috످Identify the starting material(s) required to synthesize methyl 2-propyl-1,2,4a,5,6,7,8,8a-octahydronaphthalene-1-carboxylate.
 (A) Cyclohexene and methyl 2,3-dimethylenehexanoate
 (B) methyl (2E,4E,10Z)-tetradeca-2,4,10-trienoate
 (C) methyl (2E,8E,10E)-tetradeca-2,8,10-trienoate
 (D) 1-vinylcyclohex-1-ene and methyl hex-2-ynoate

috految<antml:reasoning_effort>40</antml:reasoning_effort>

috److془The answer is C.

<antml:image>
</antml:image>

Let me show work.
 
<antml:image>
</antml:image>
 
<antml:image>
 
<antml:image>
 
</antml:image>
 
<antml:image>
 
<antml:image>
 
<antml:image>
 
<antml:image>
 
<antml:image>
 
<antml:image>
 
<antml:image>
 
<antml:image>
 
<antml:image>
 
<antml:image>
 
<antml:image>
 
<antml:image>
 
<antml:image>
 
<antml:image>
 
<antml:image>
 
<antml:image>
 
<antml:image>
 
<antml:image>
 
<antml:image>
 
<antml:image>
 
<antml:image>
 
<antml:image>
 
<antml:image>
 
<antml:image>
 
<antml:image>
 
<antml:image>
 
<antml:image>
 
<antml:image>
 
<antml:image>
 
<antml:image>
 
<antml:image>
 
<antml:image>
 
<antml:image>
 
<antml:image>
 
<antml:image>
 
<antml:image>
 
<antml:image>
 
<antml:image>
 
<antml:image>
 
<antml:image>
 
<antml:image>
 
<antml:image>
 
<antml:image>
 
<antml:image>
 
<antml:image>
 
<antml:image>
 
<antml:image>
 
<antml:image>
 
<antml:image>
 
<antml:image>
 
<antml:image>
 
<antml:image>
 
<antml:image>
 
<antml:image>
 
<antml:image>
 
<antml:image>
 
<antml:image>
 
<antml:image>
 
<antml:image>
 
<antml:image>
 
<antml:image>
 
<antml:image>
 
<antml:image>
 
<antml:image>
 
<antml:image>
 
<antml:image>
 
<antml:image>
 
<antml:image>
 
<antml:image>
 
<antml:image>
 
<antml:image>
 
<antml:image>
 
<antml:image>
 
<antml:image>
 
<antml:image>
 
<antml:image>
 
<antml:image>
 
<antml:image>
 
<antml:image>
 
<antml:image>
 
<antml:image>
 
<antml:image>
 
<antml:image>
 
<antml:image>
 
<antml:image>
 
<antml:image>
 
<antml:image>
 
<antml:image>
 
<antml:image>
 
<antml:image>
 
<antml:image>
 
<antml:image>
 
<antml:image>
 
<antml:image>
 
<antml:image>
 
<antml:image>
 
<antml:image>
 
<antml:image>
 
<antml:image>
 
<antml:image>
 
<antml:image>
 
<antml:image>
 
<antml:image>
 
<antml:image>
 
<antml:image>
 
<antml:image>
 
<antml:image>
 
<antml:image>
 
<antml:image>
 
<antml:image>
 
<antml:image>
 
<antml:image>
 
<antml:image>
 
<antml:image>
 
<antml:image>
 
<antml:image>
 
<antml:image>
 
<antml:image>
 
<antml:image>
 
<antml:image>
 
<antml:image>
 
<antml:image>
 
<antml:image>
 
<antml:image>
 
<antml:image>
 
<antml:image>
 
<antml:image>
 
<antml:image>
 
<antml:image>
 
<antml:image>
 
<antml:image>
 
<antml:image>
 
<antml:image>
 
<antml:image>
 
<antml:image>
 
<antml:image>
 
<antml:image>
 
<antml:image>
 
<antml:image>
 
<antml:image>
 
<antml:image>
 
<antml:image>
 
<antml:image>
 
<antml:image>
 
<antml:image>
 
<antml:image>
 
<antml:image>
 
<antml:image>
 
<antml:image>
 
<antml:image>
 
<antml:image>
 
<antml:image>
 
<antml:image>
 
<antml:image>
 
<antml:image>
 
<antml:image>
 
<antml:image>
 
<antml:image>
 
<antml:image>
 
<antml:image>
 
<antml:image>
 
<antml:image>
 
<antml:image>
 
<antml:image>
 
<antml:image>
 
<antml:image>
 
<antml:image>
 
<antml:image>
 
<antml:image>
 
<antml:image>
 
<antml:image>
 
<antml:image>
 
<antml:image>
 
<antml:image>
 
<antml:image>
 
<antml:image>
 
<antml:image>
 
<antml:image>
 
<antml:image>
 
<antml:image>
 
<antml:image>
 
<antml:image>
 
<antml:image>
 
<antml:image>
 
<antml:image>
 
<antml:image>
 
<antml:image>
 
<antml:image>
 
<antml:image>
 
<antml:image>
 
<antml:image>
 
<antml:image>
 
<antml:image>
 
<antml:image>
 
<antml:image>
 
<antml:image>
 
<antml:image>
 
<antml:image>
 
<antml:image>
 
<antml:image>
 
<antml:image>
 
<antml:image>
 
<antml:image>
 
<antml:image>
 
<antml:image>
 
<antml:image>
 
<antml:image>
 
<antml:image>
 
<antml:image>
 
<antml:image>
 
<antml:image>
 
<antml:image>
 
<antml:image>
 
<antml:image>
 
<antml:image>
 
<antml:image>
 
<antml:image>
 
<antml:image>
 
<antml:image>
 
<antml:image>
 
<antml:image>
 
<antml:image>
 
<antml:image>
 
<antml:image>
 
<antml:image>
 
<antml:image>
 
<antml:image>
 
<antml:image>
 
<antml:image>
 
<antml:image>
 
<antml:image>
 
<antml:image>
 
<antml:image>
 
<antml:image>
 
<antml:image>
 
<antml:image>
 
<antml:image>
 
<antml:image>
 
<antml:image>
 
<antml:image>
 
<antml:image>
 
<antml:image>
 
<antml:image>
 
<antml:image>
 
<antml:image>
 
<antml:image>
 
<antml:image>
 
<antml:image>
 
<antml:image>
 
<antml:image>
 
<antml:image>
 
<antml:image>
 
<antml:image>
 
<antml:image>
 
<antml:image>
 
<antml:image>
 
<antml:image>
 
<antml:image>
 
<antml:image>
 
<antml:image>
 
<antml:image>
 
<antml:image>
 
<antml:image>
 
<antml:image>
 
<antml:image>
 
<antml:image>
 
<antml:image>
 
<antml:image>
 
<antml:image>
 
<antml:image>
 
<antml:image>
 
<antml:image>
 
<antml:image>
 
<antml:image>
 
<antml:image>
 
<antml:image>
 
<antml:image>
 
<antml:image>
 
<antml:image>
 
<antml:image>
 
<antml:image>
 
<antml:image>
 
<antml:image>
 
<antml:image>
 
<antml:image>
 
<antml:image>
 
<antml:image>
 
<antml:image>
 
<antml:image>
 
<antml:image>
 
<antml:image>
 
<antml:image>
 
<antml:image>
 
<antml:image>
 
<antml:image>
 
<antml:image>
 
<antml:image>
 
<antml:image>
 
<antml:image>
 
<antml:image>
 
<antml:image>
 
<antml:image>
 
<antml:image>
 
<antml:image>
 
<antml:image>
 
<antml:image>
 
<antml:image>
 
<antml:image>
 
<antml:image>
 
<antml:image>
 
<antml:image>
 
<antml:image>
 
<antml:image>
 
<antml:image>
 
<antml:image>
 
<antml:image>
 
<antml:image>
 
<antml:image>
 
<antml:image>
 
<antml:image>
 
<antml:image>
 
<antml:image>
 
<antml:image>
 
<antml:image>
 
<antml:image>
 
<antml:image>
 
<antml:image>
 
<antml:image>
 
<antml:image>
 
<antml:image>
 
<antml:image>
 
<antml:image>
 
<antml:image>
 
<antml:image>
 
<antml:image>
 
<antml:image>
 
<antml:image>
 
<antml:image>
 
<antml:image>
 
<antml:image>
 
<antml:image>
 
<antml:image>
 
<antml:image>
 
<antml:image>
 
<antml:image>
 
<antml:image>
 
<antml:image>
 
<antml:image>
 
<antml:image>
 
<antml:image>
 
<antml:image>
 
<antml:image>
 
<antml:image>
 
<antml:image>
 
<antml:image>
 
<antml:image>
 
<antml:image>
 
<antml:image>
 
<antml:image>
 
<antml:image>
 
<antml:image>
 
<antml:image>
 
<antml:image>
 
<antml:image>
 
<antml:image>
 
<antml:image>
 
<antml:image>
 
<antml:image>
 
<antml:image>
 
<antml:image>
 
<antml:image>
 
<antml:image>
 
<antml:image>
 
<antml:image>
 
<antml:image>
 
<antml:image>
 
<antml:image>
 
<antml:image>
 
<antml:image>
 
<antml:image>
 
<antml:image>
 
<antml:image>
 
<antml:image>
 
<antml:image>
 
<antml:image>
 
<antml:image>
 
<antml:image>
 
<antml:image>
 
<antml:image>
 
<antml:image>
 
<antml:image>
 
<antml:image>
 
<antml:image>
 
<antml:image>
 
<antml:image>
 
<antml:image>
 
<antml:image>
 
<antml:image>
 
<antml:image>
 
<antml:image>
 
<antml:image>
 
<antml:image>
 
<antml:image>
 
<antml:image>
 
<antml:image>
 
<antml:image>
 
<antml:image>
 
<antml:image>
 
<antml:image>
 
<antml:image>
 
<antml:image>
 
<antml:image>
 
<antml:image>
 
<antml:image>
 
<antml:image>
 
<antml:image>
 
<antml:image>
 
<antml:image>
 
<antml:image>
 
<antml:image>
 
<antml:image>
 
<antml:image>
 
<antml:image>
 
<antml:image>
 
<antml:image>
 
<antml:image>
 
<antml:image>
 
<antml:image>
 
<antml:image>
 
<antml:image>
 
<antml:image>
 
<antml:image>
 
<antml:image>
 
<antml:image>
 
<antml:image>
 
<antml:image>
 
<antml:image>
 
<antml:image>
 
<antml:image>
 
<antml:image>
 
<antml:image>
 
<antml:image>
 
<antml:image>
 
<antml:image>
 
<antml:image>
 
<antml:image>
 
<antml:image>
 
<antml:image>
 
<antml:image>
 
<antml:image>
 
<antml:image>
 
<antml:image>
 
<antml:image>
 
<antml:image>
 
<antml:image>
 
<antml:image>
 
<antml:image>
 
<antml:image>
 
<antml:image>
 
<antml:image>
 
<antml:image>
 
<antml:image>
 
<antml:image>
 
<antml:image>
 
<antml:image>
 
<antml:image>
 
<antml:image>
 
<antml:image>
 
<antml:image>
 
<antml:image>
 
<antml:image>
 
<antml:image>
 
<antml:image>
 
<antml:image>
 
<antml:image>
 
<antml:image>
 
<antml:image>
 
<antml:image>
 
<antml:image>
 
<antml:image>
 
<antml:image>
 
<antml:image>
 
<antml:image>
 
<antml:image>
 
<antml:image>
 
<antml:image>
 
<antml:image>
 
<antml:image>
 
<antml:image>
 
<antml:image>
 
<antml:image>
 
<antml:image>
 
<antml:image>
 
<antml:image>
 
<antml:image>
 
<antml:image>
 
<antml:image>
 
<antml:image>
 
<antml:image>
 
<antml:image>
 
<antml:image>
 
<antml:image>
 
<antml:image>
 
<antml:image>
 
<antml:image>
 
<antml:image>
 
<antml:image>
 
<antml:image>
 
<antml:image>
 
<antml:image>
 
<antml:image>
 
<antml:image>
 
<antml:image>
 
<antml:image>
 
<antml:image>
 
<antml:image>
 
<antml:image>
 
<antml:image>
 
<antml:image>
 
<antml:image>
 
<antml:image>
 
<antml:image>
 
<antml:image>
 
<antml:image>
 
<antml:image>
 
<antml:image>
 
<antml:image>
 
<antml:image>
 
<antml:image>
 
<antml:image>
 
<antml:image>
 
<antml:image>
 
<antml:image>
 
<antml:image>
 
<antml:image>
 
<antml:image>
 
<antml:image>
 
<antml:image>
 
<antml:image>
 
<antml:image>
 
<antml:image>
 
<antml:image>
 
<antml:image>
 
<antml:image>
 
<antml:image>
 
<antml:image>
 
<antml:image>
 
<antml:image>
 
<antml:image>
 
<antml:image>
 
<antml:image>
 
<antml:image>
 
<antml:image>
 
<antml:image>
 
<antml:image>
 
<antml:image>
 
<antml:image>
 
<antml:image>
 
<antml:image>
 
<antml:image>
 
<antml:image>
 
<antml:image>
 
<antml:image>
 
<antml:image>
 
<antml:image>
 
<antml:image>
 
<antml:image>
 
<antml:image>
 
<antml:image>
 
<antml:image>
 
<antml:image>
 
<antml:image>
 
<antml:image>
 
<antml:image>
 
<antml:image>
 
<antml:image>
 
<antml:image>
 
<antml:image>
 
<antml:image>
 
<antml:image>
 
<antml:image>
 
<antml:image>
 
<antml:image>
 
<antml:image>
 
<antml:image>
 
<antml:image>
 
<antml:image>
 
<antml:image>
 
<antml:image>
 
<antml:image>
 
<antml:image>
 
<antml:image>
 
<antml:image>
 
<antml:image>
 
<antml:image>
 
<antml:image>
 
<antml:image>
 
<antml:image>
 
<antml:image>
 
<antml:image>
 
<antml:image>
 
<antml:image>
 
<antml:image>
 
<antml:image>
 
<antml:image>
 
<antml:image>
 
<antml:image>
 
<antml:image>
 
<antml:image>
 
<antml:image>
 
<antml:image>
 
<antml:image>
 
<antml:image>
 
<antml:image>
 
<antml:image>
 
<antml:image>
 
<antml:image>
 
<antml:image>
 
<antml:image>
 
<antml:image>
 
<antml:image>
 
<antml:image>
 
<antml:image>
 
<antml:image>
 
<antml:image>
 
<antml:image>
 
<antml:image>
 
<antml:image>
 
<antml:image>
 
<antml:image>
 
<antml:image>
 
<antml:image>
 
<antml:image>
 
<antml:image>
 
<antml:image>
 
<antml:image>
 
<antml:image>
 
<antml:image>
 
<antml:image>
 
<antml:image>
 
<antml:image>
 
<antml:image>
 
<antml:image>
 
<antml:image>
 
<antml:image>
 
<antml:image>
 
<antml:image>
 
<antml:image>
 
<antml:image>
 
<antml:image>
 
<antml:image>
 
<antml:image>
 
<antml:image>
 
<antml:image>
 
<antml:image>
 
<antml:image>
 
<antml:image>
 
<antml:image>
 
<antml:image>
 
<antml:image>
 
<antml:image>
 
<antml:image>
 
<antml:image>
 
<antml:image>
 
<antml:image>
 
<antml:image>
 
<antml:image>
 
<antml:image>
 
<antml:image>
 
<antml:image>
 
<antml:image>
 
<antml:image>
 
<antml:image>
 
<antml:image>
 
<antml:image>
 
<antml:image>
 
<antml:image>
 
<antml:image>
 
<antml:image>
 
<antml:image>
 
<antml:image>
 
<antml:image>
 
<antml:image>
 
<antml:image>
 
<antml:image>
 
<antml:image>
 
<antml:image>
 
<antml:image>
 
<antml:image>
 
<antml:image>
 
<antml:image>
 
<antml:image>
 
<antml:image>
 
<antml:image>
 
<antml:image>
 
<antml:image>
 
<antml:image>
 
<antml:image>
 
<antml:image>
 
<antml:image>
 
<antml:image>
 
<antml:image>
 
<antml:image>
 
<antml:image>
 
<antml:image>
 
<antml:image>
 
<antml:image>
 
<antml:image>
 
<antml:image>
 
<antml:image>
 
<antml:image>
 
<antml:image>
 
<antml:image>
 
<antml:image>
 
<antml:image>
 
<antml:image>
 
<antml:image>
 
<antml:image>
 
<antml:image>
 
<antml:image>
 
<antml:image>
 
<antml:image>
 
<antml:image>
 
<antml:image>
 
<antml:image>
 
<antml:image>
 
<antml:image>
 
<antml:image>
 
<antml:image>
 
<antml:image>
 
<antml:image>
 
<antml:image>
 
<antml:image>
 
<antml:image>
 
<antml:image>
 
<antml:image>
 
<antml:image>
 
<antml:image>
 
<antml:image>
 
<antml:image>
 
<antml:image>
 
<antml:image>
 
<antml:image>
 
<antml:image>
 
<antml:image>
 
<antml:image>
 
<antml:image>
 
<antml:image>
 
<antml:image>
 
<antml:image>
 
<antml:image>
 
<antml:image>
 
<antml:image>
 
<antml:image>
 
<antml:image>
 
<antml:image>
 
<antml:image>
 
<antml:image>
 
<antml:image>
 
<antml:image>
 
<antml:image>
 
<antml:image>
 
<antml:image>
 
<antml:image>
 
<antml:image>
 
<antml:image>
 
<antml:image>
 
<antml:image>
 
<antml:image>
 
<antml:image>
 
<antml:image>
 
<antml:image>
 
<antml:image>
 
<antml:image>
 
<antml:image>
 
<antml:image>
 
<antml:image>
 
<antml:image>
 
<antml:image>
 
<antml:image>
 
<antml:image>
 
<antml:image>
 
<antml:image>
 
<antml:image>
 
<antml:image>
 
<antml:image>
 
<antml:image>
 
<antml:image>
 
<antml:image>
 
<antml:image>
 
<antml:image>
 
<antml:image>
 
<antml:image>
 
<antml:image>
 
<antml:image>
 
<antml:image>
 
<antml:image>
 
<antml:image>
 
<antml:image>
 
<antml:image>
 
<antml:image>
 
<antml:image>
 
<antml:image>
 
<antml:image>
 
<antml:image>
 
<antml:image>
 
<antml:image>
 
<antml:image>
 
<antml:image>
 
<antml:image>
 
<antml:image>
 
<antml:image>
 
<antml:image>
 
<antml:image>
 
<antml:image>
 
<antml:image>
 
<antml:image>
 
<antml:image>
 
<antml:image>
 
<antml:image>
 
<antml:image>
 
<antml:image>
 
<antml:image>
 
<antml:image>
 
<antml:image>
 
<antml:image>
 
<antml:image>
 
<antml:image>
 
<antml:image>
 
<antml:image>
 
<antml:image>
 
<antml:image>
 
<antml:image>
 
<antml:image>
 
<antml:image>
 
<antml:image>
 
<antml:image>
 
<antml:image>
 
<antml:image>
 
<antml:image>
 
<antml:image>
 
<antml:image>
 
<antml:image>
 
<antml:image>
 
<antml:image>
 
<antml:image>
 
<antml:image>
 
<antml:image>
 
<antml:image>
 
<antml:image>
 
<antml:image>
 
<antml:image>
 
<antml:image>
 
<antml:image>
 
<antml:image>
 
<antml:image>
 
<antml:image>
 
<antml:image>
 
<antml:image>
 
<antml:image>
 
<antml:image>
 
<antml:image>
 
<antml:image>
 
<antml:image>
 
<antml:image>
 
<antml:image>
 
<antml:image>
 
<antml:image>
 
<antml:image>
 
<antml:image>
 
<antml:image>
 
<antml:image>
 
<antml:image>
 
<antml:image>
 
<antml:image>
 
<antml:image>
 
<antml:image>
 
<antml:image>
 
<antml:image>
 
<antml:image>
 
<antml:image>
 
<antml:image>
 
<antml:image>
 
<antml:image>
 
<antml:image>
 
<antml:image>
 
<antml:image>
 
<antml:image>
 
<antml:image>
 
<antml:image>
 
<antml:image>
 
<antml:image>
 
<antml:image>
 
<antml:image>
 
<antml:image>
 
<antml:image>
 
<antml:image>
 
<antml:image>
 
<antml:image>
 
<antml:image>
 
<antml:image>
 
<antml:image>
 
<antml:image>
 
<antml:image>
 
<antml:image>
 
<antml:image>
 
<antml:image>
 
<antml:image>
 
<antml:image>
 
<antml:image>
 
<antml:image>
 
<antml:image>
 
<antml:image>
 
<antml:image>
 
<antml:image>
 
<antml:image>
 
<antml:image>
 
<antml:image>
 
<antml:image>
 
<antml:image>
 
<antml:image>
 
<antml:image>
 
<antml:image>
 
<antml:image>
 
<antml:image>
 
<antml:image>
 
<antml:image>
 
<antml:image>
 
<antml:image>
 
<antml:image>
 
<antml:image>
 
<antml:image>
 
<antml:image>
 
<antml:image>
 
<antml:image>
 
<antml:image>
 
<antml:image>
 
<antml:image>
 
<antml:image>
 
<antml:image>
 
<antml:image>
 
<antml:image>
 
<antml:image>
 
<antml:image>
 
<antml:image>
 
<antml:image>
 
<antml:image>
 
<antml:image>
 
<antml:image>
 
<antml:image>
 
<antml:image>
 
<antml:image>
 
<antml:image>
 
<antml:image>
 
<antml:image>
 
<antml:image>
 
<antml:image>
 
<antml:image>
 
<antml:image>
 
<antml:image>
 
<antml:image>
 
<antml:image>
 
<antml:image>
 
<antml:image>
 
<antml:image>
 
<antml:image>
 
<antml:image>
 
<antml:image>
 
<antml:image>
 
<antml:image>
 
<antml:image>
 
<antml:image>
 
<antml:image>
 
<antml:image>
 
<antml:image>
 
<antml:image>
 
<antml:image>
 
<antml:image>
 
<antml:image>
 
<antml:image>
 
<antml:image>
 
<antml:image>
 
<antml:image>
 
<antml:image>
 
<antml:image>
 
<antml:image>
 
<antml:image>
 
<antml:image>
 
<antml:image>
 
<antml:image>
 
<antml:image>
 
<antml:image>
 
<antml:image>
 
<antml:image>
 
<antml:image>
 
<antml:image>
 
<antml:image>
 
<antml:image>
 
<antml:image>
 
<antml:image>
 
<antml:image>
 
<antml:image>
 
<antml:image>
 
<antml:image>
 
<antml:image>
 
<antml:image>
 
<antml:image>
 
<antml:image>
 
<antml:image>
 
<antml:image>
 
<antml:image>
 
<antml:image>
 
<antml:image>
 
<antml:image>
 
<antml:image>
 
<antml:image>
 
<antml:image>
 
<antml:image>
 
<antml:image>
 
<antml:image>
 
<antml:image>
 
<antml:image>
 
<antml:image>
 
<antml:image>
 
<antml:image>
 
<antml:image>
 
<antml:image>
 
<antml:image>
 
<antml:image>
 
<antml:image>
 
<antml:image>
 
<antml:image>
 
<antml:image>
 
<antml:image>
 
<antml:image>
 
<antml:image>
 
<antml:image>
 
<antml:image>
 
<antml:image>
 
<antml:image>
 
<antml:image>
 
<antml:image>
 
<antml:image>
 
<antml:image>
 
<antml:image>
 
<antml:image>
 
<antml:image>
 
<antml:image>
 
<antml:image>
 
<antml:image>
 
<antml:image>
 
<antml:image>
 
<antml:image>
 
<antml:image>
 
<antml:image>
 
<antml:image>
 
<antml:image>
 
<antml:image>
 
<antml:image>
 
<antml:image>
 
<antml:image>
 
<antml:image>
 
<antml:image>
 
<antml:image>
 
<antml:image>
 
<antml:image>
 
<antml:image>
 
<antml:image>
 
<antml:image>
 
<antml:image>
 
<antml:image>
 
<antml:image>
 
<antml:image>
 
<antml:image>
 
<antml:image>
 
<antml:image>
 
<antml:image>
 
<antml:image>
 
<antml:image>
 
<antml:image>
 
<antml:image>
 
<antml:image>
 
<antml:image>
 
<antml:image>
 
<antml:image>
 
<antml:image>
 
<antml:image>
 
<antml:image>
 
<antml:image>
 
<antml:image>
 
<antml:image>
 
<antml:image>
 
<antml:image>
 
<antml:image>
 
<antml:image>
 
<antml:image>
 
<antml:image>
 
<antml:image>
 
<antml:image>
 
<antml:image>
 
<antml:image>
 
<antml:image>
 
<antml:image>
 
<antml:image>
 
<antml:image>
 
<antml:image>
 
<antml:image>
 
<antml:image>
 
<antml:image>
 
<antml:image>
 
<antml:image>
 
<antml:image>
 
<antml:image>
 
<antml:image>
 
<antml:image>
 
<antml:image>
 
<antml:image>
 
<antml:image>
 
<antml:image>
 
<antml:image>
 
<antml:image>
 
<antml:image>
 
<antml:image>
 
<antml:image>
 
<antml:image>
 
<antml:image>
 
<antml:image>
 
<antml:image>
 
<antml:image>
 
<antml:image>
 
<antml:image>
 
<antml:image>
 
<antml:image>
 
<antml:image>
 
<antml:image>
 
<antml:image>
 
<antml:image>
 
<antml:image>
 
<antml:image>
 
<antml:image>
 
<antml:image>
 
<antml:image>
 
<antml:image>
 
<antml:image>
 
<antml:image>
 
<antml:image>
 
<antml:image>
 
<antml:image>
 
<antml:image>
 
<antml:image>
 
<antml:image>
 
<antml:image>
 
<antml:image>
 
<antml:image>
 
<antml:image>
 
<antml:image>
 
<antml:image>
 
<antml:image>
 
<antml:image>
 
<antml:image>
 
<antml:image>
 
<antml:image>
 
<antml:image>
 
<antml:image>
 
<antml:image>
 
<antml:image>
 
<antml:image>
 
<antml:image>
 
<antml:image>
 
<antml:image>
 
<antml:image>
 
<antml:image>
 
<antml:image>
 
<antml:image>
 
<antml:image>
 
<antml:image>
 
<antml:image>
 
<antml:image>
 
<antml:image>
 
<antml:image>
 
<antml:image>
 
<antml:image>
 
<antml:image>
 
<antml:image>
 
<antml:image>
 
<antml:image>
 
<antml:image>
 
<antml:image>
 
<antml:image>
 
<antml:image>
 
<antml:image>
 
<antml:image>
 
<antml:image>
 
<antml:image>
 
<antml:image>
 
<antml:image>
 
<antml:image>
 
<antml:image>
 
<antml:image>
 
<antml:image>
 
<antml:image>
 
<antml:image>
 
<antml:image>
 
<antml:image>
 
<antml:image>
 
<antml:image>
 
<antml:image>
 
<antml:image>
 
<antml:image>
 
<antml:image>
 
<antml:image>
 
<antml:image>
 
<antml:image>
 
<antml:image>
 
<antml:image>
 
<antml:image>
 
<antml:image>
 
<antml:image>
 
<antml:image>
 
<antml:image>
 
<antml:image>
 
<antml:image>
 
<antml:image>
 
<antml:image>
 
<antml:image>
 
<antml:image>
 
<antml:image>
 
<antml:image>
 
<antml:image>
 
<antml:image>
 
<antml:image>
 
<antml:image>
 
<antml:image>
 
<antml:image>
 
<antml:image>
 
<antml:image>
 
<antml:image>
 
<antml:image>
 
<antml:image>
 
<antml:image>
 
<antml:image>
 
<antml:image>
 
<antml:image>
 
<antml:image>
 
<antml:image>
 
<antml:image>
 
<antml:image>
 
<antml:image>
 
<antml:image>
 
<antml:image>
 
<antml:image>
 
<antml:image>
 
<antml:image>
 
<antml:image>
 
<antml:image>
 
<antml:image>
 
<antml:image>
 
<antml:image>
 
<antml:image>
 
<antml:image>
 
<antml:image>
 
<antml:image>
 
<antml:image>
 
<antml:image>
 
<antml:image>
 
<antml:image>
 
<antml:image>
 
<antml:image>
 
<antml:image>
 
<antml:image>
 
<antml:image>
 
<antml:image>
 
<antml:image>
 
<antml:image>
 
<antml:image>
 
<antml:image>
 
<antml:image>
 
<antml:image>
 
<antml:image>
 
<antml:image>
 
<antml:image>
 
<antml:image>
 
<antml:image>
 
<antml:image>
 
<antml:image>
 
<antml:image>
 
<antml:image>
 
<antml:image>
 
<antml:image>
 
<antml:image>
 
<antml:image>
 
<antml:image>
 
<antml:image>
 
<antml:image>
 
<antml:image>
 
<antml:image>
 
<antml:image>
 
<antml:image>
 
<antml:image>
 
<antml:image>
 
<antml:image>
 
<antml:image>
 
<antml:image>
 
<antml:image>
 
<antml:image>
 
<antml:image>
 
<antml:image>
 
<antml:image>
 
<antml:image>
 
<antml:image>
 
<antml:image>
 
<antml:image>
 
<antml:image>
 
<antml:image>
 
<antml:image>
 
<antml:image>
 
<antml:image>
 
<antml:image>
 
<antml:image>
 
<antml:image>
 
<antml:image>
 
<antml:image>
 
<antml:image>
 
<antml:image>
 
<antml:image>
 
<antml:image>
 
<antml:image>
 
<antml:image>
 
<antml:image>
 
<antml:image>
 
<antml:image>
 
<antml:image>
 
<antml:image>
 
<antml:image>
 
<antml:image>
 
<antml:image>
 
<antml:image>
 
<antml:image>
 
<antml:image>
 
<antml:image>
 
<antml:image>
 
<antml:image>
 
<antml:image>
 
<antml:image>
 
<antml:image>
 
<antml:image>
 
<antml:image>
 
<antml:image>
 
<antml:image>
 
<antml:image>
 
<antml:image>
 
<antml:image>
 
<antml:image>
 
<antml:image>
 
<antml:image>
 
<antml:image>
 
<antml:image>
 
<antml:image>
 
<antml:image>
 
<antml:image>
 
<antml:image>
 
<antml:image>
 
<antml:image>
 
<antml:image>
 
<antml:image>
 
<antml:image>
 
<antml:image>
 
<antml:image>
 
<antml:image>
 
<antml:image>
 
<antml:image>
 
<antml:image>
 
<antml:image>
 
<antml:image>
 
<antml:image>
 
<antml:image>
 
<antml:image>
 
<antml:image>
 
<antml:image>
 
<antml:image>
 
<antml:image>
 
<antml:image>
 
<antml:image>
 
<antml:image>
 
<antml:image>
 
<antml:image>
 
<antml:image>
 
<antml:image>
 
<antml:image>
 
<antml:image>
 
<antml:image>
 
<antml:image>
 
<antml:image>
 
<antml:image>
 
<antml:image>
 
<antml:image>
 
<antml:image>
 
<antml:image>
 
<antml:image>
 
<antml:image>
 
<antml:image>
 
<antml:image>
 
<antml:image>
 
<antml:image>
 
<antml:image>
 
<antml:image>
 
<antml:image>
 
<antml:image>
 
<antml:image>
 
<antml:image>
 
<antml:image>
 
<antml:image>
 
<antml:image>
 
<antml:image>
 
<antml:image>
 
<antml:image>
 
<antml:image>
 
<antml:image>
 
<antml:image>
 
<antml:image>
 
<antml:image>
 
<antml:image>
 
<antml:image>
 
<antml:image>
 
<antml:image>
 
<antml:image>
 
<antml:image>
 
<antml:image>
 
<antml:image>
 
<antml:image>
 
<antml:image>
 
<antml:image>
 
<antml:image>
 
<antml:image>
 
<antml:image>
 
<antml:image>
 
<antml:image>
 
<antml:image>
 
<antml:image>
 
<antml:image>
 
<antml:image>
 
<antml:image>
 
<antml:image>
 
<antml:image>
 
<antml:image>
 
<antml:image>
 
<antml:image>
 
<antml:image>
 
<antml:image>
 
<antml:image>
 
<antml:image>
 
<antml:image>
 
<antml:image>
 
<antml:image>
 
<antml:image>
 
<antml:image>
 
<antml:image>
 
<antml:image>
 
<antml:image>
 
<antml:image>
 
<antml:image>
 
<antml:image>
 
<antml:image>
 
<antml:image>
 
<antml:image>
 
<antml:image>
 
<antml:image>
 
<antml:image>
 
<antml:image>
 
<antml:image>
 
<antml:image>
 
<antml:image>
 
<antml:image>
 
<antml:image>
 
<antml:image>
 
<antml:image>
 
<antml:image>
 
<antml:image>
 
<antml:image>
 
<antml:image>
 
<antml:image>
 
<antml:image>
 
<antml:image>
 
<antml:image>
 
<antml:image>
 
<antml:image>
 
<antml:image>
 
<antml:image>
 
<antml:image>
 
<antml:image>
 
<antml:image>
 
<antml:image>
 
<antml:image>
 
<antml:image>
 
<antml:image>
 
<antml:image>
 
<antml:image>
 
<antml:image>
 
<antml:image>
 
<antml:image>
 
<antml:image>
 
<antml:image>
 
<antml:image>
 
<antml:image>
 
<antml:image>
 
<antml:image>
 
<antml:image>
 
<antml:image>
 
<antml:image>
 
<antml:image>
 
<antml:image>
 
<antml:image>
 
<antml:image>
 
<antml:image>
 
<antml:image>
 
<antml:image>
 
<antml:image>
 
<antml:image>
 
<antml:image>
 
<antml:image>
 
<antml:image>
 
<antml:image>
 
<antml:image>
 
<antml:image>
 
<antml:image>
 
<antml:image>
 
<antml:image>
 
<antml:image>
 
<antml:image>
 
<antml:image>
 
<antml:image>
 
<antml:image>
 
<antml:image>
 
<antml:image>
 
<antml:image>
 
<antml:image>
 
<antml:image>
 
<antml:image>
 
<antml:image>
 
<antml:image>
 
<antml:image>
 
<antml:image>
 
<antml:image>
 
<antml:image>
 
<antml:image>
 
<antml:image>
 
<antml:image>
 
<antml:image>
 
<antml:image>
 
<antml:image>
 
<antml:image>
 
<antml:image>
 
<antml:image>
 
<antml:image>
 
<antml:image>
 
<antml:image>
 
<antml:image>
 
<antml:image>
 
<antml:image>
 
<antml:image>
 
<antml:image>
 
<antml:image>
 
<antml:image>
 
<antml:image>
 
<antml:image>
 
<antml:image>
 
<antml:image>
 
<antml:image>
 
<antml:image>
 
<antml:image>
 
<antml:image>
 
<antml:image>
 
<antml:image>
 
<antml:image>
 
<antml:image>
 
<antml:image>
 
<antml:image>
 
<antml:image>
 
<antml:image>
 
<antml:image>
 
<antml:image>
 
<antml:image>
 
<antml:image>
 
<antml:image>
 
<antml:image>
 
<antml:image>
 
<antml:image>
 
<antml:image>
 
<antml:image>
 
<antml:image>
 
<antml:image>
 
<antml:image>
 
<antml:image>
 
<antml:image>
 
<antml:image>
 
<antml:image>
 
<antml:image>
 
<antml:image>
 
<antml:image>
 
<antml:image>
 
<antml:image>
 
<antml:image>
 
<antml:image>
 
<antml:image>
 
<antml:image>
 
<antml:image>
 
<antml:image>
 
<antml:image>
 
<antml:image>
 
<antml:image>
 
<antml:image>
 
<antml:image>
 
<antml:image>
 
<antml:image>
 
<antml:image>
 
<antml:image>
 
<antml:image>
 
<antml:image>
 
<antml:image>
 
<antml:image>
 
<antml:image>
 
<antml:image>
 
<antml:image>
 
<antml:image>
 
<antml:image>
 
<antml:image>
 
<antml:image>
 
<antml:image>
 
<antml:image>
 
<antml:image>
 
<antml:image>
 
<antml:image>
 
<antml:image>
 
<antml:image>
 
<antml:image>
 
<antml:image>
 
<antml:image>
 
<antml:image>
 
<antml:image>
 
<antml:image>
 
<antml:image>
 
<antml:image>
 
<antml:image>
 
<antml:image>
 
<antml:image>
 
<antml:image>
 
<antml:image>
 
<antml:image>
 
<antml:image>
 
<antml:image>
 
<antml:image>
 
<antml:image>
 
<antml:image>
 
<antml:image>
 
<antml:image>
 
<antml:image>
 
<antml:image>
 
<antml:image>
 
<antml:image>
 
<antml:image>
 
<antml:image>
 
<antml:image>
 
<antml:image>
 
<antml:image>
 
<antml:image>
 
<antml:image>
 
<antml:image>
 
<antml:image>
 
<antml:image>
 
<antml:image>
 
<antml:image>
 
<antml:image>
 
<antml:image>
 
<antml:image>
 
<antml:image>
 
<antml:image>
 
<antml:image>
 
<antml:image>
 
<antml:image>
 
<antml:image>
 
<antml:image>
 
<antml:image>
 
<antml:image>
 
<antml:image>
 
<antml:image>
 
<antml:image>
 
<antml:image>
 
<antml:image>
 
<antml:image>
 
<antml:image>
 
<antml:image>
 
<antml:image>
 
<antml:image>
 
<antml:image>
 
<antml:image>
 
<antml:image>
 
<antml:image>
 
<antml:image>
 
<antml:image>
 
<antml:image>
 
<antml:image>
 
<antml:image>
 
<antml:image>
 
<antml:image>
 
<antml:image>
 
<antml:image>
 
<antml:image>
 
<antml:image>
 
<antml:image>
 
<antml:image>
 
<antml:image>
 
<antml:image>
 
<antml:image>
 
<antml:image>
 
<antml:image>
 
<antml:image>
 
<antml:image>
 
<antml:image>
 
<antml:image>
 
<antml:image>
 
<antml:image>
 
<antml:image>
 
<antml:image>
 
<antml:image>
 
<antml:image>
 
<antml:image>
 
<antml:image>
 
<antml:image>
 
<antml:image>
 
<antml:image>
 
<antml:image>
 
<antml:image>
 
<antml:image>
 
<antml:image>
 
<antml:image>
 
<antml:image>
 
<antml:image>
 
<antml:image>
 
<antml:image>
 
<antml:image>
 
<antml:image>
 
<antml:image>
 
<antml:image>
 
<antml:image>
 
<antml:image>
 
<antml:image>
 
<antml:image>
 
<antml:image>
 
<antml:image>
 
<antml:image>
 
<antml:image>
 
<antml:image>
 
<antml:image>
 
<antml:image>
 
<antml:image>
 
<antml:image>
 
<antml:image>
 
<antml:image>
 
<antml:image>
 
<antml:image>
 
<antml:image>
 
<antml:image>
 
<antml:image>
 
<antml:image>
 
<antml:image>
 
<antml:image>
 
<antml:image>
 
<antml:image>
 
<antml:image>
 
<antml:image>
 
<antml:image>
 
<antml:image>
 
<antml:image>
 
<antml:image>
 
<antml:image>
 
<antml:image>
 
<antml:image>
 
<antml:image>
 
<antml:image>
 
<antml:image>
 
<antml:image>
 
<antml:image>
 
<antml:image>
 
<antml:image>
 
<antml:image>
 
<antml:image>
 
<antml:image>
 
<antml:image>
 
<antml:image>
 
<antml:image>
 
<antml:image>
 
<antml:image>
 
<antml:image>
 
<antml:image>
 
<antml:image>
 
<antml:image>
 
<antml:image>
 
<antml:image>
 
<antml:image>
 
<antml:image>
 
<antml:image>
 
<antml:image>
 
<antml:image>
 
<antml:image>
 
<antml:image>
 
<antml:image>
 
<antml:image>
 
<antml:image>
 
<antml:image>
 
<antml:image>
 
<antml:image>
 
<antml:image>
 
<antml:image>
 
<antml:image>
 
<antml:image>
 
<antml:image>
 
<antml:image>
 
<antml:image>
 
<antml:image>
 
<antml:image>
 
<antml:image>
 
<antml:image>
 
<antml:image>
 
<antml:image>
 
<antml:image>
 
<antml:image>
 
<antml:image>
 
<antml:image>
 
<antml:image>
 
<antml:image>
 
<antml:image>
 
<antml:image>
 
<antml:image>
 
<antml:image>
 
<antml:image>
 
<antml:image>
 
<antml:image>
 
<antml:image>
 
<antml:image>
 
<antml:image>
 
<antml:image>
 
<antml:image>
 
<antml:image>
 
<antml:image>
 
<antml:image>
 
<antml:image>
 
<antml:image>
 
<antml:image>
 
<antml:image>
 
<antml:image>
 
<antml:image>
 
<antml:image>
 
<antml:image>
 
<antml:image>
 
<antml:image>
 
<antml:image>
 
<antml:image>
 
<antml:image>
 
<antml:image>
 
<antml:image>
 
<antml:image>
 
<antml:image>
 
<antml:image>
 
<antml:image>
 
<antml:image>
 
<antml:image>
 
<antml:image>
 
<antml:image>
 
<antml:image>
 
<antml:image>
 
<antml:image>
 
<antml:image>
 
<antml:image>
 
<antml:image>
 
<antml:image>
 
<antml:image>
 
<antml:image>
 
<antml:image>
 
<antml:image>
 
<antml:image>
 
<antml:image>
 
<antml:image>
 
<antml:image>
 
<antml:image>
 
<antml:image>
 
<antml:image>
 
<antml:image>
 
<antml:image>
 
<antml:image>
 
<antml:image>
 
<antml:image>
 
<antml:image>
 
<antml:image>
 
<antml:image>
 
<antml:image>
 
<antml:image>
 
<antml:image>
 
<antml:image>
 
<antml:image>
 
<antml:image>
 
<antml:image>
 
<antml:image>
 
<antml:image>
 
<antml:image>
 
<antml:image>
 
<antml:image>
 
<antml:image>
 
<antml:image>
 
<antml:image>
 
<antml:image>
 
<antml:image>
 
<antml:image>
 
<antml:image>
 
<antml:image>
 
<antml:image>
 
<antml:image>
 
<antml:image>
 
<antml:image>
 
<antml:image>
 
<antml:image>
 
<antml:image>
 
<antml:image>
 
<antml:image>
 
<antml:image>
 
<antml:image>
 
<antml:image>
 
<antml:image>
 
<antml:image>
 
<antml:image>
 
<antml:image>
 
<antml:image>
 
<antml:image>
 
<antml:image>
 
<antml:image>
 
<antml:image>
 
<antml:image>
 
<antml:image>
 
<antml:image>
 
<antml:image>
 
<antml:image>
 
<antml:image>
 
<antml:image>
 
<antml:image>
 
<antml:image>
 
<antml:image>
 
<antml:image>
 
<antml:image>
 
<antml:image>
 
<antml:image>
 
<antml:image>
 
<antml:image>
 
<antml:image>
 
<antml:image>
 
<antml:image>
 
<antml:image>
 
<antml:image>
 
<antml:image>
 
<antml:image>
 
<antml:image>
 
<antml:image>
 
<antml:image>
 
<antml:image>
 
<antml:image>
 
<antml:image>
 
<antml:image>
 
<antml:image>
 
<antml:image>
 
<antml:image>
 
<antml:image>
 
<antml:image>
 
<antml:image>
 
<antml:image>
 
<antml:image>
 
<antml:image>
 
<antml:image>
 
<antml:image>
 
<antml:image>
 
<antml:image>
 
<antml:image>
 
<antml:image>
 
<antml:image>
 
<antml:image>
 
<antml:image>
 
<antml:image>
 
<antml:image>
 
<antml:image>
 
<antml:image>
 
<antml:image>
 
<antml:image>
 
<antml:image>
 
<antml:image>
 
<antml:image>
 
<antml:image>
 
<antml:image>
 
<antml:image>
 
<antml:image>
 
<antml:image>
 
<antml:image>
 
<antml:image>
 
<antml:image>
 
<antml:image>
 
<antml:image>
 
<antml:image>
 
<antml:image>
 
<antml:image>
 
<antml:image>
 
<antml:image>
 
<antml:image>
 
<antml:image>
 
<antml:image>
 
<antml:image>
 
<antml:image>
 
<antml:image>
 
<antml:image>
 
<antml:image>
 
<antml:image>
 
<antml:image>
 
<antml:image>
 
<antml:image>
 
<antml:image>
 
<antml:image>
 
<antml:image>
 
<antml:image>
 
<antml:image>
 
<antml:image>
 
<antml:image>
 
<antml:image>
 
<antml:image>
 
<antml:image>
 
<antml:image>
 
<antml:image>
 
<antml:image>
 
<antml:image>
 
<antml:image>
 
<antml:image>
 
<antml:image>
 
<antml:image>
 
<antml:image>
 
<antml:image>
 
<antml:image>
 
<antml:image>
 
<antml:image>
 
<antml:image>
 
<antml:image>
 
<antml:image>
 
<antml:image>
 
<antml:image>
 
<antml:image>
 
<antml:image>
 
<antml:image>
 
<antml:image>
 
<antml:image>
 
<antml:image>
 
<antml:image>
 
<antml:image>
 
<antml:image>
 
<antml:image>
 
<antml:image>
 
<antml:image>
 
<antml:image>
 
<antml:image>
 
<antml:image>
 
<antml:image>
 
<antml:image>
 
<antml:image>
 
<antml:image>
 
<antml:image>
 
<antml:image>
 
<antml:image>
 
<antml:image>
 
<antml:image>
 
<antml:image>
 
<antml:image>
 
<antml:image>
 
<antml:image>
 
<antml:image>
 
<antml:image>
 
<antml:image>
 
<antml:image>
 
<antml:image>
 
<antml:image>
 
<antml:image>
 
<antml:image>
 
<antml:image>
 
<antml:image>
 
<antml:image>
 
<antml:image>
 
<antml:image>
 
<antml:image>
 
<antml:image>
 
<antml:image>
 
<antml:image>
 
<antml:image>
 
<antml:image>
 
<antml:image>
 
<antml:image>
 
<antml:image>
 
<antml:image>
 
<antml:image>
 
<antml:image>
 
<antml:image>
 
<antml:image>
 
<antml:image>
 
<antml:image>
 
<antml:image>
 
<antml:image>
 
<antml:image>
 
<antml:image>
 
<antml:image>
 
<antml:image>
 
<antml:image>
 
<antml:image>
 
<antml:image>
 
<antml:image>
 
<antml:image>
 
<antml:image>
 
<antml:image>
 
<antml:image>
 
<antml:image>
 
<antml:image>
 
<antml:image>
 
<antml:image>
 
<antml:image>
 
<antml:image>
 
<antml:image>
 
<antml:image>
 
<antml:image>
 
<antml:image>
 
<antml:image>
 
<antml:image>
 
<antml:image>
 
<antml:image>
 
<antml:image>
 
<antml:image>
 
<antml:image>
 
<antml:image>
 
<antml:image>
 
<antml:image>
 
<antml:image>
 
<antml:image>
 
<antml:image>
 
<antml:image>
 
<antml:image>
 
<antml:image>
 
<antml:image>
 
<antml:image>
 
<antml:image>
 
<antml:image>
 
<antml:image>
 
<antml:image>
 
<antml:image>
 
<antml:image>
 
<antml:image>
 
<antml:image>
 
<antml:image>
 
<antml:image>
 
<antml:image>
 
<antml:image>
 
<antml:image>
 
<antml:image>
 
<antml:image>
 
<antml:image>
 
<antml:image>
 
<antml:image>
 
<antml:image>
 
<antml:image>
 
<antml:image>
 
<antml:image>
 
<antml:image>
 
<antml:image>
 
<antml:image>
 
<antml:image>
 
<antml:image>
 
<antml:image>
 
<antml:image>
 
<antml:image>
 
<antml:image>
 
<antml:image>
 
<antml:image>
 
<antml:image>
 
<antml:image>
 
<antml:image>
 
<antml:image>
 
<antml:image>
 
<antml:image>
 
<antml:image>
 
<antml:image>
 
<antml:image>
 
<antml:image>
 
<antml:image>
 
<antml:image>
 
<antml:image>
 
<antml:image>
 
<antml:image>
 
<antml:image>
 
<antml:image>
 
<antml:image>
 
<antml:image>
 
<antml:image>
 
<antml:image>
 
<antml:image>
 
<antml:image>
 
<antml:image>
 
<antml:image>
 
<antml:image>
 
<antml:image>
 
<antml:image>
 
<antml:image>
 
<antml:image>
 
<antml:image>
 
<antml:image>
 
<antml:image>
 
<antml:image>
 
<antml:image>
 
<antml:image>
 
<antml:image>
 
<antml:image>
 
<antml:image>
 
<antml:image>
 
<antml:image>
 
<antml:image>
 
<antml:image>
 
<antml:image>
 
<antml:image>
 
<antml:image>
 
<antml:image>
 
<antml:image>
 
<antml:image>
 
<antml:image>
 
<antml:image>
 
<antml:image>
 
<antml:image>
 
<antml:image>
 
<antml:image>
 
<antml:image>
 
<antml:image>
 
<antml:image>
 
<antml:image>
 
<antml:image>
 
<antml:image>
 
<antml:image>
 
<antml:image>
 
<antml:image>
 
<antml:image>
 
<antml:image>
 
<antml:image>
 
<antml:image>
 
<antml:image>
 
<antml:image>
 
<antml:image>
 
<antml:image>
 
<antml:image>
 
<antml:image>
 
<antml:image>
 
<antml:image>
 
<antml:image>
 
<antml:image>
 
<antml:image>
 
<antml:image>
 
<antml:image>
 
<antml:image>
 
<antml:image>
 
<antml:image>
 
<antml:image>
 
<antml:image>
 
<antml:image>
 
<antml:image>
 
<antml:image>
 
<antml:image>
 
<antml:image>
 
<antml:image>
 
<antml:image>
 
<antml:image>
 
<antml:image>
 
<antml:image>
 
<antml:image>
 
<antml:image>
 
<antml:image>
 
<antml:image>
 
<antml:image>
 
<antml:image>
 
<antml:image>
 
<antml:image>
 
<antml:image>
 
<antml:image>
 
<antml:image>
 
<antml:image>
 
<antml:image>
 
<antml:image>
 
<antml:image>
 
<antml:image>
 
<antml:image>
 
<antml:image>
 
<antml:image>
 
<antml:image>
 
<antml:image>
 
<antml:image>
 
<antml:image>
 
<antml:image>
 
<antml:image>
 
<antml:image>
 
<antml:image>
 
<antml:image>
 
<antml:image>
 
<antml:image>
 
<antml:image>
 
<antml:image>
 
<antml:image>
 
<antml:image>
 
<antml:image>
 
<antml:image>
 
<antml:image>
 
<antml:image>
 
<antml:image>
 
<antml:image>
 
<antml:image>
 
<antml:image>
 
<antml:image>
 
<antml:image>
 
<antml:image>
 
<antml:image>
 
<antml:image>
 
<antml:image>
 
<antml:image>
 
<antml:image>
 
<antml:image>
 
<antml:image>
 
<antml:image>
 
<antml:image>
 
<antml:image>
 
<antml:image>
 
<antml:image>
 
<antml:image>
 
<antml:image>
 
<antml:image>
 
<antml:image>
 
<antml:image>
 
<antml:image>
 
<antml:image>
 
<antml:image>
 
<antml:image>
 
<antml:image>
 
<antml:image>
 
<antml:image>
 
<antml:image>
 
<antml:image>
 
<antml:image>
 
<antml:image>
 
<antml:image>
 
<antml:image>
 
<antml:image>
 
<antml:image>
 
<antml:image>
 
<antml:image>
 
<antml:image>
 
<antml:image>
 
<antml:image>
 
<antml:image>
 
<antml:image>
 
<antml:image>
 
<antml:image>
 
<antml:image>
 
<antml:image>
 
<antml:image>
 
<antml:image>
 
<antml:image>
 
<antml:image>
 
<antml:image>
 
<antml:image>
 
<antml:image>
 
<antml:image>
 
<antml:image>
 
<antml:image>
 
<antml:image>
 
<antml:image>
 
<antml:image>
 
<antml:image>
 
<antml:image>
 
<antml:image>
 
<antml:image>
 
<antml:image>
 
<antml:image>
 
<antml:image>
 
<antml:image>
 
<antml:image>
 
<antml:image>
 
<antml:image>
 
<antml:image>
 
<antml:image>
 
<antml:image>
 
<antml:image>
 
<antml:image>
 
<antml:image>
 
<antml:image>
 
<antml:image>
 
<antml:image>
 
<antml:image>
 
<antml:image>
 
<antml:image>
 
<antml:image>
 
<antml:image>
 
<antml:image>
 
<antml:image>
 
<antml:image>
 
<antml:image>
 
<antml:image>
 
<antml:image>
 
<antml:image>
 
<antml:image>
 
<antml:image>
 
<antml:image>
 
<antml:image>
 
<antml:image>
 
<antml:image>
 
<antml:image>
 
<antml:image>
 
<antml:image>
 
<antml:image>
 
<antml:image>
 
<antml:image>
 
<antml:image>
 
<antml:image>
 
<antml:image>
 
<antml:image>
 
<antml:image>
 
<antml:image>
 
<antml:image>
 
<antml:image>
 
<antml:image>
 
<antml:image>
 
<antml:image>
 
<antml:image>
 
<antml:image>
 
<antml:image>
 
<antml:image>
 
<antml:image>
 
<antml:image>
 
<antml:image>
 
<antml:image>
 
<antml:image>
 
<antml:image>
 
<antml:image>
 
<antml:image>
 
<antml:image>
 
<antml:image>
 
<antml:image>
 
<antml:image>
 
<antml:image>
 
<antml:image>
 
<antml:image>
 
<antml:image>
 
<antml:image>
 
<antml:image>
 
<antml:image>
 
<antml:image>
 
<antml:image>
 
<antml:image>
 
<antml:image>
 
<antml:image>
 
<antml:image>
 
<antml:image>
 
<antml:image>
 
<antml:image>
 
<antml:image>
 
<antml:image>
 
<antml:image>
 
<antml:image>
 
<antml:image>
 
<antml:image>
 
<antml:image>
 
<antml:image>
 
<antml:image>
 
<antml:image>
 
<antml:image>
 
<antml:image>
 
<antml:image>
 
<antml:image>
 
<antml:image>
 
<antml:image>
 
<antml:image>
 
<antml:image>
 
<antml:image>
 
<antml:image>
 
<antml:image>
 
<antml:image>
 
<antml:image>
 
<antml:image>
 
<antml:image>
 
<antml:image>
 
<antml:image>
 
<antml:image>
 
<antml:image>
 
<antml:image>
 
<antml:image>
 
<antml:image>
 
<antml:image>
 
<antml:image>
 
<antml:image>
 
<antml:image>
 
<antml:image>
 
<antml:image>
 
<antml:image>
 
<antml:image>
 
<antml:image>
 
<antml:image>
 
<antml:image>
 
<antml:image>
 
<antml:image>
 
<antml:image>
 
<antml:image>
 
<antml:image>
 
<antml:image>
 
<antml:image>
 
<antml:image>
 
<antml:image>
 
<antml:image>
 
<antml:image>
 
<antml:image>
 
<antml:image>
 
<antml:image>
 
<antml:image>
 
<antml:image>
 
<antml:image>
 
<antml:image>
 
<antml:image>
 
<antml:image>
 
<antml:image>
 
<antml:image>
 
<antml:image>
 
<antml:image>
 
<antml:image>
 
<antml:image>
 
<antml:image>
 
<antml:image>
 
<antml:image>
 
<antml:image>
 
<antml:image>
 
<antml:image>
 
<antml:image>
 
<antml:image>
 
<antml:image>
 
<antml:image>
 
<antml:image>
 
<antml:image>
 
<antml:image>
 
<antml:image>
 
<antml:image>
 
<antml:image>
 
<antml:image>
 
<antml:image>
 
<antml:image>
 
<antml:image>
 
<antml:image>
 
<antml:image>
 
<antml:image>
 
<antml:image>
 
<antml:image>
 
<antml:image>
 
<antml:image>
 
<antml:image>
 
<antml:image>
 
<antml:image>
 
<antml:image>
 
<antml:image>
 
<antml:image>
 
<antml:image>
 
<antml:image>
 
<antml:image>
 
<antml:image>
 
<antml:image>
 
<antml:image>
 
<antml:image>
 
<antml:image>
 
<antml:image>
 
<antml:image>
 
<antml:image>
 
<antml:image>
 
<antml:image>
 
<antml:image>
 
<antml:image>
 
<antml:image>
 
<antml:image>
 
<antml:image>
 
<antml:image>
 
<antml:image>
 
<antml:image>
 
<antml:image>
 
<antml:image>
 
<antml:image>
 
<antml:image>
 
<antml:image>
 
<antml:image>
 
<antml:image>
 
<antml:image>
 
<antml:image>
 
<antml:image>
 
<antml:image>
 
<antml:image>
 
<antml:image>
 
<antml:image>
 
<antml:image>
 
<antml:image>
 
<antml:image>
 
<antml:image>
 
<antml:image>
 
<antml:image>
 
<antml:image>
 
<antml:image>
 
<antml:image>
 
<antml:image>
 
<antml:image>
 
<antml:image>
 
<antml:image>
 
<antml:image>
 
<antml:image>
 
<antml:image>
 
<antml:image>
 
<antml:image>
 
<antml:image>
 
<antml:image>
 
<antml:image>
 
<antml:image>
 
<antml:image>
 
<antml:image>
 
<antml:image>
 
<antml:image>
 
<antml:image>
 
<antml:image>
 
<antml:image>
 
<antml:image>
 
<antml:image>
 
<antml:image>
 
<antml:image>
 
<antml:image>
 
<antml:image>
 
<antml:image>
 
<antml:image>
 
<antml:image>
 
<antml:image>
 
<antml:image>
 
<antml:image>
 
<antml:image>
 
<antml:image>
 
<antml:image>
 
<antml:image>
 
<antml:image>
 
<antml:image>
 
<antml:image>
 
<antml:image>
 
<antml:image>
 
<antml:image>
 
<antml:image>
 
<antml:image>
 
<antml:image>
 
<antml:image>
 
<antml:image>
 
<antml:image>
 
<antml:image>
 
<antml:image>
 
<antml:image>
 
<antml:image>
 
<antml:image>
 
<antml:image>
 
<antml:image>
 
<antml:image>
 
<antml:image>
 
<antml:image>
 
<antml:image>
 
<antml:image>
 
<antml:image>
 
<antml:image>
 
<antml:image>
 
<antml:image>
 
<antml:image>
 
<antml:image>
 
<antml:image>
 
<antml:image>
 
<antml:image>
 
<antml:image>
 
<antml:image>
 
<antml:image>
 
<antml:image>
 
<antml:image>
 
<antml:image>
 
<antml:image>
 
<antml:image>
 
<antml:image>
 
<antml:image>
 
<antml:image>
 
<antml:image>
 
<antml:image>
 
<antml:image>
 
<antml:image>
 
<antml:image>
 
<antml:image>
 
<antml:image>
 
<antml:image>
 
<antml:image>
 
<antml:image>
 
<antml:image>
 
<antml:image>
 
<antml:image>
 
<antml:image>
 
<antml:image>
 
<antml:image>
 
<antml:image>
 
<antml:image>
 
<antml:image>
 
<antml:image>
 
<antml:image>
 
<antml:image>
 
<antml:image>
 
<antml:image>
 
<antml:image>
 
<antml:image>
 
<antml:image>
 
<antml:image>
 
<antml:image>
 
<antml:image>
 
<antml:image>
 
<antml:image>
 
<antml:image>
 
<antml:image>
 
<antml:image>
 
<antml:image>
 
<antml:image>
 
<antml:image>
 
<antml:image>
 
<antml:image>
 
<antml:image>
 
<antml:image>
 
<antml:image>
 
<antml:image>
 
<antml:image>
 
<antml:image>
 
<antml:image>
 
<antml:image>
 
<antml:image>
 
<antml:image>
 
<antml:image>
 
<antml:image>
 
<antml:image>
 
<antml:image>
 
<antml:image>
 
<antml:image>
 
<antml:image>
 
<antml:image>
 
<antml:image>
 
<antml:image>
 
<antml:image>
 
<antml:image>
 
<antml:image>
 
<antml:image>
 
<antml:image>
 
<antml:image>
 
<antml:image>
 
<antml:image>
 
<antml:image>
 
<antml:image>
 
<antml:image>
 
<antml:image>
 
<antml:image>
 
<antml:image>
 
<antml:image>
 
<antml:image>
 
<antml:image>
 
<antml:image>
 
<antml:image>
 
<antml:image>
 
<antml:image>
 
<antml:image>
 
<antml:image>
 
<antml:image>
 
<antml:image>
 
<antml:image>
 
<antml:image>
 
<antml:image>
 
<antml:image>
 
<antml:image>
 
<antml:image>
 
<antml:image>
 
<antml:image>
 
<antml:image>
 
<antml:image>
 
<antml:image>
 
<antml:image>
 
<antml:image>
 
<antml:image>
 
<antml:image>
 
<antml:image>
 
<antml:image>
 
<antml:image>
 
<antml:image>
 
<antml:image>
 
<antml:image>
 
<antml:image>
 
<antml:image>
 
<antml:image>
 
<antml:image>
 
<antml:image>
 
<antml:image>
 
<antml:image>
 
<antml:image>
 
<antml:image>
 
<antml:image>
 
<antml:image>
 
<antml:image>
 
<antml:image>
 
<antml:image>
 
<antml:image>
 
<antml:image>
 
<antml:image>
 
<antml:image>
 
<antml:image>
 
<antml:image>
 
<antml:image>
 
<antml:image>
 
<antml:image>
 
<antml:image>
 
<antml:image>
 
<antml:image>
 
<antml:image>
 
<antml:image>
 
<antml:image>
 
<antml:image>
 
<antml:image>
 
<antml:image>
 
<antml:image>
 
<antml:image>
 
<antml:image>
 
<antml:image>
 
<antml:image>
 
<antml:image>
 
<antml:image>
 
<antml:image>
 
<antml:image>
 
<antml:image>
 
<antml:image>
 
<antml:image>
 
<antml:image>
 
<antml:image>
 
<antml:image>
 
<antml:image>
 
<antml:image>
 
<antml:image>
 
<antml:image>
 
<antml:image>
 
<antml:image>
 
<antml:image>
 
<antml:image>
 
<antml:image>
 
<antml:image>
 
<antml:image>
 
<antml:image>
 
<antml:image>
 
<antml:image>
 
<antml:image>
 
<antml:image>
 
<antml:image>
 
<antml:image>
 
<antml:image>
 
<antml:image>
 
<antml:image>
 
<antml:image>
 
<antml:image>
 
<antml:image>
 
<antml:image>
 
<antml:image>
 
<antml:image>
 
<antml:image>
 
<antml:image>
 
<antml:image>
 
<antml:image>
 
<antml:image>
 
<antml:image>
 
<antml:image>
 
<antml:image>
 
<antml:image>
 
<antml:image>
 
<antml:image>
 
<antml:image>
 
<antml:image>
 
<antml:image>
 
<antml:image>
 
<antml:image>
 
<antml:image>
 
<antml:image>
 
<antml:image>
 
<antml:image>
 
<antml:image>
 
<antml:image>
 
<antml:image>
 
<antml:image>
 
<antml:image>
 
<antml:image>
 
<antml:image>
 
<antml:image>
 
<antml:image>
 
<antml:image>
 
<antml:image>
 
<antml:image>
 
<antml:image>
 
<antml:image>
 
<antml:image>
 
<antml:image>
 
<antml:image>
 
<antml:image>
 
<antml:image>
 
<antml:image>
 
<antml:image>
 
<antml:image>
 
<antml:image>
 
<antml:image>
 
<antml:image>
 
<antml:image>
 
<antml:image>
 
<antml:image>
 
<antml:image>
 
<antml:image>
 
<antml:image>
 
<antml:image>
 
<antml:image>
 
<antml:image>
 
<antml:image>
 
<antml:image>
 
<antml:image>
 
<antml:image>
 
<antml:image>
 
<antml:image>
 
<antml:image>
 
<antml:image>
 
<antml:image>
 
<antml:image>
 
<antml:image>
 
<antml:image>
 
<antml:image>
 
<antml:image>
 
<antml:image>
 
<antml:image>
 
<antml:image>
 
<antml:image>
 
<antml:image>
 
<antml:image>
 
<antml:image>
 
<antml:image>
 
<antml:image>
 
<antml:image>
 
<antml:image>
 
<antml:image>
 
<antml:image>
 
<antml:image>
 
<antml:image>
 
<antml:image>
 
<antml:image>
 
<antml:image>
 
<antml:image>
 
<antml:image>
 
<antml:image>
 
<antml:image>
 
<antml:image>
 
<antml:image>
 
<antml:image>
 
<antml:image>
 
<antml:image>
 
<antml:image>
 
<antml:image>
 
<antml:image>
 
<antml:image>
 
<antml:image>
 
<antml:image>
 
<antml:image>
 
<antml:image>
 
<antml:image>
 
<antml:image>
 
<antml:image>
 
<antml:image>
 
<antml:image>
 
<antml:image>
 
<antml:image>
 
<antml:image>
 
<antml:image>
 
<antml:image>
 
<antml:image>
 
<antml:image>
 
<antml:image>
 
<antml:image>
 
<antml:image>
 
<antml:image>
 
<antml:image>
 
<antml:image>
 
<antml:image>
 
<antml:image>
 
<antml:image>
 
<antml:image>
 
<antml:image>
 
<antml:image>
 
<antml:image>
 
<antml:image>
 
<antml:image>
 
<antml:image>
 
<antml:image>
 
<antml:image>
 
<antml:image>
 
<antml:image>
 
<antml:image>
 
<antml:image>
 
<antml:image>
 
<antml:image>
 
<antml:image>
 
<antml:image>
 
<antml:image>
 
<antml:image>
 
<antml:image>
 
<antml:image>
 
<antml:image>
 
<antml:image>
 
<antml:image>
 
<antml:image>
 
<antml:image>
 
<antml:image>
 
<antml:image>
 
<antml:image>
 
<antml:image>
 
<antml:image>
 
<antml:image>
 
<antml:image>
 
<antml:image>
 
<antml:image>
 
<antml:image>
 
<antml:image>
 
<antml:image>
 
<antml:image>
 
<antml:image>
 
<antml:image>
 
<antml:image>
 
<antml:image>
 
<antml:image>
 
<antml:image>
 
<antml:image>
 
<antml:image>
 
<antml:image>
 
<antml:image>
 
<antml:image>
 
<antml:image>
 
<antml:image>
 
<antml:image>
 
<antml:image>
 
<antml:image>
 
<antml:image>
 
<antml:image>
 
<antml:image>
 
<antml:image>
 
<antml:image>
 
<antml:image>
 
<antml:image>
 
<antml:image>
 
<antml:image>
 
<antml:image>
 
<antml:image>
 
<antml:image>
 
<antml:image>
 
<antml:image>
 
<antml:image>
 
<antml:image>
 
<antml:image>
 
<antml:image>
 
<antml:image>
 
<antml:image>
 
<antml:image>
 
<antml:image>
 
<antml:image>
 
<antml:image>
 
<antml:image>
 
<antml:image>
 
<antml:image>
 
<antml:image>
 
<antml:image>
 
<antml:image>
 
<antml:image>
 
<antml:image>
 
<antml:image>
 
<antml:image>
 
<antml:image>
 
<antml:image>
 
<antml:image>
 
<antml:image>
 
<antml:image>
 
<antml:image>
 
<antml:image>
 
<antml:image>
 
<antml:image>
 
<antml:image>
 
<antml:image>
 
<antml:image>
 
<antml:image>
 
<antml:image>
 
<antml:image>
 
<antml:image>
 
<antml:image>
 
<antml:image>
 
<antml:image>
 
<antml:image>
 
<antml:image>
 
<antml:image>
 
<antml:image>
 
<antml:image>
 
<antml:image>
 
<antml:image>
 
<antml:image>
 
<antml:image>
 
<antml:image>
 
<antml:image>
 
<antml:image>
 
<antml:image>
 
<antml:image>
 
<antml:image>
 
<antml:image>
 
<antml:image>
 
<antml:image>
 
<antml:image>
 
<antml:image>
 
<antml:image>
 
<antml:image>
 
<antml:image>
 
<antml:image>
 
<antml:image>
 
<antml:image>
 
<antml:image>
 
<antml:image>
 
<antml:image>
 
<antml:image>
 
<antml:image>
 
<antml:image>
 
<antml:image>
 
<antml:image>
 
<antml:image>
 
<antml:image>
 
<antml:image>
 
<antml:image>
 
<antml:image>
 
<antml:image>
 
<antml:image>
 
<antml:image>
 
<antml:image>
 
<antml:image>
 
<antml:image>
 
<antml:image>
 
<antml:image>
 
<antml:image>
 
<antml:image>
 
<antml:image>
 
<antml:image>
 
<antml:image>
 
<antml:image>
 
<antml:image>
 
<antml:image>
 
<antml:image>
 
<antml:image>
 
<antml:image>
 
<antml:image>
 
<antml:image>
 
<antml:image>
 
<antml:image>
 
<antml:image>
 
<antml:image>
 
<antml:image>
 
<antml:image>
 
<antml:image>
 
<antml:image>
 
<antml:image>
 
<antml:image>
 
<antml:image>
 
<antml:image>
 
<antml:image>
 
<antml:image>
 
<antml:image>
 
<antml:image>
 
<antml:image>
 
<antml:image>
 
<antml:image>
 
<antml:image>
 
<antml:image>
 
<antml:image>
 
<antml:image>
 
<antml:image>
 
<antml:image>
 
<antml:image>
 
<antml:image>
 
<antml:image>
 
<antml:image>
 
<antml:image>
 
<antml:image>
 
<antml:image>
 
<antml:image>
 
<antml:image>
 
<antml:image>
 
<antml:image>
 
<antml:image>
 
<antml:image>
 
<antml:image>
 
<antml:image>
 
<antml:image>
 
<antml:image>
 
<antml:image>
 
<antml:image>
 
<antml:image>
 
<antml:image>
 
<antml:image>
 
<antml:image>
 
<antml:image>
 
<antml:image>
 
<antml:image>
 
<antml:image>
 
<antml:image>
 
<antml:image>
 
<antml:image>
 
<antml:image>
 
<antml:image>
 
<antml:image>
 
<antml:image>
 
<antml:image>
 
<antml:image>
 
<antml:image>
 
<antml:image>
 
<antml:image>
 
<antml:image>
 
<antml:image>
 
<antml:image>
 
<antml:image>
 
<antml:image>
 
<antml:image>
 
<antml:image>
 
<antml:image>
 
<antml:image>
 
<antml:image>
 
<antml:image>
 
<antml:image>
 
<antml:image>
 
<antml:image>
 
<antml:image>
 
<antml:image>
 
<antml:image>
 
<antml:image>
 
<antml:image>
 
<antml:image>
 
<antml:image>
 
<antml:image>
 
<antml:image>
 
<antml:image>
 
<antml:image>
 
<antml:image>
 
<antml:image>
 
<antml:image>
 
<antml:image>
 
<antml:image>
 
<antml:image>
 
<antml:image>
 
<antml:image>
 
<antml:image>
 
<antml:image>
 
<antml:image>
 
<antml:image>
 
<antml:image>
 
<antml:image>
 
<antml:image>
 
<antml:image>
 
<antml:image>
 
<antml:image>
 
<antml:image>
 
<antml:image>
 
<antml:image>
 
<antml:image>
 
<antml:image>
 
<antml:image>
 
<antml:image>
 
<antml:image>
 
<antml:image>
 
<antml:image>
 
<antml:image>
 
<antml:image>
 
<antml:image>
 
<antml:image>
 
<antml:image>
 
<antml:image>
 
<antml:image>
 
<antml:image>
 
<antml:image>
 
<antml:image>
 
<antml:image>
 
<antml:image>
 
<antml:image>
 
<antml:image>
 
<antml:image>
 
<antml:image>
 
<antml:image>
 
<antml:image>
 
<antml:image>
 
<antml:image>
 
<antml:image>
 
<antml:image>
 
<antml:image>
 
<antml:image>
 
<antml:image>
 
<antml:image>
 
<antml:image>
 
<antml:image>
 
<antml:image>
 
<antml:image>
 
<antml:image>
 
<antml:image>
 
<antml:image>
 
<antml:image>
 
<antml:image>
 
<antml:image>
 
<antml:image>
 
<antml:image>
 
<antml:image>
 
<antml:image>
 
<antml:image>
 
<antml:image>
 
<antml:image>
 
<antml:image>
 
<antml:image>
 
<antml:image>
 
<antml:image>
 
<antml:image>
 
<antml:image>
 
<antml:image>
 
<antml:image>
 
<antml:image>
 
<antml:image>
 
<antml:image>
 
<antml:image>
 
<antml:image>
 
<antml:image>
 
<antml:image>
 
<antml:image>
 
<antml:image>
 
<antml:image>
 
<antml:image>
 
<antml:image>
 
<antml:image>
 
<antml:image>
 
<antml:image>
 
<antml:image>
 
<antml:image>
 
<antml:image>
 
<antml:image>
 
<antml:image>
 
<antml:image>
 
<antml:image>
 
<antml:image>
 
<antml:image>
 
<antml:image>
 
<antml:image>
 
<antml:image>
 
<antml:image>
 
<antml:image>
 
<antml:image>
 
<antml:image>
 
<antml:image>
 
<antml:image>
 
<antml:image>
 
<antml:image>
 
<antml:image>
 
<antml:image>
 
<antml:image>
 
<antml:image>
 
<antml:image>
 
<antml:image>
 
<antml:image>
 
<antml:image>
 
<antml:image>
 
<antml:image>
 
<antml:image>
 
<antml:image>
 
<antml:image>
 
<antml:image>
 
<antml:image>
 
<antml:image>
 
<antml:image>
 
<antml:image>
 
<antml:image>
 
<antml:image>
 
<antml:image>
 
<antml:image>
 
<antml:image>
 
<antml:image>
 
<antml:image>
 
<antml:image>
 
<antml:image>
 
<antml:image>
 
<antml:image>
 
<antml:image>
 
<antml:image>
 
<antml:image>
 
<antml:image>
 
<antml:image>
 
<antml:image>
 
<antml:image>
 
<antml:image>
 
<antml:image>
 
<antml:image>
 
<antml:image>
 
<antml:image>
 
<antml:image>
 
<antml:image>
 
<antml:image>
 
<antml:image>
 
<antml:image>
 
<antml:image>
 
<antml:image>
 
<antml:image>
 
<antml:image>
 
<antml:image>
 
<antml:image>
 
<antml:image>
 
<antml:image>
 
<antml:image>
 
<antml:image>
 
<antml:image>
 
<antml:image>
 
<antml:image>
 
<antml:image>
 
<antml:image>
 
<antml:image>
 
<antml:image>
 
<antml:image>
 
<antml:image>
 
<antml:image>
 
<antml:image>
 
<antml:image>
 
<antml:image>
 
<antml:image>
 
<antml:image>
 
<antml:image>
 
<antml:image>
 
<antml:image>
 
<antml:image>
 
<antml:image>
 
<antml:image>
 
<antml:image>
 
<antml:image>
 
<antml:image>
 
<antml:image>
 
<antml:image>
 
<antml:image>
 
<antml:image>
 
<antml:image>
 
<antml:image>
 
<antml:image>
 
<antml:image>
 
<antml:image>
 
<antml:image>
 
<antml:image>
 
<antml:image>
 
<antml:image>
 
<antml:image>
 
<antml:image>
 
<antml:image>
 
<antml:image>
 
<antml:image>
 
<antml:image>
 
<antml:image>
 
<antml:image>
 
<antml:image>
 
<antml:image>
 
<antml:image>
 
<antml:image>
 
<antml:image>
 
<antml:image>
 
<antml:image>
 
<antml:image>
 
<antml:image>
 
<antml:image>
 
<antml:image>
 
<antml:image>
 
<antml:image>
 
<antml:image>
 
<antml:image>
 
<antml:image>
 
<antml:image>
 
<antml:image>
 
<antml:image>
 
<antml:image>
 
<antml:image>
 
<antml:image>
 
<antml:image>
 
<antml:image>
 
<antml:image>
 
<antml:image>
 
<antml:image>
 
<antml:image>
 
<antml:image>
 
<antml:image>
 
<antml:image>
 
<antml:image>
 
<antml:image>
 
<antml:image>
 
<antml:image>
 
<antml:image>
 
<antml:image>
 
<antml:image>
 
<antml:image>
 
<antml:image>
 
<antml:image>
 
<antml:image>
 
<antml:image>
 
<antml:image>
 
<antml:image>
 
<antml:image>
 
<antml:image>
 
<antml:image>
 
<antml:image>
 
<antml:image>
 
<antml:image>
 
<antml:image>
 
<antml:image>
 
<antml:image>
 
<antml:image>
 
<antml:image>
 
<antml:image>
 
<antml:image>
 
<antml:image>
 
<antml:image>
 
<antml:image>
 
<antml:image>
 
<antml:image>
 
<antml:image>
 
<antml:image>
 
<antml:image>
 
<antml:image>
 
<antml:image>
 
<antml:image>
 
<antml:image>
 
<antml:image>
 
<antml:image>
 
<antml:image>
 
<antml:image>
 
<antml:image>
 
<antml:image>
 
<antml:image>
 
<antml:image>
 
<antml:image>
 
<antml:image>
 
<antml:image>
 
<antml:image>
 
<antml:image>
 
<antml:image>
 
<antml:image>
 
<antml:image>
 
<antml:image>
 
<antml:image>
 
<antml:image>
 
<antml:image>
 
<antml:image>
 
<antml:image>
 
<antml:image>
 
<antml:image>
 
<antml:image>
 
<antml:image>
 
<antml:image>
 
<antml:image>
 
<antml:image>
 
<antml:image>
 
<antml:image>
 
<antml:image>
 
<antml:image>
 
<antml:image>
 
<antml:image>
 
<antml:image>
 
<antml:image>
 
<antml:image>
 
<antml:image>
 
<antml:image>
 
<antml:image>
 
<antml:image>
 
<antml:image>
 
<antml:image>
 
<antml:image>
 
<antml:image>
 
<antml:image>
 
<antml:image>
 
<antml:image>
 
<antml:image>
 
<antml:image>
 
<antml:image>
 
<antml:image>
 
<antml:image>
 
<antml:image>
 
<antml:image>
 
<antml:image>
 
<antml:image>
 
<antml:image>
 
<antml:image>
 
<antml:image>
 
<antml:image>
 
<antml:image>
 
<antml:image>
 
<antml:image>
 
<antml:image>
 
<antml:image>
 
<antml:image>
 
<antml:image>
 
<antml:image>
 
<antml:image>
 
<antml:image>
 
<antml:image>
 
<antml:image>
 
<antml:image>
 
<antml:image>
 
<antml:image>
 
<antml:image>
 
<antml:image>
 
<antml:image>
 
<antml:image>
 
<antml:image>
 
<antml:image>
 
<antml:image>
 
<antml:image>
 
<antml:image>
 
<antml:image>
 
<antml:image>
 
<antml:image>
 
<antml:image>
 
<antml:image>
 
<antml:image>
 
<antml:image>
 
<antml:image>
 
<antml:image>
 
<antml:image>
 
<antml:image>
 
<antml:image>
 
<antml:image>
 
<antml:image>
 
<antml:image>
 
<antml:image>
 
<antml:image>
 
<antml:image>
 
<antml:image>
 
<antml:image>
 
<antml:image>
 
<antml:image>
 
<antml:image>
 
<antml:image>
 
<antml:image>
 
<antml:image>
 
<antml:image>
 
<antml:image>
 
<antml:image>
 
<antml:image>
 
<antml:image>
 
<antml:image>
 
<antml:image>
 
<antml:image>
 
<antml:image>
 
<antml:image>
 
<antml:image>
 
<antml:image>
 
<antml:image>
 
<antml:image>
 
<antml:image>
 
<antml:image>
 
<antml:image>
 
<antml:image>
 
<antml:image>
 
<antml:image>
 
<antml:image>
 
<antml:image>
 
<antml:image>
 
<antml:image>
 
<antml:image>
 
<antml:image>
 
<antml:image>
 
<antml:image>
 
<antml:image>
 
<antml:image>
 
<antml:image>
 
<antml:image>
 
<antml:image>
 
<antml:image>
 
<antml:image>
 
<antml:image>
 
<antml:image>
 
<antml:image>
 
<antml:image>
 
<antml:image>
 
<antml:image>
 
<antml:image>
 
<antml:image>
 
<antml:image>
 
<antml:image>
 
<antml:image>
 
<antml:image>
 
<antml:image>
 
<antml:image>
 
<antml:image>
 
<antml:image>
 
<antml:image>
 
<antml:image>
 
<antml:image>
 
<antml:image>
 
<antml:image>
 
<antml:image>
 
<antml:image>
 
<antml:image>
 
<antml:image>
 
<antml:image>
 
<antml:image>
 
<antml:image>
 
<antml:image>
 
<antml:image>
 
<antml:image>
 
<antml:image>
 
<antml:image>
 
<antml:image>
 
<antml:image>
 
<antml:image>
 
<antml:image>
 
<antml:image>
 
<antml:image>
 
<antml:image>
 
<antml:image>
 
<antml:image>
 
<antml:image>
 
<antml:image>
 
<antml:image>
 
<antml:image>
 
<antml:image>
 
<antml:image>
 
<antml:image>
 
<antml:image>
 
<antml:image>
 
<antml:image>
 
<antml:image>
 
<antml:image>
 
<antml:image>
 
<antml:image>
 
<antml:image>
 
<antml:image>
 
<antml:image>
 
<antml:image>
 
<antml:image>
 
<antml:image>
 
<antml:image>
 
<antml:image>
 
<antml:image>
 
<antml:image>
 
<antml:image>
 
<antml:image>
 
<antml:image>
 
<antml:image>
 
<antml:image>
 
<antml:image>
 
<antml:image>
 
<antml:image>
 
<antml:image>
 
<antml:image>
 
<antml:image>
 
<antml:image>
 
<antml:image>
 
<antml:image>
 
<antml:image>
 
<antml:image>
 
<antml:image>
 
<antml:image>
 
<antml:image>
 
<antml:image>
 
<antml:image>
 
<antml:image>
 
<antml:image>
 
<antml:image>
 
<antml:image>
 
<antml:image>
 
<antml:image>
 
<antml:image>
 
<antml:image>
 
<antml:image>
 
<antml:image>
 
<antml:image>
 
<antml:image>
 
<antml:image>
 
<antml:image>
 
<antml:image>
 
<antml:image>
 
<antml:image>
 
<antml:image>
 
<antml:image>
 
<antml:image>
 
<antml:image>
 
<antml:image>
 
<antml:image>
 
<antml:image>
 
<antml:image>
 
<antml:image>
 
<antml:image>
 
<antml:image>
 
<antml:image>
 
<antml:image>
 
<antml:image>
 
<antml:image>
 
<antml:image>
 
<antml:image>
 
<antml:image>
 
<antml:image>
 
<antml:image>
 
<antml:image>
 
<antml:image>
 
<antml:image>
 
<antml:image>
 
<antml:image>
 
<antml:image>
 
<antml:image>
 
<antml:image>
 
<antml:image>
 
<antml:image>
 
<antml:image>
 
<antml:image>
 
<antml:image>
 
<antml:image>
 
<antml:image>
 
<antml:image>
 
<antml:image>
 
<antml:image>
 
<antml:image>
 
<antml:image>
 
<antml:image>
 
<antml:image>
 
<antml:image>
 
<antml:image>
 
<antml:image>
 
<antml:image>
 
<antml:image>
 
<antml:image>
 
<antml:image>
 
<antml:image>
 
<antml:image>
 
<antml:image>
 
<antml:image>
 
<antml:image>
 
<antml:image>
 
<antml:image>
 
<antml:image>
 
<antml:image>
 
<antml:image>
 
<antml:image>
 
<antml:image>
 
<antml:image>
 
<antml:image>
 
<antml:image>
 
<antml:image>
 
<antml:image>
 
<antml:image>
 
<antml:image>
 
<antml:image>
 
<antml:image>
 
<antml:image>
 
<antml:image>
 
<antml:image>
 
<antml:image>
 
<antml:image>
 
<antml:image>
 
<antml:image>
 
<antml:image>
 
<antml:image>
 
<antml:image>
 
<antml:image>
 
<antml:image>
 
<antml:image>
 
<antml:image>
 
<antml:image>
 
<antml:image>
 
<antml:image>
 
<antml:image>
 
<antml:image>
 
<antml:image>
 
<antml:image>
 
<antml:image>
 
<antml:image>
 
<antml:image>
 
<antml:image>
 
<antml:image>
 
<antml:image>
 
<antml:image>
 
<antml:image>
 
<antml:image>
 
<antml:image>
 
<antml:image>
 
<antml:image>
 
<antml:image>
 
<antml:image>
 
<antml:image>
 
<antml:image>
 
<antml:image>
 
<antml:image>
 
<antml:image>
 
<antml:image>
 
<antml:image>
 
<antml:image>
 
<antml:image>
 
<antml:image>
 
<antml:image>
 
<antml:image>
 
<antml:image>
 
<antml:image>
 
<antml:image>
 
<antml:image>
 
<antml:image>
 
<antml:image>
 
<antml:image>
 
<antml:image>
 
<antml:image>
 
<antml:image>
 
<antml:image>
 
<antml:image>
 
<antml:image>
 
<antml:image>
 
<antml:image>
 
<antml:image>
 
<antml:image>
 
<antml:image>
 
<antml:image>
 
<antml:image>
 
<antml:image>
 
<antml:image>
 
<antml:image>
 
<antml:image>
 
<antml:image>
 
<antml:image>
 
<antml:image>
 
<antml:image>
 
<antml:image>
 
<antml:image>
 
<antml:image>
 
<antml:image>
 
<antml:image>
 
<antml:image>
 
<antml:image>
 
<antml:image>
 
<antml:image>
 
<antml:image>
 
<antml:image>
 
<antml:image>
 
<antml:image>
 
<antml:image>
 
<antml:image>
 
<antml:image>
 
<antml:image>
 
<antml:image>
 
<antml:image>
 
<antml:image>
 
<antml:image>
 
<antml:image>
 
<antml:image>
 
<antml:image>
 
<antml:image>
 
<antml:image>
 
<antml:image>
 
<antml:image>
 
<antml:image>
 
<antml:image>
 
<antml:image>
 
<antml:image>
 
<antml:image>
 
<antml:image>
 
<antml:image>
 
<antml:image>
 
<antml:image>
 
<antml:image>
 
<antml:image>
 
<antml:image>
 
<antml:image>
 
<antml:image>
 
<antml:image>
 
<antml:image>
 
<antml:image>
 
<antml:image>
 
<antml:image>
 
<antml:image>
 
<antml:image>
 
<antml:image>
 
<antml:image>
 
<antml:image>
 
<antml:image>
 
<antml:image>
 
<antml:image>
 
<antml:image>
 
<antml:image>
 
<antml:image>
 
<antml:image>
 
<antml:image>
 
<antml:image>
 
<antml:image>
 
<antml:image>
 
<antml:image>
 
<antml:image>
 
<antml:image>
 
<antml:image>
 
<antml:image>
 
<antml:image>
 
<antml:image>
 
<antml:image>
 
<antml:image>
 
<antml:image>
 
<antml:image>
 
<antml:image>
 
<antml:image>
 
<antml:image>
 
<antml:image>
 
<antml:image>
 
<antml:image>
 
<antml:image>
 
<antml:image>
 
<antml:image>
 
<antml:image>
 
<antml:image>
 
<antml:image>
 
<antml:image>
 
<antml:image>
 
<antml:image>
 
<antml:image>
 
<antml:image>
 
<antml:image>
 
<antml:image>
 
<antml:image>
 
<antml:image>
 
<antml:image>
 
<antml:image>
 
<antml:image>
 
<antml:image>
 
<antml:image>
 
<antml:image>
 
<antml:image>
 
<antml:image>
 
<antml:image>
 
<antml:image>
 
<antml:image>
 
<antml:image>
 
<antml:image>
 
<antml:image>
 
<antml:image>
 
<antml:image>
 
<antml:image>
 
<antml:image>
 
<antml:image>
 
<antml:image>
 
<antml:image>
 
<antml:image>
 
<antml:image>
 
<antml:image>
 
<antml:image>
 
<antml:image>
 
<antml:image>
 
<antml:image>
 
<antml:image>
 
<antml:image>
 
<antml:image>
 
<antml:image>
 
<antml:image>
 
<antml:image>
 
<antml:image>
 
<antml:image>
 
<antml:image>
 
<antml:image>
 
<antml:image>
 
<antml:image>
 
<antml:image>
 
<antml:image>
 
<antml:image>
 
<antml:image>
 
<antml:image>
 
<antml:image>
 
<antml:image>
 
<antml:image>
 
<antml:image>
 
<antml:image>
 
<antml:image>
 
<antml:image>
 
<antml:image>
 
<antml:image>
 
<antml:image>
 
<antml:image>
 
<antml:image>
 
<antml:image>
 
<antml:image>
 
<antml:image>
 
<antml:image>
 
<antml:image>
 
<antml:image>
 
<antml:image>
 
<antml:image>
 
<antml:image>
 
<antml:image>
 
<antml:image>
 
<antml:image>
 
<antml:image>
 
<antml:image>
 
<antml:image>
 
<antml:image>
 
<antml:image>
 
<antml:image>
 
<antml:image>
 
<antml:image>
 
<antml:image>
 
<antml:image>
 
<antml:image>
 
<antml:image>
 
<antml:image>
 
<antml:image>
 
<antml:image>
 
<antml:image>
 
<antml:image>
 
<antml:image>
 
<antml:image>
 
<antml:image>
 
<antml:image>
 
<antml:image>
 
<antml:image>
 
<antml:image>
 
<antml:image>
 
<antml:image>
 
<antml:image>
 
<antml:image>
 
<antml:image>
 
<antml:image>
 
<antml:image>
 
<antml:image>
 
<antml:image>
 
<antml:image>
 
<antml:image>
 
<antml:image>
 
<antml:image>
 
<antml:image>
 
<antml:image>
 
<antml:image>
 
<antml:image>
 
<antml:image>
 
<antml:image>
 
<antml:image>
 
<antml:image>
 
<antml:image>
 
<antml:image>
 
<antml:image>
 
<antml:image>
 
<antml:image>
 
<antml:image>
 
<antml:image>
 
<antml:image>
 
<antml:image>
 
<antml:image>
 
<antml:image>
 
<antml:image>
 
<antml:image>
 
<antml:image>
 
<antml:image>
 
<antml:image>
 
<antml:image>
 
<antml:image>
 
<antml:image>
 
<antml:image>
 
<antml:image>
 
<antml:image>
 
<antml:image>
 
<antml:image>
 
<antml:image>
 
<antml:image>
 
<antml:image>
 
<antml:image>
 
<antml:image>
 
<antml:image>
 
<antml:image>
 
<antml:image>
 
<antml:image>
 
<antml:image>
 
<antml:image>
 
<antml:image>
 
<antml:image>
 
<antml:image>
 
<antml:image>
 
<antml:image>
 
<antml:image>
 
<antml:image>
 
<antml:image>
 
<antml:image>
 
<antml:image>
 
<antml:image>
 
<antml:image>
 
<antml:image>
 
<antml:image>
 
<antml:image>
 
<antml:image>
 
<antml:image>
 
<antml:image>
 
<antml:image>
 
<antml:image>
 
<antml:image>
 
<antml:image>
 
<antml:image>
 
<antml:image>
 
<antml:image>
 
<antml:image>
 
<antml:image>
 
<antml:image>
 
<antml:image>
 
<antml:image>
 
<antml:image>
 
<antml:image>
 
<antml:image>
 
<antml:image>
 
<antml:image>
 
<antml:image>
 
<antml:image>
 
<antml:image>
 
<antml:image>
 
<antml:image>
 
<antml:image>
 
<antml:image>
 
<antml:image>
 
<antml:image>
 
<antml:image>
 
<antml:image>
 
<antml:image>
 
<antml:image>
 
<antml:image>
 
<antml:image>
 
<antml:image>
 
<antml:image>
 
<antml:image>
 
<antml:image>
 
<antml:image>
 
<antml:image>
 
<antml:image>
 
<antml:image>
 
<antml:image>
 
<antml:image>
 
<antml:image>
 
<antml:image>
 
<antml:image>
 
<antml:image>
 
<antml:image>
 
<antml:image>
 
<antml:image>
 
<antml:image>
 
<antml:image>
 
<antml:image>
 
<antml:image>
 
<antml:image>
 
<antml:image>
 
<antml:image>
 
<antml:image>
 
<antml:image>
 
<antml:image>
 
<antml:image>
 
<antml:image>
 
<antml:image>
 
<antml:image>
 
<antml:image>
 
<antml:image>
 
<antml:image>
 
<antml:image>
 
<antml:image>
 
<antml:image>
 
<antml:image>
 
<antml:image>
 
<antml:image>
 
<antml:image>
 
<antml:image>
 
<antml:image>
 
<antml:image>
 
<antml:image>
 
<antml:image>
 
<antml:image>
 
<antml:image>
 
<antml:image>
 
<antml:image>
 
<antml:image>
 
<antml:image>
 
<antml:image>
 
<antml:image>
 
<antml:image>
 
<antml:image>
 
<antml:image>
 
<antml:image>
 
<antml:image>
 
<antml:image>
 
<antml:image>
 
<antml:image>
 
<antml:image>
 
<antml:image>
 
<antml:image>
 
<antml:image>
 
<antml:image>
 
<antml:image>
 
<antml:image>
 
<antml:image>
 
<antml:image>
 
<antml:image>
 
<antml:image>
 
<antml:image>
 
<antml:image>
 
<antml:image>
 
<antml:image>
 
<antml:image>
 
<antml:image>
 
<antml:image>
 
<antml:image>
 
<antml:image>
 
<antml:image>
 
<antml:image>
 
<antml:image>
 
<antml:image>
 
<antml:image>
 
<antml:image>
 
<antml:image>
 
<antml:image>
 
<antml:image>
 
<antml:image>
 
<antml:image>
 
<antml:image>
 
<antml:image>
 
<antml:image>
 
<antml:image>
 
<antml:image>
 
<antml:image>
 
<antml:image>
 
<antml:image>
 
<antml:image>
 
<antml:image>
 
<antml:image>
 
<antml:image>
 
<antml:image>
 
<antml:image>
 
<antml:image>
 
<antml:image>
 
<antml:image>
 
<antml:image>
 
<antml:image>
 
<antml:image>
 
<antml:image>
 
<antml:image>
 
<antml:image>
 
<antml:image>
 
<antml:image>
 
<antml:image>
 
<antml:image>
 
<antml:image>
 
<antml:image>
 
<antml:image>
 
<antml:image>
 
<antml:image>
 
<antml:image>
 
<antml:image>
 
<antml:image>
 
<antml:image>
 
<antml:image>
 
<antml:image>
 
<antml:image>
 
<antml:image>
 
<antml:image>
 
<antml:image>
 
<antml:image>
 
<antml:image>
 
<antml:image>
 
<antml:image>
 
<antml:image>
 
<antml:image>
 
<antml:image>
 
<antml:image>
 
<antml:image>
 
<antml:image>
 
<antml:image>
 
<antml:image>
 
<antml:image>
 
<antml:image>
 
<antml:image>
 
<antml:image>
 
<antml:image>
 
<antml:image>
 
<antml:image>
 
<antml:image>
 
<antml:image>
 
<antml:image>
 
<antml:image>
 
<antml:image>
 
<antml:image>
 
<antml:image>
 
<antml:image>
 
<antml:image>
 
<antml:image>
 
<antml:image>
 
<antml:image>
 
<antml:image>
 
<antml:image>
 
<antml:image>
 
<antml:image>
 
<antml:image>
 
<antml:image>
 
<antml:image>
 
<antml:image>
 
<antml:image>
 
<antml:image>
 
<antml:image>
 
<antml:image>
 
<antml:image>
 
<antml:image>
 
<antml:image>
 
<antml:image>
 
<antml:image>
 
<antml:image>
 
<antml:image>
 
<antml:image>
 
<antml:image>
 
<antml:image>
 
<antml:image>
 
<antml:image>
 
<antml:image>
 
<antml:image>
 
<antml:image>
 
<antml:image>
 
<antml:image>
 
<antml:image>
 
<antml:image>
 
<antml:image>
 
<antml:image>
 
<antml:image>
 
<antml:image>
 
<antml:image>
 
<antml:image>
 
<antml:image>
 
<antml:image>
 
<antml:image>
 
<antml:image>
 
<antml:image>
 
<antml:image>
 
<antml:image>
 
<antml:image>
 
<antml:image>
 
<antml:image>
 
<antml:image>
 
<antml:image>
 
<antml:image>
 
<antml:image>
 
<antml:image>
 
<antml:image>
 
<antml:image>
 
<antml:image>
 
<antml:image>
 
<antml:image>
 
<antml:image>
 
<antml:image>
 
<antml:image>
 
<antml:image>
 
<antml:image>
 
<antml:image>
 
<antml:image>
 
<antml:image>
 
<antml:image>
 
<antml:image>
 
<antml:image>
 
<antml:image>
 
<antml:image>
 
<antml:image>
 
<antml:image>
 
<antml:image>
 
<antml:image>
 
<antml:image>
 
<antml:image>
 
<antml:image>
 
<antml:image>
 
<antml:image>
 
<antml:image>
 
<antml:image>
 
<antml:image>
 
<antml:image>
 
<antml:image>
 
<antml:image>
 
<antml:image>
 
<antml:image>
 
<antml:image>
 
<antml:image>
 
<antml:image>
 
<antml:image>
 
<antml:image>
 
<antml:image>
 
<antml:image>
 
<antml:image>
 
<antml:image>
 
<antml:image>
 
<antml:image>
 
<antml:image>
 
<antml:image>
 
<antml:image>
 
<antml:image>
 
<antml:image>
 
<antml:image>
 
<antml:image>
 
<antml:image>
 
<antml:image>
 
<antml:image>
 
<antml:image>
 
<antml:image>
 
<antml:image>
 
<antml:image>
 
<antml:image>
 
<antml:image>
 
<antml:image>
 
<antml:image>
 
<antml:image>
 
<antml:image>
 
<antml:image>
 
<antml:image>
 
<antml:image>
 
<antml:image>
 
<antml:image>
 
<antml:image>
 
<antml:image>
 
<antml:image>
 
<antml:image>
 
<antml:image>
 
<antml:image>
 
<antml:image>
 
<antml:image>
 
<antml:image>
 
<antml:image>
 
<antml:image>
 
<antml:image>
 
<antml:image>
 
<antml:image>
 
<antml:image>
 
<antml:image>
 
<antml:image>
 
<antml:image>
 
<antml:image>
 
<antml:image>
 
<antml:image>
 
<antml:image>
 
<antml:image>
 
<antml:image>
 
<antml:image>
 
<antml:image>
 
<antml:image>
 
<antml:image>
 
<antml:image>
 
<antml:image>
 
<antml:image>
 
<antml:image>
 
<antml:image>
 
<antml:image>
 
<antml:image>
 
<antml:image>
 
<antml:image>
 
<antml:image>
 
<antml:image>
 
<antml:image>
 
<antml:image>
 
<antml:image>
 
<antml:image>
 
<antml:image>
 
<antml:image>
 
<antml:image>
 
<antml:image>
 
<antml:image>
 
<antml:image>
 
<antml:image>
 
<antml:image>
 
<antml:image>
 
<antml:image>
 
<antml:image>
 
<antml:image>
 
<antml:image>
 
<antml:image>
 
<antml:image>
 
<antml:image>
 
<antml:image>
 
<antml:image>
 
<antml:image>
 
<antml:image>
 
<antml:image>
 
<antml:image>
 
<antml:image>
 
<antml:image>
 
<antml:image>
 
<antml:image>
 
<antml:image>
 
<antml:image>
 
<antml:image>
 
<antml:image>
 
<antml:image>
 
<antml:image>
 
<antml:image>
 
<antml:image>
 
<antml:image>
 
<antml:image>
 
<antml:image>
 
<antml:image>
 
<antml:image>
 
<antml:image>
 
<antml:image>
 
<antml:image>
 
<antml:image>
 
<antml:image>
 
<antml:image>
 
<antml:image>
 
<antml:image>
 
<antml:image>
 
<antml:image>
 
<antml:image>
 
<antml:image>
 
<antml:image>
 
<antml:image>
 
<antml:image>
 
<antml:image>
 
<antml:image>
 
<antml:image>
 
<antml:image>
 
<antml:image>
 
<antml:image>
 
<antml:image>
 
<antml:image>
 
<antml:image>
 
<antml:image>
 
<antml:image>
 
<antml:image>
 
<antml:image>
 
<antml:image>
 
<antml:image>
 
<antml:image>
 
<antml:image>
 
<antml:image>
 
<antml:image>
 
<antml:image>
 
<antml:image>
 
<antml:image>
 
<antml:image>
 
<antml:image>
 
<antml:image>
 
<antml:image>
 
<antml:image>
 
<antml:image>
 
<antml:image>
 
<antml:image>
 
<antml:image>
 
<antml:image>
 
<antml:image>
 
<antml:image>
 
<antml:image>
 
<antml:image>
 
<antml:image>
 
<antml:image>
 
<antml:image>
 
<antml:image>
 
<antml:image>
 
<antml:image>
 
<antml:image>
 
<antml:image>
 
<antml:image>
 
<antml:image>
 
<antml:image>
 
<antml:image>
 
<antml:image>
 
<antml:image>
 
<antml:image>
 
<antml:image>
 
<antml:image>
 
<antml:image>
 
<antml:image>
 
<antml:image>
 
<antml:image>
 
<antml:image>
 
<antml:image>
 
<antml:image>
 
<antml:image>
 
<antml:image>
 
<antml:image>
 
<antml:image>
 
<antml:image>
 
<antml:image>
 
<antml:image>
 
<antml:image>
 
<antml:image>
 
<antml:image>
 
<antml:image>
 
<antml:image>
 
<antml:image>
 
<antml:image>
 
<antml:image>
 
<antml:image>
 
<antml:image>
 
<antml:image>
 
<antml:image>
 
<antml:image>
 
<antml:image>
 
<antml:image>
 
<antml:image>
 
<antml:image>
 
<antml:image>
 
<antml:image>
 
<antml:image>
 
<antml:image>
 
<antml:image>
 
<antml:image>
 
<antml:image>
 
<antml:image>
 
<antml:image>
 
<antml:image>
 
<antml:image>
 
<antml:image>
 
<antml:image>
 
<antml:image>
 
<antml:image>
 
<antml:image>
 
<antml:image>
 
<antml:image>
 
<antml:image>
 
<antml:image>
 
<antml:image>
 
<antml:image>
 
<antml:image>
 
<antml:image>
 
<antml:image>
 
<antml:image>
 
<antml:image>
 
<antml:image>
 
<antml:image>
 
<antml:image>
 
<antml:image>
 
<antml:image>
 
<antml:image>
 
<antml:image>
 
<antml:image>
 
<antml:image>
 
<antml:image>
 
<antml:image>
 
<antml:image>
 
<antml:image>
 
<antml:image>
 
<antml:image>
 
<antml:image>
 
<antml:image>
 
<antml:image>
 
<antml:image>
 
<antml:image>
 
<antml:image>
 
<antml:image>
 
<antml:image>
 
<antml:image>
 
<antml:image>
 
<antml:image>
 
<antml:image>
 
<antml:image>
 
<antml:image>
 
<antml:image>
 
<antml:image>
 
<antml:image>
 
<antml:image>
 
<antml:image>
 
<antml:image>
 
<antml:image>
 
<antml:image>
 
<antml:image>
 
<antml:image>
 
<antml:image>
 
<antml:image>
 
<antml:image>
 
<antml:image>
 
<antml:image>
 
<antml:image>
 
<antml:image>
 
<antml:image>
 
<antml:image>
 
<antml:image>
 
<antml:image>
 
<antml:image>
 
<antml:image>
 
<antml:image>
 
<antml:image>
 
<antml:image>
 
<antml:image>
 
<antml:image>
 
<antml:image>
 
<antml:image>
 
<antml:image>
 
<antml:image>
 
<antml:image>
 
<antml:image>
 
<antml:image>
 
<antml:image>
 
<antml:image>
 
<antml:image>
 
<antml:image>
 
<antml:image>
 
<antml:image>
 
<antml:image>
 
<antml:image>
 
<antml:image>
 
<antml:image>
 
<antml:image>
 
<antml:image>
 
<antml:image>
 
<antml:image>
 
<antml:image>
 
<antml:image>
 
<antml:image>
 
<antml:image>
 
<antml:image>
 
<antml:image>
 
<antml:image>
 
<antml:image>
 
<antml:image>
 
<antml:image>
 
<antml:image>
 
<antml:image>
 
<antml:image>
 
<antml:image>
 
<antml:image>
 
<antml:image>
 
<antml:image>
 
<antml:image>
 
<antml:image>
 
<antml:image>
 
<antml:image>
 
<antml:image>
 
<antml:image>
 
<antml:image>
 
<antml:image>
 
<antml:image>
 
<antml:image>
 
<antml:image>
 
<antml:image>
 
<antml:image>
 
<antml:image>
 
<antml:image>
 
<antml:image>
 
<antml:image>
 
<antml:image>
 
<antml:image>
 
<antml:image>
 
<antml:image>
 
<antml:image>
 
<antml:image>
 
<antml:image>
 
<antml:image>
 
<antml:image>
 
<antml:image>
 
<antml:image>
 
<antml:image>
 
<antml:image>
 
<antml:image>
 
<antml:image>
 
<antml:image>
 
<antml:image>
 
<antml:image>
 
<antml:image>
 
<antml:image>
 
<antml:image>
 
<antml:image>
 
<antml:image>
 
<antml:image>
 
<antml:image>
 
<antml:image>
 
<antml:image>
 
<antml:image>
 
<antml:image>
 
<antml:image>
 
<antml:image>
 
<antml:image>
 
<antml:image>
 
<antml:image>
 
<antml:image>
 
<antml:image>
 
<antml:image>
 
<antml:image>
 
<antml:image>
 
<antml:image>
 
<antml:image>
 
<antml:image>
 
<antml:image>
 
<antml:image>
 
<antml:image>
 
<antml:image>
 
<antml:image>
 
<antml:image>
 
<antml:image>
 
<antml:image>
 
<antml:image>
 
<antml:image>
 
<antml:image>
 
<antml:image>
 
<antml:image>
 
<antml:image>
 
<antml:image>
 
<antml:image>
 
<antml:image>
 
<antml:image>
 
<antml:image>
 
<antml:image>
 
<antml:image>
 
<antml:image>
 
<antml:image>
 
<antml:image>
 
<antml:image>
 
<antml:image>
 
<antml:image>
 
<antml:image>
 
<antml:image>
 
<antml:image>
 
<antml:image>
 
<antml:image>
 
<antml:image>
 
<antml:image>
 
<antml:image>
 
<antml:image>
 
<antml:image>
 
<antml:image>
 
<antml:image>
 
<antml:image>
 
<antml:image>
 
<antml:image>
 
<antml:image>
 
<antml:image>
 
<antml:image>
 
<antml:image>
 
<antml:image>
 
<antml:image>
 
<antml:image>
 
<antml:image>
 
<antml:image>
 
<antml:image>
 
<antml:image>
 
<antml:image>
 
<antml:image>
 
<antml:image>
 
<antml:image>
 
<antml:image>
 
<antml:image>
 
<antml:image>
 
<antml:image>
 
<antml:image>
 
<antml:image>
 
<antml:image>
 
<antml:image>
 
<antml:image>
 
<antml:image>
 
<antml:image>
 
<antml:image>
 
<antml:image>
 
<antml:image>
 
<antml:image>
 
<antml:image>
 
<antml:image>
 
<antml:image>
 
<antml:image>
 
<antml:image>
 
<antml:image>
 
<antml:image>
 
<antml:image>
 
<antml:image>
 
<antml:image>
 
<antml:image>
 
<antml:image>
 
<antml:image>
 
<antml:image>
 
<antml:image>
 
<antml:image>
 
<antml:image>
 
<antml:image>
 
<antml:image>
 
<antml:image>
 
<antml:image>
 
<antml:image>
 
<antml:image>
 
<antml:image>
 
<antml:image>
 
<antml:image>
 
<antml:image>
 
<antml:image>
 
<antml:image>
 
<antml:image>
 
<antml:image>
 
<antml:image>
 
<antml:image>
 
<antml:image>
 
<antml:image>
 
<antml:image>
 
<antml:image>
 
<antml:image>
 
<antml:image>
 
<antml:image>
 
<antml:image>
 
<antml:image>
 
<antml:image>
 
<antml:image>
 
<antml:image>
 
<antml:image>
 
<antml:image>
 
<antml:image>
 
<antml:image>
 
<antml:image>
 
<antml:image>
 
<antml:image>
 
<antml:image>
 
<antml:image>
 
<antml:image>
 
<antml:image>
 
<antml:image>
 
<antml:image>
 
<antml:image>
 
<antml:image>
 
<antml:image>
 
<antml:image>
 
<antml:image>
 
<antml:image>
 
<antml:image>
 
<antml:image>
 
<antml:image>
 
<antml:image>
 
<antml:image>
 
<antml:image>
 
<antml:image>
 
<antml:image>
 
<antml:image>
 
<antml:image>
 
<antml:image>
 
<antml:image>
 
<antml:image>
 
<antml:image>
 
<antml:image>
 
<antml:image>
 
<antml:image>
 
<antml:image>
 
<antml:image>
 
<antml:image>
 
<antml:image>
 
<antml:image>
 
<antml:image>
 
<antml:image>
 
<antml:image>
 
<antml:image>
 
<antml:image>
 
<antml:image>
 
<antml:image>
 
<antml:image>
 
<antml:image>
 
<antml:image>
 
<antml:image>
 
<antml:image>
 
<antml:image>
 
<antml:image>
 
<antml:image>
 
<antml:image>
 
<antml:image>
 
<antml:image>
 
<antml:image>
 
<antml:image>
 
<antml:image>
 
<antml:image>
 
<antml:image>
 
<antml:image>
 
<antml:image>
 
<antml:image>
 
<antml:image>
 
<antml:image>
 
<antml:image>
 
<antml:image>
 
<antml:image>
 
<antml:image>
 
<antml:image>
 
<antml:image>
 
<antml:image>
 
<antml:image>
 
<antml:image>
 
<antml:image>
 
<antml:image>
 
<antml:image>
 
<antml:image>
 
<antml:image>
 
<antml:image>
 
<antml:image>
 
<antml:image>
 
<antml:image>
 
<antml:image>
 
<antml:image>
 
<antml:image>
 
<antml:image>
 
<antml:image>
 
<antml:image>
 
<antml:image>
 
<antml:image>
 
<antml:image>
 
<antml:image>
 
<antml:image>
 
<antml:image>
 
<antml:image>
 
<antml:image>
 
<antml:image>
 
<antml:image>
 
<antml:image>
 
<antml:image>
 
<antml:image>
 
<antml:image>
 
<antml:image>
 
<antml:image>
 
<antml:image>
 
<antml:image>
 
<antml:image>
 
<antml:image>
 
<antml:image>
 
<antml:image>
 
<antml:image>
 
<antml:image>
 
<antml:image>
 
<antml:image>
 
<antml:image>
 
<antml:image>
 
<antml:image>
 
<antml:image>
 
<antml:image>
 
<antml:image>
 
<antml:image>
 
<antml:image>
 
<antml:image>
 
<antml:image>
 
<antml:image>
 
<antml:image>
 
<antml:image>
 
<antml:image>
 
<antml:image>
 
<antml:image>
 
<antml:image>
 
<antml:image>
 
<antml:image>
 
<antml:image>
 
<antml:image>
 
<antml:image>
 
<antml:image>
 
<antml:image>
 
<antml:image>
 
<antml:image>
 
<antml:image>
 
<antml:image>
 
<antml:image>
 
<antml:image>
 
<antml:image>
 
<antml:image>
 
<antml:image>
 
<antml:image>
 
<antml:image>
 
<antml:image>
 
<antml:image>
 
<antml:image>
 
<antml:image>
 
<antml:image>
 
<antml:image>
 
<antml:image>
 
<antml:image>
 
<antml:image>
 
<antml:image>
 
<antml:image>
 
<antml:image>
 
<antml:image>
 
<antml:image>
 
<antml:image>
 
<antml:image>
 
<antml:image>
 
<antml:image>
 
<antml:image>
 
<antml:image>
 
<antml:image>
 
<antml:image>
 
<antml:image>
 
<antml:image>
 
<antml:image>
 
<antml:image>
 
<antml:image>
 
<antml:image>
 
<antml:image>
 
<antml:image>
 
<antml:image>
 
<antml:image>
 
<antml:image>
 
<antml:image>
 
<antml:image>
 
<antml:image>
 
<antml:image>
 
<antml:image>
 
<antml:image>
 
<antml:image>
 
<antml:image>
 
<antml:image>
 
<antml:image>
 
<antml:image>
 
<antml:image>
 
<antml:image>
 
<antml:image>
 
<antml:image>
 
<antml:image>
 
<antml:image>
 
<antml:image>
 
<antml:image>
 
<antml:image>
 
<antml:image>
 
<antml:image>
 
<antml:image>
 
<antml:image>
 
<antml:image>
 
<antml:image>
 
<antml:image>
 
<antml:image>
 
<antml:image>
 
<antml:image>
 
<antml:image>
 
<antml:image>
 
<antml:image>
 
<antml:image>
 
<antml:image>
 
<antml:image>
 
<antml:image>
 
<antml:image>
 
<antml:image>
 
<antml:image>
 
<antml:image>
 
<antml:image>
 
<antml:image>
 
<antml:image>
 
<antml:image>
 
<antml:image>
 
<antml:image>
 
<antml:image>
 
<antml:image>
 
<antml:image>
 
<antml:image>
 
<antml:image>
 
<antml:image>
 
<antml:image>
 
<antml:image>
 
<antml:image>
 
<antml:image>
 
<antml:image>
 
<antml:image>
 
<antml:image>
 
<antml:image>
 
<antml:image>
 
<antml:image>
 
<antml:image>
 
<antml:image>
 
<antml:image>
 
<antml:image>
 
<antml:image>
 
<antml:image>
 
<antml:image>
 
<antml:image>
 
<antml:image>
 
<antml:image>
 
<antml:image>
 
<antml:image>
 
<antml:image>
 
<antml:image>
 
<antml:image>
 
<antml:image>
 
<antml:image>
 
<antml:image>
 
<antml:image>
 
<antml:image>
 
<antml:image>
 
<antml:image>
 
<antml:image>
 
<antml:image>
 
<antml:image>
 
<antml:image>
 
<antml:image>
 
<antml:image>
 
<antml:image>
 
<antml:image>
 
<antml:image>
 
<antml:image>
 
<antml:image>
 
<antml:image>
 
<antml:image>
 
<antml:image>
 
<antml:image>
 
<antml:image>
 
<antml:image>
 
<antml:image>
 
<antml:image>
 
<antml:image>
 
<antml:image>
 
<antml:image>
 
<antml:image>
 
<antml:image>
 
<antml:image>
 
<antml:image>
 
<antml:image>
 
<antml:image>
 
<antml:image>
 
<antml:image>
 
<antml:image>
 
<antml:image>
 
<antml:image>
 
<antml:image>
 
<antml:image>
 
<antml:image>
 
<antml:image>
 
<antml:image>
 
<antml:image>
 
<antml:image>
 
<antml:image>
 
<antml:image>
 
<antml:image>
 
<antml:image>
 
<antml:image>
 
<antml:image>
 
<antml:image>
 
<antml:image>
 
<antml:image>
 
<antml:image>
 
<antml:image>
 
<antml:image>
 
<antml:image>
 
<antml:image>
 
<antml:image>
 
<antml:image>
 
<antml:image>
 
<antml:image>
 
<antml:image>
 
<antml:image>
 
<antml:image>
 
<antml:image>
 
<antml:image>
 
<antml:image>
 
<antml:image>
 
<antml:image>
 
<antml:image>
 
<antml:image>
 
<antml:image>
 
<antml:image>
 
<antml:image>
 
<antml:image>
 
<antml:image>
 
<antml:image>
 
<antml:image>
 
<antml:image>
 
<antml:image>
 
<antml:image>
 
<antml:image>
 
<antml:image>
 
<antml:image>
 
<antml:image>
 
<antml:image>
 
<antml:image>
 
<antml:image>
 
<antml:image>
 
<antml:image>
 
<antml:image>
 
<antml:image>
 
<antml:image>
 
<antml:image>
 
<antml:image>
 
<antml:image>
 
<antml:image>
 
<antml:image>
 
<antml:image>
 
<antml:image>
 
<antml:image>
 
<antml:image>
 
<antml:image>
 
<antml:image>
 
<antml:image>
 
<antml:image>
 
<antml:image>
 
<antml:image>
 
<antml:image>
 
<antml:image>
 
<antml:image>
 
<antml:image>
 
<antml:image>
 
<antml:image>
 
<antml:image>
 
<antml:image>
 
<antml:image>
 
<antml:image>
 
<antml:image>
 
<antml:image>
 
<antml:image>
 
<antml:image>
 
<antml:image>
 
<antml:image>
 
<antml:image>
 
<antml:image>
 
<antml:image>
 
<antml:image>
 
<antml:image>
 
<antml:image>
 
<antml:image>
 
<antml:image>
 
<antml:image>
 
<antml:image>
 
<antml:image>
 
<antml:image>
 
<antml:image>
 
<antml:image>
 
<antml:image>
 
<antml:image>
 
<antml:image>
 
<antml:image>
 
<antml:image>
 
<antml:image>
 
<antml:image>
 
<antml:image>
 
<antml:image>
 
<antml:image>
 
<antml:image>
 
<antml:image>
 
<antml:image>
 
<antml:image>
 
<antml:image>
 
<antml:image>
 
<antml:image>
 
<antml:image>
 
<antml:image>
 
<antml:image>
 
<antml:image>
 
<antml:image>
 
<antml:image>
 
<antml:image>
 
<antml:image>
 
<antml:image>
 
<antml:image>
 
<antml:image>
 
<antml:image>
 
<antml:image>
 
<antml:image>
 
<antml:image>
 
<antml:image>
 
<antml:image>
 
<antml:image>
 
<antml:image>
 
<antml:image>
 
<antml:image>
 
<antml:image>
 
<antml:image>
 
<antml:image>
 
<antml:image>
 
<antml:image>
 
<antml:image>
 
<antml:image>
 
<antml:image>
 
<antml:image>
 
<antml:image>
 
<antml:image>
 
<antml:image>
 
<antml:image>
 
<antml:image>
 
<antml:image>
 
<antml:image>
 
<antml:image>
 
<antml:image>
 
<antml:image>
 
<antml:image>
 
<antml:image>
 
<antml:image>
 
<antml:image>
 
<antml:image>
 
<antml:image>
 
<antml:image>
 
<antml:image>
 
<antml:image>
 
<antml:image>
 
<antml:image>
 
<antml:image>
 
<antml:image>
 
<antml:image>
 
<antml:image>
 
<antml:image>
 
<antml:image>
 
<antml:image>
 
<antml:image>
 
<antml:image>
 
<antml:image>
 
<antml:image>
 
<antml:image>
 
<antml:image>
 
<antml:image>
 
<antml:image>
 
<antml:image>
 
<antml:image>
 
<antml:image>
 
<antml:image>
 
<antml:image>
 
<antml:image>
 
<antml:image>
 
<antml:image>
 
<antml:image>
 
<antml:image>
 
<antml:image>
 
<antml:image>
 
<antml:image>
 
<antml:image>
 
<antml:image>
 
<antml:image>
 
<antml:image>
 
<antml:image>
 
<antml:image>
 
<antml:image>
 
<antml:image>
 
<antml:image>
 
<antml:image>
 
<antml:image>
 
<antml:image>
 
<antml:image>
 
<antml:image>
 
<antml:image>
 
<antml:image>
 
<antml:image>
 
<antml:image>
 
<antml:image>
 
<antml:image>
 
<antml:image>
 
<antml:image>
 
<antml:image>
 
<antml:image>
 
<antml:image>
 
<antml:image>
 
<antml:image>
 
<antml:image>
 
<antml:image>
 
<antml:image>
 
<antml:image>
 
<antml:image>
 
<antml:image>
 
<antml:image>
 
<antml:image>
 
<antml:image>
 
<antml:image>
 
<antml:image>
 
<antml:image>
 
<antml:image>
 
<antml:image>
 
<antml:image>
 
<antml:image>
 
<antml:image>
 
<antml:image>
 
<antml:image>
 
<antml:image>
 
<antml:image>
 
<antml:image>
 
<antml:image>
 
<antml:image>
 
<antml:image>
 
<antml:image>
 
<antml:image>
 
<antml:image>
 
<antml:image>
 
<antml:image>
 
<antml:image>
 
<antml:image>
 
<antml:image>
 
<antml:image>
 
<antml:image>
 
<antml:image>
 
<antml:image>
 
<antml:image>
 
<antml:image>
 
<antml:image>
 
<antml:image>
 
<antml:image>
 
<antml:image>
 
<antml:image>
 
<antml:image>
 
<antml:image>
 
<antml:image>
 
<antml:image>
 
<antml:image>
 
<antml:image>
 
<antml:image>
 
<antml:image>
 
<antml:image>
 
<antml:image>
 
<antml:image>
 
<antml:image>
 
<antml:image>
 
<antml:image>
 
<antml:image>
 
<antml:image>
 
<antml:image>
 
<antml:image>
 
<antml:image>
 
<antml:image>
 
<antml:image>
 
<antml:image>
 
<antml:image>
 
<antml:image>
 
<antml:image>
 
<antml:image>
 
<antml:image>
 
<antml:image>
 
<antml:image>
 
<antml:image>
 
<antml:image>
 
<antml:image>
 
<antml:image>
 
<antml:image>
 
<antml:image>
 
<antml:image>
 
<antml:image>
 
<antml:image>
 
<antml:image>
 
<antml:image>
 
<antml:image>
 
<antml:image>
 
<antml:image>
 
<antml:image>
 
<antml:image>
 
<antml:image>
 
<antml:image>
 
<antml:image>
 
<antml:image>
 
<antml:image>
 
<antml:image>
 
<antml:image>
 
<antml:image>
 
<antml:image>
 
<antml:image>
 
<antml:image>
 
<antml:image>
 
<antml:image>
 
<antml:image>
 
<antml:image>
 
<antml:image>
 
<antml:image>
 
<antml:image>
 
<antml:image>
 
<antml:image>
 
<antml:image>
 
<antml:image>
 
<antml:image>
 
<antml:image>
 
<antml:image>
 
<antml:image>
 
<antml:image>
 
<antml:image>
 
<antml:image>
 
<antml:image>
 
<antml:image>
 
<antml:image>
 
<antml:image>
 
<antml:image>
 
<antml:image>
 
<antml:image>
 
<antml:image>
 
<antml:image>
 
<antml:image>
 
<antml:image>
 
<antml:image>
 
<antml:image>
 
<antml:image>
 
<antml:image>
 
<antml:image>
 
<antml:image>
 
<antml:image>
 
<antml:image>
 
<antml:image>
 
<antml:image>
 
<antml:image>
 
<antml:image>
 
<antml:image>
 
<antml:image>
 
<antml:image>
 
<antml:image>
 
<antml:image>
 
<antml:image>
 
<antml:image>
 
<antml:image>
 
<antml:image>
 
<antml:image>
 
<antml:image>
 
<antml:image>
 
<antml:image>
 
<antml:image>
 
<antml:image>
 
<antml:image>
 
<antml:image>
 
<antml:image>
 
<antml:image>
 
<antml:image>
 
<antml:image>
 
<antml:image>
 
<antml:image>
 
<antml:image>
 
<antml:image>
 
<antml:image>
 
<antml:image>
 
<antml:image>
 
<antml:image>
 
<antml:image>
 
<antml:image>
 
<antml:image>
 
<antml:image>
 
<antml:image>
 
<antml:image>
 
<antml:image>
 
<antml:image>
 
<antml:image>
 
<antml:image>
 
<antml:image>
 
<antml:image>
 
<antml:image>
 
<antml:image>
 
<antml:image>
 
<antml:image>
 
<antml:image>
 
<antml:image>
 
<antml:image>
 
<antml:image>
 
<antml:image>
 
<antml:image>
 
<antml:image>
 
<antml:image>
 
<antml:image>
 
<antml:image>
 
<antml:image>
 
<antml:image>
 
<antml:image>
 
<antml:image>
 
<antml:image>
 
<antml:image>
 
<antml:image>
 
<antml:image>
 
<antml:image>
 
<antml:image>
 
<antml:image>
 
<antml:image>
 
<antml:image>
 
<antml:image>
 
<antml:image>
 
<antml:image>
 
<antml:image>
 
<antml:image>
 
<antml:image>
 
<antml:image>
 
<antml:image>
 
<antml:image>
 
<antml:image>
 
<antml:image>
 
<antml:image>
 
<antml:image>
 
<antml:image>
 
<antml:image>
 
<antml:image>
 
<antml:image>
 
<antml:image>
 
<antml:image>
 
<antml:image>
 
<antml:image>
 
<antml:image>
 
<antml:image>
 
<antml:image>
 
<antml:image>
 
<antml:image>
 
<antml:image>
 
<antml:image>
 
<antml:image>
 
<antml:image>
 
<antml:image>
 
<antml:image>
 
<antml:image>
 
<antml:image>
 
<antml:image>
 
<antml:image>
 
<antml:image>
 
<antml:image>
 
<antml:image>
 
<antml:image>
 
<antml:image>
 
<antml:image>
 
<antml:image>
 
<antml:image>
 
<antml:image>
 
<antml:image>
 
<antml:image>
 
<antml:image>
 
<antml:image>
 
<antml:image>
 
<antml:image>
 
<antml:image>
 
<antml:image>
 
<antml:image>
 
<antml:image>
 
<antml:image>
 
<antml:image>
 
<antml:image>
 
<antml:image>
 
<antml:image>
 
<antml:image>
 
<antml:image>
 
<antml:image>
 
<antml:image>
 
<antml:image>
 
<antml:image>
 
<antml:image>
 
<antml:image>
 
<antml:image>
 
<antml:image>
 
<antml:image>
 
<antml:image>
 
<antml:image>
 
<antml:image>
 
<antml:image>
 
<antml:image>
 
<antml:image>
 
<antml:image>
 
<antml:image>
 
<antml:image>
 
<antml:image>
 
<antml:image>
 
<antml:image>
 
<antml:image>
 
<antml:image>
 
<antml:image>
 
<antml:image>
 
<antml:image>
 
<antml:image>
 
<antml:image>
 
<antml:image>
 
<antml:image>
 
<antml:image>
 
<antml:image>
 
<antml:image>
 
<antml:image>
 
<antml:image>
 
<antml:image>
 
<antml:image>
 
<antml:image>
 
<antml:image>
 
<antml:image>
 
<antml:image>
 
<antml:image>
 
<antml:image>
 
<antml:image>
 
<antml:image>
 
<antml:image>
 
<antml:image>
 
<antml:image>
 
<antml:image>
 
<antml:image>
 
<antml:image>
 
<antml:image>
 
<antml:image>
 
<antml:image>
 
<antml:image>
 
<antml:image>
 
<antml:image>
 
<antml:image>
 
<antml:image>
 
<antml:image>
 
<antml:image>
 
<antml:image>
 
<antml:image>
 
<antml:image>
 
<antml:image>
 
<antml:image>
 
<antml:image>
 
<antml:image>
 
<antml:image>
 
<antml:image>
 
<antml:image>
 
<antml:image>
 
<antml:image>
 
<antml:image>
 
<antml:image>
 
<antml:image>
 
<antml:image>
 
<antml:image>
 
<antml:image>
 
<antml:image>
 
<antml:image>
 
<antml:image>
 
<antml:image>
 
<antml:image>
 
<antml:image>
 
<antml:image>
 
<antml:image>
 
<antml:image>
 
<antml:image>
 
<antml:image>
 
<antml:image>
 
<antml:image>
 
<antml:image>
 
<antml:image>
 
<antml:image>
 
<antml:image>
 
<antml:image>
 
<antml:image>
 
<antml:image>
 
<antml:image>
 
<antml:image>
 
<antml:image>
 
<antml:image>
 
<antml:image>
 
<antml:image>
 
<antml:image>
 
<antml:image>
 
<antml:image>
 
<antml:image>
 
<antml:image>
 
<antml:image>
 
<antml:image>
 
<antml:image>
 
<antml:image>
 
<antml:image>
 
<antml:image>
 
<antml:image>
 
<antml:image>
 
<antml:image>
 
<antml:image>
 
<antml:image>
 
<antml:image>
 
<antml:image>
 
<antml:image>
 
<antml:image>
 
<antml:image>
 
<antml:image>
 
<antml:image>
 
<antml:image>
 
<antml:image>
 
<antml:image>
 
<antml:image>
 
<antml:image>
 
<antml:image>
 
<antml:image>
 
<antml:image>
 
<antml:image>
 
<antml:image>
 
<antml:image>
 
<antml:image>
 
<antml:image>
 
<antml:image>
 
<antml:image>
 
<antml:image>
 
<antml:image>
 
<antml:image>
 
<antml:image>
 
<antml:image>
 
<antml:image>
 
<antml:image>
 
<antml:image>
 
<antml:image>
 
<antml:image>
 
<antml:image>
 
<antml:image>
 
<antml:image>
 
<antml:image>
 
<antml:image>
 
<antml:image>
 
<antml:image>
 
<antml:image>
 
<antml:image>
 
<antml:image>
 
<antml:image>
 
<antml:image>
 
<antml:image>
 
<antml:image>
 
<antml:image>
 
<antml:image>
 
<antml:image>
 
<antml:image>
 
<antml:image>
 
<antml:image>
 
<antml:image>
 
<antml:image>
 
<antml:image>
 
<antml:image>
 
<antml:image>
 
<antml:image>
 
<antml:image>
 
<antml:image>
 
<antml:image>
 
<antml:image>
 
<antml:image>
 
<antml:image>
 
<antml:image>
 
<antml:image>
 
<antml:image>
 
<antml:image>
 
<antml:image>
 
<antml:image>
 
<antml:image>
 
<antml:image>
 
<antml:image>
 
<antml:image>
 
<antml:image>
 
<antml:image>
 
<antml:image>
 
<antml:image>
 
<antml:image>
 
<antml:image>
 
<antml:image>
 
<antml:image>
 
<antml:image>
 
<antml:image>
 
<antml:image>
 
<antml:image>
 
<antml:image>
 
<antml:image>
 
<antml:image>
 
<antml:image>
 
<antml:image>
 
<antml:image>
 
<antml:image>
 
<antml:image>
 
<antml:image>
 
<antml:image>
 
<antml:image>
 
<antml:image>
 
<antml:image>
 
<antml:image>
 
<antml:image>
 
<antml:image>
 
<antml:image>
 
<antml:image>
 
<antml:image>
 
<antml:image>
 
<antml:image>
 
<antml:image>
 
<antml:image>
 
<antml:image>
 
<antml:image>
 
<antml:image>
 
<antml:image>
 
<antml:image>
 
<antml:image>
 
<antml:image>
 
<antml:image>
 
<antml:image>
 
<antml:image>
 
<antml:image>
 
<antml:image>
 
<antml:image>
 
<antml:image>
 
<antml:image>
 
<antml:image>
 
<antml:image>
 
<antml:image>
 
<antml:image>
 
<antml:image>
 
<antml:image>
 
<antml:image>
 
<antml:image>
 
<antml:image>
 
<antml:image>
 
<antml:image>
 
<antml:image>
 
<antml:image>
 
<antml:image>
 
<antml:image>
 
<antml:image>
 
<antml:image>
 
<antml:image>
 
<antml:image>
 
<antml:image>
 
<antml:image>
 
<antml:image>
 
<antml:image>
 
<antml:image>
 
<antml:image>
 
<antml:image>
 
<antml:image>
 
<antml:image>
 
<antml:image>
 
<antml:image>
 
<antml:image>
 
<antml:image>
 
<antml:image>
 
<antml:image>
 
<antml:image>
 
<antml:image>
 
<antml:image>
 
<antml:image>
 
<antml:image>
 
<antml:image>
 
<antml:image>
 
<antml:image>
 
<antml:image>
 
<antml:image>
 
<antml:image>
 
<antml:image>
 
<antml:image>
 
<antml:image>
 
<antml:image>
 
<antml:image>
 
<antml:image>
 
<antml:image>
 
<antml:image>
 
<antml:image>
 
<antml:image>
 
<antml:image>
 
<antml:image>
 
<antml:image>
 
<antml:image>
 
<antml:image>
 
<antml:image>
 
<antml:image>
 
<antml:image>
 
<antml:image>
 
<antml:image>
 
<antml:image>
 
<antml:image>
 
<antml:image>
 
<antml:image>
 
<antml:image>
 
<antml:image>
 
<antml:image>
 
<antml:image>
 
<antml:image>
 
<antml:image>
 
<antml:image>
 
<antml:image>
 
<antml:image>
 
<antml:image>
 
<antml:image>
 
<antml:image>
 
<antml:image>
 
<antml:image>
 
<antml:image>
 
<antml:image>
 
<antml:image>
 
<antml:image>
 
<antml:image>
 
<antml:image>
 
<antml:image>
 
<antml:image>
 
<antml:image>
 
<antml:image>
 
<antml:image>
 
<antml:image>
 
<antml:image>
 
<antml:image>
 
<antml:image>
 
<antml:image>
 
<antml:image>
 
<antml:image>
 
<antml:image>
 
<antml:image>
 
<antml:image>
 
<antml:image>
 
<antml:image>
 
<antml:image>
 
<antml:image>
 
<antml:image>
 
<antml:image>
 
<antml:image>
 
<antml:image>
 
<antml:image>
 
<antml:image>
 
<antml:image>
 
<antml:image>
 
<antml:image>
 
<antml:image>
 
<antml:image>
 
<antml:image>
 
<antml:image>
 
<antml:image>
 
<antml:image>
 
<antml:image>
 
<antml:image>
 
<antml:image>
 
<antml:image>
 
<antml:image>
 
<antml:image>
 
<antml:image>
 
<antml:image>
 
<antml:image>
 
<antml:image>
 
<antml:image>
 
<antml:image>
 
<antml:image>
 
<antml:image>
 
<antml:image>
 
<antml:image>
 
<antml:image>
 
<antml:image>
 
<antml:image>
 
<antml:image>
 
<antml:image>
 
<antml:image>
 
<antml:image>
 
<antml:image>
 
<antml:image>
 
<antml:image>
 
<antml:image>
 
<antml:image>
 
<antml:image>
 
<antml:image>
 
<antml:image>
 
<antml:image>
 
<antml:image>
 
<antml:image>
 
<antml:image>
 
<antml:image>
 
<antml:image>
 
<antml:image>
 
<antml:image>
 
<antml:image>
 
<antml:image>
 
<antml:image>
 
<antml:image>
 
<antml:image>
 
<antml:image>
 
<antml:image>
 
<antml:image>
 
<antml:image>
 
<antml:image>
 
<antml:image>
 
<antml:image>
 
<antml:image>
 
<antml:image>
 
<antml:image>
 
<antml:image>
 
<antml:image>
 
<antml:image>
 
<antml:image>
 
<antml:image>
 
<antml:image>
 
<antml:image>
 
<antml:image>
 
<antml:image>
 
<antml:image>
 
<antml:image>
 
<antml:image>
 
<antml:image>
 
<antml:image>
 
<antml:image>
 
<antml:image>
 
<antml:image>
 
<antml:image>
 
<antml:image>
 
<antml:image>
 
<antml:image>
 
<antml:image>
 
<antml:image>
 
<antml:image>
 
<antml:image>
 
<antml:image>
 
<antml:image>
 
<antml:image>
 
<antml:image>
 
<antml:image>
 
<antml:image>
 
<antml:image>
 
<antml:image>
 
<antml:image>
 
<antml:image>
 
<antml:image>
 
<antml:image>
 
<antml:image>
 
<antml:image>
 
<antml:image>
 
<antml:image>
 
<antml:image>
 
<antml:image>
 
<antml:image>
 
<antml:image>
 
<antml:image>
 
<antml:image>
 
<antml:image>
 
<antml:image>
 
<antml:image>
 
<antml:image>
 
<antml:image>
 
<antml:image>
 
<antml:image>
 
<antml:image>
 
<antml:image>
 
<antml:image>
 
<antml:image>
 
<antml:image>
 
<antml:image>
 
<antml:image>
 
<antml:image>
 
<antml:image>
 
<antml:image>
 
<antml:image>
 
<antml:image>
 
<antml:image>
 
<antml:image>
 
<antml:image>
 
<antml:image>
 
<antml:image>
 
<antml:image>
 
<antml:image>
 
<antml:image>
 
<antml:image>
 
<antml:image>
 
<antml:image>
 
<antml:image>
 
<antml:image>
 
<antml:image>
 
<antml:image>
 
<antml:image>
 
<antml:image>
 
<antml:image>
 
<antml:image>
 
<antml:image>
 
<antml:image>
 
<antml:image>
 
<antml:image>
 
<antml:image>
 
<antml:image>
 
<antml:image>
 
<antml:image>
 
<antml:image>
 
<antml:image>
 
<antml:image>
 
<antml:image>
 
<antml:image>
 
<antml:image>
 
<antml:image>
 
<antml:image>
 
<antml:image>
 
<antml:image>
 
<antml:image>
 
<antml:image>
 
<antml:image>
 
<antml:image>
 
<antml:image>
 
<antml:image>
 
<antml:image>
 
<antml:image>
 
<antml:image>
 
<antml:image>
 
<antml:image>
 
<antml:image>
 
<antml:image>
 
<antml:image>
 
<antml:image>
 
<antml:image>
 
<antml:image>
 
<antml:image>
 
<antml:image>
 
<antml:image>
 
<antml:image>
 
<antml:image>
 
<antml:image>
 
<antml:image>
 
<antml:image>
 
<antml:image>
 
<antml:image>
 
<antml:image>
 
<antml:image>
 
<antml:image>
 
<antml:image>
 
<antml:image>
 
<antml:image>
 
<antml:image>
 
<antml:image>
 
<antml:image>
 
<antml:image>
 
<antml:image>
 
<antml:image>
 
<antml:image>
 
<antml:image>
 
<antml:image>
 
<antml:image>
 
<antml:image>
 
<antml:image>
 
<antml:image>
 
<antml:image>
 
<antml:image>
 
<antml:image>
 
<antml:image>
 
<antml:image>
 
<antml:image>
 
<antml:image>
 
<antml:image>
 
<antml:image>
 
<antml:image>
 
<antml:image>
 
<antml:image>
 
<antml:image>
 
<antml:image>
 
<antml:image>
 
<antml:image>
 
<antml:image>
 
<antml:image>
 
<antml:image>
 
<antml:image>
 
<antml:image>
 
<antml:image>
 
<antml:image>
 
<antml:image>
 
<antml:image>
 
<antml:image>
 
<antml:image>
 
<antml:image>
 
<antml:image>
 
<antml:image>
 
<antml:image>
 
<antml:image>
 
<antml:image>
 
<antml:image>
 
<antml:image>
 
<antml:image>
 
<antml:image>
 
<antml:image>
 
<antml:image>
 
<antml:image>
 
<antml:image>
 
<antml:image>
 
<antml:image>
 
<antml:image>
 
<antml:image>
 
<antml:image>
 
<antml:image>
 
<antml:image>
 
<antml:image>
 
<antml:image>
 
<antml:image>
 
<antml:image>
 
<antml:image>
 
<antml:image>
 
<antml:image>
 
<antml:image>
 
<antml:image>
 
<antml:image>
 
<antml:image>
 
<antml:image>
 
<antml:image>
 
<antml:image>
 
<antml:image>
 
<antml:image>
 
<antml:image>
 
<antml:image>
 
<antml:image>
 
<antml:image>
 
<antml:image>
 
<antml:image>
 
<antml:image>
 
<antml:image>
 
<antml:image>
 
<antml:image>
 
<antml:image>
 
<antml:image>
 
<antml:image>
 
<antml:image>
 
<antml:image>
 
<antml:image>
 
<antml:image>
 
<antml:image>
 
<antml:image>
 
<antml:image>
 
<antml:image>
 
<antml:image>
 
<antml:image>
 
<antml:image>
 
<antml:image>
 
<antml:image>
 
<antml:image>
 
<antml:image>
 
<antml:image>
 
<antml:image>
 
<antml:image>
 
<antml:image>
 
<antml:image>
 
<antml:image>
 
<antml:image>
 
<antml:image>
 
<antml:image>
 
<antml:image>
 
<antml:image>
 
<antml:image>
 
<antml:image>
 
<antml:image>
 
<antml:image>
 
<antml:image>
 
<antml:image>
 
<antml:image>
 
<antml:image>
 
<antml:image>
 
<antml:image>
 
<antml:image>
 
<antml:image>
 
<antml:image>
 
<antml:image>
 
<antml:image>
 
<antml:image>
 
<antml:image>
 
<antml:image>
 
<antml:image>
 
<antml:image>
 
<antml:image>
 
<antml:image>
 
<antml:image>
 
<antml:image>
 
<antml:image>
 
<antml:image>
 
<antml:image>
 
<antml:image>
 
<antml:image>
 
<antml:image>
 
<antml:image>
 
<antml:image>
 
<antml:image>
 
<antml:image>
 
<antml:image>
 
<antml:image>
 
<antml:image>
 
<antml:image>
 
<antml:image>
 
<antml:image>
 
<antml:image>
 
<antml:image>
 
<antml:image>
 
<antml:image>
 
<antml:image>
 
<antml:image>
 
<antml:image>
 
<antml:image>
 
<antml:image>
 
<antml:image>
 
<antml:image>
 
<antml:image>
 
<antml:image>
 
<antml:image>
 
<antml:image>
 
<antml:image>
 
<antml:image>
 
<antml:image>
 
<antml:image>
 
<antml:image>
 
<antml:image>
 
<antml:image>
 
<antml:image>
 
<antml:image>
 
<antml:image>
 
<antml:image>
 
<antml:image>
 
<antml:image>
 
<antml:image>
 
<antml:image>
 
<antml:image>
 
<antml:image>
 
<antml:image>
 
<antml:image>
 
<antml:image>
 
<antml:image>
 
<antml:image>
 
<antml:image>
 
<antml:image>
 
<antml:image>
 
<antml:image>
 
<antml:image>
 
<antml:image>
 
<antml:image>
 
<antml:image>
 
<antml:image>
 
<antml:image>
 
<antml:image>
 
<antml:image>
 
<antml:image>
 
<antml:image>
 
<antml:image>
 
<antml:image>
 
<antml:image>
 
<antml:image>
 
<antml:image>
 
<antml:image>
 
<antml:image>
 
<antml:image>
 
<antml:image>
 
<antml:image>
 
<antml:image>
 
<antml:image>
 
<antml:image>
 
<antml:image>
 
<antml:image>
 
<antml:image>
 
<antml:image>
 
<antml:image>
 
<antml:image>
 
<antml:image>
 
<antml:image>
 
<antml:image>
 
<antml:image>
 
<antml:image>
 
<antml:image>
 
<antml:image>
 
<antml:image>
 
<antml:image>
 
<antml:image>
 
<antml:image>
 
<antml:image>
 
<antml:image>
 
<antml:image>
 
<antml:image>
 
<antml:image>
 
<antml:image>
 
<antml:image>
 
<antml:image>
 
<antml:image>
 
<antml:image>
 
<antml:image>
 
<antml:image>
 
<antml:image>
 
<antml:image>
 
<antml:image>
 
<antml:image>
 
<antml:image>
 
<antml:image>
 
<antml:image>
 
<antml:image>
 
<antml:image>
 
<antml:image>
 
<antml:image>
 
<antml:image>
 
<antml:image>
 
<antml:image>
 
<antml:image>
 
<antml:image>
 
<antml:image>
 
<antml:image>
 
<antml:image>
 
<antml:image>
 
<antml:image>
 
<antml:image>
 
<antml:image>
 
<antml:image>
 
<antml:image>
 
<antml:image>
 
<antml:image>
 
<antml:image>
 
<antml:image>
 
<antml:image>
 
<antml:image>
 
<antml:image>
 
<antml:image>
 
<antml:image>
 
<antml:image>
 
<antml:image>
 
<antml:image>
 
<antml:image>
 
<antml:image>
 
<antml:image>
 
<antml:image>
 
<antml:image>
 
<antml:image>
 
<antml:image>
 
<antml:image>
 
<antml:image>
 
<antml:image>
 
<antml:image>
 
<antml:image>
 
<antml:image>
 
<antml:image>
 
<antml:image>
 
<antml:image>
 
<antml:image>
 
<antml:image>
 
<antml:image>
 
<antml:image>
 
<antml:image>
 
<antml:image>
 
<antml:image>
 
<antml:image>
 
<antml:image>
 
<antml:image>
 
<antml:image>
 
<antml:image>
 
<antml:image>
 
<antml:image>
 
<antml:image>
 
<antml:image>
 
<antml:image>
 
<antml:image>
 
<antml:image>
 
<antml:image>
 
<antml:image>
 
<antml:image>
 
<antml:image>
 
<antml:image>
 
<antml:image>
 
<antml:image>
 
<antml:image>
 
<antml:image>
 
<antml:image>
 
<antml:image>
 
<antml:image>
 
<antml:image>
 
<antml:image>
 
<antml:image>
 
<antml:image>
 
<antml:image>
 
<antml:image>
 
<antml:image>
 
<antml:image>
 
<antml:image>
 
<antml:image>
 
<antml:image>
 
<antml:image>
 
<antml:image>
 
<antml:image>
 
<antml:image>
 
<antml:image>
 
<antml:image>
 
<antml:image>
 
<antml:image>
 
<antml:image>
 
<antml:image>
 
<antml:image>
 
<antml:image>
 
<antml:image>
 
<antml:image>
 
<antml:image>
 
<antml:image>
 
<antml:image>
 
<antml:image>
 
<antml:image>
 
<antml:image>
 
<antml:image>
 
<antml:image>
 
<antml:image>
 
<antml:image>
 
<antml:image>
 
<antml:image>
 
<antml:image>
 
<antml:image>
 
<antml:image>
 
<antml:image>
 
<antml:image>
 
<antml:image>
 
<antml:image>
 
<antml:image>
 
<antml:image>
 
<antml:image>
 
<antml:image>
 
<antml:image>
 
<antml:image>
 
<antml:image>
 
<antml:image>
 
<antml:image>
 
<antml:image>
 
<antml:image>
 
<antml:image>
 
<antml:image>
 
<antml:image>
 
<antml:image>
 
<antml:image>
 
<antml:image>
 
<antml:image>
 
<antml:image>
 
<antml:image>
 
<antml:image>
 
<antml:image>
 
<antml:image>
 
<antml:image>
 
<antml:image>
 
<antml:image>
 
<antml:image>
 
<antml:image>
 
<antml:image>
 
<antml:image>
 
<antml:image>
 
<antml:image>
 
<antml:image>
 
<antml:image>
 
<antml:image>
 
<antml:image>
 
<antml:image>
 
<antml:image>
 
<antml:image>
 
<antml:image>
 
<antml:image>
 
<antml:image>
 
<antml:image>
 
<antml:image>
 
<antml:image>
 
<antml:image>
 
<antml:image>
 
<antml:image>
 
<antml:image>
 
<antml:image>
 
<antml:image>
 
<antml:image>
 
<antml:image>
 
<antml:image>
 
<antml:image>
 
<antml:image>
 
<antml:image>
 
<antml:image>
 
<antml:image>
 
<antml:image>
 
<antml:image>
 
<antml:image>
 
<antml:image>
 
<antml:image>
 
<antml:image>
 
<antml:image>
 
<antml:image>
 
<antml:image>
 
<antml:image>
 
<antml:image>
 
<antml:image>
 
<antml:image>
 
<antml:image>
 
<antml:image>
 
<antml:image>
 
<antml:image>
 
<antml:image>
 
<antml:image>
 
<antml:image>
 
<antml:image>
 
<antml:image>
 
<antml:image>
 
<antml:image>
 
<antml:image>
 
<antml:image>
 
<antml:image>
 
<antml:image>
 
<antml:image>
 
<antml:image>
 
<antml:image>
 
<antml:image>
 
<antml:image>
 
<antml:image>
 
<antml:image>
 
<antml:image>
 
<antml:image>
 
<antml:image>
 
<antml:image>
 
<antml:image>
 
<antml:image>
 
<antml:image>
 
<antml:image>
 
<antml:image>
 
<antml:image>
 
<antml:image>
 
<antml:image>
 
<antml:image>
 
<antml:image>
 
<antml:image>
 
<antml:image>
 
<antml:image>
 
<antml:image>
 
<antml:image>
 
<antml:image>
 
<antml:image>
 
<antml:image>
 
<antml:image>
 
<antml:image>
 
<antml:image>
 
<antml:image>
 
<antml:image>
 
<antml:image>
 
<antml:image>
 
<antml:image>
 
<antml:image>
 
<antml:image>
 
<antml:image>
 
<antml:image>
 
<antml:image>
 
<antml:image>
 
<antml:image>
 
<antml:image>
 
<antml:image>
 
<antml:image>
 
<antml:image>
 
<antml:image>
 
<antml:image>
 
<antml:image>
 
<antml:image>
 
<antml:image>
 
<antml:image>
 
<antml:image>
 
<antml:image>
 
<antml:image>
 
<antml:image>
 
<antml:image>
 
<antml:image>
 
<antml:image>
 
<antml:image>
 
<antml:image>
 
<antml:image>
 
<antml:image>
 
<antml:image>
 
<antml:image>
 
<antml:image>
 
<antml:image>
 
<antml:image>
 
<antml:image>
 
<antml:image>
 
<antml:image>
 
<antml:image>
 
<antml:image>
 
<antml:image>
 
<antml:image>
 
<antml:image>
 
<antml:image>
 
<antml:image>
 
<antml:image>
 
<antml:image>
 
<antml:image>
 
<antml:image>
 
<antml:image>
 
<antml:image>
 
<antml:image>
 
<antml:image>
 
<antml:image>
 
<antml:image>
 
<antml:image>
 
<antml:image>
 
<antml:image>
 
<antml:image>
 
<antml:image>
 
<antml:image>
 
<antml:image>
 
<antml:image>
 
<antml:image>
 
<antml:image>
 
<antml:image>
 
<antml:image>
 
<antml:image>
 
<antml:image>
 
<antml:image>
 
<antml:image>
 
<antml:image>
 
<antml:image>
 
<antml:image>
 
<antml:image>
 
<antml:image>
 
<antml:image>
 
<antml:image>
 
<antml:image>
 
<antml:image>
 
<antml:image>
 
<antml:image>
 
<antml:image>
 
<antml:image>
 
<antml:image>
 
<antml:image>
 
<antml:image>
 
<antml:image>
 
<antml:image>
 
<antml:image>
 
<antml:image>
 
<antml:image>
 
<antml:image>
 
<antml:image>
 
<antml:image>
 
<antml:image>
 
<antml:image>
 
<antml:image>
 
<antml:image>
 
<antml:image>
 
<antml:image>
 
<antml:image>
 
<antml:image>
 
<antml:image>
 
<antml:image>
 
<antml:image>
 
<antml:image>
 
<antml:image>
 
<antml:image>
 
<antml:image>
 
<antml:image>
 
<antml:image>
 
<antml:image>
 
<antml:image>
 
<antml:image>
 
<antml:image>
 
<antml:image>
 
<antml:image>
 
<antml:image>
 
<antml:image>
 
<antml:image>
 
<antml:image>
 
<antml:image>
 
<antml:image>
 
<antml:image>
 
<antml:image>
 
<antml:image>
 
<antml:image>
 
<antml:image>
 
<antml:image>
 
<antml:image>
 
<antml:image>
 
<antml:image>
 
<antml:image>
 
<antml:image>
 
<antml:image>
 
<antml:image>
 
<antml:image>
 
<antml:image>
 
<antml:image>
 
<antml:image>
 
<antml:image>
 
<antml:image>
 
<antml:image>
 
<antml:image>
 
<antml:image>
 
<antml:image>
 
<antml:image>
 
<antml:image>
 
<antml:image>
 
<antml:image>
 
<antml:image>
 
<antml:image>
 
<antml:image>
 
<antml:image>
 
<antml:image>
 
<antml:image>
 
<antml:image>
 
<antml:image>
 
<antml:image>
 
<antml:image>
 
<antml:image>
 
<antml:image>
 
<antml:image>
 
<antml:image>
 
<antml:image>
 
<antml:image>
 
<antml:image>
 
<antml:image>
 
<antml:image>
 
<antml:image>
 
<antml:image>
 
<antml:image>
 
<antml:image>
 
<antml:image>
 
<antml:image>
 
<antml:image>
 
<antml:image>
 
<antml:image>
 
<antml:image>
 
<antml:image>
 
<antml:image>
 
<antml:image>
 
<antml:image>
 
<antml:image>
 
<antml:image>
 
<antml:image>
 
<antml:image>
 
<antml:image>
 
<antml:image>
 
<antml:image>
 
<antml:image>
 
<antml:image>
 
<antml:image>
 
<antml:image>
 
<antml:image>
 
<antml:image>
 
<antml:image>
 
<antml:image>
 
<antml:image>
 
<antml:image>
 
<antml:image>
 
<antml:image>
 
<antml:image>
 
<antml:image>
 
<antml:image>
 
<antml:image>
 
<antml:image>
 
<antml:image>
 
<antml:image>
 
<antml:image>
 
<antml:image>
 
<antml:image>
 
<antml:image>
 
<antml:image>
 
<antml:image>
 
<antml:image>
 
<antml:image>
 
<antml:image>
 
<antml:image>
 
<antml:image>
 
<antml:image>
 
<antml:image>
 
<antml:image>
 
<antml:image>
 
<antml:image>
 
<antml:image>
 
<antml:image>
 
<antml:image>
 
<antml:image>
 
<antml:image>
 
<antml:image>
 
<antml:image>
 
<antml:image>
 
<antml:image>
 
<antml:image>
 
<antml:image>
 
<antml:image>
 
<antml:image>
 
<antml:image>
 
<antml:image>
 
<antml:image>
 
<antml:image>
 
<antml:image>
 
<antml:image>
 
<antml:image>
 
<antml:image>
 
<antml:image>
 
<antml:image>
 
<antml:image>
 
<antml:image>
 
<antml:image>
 
<antml:image>
 
<antml:image>
 
<antml:image>
 
<antml:image>
 
<antml:image>
 
<antml:image>
 
<antml:image>
 
<antml:image>
 
<antml:image>
 
<antml:image>
 
<antml:image>
 
<antml:image>
 
<antml:image>
 
<antml:image>
 
<antml:image>
 
<antml:image>
 
<antml:image>
 
<antml:image>
 
<antml:image>
 
<antml:image>
 
<antml:image>
 
<antml:image>
 
<antml:image>
 
<antml:image>
 
<antml:image>
 
<antml:image>
 
<antml:image>
 
<antml:image>
 
<antml:image>
 
<antml:image>
 
<antml:image>
 
<antml:image>
 
<antml:image>
 
<antml:image>
 
<antml:image>
 
<antml:image>
 
<antml:image>
 
<antml:image>
 
<antml:image>
 
<antml:image>
 
<antml:image>
 
<antml:image>
 
<antml:image>
 
<antml:image>
 
<antml:image>
 
<antml:image>
 
<antml:image>
 
<antml:image>
 
<antml:image>
 
<antml:image>
 
<antml:image>
 
<antml:image>
 
<antml:image>
 
<antml:image>
 
<antml:image>
 
<antml:image>
 
<antml:image>
 
<antml:image>
 
<antml:image>
 
<antml:image>
 
<antml:image>
 
<antml:image>
 
<antml:image>
 
<antml:image>
 
<antml:image>
 
<antml:image>
 
<antml:image>
 
<antml:image>
 
<antml:image>
 
<antml:image>
 
<antml:image>
 
<antml:image>
 
<antml:image>
 
<antml:image>
 
<antml:image>
 
<antml:image>
 
<antml:image>
 
<antml:image>
 
<antml:image>
 
<antml:image>
 
<antml:image>
 
<antml:image>
 
<antml:image>
 
<antml:image>
 
<antml:image>
 
<antml:image>
 
<antml:image>
 
<antml:image>
 
<antml:image>
 
<antml:image>
 
<antml:image>
 
<antml:image>
 
<antml:image>
 
<antml:image>
 
<antml:image>
 
<antml:image>
 
<antml:image>
 
<antml:image>
 
<antml:image>
 
<antml:image>
 
<antml:image>
 
<antml:image>
 
<antml:image>
 
<antml:image>
 
<antml:image>
 
<antml:image>
 
<antml:image>
 
<antml:image>
 
<antml:image>
 
<antml:image>
 
<antml:image>
 
<antml:image>
 
<antml:image>
 
<antml:image>
 
<antml:image>
 
<antml:image>
 
<antml:image>
 
<antml:image>
 
<antml:image>
 
<antml:image>
 
<antml:image>
 
<antml:image>
 
<antml:image>
 
<antml:image>
 
<antml:image>
 
<antml:image>
 
<antml:image>
 
<antml:image>
 
<antml:image>
 
<antml:image>
 
<antml:image>
 
<antml:image>
 
<antml:image>
 
<antml:image>
 
<antml:image>
 
<antml:image>
 
<antml:image>
 
<antml:image>
 
<antml:image>
 
<antml:image>
 
<antml:image>
 
<antml:image>
 
<antml:image>
 
<antml:image>
 
<antml:image>
 
<antml:image>
 
<antml:image>
 
<antml:image>
 
<antml:image>
 
<antml:image>
 
<antml:image>
 
<antml:image>
 
<antml:image>
 
<antml:image>
 
<antml:image>
 
<antml:image>
 
<antml:image>
 
<antml:image>
 
<antml:image>
 
<antml:image>
 
<antml:image>
 
<antml:image>
 
<antml:image>
 
<antml:image>
 
<antml:image>
 
<antml:image>
 
<antml:image>
 
<antml:image>
 
<antml:image>
 
<antml:image>
 
<antml:image>
 
<antml:image>
 
<antml:image>
 
<antml:image>
 
<antml:image>
 
<antml:image>
 
<antml:image>
 
<antml:image>
 
<antml:image>
 
<antml:image>
 
<antml:image>
 
<antml:image>
 
<antml:image>
 
<antml:image>
 
<antml:image>
 
<antml:image>
 
<antml:image>
 
<antml:image>
 
<antml:image>
 
<antml:image>
 
<antml:image>
 
<antml:image>
 
<antml:image>
 
<antml:image>
 
<antml:image>
 
<antml:image>
 
<antml:image>
 
<antml:image>
 
<antml:image>
 
<antml:image>
 
<antml:image>
 
<antml:image>
 
<antml:image>
 
<antml:image>
 
<antml:image>
 
<antml:image>
 
<antml:image>
 
<antml:image>
 
<antml:image>
 
<antml:image>
 
<antml:image>
 
<antml:image>
 
<antml:image>
 
<antml:image>
 
<antml:image>
 
<antml:image>
 
<antml:image>
 
<antml:image>
 
<antml:image>
 
<antml:image>
 
<antml:image>
 
<antml:image>
 
<antml:image>
 
<antml:image>
 
<antml:image>
 
<antml:image>
 
<antml:image>
 
<antml:image>
 
<antml:image>
 
<antml:image>
 
<antml:image>
 
<antml:image>
 
<antml:image>
 
<antml:image>
 
<antml:image>
 
<antml:image>
 
<antml:image>
 
<antml:image>
 
<antml:image>
 
<antml:image>
 
<antml:image>
 
<antml:image>
 
<antml:image>
 
<antml:image>
 
<antml:image>
 
<antml:image>
 
<antml:image>
 
<antml:image>
 
<antml:image>
 
<antml:image>
 
<antml:image>
 
<antml:image>
 
<antml:image>
 
<antml:image>
 
<antml:image>
 
<antml:image>
 
<antml:image>
 
<antml:image>
 
<antml:image>
 
<antml:image>
 
<antml:image>
 
<antml:image>
 
<antml:image>
 
<antml:image>
 
<antml:image>
 
<antml:image>
 
<antml:image>
 
<antml:image>
 
<antml:image>
 
<antml:image>
 
<antml:image>
 
<antml:image>
 
<antml:image>
 
<antml:image>
 
<antml:image>
 
<antml:image>
 
<antml:image>
 
<antml:image>
 
<antml:image>
 
<antml:image>
 
<antml:image>
 
<antml:image>
 
<antml:image>
 
<antml:image>
 
<antml:image>
 
<antml:image>
 
<antml:image>
 
<antml:image>
 
<antml:image>
 
<antml:image>
 
<antml:image>
 
<antml:image>
 
<antml:image>
 
<antml:image>
 
<antml:image>
 
<antml:image>
 
<antml:image>
 
<antml:image>
 
<antml:image>
 
<antml:image>
 
<antml:image>
 
<antml:image>
 
<antml:image>
 
<antml:image>
 
<antml:image>
 
<antml:image>
 
<antml:image>
 
<antml:image>
 
<antml:image>
 
<antml:image>
 
<antml:image>
 
<antml:image>
 
<antml:image>
 
<antml:image>
 
<antml:image>
 
<antml:image>
 
<antml:image>
 
<antml:image>
 
<antml:image>
 
<antml:image>
 
<antml:image>
 
<antml:image>
 
<antml:image>
 
<antml:image>
 
<antml:image>
 
<antml:image>
 
<antml:image>
 
<antml:image>
 
<antml:image>
 
<antml:image>
 
<antml:image>
 
<antml:image>
 
<antml:image>
 
<antml:image>
 
<antml:image>
 
<antml:image>
 
<antml:image>
 
<antml:image>
 
<antml:image>
 
<antml:image>
 
<antml:image>
 
<antml:image>
 
<antml:image>
 
<antml:image>
 
<antml:image>
 
<antml:image>
 
<antml:image>
 
<antml:image>
 
<antml:image>
 
<antml:image>
 
<antml:image>
 
<antml:image>
 
<antml:image>
 
<antml:image>
 
<antml:image>
 
<antml:image>
 
<antml:image>
 
<antml:image>
 
<antml:image>
 
<antml:image>
 
<antml:image>
 
<antml:image>
 
<antml:image>
 
<antml:image>
 
<antml:image>
 
<antml:image>
 
<antml:image>
 
<antml:image>
 
<antml:image>
 
<antml:image>
 
<antml:image>
 
<antml:image>
 
<antml:image>
 
<antml:image>
 
<antml:image>
 
<antml:image>
 
<antml:image>
 
<antml:image>
 
<antml:image>
 
<antml:image>
 
<antml:image>
 
<antml:image>
 
<antml:image>
 
<antml:image>
 
<antml:image>
 
<antml:image>
 
<antml:image>
 
<antml:image>
 
<antml:image>
 
<antml:image>
 
<antml:image>
 
<antml:image>
 
<antml:image>
 
<antml:image>
 
<antml:image>
 
<antml:image>
 
<antml:image>
 
<antml:image>
 
<antml:image>
 
<antml:image>
 
<antml:image>
 
<antml:image>
 
<antml:image>
 
<antml:image>
 
<antml:image>
 
<antml:image>
 
<antml:image>
 
<antml:image>
 
<antml:image>
 
<antml:image>
 
<antml:image>
 
<antml:image>
 
<antml:image>
 
<antml:image>
 
<antml:image>
 
<antml:image>
 
<antml:image>
 
<antml:image>
 
<antml:image>
 
<antml:image>
 
<antml:image>
 
<antml:image>
 
<antml:image>
 
<antml:image>
 
<antml:image>
 
<antml:image>
 
<antml:image>
 
<antml:image>
 
<antml:image>
 
<antml:image>
 
<antml:image>
 
<antml:image>
 
<antml:image>
 
<antml:image>
 
<antml:image>
 
<antml:image>
 
<antml:image>
 
<antml:image>
 
<antml:image>
 
<antml:image>
 
<antml:image>
 
<antml:image>
 
<antml:image>
 
<antml:image>
 
<antml:image>
 
<antml:image>
 
<antml:image>
 
<antml:image>
 
<antml:image>
 
<antml:image>
 
<antml:image>
 
<antml:image>
 
<antml:image>
 
<antml:image>
 
<antml:image>
 
<antml:image>
 
<antml:image>
 
<antml:image>
 
<antml:image>
 
<antml:image>
 
<antml:image>
 
<antml:image>
 
<antml:image>
 
<antml:image>
 
<antml:image>
 
<antml:image>
 
<antml:image>
 
<antml:image>
 
<antml:image>
 
<antml:image>
 
<antml:image>
 
<antml:image>
 
<antml:image>
 
<antml:image>
 
<antml:image>
 
<antml:image>
 
<antml:image>
 
<antml:image>
 
<antml:image>
 
<antml:image>
 
<antml:image>
 
<antml:image>
 
<antml:image>
 
<antml:image>
 
<antml:image>
 
<antml:image>
 
<antml:image>
 
<antml:image>
 
<antml:image>
 
<antml:image>
 
<antml:image>
 
<antml:image>
 
<antml:image>
 
<antml:image>
 
<antml:image>
 
<antml:image>
 
<antml:image>
 
<antml:image>
 
<antml:image>
 
<antml:image>
 
<antml:image>
 
<antml:image>
 
<antml:image>
 
<antml:image>
 
<antml:image>
 
<antml:image>
 
<antml:image>
 
<antml:image>
 
<antml:image>
 
<antml:image>
 
<antml:image>
 
<antml:image>
 
<antml:image>
 
<antml:image>
 
<antml:image>
 
<antml:image>
 
<antml:image>
 
<antml:image>
 
<antml:image>
 
<antml:image>
 
<antml:image>
 
<antml:image>
 
<antml:image>
 
<antml:image>
 
<antml:image>
 
<antml:image>
 
<antml:image>
 
<antml:image>
 
<antml:image>
 
<antml:image>
 
<antml:image>
 
<antml:image>
 
<antml:image>
 
<antml:image>
 
<antml:image>
 
<antml:image>
 
<antml:image>
 
<antml:image>
 
<antml:image>
 
<antml:image>
 
<antml:image>
 
<antml:image>
 
<antml:image>
 
<antml:image>
 
<antml:image>
 
<antml:image>
 
<antml:image>
 
<antml:image>
 
<antml:image>
 
<antml:image>
 
<antml:image>
 
<antml:image>
 
<antml:image>
 
<antml:image>
 
<antml:image>
 
<antml:image>
 
<antml:image>
 
<antml:image>
 
<antml:image>
 
<antml:image>
 
<antml:image>
 
<antml:image>
 
<antml:image>
 
<antml:image>
 
<antml:image>
 
<antml:image>
 
<antml:image>
 
<antml:image>
 
<antml:image>
 
<antml:image>
 
<antml:image>
 
<antml:image>
 
<antml:image>
 
<antml:image>
 
<antml:image>
 
<antml:image>
 
<antml:image>
 
<antml:image>
 
<antml:image>
 
<antml:image>
 
<antml:image>
 
<antml:image>
 
<antml:image>
 
<antml:image>
 
<antml:image>
 
<antml:image>
 
<antml:image>
 
<antml:image>
 
<antml:image>
 
<antml:image>
 
<antml:image>
 
<antml:image>
 
<antml:image>
 
<antml:image>
 
<antml:image>
 
<antml:image>
 
<antml:image>
 
<antml:image>
 
<antml:image>
 
<antml:image>
 
<antml:image>
 
<antml:image>
 
<antml:image>
 
<antml:image>
 
<antml:image>
 
<antml:image>
 
<antml:image>
 
<antml:image>
 
<antml:image>
 
<antml:image>
 
<antml:image>
 
<antml:image>
 
<antml:image>
 
<antml:image>
 
<antml:image>
 
<antml:image>
 
<antml:image>
 
<antml:image>
 
<antml:image>
 
<antml:image>
 
<antml:image>
 
<antml:image>
 
<antml:image>
 
<antml:image>
 
<antml:image>
 
<antml:image>
 
<antml:image>
 
<antml:image>
 
<antml:image>
 
<antml:image>
 
<antml:image>
 
<antml:image>
 
<antml:image>
 
<antml:image>
 
<antml:image>
 
<antml:image>
 
<antml:image>
 
<antml:image>
 
<antml:image>
 
<antml:image>
 
<antml:image>
 
<antml:image>
 
<antml:image>
 
<antml:image>
 
<antml:image>
 
<antml:image>
 
<antml:image>
 
<antml:image>
 
<antml:image>
 
<antml:image>
 
<antml:image>
 
<antml:image>
 
<antml:image>
 
<antml:image>
 
<antml:image>
 
<antml:image>
 
<antml:image>
 
<antml:image>
 
<antml:image>
 
<antml:image>
 
<antml:image>
 
<antml:image>
 
<antml:image>
 
<antml:image>
 
<antml:image>
 
<antml:image>
 
<antml:image>
 
<antml:image>
 
<antml:image>
 
<antml:image>
 
<antml:image>
 
<antml:image>
 
<antml:image>
 
<antml:image>
 
<antml:image>
 
<antml:image>
 
<antml:image>
 
<antml:image>
 
<antml:image>
 
<antml:image>
 
<antml:image>
 
<antml:image>
 
<antml:image>
 
<antml:image>
 
<antml:image>
 
<antml:image>
 
<antml:image>
 
<antml:image>
 
<antml:image>
 
<antml:image>
 
<antml:image>
 
<antml:image>
 
<antml:image>
 
<antml:image>
 
<antml:image>
 
<antml:image>
 
<antml:image>
 
<antml:image>
 
<antml:image>
 
<antml:image>
 
<antml:image>
 
<antml:image>
 
<antml:image>
 
<antml:image>
 
<antml:image>
 
<antml:image>
 
<antml:image>
 
<antml:image>
 
<antml:image>
 
<antml:image>
 
<antml:image>
 
<antml:image>
 
<antml:image>
 
<antml:image>
 
<antml:image>
 
<antml:image>
 
<antml:image>
 
<antml:image>
 
<antml:image>
 
<antml:image>
 
<antml:image>
 
<antml:image>
 
<antml:image>
 
<antml:image>
 
<antml:image>
 
<antml:image>
 
<antml:image>
 
<antml:image>
 
<antml:image>
 
<antml:image>
 
<antml:image>
 
<antml:image>
 
<antml:image>
 
<antml:image>
 
<antml:image>
 
<antml:image>
 
<antml:image>
 
<antml:image>
 
<antml:image>
 
<antml:image>
 
<antml:image>
 
<antml:image>
 
<antml:image>
 
<antml:image>
 
<antml:image>
 
<antml:image>
 
<antml:image>
 
<antml:image>
 
<antml:image>
 
<antml:image>
 
<antml:image>
 
<antml:image>
 
<antml:image>
 
<antml:image>
 
<antml:image>
 
<antml:image>
 
<antml:image>
 
<antml:image>
 
<antml:image>
 
<antml:image>
 
<antml:image>
 
<antml:image>
 
<antml:image>
 
<antml:image>
 
<antml:image>
 
<antml:image>
 
<antml:image>
 
<antml:image>
 
<antml:image>
 
<antml:image>
 
<antml:image>
 
<antml:image>
 
<antml:image>
 
<antml:image>
 
<antml:image>
 
<antml:image>
 
<antml:image>
 
<antml:image>
 
<antml:image>
 
<antml:image>
 
<antml:image>
 
<antml:image>
 
<antml:image>
 
<antml:image>
 
<antml:image>
 
<antml:image>
 
<antml:image>
 
<antml:image>
 
<antml:image>
 
<antml:image>
 
<antml:image>
 
<antml:image>
 
<antml:image>
 
<antml:image>
 
<antml:image>
 
<antml:image>
 
<antml:image>
 
<antml:image>
 
<antml:image>
 
<antml:image>
 
<antml:image>
 
<antml:image>
 
<antml:image>
 
<antml:image>
 
<antml:image>
 
<antml:image>
 
<antml:image>
 
<antml:image>
 
<antml:image>
 
<antml:image>
 
<antml:image>
 
<antml:image>
 
<antml:image>
 
<antml:image>
 
<antml:image>
 
<antml:image>
 
<antml:image>
 
<antml:image>
 
<antml:image>
 
<antml:image>
 
<antml:image>
 
<antml:image>
 
<antml:image>
 
<antml:image>
 
<antml:image>
 
<antml:image>
 
<antml:image>
 
<antml:image>
 
<antml:image>
 
<antml:image>
 
<antml:image>
 
<antml:image>
 
<antml:image>
 
<antml:image>
 
<antml:image>
 
<antml:image>
 
<antml:image>
 
<antml:image>
 
<antml:image>
 
<antml:image>
 
<antml:image>
 
<antml:image>
 
<antml:image>
 
<antml:image>
 
<antml:image>
 
<antml:image>
 
<antml:image>
 
<antml:image>
 
<antml:image>
 
<antml:image>
 
<antml:image>
 
<antml:image>
 
<antml:image>
 
<antml:image>
 
<antml:image>
 
<antml:image>
 
<antml:image>
 
<antml:image>
 
<antml:image>
 
<antml:image>
 
<antml:image>
 
<antml:image>
 
<antml:image>
 
<antml:image>
 
<antml:image>
 
<antml:image>
 
<antml:image>
 
<antml:image>
 
<antml:image>
 
<antml:image>
 
<antml:image>
 
<antml:image>
 
<antml:image>
 
<antml:image>
 
<antml:image>
 
<antml:image>
 
<antml:image>
 
<antml:image>
 
<antml:image>
 
<antml:image>
 
<antml:image>
 
<antml:image>
 
<antml:image>
 
<antml:image>
 
<antml:image>
 
<antml:image>
 
<antml:image>
 
<antml:image>
 
<antml:image>
 
<antml:image>
 
<antml:image>
 
<antml:image>
 
<antml:image>
 
<antml:image>
 
<antml:image>
 
<antml:image>
 
<antml:image>
 
<antml:image>
 
<antml:image>
 
<antml:image>
 
<antml:image>
 
<antml:image>
 
<antml:image>
 
<antml:image>
 
<antml:image>
 
<antml:image>
 
<antml:image>
 
<antml:image>
 
<antml:image>
 
<antml:image>
 
<antml:image>
 
<antml:image>
 
<antml:image>
 
<antml:image>
 
<antml:image>
 
<antml:image>
 
<antml:image>
 
<antml:image>
 
<antml:image>
 
<antml:image>
 
<antml:image>
 
<antml:image>
 
<antml:image>
 
<antml:image>
 
<antml:image>
 
<antml:image>
 
<antml:image>
 
<antml:image>
 
<antml:image>
 
<antml:image>
 
<antml:image>
 
<antml:image>
 
<antml:image>
 
<antml:image>
 
<antml:image>
 
<antml:image>
 
<antml:image>
 
<antml:image>
 
<antml:image>
 
<antml:image>
 
<antml:image>
 
<antml:image>
 
<antml:image>
 
<antml:image>
 
<antml:image>
 
<antml:image>
 
<antml:image>
 
<antml:image>
 
<antml:image>
 
<antml:image>
 
<antml:image>
 
<antml:image>
 
<antml:image>
 
<antml:image>
 
<antml:image>
 
<antml:image>
 
<antml:image>
 
<antml:image>
 
<antml:image>
 
<antml:image>
 
<antml:image>
 
<antml:image>
 
<antml:image>
 
<antml:image>
 
<antml:image>
 
<antml:image>
 
<antml:image>
 
<antml:image>
 
<antml:image>
 
<antml:image>
 
<antml:image>
 
<antml:image>
 
<antml:image>
 
<antml:image>
 
<antml:image>
 
<antml:image>
 
<antml:image>
 
<antml:image>
 
<antml:image>
 
<antml:image>
 
<antml:image>
 
<antml:image>
 
<antml:image>
 
<antml:image>
 
<antml:image>
 
<antml:image>
 
<antml:image>
 
<antml:image>
 
<antml:image>
 
<antml:image>
 
<antml:image>
 
<antml:image>
 
<antml:image>
 
<antml:image>
 
<antml:image>
 
<antml:image>
 
<antml:image>
 
<antml:image>
 
<antml:image>
 
<antml:image>
 
<antml:image>
 
<antml:image>
 
<antml:image>
 
<antml:image>
 
<antml:image>
 
<antml:image>
 
<antml:image>
 
<antml:image>
 
<antml:image>
 
<antml:image>
 
<antml:image>
 
<antml:image>
 
<antml:image>
 
<antml:image>
 
<antml:image>
 
<antml:image>
 
<antml:image>
 
<antml:image>
 
<antml:image>
 
<antml:image>
 
<antml:image>
 
<antml:image>
 
<antml:image>
 
<antml:image>
 
<antml:image>
 
<antml:image>
 
<antml:image>
 
<antml:image>
 
<antml:image>
 
<antml:image>
 
<antml:image>
 
<antml:image>
 
<antml:image>
 
<antml:image>
 
<antml:image>
 
<antml:image>
 
<antml:image>
 
<antml:image>
 
<antml:image>
 
<antml:image>
 
<antml:image>
 
<antml:image>
 
<antml:image>
 
<antml:image>
 
<antml:image>
 
<antml:image>
 
<antml:image>
 
<antml:image>
 
<antml:image>
 
<antml:image>
 
<antml:image>
 
<antml:image>
 
<antml:image>
 
<antml:image>
 
<antml:image>
 
<antml:image>
 
<antml:image>
 
<antml:image>
 
<antml:image>
 
<antml:image>
 
<antml:image>
 
<antml:image>
 
<antml:image>
 
<antml:image>
 
<antml:image>
 
<antml:image>
 
<antml:image>
 
<antml:image>
 
<antml:image>
 
<antml:image>
 
<antml:image>
 
<antml:image>
 
<antml:image>
 
<antml:image>
 
<antml:image>
 
<antml:image>
 
<antml:image>
 
<antml:image>
 
<antml:image>
 
<antml:image>
 
<antml:image>
 
<antml:image>
 
<antml:image>
 
<antml:image>
 
<antml:image>
 
<antml:image>
 
<antml:image>
 
<antml:image>
 
<antml:image>
 
<antml:image>
 
<antml:image>
 
<antml:image>
 
<antml:image>
 
<antml:image>
 
<antml:image>
 
<antml:image>
 
<antml:image>
 
<antml:image>
 
<antml:image>
 
<antml:image>
 
<antml:image>
 
<antml:image>
 
<antml:image>
 
<antml:image>
 
<antml:image>
 
<antml:image>
 
<antml:image>
 
<antml:image>
 
<antml:image>
 
<antml:image>
 
<antml:image>
 
<antml:image>
 
<antml:image>
 
<antml:image>
 
<antml:image>
 
<antml:image>
 
<antml:image>
 
<antml:image>
 
<antml:image>
 
<antml:image>
 
<antml:image>
 
<antml:image>
 
<antml:image>
 
<antml:image>
 
<antml:image>
 
<antml:image>
 
<antml:image>
 
<antml:image>
 
<antml:image>
 
<antml:image>
 
<antml:image>
 
<antml:image>
 
<antml:image>
 
<antml:image>
 
<antml:image>
 
<antml:image>
 
<antml:image>
 
<antml:image>
 
<antml:image>
 
<antml:image>
 
<antml:image>
 
<antml:image>
 
<antml:image>
 
<antml:image>
 
<antml:image>
 
<antml:image>
 
<antml:image>
 
<antml:image>
 
<antml:image>
 
<antml:image>
 
<antml:image>
 
<antml:image>
 
<antml:image>
 
<antml:image>
 
<antml:image>
 
<antml:image>
 
<antml:image>
 
<antml:image>
 
<antml:image>
 
<antml:image>
 
<antml:image>
 
<antml:image>
 
<antml:image>
 
<antml:image>
 
<antml:image>
 
<antml:image>
 
<antml:image>
 
<antml:image>
 
<antml:image>
 
<antml:image>
 
<antml:image>
 
<antml:image>
 
<antml:image>
 
<antml:image>
 
<antml:image>
 
<antml:image>
 
<antml:image>
 
<antml:image>
 
<antml:image>
 
<antml:image>
 
<antml:image>
 
<antml:image>
 
<antml:image>
 
<antml:image>
 
<antml:image>
 
<antml:image>
 
<antml:image>
 
<antml:image>
 
<antml:image>
 
<antml:image>
 
<antml:image>
 
<antml:image>
 
<antml:image>
 
<antml:image>
 
<antml:image>
 
<antml:image>
 
<antml:image>
 
<antml:image>
 
<antml:image>
 
<antml:image>
 
<antml:image>
 
<antml:image>
 
<antml:image>
 
<antml:image>
 
<antml:image>
 
<antml:image>
 
<antml:image>
 
<antml:image>
 
<antml:image>
 
<antml:image>
 
<antml:image>
 
<antml:image>
 
<antml:image>
 
<antml:image>
 
<antml:image>
 
<antml:image>
 
<antml:image>
 
<antml:image>
 
<antml:image>
 
<antml:image>
 
<antml:image>
 
<antml:image>
 
<antml:image>
 
<antml:image>
 
<antml:image>
 
<antml:image>
 
<antml:image>
 
<antml:image>
 
<antml:image>
 
<antml:image>
 
<antml:image>
 
<antml:image>
 
<antml:image>
 
<antml:image>
 
<antml:image>
 
<antml:image>
 
<antml:image>
 
<antml:image>
 
<antml:image>
 
<antml:image>
 
<antml:image>
 
<antml:image>
 
<antml:image>
 
<antml:image>
 
<antml:image>
 
<antml:image>
 
<antml:image>
 
<antml:image>
 
<antml:image>
 
<antml:image>
 
<antml:image>
 
<antml:image>
 
<antml:image>
 
<antml:image>
 
<antml:image>
 
<antml:image>
 
<antml:image>
 
<antml:image>
 
<antml:image>
 
<antml:image>
 
<antml:image>
 
<antml:image>
 
<antml:image>
 
<antml:image>
 
<antml:image>
 
<antml:image>
 
<antml:image>
 
<antml:image>
 
<antml:image>
 
<antml:image>
 
<antml:image>
 
<antml:image>
 
<antml:image>
 
<antml:image>
 
<antml:image>
 
<antml:image>
 
<antml:image>
 
<antml:image>
 
<antml:image>
 
<antml:image>
 
<antml:image>
 
<antml:image>
 
<antml:image>
 
<antml:image>
 
<antml:image>
 
<antml:image>
 
<antml:image>
 
<antml:image>
 
<antml:image>
 
<antml:image>
 
<antml:image>
 
<antml:image>
 
<antml:image>
 
<antml:image>
 
<antml:image>
 
<antml:image>
 
<antml:image>
 
<antml:image>
 
<antml:image>
 
<antml:image>
 
<antml:image>
 
<antml:image>
 
<antml:image>
 
<antml:image>
 
<antml:image>
 
<antml:image>
 
<antml:image>
 
<antml:image>
 
<antml:image>
 
<antml:image>
 
<antml:image>
 
<antml:image>
 
<antml:image>
 
<antml:image>
 
<antml:image>
 
<antml:image>
 
<antml:image>
 
<antml:image>
 
<antml:image>
 
<antml:image>
 
<antml:image>
 
<antml:image>
 
<antml:image>
 
<antml:image>
 
<antml:image>
 
<antml:image>
 
<antml:image>
 
<antml:image>
 
<antml:image>
 
<antml:image>
 
<antml:image>
 
<antml:image>
 
<antml:image>
 
<antml:image>
 
<antml:image>
 
<antml:image>
 
<antml:image>
 
<antml:image>
 
<antml:image>
 
<antml:image>
 
<antml:image>
 
<antml:image>
 
<antml:image>
 
<antml:image>
 
<antml:image>
 
<antml:image>
 
<antml:image>
 
<antml:image>
 
<antml:image>
 
<antml:image>
 
<antml:image>
 
<antml:image>
 
<antml:image>
 
<antml:image>
 
<antml:image>
 
<antml:image>
 
<antml:image>
 
<antml:image>
 
<antml:image>
 
<antml:image>
 
<antml:image>
 
<antml:image>
 
<antml:image>
 
<antml:image>
 
<antml:image>
 
<antml:image>
 
<antml:image>
 
<antml:image>
 
<antml:image>
 
<antml:image>
 
<antml:image>
 
<antml:image>
 
<antml:image>
 
<antml:image>
 
<antml:image>
 
<antml:image>
 
<antml:image>
 
<antml:image>
 
<antml:image>
 
<antml:image>
 
<antml:image>
 
<antml:image>
 
<antml:image>
 
<antml:image>
 
<antml:image>
 
<antml:image>
 
<antml:image>
 
<antml:image>
 
<antml:image>
 
<antml:image>
 
<antml:image>
 
<antml:image>
 
<antml:image>
 
<antml:image>
 
<antml:image>
 
<antml:image>
 
<antml:image>
 
<antml:image>
 
<antml:image>
 
<antml:image>
 
<antml:image>
 
<antml:image>
 
<antml:image>
 
<antml:image>
 
<antml:image>
 
<antml:image>
 
<antml:image>
 
<antml:image>
 
<antml:image>
 
<antml:image>
 
<antml:image>
 
<antml:image>
 
<antml:image>
 
<antml:image>
 
<antml:image>
 
<antml:image>
 
<antml:image>
 
<antml:image>
 
<antml:image>
 
<antml:image>
 
<antml:image>
 
<antml:image>
 
<antml:image>
 
<antml:image>
 
<antml:image>
 
<antml:image>
 
<antml:image>
 
<antml:image>
 
<antml:image>
 
<antml:image>
 
<antml:image>
 
<antml:image>
 
<antml:image>
 
<antml:image>
 
<antml:image>
 
<antml:image>
 
<antml:image>
 
<antml:image>
 
<antml:image>
 
<antml:image>
 
<antml:image>
 
<antml:image>
 
<antml:image>
 
<antml:image>
 
<antml:image>
 
<antml:image>
 
<antml:image>
 
<antml:image>
 
<antml:image>
 
<antml:image>
 
<antml:image>
 
<antml:image>
 
<antml:image>
 
<antml:image>
 
<antml:image>
 
<antml:image>
 
<antml:image>
 
<antml:image>
 
<antml:image>
 
<antml:image>
 
<antml:image>
 
<antml:image>
 
<antml:image>
 
<antml:image>
 
<antml:image>
 
<antml:image>
 
<antml:image>
 
<antml:image>
 
<antml:image>
 
<antml:image>
 
<antml:image>
 
<antml:image>
 
<antml:image>
 
<antml:image>
 
<antml:image>
 
<antml:image>
 
<antml:image>
 
<antml:image>
 
<antml:image>
 
<antml:image>
 
<antml:image>
 
<antml:image>
 
<antml:image>
 
<antml:image>
 
<antml:image>
 
<antml:image>
 
<antml:image>
 
<antml:image>
 
<antml:image>
 
<antml:image>
 
<antml:image>
 
<antml:image>
 
<antml:image>
 
<antml:image>
 
<antml:image>
 
<antml:image>
 
<antml:image>
 
<antml:image>
 
<antml:image>
 
<antml:image>
 
<antml:image>
 
<antml:image>
 
<antml:image>
 
<antml:image>
 
<antml:image>
 
<antml:image>
 
<antml:image>
 
<antml:image>
 
<antml:image>
 
<antml:image>
 
<antml:image>
 
<antml:image>
 
<antml:image>
 
<antml:image>
 
<antml:image>
 
<antml:image>
 
<antml:image>
 
<antml:image>
 
<antml:image>
 
<antml:image>
 
<antml:image>
 
<antml:image>
 
<antml:image>
 
<antml:image>
 
<antml:image>
 
<antml:image>
 
<antml:image>
 
<antml:image>
 
<antml:image>
 
<antml:image>
 
<antml:image>
 
<antml:image>
 
<antml:image>
 
<antml:image>
 
<antml:image>
 
<antml:image>
 
<antml:image>
 
<antml:image>
 
<antml:image>
 
<antml:image>
 
<antml:image>
 
<antml:image>
 
<antml:image>
 
<antml:image>
 
<antml:image>
 
<antml:image>
 
<antml:image>
 
<antml:image>
 
<antml:image>
 
<antml:image>
 
<antml:image>
 
<antml:image>
 
<antml:image>
 
<antml:image>
 
<antml:image>
 
<antml:image>
 
<antml:image>
 
<antml:image>
 
<antml:image>
 
<antml:image>
 
<antml:image>
 
<antml:image>
 
<antml:image>
 
<antml:image>
 
<antml:image>
 
<antml:image>
 
<antml:image>
 
<antml:image>
 
<antml:image>
 
<antml:image>
 
<antml:image>
 
<antml:image>
 
<antml:image>
 
<antml:image>
 
<antml:image>
 
<antml:image>
 
<antml:image>
 
<antml:image>
 
<antml:image>
 
<antml:image>
 
<antml:image>
 
<antml:image>
 
<antml:image>
 
<antml:image>
 
<antml:image>
 
<antml:image>
 
<antml:image>
 
<antml:image>
 
<antml:image>
 
<antml:image>
 
<antml:image>
 
<antml:image>
 
<antml:image>
 
<antml:image>
 
<antml:image>
 
<antml:image>
 
<antml:image>
 
<antml:image>
 
<antml:image>
 
<antml:image>
 
<antml:image>
 
<antml:image>
 
<antml:image>
 
<antml:image>
 
<antml:image>
 
<antml:image>
 
<antml:image>
 
<antml:image>
 
<antml:image>
 
<antml:image>
 
<antml:image>
 
<antml:image>
 
<antml:image>
 
<antml:image>
 
<antml:image>
 
<antml:image>
 
<antml:image>
 
<antml:image>
 
<antml:image>
 
<antml:image>
 
<antml:image>
 
<antml:image>
 
<antml:image>
 
<antml:image>
 
<antml:image>
 
<antml:image>
 
<antml:image>
 
<antml:image>
 
<antml:image>
 
<antml:image>
 
<antml:image>
 
<antml:image>
 
<antml:image>
 
<antml:image>
 
<antml:image>
 
<antml:image>
 
<antml:image>
 
<antml:image>
 
<antml:image>
 
<antml:image>
 
<antml:image>
 
<antml:image>
 
<antml:image>
 
<antml:image>
 
<antml:image>
 
<antml:image>
 
<antml:image>
 
<antml:image>
 
<antml:image>
 
<antml:image>
 
<antml:image>
 
<antml:image>
 
<antml:image>
 
<antml:image>
 
<antml:image>
 
<antml:image>
 
<antml:image>
 
<antml:image>
 
<antml:image>
 
<antml:image>
 
<antml:image>
 
<antml:image>
 
<antml:image>
 
<antml:image>
 
<antml:image>
 
<antml:image>
 
<antml:image>
 
<antml:image>
 
<antml:image>
 
<antml:image>
 
<antml:image>
 
<antml:image>
 
<antml:image>
 
<antml:image>
 
<antml:image>
 
<antml:image>
 
<antml:image>
 
<antml:image>
 
<antml:image>
 
<antml:image>
 
<antml:image>
 
<antml:image>
 
<antml:image>
 
<antml:image>
 
<antml:image>
 
<antml:image>
 
<antml:image>
 
<antml:image>
 
<antml:image>
 
<antml:image>
 
<antml:image>
 
<antml:image>
 
<antml:image>
 
<antml:image>
 
<antml:image>
 
<antml:image>
 
<antml:image>
 
<antml:image>
 
<antml:image>
 
<antml:image>
 
<antml:image>
 
<antml:image>
 
<antml:image>
 
<antml:image>
 
<antml:image>
 
<antml:image>
 
<antml:image>
 
<antml:image>
 
<antml:image>
 
<antml:image>
 
<antml:image>
 
<antml:image>
 
<antml:image>
 
<antml:image>
 
<antml:image>
 
<antml:image>
 
<antml:image>
 
<antml:image>
 
<antml:image>
 
<antml:image>
 
<antml:image>
 
<antml:image>
 
<antml:image>
 
<antml:image>
 
<antml:image>
 
<antml:image>
 
<antml:image>
 
<antml:image>
 
<antml:image>
 
<antml:image>
 
<antml:image>
 
<antml:image>
 
<antml:image>
 
<antml:image>
 
<antml:image>
 
<antml:image>
 
<antml:image>
 
<antml:image>
 
<antml:image>
 
<antml:image>
 
<antml:image>
 
<antml:image>
 
<antml:image>
 
<antml:image>
 
<antml:image>
 
<antml:image>
 
<antml:image>
 
<antml:image>
 
<antml:image>
 
<antml:image>
 
<antml:image>
 
<antml:image>
 
<antml:image>
 
<antml:image>
 
<antml:image>
 
<antml:image>
 
<antml:image>
 
<antml:image>
 
<antml:image>
 
<antml:image>
 
<antml:image>
 
<antml:image>
 
<antml:image>
 
<antml:image>
 
<antml:image>
 
<antml:image>
 
<antml:image>
 
<antml:image>
 
<antml:image>
 
<antml:image>
 
<antml:image>
 
<antml:image>
 
<antml:image>
 
<antml:image>
 
<antml:image>
 
<antml:image>
 
<antml:image>
 
<antml:image>
 
<antml:image>
 
<antml:image>
 
<antml:image>
 
<antml:image>
 
<antml:image>
 
<antml:image>
 
<antml:image>
 
<antml:image>
 
<antml:image>
 
<antml:image>
 
<antml:image>
 
<antml:image>
 
<antml:image>
 
<antml:image>
 
<antml:image>
 
<antml:image>
 
<antml:image>
 
<antml:image>
 
<antml:image>
 
<antml:image>
 
<antml:image>
 
<antml:image>
 
<antml:image>
 
<antml:image>
 
<antml:image>
 
<antml:image>
 
<antml:image>
 
<antml:image>
 
<antml:image>
 
<antml:image>
 
<antml:image>
 
<antml:image>
 
<antml:image>
 
<antml:image>
 
<antml:image>
 
<antml:image>
 
<antml:image>
 
<antml:image>
 
<antml:image>
 
<antml:image>
 
<antml:image>
 
<antml:image>
 
<antml:image>
 
<antml:image>
 
<antml:image>
 
<antml:image>
 
<antml:image>
 
<antml:image>
 
<antml:image>
 
<antml:image>
 
<antml:image>
 
<antml:image>
 
<antml:image>
 
<antml:image>
 
<antml:image>
 
<antml:image>
 
<antml:image>
 
<antml:image>
 
<antml:image>
 
<antml:image>
 
<antml:image>
 
<antml:image>
 
<antml:image>
 
<antml:image>
 
<antml:image>
 
<antml:image>
 
<antml:image>
 
<antml:image>
 
<antml:image>
 
<antml:image>
 
<antml:image>
 
<antml:image>
 
<antml:image>
 
<antml:image>
 
<antml:image>
 
<antml:image>
 
<antml:image>
 
<antml:image>
 
<antml:image>
 
<antml:image>
 
<antml:image>
 
<antml:image>
 
<antml:image>
 
<antml:image>
 
<antml:image>
 
<antml:image>
 
<antml:image>
 
<antml:image>
 
<antml:image>
 
<antml:image>
 
<antml:image>
 
<antml:image>
 
<antml:image>
 
<antml:image>
 
<antml:image>
 
<antml:image>
 
<antml:image>
 
<antml:image>
 
<antml:image>
 
<antml:image>
 
<antml:image>
 
<antml:image>
 
<antml:image>
 
<antml:image>
 
<antml:image>
 
<antml:image>
 
<antml:image>
 
<antml:image>
 
<antml:image>
 
<antml:image>
 
<antml:image>
 
<antml:image>
 
<antml:image>
 
<antml:image>
 
<antml:image>
 
<antml:image>
 
<antml:image>
 
<antml:image>
 
<antml:image>
 
<antml:image>
 
<antml:image>
 
<antml:image>
 
<antml:image>
 
<antml:image>
 
<antml:image>
 
<antml:image>
 
<antml:image>
 
<antml:image>
 
<antml:image>
 
<antml:image>
 
<antml:image>
 
<antml:image>
 
<antml:image>
 
<antml:image>
 
<antml:image>
 
<antml:image>
 
<antml:image>
 
<antml:image>
 
<antml:image>
 
<antml:image>
 
<antml:image>
 
<antml:image>
 
<antml:image>
 
<antml:image>
 
<antml:image>
 
<antml:image>
 
<antml:image>
 
<antml:image>
 
<antml:image>
 
<antml:image>
 
<antml:image>
 
<antml:image>
 
<antml:image>
 
<antml:image>
 
<antml:image>
 
<antml:image>
 
<antml:image>
 
<antml:image>
 
<antml:image>
 
<antml:image>
 
<antml:image>
 
<antml:image>
 
<antml:image>
 
<antml:image>
 
<antml:image>
 
<antml:image>
 
<antml:image>
 
<antml:image>
 
<antml:image>
 
<antml:image>
 
<antml:image>
 
<antml:image>
 
<antml:image>
 
<antml:image>
 
<antml:image>
 
<antml:image>
 
<antml:image>
 
<antml:image>
 
<antml:image>
 
<antml:image>
 
<antml:image>
 
<antml:image>
 
<antml:image>
 
<antml:image>
 
<antml:image>
 
<antml:image>
 
<antml:image>
 
<antml:image>
 
<antml:image>
 
<antml:image>
 
<antml:image>
 
<antml:image>
 
<antml:image>
 
<antml:image>
 
<antml:image>
 
<antml:image>
 
<antml:image>
 
<antml:image>
 
<antml:image>
 
<antml:image>
 
<antml:image>
 
<antml:image>
 
<antml:image>
 
<antml:image>
 
<antml:image>
 
<antml:image>
 
<antml:image>
 
<antml:image>
 
<antml:image>
 
<antml:image>
 
<antml:image>
 
<antml:image>
 
<antml:image>
 
<antml:image>
 
<antml:image>
 
<antml:image>
 
<antml:image>
 
<antml:image>
 
<antml:image>
 
<antml:image>
 
<antml:image>
 
<antml:image>
 
<antml:image>
 
<antml:image>
 
<antml:image>
 
<antml:image>
 
<antml:image>
 
<antml:image>
 
<antml:image>
 
<antml:image>
 
<antml:image>
 
<antml:image>
 
<antml:image>
 
<antml:image>
 
<antml:image>
 
<antml:image>
 
<antml:image>
 
<antml:image>
 
<antml:image>
 
<antml:image>
 
<antml:image>
 
<antml:image>
 
<antml:image>
 
<antml:image>
 
<antml:image>
 
<antml:image>
 
<antml:image>
 
<antml:image>
 
<antml:image>
 
<antml:image>
 
<antml:image>
 
<antml:image>
 
<antml:image>
 
<antml:image>
 
<antml:image>
 
<antml:image>
 
<antml:image>
 
<antml:image>
 
<antml:image>
 
<antml:image>
 
<antml:image>
 
<antml:image>
 
<antml:image>
 
<antml:image>
 
<antml:image>
 
<antml:image>
 
<antml:image>
 
<antml:image>
 
<antml:image>
 
<antml:image>
 
<antml:image>
 
<antml:image>
 
<antml:image>
 
<antml:image>
 
<antml:image>
 
<antml:image>
 
<antml:image>
 
<antml:image>
 
<antml:image>
 
<antml:image>
 
<antml:image>
 
<antml:image>
 
<antml:image>
 
<antml:image>
 
<antml:image>
 
<antml:image>
 
<antml:image>
 
<antml:image>
 
<antml:image>
 
<antml:image>
 
<antml:image>
 
<antml:image>
 
<antml:image>
 
<antml:image>
 
<antml:image>
 
<antml:image>
 
<antml:image>
 
<antml:image>
 
<antml:image>
 
<antml:image>
 
<antml:image>
 
<antml:image>
 
<antml:image>
 
<antml:image>
 
<antml:image>
 
<antml:image>
 
<antml:image>
 
<antml:image>
 
<antml:image>
 
<antml:image>
 
<antml:image>
 
<antml:image>
 
<antml:image>
 
<antml:image>
 
<antml:image>
 
<antml:image>
 
<antml:image>
 
<antml:image>
 
<antml:image>
 
<antml:image>
 
<antml:image>
 
<antml:image>
 
<antml:image>
 
<antml:image>
 
<antml:image>
 
<antml:image>
 
<antml:image>
 
<antml:image>
 
<antml:image>
 
<antml:image>
 
<antml:image>
 
<antml:image>
 
<antml:image>
 
<antml:image>
 
<antml:image>
 
<antml:image>
 
<antml:image>
 
<antml:image>
 
<antml:image>
 
<antml:image>
 
<antml:image>
 
<antml:image>
 
<antml:image>
 
<antml:image>
 
<antml:image>
 
<antml:image>
 
<antml:image>
 
<antml:image>
 
<antml:image>
 
<antml:image>
 
<antml:image>
 
<antml:image>
 
<antml:image>
 
<antml:image>
 
<antml:image>
 
<antml:image>
 
<antml:image>
 
<antml:image>
 
<antml:image>
 
<antml:image>
 
<antml:image>
 
<antml:image>
 
<antml:image>
 
<antml:image>
 
<antml:image>
 
<antml:image>
 
<antml:image>
 
<antml:image>
 
<antml:image>
 
<antml:image>
 
<antml:image>
 
<antml:image>
 
<antml:image>
 
<antml:image>
 
<antml:image>
 
<antml:image>
 
<antml:image>
 
<antml:image>
 
<antml:image>
 
<antml:image>
 
<antml:image>
 
<antml:image>
 
<antml:image>
 
<antml:image>
 
<antml:image>
 
<antml:image>
 
<antml:image>
 
<antml:image>
 
<antml:image>
 
<antml:image>
 
<antml:image>
 
<antml:image>
 
<antml:image>
 
<antml:image>
 
<antml:image>
 
<antml:image>
 
<antml:image>
 
<antml:image>
 
<antml:image>
 
<antml:image>
 
<antml:image>
 
<antml:image>
 
<antml:image>
 
<antml:image>
 
<antml:image>
 
<antml:image>
 
<antml:image>
 
<antml:image>
 
<antml:image>
 
<antml:image>
 
<antml:image>
 
<antml:image>
 
<antml:image>
 
<antml:image>
 
<antml:image>
 
<antml:image>
 
<antml:image>
 
<antml:image>
 
<antml:image>
 
<antml:image>
 
<antml:image>
 
<antml:image>
 
<antml:image>
 
<antml:image>
 
<antml:image>
 
<antml:image>
 
<antml:image>
 
<antml:image>
 
<antml:image>
 
<antml:image>
 
<antml:image>
 
<antml:image>
 
<antml:image>
 
<antml:image>
 
<antml:image>
 
<antml:image>
 
<antml:image>
 
<antml:image>
 
<antml:image>
 
<antml:image>
 
<antml:image>
 
<antml:image>
 
<antml:image>
 
<antml:image>
 
<antml:image>
 
<antml:image>
 
<antml:image>
 
<antml:image>
 
<antml:image>
 
<antml:image>
 
<antml:image>
 
<antml:image>
 
<antml:image>
 
<antml:image>
 
<antml:image>
 
<antml:image>
 
<antml:image>
 
<antml:image>
 
<antml:image>
 
<antml:image>
 
<antml:image>
 
<antml:image>
 
<antml:image>
 
<antml:image>
 
<antml:image>
 
<antml:image>
 
<antml:image>
 
<antml:image>
 
<antml:image>
 
<antml:image>
 
<antml:image>
 
<antml:image>
 
<antml:image>
 
<antml:image>
 
<antml:image>
 
<antml:image>
 
<antml:image>
 
<antml:image>
 
<antml:image>
 
<antml:image>
 
<antml:image>
 
<antml:image>
 
<antml:image>
 
<antml:image>
 
<antml:image>
 
<antml:image>
 
<antml:image>
 
<antml:image>
 
<antml:image>
 
<antml:image>
 
<antml:image>
 
<antml:image>
 
<antml:image>
 
<antml:image>
 
<antml:image>
 
<antml:image>
 
<antml:image>
 
<antml:image>
 
<antml:image>
 
<antml:image>
 
<antml:image>
 
<antml:image>
 
<antml:image>
 
<antml:image>
 
<antml:image>
 
<antml:image>
 
<antml:image>
 
<antml:image>
 
<antml:image>
 
<antml:image>
 
<antml:image>
 
<antml:image>
 
<antml:image>
 
<antml:image>
 
<antml:image>
 
<antml:image>
 
<antml:image>
 
<antml:image>
 
<antml:image>
 
<antml:image>
 
<antml:image>
 
<antml:image>
 
<antml:image>
 
<antml:image>
 
<antml:image>
 
<antml:image>
 
<antml:image>
 
<antml:image>
 
<antml:image>
 
<antml:image>
 
<antml:image>
 
<antml:image>
 
<antml:image>
 
<antml:image>
 
<antml:image>
 
<antml:image>
 
<antml:image>
 
<antml:image>
 
<antml:image>
 
<antml:image>
 
<antml:image>
 
<antml:image>
 
<antml:image>
 
<antml:image>
 
<antml:image>
 
<antml:image>
 
<antml:image>
 
<antml:image>
 
<antml:image>
 
<antml:image>
 
<antml:image>
 
<antml:image>
 
<antml:image>
 
<antml:image>
 
<antml:image>
 
<antml:image>
 
<antml:image>
 
<antml:image>
 
<antml:image>
 
<antml:image>
 
<antml:image>
 
<antml:image>
 
<antml:image>
 
<antml:image>
 
<antml:image>
 
<antml:image>
 
<antml:image>
 
<antml:image>
 
<antml:image>
 
<antml:image>
 
<antml:image>
 
<antml:image>
 
<antml:image>
 
<antml:image>
 
<antml:image>
 
<antml:image>
 
<antml:image>
 
<antml:image>
 
<antml:image>
 
<antml:image>
 
<antml:image>
 
<antml:image>
 
<antml:image>
 
<antml:image>
 
<antml:image>
 
<antml:image>
 
<antml:image>
 
<antml:image>
 
<antml:image>
 
<antml:image>
 
<antml:image>
 
<antml:image>
 
<antml:image>
 
<antml:image>
 
<antml:image>
 
<antml:image>
 
<antml:image>
 
<antml:image>
 
<antml:image>
 
<antml:image>
 
<antml:image>
 
<antml:image>
 
<antml:image>
 
<antml:image>
 
<antml:image>
 
<antml:image>
 
<antml:image>
 
<antml:image>
 
<antml:image>
 
<antml:image>
 
<antml:image>
 
<antml:image>
 
<antml:image>
 
<antml:image>
 
<antml:image>
 
<antml:image>
 
<antml:image>
 
<antml:image>
 
<antml:image>
 
<antml:image>
 
<antml:image>
 
<antml:image>
 
<antml:image>
 
<antml:image>
 
<antml:image>
 
<antml:image>
 
<antml:image>
 
<antml:image>
 
<antml:image>
 
<antml:image>
 
<antml:image>
 
<antml:image>
 
<antml:image>
 
<antml:image>
 
<antml:image>
 
<antml:image>
 
<antml:image>
 
<antml:image>
 
<antml:image>
 
<antml:image>
 
<antml:image>
 
<antml:image>
 
<antml:image>
 
<antml:image>
 
<antml:image>
 
<antml:image>
 
<antml:image>
 
<antml:image>
 
<antml:image>
 
<antml:image>
 
<antml:image>
 
<antml:image>
 
<antml:image>
 
<antml:image>
 
<antml:image>
 
<antml:image>
 
<antml:image>
 
<antml:image>
 
<antml:image>
 
<antml:image>
 
<antml:image>
 
<antml:image>
 
<antml:image>
 
<antml:image>
 
<antml:image>
 
<antml:image>
 
<antml:image>
 
<antml:image>
 
<antml:image>
 
<antml:image>
 
<antml:image>
 
<antml:image>
 
<antml:image>
 
<antml:image>
 
<antml:image>
 
<antml:image>
 
<antml:image>
 
<antml:image>
 
<antml:image>
 
<antml:image>
 
<antml:image>
 
<antml:image>
 
<antml:image>
 
<antml:image>
 
<antml:image>
 
<antml:image>
 
<antml:image>
 
<antml:image>
 
<antml:image>
 
<antml:image>
 
<antml:image>
 
<antml:image>
 
<antml:image>
 
<antml:image>
 
<antml:image>
 
<antml:image>
 
<antml:image>
 
<antml:image>
 
<antml:image>
 
<antml:image>
 
<antml:image>
 
<antml:image>
 
<antml:image>
 
<antml:image>
 
<antml:image>
 
<antml:image>
 
<antml:image>
 
<antml:image>
 
<antml:image>
 
<antml:image>
 
<antml:image>
 
<antml:image>
 
<antml:image>
 
<antml:image>
 
<antml:image>
 
<antml:image>
 
<antml:image>
 
<antml:image>
 
<antml:image>
 
<antml:image>
 
<antml:image>
 
<antml:image>
 
<antml:image>
 
<antml:image>
 
<antml:image>
 
<antml:image>
 
<antml:image>
 
<antml:image>
 
<antml:image>
 
<antml:image>
 
<antml:image>
 
<antml:image>
 
<antml:image>
 
<antml:image>
 
<antml:image>
 
<antml:image>
 
<antml:image>
 
<antml:image>
 
<antml:image>
 
<antml:image>
 
<antml:image>
 
<antml:image>
 
<antml:image>
 
<antml:image>
 
<antml:image>
 
<antml:image>
 
<antml:image>
 
<antml:image>
 
<antml:image>
 
<antml:image>
 
<antml:image>
 
<antml:image>
 
<antml:image>
 
<antml:image>
 
<antml:image>
 
<antml:image>
 
<antml:image>
 
<antml:image>
 
<antml:image>
 
<antml:image>
 
<antml:image>
 
<antml:image>
 
<antml:image>
 
<antml:image>
 
<antml:image>
 
<antml:image>
 
<antml:image>
 
<antml:image>
 
<antml:image>
 
<antml:image>
 
<antml:image>
 
<antml:image>
 
<antml:image>
 
<antml:image>
 
<antml:image>
 
<antml:image>
 
<antml:image>
 
<antml:image>
 
<antml:image>
 
<antml:image>
 
<antml:image>
 
<antml:image>
 
<antml:image>
 
<antml:image>
 
<antml:image>
 
<antml:image>
 
<antml:image>
 
<antml:image>
 
<antml:image>
 
<antml:image>
 
<antml:image>
 
<antml:image>
 
<antml:image>
 
<antml:image>
 
<antml:image>
 
<antml:image>
 
<antml:image>
 
<antml:image>
 
<antml:image>
 
<antml:image>
 
<antml:image>
 
<antml:image>
 
<antml:image>
 
<antml:image>
 
<antml:image>
 
<antml:image>
 
<antml:image>
 
<antml:image>
 
<antml:image>
 
<antml:image>
 
<antml:image>
 
<antml:image>
 
<antml:image>
 
<antml:image>
 
<antml:image>
 
<antml:image>
 
<antml:image>
 
<antml:image>
 
<antml:image>
 
<antml:image>
 
<antml:image>
 
<antml:image>
 
<antml:image>
 
<antml:image>
 
<antml:image>
 
<antml:image>
 
<antml:image>
 
<antml:image>
 
<antml:image>
 
<antml:image>
 
<antml:image>
 
<antml:image>
 
<antml:image>
 
<antml:image>
 
<antml:image>
 
<antml:image>
 
<antml:image>
 
<antml:image>
 
<antml:image>
 
<antml:image>
 
<antml:image>
 
<antml:image>
 
<antml:image>
 
<antml:image>
 
<antml:image>
 
<antml:image>
 
<antml:image>
 
<antml:image>
 
<antml:image>
 
<antml:image>
 
<antml:image>
 
<antml:image>
 
<antml:image>
 
<antml:image>
 
<antml:image>
 
<antml:image>
 
<antml:image>
 
<antml:image>
 
<antml:image>
 
<antml:image>
 
<antml:image>
 
<antml:image>
 
<antml:image>
 
<antml:image>
 
<antml:image>
 
<antml:image>
 
<antml:image>
 
<antml:image>
 
<antml:image>
 
<antml:image>
 
<antml:image>
 
<antml:image>
 
<antml:image>
 
<antml:image>
 
<antml:image>
 
<antml:image>
 
<antml:image>
 
<antml:image>
 
<antml:image>
 
<antml:image>
 
<antml:image>
 
<antml:image>
 
<antml:image>
 
<antml:image>
 
<antml:image>
 
<antml:image>
 
<antml:image>
 
<antml:image>
 
<antml:image>
 
<antml:image>
 
<antml:image>
 
<antml:image>
 
<antml:image>
 
<antml:image>
 
<antml:image>
 
<antml:image>
 
<antml:image>
 
<antml:image>
 
<antml:image>
 
<antml:image>
 
<antml:image>
 
<antml:image>
 
<antml:image>
 
<antml:image>
 
<antml:image>
 
<antml:image>
 
<antml:image>
 
<antml:image>
 
<antml:image>
 
<antml:image>
 
<antml:image>
 
<antml:image>
 
<antml:image>
 
<antml:image>
 
<antml:image>
 
<antml:image>
 
<antml:image>
 
<antml:image>
 
<antml:image>
 
<antml:image>
 
<antml:image>
 
<antml:image>
 
<antml:image>
 
<antml:image>
 
<antml:image>
 
<antml:image>
 
<antml:image>
 
<antml:image>
 
<antml:image>
 
<antml:image>
 
<antml:image>
 
<antml:image>
 
<antml:image>
 
<antml:image>
 
<antml:image>
 
<antml:image>
 
<antml:image>
 
<antml:image>
 
<antml:image>
 
<antml:image>
 
<antml:image>
 
<antml:image>
 
<antml:image>
 
<antml:image>
 
<antml:image>
 
<antml:image>
 
<antml:image>
 
<antml:image>
 
<antml:image>
 
<antml:image>
 
<antml:image>
 
<antml:image>
 
<antml:image>
 
<antml:image>
 
<antml:image>
 
<antml:image>
 
<antml:image>
 
<antml:image>
 
<antml:image>
 
<antml:image>
 
<antml:image>
 
<antml:image>
 
<antml:image>
 
<antml:image>
 
<antml:image>
 
<antml:image>
 
<antml:image>
 
<antml:image>
 
<antml:image>
 
<antml:image>
 
<antml:image>
 
<antml:image>
 
<antml:image>
 
<antml:image>
 
<antml:image>
 
<antml:image>
 
<antml:image>
 
<antml:image>
 
<antml:image>
 
<antml:image>
 
<antml:image>
 
<antml:image>
 
<antml:image>
 
<antml:image>
 
<antml:image>
 
<antml:image>
 
<antml:image>
 
<antml:image>
 
<antml:image>
 
<antml:image>
 
<antml:image>
 
<antml:image>
 
<antml:image>
 
<antml:image>
 
<antml:image>
 
<antml:image>
 
<antml:image>
 
<antml:image>
 
<antml:image>
 
<antml:image>
 
<antml:image>
 
<antml:image>
 
<antml:image>
 
<antml:image>
 
<antml:image>
 
<antml:image>
 
<antml:image>
 
<antml:image>
 
<antml:image>
 
<antml:image>
 
<antml:image>
 
<antml:image>
 
<antml:image>
 
<antml:image>
 
<antml:image>
 
<antml:image>
 
<antml:image>
 
<antml:image>
 
<antml:image>
 
<antml:image>
 
<antml:image>
 
<antml:image>
 
<antml:image>
 
<antml:image>
 
<antml:image>
 
<antml:image>
 
<antml:image>
 
<antml:image>
 
<antml:image>
 
<antml:image>
 
<antml:image>
 
<antml:image>
 
<antml:image>
 
<antml:image>
 
<antml:image>
 
<antml:image>
 
<antml:image>
 
<antml:image>
 
<antml:image>
 
<antml:image>
 
<antml:image>
 
<antml:image>
 
<antml:image>
 
<antml:image>
 
<antml:image>
 
<antml:image>
 
<antml:image>
 
<antml:image>
 
<antml:image>
 
<antml:image>
 
<antml:image>
 
<antml:image>
 
<antml:image>
 
<antml:image>
 
<antml:image>
 
<antml:image>
 
<antml:image>
 
<antml:image>
 
<antml:image>
 
<antml:image>
 
<antml:image>
 
<antml:image>
 
<antml:image>
 
<antml:image>
 
<antml:image>
 
<antml:image>
 
<antml:image>
 
<antml:image>
 
<antml:image>
 
<antml:image>
 
<antml:image>
 
<antml:image>
 
<antml:image>
 
<antml:image>
 
<antml:image>
 
<antml:image>
 
<antml:image>
 
<antml:image>
 
<antml:image>
 
<antml:image>
 
<antml:image>
 
<antml:image>
 
<antml:image>
 
<antml:image>
 
<antml:image>
 
<antml:image>
 
<antml:image>
 
<antml:image>
 
<antml:image>
 
<antml:image>
 
<antml:image>
 
<antml:image>
 
<antml:image>
 
<antml:image>
 
<antml:image>
 
<antml:image>
 
<antml:image>
 
<antml:image>
 
<antml:image>
 
<antml:image>
 
<antml:image>
 
<antml:image>
 
<antml:image>
 
<antml:image>
 
<antml:image>
 
<antml:image>
 
<antml:image>
 
<antml:image>
 
<antml:image>
 
<antml:image>
 
<antml:image>
 
<antml:image>
 
<antml:image>
 
<antml:image>
 
<antml:image>
 
<antml:image>
 
<antml:image>
 
<antml:image>
 
<antml:image>
 
<antml:image>
 
<antml:image>
 
<antml:image>
 
<antml:image>
 
<antml:image>
 
<antml:image>
 
<antml:image>
 
<antml:image>
 
<antml:image>
 
<antml:image>
 
<antml:image>
 
<antml:image>
 
<antml:image>
 
<antml:image>
 
<antml:image>
 
<antml:image>
 
<antml:image>
 
<antml:image>
 
<antml:image>
 
<antml:image>
 
<antml:image>
 
<antml:image>
 
<antml:image>
 
<antml:image>
 
<antml:image>
 
<antml:image>
 
<antml:image>
 
<antml:image>
 
<antml:image>
 
<antml:image>
 
<antml:image>
 
<antml:image>
 
<antml:image>
 
<antml:image>
 
<antml:image>
 
<antml:image>
 
<antml:image>
 
<antml:image>
 
<antml:image>
 
<antml:image>
 
<antml:image>
 
<antml:image>
 
<antml:image>
 
<antml:image>
 
<antml:image>
 
<antml:image>
 
<antml:image>
 
<antml:image>
 
<antml:image>
 
<antml:image>
 
<antml:image>
 
<antml:image>
 
<antml:image>
 
<antml:image>
 
<antml:image>
 
<antml:image>
 
<antml:image>
 
<antml:image>
 
<antml:image>
 
<antml:image>
 
<antml:image>
 
<antml:image>
 
<antml:image>
 
<antml:image>
 
<antml:image>
 
<antml:image>
 
<antml:image>
 
<antml:image>
 
<antml:image>
 
<antml:image>
 
<antml:image>
 
<antml:image>
 
<antml:image>
 
<antml:image>
 
<antml:image>
 
<antml:image>
 
<antml:image>
 
<antml:image>
 
<antml:image>
 
<antml:image>
 
<antml:image>
 
<antml:image>
 
<antml:image>
 
<antml:image>
 
<antml:image>
 
<antml:image>
 
<antml:image>
 
<antml:image>
 
<antml:image>
 
<antml:image>
 
<antml:image>
 
<antml:image>
 
<antml:image>
 
<antml:image>
 
<antml:image>
 
<antml:image>
 
<antml:image>
 
<antml:image>
 
<antml:image>
 
<antml:image>
 
<antml:image>
 
<antml:image>
 
<antml:image>
 
<antml:image>
 
<antml:image>
 
<antml:image>
 
<antml:image>
 
<antml:image>
 
<antml:image>
 
<antml:image>
 
<antml:image>
 
<antml:image>
 
<antml:image>
 
<antml:image>
 
<antml:image>
 
<antml:image>
 
<antml:image>
 
<antml:image>
 
<antml:image>
 
<antml:image>
 
<antml:image>
 
<antml:image>
 
<antml:image>
 
<antml:image>
 
<antml:image>
 
<antml:image>
 
<antml:image>
 
<antml:image>
 
<antml:image>
 
<antml:image>
 
<antml:image>
 
<antml:image>
 
<antml:image>
 
<antml:image>
 
<antml:image>
 
<antml:image>
 
<antml:image>
 
<antml:image>
 
<antml:image>
 
<antml:image>
 
<antml:image>
 
<antml:image>
 
<antml:image>
 
<antml:image>
 
<antml:image>
 
<antml:image>
 
<antml:image>
 
<antml:image>
 
<antml:image>
 
<antml:image>
 
<antml:image>
 
<antml:image>
 
<antml:image>
 
<antml:image>
 
<antml:image>
 
<antml:image>
 
<antml:image>
 
<antml:image>
 
<antml:image>
 
<antml:image>
 
<antml:image>
 
<antml:image>
 
<antml:image>
 
<antml:image>
 
<antml:image>
 
<antml:image>
 
<antml:image>
 
<antml:image>
 
<antml:image>
 
<antml:image>
 
<antml:image>
 
<antml:image>
 
<antml:image>
 
<antml:image>
 
<antml:image>
 
<antml:image>
 
<antml:image>
 
<antml:image>
 
<antml:image>
 
<antml:image>
 
<antml:image>
 
<antml:image>
 
<antml:image>
 
<antml:image>
 
<antml:image>
 
<antml:image>
 
<antml:image>
 
<antml:image>
 
<antml:image>
 
<antml:image>
 
<antml:image>
 
<antml:image>
 
<antml:image>
 
<antml:image>
 
<antml:image>
 
<antml:image>
 
<antml:image>
 
<antml:image>
 
<antml:image>
 
<antml:image>
 
<antml:image>
 
<antml:image>
 
<antml:image>
 
<antml:image>
 
<antml:image>
 
<antml:image>
 
<antml:image>
 
<antml:image>
 
<antml:image>
 
<antml:image>
 
<antml:image>
 
<antml:image>
 
<antml:image>
 
<antml:image>
 
<antml:image>
 
<antml:image>
 
<antml:image>
 
<antml:image>
 
<antml:image>
 
<antml:image>
 
<antml:image>
 
<antml:image>
 
<antml:image>
 
<antml:image>
 
<antml:image>
 
<antml:image>
 
<antml:image>
 
<antml:image>
 
<antml:image>
 
<antml:image>
 
<antml:image>
 
<antml:image>
 
<antml:image>
 
<antml:image>
 
<antml:image>
 
<antml:image>
 
<antml:image>
 
<antml:image>
 
<antml:image>
 
<antml:image>
 
<antml:image>
 
<antml:image>
 
<antml:image>
 
<antml:image>
 
<antml:image>
 
<antml:image>
 
<antml:image>
 
<antml:image>
 
<antml:image>
 
<antml:image>
 
<antml:image>
 
<antml:image>
 
<antml:image>
 
<antml:image>
 
<antml:image>
 
<antml:image>
 
<antml:image>
 
<antml:image>
 
<antml:image>
 
<antml:image>
 
<antml:image>
 
<antml:image>
 
<antml:image>
 
<antml:image>
 
<antml:image>
 
<antml:image>
 
<antml:image>
 
<antml:image>
 
<antml:image>
 
<antml:image>
 
<antml:image>
 
<antml:image>
 
<antml:image>
 
<antml:image>
 
<antml:image>
 
<antml:image>
 
<antml:image>
 
<antml:image>
 
<antml:image>
 
<antml:image>
 
<antml:image>
 
<antml:image>
 
<antml:image>
 
<antml:image>
 
<antml:image>
 
<antml:image>
 
<antml:image>
 
<antml:image>
 
<antml:image>
 
<antml:image>
 
<antml:image>
 
<antml:image>
 
<antml:image>
 
<antml:image>
 
<antml:image>
 
<antml:image>
 
<antml:image>
 
<antml:image>
 
<antml:image>
 
<antml:image>
 
<antml:image>
 
<antml:image>
 
<antml:image>
 
<antml:image>
 
<antml:image>
 
<antml:image>
 
<antml:image>
 
<antml:image>
 
<antml:image>
 
<antml:image>
 
<antml:image>
 
<antml:image>
 
<antml:image>
 
<antml:image>
 
<antml:image>
 
<antml:image>
 
<antml:image>
 
<antml:image>
 
<antml:image>
 
<antml:image>
 
<antml:image>
 
<antml:image>
 
<antml:image>
 
<antml:image>
 
<antml:image>
 
<antml:image>
 
<antml:image>
 
<antml:image>
 
<antml:image>
 
<antml:image>
 
<antml:image>
 
<antml:image>
 
<antml:image>
 
<antml:image>
 
<antml:image>
 
<antml:image>
 
<antml:image>
 
<antml:image>
 
<antml:image>
 
<antml:image>
 
<antml:image>
 
<antml:image>
 
<antml:image>
 
<antml:image>
 
<antml:image>
 
<antml:image>
 
<antml:image>
 
<antml:image>
 
<antml:image>
 
<antml:image>
 
<antml:image>
 
<antml:image>
 
<antml:image>
 
<antml:image>
 
<antml:image>
 
<antml:image>
 
<antml:image>
 
<antml:image>
 
<antml:image>
 
<antml:image>
 
<antml:image>
 
<antml:image>
 
<antml:image>
 
<antml:image>
 
<antml:image>
 
<antml:image>
 
<antml:image>
 
<antml:image>
 
<antml:image>
 
<antml:image>
 
<antml:image>
 
<antml:image>
 
<antml:image>
 
<antml:image>
 
<antml:image>
 
<antml:image>
 
<antml:image>
 
<antml:image>
 
<antml:image>
 
<antml:image>
 
<antml:image>
 
<antml:image>
 
<antml:image>
 
<antml:image>
 
<antml:image>
 
<antml:image>
 
<antml:image>
 
<antml:image>
 
<antml:image>
 
<antml:image>
 
<antml:image>
 
<antml:image>
 
<antml:image>
 
<antml:image>
 
<antml:image>
 
<antml:image>
 
<antml:image>
 
<antml:image>
 
<antml:image>
 
<antml:image>
 
<antml:image>
 
<antml:image>
 
<antml:image>
 
<antml:image>
 
<antml:image>
 
<antml:image>
 
<antml:image>
 
<antml:image>
 
<antml:image>
 
<antml:image>
 
<antml:image>
 
<antml:image>
 
<antml:image>
 
<antml:image>
 
<antml:image>
 
<antml:image>
 
<antml:image>
 
<antml:image>
 
<antml:image>
 
<antml:image>
 
<antml:image>
 
<antml:image>
 
<antml:image>
 
<antml:image>
 
<antml:image>
 
<antml:image>
 
<antml:image>
 
<antml:image>
 
<antml:image>
 
<antml:image>
 
<antml:image>
 
<antml:image>
 
<antml:image>
 
<antml:image>
 
<antml:image>
 
<antml:image>
 
<antml:image>
 
<antml:image>
 
<antml:image>
 
<antml:image>
 
<antml:image>
 
<antml:image>
 
<antml:image>
 
<antml:image>
 
<antml:image>
 
<antml:image>
 
<antml:image>
 
<antml:image>
 
<antml:image>
 
<antml:image>
 
<antml:image>
 
<antml:image>
 
<antml:image>
 
<antml:image>
 
<antml:image>
 
<antml:image>
 
<antml:image>
 
<antml:image>
 
<antml:image>
 
<antml:image>
 
<antml:image>
 
<antml:image>
 
<antml:image>
 
<antml:image>
 
<antml:image>
 
<antml:image>
 
<antml:image>
 
<antml:image>
 
<antml:image>
 
<antml:image>
 
<antml:image>
 
<antml:image>
 
<antml:image>
 
<antml:image>
 
<antml:image>
 
<antml:image>
 
<antml:image>
 
<antml:image>
 
<antml:image>
 
<antml:image>
 
<antml:image>
 
<antml:image>
 
<antml:image>
 
<antml:image>
 
<antml:image>
 
<antml:image>
 
<antml:image>
 
<antml:image>
 
<antml:image>
 
<antml:image>
 
<antml:image>
 
<antml:image>
 
<antml:image>
 
<antml:image>
 
<antml:image>
 
<antml:image>
 
<antml:image>
 
<antml:image>
 
<antml:image>
 
<antml:image>
 
<antml:image>
 
<antml:image>
 
<antml:image>
 
<antml:image>
 
<antml:image>
 
<antml:image>
 
<antml:image>
 
<antml:image>
 
<antml:image>
 
<antml:image>
 
<antml:image>
 
<antml:image>
 
<antml:image>
 
<antml:image>
 
<antml:image>
 
<antml:image>
 
<antml:image>
 
<antml:image>
 
<antml:image>
 
<antml:image>
 
<antml:image>
 
<antml:image>
 
<antml:image>
 
<antml:image>
 
<antml:image>
 
<antml:image>
 
<antml:image>
 
<antml:image>
 
<antml:image>
 
<antml:image>
 
<antml:image>
 
<antml:image>
 
<antml:image>
 
<antml:image>
 
<antml:image>
 
<antml:image>
 
<antml:image>
 
<antml:image>
 
<antml:image>
 
<antml:image>
 
<antml:image>
 
<antml:image>
 
<antml:image>
 
<antml:image>
 
<antml:image>
 
<antml:image>
 
<antml:image>
 
<antml:image>
 
<antml:image>
 
<antml:image>
 
<antml:image>
 
<antml:image>
 
<antml:image>
 
<antml:image>
 
<antml:image>
 
<antml:image>
 
<antml:image>
 
<antml:image>
 
<antml:image>
 
<antml:image>
 
<antml:image>
 
<antml:image>
 
<antml:image>
 
<antml:image>
 
<antml:image>
 
<antml:image>
 
<antml:image>
 
<antml:image>
 
<antml:image>
 
<antml:image>
 
<antml:image>
 
<antml:image>
 
<antml:image>
 
<antml:image>
 
<antml:image>
 
<antml:image>
 
<antml:image>
 
<antml:image>
 
<antml:image>
 
<antml:image>
 
<antml:image>
 
<antml:image>
 
<antml:image>
 
<antml:image>
 
<antml:image>
 
<antml:image>
 
<antml:image>
 
<antml:image>
 
<antml:image>
 
<antml:image>
 
<antml:image>
 
<antml:image>
 
<antml:image>
 
<antml:image>
 
<antml:image>
 
<antml:image>
 
<antml:image>
 
<antml:image>
 
<antml:image>
 
<antml:image>
 
<antml:image>
 
<antml:image>
 
<antml:image>
 
<antml:image>
 
<antml:image>
 
<antml:image>
 
<antml:image>
 
<antml:image>
 
<antml:image>
 
<antml:image>
 
<antml:image>
 
<antml:image>
 
<antml:image>
 
<antml:image>
 
<antml:image>
 
<antml:image>
 
<antml:image>
 
<antml:image>
 
<antml:image>
 
<antml:image>
 
<antml:image>
 
<antml:image>
 
<antml:image>
 
<antml:image>
 
<antml:image>
 
<antml:image>
 
<antml:image>
 
<antml:image>
 
<antml:image>
 
<antml:image>
 
<antml:image>
 
<antml:image>
 
<antml:image>
 
<antml:image>
 
<antml:image>
 
<antml:image>
 
<antml:image>
 
<antml:image>
 
<antml:image>
 
<antml:image>
 
<antml:image>
 
<antml:image>
 
<antml:image>
 
<antml:image>
 
<antml:image>
 
<antml:image>
 
<antml:image>
 
<antml:image>
 
<antml:image>
 
<antml:image>
 
<antml:image>
 
<antml:image>
 
<antml:image>
 
<antml:image>
 
<antml:image>
 
<antml:image>
 
<antml:image>
 
<antml:image>
 
<antml:image>
 
<antml:image>
 
<antml:image>
 
<antml:image>
 
<antml:image>
 
<antml:image>
 
<antml:image>
 
<antml:image>
 
<antml:image>
 
<antml:image>
 
<antml:image>
 
<antml:image>
 
<antml:image>
 
<antml:image>
 
<antml:image>
 
<antml:image>
 
<antml:image>
 
<antml:image>
 
<antml:image>
 
<antml:image>
 
<antml:image>
 
<antml:image>
 
<antml:image>
 
<antml:image>
 
<antml:image>
 
<antml:image>
 
<antml:image>
 
<antml:image>
 
<antml:image>
 
<antml:image>
 
<antml:image>
 
<antml:image>
 
<antml:image>
 
<antml:image>
 
<antml:image>
 
<antml:image>
 
<antml:image>
 
<antml:image>
 
<antml:image>
 
<antml:image>
 
<antml:image>
 
<antml:image>
 
<antml:image>
 
<antml:image>
 
<antml:image>
 
<antml:image>
 
<antml:image>
 
<antml:image>
 
<antml:image>
 
<antml:image>
 
<antml:image>
 
<antml:image>
 
<antml:image>
 
<antml:image>
 
<antml:image>
 
<antml:image>
 
<antml:image>
 
<antml:image>
 
<antml:image>
 
<antml:image>
 
<antml:image>
 
<antml:image>
 
<antml:image>
 
<antml:image>
 
<antml:image>
 
<antml:image>
 
<antml:image>
 
<antml:image>
 
<antml:image>
 
<antml:image>
 
<antml:image>
 
<antml:image>
 
<antml:image>
 
<antml:image>
 
<antml:image>
 
<antml:image>
 
<antml:image>
 
<antml:image>
 
<antml:image>
 
<antml:image>
 
<antml:image>
 
<antml:image>
 
<antml:image>
 
<antml:image>
 
<antml:image>
 
<antml:image>
 
<antml:image>
 
<antml:image>
 
<antml:image>
 
<antml:image>
 
<antml:image>
 
<antml:image>
 
<antml:image>
 
<antml:image>
 
<antml:image>
 
<antml:image>
 
<antml:image>
 
<antml:image>
 
<antml:image>
 
<antml:image>
 
<antml:image>
 
<antml:image>
 
<antml:image>
 
<antml:image>
 
<antml:image>
 
<antml:image>
 
<antml:image>
 
<antml:image>
 
<antml:image>
 
<antml:image>
 
<antml:image>
 
<antml:image>
 
<antml:image>
 
<antml:image>
 
<antml:image>
 
<antml:image>
 
<antml:image>
 
<antml:image>
 
<antml:image>
 
<antml:image>
 
<antml:image>
 
<antml:image>
 
<antml:image>
 
<antml:image>
 
<antml:image>
 
<antml:image>
 
<antml:image>
 
<antml:image>
 
<antml:image>
 
<antml:image>
 
<antml:image>
 
<antml:image>
 
<antml:image>
 
<antml:image>
 
<antml:image>
 
<antml:image>
 
<antml:image>
 
<antml:image>
 
<antml:image>
 
<antml:image>
 
<antml:image>
 
<antml:image>
 
<antml:image>
 
<antml:image>
 
<antml:image>
 
<antml:image>
 
<antml:image>
 
<antml:image>
 
<antml:image>
 
<antml:image>
 
<antml:image>
 
<antml:image>
 
<antml:image>
 
<antml:image>
 
<antml:image>
 
<antml:image>
 
<antml:image>
 
<antml:image>
 
<antml:image>
 
<antml:image>
 
<antml:image>
 
<antml:image>
 
<antml:image>
 
<antml:image>
 
<antml:image>
 
<antml:image>
 
<antml:image>
 
<antml:image>
 
<antml:image>
 
<antml:image>
 
<antml:image>
 
<antml:image>
 
<antml:image>
 
<antml:image>
 
<antml:image>
 
<antml:image>
 
<antml:image>
 
<antml:image>
 
<antml:image>
 
<antml:image>
 
<antml:image>
 
<antml:image>
 
<antml:image>
 
<antml:image>
 
<antml:image>
 
<antml:image>
 
<antml:image>
 
<antml:image>
 
<antml:image>
 
<antml:image>
 
<antml:image>
 
<antml:image>
 
<antml:image>
 
<antml:image>
 
<antml:image>
 
<antml:image>
 
<antml:image>
 
<antml:image>
 
<antml:image>
 
<antml:image>
 
<antml:image>
 
<antml:image>
 
<antml:image>
 
<antml:image>
 
<antml:image>
 
<antml:image>
 
<antml:image>
 
<antml:image>
 
<antml:image>
 
<antml:image>
 
<antml:image>
 
<antml:image>
 
<antml:image>
 
<antml:image>
 
<antml:image>
 
<antml:image>
 
<antml:image>
 
<antml:image>
 
<antml:image>
 
<antml:image>
 
<antml:image>
 
<antml:image>
 
<antml:image>
 
<antml:image>
 
<antml:image>
 
<antml:image>
 
<antml:image>
 
<antml:image>
 
<antml:image>
 
<antml:image>
 
<antml:image>
 
<antml:image>
 
<antml:image>
 
<antml:image>
 
<antml:image>
 
<antml:image>
 
<antml:image>
 
<antml:image>
 
<antml:image>
 
<antml:image>
 
<antml:image>
 
<antml:image>
 
<antml:image>
 
<antml:image>
 
<antml:image>
 
<antml:image>
 
<antml:image>
 
<antml:image>
 
<antml:image>
 
<antml:image>
 
<antml:image>
 
<antml:image>
 
<antml:image>
 
<antml:image>
 
<antml:image>
 
<antml:image>
 
<antml:image>
 
<antml:image>
 
<antml:image>
 
<antml:image>
 
<antml:image>
 
<antml:image>
 
<antml:image>
 
<antml:image>
 
<antml:image>
 
<antml:image>
 
<antml:image>
 
<antml:image>
 
<antml:image>
 
<antml:image>
 
<antml:image>
 
<antml:image>
 
<antml:image>
 
<antml:image>
 
<antml:image>
 
<antml:image>
 
<antml:image>
 
<antml:image>
 
<antml:image>
 
<antml:image>
 
<antml:image>
 
<antml:image>
 
<antml:image>
 
<antml:image>
 
<antml:image>
 
<antml:image>
 
<antml:image>
 
<antml:image>
 
<antml:image>
 
<antml:image>
 
<antml:image>
 
<antml:image>
 
<antml:image>
 
<antml:image>
 
<antml:image>
 
<antml:image>
 
<antml:image>
 
<antml:image>
 
<antml:image>
 
<antml:image>
 
<antml:image>
 
<antml:image>
 
<antml:image>
 
<antml:image>
 
<antml:image>
 
<antml:image>
 
<antml:image>
 
<antml:image>
 
<antml:image>
 
<antml:image>
 
<antml:image>
 
<antml:image>
 
<antml:image>
 
<antml:image>
 
<antml:image>
 
<antml:image>
 
<antml:image>
 
<antml:image>
 
<antml:image>
 
<antml:image>
 
<antml:image>
 
<antml:image>
 
<antml:image>
 
<antml:image>
 
<antml:image>
 
<antml:image>
 
<antml:image>
 
<antml:image>
 
<antml:image>
 
<antml:image>
 
<antml:image>
 
<antml:image>
 
<antml:image>
 
<antml:image>
 
<antml:image>
 
<antml:image>
 
<antml:image>
 
<antml:image>
 
<antml:image>
 
<antml:image>
 
<antml:image>
 
<antml:image>
 
<antml:image>
 
<antml:image>
 
<antml:image>
 
<antml:image>
 
<antml:image>
 
<antml:image>
 
<antml:image>
 
<antml:image>
 
<antml:image>
 
<antml:image>
 
<antml:image>
 
<antml:image>
 
<antml:image>
 
<antml:image>
 
<antml:image>
 
<antml:image>
 
<antml:image>
 
<antml:image>
 
<antml:image>
 
<antml:image>
 
<antml:image>
 
<antml:image>
 
<antml:image>
 
<antml:image>
 
<antml:image>
 
<antml:image>
 
<antml:image>
 
<antml:image>
 
<antml:image>
 
<antml:image>
 
<antml:image>
 
<antml:image>
 
<antml:image>
 
<antml:image>
 
<antml:image>
 
<antml:image>
 
<antml:image>
 
<antml:image>
 
<antml:image>
 
<antml:image>
 
<antml:image>
 
<antml:image>
 
<antml:image>
 
<antml:image>
 
<antml:image>
 
<antml:image>
 
<antml:image>
 
<antml:image>
 
<antml:image>
 
<antml:image>
 
<antml:image>
 
<antml:image>
 
<antml:image>
 
<antml:image>
 
<antml:image>
 
<antml:image>
 
<antml:image>
 
<antml:image>
 
<antml:image>
 
<antml:image>
 
<antml:image>
 
<antml:image>
 
<antml:image>
 
<antml:image>
 
<antml:image>
 
<antml:image>
 
<antml:image>
 
<antml:image>
 
<antml:image>
 
<antml:image>
 
<antml:image>
 
<antml:image>
 
<antml:image>
 
<antml:image>
 
<antml:image>
 
<antml:image>
 
<antml:image>
 
<antml:image>
 
<antml:image>
 
<antml:image>
 
<antml:image>
 
<antml:image>
 
<antml:image>
 
<antml:image>
 
<antml:image>
 
<antml:image>
 
<antml:image>
 
<antml:image>
 
<antml:image>
 
<antml:image>
 
<antml:image>
 
<antml:image>
 
<antml:image>
 
<antml:image>
 
<antml:image>
 
<antml:image>
 
<antml:image>
 
<antml:image>
 
<antml:image>
 
<antml:image>
 
<antml:image>
 
<antml:image>
 
<antml:image>
 
<antml:image>
 
<antml:image>
 
<antml:image>
 
<antml:image>
 
<antml:image>
 
<antml:image>
 
<antml:image>
 
<antml:image>
 
<antml:image>
 
<antml:image>
 
<antml:image>
 
<antml:image>
 
<antml:image>
 
<antml:image>
 
<antml:image>
 
<antml:image>
 
<antml:image>
 
<antml:image>
 
<antml:image>
 
<antml:image>
 
<antml:image>
 
<antml:image>
 
<antml:image>
 
<antml:image>
 
<antml:image>
 
<antml:image>
 
<antml:image>
 
<antml:image>
 
<antml:image>
 
<antml:image>
 
<antml:image>
 
<antml:image>
 
<antml:image>
 
<antml:image>
 
<antml:image>
 
<antml:image>
 
<antml:image>
 
<antml:image>
 
<antml:image>
 
<antml:image>
 
<antml:image>
 
<antml:image>
 
<antml:image>
 
<antml:image>
 
<antml:image>
 
<antml:image>
 
<antml:image>
 
<antml:image>
 
<antml:image>
 
<antml:image>
 
<antml:image>
 
<antml:image>
 
<antml:image>
 
<antml:image>
 
<antml:image>
 
<antml:image>
 
<antml:image>
 
<antml:image>
 
<antml:image>
 
<antml:image>
 
<antml:image>
 
<antml:image>
 
<antml:image>
 
<antml:image>
 
<antml:image>
 
<antml:image>
 
<antml:image>
 
<antml:image>
 
<antml:image>
 
<antml:image>
 
<antml:image>
 
<antml:image>
 
<antml:image>
 
<antml:image>
 
<antml:image>
 
<antml:image>
 
<antml:image>
 
<antml:image>
 
<antml:image>
 
<antml:image>
 
<antml:image>
 
<antml:image>
 
<antml:image>
 
<antml:image>
 
<antml:image>
 
<antml:image>
 
<antml:image>
 
<antml:image>
 
<antml:image>
 
<antml:image>
 
<antml:image>
 
<antml:image>
 
<antml:image>
 
<antml:image>
 
<antml:image>
 
<antml:image>
 
<antml:image>
 
<antml:image>
 
<antml:image>
 
<antml:image>
 
<antml:image>
 
<antml:image>
 
<antml:image>
 
<antml:image>
 
<antml:image>
 
<antml:image>
 
<antml:image>
 
<antml:image>
 
<antml:image>
 
<antml:image>
 
<antml:image>
 
<antml:image>
 
<antml:image>
 
<antml:image>
 
<antml:image>
 
<antml:image>
 
<antml:image>
 
<antml:image>
 
<antml:image>
 
<antml:image>
 
<antml:image>
 
<antml:image>
 
<antml:image>
 
<antml:image>
 
<antml:image>
 
<antml:image>
 
<antml:image>
 
<antml:image>
 
<antml:image>
 
<antml:image>
 
<antml:image>
 
<antml:image>
 
<antml:image>
 
<antml:image>
 
<antml:image>
 
<antml:image>
 
<antml:image>
 
<antml:image>
 
<antml:image>
 
<antml:image>
 
<antml:image>
 
<antml:image>
 
<antml:image>
 
<antml:image>
 
<antml:image>
 
<antml:image>
 
<antml:image>
 
<antml:image>
 
<antml:image>
 
<antml:image>
 
<antml:image>
 
<antml:image>
 
<antml:image>
 
<antml:image>
 
<antml:image>
 
<antml:image>
 
<antml:image>
 
<antml:image>
 
<antml:image>
 
<antml:image>
 
<antml:image>
 
<antml:image>
 
<antml:image>
 
<antml:image>
 
<antml:image>
 
<antml:image>
 
<antml:image>
 
<antml:image>
 
<antml:image>
 
<antml:image>
 
<antml:image>
 
<antml:image>
 
<antml:image>
 
<antml:image>
 
<antml:image>
 
<antml:image>
 
<antml:image>
 
<antml:image>
 
<antml:image>
 
<antml:image>
 
<antml:image>
 
<antml:image>
 
<antml:image>
 
<antml:image>
 
<antml:image>
 
<antml:image>
 
<antml:image>
 
<antml:image>
 
<antml:image>
 
<antml:image>
 
<antml:image>
 
<antml:image>
 
<antml:image>
 
<antml:image>
 
<antml:image>
 
<antml:image>
 
<antml:image>
 
<antml:image>
 
<antml:image>
 
<antml:image>
 
<antml:image>
 
<antml:image>
 
<antml:image>
 
<antml:image>
 
<antml:image>
 
<antml:image>
 
<antml:image>
 
<antml:image>
 
<antml:image>
 
<antml:image>
 
<antml:image>
 
<antml:image>
 
<antml:image>
 
<antml:image>
 
<antml:image>
 
<antml:image>
 
<antml:image>
 
<antml:image>
 
<antml:image>
 
<antml:image>
 
<antml:image>
 
<antml:image>
 
<antml:image>
 
<antml:image>
 
<antml:image>
 
<antml:image>
 
<antml:image>
 
<antml:image>
 
<antml:image>
 
<antml:image>
 
<antml:image>
 
<antml:image>
 
<antml:image>
 
<antml:image>
 
<antml:image>
 
<antml:image>
 
<antml:image>
 
<antml:image>
 
<antml:image>
 
<antml:image>
 
<antml:image>
 
<antml:image>
 
<antml:image>
 
<antml:image>
 
<antml:image>
 
<antml:image>
 
<antml:image>
 
<antml:image>
 
<antml:image>
 
<antml:image>
 
<antml:image>
 
<antml:image>
 
<antml:image>
 
<antml:image>
 
<antml:image>
 
<antml:image>
 
<antml:image>
 
<antml:image>
 
<antml:image>
 
<antml:image>
 
<antml:image>
 
<antml:image>
 
<antml:image>
 
<antml:image>
 
<antml:image>
 
<antml:image>
 
<antml:image>
 
<antml:image>
 
<antml:image>
 
<antml:image>
 
<antml:image>
 
<antml:image>
 
<antml:image>
 
<antml:image>
 
<antml:image>
 
<antml:image>
 
<antml:image>
 
<antml:image>
 
<antml:image>
 
<antml:image>
 
<antml:image>
 
<antml:image>
 
<antml:image>
 
<antml:image>
 
<antml:image>
 
<antml:image>
 
<antml:image>
 
<antml:image>
 
<antml:image>
 
<antml:image>
 
<antml:image>
 
<antml:image>
 
<antml:image>
 
<antml:image>
 
<antml:image>
 
<antml:image>
 
<antml:image>
 
<antml:image>
 
<antml:image>
 
<antml:image>
 
<antml:image>
 
<antml:image>
 
<antml:image>
 
<antml:image>
 
<antml:image>
 
<antml:image>
 
<antml:image>
 
<antml:image>
 
<antml:image>
 
<antml:image>
 
<antml:image>
 
<antml:image>
 
<antml:image>
 
<antml:image>
 
<antml:image>
 
<antml:image>
 
<antml:image>
 
<antml:image>
 
<antml:image>
 
<antml:image>
 
<antml:image>
 
<antml:image>
 
<antml:image>
 
<antml:image>
 
<antml:image>
 
<antml:image>
 
<antml:image>
 
<antml:image>
 
<antml:image>
 
<antml:image>
 
<antml:image>
 
<antml:image>
 
<antml:image>
 
<antml:image>
 
<antml:image>
 
<antml:image>
 
<antml:image>
 
<antml:image>
 
<antml:image>
 
<antml:image>
 
<antml:image>
 
<antml:image>
 
<antml:image>
 
<antml:image>
 
<antml:image>
 
<antml:image>
 
<antml:image>
 
<antml:image>
 
<antml:image>
 
<antml:image>
 
<antml:image>
 
<antml:image>
 
<antml:image>
 
<antml:image>
 
<antml:image>
 
<antml:image>
 
<antml:image>
 
<antml:image>
 
<antml:image>
 
<antml:image>
 
<antml:image>
 
<antml:image>
 
<antml:image>
 
<antml:image>
 
<antml:image>
 
<antml:image>
 
<antml:image>
 
<antml:image>
 
<antml:image>
 
<antml:image>
 
<antml:image>
 
<antml:image>
 
<antml:image>
 
<antml:image>
 
<antml:image>
 
<antml:image>
 
<antml:image>
 
<antml:image>
 
<antml:image>
 
<antml:image>
 
<antml:image>
 
<antml:image>
 
<antml:image>
 
<antml:image>
 
<antml:image>
 
<antml:image>
 
<antml:image>
 
<antml:image>
 
<antml:image>
 
<antml:image>
 
<antml:image>
 
<antml:image>
 
<antml:image>
 
<antml:image>
 
<antml:image>
 
<antml:image>
 
<antml:image>
 
<antml:image>
 
<antml:image>
 
<antml:image>
 
<antml:image>
 
<antml:image>
 
<antml:image>
 
<antml:image>
 
<antml:image>
 
<antml:image>
 
<antml:image>
 
<antml:image>
 
<antml:image>
 
<antml:image>
 
<antml:image>
 
<antml:image>
 
<antml:image>
 
<antml:image>
 
<antml:image>
 
<antml:image>
 
<antml:image>
 
<antml:image>
 
<antml:image>
 
<antml:image>
 
<antml:image>
 
<antml:image>
 
<antml:image>
 
<antml:image>
 
<antml:image>
 
<antml:image>
 
<antml:image>
 
<antml:image>
 
<antml:image>
 
<antml:image>
 
<antml:image>
 
<antml:image>
 
<antml:image>
 
<antml:image>
 
<antml:image>
 
<antml:image>
 
<antml:image>
 
<antml:image>
 
<antml:image>
 
<antml:image>
 
<antml:image>
 
<antml:image>
 
<antml:image>
 
<antml:image>
 
<antml:image>
 
<antml:image>
 
<antml:image>
 
<antml:image>
 
<antml:image>
 
<antml:image>
 
<antml:image>
 
<antml:image>
 
<antml:image>
 
<antml:image>
 
<antml:image>
 
<antml:image>
 
<antml:image>
 
<antml:image>
 
<antml:image>
 
<antml:image>
 
<antml:image>
 
<antml:image>
 
<antml:image>
 
<antml:image>
 
<antml:image>
 
<antml:image>
 
<antml:image>
 
<antml:image>
 
<antml:image>
 
<antml:image>
 
<antml:image>
 
<antml:image>
 
<antml:image>
 
<antml:image>
 
<antml:image>
 
<antml:image>
 
<antml:image>
 
<antml:image>
 
<antml:image>
 
<antml:image>
 
<antml:image>
 
<antml:image>
 
<antml:image>
 
<antml:image>
 
<antml:image>
 
<antml:image>
 
<antml:image>
 
<antml:image>
 
<antml:image>
 
<antml:image>
 
<antml:image>
 
<antml:image>
 
<antml:image>
 
<antml:image>
 
<antml:image>
 
<antml:image>
 
<antml:image>
 
<antml:image>
 
<antml:image>
 
<antml:image>
 
<antml:image>
 
<antml:image>
 
<antml:image>
 
<antml:image>
 
<antml:image>
 
<antml:image>
 
<antml:image>
 
<antml:image>
 
<antml:image>
 
<antml:image>
 
<antml:image>
 
<antml:image>
 
<antml:image>
 
<antml:image>
 
<antml:image>
 
<antml:image>
 
<antml:image>
 
<antml:image>
 
<antml:image>
 
<antml:image>
 
<antml:image>
 
<antml:image>
 
<antml:image>
 
<antml:image>
 
<antml:image>
 
<antml:image>
 
<antml:image>
 
<antml:image>
 
<antml:image>
 
<antml:image>
 
<antml:image>
 
<antml:image>
 
<antml:image>
 
<antml:image>
 
<antml:image>
 
<antml:image>
 
<antml:image>
 
<antml:image>
 
<antml:image>
 
<antml:image>
 
<antml:image>
 
<antml:image>
 
<antml:image>
 
<antml:image>
 
<antml:image>
 
<antml:image>
 
<antml:image>
 
<antml:image>
 
<antml:image>
 
<antml:image>
 
<antml:image>
 
<antml:image>
 
<antml:image>
 
<antml:image>
 
<antml:image>
 
<antml:image>
 
<antml:image>
 
<antml:image>
 
<antml:image>
 
<antml:image>
 
<antml:image>
 
<antml:image>
 
<antml:image>
 
<antml:image>
 
<antml:image>
 
<antml:image>
 
<antml:image>
 
<antml:image>
 
<antml:image>
 
<antml:image>
 
<antml:image>
 
<antml:image>
 
<antml:image>
 
<antml:image>
 
<antml:image>
 
<antml:image>
 
<antml:image>
 
<antml:image>
 
<antml:image>
 
<antml:image>
 
<antml:image>
 
<antml:image>
 
<antml:image>
 
<antml:image>
 
<antml:image>
 
<antml:image>
 
<antml:image>
 
<antml:image>
 
<antml:image>
 
<antml:image>
 
<antml:image>
 
<antml:image>
 
<antml:image>
 
<antml:image>
 
<antml:image>
 
<antml:image>
 
<antml:image>
 
<antml:image>
 
<antml:image>
 
<antml:image>
 
<antml:image>
 
<antml:image>
 
<antml:image>
 
<antml:image>
 
<antml:image>
 
<antml:image>
 
<antml:image>
 
<antml:image>
 
<antml:image>
 
<antml:image>
 
<antml:image>
 
<antml:image>
 
<antml:image>
 
<antml:image>
 
<antml:image>
 
<antml:image>
 
<antml:image>
 
<antml:image>
 
<antml:image>
 
<antml:image>
 
<antml:image>
 
<antml:image>
 
<antml:image>
 
<antml:image>
 
<antml:image>
 
<antml:image>
 
<antml:image>
 
<antml:image>
 
<antml:image>
 
<antml:image>
 
<antml:image>
 
<antml:image>
 
<antml:image>
 
<antml:image>
 
<antml:image>
 
<antml:image>
 
<antml:image>
 
<antml:image>
 
<antml:image>
 
<antml:image>
 
<antml:image>
 
<antml:image>
 
<antml:image>
 
<antml:image>
 
<antml:image>
 
<antml:image>
 
<antml:image>
 
<antml:image>
 
<antml:image>
 
<antml:image>
 
<antml:image>
 
<antml:image>
 
<antml:image>
 
<antml:image>
 
<antml:image>
 
<antml:image>
 
<antml:image>
 
<antml:image>
 
<antml:image>
 
<antml:image>
 
<antml:image>
 
<antml:image>
 
<antml:image>
 
<antml:image>
 
<antml:image>
 
<antml:image>
 
<antml:image>
 
<antml:image>
 
<antml:image>
 
<antml:image>
 
<antml:image>
 
<antml:image>
 
<antml:image>
 
<antml:image>
 
<antml:image>
 
<antml:image>
 
<antml:image>
 
<antml:image>
 
<antml:image>
 
<antml:image>
 
<antml:image>
 
<antml:image>
 
<antml:image>
 
<antml:image>
 
<antml:image>
 
<antml:image>
 
<antml:image>
 
<antml:image>
 
<antml:image>
 
<antml:image>
 
<antml:image>
 
<antml:image>
 
<antml:image>
 
<antml:image>
 
<antml:image>
 
<antml:image>
 
<antml:image>
 
<antml:image>
 
<antml:image>
 
<antml:image>
 
<antml:image>
 
<antml:image>
 
<antml:image>
 
<antml:image>
 
<antml:image>
 
<antml:image>
 
<antml:image>
 
<antml:image>
 
<antml:image>
 
<antml:image>
 
<antml:image>
 
<antml:image>
 
<antml:image>
 
<antml:image>
 
<antml:image>
 
<antml:image>
 
<antml:image>
 
<antml:image>
 
<antml:image>
 
<antml:image>
 
<antml:image>
 
<antml:image>
 
<antml:image>
 
<antml:image>
 
<antml:image>
 
<antml:image>
 
<antml:image>
 
<antml:image>
 
<antml:image>
 
<antml:image>
 
<antml:image>
 
<antml:image>
 
<antml:image>
 
<antml:image>
 
<antml:image>
 
<antml:image>
 
<antml:image>
 
<antml:image>
 
<antml:image>
 
<antml:image>
 
<antml:image>
 
<antml:image>
 
<antml:image>
 
<antml:image>
 
<antml:image>
 
<antml:image>
 
<antml:image>
 
<antml:image>
 
<antml:image>
 
<antml:image>
 
<antml:image>
 
<antml:image>
 
<antml:image>
 
<antml:image>
 
<antml:image>
 
<antml:image>
 
<antml:image>
 
<antml:image>
 
<antml:image>
 
<antml:image>
 
<antml:image>
 
<antml:image>
 
<antml:image>
 
<antml:image>
 
<antml:image>
 
<antml:image>
 
<antml:image>
 
<antml:image>
 
<antml:image>
 
<antml:image>
 
<antml:image>
 
<antml:image>
 
<antml:image>
 
<antml:image>
 
<antml:image>
 
<antml:image>
 
<antml:image>
 
<antml:image>
 
<antml:image>
 
<antml:image>
 
<antml:image>
 
<antml:image>
 
<antml:image>
 
<antml:image>
 
<antml:image>
 
<antml:image>
 
<antml:image>
 
<antml:image>
 
<antml:image>
 
<antml:image>
 
<antml:image>
 
<antml:image>
 
<antml:image>
 
<antml:image>
 
<antml:image>
 
<antml:image>
 
<antml:image>
 
<antml:image>
 
<antml:image>
 
<antml:image>
 
<antml:image>
 
<antml:image>
 
<antml:image>
 
<antml:image>
 
<antml:image>
 
<antml:image>
 
<antml:image>
 
<antml:image>
 
<antml:image>
 
<antml:image>
 
<antml:image>
 
<antml:image>
 
<antml:image>
 
<antml:image>
 
<antml:image>
 
<antml:image>
 
<antml:image>
 
<antml:image>
 
<antml:image>
 
<antml:image>
 
<antml:image>
 
<antml:image>
 
<antml:image>
 
<antml:image>
 
<antml:image>
 
<antml:image>
 
<antml:image>
 
<antml:image>
 
<antml:image>
 
<antml:image>
 
<antml:image>
 
<antml:image>
 
<antml:image>
 
<antml:image>
 
<antml:image>
 
<antml:image>
 
<antml:image>
 
<antml:image>
 
<antml:image>
 
<antml:image>
 
<antml:image>
 
<antml:image>
 
<antml:image>
 
<antml:image>
 
<antml:image>
 
<antml:image>
 
<antml:image>
 
<antml:image>
 
<antml:image>
 
<antml:image>
 
<antml:image>
 
<antml:image>
 
<antml:image>
 
<antml:image>
 
<antml:image>
 
<antml:image>
 
<antml:image>
 
<antml:image>
 
<antml:image>
 
<antml:image>
 
<antml:image>
 
<antml:image>
 
<antml:image>
 
<antml:image>
 
<antml:image>
 
<antml:image>
 
<antml:image>
 
<antml:image>
 
<antml:image>
 
<antml:image>
 
<antml:image>
 
<antml:image>
 
<antml:image>
 
<antml:image>
 
<antml:image>
 
<antml:image>
 
<antml:image>
 
<antml:image>
 
<antml:image>
 
<antml:image>
 
<antml:image>
 
<antml:image>
 
<antml:image>
 
<antml:image>
 
<antml:image>
 
<antml:image>
 
<antml:image>
 
<antml:image>
 
<antml:image>
 
<antml:image>
 
<antml:image>
 
<antml:image>
 
<antml:image>
 
<antml:image>
 
<antml:image>
 
<antml:image>
 
<antml:image>
 
<antml:image>
 
<antml:image>
 
<antml:image>
 
<antml:image>
 
<antml:image>
 
<antml:image>
 
<antml:image>
 
<antml:image>
 
<antml:image>
 
<antml:image>
 
<antml:image>
 
<antml:image>
 
<antml:image>
 
<antml:image>
 
<antml:image>
 
<antml:image>
 
<antml:image>
 
<antml:image>
 
<antml:image>
 
<antml:image>
 
<antml:image>
 
<antml:image>
 
<antml:image>
 
<antml:image>
 
<antml:image>
 
<antml:image>
 
<antml:image>
 
<antml:image>
 
<antml:image>
 
<antml:image>
 
<antml:image>
 
<antml:image>
 
<antml:image>
 
<antml:image>
 
<antml:image>
 
<antml:image>
 
<antml:image>
 
<antml:image>
 
<antml:image>
 
<antml:image>
 
<antml:image>
 
<antml:image>
 
<antml:image>
 
<antml:image>
 
<antml:image>
 
<antml:image>
 
<antml:image>
 
<antml:image>
 
<antml:image>
 
<antml:image>
 
<antml:image>
 
<antml:image>
 
<antml:image>
 
<antml:image>
 
<antml:image>
 
<antml:image>
 
<antml:image>
 
<antml:image>
 
<antml:image>
 
<antml:image>
 
<antml:image>
 
<antml:image>
 
<antml:image>
 
<antml:image>
 
<antml:image>
 
<antml:image>
 
<antml:image>
 
<antml:image>
 
<antml:image>
 
<antml:image>
 
<antml:image>
 
<antml:image>
 
<antml:image>
 
<antml:image>
 
<antml:image>
 
<antml:image>
 
<antml:image>
 
<antml:image>
 
<antml:image>
 
<antml:image>
 
<antml:image>
 
<antml:image>
 
<antml:image>
 
<antml:image>
 
<antml:image>
 
<antml:image>
 
<antml:image>
 
<antml:image>
 
<antml:image>
 
<antml:image>
 
<antml:image>
 
<antml:image>
 
<antml:image>
 
<antml:image>
 
<antml:image>
 
<antml:image>
 
<antml:image>
 
<antml:image>
 
<antml:image>
 
<antml:image>
 
<antml:image>
 
<antml:image>
 
<antml:image>
 
<antml:image>
 
<antml:image>
 
<antml:image>
 
<antml:image>
 
<antml:image>
 
<antml:image>
 
<antml:image>
 
<antml:image>
 
<antml:image>
 
<antml:image>
 
<antml:image>
 
<antml:image>
 
<antml:image>
 
<antml:image>
 
<antml:image>
 
<antml:image>
 
<antml:image>
 
<antml:image>
 
<antml:image>
 
<antml:image>
 
<antml:image>
 
<antml:image>
 
<antml:image>
 
<antml:image>
 
<antml:image>
 
<antml:image>
 
<antml:image>
 
<antml:image>
 
<antml:image>
 
<antml:image>
 
<antml:image>
 
<antml:image>
 
<antml:image>
 
<antml:image>
 
<antml:image>
 
<antml:image>
 
<antml:image>
 
<antml:image>
 
<antml:image>
 
<antml:image>
 
<antml:image>
 
<antml:image>
 
<antml:image>
 
<antml:image>
 
<antml:image>
 
<antml:image>
 
<antml:image>
 
<antml:image>
 
<antml:image>
 
<antml:image>
 
<antml:image>
 
<antml:image>
 
<antml:image>
 
<antml:image>
 
<antml:image>
 
<antml:image>
 
<antml:image>
 
<antml:image>
 
<antml:image>
 
<antml:image>
 
<antml:image>
 
<antml:image>
 
<antml:image>
 
<antml:image>
 
<antml:image>
 
<antml:image>
 
<antml:image>
 
<antml:image>
 
<antml:image>
 
<antml:image>
 
<antml:image>
 
<antml:image>
 
<antml:image>
 
<antml:image>
 
<antml:image>
 
<antml:image>
 
<antml:image>
 
<antml:image>
 
<antml:image>
 
<antml:image>
 
<antml:image>
 
<antml:image>
 
<antml:image>
 
<antml:image>
 
<antml:image>
 
<antml:image>
 
<antml:image>
 
<antml:image>
 
<antml:image>
 
<antml:image>
 
<antml:image>
 
<antml:image>
 
<antml:image>
 
<antml:image>
 
<antml:image>
 
<antml:image>
 
<antml:image>
 
<antml:image>
 
<antml:image>
 
<antml:image>
 
<antml:image>
 
<antml:image>
 
<antml:image>
 
<antml:image>
 
<antml:image>
 
<antml:image>
 
<antml:image>
 
<antml:image>
 
<antml:image>
 
<antml:image>
 
<antml:image>
 
<antml:image>
 
<antml:image>
 
<antml:image>
 
<antml:image>
 
<antml:image>
 
<antml:image>
 
<antml:image>
 
<antml:image>
 
<antml:image>
 
<antml:image>
 
<antml:image>
 
<antml:image>
 
<antml:image>
 
<antml:image>
 
<antml:image>
 
<antml:image>
 
<antml:image>
 
<antml:image>
 
<antml:image>
 
<antml:image>
 
<antml:image>
 
<antml:image>
 
<antml:image>
 
<antml:image>
 
<antml:image>
 
<antml:image>
 
<antml:image>
 
<antml:image>
 
<antml:image>
 
<antml:image>
 
<antml:image>
 
<antml:image>
 
<antml:image>
 
<antml:image>
 
<antml:image>
 
<antml:image>
 
<antml:image>
 
<antml:image>
 
<antml:image>
 
<antml:image>
 
<antml:image>
 
<antml:image>
 
<antml:image>
 
<antml:image>
 
<antml:image>
 
<antml:image>
 
<antml:image>
 
<antml:image>
 
<antml:image>
 
<antml:image>
 
<antml:image>
 
<antml:image>
 
<antml:image>
 
<antml:image>
 
<antml:image>
 
<antml:image>
 
<antml:image>
 
<antml:image>
 
<antml:image>
 
<antml:image>
 
<antml:image>
 
<antml:image>
 
<antml:image>
 
<antml:image>
 
<antml:image>
 
<antml:image>
 
<antml:image>
 
<antml:image>
 
<antml:image>
 
<antml:image>
 
<antml:image>
 
<antml:image>
 
<antml:image>
 
<antml:image>
 
<antml:image>
 
<antml:image>
 
<antml:image>
 
<antml:image>
 
<antml:image>
 
<antml:image>
 
<antml:image>
 
<antml:image>
 
<antml:image>
 
<antml:image>
 
<antml:image>
 
<antml:image>
 
<antml:image>
 
<antml:image>
 
<antml:image>
 
<antml:image>
 
<antml:image>
 
<antml:image>
 
<antml:image>
 
<antml:image>
 
<antml:image>
 
<antml:image>
 
<antml:image>
 
<antml:image>
 
<antml:image>
 
<antml:image>
 
<antml:image>
 
<antml:image>
 
<antml:image>
 
<antml:image>
 
<antml:image>
 
<antml:image>
 
<antml:image>
 
<antml:image>
 
<antml:image>
 
<antml:image>
 
<antml:image>
 
<antml:image>
 
<antml:image>
 
<antml:image>
 
<antml:image>
 
<antml:image>
 
<antml:image>
 
<antml:image>
 
<antml:image>
 
<antml:image>
 
<antml:image>
 
<antml:image>
 
<antml:image>
 
<antml:image>
 
<antml:image>
 
<antml:image>
 
<antml:image>
 
<antml:image>
 
<antml:image>
 
<antml:image>
 
<antml:image>
 
<antml:image>
 
<antml:image>
 
<antml:image>
 
<antml:image>
 
<antml:image>
 
<antml:image>
 
<antml:image>
 
<antml:image>
 
<antml:image>
 
<antml:image>
 
<antml:image>
 
<antml:image>
 
<antml:image>
 
<antml:image>
 
<antml:image>
 
<antml:image>
 
<antml:image>
 
<antml:image>
 
<antml:image>
 
<antml:image>
 
<antml:image>
 
<antml:image>
 
<antml:image>
 
<antml:image>
 
<antml:image>
 
<antml:image>
 
<antml:image>
 
<antml:image>
 
<antml:image>
 
<antml:image>
 
<antml:image>
 
<antml:image>
 
<antml:image>
 
<antml:image>
 
<antml:image>
 
<antml:image>
 
<antml:image>
 
<antml:image>
 
<antml:image>
 
<antml:image>
 
<antml:image>
 
<antml:image>
 
<antml:image>
 
<antml:image>
 
<antml:image>
 
<antml:image>
 
<antml:image>
 
<antml:image>
 
<antml:image>
 
<antml:image>
 
<antml:image>
 
<antml:image>
 
<antml:image>
 
<antml:image>
 
<antml:image>
 
<antml:image>
 
<antml:image>
 
<antml:image>
 
<antml:image>
 
<antml:image>
 
<antml:image>
 
<antml:image>
 
<antml:image>
 
<antml:image>
 
<antml:image>
 
<antml:image>
 
<antml:image>
 
<antml:image>
 
<antml:image>
 
<antml:image>
 
<antml:image>
 
<antml:image>
 
<antml:image>
 
<antml:image>
 
<antml:image>
 
<antml:image>
 
<antml:image>
 
<antml:image>
 
<antml:image>
 
<antml:image>
 
<antml:image>
 
<antml:image>
 
<antml:image>
 
<antml:image>
 
<antml:image>
 
<antml:image>
 
<antml:image>
 
<antml:image>
 
<antml:image>
 
<antml:image>
 
<antml:image>
 
<antml:image>
 
<antml:image>
 
<antml:image>
 
<antml:image>
 
<antml:image>
 
<antml:image>
 
<antml:image>
 
<antml:image>
 
<antml:image>
 
<antml:image>
 
<antml:image>
 
<antml:image>
 
<antml:image>
 
<antml:image>
 
<antml:image>
 
<antml:image>
 
<antml:image>
 
<antml:image>
 
<antml:image>
 
<antml:image>
 
<antml:image>
 
<antml:image>
 
<antml:image>
 
<antml:image>
 
<antml:image>
 
<antml:image>
 
<antml:image>
 
<antml:image>
 
<antml:image>
 
<antml:image>
 
<antml:image>
 
<antml:image>
 
<antml:image>
 
<antml:image>
 
<antml:image>
 
<antml:image>
 
<antml:image>
 
<antml:image>
 
<antml:image>
 
<antml:image>
 
<antml:image>
 
<antml:image>
 
<antml:image>
 
<antml:image>
 
<antml:image>
 
<antml:image>
 
<antml:image>
 
<antml:image>
 
<antml:image>
 
<antml:image>
 
<antml:image>
 
<antml:image>
 
<antml:image>
 
<antml:image>
 
<antml:image>
 
<antml:image>
 
<antml:image>
 
<antml:image>
 
<antml:image>
 
<antml:image>
 
<antml:image>
 
<antml:image>
 
<antml:image>
 
<antml:image>
 
<antml:image>
 
<antml:image>
 
<antml:image>
 
<antml:image>
 
<antml:image>
 
<antml:image>
 
<antml:image>
 
<antml:image>
 
<antml:image>
 
<antml:image>
 
<antml:image>
 
<antml:image>
 
<antml:image>
 
<antml:image>
 
<antml:image>
 
<antml:image>
 
<antml:image>
 
<antml:image>
 
<antml:image>
 
<antml:image>
 
<antml:image>
 
<antml:image>
 
<antml:image>
 
<antml:image>
 
<antml:image>
 
<antml:image>
 
<antml:image>
 
<antml:image>
 
<antml:image>
 
<antml:image>
 
<antml:image>
 
<antml:image>
 
<antml:image>
 
<antml:image>
 
<antml:image>
 
<antml:image>
 
<antml:image>
 
<antml:image>
 
<antml:image>
 
<antml:image>
 
<antml:image>
 
<antml:image>
 
<antml:image>
 
<antml:image>
 
<antml:image>
 
<antml:image>
 
<antml:image>
 
<antml:image>
 
<antml:image>
 
<antml:image>
 
<antml:image>
 
<antml:image>
 
<antml:image>
 
<antml:image>
 
<antml:image>
 
<antml:image>
 
<antml:image>
 
<antml:image>
 
<antml:image>
 
<antml:image>
 
<antml:image>
 
<antml:image>
 
<antml:image>
 
<antml:image>
 
<antml:image>
 
<antml:image>
 
<antml:image>
 
<antml:image>
 
<antml:image>
 
<antml:image>
 
<antml:image>
 
<antml:image>
 
<antml:image>
 
<antml:image>
 
<antml:image>
 
<antml:image>
 
<antml:image>
 
<antml:image>
 
<antml:image>
 
<antml:image>
 
<antml:image>
 
<antml:image>
 
<antml:image>
 
<antml:image>
 
<antml:image>
 
<antml:image>
 
<antml:image>
 
<antml:image>
 
<antml:image>
 
<antml:image>
 
<antml:image>
 
<antml:image>
 
<antml:image>
 
<antml:image>
 
<antml:image>
 
<antml:image>
 
<antml:image>
 
<antml:image>
 
<antml:image>
 
<antml:image>
 
<antml:image>
 
<antml:image>
 
<antml:image>
 
<antml:image>
 
<antml:image>
 
<antml:image>
 
<antml:image>
 
<antml:image>
 
<antml:image>
 
<antml:image>
 
<antml:image>
 
<antml:image>
 
<antml:image>
 
<antml:image>
 
<antml:image>
 
<antml:image>
 
<antml:image>
 
<antml:image>
 
<antml:image>
 
<antml:image>
 
<antml:image>
 
<antml:image>
 
<antml:image>
 
<antml:image>
 
<antml:image>
 
<antml:image>
 
<antml:image>
 
<antml:image>
 
<antml:image>
 
<antml:image>
 
<antml:image>
 
<antml:image>
 
<antml:image>
 
<antml:image>
 
<antml:image>
 
<antml:image>
 
<antml:image>
 
<antml:image>
 
<antml:image>
 
<antml:image>
 
<antml:image>
 
<antml:image>
 
<antml:image>
 
<antml:image>
 
<antml:image>
 
<antml:image>
 
<antml:image>
 
<antml:image>
 
<antml:image>
 
<antml:image>
 
<antml:image>
 
<antml:image>
 
<antml:image>
 
<antml:image>
 
<antml:image>
 
<antml:image>
 
<antml:image>
 
<antml:image>
 
<antml:image>
 
<antml:image>
 
<antml:image>
 
<antml:image>
 
<antml:image>
 
<antml:image>
 
<antml:image>
 
<antml:image>
 
<antml:image>
 
<antml:image>
 
<antml:image>
 
<antml:image>
 
<antml:image>
 
<antml:image>
 
<antml:image>
 
<antml:image>
 
<antml:image>
 
<antml:image>
 
<antml:image>
 
<antml:image>
 
<antml:image>
 
<antml:image>
 
<antml:image>
 
<antml:image>
 
<antml:image>
 
<antml:image>
 
<antml:image>
 
<antml:image>
 
<antml:image>
 
<antml:image>
 
<antml:image>
 
<antml:image>
 
<antml:image>
 
<antml:image>
 
<antml:image>
 
<antml:image>
 
<antml:image>
 
<antml:image>
 
<antml:image>
 
<antml:image>
 
<antml:image>
 
<antml:image>
 
<antml:image>
 
<antml:image>
 
<antml:image>
 
<antml:image>
 
<antml:image>
 
<antml:image>
 
<antml:image>
 
<antml:image>
 
<antml:image>
 
<antml:image>
 
<antml:image>
 
<antml:image>
 
<antml:image>
 
<antml:image>
 
<antml:image>
 
<antml:image>
 
<antml:image>
 
<antml:image>
 
<antml:image>
 
<antml:image>
 
<antml:image>
 
<antml:image>
 
<antml:image>
 
<antml:image>
 
<antml:image>
 
<antml:image>
 
<antml:image>
 
<antml:image>
 
<antml:image>
 
<antml:image>
 
<antml:image>
 
<antml:image>
 
<antml:image>
 
<antml:image>
 
<antml:image>
 
<antml:image>
 
<antml:image>
 
<antml:image>
 
<antml:image>
 
<antml:image>
 
<antml:image>
 
<antml:image>
 
<antml:image>
 
<antml:image>
 
<antml:image>
 
<antml:image>
 
<antml:image>
 
<antml:image>
 
<antml:image>
 
<antml:image>
 
<antml:image>
 
<antml:image>
 
<antml:image>
 
<antml:image>
 
<antml:image>
 
<antml:image>
 
<antml:image>
 
<antml:image>
 
<antml:image>
 
<antml:image>
 
<antml:image>
 
<antml:image>
 
<antml:image>
 
<antml:image>
 
<antml:image>
 
<antml:image>
 
<antml:image>
 
<antml:image>
 
<antml:image>
 
<antml:image>
 
<antml:image>
 
<antml:image>
 
<antml:image>
 
<antml:image>
 
<antml:image>
 
<antml:image>
 
<antml:image>
 
<antml:image>1 <antml:image>2 ... 61 838 coop 667 962 42 67
average true smoothed
compete vs non coo
fair back merge
count 1778 1119 658 342 103 897 103 111 (74) 131 91 64 158 42 77
partial 11500(-1) 12325 small 742 387 425 412 542 572 667
peaks average no noise bit more bad
peaks reduce var 3x gain
14000 summary (+l) cut short pad long
l vote/non samp (plot)
mask vis after 7103 (2x) filt non vis (sent) work 25% lose 40%
could be steeper (underest) ->focus improv
one set clean everywhere actuall
actual always good (neg var) middle
lots even when ok (uncertain, hurts to select bad) surplus
close bad->counter >bad else init and cont
loss other 1 same .7 cur .57 sum .49 (bad*10 cost) vote .32
h good (.5) but slow bias runaway don't handicap
focus not bad or base (change) but good policy
bias helps 10% detail comb with true apply to select
focus too big slow (less vis, acc, delay) but less bad
table more acc
focus count->vis peaks(back image) or area
calc vis 15% better but can waste 89985
count 0-1900 (2nd to 7000) small sums 4993 5794 6352 6851 252
size 154.4 217.5 17
after reg 10/2 partial 170 1000 1089 119 222 103 500 256 444
start 400 count vis 10070
small 663 674
vis count in all rand inherent no area calc shallow
777 best initial after 345 need common isolated
start as block variety 1-10 length (345:648+15)
1/4 init 1/4 after (266,140) 1/2 14000
select best agree but not avoid difficult
avoid sign dis
select real with higher acc (underest) if other not need
40 with same 5 600 old tied to 5 exagg
vis more complete clean
extra hurts since poor approx
aver 50% true with var (remove rand bias) 30% var est 8% better h
est hurts underest to prev
focus true
base more est, better h, what works (stable) contrib compare if sep
after improve acc from init contrib do set first
err 1 var .8 (rec less) samp 1.7 peak 1.3(feed back runaway) focus 1.3
2x ->.84 4x gain focus eff 1/3 (shallow)
prev 7 h 5 real 1.8
1.8 very little 1 50% init 1/3
.4 bias select c neg neg if no vis
if transf good neg var vis apply but real poor
neg var slight by vis
actual usually med vis (high vis not need select, low other)
focus weight to focus works
no vis 35%
late better need 64 vis
late focus vis
cur gain due to var(rec) +early samp worse +extra
2nd .5 3rd .3 similar to l after 13000
sum good base set helps
ignore bad ->too tight -> bad ->counter
cut after best noise then recover
 
<antml:image>
 
<antml:image>
 
<antml:image>
 
<antml:image>
 
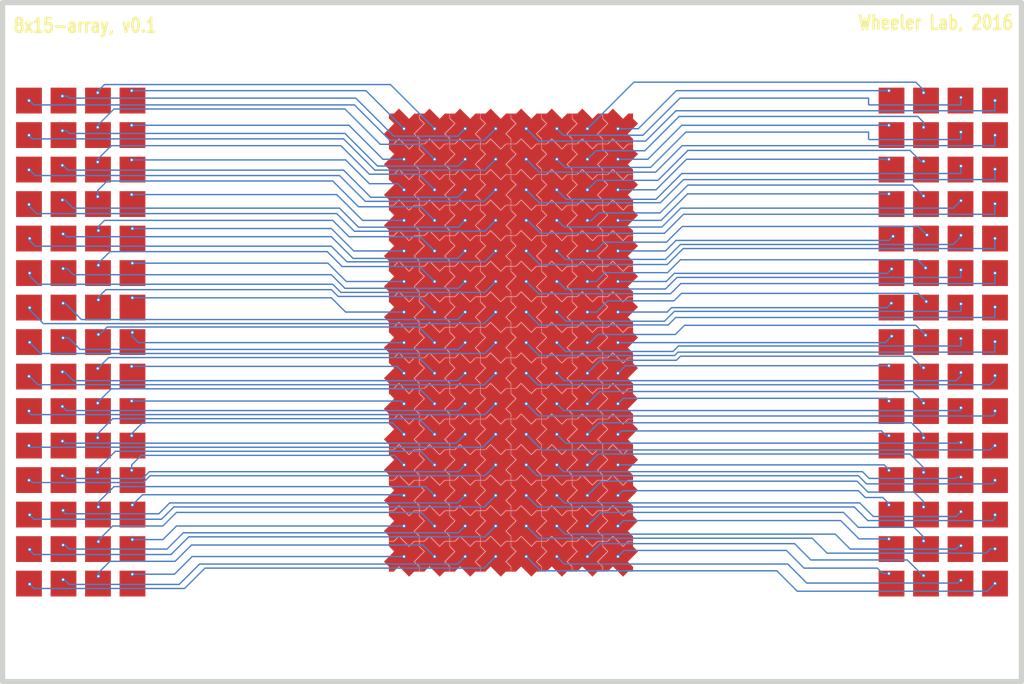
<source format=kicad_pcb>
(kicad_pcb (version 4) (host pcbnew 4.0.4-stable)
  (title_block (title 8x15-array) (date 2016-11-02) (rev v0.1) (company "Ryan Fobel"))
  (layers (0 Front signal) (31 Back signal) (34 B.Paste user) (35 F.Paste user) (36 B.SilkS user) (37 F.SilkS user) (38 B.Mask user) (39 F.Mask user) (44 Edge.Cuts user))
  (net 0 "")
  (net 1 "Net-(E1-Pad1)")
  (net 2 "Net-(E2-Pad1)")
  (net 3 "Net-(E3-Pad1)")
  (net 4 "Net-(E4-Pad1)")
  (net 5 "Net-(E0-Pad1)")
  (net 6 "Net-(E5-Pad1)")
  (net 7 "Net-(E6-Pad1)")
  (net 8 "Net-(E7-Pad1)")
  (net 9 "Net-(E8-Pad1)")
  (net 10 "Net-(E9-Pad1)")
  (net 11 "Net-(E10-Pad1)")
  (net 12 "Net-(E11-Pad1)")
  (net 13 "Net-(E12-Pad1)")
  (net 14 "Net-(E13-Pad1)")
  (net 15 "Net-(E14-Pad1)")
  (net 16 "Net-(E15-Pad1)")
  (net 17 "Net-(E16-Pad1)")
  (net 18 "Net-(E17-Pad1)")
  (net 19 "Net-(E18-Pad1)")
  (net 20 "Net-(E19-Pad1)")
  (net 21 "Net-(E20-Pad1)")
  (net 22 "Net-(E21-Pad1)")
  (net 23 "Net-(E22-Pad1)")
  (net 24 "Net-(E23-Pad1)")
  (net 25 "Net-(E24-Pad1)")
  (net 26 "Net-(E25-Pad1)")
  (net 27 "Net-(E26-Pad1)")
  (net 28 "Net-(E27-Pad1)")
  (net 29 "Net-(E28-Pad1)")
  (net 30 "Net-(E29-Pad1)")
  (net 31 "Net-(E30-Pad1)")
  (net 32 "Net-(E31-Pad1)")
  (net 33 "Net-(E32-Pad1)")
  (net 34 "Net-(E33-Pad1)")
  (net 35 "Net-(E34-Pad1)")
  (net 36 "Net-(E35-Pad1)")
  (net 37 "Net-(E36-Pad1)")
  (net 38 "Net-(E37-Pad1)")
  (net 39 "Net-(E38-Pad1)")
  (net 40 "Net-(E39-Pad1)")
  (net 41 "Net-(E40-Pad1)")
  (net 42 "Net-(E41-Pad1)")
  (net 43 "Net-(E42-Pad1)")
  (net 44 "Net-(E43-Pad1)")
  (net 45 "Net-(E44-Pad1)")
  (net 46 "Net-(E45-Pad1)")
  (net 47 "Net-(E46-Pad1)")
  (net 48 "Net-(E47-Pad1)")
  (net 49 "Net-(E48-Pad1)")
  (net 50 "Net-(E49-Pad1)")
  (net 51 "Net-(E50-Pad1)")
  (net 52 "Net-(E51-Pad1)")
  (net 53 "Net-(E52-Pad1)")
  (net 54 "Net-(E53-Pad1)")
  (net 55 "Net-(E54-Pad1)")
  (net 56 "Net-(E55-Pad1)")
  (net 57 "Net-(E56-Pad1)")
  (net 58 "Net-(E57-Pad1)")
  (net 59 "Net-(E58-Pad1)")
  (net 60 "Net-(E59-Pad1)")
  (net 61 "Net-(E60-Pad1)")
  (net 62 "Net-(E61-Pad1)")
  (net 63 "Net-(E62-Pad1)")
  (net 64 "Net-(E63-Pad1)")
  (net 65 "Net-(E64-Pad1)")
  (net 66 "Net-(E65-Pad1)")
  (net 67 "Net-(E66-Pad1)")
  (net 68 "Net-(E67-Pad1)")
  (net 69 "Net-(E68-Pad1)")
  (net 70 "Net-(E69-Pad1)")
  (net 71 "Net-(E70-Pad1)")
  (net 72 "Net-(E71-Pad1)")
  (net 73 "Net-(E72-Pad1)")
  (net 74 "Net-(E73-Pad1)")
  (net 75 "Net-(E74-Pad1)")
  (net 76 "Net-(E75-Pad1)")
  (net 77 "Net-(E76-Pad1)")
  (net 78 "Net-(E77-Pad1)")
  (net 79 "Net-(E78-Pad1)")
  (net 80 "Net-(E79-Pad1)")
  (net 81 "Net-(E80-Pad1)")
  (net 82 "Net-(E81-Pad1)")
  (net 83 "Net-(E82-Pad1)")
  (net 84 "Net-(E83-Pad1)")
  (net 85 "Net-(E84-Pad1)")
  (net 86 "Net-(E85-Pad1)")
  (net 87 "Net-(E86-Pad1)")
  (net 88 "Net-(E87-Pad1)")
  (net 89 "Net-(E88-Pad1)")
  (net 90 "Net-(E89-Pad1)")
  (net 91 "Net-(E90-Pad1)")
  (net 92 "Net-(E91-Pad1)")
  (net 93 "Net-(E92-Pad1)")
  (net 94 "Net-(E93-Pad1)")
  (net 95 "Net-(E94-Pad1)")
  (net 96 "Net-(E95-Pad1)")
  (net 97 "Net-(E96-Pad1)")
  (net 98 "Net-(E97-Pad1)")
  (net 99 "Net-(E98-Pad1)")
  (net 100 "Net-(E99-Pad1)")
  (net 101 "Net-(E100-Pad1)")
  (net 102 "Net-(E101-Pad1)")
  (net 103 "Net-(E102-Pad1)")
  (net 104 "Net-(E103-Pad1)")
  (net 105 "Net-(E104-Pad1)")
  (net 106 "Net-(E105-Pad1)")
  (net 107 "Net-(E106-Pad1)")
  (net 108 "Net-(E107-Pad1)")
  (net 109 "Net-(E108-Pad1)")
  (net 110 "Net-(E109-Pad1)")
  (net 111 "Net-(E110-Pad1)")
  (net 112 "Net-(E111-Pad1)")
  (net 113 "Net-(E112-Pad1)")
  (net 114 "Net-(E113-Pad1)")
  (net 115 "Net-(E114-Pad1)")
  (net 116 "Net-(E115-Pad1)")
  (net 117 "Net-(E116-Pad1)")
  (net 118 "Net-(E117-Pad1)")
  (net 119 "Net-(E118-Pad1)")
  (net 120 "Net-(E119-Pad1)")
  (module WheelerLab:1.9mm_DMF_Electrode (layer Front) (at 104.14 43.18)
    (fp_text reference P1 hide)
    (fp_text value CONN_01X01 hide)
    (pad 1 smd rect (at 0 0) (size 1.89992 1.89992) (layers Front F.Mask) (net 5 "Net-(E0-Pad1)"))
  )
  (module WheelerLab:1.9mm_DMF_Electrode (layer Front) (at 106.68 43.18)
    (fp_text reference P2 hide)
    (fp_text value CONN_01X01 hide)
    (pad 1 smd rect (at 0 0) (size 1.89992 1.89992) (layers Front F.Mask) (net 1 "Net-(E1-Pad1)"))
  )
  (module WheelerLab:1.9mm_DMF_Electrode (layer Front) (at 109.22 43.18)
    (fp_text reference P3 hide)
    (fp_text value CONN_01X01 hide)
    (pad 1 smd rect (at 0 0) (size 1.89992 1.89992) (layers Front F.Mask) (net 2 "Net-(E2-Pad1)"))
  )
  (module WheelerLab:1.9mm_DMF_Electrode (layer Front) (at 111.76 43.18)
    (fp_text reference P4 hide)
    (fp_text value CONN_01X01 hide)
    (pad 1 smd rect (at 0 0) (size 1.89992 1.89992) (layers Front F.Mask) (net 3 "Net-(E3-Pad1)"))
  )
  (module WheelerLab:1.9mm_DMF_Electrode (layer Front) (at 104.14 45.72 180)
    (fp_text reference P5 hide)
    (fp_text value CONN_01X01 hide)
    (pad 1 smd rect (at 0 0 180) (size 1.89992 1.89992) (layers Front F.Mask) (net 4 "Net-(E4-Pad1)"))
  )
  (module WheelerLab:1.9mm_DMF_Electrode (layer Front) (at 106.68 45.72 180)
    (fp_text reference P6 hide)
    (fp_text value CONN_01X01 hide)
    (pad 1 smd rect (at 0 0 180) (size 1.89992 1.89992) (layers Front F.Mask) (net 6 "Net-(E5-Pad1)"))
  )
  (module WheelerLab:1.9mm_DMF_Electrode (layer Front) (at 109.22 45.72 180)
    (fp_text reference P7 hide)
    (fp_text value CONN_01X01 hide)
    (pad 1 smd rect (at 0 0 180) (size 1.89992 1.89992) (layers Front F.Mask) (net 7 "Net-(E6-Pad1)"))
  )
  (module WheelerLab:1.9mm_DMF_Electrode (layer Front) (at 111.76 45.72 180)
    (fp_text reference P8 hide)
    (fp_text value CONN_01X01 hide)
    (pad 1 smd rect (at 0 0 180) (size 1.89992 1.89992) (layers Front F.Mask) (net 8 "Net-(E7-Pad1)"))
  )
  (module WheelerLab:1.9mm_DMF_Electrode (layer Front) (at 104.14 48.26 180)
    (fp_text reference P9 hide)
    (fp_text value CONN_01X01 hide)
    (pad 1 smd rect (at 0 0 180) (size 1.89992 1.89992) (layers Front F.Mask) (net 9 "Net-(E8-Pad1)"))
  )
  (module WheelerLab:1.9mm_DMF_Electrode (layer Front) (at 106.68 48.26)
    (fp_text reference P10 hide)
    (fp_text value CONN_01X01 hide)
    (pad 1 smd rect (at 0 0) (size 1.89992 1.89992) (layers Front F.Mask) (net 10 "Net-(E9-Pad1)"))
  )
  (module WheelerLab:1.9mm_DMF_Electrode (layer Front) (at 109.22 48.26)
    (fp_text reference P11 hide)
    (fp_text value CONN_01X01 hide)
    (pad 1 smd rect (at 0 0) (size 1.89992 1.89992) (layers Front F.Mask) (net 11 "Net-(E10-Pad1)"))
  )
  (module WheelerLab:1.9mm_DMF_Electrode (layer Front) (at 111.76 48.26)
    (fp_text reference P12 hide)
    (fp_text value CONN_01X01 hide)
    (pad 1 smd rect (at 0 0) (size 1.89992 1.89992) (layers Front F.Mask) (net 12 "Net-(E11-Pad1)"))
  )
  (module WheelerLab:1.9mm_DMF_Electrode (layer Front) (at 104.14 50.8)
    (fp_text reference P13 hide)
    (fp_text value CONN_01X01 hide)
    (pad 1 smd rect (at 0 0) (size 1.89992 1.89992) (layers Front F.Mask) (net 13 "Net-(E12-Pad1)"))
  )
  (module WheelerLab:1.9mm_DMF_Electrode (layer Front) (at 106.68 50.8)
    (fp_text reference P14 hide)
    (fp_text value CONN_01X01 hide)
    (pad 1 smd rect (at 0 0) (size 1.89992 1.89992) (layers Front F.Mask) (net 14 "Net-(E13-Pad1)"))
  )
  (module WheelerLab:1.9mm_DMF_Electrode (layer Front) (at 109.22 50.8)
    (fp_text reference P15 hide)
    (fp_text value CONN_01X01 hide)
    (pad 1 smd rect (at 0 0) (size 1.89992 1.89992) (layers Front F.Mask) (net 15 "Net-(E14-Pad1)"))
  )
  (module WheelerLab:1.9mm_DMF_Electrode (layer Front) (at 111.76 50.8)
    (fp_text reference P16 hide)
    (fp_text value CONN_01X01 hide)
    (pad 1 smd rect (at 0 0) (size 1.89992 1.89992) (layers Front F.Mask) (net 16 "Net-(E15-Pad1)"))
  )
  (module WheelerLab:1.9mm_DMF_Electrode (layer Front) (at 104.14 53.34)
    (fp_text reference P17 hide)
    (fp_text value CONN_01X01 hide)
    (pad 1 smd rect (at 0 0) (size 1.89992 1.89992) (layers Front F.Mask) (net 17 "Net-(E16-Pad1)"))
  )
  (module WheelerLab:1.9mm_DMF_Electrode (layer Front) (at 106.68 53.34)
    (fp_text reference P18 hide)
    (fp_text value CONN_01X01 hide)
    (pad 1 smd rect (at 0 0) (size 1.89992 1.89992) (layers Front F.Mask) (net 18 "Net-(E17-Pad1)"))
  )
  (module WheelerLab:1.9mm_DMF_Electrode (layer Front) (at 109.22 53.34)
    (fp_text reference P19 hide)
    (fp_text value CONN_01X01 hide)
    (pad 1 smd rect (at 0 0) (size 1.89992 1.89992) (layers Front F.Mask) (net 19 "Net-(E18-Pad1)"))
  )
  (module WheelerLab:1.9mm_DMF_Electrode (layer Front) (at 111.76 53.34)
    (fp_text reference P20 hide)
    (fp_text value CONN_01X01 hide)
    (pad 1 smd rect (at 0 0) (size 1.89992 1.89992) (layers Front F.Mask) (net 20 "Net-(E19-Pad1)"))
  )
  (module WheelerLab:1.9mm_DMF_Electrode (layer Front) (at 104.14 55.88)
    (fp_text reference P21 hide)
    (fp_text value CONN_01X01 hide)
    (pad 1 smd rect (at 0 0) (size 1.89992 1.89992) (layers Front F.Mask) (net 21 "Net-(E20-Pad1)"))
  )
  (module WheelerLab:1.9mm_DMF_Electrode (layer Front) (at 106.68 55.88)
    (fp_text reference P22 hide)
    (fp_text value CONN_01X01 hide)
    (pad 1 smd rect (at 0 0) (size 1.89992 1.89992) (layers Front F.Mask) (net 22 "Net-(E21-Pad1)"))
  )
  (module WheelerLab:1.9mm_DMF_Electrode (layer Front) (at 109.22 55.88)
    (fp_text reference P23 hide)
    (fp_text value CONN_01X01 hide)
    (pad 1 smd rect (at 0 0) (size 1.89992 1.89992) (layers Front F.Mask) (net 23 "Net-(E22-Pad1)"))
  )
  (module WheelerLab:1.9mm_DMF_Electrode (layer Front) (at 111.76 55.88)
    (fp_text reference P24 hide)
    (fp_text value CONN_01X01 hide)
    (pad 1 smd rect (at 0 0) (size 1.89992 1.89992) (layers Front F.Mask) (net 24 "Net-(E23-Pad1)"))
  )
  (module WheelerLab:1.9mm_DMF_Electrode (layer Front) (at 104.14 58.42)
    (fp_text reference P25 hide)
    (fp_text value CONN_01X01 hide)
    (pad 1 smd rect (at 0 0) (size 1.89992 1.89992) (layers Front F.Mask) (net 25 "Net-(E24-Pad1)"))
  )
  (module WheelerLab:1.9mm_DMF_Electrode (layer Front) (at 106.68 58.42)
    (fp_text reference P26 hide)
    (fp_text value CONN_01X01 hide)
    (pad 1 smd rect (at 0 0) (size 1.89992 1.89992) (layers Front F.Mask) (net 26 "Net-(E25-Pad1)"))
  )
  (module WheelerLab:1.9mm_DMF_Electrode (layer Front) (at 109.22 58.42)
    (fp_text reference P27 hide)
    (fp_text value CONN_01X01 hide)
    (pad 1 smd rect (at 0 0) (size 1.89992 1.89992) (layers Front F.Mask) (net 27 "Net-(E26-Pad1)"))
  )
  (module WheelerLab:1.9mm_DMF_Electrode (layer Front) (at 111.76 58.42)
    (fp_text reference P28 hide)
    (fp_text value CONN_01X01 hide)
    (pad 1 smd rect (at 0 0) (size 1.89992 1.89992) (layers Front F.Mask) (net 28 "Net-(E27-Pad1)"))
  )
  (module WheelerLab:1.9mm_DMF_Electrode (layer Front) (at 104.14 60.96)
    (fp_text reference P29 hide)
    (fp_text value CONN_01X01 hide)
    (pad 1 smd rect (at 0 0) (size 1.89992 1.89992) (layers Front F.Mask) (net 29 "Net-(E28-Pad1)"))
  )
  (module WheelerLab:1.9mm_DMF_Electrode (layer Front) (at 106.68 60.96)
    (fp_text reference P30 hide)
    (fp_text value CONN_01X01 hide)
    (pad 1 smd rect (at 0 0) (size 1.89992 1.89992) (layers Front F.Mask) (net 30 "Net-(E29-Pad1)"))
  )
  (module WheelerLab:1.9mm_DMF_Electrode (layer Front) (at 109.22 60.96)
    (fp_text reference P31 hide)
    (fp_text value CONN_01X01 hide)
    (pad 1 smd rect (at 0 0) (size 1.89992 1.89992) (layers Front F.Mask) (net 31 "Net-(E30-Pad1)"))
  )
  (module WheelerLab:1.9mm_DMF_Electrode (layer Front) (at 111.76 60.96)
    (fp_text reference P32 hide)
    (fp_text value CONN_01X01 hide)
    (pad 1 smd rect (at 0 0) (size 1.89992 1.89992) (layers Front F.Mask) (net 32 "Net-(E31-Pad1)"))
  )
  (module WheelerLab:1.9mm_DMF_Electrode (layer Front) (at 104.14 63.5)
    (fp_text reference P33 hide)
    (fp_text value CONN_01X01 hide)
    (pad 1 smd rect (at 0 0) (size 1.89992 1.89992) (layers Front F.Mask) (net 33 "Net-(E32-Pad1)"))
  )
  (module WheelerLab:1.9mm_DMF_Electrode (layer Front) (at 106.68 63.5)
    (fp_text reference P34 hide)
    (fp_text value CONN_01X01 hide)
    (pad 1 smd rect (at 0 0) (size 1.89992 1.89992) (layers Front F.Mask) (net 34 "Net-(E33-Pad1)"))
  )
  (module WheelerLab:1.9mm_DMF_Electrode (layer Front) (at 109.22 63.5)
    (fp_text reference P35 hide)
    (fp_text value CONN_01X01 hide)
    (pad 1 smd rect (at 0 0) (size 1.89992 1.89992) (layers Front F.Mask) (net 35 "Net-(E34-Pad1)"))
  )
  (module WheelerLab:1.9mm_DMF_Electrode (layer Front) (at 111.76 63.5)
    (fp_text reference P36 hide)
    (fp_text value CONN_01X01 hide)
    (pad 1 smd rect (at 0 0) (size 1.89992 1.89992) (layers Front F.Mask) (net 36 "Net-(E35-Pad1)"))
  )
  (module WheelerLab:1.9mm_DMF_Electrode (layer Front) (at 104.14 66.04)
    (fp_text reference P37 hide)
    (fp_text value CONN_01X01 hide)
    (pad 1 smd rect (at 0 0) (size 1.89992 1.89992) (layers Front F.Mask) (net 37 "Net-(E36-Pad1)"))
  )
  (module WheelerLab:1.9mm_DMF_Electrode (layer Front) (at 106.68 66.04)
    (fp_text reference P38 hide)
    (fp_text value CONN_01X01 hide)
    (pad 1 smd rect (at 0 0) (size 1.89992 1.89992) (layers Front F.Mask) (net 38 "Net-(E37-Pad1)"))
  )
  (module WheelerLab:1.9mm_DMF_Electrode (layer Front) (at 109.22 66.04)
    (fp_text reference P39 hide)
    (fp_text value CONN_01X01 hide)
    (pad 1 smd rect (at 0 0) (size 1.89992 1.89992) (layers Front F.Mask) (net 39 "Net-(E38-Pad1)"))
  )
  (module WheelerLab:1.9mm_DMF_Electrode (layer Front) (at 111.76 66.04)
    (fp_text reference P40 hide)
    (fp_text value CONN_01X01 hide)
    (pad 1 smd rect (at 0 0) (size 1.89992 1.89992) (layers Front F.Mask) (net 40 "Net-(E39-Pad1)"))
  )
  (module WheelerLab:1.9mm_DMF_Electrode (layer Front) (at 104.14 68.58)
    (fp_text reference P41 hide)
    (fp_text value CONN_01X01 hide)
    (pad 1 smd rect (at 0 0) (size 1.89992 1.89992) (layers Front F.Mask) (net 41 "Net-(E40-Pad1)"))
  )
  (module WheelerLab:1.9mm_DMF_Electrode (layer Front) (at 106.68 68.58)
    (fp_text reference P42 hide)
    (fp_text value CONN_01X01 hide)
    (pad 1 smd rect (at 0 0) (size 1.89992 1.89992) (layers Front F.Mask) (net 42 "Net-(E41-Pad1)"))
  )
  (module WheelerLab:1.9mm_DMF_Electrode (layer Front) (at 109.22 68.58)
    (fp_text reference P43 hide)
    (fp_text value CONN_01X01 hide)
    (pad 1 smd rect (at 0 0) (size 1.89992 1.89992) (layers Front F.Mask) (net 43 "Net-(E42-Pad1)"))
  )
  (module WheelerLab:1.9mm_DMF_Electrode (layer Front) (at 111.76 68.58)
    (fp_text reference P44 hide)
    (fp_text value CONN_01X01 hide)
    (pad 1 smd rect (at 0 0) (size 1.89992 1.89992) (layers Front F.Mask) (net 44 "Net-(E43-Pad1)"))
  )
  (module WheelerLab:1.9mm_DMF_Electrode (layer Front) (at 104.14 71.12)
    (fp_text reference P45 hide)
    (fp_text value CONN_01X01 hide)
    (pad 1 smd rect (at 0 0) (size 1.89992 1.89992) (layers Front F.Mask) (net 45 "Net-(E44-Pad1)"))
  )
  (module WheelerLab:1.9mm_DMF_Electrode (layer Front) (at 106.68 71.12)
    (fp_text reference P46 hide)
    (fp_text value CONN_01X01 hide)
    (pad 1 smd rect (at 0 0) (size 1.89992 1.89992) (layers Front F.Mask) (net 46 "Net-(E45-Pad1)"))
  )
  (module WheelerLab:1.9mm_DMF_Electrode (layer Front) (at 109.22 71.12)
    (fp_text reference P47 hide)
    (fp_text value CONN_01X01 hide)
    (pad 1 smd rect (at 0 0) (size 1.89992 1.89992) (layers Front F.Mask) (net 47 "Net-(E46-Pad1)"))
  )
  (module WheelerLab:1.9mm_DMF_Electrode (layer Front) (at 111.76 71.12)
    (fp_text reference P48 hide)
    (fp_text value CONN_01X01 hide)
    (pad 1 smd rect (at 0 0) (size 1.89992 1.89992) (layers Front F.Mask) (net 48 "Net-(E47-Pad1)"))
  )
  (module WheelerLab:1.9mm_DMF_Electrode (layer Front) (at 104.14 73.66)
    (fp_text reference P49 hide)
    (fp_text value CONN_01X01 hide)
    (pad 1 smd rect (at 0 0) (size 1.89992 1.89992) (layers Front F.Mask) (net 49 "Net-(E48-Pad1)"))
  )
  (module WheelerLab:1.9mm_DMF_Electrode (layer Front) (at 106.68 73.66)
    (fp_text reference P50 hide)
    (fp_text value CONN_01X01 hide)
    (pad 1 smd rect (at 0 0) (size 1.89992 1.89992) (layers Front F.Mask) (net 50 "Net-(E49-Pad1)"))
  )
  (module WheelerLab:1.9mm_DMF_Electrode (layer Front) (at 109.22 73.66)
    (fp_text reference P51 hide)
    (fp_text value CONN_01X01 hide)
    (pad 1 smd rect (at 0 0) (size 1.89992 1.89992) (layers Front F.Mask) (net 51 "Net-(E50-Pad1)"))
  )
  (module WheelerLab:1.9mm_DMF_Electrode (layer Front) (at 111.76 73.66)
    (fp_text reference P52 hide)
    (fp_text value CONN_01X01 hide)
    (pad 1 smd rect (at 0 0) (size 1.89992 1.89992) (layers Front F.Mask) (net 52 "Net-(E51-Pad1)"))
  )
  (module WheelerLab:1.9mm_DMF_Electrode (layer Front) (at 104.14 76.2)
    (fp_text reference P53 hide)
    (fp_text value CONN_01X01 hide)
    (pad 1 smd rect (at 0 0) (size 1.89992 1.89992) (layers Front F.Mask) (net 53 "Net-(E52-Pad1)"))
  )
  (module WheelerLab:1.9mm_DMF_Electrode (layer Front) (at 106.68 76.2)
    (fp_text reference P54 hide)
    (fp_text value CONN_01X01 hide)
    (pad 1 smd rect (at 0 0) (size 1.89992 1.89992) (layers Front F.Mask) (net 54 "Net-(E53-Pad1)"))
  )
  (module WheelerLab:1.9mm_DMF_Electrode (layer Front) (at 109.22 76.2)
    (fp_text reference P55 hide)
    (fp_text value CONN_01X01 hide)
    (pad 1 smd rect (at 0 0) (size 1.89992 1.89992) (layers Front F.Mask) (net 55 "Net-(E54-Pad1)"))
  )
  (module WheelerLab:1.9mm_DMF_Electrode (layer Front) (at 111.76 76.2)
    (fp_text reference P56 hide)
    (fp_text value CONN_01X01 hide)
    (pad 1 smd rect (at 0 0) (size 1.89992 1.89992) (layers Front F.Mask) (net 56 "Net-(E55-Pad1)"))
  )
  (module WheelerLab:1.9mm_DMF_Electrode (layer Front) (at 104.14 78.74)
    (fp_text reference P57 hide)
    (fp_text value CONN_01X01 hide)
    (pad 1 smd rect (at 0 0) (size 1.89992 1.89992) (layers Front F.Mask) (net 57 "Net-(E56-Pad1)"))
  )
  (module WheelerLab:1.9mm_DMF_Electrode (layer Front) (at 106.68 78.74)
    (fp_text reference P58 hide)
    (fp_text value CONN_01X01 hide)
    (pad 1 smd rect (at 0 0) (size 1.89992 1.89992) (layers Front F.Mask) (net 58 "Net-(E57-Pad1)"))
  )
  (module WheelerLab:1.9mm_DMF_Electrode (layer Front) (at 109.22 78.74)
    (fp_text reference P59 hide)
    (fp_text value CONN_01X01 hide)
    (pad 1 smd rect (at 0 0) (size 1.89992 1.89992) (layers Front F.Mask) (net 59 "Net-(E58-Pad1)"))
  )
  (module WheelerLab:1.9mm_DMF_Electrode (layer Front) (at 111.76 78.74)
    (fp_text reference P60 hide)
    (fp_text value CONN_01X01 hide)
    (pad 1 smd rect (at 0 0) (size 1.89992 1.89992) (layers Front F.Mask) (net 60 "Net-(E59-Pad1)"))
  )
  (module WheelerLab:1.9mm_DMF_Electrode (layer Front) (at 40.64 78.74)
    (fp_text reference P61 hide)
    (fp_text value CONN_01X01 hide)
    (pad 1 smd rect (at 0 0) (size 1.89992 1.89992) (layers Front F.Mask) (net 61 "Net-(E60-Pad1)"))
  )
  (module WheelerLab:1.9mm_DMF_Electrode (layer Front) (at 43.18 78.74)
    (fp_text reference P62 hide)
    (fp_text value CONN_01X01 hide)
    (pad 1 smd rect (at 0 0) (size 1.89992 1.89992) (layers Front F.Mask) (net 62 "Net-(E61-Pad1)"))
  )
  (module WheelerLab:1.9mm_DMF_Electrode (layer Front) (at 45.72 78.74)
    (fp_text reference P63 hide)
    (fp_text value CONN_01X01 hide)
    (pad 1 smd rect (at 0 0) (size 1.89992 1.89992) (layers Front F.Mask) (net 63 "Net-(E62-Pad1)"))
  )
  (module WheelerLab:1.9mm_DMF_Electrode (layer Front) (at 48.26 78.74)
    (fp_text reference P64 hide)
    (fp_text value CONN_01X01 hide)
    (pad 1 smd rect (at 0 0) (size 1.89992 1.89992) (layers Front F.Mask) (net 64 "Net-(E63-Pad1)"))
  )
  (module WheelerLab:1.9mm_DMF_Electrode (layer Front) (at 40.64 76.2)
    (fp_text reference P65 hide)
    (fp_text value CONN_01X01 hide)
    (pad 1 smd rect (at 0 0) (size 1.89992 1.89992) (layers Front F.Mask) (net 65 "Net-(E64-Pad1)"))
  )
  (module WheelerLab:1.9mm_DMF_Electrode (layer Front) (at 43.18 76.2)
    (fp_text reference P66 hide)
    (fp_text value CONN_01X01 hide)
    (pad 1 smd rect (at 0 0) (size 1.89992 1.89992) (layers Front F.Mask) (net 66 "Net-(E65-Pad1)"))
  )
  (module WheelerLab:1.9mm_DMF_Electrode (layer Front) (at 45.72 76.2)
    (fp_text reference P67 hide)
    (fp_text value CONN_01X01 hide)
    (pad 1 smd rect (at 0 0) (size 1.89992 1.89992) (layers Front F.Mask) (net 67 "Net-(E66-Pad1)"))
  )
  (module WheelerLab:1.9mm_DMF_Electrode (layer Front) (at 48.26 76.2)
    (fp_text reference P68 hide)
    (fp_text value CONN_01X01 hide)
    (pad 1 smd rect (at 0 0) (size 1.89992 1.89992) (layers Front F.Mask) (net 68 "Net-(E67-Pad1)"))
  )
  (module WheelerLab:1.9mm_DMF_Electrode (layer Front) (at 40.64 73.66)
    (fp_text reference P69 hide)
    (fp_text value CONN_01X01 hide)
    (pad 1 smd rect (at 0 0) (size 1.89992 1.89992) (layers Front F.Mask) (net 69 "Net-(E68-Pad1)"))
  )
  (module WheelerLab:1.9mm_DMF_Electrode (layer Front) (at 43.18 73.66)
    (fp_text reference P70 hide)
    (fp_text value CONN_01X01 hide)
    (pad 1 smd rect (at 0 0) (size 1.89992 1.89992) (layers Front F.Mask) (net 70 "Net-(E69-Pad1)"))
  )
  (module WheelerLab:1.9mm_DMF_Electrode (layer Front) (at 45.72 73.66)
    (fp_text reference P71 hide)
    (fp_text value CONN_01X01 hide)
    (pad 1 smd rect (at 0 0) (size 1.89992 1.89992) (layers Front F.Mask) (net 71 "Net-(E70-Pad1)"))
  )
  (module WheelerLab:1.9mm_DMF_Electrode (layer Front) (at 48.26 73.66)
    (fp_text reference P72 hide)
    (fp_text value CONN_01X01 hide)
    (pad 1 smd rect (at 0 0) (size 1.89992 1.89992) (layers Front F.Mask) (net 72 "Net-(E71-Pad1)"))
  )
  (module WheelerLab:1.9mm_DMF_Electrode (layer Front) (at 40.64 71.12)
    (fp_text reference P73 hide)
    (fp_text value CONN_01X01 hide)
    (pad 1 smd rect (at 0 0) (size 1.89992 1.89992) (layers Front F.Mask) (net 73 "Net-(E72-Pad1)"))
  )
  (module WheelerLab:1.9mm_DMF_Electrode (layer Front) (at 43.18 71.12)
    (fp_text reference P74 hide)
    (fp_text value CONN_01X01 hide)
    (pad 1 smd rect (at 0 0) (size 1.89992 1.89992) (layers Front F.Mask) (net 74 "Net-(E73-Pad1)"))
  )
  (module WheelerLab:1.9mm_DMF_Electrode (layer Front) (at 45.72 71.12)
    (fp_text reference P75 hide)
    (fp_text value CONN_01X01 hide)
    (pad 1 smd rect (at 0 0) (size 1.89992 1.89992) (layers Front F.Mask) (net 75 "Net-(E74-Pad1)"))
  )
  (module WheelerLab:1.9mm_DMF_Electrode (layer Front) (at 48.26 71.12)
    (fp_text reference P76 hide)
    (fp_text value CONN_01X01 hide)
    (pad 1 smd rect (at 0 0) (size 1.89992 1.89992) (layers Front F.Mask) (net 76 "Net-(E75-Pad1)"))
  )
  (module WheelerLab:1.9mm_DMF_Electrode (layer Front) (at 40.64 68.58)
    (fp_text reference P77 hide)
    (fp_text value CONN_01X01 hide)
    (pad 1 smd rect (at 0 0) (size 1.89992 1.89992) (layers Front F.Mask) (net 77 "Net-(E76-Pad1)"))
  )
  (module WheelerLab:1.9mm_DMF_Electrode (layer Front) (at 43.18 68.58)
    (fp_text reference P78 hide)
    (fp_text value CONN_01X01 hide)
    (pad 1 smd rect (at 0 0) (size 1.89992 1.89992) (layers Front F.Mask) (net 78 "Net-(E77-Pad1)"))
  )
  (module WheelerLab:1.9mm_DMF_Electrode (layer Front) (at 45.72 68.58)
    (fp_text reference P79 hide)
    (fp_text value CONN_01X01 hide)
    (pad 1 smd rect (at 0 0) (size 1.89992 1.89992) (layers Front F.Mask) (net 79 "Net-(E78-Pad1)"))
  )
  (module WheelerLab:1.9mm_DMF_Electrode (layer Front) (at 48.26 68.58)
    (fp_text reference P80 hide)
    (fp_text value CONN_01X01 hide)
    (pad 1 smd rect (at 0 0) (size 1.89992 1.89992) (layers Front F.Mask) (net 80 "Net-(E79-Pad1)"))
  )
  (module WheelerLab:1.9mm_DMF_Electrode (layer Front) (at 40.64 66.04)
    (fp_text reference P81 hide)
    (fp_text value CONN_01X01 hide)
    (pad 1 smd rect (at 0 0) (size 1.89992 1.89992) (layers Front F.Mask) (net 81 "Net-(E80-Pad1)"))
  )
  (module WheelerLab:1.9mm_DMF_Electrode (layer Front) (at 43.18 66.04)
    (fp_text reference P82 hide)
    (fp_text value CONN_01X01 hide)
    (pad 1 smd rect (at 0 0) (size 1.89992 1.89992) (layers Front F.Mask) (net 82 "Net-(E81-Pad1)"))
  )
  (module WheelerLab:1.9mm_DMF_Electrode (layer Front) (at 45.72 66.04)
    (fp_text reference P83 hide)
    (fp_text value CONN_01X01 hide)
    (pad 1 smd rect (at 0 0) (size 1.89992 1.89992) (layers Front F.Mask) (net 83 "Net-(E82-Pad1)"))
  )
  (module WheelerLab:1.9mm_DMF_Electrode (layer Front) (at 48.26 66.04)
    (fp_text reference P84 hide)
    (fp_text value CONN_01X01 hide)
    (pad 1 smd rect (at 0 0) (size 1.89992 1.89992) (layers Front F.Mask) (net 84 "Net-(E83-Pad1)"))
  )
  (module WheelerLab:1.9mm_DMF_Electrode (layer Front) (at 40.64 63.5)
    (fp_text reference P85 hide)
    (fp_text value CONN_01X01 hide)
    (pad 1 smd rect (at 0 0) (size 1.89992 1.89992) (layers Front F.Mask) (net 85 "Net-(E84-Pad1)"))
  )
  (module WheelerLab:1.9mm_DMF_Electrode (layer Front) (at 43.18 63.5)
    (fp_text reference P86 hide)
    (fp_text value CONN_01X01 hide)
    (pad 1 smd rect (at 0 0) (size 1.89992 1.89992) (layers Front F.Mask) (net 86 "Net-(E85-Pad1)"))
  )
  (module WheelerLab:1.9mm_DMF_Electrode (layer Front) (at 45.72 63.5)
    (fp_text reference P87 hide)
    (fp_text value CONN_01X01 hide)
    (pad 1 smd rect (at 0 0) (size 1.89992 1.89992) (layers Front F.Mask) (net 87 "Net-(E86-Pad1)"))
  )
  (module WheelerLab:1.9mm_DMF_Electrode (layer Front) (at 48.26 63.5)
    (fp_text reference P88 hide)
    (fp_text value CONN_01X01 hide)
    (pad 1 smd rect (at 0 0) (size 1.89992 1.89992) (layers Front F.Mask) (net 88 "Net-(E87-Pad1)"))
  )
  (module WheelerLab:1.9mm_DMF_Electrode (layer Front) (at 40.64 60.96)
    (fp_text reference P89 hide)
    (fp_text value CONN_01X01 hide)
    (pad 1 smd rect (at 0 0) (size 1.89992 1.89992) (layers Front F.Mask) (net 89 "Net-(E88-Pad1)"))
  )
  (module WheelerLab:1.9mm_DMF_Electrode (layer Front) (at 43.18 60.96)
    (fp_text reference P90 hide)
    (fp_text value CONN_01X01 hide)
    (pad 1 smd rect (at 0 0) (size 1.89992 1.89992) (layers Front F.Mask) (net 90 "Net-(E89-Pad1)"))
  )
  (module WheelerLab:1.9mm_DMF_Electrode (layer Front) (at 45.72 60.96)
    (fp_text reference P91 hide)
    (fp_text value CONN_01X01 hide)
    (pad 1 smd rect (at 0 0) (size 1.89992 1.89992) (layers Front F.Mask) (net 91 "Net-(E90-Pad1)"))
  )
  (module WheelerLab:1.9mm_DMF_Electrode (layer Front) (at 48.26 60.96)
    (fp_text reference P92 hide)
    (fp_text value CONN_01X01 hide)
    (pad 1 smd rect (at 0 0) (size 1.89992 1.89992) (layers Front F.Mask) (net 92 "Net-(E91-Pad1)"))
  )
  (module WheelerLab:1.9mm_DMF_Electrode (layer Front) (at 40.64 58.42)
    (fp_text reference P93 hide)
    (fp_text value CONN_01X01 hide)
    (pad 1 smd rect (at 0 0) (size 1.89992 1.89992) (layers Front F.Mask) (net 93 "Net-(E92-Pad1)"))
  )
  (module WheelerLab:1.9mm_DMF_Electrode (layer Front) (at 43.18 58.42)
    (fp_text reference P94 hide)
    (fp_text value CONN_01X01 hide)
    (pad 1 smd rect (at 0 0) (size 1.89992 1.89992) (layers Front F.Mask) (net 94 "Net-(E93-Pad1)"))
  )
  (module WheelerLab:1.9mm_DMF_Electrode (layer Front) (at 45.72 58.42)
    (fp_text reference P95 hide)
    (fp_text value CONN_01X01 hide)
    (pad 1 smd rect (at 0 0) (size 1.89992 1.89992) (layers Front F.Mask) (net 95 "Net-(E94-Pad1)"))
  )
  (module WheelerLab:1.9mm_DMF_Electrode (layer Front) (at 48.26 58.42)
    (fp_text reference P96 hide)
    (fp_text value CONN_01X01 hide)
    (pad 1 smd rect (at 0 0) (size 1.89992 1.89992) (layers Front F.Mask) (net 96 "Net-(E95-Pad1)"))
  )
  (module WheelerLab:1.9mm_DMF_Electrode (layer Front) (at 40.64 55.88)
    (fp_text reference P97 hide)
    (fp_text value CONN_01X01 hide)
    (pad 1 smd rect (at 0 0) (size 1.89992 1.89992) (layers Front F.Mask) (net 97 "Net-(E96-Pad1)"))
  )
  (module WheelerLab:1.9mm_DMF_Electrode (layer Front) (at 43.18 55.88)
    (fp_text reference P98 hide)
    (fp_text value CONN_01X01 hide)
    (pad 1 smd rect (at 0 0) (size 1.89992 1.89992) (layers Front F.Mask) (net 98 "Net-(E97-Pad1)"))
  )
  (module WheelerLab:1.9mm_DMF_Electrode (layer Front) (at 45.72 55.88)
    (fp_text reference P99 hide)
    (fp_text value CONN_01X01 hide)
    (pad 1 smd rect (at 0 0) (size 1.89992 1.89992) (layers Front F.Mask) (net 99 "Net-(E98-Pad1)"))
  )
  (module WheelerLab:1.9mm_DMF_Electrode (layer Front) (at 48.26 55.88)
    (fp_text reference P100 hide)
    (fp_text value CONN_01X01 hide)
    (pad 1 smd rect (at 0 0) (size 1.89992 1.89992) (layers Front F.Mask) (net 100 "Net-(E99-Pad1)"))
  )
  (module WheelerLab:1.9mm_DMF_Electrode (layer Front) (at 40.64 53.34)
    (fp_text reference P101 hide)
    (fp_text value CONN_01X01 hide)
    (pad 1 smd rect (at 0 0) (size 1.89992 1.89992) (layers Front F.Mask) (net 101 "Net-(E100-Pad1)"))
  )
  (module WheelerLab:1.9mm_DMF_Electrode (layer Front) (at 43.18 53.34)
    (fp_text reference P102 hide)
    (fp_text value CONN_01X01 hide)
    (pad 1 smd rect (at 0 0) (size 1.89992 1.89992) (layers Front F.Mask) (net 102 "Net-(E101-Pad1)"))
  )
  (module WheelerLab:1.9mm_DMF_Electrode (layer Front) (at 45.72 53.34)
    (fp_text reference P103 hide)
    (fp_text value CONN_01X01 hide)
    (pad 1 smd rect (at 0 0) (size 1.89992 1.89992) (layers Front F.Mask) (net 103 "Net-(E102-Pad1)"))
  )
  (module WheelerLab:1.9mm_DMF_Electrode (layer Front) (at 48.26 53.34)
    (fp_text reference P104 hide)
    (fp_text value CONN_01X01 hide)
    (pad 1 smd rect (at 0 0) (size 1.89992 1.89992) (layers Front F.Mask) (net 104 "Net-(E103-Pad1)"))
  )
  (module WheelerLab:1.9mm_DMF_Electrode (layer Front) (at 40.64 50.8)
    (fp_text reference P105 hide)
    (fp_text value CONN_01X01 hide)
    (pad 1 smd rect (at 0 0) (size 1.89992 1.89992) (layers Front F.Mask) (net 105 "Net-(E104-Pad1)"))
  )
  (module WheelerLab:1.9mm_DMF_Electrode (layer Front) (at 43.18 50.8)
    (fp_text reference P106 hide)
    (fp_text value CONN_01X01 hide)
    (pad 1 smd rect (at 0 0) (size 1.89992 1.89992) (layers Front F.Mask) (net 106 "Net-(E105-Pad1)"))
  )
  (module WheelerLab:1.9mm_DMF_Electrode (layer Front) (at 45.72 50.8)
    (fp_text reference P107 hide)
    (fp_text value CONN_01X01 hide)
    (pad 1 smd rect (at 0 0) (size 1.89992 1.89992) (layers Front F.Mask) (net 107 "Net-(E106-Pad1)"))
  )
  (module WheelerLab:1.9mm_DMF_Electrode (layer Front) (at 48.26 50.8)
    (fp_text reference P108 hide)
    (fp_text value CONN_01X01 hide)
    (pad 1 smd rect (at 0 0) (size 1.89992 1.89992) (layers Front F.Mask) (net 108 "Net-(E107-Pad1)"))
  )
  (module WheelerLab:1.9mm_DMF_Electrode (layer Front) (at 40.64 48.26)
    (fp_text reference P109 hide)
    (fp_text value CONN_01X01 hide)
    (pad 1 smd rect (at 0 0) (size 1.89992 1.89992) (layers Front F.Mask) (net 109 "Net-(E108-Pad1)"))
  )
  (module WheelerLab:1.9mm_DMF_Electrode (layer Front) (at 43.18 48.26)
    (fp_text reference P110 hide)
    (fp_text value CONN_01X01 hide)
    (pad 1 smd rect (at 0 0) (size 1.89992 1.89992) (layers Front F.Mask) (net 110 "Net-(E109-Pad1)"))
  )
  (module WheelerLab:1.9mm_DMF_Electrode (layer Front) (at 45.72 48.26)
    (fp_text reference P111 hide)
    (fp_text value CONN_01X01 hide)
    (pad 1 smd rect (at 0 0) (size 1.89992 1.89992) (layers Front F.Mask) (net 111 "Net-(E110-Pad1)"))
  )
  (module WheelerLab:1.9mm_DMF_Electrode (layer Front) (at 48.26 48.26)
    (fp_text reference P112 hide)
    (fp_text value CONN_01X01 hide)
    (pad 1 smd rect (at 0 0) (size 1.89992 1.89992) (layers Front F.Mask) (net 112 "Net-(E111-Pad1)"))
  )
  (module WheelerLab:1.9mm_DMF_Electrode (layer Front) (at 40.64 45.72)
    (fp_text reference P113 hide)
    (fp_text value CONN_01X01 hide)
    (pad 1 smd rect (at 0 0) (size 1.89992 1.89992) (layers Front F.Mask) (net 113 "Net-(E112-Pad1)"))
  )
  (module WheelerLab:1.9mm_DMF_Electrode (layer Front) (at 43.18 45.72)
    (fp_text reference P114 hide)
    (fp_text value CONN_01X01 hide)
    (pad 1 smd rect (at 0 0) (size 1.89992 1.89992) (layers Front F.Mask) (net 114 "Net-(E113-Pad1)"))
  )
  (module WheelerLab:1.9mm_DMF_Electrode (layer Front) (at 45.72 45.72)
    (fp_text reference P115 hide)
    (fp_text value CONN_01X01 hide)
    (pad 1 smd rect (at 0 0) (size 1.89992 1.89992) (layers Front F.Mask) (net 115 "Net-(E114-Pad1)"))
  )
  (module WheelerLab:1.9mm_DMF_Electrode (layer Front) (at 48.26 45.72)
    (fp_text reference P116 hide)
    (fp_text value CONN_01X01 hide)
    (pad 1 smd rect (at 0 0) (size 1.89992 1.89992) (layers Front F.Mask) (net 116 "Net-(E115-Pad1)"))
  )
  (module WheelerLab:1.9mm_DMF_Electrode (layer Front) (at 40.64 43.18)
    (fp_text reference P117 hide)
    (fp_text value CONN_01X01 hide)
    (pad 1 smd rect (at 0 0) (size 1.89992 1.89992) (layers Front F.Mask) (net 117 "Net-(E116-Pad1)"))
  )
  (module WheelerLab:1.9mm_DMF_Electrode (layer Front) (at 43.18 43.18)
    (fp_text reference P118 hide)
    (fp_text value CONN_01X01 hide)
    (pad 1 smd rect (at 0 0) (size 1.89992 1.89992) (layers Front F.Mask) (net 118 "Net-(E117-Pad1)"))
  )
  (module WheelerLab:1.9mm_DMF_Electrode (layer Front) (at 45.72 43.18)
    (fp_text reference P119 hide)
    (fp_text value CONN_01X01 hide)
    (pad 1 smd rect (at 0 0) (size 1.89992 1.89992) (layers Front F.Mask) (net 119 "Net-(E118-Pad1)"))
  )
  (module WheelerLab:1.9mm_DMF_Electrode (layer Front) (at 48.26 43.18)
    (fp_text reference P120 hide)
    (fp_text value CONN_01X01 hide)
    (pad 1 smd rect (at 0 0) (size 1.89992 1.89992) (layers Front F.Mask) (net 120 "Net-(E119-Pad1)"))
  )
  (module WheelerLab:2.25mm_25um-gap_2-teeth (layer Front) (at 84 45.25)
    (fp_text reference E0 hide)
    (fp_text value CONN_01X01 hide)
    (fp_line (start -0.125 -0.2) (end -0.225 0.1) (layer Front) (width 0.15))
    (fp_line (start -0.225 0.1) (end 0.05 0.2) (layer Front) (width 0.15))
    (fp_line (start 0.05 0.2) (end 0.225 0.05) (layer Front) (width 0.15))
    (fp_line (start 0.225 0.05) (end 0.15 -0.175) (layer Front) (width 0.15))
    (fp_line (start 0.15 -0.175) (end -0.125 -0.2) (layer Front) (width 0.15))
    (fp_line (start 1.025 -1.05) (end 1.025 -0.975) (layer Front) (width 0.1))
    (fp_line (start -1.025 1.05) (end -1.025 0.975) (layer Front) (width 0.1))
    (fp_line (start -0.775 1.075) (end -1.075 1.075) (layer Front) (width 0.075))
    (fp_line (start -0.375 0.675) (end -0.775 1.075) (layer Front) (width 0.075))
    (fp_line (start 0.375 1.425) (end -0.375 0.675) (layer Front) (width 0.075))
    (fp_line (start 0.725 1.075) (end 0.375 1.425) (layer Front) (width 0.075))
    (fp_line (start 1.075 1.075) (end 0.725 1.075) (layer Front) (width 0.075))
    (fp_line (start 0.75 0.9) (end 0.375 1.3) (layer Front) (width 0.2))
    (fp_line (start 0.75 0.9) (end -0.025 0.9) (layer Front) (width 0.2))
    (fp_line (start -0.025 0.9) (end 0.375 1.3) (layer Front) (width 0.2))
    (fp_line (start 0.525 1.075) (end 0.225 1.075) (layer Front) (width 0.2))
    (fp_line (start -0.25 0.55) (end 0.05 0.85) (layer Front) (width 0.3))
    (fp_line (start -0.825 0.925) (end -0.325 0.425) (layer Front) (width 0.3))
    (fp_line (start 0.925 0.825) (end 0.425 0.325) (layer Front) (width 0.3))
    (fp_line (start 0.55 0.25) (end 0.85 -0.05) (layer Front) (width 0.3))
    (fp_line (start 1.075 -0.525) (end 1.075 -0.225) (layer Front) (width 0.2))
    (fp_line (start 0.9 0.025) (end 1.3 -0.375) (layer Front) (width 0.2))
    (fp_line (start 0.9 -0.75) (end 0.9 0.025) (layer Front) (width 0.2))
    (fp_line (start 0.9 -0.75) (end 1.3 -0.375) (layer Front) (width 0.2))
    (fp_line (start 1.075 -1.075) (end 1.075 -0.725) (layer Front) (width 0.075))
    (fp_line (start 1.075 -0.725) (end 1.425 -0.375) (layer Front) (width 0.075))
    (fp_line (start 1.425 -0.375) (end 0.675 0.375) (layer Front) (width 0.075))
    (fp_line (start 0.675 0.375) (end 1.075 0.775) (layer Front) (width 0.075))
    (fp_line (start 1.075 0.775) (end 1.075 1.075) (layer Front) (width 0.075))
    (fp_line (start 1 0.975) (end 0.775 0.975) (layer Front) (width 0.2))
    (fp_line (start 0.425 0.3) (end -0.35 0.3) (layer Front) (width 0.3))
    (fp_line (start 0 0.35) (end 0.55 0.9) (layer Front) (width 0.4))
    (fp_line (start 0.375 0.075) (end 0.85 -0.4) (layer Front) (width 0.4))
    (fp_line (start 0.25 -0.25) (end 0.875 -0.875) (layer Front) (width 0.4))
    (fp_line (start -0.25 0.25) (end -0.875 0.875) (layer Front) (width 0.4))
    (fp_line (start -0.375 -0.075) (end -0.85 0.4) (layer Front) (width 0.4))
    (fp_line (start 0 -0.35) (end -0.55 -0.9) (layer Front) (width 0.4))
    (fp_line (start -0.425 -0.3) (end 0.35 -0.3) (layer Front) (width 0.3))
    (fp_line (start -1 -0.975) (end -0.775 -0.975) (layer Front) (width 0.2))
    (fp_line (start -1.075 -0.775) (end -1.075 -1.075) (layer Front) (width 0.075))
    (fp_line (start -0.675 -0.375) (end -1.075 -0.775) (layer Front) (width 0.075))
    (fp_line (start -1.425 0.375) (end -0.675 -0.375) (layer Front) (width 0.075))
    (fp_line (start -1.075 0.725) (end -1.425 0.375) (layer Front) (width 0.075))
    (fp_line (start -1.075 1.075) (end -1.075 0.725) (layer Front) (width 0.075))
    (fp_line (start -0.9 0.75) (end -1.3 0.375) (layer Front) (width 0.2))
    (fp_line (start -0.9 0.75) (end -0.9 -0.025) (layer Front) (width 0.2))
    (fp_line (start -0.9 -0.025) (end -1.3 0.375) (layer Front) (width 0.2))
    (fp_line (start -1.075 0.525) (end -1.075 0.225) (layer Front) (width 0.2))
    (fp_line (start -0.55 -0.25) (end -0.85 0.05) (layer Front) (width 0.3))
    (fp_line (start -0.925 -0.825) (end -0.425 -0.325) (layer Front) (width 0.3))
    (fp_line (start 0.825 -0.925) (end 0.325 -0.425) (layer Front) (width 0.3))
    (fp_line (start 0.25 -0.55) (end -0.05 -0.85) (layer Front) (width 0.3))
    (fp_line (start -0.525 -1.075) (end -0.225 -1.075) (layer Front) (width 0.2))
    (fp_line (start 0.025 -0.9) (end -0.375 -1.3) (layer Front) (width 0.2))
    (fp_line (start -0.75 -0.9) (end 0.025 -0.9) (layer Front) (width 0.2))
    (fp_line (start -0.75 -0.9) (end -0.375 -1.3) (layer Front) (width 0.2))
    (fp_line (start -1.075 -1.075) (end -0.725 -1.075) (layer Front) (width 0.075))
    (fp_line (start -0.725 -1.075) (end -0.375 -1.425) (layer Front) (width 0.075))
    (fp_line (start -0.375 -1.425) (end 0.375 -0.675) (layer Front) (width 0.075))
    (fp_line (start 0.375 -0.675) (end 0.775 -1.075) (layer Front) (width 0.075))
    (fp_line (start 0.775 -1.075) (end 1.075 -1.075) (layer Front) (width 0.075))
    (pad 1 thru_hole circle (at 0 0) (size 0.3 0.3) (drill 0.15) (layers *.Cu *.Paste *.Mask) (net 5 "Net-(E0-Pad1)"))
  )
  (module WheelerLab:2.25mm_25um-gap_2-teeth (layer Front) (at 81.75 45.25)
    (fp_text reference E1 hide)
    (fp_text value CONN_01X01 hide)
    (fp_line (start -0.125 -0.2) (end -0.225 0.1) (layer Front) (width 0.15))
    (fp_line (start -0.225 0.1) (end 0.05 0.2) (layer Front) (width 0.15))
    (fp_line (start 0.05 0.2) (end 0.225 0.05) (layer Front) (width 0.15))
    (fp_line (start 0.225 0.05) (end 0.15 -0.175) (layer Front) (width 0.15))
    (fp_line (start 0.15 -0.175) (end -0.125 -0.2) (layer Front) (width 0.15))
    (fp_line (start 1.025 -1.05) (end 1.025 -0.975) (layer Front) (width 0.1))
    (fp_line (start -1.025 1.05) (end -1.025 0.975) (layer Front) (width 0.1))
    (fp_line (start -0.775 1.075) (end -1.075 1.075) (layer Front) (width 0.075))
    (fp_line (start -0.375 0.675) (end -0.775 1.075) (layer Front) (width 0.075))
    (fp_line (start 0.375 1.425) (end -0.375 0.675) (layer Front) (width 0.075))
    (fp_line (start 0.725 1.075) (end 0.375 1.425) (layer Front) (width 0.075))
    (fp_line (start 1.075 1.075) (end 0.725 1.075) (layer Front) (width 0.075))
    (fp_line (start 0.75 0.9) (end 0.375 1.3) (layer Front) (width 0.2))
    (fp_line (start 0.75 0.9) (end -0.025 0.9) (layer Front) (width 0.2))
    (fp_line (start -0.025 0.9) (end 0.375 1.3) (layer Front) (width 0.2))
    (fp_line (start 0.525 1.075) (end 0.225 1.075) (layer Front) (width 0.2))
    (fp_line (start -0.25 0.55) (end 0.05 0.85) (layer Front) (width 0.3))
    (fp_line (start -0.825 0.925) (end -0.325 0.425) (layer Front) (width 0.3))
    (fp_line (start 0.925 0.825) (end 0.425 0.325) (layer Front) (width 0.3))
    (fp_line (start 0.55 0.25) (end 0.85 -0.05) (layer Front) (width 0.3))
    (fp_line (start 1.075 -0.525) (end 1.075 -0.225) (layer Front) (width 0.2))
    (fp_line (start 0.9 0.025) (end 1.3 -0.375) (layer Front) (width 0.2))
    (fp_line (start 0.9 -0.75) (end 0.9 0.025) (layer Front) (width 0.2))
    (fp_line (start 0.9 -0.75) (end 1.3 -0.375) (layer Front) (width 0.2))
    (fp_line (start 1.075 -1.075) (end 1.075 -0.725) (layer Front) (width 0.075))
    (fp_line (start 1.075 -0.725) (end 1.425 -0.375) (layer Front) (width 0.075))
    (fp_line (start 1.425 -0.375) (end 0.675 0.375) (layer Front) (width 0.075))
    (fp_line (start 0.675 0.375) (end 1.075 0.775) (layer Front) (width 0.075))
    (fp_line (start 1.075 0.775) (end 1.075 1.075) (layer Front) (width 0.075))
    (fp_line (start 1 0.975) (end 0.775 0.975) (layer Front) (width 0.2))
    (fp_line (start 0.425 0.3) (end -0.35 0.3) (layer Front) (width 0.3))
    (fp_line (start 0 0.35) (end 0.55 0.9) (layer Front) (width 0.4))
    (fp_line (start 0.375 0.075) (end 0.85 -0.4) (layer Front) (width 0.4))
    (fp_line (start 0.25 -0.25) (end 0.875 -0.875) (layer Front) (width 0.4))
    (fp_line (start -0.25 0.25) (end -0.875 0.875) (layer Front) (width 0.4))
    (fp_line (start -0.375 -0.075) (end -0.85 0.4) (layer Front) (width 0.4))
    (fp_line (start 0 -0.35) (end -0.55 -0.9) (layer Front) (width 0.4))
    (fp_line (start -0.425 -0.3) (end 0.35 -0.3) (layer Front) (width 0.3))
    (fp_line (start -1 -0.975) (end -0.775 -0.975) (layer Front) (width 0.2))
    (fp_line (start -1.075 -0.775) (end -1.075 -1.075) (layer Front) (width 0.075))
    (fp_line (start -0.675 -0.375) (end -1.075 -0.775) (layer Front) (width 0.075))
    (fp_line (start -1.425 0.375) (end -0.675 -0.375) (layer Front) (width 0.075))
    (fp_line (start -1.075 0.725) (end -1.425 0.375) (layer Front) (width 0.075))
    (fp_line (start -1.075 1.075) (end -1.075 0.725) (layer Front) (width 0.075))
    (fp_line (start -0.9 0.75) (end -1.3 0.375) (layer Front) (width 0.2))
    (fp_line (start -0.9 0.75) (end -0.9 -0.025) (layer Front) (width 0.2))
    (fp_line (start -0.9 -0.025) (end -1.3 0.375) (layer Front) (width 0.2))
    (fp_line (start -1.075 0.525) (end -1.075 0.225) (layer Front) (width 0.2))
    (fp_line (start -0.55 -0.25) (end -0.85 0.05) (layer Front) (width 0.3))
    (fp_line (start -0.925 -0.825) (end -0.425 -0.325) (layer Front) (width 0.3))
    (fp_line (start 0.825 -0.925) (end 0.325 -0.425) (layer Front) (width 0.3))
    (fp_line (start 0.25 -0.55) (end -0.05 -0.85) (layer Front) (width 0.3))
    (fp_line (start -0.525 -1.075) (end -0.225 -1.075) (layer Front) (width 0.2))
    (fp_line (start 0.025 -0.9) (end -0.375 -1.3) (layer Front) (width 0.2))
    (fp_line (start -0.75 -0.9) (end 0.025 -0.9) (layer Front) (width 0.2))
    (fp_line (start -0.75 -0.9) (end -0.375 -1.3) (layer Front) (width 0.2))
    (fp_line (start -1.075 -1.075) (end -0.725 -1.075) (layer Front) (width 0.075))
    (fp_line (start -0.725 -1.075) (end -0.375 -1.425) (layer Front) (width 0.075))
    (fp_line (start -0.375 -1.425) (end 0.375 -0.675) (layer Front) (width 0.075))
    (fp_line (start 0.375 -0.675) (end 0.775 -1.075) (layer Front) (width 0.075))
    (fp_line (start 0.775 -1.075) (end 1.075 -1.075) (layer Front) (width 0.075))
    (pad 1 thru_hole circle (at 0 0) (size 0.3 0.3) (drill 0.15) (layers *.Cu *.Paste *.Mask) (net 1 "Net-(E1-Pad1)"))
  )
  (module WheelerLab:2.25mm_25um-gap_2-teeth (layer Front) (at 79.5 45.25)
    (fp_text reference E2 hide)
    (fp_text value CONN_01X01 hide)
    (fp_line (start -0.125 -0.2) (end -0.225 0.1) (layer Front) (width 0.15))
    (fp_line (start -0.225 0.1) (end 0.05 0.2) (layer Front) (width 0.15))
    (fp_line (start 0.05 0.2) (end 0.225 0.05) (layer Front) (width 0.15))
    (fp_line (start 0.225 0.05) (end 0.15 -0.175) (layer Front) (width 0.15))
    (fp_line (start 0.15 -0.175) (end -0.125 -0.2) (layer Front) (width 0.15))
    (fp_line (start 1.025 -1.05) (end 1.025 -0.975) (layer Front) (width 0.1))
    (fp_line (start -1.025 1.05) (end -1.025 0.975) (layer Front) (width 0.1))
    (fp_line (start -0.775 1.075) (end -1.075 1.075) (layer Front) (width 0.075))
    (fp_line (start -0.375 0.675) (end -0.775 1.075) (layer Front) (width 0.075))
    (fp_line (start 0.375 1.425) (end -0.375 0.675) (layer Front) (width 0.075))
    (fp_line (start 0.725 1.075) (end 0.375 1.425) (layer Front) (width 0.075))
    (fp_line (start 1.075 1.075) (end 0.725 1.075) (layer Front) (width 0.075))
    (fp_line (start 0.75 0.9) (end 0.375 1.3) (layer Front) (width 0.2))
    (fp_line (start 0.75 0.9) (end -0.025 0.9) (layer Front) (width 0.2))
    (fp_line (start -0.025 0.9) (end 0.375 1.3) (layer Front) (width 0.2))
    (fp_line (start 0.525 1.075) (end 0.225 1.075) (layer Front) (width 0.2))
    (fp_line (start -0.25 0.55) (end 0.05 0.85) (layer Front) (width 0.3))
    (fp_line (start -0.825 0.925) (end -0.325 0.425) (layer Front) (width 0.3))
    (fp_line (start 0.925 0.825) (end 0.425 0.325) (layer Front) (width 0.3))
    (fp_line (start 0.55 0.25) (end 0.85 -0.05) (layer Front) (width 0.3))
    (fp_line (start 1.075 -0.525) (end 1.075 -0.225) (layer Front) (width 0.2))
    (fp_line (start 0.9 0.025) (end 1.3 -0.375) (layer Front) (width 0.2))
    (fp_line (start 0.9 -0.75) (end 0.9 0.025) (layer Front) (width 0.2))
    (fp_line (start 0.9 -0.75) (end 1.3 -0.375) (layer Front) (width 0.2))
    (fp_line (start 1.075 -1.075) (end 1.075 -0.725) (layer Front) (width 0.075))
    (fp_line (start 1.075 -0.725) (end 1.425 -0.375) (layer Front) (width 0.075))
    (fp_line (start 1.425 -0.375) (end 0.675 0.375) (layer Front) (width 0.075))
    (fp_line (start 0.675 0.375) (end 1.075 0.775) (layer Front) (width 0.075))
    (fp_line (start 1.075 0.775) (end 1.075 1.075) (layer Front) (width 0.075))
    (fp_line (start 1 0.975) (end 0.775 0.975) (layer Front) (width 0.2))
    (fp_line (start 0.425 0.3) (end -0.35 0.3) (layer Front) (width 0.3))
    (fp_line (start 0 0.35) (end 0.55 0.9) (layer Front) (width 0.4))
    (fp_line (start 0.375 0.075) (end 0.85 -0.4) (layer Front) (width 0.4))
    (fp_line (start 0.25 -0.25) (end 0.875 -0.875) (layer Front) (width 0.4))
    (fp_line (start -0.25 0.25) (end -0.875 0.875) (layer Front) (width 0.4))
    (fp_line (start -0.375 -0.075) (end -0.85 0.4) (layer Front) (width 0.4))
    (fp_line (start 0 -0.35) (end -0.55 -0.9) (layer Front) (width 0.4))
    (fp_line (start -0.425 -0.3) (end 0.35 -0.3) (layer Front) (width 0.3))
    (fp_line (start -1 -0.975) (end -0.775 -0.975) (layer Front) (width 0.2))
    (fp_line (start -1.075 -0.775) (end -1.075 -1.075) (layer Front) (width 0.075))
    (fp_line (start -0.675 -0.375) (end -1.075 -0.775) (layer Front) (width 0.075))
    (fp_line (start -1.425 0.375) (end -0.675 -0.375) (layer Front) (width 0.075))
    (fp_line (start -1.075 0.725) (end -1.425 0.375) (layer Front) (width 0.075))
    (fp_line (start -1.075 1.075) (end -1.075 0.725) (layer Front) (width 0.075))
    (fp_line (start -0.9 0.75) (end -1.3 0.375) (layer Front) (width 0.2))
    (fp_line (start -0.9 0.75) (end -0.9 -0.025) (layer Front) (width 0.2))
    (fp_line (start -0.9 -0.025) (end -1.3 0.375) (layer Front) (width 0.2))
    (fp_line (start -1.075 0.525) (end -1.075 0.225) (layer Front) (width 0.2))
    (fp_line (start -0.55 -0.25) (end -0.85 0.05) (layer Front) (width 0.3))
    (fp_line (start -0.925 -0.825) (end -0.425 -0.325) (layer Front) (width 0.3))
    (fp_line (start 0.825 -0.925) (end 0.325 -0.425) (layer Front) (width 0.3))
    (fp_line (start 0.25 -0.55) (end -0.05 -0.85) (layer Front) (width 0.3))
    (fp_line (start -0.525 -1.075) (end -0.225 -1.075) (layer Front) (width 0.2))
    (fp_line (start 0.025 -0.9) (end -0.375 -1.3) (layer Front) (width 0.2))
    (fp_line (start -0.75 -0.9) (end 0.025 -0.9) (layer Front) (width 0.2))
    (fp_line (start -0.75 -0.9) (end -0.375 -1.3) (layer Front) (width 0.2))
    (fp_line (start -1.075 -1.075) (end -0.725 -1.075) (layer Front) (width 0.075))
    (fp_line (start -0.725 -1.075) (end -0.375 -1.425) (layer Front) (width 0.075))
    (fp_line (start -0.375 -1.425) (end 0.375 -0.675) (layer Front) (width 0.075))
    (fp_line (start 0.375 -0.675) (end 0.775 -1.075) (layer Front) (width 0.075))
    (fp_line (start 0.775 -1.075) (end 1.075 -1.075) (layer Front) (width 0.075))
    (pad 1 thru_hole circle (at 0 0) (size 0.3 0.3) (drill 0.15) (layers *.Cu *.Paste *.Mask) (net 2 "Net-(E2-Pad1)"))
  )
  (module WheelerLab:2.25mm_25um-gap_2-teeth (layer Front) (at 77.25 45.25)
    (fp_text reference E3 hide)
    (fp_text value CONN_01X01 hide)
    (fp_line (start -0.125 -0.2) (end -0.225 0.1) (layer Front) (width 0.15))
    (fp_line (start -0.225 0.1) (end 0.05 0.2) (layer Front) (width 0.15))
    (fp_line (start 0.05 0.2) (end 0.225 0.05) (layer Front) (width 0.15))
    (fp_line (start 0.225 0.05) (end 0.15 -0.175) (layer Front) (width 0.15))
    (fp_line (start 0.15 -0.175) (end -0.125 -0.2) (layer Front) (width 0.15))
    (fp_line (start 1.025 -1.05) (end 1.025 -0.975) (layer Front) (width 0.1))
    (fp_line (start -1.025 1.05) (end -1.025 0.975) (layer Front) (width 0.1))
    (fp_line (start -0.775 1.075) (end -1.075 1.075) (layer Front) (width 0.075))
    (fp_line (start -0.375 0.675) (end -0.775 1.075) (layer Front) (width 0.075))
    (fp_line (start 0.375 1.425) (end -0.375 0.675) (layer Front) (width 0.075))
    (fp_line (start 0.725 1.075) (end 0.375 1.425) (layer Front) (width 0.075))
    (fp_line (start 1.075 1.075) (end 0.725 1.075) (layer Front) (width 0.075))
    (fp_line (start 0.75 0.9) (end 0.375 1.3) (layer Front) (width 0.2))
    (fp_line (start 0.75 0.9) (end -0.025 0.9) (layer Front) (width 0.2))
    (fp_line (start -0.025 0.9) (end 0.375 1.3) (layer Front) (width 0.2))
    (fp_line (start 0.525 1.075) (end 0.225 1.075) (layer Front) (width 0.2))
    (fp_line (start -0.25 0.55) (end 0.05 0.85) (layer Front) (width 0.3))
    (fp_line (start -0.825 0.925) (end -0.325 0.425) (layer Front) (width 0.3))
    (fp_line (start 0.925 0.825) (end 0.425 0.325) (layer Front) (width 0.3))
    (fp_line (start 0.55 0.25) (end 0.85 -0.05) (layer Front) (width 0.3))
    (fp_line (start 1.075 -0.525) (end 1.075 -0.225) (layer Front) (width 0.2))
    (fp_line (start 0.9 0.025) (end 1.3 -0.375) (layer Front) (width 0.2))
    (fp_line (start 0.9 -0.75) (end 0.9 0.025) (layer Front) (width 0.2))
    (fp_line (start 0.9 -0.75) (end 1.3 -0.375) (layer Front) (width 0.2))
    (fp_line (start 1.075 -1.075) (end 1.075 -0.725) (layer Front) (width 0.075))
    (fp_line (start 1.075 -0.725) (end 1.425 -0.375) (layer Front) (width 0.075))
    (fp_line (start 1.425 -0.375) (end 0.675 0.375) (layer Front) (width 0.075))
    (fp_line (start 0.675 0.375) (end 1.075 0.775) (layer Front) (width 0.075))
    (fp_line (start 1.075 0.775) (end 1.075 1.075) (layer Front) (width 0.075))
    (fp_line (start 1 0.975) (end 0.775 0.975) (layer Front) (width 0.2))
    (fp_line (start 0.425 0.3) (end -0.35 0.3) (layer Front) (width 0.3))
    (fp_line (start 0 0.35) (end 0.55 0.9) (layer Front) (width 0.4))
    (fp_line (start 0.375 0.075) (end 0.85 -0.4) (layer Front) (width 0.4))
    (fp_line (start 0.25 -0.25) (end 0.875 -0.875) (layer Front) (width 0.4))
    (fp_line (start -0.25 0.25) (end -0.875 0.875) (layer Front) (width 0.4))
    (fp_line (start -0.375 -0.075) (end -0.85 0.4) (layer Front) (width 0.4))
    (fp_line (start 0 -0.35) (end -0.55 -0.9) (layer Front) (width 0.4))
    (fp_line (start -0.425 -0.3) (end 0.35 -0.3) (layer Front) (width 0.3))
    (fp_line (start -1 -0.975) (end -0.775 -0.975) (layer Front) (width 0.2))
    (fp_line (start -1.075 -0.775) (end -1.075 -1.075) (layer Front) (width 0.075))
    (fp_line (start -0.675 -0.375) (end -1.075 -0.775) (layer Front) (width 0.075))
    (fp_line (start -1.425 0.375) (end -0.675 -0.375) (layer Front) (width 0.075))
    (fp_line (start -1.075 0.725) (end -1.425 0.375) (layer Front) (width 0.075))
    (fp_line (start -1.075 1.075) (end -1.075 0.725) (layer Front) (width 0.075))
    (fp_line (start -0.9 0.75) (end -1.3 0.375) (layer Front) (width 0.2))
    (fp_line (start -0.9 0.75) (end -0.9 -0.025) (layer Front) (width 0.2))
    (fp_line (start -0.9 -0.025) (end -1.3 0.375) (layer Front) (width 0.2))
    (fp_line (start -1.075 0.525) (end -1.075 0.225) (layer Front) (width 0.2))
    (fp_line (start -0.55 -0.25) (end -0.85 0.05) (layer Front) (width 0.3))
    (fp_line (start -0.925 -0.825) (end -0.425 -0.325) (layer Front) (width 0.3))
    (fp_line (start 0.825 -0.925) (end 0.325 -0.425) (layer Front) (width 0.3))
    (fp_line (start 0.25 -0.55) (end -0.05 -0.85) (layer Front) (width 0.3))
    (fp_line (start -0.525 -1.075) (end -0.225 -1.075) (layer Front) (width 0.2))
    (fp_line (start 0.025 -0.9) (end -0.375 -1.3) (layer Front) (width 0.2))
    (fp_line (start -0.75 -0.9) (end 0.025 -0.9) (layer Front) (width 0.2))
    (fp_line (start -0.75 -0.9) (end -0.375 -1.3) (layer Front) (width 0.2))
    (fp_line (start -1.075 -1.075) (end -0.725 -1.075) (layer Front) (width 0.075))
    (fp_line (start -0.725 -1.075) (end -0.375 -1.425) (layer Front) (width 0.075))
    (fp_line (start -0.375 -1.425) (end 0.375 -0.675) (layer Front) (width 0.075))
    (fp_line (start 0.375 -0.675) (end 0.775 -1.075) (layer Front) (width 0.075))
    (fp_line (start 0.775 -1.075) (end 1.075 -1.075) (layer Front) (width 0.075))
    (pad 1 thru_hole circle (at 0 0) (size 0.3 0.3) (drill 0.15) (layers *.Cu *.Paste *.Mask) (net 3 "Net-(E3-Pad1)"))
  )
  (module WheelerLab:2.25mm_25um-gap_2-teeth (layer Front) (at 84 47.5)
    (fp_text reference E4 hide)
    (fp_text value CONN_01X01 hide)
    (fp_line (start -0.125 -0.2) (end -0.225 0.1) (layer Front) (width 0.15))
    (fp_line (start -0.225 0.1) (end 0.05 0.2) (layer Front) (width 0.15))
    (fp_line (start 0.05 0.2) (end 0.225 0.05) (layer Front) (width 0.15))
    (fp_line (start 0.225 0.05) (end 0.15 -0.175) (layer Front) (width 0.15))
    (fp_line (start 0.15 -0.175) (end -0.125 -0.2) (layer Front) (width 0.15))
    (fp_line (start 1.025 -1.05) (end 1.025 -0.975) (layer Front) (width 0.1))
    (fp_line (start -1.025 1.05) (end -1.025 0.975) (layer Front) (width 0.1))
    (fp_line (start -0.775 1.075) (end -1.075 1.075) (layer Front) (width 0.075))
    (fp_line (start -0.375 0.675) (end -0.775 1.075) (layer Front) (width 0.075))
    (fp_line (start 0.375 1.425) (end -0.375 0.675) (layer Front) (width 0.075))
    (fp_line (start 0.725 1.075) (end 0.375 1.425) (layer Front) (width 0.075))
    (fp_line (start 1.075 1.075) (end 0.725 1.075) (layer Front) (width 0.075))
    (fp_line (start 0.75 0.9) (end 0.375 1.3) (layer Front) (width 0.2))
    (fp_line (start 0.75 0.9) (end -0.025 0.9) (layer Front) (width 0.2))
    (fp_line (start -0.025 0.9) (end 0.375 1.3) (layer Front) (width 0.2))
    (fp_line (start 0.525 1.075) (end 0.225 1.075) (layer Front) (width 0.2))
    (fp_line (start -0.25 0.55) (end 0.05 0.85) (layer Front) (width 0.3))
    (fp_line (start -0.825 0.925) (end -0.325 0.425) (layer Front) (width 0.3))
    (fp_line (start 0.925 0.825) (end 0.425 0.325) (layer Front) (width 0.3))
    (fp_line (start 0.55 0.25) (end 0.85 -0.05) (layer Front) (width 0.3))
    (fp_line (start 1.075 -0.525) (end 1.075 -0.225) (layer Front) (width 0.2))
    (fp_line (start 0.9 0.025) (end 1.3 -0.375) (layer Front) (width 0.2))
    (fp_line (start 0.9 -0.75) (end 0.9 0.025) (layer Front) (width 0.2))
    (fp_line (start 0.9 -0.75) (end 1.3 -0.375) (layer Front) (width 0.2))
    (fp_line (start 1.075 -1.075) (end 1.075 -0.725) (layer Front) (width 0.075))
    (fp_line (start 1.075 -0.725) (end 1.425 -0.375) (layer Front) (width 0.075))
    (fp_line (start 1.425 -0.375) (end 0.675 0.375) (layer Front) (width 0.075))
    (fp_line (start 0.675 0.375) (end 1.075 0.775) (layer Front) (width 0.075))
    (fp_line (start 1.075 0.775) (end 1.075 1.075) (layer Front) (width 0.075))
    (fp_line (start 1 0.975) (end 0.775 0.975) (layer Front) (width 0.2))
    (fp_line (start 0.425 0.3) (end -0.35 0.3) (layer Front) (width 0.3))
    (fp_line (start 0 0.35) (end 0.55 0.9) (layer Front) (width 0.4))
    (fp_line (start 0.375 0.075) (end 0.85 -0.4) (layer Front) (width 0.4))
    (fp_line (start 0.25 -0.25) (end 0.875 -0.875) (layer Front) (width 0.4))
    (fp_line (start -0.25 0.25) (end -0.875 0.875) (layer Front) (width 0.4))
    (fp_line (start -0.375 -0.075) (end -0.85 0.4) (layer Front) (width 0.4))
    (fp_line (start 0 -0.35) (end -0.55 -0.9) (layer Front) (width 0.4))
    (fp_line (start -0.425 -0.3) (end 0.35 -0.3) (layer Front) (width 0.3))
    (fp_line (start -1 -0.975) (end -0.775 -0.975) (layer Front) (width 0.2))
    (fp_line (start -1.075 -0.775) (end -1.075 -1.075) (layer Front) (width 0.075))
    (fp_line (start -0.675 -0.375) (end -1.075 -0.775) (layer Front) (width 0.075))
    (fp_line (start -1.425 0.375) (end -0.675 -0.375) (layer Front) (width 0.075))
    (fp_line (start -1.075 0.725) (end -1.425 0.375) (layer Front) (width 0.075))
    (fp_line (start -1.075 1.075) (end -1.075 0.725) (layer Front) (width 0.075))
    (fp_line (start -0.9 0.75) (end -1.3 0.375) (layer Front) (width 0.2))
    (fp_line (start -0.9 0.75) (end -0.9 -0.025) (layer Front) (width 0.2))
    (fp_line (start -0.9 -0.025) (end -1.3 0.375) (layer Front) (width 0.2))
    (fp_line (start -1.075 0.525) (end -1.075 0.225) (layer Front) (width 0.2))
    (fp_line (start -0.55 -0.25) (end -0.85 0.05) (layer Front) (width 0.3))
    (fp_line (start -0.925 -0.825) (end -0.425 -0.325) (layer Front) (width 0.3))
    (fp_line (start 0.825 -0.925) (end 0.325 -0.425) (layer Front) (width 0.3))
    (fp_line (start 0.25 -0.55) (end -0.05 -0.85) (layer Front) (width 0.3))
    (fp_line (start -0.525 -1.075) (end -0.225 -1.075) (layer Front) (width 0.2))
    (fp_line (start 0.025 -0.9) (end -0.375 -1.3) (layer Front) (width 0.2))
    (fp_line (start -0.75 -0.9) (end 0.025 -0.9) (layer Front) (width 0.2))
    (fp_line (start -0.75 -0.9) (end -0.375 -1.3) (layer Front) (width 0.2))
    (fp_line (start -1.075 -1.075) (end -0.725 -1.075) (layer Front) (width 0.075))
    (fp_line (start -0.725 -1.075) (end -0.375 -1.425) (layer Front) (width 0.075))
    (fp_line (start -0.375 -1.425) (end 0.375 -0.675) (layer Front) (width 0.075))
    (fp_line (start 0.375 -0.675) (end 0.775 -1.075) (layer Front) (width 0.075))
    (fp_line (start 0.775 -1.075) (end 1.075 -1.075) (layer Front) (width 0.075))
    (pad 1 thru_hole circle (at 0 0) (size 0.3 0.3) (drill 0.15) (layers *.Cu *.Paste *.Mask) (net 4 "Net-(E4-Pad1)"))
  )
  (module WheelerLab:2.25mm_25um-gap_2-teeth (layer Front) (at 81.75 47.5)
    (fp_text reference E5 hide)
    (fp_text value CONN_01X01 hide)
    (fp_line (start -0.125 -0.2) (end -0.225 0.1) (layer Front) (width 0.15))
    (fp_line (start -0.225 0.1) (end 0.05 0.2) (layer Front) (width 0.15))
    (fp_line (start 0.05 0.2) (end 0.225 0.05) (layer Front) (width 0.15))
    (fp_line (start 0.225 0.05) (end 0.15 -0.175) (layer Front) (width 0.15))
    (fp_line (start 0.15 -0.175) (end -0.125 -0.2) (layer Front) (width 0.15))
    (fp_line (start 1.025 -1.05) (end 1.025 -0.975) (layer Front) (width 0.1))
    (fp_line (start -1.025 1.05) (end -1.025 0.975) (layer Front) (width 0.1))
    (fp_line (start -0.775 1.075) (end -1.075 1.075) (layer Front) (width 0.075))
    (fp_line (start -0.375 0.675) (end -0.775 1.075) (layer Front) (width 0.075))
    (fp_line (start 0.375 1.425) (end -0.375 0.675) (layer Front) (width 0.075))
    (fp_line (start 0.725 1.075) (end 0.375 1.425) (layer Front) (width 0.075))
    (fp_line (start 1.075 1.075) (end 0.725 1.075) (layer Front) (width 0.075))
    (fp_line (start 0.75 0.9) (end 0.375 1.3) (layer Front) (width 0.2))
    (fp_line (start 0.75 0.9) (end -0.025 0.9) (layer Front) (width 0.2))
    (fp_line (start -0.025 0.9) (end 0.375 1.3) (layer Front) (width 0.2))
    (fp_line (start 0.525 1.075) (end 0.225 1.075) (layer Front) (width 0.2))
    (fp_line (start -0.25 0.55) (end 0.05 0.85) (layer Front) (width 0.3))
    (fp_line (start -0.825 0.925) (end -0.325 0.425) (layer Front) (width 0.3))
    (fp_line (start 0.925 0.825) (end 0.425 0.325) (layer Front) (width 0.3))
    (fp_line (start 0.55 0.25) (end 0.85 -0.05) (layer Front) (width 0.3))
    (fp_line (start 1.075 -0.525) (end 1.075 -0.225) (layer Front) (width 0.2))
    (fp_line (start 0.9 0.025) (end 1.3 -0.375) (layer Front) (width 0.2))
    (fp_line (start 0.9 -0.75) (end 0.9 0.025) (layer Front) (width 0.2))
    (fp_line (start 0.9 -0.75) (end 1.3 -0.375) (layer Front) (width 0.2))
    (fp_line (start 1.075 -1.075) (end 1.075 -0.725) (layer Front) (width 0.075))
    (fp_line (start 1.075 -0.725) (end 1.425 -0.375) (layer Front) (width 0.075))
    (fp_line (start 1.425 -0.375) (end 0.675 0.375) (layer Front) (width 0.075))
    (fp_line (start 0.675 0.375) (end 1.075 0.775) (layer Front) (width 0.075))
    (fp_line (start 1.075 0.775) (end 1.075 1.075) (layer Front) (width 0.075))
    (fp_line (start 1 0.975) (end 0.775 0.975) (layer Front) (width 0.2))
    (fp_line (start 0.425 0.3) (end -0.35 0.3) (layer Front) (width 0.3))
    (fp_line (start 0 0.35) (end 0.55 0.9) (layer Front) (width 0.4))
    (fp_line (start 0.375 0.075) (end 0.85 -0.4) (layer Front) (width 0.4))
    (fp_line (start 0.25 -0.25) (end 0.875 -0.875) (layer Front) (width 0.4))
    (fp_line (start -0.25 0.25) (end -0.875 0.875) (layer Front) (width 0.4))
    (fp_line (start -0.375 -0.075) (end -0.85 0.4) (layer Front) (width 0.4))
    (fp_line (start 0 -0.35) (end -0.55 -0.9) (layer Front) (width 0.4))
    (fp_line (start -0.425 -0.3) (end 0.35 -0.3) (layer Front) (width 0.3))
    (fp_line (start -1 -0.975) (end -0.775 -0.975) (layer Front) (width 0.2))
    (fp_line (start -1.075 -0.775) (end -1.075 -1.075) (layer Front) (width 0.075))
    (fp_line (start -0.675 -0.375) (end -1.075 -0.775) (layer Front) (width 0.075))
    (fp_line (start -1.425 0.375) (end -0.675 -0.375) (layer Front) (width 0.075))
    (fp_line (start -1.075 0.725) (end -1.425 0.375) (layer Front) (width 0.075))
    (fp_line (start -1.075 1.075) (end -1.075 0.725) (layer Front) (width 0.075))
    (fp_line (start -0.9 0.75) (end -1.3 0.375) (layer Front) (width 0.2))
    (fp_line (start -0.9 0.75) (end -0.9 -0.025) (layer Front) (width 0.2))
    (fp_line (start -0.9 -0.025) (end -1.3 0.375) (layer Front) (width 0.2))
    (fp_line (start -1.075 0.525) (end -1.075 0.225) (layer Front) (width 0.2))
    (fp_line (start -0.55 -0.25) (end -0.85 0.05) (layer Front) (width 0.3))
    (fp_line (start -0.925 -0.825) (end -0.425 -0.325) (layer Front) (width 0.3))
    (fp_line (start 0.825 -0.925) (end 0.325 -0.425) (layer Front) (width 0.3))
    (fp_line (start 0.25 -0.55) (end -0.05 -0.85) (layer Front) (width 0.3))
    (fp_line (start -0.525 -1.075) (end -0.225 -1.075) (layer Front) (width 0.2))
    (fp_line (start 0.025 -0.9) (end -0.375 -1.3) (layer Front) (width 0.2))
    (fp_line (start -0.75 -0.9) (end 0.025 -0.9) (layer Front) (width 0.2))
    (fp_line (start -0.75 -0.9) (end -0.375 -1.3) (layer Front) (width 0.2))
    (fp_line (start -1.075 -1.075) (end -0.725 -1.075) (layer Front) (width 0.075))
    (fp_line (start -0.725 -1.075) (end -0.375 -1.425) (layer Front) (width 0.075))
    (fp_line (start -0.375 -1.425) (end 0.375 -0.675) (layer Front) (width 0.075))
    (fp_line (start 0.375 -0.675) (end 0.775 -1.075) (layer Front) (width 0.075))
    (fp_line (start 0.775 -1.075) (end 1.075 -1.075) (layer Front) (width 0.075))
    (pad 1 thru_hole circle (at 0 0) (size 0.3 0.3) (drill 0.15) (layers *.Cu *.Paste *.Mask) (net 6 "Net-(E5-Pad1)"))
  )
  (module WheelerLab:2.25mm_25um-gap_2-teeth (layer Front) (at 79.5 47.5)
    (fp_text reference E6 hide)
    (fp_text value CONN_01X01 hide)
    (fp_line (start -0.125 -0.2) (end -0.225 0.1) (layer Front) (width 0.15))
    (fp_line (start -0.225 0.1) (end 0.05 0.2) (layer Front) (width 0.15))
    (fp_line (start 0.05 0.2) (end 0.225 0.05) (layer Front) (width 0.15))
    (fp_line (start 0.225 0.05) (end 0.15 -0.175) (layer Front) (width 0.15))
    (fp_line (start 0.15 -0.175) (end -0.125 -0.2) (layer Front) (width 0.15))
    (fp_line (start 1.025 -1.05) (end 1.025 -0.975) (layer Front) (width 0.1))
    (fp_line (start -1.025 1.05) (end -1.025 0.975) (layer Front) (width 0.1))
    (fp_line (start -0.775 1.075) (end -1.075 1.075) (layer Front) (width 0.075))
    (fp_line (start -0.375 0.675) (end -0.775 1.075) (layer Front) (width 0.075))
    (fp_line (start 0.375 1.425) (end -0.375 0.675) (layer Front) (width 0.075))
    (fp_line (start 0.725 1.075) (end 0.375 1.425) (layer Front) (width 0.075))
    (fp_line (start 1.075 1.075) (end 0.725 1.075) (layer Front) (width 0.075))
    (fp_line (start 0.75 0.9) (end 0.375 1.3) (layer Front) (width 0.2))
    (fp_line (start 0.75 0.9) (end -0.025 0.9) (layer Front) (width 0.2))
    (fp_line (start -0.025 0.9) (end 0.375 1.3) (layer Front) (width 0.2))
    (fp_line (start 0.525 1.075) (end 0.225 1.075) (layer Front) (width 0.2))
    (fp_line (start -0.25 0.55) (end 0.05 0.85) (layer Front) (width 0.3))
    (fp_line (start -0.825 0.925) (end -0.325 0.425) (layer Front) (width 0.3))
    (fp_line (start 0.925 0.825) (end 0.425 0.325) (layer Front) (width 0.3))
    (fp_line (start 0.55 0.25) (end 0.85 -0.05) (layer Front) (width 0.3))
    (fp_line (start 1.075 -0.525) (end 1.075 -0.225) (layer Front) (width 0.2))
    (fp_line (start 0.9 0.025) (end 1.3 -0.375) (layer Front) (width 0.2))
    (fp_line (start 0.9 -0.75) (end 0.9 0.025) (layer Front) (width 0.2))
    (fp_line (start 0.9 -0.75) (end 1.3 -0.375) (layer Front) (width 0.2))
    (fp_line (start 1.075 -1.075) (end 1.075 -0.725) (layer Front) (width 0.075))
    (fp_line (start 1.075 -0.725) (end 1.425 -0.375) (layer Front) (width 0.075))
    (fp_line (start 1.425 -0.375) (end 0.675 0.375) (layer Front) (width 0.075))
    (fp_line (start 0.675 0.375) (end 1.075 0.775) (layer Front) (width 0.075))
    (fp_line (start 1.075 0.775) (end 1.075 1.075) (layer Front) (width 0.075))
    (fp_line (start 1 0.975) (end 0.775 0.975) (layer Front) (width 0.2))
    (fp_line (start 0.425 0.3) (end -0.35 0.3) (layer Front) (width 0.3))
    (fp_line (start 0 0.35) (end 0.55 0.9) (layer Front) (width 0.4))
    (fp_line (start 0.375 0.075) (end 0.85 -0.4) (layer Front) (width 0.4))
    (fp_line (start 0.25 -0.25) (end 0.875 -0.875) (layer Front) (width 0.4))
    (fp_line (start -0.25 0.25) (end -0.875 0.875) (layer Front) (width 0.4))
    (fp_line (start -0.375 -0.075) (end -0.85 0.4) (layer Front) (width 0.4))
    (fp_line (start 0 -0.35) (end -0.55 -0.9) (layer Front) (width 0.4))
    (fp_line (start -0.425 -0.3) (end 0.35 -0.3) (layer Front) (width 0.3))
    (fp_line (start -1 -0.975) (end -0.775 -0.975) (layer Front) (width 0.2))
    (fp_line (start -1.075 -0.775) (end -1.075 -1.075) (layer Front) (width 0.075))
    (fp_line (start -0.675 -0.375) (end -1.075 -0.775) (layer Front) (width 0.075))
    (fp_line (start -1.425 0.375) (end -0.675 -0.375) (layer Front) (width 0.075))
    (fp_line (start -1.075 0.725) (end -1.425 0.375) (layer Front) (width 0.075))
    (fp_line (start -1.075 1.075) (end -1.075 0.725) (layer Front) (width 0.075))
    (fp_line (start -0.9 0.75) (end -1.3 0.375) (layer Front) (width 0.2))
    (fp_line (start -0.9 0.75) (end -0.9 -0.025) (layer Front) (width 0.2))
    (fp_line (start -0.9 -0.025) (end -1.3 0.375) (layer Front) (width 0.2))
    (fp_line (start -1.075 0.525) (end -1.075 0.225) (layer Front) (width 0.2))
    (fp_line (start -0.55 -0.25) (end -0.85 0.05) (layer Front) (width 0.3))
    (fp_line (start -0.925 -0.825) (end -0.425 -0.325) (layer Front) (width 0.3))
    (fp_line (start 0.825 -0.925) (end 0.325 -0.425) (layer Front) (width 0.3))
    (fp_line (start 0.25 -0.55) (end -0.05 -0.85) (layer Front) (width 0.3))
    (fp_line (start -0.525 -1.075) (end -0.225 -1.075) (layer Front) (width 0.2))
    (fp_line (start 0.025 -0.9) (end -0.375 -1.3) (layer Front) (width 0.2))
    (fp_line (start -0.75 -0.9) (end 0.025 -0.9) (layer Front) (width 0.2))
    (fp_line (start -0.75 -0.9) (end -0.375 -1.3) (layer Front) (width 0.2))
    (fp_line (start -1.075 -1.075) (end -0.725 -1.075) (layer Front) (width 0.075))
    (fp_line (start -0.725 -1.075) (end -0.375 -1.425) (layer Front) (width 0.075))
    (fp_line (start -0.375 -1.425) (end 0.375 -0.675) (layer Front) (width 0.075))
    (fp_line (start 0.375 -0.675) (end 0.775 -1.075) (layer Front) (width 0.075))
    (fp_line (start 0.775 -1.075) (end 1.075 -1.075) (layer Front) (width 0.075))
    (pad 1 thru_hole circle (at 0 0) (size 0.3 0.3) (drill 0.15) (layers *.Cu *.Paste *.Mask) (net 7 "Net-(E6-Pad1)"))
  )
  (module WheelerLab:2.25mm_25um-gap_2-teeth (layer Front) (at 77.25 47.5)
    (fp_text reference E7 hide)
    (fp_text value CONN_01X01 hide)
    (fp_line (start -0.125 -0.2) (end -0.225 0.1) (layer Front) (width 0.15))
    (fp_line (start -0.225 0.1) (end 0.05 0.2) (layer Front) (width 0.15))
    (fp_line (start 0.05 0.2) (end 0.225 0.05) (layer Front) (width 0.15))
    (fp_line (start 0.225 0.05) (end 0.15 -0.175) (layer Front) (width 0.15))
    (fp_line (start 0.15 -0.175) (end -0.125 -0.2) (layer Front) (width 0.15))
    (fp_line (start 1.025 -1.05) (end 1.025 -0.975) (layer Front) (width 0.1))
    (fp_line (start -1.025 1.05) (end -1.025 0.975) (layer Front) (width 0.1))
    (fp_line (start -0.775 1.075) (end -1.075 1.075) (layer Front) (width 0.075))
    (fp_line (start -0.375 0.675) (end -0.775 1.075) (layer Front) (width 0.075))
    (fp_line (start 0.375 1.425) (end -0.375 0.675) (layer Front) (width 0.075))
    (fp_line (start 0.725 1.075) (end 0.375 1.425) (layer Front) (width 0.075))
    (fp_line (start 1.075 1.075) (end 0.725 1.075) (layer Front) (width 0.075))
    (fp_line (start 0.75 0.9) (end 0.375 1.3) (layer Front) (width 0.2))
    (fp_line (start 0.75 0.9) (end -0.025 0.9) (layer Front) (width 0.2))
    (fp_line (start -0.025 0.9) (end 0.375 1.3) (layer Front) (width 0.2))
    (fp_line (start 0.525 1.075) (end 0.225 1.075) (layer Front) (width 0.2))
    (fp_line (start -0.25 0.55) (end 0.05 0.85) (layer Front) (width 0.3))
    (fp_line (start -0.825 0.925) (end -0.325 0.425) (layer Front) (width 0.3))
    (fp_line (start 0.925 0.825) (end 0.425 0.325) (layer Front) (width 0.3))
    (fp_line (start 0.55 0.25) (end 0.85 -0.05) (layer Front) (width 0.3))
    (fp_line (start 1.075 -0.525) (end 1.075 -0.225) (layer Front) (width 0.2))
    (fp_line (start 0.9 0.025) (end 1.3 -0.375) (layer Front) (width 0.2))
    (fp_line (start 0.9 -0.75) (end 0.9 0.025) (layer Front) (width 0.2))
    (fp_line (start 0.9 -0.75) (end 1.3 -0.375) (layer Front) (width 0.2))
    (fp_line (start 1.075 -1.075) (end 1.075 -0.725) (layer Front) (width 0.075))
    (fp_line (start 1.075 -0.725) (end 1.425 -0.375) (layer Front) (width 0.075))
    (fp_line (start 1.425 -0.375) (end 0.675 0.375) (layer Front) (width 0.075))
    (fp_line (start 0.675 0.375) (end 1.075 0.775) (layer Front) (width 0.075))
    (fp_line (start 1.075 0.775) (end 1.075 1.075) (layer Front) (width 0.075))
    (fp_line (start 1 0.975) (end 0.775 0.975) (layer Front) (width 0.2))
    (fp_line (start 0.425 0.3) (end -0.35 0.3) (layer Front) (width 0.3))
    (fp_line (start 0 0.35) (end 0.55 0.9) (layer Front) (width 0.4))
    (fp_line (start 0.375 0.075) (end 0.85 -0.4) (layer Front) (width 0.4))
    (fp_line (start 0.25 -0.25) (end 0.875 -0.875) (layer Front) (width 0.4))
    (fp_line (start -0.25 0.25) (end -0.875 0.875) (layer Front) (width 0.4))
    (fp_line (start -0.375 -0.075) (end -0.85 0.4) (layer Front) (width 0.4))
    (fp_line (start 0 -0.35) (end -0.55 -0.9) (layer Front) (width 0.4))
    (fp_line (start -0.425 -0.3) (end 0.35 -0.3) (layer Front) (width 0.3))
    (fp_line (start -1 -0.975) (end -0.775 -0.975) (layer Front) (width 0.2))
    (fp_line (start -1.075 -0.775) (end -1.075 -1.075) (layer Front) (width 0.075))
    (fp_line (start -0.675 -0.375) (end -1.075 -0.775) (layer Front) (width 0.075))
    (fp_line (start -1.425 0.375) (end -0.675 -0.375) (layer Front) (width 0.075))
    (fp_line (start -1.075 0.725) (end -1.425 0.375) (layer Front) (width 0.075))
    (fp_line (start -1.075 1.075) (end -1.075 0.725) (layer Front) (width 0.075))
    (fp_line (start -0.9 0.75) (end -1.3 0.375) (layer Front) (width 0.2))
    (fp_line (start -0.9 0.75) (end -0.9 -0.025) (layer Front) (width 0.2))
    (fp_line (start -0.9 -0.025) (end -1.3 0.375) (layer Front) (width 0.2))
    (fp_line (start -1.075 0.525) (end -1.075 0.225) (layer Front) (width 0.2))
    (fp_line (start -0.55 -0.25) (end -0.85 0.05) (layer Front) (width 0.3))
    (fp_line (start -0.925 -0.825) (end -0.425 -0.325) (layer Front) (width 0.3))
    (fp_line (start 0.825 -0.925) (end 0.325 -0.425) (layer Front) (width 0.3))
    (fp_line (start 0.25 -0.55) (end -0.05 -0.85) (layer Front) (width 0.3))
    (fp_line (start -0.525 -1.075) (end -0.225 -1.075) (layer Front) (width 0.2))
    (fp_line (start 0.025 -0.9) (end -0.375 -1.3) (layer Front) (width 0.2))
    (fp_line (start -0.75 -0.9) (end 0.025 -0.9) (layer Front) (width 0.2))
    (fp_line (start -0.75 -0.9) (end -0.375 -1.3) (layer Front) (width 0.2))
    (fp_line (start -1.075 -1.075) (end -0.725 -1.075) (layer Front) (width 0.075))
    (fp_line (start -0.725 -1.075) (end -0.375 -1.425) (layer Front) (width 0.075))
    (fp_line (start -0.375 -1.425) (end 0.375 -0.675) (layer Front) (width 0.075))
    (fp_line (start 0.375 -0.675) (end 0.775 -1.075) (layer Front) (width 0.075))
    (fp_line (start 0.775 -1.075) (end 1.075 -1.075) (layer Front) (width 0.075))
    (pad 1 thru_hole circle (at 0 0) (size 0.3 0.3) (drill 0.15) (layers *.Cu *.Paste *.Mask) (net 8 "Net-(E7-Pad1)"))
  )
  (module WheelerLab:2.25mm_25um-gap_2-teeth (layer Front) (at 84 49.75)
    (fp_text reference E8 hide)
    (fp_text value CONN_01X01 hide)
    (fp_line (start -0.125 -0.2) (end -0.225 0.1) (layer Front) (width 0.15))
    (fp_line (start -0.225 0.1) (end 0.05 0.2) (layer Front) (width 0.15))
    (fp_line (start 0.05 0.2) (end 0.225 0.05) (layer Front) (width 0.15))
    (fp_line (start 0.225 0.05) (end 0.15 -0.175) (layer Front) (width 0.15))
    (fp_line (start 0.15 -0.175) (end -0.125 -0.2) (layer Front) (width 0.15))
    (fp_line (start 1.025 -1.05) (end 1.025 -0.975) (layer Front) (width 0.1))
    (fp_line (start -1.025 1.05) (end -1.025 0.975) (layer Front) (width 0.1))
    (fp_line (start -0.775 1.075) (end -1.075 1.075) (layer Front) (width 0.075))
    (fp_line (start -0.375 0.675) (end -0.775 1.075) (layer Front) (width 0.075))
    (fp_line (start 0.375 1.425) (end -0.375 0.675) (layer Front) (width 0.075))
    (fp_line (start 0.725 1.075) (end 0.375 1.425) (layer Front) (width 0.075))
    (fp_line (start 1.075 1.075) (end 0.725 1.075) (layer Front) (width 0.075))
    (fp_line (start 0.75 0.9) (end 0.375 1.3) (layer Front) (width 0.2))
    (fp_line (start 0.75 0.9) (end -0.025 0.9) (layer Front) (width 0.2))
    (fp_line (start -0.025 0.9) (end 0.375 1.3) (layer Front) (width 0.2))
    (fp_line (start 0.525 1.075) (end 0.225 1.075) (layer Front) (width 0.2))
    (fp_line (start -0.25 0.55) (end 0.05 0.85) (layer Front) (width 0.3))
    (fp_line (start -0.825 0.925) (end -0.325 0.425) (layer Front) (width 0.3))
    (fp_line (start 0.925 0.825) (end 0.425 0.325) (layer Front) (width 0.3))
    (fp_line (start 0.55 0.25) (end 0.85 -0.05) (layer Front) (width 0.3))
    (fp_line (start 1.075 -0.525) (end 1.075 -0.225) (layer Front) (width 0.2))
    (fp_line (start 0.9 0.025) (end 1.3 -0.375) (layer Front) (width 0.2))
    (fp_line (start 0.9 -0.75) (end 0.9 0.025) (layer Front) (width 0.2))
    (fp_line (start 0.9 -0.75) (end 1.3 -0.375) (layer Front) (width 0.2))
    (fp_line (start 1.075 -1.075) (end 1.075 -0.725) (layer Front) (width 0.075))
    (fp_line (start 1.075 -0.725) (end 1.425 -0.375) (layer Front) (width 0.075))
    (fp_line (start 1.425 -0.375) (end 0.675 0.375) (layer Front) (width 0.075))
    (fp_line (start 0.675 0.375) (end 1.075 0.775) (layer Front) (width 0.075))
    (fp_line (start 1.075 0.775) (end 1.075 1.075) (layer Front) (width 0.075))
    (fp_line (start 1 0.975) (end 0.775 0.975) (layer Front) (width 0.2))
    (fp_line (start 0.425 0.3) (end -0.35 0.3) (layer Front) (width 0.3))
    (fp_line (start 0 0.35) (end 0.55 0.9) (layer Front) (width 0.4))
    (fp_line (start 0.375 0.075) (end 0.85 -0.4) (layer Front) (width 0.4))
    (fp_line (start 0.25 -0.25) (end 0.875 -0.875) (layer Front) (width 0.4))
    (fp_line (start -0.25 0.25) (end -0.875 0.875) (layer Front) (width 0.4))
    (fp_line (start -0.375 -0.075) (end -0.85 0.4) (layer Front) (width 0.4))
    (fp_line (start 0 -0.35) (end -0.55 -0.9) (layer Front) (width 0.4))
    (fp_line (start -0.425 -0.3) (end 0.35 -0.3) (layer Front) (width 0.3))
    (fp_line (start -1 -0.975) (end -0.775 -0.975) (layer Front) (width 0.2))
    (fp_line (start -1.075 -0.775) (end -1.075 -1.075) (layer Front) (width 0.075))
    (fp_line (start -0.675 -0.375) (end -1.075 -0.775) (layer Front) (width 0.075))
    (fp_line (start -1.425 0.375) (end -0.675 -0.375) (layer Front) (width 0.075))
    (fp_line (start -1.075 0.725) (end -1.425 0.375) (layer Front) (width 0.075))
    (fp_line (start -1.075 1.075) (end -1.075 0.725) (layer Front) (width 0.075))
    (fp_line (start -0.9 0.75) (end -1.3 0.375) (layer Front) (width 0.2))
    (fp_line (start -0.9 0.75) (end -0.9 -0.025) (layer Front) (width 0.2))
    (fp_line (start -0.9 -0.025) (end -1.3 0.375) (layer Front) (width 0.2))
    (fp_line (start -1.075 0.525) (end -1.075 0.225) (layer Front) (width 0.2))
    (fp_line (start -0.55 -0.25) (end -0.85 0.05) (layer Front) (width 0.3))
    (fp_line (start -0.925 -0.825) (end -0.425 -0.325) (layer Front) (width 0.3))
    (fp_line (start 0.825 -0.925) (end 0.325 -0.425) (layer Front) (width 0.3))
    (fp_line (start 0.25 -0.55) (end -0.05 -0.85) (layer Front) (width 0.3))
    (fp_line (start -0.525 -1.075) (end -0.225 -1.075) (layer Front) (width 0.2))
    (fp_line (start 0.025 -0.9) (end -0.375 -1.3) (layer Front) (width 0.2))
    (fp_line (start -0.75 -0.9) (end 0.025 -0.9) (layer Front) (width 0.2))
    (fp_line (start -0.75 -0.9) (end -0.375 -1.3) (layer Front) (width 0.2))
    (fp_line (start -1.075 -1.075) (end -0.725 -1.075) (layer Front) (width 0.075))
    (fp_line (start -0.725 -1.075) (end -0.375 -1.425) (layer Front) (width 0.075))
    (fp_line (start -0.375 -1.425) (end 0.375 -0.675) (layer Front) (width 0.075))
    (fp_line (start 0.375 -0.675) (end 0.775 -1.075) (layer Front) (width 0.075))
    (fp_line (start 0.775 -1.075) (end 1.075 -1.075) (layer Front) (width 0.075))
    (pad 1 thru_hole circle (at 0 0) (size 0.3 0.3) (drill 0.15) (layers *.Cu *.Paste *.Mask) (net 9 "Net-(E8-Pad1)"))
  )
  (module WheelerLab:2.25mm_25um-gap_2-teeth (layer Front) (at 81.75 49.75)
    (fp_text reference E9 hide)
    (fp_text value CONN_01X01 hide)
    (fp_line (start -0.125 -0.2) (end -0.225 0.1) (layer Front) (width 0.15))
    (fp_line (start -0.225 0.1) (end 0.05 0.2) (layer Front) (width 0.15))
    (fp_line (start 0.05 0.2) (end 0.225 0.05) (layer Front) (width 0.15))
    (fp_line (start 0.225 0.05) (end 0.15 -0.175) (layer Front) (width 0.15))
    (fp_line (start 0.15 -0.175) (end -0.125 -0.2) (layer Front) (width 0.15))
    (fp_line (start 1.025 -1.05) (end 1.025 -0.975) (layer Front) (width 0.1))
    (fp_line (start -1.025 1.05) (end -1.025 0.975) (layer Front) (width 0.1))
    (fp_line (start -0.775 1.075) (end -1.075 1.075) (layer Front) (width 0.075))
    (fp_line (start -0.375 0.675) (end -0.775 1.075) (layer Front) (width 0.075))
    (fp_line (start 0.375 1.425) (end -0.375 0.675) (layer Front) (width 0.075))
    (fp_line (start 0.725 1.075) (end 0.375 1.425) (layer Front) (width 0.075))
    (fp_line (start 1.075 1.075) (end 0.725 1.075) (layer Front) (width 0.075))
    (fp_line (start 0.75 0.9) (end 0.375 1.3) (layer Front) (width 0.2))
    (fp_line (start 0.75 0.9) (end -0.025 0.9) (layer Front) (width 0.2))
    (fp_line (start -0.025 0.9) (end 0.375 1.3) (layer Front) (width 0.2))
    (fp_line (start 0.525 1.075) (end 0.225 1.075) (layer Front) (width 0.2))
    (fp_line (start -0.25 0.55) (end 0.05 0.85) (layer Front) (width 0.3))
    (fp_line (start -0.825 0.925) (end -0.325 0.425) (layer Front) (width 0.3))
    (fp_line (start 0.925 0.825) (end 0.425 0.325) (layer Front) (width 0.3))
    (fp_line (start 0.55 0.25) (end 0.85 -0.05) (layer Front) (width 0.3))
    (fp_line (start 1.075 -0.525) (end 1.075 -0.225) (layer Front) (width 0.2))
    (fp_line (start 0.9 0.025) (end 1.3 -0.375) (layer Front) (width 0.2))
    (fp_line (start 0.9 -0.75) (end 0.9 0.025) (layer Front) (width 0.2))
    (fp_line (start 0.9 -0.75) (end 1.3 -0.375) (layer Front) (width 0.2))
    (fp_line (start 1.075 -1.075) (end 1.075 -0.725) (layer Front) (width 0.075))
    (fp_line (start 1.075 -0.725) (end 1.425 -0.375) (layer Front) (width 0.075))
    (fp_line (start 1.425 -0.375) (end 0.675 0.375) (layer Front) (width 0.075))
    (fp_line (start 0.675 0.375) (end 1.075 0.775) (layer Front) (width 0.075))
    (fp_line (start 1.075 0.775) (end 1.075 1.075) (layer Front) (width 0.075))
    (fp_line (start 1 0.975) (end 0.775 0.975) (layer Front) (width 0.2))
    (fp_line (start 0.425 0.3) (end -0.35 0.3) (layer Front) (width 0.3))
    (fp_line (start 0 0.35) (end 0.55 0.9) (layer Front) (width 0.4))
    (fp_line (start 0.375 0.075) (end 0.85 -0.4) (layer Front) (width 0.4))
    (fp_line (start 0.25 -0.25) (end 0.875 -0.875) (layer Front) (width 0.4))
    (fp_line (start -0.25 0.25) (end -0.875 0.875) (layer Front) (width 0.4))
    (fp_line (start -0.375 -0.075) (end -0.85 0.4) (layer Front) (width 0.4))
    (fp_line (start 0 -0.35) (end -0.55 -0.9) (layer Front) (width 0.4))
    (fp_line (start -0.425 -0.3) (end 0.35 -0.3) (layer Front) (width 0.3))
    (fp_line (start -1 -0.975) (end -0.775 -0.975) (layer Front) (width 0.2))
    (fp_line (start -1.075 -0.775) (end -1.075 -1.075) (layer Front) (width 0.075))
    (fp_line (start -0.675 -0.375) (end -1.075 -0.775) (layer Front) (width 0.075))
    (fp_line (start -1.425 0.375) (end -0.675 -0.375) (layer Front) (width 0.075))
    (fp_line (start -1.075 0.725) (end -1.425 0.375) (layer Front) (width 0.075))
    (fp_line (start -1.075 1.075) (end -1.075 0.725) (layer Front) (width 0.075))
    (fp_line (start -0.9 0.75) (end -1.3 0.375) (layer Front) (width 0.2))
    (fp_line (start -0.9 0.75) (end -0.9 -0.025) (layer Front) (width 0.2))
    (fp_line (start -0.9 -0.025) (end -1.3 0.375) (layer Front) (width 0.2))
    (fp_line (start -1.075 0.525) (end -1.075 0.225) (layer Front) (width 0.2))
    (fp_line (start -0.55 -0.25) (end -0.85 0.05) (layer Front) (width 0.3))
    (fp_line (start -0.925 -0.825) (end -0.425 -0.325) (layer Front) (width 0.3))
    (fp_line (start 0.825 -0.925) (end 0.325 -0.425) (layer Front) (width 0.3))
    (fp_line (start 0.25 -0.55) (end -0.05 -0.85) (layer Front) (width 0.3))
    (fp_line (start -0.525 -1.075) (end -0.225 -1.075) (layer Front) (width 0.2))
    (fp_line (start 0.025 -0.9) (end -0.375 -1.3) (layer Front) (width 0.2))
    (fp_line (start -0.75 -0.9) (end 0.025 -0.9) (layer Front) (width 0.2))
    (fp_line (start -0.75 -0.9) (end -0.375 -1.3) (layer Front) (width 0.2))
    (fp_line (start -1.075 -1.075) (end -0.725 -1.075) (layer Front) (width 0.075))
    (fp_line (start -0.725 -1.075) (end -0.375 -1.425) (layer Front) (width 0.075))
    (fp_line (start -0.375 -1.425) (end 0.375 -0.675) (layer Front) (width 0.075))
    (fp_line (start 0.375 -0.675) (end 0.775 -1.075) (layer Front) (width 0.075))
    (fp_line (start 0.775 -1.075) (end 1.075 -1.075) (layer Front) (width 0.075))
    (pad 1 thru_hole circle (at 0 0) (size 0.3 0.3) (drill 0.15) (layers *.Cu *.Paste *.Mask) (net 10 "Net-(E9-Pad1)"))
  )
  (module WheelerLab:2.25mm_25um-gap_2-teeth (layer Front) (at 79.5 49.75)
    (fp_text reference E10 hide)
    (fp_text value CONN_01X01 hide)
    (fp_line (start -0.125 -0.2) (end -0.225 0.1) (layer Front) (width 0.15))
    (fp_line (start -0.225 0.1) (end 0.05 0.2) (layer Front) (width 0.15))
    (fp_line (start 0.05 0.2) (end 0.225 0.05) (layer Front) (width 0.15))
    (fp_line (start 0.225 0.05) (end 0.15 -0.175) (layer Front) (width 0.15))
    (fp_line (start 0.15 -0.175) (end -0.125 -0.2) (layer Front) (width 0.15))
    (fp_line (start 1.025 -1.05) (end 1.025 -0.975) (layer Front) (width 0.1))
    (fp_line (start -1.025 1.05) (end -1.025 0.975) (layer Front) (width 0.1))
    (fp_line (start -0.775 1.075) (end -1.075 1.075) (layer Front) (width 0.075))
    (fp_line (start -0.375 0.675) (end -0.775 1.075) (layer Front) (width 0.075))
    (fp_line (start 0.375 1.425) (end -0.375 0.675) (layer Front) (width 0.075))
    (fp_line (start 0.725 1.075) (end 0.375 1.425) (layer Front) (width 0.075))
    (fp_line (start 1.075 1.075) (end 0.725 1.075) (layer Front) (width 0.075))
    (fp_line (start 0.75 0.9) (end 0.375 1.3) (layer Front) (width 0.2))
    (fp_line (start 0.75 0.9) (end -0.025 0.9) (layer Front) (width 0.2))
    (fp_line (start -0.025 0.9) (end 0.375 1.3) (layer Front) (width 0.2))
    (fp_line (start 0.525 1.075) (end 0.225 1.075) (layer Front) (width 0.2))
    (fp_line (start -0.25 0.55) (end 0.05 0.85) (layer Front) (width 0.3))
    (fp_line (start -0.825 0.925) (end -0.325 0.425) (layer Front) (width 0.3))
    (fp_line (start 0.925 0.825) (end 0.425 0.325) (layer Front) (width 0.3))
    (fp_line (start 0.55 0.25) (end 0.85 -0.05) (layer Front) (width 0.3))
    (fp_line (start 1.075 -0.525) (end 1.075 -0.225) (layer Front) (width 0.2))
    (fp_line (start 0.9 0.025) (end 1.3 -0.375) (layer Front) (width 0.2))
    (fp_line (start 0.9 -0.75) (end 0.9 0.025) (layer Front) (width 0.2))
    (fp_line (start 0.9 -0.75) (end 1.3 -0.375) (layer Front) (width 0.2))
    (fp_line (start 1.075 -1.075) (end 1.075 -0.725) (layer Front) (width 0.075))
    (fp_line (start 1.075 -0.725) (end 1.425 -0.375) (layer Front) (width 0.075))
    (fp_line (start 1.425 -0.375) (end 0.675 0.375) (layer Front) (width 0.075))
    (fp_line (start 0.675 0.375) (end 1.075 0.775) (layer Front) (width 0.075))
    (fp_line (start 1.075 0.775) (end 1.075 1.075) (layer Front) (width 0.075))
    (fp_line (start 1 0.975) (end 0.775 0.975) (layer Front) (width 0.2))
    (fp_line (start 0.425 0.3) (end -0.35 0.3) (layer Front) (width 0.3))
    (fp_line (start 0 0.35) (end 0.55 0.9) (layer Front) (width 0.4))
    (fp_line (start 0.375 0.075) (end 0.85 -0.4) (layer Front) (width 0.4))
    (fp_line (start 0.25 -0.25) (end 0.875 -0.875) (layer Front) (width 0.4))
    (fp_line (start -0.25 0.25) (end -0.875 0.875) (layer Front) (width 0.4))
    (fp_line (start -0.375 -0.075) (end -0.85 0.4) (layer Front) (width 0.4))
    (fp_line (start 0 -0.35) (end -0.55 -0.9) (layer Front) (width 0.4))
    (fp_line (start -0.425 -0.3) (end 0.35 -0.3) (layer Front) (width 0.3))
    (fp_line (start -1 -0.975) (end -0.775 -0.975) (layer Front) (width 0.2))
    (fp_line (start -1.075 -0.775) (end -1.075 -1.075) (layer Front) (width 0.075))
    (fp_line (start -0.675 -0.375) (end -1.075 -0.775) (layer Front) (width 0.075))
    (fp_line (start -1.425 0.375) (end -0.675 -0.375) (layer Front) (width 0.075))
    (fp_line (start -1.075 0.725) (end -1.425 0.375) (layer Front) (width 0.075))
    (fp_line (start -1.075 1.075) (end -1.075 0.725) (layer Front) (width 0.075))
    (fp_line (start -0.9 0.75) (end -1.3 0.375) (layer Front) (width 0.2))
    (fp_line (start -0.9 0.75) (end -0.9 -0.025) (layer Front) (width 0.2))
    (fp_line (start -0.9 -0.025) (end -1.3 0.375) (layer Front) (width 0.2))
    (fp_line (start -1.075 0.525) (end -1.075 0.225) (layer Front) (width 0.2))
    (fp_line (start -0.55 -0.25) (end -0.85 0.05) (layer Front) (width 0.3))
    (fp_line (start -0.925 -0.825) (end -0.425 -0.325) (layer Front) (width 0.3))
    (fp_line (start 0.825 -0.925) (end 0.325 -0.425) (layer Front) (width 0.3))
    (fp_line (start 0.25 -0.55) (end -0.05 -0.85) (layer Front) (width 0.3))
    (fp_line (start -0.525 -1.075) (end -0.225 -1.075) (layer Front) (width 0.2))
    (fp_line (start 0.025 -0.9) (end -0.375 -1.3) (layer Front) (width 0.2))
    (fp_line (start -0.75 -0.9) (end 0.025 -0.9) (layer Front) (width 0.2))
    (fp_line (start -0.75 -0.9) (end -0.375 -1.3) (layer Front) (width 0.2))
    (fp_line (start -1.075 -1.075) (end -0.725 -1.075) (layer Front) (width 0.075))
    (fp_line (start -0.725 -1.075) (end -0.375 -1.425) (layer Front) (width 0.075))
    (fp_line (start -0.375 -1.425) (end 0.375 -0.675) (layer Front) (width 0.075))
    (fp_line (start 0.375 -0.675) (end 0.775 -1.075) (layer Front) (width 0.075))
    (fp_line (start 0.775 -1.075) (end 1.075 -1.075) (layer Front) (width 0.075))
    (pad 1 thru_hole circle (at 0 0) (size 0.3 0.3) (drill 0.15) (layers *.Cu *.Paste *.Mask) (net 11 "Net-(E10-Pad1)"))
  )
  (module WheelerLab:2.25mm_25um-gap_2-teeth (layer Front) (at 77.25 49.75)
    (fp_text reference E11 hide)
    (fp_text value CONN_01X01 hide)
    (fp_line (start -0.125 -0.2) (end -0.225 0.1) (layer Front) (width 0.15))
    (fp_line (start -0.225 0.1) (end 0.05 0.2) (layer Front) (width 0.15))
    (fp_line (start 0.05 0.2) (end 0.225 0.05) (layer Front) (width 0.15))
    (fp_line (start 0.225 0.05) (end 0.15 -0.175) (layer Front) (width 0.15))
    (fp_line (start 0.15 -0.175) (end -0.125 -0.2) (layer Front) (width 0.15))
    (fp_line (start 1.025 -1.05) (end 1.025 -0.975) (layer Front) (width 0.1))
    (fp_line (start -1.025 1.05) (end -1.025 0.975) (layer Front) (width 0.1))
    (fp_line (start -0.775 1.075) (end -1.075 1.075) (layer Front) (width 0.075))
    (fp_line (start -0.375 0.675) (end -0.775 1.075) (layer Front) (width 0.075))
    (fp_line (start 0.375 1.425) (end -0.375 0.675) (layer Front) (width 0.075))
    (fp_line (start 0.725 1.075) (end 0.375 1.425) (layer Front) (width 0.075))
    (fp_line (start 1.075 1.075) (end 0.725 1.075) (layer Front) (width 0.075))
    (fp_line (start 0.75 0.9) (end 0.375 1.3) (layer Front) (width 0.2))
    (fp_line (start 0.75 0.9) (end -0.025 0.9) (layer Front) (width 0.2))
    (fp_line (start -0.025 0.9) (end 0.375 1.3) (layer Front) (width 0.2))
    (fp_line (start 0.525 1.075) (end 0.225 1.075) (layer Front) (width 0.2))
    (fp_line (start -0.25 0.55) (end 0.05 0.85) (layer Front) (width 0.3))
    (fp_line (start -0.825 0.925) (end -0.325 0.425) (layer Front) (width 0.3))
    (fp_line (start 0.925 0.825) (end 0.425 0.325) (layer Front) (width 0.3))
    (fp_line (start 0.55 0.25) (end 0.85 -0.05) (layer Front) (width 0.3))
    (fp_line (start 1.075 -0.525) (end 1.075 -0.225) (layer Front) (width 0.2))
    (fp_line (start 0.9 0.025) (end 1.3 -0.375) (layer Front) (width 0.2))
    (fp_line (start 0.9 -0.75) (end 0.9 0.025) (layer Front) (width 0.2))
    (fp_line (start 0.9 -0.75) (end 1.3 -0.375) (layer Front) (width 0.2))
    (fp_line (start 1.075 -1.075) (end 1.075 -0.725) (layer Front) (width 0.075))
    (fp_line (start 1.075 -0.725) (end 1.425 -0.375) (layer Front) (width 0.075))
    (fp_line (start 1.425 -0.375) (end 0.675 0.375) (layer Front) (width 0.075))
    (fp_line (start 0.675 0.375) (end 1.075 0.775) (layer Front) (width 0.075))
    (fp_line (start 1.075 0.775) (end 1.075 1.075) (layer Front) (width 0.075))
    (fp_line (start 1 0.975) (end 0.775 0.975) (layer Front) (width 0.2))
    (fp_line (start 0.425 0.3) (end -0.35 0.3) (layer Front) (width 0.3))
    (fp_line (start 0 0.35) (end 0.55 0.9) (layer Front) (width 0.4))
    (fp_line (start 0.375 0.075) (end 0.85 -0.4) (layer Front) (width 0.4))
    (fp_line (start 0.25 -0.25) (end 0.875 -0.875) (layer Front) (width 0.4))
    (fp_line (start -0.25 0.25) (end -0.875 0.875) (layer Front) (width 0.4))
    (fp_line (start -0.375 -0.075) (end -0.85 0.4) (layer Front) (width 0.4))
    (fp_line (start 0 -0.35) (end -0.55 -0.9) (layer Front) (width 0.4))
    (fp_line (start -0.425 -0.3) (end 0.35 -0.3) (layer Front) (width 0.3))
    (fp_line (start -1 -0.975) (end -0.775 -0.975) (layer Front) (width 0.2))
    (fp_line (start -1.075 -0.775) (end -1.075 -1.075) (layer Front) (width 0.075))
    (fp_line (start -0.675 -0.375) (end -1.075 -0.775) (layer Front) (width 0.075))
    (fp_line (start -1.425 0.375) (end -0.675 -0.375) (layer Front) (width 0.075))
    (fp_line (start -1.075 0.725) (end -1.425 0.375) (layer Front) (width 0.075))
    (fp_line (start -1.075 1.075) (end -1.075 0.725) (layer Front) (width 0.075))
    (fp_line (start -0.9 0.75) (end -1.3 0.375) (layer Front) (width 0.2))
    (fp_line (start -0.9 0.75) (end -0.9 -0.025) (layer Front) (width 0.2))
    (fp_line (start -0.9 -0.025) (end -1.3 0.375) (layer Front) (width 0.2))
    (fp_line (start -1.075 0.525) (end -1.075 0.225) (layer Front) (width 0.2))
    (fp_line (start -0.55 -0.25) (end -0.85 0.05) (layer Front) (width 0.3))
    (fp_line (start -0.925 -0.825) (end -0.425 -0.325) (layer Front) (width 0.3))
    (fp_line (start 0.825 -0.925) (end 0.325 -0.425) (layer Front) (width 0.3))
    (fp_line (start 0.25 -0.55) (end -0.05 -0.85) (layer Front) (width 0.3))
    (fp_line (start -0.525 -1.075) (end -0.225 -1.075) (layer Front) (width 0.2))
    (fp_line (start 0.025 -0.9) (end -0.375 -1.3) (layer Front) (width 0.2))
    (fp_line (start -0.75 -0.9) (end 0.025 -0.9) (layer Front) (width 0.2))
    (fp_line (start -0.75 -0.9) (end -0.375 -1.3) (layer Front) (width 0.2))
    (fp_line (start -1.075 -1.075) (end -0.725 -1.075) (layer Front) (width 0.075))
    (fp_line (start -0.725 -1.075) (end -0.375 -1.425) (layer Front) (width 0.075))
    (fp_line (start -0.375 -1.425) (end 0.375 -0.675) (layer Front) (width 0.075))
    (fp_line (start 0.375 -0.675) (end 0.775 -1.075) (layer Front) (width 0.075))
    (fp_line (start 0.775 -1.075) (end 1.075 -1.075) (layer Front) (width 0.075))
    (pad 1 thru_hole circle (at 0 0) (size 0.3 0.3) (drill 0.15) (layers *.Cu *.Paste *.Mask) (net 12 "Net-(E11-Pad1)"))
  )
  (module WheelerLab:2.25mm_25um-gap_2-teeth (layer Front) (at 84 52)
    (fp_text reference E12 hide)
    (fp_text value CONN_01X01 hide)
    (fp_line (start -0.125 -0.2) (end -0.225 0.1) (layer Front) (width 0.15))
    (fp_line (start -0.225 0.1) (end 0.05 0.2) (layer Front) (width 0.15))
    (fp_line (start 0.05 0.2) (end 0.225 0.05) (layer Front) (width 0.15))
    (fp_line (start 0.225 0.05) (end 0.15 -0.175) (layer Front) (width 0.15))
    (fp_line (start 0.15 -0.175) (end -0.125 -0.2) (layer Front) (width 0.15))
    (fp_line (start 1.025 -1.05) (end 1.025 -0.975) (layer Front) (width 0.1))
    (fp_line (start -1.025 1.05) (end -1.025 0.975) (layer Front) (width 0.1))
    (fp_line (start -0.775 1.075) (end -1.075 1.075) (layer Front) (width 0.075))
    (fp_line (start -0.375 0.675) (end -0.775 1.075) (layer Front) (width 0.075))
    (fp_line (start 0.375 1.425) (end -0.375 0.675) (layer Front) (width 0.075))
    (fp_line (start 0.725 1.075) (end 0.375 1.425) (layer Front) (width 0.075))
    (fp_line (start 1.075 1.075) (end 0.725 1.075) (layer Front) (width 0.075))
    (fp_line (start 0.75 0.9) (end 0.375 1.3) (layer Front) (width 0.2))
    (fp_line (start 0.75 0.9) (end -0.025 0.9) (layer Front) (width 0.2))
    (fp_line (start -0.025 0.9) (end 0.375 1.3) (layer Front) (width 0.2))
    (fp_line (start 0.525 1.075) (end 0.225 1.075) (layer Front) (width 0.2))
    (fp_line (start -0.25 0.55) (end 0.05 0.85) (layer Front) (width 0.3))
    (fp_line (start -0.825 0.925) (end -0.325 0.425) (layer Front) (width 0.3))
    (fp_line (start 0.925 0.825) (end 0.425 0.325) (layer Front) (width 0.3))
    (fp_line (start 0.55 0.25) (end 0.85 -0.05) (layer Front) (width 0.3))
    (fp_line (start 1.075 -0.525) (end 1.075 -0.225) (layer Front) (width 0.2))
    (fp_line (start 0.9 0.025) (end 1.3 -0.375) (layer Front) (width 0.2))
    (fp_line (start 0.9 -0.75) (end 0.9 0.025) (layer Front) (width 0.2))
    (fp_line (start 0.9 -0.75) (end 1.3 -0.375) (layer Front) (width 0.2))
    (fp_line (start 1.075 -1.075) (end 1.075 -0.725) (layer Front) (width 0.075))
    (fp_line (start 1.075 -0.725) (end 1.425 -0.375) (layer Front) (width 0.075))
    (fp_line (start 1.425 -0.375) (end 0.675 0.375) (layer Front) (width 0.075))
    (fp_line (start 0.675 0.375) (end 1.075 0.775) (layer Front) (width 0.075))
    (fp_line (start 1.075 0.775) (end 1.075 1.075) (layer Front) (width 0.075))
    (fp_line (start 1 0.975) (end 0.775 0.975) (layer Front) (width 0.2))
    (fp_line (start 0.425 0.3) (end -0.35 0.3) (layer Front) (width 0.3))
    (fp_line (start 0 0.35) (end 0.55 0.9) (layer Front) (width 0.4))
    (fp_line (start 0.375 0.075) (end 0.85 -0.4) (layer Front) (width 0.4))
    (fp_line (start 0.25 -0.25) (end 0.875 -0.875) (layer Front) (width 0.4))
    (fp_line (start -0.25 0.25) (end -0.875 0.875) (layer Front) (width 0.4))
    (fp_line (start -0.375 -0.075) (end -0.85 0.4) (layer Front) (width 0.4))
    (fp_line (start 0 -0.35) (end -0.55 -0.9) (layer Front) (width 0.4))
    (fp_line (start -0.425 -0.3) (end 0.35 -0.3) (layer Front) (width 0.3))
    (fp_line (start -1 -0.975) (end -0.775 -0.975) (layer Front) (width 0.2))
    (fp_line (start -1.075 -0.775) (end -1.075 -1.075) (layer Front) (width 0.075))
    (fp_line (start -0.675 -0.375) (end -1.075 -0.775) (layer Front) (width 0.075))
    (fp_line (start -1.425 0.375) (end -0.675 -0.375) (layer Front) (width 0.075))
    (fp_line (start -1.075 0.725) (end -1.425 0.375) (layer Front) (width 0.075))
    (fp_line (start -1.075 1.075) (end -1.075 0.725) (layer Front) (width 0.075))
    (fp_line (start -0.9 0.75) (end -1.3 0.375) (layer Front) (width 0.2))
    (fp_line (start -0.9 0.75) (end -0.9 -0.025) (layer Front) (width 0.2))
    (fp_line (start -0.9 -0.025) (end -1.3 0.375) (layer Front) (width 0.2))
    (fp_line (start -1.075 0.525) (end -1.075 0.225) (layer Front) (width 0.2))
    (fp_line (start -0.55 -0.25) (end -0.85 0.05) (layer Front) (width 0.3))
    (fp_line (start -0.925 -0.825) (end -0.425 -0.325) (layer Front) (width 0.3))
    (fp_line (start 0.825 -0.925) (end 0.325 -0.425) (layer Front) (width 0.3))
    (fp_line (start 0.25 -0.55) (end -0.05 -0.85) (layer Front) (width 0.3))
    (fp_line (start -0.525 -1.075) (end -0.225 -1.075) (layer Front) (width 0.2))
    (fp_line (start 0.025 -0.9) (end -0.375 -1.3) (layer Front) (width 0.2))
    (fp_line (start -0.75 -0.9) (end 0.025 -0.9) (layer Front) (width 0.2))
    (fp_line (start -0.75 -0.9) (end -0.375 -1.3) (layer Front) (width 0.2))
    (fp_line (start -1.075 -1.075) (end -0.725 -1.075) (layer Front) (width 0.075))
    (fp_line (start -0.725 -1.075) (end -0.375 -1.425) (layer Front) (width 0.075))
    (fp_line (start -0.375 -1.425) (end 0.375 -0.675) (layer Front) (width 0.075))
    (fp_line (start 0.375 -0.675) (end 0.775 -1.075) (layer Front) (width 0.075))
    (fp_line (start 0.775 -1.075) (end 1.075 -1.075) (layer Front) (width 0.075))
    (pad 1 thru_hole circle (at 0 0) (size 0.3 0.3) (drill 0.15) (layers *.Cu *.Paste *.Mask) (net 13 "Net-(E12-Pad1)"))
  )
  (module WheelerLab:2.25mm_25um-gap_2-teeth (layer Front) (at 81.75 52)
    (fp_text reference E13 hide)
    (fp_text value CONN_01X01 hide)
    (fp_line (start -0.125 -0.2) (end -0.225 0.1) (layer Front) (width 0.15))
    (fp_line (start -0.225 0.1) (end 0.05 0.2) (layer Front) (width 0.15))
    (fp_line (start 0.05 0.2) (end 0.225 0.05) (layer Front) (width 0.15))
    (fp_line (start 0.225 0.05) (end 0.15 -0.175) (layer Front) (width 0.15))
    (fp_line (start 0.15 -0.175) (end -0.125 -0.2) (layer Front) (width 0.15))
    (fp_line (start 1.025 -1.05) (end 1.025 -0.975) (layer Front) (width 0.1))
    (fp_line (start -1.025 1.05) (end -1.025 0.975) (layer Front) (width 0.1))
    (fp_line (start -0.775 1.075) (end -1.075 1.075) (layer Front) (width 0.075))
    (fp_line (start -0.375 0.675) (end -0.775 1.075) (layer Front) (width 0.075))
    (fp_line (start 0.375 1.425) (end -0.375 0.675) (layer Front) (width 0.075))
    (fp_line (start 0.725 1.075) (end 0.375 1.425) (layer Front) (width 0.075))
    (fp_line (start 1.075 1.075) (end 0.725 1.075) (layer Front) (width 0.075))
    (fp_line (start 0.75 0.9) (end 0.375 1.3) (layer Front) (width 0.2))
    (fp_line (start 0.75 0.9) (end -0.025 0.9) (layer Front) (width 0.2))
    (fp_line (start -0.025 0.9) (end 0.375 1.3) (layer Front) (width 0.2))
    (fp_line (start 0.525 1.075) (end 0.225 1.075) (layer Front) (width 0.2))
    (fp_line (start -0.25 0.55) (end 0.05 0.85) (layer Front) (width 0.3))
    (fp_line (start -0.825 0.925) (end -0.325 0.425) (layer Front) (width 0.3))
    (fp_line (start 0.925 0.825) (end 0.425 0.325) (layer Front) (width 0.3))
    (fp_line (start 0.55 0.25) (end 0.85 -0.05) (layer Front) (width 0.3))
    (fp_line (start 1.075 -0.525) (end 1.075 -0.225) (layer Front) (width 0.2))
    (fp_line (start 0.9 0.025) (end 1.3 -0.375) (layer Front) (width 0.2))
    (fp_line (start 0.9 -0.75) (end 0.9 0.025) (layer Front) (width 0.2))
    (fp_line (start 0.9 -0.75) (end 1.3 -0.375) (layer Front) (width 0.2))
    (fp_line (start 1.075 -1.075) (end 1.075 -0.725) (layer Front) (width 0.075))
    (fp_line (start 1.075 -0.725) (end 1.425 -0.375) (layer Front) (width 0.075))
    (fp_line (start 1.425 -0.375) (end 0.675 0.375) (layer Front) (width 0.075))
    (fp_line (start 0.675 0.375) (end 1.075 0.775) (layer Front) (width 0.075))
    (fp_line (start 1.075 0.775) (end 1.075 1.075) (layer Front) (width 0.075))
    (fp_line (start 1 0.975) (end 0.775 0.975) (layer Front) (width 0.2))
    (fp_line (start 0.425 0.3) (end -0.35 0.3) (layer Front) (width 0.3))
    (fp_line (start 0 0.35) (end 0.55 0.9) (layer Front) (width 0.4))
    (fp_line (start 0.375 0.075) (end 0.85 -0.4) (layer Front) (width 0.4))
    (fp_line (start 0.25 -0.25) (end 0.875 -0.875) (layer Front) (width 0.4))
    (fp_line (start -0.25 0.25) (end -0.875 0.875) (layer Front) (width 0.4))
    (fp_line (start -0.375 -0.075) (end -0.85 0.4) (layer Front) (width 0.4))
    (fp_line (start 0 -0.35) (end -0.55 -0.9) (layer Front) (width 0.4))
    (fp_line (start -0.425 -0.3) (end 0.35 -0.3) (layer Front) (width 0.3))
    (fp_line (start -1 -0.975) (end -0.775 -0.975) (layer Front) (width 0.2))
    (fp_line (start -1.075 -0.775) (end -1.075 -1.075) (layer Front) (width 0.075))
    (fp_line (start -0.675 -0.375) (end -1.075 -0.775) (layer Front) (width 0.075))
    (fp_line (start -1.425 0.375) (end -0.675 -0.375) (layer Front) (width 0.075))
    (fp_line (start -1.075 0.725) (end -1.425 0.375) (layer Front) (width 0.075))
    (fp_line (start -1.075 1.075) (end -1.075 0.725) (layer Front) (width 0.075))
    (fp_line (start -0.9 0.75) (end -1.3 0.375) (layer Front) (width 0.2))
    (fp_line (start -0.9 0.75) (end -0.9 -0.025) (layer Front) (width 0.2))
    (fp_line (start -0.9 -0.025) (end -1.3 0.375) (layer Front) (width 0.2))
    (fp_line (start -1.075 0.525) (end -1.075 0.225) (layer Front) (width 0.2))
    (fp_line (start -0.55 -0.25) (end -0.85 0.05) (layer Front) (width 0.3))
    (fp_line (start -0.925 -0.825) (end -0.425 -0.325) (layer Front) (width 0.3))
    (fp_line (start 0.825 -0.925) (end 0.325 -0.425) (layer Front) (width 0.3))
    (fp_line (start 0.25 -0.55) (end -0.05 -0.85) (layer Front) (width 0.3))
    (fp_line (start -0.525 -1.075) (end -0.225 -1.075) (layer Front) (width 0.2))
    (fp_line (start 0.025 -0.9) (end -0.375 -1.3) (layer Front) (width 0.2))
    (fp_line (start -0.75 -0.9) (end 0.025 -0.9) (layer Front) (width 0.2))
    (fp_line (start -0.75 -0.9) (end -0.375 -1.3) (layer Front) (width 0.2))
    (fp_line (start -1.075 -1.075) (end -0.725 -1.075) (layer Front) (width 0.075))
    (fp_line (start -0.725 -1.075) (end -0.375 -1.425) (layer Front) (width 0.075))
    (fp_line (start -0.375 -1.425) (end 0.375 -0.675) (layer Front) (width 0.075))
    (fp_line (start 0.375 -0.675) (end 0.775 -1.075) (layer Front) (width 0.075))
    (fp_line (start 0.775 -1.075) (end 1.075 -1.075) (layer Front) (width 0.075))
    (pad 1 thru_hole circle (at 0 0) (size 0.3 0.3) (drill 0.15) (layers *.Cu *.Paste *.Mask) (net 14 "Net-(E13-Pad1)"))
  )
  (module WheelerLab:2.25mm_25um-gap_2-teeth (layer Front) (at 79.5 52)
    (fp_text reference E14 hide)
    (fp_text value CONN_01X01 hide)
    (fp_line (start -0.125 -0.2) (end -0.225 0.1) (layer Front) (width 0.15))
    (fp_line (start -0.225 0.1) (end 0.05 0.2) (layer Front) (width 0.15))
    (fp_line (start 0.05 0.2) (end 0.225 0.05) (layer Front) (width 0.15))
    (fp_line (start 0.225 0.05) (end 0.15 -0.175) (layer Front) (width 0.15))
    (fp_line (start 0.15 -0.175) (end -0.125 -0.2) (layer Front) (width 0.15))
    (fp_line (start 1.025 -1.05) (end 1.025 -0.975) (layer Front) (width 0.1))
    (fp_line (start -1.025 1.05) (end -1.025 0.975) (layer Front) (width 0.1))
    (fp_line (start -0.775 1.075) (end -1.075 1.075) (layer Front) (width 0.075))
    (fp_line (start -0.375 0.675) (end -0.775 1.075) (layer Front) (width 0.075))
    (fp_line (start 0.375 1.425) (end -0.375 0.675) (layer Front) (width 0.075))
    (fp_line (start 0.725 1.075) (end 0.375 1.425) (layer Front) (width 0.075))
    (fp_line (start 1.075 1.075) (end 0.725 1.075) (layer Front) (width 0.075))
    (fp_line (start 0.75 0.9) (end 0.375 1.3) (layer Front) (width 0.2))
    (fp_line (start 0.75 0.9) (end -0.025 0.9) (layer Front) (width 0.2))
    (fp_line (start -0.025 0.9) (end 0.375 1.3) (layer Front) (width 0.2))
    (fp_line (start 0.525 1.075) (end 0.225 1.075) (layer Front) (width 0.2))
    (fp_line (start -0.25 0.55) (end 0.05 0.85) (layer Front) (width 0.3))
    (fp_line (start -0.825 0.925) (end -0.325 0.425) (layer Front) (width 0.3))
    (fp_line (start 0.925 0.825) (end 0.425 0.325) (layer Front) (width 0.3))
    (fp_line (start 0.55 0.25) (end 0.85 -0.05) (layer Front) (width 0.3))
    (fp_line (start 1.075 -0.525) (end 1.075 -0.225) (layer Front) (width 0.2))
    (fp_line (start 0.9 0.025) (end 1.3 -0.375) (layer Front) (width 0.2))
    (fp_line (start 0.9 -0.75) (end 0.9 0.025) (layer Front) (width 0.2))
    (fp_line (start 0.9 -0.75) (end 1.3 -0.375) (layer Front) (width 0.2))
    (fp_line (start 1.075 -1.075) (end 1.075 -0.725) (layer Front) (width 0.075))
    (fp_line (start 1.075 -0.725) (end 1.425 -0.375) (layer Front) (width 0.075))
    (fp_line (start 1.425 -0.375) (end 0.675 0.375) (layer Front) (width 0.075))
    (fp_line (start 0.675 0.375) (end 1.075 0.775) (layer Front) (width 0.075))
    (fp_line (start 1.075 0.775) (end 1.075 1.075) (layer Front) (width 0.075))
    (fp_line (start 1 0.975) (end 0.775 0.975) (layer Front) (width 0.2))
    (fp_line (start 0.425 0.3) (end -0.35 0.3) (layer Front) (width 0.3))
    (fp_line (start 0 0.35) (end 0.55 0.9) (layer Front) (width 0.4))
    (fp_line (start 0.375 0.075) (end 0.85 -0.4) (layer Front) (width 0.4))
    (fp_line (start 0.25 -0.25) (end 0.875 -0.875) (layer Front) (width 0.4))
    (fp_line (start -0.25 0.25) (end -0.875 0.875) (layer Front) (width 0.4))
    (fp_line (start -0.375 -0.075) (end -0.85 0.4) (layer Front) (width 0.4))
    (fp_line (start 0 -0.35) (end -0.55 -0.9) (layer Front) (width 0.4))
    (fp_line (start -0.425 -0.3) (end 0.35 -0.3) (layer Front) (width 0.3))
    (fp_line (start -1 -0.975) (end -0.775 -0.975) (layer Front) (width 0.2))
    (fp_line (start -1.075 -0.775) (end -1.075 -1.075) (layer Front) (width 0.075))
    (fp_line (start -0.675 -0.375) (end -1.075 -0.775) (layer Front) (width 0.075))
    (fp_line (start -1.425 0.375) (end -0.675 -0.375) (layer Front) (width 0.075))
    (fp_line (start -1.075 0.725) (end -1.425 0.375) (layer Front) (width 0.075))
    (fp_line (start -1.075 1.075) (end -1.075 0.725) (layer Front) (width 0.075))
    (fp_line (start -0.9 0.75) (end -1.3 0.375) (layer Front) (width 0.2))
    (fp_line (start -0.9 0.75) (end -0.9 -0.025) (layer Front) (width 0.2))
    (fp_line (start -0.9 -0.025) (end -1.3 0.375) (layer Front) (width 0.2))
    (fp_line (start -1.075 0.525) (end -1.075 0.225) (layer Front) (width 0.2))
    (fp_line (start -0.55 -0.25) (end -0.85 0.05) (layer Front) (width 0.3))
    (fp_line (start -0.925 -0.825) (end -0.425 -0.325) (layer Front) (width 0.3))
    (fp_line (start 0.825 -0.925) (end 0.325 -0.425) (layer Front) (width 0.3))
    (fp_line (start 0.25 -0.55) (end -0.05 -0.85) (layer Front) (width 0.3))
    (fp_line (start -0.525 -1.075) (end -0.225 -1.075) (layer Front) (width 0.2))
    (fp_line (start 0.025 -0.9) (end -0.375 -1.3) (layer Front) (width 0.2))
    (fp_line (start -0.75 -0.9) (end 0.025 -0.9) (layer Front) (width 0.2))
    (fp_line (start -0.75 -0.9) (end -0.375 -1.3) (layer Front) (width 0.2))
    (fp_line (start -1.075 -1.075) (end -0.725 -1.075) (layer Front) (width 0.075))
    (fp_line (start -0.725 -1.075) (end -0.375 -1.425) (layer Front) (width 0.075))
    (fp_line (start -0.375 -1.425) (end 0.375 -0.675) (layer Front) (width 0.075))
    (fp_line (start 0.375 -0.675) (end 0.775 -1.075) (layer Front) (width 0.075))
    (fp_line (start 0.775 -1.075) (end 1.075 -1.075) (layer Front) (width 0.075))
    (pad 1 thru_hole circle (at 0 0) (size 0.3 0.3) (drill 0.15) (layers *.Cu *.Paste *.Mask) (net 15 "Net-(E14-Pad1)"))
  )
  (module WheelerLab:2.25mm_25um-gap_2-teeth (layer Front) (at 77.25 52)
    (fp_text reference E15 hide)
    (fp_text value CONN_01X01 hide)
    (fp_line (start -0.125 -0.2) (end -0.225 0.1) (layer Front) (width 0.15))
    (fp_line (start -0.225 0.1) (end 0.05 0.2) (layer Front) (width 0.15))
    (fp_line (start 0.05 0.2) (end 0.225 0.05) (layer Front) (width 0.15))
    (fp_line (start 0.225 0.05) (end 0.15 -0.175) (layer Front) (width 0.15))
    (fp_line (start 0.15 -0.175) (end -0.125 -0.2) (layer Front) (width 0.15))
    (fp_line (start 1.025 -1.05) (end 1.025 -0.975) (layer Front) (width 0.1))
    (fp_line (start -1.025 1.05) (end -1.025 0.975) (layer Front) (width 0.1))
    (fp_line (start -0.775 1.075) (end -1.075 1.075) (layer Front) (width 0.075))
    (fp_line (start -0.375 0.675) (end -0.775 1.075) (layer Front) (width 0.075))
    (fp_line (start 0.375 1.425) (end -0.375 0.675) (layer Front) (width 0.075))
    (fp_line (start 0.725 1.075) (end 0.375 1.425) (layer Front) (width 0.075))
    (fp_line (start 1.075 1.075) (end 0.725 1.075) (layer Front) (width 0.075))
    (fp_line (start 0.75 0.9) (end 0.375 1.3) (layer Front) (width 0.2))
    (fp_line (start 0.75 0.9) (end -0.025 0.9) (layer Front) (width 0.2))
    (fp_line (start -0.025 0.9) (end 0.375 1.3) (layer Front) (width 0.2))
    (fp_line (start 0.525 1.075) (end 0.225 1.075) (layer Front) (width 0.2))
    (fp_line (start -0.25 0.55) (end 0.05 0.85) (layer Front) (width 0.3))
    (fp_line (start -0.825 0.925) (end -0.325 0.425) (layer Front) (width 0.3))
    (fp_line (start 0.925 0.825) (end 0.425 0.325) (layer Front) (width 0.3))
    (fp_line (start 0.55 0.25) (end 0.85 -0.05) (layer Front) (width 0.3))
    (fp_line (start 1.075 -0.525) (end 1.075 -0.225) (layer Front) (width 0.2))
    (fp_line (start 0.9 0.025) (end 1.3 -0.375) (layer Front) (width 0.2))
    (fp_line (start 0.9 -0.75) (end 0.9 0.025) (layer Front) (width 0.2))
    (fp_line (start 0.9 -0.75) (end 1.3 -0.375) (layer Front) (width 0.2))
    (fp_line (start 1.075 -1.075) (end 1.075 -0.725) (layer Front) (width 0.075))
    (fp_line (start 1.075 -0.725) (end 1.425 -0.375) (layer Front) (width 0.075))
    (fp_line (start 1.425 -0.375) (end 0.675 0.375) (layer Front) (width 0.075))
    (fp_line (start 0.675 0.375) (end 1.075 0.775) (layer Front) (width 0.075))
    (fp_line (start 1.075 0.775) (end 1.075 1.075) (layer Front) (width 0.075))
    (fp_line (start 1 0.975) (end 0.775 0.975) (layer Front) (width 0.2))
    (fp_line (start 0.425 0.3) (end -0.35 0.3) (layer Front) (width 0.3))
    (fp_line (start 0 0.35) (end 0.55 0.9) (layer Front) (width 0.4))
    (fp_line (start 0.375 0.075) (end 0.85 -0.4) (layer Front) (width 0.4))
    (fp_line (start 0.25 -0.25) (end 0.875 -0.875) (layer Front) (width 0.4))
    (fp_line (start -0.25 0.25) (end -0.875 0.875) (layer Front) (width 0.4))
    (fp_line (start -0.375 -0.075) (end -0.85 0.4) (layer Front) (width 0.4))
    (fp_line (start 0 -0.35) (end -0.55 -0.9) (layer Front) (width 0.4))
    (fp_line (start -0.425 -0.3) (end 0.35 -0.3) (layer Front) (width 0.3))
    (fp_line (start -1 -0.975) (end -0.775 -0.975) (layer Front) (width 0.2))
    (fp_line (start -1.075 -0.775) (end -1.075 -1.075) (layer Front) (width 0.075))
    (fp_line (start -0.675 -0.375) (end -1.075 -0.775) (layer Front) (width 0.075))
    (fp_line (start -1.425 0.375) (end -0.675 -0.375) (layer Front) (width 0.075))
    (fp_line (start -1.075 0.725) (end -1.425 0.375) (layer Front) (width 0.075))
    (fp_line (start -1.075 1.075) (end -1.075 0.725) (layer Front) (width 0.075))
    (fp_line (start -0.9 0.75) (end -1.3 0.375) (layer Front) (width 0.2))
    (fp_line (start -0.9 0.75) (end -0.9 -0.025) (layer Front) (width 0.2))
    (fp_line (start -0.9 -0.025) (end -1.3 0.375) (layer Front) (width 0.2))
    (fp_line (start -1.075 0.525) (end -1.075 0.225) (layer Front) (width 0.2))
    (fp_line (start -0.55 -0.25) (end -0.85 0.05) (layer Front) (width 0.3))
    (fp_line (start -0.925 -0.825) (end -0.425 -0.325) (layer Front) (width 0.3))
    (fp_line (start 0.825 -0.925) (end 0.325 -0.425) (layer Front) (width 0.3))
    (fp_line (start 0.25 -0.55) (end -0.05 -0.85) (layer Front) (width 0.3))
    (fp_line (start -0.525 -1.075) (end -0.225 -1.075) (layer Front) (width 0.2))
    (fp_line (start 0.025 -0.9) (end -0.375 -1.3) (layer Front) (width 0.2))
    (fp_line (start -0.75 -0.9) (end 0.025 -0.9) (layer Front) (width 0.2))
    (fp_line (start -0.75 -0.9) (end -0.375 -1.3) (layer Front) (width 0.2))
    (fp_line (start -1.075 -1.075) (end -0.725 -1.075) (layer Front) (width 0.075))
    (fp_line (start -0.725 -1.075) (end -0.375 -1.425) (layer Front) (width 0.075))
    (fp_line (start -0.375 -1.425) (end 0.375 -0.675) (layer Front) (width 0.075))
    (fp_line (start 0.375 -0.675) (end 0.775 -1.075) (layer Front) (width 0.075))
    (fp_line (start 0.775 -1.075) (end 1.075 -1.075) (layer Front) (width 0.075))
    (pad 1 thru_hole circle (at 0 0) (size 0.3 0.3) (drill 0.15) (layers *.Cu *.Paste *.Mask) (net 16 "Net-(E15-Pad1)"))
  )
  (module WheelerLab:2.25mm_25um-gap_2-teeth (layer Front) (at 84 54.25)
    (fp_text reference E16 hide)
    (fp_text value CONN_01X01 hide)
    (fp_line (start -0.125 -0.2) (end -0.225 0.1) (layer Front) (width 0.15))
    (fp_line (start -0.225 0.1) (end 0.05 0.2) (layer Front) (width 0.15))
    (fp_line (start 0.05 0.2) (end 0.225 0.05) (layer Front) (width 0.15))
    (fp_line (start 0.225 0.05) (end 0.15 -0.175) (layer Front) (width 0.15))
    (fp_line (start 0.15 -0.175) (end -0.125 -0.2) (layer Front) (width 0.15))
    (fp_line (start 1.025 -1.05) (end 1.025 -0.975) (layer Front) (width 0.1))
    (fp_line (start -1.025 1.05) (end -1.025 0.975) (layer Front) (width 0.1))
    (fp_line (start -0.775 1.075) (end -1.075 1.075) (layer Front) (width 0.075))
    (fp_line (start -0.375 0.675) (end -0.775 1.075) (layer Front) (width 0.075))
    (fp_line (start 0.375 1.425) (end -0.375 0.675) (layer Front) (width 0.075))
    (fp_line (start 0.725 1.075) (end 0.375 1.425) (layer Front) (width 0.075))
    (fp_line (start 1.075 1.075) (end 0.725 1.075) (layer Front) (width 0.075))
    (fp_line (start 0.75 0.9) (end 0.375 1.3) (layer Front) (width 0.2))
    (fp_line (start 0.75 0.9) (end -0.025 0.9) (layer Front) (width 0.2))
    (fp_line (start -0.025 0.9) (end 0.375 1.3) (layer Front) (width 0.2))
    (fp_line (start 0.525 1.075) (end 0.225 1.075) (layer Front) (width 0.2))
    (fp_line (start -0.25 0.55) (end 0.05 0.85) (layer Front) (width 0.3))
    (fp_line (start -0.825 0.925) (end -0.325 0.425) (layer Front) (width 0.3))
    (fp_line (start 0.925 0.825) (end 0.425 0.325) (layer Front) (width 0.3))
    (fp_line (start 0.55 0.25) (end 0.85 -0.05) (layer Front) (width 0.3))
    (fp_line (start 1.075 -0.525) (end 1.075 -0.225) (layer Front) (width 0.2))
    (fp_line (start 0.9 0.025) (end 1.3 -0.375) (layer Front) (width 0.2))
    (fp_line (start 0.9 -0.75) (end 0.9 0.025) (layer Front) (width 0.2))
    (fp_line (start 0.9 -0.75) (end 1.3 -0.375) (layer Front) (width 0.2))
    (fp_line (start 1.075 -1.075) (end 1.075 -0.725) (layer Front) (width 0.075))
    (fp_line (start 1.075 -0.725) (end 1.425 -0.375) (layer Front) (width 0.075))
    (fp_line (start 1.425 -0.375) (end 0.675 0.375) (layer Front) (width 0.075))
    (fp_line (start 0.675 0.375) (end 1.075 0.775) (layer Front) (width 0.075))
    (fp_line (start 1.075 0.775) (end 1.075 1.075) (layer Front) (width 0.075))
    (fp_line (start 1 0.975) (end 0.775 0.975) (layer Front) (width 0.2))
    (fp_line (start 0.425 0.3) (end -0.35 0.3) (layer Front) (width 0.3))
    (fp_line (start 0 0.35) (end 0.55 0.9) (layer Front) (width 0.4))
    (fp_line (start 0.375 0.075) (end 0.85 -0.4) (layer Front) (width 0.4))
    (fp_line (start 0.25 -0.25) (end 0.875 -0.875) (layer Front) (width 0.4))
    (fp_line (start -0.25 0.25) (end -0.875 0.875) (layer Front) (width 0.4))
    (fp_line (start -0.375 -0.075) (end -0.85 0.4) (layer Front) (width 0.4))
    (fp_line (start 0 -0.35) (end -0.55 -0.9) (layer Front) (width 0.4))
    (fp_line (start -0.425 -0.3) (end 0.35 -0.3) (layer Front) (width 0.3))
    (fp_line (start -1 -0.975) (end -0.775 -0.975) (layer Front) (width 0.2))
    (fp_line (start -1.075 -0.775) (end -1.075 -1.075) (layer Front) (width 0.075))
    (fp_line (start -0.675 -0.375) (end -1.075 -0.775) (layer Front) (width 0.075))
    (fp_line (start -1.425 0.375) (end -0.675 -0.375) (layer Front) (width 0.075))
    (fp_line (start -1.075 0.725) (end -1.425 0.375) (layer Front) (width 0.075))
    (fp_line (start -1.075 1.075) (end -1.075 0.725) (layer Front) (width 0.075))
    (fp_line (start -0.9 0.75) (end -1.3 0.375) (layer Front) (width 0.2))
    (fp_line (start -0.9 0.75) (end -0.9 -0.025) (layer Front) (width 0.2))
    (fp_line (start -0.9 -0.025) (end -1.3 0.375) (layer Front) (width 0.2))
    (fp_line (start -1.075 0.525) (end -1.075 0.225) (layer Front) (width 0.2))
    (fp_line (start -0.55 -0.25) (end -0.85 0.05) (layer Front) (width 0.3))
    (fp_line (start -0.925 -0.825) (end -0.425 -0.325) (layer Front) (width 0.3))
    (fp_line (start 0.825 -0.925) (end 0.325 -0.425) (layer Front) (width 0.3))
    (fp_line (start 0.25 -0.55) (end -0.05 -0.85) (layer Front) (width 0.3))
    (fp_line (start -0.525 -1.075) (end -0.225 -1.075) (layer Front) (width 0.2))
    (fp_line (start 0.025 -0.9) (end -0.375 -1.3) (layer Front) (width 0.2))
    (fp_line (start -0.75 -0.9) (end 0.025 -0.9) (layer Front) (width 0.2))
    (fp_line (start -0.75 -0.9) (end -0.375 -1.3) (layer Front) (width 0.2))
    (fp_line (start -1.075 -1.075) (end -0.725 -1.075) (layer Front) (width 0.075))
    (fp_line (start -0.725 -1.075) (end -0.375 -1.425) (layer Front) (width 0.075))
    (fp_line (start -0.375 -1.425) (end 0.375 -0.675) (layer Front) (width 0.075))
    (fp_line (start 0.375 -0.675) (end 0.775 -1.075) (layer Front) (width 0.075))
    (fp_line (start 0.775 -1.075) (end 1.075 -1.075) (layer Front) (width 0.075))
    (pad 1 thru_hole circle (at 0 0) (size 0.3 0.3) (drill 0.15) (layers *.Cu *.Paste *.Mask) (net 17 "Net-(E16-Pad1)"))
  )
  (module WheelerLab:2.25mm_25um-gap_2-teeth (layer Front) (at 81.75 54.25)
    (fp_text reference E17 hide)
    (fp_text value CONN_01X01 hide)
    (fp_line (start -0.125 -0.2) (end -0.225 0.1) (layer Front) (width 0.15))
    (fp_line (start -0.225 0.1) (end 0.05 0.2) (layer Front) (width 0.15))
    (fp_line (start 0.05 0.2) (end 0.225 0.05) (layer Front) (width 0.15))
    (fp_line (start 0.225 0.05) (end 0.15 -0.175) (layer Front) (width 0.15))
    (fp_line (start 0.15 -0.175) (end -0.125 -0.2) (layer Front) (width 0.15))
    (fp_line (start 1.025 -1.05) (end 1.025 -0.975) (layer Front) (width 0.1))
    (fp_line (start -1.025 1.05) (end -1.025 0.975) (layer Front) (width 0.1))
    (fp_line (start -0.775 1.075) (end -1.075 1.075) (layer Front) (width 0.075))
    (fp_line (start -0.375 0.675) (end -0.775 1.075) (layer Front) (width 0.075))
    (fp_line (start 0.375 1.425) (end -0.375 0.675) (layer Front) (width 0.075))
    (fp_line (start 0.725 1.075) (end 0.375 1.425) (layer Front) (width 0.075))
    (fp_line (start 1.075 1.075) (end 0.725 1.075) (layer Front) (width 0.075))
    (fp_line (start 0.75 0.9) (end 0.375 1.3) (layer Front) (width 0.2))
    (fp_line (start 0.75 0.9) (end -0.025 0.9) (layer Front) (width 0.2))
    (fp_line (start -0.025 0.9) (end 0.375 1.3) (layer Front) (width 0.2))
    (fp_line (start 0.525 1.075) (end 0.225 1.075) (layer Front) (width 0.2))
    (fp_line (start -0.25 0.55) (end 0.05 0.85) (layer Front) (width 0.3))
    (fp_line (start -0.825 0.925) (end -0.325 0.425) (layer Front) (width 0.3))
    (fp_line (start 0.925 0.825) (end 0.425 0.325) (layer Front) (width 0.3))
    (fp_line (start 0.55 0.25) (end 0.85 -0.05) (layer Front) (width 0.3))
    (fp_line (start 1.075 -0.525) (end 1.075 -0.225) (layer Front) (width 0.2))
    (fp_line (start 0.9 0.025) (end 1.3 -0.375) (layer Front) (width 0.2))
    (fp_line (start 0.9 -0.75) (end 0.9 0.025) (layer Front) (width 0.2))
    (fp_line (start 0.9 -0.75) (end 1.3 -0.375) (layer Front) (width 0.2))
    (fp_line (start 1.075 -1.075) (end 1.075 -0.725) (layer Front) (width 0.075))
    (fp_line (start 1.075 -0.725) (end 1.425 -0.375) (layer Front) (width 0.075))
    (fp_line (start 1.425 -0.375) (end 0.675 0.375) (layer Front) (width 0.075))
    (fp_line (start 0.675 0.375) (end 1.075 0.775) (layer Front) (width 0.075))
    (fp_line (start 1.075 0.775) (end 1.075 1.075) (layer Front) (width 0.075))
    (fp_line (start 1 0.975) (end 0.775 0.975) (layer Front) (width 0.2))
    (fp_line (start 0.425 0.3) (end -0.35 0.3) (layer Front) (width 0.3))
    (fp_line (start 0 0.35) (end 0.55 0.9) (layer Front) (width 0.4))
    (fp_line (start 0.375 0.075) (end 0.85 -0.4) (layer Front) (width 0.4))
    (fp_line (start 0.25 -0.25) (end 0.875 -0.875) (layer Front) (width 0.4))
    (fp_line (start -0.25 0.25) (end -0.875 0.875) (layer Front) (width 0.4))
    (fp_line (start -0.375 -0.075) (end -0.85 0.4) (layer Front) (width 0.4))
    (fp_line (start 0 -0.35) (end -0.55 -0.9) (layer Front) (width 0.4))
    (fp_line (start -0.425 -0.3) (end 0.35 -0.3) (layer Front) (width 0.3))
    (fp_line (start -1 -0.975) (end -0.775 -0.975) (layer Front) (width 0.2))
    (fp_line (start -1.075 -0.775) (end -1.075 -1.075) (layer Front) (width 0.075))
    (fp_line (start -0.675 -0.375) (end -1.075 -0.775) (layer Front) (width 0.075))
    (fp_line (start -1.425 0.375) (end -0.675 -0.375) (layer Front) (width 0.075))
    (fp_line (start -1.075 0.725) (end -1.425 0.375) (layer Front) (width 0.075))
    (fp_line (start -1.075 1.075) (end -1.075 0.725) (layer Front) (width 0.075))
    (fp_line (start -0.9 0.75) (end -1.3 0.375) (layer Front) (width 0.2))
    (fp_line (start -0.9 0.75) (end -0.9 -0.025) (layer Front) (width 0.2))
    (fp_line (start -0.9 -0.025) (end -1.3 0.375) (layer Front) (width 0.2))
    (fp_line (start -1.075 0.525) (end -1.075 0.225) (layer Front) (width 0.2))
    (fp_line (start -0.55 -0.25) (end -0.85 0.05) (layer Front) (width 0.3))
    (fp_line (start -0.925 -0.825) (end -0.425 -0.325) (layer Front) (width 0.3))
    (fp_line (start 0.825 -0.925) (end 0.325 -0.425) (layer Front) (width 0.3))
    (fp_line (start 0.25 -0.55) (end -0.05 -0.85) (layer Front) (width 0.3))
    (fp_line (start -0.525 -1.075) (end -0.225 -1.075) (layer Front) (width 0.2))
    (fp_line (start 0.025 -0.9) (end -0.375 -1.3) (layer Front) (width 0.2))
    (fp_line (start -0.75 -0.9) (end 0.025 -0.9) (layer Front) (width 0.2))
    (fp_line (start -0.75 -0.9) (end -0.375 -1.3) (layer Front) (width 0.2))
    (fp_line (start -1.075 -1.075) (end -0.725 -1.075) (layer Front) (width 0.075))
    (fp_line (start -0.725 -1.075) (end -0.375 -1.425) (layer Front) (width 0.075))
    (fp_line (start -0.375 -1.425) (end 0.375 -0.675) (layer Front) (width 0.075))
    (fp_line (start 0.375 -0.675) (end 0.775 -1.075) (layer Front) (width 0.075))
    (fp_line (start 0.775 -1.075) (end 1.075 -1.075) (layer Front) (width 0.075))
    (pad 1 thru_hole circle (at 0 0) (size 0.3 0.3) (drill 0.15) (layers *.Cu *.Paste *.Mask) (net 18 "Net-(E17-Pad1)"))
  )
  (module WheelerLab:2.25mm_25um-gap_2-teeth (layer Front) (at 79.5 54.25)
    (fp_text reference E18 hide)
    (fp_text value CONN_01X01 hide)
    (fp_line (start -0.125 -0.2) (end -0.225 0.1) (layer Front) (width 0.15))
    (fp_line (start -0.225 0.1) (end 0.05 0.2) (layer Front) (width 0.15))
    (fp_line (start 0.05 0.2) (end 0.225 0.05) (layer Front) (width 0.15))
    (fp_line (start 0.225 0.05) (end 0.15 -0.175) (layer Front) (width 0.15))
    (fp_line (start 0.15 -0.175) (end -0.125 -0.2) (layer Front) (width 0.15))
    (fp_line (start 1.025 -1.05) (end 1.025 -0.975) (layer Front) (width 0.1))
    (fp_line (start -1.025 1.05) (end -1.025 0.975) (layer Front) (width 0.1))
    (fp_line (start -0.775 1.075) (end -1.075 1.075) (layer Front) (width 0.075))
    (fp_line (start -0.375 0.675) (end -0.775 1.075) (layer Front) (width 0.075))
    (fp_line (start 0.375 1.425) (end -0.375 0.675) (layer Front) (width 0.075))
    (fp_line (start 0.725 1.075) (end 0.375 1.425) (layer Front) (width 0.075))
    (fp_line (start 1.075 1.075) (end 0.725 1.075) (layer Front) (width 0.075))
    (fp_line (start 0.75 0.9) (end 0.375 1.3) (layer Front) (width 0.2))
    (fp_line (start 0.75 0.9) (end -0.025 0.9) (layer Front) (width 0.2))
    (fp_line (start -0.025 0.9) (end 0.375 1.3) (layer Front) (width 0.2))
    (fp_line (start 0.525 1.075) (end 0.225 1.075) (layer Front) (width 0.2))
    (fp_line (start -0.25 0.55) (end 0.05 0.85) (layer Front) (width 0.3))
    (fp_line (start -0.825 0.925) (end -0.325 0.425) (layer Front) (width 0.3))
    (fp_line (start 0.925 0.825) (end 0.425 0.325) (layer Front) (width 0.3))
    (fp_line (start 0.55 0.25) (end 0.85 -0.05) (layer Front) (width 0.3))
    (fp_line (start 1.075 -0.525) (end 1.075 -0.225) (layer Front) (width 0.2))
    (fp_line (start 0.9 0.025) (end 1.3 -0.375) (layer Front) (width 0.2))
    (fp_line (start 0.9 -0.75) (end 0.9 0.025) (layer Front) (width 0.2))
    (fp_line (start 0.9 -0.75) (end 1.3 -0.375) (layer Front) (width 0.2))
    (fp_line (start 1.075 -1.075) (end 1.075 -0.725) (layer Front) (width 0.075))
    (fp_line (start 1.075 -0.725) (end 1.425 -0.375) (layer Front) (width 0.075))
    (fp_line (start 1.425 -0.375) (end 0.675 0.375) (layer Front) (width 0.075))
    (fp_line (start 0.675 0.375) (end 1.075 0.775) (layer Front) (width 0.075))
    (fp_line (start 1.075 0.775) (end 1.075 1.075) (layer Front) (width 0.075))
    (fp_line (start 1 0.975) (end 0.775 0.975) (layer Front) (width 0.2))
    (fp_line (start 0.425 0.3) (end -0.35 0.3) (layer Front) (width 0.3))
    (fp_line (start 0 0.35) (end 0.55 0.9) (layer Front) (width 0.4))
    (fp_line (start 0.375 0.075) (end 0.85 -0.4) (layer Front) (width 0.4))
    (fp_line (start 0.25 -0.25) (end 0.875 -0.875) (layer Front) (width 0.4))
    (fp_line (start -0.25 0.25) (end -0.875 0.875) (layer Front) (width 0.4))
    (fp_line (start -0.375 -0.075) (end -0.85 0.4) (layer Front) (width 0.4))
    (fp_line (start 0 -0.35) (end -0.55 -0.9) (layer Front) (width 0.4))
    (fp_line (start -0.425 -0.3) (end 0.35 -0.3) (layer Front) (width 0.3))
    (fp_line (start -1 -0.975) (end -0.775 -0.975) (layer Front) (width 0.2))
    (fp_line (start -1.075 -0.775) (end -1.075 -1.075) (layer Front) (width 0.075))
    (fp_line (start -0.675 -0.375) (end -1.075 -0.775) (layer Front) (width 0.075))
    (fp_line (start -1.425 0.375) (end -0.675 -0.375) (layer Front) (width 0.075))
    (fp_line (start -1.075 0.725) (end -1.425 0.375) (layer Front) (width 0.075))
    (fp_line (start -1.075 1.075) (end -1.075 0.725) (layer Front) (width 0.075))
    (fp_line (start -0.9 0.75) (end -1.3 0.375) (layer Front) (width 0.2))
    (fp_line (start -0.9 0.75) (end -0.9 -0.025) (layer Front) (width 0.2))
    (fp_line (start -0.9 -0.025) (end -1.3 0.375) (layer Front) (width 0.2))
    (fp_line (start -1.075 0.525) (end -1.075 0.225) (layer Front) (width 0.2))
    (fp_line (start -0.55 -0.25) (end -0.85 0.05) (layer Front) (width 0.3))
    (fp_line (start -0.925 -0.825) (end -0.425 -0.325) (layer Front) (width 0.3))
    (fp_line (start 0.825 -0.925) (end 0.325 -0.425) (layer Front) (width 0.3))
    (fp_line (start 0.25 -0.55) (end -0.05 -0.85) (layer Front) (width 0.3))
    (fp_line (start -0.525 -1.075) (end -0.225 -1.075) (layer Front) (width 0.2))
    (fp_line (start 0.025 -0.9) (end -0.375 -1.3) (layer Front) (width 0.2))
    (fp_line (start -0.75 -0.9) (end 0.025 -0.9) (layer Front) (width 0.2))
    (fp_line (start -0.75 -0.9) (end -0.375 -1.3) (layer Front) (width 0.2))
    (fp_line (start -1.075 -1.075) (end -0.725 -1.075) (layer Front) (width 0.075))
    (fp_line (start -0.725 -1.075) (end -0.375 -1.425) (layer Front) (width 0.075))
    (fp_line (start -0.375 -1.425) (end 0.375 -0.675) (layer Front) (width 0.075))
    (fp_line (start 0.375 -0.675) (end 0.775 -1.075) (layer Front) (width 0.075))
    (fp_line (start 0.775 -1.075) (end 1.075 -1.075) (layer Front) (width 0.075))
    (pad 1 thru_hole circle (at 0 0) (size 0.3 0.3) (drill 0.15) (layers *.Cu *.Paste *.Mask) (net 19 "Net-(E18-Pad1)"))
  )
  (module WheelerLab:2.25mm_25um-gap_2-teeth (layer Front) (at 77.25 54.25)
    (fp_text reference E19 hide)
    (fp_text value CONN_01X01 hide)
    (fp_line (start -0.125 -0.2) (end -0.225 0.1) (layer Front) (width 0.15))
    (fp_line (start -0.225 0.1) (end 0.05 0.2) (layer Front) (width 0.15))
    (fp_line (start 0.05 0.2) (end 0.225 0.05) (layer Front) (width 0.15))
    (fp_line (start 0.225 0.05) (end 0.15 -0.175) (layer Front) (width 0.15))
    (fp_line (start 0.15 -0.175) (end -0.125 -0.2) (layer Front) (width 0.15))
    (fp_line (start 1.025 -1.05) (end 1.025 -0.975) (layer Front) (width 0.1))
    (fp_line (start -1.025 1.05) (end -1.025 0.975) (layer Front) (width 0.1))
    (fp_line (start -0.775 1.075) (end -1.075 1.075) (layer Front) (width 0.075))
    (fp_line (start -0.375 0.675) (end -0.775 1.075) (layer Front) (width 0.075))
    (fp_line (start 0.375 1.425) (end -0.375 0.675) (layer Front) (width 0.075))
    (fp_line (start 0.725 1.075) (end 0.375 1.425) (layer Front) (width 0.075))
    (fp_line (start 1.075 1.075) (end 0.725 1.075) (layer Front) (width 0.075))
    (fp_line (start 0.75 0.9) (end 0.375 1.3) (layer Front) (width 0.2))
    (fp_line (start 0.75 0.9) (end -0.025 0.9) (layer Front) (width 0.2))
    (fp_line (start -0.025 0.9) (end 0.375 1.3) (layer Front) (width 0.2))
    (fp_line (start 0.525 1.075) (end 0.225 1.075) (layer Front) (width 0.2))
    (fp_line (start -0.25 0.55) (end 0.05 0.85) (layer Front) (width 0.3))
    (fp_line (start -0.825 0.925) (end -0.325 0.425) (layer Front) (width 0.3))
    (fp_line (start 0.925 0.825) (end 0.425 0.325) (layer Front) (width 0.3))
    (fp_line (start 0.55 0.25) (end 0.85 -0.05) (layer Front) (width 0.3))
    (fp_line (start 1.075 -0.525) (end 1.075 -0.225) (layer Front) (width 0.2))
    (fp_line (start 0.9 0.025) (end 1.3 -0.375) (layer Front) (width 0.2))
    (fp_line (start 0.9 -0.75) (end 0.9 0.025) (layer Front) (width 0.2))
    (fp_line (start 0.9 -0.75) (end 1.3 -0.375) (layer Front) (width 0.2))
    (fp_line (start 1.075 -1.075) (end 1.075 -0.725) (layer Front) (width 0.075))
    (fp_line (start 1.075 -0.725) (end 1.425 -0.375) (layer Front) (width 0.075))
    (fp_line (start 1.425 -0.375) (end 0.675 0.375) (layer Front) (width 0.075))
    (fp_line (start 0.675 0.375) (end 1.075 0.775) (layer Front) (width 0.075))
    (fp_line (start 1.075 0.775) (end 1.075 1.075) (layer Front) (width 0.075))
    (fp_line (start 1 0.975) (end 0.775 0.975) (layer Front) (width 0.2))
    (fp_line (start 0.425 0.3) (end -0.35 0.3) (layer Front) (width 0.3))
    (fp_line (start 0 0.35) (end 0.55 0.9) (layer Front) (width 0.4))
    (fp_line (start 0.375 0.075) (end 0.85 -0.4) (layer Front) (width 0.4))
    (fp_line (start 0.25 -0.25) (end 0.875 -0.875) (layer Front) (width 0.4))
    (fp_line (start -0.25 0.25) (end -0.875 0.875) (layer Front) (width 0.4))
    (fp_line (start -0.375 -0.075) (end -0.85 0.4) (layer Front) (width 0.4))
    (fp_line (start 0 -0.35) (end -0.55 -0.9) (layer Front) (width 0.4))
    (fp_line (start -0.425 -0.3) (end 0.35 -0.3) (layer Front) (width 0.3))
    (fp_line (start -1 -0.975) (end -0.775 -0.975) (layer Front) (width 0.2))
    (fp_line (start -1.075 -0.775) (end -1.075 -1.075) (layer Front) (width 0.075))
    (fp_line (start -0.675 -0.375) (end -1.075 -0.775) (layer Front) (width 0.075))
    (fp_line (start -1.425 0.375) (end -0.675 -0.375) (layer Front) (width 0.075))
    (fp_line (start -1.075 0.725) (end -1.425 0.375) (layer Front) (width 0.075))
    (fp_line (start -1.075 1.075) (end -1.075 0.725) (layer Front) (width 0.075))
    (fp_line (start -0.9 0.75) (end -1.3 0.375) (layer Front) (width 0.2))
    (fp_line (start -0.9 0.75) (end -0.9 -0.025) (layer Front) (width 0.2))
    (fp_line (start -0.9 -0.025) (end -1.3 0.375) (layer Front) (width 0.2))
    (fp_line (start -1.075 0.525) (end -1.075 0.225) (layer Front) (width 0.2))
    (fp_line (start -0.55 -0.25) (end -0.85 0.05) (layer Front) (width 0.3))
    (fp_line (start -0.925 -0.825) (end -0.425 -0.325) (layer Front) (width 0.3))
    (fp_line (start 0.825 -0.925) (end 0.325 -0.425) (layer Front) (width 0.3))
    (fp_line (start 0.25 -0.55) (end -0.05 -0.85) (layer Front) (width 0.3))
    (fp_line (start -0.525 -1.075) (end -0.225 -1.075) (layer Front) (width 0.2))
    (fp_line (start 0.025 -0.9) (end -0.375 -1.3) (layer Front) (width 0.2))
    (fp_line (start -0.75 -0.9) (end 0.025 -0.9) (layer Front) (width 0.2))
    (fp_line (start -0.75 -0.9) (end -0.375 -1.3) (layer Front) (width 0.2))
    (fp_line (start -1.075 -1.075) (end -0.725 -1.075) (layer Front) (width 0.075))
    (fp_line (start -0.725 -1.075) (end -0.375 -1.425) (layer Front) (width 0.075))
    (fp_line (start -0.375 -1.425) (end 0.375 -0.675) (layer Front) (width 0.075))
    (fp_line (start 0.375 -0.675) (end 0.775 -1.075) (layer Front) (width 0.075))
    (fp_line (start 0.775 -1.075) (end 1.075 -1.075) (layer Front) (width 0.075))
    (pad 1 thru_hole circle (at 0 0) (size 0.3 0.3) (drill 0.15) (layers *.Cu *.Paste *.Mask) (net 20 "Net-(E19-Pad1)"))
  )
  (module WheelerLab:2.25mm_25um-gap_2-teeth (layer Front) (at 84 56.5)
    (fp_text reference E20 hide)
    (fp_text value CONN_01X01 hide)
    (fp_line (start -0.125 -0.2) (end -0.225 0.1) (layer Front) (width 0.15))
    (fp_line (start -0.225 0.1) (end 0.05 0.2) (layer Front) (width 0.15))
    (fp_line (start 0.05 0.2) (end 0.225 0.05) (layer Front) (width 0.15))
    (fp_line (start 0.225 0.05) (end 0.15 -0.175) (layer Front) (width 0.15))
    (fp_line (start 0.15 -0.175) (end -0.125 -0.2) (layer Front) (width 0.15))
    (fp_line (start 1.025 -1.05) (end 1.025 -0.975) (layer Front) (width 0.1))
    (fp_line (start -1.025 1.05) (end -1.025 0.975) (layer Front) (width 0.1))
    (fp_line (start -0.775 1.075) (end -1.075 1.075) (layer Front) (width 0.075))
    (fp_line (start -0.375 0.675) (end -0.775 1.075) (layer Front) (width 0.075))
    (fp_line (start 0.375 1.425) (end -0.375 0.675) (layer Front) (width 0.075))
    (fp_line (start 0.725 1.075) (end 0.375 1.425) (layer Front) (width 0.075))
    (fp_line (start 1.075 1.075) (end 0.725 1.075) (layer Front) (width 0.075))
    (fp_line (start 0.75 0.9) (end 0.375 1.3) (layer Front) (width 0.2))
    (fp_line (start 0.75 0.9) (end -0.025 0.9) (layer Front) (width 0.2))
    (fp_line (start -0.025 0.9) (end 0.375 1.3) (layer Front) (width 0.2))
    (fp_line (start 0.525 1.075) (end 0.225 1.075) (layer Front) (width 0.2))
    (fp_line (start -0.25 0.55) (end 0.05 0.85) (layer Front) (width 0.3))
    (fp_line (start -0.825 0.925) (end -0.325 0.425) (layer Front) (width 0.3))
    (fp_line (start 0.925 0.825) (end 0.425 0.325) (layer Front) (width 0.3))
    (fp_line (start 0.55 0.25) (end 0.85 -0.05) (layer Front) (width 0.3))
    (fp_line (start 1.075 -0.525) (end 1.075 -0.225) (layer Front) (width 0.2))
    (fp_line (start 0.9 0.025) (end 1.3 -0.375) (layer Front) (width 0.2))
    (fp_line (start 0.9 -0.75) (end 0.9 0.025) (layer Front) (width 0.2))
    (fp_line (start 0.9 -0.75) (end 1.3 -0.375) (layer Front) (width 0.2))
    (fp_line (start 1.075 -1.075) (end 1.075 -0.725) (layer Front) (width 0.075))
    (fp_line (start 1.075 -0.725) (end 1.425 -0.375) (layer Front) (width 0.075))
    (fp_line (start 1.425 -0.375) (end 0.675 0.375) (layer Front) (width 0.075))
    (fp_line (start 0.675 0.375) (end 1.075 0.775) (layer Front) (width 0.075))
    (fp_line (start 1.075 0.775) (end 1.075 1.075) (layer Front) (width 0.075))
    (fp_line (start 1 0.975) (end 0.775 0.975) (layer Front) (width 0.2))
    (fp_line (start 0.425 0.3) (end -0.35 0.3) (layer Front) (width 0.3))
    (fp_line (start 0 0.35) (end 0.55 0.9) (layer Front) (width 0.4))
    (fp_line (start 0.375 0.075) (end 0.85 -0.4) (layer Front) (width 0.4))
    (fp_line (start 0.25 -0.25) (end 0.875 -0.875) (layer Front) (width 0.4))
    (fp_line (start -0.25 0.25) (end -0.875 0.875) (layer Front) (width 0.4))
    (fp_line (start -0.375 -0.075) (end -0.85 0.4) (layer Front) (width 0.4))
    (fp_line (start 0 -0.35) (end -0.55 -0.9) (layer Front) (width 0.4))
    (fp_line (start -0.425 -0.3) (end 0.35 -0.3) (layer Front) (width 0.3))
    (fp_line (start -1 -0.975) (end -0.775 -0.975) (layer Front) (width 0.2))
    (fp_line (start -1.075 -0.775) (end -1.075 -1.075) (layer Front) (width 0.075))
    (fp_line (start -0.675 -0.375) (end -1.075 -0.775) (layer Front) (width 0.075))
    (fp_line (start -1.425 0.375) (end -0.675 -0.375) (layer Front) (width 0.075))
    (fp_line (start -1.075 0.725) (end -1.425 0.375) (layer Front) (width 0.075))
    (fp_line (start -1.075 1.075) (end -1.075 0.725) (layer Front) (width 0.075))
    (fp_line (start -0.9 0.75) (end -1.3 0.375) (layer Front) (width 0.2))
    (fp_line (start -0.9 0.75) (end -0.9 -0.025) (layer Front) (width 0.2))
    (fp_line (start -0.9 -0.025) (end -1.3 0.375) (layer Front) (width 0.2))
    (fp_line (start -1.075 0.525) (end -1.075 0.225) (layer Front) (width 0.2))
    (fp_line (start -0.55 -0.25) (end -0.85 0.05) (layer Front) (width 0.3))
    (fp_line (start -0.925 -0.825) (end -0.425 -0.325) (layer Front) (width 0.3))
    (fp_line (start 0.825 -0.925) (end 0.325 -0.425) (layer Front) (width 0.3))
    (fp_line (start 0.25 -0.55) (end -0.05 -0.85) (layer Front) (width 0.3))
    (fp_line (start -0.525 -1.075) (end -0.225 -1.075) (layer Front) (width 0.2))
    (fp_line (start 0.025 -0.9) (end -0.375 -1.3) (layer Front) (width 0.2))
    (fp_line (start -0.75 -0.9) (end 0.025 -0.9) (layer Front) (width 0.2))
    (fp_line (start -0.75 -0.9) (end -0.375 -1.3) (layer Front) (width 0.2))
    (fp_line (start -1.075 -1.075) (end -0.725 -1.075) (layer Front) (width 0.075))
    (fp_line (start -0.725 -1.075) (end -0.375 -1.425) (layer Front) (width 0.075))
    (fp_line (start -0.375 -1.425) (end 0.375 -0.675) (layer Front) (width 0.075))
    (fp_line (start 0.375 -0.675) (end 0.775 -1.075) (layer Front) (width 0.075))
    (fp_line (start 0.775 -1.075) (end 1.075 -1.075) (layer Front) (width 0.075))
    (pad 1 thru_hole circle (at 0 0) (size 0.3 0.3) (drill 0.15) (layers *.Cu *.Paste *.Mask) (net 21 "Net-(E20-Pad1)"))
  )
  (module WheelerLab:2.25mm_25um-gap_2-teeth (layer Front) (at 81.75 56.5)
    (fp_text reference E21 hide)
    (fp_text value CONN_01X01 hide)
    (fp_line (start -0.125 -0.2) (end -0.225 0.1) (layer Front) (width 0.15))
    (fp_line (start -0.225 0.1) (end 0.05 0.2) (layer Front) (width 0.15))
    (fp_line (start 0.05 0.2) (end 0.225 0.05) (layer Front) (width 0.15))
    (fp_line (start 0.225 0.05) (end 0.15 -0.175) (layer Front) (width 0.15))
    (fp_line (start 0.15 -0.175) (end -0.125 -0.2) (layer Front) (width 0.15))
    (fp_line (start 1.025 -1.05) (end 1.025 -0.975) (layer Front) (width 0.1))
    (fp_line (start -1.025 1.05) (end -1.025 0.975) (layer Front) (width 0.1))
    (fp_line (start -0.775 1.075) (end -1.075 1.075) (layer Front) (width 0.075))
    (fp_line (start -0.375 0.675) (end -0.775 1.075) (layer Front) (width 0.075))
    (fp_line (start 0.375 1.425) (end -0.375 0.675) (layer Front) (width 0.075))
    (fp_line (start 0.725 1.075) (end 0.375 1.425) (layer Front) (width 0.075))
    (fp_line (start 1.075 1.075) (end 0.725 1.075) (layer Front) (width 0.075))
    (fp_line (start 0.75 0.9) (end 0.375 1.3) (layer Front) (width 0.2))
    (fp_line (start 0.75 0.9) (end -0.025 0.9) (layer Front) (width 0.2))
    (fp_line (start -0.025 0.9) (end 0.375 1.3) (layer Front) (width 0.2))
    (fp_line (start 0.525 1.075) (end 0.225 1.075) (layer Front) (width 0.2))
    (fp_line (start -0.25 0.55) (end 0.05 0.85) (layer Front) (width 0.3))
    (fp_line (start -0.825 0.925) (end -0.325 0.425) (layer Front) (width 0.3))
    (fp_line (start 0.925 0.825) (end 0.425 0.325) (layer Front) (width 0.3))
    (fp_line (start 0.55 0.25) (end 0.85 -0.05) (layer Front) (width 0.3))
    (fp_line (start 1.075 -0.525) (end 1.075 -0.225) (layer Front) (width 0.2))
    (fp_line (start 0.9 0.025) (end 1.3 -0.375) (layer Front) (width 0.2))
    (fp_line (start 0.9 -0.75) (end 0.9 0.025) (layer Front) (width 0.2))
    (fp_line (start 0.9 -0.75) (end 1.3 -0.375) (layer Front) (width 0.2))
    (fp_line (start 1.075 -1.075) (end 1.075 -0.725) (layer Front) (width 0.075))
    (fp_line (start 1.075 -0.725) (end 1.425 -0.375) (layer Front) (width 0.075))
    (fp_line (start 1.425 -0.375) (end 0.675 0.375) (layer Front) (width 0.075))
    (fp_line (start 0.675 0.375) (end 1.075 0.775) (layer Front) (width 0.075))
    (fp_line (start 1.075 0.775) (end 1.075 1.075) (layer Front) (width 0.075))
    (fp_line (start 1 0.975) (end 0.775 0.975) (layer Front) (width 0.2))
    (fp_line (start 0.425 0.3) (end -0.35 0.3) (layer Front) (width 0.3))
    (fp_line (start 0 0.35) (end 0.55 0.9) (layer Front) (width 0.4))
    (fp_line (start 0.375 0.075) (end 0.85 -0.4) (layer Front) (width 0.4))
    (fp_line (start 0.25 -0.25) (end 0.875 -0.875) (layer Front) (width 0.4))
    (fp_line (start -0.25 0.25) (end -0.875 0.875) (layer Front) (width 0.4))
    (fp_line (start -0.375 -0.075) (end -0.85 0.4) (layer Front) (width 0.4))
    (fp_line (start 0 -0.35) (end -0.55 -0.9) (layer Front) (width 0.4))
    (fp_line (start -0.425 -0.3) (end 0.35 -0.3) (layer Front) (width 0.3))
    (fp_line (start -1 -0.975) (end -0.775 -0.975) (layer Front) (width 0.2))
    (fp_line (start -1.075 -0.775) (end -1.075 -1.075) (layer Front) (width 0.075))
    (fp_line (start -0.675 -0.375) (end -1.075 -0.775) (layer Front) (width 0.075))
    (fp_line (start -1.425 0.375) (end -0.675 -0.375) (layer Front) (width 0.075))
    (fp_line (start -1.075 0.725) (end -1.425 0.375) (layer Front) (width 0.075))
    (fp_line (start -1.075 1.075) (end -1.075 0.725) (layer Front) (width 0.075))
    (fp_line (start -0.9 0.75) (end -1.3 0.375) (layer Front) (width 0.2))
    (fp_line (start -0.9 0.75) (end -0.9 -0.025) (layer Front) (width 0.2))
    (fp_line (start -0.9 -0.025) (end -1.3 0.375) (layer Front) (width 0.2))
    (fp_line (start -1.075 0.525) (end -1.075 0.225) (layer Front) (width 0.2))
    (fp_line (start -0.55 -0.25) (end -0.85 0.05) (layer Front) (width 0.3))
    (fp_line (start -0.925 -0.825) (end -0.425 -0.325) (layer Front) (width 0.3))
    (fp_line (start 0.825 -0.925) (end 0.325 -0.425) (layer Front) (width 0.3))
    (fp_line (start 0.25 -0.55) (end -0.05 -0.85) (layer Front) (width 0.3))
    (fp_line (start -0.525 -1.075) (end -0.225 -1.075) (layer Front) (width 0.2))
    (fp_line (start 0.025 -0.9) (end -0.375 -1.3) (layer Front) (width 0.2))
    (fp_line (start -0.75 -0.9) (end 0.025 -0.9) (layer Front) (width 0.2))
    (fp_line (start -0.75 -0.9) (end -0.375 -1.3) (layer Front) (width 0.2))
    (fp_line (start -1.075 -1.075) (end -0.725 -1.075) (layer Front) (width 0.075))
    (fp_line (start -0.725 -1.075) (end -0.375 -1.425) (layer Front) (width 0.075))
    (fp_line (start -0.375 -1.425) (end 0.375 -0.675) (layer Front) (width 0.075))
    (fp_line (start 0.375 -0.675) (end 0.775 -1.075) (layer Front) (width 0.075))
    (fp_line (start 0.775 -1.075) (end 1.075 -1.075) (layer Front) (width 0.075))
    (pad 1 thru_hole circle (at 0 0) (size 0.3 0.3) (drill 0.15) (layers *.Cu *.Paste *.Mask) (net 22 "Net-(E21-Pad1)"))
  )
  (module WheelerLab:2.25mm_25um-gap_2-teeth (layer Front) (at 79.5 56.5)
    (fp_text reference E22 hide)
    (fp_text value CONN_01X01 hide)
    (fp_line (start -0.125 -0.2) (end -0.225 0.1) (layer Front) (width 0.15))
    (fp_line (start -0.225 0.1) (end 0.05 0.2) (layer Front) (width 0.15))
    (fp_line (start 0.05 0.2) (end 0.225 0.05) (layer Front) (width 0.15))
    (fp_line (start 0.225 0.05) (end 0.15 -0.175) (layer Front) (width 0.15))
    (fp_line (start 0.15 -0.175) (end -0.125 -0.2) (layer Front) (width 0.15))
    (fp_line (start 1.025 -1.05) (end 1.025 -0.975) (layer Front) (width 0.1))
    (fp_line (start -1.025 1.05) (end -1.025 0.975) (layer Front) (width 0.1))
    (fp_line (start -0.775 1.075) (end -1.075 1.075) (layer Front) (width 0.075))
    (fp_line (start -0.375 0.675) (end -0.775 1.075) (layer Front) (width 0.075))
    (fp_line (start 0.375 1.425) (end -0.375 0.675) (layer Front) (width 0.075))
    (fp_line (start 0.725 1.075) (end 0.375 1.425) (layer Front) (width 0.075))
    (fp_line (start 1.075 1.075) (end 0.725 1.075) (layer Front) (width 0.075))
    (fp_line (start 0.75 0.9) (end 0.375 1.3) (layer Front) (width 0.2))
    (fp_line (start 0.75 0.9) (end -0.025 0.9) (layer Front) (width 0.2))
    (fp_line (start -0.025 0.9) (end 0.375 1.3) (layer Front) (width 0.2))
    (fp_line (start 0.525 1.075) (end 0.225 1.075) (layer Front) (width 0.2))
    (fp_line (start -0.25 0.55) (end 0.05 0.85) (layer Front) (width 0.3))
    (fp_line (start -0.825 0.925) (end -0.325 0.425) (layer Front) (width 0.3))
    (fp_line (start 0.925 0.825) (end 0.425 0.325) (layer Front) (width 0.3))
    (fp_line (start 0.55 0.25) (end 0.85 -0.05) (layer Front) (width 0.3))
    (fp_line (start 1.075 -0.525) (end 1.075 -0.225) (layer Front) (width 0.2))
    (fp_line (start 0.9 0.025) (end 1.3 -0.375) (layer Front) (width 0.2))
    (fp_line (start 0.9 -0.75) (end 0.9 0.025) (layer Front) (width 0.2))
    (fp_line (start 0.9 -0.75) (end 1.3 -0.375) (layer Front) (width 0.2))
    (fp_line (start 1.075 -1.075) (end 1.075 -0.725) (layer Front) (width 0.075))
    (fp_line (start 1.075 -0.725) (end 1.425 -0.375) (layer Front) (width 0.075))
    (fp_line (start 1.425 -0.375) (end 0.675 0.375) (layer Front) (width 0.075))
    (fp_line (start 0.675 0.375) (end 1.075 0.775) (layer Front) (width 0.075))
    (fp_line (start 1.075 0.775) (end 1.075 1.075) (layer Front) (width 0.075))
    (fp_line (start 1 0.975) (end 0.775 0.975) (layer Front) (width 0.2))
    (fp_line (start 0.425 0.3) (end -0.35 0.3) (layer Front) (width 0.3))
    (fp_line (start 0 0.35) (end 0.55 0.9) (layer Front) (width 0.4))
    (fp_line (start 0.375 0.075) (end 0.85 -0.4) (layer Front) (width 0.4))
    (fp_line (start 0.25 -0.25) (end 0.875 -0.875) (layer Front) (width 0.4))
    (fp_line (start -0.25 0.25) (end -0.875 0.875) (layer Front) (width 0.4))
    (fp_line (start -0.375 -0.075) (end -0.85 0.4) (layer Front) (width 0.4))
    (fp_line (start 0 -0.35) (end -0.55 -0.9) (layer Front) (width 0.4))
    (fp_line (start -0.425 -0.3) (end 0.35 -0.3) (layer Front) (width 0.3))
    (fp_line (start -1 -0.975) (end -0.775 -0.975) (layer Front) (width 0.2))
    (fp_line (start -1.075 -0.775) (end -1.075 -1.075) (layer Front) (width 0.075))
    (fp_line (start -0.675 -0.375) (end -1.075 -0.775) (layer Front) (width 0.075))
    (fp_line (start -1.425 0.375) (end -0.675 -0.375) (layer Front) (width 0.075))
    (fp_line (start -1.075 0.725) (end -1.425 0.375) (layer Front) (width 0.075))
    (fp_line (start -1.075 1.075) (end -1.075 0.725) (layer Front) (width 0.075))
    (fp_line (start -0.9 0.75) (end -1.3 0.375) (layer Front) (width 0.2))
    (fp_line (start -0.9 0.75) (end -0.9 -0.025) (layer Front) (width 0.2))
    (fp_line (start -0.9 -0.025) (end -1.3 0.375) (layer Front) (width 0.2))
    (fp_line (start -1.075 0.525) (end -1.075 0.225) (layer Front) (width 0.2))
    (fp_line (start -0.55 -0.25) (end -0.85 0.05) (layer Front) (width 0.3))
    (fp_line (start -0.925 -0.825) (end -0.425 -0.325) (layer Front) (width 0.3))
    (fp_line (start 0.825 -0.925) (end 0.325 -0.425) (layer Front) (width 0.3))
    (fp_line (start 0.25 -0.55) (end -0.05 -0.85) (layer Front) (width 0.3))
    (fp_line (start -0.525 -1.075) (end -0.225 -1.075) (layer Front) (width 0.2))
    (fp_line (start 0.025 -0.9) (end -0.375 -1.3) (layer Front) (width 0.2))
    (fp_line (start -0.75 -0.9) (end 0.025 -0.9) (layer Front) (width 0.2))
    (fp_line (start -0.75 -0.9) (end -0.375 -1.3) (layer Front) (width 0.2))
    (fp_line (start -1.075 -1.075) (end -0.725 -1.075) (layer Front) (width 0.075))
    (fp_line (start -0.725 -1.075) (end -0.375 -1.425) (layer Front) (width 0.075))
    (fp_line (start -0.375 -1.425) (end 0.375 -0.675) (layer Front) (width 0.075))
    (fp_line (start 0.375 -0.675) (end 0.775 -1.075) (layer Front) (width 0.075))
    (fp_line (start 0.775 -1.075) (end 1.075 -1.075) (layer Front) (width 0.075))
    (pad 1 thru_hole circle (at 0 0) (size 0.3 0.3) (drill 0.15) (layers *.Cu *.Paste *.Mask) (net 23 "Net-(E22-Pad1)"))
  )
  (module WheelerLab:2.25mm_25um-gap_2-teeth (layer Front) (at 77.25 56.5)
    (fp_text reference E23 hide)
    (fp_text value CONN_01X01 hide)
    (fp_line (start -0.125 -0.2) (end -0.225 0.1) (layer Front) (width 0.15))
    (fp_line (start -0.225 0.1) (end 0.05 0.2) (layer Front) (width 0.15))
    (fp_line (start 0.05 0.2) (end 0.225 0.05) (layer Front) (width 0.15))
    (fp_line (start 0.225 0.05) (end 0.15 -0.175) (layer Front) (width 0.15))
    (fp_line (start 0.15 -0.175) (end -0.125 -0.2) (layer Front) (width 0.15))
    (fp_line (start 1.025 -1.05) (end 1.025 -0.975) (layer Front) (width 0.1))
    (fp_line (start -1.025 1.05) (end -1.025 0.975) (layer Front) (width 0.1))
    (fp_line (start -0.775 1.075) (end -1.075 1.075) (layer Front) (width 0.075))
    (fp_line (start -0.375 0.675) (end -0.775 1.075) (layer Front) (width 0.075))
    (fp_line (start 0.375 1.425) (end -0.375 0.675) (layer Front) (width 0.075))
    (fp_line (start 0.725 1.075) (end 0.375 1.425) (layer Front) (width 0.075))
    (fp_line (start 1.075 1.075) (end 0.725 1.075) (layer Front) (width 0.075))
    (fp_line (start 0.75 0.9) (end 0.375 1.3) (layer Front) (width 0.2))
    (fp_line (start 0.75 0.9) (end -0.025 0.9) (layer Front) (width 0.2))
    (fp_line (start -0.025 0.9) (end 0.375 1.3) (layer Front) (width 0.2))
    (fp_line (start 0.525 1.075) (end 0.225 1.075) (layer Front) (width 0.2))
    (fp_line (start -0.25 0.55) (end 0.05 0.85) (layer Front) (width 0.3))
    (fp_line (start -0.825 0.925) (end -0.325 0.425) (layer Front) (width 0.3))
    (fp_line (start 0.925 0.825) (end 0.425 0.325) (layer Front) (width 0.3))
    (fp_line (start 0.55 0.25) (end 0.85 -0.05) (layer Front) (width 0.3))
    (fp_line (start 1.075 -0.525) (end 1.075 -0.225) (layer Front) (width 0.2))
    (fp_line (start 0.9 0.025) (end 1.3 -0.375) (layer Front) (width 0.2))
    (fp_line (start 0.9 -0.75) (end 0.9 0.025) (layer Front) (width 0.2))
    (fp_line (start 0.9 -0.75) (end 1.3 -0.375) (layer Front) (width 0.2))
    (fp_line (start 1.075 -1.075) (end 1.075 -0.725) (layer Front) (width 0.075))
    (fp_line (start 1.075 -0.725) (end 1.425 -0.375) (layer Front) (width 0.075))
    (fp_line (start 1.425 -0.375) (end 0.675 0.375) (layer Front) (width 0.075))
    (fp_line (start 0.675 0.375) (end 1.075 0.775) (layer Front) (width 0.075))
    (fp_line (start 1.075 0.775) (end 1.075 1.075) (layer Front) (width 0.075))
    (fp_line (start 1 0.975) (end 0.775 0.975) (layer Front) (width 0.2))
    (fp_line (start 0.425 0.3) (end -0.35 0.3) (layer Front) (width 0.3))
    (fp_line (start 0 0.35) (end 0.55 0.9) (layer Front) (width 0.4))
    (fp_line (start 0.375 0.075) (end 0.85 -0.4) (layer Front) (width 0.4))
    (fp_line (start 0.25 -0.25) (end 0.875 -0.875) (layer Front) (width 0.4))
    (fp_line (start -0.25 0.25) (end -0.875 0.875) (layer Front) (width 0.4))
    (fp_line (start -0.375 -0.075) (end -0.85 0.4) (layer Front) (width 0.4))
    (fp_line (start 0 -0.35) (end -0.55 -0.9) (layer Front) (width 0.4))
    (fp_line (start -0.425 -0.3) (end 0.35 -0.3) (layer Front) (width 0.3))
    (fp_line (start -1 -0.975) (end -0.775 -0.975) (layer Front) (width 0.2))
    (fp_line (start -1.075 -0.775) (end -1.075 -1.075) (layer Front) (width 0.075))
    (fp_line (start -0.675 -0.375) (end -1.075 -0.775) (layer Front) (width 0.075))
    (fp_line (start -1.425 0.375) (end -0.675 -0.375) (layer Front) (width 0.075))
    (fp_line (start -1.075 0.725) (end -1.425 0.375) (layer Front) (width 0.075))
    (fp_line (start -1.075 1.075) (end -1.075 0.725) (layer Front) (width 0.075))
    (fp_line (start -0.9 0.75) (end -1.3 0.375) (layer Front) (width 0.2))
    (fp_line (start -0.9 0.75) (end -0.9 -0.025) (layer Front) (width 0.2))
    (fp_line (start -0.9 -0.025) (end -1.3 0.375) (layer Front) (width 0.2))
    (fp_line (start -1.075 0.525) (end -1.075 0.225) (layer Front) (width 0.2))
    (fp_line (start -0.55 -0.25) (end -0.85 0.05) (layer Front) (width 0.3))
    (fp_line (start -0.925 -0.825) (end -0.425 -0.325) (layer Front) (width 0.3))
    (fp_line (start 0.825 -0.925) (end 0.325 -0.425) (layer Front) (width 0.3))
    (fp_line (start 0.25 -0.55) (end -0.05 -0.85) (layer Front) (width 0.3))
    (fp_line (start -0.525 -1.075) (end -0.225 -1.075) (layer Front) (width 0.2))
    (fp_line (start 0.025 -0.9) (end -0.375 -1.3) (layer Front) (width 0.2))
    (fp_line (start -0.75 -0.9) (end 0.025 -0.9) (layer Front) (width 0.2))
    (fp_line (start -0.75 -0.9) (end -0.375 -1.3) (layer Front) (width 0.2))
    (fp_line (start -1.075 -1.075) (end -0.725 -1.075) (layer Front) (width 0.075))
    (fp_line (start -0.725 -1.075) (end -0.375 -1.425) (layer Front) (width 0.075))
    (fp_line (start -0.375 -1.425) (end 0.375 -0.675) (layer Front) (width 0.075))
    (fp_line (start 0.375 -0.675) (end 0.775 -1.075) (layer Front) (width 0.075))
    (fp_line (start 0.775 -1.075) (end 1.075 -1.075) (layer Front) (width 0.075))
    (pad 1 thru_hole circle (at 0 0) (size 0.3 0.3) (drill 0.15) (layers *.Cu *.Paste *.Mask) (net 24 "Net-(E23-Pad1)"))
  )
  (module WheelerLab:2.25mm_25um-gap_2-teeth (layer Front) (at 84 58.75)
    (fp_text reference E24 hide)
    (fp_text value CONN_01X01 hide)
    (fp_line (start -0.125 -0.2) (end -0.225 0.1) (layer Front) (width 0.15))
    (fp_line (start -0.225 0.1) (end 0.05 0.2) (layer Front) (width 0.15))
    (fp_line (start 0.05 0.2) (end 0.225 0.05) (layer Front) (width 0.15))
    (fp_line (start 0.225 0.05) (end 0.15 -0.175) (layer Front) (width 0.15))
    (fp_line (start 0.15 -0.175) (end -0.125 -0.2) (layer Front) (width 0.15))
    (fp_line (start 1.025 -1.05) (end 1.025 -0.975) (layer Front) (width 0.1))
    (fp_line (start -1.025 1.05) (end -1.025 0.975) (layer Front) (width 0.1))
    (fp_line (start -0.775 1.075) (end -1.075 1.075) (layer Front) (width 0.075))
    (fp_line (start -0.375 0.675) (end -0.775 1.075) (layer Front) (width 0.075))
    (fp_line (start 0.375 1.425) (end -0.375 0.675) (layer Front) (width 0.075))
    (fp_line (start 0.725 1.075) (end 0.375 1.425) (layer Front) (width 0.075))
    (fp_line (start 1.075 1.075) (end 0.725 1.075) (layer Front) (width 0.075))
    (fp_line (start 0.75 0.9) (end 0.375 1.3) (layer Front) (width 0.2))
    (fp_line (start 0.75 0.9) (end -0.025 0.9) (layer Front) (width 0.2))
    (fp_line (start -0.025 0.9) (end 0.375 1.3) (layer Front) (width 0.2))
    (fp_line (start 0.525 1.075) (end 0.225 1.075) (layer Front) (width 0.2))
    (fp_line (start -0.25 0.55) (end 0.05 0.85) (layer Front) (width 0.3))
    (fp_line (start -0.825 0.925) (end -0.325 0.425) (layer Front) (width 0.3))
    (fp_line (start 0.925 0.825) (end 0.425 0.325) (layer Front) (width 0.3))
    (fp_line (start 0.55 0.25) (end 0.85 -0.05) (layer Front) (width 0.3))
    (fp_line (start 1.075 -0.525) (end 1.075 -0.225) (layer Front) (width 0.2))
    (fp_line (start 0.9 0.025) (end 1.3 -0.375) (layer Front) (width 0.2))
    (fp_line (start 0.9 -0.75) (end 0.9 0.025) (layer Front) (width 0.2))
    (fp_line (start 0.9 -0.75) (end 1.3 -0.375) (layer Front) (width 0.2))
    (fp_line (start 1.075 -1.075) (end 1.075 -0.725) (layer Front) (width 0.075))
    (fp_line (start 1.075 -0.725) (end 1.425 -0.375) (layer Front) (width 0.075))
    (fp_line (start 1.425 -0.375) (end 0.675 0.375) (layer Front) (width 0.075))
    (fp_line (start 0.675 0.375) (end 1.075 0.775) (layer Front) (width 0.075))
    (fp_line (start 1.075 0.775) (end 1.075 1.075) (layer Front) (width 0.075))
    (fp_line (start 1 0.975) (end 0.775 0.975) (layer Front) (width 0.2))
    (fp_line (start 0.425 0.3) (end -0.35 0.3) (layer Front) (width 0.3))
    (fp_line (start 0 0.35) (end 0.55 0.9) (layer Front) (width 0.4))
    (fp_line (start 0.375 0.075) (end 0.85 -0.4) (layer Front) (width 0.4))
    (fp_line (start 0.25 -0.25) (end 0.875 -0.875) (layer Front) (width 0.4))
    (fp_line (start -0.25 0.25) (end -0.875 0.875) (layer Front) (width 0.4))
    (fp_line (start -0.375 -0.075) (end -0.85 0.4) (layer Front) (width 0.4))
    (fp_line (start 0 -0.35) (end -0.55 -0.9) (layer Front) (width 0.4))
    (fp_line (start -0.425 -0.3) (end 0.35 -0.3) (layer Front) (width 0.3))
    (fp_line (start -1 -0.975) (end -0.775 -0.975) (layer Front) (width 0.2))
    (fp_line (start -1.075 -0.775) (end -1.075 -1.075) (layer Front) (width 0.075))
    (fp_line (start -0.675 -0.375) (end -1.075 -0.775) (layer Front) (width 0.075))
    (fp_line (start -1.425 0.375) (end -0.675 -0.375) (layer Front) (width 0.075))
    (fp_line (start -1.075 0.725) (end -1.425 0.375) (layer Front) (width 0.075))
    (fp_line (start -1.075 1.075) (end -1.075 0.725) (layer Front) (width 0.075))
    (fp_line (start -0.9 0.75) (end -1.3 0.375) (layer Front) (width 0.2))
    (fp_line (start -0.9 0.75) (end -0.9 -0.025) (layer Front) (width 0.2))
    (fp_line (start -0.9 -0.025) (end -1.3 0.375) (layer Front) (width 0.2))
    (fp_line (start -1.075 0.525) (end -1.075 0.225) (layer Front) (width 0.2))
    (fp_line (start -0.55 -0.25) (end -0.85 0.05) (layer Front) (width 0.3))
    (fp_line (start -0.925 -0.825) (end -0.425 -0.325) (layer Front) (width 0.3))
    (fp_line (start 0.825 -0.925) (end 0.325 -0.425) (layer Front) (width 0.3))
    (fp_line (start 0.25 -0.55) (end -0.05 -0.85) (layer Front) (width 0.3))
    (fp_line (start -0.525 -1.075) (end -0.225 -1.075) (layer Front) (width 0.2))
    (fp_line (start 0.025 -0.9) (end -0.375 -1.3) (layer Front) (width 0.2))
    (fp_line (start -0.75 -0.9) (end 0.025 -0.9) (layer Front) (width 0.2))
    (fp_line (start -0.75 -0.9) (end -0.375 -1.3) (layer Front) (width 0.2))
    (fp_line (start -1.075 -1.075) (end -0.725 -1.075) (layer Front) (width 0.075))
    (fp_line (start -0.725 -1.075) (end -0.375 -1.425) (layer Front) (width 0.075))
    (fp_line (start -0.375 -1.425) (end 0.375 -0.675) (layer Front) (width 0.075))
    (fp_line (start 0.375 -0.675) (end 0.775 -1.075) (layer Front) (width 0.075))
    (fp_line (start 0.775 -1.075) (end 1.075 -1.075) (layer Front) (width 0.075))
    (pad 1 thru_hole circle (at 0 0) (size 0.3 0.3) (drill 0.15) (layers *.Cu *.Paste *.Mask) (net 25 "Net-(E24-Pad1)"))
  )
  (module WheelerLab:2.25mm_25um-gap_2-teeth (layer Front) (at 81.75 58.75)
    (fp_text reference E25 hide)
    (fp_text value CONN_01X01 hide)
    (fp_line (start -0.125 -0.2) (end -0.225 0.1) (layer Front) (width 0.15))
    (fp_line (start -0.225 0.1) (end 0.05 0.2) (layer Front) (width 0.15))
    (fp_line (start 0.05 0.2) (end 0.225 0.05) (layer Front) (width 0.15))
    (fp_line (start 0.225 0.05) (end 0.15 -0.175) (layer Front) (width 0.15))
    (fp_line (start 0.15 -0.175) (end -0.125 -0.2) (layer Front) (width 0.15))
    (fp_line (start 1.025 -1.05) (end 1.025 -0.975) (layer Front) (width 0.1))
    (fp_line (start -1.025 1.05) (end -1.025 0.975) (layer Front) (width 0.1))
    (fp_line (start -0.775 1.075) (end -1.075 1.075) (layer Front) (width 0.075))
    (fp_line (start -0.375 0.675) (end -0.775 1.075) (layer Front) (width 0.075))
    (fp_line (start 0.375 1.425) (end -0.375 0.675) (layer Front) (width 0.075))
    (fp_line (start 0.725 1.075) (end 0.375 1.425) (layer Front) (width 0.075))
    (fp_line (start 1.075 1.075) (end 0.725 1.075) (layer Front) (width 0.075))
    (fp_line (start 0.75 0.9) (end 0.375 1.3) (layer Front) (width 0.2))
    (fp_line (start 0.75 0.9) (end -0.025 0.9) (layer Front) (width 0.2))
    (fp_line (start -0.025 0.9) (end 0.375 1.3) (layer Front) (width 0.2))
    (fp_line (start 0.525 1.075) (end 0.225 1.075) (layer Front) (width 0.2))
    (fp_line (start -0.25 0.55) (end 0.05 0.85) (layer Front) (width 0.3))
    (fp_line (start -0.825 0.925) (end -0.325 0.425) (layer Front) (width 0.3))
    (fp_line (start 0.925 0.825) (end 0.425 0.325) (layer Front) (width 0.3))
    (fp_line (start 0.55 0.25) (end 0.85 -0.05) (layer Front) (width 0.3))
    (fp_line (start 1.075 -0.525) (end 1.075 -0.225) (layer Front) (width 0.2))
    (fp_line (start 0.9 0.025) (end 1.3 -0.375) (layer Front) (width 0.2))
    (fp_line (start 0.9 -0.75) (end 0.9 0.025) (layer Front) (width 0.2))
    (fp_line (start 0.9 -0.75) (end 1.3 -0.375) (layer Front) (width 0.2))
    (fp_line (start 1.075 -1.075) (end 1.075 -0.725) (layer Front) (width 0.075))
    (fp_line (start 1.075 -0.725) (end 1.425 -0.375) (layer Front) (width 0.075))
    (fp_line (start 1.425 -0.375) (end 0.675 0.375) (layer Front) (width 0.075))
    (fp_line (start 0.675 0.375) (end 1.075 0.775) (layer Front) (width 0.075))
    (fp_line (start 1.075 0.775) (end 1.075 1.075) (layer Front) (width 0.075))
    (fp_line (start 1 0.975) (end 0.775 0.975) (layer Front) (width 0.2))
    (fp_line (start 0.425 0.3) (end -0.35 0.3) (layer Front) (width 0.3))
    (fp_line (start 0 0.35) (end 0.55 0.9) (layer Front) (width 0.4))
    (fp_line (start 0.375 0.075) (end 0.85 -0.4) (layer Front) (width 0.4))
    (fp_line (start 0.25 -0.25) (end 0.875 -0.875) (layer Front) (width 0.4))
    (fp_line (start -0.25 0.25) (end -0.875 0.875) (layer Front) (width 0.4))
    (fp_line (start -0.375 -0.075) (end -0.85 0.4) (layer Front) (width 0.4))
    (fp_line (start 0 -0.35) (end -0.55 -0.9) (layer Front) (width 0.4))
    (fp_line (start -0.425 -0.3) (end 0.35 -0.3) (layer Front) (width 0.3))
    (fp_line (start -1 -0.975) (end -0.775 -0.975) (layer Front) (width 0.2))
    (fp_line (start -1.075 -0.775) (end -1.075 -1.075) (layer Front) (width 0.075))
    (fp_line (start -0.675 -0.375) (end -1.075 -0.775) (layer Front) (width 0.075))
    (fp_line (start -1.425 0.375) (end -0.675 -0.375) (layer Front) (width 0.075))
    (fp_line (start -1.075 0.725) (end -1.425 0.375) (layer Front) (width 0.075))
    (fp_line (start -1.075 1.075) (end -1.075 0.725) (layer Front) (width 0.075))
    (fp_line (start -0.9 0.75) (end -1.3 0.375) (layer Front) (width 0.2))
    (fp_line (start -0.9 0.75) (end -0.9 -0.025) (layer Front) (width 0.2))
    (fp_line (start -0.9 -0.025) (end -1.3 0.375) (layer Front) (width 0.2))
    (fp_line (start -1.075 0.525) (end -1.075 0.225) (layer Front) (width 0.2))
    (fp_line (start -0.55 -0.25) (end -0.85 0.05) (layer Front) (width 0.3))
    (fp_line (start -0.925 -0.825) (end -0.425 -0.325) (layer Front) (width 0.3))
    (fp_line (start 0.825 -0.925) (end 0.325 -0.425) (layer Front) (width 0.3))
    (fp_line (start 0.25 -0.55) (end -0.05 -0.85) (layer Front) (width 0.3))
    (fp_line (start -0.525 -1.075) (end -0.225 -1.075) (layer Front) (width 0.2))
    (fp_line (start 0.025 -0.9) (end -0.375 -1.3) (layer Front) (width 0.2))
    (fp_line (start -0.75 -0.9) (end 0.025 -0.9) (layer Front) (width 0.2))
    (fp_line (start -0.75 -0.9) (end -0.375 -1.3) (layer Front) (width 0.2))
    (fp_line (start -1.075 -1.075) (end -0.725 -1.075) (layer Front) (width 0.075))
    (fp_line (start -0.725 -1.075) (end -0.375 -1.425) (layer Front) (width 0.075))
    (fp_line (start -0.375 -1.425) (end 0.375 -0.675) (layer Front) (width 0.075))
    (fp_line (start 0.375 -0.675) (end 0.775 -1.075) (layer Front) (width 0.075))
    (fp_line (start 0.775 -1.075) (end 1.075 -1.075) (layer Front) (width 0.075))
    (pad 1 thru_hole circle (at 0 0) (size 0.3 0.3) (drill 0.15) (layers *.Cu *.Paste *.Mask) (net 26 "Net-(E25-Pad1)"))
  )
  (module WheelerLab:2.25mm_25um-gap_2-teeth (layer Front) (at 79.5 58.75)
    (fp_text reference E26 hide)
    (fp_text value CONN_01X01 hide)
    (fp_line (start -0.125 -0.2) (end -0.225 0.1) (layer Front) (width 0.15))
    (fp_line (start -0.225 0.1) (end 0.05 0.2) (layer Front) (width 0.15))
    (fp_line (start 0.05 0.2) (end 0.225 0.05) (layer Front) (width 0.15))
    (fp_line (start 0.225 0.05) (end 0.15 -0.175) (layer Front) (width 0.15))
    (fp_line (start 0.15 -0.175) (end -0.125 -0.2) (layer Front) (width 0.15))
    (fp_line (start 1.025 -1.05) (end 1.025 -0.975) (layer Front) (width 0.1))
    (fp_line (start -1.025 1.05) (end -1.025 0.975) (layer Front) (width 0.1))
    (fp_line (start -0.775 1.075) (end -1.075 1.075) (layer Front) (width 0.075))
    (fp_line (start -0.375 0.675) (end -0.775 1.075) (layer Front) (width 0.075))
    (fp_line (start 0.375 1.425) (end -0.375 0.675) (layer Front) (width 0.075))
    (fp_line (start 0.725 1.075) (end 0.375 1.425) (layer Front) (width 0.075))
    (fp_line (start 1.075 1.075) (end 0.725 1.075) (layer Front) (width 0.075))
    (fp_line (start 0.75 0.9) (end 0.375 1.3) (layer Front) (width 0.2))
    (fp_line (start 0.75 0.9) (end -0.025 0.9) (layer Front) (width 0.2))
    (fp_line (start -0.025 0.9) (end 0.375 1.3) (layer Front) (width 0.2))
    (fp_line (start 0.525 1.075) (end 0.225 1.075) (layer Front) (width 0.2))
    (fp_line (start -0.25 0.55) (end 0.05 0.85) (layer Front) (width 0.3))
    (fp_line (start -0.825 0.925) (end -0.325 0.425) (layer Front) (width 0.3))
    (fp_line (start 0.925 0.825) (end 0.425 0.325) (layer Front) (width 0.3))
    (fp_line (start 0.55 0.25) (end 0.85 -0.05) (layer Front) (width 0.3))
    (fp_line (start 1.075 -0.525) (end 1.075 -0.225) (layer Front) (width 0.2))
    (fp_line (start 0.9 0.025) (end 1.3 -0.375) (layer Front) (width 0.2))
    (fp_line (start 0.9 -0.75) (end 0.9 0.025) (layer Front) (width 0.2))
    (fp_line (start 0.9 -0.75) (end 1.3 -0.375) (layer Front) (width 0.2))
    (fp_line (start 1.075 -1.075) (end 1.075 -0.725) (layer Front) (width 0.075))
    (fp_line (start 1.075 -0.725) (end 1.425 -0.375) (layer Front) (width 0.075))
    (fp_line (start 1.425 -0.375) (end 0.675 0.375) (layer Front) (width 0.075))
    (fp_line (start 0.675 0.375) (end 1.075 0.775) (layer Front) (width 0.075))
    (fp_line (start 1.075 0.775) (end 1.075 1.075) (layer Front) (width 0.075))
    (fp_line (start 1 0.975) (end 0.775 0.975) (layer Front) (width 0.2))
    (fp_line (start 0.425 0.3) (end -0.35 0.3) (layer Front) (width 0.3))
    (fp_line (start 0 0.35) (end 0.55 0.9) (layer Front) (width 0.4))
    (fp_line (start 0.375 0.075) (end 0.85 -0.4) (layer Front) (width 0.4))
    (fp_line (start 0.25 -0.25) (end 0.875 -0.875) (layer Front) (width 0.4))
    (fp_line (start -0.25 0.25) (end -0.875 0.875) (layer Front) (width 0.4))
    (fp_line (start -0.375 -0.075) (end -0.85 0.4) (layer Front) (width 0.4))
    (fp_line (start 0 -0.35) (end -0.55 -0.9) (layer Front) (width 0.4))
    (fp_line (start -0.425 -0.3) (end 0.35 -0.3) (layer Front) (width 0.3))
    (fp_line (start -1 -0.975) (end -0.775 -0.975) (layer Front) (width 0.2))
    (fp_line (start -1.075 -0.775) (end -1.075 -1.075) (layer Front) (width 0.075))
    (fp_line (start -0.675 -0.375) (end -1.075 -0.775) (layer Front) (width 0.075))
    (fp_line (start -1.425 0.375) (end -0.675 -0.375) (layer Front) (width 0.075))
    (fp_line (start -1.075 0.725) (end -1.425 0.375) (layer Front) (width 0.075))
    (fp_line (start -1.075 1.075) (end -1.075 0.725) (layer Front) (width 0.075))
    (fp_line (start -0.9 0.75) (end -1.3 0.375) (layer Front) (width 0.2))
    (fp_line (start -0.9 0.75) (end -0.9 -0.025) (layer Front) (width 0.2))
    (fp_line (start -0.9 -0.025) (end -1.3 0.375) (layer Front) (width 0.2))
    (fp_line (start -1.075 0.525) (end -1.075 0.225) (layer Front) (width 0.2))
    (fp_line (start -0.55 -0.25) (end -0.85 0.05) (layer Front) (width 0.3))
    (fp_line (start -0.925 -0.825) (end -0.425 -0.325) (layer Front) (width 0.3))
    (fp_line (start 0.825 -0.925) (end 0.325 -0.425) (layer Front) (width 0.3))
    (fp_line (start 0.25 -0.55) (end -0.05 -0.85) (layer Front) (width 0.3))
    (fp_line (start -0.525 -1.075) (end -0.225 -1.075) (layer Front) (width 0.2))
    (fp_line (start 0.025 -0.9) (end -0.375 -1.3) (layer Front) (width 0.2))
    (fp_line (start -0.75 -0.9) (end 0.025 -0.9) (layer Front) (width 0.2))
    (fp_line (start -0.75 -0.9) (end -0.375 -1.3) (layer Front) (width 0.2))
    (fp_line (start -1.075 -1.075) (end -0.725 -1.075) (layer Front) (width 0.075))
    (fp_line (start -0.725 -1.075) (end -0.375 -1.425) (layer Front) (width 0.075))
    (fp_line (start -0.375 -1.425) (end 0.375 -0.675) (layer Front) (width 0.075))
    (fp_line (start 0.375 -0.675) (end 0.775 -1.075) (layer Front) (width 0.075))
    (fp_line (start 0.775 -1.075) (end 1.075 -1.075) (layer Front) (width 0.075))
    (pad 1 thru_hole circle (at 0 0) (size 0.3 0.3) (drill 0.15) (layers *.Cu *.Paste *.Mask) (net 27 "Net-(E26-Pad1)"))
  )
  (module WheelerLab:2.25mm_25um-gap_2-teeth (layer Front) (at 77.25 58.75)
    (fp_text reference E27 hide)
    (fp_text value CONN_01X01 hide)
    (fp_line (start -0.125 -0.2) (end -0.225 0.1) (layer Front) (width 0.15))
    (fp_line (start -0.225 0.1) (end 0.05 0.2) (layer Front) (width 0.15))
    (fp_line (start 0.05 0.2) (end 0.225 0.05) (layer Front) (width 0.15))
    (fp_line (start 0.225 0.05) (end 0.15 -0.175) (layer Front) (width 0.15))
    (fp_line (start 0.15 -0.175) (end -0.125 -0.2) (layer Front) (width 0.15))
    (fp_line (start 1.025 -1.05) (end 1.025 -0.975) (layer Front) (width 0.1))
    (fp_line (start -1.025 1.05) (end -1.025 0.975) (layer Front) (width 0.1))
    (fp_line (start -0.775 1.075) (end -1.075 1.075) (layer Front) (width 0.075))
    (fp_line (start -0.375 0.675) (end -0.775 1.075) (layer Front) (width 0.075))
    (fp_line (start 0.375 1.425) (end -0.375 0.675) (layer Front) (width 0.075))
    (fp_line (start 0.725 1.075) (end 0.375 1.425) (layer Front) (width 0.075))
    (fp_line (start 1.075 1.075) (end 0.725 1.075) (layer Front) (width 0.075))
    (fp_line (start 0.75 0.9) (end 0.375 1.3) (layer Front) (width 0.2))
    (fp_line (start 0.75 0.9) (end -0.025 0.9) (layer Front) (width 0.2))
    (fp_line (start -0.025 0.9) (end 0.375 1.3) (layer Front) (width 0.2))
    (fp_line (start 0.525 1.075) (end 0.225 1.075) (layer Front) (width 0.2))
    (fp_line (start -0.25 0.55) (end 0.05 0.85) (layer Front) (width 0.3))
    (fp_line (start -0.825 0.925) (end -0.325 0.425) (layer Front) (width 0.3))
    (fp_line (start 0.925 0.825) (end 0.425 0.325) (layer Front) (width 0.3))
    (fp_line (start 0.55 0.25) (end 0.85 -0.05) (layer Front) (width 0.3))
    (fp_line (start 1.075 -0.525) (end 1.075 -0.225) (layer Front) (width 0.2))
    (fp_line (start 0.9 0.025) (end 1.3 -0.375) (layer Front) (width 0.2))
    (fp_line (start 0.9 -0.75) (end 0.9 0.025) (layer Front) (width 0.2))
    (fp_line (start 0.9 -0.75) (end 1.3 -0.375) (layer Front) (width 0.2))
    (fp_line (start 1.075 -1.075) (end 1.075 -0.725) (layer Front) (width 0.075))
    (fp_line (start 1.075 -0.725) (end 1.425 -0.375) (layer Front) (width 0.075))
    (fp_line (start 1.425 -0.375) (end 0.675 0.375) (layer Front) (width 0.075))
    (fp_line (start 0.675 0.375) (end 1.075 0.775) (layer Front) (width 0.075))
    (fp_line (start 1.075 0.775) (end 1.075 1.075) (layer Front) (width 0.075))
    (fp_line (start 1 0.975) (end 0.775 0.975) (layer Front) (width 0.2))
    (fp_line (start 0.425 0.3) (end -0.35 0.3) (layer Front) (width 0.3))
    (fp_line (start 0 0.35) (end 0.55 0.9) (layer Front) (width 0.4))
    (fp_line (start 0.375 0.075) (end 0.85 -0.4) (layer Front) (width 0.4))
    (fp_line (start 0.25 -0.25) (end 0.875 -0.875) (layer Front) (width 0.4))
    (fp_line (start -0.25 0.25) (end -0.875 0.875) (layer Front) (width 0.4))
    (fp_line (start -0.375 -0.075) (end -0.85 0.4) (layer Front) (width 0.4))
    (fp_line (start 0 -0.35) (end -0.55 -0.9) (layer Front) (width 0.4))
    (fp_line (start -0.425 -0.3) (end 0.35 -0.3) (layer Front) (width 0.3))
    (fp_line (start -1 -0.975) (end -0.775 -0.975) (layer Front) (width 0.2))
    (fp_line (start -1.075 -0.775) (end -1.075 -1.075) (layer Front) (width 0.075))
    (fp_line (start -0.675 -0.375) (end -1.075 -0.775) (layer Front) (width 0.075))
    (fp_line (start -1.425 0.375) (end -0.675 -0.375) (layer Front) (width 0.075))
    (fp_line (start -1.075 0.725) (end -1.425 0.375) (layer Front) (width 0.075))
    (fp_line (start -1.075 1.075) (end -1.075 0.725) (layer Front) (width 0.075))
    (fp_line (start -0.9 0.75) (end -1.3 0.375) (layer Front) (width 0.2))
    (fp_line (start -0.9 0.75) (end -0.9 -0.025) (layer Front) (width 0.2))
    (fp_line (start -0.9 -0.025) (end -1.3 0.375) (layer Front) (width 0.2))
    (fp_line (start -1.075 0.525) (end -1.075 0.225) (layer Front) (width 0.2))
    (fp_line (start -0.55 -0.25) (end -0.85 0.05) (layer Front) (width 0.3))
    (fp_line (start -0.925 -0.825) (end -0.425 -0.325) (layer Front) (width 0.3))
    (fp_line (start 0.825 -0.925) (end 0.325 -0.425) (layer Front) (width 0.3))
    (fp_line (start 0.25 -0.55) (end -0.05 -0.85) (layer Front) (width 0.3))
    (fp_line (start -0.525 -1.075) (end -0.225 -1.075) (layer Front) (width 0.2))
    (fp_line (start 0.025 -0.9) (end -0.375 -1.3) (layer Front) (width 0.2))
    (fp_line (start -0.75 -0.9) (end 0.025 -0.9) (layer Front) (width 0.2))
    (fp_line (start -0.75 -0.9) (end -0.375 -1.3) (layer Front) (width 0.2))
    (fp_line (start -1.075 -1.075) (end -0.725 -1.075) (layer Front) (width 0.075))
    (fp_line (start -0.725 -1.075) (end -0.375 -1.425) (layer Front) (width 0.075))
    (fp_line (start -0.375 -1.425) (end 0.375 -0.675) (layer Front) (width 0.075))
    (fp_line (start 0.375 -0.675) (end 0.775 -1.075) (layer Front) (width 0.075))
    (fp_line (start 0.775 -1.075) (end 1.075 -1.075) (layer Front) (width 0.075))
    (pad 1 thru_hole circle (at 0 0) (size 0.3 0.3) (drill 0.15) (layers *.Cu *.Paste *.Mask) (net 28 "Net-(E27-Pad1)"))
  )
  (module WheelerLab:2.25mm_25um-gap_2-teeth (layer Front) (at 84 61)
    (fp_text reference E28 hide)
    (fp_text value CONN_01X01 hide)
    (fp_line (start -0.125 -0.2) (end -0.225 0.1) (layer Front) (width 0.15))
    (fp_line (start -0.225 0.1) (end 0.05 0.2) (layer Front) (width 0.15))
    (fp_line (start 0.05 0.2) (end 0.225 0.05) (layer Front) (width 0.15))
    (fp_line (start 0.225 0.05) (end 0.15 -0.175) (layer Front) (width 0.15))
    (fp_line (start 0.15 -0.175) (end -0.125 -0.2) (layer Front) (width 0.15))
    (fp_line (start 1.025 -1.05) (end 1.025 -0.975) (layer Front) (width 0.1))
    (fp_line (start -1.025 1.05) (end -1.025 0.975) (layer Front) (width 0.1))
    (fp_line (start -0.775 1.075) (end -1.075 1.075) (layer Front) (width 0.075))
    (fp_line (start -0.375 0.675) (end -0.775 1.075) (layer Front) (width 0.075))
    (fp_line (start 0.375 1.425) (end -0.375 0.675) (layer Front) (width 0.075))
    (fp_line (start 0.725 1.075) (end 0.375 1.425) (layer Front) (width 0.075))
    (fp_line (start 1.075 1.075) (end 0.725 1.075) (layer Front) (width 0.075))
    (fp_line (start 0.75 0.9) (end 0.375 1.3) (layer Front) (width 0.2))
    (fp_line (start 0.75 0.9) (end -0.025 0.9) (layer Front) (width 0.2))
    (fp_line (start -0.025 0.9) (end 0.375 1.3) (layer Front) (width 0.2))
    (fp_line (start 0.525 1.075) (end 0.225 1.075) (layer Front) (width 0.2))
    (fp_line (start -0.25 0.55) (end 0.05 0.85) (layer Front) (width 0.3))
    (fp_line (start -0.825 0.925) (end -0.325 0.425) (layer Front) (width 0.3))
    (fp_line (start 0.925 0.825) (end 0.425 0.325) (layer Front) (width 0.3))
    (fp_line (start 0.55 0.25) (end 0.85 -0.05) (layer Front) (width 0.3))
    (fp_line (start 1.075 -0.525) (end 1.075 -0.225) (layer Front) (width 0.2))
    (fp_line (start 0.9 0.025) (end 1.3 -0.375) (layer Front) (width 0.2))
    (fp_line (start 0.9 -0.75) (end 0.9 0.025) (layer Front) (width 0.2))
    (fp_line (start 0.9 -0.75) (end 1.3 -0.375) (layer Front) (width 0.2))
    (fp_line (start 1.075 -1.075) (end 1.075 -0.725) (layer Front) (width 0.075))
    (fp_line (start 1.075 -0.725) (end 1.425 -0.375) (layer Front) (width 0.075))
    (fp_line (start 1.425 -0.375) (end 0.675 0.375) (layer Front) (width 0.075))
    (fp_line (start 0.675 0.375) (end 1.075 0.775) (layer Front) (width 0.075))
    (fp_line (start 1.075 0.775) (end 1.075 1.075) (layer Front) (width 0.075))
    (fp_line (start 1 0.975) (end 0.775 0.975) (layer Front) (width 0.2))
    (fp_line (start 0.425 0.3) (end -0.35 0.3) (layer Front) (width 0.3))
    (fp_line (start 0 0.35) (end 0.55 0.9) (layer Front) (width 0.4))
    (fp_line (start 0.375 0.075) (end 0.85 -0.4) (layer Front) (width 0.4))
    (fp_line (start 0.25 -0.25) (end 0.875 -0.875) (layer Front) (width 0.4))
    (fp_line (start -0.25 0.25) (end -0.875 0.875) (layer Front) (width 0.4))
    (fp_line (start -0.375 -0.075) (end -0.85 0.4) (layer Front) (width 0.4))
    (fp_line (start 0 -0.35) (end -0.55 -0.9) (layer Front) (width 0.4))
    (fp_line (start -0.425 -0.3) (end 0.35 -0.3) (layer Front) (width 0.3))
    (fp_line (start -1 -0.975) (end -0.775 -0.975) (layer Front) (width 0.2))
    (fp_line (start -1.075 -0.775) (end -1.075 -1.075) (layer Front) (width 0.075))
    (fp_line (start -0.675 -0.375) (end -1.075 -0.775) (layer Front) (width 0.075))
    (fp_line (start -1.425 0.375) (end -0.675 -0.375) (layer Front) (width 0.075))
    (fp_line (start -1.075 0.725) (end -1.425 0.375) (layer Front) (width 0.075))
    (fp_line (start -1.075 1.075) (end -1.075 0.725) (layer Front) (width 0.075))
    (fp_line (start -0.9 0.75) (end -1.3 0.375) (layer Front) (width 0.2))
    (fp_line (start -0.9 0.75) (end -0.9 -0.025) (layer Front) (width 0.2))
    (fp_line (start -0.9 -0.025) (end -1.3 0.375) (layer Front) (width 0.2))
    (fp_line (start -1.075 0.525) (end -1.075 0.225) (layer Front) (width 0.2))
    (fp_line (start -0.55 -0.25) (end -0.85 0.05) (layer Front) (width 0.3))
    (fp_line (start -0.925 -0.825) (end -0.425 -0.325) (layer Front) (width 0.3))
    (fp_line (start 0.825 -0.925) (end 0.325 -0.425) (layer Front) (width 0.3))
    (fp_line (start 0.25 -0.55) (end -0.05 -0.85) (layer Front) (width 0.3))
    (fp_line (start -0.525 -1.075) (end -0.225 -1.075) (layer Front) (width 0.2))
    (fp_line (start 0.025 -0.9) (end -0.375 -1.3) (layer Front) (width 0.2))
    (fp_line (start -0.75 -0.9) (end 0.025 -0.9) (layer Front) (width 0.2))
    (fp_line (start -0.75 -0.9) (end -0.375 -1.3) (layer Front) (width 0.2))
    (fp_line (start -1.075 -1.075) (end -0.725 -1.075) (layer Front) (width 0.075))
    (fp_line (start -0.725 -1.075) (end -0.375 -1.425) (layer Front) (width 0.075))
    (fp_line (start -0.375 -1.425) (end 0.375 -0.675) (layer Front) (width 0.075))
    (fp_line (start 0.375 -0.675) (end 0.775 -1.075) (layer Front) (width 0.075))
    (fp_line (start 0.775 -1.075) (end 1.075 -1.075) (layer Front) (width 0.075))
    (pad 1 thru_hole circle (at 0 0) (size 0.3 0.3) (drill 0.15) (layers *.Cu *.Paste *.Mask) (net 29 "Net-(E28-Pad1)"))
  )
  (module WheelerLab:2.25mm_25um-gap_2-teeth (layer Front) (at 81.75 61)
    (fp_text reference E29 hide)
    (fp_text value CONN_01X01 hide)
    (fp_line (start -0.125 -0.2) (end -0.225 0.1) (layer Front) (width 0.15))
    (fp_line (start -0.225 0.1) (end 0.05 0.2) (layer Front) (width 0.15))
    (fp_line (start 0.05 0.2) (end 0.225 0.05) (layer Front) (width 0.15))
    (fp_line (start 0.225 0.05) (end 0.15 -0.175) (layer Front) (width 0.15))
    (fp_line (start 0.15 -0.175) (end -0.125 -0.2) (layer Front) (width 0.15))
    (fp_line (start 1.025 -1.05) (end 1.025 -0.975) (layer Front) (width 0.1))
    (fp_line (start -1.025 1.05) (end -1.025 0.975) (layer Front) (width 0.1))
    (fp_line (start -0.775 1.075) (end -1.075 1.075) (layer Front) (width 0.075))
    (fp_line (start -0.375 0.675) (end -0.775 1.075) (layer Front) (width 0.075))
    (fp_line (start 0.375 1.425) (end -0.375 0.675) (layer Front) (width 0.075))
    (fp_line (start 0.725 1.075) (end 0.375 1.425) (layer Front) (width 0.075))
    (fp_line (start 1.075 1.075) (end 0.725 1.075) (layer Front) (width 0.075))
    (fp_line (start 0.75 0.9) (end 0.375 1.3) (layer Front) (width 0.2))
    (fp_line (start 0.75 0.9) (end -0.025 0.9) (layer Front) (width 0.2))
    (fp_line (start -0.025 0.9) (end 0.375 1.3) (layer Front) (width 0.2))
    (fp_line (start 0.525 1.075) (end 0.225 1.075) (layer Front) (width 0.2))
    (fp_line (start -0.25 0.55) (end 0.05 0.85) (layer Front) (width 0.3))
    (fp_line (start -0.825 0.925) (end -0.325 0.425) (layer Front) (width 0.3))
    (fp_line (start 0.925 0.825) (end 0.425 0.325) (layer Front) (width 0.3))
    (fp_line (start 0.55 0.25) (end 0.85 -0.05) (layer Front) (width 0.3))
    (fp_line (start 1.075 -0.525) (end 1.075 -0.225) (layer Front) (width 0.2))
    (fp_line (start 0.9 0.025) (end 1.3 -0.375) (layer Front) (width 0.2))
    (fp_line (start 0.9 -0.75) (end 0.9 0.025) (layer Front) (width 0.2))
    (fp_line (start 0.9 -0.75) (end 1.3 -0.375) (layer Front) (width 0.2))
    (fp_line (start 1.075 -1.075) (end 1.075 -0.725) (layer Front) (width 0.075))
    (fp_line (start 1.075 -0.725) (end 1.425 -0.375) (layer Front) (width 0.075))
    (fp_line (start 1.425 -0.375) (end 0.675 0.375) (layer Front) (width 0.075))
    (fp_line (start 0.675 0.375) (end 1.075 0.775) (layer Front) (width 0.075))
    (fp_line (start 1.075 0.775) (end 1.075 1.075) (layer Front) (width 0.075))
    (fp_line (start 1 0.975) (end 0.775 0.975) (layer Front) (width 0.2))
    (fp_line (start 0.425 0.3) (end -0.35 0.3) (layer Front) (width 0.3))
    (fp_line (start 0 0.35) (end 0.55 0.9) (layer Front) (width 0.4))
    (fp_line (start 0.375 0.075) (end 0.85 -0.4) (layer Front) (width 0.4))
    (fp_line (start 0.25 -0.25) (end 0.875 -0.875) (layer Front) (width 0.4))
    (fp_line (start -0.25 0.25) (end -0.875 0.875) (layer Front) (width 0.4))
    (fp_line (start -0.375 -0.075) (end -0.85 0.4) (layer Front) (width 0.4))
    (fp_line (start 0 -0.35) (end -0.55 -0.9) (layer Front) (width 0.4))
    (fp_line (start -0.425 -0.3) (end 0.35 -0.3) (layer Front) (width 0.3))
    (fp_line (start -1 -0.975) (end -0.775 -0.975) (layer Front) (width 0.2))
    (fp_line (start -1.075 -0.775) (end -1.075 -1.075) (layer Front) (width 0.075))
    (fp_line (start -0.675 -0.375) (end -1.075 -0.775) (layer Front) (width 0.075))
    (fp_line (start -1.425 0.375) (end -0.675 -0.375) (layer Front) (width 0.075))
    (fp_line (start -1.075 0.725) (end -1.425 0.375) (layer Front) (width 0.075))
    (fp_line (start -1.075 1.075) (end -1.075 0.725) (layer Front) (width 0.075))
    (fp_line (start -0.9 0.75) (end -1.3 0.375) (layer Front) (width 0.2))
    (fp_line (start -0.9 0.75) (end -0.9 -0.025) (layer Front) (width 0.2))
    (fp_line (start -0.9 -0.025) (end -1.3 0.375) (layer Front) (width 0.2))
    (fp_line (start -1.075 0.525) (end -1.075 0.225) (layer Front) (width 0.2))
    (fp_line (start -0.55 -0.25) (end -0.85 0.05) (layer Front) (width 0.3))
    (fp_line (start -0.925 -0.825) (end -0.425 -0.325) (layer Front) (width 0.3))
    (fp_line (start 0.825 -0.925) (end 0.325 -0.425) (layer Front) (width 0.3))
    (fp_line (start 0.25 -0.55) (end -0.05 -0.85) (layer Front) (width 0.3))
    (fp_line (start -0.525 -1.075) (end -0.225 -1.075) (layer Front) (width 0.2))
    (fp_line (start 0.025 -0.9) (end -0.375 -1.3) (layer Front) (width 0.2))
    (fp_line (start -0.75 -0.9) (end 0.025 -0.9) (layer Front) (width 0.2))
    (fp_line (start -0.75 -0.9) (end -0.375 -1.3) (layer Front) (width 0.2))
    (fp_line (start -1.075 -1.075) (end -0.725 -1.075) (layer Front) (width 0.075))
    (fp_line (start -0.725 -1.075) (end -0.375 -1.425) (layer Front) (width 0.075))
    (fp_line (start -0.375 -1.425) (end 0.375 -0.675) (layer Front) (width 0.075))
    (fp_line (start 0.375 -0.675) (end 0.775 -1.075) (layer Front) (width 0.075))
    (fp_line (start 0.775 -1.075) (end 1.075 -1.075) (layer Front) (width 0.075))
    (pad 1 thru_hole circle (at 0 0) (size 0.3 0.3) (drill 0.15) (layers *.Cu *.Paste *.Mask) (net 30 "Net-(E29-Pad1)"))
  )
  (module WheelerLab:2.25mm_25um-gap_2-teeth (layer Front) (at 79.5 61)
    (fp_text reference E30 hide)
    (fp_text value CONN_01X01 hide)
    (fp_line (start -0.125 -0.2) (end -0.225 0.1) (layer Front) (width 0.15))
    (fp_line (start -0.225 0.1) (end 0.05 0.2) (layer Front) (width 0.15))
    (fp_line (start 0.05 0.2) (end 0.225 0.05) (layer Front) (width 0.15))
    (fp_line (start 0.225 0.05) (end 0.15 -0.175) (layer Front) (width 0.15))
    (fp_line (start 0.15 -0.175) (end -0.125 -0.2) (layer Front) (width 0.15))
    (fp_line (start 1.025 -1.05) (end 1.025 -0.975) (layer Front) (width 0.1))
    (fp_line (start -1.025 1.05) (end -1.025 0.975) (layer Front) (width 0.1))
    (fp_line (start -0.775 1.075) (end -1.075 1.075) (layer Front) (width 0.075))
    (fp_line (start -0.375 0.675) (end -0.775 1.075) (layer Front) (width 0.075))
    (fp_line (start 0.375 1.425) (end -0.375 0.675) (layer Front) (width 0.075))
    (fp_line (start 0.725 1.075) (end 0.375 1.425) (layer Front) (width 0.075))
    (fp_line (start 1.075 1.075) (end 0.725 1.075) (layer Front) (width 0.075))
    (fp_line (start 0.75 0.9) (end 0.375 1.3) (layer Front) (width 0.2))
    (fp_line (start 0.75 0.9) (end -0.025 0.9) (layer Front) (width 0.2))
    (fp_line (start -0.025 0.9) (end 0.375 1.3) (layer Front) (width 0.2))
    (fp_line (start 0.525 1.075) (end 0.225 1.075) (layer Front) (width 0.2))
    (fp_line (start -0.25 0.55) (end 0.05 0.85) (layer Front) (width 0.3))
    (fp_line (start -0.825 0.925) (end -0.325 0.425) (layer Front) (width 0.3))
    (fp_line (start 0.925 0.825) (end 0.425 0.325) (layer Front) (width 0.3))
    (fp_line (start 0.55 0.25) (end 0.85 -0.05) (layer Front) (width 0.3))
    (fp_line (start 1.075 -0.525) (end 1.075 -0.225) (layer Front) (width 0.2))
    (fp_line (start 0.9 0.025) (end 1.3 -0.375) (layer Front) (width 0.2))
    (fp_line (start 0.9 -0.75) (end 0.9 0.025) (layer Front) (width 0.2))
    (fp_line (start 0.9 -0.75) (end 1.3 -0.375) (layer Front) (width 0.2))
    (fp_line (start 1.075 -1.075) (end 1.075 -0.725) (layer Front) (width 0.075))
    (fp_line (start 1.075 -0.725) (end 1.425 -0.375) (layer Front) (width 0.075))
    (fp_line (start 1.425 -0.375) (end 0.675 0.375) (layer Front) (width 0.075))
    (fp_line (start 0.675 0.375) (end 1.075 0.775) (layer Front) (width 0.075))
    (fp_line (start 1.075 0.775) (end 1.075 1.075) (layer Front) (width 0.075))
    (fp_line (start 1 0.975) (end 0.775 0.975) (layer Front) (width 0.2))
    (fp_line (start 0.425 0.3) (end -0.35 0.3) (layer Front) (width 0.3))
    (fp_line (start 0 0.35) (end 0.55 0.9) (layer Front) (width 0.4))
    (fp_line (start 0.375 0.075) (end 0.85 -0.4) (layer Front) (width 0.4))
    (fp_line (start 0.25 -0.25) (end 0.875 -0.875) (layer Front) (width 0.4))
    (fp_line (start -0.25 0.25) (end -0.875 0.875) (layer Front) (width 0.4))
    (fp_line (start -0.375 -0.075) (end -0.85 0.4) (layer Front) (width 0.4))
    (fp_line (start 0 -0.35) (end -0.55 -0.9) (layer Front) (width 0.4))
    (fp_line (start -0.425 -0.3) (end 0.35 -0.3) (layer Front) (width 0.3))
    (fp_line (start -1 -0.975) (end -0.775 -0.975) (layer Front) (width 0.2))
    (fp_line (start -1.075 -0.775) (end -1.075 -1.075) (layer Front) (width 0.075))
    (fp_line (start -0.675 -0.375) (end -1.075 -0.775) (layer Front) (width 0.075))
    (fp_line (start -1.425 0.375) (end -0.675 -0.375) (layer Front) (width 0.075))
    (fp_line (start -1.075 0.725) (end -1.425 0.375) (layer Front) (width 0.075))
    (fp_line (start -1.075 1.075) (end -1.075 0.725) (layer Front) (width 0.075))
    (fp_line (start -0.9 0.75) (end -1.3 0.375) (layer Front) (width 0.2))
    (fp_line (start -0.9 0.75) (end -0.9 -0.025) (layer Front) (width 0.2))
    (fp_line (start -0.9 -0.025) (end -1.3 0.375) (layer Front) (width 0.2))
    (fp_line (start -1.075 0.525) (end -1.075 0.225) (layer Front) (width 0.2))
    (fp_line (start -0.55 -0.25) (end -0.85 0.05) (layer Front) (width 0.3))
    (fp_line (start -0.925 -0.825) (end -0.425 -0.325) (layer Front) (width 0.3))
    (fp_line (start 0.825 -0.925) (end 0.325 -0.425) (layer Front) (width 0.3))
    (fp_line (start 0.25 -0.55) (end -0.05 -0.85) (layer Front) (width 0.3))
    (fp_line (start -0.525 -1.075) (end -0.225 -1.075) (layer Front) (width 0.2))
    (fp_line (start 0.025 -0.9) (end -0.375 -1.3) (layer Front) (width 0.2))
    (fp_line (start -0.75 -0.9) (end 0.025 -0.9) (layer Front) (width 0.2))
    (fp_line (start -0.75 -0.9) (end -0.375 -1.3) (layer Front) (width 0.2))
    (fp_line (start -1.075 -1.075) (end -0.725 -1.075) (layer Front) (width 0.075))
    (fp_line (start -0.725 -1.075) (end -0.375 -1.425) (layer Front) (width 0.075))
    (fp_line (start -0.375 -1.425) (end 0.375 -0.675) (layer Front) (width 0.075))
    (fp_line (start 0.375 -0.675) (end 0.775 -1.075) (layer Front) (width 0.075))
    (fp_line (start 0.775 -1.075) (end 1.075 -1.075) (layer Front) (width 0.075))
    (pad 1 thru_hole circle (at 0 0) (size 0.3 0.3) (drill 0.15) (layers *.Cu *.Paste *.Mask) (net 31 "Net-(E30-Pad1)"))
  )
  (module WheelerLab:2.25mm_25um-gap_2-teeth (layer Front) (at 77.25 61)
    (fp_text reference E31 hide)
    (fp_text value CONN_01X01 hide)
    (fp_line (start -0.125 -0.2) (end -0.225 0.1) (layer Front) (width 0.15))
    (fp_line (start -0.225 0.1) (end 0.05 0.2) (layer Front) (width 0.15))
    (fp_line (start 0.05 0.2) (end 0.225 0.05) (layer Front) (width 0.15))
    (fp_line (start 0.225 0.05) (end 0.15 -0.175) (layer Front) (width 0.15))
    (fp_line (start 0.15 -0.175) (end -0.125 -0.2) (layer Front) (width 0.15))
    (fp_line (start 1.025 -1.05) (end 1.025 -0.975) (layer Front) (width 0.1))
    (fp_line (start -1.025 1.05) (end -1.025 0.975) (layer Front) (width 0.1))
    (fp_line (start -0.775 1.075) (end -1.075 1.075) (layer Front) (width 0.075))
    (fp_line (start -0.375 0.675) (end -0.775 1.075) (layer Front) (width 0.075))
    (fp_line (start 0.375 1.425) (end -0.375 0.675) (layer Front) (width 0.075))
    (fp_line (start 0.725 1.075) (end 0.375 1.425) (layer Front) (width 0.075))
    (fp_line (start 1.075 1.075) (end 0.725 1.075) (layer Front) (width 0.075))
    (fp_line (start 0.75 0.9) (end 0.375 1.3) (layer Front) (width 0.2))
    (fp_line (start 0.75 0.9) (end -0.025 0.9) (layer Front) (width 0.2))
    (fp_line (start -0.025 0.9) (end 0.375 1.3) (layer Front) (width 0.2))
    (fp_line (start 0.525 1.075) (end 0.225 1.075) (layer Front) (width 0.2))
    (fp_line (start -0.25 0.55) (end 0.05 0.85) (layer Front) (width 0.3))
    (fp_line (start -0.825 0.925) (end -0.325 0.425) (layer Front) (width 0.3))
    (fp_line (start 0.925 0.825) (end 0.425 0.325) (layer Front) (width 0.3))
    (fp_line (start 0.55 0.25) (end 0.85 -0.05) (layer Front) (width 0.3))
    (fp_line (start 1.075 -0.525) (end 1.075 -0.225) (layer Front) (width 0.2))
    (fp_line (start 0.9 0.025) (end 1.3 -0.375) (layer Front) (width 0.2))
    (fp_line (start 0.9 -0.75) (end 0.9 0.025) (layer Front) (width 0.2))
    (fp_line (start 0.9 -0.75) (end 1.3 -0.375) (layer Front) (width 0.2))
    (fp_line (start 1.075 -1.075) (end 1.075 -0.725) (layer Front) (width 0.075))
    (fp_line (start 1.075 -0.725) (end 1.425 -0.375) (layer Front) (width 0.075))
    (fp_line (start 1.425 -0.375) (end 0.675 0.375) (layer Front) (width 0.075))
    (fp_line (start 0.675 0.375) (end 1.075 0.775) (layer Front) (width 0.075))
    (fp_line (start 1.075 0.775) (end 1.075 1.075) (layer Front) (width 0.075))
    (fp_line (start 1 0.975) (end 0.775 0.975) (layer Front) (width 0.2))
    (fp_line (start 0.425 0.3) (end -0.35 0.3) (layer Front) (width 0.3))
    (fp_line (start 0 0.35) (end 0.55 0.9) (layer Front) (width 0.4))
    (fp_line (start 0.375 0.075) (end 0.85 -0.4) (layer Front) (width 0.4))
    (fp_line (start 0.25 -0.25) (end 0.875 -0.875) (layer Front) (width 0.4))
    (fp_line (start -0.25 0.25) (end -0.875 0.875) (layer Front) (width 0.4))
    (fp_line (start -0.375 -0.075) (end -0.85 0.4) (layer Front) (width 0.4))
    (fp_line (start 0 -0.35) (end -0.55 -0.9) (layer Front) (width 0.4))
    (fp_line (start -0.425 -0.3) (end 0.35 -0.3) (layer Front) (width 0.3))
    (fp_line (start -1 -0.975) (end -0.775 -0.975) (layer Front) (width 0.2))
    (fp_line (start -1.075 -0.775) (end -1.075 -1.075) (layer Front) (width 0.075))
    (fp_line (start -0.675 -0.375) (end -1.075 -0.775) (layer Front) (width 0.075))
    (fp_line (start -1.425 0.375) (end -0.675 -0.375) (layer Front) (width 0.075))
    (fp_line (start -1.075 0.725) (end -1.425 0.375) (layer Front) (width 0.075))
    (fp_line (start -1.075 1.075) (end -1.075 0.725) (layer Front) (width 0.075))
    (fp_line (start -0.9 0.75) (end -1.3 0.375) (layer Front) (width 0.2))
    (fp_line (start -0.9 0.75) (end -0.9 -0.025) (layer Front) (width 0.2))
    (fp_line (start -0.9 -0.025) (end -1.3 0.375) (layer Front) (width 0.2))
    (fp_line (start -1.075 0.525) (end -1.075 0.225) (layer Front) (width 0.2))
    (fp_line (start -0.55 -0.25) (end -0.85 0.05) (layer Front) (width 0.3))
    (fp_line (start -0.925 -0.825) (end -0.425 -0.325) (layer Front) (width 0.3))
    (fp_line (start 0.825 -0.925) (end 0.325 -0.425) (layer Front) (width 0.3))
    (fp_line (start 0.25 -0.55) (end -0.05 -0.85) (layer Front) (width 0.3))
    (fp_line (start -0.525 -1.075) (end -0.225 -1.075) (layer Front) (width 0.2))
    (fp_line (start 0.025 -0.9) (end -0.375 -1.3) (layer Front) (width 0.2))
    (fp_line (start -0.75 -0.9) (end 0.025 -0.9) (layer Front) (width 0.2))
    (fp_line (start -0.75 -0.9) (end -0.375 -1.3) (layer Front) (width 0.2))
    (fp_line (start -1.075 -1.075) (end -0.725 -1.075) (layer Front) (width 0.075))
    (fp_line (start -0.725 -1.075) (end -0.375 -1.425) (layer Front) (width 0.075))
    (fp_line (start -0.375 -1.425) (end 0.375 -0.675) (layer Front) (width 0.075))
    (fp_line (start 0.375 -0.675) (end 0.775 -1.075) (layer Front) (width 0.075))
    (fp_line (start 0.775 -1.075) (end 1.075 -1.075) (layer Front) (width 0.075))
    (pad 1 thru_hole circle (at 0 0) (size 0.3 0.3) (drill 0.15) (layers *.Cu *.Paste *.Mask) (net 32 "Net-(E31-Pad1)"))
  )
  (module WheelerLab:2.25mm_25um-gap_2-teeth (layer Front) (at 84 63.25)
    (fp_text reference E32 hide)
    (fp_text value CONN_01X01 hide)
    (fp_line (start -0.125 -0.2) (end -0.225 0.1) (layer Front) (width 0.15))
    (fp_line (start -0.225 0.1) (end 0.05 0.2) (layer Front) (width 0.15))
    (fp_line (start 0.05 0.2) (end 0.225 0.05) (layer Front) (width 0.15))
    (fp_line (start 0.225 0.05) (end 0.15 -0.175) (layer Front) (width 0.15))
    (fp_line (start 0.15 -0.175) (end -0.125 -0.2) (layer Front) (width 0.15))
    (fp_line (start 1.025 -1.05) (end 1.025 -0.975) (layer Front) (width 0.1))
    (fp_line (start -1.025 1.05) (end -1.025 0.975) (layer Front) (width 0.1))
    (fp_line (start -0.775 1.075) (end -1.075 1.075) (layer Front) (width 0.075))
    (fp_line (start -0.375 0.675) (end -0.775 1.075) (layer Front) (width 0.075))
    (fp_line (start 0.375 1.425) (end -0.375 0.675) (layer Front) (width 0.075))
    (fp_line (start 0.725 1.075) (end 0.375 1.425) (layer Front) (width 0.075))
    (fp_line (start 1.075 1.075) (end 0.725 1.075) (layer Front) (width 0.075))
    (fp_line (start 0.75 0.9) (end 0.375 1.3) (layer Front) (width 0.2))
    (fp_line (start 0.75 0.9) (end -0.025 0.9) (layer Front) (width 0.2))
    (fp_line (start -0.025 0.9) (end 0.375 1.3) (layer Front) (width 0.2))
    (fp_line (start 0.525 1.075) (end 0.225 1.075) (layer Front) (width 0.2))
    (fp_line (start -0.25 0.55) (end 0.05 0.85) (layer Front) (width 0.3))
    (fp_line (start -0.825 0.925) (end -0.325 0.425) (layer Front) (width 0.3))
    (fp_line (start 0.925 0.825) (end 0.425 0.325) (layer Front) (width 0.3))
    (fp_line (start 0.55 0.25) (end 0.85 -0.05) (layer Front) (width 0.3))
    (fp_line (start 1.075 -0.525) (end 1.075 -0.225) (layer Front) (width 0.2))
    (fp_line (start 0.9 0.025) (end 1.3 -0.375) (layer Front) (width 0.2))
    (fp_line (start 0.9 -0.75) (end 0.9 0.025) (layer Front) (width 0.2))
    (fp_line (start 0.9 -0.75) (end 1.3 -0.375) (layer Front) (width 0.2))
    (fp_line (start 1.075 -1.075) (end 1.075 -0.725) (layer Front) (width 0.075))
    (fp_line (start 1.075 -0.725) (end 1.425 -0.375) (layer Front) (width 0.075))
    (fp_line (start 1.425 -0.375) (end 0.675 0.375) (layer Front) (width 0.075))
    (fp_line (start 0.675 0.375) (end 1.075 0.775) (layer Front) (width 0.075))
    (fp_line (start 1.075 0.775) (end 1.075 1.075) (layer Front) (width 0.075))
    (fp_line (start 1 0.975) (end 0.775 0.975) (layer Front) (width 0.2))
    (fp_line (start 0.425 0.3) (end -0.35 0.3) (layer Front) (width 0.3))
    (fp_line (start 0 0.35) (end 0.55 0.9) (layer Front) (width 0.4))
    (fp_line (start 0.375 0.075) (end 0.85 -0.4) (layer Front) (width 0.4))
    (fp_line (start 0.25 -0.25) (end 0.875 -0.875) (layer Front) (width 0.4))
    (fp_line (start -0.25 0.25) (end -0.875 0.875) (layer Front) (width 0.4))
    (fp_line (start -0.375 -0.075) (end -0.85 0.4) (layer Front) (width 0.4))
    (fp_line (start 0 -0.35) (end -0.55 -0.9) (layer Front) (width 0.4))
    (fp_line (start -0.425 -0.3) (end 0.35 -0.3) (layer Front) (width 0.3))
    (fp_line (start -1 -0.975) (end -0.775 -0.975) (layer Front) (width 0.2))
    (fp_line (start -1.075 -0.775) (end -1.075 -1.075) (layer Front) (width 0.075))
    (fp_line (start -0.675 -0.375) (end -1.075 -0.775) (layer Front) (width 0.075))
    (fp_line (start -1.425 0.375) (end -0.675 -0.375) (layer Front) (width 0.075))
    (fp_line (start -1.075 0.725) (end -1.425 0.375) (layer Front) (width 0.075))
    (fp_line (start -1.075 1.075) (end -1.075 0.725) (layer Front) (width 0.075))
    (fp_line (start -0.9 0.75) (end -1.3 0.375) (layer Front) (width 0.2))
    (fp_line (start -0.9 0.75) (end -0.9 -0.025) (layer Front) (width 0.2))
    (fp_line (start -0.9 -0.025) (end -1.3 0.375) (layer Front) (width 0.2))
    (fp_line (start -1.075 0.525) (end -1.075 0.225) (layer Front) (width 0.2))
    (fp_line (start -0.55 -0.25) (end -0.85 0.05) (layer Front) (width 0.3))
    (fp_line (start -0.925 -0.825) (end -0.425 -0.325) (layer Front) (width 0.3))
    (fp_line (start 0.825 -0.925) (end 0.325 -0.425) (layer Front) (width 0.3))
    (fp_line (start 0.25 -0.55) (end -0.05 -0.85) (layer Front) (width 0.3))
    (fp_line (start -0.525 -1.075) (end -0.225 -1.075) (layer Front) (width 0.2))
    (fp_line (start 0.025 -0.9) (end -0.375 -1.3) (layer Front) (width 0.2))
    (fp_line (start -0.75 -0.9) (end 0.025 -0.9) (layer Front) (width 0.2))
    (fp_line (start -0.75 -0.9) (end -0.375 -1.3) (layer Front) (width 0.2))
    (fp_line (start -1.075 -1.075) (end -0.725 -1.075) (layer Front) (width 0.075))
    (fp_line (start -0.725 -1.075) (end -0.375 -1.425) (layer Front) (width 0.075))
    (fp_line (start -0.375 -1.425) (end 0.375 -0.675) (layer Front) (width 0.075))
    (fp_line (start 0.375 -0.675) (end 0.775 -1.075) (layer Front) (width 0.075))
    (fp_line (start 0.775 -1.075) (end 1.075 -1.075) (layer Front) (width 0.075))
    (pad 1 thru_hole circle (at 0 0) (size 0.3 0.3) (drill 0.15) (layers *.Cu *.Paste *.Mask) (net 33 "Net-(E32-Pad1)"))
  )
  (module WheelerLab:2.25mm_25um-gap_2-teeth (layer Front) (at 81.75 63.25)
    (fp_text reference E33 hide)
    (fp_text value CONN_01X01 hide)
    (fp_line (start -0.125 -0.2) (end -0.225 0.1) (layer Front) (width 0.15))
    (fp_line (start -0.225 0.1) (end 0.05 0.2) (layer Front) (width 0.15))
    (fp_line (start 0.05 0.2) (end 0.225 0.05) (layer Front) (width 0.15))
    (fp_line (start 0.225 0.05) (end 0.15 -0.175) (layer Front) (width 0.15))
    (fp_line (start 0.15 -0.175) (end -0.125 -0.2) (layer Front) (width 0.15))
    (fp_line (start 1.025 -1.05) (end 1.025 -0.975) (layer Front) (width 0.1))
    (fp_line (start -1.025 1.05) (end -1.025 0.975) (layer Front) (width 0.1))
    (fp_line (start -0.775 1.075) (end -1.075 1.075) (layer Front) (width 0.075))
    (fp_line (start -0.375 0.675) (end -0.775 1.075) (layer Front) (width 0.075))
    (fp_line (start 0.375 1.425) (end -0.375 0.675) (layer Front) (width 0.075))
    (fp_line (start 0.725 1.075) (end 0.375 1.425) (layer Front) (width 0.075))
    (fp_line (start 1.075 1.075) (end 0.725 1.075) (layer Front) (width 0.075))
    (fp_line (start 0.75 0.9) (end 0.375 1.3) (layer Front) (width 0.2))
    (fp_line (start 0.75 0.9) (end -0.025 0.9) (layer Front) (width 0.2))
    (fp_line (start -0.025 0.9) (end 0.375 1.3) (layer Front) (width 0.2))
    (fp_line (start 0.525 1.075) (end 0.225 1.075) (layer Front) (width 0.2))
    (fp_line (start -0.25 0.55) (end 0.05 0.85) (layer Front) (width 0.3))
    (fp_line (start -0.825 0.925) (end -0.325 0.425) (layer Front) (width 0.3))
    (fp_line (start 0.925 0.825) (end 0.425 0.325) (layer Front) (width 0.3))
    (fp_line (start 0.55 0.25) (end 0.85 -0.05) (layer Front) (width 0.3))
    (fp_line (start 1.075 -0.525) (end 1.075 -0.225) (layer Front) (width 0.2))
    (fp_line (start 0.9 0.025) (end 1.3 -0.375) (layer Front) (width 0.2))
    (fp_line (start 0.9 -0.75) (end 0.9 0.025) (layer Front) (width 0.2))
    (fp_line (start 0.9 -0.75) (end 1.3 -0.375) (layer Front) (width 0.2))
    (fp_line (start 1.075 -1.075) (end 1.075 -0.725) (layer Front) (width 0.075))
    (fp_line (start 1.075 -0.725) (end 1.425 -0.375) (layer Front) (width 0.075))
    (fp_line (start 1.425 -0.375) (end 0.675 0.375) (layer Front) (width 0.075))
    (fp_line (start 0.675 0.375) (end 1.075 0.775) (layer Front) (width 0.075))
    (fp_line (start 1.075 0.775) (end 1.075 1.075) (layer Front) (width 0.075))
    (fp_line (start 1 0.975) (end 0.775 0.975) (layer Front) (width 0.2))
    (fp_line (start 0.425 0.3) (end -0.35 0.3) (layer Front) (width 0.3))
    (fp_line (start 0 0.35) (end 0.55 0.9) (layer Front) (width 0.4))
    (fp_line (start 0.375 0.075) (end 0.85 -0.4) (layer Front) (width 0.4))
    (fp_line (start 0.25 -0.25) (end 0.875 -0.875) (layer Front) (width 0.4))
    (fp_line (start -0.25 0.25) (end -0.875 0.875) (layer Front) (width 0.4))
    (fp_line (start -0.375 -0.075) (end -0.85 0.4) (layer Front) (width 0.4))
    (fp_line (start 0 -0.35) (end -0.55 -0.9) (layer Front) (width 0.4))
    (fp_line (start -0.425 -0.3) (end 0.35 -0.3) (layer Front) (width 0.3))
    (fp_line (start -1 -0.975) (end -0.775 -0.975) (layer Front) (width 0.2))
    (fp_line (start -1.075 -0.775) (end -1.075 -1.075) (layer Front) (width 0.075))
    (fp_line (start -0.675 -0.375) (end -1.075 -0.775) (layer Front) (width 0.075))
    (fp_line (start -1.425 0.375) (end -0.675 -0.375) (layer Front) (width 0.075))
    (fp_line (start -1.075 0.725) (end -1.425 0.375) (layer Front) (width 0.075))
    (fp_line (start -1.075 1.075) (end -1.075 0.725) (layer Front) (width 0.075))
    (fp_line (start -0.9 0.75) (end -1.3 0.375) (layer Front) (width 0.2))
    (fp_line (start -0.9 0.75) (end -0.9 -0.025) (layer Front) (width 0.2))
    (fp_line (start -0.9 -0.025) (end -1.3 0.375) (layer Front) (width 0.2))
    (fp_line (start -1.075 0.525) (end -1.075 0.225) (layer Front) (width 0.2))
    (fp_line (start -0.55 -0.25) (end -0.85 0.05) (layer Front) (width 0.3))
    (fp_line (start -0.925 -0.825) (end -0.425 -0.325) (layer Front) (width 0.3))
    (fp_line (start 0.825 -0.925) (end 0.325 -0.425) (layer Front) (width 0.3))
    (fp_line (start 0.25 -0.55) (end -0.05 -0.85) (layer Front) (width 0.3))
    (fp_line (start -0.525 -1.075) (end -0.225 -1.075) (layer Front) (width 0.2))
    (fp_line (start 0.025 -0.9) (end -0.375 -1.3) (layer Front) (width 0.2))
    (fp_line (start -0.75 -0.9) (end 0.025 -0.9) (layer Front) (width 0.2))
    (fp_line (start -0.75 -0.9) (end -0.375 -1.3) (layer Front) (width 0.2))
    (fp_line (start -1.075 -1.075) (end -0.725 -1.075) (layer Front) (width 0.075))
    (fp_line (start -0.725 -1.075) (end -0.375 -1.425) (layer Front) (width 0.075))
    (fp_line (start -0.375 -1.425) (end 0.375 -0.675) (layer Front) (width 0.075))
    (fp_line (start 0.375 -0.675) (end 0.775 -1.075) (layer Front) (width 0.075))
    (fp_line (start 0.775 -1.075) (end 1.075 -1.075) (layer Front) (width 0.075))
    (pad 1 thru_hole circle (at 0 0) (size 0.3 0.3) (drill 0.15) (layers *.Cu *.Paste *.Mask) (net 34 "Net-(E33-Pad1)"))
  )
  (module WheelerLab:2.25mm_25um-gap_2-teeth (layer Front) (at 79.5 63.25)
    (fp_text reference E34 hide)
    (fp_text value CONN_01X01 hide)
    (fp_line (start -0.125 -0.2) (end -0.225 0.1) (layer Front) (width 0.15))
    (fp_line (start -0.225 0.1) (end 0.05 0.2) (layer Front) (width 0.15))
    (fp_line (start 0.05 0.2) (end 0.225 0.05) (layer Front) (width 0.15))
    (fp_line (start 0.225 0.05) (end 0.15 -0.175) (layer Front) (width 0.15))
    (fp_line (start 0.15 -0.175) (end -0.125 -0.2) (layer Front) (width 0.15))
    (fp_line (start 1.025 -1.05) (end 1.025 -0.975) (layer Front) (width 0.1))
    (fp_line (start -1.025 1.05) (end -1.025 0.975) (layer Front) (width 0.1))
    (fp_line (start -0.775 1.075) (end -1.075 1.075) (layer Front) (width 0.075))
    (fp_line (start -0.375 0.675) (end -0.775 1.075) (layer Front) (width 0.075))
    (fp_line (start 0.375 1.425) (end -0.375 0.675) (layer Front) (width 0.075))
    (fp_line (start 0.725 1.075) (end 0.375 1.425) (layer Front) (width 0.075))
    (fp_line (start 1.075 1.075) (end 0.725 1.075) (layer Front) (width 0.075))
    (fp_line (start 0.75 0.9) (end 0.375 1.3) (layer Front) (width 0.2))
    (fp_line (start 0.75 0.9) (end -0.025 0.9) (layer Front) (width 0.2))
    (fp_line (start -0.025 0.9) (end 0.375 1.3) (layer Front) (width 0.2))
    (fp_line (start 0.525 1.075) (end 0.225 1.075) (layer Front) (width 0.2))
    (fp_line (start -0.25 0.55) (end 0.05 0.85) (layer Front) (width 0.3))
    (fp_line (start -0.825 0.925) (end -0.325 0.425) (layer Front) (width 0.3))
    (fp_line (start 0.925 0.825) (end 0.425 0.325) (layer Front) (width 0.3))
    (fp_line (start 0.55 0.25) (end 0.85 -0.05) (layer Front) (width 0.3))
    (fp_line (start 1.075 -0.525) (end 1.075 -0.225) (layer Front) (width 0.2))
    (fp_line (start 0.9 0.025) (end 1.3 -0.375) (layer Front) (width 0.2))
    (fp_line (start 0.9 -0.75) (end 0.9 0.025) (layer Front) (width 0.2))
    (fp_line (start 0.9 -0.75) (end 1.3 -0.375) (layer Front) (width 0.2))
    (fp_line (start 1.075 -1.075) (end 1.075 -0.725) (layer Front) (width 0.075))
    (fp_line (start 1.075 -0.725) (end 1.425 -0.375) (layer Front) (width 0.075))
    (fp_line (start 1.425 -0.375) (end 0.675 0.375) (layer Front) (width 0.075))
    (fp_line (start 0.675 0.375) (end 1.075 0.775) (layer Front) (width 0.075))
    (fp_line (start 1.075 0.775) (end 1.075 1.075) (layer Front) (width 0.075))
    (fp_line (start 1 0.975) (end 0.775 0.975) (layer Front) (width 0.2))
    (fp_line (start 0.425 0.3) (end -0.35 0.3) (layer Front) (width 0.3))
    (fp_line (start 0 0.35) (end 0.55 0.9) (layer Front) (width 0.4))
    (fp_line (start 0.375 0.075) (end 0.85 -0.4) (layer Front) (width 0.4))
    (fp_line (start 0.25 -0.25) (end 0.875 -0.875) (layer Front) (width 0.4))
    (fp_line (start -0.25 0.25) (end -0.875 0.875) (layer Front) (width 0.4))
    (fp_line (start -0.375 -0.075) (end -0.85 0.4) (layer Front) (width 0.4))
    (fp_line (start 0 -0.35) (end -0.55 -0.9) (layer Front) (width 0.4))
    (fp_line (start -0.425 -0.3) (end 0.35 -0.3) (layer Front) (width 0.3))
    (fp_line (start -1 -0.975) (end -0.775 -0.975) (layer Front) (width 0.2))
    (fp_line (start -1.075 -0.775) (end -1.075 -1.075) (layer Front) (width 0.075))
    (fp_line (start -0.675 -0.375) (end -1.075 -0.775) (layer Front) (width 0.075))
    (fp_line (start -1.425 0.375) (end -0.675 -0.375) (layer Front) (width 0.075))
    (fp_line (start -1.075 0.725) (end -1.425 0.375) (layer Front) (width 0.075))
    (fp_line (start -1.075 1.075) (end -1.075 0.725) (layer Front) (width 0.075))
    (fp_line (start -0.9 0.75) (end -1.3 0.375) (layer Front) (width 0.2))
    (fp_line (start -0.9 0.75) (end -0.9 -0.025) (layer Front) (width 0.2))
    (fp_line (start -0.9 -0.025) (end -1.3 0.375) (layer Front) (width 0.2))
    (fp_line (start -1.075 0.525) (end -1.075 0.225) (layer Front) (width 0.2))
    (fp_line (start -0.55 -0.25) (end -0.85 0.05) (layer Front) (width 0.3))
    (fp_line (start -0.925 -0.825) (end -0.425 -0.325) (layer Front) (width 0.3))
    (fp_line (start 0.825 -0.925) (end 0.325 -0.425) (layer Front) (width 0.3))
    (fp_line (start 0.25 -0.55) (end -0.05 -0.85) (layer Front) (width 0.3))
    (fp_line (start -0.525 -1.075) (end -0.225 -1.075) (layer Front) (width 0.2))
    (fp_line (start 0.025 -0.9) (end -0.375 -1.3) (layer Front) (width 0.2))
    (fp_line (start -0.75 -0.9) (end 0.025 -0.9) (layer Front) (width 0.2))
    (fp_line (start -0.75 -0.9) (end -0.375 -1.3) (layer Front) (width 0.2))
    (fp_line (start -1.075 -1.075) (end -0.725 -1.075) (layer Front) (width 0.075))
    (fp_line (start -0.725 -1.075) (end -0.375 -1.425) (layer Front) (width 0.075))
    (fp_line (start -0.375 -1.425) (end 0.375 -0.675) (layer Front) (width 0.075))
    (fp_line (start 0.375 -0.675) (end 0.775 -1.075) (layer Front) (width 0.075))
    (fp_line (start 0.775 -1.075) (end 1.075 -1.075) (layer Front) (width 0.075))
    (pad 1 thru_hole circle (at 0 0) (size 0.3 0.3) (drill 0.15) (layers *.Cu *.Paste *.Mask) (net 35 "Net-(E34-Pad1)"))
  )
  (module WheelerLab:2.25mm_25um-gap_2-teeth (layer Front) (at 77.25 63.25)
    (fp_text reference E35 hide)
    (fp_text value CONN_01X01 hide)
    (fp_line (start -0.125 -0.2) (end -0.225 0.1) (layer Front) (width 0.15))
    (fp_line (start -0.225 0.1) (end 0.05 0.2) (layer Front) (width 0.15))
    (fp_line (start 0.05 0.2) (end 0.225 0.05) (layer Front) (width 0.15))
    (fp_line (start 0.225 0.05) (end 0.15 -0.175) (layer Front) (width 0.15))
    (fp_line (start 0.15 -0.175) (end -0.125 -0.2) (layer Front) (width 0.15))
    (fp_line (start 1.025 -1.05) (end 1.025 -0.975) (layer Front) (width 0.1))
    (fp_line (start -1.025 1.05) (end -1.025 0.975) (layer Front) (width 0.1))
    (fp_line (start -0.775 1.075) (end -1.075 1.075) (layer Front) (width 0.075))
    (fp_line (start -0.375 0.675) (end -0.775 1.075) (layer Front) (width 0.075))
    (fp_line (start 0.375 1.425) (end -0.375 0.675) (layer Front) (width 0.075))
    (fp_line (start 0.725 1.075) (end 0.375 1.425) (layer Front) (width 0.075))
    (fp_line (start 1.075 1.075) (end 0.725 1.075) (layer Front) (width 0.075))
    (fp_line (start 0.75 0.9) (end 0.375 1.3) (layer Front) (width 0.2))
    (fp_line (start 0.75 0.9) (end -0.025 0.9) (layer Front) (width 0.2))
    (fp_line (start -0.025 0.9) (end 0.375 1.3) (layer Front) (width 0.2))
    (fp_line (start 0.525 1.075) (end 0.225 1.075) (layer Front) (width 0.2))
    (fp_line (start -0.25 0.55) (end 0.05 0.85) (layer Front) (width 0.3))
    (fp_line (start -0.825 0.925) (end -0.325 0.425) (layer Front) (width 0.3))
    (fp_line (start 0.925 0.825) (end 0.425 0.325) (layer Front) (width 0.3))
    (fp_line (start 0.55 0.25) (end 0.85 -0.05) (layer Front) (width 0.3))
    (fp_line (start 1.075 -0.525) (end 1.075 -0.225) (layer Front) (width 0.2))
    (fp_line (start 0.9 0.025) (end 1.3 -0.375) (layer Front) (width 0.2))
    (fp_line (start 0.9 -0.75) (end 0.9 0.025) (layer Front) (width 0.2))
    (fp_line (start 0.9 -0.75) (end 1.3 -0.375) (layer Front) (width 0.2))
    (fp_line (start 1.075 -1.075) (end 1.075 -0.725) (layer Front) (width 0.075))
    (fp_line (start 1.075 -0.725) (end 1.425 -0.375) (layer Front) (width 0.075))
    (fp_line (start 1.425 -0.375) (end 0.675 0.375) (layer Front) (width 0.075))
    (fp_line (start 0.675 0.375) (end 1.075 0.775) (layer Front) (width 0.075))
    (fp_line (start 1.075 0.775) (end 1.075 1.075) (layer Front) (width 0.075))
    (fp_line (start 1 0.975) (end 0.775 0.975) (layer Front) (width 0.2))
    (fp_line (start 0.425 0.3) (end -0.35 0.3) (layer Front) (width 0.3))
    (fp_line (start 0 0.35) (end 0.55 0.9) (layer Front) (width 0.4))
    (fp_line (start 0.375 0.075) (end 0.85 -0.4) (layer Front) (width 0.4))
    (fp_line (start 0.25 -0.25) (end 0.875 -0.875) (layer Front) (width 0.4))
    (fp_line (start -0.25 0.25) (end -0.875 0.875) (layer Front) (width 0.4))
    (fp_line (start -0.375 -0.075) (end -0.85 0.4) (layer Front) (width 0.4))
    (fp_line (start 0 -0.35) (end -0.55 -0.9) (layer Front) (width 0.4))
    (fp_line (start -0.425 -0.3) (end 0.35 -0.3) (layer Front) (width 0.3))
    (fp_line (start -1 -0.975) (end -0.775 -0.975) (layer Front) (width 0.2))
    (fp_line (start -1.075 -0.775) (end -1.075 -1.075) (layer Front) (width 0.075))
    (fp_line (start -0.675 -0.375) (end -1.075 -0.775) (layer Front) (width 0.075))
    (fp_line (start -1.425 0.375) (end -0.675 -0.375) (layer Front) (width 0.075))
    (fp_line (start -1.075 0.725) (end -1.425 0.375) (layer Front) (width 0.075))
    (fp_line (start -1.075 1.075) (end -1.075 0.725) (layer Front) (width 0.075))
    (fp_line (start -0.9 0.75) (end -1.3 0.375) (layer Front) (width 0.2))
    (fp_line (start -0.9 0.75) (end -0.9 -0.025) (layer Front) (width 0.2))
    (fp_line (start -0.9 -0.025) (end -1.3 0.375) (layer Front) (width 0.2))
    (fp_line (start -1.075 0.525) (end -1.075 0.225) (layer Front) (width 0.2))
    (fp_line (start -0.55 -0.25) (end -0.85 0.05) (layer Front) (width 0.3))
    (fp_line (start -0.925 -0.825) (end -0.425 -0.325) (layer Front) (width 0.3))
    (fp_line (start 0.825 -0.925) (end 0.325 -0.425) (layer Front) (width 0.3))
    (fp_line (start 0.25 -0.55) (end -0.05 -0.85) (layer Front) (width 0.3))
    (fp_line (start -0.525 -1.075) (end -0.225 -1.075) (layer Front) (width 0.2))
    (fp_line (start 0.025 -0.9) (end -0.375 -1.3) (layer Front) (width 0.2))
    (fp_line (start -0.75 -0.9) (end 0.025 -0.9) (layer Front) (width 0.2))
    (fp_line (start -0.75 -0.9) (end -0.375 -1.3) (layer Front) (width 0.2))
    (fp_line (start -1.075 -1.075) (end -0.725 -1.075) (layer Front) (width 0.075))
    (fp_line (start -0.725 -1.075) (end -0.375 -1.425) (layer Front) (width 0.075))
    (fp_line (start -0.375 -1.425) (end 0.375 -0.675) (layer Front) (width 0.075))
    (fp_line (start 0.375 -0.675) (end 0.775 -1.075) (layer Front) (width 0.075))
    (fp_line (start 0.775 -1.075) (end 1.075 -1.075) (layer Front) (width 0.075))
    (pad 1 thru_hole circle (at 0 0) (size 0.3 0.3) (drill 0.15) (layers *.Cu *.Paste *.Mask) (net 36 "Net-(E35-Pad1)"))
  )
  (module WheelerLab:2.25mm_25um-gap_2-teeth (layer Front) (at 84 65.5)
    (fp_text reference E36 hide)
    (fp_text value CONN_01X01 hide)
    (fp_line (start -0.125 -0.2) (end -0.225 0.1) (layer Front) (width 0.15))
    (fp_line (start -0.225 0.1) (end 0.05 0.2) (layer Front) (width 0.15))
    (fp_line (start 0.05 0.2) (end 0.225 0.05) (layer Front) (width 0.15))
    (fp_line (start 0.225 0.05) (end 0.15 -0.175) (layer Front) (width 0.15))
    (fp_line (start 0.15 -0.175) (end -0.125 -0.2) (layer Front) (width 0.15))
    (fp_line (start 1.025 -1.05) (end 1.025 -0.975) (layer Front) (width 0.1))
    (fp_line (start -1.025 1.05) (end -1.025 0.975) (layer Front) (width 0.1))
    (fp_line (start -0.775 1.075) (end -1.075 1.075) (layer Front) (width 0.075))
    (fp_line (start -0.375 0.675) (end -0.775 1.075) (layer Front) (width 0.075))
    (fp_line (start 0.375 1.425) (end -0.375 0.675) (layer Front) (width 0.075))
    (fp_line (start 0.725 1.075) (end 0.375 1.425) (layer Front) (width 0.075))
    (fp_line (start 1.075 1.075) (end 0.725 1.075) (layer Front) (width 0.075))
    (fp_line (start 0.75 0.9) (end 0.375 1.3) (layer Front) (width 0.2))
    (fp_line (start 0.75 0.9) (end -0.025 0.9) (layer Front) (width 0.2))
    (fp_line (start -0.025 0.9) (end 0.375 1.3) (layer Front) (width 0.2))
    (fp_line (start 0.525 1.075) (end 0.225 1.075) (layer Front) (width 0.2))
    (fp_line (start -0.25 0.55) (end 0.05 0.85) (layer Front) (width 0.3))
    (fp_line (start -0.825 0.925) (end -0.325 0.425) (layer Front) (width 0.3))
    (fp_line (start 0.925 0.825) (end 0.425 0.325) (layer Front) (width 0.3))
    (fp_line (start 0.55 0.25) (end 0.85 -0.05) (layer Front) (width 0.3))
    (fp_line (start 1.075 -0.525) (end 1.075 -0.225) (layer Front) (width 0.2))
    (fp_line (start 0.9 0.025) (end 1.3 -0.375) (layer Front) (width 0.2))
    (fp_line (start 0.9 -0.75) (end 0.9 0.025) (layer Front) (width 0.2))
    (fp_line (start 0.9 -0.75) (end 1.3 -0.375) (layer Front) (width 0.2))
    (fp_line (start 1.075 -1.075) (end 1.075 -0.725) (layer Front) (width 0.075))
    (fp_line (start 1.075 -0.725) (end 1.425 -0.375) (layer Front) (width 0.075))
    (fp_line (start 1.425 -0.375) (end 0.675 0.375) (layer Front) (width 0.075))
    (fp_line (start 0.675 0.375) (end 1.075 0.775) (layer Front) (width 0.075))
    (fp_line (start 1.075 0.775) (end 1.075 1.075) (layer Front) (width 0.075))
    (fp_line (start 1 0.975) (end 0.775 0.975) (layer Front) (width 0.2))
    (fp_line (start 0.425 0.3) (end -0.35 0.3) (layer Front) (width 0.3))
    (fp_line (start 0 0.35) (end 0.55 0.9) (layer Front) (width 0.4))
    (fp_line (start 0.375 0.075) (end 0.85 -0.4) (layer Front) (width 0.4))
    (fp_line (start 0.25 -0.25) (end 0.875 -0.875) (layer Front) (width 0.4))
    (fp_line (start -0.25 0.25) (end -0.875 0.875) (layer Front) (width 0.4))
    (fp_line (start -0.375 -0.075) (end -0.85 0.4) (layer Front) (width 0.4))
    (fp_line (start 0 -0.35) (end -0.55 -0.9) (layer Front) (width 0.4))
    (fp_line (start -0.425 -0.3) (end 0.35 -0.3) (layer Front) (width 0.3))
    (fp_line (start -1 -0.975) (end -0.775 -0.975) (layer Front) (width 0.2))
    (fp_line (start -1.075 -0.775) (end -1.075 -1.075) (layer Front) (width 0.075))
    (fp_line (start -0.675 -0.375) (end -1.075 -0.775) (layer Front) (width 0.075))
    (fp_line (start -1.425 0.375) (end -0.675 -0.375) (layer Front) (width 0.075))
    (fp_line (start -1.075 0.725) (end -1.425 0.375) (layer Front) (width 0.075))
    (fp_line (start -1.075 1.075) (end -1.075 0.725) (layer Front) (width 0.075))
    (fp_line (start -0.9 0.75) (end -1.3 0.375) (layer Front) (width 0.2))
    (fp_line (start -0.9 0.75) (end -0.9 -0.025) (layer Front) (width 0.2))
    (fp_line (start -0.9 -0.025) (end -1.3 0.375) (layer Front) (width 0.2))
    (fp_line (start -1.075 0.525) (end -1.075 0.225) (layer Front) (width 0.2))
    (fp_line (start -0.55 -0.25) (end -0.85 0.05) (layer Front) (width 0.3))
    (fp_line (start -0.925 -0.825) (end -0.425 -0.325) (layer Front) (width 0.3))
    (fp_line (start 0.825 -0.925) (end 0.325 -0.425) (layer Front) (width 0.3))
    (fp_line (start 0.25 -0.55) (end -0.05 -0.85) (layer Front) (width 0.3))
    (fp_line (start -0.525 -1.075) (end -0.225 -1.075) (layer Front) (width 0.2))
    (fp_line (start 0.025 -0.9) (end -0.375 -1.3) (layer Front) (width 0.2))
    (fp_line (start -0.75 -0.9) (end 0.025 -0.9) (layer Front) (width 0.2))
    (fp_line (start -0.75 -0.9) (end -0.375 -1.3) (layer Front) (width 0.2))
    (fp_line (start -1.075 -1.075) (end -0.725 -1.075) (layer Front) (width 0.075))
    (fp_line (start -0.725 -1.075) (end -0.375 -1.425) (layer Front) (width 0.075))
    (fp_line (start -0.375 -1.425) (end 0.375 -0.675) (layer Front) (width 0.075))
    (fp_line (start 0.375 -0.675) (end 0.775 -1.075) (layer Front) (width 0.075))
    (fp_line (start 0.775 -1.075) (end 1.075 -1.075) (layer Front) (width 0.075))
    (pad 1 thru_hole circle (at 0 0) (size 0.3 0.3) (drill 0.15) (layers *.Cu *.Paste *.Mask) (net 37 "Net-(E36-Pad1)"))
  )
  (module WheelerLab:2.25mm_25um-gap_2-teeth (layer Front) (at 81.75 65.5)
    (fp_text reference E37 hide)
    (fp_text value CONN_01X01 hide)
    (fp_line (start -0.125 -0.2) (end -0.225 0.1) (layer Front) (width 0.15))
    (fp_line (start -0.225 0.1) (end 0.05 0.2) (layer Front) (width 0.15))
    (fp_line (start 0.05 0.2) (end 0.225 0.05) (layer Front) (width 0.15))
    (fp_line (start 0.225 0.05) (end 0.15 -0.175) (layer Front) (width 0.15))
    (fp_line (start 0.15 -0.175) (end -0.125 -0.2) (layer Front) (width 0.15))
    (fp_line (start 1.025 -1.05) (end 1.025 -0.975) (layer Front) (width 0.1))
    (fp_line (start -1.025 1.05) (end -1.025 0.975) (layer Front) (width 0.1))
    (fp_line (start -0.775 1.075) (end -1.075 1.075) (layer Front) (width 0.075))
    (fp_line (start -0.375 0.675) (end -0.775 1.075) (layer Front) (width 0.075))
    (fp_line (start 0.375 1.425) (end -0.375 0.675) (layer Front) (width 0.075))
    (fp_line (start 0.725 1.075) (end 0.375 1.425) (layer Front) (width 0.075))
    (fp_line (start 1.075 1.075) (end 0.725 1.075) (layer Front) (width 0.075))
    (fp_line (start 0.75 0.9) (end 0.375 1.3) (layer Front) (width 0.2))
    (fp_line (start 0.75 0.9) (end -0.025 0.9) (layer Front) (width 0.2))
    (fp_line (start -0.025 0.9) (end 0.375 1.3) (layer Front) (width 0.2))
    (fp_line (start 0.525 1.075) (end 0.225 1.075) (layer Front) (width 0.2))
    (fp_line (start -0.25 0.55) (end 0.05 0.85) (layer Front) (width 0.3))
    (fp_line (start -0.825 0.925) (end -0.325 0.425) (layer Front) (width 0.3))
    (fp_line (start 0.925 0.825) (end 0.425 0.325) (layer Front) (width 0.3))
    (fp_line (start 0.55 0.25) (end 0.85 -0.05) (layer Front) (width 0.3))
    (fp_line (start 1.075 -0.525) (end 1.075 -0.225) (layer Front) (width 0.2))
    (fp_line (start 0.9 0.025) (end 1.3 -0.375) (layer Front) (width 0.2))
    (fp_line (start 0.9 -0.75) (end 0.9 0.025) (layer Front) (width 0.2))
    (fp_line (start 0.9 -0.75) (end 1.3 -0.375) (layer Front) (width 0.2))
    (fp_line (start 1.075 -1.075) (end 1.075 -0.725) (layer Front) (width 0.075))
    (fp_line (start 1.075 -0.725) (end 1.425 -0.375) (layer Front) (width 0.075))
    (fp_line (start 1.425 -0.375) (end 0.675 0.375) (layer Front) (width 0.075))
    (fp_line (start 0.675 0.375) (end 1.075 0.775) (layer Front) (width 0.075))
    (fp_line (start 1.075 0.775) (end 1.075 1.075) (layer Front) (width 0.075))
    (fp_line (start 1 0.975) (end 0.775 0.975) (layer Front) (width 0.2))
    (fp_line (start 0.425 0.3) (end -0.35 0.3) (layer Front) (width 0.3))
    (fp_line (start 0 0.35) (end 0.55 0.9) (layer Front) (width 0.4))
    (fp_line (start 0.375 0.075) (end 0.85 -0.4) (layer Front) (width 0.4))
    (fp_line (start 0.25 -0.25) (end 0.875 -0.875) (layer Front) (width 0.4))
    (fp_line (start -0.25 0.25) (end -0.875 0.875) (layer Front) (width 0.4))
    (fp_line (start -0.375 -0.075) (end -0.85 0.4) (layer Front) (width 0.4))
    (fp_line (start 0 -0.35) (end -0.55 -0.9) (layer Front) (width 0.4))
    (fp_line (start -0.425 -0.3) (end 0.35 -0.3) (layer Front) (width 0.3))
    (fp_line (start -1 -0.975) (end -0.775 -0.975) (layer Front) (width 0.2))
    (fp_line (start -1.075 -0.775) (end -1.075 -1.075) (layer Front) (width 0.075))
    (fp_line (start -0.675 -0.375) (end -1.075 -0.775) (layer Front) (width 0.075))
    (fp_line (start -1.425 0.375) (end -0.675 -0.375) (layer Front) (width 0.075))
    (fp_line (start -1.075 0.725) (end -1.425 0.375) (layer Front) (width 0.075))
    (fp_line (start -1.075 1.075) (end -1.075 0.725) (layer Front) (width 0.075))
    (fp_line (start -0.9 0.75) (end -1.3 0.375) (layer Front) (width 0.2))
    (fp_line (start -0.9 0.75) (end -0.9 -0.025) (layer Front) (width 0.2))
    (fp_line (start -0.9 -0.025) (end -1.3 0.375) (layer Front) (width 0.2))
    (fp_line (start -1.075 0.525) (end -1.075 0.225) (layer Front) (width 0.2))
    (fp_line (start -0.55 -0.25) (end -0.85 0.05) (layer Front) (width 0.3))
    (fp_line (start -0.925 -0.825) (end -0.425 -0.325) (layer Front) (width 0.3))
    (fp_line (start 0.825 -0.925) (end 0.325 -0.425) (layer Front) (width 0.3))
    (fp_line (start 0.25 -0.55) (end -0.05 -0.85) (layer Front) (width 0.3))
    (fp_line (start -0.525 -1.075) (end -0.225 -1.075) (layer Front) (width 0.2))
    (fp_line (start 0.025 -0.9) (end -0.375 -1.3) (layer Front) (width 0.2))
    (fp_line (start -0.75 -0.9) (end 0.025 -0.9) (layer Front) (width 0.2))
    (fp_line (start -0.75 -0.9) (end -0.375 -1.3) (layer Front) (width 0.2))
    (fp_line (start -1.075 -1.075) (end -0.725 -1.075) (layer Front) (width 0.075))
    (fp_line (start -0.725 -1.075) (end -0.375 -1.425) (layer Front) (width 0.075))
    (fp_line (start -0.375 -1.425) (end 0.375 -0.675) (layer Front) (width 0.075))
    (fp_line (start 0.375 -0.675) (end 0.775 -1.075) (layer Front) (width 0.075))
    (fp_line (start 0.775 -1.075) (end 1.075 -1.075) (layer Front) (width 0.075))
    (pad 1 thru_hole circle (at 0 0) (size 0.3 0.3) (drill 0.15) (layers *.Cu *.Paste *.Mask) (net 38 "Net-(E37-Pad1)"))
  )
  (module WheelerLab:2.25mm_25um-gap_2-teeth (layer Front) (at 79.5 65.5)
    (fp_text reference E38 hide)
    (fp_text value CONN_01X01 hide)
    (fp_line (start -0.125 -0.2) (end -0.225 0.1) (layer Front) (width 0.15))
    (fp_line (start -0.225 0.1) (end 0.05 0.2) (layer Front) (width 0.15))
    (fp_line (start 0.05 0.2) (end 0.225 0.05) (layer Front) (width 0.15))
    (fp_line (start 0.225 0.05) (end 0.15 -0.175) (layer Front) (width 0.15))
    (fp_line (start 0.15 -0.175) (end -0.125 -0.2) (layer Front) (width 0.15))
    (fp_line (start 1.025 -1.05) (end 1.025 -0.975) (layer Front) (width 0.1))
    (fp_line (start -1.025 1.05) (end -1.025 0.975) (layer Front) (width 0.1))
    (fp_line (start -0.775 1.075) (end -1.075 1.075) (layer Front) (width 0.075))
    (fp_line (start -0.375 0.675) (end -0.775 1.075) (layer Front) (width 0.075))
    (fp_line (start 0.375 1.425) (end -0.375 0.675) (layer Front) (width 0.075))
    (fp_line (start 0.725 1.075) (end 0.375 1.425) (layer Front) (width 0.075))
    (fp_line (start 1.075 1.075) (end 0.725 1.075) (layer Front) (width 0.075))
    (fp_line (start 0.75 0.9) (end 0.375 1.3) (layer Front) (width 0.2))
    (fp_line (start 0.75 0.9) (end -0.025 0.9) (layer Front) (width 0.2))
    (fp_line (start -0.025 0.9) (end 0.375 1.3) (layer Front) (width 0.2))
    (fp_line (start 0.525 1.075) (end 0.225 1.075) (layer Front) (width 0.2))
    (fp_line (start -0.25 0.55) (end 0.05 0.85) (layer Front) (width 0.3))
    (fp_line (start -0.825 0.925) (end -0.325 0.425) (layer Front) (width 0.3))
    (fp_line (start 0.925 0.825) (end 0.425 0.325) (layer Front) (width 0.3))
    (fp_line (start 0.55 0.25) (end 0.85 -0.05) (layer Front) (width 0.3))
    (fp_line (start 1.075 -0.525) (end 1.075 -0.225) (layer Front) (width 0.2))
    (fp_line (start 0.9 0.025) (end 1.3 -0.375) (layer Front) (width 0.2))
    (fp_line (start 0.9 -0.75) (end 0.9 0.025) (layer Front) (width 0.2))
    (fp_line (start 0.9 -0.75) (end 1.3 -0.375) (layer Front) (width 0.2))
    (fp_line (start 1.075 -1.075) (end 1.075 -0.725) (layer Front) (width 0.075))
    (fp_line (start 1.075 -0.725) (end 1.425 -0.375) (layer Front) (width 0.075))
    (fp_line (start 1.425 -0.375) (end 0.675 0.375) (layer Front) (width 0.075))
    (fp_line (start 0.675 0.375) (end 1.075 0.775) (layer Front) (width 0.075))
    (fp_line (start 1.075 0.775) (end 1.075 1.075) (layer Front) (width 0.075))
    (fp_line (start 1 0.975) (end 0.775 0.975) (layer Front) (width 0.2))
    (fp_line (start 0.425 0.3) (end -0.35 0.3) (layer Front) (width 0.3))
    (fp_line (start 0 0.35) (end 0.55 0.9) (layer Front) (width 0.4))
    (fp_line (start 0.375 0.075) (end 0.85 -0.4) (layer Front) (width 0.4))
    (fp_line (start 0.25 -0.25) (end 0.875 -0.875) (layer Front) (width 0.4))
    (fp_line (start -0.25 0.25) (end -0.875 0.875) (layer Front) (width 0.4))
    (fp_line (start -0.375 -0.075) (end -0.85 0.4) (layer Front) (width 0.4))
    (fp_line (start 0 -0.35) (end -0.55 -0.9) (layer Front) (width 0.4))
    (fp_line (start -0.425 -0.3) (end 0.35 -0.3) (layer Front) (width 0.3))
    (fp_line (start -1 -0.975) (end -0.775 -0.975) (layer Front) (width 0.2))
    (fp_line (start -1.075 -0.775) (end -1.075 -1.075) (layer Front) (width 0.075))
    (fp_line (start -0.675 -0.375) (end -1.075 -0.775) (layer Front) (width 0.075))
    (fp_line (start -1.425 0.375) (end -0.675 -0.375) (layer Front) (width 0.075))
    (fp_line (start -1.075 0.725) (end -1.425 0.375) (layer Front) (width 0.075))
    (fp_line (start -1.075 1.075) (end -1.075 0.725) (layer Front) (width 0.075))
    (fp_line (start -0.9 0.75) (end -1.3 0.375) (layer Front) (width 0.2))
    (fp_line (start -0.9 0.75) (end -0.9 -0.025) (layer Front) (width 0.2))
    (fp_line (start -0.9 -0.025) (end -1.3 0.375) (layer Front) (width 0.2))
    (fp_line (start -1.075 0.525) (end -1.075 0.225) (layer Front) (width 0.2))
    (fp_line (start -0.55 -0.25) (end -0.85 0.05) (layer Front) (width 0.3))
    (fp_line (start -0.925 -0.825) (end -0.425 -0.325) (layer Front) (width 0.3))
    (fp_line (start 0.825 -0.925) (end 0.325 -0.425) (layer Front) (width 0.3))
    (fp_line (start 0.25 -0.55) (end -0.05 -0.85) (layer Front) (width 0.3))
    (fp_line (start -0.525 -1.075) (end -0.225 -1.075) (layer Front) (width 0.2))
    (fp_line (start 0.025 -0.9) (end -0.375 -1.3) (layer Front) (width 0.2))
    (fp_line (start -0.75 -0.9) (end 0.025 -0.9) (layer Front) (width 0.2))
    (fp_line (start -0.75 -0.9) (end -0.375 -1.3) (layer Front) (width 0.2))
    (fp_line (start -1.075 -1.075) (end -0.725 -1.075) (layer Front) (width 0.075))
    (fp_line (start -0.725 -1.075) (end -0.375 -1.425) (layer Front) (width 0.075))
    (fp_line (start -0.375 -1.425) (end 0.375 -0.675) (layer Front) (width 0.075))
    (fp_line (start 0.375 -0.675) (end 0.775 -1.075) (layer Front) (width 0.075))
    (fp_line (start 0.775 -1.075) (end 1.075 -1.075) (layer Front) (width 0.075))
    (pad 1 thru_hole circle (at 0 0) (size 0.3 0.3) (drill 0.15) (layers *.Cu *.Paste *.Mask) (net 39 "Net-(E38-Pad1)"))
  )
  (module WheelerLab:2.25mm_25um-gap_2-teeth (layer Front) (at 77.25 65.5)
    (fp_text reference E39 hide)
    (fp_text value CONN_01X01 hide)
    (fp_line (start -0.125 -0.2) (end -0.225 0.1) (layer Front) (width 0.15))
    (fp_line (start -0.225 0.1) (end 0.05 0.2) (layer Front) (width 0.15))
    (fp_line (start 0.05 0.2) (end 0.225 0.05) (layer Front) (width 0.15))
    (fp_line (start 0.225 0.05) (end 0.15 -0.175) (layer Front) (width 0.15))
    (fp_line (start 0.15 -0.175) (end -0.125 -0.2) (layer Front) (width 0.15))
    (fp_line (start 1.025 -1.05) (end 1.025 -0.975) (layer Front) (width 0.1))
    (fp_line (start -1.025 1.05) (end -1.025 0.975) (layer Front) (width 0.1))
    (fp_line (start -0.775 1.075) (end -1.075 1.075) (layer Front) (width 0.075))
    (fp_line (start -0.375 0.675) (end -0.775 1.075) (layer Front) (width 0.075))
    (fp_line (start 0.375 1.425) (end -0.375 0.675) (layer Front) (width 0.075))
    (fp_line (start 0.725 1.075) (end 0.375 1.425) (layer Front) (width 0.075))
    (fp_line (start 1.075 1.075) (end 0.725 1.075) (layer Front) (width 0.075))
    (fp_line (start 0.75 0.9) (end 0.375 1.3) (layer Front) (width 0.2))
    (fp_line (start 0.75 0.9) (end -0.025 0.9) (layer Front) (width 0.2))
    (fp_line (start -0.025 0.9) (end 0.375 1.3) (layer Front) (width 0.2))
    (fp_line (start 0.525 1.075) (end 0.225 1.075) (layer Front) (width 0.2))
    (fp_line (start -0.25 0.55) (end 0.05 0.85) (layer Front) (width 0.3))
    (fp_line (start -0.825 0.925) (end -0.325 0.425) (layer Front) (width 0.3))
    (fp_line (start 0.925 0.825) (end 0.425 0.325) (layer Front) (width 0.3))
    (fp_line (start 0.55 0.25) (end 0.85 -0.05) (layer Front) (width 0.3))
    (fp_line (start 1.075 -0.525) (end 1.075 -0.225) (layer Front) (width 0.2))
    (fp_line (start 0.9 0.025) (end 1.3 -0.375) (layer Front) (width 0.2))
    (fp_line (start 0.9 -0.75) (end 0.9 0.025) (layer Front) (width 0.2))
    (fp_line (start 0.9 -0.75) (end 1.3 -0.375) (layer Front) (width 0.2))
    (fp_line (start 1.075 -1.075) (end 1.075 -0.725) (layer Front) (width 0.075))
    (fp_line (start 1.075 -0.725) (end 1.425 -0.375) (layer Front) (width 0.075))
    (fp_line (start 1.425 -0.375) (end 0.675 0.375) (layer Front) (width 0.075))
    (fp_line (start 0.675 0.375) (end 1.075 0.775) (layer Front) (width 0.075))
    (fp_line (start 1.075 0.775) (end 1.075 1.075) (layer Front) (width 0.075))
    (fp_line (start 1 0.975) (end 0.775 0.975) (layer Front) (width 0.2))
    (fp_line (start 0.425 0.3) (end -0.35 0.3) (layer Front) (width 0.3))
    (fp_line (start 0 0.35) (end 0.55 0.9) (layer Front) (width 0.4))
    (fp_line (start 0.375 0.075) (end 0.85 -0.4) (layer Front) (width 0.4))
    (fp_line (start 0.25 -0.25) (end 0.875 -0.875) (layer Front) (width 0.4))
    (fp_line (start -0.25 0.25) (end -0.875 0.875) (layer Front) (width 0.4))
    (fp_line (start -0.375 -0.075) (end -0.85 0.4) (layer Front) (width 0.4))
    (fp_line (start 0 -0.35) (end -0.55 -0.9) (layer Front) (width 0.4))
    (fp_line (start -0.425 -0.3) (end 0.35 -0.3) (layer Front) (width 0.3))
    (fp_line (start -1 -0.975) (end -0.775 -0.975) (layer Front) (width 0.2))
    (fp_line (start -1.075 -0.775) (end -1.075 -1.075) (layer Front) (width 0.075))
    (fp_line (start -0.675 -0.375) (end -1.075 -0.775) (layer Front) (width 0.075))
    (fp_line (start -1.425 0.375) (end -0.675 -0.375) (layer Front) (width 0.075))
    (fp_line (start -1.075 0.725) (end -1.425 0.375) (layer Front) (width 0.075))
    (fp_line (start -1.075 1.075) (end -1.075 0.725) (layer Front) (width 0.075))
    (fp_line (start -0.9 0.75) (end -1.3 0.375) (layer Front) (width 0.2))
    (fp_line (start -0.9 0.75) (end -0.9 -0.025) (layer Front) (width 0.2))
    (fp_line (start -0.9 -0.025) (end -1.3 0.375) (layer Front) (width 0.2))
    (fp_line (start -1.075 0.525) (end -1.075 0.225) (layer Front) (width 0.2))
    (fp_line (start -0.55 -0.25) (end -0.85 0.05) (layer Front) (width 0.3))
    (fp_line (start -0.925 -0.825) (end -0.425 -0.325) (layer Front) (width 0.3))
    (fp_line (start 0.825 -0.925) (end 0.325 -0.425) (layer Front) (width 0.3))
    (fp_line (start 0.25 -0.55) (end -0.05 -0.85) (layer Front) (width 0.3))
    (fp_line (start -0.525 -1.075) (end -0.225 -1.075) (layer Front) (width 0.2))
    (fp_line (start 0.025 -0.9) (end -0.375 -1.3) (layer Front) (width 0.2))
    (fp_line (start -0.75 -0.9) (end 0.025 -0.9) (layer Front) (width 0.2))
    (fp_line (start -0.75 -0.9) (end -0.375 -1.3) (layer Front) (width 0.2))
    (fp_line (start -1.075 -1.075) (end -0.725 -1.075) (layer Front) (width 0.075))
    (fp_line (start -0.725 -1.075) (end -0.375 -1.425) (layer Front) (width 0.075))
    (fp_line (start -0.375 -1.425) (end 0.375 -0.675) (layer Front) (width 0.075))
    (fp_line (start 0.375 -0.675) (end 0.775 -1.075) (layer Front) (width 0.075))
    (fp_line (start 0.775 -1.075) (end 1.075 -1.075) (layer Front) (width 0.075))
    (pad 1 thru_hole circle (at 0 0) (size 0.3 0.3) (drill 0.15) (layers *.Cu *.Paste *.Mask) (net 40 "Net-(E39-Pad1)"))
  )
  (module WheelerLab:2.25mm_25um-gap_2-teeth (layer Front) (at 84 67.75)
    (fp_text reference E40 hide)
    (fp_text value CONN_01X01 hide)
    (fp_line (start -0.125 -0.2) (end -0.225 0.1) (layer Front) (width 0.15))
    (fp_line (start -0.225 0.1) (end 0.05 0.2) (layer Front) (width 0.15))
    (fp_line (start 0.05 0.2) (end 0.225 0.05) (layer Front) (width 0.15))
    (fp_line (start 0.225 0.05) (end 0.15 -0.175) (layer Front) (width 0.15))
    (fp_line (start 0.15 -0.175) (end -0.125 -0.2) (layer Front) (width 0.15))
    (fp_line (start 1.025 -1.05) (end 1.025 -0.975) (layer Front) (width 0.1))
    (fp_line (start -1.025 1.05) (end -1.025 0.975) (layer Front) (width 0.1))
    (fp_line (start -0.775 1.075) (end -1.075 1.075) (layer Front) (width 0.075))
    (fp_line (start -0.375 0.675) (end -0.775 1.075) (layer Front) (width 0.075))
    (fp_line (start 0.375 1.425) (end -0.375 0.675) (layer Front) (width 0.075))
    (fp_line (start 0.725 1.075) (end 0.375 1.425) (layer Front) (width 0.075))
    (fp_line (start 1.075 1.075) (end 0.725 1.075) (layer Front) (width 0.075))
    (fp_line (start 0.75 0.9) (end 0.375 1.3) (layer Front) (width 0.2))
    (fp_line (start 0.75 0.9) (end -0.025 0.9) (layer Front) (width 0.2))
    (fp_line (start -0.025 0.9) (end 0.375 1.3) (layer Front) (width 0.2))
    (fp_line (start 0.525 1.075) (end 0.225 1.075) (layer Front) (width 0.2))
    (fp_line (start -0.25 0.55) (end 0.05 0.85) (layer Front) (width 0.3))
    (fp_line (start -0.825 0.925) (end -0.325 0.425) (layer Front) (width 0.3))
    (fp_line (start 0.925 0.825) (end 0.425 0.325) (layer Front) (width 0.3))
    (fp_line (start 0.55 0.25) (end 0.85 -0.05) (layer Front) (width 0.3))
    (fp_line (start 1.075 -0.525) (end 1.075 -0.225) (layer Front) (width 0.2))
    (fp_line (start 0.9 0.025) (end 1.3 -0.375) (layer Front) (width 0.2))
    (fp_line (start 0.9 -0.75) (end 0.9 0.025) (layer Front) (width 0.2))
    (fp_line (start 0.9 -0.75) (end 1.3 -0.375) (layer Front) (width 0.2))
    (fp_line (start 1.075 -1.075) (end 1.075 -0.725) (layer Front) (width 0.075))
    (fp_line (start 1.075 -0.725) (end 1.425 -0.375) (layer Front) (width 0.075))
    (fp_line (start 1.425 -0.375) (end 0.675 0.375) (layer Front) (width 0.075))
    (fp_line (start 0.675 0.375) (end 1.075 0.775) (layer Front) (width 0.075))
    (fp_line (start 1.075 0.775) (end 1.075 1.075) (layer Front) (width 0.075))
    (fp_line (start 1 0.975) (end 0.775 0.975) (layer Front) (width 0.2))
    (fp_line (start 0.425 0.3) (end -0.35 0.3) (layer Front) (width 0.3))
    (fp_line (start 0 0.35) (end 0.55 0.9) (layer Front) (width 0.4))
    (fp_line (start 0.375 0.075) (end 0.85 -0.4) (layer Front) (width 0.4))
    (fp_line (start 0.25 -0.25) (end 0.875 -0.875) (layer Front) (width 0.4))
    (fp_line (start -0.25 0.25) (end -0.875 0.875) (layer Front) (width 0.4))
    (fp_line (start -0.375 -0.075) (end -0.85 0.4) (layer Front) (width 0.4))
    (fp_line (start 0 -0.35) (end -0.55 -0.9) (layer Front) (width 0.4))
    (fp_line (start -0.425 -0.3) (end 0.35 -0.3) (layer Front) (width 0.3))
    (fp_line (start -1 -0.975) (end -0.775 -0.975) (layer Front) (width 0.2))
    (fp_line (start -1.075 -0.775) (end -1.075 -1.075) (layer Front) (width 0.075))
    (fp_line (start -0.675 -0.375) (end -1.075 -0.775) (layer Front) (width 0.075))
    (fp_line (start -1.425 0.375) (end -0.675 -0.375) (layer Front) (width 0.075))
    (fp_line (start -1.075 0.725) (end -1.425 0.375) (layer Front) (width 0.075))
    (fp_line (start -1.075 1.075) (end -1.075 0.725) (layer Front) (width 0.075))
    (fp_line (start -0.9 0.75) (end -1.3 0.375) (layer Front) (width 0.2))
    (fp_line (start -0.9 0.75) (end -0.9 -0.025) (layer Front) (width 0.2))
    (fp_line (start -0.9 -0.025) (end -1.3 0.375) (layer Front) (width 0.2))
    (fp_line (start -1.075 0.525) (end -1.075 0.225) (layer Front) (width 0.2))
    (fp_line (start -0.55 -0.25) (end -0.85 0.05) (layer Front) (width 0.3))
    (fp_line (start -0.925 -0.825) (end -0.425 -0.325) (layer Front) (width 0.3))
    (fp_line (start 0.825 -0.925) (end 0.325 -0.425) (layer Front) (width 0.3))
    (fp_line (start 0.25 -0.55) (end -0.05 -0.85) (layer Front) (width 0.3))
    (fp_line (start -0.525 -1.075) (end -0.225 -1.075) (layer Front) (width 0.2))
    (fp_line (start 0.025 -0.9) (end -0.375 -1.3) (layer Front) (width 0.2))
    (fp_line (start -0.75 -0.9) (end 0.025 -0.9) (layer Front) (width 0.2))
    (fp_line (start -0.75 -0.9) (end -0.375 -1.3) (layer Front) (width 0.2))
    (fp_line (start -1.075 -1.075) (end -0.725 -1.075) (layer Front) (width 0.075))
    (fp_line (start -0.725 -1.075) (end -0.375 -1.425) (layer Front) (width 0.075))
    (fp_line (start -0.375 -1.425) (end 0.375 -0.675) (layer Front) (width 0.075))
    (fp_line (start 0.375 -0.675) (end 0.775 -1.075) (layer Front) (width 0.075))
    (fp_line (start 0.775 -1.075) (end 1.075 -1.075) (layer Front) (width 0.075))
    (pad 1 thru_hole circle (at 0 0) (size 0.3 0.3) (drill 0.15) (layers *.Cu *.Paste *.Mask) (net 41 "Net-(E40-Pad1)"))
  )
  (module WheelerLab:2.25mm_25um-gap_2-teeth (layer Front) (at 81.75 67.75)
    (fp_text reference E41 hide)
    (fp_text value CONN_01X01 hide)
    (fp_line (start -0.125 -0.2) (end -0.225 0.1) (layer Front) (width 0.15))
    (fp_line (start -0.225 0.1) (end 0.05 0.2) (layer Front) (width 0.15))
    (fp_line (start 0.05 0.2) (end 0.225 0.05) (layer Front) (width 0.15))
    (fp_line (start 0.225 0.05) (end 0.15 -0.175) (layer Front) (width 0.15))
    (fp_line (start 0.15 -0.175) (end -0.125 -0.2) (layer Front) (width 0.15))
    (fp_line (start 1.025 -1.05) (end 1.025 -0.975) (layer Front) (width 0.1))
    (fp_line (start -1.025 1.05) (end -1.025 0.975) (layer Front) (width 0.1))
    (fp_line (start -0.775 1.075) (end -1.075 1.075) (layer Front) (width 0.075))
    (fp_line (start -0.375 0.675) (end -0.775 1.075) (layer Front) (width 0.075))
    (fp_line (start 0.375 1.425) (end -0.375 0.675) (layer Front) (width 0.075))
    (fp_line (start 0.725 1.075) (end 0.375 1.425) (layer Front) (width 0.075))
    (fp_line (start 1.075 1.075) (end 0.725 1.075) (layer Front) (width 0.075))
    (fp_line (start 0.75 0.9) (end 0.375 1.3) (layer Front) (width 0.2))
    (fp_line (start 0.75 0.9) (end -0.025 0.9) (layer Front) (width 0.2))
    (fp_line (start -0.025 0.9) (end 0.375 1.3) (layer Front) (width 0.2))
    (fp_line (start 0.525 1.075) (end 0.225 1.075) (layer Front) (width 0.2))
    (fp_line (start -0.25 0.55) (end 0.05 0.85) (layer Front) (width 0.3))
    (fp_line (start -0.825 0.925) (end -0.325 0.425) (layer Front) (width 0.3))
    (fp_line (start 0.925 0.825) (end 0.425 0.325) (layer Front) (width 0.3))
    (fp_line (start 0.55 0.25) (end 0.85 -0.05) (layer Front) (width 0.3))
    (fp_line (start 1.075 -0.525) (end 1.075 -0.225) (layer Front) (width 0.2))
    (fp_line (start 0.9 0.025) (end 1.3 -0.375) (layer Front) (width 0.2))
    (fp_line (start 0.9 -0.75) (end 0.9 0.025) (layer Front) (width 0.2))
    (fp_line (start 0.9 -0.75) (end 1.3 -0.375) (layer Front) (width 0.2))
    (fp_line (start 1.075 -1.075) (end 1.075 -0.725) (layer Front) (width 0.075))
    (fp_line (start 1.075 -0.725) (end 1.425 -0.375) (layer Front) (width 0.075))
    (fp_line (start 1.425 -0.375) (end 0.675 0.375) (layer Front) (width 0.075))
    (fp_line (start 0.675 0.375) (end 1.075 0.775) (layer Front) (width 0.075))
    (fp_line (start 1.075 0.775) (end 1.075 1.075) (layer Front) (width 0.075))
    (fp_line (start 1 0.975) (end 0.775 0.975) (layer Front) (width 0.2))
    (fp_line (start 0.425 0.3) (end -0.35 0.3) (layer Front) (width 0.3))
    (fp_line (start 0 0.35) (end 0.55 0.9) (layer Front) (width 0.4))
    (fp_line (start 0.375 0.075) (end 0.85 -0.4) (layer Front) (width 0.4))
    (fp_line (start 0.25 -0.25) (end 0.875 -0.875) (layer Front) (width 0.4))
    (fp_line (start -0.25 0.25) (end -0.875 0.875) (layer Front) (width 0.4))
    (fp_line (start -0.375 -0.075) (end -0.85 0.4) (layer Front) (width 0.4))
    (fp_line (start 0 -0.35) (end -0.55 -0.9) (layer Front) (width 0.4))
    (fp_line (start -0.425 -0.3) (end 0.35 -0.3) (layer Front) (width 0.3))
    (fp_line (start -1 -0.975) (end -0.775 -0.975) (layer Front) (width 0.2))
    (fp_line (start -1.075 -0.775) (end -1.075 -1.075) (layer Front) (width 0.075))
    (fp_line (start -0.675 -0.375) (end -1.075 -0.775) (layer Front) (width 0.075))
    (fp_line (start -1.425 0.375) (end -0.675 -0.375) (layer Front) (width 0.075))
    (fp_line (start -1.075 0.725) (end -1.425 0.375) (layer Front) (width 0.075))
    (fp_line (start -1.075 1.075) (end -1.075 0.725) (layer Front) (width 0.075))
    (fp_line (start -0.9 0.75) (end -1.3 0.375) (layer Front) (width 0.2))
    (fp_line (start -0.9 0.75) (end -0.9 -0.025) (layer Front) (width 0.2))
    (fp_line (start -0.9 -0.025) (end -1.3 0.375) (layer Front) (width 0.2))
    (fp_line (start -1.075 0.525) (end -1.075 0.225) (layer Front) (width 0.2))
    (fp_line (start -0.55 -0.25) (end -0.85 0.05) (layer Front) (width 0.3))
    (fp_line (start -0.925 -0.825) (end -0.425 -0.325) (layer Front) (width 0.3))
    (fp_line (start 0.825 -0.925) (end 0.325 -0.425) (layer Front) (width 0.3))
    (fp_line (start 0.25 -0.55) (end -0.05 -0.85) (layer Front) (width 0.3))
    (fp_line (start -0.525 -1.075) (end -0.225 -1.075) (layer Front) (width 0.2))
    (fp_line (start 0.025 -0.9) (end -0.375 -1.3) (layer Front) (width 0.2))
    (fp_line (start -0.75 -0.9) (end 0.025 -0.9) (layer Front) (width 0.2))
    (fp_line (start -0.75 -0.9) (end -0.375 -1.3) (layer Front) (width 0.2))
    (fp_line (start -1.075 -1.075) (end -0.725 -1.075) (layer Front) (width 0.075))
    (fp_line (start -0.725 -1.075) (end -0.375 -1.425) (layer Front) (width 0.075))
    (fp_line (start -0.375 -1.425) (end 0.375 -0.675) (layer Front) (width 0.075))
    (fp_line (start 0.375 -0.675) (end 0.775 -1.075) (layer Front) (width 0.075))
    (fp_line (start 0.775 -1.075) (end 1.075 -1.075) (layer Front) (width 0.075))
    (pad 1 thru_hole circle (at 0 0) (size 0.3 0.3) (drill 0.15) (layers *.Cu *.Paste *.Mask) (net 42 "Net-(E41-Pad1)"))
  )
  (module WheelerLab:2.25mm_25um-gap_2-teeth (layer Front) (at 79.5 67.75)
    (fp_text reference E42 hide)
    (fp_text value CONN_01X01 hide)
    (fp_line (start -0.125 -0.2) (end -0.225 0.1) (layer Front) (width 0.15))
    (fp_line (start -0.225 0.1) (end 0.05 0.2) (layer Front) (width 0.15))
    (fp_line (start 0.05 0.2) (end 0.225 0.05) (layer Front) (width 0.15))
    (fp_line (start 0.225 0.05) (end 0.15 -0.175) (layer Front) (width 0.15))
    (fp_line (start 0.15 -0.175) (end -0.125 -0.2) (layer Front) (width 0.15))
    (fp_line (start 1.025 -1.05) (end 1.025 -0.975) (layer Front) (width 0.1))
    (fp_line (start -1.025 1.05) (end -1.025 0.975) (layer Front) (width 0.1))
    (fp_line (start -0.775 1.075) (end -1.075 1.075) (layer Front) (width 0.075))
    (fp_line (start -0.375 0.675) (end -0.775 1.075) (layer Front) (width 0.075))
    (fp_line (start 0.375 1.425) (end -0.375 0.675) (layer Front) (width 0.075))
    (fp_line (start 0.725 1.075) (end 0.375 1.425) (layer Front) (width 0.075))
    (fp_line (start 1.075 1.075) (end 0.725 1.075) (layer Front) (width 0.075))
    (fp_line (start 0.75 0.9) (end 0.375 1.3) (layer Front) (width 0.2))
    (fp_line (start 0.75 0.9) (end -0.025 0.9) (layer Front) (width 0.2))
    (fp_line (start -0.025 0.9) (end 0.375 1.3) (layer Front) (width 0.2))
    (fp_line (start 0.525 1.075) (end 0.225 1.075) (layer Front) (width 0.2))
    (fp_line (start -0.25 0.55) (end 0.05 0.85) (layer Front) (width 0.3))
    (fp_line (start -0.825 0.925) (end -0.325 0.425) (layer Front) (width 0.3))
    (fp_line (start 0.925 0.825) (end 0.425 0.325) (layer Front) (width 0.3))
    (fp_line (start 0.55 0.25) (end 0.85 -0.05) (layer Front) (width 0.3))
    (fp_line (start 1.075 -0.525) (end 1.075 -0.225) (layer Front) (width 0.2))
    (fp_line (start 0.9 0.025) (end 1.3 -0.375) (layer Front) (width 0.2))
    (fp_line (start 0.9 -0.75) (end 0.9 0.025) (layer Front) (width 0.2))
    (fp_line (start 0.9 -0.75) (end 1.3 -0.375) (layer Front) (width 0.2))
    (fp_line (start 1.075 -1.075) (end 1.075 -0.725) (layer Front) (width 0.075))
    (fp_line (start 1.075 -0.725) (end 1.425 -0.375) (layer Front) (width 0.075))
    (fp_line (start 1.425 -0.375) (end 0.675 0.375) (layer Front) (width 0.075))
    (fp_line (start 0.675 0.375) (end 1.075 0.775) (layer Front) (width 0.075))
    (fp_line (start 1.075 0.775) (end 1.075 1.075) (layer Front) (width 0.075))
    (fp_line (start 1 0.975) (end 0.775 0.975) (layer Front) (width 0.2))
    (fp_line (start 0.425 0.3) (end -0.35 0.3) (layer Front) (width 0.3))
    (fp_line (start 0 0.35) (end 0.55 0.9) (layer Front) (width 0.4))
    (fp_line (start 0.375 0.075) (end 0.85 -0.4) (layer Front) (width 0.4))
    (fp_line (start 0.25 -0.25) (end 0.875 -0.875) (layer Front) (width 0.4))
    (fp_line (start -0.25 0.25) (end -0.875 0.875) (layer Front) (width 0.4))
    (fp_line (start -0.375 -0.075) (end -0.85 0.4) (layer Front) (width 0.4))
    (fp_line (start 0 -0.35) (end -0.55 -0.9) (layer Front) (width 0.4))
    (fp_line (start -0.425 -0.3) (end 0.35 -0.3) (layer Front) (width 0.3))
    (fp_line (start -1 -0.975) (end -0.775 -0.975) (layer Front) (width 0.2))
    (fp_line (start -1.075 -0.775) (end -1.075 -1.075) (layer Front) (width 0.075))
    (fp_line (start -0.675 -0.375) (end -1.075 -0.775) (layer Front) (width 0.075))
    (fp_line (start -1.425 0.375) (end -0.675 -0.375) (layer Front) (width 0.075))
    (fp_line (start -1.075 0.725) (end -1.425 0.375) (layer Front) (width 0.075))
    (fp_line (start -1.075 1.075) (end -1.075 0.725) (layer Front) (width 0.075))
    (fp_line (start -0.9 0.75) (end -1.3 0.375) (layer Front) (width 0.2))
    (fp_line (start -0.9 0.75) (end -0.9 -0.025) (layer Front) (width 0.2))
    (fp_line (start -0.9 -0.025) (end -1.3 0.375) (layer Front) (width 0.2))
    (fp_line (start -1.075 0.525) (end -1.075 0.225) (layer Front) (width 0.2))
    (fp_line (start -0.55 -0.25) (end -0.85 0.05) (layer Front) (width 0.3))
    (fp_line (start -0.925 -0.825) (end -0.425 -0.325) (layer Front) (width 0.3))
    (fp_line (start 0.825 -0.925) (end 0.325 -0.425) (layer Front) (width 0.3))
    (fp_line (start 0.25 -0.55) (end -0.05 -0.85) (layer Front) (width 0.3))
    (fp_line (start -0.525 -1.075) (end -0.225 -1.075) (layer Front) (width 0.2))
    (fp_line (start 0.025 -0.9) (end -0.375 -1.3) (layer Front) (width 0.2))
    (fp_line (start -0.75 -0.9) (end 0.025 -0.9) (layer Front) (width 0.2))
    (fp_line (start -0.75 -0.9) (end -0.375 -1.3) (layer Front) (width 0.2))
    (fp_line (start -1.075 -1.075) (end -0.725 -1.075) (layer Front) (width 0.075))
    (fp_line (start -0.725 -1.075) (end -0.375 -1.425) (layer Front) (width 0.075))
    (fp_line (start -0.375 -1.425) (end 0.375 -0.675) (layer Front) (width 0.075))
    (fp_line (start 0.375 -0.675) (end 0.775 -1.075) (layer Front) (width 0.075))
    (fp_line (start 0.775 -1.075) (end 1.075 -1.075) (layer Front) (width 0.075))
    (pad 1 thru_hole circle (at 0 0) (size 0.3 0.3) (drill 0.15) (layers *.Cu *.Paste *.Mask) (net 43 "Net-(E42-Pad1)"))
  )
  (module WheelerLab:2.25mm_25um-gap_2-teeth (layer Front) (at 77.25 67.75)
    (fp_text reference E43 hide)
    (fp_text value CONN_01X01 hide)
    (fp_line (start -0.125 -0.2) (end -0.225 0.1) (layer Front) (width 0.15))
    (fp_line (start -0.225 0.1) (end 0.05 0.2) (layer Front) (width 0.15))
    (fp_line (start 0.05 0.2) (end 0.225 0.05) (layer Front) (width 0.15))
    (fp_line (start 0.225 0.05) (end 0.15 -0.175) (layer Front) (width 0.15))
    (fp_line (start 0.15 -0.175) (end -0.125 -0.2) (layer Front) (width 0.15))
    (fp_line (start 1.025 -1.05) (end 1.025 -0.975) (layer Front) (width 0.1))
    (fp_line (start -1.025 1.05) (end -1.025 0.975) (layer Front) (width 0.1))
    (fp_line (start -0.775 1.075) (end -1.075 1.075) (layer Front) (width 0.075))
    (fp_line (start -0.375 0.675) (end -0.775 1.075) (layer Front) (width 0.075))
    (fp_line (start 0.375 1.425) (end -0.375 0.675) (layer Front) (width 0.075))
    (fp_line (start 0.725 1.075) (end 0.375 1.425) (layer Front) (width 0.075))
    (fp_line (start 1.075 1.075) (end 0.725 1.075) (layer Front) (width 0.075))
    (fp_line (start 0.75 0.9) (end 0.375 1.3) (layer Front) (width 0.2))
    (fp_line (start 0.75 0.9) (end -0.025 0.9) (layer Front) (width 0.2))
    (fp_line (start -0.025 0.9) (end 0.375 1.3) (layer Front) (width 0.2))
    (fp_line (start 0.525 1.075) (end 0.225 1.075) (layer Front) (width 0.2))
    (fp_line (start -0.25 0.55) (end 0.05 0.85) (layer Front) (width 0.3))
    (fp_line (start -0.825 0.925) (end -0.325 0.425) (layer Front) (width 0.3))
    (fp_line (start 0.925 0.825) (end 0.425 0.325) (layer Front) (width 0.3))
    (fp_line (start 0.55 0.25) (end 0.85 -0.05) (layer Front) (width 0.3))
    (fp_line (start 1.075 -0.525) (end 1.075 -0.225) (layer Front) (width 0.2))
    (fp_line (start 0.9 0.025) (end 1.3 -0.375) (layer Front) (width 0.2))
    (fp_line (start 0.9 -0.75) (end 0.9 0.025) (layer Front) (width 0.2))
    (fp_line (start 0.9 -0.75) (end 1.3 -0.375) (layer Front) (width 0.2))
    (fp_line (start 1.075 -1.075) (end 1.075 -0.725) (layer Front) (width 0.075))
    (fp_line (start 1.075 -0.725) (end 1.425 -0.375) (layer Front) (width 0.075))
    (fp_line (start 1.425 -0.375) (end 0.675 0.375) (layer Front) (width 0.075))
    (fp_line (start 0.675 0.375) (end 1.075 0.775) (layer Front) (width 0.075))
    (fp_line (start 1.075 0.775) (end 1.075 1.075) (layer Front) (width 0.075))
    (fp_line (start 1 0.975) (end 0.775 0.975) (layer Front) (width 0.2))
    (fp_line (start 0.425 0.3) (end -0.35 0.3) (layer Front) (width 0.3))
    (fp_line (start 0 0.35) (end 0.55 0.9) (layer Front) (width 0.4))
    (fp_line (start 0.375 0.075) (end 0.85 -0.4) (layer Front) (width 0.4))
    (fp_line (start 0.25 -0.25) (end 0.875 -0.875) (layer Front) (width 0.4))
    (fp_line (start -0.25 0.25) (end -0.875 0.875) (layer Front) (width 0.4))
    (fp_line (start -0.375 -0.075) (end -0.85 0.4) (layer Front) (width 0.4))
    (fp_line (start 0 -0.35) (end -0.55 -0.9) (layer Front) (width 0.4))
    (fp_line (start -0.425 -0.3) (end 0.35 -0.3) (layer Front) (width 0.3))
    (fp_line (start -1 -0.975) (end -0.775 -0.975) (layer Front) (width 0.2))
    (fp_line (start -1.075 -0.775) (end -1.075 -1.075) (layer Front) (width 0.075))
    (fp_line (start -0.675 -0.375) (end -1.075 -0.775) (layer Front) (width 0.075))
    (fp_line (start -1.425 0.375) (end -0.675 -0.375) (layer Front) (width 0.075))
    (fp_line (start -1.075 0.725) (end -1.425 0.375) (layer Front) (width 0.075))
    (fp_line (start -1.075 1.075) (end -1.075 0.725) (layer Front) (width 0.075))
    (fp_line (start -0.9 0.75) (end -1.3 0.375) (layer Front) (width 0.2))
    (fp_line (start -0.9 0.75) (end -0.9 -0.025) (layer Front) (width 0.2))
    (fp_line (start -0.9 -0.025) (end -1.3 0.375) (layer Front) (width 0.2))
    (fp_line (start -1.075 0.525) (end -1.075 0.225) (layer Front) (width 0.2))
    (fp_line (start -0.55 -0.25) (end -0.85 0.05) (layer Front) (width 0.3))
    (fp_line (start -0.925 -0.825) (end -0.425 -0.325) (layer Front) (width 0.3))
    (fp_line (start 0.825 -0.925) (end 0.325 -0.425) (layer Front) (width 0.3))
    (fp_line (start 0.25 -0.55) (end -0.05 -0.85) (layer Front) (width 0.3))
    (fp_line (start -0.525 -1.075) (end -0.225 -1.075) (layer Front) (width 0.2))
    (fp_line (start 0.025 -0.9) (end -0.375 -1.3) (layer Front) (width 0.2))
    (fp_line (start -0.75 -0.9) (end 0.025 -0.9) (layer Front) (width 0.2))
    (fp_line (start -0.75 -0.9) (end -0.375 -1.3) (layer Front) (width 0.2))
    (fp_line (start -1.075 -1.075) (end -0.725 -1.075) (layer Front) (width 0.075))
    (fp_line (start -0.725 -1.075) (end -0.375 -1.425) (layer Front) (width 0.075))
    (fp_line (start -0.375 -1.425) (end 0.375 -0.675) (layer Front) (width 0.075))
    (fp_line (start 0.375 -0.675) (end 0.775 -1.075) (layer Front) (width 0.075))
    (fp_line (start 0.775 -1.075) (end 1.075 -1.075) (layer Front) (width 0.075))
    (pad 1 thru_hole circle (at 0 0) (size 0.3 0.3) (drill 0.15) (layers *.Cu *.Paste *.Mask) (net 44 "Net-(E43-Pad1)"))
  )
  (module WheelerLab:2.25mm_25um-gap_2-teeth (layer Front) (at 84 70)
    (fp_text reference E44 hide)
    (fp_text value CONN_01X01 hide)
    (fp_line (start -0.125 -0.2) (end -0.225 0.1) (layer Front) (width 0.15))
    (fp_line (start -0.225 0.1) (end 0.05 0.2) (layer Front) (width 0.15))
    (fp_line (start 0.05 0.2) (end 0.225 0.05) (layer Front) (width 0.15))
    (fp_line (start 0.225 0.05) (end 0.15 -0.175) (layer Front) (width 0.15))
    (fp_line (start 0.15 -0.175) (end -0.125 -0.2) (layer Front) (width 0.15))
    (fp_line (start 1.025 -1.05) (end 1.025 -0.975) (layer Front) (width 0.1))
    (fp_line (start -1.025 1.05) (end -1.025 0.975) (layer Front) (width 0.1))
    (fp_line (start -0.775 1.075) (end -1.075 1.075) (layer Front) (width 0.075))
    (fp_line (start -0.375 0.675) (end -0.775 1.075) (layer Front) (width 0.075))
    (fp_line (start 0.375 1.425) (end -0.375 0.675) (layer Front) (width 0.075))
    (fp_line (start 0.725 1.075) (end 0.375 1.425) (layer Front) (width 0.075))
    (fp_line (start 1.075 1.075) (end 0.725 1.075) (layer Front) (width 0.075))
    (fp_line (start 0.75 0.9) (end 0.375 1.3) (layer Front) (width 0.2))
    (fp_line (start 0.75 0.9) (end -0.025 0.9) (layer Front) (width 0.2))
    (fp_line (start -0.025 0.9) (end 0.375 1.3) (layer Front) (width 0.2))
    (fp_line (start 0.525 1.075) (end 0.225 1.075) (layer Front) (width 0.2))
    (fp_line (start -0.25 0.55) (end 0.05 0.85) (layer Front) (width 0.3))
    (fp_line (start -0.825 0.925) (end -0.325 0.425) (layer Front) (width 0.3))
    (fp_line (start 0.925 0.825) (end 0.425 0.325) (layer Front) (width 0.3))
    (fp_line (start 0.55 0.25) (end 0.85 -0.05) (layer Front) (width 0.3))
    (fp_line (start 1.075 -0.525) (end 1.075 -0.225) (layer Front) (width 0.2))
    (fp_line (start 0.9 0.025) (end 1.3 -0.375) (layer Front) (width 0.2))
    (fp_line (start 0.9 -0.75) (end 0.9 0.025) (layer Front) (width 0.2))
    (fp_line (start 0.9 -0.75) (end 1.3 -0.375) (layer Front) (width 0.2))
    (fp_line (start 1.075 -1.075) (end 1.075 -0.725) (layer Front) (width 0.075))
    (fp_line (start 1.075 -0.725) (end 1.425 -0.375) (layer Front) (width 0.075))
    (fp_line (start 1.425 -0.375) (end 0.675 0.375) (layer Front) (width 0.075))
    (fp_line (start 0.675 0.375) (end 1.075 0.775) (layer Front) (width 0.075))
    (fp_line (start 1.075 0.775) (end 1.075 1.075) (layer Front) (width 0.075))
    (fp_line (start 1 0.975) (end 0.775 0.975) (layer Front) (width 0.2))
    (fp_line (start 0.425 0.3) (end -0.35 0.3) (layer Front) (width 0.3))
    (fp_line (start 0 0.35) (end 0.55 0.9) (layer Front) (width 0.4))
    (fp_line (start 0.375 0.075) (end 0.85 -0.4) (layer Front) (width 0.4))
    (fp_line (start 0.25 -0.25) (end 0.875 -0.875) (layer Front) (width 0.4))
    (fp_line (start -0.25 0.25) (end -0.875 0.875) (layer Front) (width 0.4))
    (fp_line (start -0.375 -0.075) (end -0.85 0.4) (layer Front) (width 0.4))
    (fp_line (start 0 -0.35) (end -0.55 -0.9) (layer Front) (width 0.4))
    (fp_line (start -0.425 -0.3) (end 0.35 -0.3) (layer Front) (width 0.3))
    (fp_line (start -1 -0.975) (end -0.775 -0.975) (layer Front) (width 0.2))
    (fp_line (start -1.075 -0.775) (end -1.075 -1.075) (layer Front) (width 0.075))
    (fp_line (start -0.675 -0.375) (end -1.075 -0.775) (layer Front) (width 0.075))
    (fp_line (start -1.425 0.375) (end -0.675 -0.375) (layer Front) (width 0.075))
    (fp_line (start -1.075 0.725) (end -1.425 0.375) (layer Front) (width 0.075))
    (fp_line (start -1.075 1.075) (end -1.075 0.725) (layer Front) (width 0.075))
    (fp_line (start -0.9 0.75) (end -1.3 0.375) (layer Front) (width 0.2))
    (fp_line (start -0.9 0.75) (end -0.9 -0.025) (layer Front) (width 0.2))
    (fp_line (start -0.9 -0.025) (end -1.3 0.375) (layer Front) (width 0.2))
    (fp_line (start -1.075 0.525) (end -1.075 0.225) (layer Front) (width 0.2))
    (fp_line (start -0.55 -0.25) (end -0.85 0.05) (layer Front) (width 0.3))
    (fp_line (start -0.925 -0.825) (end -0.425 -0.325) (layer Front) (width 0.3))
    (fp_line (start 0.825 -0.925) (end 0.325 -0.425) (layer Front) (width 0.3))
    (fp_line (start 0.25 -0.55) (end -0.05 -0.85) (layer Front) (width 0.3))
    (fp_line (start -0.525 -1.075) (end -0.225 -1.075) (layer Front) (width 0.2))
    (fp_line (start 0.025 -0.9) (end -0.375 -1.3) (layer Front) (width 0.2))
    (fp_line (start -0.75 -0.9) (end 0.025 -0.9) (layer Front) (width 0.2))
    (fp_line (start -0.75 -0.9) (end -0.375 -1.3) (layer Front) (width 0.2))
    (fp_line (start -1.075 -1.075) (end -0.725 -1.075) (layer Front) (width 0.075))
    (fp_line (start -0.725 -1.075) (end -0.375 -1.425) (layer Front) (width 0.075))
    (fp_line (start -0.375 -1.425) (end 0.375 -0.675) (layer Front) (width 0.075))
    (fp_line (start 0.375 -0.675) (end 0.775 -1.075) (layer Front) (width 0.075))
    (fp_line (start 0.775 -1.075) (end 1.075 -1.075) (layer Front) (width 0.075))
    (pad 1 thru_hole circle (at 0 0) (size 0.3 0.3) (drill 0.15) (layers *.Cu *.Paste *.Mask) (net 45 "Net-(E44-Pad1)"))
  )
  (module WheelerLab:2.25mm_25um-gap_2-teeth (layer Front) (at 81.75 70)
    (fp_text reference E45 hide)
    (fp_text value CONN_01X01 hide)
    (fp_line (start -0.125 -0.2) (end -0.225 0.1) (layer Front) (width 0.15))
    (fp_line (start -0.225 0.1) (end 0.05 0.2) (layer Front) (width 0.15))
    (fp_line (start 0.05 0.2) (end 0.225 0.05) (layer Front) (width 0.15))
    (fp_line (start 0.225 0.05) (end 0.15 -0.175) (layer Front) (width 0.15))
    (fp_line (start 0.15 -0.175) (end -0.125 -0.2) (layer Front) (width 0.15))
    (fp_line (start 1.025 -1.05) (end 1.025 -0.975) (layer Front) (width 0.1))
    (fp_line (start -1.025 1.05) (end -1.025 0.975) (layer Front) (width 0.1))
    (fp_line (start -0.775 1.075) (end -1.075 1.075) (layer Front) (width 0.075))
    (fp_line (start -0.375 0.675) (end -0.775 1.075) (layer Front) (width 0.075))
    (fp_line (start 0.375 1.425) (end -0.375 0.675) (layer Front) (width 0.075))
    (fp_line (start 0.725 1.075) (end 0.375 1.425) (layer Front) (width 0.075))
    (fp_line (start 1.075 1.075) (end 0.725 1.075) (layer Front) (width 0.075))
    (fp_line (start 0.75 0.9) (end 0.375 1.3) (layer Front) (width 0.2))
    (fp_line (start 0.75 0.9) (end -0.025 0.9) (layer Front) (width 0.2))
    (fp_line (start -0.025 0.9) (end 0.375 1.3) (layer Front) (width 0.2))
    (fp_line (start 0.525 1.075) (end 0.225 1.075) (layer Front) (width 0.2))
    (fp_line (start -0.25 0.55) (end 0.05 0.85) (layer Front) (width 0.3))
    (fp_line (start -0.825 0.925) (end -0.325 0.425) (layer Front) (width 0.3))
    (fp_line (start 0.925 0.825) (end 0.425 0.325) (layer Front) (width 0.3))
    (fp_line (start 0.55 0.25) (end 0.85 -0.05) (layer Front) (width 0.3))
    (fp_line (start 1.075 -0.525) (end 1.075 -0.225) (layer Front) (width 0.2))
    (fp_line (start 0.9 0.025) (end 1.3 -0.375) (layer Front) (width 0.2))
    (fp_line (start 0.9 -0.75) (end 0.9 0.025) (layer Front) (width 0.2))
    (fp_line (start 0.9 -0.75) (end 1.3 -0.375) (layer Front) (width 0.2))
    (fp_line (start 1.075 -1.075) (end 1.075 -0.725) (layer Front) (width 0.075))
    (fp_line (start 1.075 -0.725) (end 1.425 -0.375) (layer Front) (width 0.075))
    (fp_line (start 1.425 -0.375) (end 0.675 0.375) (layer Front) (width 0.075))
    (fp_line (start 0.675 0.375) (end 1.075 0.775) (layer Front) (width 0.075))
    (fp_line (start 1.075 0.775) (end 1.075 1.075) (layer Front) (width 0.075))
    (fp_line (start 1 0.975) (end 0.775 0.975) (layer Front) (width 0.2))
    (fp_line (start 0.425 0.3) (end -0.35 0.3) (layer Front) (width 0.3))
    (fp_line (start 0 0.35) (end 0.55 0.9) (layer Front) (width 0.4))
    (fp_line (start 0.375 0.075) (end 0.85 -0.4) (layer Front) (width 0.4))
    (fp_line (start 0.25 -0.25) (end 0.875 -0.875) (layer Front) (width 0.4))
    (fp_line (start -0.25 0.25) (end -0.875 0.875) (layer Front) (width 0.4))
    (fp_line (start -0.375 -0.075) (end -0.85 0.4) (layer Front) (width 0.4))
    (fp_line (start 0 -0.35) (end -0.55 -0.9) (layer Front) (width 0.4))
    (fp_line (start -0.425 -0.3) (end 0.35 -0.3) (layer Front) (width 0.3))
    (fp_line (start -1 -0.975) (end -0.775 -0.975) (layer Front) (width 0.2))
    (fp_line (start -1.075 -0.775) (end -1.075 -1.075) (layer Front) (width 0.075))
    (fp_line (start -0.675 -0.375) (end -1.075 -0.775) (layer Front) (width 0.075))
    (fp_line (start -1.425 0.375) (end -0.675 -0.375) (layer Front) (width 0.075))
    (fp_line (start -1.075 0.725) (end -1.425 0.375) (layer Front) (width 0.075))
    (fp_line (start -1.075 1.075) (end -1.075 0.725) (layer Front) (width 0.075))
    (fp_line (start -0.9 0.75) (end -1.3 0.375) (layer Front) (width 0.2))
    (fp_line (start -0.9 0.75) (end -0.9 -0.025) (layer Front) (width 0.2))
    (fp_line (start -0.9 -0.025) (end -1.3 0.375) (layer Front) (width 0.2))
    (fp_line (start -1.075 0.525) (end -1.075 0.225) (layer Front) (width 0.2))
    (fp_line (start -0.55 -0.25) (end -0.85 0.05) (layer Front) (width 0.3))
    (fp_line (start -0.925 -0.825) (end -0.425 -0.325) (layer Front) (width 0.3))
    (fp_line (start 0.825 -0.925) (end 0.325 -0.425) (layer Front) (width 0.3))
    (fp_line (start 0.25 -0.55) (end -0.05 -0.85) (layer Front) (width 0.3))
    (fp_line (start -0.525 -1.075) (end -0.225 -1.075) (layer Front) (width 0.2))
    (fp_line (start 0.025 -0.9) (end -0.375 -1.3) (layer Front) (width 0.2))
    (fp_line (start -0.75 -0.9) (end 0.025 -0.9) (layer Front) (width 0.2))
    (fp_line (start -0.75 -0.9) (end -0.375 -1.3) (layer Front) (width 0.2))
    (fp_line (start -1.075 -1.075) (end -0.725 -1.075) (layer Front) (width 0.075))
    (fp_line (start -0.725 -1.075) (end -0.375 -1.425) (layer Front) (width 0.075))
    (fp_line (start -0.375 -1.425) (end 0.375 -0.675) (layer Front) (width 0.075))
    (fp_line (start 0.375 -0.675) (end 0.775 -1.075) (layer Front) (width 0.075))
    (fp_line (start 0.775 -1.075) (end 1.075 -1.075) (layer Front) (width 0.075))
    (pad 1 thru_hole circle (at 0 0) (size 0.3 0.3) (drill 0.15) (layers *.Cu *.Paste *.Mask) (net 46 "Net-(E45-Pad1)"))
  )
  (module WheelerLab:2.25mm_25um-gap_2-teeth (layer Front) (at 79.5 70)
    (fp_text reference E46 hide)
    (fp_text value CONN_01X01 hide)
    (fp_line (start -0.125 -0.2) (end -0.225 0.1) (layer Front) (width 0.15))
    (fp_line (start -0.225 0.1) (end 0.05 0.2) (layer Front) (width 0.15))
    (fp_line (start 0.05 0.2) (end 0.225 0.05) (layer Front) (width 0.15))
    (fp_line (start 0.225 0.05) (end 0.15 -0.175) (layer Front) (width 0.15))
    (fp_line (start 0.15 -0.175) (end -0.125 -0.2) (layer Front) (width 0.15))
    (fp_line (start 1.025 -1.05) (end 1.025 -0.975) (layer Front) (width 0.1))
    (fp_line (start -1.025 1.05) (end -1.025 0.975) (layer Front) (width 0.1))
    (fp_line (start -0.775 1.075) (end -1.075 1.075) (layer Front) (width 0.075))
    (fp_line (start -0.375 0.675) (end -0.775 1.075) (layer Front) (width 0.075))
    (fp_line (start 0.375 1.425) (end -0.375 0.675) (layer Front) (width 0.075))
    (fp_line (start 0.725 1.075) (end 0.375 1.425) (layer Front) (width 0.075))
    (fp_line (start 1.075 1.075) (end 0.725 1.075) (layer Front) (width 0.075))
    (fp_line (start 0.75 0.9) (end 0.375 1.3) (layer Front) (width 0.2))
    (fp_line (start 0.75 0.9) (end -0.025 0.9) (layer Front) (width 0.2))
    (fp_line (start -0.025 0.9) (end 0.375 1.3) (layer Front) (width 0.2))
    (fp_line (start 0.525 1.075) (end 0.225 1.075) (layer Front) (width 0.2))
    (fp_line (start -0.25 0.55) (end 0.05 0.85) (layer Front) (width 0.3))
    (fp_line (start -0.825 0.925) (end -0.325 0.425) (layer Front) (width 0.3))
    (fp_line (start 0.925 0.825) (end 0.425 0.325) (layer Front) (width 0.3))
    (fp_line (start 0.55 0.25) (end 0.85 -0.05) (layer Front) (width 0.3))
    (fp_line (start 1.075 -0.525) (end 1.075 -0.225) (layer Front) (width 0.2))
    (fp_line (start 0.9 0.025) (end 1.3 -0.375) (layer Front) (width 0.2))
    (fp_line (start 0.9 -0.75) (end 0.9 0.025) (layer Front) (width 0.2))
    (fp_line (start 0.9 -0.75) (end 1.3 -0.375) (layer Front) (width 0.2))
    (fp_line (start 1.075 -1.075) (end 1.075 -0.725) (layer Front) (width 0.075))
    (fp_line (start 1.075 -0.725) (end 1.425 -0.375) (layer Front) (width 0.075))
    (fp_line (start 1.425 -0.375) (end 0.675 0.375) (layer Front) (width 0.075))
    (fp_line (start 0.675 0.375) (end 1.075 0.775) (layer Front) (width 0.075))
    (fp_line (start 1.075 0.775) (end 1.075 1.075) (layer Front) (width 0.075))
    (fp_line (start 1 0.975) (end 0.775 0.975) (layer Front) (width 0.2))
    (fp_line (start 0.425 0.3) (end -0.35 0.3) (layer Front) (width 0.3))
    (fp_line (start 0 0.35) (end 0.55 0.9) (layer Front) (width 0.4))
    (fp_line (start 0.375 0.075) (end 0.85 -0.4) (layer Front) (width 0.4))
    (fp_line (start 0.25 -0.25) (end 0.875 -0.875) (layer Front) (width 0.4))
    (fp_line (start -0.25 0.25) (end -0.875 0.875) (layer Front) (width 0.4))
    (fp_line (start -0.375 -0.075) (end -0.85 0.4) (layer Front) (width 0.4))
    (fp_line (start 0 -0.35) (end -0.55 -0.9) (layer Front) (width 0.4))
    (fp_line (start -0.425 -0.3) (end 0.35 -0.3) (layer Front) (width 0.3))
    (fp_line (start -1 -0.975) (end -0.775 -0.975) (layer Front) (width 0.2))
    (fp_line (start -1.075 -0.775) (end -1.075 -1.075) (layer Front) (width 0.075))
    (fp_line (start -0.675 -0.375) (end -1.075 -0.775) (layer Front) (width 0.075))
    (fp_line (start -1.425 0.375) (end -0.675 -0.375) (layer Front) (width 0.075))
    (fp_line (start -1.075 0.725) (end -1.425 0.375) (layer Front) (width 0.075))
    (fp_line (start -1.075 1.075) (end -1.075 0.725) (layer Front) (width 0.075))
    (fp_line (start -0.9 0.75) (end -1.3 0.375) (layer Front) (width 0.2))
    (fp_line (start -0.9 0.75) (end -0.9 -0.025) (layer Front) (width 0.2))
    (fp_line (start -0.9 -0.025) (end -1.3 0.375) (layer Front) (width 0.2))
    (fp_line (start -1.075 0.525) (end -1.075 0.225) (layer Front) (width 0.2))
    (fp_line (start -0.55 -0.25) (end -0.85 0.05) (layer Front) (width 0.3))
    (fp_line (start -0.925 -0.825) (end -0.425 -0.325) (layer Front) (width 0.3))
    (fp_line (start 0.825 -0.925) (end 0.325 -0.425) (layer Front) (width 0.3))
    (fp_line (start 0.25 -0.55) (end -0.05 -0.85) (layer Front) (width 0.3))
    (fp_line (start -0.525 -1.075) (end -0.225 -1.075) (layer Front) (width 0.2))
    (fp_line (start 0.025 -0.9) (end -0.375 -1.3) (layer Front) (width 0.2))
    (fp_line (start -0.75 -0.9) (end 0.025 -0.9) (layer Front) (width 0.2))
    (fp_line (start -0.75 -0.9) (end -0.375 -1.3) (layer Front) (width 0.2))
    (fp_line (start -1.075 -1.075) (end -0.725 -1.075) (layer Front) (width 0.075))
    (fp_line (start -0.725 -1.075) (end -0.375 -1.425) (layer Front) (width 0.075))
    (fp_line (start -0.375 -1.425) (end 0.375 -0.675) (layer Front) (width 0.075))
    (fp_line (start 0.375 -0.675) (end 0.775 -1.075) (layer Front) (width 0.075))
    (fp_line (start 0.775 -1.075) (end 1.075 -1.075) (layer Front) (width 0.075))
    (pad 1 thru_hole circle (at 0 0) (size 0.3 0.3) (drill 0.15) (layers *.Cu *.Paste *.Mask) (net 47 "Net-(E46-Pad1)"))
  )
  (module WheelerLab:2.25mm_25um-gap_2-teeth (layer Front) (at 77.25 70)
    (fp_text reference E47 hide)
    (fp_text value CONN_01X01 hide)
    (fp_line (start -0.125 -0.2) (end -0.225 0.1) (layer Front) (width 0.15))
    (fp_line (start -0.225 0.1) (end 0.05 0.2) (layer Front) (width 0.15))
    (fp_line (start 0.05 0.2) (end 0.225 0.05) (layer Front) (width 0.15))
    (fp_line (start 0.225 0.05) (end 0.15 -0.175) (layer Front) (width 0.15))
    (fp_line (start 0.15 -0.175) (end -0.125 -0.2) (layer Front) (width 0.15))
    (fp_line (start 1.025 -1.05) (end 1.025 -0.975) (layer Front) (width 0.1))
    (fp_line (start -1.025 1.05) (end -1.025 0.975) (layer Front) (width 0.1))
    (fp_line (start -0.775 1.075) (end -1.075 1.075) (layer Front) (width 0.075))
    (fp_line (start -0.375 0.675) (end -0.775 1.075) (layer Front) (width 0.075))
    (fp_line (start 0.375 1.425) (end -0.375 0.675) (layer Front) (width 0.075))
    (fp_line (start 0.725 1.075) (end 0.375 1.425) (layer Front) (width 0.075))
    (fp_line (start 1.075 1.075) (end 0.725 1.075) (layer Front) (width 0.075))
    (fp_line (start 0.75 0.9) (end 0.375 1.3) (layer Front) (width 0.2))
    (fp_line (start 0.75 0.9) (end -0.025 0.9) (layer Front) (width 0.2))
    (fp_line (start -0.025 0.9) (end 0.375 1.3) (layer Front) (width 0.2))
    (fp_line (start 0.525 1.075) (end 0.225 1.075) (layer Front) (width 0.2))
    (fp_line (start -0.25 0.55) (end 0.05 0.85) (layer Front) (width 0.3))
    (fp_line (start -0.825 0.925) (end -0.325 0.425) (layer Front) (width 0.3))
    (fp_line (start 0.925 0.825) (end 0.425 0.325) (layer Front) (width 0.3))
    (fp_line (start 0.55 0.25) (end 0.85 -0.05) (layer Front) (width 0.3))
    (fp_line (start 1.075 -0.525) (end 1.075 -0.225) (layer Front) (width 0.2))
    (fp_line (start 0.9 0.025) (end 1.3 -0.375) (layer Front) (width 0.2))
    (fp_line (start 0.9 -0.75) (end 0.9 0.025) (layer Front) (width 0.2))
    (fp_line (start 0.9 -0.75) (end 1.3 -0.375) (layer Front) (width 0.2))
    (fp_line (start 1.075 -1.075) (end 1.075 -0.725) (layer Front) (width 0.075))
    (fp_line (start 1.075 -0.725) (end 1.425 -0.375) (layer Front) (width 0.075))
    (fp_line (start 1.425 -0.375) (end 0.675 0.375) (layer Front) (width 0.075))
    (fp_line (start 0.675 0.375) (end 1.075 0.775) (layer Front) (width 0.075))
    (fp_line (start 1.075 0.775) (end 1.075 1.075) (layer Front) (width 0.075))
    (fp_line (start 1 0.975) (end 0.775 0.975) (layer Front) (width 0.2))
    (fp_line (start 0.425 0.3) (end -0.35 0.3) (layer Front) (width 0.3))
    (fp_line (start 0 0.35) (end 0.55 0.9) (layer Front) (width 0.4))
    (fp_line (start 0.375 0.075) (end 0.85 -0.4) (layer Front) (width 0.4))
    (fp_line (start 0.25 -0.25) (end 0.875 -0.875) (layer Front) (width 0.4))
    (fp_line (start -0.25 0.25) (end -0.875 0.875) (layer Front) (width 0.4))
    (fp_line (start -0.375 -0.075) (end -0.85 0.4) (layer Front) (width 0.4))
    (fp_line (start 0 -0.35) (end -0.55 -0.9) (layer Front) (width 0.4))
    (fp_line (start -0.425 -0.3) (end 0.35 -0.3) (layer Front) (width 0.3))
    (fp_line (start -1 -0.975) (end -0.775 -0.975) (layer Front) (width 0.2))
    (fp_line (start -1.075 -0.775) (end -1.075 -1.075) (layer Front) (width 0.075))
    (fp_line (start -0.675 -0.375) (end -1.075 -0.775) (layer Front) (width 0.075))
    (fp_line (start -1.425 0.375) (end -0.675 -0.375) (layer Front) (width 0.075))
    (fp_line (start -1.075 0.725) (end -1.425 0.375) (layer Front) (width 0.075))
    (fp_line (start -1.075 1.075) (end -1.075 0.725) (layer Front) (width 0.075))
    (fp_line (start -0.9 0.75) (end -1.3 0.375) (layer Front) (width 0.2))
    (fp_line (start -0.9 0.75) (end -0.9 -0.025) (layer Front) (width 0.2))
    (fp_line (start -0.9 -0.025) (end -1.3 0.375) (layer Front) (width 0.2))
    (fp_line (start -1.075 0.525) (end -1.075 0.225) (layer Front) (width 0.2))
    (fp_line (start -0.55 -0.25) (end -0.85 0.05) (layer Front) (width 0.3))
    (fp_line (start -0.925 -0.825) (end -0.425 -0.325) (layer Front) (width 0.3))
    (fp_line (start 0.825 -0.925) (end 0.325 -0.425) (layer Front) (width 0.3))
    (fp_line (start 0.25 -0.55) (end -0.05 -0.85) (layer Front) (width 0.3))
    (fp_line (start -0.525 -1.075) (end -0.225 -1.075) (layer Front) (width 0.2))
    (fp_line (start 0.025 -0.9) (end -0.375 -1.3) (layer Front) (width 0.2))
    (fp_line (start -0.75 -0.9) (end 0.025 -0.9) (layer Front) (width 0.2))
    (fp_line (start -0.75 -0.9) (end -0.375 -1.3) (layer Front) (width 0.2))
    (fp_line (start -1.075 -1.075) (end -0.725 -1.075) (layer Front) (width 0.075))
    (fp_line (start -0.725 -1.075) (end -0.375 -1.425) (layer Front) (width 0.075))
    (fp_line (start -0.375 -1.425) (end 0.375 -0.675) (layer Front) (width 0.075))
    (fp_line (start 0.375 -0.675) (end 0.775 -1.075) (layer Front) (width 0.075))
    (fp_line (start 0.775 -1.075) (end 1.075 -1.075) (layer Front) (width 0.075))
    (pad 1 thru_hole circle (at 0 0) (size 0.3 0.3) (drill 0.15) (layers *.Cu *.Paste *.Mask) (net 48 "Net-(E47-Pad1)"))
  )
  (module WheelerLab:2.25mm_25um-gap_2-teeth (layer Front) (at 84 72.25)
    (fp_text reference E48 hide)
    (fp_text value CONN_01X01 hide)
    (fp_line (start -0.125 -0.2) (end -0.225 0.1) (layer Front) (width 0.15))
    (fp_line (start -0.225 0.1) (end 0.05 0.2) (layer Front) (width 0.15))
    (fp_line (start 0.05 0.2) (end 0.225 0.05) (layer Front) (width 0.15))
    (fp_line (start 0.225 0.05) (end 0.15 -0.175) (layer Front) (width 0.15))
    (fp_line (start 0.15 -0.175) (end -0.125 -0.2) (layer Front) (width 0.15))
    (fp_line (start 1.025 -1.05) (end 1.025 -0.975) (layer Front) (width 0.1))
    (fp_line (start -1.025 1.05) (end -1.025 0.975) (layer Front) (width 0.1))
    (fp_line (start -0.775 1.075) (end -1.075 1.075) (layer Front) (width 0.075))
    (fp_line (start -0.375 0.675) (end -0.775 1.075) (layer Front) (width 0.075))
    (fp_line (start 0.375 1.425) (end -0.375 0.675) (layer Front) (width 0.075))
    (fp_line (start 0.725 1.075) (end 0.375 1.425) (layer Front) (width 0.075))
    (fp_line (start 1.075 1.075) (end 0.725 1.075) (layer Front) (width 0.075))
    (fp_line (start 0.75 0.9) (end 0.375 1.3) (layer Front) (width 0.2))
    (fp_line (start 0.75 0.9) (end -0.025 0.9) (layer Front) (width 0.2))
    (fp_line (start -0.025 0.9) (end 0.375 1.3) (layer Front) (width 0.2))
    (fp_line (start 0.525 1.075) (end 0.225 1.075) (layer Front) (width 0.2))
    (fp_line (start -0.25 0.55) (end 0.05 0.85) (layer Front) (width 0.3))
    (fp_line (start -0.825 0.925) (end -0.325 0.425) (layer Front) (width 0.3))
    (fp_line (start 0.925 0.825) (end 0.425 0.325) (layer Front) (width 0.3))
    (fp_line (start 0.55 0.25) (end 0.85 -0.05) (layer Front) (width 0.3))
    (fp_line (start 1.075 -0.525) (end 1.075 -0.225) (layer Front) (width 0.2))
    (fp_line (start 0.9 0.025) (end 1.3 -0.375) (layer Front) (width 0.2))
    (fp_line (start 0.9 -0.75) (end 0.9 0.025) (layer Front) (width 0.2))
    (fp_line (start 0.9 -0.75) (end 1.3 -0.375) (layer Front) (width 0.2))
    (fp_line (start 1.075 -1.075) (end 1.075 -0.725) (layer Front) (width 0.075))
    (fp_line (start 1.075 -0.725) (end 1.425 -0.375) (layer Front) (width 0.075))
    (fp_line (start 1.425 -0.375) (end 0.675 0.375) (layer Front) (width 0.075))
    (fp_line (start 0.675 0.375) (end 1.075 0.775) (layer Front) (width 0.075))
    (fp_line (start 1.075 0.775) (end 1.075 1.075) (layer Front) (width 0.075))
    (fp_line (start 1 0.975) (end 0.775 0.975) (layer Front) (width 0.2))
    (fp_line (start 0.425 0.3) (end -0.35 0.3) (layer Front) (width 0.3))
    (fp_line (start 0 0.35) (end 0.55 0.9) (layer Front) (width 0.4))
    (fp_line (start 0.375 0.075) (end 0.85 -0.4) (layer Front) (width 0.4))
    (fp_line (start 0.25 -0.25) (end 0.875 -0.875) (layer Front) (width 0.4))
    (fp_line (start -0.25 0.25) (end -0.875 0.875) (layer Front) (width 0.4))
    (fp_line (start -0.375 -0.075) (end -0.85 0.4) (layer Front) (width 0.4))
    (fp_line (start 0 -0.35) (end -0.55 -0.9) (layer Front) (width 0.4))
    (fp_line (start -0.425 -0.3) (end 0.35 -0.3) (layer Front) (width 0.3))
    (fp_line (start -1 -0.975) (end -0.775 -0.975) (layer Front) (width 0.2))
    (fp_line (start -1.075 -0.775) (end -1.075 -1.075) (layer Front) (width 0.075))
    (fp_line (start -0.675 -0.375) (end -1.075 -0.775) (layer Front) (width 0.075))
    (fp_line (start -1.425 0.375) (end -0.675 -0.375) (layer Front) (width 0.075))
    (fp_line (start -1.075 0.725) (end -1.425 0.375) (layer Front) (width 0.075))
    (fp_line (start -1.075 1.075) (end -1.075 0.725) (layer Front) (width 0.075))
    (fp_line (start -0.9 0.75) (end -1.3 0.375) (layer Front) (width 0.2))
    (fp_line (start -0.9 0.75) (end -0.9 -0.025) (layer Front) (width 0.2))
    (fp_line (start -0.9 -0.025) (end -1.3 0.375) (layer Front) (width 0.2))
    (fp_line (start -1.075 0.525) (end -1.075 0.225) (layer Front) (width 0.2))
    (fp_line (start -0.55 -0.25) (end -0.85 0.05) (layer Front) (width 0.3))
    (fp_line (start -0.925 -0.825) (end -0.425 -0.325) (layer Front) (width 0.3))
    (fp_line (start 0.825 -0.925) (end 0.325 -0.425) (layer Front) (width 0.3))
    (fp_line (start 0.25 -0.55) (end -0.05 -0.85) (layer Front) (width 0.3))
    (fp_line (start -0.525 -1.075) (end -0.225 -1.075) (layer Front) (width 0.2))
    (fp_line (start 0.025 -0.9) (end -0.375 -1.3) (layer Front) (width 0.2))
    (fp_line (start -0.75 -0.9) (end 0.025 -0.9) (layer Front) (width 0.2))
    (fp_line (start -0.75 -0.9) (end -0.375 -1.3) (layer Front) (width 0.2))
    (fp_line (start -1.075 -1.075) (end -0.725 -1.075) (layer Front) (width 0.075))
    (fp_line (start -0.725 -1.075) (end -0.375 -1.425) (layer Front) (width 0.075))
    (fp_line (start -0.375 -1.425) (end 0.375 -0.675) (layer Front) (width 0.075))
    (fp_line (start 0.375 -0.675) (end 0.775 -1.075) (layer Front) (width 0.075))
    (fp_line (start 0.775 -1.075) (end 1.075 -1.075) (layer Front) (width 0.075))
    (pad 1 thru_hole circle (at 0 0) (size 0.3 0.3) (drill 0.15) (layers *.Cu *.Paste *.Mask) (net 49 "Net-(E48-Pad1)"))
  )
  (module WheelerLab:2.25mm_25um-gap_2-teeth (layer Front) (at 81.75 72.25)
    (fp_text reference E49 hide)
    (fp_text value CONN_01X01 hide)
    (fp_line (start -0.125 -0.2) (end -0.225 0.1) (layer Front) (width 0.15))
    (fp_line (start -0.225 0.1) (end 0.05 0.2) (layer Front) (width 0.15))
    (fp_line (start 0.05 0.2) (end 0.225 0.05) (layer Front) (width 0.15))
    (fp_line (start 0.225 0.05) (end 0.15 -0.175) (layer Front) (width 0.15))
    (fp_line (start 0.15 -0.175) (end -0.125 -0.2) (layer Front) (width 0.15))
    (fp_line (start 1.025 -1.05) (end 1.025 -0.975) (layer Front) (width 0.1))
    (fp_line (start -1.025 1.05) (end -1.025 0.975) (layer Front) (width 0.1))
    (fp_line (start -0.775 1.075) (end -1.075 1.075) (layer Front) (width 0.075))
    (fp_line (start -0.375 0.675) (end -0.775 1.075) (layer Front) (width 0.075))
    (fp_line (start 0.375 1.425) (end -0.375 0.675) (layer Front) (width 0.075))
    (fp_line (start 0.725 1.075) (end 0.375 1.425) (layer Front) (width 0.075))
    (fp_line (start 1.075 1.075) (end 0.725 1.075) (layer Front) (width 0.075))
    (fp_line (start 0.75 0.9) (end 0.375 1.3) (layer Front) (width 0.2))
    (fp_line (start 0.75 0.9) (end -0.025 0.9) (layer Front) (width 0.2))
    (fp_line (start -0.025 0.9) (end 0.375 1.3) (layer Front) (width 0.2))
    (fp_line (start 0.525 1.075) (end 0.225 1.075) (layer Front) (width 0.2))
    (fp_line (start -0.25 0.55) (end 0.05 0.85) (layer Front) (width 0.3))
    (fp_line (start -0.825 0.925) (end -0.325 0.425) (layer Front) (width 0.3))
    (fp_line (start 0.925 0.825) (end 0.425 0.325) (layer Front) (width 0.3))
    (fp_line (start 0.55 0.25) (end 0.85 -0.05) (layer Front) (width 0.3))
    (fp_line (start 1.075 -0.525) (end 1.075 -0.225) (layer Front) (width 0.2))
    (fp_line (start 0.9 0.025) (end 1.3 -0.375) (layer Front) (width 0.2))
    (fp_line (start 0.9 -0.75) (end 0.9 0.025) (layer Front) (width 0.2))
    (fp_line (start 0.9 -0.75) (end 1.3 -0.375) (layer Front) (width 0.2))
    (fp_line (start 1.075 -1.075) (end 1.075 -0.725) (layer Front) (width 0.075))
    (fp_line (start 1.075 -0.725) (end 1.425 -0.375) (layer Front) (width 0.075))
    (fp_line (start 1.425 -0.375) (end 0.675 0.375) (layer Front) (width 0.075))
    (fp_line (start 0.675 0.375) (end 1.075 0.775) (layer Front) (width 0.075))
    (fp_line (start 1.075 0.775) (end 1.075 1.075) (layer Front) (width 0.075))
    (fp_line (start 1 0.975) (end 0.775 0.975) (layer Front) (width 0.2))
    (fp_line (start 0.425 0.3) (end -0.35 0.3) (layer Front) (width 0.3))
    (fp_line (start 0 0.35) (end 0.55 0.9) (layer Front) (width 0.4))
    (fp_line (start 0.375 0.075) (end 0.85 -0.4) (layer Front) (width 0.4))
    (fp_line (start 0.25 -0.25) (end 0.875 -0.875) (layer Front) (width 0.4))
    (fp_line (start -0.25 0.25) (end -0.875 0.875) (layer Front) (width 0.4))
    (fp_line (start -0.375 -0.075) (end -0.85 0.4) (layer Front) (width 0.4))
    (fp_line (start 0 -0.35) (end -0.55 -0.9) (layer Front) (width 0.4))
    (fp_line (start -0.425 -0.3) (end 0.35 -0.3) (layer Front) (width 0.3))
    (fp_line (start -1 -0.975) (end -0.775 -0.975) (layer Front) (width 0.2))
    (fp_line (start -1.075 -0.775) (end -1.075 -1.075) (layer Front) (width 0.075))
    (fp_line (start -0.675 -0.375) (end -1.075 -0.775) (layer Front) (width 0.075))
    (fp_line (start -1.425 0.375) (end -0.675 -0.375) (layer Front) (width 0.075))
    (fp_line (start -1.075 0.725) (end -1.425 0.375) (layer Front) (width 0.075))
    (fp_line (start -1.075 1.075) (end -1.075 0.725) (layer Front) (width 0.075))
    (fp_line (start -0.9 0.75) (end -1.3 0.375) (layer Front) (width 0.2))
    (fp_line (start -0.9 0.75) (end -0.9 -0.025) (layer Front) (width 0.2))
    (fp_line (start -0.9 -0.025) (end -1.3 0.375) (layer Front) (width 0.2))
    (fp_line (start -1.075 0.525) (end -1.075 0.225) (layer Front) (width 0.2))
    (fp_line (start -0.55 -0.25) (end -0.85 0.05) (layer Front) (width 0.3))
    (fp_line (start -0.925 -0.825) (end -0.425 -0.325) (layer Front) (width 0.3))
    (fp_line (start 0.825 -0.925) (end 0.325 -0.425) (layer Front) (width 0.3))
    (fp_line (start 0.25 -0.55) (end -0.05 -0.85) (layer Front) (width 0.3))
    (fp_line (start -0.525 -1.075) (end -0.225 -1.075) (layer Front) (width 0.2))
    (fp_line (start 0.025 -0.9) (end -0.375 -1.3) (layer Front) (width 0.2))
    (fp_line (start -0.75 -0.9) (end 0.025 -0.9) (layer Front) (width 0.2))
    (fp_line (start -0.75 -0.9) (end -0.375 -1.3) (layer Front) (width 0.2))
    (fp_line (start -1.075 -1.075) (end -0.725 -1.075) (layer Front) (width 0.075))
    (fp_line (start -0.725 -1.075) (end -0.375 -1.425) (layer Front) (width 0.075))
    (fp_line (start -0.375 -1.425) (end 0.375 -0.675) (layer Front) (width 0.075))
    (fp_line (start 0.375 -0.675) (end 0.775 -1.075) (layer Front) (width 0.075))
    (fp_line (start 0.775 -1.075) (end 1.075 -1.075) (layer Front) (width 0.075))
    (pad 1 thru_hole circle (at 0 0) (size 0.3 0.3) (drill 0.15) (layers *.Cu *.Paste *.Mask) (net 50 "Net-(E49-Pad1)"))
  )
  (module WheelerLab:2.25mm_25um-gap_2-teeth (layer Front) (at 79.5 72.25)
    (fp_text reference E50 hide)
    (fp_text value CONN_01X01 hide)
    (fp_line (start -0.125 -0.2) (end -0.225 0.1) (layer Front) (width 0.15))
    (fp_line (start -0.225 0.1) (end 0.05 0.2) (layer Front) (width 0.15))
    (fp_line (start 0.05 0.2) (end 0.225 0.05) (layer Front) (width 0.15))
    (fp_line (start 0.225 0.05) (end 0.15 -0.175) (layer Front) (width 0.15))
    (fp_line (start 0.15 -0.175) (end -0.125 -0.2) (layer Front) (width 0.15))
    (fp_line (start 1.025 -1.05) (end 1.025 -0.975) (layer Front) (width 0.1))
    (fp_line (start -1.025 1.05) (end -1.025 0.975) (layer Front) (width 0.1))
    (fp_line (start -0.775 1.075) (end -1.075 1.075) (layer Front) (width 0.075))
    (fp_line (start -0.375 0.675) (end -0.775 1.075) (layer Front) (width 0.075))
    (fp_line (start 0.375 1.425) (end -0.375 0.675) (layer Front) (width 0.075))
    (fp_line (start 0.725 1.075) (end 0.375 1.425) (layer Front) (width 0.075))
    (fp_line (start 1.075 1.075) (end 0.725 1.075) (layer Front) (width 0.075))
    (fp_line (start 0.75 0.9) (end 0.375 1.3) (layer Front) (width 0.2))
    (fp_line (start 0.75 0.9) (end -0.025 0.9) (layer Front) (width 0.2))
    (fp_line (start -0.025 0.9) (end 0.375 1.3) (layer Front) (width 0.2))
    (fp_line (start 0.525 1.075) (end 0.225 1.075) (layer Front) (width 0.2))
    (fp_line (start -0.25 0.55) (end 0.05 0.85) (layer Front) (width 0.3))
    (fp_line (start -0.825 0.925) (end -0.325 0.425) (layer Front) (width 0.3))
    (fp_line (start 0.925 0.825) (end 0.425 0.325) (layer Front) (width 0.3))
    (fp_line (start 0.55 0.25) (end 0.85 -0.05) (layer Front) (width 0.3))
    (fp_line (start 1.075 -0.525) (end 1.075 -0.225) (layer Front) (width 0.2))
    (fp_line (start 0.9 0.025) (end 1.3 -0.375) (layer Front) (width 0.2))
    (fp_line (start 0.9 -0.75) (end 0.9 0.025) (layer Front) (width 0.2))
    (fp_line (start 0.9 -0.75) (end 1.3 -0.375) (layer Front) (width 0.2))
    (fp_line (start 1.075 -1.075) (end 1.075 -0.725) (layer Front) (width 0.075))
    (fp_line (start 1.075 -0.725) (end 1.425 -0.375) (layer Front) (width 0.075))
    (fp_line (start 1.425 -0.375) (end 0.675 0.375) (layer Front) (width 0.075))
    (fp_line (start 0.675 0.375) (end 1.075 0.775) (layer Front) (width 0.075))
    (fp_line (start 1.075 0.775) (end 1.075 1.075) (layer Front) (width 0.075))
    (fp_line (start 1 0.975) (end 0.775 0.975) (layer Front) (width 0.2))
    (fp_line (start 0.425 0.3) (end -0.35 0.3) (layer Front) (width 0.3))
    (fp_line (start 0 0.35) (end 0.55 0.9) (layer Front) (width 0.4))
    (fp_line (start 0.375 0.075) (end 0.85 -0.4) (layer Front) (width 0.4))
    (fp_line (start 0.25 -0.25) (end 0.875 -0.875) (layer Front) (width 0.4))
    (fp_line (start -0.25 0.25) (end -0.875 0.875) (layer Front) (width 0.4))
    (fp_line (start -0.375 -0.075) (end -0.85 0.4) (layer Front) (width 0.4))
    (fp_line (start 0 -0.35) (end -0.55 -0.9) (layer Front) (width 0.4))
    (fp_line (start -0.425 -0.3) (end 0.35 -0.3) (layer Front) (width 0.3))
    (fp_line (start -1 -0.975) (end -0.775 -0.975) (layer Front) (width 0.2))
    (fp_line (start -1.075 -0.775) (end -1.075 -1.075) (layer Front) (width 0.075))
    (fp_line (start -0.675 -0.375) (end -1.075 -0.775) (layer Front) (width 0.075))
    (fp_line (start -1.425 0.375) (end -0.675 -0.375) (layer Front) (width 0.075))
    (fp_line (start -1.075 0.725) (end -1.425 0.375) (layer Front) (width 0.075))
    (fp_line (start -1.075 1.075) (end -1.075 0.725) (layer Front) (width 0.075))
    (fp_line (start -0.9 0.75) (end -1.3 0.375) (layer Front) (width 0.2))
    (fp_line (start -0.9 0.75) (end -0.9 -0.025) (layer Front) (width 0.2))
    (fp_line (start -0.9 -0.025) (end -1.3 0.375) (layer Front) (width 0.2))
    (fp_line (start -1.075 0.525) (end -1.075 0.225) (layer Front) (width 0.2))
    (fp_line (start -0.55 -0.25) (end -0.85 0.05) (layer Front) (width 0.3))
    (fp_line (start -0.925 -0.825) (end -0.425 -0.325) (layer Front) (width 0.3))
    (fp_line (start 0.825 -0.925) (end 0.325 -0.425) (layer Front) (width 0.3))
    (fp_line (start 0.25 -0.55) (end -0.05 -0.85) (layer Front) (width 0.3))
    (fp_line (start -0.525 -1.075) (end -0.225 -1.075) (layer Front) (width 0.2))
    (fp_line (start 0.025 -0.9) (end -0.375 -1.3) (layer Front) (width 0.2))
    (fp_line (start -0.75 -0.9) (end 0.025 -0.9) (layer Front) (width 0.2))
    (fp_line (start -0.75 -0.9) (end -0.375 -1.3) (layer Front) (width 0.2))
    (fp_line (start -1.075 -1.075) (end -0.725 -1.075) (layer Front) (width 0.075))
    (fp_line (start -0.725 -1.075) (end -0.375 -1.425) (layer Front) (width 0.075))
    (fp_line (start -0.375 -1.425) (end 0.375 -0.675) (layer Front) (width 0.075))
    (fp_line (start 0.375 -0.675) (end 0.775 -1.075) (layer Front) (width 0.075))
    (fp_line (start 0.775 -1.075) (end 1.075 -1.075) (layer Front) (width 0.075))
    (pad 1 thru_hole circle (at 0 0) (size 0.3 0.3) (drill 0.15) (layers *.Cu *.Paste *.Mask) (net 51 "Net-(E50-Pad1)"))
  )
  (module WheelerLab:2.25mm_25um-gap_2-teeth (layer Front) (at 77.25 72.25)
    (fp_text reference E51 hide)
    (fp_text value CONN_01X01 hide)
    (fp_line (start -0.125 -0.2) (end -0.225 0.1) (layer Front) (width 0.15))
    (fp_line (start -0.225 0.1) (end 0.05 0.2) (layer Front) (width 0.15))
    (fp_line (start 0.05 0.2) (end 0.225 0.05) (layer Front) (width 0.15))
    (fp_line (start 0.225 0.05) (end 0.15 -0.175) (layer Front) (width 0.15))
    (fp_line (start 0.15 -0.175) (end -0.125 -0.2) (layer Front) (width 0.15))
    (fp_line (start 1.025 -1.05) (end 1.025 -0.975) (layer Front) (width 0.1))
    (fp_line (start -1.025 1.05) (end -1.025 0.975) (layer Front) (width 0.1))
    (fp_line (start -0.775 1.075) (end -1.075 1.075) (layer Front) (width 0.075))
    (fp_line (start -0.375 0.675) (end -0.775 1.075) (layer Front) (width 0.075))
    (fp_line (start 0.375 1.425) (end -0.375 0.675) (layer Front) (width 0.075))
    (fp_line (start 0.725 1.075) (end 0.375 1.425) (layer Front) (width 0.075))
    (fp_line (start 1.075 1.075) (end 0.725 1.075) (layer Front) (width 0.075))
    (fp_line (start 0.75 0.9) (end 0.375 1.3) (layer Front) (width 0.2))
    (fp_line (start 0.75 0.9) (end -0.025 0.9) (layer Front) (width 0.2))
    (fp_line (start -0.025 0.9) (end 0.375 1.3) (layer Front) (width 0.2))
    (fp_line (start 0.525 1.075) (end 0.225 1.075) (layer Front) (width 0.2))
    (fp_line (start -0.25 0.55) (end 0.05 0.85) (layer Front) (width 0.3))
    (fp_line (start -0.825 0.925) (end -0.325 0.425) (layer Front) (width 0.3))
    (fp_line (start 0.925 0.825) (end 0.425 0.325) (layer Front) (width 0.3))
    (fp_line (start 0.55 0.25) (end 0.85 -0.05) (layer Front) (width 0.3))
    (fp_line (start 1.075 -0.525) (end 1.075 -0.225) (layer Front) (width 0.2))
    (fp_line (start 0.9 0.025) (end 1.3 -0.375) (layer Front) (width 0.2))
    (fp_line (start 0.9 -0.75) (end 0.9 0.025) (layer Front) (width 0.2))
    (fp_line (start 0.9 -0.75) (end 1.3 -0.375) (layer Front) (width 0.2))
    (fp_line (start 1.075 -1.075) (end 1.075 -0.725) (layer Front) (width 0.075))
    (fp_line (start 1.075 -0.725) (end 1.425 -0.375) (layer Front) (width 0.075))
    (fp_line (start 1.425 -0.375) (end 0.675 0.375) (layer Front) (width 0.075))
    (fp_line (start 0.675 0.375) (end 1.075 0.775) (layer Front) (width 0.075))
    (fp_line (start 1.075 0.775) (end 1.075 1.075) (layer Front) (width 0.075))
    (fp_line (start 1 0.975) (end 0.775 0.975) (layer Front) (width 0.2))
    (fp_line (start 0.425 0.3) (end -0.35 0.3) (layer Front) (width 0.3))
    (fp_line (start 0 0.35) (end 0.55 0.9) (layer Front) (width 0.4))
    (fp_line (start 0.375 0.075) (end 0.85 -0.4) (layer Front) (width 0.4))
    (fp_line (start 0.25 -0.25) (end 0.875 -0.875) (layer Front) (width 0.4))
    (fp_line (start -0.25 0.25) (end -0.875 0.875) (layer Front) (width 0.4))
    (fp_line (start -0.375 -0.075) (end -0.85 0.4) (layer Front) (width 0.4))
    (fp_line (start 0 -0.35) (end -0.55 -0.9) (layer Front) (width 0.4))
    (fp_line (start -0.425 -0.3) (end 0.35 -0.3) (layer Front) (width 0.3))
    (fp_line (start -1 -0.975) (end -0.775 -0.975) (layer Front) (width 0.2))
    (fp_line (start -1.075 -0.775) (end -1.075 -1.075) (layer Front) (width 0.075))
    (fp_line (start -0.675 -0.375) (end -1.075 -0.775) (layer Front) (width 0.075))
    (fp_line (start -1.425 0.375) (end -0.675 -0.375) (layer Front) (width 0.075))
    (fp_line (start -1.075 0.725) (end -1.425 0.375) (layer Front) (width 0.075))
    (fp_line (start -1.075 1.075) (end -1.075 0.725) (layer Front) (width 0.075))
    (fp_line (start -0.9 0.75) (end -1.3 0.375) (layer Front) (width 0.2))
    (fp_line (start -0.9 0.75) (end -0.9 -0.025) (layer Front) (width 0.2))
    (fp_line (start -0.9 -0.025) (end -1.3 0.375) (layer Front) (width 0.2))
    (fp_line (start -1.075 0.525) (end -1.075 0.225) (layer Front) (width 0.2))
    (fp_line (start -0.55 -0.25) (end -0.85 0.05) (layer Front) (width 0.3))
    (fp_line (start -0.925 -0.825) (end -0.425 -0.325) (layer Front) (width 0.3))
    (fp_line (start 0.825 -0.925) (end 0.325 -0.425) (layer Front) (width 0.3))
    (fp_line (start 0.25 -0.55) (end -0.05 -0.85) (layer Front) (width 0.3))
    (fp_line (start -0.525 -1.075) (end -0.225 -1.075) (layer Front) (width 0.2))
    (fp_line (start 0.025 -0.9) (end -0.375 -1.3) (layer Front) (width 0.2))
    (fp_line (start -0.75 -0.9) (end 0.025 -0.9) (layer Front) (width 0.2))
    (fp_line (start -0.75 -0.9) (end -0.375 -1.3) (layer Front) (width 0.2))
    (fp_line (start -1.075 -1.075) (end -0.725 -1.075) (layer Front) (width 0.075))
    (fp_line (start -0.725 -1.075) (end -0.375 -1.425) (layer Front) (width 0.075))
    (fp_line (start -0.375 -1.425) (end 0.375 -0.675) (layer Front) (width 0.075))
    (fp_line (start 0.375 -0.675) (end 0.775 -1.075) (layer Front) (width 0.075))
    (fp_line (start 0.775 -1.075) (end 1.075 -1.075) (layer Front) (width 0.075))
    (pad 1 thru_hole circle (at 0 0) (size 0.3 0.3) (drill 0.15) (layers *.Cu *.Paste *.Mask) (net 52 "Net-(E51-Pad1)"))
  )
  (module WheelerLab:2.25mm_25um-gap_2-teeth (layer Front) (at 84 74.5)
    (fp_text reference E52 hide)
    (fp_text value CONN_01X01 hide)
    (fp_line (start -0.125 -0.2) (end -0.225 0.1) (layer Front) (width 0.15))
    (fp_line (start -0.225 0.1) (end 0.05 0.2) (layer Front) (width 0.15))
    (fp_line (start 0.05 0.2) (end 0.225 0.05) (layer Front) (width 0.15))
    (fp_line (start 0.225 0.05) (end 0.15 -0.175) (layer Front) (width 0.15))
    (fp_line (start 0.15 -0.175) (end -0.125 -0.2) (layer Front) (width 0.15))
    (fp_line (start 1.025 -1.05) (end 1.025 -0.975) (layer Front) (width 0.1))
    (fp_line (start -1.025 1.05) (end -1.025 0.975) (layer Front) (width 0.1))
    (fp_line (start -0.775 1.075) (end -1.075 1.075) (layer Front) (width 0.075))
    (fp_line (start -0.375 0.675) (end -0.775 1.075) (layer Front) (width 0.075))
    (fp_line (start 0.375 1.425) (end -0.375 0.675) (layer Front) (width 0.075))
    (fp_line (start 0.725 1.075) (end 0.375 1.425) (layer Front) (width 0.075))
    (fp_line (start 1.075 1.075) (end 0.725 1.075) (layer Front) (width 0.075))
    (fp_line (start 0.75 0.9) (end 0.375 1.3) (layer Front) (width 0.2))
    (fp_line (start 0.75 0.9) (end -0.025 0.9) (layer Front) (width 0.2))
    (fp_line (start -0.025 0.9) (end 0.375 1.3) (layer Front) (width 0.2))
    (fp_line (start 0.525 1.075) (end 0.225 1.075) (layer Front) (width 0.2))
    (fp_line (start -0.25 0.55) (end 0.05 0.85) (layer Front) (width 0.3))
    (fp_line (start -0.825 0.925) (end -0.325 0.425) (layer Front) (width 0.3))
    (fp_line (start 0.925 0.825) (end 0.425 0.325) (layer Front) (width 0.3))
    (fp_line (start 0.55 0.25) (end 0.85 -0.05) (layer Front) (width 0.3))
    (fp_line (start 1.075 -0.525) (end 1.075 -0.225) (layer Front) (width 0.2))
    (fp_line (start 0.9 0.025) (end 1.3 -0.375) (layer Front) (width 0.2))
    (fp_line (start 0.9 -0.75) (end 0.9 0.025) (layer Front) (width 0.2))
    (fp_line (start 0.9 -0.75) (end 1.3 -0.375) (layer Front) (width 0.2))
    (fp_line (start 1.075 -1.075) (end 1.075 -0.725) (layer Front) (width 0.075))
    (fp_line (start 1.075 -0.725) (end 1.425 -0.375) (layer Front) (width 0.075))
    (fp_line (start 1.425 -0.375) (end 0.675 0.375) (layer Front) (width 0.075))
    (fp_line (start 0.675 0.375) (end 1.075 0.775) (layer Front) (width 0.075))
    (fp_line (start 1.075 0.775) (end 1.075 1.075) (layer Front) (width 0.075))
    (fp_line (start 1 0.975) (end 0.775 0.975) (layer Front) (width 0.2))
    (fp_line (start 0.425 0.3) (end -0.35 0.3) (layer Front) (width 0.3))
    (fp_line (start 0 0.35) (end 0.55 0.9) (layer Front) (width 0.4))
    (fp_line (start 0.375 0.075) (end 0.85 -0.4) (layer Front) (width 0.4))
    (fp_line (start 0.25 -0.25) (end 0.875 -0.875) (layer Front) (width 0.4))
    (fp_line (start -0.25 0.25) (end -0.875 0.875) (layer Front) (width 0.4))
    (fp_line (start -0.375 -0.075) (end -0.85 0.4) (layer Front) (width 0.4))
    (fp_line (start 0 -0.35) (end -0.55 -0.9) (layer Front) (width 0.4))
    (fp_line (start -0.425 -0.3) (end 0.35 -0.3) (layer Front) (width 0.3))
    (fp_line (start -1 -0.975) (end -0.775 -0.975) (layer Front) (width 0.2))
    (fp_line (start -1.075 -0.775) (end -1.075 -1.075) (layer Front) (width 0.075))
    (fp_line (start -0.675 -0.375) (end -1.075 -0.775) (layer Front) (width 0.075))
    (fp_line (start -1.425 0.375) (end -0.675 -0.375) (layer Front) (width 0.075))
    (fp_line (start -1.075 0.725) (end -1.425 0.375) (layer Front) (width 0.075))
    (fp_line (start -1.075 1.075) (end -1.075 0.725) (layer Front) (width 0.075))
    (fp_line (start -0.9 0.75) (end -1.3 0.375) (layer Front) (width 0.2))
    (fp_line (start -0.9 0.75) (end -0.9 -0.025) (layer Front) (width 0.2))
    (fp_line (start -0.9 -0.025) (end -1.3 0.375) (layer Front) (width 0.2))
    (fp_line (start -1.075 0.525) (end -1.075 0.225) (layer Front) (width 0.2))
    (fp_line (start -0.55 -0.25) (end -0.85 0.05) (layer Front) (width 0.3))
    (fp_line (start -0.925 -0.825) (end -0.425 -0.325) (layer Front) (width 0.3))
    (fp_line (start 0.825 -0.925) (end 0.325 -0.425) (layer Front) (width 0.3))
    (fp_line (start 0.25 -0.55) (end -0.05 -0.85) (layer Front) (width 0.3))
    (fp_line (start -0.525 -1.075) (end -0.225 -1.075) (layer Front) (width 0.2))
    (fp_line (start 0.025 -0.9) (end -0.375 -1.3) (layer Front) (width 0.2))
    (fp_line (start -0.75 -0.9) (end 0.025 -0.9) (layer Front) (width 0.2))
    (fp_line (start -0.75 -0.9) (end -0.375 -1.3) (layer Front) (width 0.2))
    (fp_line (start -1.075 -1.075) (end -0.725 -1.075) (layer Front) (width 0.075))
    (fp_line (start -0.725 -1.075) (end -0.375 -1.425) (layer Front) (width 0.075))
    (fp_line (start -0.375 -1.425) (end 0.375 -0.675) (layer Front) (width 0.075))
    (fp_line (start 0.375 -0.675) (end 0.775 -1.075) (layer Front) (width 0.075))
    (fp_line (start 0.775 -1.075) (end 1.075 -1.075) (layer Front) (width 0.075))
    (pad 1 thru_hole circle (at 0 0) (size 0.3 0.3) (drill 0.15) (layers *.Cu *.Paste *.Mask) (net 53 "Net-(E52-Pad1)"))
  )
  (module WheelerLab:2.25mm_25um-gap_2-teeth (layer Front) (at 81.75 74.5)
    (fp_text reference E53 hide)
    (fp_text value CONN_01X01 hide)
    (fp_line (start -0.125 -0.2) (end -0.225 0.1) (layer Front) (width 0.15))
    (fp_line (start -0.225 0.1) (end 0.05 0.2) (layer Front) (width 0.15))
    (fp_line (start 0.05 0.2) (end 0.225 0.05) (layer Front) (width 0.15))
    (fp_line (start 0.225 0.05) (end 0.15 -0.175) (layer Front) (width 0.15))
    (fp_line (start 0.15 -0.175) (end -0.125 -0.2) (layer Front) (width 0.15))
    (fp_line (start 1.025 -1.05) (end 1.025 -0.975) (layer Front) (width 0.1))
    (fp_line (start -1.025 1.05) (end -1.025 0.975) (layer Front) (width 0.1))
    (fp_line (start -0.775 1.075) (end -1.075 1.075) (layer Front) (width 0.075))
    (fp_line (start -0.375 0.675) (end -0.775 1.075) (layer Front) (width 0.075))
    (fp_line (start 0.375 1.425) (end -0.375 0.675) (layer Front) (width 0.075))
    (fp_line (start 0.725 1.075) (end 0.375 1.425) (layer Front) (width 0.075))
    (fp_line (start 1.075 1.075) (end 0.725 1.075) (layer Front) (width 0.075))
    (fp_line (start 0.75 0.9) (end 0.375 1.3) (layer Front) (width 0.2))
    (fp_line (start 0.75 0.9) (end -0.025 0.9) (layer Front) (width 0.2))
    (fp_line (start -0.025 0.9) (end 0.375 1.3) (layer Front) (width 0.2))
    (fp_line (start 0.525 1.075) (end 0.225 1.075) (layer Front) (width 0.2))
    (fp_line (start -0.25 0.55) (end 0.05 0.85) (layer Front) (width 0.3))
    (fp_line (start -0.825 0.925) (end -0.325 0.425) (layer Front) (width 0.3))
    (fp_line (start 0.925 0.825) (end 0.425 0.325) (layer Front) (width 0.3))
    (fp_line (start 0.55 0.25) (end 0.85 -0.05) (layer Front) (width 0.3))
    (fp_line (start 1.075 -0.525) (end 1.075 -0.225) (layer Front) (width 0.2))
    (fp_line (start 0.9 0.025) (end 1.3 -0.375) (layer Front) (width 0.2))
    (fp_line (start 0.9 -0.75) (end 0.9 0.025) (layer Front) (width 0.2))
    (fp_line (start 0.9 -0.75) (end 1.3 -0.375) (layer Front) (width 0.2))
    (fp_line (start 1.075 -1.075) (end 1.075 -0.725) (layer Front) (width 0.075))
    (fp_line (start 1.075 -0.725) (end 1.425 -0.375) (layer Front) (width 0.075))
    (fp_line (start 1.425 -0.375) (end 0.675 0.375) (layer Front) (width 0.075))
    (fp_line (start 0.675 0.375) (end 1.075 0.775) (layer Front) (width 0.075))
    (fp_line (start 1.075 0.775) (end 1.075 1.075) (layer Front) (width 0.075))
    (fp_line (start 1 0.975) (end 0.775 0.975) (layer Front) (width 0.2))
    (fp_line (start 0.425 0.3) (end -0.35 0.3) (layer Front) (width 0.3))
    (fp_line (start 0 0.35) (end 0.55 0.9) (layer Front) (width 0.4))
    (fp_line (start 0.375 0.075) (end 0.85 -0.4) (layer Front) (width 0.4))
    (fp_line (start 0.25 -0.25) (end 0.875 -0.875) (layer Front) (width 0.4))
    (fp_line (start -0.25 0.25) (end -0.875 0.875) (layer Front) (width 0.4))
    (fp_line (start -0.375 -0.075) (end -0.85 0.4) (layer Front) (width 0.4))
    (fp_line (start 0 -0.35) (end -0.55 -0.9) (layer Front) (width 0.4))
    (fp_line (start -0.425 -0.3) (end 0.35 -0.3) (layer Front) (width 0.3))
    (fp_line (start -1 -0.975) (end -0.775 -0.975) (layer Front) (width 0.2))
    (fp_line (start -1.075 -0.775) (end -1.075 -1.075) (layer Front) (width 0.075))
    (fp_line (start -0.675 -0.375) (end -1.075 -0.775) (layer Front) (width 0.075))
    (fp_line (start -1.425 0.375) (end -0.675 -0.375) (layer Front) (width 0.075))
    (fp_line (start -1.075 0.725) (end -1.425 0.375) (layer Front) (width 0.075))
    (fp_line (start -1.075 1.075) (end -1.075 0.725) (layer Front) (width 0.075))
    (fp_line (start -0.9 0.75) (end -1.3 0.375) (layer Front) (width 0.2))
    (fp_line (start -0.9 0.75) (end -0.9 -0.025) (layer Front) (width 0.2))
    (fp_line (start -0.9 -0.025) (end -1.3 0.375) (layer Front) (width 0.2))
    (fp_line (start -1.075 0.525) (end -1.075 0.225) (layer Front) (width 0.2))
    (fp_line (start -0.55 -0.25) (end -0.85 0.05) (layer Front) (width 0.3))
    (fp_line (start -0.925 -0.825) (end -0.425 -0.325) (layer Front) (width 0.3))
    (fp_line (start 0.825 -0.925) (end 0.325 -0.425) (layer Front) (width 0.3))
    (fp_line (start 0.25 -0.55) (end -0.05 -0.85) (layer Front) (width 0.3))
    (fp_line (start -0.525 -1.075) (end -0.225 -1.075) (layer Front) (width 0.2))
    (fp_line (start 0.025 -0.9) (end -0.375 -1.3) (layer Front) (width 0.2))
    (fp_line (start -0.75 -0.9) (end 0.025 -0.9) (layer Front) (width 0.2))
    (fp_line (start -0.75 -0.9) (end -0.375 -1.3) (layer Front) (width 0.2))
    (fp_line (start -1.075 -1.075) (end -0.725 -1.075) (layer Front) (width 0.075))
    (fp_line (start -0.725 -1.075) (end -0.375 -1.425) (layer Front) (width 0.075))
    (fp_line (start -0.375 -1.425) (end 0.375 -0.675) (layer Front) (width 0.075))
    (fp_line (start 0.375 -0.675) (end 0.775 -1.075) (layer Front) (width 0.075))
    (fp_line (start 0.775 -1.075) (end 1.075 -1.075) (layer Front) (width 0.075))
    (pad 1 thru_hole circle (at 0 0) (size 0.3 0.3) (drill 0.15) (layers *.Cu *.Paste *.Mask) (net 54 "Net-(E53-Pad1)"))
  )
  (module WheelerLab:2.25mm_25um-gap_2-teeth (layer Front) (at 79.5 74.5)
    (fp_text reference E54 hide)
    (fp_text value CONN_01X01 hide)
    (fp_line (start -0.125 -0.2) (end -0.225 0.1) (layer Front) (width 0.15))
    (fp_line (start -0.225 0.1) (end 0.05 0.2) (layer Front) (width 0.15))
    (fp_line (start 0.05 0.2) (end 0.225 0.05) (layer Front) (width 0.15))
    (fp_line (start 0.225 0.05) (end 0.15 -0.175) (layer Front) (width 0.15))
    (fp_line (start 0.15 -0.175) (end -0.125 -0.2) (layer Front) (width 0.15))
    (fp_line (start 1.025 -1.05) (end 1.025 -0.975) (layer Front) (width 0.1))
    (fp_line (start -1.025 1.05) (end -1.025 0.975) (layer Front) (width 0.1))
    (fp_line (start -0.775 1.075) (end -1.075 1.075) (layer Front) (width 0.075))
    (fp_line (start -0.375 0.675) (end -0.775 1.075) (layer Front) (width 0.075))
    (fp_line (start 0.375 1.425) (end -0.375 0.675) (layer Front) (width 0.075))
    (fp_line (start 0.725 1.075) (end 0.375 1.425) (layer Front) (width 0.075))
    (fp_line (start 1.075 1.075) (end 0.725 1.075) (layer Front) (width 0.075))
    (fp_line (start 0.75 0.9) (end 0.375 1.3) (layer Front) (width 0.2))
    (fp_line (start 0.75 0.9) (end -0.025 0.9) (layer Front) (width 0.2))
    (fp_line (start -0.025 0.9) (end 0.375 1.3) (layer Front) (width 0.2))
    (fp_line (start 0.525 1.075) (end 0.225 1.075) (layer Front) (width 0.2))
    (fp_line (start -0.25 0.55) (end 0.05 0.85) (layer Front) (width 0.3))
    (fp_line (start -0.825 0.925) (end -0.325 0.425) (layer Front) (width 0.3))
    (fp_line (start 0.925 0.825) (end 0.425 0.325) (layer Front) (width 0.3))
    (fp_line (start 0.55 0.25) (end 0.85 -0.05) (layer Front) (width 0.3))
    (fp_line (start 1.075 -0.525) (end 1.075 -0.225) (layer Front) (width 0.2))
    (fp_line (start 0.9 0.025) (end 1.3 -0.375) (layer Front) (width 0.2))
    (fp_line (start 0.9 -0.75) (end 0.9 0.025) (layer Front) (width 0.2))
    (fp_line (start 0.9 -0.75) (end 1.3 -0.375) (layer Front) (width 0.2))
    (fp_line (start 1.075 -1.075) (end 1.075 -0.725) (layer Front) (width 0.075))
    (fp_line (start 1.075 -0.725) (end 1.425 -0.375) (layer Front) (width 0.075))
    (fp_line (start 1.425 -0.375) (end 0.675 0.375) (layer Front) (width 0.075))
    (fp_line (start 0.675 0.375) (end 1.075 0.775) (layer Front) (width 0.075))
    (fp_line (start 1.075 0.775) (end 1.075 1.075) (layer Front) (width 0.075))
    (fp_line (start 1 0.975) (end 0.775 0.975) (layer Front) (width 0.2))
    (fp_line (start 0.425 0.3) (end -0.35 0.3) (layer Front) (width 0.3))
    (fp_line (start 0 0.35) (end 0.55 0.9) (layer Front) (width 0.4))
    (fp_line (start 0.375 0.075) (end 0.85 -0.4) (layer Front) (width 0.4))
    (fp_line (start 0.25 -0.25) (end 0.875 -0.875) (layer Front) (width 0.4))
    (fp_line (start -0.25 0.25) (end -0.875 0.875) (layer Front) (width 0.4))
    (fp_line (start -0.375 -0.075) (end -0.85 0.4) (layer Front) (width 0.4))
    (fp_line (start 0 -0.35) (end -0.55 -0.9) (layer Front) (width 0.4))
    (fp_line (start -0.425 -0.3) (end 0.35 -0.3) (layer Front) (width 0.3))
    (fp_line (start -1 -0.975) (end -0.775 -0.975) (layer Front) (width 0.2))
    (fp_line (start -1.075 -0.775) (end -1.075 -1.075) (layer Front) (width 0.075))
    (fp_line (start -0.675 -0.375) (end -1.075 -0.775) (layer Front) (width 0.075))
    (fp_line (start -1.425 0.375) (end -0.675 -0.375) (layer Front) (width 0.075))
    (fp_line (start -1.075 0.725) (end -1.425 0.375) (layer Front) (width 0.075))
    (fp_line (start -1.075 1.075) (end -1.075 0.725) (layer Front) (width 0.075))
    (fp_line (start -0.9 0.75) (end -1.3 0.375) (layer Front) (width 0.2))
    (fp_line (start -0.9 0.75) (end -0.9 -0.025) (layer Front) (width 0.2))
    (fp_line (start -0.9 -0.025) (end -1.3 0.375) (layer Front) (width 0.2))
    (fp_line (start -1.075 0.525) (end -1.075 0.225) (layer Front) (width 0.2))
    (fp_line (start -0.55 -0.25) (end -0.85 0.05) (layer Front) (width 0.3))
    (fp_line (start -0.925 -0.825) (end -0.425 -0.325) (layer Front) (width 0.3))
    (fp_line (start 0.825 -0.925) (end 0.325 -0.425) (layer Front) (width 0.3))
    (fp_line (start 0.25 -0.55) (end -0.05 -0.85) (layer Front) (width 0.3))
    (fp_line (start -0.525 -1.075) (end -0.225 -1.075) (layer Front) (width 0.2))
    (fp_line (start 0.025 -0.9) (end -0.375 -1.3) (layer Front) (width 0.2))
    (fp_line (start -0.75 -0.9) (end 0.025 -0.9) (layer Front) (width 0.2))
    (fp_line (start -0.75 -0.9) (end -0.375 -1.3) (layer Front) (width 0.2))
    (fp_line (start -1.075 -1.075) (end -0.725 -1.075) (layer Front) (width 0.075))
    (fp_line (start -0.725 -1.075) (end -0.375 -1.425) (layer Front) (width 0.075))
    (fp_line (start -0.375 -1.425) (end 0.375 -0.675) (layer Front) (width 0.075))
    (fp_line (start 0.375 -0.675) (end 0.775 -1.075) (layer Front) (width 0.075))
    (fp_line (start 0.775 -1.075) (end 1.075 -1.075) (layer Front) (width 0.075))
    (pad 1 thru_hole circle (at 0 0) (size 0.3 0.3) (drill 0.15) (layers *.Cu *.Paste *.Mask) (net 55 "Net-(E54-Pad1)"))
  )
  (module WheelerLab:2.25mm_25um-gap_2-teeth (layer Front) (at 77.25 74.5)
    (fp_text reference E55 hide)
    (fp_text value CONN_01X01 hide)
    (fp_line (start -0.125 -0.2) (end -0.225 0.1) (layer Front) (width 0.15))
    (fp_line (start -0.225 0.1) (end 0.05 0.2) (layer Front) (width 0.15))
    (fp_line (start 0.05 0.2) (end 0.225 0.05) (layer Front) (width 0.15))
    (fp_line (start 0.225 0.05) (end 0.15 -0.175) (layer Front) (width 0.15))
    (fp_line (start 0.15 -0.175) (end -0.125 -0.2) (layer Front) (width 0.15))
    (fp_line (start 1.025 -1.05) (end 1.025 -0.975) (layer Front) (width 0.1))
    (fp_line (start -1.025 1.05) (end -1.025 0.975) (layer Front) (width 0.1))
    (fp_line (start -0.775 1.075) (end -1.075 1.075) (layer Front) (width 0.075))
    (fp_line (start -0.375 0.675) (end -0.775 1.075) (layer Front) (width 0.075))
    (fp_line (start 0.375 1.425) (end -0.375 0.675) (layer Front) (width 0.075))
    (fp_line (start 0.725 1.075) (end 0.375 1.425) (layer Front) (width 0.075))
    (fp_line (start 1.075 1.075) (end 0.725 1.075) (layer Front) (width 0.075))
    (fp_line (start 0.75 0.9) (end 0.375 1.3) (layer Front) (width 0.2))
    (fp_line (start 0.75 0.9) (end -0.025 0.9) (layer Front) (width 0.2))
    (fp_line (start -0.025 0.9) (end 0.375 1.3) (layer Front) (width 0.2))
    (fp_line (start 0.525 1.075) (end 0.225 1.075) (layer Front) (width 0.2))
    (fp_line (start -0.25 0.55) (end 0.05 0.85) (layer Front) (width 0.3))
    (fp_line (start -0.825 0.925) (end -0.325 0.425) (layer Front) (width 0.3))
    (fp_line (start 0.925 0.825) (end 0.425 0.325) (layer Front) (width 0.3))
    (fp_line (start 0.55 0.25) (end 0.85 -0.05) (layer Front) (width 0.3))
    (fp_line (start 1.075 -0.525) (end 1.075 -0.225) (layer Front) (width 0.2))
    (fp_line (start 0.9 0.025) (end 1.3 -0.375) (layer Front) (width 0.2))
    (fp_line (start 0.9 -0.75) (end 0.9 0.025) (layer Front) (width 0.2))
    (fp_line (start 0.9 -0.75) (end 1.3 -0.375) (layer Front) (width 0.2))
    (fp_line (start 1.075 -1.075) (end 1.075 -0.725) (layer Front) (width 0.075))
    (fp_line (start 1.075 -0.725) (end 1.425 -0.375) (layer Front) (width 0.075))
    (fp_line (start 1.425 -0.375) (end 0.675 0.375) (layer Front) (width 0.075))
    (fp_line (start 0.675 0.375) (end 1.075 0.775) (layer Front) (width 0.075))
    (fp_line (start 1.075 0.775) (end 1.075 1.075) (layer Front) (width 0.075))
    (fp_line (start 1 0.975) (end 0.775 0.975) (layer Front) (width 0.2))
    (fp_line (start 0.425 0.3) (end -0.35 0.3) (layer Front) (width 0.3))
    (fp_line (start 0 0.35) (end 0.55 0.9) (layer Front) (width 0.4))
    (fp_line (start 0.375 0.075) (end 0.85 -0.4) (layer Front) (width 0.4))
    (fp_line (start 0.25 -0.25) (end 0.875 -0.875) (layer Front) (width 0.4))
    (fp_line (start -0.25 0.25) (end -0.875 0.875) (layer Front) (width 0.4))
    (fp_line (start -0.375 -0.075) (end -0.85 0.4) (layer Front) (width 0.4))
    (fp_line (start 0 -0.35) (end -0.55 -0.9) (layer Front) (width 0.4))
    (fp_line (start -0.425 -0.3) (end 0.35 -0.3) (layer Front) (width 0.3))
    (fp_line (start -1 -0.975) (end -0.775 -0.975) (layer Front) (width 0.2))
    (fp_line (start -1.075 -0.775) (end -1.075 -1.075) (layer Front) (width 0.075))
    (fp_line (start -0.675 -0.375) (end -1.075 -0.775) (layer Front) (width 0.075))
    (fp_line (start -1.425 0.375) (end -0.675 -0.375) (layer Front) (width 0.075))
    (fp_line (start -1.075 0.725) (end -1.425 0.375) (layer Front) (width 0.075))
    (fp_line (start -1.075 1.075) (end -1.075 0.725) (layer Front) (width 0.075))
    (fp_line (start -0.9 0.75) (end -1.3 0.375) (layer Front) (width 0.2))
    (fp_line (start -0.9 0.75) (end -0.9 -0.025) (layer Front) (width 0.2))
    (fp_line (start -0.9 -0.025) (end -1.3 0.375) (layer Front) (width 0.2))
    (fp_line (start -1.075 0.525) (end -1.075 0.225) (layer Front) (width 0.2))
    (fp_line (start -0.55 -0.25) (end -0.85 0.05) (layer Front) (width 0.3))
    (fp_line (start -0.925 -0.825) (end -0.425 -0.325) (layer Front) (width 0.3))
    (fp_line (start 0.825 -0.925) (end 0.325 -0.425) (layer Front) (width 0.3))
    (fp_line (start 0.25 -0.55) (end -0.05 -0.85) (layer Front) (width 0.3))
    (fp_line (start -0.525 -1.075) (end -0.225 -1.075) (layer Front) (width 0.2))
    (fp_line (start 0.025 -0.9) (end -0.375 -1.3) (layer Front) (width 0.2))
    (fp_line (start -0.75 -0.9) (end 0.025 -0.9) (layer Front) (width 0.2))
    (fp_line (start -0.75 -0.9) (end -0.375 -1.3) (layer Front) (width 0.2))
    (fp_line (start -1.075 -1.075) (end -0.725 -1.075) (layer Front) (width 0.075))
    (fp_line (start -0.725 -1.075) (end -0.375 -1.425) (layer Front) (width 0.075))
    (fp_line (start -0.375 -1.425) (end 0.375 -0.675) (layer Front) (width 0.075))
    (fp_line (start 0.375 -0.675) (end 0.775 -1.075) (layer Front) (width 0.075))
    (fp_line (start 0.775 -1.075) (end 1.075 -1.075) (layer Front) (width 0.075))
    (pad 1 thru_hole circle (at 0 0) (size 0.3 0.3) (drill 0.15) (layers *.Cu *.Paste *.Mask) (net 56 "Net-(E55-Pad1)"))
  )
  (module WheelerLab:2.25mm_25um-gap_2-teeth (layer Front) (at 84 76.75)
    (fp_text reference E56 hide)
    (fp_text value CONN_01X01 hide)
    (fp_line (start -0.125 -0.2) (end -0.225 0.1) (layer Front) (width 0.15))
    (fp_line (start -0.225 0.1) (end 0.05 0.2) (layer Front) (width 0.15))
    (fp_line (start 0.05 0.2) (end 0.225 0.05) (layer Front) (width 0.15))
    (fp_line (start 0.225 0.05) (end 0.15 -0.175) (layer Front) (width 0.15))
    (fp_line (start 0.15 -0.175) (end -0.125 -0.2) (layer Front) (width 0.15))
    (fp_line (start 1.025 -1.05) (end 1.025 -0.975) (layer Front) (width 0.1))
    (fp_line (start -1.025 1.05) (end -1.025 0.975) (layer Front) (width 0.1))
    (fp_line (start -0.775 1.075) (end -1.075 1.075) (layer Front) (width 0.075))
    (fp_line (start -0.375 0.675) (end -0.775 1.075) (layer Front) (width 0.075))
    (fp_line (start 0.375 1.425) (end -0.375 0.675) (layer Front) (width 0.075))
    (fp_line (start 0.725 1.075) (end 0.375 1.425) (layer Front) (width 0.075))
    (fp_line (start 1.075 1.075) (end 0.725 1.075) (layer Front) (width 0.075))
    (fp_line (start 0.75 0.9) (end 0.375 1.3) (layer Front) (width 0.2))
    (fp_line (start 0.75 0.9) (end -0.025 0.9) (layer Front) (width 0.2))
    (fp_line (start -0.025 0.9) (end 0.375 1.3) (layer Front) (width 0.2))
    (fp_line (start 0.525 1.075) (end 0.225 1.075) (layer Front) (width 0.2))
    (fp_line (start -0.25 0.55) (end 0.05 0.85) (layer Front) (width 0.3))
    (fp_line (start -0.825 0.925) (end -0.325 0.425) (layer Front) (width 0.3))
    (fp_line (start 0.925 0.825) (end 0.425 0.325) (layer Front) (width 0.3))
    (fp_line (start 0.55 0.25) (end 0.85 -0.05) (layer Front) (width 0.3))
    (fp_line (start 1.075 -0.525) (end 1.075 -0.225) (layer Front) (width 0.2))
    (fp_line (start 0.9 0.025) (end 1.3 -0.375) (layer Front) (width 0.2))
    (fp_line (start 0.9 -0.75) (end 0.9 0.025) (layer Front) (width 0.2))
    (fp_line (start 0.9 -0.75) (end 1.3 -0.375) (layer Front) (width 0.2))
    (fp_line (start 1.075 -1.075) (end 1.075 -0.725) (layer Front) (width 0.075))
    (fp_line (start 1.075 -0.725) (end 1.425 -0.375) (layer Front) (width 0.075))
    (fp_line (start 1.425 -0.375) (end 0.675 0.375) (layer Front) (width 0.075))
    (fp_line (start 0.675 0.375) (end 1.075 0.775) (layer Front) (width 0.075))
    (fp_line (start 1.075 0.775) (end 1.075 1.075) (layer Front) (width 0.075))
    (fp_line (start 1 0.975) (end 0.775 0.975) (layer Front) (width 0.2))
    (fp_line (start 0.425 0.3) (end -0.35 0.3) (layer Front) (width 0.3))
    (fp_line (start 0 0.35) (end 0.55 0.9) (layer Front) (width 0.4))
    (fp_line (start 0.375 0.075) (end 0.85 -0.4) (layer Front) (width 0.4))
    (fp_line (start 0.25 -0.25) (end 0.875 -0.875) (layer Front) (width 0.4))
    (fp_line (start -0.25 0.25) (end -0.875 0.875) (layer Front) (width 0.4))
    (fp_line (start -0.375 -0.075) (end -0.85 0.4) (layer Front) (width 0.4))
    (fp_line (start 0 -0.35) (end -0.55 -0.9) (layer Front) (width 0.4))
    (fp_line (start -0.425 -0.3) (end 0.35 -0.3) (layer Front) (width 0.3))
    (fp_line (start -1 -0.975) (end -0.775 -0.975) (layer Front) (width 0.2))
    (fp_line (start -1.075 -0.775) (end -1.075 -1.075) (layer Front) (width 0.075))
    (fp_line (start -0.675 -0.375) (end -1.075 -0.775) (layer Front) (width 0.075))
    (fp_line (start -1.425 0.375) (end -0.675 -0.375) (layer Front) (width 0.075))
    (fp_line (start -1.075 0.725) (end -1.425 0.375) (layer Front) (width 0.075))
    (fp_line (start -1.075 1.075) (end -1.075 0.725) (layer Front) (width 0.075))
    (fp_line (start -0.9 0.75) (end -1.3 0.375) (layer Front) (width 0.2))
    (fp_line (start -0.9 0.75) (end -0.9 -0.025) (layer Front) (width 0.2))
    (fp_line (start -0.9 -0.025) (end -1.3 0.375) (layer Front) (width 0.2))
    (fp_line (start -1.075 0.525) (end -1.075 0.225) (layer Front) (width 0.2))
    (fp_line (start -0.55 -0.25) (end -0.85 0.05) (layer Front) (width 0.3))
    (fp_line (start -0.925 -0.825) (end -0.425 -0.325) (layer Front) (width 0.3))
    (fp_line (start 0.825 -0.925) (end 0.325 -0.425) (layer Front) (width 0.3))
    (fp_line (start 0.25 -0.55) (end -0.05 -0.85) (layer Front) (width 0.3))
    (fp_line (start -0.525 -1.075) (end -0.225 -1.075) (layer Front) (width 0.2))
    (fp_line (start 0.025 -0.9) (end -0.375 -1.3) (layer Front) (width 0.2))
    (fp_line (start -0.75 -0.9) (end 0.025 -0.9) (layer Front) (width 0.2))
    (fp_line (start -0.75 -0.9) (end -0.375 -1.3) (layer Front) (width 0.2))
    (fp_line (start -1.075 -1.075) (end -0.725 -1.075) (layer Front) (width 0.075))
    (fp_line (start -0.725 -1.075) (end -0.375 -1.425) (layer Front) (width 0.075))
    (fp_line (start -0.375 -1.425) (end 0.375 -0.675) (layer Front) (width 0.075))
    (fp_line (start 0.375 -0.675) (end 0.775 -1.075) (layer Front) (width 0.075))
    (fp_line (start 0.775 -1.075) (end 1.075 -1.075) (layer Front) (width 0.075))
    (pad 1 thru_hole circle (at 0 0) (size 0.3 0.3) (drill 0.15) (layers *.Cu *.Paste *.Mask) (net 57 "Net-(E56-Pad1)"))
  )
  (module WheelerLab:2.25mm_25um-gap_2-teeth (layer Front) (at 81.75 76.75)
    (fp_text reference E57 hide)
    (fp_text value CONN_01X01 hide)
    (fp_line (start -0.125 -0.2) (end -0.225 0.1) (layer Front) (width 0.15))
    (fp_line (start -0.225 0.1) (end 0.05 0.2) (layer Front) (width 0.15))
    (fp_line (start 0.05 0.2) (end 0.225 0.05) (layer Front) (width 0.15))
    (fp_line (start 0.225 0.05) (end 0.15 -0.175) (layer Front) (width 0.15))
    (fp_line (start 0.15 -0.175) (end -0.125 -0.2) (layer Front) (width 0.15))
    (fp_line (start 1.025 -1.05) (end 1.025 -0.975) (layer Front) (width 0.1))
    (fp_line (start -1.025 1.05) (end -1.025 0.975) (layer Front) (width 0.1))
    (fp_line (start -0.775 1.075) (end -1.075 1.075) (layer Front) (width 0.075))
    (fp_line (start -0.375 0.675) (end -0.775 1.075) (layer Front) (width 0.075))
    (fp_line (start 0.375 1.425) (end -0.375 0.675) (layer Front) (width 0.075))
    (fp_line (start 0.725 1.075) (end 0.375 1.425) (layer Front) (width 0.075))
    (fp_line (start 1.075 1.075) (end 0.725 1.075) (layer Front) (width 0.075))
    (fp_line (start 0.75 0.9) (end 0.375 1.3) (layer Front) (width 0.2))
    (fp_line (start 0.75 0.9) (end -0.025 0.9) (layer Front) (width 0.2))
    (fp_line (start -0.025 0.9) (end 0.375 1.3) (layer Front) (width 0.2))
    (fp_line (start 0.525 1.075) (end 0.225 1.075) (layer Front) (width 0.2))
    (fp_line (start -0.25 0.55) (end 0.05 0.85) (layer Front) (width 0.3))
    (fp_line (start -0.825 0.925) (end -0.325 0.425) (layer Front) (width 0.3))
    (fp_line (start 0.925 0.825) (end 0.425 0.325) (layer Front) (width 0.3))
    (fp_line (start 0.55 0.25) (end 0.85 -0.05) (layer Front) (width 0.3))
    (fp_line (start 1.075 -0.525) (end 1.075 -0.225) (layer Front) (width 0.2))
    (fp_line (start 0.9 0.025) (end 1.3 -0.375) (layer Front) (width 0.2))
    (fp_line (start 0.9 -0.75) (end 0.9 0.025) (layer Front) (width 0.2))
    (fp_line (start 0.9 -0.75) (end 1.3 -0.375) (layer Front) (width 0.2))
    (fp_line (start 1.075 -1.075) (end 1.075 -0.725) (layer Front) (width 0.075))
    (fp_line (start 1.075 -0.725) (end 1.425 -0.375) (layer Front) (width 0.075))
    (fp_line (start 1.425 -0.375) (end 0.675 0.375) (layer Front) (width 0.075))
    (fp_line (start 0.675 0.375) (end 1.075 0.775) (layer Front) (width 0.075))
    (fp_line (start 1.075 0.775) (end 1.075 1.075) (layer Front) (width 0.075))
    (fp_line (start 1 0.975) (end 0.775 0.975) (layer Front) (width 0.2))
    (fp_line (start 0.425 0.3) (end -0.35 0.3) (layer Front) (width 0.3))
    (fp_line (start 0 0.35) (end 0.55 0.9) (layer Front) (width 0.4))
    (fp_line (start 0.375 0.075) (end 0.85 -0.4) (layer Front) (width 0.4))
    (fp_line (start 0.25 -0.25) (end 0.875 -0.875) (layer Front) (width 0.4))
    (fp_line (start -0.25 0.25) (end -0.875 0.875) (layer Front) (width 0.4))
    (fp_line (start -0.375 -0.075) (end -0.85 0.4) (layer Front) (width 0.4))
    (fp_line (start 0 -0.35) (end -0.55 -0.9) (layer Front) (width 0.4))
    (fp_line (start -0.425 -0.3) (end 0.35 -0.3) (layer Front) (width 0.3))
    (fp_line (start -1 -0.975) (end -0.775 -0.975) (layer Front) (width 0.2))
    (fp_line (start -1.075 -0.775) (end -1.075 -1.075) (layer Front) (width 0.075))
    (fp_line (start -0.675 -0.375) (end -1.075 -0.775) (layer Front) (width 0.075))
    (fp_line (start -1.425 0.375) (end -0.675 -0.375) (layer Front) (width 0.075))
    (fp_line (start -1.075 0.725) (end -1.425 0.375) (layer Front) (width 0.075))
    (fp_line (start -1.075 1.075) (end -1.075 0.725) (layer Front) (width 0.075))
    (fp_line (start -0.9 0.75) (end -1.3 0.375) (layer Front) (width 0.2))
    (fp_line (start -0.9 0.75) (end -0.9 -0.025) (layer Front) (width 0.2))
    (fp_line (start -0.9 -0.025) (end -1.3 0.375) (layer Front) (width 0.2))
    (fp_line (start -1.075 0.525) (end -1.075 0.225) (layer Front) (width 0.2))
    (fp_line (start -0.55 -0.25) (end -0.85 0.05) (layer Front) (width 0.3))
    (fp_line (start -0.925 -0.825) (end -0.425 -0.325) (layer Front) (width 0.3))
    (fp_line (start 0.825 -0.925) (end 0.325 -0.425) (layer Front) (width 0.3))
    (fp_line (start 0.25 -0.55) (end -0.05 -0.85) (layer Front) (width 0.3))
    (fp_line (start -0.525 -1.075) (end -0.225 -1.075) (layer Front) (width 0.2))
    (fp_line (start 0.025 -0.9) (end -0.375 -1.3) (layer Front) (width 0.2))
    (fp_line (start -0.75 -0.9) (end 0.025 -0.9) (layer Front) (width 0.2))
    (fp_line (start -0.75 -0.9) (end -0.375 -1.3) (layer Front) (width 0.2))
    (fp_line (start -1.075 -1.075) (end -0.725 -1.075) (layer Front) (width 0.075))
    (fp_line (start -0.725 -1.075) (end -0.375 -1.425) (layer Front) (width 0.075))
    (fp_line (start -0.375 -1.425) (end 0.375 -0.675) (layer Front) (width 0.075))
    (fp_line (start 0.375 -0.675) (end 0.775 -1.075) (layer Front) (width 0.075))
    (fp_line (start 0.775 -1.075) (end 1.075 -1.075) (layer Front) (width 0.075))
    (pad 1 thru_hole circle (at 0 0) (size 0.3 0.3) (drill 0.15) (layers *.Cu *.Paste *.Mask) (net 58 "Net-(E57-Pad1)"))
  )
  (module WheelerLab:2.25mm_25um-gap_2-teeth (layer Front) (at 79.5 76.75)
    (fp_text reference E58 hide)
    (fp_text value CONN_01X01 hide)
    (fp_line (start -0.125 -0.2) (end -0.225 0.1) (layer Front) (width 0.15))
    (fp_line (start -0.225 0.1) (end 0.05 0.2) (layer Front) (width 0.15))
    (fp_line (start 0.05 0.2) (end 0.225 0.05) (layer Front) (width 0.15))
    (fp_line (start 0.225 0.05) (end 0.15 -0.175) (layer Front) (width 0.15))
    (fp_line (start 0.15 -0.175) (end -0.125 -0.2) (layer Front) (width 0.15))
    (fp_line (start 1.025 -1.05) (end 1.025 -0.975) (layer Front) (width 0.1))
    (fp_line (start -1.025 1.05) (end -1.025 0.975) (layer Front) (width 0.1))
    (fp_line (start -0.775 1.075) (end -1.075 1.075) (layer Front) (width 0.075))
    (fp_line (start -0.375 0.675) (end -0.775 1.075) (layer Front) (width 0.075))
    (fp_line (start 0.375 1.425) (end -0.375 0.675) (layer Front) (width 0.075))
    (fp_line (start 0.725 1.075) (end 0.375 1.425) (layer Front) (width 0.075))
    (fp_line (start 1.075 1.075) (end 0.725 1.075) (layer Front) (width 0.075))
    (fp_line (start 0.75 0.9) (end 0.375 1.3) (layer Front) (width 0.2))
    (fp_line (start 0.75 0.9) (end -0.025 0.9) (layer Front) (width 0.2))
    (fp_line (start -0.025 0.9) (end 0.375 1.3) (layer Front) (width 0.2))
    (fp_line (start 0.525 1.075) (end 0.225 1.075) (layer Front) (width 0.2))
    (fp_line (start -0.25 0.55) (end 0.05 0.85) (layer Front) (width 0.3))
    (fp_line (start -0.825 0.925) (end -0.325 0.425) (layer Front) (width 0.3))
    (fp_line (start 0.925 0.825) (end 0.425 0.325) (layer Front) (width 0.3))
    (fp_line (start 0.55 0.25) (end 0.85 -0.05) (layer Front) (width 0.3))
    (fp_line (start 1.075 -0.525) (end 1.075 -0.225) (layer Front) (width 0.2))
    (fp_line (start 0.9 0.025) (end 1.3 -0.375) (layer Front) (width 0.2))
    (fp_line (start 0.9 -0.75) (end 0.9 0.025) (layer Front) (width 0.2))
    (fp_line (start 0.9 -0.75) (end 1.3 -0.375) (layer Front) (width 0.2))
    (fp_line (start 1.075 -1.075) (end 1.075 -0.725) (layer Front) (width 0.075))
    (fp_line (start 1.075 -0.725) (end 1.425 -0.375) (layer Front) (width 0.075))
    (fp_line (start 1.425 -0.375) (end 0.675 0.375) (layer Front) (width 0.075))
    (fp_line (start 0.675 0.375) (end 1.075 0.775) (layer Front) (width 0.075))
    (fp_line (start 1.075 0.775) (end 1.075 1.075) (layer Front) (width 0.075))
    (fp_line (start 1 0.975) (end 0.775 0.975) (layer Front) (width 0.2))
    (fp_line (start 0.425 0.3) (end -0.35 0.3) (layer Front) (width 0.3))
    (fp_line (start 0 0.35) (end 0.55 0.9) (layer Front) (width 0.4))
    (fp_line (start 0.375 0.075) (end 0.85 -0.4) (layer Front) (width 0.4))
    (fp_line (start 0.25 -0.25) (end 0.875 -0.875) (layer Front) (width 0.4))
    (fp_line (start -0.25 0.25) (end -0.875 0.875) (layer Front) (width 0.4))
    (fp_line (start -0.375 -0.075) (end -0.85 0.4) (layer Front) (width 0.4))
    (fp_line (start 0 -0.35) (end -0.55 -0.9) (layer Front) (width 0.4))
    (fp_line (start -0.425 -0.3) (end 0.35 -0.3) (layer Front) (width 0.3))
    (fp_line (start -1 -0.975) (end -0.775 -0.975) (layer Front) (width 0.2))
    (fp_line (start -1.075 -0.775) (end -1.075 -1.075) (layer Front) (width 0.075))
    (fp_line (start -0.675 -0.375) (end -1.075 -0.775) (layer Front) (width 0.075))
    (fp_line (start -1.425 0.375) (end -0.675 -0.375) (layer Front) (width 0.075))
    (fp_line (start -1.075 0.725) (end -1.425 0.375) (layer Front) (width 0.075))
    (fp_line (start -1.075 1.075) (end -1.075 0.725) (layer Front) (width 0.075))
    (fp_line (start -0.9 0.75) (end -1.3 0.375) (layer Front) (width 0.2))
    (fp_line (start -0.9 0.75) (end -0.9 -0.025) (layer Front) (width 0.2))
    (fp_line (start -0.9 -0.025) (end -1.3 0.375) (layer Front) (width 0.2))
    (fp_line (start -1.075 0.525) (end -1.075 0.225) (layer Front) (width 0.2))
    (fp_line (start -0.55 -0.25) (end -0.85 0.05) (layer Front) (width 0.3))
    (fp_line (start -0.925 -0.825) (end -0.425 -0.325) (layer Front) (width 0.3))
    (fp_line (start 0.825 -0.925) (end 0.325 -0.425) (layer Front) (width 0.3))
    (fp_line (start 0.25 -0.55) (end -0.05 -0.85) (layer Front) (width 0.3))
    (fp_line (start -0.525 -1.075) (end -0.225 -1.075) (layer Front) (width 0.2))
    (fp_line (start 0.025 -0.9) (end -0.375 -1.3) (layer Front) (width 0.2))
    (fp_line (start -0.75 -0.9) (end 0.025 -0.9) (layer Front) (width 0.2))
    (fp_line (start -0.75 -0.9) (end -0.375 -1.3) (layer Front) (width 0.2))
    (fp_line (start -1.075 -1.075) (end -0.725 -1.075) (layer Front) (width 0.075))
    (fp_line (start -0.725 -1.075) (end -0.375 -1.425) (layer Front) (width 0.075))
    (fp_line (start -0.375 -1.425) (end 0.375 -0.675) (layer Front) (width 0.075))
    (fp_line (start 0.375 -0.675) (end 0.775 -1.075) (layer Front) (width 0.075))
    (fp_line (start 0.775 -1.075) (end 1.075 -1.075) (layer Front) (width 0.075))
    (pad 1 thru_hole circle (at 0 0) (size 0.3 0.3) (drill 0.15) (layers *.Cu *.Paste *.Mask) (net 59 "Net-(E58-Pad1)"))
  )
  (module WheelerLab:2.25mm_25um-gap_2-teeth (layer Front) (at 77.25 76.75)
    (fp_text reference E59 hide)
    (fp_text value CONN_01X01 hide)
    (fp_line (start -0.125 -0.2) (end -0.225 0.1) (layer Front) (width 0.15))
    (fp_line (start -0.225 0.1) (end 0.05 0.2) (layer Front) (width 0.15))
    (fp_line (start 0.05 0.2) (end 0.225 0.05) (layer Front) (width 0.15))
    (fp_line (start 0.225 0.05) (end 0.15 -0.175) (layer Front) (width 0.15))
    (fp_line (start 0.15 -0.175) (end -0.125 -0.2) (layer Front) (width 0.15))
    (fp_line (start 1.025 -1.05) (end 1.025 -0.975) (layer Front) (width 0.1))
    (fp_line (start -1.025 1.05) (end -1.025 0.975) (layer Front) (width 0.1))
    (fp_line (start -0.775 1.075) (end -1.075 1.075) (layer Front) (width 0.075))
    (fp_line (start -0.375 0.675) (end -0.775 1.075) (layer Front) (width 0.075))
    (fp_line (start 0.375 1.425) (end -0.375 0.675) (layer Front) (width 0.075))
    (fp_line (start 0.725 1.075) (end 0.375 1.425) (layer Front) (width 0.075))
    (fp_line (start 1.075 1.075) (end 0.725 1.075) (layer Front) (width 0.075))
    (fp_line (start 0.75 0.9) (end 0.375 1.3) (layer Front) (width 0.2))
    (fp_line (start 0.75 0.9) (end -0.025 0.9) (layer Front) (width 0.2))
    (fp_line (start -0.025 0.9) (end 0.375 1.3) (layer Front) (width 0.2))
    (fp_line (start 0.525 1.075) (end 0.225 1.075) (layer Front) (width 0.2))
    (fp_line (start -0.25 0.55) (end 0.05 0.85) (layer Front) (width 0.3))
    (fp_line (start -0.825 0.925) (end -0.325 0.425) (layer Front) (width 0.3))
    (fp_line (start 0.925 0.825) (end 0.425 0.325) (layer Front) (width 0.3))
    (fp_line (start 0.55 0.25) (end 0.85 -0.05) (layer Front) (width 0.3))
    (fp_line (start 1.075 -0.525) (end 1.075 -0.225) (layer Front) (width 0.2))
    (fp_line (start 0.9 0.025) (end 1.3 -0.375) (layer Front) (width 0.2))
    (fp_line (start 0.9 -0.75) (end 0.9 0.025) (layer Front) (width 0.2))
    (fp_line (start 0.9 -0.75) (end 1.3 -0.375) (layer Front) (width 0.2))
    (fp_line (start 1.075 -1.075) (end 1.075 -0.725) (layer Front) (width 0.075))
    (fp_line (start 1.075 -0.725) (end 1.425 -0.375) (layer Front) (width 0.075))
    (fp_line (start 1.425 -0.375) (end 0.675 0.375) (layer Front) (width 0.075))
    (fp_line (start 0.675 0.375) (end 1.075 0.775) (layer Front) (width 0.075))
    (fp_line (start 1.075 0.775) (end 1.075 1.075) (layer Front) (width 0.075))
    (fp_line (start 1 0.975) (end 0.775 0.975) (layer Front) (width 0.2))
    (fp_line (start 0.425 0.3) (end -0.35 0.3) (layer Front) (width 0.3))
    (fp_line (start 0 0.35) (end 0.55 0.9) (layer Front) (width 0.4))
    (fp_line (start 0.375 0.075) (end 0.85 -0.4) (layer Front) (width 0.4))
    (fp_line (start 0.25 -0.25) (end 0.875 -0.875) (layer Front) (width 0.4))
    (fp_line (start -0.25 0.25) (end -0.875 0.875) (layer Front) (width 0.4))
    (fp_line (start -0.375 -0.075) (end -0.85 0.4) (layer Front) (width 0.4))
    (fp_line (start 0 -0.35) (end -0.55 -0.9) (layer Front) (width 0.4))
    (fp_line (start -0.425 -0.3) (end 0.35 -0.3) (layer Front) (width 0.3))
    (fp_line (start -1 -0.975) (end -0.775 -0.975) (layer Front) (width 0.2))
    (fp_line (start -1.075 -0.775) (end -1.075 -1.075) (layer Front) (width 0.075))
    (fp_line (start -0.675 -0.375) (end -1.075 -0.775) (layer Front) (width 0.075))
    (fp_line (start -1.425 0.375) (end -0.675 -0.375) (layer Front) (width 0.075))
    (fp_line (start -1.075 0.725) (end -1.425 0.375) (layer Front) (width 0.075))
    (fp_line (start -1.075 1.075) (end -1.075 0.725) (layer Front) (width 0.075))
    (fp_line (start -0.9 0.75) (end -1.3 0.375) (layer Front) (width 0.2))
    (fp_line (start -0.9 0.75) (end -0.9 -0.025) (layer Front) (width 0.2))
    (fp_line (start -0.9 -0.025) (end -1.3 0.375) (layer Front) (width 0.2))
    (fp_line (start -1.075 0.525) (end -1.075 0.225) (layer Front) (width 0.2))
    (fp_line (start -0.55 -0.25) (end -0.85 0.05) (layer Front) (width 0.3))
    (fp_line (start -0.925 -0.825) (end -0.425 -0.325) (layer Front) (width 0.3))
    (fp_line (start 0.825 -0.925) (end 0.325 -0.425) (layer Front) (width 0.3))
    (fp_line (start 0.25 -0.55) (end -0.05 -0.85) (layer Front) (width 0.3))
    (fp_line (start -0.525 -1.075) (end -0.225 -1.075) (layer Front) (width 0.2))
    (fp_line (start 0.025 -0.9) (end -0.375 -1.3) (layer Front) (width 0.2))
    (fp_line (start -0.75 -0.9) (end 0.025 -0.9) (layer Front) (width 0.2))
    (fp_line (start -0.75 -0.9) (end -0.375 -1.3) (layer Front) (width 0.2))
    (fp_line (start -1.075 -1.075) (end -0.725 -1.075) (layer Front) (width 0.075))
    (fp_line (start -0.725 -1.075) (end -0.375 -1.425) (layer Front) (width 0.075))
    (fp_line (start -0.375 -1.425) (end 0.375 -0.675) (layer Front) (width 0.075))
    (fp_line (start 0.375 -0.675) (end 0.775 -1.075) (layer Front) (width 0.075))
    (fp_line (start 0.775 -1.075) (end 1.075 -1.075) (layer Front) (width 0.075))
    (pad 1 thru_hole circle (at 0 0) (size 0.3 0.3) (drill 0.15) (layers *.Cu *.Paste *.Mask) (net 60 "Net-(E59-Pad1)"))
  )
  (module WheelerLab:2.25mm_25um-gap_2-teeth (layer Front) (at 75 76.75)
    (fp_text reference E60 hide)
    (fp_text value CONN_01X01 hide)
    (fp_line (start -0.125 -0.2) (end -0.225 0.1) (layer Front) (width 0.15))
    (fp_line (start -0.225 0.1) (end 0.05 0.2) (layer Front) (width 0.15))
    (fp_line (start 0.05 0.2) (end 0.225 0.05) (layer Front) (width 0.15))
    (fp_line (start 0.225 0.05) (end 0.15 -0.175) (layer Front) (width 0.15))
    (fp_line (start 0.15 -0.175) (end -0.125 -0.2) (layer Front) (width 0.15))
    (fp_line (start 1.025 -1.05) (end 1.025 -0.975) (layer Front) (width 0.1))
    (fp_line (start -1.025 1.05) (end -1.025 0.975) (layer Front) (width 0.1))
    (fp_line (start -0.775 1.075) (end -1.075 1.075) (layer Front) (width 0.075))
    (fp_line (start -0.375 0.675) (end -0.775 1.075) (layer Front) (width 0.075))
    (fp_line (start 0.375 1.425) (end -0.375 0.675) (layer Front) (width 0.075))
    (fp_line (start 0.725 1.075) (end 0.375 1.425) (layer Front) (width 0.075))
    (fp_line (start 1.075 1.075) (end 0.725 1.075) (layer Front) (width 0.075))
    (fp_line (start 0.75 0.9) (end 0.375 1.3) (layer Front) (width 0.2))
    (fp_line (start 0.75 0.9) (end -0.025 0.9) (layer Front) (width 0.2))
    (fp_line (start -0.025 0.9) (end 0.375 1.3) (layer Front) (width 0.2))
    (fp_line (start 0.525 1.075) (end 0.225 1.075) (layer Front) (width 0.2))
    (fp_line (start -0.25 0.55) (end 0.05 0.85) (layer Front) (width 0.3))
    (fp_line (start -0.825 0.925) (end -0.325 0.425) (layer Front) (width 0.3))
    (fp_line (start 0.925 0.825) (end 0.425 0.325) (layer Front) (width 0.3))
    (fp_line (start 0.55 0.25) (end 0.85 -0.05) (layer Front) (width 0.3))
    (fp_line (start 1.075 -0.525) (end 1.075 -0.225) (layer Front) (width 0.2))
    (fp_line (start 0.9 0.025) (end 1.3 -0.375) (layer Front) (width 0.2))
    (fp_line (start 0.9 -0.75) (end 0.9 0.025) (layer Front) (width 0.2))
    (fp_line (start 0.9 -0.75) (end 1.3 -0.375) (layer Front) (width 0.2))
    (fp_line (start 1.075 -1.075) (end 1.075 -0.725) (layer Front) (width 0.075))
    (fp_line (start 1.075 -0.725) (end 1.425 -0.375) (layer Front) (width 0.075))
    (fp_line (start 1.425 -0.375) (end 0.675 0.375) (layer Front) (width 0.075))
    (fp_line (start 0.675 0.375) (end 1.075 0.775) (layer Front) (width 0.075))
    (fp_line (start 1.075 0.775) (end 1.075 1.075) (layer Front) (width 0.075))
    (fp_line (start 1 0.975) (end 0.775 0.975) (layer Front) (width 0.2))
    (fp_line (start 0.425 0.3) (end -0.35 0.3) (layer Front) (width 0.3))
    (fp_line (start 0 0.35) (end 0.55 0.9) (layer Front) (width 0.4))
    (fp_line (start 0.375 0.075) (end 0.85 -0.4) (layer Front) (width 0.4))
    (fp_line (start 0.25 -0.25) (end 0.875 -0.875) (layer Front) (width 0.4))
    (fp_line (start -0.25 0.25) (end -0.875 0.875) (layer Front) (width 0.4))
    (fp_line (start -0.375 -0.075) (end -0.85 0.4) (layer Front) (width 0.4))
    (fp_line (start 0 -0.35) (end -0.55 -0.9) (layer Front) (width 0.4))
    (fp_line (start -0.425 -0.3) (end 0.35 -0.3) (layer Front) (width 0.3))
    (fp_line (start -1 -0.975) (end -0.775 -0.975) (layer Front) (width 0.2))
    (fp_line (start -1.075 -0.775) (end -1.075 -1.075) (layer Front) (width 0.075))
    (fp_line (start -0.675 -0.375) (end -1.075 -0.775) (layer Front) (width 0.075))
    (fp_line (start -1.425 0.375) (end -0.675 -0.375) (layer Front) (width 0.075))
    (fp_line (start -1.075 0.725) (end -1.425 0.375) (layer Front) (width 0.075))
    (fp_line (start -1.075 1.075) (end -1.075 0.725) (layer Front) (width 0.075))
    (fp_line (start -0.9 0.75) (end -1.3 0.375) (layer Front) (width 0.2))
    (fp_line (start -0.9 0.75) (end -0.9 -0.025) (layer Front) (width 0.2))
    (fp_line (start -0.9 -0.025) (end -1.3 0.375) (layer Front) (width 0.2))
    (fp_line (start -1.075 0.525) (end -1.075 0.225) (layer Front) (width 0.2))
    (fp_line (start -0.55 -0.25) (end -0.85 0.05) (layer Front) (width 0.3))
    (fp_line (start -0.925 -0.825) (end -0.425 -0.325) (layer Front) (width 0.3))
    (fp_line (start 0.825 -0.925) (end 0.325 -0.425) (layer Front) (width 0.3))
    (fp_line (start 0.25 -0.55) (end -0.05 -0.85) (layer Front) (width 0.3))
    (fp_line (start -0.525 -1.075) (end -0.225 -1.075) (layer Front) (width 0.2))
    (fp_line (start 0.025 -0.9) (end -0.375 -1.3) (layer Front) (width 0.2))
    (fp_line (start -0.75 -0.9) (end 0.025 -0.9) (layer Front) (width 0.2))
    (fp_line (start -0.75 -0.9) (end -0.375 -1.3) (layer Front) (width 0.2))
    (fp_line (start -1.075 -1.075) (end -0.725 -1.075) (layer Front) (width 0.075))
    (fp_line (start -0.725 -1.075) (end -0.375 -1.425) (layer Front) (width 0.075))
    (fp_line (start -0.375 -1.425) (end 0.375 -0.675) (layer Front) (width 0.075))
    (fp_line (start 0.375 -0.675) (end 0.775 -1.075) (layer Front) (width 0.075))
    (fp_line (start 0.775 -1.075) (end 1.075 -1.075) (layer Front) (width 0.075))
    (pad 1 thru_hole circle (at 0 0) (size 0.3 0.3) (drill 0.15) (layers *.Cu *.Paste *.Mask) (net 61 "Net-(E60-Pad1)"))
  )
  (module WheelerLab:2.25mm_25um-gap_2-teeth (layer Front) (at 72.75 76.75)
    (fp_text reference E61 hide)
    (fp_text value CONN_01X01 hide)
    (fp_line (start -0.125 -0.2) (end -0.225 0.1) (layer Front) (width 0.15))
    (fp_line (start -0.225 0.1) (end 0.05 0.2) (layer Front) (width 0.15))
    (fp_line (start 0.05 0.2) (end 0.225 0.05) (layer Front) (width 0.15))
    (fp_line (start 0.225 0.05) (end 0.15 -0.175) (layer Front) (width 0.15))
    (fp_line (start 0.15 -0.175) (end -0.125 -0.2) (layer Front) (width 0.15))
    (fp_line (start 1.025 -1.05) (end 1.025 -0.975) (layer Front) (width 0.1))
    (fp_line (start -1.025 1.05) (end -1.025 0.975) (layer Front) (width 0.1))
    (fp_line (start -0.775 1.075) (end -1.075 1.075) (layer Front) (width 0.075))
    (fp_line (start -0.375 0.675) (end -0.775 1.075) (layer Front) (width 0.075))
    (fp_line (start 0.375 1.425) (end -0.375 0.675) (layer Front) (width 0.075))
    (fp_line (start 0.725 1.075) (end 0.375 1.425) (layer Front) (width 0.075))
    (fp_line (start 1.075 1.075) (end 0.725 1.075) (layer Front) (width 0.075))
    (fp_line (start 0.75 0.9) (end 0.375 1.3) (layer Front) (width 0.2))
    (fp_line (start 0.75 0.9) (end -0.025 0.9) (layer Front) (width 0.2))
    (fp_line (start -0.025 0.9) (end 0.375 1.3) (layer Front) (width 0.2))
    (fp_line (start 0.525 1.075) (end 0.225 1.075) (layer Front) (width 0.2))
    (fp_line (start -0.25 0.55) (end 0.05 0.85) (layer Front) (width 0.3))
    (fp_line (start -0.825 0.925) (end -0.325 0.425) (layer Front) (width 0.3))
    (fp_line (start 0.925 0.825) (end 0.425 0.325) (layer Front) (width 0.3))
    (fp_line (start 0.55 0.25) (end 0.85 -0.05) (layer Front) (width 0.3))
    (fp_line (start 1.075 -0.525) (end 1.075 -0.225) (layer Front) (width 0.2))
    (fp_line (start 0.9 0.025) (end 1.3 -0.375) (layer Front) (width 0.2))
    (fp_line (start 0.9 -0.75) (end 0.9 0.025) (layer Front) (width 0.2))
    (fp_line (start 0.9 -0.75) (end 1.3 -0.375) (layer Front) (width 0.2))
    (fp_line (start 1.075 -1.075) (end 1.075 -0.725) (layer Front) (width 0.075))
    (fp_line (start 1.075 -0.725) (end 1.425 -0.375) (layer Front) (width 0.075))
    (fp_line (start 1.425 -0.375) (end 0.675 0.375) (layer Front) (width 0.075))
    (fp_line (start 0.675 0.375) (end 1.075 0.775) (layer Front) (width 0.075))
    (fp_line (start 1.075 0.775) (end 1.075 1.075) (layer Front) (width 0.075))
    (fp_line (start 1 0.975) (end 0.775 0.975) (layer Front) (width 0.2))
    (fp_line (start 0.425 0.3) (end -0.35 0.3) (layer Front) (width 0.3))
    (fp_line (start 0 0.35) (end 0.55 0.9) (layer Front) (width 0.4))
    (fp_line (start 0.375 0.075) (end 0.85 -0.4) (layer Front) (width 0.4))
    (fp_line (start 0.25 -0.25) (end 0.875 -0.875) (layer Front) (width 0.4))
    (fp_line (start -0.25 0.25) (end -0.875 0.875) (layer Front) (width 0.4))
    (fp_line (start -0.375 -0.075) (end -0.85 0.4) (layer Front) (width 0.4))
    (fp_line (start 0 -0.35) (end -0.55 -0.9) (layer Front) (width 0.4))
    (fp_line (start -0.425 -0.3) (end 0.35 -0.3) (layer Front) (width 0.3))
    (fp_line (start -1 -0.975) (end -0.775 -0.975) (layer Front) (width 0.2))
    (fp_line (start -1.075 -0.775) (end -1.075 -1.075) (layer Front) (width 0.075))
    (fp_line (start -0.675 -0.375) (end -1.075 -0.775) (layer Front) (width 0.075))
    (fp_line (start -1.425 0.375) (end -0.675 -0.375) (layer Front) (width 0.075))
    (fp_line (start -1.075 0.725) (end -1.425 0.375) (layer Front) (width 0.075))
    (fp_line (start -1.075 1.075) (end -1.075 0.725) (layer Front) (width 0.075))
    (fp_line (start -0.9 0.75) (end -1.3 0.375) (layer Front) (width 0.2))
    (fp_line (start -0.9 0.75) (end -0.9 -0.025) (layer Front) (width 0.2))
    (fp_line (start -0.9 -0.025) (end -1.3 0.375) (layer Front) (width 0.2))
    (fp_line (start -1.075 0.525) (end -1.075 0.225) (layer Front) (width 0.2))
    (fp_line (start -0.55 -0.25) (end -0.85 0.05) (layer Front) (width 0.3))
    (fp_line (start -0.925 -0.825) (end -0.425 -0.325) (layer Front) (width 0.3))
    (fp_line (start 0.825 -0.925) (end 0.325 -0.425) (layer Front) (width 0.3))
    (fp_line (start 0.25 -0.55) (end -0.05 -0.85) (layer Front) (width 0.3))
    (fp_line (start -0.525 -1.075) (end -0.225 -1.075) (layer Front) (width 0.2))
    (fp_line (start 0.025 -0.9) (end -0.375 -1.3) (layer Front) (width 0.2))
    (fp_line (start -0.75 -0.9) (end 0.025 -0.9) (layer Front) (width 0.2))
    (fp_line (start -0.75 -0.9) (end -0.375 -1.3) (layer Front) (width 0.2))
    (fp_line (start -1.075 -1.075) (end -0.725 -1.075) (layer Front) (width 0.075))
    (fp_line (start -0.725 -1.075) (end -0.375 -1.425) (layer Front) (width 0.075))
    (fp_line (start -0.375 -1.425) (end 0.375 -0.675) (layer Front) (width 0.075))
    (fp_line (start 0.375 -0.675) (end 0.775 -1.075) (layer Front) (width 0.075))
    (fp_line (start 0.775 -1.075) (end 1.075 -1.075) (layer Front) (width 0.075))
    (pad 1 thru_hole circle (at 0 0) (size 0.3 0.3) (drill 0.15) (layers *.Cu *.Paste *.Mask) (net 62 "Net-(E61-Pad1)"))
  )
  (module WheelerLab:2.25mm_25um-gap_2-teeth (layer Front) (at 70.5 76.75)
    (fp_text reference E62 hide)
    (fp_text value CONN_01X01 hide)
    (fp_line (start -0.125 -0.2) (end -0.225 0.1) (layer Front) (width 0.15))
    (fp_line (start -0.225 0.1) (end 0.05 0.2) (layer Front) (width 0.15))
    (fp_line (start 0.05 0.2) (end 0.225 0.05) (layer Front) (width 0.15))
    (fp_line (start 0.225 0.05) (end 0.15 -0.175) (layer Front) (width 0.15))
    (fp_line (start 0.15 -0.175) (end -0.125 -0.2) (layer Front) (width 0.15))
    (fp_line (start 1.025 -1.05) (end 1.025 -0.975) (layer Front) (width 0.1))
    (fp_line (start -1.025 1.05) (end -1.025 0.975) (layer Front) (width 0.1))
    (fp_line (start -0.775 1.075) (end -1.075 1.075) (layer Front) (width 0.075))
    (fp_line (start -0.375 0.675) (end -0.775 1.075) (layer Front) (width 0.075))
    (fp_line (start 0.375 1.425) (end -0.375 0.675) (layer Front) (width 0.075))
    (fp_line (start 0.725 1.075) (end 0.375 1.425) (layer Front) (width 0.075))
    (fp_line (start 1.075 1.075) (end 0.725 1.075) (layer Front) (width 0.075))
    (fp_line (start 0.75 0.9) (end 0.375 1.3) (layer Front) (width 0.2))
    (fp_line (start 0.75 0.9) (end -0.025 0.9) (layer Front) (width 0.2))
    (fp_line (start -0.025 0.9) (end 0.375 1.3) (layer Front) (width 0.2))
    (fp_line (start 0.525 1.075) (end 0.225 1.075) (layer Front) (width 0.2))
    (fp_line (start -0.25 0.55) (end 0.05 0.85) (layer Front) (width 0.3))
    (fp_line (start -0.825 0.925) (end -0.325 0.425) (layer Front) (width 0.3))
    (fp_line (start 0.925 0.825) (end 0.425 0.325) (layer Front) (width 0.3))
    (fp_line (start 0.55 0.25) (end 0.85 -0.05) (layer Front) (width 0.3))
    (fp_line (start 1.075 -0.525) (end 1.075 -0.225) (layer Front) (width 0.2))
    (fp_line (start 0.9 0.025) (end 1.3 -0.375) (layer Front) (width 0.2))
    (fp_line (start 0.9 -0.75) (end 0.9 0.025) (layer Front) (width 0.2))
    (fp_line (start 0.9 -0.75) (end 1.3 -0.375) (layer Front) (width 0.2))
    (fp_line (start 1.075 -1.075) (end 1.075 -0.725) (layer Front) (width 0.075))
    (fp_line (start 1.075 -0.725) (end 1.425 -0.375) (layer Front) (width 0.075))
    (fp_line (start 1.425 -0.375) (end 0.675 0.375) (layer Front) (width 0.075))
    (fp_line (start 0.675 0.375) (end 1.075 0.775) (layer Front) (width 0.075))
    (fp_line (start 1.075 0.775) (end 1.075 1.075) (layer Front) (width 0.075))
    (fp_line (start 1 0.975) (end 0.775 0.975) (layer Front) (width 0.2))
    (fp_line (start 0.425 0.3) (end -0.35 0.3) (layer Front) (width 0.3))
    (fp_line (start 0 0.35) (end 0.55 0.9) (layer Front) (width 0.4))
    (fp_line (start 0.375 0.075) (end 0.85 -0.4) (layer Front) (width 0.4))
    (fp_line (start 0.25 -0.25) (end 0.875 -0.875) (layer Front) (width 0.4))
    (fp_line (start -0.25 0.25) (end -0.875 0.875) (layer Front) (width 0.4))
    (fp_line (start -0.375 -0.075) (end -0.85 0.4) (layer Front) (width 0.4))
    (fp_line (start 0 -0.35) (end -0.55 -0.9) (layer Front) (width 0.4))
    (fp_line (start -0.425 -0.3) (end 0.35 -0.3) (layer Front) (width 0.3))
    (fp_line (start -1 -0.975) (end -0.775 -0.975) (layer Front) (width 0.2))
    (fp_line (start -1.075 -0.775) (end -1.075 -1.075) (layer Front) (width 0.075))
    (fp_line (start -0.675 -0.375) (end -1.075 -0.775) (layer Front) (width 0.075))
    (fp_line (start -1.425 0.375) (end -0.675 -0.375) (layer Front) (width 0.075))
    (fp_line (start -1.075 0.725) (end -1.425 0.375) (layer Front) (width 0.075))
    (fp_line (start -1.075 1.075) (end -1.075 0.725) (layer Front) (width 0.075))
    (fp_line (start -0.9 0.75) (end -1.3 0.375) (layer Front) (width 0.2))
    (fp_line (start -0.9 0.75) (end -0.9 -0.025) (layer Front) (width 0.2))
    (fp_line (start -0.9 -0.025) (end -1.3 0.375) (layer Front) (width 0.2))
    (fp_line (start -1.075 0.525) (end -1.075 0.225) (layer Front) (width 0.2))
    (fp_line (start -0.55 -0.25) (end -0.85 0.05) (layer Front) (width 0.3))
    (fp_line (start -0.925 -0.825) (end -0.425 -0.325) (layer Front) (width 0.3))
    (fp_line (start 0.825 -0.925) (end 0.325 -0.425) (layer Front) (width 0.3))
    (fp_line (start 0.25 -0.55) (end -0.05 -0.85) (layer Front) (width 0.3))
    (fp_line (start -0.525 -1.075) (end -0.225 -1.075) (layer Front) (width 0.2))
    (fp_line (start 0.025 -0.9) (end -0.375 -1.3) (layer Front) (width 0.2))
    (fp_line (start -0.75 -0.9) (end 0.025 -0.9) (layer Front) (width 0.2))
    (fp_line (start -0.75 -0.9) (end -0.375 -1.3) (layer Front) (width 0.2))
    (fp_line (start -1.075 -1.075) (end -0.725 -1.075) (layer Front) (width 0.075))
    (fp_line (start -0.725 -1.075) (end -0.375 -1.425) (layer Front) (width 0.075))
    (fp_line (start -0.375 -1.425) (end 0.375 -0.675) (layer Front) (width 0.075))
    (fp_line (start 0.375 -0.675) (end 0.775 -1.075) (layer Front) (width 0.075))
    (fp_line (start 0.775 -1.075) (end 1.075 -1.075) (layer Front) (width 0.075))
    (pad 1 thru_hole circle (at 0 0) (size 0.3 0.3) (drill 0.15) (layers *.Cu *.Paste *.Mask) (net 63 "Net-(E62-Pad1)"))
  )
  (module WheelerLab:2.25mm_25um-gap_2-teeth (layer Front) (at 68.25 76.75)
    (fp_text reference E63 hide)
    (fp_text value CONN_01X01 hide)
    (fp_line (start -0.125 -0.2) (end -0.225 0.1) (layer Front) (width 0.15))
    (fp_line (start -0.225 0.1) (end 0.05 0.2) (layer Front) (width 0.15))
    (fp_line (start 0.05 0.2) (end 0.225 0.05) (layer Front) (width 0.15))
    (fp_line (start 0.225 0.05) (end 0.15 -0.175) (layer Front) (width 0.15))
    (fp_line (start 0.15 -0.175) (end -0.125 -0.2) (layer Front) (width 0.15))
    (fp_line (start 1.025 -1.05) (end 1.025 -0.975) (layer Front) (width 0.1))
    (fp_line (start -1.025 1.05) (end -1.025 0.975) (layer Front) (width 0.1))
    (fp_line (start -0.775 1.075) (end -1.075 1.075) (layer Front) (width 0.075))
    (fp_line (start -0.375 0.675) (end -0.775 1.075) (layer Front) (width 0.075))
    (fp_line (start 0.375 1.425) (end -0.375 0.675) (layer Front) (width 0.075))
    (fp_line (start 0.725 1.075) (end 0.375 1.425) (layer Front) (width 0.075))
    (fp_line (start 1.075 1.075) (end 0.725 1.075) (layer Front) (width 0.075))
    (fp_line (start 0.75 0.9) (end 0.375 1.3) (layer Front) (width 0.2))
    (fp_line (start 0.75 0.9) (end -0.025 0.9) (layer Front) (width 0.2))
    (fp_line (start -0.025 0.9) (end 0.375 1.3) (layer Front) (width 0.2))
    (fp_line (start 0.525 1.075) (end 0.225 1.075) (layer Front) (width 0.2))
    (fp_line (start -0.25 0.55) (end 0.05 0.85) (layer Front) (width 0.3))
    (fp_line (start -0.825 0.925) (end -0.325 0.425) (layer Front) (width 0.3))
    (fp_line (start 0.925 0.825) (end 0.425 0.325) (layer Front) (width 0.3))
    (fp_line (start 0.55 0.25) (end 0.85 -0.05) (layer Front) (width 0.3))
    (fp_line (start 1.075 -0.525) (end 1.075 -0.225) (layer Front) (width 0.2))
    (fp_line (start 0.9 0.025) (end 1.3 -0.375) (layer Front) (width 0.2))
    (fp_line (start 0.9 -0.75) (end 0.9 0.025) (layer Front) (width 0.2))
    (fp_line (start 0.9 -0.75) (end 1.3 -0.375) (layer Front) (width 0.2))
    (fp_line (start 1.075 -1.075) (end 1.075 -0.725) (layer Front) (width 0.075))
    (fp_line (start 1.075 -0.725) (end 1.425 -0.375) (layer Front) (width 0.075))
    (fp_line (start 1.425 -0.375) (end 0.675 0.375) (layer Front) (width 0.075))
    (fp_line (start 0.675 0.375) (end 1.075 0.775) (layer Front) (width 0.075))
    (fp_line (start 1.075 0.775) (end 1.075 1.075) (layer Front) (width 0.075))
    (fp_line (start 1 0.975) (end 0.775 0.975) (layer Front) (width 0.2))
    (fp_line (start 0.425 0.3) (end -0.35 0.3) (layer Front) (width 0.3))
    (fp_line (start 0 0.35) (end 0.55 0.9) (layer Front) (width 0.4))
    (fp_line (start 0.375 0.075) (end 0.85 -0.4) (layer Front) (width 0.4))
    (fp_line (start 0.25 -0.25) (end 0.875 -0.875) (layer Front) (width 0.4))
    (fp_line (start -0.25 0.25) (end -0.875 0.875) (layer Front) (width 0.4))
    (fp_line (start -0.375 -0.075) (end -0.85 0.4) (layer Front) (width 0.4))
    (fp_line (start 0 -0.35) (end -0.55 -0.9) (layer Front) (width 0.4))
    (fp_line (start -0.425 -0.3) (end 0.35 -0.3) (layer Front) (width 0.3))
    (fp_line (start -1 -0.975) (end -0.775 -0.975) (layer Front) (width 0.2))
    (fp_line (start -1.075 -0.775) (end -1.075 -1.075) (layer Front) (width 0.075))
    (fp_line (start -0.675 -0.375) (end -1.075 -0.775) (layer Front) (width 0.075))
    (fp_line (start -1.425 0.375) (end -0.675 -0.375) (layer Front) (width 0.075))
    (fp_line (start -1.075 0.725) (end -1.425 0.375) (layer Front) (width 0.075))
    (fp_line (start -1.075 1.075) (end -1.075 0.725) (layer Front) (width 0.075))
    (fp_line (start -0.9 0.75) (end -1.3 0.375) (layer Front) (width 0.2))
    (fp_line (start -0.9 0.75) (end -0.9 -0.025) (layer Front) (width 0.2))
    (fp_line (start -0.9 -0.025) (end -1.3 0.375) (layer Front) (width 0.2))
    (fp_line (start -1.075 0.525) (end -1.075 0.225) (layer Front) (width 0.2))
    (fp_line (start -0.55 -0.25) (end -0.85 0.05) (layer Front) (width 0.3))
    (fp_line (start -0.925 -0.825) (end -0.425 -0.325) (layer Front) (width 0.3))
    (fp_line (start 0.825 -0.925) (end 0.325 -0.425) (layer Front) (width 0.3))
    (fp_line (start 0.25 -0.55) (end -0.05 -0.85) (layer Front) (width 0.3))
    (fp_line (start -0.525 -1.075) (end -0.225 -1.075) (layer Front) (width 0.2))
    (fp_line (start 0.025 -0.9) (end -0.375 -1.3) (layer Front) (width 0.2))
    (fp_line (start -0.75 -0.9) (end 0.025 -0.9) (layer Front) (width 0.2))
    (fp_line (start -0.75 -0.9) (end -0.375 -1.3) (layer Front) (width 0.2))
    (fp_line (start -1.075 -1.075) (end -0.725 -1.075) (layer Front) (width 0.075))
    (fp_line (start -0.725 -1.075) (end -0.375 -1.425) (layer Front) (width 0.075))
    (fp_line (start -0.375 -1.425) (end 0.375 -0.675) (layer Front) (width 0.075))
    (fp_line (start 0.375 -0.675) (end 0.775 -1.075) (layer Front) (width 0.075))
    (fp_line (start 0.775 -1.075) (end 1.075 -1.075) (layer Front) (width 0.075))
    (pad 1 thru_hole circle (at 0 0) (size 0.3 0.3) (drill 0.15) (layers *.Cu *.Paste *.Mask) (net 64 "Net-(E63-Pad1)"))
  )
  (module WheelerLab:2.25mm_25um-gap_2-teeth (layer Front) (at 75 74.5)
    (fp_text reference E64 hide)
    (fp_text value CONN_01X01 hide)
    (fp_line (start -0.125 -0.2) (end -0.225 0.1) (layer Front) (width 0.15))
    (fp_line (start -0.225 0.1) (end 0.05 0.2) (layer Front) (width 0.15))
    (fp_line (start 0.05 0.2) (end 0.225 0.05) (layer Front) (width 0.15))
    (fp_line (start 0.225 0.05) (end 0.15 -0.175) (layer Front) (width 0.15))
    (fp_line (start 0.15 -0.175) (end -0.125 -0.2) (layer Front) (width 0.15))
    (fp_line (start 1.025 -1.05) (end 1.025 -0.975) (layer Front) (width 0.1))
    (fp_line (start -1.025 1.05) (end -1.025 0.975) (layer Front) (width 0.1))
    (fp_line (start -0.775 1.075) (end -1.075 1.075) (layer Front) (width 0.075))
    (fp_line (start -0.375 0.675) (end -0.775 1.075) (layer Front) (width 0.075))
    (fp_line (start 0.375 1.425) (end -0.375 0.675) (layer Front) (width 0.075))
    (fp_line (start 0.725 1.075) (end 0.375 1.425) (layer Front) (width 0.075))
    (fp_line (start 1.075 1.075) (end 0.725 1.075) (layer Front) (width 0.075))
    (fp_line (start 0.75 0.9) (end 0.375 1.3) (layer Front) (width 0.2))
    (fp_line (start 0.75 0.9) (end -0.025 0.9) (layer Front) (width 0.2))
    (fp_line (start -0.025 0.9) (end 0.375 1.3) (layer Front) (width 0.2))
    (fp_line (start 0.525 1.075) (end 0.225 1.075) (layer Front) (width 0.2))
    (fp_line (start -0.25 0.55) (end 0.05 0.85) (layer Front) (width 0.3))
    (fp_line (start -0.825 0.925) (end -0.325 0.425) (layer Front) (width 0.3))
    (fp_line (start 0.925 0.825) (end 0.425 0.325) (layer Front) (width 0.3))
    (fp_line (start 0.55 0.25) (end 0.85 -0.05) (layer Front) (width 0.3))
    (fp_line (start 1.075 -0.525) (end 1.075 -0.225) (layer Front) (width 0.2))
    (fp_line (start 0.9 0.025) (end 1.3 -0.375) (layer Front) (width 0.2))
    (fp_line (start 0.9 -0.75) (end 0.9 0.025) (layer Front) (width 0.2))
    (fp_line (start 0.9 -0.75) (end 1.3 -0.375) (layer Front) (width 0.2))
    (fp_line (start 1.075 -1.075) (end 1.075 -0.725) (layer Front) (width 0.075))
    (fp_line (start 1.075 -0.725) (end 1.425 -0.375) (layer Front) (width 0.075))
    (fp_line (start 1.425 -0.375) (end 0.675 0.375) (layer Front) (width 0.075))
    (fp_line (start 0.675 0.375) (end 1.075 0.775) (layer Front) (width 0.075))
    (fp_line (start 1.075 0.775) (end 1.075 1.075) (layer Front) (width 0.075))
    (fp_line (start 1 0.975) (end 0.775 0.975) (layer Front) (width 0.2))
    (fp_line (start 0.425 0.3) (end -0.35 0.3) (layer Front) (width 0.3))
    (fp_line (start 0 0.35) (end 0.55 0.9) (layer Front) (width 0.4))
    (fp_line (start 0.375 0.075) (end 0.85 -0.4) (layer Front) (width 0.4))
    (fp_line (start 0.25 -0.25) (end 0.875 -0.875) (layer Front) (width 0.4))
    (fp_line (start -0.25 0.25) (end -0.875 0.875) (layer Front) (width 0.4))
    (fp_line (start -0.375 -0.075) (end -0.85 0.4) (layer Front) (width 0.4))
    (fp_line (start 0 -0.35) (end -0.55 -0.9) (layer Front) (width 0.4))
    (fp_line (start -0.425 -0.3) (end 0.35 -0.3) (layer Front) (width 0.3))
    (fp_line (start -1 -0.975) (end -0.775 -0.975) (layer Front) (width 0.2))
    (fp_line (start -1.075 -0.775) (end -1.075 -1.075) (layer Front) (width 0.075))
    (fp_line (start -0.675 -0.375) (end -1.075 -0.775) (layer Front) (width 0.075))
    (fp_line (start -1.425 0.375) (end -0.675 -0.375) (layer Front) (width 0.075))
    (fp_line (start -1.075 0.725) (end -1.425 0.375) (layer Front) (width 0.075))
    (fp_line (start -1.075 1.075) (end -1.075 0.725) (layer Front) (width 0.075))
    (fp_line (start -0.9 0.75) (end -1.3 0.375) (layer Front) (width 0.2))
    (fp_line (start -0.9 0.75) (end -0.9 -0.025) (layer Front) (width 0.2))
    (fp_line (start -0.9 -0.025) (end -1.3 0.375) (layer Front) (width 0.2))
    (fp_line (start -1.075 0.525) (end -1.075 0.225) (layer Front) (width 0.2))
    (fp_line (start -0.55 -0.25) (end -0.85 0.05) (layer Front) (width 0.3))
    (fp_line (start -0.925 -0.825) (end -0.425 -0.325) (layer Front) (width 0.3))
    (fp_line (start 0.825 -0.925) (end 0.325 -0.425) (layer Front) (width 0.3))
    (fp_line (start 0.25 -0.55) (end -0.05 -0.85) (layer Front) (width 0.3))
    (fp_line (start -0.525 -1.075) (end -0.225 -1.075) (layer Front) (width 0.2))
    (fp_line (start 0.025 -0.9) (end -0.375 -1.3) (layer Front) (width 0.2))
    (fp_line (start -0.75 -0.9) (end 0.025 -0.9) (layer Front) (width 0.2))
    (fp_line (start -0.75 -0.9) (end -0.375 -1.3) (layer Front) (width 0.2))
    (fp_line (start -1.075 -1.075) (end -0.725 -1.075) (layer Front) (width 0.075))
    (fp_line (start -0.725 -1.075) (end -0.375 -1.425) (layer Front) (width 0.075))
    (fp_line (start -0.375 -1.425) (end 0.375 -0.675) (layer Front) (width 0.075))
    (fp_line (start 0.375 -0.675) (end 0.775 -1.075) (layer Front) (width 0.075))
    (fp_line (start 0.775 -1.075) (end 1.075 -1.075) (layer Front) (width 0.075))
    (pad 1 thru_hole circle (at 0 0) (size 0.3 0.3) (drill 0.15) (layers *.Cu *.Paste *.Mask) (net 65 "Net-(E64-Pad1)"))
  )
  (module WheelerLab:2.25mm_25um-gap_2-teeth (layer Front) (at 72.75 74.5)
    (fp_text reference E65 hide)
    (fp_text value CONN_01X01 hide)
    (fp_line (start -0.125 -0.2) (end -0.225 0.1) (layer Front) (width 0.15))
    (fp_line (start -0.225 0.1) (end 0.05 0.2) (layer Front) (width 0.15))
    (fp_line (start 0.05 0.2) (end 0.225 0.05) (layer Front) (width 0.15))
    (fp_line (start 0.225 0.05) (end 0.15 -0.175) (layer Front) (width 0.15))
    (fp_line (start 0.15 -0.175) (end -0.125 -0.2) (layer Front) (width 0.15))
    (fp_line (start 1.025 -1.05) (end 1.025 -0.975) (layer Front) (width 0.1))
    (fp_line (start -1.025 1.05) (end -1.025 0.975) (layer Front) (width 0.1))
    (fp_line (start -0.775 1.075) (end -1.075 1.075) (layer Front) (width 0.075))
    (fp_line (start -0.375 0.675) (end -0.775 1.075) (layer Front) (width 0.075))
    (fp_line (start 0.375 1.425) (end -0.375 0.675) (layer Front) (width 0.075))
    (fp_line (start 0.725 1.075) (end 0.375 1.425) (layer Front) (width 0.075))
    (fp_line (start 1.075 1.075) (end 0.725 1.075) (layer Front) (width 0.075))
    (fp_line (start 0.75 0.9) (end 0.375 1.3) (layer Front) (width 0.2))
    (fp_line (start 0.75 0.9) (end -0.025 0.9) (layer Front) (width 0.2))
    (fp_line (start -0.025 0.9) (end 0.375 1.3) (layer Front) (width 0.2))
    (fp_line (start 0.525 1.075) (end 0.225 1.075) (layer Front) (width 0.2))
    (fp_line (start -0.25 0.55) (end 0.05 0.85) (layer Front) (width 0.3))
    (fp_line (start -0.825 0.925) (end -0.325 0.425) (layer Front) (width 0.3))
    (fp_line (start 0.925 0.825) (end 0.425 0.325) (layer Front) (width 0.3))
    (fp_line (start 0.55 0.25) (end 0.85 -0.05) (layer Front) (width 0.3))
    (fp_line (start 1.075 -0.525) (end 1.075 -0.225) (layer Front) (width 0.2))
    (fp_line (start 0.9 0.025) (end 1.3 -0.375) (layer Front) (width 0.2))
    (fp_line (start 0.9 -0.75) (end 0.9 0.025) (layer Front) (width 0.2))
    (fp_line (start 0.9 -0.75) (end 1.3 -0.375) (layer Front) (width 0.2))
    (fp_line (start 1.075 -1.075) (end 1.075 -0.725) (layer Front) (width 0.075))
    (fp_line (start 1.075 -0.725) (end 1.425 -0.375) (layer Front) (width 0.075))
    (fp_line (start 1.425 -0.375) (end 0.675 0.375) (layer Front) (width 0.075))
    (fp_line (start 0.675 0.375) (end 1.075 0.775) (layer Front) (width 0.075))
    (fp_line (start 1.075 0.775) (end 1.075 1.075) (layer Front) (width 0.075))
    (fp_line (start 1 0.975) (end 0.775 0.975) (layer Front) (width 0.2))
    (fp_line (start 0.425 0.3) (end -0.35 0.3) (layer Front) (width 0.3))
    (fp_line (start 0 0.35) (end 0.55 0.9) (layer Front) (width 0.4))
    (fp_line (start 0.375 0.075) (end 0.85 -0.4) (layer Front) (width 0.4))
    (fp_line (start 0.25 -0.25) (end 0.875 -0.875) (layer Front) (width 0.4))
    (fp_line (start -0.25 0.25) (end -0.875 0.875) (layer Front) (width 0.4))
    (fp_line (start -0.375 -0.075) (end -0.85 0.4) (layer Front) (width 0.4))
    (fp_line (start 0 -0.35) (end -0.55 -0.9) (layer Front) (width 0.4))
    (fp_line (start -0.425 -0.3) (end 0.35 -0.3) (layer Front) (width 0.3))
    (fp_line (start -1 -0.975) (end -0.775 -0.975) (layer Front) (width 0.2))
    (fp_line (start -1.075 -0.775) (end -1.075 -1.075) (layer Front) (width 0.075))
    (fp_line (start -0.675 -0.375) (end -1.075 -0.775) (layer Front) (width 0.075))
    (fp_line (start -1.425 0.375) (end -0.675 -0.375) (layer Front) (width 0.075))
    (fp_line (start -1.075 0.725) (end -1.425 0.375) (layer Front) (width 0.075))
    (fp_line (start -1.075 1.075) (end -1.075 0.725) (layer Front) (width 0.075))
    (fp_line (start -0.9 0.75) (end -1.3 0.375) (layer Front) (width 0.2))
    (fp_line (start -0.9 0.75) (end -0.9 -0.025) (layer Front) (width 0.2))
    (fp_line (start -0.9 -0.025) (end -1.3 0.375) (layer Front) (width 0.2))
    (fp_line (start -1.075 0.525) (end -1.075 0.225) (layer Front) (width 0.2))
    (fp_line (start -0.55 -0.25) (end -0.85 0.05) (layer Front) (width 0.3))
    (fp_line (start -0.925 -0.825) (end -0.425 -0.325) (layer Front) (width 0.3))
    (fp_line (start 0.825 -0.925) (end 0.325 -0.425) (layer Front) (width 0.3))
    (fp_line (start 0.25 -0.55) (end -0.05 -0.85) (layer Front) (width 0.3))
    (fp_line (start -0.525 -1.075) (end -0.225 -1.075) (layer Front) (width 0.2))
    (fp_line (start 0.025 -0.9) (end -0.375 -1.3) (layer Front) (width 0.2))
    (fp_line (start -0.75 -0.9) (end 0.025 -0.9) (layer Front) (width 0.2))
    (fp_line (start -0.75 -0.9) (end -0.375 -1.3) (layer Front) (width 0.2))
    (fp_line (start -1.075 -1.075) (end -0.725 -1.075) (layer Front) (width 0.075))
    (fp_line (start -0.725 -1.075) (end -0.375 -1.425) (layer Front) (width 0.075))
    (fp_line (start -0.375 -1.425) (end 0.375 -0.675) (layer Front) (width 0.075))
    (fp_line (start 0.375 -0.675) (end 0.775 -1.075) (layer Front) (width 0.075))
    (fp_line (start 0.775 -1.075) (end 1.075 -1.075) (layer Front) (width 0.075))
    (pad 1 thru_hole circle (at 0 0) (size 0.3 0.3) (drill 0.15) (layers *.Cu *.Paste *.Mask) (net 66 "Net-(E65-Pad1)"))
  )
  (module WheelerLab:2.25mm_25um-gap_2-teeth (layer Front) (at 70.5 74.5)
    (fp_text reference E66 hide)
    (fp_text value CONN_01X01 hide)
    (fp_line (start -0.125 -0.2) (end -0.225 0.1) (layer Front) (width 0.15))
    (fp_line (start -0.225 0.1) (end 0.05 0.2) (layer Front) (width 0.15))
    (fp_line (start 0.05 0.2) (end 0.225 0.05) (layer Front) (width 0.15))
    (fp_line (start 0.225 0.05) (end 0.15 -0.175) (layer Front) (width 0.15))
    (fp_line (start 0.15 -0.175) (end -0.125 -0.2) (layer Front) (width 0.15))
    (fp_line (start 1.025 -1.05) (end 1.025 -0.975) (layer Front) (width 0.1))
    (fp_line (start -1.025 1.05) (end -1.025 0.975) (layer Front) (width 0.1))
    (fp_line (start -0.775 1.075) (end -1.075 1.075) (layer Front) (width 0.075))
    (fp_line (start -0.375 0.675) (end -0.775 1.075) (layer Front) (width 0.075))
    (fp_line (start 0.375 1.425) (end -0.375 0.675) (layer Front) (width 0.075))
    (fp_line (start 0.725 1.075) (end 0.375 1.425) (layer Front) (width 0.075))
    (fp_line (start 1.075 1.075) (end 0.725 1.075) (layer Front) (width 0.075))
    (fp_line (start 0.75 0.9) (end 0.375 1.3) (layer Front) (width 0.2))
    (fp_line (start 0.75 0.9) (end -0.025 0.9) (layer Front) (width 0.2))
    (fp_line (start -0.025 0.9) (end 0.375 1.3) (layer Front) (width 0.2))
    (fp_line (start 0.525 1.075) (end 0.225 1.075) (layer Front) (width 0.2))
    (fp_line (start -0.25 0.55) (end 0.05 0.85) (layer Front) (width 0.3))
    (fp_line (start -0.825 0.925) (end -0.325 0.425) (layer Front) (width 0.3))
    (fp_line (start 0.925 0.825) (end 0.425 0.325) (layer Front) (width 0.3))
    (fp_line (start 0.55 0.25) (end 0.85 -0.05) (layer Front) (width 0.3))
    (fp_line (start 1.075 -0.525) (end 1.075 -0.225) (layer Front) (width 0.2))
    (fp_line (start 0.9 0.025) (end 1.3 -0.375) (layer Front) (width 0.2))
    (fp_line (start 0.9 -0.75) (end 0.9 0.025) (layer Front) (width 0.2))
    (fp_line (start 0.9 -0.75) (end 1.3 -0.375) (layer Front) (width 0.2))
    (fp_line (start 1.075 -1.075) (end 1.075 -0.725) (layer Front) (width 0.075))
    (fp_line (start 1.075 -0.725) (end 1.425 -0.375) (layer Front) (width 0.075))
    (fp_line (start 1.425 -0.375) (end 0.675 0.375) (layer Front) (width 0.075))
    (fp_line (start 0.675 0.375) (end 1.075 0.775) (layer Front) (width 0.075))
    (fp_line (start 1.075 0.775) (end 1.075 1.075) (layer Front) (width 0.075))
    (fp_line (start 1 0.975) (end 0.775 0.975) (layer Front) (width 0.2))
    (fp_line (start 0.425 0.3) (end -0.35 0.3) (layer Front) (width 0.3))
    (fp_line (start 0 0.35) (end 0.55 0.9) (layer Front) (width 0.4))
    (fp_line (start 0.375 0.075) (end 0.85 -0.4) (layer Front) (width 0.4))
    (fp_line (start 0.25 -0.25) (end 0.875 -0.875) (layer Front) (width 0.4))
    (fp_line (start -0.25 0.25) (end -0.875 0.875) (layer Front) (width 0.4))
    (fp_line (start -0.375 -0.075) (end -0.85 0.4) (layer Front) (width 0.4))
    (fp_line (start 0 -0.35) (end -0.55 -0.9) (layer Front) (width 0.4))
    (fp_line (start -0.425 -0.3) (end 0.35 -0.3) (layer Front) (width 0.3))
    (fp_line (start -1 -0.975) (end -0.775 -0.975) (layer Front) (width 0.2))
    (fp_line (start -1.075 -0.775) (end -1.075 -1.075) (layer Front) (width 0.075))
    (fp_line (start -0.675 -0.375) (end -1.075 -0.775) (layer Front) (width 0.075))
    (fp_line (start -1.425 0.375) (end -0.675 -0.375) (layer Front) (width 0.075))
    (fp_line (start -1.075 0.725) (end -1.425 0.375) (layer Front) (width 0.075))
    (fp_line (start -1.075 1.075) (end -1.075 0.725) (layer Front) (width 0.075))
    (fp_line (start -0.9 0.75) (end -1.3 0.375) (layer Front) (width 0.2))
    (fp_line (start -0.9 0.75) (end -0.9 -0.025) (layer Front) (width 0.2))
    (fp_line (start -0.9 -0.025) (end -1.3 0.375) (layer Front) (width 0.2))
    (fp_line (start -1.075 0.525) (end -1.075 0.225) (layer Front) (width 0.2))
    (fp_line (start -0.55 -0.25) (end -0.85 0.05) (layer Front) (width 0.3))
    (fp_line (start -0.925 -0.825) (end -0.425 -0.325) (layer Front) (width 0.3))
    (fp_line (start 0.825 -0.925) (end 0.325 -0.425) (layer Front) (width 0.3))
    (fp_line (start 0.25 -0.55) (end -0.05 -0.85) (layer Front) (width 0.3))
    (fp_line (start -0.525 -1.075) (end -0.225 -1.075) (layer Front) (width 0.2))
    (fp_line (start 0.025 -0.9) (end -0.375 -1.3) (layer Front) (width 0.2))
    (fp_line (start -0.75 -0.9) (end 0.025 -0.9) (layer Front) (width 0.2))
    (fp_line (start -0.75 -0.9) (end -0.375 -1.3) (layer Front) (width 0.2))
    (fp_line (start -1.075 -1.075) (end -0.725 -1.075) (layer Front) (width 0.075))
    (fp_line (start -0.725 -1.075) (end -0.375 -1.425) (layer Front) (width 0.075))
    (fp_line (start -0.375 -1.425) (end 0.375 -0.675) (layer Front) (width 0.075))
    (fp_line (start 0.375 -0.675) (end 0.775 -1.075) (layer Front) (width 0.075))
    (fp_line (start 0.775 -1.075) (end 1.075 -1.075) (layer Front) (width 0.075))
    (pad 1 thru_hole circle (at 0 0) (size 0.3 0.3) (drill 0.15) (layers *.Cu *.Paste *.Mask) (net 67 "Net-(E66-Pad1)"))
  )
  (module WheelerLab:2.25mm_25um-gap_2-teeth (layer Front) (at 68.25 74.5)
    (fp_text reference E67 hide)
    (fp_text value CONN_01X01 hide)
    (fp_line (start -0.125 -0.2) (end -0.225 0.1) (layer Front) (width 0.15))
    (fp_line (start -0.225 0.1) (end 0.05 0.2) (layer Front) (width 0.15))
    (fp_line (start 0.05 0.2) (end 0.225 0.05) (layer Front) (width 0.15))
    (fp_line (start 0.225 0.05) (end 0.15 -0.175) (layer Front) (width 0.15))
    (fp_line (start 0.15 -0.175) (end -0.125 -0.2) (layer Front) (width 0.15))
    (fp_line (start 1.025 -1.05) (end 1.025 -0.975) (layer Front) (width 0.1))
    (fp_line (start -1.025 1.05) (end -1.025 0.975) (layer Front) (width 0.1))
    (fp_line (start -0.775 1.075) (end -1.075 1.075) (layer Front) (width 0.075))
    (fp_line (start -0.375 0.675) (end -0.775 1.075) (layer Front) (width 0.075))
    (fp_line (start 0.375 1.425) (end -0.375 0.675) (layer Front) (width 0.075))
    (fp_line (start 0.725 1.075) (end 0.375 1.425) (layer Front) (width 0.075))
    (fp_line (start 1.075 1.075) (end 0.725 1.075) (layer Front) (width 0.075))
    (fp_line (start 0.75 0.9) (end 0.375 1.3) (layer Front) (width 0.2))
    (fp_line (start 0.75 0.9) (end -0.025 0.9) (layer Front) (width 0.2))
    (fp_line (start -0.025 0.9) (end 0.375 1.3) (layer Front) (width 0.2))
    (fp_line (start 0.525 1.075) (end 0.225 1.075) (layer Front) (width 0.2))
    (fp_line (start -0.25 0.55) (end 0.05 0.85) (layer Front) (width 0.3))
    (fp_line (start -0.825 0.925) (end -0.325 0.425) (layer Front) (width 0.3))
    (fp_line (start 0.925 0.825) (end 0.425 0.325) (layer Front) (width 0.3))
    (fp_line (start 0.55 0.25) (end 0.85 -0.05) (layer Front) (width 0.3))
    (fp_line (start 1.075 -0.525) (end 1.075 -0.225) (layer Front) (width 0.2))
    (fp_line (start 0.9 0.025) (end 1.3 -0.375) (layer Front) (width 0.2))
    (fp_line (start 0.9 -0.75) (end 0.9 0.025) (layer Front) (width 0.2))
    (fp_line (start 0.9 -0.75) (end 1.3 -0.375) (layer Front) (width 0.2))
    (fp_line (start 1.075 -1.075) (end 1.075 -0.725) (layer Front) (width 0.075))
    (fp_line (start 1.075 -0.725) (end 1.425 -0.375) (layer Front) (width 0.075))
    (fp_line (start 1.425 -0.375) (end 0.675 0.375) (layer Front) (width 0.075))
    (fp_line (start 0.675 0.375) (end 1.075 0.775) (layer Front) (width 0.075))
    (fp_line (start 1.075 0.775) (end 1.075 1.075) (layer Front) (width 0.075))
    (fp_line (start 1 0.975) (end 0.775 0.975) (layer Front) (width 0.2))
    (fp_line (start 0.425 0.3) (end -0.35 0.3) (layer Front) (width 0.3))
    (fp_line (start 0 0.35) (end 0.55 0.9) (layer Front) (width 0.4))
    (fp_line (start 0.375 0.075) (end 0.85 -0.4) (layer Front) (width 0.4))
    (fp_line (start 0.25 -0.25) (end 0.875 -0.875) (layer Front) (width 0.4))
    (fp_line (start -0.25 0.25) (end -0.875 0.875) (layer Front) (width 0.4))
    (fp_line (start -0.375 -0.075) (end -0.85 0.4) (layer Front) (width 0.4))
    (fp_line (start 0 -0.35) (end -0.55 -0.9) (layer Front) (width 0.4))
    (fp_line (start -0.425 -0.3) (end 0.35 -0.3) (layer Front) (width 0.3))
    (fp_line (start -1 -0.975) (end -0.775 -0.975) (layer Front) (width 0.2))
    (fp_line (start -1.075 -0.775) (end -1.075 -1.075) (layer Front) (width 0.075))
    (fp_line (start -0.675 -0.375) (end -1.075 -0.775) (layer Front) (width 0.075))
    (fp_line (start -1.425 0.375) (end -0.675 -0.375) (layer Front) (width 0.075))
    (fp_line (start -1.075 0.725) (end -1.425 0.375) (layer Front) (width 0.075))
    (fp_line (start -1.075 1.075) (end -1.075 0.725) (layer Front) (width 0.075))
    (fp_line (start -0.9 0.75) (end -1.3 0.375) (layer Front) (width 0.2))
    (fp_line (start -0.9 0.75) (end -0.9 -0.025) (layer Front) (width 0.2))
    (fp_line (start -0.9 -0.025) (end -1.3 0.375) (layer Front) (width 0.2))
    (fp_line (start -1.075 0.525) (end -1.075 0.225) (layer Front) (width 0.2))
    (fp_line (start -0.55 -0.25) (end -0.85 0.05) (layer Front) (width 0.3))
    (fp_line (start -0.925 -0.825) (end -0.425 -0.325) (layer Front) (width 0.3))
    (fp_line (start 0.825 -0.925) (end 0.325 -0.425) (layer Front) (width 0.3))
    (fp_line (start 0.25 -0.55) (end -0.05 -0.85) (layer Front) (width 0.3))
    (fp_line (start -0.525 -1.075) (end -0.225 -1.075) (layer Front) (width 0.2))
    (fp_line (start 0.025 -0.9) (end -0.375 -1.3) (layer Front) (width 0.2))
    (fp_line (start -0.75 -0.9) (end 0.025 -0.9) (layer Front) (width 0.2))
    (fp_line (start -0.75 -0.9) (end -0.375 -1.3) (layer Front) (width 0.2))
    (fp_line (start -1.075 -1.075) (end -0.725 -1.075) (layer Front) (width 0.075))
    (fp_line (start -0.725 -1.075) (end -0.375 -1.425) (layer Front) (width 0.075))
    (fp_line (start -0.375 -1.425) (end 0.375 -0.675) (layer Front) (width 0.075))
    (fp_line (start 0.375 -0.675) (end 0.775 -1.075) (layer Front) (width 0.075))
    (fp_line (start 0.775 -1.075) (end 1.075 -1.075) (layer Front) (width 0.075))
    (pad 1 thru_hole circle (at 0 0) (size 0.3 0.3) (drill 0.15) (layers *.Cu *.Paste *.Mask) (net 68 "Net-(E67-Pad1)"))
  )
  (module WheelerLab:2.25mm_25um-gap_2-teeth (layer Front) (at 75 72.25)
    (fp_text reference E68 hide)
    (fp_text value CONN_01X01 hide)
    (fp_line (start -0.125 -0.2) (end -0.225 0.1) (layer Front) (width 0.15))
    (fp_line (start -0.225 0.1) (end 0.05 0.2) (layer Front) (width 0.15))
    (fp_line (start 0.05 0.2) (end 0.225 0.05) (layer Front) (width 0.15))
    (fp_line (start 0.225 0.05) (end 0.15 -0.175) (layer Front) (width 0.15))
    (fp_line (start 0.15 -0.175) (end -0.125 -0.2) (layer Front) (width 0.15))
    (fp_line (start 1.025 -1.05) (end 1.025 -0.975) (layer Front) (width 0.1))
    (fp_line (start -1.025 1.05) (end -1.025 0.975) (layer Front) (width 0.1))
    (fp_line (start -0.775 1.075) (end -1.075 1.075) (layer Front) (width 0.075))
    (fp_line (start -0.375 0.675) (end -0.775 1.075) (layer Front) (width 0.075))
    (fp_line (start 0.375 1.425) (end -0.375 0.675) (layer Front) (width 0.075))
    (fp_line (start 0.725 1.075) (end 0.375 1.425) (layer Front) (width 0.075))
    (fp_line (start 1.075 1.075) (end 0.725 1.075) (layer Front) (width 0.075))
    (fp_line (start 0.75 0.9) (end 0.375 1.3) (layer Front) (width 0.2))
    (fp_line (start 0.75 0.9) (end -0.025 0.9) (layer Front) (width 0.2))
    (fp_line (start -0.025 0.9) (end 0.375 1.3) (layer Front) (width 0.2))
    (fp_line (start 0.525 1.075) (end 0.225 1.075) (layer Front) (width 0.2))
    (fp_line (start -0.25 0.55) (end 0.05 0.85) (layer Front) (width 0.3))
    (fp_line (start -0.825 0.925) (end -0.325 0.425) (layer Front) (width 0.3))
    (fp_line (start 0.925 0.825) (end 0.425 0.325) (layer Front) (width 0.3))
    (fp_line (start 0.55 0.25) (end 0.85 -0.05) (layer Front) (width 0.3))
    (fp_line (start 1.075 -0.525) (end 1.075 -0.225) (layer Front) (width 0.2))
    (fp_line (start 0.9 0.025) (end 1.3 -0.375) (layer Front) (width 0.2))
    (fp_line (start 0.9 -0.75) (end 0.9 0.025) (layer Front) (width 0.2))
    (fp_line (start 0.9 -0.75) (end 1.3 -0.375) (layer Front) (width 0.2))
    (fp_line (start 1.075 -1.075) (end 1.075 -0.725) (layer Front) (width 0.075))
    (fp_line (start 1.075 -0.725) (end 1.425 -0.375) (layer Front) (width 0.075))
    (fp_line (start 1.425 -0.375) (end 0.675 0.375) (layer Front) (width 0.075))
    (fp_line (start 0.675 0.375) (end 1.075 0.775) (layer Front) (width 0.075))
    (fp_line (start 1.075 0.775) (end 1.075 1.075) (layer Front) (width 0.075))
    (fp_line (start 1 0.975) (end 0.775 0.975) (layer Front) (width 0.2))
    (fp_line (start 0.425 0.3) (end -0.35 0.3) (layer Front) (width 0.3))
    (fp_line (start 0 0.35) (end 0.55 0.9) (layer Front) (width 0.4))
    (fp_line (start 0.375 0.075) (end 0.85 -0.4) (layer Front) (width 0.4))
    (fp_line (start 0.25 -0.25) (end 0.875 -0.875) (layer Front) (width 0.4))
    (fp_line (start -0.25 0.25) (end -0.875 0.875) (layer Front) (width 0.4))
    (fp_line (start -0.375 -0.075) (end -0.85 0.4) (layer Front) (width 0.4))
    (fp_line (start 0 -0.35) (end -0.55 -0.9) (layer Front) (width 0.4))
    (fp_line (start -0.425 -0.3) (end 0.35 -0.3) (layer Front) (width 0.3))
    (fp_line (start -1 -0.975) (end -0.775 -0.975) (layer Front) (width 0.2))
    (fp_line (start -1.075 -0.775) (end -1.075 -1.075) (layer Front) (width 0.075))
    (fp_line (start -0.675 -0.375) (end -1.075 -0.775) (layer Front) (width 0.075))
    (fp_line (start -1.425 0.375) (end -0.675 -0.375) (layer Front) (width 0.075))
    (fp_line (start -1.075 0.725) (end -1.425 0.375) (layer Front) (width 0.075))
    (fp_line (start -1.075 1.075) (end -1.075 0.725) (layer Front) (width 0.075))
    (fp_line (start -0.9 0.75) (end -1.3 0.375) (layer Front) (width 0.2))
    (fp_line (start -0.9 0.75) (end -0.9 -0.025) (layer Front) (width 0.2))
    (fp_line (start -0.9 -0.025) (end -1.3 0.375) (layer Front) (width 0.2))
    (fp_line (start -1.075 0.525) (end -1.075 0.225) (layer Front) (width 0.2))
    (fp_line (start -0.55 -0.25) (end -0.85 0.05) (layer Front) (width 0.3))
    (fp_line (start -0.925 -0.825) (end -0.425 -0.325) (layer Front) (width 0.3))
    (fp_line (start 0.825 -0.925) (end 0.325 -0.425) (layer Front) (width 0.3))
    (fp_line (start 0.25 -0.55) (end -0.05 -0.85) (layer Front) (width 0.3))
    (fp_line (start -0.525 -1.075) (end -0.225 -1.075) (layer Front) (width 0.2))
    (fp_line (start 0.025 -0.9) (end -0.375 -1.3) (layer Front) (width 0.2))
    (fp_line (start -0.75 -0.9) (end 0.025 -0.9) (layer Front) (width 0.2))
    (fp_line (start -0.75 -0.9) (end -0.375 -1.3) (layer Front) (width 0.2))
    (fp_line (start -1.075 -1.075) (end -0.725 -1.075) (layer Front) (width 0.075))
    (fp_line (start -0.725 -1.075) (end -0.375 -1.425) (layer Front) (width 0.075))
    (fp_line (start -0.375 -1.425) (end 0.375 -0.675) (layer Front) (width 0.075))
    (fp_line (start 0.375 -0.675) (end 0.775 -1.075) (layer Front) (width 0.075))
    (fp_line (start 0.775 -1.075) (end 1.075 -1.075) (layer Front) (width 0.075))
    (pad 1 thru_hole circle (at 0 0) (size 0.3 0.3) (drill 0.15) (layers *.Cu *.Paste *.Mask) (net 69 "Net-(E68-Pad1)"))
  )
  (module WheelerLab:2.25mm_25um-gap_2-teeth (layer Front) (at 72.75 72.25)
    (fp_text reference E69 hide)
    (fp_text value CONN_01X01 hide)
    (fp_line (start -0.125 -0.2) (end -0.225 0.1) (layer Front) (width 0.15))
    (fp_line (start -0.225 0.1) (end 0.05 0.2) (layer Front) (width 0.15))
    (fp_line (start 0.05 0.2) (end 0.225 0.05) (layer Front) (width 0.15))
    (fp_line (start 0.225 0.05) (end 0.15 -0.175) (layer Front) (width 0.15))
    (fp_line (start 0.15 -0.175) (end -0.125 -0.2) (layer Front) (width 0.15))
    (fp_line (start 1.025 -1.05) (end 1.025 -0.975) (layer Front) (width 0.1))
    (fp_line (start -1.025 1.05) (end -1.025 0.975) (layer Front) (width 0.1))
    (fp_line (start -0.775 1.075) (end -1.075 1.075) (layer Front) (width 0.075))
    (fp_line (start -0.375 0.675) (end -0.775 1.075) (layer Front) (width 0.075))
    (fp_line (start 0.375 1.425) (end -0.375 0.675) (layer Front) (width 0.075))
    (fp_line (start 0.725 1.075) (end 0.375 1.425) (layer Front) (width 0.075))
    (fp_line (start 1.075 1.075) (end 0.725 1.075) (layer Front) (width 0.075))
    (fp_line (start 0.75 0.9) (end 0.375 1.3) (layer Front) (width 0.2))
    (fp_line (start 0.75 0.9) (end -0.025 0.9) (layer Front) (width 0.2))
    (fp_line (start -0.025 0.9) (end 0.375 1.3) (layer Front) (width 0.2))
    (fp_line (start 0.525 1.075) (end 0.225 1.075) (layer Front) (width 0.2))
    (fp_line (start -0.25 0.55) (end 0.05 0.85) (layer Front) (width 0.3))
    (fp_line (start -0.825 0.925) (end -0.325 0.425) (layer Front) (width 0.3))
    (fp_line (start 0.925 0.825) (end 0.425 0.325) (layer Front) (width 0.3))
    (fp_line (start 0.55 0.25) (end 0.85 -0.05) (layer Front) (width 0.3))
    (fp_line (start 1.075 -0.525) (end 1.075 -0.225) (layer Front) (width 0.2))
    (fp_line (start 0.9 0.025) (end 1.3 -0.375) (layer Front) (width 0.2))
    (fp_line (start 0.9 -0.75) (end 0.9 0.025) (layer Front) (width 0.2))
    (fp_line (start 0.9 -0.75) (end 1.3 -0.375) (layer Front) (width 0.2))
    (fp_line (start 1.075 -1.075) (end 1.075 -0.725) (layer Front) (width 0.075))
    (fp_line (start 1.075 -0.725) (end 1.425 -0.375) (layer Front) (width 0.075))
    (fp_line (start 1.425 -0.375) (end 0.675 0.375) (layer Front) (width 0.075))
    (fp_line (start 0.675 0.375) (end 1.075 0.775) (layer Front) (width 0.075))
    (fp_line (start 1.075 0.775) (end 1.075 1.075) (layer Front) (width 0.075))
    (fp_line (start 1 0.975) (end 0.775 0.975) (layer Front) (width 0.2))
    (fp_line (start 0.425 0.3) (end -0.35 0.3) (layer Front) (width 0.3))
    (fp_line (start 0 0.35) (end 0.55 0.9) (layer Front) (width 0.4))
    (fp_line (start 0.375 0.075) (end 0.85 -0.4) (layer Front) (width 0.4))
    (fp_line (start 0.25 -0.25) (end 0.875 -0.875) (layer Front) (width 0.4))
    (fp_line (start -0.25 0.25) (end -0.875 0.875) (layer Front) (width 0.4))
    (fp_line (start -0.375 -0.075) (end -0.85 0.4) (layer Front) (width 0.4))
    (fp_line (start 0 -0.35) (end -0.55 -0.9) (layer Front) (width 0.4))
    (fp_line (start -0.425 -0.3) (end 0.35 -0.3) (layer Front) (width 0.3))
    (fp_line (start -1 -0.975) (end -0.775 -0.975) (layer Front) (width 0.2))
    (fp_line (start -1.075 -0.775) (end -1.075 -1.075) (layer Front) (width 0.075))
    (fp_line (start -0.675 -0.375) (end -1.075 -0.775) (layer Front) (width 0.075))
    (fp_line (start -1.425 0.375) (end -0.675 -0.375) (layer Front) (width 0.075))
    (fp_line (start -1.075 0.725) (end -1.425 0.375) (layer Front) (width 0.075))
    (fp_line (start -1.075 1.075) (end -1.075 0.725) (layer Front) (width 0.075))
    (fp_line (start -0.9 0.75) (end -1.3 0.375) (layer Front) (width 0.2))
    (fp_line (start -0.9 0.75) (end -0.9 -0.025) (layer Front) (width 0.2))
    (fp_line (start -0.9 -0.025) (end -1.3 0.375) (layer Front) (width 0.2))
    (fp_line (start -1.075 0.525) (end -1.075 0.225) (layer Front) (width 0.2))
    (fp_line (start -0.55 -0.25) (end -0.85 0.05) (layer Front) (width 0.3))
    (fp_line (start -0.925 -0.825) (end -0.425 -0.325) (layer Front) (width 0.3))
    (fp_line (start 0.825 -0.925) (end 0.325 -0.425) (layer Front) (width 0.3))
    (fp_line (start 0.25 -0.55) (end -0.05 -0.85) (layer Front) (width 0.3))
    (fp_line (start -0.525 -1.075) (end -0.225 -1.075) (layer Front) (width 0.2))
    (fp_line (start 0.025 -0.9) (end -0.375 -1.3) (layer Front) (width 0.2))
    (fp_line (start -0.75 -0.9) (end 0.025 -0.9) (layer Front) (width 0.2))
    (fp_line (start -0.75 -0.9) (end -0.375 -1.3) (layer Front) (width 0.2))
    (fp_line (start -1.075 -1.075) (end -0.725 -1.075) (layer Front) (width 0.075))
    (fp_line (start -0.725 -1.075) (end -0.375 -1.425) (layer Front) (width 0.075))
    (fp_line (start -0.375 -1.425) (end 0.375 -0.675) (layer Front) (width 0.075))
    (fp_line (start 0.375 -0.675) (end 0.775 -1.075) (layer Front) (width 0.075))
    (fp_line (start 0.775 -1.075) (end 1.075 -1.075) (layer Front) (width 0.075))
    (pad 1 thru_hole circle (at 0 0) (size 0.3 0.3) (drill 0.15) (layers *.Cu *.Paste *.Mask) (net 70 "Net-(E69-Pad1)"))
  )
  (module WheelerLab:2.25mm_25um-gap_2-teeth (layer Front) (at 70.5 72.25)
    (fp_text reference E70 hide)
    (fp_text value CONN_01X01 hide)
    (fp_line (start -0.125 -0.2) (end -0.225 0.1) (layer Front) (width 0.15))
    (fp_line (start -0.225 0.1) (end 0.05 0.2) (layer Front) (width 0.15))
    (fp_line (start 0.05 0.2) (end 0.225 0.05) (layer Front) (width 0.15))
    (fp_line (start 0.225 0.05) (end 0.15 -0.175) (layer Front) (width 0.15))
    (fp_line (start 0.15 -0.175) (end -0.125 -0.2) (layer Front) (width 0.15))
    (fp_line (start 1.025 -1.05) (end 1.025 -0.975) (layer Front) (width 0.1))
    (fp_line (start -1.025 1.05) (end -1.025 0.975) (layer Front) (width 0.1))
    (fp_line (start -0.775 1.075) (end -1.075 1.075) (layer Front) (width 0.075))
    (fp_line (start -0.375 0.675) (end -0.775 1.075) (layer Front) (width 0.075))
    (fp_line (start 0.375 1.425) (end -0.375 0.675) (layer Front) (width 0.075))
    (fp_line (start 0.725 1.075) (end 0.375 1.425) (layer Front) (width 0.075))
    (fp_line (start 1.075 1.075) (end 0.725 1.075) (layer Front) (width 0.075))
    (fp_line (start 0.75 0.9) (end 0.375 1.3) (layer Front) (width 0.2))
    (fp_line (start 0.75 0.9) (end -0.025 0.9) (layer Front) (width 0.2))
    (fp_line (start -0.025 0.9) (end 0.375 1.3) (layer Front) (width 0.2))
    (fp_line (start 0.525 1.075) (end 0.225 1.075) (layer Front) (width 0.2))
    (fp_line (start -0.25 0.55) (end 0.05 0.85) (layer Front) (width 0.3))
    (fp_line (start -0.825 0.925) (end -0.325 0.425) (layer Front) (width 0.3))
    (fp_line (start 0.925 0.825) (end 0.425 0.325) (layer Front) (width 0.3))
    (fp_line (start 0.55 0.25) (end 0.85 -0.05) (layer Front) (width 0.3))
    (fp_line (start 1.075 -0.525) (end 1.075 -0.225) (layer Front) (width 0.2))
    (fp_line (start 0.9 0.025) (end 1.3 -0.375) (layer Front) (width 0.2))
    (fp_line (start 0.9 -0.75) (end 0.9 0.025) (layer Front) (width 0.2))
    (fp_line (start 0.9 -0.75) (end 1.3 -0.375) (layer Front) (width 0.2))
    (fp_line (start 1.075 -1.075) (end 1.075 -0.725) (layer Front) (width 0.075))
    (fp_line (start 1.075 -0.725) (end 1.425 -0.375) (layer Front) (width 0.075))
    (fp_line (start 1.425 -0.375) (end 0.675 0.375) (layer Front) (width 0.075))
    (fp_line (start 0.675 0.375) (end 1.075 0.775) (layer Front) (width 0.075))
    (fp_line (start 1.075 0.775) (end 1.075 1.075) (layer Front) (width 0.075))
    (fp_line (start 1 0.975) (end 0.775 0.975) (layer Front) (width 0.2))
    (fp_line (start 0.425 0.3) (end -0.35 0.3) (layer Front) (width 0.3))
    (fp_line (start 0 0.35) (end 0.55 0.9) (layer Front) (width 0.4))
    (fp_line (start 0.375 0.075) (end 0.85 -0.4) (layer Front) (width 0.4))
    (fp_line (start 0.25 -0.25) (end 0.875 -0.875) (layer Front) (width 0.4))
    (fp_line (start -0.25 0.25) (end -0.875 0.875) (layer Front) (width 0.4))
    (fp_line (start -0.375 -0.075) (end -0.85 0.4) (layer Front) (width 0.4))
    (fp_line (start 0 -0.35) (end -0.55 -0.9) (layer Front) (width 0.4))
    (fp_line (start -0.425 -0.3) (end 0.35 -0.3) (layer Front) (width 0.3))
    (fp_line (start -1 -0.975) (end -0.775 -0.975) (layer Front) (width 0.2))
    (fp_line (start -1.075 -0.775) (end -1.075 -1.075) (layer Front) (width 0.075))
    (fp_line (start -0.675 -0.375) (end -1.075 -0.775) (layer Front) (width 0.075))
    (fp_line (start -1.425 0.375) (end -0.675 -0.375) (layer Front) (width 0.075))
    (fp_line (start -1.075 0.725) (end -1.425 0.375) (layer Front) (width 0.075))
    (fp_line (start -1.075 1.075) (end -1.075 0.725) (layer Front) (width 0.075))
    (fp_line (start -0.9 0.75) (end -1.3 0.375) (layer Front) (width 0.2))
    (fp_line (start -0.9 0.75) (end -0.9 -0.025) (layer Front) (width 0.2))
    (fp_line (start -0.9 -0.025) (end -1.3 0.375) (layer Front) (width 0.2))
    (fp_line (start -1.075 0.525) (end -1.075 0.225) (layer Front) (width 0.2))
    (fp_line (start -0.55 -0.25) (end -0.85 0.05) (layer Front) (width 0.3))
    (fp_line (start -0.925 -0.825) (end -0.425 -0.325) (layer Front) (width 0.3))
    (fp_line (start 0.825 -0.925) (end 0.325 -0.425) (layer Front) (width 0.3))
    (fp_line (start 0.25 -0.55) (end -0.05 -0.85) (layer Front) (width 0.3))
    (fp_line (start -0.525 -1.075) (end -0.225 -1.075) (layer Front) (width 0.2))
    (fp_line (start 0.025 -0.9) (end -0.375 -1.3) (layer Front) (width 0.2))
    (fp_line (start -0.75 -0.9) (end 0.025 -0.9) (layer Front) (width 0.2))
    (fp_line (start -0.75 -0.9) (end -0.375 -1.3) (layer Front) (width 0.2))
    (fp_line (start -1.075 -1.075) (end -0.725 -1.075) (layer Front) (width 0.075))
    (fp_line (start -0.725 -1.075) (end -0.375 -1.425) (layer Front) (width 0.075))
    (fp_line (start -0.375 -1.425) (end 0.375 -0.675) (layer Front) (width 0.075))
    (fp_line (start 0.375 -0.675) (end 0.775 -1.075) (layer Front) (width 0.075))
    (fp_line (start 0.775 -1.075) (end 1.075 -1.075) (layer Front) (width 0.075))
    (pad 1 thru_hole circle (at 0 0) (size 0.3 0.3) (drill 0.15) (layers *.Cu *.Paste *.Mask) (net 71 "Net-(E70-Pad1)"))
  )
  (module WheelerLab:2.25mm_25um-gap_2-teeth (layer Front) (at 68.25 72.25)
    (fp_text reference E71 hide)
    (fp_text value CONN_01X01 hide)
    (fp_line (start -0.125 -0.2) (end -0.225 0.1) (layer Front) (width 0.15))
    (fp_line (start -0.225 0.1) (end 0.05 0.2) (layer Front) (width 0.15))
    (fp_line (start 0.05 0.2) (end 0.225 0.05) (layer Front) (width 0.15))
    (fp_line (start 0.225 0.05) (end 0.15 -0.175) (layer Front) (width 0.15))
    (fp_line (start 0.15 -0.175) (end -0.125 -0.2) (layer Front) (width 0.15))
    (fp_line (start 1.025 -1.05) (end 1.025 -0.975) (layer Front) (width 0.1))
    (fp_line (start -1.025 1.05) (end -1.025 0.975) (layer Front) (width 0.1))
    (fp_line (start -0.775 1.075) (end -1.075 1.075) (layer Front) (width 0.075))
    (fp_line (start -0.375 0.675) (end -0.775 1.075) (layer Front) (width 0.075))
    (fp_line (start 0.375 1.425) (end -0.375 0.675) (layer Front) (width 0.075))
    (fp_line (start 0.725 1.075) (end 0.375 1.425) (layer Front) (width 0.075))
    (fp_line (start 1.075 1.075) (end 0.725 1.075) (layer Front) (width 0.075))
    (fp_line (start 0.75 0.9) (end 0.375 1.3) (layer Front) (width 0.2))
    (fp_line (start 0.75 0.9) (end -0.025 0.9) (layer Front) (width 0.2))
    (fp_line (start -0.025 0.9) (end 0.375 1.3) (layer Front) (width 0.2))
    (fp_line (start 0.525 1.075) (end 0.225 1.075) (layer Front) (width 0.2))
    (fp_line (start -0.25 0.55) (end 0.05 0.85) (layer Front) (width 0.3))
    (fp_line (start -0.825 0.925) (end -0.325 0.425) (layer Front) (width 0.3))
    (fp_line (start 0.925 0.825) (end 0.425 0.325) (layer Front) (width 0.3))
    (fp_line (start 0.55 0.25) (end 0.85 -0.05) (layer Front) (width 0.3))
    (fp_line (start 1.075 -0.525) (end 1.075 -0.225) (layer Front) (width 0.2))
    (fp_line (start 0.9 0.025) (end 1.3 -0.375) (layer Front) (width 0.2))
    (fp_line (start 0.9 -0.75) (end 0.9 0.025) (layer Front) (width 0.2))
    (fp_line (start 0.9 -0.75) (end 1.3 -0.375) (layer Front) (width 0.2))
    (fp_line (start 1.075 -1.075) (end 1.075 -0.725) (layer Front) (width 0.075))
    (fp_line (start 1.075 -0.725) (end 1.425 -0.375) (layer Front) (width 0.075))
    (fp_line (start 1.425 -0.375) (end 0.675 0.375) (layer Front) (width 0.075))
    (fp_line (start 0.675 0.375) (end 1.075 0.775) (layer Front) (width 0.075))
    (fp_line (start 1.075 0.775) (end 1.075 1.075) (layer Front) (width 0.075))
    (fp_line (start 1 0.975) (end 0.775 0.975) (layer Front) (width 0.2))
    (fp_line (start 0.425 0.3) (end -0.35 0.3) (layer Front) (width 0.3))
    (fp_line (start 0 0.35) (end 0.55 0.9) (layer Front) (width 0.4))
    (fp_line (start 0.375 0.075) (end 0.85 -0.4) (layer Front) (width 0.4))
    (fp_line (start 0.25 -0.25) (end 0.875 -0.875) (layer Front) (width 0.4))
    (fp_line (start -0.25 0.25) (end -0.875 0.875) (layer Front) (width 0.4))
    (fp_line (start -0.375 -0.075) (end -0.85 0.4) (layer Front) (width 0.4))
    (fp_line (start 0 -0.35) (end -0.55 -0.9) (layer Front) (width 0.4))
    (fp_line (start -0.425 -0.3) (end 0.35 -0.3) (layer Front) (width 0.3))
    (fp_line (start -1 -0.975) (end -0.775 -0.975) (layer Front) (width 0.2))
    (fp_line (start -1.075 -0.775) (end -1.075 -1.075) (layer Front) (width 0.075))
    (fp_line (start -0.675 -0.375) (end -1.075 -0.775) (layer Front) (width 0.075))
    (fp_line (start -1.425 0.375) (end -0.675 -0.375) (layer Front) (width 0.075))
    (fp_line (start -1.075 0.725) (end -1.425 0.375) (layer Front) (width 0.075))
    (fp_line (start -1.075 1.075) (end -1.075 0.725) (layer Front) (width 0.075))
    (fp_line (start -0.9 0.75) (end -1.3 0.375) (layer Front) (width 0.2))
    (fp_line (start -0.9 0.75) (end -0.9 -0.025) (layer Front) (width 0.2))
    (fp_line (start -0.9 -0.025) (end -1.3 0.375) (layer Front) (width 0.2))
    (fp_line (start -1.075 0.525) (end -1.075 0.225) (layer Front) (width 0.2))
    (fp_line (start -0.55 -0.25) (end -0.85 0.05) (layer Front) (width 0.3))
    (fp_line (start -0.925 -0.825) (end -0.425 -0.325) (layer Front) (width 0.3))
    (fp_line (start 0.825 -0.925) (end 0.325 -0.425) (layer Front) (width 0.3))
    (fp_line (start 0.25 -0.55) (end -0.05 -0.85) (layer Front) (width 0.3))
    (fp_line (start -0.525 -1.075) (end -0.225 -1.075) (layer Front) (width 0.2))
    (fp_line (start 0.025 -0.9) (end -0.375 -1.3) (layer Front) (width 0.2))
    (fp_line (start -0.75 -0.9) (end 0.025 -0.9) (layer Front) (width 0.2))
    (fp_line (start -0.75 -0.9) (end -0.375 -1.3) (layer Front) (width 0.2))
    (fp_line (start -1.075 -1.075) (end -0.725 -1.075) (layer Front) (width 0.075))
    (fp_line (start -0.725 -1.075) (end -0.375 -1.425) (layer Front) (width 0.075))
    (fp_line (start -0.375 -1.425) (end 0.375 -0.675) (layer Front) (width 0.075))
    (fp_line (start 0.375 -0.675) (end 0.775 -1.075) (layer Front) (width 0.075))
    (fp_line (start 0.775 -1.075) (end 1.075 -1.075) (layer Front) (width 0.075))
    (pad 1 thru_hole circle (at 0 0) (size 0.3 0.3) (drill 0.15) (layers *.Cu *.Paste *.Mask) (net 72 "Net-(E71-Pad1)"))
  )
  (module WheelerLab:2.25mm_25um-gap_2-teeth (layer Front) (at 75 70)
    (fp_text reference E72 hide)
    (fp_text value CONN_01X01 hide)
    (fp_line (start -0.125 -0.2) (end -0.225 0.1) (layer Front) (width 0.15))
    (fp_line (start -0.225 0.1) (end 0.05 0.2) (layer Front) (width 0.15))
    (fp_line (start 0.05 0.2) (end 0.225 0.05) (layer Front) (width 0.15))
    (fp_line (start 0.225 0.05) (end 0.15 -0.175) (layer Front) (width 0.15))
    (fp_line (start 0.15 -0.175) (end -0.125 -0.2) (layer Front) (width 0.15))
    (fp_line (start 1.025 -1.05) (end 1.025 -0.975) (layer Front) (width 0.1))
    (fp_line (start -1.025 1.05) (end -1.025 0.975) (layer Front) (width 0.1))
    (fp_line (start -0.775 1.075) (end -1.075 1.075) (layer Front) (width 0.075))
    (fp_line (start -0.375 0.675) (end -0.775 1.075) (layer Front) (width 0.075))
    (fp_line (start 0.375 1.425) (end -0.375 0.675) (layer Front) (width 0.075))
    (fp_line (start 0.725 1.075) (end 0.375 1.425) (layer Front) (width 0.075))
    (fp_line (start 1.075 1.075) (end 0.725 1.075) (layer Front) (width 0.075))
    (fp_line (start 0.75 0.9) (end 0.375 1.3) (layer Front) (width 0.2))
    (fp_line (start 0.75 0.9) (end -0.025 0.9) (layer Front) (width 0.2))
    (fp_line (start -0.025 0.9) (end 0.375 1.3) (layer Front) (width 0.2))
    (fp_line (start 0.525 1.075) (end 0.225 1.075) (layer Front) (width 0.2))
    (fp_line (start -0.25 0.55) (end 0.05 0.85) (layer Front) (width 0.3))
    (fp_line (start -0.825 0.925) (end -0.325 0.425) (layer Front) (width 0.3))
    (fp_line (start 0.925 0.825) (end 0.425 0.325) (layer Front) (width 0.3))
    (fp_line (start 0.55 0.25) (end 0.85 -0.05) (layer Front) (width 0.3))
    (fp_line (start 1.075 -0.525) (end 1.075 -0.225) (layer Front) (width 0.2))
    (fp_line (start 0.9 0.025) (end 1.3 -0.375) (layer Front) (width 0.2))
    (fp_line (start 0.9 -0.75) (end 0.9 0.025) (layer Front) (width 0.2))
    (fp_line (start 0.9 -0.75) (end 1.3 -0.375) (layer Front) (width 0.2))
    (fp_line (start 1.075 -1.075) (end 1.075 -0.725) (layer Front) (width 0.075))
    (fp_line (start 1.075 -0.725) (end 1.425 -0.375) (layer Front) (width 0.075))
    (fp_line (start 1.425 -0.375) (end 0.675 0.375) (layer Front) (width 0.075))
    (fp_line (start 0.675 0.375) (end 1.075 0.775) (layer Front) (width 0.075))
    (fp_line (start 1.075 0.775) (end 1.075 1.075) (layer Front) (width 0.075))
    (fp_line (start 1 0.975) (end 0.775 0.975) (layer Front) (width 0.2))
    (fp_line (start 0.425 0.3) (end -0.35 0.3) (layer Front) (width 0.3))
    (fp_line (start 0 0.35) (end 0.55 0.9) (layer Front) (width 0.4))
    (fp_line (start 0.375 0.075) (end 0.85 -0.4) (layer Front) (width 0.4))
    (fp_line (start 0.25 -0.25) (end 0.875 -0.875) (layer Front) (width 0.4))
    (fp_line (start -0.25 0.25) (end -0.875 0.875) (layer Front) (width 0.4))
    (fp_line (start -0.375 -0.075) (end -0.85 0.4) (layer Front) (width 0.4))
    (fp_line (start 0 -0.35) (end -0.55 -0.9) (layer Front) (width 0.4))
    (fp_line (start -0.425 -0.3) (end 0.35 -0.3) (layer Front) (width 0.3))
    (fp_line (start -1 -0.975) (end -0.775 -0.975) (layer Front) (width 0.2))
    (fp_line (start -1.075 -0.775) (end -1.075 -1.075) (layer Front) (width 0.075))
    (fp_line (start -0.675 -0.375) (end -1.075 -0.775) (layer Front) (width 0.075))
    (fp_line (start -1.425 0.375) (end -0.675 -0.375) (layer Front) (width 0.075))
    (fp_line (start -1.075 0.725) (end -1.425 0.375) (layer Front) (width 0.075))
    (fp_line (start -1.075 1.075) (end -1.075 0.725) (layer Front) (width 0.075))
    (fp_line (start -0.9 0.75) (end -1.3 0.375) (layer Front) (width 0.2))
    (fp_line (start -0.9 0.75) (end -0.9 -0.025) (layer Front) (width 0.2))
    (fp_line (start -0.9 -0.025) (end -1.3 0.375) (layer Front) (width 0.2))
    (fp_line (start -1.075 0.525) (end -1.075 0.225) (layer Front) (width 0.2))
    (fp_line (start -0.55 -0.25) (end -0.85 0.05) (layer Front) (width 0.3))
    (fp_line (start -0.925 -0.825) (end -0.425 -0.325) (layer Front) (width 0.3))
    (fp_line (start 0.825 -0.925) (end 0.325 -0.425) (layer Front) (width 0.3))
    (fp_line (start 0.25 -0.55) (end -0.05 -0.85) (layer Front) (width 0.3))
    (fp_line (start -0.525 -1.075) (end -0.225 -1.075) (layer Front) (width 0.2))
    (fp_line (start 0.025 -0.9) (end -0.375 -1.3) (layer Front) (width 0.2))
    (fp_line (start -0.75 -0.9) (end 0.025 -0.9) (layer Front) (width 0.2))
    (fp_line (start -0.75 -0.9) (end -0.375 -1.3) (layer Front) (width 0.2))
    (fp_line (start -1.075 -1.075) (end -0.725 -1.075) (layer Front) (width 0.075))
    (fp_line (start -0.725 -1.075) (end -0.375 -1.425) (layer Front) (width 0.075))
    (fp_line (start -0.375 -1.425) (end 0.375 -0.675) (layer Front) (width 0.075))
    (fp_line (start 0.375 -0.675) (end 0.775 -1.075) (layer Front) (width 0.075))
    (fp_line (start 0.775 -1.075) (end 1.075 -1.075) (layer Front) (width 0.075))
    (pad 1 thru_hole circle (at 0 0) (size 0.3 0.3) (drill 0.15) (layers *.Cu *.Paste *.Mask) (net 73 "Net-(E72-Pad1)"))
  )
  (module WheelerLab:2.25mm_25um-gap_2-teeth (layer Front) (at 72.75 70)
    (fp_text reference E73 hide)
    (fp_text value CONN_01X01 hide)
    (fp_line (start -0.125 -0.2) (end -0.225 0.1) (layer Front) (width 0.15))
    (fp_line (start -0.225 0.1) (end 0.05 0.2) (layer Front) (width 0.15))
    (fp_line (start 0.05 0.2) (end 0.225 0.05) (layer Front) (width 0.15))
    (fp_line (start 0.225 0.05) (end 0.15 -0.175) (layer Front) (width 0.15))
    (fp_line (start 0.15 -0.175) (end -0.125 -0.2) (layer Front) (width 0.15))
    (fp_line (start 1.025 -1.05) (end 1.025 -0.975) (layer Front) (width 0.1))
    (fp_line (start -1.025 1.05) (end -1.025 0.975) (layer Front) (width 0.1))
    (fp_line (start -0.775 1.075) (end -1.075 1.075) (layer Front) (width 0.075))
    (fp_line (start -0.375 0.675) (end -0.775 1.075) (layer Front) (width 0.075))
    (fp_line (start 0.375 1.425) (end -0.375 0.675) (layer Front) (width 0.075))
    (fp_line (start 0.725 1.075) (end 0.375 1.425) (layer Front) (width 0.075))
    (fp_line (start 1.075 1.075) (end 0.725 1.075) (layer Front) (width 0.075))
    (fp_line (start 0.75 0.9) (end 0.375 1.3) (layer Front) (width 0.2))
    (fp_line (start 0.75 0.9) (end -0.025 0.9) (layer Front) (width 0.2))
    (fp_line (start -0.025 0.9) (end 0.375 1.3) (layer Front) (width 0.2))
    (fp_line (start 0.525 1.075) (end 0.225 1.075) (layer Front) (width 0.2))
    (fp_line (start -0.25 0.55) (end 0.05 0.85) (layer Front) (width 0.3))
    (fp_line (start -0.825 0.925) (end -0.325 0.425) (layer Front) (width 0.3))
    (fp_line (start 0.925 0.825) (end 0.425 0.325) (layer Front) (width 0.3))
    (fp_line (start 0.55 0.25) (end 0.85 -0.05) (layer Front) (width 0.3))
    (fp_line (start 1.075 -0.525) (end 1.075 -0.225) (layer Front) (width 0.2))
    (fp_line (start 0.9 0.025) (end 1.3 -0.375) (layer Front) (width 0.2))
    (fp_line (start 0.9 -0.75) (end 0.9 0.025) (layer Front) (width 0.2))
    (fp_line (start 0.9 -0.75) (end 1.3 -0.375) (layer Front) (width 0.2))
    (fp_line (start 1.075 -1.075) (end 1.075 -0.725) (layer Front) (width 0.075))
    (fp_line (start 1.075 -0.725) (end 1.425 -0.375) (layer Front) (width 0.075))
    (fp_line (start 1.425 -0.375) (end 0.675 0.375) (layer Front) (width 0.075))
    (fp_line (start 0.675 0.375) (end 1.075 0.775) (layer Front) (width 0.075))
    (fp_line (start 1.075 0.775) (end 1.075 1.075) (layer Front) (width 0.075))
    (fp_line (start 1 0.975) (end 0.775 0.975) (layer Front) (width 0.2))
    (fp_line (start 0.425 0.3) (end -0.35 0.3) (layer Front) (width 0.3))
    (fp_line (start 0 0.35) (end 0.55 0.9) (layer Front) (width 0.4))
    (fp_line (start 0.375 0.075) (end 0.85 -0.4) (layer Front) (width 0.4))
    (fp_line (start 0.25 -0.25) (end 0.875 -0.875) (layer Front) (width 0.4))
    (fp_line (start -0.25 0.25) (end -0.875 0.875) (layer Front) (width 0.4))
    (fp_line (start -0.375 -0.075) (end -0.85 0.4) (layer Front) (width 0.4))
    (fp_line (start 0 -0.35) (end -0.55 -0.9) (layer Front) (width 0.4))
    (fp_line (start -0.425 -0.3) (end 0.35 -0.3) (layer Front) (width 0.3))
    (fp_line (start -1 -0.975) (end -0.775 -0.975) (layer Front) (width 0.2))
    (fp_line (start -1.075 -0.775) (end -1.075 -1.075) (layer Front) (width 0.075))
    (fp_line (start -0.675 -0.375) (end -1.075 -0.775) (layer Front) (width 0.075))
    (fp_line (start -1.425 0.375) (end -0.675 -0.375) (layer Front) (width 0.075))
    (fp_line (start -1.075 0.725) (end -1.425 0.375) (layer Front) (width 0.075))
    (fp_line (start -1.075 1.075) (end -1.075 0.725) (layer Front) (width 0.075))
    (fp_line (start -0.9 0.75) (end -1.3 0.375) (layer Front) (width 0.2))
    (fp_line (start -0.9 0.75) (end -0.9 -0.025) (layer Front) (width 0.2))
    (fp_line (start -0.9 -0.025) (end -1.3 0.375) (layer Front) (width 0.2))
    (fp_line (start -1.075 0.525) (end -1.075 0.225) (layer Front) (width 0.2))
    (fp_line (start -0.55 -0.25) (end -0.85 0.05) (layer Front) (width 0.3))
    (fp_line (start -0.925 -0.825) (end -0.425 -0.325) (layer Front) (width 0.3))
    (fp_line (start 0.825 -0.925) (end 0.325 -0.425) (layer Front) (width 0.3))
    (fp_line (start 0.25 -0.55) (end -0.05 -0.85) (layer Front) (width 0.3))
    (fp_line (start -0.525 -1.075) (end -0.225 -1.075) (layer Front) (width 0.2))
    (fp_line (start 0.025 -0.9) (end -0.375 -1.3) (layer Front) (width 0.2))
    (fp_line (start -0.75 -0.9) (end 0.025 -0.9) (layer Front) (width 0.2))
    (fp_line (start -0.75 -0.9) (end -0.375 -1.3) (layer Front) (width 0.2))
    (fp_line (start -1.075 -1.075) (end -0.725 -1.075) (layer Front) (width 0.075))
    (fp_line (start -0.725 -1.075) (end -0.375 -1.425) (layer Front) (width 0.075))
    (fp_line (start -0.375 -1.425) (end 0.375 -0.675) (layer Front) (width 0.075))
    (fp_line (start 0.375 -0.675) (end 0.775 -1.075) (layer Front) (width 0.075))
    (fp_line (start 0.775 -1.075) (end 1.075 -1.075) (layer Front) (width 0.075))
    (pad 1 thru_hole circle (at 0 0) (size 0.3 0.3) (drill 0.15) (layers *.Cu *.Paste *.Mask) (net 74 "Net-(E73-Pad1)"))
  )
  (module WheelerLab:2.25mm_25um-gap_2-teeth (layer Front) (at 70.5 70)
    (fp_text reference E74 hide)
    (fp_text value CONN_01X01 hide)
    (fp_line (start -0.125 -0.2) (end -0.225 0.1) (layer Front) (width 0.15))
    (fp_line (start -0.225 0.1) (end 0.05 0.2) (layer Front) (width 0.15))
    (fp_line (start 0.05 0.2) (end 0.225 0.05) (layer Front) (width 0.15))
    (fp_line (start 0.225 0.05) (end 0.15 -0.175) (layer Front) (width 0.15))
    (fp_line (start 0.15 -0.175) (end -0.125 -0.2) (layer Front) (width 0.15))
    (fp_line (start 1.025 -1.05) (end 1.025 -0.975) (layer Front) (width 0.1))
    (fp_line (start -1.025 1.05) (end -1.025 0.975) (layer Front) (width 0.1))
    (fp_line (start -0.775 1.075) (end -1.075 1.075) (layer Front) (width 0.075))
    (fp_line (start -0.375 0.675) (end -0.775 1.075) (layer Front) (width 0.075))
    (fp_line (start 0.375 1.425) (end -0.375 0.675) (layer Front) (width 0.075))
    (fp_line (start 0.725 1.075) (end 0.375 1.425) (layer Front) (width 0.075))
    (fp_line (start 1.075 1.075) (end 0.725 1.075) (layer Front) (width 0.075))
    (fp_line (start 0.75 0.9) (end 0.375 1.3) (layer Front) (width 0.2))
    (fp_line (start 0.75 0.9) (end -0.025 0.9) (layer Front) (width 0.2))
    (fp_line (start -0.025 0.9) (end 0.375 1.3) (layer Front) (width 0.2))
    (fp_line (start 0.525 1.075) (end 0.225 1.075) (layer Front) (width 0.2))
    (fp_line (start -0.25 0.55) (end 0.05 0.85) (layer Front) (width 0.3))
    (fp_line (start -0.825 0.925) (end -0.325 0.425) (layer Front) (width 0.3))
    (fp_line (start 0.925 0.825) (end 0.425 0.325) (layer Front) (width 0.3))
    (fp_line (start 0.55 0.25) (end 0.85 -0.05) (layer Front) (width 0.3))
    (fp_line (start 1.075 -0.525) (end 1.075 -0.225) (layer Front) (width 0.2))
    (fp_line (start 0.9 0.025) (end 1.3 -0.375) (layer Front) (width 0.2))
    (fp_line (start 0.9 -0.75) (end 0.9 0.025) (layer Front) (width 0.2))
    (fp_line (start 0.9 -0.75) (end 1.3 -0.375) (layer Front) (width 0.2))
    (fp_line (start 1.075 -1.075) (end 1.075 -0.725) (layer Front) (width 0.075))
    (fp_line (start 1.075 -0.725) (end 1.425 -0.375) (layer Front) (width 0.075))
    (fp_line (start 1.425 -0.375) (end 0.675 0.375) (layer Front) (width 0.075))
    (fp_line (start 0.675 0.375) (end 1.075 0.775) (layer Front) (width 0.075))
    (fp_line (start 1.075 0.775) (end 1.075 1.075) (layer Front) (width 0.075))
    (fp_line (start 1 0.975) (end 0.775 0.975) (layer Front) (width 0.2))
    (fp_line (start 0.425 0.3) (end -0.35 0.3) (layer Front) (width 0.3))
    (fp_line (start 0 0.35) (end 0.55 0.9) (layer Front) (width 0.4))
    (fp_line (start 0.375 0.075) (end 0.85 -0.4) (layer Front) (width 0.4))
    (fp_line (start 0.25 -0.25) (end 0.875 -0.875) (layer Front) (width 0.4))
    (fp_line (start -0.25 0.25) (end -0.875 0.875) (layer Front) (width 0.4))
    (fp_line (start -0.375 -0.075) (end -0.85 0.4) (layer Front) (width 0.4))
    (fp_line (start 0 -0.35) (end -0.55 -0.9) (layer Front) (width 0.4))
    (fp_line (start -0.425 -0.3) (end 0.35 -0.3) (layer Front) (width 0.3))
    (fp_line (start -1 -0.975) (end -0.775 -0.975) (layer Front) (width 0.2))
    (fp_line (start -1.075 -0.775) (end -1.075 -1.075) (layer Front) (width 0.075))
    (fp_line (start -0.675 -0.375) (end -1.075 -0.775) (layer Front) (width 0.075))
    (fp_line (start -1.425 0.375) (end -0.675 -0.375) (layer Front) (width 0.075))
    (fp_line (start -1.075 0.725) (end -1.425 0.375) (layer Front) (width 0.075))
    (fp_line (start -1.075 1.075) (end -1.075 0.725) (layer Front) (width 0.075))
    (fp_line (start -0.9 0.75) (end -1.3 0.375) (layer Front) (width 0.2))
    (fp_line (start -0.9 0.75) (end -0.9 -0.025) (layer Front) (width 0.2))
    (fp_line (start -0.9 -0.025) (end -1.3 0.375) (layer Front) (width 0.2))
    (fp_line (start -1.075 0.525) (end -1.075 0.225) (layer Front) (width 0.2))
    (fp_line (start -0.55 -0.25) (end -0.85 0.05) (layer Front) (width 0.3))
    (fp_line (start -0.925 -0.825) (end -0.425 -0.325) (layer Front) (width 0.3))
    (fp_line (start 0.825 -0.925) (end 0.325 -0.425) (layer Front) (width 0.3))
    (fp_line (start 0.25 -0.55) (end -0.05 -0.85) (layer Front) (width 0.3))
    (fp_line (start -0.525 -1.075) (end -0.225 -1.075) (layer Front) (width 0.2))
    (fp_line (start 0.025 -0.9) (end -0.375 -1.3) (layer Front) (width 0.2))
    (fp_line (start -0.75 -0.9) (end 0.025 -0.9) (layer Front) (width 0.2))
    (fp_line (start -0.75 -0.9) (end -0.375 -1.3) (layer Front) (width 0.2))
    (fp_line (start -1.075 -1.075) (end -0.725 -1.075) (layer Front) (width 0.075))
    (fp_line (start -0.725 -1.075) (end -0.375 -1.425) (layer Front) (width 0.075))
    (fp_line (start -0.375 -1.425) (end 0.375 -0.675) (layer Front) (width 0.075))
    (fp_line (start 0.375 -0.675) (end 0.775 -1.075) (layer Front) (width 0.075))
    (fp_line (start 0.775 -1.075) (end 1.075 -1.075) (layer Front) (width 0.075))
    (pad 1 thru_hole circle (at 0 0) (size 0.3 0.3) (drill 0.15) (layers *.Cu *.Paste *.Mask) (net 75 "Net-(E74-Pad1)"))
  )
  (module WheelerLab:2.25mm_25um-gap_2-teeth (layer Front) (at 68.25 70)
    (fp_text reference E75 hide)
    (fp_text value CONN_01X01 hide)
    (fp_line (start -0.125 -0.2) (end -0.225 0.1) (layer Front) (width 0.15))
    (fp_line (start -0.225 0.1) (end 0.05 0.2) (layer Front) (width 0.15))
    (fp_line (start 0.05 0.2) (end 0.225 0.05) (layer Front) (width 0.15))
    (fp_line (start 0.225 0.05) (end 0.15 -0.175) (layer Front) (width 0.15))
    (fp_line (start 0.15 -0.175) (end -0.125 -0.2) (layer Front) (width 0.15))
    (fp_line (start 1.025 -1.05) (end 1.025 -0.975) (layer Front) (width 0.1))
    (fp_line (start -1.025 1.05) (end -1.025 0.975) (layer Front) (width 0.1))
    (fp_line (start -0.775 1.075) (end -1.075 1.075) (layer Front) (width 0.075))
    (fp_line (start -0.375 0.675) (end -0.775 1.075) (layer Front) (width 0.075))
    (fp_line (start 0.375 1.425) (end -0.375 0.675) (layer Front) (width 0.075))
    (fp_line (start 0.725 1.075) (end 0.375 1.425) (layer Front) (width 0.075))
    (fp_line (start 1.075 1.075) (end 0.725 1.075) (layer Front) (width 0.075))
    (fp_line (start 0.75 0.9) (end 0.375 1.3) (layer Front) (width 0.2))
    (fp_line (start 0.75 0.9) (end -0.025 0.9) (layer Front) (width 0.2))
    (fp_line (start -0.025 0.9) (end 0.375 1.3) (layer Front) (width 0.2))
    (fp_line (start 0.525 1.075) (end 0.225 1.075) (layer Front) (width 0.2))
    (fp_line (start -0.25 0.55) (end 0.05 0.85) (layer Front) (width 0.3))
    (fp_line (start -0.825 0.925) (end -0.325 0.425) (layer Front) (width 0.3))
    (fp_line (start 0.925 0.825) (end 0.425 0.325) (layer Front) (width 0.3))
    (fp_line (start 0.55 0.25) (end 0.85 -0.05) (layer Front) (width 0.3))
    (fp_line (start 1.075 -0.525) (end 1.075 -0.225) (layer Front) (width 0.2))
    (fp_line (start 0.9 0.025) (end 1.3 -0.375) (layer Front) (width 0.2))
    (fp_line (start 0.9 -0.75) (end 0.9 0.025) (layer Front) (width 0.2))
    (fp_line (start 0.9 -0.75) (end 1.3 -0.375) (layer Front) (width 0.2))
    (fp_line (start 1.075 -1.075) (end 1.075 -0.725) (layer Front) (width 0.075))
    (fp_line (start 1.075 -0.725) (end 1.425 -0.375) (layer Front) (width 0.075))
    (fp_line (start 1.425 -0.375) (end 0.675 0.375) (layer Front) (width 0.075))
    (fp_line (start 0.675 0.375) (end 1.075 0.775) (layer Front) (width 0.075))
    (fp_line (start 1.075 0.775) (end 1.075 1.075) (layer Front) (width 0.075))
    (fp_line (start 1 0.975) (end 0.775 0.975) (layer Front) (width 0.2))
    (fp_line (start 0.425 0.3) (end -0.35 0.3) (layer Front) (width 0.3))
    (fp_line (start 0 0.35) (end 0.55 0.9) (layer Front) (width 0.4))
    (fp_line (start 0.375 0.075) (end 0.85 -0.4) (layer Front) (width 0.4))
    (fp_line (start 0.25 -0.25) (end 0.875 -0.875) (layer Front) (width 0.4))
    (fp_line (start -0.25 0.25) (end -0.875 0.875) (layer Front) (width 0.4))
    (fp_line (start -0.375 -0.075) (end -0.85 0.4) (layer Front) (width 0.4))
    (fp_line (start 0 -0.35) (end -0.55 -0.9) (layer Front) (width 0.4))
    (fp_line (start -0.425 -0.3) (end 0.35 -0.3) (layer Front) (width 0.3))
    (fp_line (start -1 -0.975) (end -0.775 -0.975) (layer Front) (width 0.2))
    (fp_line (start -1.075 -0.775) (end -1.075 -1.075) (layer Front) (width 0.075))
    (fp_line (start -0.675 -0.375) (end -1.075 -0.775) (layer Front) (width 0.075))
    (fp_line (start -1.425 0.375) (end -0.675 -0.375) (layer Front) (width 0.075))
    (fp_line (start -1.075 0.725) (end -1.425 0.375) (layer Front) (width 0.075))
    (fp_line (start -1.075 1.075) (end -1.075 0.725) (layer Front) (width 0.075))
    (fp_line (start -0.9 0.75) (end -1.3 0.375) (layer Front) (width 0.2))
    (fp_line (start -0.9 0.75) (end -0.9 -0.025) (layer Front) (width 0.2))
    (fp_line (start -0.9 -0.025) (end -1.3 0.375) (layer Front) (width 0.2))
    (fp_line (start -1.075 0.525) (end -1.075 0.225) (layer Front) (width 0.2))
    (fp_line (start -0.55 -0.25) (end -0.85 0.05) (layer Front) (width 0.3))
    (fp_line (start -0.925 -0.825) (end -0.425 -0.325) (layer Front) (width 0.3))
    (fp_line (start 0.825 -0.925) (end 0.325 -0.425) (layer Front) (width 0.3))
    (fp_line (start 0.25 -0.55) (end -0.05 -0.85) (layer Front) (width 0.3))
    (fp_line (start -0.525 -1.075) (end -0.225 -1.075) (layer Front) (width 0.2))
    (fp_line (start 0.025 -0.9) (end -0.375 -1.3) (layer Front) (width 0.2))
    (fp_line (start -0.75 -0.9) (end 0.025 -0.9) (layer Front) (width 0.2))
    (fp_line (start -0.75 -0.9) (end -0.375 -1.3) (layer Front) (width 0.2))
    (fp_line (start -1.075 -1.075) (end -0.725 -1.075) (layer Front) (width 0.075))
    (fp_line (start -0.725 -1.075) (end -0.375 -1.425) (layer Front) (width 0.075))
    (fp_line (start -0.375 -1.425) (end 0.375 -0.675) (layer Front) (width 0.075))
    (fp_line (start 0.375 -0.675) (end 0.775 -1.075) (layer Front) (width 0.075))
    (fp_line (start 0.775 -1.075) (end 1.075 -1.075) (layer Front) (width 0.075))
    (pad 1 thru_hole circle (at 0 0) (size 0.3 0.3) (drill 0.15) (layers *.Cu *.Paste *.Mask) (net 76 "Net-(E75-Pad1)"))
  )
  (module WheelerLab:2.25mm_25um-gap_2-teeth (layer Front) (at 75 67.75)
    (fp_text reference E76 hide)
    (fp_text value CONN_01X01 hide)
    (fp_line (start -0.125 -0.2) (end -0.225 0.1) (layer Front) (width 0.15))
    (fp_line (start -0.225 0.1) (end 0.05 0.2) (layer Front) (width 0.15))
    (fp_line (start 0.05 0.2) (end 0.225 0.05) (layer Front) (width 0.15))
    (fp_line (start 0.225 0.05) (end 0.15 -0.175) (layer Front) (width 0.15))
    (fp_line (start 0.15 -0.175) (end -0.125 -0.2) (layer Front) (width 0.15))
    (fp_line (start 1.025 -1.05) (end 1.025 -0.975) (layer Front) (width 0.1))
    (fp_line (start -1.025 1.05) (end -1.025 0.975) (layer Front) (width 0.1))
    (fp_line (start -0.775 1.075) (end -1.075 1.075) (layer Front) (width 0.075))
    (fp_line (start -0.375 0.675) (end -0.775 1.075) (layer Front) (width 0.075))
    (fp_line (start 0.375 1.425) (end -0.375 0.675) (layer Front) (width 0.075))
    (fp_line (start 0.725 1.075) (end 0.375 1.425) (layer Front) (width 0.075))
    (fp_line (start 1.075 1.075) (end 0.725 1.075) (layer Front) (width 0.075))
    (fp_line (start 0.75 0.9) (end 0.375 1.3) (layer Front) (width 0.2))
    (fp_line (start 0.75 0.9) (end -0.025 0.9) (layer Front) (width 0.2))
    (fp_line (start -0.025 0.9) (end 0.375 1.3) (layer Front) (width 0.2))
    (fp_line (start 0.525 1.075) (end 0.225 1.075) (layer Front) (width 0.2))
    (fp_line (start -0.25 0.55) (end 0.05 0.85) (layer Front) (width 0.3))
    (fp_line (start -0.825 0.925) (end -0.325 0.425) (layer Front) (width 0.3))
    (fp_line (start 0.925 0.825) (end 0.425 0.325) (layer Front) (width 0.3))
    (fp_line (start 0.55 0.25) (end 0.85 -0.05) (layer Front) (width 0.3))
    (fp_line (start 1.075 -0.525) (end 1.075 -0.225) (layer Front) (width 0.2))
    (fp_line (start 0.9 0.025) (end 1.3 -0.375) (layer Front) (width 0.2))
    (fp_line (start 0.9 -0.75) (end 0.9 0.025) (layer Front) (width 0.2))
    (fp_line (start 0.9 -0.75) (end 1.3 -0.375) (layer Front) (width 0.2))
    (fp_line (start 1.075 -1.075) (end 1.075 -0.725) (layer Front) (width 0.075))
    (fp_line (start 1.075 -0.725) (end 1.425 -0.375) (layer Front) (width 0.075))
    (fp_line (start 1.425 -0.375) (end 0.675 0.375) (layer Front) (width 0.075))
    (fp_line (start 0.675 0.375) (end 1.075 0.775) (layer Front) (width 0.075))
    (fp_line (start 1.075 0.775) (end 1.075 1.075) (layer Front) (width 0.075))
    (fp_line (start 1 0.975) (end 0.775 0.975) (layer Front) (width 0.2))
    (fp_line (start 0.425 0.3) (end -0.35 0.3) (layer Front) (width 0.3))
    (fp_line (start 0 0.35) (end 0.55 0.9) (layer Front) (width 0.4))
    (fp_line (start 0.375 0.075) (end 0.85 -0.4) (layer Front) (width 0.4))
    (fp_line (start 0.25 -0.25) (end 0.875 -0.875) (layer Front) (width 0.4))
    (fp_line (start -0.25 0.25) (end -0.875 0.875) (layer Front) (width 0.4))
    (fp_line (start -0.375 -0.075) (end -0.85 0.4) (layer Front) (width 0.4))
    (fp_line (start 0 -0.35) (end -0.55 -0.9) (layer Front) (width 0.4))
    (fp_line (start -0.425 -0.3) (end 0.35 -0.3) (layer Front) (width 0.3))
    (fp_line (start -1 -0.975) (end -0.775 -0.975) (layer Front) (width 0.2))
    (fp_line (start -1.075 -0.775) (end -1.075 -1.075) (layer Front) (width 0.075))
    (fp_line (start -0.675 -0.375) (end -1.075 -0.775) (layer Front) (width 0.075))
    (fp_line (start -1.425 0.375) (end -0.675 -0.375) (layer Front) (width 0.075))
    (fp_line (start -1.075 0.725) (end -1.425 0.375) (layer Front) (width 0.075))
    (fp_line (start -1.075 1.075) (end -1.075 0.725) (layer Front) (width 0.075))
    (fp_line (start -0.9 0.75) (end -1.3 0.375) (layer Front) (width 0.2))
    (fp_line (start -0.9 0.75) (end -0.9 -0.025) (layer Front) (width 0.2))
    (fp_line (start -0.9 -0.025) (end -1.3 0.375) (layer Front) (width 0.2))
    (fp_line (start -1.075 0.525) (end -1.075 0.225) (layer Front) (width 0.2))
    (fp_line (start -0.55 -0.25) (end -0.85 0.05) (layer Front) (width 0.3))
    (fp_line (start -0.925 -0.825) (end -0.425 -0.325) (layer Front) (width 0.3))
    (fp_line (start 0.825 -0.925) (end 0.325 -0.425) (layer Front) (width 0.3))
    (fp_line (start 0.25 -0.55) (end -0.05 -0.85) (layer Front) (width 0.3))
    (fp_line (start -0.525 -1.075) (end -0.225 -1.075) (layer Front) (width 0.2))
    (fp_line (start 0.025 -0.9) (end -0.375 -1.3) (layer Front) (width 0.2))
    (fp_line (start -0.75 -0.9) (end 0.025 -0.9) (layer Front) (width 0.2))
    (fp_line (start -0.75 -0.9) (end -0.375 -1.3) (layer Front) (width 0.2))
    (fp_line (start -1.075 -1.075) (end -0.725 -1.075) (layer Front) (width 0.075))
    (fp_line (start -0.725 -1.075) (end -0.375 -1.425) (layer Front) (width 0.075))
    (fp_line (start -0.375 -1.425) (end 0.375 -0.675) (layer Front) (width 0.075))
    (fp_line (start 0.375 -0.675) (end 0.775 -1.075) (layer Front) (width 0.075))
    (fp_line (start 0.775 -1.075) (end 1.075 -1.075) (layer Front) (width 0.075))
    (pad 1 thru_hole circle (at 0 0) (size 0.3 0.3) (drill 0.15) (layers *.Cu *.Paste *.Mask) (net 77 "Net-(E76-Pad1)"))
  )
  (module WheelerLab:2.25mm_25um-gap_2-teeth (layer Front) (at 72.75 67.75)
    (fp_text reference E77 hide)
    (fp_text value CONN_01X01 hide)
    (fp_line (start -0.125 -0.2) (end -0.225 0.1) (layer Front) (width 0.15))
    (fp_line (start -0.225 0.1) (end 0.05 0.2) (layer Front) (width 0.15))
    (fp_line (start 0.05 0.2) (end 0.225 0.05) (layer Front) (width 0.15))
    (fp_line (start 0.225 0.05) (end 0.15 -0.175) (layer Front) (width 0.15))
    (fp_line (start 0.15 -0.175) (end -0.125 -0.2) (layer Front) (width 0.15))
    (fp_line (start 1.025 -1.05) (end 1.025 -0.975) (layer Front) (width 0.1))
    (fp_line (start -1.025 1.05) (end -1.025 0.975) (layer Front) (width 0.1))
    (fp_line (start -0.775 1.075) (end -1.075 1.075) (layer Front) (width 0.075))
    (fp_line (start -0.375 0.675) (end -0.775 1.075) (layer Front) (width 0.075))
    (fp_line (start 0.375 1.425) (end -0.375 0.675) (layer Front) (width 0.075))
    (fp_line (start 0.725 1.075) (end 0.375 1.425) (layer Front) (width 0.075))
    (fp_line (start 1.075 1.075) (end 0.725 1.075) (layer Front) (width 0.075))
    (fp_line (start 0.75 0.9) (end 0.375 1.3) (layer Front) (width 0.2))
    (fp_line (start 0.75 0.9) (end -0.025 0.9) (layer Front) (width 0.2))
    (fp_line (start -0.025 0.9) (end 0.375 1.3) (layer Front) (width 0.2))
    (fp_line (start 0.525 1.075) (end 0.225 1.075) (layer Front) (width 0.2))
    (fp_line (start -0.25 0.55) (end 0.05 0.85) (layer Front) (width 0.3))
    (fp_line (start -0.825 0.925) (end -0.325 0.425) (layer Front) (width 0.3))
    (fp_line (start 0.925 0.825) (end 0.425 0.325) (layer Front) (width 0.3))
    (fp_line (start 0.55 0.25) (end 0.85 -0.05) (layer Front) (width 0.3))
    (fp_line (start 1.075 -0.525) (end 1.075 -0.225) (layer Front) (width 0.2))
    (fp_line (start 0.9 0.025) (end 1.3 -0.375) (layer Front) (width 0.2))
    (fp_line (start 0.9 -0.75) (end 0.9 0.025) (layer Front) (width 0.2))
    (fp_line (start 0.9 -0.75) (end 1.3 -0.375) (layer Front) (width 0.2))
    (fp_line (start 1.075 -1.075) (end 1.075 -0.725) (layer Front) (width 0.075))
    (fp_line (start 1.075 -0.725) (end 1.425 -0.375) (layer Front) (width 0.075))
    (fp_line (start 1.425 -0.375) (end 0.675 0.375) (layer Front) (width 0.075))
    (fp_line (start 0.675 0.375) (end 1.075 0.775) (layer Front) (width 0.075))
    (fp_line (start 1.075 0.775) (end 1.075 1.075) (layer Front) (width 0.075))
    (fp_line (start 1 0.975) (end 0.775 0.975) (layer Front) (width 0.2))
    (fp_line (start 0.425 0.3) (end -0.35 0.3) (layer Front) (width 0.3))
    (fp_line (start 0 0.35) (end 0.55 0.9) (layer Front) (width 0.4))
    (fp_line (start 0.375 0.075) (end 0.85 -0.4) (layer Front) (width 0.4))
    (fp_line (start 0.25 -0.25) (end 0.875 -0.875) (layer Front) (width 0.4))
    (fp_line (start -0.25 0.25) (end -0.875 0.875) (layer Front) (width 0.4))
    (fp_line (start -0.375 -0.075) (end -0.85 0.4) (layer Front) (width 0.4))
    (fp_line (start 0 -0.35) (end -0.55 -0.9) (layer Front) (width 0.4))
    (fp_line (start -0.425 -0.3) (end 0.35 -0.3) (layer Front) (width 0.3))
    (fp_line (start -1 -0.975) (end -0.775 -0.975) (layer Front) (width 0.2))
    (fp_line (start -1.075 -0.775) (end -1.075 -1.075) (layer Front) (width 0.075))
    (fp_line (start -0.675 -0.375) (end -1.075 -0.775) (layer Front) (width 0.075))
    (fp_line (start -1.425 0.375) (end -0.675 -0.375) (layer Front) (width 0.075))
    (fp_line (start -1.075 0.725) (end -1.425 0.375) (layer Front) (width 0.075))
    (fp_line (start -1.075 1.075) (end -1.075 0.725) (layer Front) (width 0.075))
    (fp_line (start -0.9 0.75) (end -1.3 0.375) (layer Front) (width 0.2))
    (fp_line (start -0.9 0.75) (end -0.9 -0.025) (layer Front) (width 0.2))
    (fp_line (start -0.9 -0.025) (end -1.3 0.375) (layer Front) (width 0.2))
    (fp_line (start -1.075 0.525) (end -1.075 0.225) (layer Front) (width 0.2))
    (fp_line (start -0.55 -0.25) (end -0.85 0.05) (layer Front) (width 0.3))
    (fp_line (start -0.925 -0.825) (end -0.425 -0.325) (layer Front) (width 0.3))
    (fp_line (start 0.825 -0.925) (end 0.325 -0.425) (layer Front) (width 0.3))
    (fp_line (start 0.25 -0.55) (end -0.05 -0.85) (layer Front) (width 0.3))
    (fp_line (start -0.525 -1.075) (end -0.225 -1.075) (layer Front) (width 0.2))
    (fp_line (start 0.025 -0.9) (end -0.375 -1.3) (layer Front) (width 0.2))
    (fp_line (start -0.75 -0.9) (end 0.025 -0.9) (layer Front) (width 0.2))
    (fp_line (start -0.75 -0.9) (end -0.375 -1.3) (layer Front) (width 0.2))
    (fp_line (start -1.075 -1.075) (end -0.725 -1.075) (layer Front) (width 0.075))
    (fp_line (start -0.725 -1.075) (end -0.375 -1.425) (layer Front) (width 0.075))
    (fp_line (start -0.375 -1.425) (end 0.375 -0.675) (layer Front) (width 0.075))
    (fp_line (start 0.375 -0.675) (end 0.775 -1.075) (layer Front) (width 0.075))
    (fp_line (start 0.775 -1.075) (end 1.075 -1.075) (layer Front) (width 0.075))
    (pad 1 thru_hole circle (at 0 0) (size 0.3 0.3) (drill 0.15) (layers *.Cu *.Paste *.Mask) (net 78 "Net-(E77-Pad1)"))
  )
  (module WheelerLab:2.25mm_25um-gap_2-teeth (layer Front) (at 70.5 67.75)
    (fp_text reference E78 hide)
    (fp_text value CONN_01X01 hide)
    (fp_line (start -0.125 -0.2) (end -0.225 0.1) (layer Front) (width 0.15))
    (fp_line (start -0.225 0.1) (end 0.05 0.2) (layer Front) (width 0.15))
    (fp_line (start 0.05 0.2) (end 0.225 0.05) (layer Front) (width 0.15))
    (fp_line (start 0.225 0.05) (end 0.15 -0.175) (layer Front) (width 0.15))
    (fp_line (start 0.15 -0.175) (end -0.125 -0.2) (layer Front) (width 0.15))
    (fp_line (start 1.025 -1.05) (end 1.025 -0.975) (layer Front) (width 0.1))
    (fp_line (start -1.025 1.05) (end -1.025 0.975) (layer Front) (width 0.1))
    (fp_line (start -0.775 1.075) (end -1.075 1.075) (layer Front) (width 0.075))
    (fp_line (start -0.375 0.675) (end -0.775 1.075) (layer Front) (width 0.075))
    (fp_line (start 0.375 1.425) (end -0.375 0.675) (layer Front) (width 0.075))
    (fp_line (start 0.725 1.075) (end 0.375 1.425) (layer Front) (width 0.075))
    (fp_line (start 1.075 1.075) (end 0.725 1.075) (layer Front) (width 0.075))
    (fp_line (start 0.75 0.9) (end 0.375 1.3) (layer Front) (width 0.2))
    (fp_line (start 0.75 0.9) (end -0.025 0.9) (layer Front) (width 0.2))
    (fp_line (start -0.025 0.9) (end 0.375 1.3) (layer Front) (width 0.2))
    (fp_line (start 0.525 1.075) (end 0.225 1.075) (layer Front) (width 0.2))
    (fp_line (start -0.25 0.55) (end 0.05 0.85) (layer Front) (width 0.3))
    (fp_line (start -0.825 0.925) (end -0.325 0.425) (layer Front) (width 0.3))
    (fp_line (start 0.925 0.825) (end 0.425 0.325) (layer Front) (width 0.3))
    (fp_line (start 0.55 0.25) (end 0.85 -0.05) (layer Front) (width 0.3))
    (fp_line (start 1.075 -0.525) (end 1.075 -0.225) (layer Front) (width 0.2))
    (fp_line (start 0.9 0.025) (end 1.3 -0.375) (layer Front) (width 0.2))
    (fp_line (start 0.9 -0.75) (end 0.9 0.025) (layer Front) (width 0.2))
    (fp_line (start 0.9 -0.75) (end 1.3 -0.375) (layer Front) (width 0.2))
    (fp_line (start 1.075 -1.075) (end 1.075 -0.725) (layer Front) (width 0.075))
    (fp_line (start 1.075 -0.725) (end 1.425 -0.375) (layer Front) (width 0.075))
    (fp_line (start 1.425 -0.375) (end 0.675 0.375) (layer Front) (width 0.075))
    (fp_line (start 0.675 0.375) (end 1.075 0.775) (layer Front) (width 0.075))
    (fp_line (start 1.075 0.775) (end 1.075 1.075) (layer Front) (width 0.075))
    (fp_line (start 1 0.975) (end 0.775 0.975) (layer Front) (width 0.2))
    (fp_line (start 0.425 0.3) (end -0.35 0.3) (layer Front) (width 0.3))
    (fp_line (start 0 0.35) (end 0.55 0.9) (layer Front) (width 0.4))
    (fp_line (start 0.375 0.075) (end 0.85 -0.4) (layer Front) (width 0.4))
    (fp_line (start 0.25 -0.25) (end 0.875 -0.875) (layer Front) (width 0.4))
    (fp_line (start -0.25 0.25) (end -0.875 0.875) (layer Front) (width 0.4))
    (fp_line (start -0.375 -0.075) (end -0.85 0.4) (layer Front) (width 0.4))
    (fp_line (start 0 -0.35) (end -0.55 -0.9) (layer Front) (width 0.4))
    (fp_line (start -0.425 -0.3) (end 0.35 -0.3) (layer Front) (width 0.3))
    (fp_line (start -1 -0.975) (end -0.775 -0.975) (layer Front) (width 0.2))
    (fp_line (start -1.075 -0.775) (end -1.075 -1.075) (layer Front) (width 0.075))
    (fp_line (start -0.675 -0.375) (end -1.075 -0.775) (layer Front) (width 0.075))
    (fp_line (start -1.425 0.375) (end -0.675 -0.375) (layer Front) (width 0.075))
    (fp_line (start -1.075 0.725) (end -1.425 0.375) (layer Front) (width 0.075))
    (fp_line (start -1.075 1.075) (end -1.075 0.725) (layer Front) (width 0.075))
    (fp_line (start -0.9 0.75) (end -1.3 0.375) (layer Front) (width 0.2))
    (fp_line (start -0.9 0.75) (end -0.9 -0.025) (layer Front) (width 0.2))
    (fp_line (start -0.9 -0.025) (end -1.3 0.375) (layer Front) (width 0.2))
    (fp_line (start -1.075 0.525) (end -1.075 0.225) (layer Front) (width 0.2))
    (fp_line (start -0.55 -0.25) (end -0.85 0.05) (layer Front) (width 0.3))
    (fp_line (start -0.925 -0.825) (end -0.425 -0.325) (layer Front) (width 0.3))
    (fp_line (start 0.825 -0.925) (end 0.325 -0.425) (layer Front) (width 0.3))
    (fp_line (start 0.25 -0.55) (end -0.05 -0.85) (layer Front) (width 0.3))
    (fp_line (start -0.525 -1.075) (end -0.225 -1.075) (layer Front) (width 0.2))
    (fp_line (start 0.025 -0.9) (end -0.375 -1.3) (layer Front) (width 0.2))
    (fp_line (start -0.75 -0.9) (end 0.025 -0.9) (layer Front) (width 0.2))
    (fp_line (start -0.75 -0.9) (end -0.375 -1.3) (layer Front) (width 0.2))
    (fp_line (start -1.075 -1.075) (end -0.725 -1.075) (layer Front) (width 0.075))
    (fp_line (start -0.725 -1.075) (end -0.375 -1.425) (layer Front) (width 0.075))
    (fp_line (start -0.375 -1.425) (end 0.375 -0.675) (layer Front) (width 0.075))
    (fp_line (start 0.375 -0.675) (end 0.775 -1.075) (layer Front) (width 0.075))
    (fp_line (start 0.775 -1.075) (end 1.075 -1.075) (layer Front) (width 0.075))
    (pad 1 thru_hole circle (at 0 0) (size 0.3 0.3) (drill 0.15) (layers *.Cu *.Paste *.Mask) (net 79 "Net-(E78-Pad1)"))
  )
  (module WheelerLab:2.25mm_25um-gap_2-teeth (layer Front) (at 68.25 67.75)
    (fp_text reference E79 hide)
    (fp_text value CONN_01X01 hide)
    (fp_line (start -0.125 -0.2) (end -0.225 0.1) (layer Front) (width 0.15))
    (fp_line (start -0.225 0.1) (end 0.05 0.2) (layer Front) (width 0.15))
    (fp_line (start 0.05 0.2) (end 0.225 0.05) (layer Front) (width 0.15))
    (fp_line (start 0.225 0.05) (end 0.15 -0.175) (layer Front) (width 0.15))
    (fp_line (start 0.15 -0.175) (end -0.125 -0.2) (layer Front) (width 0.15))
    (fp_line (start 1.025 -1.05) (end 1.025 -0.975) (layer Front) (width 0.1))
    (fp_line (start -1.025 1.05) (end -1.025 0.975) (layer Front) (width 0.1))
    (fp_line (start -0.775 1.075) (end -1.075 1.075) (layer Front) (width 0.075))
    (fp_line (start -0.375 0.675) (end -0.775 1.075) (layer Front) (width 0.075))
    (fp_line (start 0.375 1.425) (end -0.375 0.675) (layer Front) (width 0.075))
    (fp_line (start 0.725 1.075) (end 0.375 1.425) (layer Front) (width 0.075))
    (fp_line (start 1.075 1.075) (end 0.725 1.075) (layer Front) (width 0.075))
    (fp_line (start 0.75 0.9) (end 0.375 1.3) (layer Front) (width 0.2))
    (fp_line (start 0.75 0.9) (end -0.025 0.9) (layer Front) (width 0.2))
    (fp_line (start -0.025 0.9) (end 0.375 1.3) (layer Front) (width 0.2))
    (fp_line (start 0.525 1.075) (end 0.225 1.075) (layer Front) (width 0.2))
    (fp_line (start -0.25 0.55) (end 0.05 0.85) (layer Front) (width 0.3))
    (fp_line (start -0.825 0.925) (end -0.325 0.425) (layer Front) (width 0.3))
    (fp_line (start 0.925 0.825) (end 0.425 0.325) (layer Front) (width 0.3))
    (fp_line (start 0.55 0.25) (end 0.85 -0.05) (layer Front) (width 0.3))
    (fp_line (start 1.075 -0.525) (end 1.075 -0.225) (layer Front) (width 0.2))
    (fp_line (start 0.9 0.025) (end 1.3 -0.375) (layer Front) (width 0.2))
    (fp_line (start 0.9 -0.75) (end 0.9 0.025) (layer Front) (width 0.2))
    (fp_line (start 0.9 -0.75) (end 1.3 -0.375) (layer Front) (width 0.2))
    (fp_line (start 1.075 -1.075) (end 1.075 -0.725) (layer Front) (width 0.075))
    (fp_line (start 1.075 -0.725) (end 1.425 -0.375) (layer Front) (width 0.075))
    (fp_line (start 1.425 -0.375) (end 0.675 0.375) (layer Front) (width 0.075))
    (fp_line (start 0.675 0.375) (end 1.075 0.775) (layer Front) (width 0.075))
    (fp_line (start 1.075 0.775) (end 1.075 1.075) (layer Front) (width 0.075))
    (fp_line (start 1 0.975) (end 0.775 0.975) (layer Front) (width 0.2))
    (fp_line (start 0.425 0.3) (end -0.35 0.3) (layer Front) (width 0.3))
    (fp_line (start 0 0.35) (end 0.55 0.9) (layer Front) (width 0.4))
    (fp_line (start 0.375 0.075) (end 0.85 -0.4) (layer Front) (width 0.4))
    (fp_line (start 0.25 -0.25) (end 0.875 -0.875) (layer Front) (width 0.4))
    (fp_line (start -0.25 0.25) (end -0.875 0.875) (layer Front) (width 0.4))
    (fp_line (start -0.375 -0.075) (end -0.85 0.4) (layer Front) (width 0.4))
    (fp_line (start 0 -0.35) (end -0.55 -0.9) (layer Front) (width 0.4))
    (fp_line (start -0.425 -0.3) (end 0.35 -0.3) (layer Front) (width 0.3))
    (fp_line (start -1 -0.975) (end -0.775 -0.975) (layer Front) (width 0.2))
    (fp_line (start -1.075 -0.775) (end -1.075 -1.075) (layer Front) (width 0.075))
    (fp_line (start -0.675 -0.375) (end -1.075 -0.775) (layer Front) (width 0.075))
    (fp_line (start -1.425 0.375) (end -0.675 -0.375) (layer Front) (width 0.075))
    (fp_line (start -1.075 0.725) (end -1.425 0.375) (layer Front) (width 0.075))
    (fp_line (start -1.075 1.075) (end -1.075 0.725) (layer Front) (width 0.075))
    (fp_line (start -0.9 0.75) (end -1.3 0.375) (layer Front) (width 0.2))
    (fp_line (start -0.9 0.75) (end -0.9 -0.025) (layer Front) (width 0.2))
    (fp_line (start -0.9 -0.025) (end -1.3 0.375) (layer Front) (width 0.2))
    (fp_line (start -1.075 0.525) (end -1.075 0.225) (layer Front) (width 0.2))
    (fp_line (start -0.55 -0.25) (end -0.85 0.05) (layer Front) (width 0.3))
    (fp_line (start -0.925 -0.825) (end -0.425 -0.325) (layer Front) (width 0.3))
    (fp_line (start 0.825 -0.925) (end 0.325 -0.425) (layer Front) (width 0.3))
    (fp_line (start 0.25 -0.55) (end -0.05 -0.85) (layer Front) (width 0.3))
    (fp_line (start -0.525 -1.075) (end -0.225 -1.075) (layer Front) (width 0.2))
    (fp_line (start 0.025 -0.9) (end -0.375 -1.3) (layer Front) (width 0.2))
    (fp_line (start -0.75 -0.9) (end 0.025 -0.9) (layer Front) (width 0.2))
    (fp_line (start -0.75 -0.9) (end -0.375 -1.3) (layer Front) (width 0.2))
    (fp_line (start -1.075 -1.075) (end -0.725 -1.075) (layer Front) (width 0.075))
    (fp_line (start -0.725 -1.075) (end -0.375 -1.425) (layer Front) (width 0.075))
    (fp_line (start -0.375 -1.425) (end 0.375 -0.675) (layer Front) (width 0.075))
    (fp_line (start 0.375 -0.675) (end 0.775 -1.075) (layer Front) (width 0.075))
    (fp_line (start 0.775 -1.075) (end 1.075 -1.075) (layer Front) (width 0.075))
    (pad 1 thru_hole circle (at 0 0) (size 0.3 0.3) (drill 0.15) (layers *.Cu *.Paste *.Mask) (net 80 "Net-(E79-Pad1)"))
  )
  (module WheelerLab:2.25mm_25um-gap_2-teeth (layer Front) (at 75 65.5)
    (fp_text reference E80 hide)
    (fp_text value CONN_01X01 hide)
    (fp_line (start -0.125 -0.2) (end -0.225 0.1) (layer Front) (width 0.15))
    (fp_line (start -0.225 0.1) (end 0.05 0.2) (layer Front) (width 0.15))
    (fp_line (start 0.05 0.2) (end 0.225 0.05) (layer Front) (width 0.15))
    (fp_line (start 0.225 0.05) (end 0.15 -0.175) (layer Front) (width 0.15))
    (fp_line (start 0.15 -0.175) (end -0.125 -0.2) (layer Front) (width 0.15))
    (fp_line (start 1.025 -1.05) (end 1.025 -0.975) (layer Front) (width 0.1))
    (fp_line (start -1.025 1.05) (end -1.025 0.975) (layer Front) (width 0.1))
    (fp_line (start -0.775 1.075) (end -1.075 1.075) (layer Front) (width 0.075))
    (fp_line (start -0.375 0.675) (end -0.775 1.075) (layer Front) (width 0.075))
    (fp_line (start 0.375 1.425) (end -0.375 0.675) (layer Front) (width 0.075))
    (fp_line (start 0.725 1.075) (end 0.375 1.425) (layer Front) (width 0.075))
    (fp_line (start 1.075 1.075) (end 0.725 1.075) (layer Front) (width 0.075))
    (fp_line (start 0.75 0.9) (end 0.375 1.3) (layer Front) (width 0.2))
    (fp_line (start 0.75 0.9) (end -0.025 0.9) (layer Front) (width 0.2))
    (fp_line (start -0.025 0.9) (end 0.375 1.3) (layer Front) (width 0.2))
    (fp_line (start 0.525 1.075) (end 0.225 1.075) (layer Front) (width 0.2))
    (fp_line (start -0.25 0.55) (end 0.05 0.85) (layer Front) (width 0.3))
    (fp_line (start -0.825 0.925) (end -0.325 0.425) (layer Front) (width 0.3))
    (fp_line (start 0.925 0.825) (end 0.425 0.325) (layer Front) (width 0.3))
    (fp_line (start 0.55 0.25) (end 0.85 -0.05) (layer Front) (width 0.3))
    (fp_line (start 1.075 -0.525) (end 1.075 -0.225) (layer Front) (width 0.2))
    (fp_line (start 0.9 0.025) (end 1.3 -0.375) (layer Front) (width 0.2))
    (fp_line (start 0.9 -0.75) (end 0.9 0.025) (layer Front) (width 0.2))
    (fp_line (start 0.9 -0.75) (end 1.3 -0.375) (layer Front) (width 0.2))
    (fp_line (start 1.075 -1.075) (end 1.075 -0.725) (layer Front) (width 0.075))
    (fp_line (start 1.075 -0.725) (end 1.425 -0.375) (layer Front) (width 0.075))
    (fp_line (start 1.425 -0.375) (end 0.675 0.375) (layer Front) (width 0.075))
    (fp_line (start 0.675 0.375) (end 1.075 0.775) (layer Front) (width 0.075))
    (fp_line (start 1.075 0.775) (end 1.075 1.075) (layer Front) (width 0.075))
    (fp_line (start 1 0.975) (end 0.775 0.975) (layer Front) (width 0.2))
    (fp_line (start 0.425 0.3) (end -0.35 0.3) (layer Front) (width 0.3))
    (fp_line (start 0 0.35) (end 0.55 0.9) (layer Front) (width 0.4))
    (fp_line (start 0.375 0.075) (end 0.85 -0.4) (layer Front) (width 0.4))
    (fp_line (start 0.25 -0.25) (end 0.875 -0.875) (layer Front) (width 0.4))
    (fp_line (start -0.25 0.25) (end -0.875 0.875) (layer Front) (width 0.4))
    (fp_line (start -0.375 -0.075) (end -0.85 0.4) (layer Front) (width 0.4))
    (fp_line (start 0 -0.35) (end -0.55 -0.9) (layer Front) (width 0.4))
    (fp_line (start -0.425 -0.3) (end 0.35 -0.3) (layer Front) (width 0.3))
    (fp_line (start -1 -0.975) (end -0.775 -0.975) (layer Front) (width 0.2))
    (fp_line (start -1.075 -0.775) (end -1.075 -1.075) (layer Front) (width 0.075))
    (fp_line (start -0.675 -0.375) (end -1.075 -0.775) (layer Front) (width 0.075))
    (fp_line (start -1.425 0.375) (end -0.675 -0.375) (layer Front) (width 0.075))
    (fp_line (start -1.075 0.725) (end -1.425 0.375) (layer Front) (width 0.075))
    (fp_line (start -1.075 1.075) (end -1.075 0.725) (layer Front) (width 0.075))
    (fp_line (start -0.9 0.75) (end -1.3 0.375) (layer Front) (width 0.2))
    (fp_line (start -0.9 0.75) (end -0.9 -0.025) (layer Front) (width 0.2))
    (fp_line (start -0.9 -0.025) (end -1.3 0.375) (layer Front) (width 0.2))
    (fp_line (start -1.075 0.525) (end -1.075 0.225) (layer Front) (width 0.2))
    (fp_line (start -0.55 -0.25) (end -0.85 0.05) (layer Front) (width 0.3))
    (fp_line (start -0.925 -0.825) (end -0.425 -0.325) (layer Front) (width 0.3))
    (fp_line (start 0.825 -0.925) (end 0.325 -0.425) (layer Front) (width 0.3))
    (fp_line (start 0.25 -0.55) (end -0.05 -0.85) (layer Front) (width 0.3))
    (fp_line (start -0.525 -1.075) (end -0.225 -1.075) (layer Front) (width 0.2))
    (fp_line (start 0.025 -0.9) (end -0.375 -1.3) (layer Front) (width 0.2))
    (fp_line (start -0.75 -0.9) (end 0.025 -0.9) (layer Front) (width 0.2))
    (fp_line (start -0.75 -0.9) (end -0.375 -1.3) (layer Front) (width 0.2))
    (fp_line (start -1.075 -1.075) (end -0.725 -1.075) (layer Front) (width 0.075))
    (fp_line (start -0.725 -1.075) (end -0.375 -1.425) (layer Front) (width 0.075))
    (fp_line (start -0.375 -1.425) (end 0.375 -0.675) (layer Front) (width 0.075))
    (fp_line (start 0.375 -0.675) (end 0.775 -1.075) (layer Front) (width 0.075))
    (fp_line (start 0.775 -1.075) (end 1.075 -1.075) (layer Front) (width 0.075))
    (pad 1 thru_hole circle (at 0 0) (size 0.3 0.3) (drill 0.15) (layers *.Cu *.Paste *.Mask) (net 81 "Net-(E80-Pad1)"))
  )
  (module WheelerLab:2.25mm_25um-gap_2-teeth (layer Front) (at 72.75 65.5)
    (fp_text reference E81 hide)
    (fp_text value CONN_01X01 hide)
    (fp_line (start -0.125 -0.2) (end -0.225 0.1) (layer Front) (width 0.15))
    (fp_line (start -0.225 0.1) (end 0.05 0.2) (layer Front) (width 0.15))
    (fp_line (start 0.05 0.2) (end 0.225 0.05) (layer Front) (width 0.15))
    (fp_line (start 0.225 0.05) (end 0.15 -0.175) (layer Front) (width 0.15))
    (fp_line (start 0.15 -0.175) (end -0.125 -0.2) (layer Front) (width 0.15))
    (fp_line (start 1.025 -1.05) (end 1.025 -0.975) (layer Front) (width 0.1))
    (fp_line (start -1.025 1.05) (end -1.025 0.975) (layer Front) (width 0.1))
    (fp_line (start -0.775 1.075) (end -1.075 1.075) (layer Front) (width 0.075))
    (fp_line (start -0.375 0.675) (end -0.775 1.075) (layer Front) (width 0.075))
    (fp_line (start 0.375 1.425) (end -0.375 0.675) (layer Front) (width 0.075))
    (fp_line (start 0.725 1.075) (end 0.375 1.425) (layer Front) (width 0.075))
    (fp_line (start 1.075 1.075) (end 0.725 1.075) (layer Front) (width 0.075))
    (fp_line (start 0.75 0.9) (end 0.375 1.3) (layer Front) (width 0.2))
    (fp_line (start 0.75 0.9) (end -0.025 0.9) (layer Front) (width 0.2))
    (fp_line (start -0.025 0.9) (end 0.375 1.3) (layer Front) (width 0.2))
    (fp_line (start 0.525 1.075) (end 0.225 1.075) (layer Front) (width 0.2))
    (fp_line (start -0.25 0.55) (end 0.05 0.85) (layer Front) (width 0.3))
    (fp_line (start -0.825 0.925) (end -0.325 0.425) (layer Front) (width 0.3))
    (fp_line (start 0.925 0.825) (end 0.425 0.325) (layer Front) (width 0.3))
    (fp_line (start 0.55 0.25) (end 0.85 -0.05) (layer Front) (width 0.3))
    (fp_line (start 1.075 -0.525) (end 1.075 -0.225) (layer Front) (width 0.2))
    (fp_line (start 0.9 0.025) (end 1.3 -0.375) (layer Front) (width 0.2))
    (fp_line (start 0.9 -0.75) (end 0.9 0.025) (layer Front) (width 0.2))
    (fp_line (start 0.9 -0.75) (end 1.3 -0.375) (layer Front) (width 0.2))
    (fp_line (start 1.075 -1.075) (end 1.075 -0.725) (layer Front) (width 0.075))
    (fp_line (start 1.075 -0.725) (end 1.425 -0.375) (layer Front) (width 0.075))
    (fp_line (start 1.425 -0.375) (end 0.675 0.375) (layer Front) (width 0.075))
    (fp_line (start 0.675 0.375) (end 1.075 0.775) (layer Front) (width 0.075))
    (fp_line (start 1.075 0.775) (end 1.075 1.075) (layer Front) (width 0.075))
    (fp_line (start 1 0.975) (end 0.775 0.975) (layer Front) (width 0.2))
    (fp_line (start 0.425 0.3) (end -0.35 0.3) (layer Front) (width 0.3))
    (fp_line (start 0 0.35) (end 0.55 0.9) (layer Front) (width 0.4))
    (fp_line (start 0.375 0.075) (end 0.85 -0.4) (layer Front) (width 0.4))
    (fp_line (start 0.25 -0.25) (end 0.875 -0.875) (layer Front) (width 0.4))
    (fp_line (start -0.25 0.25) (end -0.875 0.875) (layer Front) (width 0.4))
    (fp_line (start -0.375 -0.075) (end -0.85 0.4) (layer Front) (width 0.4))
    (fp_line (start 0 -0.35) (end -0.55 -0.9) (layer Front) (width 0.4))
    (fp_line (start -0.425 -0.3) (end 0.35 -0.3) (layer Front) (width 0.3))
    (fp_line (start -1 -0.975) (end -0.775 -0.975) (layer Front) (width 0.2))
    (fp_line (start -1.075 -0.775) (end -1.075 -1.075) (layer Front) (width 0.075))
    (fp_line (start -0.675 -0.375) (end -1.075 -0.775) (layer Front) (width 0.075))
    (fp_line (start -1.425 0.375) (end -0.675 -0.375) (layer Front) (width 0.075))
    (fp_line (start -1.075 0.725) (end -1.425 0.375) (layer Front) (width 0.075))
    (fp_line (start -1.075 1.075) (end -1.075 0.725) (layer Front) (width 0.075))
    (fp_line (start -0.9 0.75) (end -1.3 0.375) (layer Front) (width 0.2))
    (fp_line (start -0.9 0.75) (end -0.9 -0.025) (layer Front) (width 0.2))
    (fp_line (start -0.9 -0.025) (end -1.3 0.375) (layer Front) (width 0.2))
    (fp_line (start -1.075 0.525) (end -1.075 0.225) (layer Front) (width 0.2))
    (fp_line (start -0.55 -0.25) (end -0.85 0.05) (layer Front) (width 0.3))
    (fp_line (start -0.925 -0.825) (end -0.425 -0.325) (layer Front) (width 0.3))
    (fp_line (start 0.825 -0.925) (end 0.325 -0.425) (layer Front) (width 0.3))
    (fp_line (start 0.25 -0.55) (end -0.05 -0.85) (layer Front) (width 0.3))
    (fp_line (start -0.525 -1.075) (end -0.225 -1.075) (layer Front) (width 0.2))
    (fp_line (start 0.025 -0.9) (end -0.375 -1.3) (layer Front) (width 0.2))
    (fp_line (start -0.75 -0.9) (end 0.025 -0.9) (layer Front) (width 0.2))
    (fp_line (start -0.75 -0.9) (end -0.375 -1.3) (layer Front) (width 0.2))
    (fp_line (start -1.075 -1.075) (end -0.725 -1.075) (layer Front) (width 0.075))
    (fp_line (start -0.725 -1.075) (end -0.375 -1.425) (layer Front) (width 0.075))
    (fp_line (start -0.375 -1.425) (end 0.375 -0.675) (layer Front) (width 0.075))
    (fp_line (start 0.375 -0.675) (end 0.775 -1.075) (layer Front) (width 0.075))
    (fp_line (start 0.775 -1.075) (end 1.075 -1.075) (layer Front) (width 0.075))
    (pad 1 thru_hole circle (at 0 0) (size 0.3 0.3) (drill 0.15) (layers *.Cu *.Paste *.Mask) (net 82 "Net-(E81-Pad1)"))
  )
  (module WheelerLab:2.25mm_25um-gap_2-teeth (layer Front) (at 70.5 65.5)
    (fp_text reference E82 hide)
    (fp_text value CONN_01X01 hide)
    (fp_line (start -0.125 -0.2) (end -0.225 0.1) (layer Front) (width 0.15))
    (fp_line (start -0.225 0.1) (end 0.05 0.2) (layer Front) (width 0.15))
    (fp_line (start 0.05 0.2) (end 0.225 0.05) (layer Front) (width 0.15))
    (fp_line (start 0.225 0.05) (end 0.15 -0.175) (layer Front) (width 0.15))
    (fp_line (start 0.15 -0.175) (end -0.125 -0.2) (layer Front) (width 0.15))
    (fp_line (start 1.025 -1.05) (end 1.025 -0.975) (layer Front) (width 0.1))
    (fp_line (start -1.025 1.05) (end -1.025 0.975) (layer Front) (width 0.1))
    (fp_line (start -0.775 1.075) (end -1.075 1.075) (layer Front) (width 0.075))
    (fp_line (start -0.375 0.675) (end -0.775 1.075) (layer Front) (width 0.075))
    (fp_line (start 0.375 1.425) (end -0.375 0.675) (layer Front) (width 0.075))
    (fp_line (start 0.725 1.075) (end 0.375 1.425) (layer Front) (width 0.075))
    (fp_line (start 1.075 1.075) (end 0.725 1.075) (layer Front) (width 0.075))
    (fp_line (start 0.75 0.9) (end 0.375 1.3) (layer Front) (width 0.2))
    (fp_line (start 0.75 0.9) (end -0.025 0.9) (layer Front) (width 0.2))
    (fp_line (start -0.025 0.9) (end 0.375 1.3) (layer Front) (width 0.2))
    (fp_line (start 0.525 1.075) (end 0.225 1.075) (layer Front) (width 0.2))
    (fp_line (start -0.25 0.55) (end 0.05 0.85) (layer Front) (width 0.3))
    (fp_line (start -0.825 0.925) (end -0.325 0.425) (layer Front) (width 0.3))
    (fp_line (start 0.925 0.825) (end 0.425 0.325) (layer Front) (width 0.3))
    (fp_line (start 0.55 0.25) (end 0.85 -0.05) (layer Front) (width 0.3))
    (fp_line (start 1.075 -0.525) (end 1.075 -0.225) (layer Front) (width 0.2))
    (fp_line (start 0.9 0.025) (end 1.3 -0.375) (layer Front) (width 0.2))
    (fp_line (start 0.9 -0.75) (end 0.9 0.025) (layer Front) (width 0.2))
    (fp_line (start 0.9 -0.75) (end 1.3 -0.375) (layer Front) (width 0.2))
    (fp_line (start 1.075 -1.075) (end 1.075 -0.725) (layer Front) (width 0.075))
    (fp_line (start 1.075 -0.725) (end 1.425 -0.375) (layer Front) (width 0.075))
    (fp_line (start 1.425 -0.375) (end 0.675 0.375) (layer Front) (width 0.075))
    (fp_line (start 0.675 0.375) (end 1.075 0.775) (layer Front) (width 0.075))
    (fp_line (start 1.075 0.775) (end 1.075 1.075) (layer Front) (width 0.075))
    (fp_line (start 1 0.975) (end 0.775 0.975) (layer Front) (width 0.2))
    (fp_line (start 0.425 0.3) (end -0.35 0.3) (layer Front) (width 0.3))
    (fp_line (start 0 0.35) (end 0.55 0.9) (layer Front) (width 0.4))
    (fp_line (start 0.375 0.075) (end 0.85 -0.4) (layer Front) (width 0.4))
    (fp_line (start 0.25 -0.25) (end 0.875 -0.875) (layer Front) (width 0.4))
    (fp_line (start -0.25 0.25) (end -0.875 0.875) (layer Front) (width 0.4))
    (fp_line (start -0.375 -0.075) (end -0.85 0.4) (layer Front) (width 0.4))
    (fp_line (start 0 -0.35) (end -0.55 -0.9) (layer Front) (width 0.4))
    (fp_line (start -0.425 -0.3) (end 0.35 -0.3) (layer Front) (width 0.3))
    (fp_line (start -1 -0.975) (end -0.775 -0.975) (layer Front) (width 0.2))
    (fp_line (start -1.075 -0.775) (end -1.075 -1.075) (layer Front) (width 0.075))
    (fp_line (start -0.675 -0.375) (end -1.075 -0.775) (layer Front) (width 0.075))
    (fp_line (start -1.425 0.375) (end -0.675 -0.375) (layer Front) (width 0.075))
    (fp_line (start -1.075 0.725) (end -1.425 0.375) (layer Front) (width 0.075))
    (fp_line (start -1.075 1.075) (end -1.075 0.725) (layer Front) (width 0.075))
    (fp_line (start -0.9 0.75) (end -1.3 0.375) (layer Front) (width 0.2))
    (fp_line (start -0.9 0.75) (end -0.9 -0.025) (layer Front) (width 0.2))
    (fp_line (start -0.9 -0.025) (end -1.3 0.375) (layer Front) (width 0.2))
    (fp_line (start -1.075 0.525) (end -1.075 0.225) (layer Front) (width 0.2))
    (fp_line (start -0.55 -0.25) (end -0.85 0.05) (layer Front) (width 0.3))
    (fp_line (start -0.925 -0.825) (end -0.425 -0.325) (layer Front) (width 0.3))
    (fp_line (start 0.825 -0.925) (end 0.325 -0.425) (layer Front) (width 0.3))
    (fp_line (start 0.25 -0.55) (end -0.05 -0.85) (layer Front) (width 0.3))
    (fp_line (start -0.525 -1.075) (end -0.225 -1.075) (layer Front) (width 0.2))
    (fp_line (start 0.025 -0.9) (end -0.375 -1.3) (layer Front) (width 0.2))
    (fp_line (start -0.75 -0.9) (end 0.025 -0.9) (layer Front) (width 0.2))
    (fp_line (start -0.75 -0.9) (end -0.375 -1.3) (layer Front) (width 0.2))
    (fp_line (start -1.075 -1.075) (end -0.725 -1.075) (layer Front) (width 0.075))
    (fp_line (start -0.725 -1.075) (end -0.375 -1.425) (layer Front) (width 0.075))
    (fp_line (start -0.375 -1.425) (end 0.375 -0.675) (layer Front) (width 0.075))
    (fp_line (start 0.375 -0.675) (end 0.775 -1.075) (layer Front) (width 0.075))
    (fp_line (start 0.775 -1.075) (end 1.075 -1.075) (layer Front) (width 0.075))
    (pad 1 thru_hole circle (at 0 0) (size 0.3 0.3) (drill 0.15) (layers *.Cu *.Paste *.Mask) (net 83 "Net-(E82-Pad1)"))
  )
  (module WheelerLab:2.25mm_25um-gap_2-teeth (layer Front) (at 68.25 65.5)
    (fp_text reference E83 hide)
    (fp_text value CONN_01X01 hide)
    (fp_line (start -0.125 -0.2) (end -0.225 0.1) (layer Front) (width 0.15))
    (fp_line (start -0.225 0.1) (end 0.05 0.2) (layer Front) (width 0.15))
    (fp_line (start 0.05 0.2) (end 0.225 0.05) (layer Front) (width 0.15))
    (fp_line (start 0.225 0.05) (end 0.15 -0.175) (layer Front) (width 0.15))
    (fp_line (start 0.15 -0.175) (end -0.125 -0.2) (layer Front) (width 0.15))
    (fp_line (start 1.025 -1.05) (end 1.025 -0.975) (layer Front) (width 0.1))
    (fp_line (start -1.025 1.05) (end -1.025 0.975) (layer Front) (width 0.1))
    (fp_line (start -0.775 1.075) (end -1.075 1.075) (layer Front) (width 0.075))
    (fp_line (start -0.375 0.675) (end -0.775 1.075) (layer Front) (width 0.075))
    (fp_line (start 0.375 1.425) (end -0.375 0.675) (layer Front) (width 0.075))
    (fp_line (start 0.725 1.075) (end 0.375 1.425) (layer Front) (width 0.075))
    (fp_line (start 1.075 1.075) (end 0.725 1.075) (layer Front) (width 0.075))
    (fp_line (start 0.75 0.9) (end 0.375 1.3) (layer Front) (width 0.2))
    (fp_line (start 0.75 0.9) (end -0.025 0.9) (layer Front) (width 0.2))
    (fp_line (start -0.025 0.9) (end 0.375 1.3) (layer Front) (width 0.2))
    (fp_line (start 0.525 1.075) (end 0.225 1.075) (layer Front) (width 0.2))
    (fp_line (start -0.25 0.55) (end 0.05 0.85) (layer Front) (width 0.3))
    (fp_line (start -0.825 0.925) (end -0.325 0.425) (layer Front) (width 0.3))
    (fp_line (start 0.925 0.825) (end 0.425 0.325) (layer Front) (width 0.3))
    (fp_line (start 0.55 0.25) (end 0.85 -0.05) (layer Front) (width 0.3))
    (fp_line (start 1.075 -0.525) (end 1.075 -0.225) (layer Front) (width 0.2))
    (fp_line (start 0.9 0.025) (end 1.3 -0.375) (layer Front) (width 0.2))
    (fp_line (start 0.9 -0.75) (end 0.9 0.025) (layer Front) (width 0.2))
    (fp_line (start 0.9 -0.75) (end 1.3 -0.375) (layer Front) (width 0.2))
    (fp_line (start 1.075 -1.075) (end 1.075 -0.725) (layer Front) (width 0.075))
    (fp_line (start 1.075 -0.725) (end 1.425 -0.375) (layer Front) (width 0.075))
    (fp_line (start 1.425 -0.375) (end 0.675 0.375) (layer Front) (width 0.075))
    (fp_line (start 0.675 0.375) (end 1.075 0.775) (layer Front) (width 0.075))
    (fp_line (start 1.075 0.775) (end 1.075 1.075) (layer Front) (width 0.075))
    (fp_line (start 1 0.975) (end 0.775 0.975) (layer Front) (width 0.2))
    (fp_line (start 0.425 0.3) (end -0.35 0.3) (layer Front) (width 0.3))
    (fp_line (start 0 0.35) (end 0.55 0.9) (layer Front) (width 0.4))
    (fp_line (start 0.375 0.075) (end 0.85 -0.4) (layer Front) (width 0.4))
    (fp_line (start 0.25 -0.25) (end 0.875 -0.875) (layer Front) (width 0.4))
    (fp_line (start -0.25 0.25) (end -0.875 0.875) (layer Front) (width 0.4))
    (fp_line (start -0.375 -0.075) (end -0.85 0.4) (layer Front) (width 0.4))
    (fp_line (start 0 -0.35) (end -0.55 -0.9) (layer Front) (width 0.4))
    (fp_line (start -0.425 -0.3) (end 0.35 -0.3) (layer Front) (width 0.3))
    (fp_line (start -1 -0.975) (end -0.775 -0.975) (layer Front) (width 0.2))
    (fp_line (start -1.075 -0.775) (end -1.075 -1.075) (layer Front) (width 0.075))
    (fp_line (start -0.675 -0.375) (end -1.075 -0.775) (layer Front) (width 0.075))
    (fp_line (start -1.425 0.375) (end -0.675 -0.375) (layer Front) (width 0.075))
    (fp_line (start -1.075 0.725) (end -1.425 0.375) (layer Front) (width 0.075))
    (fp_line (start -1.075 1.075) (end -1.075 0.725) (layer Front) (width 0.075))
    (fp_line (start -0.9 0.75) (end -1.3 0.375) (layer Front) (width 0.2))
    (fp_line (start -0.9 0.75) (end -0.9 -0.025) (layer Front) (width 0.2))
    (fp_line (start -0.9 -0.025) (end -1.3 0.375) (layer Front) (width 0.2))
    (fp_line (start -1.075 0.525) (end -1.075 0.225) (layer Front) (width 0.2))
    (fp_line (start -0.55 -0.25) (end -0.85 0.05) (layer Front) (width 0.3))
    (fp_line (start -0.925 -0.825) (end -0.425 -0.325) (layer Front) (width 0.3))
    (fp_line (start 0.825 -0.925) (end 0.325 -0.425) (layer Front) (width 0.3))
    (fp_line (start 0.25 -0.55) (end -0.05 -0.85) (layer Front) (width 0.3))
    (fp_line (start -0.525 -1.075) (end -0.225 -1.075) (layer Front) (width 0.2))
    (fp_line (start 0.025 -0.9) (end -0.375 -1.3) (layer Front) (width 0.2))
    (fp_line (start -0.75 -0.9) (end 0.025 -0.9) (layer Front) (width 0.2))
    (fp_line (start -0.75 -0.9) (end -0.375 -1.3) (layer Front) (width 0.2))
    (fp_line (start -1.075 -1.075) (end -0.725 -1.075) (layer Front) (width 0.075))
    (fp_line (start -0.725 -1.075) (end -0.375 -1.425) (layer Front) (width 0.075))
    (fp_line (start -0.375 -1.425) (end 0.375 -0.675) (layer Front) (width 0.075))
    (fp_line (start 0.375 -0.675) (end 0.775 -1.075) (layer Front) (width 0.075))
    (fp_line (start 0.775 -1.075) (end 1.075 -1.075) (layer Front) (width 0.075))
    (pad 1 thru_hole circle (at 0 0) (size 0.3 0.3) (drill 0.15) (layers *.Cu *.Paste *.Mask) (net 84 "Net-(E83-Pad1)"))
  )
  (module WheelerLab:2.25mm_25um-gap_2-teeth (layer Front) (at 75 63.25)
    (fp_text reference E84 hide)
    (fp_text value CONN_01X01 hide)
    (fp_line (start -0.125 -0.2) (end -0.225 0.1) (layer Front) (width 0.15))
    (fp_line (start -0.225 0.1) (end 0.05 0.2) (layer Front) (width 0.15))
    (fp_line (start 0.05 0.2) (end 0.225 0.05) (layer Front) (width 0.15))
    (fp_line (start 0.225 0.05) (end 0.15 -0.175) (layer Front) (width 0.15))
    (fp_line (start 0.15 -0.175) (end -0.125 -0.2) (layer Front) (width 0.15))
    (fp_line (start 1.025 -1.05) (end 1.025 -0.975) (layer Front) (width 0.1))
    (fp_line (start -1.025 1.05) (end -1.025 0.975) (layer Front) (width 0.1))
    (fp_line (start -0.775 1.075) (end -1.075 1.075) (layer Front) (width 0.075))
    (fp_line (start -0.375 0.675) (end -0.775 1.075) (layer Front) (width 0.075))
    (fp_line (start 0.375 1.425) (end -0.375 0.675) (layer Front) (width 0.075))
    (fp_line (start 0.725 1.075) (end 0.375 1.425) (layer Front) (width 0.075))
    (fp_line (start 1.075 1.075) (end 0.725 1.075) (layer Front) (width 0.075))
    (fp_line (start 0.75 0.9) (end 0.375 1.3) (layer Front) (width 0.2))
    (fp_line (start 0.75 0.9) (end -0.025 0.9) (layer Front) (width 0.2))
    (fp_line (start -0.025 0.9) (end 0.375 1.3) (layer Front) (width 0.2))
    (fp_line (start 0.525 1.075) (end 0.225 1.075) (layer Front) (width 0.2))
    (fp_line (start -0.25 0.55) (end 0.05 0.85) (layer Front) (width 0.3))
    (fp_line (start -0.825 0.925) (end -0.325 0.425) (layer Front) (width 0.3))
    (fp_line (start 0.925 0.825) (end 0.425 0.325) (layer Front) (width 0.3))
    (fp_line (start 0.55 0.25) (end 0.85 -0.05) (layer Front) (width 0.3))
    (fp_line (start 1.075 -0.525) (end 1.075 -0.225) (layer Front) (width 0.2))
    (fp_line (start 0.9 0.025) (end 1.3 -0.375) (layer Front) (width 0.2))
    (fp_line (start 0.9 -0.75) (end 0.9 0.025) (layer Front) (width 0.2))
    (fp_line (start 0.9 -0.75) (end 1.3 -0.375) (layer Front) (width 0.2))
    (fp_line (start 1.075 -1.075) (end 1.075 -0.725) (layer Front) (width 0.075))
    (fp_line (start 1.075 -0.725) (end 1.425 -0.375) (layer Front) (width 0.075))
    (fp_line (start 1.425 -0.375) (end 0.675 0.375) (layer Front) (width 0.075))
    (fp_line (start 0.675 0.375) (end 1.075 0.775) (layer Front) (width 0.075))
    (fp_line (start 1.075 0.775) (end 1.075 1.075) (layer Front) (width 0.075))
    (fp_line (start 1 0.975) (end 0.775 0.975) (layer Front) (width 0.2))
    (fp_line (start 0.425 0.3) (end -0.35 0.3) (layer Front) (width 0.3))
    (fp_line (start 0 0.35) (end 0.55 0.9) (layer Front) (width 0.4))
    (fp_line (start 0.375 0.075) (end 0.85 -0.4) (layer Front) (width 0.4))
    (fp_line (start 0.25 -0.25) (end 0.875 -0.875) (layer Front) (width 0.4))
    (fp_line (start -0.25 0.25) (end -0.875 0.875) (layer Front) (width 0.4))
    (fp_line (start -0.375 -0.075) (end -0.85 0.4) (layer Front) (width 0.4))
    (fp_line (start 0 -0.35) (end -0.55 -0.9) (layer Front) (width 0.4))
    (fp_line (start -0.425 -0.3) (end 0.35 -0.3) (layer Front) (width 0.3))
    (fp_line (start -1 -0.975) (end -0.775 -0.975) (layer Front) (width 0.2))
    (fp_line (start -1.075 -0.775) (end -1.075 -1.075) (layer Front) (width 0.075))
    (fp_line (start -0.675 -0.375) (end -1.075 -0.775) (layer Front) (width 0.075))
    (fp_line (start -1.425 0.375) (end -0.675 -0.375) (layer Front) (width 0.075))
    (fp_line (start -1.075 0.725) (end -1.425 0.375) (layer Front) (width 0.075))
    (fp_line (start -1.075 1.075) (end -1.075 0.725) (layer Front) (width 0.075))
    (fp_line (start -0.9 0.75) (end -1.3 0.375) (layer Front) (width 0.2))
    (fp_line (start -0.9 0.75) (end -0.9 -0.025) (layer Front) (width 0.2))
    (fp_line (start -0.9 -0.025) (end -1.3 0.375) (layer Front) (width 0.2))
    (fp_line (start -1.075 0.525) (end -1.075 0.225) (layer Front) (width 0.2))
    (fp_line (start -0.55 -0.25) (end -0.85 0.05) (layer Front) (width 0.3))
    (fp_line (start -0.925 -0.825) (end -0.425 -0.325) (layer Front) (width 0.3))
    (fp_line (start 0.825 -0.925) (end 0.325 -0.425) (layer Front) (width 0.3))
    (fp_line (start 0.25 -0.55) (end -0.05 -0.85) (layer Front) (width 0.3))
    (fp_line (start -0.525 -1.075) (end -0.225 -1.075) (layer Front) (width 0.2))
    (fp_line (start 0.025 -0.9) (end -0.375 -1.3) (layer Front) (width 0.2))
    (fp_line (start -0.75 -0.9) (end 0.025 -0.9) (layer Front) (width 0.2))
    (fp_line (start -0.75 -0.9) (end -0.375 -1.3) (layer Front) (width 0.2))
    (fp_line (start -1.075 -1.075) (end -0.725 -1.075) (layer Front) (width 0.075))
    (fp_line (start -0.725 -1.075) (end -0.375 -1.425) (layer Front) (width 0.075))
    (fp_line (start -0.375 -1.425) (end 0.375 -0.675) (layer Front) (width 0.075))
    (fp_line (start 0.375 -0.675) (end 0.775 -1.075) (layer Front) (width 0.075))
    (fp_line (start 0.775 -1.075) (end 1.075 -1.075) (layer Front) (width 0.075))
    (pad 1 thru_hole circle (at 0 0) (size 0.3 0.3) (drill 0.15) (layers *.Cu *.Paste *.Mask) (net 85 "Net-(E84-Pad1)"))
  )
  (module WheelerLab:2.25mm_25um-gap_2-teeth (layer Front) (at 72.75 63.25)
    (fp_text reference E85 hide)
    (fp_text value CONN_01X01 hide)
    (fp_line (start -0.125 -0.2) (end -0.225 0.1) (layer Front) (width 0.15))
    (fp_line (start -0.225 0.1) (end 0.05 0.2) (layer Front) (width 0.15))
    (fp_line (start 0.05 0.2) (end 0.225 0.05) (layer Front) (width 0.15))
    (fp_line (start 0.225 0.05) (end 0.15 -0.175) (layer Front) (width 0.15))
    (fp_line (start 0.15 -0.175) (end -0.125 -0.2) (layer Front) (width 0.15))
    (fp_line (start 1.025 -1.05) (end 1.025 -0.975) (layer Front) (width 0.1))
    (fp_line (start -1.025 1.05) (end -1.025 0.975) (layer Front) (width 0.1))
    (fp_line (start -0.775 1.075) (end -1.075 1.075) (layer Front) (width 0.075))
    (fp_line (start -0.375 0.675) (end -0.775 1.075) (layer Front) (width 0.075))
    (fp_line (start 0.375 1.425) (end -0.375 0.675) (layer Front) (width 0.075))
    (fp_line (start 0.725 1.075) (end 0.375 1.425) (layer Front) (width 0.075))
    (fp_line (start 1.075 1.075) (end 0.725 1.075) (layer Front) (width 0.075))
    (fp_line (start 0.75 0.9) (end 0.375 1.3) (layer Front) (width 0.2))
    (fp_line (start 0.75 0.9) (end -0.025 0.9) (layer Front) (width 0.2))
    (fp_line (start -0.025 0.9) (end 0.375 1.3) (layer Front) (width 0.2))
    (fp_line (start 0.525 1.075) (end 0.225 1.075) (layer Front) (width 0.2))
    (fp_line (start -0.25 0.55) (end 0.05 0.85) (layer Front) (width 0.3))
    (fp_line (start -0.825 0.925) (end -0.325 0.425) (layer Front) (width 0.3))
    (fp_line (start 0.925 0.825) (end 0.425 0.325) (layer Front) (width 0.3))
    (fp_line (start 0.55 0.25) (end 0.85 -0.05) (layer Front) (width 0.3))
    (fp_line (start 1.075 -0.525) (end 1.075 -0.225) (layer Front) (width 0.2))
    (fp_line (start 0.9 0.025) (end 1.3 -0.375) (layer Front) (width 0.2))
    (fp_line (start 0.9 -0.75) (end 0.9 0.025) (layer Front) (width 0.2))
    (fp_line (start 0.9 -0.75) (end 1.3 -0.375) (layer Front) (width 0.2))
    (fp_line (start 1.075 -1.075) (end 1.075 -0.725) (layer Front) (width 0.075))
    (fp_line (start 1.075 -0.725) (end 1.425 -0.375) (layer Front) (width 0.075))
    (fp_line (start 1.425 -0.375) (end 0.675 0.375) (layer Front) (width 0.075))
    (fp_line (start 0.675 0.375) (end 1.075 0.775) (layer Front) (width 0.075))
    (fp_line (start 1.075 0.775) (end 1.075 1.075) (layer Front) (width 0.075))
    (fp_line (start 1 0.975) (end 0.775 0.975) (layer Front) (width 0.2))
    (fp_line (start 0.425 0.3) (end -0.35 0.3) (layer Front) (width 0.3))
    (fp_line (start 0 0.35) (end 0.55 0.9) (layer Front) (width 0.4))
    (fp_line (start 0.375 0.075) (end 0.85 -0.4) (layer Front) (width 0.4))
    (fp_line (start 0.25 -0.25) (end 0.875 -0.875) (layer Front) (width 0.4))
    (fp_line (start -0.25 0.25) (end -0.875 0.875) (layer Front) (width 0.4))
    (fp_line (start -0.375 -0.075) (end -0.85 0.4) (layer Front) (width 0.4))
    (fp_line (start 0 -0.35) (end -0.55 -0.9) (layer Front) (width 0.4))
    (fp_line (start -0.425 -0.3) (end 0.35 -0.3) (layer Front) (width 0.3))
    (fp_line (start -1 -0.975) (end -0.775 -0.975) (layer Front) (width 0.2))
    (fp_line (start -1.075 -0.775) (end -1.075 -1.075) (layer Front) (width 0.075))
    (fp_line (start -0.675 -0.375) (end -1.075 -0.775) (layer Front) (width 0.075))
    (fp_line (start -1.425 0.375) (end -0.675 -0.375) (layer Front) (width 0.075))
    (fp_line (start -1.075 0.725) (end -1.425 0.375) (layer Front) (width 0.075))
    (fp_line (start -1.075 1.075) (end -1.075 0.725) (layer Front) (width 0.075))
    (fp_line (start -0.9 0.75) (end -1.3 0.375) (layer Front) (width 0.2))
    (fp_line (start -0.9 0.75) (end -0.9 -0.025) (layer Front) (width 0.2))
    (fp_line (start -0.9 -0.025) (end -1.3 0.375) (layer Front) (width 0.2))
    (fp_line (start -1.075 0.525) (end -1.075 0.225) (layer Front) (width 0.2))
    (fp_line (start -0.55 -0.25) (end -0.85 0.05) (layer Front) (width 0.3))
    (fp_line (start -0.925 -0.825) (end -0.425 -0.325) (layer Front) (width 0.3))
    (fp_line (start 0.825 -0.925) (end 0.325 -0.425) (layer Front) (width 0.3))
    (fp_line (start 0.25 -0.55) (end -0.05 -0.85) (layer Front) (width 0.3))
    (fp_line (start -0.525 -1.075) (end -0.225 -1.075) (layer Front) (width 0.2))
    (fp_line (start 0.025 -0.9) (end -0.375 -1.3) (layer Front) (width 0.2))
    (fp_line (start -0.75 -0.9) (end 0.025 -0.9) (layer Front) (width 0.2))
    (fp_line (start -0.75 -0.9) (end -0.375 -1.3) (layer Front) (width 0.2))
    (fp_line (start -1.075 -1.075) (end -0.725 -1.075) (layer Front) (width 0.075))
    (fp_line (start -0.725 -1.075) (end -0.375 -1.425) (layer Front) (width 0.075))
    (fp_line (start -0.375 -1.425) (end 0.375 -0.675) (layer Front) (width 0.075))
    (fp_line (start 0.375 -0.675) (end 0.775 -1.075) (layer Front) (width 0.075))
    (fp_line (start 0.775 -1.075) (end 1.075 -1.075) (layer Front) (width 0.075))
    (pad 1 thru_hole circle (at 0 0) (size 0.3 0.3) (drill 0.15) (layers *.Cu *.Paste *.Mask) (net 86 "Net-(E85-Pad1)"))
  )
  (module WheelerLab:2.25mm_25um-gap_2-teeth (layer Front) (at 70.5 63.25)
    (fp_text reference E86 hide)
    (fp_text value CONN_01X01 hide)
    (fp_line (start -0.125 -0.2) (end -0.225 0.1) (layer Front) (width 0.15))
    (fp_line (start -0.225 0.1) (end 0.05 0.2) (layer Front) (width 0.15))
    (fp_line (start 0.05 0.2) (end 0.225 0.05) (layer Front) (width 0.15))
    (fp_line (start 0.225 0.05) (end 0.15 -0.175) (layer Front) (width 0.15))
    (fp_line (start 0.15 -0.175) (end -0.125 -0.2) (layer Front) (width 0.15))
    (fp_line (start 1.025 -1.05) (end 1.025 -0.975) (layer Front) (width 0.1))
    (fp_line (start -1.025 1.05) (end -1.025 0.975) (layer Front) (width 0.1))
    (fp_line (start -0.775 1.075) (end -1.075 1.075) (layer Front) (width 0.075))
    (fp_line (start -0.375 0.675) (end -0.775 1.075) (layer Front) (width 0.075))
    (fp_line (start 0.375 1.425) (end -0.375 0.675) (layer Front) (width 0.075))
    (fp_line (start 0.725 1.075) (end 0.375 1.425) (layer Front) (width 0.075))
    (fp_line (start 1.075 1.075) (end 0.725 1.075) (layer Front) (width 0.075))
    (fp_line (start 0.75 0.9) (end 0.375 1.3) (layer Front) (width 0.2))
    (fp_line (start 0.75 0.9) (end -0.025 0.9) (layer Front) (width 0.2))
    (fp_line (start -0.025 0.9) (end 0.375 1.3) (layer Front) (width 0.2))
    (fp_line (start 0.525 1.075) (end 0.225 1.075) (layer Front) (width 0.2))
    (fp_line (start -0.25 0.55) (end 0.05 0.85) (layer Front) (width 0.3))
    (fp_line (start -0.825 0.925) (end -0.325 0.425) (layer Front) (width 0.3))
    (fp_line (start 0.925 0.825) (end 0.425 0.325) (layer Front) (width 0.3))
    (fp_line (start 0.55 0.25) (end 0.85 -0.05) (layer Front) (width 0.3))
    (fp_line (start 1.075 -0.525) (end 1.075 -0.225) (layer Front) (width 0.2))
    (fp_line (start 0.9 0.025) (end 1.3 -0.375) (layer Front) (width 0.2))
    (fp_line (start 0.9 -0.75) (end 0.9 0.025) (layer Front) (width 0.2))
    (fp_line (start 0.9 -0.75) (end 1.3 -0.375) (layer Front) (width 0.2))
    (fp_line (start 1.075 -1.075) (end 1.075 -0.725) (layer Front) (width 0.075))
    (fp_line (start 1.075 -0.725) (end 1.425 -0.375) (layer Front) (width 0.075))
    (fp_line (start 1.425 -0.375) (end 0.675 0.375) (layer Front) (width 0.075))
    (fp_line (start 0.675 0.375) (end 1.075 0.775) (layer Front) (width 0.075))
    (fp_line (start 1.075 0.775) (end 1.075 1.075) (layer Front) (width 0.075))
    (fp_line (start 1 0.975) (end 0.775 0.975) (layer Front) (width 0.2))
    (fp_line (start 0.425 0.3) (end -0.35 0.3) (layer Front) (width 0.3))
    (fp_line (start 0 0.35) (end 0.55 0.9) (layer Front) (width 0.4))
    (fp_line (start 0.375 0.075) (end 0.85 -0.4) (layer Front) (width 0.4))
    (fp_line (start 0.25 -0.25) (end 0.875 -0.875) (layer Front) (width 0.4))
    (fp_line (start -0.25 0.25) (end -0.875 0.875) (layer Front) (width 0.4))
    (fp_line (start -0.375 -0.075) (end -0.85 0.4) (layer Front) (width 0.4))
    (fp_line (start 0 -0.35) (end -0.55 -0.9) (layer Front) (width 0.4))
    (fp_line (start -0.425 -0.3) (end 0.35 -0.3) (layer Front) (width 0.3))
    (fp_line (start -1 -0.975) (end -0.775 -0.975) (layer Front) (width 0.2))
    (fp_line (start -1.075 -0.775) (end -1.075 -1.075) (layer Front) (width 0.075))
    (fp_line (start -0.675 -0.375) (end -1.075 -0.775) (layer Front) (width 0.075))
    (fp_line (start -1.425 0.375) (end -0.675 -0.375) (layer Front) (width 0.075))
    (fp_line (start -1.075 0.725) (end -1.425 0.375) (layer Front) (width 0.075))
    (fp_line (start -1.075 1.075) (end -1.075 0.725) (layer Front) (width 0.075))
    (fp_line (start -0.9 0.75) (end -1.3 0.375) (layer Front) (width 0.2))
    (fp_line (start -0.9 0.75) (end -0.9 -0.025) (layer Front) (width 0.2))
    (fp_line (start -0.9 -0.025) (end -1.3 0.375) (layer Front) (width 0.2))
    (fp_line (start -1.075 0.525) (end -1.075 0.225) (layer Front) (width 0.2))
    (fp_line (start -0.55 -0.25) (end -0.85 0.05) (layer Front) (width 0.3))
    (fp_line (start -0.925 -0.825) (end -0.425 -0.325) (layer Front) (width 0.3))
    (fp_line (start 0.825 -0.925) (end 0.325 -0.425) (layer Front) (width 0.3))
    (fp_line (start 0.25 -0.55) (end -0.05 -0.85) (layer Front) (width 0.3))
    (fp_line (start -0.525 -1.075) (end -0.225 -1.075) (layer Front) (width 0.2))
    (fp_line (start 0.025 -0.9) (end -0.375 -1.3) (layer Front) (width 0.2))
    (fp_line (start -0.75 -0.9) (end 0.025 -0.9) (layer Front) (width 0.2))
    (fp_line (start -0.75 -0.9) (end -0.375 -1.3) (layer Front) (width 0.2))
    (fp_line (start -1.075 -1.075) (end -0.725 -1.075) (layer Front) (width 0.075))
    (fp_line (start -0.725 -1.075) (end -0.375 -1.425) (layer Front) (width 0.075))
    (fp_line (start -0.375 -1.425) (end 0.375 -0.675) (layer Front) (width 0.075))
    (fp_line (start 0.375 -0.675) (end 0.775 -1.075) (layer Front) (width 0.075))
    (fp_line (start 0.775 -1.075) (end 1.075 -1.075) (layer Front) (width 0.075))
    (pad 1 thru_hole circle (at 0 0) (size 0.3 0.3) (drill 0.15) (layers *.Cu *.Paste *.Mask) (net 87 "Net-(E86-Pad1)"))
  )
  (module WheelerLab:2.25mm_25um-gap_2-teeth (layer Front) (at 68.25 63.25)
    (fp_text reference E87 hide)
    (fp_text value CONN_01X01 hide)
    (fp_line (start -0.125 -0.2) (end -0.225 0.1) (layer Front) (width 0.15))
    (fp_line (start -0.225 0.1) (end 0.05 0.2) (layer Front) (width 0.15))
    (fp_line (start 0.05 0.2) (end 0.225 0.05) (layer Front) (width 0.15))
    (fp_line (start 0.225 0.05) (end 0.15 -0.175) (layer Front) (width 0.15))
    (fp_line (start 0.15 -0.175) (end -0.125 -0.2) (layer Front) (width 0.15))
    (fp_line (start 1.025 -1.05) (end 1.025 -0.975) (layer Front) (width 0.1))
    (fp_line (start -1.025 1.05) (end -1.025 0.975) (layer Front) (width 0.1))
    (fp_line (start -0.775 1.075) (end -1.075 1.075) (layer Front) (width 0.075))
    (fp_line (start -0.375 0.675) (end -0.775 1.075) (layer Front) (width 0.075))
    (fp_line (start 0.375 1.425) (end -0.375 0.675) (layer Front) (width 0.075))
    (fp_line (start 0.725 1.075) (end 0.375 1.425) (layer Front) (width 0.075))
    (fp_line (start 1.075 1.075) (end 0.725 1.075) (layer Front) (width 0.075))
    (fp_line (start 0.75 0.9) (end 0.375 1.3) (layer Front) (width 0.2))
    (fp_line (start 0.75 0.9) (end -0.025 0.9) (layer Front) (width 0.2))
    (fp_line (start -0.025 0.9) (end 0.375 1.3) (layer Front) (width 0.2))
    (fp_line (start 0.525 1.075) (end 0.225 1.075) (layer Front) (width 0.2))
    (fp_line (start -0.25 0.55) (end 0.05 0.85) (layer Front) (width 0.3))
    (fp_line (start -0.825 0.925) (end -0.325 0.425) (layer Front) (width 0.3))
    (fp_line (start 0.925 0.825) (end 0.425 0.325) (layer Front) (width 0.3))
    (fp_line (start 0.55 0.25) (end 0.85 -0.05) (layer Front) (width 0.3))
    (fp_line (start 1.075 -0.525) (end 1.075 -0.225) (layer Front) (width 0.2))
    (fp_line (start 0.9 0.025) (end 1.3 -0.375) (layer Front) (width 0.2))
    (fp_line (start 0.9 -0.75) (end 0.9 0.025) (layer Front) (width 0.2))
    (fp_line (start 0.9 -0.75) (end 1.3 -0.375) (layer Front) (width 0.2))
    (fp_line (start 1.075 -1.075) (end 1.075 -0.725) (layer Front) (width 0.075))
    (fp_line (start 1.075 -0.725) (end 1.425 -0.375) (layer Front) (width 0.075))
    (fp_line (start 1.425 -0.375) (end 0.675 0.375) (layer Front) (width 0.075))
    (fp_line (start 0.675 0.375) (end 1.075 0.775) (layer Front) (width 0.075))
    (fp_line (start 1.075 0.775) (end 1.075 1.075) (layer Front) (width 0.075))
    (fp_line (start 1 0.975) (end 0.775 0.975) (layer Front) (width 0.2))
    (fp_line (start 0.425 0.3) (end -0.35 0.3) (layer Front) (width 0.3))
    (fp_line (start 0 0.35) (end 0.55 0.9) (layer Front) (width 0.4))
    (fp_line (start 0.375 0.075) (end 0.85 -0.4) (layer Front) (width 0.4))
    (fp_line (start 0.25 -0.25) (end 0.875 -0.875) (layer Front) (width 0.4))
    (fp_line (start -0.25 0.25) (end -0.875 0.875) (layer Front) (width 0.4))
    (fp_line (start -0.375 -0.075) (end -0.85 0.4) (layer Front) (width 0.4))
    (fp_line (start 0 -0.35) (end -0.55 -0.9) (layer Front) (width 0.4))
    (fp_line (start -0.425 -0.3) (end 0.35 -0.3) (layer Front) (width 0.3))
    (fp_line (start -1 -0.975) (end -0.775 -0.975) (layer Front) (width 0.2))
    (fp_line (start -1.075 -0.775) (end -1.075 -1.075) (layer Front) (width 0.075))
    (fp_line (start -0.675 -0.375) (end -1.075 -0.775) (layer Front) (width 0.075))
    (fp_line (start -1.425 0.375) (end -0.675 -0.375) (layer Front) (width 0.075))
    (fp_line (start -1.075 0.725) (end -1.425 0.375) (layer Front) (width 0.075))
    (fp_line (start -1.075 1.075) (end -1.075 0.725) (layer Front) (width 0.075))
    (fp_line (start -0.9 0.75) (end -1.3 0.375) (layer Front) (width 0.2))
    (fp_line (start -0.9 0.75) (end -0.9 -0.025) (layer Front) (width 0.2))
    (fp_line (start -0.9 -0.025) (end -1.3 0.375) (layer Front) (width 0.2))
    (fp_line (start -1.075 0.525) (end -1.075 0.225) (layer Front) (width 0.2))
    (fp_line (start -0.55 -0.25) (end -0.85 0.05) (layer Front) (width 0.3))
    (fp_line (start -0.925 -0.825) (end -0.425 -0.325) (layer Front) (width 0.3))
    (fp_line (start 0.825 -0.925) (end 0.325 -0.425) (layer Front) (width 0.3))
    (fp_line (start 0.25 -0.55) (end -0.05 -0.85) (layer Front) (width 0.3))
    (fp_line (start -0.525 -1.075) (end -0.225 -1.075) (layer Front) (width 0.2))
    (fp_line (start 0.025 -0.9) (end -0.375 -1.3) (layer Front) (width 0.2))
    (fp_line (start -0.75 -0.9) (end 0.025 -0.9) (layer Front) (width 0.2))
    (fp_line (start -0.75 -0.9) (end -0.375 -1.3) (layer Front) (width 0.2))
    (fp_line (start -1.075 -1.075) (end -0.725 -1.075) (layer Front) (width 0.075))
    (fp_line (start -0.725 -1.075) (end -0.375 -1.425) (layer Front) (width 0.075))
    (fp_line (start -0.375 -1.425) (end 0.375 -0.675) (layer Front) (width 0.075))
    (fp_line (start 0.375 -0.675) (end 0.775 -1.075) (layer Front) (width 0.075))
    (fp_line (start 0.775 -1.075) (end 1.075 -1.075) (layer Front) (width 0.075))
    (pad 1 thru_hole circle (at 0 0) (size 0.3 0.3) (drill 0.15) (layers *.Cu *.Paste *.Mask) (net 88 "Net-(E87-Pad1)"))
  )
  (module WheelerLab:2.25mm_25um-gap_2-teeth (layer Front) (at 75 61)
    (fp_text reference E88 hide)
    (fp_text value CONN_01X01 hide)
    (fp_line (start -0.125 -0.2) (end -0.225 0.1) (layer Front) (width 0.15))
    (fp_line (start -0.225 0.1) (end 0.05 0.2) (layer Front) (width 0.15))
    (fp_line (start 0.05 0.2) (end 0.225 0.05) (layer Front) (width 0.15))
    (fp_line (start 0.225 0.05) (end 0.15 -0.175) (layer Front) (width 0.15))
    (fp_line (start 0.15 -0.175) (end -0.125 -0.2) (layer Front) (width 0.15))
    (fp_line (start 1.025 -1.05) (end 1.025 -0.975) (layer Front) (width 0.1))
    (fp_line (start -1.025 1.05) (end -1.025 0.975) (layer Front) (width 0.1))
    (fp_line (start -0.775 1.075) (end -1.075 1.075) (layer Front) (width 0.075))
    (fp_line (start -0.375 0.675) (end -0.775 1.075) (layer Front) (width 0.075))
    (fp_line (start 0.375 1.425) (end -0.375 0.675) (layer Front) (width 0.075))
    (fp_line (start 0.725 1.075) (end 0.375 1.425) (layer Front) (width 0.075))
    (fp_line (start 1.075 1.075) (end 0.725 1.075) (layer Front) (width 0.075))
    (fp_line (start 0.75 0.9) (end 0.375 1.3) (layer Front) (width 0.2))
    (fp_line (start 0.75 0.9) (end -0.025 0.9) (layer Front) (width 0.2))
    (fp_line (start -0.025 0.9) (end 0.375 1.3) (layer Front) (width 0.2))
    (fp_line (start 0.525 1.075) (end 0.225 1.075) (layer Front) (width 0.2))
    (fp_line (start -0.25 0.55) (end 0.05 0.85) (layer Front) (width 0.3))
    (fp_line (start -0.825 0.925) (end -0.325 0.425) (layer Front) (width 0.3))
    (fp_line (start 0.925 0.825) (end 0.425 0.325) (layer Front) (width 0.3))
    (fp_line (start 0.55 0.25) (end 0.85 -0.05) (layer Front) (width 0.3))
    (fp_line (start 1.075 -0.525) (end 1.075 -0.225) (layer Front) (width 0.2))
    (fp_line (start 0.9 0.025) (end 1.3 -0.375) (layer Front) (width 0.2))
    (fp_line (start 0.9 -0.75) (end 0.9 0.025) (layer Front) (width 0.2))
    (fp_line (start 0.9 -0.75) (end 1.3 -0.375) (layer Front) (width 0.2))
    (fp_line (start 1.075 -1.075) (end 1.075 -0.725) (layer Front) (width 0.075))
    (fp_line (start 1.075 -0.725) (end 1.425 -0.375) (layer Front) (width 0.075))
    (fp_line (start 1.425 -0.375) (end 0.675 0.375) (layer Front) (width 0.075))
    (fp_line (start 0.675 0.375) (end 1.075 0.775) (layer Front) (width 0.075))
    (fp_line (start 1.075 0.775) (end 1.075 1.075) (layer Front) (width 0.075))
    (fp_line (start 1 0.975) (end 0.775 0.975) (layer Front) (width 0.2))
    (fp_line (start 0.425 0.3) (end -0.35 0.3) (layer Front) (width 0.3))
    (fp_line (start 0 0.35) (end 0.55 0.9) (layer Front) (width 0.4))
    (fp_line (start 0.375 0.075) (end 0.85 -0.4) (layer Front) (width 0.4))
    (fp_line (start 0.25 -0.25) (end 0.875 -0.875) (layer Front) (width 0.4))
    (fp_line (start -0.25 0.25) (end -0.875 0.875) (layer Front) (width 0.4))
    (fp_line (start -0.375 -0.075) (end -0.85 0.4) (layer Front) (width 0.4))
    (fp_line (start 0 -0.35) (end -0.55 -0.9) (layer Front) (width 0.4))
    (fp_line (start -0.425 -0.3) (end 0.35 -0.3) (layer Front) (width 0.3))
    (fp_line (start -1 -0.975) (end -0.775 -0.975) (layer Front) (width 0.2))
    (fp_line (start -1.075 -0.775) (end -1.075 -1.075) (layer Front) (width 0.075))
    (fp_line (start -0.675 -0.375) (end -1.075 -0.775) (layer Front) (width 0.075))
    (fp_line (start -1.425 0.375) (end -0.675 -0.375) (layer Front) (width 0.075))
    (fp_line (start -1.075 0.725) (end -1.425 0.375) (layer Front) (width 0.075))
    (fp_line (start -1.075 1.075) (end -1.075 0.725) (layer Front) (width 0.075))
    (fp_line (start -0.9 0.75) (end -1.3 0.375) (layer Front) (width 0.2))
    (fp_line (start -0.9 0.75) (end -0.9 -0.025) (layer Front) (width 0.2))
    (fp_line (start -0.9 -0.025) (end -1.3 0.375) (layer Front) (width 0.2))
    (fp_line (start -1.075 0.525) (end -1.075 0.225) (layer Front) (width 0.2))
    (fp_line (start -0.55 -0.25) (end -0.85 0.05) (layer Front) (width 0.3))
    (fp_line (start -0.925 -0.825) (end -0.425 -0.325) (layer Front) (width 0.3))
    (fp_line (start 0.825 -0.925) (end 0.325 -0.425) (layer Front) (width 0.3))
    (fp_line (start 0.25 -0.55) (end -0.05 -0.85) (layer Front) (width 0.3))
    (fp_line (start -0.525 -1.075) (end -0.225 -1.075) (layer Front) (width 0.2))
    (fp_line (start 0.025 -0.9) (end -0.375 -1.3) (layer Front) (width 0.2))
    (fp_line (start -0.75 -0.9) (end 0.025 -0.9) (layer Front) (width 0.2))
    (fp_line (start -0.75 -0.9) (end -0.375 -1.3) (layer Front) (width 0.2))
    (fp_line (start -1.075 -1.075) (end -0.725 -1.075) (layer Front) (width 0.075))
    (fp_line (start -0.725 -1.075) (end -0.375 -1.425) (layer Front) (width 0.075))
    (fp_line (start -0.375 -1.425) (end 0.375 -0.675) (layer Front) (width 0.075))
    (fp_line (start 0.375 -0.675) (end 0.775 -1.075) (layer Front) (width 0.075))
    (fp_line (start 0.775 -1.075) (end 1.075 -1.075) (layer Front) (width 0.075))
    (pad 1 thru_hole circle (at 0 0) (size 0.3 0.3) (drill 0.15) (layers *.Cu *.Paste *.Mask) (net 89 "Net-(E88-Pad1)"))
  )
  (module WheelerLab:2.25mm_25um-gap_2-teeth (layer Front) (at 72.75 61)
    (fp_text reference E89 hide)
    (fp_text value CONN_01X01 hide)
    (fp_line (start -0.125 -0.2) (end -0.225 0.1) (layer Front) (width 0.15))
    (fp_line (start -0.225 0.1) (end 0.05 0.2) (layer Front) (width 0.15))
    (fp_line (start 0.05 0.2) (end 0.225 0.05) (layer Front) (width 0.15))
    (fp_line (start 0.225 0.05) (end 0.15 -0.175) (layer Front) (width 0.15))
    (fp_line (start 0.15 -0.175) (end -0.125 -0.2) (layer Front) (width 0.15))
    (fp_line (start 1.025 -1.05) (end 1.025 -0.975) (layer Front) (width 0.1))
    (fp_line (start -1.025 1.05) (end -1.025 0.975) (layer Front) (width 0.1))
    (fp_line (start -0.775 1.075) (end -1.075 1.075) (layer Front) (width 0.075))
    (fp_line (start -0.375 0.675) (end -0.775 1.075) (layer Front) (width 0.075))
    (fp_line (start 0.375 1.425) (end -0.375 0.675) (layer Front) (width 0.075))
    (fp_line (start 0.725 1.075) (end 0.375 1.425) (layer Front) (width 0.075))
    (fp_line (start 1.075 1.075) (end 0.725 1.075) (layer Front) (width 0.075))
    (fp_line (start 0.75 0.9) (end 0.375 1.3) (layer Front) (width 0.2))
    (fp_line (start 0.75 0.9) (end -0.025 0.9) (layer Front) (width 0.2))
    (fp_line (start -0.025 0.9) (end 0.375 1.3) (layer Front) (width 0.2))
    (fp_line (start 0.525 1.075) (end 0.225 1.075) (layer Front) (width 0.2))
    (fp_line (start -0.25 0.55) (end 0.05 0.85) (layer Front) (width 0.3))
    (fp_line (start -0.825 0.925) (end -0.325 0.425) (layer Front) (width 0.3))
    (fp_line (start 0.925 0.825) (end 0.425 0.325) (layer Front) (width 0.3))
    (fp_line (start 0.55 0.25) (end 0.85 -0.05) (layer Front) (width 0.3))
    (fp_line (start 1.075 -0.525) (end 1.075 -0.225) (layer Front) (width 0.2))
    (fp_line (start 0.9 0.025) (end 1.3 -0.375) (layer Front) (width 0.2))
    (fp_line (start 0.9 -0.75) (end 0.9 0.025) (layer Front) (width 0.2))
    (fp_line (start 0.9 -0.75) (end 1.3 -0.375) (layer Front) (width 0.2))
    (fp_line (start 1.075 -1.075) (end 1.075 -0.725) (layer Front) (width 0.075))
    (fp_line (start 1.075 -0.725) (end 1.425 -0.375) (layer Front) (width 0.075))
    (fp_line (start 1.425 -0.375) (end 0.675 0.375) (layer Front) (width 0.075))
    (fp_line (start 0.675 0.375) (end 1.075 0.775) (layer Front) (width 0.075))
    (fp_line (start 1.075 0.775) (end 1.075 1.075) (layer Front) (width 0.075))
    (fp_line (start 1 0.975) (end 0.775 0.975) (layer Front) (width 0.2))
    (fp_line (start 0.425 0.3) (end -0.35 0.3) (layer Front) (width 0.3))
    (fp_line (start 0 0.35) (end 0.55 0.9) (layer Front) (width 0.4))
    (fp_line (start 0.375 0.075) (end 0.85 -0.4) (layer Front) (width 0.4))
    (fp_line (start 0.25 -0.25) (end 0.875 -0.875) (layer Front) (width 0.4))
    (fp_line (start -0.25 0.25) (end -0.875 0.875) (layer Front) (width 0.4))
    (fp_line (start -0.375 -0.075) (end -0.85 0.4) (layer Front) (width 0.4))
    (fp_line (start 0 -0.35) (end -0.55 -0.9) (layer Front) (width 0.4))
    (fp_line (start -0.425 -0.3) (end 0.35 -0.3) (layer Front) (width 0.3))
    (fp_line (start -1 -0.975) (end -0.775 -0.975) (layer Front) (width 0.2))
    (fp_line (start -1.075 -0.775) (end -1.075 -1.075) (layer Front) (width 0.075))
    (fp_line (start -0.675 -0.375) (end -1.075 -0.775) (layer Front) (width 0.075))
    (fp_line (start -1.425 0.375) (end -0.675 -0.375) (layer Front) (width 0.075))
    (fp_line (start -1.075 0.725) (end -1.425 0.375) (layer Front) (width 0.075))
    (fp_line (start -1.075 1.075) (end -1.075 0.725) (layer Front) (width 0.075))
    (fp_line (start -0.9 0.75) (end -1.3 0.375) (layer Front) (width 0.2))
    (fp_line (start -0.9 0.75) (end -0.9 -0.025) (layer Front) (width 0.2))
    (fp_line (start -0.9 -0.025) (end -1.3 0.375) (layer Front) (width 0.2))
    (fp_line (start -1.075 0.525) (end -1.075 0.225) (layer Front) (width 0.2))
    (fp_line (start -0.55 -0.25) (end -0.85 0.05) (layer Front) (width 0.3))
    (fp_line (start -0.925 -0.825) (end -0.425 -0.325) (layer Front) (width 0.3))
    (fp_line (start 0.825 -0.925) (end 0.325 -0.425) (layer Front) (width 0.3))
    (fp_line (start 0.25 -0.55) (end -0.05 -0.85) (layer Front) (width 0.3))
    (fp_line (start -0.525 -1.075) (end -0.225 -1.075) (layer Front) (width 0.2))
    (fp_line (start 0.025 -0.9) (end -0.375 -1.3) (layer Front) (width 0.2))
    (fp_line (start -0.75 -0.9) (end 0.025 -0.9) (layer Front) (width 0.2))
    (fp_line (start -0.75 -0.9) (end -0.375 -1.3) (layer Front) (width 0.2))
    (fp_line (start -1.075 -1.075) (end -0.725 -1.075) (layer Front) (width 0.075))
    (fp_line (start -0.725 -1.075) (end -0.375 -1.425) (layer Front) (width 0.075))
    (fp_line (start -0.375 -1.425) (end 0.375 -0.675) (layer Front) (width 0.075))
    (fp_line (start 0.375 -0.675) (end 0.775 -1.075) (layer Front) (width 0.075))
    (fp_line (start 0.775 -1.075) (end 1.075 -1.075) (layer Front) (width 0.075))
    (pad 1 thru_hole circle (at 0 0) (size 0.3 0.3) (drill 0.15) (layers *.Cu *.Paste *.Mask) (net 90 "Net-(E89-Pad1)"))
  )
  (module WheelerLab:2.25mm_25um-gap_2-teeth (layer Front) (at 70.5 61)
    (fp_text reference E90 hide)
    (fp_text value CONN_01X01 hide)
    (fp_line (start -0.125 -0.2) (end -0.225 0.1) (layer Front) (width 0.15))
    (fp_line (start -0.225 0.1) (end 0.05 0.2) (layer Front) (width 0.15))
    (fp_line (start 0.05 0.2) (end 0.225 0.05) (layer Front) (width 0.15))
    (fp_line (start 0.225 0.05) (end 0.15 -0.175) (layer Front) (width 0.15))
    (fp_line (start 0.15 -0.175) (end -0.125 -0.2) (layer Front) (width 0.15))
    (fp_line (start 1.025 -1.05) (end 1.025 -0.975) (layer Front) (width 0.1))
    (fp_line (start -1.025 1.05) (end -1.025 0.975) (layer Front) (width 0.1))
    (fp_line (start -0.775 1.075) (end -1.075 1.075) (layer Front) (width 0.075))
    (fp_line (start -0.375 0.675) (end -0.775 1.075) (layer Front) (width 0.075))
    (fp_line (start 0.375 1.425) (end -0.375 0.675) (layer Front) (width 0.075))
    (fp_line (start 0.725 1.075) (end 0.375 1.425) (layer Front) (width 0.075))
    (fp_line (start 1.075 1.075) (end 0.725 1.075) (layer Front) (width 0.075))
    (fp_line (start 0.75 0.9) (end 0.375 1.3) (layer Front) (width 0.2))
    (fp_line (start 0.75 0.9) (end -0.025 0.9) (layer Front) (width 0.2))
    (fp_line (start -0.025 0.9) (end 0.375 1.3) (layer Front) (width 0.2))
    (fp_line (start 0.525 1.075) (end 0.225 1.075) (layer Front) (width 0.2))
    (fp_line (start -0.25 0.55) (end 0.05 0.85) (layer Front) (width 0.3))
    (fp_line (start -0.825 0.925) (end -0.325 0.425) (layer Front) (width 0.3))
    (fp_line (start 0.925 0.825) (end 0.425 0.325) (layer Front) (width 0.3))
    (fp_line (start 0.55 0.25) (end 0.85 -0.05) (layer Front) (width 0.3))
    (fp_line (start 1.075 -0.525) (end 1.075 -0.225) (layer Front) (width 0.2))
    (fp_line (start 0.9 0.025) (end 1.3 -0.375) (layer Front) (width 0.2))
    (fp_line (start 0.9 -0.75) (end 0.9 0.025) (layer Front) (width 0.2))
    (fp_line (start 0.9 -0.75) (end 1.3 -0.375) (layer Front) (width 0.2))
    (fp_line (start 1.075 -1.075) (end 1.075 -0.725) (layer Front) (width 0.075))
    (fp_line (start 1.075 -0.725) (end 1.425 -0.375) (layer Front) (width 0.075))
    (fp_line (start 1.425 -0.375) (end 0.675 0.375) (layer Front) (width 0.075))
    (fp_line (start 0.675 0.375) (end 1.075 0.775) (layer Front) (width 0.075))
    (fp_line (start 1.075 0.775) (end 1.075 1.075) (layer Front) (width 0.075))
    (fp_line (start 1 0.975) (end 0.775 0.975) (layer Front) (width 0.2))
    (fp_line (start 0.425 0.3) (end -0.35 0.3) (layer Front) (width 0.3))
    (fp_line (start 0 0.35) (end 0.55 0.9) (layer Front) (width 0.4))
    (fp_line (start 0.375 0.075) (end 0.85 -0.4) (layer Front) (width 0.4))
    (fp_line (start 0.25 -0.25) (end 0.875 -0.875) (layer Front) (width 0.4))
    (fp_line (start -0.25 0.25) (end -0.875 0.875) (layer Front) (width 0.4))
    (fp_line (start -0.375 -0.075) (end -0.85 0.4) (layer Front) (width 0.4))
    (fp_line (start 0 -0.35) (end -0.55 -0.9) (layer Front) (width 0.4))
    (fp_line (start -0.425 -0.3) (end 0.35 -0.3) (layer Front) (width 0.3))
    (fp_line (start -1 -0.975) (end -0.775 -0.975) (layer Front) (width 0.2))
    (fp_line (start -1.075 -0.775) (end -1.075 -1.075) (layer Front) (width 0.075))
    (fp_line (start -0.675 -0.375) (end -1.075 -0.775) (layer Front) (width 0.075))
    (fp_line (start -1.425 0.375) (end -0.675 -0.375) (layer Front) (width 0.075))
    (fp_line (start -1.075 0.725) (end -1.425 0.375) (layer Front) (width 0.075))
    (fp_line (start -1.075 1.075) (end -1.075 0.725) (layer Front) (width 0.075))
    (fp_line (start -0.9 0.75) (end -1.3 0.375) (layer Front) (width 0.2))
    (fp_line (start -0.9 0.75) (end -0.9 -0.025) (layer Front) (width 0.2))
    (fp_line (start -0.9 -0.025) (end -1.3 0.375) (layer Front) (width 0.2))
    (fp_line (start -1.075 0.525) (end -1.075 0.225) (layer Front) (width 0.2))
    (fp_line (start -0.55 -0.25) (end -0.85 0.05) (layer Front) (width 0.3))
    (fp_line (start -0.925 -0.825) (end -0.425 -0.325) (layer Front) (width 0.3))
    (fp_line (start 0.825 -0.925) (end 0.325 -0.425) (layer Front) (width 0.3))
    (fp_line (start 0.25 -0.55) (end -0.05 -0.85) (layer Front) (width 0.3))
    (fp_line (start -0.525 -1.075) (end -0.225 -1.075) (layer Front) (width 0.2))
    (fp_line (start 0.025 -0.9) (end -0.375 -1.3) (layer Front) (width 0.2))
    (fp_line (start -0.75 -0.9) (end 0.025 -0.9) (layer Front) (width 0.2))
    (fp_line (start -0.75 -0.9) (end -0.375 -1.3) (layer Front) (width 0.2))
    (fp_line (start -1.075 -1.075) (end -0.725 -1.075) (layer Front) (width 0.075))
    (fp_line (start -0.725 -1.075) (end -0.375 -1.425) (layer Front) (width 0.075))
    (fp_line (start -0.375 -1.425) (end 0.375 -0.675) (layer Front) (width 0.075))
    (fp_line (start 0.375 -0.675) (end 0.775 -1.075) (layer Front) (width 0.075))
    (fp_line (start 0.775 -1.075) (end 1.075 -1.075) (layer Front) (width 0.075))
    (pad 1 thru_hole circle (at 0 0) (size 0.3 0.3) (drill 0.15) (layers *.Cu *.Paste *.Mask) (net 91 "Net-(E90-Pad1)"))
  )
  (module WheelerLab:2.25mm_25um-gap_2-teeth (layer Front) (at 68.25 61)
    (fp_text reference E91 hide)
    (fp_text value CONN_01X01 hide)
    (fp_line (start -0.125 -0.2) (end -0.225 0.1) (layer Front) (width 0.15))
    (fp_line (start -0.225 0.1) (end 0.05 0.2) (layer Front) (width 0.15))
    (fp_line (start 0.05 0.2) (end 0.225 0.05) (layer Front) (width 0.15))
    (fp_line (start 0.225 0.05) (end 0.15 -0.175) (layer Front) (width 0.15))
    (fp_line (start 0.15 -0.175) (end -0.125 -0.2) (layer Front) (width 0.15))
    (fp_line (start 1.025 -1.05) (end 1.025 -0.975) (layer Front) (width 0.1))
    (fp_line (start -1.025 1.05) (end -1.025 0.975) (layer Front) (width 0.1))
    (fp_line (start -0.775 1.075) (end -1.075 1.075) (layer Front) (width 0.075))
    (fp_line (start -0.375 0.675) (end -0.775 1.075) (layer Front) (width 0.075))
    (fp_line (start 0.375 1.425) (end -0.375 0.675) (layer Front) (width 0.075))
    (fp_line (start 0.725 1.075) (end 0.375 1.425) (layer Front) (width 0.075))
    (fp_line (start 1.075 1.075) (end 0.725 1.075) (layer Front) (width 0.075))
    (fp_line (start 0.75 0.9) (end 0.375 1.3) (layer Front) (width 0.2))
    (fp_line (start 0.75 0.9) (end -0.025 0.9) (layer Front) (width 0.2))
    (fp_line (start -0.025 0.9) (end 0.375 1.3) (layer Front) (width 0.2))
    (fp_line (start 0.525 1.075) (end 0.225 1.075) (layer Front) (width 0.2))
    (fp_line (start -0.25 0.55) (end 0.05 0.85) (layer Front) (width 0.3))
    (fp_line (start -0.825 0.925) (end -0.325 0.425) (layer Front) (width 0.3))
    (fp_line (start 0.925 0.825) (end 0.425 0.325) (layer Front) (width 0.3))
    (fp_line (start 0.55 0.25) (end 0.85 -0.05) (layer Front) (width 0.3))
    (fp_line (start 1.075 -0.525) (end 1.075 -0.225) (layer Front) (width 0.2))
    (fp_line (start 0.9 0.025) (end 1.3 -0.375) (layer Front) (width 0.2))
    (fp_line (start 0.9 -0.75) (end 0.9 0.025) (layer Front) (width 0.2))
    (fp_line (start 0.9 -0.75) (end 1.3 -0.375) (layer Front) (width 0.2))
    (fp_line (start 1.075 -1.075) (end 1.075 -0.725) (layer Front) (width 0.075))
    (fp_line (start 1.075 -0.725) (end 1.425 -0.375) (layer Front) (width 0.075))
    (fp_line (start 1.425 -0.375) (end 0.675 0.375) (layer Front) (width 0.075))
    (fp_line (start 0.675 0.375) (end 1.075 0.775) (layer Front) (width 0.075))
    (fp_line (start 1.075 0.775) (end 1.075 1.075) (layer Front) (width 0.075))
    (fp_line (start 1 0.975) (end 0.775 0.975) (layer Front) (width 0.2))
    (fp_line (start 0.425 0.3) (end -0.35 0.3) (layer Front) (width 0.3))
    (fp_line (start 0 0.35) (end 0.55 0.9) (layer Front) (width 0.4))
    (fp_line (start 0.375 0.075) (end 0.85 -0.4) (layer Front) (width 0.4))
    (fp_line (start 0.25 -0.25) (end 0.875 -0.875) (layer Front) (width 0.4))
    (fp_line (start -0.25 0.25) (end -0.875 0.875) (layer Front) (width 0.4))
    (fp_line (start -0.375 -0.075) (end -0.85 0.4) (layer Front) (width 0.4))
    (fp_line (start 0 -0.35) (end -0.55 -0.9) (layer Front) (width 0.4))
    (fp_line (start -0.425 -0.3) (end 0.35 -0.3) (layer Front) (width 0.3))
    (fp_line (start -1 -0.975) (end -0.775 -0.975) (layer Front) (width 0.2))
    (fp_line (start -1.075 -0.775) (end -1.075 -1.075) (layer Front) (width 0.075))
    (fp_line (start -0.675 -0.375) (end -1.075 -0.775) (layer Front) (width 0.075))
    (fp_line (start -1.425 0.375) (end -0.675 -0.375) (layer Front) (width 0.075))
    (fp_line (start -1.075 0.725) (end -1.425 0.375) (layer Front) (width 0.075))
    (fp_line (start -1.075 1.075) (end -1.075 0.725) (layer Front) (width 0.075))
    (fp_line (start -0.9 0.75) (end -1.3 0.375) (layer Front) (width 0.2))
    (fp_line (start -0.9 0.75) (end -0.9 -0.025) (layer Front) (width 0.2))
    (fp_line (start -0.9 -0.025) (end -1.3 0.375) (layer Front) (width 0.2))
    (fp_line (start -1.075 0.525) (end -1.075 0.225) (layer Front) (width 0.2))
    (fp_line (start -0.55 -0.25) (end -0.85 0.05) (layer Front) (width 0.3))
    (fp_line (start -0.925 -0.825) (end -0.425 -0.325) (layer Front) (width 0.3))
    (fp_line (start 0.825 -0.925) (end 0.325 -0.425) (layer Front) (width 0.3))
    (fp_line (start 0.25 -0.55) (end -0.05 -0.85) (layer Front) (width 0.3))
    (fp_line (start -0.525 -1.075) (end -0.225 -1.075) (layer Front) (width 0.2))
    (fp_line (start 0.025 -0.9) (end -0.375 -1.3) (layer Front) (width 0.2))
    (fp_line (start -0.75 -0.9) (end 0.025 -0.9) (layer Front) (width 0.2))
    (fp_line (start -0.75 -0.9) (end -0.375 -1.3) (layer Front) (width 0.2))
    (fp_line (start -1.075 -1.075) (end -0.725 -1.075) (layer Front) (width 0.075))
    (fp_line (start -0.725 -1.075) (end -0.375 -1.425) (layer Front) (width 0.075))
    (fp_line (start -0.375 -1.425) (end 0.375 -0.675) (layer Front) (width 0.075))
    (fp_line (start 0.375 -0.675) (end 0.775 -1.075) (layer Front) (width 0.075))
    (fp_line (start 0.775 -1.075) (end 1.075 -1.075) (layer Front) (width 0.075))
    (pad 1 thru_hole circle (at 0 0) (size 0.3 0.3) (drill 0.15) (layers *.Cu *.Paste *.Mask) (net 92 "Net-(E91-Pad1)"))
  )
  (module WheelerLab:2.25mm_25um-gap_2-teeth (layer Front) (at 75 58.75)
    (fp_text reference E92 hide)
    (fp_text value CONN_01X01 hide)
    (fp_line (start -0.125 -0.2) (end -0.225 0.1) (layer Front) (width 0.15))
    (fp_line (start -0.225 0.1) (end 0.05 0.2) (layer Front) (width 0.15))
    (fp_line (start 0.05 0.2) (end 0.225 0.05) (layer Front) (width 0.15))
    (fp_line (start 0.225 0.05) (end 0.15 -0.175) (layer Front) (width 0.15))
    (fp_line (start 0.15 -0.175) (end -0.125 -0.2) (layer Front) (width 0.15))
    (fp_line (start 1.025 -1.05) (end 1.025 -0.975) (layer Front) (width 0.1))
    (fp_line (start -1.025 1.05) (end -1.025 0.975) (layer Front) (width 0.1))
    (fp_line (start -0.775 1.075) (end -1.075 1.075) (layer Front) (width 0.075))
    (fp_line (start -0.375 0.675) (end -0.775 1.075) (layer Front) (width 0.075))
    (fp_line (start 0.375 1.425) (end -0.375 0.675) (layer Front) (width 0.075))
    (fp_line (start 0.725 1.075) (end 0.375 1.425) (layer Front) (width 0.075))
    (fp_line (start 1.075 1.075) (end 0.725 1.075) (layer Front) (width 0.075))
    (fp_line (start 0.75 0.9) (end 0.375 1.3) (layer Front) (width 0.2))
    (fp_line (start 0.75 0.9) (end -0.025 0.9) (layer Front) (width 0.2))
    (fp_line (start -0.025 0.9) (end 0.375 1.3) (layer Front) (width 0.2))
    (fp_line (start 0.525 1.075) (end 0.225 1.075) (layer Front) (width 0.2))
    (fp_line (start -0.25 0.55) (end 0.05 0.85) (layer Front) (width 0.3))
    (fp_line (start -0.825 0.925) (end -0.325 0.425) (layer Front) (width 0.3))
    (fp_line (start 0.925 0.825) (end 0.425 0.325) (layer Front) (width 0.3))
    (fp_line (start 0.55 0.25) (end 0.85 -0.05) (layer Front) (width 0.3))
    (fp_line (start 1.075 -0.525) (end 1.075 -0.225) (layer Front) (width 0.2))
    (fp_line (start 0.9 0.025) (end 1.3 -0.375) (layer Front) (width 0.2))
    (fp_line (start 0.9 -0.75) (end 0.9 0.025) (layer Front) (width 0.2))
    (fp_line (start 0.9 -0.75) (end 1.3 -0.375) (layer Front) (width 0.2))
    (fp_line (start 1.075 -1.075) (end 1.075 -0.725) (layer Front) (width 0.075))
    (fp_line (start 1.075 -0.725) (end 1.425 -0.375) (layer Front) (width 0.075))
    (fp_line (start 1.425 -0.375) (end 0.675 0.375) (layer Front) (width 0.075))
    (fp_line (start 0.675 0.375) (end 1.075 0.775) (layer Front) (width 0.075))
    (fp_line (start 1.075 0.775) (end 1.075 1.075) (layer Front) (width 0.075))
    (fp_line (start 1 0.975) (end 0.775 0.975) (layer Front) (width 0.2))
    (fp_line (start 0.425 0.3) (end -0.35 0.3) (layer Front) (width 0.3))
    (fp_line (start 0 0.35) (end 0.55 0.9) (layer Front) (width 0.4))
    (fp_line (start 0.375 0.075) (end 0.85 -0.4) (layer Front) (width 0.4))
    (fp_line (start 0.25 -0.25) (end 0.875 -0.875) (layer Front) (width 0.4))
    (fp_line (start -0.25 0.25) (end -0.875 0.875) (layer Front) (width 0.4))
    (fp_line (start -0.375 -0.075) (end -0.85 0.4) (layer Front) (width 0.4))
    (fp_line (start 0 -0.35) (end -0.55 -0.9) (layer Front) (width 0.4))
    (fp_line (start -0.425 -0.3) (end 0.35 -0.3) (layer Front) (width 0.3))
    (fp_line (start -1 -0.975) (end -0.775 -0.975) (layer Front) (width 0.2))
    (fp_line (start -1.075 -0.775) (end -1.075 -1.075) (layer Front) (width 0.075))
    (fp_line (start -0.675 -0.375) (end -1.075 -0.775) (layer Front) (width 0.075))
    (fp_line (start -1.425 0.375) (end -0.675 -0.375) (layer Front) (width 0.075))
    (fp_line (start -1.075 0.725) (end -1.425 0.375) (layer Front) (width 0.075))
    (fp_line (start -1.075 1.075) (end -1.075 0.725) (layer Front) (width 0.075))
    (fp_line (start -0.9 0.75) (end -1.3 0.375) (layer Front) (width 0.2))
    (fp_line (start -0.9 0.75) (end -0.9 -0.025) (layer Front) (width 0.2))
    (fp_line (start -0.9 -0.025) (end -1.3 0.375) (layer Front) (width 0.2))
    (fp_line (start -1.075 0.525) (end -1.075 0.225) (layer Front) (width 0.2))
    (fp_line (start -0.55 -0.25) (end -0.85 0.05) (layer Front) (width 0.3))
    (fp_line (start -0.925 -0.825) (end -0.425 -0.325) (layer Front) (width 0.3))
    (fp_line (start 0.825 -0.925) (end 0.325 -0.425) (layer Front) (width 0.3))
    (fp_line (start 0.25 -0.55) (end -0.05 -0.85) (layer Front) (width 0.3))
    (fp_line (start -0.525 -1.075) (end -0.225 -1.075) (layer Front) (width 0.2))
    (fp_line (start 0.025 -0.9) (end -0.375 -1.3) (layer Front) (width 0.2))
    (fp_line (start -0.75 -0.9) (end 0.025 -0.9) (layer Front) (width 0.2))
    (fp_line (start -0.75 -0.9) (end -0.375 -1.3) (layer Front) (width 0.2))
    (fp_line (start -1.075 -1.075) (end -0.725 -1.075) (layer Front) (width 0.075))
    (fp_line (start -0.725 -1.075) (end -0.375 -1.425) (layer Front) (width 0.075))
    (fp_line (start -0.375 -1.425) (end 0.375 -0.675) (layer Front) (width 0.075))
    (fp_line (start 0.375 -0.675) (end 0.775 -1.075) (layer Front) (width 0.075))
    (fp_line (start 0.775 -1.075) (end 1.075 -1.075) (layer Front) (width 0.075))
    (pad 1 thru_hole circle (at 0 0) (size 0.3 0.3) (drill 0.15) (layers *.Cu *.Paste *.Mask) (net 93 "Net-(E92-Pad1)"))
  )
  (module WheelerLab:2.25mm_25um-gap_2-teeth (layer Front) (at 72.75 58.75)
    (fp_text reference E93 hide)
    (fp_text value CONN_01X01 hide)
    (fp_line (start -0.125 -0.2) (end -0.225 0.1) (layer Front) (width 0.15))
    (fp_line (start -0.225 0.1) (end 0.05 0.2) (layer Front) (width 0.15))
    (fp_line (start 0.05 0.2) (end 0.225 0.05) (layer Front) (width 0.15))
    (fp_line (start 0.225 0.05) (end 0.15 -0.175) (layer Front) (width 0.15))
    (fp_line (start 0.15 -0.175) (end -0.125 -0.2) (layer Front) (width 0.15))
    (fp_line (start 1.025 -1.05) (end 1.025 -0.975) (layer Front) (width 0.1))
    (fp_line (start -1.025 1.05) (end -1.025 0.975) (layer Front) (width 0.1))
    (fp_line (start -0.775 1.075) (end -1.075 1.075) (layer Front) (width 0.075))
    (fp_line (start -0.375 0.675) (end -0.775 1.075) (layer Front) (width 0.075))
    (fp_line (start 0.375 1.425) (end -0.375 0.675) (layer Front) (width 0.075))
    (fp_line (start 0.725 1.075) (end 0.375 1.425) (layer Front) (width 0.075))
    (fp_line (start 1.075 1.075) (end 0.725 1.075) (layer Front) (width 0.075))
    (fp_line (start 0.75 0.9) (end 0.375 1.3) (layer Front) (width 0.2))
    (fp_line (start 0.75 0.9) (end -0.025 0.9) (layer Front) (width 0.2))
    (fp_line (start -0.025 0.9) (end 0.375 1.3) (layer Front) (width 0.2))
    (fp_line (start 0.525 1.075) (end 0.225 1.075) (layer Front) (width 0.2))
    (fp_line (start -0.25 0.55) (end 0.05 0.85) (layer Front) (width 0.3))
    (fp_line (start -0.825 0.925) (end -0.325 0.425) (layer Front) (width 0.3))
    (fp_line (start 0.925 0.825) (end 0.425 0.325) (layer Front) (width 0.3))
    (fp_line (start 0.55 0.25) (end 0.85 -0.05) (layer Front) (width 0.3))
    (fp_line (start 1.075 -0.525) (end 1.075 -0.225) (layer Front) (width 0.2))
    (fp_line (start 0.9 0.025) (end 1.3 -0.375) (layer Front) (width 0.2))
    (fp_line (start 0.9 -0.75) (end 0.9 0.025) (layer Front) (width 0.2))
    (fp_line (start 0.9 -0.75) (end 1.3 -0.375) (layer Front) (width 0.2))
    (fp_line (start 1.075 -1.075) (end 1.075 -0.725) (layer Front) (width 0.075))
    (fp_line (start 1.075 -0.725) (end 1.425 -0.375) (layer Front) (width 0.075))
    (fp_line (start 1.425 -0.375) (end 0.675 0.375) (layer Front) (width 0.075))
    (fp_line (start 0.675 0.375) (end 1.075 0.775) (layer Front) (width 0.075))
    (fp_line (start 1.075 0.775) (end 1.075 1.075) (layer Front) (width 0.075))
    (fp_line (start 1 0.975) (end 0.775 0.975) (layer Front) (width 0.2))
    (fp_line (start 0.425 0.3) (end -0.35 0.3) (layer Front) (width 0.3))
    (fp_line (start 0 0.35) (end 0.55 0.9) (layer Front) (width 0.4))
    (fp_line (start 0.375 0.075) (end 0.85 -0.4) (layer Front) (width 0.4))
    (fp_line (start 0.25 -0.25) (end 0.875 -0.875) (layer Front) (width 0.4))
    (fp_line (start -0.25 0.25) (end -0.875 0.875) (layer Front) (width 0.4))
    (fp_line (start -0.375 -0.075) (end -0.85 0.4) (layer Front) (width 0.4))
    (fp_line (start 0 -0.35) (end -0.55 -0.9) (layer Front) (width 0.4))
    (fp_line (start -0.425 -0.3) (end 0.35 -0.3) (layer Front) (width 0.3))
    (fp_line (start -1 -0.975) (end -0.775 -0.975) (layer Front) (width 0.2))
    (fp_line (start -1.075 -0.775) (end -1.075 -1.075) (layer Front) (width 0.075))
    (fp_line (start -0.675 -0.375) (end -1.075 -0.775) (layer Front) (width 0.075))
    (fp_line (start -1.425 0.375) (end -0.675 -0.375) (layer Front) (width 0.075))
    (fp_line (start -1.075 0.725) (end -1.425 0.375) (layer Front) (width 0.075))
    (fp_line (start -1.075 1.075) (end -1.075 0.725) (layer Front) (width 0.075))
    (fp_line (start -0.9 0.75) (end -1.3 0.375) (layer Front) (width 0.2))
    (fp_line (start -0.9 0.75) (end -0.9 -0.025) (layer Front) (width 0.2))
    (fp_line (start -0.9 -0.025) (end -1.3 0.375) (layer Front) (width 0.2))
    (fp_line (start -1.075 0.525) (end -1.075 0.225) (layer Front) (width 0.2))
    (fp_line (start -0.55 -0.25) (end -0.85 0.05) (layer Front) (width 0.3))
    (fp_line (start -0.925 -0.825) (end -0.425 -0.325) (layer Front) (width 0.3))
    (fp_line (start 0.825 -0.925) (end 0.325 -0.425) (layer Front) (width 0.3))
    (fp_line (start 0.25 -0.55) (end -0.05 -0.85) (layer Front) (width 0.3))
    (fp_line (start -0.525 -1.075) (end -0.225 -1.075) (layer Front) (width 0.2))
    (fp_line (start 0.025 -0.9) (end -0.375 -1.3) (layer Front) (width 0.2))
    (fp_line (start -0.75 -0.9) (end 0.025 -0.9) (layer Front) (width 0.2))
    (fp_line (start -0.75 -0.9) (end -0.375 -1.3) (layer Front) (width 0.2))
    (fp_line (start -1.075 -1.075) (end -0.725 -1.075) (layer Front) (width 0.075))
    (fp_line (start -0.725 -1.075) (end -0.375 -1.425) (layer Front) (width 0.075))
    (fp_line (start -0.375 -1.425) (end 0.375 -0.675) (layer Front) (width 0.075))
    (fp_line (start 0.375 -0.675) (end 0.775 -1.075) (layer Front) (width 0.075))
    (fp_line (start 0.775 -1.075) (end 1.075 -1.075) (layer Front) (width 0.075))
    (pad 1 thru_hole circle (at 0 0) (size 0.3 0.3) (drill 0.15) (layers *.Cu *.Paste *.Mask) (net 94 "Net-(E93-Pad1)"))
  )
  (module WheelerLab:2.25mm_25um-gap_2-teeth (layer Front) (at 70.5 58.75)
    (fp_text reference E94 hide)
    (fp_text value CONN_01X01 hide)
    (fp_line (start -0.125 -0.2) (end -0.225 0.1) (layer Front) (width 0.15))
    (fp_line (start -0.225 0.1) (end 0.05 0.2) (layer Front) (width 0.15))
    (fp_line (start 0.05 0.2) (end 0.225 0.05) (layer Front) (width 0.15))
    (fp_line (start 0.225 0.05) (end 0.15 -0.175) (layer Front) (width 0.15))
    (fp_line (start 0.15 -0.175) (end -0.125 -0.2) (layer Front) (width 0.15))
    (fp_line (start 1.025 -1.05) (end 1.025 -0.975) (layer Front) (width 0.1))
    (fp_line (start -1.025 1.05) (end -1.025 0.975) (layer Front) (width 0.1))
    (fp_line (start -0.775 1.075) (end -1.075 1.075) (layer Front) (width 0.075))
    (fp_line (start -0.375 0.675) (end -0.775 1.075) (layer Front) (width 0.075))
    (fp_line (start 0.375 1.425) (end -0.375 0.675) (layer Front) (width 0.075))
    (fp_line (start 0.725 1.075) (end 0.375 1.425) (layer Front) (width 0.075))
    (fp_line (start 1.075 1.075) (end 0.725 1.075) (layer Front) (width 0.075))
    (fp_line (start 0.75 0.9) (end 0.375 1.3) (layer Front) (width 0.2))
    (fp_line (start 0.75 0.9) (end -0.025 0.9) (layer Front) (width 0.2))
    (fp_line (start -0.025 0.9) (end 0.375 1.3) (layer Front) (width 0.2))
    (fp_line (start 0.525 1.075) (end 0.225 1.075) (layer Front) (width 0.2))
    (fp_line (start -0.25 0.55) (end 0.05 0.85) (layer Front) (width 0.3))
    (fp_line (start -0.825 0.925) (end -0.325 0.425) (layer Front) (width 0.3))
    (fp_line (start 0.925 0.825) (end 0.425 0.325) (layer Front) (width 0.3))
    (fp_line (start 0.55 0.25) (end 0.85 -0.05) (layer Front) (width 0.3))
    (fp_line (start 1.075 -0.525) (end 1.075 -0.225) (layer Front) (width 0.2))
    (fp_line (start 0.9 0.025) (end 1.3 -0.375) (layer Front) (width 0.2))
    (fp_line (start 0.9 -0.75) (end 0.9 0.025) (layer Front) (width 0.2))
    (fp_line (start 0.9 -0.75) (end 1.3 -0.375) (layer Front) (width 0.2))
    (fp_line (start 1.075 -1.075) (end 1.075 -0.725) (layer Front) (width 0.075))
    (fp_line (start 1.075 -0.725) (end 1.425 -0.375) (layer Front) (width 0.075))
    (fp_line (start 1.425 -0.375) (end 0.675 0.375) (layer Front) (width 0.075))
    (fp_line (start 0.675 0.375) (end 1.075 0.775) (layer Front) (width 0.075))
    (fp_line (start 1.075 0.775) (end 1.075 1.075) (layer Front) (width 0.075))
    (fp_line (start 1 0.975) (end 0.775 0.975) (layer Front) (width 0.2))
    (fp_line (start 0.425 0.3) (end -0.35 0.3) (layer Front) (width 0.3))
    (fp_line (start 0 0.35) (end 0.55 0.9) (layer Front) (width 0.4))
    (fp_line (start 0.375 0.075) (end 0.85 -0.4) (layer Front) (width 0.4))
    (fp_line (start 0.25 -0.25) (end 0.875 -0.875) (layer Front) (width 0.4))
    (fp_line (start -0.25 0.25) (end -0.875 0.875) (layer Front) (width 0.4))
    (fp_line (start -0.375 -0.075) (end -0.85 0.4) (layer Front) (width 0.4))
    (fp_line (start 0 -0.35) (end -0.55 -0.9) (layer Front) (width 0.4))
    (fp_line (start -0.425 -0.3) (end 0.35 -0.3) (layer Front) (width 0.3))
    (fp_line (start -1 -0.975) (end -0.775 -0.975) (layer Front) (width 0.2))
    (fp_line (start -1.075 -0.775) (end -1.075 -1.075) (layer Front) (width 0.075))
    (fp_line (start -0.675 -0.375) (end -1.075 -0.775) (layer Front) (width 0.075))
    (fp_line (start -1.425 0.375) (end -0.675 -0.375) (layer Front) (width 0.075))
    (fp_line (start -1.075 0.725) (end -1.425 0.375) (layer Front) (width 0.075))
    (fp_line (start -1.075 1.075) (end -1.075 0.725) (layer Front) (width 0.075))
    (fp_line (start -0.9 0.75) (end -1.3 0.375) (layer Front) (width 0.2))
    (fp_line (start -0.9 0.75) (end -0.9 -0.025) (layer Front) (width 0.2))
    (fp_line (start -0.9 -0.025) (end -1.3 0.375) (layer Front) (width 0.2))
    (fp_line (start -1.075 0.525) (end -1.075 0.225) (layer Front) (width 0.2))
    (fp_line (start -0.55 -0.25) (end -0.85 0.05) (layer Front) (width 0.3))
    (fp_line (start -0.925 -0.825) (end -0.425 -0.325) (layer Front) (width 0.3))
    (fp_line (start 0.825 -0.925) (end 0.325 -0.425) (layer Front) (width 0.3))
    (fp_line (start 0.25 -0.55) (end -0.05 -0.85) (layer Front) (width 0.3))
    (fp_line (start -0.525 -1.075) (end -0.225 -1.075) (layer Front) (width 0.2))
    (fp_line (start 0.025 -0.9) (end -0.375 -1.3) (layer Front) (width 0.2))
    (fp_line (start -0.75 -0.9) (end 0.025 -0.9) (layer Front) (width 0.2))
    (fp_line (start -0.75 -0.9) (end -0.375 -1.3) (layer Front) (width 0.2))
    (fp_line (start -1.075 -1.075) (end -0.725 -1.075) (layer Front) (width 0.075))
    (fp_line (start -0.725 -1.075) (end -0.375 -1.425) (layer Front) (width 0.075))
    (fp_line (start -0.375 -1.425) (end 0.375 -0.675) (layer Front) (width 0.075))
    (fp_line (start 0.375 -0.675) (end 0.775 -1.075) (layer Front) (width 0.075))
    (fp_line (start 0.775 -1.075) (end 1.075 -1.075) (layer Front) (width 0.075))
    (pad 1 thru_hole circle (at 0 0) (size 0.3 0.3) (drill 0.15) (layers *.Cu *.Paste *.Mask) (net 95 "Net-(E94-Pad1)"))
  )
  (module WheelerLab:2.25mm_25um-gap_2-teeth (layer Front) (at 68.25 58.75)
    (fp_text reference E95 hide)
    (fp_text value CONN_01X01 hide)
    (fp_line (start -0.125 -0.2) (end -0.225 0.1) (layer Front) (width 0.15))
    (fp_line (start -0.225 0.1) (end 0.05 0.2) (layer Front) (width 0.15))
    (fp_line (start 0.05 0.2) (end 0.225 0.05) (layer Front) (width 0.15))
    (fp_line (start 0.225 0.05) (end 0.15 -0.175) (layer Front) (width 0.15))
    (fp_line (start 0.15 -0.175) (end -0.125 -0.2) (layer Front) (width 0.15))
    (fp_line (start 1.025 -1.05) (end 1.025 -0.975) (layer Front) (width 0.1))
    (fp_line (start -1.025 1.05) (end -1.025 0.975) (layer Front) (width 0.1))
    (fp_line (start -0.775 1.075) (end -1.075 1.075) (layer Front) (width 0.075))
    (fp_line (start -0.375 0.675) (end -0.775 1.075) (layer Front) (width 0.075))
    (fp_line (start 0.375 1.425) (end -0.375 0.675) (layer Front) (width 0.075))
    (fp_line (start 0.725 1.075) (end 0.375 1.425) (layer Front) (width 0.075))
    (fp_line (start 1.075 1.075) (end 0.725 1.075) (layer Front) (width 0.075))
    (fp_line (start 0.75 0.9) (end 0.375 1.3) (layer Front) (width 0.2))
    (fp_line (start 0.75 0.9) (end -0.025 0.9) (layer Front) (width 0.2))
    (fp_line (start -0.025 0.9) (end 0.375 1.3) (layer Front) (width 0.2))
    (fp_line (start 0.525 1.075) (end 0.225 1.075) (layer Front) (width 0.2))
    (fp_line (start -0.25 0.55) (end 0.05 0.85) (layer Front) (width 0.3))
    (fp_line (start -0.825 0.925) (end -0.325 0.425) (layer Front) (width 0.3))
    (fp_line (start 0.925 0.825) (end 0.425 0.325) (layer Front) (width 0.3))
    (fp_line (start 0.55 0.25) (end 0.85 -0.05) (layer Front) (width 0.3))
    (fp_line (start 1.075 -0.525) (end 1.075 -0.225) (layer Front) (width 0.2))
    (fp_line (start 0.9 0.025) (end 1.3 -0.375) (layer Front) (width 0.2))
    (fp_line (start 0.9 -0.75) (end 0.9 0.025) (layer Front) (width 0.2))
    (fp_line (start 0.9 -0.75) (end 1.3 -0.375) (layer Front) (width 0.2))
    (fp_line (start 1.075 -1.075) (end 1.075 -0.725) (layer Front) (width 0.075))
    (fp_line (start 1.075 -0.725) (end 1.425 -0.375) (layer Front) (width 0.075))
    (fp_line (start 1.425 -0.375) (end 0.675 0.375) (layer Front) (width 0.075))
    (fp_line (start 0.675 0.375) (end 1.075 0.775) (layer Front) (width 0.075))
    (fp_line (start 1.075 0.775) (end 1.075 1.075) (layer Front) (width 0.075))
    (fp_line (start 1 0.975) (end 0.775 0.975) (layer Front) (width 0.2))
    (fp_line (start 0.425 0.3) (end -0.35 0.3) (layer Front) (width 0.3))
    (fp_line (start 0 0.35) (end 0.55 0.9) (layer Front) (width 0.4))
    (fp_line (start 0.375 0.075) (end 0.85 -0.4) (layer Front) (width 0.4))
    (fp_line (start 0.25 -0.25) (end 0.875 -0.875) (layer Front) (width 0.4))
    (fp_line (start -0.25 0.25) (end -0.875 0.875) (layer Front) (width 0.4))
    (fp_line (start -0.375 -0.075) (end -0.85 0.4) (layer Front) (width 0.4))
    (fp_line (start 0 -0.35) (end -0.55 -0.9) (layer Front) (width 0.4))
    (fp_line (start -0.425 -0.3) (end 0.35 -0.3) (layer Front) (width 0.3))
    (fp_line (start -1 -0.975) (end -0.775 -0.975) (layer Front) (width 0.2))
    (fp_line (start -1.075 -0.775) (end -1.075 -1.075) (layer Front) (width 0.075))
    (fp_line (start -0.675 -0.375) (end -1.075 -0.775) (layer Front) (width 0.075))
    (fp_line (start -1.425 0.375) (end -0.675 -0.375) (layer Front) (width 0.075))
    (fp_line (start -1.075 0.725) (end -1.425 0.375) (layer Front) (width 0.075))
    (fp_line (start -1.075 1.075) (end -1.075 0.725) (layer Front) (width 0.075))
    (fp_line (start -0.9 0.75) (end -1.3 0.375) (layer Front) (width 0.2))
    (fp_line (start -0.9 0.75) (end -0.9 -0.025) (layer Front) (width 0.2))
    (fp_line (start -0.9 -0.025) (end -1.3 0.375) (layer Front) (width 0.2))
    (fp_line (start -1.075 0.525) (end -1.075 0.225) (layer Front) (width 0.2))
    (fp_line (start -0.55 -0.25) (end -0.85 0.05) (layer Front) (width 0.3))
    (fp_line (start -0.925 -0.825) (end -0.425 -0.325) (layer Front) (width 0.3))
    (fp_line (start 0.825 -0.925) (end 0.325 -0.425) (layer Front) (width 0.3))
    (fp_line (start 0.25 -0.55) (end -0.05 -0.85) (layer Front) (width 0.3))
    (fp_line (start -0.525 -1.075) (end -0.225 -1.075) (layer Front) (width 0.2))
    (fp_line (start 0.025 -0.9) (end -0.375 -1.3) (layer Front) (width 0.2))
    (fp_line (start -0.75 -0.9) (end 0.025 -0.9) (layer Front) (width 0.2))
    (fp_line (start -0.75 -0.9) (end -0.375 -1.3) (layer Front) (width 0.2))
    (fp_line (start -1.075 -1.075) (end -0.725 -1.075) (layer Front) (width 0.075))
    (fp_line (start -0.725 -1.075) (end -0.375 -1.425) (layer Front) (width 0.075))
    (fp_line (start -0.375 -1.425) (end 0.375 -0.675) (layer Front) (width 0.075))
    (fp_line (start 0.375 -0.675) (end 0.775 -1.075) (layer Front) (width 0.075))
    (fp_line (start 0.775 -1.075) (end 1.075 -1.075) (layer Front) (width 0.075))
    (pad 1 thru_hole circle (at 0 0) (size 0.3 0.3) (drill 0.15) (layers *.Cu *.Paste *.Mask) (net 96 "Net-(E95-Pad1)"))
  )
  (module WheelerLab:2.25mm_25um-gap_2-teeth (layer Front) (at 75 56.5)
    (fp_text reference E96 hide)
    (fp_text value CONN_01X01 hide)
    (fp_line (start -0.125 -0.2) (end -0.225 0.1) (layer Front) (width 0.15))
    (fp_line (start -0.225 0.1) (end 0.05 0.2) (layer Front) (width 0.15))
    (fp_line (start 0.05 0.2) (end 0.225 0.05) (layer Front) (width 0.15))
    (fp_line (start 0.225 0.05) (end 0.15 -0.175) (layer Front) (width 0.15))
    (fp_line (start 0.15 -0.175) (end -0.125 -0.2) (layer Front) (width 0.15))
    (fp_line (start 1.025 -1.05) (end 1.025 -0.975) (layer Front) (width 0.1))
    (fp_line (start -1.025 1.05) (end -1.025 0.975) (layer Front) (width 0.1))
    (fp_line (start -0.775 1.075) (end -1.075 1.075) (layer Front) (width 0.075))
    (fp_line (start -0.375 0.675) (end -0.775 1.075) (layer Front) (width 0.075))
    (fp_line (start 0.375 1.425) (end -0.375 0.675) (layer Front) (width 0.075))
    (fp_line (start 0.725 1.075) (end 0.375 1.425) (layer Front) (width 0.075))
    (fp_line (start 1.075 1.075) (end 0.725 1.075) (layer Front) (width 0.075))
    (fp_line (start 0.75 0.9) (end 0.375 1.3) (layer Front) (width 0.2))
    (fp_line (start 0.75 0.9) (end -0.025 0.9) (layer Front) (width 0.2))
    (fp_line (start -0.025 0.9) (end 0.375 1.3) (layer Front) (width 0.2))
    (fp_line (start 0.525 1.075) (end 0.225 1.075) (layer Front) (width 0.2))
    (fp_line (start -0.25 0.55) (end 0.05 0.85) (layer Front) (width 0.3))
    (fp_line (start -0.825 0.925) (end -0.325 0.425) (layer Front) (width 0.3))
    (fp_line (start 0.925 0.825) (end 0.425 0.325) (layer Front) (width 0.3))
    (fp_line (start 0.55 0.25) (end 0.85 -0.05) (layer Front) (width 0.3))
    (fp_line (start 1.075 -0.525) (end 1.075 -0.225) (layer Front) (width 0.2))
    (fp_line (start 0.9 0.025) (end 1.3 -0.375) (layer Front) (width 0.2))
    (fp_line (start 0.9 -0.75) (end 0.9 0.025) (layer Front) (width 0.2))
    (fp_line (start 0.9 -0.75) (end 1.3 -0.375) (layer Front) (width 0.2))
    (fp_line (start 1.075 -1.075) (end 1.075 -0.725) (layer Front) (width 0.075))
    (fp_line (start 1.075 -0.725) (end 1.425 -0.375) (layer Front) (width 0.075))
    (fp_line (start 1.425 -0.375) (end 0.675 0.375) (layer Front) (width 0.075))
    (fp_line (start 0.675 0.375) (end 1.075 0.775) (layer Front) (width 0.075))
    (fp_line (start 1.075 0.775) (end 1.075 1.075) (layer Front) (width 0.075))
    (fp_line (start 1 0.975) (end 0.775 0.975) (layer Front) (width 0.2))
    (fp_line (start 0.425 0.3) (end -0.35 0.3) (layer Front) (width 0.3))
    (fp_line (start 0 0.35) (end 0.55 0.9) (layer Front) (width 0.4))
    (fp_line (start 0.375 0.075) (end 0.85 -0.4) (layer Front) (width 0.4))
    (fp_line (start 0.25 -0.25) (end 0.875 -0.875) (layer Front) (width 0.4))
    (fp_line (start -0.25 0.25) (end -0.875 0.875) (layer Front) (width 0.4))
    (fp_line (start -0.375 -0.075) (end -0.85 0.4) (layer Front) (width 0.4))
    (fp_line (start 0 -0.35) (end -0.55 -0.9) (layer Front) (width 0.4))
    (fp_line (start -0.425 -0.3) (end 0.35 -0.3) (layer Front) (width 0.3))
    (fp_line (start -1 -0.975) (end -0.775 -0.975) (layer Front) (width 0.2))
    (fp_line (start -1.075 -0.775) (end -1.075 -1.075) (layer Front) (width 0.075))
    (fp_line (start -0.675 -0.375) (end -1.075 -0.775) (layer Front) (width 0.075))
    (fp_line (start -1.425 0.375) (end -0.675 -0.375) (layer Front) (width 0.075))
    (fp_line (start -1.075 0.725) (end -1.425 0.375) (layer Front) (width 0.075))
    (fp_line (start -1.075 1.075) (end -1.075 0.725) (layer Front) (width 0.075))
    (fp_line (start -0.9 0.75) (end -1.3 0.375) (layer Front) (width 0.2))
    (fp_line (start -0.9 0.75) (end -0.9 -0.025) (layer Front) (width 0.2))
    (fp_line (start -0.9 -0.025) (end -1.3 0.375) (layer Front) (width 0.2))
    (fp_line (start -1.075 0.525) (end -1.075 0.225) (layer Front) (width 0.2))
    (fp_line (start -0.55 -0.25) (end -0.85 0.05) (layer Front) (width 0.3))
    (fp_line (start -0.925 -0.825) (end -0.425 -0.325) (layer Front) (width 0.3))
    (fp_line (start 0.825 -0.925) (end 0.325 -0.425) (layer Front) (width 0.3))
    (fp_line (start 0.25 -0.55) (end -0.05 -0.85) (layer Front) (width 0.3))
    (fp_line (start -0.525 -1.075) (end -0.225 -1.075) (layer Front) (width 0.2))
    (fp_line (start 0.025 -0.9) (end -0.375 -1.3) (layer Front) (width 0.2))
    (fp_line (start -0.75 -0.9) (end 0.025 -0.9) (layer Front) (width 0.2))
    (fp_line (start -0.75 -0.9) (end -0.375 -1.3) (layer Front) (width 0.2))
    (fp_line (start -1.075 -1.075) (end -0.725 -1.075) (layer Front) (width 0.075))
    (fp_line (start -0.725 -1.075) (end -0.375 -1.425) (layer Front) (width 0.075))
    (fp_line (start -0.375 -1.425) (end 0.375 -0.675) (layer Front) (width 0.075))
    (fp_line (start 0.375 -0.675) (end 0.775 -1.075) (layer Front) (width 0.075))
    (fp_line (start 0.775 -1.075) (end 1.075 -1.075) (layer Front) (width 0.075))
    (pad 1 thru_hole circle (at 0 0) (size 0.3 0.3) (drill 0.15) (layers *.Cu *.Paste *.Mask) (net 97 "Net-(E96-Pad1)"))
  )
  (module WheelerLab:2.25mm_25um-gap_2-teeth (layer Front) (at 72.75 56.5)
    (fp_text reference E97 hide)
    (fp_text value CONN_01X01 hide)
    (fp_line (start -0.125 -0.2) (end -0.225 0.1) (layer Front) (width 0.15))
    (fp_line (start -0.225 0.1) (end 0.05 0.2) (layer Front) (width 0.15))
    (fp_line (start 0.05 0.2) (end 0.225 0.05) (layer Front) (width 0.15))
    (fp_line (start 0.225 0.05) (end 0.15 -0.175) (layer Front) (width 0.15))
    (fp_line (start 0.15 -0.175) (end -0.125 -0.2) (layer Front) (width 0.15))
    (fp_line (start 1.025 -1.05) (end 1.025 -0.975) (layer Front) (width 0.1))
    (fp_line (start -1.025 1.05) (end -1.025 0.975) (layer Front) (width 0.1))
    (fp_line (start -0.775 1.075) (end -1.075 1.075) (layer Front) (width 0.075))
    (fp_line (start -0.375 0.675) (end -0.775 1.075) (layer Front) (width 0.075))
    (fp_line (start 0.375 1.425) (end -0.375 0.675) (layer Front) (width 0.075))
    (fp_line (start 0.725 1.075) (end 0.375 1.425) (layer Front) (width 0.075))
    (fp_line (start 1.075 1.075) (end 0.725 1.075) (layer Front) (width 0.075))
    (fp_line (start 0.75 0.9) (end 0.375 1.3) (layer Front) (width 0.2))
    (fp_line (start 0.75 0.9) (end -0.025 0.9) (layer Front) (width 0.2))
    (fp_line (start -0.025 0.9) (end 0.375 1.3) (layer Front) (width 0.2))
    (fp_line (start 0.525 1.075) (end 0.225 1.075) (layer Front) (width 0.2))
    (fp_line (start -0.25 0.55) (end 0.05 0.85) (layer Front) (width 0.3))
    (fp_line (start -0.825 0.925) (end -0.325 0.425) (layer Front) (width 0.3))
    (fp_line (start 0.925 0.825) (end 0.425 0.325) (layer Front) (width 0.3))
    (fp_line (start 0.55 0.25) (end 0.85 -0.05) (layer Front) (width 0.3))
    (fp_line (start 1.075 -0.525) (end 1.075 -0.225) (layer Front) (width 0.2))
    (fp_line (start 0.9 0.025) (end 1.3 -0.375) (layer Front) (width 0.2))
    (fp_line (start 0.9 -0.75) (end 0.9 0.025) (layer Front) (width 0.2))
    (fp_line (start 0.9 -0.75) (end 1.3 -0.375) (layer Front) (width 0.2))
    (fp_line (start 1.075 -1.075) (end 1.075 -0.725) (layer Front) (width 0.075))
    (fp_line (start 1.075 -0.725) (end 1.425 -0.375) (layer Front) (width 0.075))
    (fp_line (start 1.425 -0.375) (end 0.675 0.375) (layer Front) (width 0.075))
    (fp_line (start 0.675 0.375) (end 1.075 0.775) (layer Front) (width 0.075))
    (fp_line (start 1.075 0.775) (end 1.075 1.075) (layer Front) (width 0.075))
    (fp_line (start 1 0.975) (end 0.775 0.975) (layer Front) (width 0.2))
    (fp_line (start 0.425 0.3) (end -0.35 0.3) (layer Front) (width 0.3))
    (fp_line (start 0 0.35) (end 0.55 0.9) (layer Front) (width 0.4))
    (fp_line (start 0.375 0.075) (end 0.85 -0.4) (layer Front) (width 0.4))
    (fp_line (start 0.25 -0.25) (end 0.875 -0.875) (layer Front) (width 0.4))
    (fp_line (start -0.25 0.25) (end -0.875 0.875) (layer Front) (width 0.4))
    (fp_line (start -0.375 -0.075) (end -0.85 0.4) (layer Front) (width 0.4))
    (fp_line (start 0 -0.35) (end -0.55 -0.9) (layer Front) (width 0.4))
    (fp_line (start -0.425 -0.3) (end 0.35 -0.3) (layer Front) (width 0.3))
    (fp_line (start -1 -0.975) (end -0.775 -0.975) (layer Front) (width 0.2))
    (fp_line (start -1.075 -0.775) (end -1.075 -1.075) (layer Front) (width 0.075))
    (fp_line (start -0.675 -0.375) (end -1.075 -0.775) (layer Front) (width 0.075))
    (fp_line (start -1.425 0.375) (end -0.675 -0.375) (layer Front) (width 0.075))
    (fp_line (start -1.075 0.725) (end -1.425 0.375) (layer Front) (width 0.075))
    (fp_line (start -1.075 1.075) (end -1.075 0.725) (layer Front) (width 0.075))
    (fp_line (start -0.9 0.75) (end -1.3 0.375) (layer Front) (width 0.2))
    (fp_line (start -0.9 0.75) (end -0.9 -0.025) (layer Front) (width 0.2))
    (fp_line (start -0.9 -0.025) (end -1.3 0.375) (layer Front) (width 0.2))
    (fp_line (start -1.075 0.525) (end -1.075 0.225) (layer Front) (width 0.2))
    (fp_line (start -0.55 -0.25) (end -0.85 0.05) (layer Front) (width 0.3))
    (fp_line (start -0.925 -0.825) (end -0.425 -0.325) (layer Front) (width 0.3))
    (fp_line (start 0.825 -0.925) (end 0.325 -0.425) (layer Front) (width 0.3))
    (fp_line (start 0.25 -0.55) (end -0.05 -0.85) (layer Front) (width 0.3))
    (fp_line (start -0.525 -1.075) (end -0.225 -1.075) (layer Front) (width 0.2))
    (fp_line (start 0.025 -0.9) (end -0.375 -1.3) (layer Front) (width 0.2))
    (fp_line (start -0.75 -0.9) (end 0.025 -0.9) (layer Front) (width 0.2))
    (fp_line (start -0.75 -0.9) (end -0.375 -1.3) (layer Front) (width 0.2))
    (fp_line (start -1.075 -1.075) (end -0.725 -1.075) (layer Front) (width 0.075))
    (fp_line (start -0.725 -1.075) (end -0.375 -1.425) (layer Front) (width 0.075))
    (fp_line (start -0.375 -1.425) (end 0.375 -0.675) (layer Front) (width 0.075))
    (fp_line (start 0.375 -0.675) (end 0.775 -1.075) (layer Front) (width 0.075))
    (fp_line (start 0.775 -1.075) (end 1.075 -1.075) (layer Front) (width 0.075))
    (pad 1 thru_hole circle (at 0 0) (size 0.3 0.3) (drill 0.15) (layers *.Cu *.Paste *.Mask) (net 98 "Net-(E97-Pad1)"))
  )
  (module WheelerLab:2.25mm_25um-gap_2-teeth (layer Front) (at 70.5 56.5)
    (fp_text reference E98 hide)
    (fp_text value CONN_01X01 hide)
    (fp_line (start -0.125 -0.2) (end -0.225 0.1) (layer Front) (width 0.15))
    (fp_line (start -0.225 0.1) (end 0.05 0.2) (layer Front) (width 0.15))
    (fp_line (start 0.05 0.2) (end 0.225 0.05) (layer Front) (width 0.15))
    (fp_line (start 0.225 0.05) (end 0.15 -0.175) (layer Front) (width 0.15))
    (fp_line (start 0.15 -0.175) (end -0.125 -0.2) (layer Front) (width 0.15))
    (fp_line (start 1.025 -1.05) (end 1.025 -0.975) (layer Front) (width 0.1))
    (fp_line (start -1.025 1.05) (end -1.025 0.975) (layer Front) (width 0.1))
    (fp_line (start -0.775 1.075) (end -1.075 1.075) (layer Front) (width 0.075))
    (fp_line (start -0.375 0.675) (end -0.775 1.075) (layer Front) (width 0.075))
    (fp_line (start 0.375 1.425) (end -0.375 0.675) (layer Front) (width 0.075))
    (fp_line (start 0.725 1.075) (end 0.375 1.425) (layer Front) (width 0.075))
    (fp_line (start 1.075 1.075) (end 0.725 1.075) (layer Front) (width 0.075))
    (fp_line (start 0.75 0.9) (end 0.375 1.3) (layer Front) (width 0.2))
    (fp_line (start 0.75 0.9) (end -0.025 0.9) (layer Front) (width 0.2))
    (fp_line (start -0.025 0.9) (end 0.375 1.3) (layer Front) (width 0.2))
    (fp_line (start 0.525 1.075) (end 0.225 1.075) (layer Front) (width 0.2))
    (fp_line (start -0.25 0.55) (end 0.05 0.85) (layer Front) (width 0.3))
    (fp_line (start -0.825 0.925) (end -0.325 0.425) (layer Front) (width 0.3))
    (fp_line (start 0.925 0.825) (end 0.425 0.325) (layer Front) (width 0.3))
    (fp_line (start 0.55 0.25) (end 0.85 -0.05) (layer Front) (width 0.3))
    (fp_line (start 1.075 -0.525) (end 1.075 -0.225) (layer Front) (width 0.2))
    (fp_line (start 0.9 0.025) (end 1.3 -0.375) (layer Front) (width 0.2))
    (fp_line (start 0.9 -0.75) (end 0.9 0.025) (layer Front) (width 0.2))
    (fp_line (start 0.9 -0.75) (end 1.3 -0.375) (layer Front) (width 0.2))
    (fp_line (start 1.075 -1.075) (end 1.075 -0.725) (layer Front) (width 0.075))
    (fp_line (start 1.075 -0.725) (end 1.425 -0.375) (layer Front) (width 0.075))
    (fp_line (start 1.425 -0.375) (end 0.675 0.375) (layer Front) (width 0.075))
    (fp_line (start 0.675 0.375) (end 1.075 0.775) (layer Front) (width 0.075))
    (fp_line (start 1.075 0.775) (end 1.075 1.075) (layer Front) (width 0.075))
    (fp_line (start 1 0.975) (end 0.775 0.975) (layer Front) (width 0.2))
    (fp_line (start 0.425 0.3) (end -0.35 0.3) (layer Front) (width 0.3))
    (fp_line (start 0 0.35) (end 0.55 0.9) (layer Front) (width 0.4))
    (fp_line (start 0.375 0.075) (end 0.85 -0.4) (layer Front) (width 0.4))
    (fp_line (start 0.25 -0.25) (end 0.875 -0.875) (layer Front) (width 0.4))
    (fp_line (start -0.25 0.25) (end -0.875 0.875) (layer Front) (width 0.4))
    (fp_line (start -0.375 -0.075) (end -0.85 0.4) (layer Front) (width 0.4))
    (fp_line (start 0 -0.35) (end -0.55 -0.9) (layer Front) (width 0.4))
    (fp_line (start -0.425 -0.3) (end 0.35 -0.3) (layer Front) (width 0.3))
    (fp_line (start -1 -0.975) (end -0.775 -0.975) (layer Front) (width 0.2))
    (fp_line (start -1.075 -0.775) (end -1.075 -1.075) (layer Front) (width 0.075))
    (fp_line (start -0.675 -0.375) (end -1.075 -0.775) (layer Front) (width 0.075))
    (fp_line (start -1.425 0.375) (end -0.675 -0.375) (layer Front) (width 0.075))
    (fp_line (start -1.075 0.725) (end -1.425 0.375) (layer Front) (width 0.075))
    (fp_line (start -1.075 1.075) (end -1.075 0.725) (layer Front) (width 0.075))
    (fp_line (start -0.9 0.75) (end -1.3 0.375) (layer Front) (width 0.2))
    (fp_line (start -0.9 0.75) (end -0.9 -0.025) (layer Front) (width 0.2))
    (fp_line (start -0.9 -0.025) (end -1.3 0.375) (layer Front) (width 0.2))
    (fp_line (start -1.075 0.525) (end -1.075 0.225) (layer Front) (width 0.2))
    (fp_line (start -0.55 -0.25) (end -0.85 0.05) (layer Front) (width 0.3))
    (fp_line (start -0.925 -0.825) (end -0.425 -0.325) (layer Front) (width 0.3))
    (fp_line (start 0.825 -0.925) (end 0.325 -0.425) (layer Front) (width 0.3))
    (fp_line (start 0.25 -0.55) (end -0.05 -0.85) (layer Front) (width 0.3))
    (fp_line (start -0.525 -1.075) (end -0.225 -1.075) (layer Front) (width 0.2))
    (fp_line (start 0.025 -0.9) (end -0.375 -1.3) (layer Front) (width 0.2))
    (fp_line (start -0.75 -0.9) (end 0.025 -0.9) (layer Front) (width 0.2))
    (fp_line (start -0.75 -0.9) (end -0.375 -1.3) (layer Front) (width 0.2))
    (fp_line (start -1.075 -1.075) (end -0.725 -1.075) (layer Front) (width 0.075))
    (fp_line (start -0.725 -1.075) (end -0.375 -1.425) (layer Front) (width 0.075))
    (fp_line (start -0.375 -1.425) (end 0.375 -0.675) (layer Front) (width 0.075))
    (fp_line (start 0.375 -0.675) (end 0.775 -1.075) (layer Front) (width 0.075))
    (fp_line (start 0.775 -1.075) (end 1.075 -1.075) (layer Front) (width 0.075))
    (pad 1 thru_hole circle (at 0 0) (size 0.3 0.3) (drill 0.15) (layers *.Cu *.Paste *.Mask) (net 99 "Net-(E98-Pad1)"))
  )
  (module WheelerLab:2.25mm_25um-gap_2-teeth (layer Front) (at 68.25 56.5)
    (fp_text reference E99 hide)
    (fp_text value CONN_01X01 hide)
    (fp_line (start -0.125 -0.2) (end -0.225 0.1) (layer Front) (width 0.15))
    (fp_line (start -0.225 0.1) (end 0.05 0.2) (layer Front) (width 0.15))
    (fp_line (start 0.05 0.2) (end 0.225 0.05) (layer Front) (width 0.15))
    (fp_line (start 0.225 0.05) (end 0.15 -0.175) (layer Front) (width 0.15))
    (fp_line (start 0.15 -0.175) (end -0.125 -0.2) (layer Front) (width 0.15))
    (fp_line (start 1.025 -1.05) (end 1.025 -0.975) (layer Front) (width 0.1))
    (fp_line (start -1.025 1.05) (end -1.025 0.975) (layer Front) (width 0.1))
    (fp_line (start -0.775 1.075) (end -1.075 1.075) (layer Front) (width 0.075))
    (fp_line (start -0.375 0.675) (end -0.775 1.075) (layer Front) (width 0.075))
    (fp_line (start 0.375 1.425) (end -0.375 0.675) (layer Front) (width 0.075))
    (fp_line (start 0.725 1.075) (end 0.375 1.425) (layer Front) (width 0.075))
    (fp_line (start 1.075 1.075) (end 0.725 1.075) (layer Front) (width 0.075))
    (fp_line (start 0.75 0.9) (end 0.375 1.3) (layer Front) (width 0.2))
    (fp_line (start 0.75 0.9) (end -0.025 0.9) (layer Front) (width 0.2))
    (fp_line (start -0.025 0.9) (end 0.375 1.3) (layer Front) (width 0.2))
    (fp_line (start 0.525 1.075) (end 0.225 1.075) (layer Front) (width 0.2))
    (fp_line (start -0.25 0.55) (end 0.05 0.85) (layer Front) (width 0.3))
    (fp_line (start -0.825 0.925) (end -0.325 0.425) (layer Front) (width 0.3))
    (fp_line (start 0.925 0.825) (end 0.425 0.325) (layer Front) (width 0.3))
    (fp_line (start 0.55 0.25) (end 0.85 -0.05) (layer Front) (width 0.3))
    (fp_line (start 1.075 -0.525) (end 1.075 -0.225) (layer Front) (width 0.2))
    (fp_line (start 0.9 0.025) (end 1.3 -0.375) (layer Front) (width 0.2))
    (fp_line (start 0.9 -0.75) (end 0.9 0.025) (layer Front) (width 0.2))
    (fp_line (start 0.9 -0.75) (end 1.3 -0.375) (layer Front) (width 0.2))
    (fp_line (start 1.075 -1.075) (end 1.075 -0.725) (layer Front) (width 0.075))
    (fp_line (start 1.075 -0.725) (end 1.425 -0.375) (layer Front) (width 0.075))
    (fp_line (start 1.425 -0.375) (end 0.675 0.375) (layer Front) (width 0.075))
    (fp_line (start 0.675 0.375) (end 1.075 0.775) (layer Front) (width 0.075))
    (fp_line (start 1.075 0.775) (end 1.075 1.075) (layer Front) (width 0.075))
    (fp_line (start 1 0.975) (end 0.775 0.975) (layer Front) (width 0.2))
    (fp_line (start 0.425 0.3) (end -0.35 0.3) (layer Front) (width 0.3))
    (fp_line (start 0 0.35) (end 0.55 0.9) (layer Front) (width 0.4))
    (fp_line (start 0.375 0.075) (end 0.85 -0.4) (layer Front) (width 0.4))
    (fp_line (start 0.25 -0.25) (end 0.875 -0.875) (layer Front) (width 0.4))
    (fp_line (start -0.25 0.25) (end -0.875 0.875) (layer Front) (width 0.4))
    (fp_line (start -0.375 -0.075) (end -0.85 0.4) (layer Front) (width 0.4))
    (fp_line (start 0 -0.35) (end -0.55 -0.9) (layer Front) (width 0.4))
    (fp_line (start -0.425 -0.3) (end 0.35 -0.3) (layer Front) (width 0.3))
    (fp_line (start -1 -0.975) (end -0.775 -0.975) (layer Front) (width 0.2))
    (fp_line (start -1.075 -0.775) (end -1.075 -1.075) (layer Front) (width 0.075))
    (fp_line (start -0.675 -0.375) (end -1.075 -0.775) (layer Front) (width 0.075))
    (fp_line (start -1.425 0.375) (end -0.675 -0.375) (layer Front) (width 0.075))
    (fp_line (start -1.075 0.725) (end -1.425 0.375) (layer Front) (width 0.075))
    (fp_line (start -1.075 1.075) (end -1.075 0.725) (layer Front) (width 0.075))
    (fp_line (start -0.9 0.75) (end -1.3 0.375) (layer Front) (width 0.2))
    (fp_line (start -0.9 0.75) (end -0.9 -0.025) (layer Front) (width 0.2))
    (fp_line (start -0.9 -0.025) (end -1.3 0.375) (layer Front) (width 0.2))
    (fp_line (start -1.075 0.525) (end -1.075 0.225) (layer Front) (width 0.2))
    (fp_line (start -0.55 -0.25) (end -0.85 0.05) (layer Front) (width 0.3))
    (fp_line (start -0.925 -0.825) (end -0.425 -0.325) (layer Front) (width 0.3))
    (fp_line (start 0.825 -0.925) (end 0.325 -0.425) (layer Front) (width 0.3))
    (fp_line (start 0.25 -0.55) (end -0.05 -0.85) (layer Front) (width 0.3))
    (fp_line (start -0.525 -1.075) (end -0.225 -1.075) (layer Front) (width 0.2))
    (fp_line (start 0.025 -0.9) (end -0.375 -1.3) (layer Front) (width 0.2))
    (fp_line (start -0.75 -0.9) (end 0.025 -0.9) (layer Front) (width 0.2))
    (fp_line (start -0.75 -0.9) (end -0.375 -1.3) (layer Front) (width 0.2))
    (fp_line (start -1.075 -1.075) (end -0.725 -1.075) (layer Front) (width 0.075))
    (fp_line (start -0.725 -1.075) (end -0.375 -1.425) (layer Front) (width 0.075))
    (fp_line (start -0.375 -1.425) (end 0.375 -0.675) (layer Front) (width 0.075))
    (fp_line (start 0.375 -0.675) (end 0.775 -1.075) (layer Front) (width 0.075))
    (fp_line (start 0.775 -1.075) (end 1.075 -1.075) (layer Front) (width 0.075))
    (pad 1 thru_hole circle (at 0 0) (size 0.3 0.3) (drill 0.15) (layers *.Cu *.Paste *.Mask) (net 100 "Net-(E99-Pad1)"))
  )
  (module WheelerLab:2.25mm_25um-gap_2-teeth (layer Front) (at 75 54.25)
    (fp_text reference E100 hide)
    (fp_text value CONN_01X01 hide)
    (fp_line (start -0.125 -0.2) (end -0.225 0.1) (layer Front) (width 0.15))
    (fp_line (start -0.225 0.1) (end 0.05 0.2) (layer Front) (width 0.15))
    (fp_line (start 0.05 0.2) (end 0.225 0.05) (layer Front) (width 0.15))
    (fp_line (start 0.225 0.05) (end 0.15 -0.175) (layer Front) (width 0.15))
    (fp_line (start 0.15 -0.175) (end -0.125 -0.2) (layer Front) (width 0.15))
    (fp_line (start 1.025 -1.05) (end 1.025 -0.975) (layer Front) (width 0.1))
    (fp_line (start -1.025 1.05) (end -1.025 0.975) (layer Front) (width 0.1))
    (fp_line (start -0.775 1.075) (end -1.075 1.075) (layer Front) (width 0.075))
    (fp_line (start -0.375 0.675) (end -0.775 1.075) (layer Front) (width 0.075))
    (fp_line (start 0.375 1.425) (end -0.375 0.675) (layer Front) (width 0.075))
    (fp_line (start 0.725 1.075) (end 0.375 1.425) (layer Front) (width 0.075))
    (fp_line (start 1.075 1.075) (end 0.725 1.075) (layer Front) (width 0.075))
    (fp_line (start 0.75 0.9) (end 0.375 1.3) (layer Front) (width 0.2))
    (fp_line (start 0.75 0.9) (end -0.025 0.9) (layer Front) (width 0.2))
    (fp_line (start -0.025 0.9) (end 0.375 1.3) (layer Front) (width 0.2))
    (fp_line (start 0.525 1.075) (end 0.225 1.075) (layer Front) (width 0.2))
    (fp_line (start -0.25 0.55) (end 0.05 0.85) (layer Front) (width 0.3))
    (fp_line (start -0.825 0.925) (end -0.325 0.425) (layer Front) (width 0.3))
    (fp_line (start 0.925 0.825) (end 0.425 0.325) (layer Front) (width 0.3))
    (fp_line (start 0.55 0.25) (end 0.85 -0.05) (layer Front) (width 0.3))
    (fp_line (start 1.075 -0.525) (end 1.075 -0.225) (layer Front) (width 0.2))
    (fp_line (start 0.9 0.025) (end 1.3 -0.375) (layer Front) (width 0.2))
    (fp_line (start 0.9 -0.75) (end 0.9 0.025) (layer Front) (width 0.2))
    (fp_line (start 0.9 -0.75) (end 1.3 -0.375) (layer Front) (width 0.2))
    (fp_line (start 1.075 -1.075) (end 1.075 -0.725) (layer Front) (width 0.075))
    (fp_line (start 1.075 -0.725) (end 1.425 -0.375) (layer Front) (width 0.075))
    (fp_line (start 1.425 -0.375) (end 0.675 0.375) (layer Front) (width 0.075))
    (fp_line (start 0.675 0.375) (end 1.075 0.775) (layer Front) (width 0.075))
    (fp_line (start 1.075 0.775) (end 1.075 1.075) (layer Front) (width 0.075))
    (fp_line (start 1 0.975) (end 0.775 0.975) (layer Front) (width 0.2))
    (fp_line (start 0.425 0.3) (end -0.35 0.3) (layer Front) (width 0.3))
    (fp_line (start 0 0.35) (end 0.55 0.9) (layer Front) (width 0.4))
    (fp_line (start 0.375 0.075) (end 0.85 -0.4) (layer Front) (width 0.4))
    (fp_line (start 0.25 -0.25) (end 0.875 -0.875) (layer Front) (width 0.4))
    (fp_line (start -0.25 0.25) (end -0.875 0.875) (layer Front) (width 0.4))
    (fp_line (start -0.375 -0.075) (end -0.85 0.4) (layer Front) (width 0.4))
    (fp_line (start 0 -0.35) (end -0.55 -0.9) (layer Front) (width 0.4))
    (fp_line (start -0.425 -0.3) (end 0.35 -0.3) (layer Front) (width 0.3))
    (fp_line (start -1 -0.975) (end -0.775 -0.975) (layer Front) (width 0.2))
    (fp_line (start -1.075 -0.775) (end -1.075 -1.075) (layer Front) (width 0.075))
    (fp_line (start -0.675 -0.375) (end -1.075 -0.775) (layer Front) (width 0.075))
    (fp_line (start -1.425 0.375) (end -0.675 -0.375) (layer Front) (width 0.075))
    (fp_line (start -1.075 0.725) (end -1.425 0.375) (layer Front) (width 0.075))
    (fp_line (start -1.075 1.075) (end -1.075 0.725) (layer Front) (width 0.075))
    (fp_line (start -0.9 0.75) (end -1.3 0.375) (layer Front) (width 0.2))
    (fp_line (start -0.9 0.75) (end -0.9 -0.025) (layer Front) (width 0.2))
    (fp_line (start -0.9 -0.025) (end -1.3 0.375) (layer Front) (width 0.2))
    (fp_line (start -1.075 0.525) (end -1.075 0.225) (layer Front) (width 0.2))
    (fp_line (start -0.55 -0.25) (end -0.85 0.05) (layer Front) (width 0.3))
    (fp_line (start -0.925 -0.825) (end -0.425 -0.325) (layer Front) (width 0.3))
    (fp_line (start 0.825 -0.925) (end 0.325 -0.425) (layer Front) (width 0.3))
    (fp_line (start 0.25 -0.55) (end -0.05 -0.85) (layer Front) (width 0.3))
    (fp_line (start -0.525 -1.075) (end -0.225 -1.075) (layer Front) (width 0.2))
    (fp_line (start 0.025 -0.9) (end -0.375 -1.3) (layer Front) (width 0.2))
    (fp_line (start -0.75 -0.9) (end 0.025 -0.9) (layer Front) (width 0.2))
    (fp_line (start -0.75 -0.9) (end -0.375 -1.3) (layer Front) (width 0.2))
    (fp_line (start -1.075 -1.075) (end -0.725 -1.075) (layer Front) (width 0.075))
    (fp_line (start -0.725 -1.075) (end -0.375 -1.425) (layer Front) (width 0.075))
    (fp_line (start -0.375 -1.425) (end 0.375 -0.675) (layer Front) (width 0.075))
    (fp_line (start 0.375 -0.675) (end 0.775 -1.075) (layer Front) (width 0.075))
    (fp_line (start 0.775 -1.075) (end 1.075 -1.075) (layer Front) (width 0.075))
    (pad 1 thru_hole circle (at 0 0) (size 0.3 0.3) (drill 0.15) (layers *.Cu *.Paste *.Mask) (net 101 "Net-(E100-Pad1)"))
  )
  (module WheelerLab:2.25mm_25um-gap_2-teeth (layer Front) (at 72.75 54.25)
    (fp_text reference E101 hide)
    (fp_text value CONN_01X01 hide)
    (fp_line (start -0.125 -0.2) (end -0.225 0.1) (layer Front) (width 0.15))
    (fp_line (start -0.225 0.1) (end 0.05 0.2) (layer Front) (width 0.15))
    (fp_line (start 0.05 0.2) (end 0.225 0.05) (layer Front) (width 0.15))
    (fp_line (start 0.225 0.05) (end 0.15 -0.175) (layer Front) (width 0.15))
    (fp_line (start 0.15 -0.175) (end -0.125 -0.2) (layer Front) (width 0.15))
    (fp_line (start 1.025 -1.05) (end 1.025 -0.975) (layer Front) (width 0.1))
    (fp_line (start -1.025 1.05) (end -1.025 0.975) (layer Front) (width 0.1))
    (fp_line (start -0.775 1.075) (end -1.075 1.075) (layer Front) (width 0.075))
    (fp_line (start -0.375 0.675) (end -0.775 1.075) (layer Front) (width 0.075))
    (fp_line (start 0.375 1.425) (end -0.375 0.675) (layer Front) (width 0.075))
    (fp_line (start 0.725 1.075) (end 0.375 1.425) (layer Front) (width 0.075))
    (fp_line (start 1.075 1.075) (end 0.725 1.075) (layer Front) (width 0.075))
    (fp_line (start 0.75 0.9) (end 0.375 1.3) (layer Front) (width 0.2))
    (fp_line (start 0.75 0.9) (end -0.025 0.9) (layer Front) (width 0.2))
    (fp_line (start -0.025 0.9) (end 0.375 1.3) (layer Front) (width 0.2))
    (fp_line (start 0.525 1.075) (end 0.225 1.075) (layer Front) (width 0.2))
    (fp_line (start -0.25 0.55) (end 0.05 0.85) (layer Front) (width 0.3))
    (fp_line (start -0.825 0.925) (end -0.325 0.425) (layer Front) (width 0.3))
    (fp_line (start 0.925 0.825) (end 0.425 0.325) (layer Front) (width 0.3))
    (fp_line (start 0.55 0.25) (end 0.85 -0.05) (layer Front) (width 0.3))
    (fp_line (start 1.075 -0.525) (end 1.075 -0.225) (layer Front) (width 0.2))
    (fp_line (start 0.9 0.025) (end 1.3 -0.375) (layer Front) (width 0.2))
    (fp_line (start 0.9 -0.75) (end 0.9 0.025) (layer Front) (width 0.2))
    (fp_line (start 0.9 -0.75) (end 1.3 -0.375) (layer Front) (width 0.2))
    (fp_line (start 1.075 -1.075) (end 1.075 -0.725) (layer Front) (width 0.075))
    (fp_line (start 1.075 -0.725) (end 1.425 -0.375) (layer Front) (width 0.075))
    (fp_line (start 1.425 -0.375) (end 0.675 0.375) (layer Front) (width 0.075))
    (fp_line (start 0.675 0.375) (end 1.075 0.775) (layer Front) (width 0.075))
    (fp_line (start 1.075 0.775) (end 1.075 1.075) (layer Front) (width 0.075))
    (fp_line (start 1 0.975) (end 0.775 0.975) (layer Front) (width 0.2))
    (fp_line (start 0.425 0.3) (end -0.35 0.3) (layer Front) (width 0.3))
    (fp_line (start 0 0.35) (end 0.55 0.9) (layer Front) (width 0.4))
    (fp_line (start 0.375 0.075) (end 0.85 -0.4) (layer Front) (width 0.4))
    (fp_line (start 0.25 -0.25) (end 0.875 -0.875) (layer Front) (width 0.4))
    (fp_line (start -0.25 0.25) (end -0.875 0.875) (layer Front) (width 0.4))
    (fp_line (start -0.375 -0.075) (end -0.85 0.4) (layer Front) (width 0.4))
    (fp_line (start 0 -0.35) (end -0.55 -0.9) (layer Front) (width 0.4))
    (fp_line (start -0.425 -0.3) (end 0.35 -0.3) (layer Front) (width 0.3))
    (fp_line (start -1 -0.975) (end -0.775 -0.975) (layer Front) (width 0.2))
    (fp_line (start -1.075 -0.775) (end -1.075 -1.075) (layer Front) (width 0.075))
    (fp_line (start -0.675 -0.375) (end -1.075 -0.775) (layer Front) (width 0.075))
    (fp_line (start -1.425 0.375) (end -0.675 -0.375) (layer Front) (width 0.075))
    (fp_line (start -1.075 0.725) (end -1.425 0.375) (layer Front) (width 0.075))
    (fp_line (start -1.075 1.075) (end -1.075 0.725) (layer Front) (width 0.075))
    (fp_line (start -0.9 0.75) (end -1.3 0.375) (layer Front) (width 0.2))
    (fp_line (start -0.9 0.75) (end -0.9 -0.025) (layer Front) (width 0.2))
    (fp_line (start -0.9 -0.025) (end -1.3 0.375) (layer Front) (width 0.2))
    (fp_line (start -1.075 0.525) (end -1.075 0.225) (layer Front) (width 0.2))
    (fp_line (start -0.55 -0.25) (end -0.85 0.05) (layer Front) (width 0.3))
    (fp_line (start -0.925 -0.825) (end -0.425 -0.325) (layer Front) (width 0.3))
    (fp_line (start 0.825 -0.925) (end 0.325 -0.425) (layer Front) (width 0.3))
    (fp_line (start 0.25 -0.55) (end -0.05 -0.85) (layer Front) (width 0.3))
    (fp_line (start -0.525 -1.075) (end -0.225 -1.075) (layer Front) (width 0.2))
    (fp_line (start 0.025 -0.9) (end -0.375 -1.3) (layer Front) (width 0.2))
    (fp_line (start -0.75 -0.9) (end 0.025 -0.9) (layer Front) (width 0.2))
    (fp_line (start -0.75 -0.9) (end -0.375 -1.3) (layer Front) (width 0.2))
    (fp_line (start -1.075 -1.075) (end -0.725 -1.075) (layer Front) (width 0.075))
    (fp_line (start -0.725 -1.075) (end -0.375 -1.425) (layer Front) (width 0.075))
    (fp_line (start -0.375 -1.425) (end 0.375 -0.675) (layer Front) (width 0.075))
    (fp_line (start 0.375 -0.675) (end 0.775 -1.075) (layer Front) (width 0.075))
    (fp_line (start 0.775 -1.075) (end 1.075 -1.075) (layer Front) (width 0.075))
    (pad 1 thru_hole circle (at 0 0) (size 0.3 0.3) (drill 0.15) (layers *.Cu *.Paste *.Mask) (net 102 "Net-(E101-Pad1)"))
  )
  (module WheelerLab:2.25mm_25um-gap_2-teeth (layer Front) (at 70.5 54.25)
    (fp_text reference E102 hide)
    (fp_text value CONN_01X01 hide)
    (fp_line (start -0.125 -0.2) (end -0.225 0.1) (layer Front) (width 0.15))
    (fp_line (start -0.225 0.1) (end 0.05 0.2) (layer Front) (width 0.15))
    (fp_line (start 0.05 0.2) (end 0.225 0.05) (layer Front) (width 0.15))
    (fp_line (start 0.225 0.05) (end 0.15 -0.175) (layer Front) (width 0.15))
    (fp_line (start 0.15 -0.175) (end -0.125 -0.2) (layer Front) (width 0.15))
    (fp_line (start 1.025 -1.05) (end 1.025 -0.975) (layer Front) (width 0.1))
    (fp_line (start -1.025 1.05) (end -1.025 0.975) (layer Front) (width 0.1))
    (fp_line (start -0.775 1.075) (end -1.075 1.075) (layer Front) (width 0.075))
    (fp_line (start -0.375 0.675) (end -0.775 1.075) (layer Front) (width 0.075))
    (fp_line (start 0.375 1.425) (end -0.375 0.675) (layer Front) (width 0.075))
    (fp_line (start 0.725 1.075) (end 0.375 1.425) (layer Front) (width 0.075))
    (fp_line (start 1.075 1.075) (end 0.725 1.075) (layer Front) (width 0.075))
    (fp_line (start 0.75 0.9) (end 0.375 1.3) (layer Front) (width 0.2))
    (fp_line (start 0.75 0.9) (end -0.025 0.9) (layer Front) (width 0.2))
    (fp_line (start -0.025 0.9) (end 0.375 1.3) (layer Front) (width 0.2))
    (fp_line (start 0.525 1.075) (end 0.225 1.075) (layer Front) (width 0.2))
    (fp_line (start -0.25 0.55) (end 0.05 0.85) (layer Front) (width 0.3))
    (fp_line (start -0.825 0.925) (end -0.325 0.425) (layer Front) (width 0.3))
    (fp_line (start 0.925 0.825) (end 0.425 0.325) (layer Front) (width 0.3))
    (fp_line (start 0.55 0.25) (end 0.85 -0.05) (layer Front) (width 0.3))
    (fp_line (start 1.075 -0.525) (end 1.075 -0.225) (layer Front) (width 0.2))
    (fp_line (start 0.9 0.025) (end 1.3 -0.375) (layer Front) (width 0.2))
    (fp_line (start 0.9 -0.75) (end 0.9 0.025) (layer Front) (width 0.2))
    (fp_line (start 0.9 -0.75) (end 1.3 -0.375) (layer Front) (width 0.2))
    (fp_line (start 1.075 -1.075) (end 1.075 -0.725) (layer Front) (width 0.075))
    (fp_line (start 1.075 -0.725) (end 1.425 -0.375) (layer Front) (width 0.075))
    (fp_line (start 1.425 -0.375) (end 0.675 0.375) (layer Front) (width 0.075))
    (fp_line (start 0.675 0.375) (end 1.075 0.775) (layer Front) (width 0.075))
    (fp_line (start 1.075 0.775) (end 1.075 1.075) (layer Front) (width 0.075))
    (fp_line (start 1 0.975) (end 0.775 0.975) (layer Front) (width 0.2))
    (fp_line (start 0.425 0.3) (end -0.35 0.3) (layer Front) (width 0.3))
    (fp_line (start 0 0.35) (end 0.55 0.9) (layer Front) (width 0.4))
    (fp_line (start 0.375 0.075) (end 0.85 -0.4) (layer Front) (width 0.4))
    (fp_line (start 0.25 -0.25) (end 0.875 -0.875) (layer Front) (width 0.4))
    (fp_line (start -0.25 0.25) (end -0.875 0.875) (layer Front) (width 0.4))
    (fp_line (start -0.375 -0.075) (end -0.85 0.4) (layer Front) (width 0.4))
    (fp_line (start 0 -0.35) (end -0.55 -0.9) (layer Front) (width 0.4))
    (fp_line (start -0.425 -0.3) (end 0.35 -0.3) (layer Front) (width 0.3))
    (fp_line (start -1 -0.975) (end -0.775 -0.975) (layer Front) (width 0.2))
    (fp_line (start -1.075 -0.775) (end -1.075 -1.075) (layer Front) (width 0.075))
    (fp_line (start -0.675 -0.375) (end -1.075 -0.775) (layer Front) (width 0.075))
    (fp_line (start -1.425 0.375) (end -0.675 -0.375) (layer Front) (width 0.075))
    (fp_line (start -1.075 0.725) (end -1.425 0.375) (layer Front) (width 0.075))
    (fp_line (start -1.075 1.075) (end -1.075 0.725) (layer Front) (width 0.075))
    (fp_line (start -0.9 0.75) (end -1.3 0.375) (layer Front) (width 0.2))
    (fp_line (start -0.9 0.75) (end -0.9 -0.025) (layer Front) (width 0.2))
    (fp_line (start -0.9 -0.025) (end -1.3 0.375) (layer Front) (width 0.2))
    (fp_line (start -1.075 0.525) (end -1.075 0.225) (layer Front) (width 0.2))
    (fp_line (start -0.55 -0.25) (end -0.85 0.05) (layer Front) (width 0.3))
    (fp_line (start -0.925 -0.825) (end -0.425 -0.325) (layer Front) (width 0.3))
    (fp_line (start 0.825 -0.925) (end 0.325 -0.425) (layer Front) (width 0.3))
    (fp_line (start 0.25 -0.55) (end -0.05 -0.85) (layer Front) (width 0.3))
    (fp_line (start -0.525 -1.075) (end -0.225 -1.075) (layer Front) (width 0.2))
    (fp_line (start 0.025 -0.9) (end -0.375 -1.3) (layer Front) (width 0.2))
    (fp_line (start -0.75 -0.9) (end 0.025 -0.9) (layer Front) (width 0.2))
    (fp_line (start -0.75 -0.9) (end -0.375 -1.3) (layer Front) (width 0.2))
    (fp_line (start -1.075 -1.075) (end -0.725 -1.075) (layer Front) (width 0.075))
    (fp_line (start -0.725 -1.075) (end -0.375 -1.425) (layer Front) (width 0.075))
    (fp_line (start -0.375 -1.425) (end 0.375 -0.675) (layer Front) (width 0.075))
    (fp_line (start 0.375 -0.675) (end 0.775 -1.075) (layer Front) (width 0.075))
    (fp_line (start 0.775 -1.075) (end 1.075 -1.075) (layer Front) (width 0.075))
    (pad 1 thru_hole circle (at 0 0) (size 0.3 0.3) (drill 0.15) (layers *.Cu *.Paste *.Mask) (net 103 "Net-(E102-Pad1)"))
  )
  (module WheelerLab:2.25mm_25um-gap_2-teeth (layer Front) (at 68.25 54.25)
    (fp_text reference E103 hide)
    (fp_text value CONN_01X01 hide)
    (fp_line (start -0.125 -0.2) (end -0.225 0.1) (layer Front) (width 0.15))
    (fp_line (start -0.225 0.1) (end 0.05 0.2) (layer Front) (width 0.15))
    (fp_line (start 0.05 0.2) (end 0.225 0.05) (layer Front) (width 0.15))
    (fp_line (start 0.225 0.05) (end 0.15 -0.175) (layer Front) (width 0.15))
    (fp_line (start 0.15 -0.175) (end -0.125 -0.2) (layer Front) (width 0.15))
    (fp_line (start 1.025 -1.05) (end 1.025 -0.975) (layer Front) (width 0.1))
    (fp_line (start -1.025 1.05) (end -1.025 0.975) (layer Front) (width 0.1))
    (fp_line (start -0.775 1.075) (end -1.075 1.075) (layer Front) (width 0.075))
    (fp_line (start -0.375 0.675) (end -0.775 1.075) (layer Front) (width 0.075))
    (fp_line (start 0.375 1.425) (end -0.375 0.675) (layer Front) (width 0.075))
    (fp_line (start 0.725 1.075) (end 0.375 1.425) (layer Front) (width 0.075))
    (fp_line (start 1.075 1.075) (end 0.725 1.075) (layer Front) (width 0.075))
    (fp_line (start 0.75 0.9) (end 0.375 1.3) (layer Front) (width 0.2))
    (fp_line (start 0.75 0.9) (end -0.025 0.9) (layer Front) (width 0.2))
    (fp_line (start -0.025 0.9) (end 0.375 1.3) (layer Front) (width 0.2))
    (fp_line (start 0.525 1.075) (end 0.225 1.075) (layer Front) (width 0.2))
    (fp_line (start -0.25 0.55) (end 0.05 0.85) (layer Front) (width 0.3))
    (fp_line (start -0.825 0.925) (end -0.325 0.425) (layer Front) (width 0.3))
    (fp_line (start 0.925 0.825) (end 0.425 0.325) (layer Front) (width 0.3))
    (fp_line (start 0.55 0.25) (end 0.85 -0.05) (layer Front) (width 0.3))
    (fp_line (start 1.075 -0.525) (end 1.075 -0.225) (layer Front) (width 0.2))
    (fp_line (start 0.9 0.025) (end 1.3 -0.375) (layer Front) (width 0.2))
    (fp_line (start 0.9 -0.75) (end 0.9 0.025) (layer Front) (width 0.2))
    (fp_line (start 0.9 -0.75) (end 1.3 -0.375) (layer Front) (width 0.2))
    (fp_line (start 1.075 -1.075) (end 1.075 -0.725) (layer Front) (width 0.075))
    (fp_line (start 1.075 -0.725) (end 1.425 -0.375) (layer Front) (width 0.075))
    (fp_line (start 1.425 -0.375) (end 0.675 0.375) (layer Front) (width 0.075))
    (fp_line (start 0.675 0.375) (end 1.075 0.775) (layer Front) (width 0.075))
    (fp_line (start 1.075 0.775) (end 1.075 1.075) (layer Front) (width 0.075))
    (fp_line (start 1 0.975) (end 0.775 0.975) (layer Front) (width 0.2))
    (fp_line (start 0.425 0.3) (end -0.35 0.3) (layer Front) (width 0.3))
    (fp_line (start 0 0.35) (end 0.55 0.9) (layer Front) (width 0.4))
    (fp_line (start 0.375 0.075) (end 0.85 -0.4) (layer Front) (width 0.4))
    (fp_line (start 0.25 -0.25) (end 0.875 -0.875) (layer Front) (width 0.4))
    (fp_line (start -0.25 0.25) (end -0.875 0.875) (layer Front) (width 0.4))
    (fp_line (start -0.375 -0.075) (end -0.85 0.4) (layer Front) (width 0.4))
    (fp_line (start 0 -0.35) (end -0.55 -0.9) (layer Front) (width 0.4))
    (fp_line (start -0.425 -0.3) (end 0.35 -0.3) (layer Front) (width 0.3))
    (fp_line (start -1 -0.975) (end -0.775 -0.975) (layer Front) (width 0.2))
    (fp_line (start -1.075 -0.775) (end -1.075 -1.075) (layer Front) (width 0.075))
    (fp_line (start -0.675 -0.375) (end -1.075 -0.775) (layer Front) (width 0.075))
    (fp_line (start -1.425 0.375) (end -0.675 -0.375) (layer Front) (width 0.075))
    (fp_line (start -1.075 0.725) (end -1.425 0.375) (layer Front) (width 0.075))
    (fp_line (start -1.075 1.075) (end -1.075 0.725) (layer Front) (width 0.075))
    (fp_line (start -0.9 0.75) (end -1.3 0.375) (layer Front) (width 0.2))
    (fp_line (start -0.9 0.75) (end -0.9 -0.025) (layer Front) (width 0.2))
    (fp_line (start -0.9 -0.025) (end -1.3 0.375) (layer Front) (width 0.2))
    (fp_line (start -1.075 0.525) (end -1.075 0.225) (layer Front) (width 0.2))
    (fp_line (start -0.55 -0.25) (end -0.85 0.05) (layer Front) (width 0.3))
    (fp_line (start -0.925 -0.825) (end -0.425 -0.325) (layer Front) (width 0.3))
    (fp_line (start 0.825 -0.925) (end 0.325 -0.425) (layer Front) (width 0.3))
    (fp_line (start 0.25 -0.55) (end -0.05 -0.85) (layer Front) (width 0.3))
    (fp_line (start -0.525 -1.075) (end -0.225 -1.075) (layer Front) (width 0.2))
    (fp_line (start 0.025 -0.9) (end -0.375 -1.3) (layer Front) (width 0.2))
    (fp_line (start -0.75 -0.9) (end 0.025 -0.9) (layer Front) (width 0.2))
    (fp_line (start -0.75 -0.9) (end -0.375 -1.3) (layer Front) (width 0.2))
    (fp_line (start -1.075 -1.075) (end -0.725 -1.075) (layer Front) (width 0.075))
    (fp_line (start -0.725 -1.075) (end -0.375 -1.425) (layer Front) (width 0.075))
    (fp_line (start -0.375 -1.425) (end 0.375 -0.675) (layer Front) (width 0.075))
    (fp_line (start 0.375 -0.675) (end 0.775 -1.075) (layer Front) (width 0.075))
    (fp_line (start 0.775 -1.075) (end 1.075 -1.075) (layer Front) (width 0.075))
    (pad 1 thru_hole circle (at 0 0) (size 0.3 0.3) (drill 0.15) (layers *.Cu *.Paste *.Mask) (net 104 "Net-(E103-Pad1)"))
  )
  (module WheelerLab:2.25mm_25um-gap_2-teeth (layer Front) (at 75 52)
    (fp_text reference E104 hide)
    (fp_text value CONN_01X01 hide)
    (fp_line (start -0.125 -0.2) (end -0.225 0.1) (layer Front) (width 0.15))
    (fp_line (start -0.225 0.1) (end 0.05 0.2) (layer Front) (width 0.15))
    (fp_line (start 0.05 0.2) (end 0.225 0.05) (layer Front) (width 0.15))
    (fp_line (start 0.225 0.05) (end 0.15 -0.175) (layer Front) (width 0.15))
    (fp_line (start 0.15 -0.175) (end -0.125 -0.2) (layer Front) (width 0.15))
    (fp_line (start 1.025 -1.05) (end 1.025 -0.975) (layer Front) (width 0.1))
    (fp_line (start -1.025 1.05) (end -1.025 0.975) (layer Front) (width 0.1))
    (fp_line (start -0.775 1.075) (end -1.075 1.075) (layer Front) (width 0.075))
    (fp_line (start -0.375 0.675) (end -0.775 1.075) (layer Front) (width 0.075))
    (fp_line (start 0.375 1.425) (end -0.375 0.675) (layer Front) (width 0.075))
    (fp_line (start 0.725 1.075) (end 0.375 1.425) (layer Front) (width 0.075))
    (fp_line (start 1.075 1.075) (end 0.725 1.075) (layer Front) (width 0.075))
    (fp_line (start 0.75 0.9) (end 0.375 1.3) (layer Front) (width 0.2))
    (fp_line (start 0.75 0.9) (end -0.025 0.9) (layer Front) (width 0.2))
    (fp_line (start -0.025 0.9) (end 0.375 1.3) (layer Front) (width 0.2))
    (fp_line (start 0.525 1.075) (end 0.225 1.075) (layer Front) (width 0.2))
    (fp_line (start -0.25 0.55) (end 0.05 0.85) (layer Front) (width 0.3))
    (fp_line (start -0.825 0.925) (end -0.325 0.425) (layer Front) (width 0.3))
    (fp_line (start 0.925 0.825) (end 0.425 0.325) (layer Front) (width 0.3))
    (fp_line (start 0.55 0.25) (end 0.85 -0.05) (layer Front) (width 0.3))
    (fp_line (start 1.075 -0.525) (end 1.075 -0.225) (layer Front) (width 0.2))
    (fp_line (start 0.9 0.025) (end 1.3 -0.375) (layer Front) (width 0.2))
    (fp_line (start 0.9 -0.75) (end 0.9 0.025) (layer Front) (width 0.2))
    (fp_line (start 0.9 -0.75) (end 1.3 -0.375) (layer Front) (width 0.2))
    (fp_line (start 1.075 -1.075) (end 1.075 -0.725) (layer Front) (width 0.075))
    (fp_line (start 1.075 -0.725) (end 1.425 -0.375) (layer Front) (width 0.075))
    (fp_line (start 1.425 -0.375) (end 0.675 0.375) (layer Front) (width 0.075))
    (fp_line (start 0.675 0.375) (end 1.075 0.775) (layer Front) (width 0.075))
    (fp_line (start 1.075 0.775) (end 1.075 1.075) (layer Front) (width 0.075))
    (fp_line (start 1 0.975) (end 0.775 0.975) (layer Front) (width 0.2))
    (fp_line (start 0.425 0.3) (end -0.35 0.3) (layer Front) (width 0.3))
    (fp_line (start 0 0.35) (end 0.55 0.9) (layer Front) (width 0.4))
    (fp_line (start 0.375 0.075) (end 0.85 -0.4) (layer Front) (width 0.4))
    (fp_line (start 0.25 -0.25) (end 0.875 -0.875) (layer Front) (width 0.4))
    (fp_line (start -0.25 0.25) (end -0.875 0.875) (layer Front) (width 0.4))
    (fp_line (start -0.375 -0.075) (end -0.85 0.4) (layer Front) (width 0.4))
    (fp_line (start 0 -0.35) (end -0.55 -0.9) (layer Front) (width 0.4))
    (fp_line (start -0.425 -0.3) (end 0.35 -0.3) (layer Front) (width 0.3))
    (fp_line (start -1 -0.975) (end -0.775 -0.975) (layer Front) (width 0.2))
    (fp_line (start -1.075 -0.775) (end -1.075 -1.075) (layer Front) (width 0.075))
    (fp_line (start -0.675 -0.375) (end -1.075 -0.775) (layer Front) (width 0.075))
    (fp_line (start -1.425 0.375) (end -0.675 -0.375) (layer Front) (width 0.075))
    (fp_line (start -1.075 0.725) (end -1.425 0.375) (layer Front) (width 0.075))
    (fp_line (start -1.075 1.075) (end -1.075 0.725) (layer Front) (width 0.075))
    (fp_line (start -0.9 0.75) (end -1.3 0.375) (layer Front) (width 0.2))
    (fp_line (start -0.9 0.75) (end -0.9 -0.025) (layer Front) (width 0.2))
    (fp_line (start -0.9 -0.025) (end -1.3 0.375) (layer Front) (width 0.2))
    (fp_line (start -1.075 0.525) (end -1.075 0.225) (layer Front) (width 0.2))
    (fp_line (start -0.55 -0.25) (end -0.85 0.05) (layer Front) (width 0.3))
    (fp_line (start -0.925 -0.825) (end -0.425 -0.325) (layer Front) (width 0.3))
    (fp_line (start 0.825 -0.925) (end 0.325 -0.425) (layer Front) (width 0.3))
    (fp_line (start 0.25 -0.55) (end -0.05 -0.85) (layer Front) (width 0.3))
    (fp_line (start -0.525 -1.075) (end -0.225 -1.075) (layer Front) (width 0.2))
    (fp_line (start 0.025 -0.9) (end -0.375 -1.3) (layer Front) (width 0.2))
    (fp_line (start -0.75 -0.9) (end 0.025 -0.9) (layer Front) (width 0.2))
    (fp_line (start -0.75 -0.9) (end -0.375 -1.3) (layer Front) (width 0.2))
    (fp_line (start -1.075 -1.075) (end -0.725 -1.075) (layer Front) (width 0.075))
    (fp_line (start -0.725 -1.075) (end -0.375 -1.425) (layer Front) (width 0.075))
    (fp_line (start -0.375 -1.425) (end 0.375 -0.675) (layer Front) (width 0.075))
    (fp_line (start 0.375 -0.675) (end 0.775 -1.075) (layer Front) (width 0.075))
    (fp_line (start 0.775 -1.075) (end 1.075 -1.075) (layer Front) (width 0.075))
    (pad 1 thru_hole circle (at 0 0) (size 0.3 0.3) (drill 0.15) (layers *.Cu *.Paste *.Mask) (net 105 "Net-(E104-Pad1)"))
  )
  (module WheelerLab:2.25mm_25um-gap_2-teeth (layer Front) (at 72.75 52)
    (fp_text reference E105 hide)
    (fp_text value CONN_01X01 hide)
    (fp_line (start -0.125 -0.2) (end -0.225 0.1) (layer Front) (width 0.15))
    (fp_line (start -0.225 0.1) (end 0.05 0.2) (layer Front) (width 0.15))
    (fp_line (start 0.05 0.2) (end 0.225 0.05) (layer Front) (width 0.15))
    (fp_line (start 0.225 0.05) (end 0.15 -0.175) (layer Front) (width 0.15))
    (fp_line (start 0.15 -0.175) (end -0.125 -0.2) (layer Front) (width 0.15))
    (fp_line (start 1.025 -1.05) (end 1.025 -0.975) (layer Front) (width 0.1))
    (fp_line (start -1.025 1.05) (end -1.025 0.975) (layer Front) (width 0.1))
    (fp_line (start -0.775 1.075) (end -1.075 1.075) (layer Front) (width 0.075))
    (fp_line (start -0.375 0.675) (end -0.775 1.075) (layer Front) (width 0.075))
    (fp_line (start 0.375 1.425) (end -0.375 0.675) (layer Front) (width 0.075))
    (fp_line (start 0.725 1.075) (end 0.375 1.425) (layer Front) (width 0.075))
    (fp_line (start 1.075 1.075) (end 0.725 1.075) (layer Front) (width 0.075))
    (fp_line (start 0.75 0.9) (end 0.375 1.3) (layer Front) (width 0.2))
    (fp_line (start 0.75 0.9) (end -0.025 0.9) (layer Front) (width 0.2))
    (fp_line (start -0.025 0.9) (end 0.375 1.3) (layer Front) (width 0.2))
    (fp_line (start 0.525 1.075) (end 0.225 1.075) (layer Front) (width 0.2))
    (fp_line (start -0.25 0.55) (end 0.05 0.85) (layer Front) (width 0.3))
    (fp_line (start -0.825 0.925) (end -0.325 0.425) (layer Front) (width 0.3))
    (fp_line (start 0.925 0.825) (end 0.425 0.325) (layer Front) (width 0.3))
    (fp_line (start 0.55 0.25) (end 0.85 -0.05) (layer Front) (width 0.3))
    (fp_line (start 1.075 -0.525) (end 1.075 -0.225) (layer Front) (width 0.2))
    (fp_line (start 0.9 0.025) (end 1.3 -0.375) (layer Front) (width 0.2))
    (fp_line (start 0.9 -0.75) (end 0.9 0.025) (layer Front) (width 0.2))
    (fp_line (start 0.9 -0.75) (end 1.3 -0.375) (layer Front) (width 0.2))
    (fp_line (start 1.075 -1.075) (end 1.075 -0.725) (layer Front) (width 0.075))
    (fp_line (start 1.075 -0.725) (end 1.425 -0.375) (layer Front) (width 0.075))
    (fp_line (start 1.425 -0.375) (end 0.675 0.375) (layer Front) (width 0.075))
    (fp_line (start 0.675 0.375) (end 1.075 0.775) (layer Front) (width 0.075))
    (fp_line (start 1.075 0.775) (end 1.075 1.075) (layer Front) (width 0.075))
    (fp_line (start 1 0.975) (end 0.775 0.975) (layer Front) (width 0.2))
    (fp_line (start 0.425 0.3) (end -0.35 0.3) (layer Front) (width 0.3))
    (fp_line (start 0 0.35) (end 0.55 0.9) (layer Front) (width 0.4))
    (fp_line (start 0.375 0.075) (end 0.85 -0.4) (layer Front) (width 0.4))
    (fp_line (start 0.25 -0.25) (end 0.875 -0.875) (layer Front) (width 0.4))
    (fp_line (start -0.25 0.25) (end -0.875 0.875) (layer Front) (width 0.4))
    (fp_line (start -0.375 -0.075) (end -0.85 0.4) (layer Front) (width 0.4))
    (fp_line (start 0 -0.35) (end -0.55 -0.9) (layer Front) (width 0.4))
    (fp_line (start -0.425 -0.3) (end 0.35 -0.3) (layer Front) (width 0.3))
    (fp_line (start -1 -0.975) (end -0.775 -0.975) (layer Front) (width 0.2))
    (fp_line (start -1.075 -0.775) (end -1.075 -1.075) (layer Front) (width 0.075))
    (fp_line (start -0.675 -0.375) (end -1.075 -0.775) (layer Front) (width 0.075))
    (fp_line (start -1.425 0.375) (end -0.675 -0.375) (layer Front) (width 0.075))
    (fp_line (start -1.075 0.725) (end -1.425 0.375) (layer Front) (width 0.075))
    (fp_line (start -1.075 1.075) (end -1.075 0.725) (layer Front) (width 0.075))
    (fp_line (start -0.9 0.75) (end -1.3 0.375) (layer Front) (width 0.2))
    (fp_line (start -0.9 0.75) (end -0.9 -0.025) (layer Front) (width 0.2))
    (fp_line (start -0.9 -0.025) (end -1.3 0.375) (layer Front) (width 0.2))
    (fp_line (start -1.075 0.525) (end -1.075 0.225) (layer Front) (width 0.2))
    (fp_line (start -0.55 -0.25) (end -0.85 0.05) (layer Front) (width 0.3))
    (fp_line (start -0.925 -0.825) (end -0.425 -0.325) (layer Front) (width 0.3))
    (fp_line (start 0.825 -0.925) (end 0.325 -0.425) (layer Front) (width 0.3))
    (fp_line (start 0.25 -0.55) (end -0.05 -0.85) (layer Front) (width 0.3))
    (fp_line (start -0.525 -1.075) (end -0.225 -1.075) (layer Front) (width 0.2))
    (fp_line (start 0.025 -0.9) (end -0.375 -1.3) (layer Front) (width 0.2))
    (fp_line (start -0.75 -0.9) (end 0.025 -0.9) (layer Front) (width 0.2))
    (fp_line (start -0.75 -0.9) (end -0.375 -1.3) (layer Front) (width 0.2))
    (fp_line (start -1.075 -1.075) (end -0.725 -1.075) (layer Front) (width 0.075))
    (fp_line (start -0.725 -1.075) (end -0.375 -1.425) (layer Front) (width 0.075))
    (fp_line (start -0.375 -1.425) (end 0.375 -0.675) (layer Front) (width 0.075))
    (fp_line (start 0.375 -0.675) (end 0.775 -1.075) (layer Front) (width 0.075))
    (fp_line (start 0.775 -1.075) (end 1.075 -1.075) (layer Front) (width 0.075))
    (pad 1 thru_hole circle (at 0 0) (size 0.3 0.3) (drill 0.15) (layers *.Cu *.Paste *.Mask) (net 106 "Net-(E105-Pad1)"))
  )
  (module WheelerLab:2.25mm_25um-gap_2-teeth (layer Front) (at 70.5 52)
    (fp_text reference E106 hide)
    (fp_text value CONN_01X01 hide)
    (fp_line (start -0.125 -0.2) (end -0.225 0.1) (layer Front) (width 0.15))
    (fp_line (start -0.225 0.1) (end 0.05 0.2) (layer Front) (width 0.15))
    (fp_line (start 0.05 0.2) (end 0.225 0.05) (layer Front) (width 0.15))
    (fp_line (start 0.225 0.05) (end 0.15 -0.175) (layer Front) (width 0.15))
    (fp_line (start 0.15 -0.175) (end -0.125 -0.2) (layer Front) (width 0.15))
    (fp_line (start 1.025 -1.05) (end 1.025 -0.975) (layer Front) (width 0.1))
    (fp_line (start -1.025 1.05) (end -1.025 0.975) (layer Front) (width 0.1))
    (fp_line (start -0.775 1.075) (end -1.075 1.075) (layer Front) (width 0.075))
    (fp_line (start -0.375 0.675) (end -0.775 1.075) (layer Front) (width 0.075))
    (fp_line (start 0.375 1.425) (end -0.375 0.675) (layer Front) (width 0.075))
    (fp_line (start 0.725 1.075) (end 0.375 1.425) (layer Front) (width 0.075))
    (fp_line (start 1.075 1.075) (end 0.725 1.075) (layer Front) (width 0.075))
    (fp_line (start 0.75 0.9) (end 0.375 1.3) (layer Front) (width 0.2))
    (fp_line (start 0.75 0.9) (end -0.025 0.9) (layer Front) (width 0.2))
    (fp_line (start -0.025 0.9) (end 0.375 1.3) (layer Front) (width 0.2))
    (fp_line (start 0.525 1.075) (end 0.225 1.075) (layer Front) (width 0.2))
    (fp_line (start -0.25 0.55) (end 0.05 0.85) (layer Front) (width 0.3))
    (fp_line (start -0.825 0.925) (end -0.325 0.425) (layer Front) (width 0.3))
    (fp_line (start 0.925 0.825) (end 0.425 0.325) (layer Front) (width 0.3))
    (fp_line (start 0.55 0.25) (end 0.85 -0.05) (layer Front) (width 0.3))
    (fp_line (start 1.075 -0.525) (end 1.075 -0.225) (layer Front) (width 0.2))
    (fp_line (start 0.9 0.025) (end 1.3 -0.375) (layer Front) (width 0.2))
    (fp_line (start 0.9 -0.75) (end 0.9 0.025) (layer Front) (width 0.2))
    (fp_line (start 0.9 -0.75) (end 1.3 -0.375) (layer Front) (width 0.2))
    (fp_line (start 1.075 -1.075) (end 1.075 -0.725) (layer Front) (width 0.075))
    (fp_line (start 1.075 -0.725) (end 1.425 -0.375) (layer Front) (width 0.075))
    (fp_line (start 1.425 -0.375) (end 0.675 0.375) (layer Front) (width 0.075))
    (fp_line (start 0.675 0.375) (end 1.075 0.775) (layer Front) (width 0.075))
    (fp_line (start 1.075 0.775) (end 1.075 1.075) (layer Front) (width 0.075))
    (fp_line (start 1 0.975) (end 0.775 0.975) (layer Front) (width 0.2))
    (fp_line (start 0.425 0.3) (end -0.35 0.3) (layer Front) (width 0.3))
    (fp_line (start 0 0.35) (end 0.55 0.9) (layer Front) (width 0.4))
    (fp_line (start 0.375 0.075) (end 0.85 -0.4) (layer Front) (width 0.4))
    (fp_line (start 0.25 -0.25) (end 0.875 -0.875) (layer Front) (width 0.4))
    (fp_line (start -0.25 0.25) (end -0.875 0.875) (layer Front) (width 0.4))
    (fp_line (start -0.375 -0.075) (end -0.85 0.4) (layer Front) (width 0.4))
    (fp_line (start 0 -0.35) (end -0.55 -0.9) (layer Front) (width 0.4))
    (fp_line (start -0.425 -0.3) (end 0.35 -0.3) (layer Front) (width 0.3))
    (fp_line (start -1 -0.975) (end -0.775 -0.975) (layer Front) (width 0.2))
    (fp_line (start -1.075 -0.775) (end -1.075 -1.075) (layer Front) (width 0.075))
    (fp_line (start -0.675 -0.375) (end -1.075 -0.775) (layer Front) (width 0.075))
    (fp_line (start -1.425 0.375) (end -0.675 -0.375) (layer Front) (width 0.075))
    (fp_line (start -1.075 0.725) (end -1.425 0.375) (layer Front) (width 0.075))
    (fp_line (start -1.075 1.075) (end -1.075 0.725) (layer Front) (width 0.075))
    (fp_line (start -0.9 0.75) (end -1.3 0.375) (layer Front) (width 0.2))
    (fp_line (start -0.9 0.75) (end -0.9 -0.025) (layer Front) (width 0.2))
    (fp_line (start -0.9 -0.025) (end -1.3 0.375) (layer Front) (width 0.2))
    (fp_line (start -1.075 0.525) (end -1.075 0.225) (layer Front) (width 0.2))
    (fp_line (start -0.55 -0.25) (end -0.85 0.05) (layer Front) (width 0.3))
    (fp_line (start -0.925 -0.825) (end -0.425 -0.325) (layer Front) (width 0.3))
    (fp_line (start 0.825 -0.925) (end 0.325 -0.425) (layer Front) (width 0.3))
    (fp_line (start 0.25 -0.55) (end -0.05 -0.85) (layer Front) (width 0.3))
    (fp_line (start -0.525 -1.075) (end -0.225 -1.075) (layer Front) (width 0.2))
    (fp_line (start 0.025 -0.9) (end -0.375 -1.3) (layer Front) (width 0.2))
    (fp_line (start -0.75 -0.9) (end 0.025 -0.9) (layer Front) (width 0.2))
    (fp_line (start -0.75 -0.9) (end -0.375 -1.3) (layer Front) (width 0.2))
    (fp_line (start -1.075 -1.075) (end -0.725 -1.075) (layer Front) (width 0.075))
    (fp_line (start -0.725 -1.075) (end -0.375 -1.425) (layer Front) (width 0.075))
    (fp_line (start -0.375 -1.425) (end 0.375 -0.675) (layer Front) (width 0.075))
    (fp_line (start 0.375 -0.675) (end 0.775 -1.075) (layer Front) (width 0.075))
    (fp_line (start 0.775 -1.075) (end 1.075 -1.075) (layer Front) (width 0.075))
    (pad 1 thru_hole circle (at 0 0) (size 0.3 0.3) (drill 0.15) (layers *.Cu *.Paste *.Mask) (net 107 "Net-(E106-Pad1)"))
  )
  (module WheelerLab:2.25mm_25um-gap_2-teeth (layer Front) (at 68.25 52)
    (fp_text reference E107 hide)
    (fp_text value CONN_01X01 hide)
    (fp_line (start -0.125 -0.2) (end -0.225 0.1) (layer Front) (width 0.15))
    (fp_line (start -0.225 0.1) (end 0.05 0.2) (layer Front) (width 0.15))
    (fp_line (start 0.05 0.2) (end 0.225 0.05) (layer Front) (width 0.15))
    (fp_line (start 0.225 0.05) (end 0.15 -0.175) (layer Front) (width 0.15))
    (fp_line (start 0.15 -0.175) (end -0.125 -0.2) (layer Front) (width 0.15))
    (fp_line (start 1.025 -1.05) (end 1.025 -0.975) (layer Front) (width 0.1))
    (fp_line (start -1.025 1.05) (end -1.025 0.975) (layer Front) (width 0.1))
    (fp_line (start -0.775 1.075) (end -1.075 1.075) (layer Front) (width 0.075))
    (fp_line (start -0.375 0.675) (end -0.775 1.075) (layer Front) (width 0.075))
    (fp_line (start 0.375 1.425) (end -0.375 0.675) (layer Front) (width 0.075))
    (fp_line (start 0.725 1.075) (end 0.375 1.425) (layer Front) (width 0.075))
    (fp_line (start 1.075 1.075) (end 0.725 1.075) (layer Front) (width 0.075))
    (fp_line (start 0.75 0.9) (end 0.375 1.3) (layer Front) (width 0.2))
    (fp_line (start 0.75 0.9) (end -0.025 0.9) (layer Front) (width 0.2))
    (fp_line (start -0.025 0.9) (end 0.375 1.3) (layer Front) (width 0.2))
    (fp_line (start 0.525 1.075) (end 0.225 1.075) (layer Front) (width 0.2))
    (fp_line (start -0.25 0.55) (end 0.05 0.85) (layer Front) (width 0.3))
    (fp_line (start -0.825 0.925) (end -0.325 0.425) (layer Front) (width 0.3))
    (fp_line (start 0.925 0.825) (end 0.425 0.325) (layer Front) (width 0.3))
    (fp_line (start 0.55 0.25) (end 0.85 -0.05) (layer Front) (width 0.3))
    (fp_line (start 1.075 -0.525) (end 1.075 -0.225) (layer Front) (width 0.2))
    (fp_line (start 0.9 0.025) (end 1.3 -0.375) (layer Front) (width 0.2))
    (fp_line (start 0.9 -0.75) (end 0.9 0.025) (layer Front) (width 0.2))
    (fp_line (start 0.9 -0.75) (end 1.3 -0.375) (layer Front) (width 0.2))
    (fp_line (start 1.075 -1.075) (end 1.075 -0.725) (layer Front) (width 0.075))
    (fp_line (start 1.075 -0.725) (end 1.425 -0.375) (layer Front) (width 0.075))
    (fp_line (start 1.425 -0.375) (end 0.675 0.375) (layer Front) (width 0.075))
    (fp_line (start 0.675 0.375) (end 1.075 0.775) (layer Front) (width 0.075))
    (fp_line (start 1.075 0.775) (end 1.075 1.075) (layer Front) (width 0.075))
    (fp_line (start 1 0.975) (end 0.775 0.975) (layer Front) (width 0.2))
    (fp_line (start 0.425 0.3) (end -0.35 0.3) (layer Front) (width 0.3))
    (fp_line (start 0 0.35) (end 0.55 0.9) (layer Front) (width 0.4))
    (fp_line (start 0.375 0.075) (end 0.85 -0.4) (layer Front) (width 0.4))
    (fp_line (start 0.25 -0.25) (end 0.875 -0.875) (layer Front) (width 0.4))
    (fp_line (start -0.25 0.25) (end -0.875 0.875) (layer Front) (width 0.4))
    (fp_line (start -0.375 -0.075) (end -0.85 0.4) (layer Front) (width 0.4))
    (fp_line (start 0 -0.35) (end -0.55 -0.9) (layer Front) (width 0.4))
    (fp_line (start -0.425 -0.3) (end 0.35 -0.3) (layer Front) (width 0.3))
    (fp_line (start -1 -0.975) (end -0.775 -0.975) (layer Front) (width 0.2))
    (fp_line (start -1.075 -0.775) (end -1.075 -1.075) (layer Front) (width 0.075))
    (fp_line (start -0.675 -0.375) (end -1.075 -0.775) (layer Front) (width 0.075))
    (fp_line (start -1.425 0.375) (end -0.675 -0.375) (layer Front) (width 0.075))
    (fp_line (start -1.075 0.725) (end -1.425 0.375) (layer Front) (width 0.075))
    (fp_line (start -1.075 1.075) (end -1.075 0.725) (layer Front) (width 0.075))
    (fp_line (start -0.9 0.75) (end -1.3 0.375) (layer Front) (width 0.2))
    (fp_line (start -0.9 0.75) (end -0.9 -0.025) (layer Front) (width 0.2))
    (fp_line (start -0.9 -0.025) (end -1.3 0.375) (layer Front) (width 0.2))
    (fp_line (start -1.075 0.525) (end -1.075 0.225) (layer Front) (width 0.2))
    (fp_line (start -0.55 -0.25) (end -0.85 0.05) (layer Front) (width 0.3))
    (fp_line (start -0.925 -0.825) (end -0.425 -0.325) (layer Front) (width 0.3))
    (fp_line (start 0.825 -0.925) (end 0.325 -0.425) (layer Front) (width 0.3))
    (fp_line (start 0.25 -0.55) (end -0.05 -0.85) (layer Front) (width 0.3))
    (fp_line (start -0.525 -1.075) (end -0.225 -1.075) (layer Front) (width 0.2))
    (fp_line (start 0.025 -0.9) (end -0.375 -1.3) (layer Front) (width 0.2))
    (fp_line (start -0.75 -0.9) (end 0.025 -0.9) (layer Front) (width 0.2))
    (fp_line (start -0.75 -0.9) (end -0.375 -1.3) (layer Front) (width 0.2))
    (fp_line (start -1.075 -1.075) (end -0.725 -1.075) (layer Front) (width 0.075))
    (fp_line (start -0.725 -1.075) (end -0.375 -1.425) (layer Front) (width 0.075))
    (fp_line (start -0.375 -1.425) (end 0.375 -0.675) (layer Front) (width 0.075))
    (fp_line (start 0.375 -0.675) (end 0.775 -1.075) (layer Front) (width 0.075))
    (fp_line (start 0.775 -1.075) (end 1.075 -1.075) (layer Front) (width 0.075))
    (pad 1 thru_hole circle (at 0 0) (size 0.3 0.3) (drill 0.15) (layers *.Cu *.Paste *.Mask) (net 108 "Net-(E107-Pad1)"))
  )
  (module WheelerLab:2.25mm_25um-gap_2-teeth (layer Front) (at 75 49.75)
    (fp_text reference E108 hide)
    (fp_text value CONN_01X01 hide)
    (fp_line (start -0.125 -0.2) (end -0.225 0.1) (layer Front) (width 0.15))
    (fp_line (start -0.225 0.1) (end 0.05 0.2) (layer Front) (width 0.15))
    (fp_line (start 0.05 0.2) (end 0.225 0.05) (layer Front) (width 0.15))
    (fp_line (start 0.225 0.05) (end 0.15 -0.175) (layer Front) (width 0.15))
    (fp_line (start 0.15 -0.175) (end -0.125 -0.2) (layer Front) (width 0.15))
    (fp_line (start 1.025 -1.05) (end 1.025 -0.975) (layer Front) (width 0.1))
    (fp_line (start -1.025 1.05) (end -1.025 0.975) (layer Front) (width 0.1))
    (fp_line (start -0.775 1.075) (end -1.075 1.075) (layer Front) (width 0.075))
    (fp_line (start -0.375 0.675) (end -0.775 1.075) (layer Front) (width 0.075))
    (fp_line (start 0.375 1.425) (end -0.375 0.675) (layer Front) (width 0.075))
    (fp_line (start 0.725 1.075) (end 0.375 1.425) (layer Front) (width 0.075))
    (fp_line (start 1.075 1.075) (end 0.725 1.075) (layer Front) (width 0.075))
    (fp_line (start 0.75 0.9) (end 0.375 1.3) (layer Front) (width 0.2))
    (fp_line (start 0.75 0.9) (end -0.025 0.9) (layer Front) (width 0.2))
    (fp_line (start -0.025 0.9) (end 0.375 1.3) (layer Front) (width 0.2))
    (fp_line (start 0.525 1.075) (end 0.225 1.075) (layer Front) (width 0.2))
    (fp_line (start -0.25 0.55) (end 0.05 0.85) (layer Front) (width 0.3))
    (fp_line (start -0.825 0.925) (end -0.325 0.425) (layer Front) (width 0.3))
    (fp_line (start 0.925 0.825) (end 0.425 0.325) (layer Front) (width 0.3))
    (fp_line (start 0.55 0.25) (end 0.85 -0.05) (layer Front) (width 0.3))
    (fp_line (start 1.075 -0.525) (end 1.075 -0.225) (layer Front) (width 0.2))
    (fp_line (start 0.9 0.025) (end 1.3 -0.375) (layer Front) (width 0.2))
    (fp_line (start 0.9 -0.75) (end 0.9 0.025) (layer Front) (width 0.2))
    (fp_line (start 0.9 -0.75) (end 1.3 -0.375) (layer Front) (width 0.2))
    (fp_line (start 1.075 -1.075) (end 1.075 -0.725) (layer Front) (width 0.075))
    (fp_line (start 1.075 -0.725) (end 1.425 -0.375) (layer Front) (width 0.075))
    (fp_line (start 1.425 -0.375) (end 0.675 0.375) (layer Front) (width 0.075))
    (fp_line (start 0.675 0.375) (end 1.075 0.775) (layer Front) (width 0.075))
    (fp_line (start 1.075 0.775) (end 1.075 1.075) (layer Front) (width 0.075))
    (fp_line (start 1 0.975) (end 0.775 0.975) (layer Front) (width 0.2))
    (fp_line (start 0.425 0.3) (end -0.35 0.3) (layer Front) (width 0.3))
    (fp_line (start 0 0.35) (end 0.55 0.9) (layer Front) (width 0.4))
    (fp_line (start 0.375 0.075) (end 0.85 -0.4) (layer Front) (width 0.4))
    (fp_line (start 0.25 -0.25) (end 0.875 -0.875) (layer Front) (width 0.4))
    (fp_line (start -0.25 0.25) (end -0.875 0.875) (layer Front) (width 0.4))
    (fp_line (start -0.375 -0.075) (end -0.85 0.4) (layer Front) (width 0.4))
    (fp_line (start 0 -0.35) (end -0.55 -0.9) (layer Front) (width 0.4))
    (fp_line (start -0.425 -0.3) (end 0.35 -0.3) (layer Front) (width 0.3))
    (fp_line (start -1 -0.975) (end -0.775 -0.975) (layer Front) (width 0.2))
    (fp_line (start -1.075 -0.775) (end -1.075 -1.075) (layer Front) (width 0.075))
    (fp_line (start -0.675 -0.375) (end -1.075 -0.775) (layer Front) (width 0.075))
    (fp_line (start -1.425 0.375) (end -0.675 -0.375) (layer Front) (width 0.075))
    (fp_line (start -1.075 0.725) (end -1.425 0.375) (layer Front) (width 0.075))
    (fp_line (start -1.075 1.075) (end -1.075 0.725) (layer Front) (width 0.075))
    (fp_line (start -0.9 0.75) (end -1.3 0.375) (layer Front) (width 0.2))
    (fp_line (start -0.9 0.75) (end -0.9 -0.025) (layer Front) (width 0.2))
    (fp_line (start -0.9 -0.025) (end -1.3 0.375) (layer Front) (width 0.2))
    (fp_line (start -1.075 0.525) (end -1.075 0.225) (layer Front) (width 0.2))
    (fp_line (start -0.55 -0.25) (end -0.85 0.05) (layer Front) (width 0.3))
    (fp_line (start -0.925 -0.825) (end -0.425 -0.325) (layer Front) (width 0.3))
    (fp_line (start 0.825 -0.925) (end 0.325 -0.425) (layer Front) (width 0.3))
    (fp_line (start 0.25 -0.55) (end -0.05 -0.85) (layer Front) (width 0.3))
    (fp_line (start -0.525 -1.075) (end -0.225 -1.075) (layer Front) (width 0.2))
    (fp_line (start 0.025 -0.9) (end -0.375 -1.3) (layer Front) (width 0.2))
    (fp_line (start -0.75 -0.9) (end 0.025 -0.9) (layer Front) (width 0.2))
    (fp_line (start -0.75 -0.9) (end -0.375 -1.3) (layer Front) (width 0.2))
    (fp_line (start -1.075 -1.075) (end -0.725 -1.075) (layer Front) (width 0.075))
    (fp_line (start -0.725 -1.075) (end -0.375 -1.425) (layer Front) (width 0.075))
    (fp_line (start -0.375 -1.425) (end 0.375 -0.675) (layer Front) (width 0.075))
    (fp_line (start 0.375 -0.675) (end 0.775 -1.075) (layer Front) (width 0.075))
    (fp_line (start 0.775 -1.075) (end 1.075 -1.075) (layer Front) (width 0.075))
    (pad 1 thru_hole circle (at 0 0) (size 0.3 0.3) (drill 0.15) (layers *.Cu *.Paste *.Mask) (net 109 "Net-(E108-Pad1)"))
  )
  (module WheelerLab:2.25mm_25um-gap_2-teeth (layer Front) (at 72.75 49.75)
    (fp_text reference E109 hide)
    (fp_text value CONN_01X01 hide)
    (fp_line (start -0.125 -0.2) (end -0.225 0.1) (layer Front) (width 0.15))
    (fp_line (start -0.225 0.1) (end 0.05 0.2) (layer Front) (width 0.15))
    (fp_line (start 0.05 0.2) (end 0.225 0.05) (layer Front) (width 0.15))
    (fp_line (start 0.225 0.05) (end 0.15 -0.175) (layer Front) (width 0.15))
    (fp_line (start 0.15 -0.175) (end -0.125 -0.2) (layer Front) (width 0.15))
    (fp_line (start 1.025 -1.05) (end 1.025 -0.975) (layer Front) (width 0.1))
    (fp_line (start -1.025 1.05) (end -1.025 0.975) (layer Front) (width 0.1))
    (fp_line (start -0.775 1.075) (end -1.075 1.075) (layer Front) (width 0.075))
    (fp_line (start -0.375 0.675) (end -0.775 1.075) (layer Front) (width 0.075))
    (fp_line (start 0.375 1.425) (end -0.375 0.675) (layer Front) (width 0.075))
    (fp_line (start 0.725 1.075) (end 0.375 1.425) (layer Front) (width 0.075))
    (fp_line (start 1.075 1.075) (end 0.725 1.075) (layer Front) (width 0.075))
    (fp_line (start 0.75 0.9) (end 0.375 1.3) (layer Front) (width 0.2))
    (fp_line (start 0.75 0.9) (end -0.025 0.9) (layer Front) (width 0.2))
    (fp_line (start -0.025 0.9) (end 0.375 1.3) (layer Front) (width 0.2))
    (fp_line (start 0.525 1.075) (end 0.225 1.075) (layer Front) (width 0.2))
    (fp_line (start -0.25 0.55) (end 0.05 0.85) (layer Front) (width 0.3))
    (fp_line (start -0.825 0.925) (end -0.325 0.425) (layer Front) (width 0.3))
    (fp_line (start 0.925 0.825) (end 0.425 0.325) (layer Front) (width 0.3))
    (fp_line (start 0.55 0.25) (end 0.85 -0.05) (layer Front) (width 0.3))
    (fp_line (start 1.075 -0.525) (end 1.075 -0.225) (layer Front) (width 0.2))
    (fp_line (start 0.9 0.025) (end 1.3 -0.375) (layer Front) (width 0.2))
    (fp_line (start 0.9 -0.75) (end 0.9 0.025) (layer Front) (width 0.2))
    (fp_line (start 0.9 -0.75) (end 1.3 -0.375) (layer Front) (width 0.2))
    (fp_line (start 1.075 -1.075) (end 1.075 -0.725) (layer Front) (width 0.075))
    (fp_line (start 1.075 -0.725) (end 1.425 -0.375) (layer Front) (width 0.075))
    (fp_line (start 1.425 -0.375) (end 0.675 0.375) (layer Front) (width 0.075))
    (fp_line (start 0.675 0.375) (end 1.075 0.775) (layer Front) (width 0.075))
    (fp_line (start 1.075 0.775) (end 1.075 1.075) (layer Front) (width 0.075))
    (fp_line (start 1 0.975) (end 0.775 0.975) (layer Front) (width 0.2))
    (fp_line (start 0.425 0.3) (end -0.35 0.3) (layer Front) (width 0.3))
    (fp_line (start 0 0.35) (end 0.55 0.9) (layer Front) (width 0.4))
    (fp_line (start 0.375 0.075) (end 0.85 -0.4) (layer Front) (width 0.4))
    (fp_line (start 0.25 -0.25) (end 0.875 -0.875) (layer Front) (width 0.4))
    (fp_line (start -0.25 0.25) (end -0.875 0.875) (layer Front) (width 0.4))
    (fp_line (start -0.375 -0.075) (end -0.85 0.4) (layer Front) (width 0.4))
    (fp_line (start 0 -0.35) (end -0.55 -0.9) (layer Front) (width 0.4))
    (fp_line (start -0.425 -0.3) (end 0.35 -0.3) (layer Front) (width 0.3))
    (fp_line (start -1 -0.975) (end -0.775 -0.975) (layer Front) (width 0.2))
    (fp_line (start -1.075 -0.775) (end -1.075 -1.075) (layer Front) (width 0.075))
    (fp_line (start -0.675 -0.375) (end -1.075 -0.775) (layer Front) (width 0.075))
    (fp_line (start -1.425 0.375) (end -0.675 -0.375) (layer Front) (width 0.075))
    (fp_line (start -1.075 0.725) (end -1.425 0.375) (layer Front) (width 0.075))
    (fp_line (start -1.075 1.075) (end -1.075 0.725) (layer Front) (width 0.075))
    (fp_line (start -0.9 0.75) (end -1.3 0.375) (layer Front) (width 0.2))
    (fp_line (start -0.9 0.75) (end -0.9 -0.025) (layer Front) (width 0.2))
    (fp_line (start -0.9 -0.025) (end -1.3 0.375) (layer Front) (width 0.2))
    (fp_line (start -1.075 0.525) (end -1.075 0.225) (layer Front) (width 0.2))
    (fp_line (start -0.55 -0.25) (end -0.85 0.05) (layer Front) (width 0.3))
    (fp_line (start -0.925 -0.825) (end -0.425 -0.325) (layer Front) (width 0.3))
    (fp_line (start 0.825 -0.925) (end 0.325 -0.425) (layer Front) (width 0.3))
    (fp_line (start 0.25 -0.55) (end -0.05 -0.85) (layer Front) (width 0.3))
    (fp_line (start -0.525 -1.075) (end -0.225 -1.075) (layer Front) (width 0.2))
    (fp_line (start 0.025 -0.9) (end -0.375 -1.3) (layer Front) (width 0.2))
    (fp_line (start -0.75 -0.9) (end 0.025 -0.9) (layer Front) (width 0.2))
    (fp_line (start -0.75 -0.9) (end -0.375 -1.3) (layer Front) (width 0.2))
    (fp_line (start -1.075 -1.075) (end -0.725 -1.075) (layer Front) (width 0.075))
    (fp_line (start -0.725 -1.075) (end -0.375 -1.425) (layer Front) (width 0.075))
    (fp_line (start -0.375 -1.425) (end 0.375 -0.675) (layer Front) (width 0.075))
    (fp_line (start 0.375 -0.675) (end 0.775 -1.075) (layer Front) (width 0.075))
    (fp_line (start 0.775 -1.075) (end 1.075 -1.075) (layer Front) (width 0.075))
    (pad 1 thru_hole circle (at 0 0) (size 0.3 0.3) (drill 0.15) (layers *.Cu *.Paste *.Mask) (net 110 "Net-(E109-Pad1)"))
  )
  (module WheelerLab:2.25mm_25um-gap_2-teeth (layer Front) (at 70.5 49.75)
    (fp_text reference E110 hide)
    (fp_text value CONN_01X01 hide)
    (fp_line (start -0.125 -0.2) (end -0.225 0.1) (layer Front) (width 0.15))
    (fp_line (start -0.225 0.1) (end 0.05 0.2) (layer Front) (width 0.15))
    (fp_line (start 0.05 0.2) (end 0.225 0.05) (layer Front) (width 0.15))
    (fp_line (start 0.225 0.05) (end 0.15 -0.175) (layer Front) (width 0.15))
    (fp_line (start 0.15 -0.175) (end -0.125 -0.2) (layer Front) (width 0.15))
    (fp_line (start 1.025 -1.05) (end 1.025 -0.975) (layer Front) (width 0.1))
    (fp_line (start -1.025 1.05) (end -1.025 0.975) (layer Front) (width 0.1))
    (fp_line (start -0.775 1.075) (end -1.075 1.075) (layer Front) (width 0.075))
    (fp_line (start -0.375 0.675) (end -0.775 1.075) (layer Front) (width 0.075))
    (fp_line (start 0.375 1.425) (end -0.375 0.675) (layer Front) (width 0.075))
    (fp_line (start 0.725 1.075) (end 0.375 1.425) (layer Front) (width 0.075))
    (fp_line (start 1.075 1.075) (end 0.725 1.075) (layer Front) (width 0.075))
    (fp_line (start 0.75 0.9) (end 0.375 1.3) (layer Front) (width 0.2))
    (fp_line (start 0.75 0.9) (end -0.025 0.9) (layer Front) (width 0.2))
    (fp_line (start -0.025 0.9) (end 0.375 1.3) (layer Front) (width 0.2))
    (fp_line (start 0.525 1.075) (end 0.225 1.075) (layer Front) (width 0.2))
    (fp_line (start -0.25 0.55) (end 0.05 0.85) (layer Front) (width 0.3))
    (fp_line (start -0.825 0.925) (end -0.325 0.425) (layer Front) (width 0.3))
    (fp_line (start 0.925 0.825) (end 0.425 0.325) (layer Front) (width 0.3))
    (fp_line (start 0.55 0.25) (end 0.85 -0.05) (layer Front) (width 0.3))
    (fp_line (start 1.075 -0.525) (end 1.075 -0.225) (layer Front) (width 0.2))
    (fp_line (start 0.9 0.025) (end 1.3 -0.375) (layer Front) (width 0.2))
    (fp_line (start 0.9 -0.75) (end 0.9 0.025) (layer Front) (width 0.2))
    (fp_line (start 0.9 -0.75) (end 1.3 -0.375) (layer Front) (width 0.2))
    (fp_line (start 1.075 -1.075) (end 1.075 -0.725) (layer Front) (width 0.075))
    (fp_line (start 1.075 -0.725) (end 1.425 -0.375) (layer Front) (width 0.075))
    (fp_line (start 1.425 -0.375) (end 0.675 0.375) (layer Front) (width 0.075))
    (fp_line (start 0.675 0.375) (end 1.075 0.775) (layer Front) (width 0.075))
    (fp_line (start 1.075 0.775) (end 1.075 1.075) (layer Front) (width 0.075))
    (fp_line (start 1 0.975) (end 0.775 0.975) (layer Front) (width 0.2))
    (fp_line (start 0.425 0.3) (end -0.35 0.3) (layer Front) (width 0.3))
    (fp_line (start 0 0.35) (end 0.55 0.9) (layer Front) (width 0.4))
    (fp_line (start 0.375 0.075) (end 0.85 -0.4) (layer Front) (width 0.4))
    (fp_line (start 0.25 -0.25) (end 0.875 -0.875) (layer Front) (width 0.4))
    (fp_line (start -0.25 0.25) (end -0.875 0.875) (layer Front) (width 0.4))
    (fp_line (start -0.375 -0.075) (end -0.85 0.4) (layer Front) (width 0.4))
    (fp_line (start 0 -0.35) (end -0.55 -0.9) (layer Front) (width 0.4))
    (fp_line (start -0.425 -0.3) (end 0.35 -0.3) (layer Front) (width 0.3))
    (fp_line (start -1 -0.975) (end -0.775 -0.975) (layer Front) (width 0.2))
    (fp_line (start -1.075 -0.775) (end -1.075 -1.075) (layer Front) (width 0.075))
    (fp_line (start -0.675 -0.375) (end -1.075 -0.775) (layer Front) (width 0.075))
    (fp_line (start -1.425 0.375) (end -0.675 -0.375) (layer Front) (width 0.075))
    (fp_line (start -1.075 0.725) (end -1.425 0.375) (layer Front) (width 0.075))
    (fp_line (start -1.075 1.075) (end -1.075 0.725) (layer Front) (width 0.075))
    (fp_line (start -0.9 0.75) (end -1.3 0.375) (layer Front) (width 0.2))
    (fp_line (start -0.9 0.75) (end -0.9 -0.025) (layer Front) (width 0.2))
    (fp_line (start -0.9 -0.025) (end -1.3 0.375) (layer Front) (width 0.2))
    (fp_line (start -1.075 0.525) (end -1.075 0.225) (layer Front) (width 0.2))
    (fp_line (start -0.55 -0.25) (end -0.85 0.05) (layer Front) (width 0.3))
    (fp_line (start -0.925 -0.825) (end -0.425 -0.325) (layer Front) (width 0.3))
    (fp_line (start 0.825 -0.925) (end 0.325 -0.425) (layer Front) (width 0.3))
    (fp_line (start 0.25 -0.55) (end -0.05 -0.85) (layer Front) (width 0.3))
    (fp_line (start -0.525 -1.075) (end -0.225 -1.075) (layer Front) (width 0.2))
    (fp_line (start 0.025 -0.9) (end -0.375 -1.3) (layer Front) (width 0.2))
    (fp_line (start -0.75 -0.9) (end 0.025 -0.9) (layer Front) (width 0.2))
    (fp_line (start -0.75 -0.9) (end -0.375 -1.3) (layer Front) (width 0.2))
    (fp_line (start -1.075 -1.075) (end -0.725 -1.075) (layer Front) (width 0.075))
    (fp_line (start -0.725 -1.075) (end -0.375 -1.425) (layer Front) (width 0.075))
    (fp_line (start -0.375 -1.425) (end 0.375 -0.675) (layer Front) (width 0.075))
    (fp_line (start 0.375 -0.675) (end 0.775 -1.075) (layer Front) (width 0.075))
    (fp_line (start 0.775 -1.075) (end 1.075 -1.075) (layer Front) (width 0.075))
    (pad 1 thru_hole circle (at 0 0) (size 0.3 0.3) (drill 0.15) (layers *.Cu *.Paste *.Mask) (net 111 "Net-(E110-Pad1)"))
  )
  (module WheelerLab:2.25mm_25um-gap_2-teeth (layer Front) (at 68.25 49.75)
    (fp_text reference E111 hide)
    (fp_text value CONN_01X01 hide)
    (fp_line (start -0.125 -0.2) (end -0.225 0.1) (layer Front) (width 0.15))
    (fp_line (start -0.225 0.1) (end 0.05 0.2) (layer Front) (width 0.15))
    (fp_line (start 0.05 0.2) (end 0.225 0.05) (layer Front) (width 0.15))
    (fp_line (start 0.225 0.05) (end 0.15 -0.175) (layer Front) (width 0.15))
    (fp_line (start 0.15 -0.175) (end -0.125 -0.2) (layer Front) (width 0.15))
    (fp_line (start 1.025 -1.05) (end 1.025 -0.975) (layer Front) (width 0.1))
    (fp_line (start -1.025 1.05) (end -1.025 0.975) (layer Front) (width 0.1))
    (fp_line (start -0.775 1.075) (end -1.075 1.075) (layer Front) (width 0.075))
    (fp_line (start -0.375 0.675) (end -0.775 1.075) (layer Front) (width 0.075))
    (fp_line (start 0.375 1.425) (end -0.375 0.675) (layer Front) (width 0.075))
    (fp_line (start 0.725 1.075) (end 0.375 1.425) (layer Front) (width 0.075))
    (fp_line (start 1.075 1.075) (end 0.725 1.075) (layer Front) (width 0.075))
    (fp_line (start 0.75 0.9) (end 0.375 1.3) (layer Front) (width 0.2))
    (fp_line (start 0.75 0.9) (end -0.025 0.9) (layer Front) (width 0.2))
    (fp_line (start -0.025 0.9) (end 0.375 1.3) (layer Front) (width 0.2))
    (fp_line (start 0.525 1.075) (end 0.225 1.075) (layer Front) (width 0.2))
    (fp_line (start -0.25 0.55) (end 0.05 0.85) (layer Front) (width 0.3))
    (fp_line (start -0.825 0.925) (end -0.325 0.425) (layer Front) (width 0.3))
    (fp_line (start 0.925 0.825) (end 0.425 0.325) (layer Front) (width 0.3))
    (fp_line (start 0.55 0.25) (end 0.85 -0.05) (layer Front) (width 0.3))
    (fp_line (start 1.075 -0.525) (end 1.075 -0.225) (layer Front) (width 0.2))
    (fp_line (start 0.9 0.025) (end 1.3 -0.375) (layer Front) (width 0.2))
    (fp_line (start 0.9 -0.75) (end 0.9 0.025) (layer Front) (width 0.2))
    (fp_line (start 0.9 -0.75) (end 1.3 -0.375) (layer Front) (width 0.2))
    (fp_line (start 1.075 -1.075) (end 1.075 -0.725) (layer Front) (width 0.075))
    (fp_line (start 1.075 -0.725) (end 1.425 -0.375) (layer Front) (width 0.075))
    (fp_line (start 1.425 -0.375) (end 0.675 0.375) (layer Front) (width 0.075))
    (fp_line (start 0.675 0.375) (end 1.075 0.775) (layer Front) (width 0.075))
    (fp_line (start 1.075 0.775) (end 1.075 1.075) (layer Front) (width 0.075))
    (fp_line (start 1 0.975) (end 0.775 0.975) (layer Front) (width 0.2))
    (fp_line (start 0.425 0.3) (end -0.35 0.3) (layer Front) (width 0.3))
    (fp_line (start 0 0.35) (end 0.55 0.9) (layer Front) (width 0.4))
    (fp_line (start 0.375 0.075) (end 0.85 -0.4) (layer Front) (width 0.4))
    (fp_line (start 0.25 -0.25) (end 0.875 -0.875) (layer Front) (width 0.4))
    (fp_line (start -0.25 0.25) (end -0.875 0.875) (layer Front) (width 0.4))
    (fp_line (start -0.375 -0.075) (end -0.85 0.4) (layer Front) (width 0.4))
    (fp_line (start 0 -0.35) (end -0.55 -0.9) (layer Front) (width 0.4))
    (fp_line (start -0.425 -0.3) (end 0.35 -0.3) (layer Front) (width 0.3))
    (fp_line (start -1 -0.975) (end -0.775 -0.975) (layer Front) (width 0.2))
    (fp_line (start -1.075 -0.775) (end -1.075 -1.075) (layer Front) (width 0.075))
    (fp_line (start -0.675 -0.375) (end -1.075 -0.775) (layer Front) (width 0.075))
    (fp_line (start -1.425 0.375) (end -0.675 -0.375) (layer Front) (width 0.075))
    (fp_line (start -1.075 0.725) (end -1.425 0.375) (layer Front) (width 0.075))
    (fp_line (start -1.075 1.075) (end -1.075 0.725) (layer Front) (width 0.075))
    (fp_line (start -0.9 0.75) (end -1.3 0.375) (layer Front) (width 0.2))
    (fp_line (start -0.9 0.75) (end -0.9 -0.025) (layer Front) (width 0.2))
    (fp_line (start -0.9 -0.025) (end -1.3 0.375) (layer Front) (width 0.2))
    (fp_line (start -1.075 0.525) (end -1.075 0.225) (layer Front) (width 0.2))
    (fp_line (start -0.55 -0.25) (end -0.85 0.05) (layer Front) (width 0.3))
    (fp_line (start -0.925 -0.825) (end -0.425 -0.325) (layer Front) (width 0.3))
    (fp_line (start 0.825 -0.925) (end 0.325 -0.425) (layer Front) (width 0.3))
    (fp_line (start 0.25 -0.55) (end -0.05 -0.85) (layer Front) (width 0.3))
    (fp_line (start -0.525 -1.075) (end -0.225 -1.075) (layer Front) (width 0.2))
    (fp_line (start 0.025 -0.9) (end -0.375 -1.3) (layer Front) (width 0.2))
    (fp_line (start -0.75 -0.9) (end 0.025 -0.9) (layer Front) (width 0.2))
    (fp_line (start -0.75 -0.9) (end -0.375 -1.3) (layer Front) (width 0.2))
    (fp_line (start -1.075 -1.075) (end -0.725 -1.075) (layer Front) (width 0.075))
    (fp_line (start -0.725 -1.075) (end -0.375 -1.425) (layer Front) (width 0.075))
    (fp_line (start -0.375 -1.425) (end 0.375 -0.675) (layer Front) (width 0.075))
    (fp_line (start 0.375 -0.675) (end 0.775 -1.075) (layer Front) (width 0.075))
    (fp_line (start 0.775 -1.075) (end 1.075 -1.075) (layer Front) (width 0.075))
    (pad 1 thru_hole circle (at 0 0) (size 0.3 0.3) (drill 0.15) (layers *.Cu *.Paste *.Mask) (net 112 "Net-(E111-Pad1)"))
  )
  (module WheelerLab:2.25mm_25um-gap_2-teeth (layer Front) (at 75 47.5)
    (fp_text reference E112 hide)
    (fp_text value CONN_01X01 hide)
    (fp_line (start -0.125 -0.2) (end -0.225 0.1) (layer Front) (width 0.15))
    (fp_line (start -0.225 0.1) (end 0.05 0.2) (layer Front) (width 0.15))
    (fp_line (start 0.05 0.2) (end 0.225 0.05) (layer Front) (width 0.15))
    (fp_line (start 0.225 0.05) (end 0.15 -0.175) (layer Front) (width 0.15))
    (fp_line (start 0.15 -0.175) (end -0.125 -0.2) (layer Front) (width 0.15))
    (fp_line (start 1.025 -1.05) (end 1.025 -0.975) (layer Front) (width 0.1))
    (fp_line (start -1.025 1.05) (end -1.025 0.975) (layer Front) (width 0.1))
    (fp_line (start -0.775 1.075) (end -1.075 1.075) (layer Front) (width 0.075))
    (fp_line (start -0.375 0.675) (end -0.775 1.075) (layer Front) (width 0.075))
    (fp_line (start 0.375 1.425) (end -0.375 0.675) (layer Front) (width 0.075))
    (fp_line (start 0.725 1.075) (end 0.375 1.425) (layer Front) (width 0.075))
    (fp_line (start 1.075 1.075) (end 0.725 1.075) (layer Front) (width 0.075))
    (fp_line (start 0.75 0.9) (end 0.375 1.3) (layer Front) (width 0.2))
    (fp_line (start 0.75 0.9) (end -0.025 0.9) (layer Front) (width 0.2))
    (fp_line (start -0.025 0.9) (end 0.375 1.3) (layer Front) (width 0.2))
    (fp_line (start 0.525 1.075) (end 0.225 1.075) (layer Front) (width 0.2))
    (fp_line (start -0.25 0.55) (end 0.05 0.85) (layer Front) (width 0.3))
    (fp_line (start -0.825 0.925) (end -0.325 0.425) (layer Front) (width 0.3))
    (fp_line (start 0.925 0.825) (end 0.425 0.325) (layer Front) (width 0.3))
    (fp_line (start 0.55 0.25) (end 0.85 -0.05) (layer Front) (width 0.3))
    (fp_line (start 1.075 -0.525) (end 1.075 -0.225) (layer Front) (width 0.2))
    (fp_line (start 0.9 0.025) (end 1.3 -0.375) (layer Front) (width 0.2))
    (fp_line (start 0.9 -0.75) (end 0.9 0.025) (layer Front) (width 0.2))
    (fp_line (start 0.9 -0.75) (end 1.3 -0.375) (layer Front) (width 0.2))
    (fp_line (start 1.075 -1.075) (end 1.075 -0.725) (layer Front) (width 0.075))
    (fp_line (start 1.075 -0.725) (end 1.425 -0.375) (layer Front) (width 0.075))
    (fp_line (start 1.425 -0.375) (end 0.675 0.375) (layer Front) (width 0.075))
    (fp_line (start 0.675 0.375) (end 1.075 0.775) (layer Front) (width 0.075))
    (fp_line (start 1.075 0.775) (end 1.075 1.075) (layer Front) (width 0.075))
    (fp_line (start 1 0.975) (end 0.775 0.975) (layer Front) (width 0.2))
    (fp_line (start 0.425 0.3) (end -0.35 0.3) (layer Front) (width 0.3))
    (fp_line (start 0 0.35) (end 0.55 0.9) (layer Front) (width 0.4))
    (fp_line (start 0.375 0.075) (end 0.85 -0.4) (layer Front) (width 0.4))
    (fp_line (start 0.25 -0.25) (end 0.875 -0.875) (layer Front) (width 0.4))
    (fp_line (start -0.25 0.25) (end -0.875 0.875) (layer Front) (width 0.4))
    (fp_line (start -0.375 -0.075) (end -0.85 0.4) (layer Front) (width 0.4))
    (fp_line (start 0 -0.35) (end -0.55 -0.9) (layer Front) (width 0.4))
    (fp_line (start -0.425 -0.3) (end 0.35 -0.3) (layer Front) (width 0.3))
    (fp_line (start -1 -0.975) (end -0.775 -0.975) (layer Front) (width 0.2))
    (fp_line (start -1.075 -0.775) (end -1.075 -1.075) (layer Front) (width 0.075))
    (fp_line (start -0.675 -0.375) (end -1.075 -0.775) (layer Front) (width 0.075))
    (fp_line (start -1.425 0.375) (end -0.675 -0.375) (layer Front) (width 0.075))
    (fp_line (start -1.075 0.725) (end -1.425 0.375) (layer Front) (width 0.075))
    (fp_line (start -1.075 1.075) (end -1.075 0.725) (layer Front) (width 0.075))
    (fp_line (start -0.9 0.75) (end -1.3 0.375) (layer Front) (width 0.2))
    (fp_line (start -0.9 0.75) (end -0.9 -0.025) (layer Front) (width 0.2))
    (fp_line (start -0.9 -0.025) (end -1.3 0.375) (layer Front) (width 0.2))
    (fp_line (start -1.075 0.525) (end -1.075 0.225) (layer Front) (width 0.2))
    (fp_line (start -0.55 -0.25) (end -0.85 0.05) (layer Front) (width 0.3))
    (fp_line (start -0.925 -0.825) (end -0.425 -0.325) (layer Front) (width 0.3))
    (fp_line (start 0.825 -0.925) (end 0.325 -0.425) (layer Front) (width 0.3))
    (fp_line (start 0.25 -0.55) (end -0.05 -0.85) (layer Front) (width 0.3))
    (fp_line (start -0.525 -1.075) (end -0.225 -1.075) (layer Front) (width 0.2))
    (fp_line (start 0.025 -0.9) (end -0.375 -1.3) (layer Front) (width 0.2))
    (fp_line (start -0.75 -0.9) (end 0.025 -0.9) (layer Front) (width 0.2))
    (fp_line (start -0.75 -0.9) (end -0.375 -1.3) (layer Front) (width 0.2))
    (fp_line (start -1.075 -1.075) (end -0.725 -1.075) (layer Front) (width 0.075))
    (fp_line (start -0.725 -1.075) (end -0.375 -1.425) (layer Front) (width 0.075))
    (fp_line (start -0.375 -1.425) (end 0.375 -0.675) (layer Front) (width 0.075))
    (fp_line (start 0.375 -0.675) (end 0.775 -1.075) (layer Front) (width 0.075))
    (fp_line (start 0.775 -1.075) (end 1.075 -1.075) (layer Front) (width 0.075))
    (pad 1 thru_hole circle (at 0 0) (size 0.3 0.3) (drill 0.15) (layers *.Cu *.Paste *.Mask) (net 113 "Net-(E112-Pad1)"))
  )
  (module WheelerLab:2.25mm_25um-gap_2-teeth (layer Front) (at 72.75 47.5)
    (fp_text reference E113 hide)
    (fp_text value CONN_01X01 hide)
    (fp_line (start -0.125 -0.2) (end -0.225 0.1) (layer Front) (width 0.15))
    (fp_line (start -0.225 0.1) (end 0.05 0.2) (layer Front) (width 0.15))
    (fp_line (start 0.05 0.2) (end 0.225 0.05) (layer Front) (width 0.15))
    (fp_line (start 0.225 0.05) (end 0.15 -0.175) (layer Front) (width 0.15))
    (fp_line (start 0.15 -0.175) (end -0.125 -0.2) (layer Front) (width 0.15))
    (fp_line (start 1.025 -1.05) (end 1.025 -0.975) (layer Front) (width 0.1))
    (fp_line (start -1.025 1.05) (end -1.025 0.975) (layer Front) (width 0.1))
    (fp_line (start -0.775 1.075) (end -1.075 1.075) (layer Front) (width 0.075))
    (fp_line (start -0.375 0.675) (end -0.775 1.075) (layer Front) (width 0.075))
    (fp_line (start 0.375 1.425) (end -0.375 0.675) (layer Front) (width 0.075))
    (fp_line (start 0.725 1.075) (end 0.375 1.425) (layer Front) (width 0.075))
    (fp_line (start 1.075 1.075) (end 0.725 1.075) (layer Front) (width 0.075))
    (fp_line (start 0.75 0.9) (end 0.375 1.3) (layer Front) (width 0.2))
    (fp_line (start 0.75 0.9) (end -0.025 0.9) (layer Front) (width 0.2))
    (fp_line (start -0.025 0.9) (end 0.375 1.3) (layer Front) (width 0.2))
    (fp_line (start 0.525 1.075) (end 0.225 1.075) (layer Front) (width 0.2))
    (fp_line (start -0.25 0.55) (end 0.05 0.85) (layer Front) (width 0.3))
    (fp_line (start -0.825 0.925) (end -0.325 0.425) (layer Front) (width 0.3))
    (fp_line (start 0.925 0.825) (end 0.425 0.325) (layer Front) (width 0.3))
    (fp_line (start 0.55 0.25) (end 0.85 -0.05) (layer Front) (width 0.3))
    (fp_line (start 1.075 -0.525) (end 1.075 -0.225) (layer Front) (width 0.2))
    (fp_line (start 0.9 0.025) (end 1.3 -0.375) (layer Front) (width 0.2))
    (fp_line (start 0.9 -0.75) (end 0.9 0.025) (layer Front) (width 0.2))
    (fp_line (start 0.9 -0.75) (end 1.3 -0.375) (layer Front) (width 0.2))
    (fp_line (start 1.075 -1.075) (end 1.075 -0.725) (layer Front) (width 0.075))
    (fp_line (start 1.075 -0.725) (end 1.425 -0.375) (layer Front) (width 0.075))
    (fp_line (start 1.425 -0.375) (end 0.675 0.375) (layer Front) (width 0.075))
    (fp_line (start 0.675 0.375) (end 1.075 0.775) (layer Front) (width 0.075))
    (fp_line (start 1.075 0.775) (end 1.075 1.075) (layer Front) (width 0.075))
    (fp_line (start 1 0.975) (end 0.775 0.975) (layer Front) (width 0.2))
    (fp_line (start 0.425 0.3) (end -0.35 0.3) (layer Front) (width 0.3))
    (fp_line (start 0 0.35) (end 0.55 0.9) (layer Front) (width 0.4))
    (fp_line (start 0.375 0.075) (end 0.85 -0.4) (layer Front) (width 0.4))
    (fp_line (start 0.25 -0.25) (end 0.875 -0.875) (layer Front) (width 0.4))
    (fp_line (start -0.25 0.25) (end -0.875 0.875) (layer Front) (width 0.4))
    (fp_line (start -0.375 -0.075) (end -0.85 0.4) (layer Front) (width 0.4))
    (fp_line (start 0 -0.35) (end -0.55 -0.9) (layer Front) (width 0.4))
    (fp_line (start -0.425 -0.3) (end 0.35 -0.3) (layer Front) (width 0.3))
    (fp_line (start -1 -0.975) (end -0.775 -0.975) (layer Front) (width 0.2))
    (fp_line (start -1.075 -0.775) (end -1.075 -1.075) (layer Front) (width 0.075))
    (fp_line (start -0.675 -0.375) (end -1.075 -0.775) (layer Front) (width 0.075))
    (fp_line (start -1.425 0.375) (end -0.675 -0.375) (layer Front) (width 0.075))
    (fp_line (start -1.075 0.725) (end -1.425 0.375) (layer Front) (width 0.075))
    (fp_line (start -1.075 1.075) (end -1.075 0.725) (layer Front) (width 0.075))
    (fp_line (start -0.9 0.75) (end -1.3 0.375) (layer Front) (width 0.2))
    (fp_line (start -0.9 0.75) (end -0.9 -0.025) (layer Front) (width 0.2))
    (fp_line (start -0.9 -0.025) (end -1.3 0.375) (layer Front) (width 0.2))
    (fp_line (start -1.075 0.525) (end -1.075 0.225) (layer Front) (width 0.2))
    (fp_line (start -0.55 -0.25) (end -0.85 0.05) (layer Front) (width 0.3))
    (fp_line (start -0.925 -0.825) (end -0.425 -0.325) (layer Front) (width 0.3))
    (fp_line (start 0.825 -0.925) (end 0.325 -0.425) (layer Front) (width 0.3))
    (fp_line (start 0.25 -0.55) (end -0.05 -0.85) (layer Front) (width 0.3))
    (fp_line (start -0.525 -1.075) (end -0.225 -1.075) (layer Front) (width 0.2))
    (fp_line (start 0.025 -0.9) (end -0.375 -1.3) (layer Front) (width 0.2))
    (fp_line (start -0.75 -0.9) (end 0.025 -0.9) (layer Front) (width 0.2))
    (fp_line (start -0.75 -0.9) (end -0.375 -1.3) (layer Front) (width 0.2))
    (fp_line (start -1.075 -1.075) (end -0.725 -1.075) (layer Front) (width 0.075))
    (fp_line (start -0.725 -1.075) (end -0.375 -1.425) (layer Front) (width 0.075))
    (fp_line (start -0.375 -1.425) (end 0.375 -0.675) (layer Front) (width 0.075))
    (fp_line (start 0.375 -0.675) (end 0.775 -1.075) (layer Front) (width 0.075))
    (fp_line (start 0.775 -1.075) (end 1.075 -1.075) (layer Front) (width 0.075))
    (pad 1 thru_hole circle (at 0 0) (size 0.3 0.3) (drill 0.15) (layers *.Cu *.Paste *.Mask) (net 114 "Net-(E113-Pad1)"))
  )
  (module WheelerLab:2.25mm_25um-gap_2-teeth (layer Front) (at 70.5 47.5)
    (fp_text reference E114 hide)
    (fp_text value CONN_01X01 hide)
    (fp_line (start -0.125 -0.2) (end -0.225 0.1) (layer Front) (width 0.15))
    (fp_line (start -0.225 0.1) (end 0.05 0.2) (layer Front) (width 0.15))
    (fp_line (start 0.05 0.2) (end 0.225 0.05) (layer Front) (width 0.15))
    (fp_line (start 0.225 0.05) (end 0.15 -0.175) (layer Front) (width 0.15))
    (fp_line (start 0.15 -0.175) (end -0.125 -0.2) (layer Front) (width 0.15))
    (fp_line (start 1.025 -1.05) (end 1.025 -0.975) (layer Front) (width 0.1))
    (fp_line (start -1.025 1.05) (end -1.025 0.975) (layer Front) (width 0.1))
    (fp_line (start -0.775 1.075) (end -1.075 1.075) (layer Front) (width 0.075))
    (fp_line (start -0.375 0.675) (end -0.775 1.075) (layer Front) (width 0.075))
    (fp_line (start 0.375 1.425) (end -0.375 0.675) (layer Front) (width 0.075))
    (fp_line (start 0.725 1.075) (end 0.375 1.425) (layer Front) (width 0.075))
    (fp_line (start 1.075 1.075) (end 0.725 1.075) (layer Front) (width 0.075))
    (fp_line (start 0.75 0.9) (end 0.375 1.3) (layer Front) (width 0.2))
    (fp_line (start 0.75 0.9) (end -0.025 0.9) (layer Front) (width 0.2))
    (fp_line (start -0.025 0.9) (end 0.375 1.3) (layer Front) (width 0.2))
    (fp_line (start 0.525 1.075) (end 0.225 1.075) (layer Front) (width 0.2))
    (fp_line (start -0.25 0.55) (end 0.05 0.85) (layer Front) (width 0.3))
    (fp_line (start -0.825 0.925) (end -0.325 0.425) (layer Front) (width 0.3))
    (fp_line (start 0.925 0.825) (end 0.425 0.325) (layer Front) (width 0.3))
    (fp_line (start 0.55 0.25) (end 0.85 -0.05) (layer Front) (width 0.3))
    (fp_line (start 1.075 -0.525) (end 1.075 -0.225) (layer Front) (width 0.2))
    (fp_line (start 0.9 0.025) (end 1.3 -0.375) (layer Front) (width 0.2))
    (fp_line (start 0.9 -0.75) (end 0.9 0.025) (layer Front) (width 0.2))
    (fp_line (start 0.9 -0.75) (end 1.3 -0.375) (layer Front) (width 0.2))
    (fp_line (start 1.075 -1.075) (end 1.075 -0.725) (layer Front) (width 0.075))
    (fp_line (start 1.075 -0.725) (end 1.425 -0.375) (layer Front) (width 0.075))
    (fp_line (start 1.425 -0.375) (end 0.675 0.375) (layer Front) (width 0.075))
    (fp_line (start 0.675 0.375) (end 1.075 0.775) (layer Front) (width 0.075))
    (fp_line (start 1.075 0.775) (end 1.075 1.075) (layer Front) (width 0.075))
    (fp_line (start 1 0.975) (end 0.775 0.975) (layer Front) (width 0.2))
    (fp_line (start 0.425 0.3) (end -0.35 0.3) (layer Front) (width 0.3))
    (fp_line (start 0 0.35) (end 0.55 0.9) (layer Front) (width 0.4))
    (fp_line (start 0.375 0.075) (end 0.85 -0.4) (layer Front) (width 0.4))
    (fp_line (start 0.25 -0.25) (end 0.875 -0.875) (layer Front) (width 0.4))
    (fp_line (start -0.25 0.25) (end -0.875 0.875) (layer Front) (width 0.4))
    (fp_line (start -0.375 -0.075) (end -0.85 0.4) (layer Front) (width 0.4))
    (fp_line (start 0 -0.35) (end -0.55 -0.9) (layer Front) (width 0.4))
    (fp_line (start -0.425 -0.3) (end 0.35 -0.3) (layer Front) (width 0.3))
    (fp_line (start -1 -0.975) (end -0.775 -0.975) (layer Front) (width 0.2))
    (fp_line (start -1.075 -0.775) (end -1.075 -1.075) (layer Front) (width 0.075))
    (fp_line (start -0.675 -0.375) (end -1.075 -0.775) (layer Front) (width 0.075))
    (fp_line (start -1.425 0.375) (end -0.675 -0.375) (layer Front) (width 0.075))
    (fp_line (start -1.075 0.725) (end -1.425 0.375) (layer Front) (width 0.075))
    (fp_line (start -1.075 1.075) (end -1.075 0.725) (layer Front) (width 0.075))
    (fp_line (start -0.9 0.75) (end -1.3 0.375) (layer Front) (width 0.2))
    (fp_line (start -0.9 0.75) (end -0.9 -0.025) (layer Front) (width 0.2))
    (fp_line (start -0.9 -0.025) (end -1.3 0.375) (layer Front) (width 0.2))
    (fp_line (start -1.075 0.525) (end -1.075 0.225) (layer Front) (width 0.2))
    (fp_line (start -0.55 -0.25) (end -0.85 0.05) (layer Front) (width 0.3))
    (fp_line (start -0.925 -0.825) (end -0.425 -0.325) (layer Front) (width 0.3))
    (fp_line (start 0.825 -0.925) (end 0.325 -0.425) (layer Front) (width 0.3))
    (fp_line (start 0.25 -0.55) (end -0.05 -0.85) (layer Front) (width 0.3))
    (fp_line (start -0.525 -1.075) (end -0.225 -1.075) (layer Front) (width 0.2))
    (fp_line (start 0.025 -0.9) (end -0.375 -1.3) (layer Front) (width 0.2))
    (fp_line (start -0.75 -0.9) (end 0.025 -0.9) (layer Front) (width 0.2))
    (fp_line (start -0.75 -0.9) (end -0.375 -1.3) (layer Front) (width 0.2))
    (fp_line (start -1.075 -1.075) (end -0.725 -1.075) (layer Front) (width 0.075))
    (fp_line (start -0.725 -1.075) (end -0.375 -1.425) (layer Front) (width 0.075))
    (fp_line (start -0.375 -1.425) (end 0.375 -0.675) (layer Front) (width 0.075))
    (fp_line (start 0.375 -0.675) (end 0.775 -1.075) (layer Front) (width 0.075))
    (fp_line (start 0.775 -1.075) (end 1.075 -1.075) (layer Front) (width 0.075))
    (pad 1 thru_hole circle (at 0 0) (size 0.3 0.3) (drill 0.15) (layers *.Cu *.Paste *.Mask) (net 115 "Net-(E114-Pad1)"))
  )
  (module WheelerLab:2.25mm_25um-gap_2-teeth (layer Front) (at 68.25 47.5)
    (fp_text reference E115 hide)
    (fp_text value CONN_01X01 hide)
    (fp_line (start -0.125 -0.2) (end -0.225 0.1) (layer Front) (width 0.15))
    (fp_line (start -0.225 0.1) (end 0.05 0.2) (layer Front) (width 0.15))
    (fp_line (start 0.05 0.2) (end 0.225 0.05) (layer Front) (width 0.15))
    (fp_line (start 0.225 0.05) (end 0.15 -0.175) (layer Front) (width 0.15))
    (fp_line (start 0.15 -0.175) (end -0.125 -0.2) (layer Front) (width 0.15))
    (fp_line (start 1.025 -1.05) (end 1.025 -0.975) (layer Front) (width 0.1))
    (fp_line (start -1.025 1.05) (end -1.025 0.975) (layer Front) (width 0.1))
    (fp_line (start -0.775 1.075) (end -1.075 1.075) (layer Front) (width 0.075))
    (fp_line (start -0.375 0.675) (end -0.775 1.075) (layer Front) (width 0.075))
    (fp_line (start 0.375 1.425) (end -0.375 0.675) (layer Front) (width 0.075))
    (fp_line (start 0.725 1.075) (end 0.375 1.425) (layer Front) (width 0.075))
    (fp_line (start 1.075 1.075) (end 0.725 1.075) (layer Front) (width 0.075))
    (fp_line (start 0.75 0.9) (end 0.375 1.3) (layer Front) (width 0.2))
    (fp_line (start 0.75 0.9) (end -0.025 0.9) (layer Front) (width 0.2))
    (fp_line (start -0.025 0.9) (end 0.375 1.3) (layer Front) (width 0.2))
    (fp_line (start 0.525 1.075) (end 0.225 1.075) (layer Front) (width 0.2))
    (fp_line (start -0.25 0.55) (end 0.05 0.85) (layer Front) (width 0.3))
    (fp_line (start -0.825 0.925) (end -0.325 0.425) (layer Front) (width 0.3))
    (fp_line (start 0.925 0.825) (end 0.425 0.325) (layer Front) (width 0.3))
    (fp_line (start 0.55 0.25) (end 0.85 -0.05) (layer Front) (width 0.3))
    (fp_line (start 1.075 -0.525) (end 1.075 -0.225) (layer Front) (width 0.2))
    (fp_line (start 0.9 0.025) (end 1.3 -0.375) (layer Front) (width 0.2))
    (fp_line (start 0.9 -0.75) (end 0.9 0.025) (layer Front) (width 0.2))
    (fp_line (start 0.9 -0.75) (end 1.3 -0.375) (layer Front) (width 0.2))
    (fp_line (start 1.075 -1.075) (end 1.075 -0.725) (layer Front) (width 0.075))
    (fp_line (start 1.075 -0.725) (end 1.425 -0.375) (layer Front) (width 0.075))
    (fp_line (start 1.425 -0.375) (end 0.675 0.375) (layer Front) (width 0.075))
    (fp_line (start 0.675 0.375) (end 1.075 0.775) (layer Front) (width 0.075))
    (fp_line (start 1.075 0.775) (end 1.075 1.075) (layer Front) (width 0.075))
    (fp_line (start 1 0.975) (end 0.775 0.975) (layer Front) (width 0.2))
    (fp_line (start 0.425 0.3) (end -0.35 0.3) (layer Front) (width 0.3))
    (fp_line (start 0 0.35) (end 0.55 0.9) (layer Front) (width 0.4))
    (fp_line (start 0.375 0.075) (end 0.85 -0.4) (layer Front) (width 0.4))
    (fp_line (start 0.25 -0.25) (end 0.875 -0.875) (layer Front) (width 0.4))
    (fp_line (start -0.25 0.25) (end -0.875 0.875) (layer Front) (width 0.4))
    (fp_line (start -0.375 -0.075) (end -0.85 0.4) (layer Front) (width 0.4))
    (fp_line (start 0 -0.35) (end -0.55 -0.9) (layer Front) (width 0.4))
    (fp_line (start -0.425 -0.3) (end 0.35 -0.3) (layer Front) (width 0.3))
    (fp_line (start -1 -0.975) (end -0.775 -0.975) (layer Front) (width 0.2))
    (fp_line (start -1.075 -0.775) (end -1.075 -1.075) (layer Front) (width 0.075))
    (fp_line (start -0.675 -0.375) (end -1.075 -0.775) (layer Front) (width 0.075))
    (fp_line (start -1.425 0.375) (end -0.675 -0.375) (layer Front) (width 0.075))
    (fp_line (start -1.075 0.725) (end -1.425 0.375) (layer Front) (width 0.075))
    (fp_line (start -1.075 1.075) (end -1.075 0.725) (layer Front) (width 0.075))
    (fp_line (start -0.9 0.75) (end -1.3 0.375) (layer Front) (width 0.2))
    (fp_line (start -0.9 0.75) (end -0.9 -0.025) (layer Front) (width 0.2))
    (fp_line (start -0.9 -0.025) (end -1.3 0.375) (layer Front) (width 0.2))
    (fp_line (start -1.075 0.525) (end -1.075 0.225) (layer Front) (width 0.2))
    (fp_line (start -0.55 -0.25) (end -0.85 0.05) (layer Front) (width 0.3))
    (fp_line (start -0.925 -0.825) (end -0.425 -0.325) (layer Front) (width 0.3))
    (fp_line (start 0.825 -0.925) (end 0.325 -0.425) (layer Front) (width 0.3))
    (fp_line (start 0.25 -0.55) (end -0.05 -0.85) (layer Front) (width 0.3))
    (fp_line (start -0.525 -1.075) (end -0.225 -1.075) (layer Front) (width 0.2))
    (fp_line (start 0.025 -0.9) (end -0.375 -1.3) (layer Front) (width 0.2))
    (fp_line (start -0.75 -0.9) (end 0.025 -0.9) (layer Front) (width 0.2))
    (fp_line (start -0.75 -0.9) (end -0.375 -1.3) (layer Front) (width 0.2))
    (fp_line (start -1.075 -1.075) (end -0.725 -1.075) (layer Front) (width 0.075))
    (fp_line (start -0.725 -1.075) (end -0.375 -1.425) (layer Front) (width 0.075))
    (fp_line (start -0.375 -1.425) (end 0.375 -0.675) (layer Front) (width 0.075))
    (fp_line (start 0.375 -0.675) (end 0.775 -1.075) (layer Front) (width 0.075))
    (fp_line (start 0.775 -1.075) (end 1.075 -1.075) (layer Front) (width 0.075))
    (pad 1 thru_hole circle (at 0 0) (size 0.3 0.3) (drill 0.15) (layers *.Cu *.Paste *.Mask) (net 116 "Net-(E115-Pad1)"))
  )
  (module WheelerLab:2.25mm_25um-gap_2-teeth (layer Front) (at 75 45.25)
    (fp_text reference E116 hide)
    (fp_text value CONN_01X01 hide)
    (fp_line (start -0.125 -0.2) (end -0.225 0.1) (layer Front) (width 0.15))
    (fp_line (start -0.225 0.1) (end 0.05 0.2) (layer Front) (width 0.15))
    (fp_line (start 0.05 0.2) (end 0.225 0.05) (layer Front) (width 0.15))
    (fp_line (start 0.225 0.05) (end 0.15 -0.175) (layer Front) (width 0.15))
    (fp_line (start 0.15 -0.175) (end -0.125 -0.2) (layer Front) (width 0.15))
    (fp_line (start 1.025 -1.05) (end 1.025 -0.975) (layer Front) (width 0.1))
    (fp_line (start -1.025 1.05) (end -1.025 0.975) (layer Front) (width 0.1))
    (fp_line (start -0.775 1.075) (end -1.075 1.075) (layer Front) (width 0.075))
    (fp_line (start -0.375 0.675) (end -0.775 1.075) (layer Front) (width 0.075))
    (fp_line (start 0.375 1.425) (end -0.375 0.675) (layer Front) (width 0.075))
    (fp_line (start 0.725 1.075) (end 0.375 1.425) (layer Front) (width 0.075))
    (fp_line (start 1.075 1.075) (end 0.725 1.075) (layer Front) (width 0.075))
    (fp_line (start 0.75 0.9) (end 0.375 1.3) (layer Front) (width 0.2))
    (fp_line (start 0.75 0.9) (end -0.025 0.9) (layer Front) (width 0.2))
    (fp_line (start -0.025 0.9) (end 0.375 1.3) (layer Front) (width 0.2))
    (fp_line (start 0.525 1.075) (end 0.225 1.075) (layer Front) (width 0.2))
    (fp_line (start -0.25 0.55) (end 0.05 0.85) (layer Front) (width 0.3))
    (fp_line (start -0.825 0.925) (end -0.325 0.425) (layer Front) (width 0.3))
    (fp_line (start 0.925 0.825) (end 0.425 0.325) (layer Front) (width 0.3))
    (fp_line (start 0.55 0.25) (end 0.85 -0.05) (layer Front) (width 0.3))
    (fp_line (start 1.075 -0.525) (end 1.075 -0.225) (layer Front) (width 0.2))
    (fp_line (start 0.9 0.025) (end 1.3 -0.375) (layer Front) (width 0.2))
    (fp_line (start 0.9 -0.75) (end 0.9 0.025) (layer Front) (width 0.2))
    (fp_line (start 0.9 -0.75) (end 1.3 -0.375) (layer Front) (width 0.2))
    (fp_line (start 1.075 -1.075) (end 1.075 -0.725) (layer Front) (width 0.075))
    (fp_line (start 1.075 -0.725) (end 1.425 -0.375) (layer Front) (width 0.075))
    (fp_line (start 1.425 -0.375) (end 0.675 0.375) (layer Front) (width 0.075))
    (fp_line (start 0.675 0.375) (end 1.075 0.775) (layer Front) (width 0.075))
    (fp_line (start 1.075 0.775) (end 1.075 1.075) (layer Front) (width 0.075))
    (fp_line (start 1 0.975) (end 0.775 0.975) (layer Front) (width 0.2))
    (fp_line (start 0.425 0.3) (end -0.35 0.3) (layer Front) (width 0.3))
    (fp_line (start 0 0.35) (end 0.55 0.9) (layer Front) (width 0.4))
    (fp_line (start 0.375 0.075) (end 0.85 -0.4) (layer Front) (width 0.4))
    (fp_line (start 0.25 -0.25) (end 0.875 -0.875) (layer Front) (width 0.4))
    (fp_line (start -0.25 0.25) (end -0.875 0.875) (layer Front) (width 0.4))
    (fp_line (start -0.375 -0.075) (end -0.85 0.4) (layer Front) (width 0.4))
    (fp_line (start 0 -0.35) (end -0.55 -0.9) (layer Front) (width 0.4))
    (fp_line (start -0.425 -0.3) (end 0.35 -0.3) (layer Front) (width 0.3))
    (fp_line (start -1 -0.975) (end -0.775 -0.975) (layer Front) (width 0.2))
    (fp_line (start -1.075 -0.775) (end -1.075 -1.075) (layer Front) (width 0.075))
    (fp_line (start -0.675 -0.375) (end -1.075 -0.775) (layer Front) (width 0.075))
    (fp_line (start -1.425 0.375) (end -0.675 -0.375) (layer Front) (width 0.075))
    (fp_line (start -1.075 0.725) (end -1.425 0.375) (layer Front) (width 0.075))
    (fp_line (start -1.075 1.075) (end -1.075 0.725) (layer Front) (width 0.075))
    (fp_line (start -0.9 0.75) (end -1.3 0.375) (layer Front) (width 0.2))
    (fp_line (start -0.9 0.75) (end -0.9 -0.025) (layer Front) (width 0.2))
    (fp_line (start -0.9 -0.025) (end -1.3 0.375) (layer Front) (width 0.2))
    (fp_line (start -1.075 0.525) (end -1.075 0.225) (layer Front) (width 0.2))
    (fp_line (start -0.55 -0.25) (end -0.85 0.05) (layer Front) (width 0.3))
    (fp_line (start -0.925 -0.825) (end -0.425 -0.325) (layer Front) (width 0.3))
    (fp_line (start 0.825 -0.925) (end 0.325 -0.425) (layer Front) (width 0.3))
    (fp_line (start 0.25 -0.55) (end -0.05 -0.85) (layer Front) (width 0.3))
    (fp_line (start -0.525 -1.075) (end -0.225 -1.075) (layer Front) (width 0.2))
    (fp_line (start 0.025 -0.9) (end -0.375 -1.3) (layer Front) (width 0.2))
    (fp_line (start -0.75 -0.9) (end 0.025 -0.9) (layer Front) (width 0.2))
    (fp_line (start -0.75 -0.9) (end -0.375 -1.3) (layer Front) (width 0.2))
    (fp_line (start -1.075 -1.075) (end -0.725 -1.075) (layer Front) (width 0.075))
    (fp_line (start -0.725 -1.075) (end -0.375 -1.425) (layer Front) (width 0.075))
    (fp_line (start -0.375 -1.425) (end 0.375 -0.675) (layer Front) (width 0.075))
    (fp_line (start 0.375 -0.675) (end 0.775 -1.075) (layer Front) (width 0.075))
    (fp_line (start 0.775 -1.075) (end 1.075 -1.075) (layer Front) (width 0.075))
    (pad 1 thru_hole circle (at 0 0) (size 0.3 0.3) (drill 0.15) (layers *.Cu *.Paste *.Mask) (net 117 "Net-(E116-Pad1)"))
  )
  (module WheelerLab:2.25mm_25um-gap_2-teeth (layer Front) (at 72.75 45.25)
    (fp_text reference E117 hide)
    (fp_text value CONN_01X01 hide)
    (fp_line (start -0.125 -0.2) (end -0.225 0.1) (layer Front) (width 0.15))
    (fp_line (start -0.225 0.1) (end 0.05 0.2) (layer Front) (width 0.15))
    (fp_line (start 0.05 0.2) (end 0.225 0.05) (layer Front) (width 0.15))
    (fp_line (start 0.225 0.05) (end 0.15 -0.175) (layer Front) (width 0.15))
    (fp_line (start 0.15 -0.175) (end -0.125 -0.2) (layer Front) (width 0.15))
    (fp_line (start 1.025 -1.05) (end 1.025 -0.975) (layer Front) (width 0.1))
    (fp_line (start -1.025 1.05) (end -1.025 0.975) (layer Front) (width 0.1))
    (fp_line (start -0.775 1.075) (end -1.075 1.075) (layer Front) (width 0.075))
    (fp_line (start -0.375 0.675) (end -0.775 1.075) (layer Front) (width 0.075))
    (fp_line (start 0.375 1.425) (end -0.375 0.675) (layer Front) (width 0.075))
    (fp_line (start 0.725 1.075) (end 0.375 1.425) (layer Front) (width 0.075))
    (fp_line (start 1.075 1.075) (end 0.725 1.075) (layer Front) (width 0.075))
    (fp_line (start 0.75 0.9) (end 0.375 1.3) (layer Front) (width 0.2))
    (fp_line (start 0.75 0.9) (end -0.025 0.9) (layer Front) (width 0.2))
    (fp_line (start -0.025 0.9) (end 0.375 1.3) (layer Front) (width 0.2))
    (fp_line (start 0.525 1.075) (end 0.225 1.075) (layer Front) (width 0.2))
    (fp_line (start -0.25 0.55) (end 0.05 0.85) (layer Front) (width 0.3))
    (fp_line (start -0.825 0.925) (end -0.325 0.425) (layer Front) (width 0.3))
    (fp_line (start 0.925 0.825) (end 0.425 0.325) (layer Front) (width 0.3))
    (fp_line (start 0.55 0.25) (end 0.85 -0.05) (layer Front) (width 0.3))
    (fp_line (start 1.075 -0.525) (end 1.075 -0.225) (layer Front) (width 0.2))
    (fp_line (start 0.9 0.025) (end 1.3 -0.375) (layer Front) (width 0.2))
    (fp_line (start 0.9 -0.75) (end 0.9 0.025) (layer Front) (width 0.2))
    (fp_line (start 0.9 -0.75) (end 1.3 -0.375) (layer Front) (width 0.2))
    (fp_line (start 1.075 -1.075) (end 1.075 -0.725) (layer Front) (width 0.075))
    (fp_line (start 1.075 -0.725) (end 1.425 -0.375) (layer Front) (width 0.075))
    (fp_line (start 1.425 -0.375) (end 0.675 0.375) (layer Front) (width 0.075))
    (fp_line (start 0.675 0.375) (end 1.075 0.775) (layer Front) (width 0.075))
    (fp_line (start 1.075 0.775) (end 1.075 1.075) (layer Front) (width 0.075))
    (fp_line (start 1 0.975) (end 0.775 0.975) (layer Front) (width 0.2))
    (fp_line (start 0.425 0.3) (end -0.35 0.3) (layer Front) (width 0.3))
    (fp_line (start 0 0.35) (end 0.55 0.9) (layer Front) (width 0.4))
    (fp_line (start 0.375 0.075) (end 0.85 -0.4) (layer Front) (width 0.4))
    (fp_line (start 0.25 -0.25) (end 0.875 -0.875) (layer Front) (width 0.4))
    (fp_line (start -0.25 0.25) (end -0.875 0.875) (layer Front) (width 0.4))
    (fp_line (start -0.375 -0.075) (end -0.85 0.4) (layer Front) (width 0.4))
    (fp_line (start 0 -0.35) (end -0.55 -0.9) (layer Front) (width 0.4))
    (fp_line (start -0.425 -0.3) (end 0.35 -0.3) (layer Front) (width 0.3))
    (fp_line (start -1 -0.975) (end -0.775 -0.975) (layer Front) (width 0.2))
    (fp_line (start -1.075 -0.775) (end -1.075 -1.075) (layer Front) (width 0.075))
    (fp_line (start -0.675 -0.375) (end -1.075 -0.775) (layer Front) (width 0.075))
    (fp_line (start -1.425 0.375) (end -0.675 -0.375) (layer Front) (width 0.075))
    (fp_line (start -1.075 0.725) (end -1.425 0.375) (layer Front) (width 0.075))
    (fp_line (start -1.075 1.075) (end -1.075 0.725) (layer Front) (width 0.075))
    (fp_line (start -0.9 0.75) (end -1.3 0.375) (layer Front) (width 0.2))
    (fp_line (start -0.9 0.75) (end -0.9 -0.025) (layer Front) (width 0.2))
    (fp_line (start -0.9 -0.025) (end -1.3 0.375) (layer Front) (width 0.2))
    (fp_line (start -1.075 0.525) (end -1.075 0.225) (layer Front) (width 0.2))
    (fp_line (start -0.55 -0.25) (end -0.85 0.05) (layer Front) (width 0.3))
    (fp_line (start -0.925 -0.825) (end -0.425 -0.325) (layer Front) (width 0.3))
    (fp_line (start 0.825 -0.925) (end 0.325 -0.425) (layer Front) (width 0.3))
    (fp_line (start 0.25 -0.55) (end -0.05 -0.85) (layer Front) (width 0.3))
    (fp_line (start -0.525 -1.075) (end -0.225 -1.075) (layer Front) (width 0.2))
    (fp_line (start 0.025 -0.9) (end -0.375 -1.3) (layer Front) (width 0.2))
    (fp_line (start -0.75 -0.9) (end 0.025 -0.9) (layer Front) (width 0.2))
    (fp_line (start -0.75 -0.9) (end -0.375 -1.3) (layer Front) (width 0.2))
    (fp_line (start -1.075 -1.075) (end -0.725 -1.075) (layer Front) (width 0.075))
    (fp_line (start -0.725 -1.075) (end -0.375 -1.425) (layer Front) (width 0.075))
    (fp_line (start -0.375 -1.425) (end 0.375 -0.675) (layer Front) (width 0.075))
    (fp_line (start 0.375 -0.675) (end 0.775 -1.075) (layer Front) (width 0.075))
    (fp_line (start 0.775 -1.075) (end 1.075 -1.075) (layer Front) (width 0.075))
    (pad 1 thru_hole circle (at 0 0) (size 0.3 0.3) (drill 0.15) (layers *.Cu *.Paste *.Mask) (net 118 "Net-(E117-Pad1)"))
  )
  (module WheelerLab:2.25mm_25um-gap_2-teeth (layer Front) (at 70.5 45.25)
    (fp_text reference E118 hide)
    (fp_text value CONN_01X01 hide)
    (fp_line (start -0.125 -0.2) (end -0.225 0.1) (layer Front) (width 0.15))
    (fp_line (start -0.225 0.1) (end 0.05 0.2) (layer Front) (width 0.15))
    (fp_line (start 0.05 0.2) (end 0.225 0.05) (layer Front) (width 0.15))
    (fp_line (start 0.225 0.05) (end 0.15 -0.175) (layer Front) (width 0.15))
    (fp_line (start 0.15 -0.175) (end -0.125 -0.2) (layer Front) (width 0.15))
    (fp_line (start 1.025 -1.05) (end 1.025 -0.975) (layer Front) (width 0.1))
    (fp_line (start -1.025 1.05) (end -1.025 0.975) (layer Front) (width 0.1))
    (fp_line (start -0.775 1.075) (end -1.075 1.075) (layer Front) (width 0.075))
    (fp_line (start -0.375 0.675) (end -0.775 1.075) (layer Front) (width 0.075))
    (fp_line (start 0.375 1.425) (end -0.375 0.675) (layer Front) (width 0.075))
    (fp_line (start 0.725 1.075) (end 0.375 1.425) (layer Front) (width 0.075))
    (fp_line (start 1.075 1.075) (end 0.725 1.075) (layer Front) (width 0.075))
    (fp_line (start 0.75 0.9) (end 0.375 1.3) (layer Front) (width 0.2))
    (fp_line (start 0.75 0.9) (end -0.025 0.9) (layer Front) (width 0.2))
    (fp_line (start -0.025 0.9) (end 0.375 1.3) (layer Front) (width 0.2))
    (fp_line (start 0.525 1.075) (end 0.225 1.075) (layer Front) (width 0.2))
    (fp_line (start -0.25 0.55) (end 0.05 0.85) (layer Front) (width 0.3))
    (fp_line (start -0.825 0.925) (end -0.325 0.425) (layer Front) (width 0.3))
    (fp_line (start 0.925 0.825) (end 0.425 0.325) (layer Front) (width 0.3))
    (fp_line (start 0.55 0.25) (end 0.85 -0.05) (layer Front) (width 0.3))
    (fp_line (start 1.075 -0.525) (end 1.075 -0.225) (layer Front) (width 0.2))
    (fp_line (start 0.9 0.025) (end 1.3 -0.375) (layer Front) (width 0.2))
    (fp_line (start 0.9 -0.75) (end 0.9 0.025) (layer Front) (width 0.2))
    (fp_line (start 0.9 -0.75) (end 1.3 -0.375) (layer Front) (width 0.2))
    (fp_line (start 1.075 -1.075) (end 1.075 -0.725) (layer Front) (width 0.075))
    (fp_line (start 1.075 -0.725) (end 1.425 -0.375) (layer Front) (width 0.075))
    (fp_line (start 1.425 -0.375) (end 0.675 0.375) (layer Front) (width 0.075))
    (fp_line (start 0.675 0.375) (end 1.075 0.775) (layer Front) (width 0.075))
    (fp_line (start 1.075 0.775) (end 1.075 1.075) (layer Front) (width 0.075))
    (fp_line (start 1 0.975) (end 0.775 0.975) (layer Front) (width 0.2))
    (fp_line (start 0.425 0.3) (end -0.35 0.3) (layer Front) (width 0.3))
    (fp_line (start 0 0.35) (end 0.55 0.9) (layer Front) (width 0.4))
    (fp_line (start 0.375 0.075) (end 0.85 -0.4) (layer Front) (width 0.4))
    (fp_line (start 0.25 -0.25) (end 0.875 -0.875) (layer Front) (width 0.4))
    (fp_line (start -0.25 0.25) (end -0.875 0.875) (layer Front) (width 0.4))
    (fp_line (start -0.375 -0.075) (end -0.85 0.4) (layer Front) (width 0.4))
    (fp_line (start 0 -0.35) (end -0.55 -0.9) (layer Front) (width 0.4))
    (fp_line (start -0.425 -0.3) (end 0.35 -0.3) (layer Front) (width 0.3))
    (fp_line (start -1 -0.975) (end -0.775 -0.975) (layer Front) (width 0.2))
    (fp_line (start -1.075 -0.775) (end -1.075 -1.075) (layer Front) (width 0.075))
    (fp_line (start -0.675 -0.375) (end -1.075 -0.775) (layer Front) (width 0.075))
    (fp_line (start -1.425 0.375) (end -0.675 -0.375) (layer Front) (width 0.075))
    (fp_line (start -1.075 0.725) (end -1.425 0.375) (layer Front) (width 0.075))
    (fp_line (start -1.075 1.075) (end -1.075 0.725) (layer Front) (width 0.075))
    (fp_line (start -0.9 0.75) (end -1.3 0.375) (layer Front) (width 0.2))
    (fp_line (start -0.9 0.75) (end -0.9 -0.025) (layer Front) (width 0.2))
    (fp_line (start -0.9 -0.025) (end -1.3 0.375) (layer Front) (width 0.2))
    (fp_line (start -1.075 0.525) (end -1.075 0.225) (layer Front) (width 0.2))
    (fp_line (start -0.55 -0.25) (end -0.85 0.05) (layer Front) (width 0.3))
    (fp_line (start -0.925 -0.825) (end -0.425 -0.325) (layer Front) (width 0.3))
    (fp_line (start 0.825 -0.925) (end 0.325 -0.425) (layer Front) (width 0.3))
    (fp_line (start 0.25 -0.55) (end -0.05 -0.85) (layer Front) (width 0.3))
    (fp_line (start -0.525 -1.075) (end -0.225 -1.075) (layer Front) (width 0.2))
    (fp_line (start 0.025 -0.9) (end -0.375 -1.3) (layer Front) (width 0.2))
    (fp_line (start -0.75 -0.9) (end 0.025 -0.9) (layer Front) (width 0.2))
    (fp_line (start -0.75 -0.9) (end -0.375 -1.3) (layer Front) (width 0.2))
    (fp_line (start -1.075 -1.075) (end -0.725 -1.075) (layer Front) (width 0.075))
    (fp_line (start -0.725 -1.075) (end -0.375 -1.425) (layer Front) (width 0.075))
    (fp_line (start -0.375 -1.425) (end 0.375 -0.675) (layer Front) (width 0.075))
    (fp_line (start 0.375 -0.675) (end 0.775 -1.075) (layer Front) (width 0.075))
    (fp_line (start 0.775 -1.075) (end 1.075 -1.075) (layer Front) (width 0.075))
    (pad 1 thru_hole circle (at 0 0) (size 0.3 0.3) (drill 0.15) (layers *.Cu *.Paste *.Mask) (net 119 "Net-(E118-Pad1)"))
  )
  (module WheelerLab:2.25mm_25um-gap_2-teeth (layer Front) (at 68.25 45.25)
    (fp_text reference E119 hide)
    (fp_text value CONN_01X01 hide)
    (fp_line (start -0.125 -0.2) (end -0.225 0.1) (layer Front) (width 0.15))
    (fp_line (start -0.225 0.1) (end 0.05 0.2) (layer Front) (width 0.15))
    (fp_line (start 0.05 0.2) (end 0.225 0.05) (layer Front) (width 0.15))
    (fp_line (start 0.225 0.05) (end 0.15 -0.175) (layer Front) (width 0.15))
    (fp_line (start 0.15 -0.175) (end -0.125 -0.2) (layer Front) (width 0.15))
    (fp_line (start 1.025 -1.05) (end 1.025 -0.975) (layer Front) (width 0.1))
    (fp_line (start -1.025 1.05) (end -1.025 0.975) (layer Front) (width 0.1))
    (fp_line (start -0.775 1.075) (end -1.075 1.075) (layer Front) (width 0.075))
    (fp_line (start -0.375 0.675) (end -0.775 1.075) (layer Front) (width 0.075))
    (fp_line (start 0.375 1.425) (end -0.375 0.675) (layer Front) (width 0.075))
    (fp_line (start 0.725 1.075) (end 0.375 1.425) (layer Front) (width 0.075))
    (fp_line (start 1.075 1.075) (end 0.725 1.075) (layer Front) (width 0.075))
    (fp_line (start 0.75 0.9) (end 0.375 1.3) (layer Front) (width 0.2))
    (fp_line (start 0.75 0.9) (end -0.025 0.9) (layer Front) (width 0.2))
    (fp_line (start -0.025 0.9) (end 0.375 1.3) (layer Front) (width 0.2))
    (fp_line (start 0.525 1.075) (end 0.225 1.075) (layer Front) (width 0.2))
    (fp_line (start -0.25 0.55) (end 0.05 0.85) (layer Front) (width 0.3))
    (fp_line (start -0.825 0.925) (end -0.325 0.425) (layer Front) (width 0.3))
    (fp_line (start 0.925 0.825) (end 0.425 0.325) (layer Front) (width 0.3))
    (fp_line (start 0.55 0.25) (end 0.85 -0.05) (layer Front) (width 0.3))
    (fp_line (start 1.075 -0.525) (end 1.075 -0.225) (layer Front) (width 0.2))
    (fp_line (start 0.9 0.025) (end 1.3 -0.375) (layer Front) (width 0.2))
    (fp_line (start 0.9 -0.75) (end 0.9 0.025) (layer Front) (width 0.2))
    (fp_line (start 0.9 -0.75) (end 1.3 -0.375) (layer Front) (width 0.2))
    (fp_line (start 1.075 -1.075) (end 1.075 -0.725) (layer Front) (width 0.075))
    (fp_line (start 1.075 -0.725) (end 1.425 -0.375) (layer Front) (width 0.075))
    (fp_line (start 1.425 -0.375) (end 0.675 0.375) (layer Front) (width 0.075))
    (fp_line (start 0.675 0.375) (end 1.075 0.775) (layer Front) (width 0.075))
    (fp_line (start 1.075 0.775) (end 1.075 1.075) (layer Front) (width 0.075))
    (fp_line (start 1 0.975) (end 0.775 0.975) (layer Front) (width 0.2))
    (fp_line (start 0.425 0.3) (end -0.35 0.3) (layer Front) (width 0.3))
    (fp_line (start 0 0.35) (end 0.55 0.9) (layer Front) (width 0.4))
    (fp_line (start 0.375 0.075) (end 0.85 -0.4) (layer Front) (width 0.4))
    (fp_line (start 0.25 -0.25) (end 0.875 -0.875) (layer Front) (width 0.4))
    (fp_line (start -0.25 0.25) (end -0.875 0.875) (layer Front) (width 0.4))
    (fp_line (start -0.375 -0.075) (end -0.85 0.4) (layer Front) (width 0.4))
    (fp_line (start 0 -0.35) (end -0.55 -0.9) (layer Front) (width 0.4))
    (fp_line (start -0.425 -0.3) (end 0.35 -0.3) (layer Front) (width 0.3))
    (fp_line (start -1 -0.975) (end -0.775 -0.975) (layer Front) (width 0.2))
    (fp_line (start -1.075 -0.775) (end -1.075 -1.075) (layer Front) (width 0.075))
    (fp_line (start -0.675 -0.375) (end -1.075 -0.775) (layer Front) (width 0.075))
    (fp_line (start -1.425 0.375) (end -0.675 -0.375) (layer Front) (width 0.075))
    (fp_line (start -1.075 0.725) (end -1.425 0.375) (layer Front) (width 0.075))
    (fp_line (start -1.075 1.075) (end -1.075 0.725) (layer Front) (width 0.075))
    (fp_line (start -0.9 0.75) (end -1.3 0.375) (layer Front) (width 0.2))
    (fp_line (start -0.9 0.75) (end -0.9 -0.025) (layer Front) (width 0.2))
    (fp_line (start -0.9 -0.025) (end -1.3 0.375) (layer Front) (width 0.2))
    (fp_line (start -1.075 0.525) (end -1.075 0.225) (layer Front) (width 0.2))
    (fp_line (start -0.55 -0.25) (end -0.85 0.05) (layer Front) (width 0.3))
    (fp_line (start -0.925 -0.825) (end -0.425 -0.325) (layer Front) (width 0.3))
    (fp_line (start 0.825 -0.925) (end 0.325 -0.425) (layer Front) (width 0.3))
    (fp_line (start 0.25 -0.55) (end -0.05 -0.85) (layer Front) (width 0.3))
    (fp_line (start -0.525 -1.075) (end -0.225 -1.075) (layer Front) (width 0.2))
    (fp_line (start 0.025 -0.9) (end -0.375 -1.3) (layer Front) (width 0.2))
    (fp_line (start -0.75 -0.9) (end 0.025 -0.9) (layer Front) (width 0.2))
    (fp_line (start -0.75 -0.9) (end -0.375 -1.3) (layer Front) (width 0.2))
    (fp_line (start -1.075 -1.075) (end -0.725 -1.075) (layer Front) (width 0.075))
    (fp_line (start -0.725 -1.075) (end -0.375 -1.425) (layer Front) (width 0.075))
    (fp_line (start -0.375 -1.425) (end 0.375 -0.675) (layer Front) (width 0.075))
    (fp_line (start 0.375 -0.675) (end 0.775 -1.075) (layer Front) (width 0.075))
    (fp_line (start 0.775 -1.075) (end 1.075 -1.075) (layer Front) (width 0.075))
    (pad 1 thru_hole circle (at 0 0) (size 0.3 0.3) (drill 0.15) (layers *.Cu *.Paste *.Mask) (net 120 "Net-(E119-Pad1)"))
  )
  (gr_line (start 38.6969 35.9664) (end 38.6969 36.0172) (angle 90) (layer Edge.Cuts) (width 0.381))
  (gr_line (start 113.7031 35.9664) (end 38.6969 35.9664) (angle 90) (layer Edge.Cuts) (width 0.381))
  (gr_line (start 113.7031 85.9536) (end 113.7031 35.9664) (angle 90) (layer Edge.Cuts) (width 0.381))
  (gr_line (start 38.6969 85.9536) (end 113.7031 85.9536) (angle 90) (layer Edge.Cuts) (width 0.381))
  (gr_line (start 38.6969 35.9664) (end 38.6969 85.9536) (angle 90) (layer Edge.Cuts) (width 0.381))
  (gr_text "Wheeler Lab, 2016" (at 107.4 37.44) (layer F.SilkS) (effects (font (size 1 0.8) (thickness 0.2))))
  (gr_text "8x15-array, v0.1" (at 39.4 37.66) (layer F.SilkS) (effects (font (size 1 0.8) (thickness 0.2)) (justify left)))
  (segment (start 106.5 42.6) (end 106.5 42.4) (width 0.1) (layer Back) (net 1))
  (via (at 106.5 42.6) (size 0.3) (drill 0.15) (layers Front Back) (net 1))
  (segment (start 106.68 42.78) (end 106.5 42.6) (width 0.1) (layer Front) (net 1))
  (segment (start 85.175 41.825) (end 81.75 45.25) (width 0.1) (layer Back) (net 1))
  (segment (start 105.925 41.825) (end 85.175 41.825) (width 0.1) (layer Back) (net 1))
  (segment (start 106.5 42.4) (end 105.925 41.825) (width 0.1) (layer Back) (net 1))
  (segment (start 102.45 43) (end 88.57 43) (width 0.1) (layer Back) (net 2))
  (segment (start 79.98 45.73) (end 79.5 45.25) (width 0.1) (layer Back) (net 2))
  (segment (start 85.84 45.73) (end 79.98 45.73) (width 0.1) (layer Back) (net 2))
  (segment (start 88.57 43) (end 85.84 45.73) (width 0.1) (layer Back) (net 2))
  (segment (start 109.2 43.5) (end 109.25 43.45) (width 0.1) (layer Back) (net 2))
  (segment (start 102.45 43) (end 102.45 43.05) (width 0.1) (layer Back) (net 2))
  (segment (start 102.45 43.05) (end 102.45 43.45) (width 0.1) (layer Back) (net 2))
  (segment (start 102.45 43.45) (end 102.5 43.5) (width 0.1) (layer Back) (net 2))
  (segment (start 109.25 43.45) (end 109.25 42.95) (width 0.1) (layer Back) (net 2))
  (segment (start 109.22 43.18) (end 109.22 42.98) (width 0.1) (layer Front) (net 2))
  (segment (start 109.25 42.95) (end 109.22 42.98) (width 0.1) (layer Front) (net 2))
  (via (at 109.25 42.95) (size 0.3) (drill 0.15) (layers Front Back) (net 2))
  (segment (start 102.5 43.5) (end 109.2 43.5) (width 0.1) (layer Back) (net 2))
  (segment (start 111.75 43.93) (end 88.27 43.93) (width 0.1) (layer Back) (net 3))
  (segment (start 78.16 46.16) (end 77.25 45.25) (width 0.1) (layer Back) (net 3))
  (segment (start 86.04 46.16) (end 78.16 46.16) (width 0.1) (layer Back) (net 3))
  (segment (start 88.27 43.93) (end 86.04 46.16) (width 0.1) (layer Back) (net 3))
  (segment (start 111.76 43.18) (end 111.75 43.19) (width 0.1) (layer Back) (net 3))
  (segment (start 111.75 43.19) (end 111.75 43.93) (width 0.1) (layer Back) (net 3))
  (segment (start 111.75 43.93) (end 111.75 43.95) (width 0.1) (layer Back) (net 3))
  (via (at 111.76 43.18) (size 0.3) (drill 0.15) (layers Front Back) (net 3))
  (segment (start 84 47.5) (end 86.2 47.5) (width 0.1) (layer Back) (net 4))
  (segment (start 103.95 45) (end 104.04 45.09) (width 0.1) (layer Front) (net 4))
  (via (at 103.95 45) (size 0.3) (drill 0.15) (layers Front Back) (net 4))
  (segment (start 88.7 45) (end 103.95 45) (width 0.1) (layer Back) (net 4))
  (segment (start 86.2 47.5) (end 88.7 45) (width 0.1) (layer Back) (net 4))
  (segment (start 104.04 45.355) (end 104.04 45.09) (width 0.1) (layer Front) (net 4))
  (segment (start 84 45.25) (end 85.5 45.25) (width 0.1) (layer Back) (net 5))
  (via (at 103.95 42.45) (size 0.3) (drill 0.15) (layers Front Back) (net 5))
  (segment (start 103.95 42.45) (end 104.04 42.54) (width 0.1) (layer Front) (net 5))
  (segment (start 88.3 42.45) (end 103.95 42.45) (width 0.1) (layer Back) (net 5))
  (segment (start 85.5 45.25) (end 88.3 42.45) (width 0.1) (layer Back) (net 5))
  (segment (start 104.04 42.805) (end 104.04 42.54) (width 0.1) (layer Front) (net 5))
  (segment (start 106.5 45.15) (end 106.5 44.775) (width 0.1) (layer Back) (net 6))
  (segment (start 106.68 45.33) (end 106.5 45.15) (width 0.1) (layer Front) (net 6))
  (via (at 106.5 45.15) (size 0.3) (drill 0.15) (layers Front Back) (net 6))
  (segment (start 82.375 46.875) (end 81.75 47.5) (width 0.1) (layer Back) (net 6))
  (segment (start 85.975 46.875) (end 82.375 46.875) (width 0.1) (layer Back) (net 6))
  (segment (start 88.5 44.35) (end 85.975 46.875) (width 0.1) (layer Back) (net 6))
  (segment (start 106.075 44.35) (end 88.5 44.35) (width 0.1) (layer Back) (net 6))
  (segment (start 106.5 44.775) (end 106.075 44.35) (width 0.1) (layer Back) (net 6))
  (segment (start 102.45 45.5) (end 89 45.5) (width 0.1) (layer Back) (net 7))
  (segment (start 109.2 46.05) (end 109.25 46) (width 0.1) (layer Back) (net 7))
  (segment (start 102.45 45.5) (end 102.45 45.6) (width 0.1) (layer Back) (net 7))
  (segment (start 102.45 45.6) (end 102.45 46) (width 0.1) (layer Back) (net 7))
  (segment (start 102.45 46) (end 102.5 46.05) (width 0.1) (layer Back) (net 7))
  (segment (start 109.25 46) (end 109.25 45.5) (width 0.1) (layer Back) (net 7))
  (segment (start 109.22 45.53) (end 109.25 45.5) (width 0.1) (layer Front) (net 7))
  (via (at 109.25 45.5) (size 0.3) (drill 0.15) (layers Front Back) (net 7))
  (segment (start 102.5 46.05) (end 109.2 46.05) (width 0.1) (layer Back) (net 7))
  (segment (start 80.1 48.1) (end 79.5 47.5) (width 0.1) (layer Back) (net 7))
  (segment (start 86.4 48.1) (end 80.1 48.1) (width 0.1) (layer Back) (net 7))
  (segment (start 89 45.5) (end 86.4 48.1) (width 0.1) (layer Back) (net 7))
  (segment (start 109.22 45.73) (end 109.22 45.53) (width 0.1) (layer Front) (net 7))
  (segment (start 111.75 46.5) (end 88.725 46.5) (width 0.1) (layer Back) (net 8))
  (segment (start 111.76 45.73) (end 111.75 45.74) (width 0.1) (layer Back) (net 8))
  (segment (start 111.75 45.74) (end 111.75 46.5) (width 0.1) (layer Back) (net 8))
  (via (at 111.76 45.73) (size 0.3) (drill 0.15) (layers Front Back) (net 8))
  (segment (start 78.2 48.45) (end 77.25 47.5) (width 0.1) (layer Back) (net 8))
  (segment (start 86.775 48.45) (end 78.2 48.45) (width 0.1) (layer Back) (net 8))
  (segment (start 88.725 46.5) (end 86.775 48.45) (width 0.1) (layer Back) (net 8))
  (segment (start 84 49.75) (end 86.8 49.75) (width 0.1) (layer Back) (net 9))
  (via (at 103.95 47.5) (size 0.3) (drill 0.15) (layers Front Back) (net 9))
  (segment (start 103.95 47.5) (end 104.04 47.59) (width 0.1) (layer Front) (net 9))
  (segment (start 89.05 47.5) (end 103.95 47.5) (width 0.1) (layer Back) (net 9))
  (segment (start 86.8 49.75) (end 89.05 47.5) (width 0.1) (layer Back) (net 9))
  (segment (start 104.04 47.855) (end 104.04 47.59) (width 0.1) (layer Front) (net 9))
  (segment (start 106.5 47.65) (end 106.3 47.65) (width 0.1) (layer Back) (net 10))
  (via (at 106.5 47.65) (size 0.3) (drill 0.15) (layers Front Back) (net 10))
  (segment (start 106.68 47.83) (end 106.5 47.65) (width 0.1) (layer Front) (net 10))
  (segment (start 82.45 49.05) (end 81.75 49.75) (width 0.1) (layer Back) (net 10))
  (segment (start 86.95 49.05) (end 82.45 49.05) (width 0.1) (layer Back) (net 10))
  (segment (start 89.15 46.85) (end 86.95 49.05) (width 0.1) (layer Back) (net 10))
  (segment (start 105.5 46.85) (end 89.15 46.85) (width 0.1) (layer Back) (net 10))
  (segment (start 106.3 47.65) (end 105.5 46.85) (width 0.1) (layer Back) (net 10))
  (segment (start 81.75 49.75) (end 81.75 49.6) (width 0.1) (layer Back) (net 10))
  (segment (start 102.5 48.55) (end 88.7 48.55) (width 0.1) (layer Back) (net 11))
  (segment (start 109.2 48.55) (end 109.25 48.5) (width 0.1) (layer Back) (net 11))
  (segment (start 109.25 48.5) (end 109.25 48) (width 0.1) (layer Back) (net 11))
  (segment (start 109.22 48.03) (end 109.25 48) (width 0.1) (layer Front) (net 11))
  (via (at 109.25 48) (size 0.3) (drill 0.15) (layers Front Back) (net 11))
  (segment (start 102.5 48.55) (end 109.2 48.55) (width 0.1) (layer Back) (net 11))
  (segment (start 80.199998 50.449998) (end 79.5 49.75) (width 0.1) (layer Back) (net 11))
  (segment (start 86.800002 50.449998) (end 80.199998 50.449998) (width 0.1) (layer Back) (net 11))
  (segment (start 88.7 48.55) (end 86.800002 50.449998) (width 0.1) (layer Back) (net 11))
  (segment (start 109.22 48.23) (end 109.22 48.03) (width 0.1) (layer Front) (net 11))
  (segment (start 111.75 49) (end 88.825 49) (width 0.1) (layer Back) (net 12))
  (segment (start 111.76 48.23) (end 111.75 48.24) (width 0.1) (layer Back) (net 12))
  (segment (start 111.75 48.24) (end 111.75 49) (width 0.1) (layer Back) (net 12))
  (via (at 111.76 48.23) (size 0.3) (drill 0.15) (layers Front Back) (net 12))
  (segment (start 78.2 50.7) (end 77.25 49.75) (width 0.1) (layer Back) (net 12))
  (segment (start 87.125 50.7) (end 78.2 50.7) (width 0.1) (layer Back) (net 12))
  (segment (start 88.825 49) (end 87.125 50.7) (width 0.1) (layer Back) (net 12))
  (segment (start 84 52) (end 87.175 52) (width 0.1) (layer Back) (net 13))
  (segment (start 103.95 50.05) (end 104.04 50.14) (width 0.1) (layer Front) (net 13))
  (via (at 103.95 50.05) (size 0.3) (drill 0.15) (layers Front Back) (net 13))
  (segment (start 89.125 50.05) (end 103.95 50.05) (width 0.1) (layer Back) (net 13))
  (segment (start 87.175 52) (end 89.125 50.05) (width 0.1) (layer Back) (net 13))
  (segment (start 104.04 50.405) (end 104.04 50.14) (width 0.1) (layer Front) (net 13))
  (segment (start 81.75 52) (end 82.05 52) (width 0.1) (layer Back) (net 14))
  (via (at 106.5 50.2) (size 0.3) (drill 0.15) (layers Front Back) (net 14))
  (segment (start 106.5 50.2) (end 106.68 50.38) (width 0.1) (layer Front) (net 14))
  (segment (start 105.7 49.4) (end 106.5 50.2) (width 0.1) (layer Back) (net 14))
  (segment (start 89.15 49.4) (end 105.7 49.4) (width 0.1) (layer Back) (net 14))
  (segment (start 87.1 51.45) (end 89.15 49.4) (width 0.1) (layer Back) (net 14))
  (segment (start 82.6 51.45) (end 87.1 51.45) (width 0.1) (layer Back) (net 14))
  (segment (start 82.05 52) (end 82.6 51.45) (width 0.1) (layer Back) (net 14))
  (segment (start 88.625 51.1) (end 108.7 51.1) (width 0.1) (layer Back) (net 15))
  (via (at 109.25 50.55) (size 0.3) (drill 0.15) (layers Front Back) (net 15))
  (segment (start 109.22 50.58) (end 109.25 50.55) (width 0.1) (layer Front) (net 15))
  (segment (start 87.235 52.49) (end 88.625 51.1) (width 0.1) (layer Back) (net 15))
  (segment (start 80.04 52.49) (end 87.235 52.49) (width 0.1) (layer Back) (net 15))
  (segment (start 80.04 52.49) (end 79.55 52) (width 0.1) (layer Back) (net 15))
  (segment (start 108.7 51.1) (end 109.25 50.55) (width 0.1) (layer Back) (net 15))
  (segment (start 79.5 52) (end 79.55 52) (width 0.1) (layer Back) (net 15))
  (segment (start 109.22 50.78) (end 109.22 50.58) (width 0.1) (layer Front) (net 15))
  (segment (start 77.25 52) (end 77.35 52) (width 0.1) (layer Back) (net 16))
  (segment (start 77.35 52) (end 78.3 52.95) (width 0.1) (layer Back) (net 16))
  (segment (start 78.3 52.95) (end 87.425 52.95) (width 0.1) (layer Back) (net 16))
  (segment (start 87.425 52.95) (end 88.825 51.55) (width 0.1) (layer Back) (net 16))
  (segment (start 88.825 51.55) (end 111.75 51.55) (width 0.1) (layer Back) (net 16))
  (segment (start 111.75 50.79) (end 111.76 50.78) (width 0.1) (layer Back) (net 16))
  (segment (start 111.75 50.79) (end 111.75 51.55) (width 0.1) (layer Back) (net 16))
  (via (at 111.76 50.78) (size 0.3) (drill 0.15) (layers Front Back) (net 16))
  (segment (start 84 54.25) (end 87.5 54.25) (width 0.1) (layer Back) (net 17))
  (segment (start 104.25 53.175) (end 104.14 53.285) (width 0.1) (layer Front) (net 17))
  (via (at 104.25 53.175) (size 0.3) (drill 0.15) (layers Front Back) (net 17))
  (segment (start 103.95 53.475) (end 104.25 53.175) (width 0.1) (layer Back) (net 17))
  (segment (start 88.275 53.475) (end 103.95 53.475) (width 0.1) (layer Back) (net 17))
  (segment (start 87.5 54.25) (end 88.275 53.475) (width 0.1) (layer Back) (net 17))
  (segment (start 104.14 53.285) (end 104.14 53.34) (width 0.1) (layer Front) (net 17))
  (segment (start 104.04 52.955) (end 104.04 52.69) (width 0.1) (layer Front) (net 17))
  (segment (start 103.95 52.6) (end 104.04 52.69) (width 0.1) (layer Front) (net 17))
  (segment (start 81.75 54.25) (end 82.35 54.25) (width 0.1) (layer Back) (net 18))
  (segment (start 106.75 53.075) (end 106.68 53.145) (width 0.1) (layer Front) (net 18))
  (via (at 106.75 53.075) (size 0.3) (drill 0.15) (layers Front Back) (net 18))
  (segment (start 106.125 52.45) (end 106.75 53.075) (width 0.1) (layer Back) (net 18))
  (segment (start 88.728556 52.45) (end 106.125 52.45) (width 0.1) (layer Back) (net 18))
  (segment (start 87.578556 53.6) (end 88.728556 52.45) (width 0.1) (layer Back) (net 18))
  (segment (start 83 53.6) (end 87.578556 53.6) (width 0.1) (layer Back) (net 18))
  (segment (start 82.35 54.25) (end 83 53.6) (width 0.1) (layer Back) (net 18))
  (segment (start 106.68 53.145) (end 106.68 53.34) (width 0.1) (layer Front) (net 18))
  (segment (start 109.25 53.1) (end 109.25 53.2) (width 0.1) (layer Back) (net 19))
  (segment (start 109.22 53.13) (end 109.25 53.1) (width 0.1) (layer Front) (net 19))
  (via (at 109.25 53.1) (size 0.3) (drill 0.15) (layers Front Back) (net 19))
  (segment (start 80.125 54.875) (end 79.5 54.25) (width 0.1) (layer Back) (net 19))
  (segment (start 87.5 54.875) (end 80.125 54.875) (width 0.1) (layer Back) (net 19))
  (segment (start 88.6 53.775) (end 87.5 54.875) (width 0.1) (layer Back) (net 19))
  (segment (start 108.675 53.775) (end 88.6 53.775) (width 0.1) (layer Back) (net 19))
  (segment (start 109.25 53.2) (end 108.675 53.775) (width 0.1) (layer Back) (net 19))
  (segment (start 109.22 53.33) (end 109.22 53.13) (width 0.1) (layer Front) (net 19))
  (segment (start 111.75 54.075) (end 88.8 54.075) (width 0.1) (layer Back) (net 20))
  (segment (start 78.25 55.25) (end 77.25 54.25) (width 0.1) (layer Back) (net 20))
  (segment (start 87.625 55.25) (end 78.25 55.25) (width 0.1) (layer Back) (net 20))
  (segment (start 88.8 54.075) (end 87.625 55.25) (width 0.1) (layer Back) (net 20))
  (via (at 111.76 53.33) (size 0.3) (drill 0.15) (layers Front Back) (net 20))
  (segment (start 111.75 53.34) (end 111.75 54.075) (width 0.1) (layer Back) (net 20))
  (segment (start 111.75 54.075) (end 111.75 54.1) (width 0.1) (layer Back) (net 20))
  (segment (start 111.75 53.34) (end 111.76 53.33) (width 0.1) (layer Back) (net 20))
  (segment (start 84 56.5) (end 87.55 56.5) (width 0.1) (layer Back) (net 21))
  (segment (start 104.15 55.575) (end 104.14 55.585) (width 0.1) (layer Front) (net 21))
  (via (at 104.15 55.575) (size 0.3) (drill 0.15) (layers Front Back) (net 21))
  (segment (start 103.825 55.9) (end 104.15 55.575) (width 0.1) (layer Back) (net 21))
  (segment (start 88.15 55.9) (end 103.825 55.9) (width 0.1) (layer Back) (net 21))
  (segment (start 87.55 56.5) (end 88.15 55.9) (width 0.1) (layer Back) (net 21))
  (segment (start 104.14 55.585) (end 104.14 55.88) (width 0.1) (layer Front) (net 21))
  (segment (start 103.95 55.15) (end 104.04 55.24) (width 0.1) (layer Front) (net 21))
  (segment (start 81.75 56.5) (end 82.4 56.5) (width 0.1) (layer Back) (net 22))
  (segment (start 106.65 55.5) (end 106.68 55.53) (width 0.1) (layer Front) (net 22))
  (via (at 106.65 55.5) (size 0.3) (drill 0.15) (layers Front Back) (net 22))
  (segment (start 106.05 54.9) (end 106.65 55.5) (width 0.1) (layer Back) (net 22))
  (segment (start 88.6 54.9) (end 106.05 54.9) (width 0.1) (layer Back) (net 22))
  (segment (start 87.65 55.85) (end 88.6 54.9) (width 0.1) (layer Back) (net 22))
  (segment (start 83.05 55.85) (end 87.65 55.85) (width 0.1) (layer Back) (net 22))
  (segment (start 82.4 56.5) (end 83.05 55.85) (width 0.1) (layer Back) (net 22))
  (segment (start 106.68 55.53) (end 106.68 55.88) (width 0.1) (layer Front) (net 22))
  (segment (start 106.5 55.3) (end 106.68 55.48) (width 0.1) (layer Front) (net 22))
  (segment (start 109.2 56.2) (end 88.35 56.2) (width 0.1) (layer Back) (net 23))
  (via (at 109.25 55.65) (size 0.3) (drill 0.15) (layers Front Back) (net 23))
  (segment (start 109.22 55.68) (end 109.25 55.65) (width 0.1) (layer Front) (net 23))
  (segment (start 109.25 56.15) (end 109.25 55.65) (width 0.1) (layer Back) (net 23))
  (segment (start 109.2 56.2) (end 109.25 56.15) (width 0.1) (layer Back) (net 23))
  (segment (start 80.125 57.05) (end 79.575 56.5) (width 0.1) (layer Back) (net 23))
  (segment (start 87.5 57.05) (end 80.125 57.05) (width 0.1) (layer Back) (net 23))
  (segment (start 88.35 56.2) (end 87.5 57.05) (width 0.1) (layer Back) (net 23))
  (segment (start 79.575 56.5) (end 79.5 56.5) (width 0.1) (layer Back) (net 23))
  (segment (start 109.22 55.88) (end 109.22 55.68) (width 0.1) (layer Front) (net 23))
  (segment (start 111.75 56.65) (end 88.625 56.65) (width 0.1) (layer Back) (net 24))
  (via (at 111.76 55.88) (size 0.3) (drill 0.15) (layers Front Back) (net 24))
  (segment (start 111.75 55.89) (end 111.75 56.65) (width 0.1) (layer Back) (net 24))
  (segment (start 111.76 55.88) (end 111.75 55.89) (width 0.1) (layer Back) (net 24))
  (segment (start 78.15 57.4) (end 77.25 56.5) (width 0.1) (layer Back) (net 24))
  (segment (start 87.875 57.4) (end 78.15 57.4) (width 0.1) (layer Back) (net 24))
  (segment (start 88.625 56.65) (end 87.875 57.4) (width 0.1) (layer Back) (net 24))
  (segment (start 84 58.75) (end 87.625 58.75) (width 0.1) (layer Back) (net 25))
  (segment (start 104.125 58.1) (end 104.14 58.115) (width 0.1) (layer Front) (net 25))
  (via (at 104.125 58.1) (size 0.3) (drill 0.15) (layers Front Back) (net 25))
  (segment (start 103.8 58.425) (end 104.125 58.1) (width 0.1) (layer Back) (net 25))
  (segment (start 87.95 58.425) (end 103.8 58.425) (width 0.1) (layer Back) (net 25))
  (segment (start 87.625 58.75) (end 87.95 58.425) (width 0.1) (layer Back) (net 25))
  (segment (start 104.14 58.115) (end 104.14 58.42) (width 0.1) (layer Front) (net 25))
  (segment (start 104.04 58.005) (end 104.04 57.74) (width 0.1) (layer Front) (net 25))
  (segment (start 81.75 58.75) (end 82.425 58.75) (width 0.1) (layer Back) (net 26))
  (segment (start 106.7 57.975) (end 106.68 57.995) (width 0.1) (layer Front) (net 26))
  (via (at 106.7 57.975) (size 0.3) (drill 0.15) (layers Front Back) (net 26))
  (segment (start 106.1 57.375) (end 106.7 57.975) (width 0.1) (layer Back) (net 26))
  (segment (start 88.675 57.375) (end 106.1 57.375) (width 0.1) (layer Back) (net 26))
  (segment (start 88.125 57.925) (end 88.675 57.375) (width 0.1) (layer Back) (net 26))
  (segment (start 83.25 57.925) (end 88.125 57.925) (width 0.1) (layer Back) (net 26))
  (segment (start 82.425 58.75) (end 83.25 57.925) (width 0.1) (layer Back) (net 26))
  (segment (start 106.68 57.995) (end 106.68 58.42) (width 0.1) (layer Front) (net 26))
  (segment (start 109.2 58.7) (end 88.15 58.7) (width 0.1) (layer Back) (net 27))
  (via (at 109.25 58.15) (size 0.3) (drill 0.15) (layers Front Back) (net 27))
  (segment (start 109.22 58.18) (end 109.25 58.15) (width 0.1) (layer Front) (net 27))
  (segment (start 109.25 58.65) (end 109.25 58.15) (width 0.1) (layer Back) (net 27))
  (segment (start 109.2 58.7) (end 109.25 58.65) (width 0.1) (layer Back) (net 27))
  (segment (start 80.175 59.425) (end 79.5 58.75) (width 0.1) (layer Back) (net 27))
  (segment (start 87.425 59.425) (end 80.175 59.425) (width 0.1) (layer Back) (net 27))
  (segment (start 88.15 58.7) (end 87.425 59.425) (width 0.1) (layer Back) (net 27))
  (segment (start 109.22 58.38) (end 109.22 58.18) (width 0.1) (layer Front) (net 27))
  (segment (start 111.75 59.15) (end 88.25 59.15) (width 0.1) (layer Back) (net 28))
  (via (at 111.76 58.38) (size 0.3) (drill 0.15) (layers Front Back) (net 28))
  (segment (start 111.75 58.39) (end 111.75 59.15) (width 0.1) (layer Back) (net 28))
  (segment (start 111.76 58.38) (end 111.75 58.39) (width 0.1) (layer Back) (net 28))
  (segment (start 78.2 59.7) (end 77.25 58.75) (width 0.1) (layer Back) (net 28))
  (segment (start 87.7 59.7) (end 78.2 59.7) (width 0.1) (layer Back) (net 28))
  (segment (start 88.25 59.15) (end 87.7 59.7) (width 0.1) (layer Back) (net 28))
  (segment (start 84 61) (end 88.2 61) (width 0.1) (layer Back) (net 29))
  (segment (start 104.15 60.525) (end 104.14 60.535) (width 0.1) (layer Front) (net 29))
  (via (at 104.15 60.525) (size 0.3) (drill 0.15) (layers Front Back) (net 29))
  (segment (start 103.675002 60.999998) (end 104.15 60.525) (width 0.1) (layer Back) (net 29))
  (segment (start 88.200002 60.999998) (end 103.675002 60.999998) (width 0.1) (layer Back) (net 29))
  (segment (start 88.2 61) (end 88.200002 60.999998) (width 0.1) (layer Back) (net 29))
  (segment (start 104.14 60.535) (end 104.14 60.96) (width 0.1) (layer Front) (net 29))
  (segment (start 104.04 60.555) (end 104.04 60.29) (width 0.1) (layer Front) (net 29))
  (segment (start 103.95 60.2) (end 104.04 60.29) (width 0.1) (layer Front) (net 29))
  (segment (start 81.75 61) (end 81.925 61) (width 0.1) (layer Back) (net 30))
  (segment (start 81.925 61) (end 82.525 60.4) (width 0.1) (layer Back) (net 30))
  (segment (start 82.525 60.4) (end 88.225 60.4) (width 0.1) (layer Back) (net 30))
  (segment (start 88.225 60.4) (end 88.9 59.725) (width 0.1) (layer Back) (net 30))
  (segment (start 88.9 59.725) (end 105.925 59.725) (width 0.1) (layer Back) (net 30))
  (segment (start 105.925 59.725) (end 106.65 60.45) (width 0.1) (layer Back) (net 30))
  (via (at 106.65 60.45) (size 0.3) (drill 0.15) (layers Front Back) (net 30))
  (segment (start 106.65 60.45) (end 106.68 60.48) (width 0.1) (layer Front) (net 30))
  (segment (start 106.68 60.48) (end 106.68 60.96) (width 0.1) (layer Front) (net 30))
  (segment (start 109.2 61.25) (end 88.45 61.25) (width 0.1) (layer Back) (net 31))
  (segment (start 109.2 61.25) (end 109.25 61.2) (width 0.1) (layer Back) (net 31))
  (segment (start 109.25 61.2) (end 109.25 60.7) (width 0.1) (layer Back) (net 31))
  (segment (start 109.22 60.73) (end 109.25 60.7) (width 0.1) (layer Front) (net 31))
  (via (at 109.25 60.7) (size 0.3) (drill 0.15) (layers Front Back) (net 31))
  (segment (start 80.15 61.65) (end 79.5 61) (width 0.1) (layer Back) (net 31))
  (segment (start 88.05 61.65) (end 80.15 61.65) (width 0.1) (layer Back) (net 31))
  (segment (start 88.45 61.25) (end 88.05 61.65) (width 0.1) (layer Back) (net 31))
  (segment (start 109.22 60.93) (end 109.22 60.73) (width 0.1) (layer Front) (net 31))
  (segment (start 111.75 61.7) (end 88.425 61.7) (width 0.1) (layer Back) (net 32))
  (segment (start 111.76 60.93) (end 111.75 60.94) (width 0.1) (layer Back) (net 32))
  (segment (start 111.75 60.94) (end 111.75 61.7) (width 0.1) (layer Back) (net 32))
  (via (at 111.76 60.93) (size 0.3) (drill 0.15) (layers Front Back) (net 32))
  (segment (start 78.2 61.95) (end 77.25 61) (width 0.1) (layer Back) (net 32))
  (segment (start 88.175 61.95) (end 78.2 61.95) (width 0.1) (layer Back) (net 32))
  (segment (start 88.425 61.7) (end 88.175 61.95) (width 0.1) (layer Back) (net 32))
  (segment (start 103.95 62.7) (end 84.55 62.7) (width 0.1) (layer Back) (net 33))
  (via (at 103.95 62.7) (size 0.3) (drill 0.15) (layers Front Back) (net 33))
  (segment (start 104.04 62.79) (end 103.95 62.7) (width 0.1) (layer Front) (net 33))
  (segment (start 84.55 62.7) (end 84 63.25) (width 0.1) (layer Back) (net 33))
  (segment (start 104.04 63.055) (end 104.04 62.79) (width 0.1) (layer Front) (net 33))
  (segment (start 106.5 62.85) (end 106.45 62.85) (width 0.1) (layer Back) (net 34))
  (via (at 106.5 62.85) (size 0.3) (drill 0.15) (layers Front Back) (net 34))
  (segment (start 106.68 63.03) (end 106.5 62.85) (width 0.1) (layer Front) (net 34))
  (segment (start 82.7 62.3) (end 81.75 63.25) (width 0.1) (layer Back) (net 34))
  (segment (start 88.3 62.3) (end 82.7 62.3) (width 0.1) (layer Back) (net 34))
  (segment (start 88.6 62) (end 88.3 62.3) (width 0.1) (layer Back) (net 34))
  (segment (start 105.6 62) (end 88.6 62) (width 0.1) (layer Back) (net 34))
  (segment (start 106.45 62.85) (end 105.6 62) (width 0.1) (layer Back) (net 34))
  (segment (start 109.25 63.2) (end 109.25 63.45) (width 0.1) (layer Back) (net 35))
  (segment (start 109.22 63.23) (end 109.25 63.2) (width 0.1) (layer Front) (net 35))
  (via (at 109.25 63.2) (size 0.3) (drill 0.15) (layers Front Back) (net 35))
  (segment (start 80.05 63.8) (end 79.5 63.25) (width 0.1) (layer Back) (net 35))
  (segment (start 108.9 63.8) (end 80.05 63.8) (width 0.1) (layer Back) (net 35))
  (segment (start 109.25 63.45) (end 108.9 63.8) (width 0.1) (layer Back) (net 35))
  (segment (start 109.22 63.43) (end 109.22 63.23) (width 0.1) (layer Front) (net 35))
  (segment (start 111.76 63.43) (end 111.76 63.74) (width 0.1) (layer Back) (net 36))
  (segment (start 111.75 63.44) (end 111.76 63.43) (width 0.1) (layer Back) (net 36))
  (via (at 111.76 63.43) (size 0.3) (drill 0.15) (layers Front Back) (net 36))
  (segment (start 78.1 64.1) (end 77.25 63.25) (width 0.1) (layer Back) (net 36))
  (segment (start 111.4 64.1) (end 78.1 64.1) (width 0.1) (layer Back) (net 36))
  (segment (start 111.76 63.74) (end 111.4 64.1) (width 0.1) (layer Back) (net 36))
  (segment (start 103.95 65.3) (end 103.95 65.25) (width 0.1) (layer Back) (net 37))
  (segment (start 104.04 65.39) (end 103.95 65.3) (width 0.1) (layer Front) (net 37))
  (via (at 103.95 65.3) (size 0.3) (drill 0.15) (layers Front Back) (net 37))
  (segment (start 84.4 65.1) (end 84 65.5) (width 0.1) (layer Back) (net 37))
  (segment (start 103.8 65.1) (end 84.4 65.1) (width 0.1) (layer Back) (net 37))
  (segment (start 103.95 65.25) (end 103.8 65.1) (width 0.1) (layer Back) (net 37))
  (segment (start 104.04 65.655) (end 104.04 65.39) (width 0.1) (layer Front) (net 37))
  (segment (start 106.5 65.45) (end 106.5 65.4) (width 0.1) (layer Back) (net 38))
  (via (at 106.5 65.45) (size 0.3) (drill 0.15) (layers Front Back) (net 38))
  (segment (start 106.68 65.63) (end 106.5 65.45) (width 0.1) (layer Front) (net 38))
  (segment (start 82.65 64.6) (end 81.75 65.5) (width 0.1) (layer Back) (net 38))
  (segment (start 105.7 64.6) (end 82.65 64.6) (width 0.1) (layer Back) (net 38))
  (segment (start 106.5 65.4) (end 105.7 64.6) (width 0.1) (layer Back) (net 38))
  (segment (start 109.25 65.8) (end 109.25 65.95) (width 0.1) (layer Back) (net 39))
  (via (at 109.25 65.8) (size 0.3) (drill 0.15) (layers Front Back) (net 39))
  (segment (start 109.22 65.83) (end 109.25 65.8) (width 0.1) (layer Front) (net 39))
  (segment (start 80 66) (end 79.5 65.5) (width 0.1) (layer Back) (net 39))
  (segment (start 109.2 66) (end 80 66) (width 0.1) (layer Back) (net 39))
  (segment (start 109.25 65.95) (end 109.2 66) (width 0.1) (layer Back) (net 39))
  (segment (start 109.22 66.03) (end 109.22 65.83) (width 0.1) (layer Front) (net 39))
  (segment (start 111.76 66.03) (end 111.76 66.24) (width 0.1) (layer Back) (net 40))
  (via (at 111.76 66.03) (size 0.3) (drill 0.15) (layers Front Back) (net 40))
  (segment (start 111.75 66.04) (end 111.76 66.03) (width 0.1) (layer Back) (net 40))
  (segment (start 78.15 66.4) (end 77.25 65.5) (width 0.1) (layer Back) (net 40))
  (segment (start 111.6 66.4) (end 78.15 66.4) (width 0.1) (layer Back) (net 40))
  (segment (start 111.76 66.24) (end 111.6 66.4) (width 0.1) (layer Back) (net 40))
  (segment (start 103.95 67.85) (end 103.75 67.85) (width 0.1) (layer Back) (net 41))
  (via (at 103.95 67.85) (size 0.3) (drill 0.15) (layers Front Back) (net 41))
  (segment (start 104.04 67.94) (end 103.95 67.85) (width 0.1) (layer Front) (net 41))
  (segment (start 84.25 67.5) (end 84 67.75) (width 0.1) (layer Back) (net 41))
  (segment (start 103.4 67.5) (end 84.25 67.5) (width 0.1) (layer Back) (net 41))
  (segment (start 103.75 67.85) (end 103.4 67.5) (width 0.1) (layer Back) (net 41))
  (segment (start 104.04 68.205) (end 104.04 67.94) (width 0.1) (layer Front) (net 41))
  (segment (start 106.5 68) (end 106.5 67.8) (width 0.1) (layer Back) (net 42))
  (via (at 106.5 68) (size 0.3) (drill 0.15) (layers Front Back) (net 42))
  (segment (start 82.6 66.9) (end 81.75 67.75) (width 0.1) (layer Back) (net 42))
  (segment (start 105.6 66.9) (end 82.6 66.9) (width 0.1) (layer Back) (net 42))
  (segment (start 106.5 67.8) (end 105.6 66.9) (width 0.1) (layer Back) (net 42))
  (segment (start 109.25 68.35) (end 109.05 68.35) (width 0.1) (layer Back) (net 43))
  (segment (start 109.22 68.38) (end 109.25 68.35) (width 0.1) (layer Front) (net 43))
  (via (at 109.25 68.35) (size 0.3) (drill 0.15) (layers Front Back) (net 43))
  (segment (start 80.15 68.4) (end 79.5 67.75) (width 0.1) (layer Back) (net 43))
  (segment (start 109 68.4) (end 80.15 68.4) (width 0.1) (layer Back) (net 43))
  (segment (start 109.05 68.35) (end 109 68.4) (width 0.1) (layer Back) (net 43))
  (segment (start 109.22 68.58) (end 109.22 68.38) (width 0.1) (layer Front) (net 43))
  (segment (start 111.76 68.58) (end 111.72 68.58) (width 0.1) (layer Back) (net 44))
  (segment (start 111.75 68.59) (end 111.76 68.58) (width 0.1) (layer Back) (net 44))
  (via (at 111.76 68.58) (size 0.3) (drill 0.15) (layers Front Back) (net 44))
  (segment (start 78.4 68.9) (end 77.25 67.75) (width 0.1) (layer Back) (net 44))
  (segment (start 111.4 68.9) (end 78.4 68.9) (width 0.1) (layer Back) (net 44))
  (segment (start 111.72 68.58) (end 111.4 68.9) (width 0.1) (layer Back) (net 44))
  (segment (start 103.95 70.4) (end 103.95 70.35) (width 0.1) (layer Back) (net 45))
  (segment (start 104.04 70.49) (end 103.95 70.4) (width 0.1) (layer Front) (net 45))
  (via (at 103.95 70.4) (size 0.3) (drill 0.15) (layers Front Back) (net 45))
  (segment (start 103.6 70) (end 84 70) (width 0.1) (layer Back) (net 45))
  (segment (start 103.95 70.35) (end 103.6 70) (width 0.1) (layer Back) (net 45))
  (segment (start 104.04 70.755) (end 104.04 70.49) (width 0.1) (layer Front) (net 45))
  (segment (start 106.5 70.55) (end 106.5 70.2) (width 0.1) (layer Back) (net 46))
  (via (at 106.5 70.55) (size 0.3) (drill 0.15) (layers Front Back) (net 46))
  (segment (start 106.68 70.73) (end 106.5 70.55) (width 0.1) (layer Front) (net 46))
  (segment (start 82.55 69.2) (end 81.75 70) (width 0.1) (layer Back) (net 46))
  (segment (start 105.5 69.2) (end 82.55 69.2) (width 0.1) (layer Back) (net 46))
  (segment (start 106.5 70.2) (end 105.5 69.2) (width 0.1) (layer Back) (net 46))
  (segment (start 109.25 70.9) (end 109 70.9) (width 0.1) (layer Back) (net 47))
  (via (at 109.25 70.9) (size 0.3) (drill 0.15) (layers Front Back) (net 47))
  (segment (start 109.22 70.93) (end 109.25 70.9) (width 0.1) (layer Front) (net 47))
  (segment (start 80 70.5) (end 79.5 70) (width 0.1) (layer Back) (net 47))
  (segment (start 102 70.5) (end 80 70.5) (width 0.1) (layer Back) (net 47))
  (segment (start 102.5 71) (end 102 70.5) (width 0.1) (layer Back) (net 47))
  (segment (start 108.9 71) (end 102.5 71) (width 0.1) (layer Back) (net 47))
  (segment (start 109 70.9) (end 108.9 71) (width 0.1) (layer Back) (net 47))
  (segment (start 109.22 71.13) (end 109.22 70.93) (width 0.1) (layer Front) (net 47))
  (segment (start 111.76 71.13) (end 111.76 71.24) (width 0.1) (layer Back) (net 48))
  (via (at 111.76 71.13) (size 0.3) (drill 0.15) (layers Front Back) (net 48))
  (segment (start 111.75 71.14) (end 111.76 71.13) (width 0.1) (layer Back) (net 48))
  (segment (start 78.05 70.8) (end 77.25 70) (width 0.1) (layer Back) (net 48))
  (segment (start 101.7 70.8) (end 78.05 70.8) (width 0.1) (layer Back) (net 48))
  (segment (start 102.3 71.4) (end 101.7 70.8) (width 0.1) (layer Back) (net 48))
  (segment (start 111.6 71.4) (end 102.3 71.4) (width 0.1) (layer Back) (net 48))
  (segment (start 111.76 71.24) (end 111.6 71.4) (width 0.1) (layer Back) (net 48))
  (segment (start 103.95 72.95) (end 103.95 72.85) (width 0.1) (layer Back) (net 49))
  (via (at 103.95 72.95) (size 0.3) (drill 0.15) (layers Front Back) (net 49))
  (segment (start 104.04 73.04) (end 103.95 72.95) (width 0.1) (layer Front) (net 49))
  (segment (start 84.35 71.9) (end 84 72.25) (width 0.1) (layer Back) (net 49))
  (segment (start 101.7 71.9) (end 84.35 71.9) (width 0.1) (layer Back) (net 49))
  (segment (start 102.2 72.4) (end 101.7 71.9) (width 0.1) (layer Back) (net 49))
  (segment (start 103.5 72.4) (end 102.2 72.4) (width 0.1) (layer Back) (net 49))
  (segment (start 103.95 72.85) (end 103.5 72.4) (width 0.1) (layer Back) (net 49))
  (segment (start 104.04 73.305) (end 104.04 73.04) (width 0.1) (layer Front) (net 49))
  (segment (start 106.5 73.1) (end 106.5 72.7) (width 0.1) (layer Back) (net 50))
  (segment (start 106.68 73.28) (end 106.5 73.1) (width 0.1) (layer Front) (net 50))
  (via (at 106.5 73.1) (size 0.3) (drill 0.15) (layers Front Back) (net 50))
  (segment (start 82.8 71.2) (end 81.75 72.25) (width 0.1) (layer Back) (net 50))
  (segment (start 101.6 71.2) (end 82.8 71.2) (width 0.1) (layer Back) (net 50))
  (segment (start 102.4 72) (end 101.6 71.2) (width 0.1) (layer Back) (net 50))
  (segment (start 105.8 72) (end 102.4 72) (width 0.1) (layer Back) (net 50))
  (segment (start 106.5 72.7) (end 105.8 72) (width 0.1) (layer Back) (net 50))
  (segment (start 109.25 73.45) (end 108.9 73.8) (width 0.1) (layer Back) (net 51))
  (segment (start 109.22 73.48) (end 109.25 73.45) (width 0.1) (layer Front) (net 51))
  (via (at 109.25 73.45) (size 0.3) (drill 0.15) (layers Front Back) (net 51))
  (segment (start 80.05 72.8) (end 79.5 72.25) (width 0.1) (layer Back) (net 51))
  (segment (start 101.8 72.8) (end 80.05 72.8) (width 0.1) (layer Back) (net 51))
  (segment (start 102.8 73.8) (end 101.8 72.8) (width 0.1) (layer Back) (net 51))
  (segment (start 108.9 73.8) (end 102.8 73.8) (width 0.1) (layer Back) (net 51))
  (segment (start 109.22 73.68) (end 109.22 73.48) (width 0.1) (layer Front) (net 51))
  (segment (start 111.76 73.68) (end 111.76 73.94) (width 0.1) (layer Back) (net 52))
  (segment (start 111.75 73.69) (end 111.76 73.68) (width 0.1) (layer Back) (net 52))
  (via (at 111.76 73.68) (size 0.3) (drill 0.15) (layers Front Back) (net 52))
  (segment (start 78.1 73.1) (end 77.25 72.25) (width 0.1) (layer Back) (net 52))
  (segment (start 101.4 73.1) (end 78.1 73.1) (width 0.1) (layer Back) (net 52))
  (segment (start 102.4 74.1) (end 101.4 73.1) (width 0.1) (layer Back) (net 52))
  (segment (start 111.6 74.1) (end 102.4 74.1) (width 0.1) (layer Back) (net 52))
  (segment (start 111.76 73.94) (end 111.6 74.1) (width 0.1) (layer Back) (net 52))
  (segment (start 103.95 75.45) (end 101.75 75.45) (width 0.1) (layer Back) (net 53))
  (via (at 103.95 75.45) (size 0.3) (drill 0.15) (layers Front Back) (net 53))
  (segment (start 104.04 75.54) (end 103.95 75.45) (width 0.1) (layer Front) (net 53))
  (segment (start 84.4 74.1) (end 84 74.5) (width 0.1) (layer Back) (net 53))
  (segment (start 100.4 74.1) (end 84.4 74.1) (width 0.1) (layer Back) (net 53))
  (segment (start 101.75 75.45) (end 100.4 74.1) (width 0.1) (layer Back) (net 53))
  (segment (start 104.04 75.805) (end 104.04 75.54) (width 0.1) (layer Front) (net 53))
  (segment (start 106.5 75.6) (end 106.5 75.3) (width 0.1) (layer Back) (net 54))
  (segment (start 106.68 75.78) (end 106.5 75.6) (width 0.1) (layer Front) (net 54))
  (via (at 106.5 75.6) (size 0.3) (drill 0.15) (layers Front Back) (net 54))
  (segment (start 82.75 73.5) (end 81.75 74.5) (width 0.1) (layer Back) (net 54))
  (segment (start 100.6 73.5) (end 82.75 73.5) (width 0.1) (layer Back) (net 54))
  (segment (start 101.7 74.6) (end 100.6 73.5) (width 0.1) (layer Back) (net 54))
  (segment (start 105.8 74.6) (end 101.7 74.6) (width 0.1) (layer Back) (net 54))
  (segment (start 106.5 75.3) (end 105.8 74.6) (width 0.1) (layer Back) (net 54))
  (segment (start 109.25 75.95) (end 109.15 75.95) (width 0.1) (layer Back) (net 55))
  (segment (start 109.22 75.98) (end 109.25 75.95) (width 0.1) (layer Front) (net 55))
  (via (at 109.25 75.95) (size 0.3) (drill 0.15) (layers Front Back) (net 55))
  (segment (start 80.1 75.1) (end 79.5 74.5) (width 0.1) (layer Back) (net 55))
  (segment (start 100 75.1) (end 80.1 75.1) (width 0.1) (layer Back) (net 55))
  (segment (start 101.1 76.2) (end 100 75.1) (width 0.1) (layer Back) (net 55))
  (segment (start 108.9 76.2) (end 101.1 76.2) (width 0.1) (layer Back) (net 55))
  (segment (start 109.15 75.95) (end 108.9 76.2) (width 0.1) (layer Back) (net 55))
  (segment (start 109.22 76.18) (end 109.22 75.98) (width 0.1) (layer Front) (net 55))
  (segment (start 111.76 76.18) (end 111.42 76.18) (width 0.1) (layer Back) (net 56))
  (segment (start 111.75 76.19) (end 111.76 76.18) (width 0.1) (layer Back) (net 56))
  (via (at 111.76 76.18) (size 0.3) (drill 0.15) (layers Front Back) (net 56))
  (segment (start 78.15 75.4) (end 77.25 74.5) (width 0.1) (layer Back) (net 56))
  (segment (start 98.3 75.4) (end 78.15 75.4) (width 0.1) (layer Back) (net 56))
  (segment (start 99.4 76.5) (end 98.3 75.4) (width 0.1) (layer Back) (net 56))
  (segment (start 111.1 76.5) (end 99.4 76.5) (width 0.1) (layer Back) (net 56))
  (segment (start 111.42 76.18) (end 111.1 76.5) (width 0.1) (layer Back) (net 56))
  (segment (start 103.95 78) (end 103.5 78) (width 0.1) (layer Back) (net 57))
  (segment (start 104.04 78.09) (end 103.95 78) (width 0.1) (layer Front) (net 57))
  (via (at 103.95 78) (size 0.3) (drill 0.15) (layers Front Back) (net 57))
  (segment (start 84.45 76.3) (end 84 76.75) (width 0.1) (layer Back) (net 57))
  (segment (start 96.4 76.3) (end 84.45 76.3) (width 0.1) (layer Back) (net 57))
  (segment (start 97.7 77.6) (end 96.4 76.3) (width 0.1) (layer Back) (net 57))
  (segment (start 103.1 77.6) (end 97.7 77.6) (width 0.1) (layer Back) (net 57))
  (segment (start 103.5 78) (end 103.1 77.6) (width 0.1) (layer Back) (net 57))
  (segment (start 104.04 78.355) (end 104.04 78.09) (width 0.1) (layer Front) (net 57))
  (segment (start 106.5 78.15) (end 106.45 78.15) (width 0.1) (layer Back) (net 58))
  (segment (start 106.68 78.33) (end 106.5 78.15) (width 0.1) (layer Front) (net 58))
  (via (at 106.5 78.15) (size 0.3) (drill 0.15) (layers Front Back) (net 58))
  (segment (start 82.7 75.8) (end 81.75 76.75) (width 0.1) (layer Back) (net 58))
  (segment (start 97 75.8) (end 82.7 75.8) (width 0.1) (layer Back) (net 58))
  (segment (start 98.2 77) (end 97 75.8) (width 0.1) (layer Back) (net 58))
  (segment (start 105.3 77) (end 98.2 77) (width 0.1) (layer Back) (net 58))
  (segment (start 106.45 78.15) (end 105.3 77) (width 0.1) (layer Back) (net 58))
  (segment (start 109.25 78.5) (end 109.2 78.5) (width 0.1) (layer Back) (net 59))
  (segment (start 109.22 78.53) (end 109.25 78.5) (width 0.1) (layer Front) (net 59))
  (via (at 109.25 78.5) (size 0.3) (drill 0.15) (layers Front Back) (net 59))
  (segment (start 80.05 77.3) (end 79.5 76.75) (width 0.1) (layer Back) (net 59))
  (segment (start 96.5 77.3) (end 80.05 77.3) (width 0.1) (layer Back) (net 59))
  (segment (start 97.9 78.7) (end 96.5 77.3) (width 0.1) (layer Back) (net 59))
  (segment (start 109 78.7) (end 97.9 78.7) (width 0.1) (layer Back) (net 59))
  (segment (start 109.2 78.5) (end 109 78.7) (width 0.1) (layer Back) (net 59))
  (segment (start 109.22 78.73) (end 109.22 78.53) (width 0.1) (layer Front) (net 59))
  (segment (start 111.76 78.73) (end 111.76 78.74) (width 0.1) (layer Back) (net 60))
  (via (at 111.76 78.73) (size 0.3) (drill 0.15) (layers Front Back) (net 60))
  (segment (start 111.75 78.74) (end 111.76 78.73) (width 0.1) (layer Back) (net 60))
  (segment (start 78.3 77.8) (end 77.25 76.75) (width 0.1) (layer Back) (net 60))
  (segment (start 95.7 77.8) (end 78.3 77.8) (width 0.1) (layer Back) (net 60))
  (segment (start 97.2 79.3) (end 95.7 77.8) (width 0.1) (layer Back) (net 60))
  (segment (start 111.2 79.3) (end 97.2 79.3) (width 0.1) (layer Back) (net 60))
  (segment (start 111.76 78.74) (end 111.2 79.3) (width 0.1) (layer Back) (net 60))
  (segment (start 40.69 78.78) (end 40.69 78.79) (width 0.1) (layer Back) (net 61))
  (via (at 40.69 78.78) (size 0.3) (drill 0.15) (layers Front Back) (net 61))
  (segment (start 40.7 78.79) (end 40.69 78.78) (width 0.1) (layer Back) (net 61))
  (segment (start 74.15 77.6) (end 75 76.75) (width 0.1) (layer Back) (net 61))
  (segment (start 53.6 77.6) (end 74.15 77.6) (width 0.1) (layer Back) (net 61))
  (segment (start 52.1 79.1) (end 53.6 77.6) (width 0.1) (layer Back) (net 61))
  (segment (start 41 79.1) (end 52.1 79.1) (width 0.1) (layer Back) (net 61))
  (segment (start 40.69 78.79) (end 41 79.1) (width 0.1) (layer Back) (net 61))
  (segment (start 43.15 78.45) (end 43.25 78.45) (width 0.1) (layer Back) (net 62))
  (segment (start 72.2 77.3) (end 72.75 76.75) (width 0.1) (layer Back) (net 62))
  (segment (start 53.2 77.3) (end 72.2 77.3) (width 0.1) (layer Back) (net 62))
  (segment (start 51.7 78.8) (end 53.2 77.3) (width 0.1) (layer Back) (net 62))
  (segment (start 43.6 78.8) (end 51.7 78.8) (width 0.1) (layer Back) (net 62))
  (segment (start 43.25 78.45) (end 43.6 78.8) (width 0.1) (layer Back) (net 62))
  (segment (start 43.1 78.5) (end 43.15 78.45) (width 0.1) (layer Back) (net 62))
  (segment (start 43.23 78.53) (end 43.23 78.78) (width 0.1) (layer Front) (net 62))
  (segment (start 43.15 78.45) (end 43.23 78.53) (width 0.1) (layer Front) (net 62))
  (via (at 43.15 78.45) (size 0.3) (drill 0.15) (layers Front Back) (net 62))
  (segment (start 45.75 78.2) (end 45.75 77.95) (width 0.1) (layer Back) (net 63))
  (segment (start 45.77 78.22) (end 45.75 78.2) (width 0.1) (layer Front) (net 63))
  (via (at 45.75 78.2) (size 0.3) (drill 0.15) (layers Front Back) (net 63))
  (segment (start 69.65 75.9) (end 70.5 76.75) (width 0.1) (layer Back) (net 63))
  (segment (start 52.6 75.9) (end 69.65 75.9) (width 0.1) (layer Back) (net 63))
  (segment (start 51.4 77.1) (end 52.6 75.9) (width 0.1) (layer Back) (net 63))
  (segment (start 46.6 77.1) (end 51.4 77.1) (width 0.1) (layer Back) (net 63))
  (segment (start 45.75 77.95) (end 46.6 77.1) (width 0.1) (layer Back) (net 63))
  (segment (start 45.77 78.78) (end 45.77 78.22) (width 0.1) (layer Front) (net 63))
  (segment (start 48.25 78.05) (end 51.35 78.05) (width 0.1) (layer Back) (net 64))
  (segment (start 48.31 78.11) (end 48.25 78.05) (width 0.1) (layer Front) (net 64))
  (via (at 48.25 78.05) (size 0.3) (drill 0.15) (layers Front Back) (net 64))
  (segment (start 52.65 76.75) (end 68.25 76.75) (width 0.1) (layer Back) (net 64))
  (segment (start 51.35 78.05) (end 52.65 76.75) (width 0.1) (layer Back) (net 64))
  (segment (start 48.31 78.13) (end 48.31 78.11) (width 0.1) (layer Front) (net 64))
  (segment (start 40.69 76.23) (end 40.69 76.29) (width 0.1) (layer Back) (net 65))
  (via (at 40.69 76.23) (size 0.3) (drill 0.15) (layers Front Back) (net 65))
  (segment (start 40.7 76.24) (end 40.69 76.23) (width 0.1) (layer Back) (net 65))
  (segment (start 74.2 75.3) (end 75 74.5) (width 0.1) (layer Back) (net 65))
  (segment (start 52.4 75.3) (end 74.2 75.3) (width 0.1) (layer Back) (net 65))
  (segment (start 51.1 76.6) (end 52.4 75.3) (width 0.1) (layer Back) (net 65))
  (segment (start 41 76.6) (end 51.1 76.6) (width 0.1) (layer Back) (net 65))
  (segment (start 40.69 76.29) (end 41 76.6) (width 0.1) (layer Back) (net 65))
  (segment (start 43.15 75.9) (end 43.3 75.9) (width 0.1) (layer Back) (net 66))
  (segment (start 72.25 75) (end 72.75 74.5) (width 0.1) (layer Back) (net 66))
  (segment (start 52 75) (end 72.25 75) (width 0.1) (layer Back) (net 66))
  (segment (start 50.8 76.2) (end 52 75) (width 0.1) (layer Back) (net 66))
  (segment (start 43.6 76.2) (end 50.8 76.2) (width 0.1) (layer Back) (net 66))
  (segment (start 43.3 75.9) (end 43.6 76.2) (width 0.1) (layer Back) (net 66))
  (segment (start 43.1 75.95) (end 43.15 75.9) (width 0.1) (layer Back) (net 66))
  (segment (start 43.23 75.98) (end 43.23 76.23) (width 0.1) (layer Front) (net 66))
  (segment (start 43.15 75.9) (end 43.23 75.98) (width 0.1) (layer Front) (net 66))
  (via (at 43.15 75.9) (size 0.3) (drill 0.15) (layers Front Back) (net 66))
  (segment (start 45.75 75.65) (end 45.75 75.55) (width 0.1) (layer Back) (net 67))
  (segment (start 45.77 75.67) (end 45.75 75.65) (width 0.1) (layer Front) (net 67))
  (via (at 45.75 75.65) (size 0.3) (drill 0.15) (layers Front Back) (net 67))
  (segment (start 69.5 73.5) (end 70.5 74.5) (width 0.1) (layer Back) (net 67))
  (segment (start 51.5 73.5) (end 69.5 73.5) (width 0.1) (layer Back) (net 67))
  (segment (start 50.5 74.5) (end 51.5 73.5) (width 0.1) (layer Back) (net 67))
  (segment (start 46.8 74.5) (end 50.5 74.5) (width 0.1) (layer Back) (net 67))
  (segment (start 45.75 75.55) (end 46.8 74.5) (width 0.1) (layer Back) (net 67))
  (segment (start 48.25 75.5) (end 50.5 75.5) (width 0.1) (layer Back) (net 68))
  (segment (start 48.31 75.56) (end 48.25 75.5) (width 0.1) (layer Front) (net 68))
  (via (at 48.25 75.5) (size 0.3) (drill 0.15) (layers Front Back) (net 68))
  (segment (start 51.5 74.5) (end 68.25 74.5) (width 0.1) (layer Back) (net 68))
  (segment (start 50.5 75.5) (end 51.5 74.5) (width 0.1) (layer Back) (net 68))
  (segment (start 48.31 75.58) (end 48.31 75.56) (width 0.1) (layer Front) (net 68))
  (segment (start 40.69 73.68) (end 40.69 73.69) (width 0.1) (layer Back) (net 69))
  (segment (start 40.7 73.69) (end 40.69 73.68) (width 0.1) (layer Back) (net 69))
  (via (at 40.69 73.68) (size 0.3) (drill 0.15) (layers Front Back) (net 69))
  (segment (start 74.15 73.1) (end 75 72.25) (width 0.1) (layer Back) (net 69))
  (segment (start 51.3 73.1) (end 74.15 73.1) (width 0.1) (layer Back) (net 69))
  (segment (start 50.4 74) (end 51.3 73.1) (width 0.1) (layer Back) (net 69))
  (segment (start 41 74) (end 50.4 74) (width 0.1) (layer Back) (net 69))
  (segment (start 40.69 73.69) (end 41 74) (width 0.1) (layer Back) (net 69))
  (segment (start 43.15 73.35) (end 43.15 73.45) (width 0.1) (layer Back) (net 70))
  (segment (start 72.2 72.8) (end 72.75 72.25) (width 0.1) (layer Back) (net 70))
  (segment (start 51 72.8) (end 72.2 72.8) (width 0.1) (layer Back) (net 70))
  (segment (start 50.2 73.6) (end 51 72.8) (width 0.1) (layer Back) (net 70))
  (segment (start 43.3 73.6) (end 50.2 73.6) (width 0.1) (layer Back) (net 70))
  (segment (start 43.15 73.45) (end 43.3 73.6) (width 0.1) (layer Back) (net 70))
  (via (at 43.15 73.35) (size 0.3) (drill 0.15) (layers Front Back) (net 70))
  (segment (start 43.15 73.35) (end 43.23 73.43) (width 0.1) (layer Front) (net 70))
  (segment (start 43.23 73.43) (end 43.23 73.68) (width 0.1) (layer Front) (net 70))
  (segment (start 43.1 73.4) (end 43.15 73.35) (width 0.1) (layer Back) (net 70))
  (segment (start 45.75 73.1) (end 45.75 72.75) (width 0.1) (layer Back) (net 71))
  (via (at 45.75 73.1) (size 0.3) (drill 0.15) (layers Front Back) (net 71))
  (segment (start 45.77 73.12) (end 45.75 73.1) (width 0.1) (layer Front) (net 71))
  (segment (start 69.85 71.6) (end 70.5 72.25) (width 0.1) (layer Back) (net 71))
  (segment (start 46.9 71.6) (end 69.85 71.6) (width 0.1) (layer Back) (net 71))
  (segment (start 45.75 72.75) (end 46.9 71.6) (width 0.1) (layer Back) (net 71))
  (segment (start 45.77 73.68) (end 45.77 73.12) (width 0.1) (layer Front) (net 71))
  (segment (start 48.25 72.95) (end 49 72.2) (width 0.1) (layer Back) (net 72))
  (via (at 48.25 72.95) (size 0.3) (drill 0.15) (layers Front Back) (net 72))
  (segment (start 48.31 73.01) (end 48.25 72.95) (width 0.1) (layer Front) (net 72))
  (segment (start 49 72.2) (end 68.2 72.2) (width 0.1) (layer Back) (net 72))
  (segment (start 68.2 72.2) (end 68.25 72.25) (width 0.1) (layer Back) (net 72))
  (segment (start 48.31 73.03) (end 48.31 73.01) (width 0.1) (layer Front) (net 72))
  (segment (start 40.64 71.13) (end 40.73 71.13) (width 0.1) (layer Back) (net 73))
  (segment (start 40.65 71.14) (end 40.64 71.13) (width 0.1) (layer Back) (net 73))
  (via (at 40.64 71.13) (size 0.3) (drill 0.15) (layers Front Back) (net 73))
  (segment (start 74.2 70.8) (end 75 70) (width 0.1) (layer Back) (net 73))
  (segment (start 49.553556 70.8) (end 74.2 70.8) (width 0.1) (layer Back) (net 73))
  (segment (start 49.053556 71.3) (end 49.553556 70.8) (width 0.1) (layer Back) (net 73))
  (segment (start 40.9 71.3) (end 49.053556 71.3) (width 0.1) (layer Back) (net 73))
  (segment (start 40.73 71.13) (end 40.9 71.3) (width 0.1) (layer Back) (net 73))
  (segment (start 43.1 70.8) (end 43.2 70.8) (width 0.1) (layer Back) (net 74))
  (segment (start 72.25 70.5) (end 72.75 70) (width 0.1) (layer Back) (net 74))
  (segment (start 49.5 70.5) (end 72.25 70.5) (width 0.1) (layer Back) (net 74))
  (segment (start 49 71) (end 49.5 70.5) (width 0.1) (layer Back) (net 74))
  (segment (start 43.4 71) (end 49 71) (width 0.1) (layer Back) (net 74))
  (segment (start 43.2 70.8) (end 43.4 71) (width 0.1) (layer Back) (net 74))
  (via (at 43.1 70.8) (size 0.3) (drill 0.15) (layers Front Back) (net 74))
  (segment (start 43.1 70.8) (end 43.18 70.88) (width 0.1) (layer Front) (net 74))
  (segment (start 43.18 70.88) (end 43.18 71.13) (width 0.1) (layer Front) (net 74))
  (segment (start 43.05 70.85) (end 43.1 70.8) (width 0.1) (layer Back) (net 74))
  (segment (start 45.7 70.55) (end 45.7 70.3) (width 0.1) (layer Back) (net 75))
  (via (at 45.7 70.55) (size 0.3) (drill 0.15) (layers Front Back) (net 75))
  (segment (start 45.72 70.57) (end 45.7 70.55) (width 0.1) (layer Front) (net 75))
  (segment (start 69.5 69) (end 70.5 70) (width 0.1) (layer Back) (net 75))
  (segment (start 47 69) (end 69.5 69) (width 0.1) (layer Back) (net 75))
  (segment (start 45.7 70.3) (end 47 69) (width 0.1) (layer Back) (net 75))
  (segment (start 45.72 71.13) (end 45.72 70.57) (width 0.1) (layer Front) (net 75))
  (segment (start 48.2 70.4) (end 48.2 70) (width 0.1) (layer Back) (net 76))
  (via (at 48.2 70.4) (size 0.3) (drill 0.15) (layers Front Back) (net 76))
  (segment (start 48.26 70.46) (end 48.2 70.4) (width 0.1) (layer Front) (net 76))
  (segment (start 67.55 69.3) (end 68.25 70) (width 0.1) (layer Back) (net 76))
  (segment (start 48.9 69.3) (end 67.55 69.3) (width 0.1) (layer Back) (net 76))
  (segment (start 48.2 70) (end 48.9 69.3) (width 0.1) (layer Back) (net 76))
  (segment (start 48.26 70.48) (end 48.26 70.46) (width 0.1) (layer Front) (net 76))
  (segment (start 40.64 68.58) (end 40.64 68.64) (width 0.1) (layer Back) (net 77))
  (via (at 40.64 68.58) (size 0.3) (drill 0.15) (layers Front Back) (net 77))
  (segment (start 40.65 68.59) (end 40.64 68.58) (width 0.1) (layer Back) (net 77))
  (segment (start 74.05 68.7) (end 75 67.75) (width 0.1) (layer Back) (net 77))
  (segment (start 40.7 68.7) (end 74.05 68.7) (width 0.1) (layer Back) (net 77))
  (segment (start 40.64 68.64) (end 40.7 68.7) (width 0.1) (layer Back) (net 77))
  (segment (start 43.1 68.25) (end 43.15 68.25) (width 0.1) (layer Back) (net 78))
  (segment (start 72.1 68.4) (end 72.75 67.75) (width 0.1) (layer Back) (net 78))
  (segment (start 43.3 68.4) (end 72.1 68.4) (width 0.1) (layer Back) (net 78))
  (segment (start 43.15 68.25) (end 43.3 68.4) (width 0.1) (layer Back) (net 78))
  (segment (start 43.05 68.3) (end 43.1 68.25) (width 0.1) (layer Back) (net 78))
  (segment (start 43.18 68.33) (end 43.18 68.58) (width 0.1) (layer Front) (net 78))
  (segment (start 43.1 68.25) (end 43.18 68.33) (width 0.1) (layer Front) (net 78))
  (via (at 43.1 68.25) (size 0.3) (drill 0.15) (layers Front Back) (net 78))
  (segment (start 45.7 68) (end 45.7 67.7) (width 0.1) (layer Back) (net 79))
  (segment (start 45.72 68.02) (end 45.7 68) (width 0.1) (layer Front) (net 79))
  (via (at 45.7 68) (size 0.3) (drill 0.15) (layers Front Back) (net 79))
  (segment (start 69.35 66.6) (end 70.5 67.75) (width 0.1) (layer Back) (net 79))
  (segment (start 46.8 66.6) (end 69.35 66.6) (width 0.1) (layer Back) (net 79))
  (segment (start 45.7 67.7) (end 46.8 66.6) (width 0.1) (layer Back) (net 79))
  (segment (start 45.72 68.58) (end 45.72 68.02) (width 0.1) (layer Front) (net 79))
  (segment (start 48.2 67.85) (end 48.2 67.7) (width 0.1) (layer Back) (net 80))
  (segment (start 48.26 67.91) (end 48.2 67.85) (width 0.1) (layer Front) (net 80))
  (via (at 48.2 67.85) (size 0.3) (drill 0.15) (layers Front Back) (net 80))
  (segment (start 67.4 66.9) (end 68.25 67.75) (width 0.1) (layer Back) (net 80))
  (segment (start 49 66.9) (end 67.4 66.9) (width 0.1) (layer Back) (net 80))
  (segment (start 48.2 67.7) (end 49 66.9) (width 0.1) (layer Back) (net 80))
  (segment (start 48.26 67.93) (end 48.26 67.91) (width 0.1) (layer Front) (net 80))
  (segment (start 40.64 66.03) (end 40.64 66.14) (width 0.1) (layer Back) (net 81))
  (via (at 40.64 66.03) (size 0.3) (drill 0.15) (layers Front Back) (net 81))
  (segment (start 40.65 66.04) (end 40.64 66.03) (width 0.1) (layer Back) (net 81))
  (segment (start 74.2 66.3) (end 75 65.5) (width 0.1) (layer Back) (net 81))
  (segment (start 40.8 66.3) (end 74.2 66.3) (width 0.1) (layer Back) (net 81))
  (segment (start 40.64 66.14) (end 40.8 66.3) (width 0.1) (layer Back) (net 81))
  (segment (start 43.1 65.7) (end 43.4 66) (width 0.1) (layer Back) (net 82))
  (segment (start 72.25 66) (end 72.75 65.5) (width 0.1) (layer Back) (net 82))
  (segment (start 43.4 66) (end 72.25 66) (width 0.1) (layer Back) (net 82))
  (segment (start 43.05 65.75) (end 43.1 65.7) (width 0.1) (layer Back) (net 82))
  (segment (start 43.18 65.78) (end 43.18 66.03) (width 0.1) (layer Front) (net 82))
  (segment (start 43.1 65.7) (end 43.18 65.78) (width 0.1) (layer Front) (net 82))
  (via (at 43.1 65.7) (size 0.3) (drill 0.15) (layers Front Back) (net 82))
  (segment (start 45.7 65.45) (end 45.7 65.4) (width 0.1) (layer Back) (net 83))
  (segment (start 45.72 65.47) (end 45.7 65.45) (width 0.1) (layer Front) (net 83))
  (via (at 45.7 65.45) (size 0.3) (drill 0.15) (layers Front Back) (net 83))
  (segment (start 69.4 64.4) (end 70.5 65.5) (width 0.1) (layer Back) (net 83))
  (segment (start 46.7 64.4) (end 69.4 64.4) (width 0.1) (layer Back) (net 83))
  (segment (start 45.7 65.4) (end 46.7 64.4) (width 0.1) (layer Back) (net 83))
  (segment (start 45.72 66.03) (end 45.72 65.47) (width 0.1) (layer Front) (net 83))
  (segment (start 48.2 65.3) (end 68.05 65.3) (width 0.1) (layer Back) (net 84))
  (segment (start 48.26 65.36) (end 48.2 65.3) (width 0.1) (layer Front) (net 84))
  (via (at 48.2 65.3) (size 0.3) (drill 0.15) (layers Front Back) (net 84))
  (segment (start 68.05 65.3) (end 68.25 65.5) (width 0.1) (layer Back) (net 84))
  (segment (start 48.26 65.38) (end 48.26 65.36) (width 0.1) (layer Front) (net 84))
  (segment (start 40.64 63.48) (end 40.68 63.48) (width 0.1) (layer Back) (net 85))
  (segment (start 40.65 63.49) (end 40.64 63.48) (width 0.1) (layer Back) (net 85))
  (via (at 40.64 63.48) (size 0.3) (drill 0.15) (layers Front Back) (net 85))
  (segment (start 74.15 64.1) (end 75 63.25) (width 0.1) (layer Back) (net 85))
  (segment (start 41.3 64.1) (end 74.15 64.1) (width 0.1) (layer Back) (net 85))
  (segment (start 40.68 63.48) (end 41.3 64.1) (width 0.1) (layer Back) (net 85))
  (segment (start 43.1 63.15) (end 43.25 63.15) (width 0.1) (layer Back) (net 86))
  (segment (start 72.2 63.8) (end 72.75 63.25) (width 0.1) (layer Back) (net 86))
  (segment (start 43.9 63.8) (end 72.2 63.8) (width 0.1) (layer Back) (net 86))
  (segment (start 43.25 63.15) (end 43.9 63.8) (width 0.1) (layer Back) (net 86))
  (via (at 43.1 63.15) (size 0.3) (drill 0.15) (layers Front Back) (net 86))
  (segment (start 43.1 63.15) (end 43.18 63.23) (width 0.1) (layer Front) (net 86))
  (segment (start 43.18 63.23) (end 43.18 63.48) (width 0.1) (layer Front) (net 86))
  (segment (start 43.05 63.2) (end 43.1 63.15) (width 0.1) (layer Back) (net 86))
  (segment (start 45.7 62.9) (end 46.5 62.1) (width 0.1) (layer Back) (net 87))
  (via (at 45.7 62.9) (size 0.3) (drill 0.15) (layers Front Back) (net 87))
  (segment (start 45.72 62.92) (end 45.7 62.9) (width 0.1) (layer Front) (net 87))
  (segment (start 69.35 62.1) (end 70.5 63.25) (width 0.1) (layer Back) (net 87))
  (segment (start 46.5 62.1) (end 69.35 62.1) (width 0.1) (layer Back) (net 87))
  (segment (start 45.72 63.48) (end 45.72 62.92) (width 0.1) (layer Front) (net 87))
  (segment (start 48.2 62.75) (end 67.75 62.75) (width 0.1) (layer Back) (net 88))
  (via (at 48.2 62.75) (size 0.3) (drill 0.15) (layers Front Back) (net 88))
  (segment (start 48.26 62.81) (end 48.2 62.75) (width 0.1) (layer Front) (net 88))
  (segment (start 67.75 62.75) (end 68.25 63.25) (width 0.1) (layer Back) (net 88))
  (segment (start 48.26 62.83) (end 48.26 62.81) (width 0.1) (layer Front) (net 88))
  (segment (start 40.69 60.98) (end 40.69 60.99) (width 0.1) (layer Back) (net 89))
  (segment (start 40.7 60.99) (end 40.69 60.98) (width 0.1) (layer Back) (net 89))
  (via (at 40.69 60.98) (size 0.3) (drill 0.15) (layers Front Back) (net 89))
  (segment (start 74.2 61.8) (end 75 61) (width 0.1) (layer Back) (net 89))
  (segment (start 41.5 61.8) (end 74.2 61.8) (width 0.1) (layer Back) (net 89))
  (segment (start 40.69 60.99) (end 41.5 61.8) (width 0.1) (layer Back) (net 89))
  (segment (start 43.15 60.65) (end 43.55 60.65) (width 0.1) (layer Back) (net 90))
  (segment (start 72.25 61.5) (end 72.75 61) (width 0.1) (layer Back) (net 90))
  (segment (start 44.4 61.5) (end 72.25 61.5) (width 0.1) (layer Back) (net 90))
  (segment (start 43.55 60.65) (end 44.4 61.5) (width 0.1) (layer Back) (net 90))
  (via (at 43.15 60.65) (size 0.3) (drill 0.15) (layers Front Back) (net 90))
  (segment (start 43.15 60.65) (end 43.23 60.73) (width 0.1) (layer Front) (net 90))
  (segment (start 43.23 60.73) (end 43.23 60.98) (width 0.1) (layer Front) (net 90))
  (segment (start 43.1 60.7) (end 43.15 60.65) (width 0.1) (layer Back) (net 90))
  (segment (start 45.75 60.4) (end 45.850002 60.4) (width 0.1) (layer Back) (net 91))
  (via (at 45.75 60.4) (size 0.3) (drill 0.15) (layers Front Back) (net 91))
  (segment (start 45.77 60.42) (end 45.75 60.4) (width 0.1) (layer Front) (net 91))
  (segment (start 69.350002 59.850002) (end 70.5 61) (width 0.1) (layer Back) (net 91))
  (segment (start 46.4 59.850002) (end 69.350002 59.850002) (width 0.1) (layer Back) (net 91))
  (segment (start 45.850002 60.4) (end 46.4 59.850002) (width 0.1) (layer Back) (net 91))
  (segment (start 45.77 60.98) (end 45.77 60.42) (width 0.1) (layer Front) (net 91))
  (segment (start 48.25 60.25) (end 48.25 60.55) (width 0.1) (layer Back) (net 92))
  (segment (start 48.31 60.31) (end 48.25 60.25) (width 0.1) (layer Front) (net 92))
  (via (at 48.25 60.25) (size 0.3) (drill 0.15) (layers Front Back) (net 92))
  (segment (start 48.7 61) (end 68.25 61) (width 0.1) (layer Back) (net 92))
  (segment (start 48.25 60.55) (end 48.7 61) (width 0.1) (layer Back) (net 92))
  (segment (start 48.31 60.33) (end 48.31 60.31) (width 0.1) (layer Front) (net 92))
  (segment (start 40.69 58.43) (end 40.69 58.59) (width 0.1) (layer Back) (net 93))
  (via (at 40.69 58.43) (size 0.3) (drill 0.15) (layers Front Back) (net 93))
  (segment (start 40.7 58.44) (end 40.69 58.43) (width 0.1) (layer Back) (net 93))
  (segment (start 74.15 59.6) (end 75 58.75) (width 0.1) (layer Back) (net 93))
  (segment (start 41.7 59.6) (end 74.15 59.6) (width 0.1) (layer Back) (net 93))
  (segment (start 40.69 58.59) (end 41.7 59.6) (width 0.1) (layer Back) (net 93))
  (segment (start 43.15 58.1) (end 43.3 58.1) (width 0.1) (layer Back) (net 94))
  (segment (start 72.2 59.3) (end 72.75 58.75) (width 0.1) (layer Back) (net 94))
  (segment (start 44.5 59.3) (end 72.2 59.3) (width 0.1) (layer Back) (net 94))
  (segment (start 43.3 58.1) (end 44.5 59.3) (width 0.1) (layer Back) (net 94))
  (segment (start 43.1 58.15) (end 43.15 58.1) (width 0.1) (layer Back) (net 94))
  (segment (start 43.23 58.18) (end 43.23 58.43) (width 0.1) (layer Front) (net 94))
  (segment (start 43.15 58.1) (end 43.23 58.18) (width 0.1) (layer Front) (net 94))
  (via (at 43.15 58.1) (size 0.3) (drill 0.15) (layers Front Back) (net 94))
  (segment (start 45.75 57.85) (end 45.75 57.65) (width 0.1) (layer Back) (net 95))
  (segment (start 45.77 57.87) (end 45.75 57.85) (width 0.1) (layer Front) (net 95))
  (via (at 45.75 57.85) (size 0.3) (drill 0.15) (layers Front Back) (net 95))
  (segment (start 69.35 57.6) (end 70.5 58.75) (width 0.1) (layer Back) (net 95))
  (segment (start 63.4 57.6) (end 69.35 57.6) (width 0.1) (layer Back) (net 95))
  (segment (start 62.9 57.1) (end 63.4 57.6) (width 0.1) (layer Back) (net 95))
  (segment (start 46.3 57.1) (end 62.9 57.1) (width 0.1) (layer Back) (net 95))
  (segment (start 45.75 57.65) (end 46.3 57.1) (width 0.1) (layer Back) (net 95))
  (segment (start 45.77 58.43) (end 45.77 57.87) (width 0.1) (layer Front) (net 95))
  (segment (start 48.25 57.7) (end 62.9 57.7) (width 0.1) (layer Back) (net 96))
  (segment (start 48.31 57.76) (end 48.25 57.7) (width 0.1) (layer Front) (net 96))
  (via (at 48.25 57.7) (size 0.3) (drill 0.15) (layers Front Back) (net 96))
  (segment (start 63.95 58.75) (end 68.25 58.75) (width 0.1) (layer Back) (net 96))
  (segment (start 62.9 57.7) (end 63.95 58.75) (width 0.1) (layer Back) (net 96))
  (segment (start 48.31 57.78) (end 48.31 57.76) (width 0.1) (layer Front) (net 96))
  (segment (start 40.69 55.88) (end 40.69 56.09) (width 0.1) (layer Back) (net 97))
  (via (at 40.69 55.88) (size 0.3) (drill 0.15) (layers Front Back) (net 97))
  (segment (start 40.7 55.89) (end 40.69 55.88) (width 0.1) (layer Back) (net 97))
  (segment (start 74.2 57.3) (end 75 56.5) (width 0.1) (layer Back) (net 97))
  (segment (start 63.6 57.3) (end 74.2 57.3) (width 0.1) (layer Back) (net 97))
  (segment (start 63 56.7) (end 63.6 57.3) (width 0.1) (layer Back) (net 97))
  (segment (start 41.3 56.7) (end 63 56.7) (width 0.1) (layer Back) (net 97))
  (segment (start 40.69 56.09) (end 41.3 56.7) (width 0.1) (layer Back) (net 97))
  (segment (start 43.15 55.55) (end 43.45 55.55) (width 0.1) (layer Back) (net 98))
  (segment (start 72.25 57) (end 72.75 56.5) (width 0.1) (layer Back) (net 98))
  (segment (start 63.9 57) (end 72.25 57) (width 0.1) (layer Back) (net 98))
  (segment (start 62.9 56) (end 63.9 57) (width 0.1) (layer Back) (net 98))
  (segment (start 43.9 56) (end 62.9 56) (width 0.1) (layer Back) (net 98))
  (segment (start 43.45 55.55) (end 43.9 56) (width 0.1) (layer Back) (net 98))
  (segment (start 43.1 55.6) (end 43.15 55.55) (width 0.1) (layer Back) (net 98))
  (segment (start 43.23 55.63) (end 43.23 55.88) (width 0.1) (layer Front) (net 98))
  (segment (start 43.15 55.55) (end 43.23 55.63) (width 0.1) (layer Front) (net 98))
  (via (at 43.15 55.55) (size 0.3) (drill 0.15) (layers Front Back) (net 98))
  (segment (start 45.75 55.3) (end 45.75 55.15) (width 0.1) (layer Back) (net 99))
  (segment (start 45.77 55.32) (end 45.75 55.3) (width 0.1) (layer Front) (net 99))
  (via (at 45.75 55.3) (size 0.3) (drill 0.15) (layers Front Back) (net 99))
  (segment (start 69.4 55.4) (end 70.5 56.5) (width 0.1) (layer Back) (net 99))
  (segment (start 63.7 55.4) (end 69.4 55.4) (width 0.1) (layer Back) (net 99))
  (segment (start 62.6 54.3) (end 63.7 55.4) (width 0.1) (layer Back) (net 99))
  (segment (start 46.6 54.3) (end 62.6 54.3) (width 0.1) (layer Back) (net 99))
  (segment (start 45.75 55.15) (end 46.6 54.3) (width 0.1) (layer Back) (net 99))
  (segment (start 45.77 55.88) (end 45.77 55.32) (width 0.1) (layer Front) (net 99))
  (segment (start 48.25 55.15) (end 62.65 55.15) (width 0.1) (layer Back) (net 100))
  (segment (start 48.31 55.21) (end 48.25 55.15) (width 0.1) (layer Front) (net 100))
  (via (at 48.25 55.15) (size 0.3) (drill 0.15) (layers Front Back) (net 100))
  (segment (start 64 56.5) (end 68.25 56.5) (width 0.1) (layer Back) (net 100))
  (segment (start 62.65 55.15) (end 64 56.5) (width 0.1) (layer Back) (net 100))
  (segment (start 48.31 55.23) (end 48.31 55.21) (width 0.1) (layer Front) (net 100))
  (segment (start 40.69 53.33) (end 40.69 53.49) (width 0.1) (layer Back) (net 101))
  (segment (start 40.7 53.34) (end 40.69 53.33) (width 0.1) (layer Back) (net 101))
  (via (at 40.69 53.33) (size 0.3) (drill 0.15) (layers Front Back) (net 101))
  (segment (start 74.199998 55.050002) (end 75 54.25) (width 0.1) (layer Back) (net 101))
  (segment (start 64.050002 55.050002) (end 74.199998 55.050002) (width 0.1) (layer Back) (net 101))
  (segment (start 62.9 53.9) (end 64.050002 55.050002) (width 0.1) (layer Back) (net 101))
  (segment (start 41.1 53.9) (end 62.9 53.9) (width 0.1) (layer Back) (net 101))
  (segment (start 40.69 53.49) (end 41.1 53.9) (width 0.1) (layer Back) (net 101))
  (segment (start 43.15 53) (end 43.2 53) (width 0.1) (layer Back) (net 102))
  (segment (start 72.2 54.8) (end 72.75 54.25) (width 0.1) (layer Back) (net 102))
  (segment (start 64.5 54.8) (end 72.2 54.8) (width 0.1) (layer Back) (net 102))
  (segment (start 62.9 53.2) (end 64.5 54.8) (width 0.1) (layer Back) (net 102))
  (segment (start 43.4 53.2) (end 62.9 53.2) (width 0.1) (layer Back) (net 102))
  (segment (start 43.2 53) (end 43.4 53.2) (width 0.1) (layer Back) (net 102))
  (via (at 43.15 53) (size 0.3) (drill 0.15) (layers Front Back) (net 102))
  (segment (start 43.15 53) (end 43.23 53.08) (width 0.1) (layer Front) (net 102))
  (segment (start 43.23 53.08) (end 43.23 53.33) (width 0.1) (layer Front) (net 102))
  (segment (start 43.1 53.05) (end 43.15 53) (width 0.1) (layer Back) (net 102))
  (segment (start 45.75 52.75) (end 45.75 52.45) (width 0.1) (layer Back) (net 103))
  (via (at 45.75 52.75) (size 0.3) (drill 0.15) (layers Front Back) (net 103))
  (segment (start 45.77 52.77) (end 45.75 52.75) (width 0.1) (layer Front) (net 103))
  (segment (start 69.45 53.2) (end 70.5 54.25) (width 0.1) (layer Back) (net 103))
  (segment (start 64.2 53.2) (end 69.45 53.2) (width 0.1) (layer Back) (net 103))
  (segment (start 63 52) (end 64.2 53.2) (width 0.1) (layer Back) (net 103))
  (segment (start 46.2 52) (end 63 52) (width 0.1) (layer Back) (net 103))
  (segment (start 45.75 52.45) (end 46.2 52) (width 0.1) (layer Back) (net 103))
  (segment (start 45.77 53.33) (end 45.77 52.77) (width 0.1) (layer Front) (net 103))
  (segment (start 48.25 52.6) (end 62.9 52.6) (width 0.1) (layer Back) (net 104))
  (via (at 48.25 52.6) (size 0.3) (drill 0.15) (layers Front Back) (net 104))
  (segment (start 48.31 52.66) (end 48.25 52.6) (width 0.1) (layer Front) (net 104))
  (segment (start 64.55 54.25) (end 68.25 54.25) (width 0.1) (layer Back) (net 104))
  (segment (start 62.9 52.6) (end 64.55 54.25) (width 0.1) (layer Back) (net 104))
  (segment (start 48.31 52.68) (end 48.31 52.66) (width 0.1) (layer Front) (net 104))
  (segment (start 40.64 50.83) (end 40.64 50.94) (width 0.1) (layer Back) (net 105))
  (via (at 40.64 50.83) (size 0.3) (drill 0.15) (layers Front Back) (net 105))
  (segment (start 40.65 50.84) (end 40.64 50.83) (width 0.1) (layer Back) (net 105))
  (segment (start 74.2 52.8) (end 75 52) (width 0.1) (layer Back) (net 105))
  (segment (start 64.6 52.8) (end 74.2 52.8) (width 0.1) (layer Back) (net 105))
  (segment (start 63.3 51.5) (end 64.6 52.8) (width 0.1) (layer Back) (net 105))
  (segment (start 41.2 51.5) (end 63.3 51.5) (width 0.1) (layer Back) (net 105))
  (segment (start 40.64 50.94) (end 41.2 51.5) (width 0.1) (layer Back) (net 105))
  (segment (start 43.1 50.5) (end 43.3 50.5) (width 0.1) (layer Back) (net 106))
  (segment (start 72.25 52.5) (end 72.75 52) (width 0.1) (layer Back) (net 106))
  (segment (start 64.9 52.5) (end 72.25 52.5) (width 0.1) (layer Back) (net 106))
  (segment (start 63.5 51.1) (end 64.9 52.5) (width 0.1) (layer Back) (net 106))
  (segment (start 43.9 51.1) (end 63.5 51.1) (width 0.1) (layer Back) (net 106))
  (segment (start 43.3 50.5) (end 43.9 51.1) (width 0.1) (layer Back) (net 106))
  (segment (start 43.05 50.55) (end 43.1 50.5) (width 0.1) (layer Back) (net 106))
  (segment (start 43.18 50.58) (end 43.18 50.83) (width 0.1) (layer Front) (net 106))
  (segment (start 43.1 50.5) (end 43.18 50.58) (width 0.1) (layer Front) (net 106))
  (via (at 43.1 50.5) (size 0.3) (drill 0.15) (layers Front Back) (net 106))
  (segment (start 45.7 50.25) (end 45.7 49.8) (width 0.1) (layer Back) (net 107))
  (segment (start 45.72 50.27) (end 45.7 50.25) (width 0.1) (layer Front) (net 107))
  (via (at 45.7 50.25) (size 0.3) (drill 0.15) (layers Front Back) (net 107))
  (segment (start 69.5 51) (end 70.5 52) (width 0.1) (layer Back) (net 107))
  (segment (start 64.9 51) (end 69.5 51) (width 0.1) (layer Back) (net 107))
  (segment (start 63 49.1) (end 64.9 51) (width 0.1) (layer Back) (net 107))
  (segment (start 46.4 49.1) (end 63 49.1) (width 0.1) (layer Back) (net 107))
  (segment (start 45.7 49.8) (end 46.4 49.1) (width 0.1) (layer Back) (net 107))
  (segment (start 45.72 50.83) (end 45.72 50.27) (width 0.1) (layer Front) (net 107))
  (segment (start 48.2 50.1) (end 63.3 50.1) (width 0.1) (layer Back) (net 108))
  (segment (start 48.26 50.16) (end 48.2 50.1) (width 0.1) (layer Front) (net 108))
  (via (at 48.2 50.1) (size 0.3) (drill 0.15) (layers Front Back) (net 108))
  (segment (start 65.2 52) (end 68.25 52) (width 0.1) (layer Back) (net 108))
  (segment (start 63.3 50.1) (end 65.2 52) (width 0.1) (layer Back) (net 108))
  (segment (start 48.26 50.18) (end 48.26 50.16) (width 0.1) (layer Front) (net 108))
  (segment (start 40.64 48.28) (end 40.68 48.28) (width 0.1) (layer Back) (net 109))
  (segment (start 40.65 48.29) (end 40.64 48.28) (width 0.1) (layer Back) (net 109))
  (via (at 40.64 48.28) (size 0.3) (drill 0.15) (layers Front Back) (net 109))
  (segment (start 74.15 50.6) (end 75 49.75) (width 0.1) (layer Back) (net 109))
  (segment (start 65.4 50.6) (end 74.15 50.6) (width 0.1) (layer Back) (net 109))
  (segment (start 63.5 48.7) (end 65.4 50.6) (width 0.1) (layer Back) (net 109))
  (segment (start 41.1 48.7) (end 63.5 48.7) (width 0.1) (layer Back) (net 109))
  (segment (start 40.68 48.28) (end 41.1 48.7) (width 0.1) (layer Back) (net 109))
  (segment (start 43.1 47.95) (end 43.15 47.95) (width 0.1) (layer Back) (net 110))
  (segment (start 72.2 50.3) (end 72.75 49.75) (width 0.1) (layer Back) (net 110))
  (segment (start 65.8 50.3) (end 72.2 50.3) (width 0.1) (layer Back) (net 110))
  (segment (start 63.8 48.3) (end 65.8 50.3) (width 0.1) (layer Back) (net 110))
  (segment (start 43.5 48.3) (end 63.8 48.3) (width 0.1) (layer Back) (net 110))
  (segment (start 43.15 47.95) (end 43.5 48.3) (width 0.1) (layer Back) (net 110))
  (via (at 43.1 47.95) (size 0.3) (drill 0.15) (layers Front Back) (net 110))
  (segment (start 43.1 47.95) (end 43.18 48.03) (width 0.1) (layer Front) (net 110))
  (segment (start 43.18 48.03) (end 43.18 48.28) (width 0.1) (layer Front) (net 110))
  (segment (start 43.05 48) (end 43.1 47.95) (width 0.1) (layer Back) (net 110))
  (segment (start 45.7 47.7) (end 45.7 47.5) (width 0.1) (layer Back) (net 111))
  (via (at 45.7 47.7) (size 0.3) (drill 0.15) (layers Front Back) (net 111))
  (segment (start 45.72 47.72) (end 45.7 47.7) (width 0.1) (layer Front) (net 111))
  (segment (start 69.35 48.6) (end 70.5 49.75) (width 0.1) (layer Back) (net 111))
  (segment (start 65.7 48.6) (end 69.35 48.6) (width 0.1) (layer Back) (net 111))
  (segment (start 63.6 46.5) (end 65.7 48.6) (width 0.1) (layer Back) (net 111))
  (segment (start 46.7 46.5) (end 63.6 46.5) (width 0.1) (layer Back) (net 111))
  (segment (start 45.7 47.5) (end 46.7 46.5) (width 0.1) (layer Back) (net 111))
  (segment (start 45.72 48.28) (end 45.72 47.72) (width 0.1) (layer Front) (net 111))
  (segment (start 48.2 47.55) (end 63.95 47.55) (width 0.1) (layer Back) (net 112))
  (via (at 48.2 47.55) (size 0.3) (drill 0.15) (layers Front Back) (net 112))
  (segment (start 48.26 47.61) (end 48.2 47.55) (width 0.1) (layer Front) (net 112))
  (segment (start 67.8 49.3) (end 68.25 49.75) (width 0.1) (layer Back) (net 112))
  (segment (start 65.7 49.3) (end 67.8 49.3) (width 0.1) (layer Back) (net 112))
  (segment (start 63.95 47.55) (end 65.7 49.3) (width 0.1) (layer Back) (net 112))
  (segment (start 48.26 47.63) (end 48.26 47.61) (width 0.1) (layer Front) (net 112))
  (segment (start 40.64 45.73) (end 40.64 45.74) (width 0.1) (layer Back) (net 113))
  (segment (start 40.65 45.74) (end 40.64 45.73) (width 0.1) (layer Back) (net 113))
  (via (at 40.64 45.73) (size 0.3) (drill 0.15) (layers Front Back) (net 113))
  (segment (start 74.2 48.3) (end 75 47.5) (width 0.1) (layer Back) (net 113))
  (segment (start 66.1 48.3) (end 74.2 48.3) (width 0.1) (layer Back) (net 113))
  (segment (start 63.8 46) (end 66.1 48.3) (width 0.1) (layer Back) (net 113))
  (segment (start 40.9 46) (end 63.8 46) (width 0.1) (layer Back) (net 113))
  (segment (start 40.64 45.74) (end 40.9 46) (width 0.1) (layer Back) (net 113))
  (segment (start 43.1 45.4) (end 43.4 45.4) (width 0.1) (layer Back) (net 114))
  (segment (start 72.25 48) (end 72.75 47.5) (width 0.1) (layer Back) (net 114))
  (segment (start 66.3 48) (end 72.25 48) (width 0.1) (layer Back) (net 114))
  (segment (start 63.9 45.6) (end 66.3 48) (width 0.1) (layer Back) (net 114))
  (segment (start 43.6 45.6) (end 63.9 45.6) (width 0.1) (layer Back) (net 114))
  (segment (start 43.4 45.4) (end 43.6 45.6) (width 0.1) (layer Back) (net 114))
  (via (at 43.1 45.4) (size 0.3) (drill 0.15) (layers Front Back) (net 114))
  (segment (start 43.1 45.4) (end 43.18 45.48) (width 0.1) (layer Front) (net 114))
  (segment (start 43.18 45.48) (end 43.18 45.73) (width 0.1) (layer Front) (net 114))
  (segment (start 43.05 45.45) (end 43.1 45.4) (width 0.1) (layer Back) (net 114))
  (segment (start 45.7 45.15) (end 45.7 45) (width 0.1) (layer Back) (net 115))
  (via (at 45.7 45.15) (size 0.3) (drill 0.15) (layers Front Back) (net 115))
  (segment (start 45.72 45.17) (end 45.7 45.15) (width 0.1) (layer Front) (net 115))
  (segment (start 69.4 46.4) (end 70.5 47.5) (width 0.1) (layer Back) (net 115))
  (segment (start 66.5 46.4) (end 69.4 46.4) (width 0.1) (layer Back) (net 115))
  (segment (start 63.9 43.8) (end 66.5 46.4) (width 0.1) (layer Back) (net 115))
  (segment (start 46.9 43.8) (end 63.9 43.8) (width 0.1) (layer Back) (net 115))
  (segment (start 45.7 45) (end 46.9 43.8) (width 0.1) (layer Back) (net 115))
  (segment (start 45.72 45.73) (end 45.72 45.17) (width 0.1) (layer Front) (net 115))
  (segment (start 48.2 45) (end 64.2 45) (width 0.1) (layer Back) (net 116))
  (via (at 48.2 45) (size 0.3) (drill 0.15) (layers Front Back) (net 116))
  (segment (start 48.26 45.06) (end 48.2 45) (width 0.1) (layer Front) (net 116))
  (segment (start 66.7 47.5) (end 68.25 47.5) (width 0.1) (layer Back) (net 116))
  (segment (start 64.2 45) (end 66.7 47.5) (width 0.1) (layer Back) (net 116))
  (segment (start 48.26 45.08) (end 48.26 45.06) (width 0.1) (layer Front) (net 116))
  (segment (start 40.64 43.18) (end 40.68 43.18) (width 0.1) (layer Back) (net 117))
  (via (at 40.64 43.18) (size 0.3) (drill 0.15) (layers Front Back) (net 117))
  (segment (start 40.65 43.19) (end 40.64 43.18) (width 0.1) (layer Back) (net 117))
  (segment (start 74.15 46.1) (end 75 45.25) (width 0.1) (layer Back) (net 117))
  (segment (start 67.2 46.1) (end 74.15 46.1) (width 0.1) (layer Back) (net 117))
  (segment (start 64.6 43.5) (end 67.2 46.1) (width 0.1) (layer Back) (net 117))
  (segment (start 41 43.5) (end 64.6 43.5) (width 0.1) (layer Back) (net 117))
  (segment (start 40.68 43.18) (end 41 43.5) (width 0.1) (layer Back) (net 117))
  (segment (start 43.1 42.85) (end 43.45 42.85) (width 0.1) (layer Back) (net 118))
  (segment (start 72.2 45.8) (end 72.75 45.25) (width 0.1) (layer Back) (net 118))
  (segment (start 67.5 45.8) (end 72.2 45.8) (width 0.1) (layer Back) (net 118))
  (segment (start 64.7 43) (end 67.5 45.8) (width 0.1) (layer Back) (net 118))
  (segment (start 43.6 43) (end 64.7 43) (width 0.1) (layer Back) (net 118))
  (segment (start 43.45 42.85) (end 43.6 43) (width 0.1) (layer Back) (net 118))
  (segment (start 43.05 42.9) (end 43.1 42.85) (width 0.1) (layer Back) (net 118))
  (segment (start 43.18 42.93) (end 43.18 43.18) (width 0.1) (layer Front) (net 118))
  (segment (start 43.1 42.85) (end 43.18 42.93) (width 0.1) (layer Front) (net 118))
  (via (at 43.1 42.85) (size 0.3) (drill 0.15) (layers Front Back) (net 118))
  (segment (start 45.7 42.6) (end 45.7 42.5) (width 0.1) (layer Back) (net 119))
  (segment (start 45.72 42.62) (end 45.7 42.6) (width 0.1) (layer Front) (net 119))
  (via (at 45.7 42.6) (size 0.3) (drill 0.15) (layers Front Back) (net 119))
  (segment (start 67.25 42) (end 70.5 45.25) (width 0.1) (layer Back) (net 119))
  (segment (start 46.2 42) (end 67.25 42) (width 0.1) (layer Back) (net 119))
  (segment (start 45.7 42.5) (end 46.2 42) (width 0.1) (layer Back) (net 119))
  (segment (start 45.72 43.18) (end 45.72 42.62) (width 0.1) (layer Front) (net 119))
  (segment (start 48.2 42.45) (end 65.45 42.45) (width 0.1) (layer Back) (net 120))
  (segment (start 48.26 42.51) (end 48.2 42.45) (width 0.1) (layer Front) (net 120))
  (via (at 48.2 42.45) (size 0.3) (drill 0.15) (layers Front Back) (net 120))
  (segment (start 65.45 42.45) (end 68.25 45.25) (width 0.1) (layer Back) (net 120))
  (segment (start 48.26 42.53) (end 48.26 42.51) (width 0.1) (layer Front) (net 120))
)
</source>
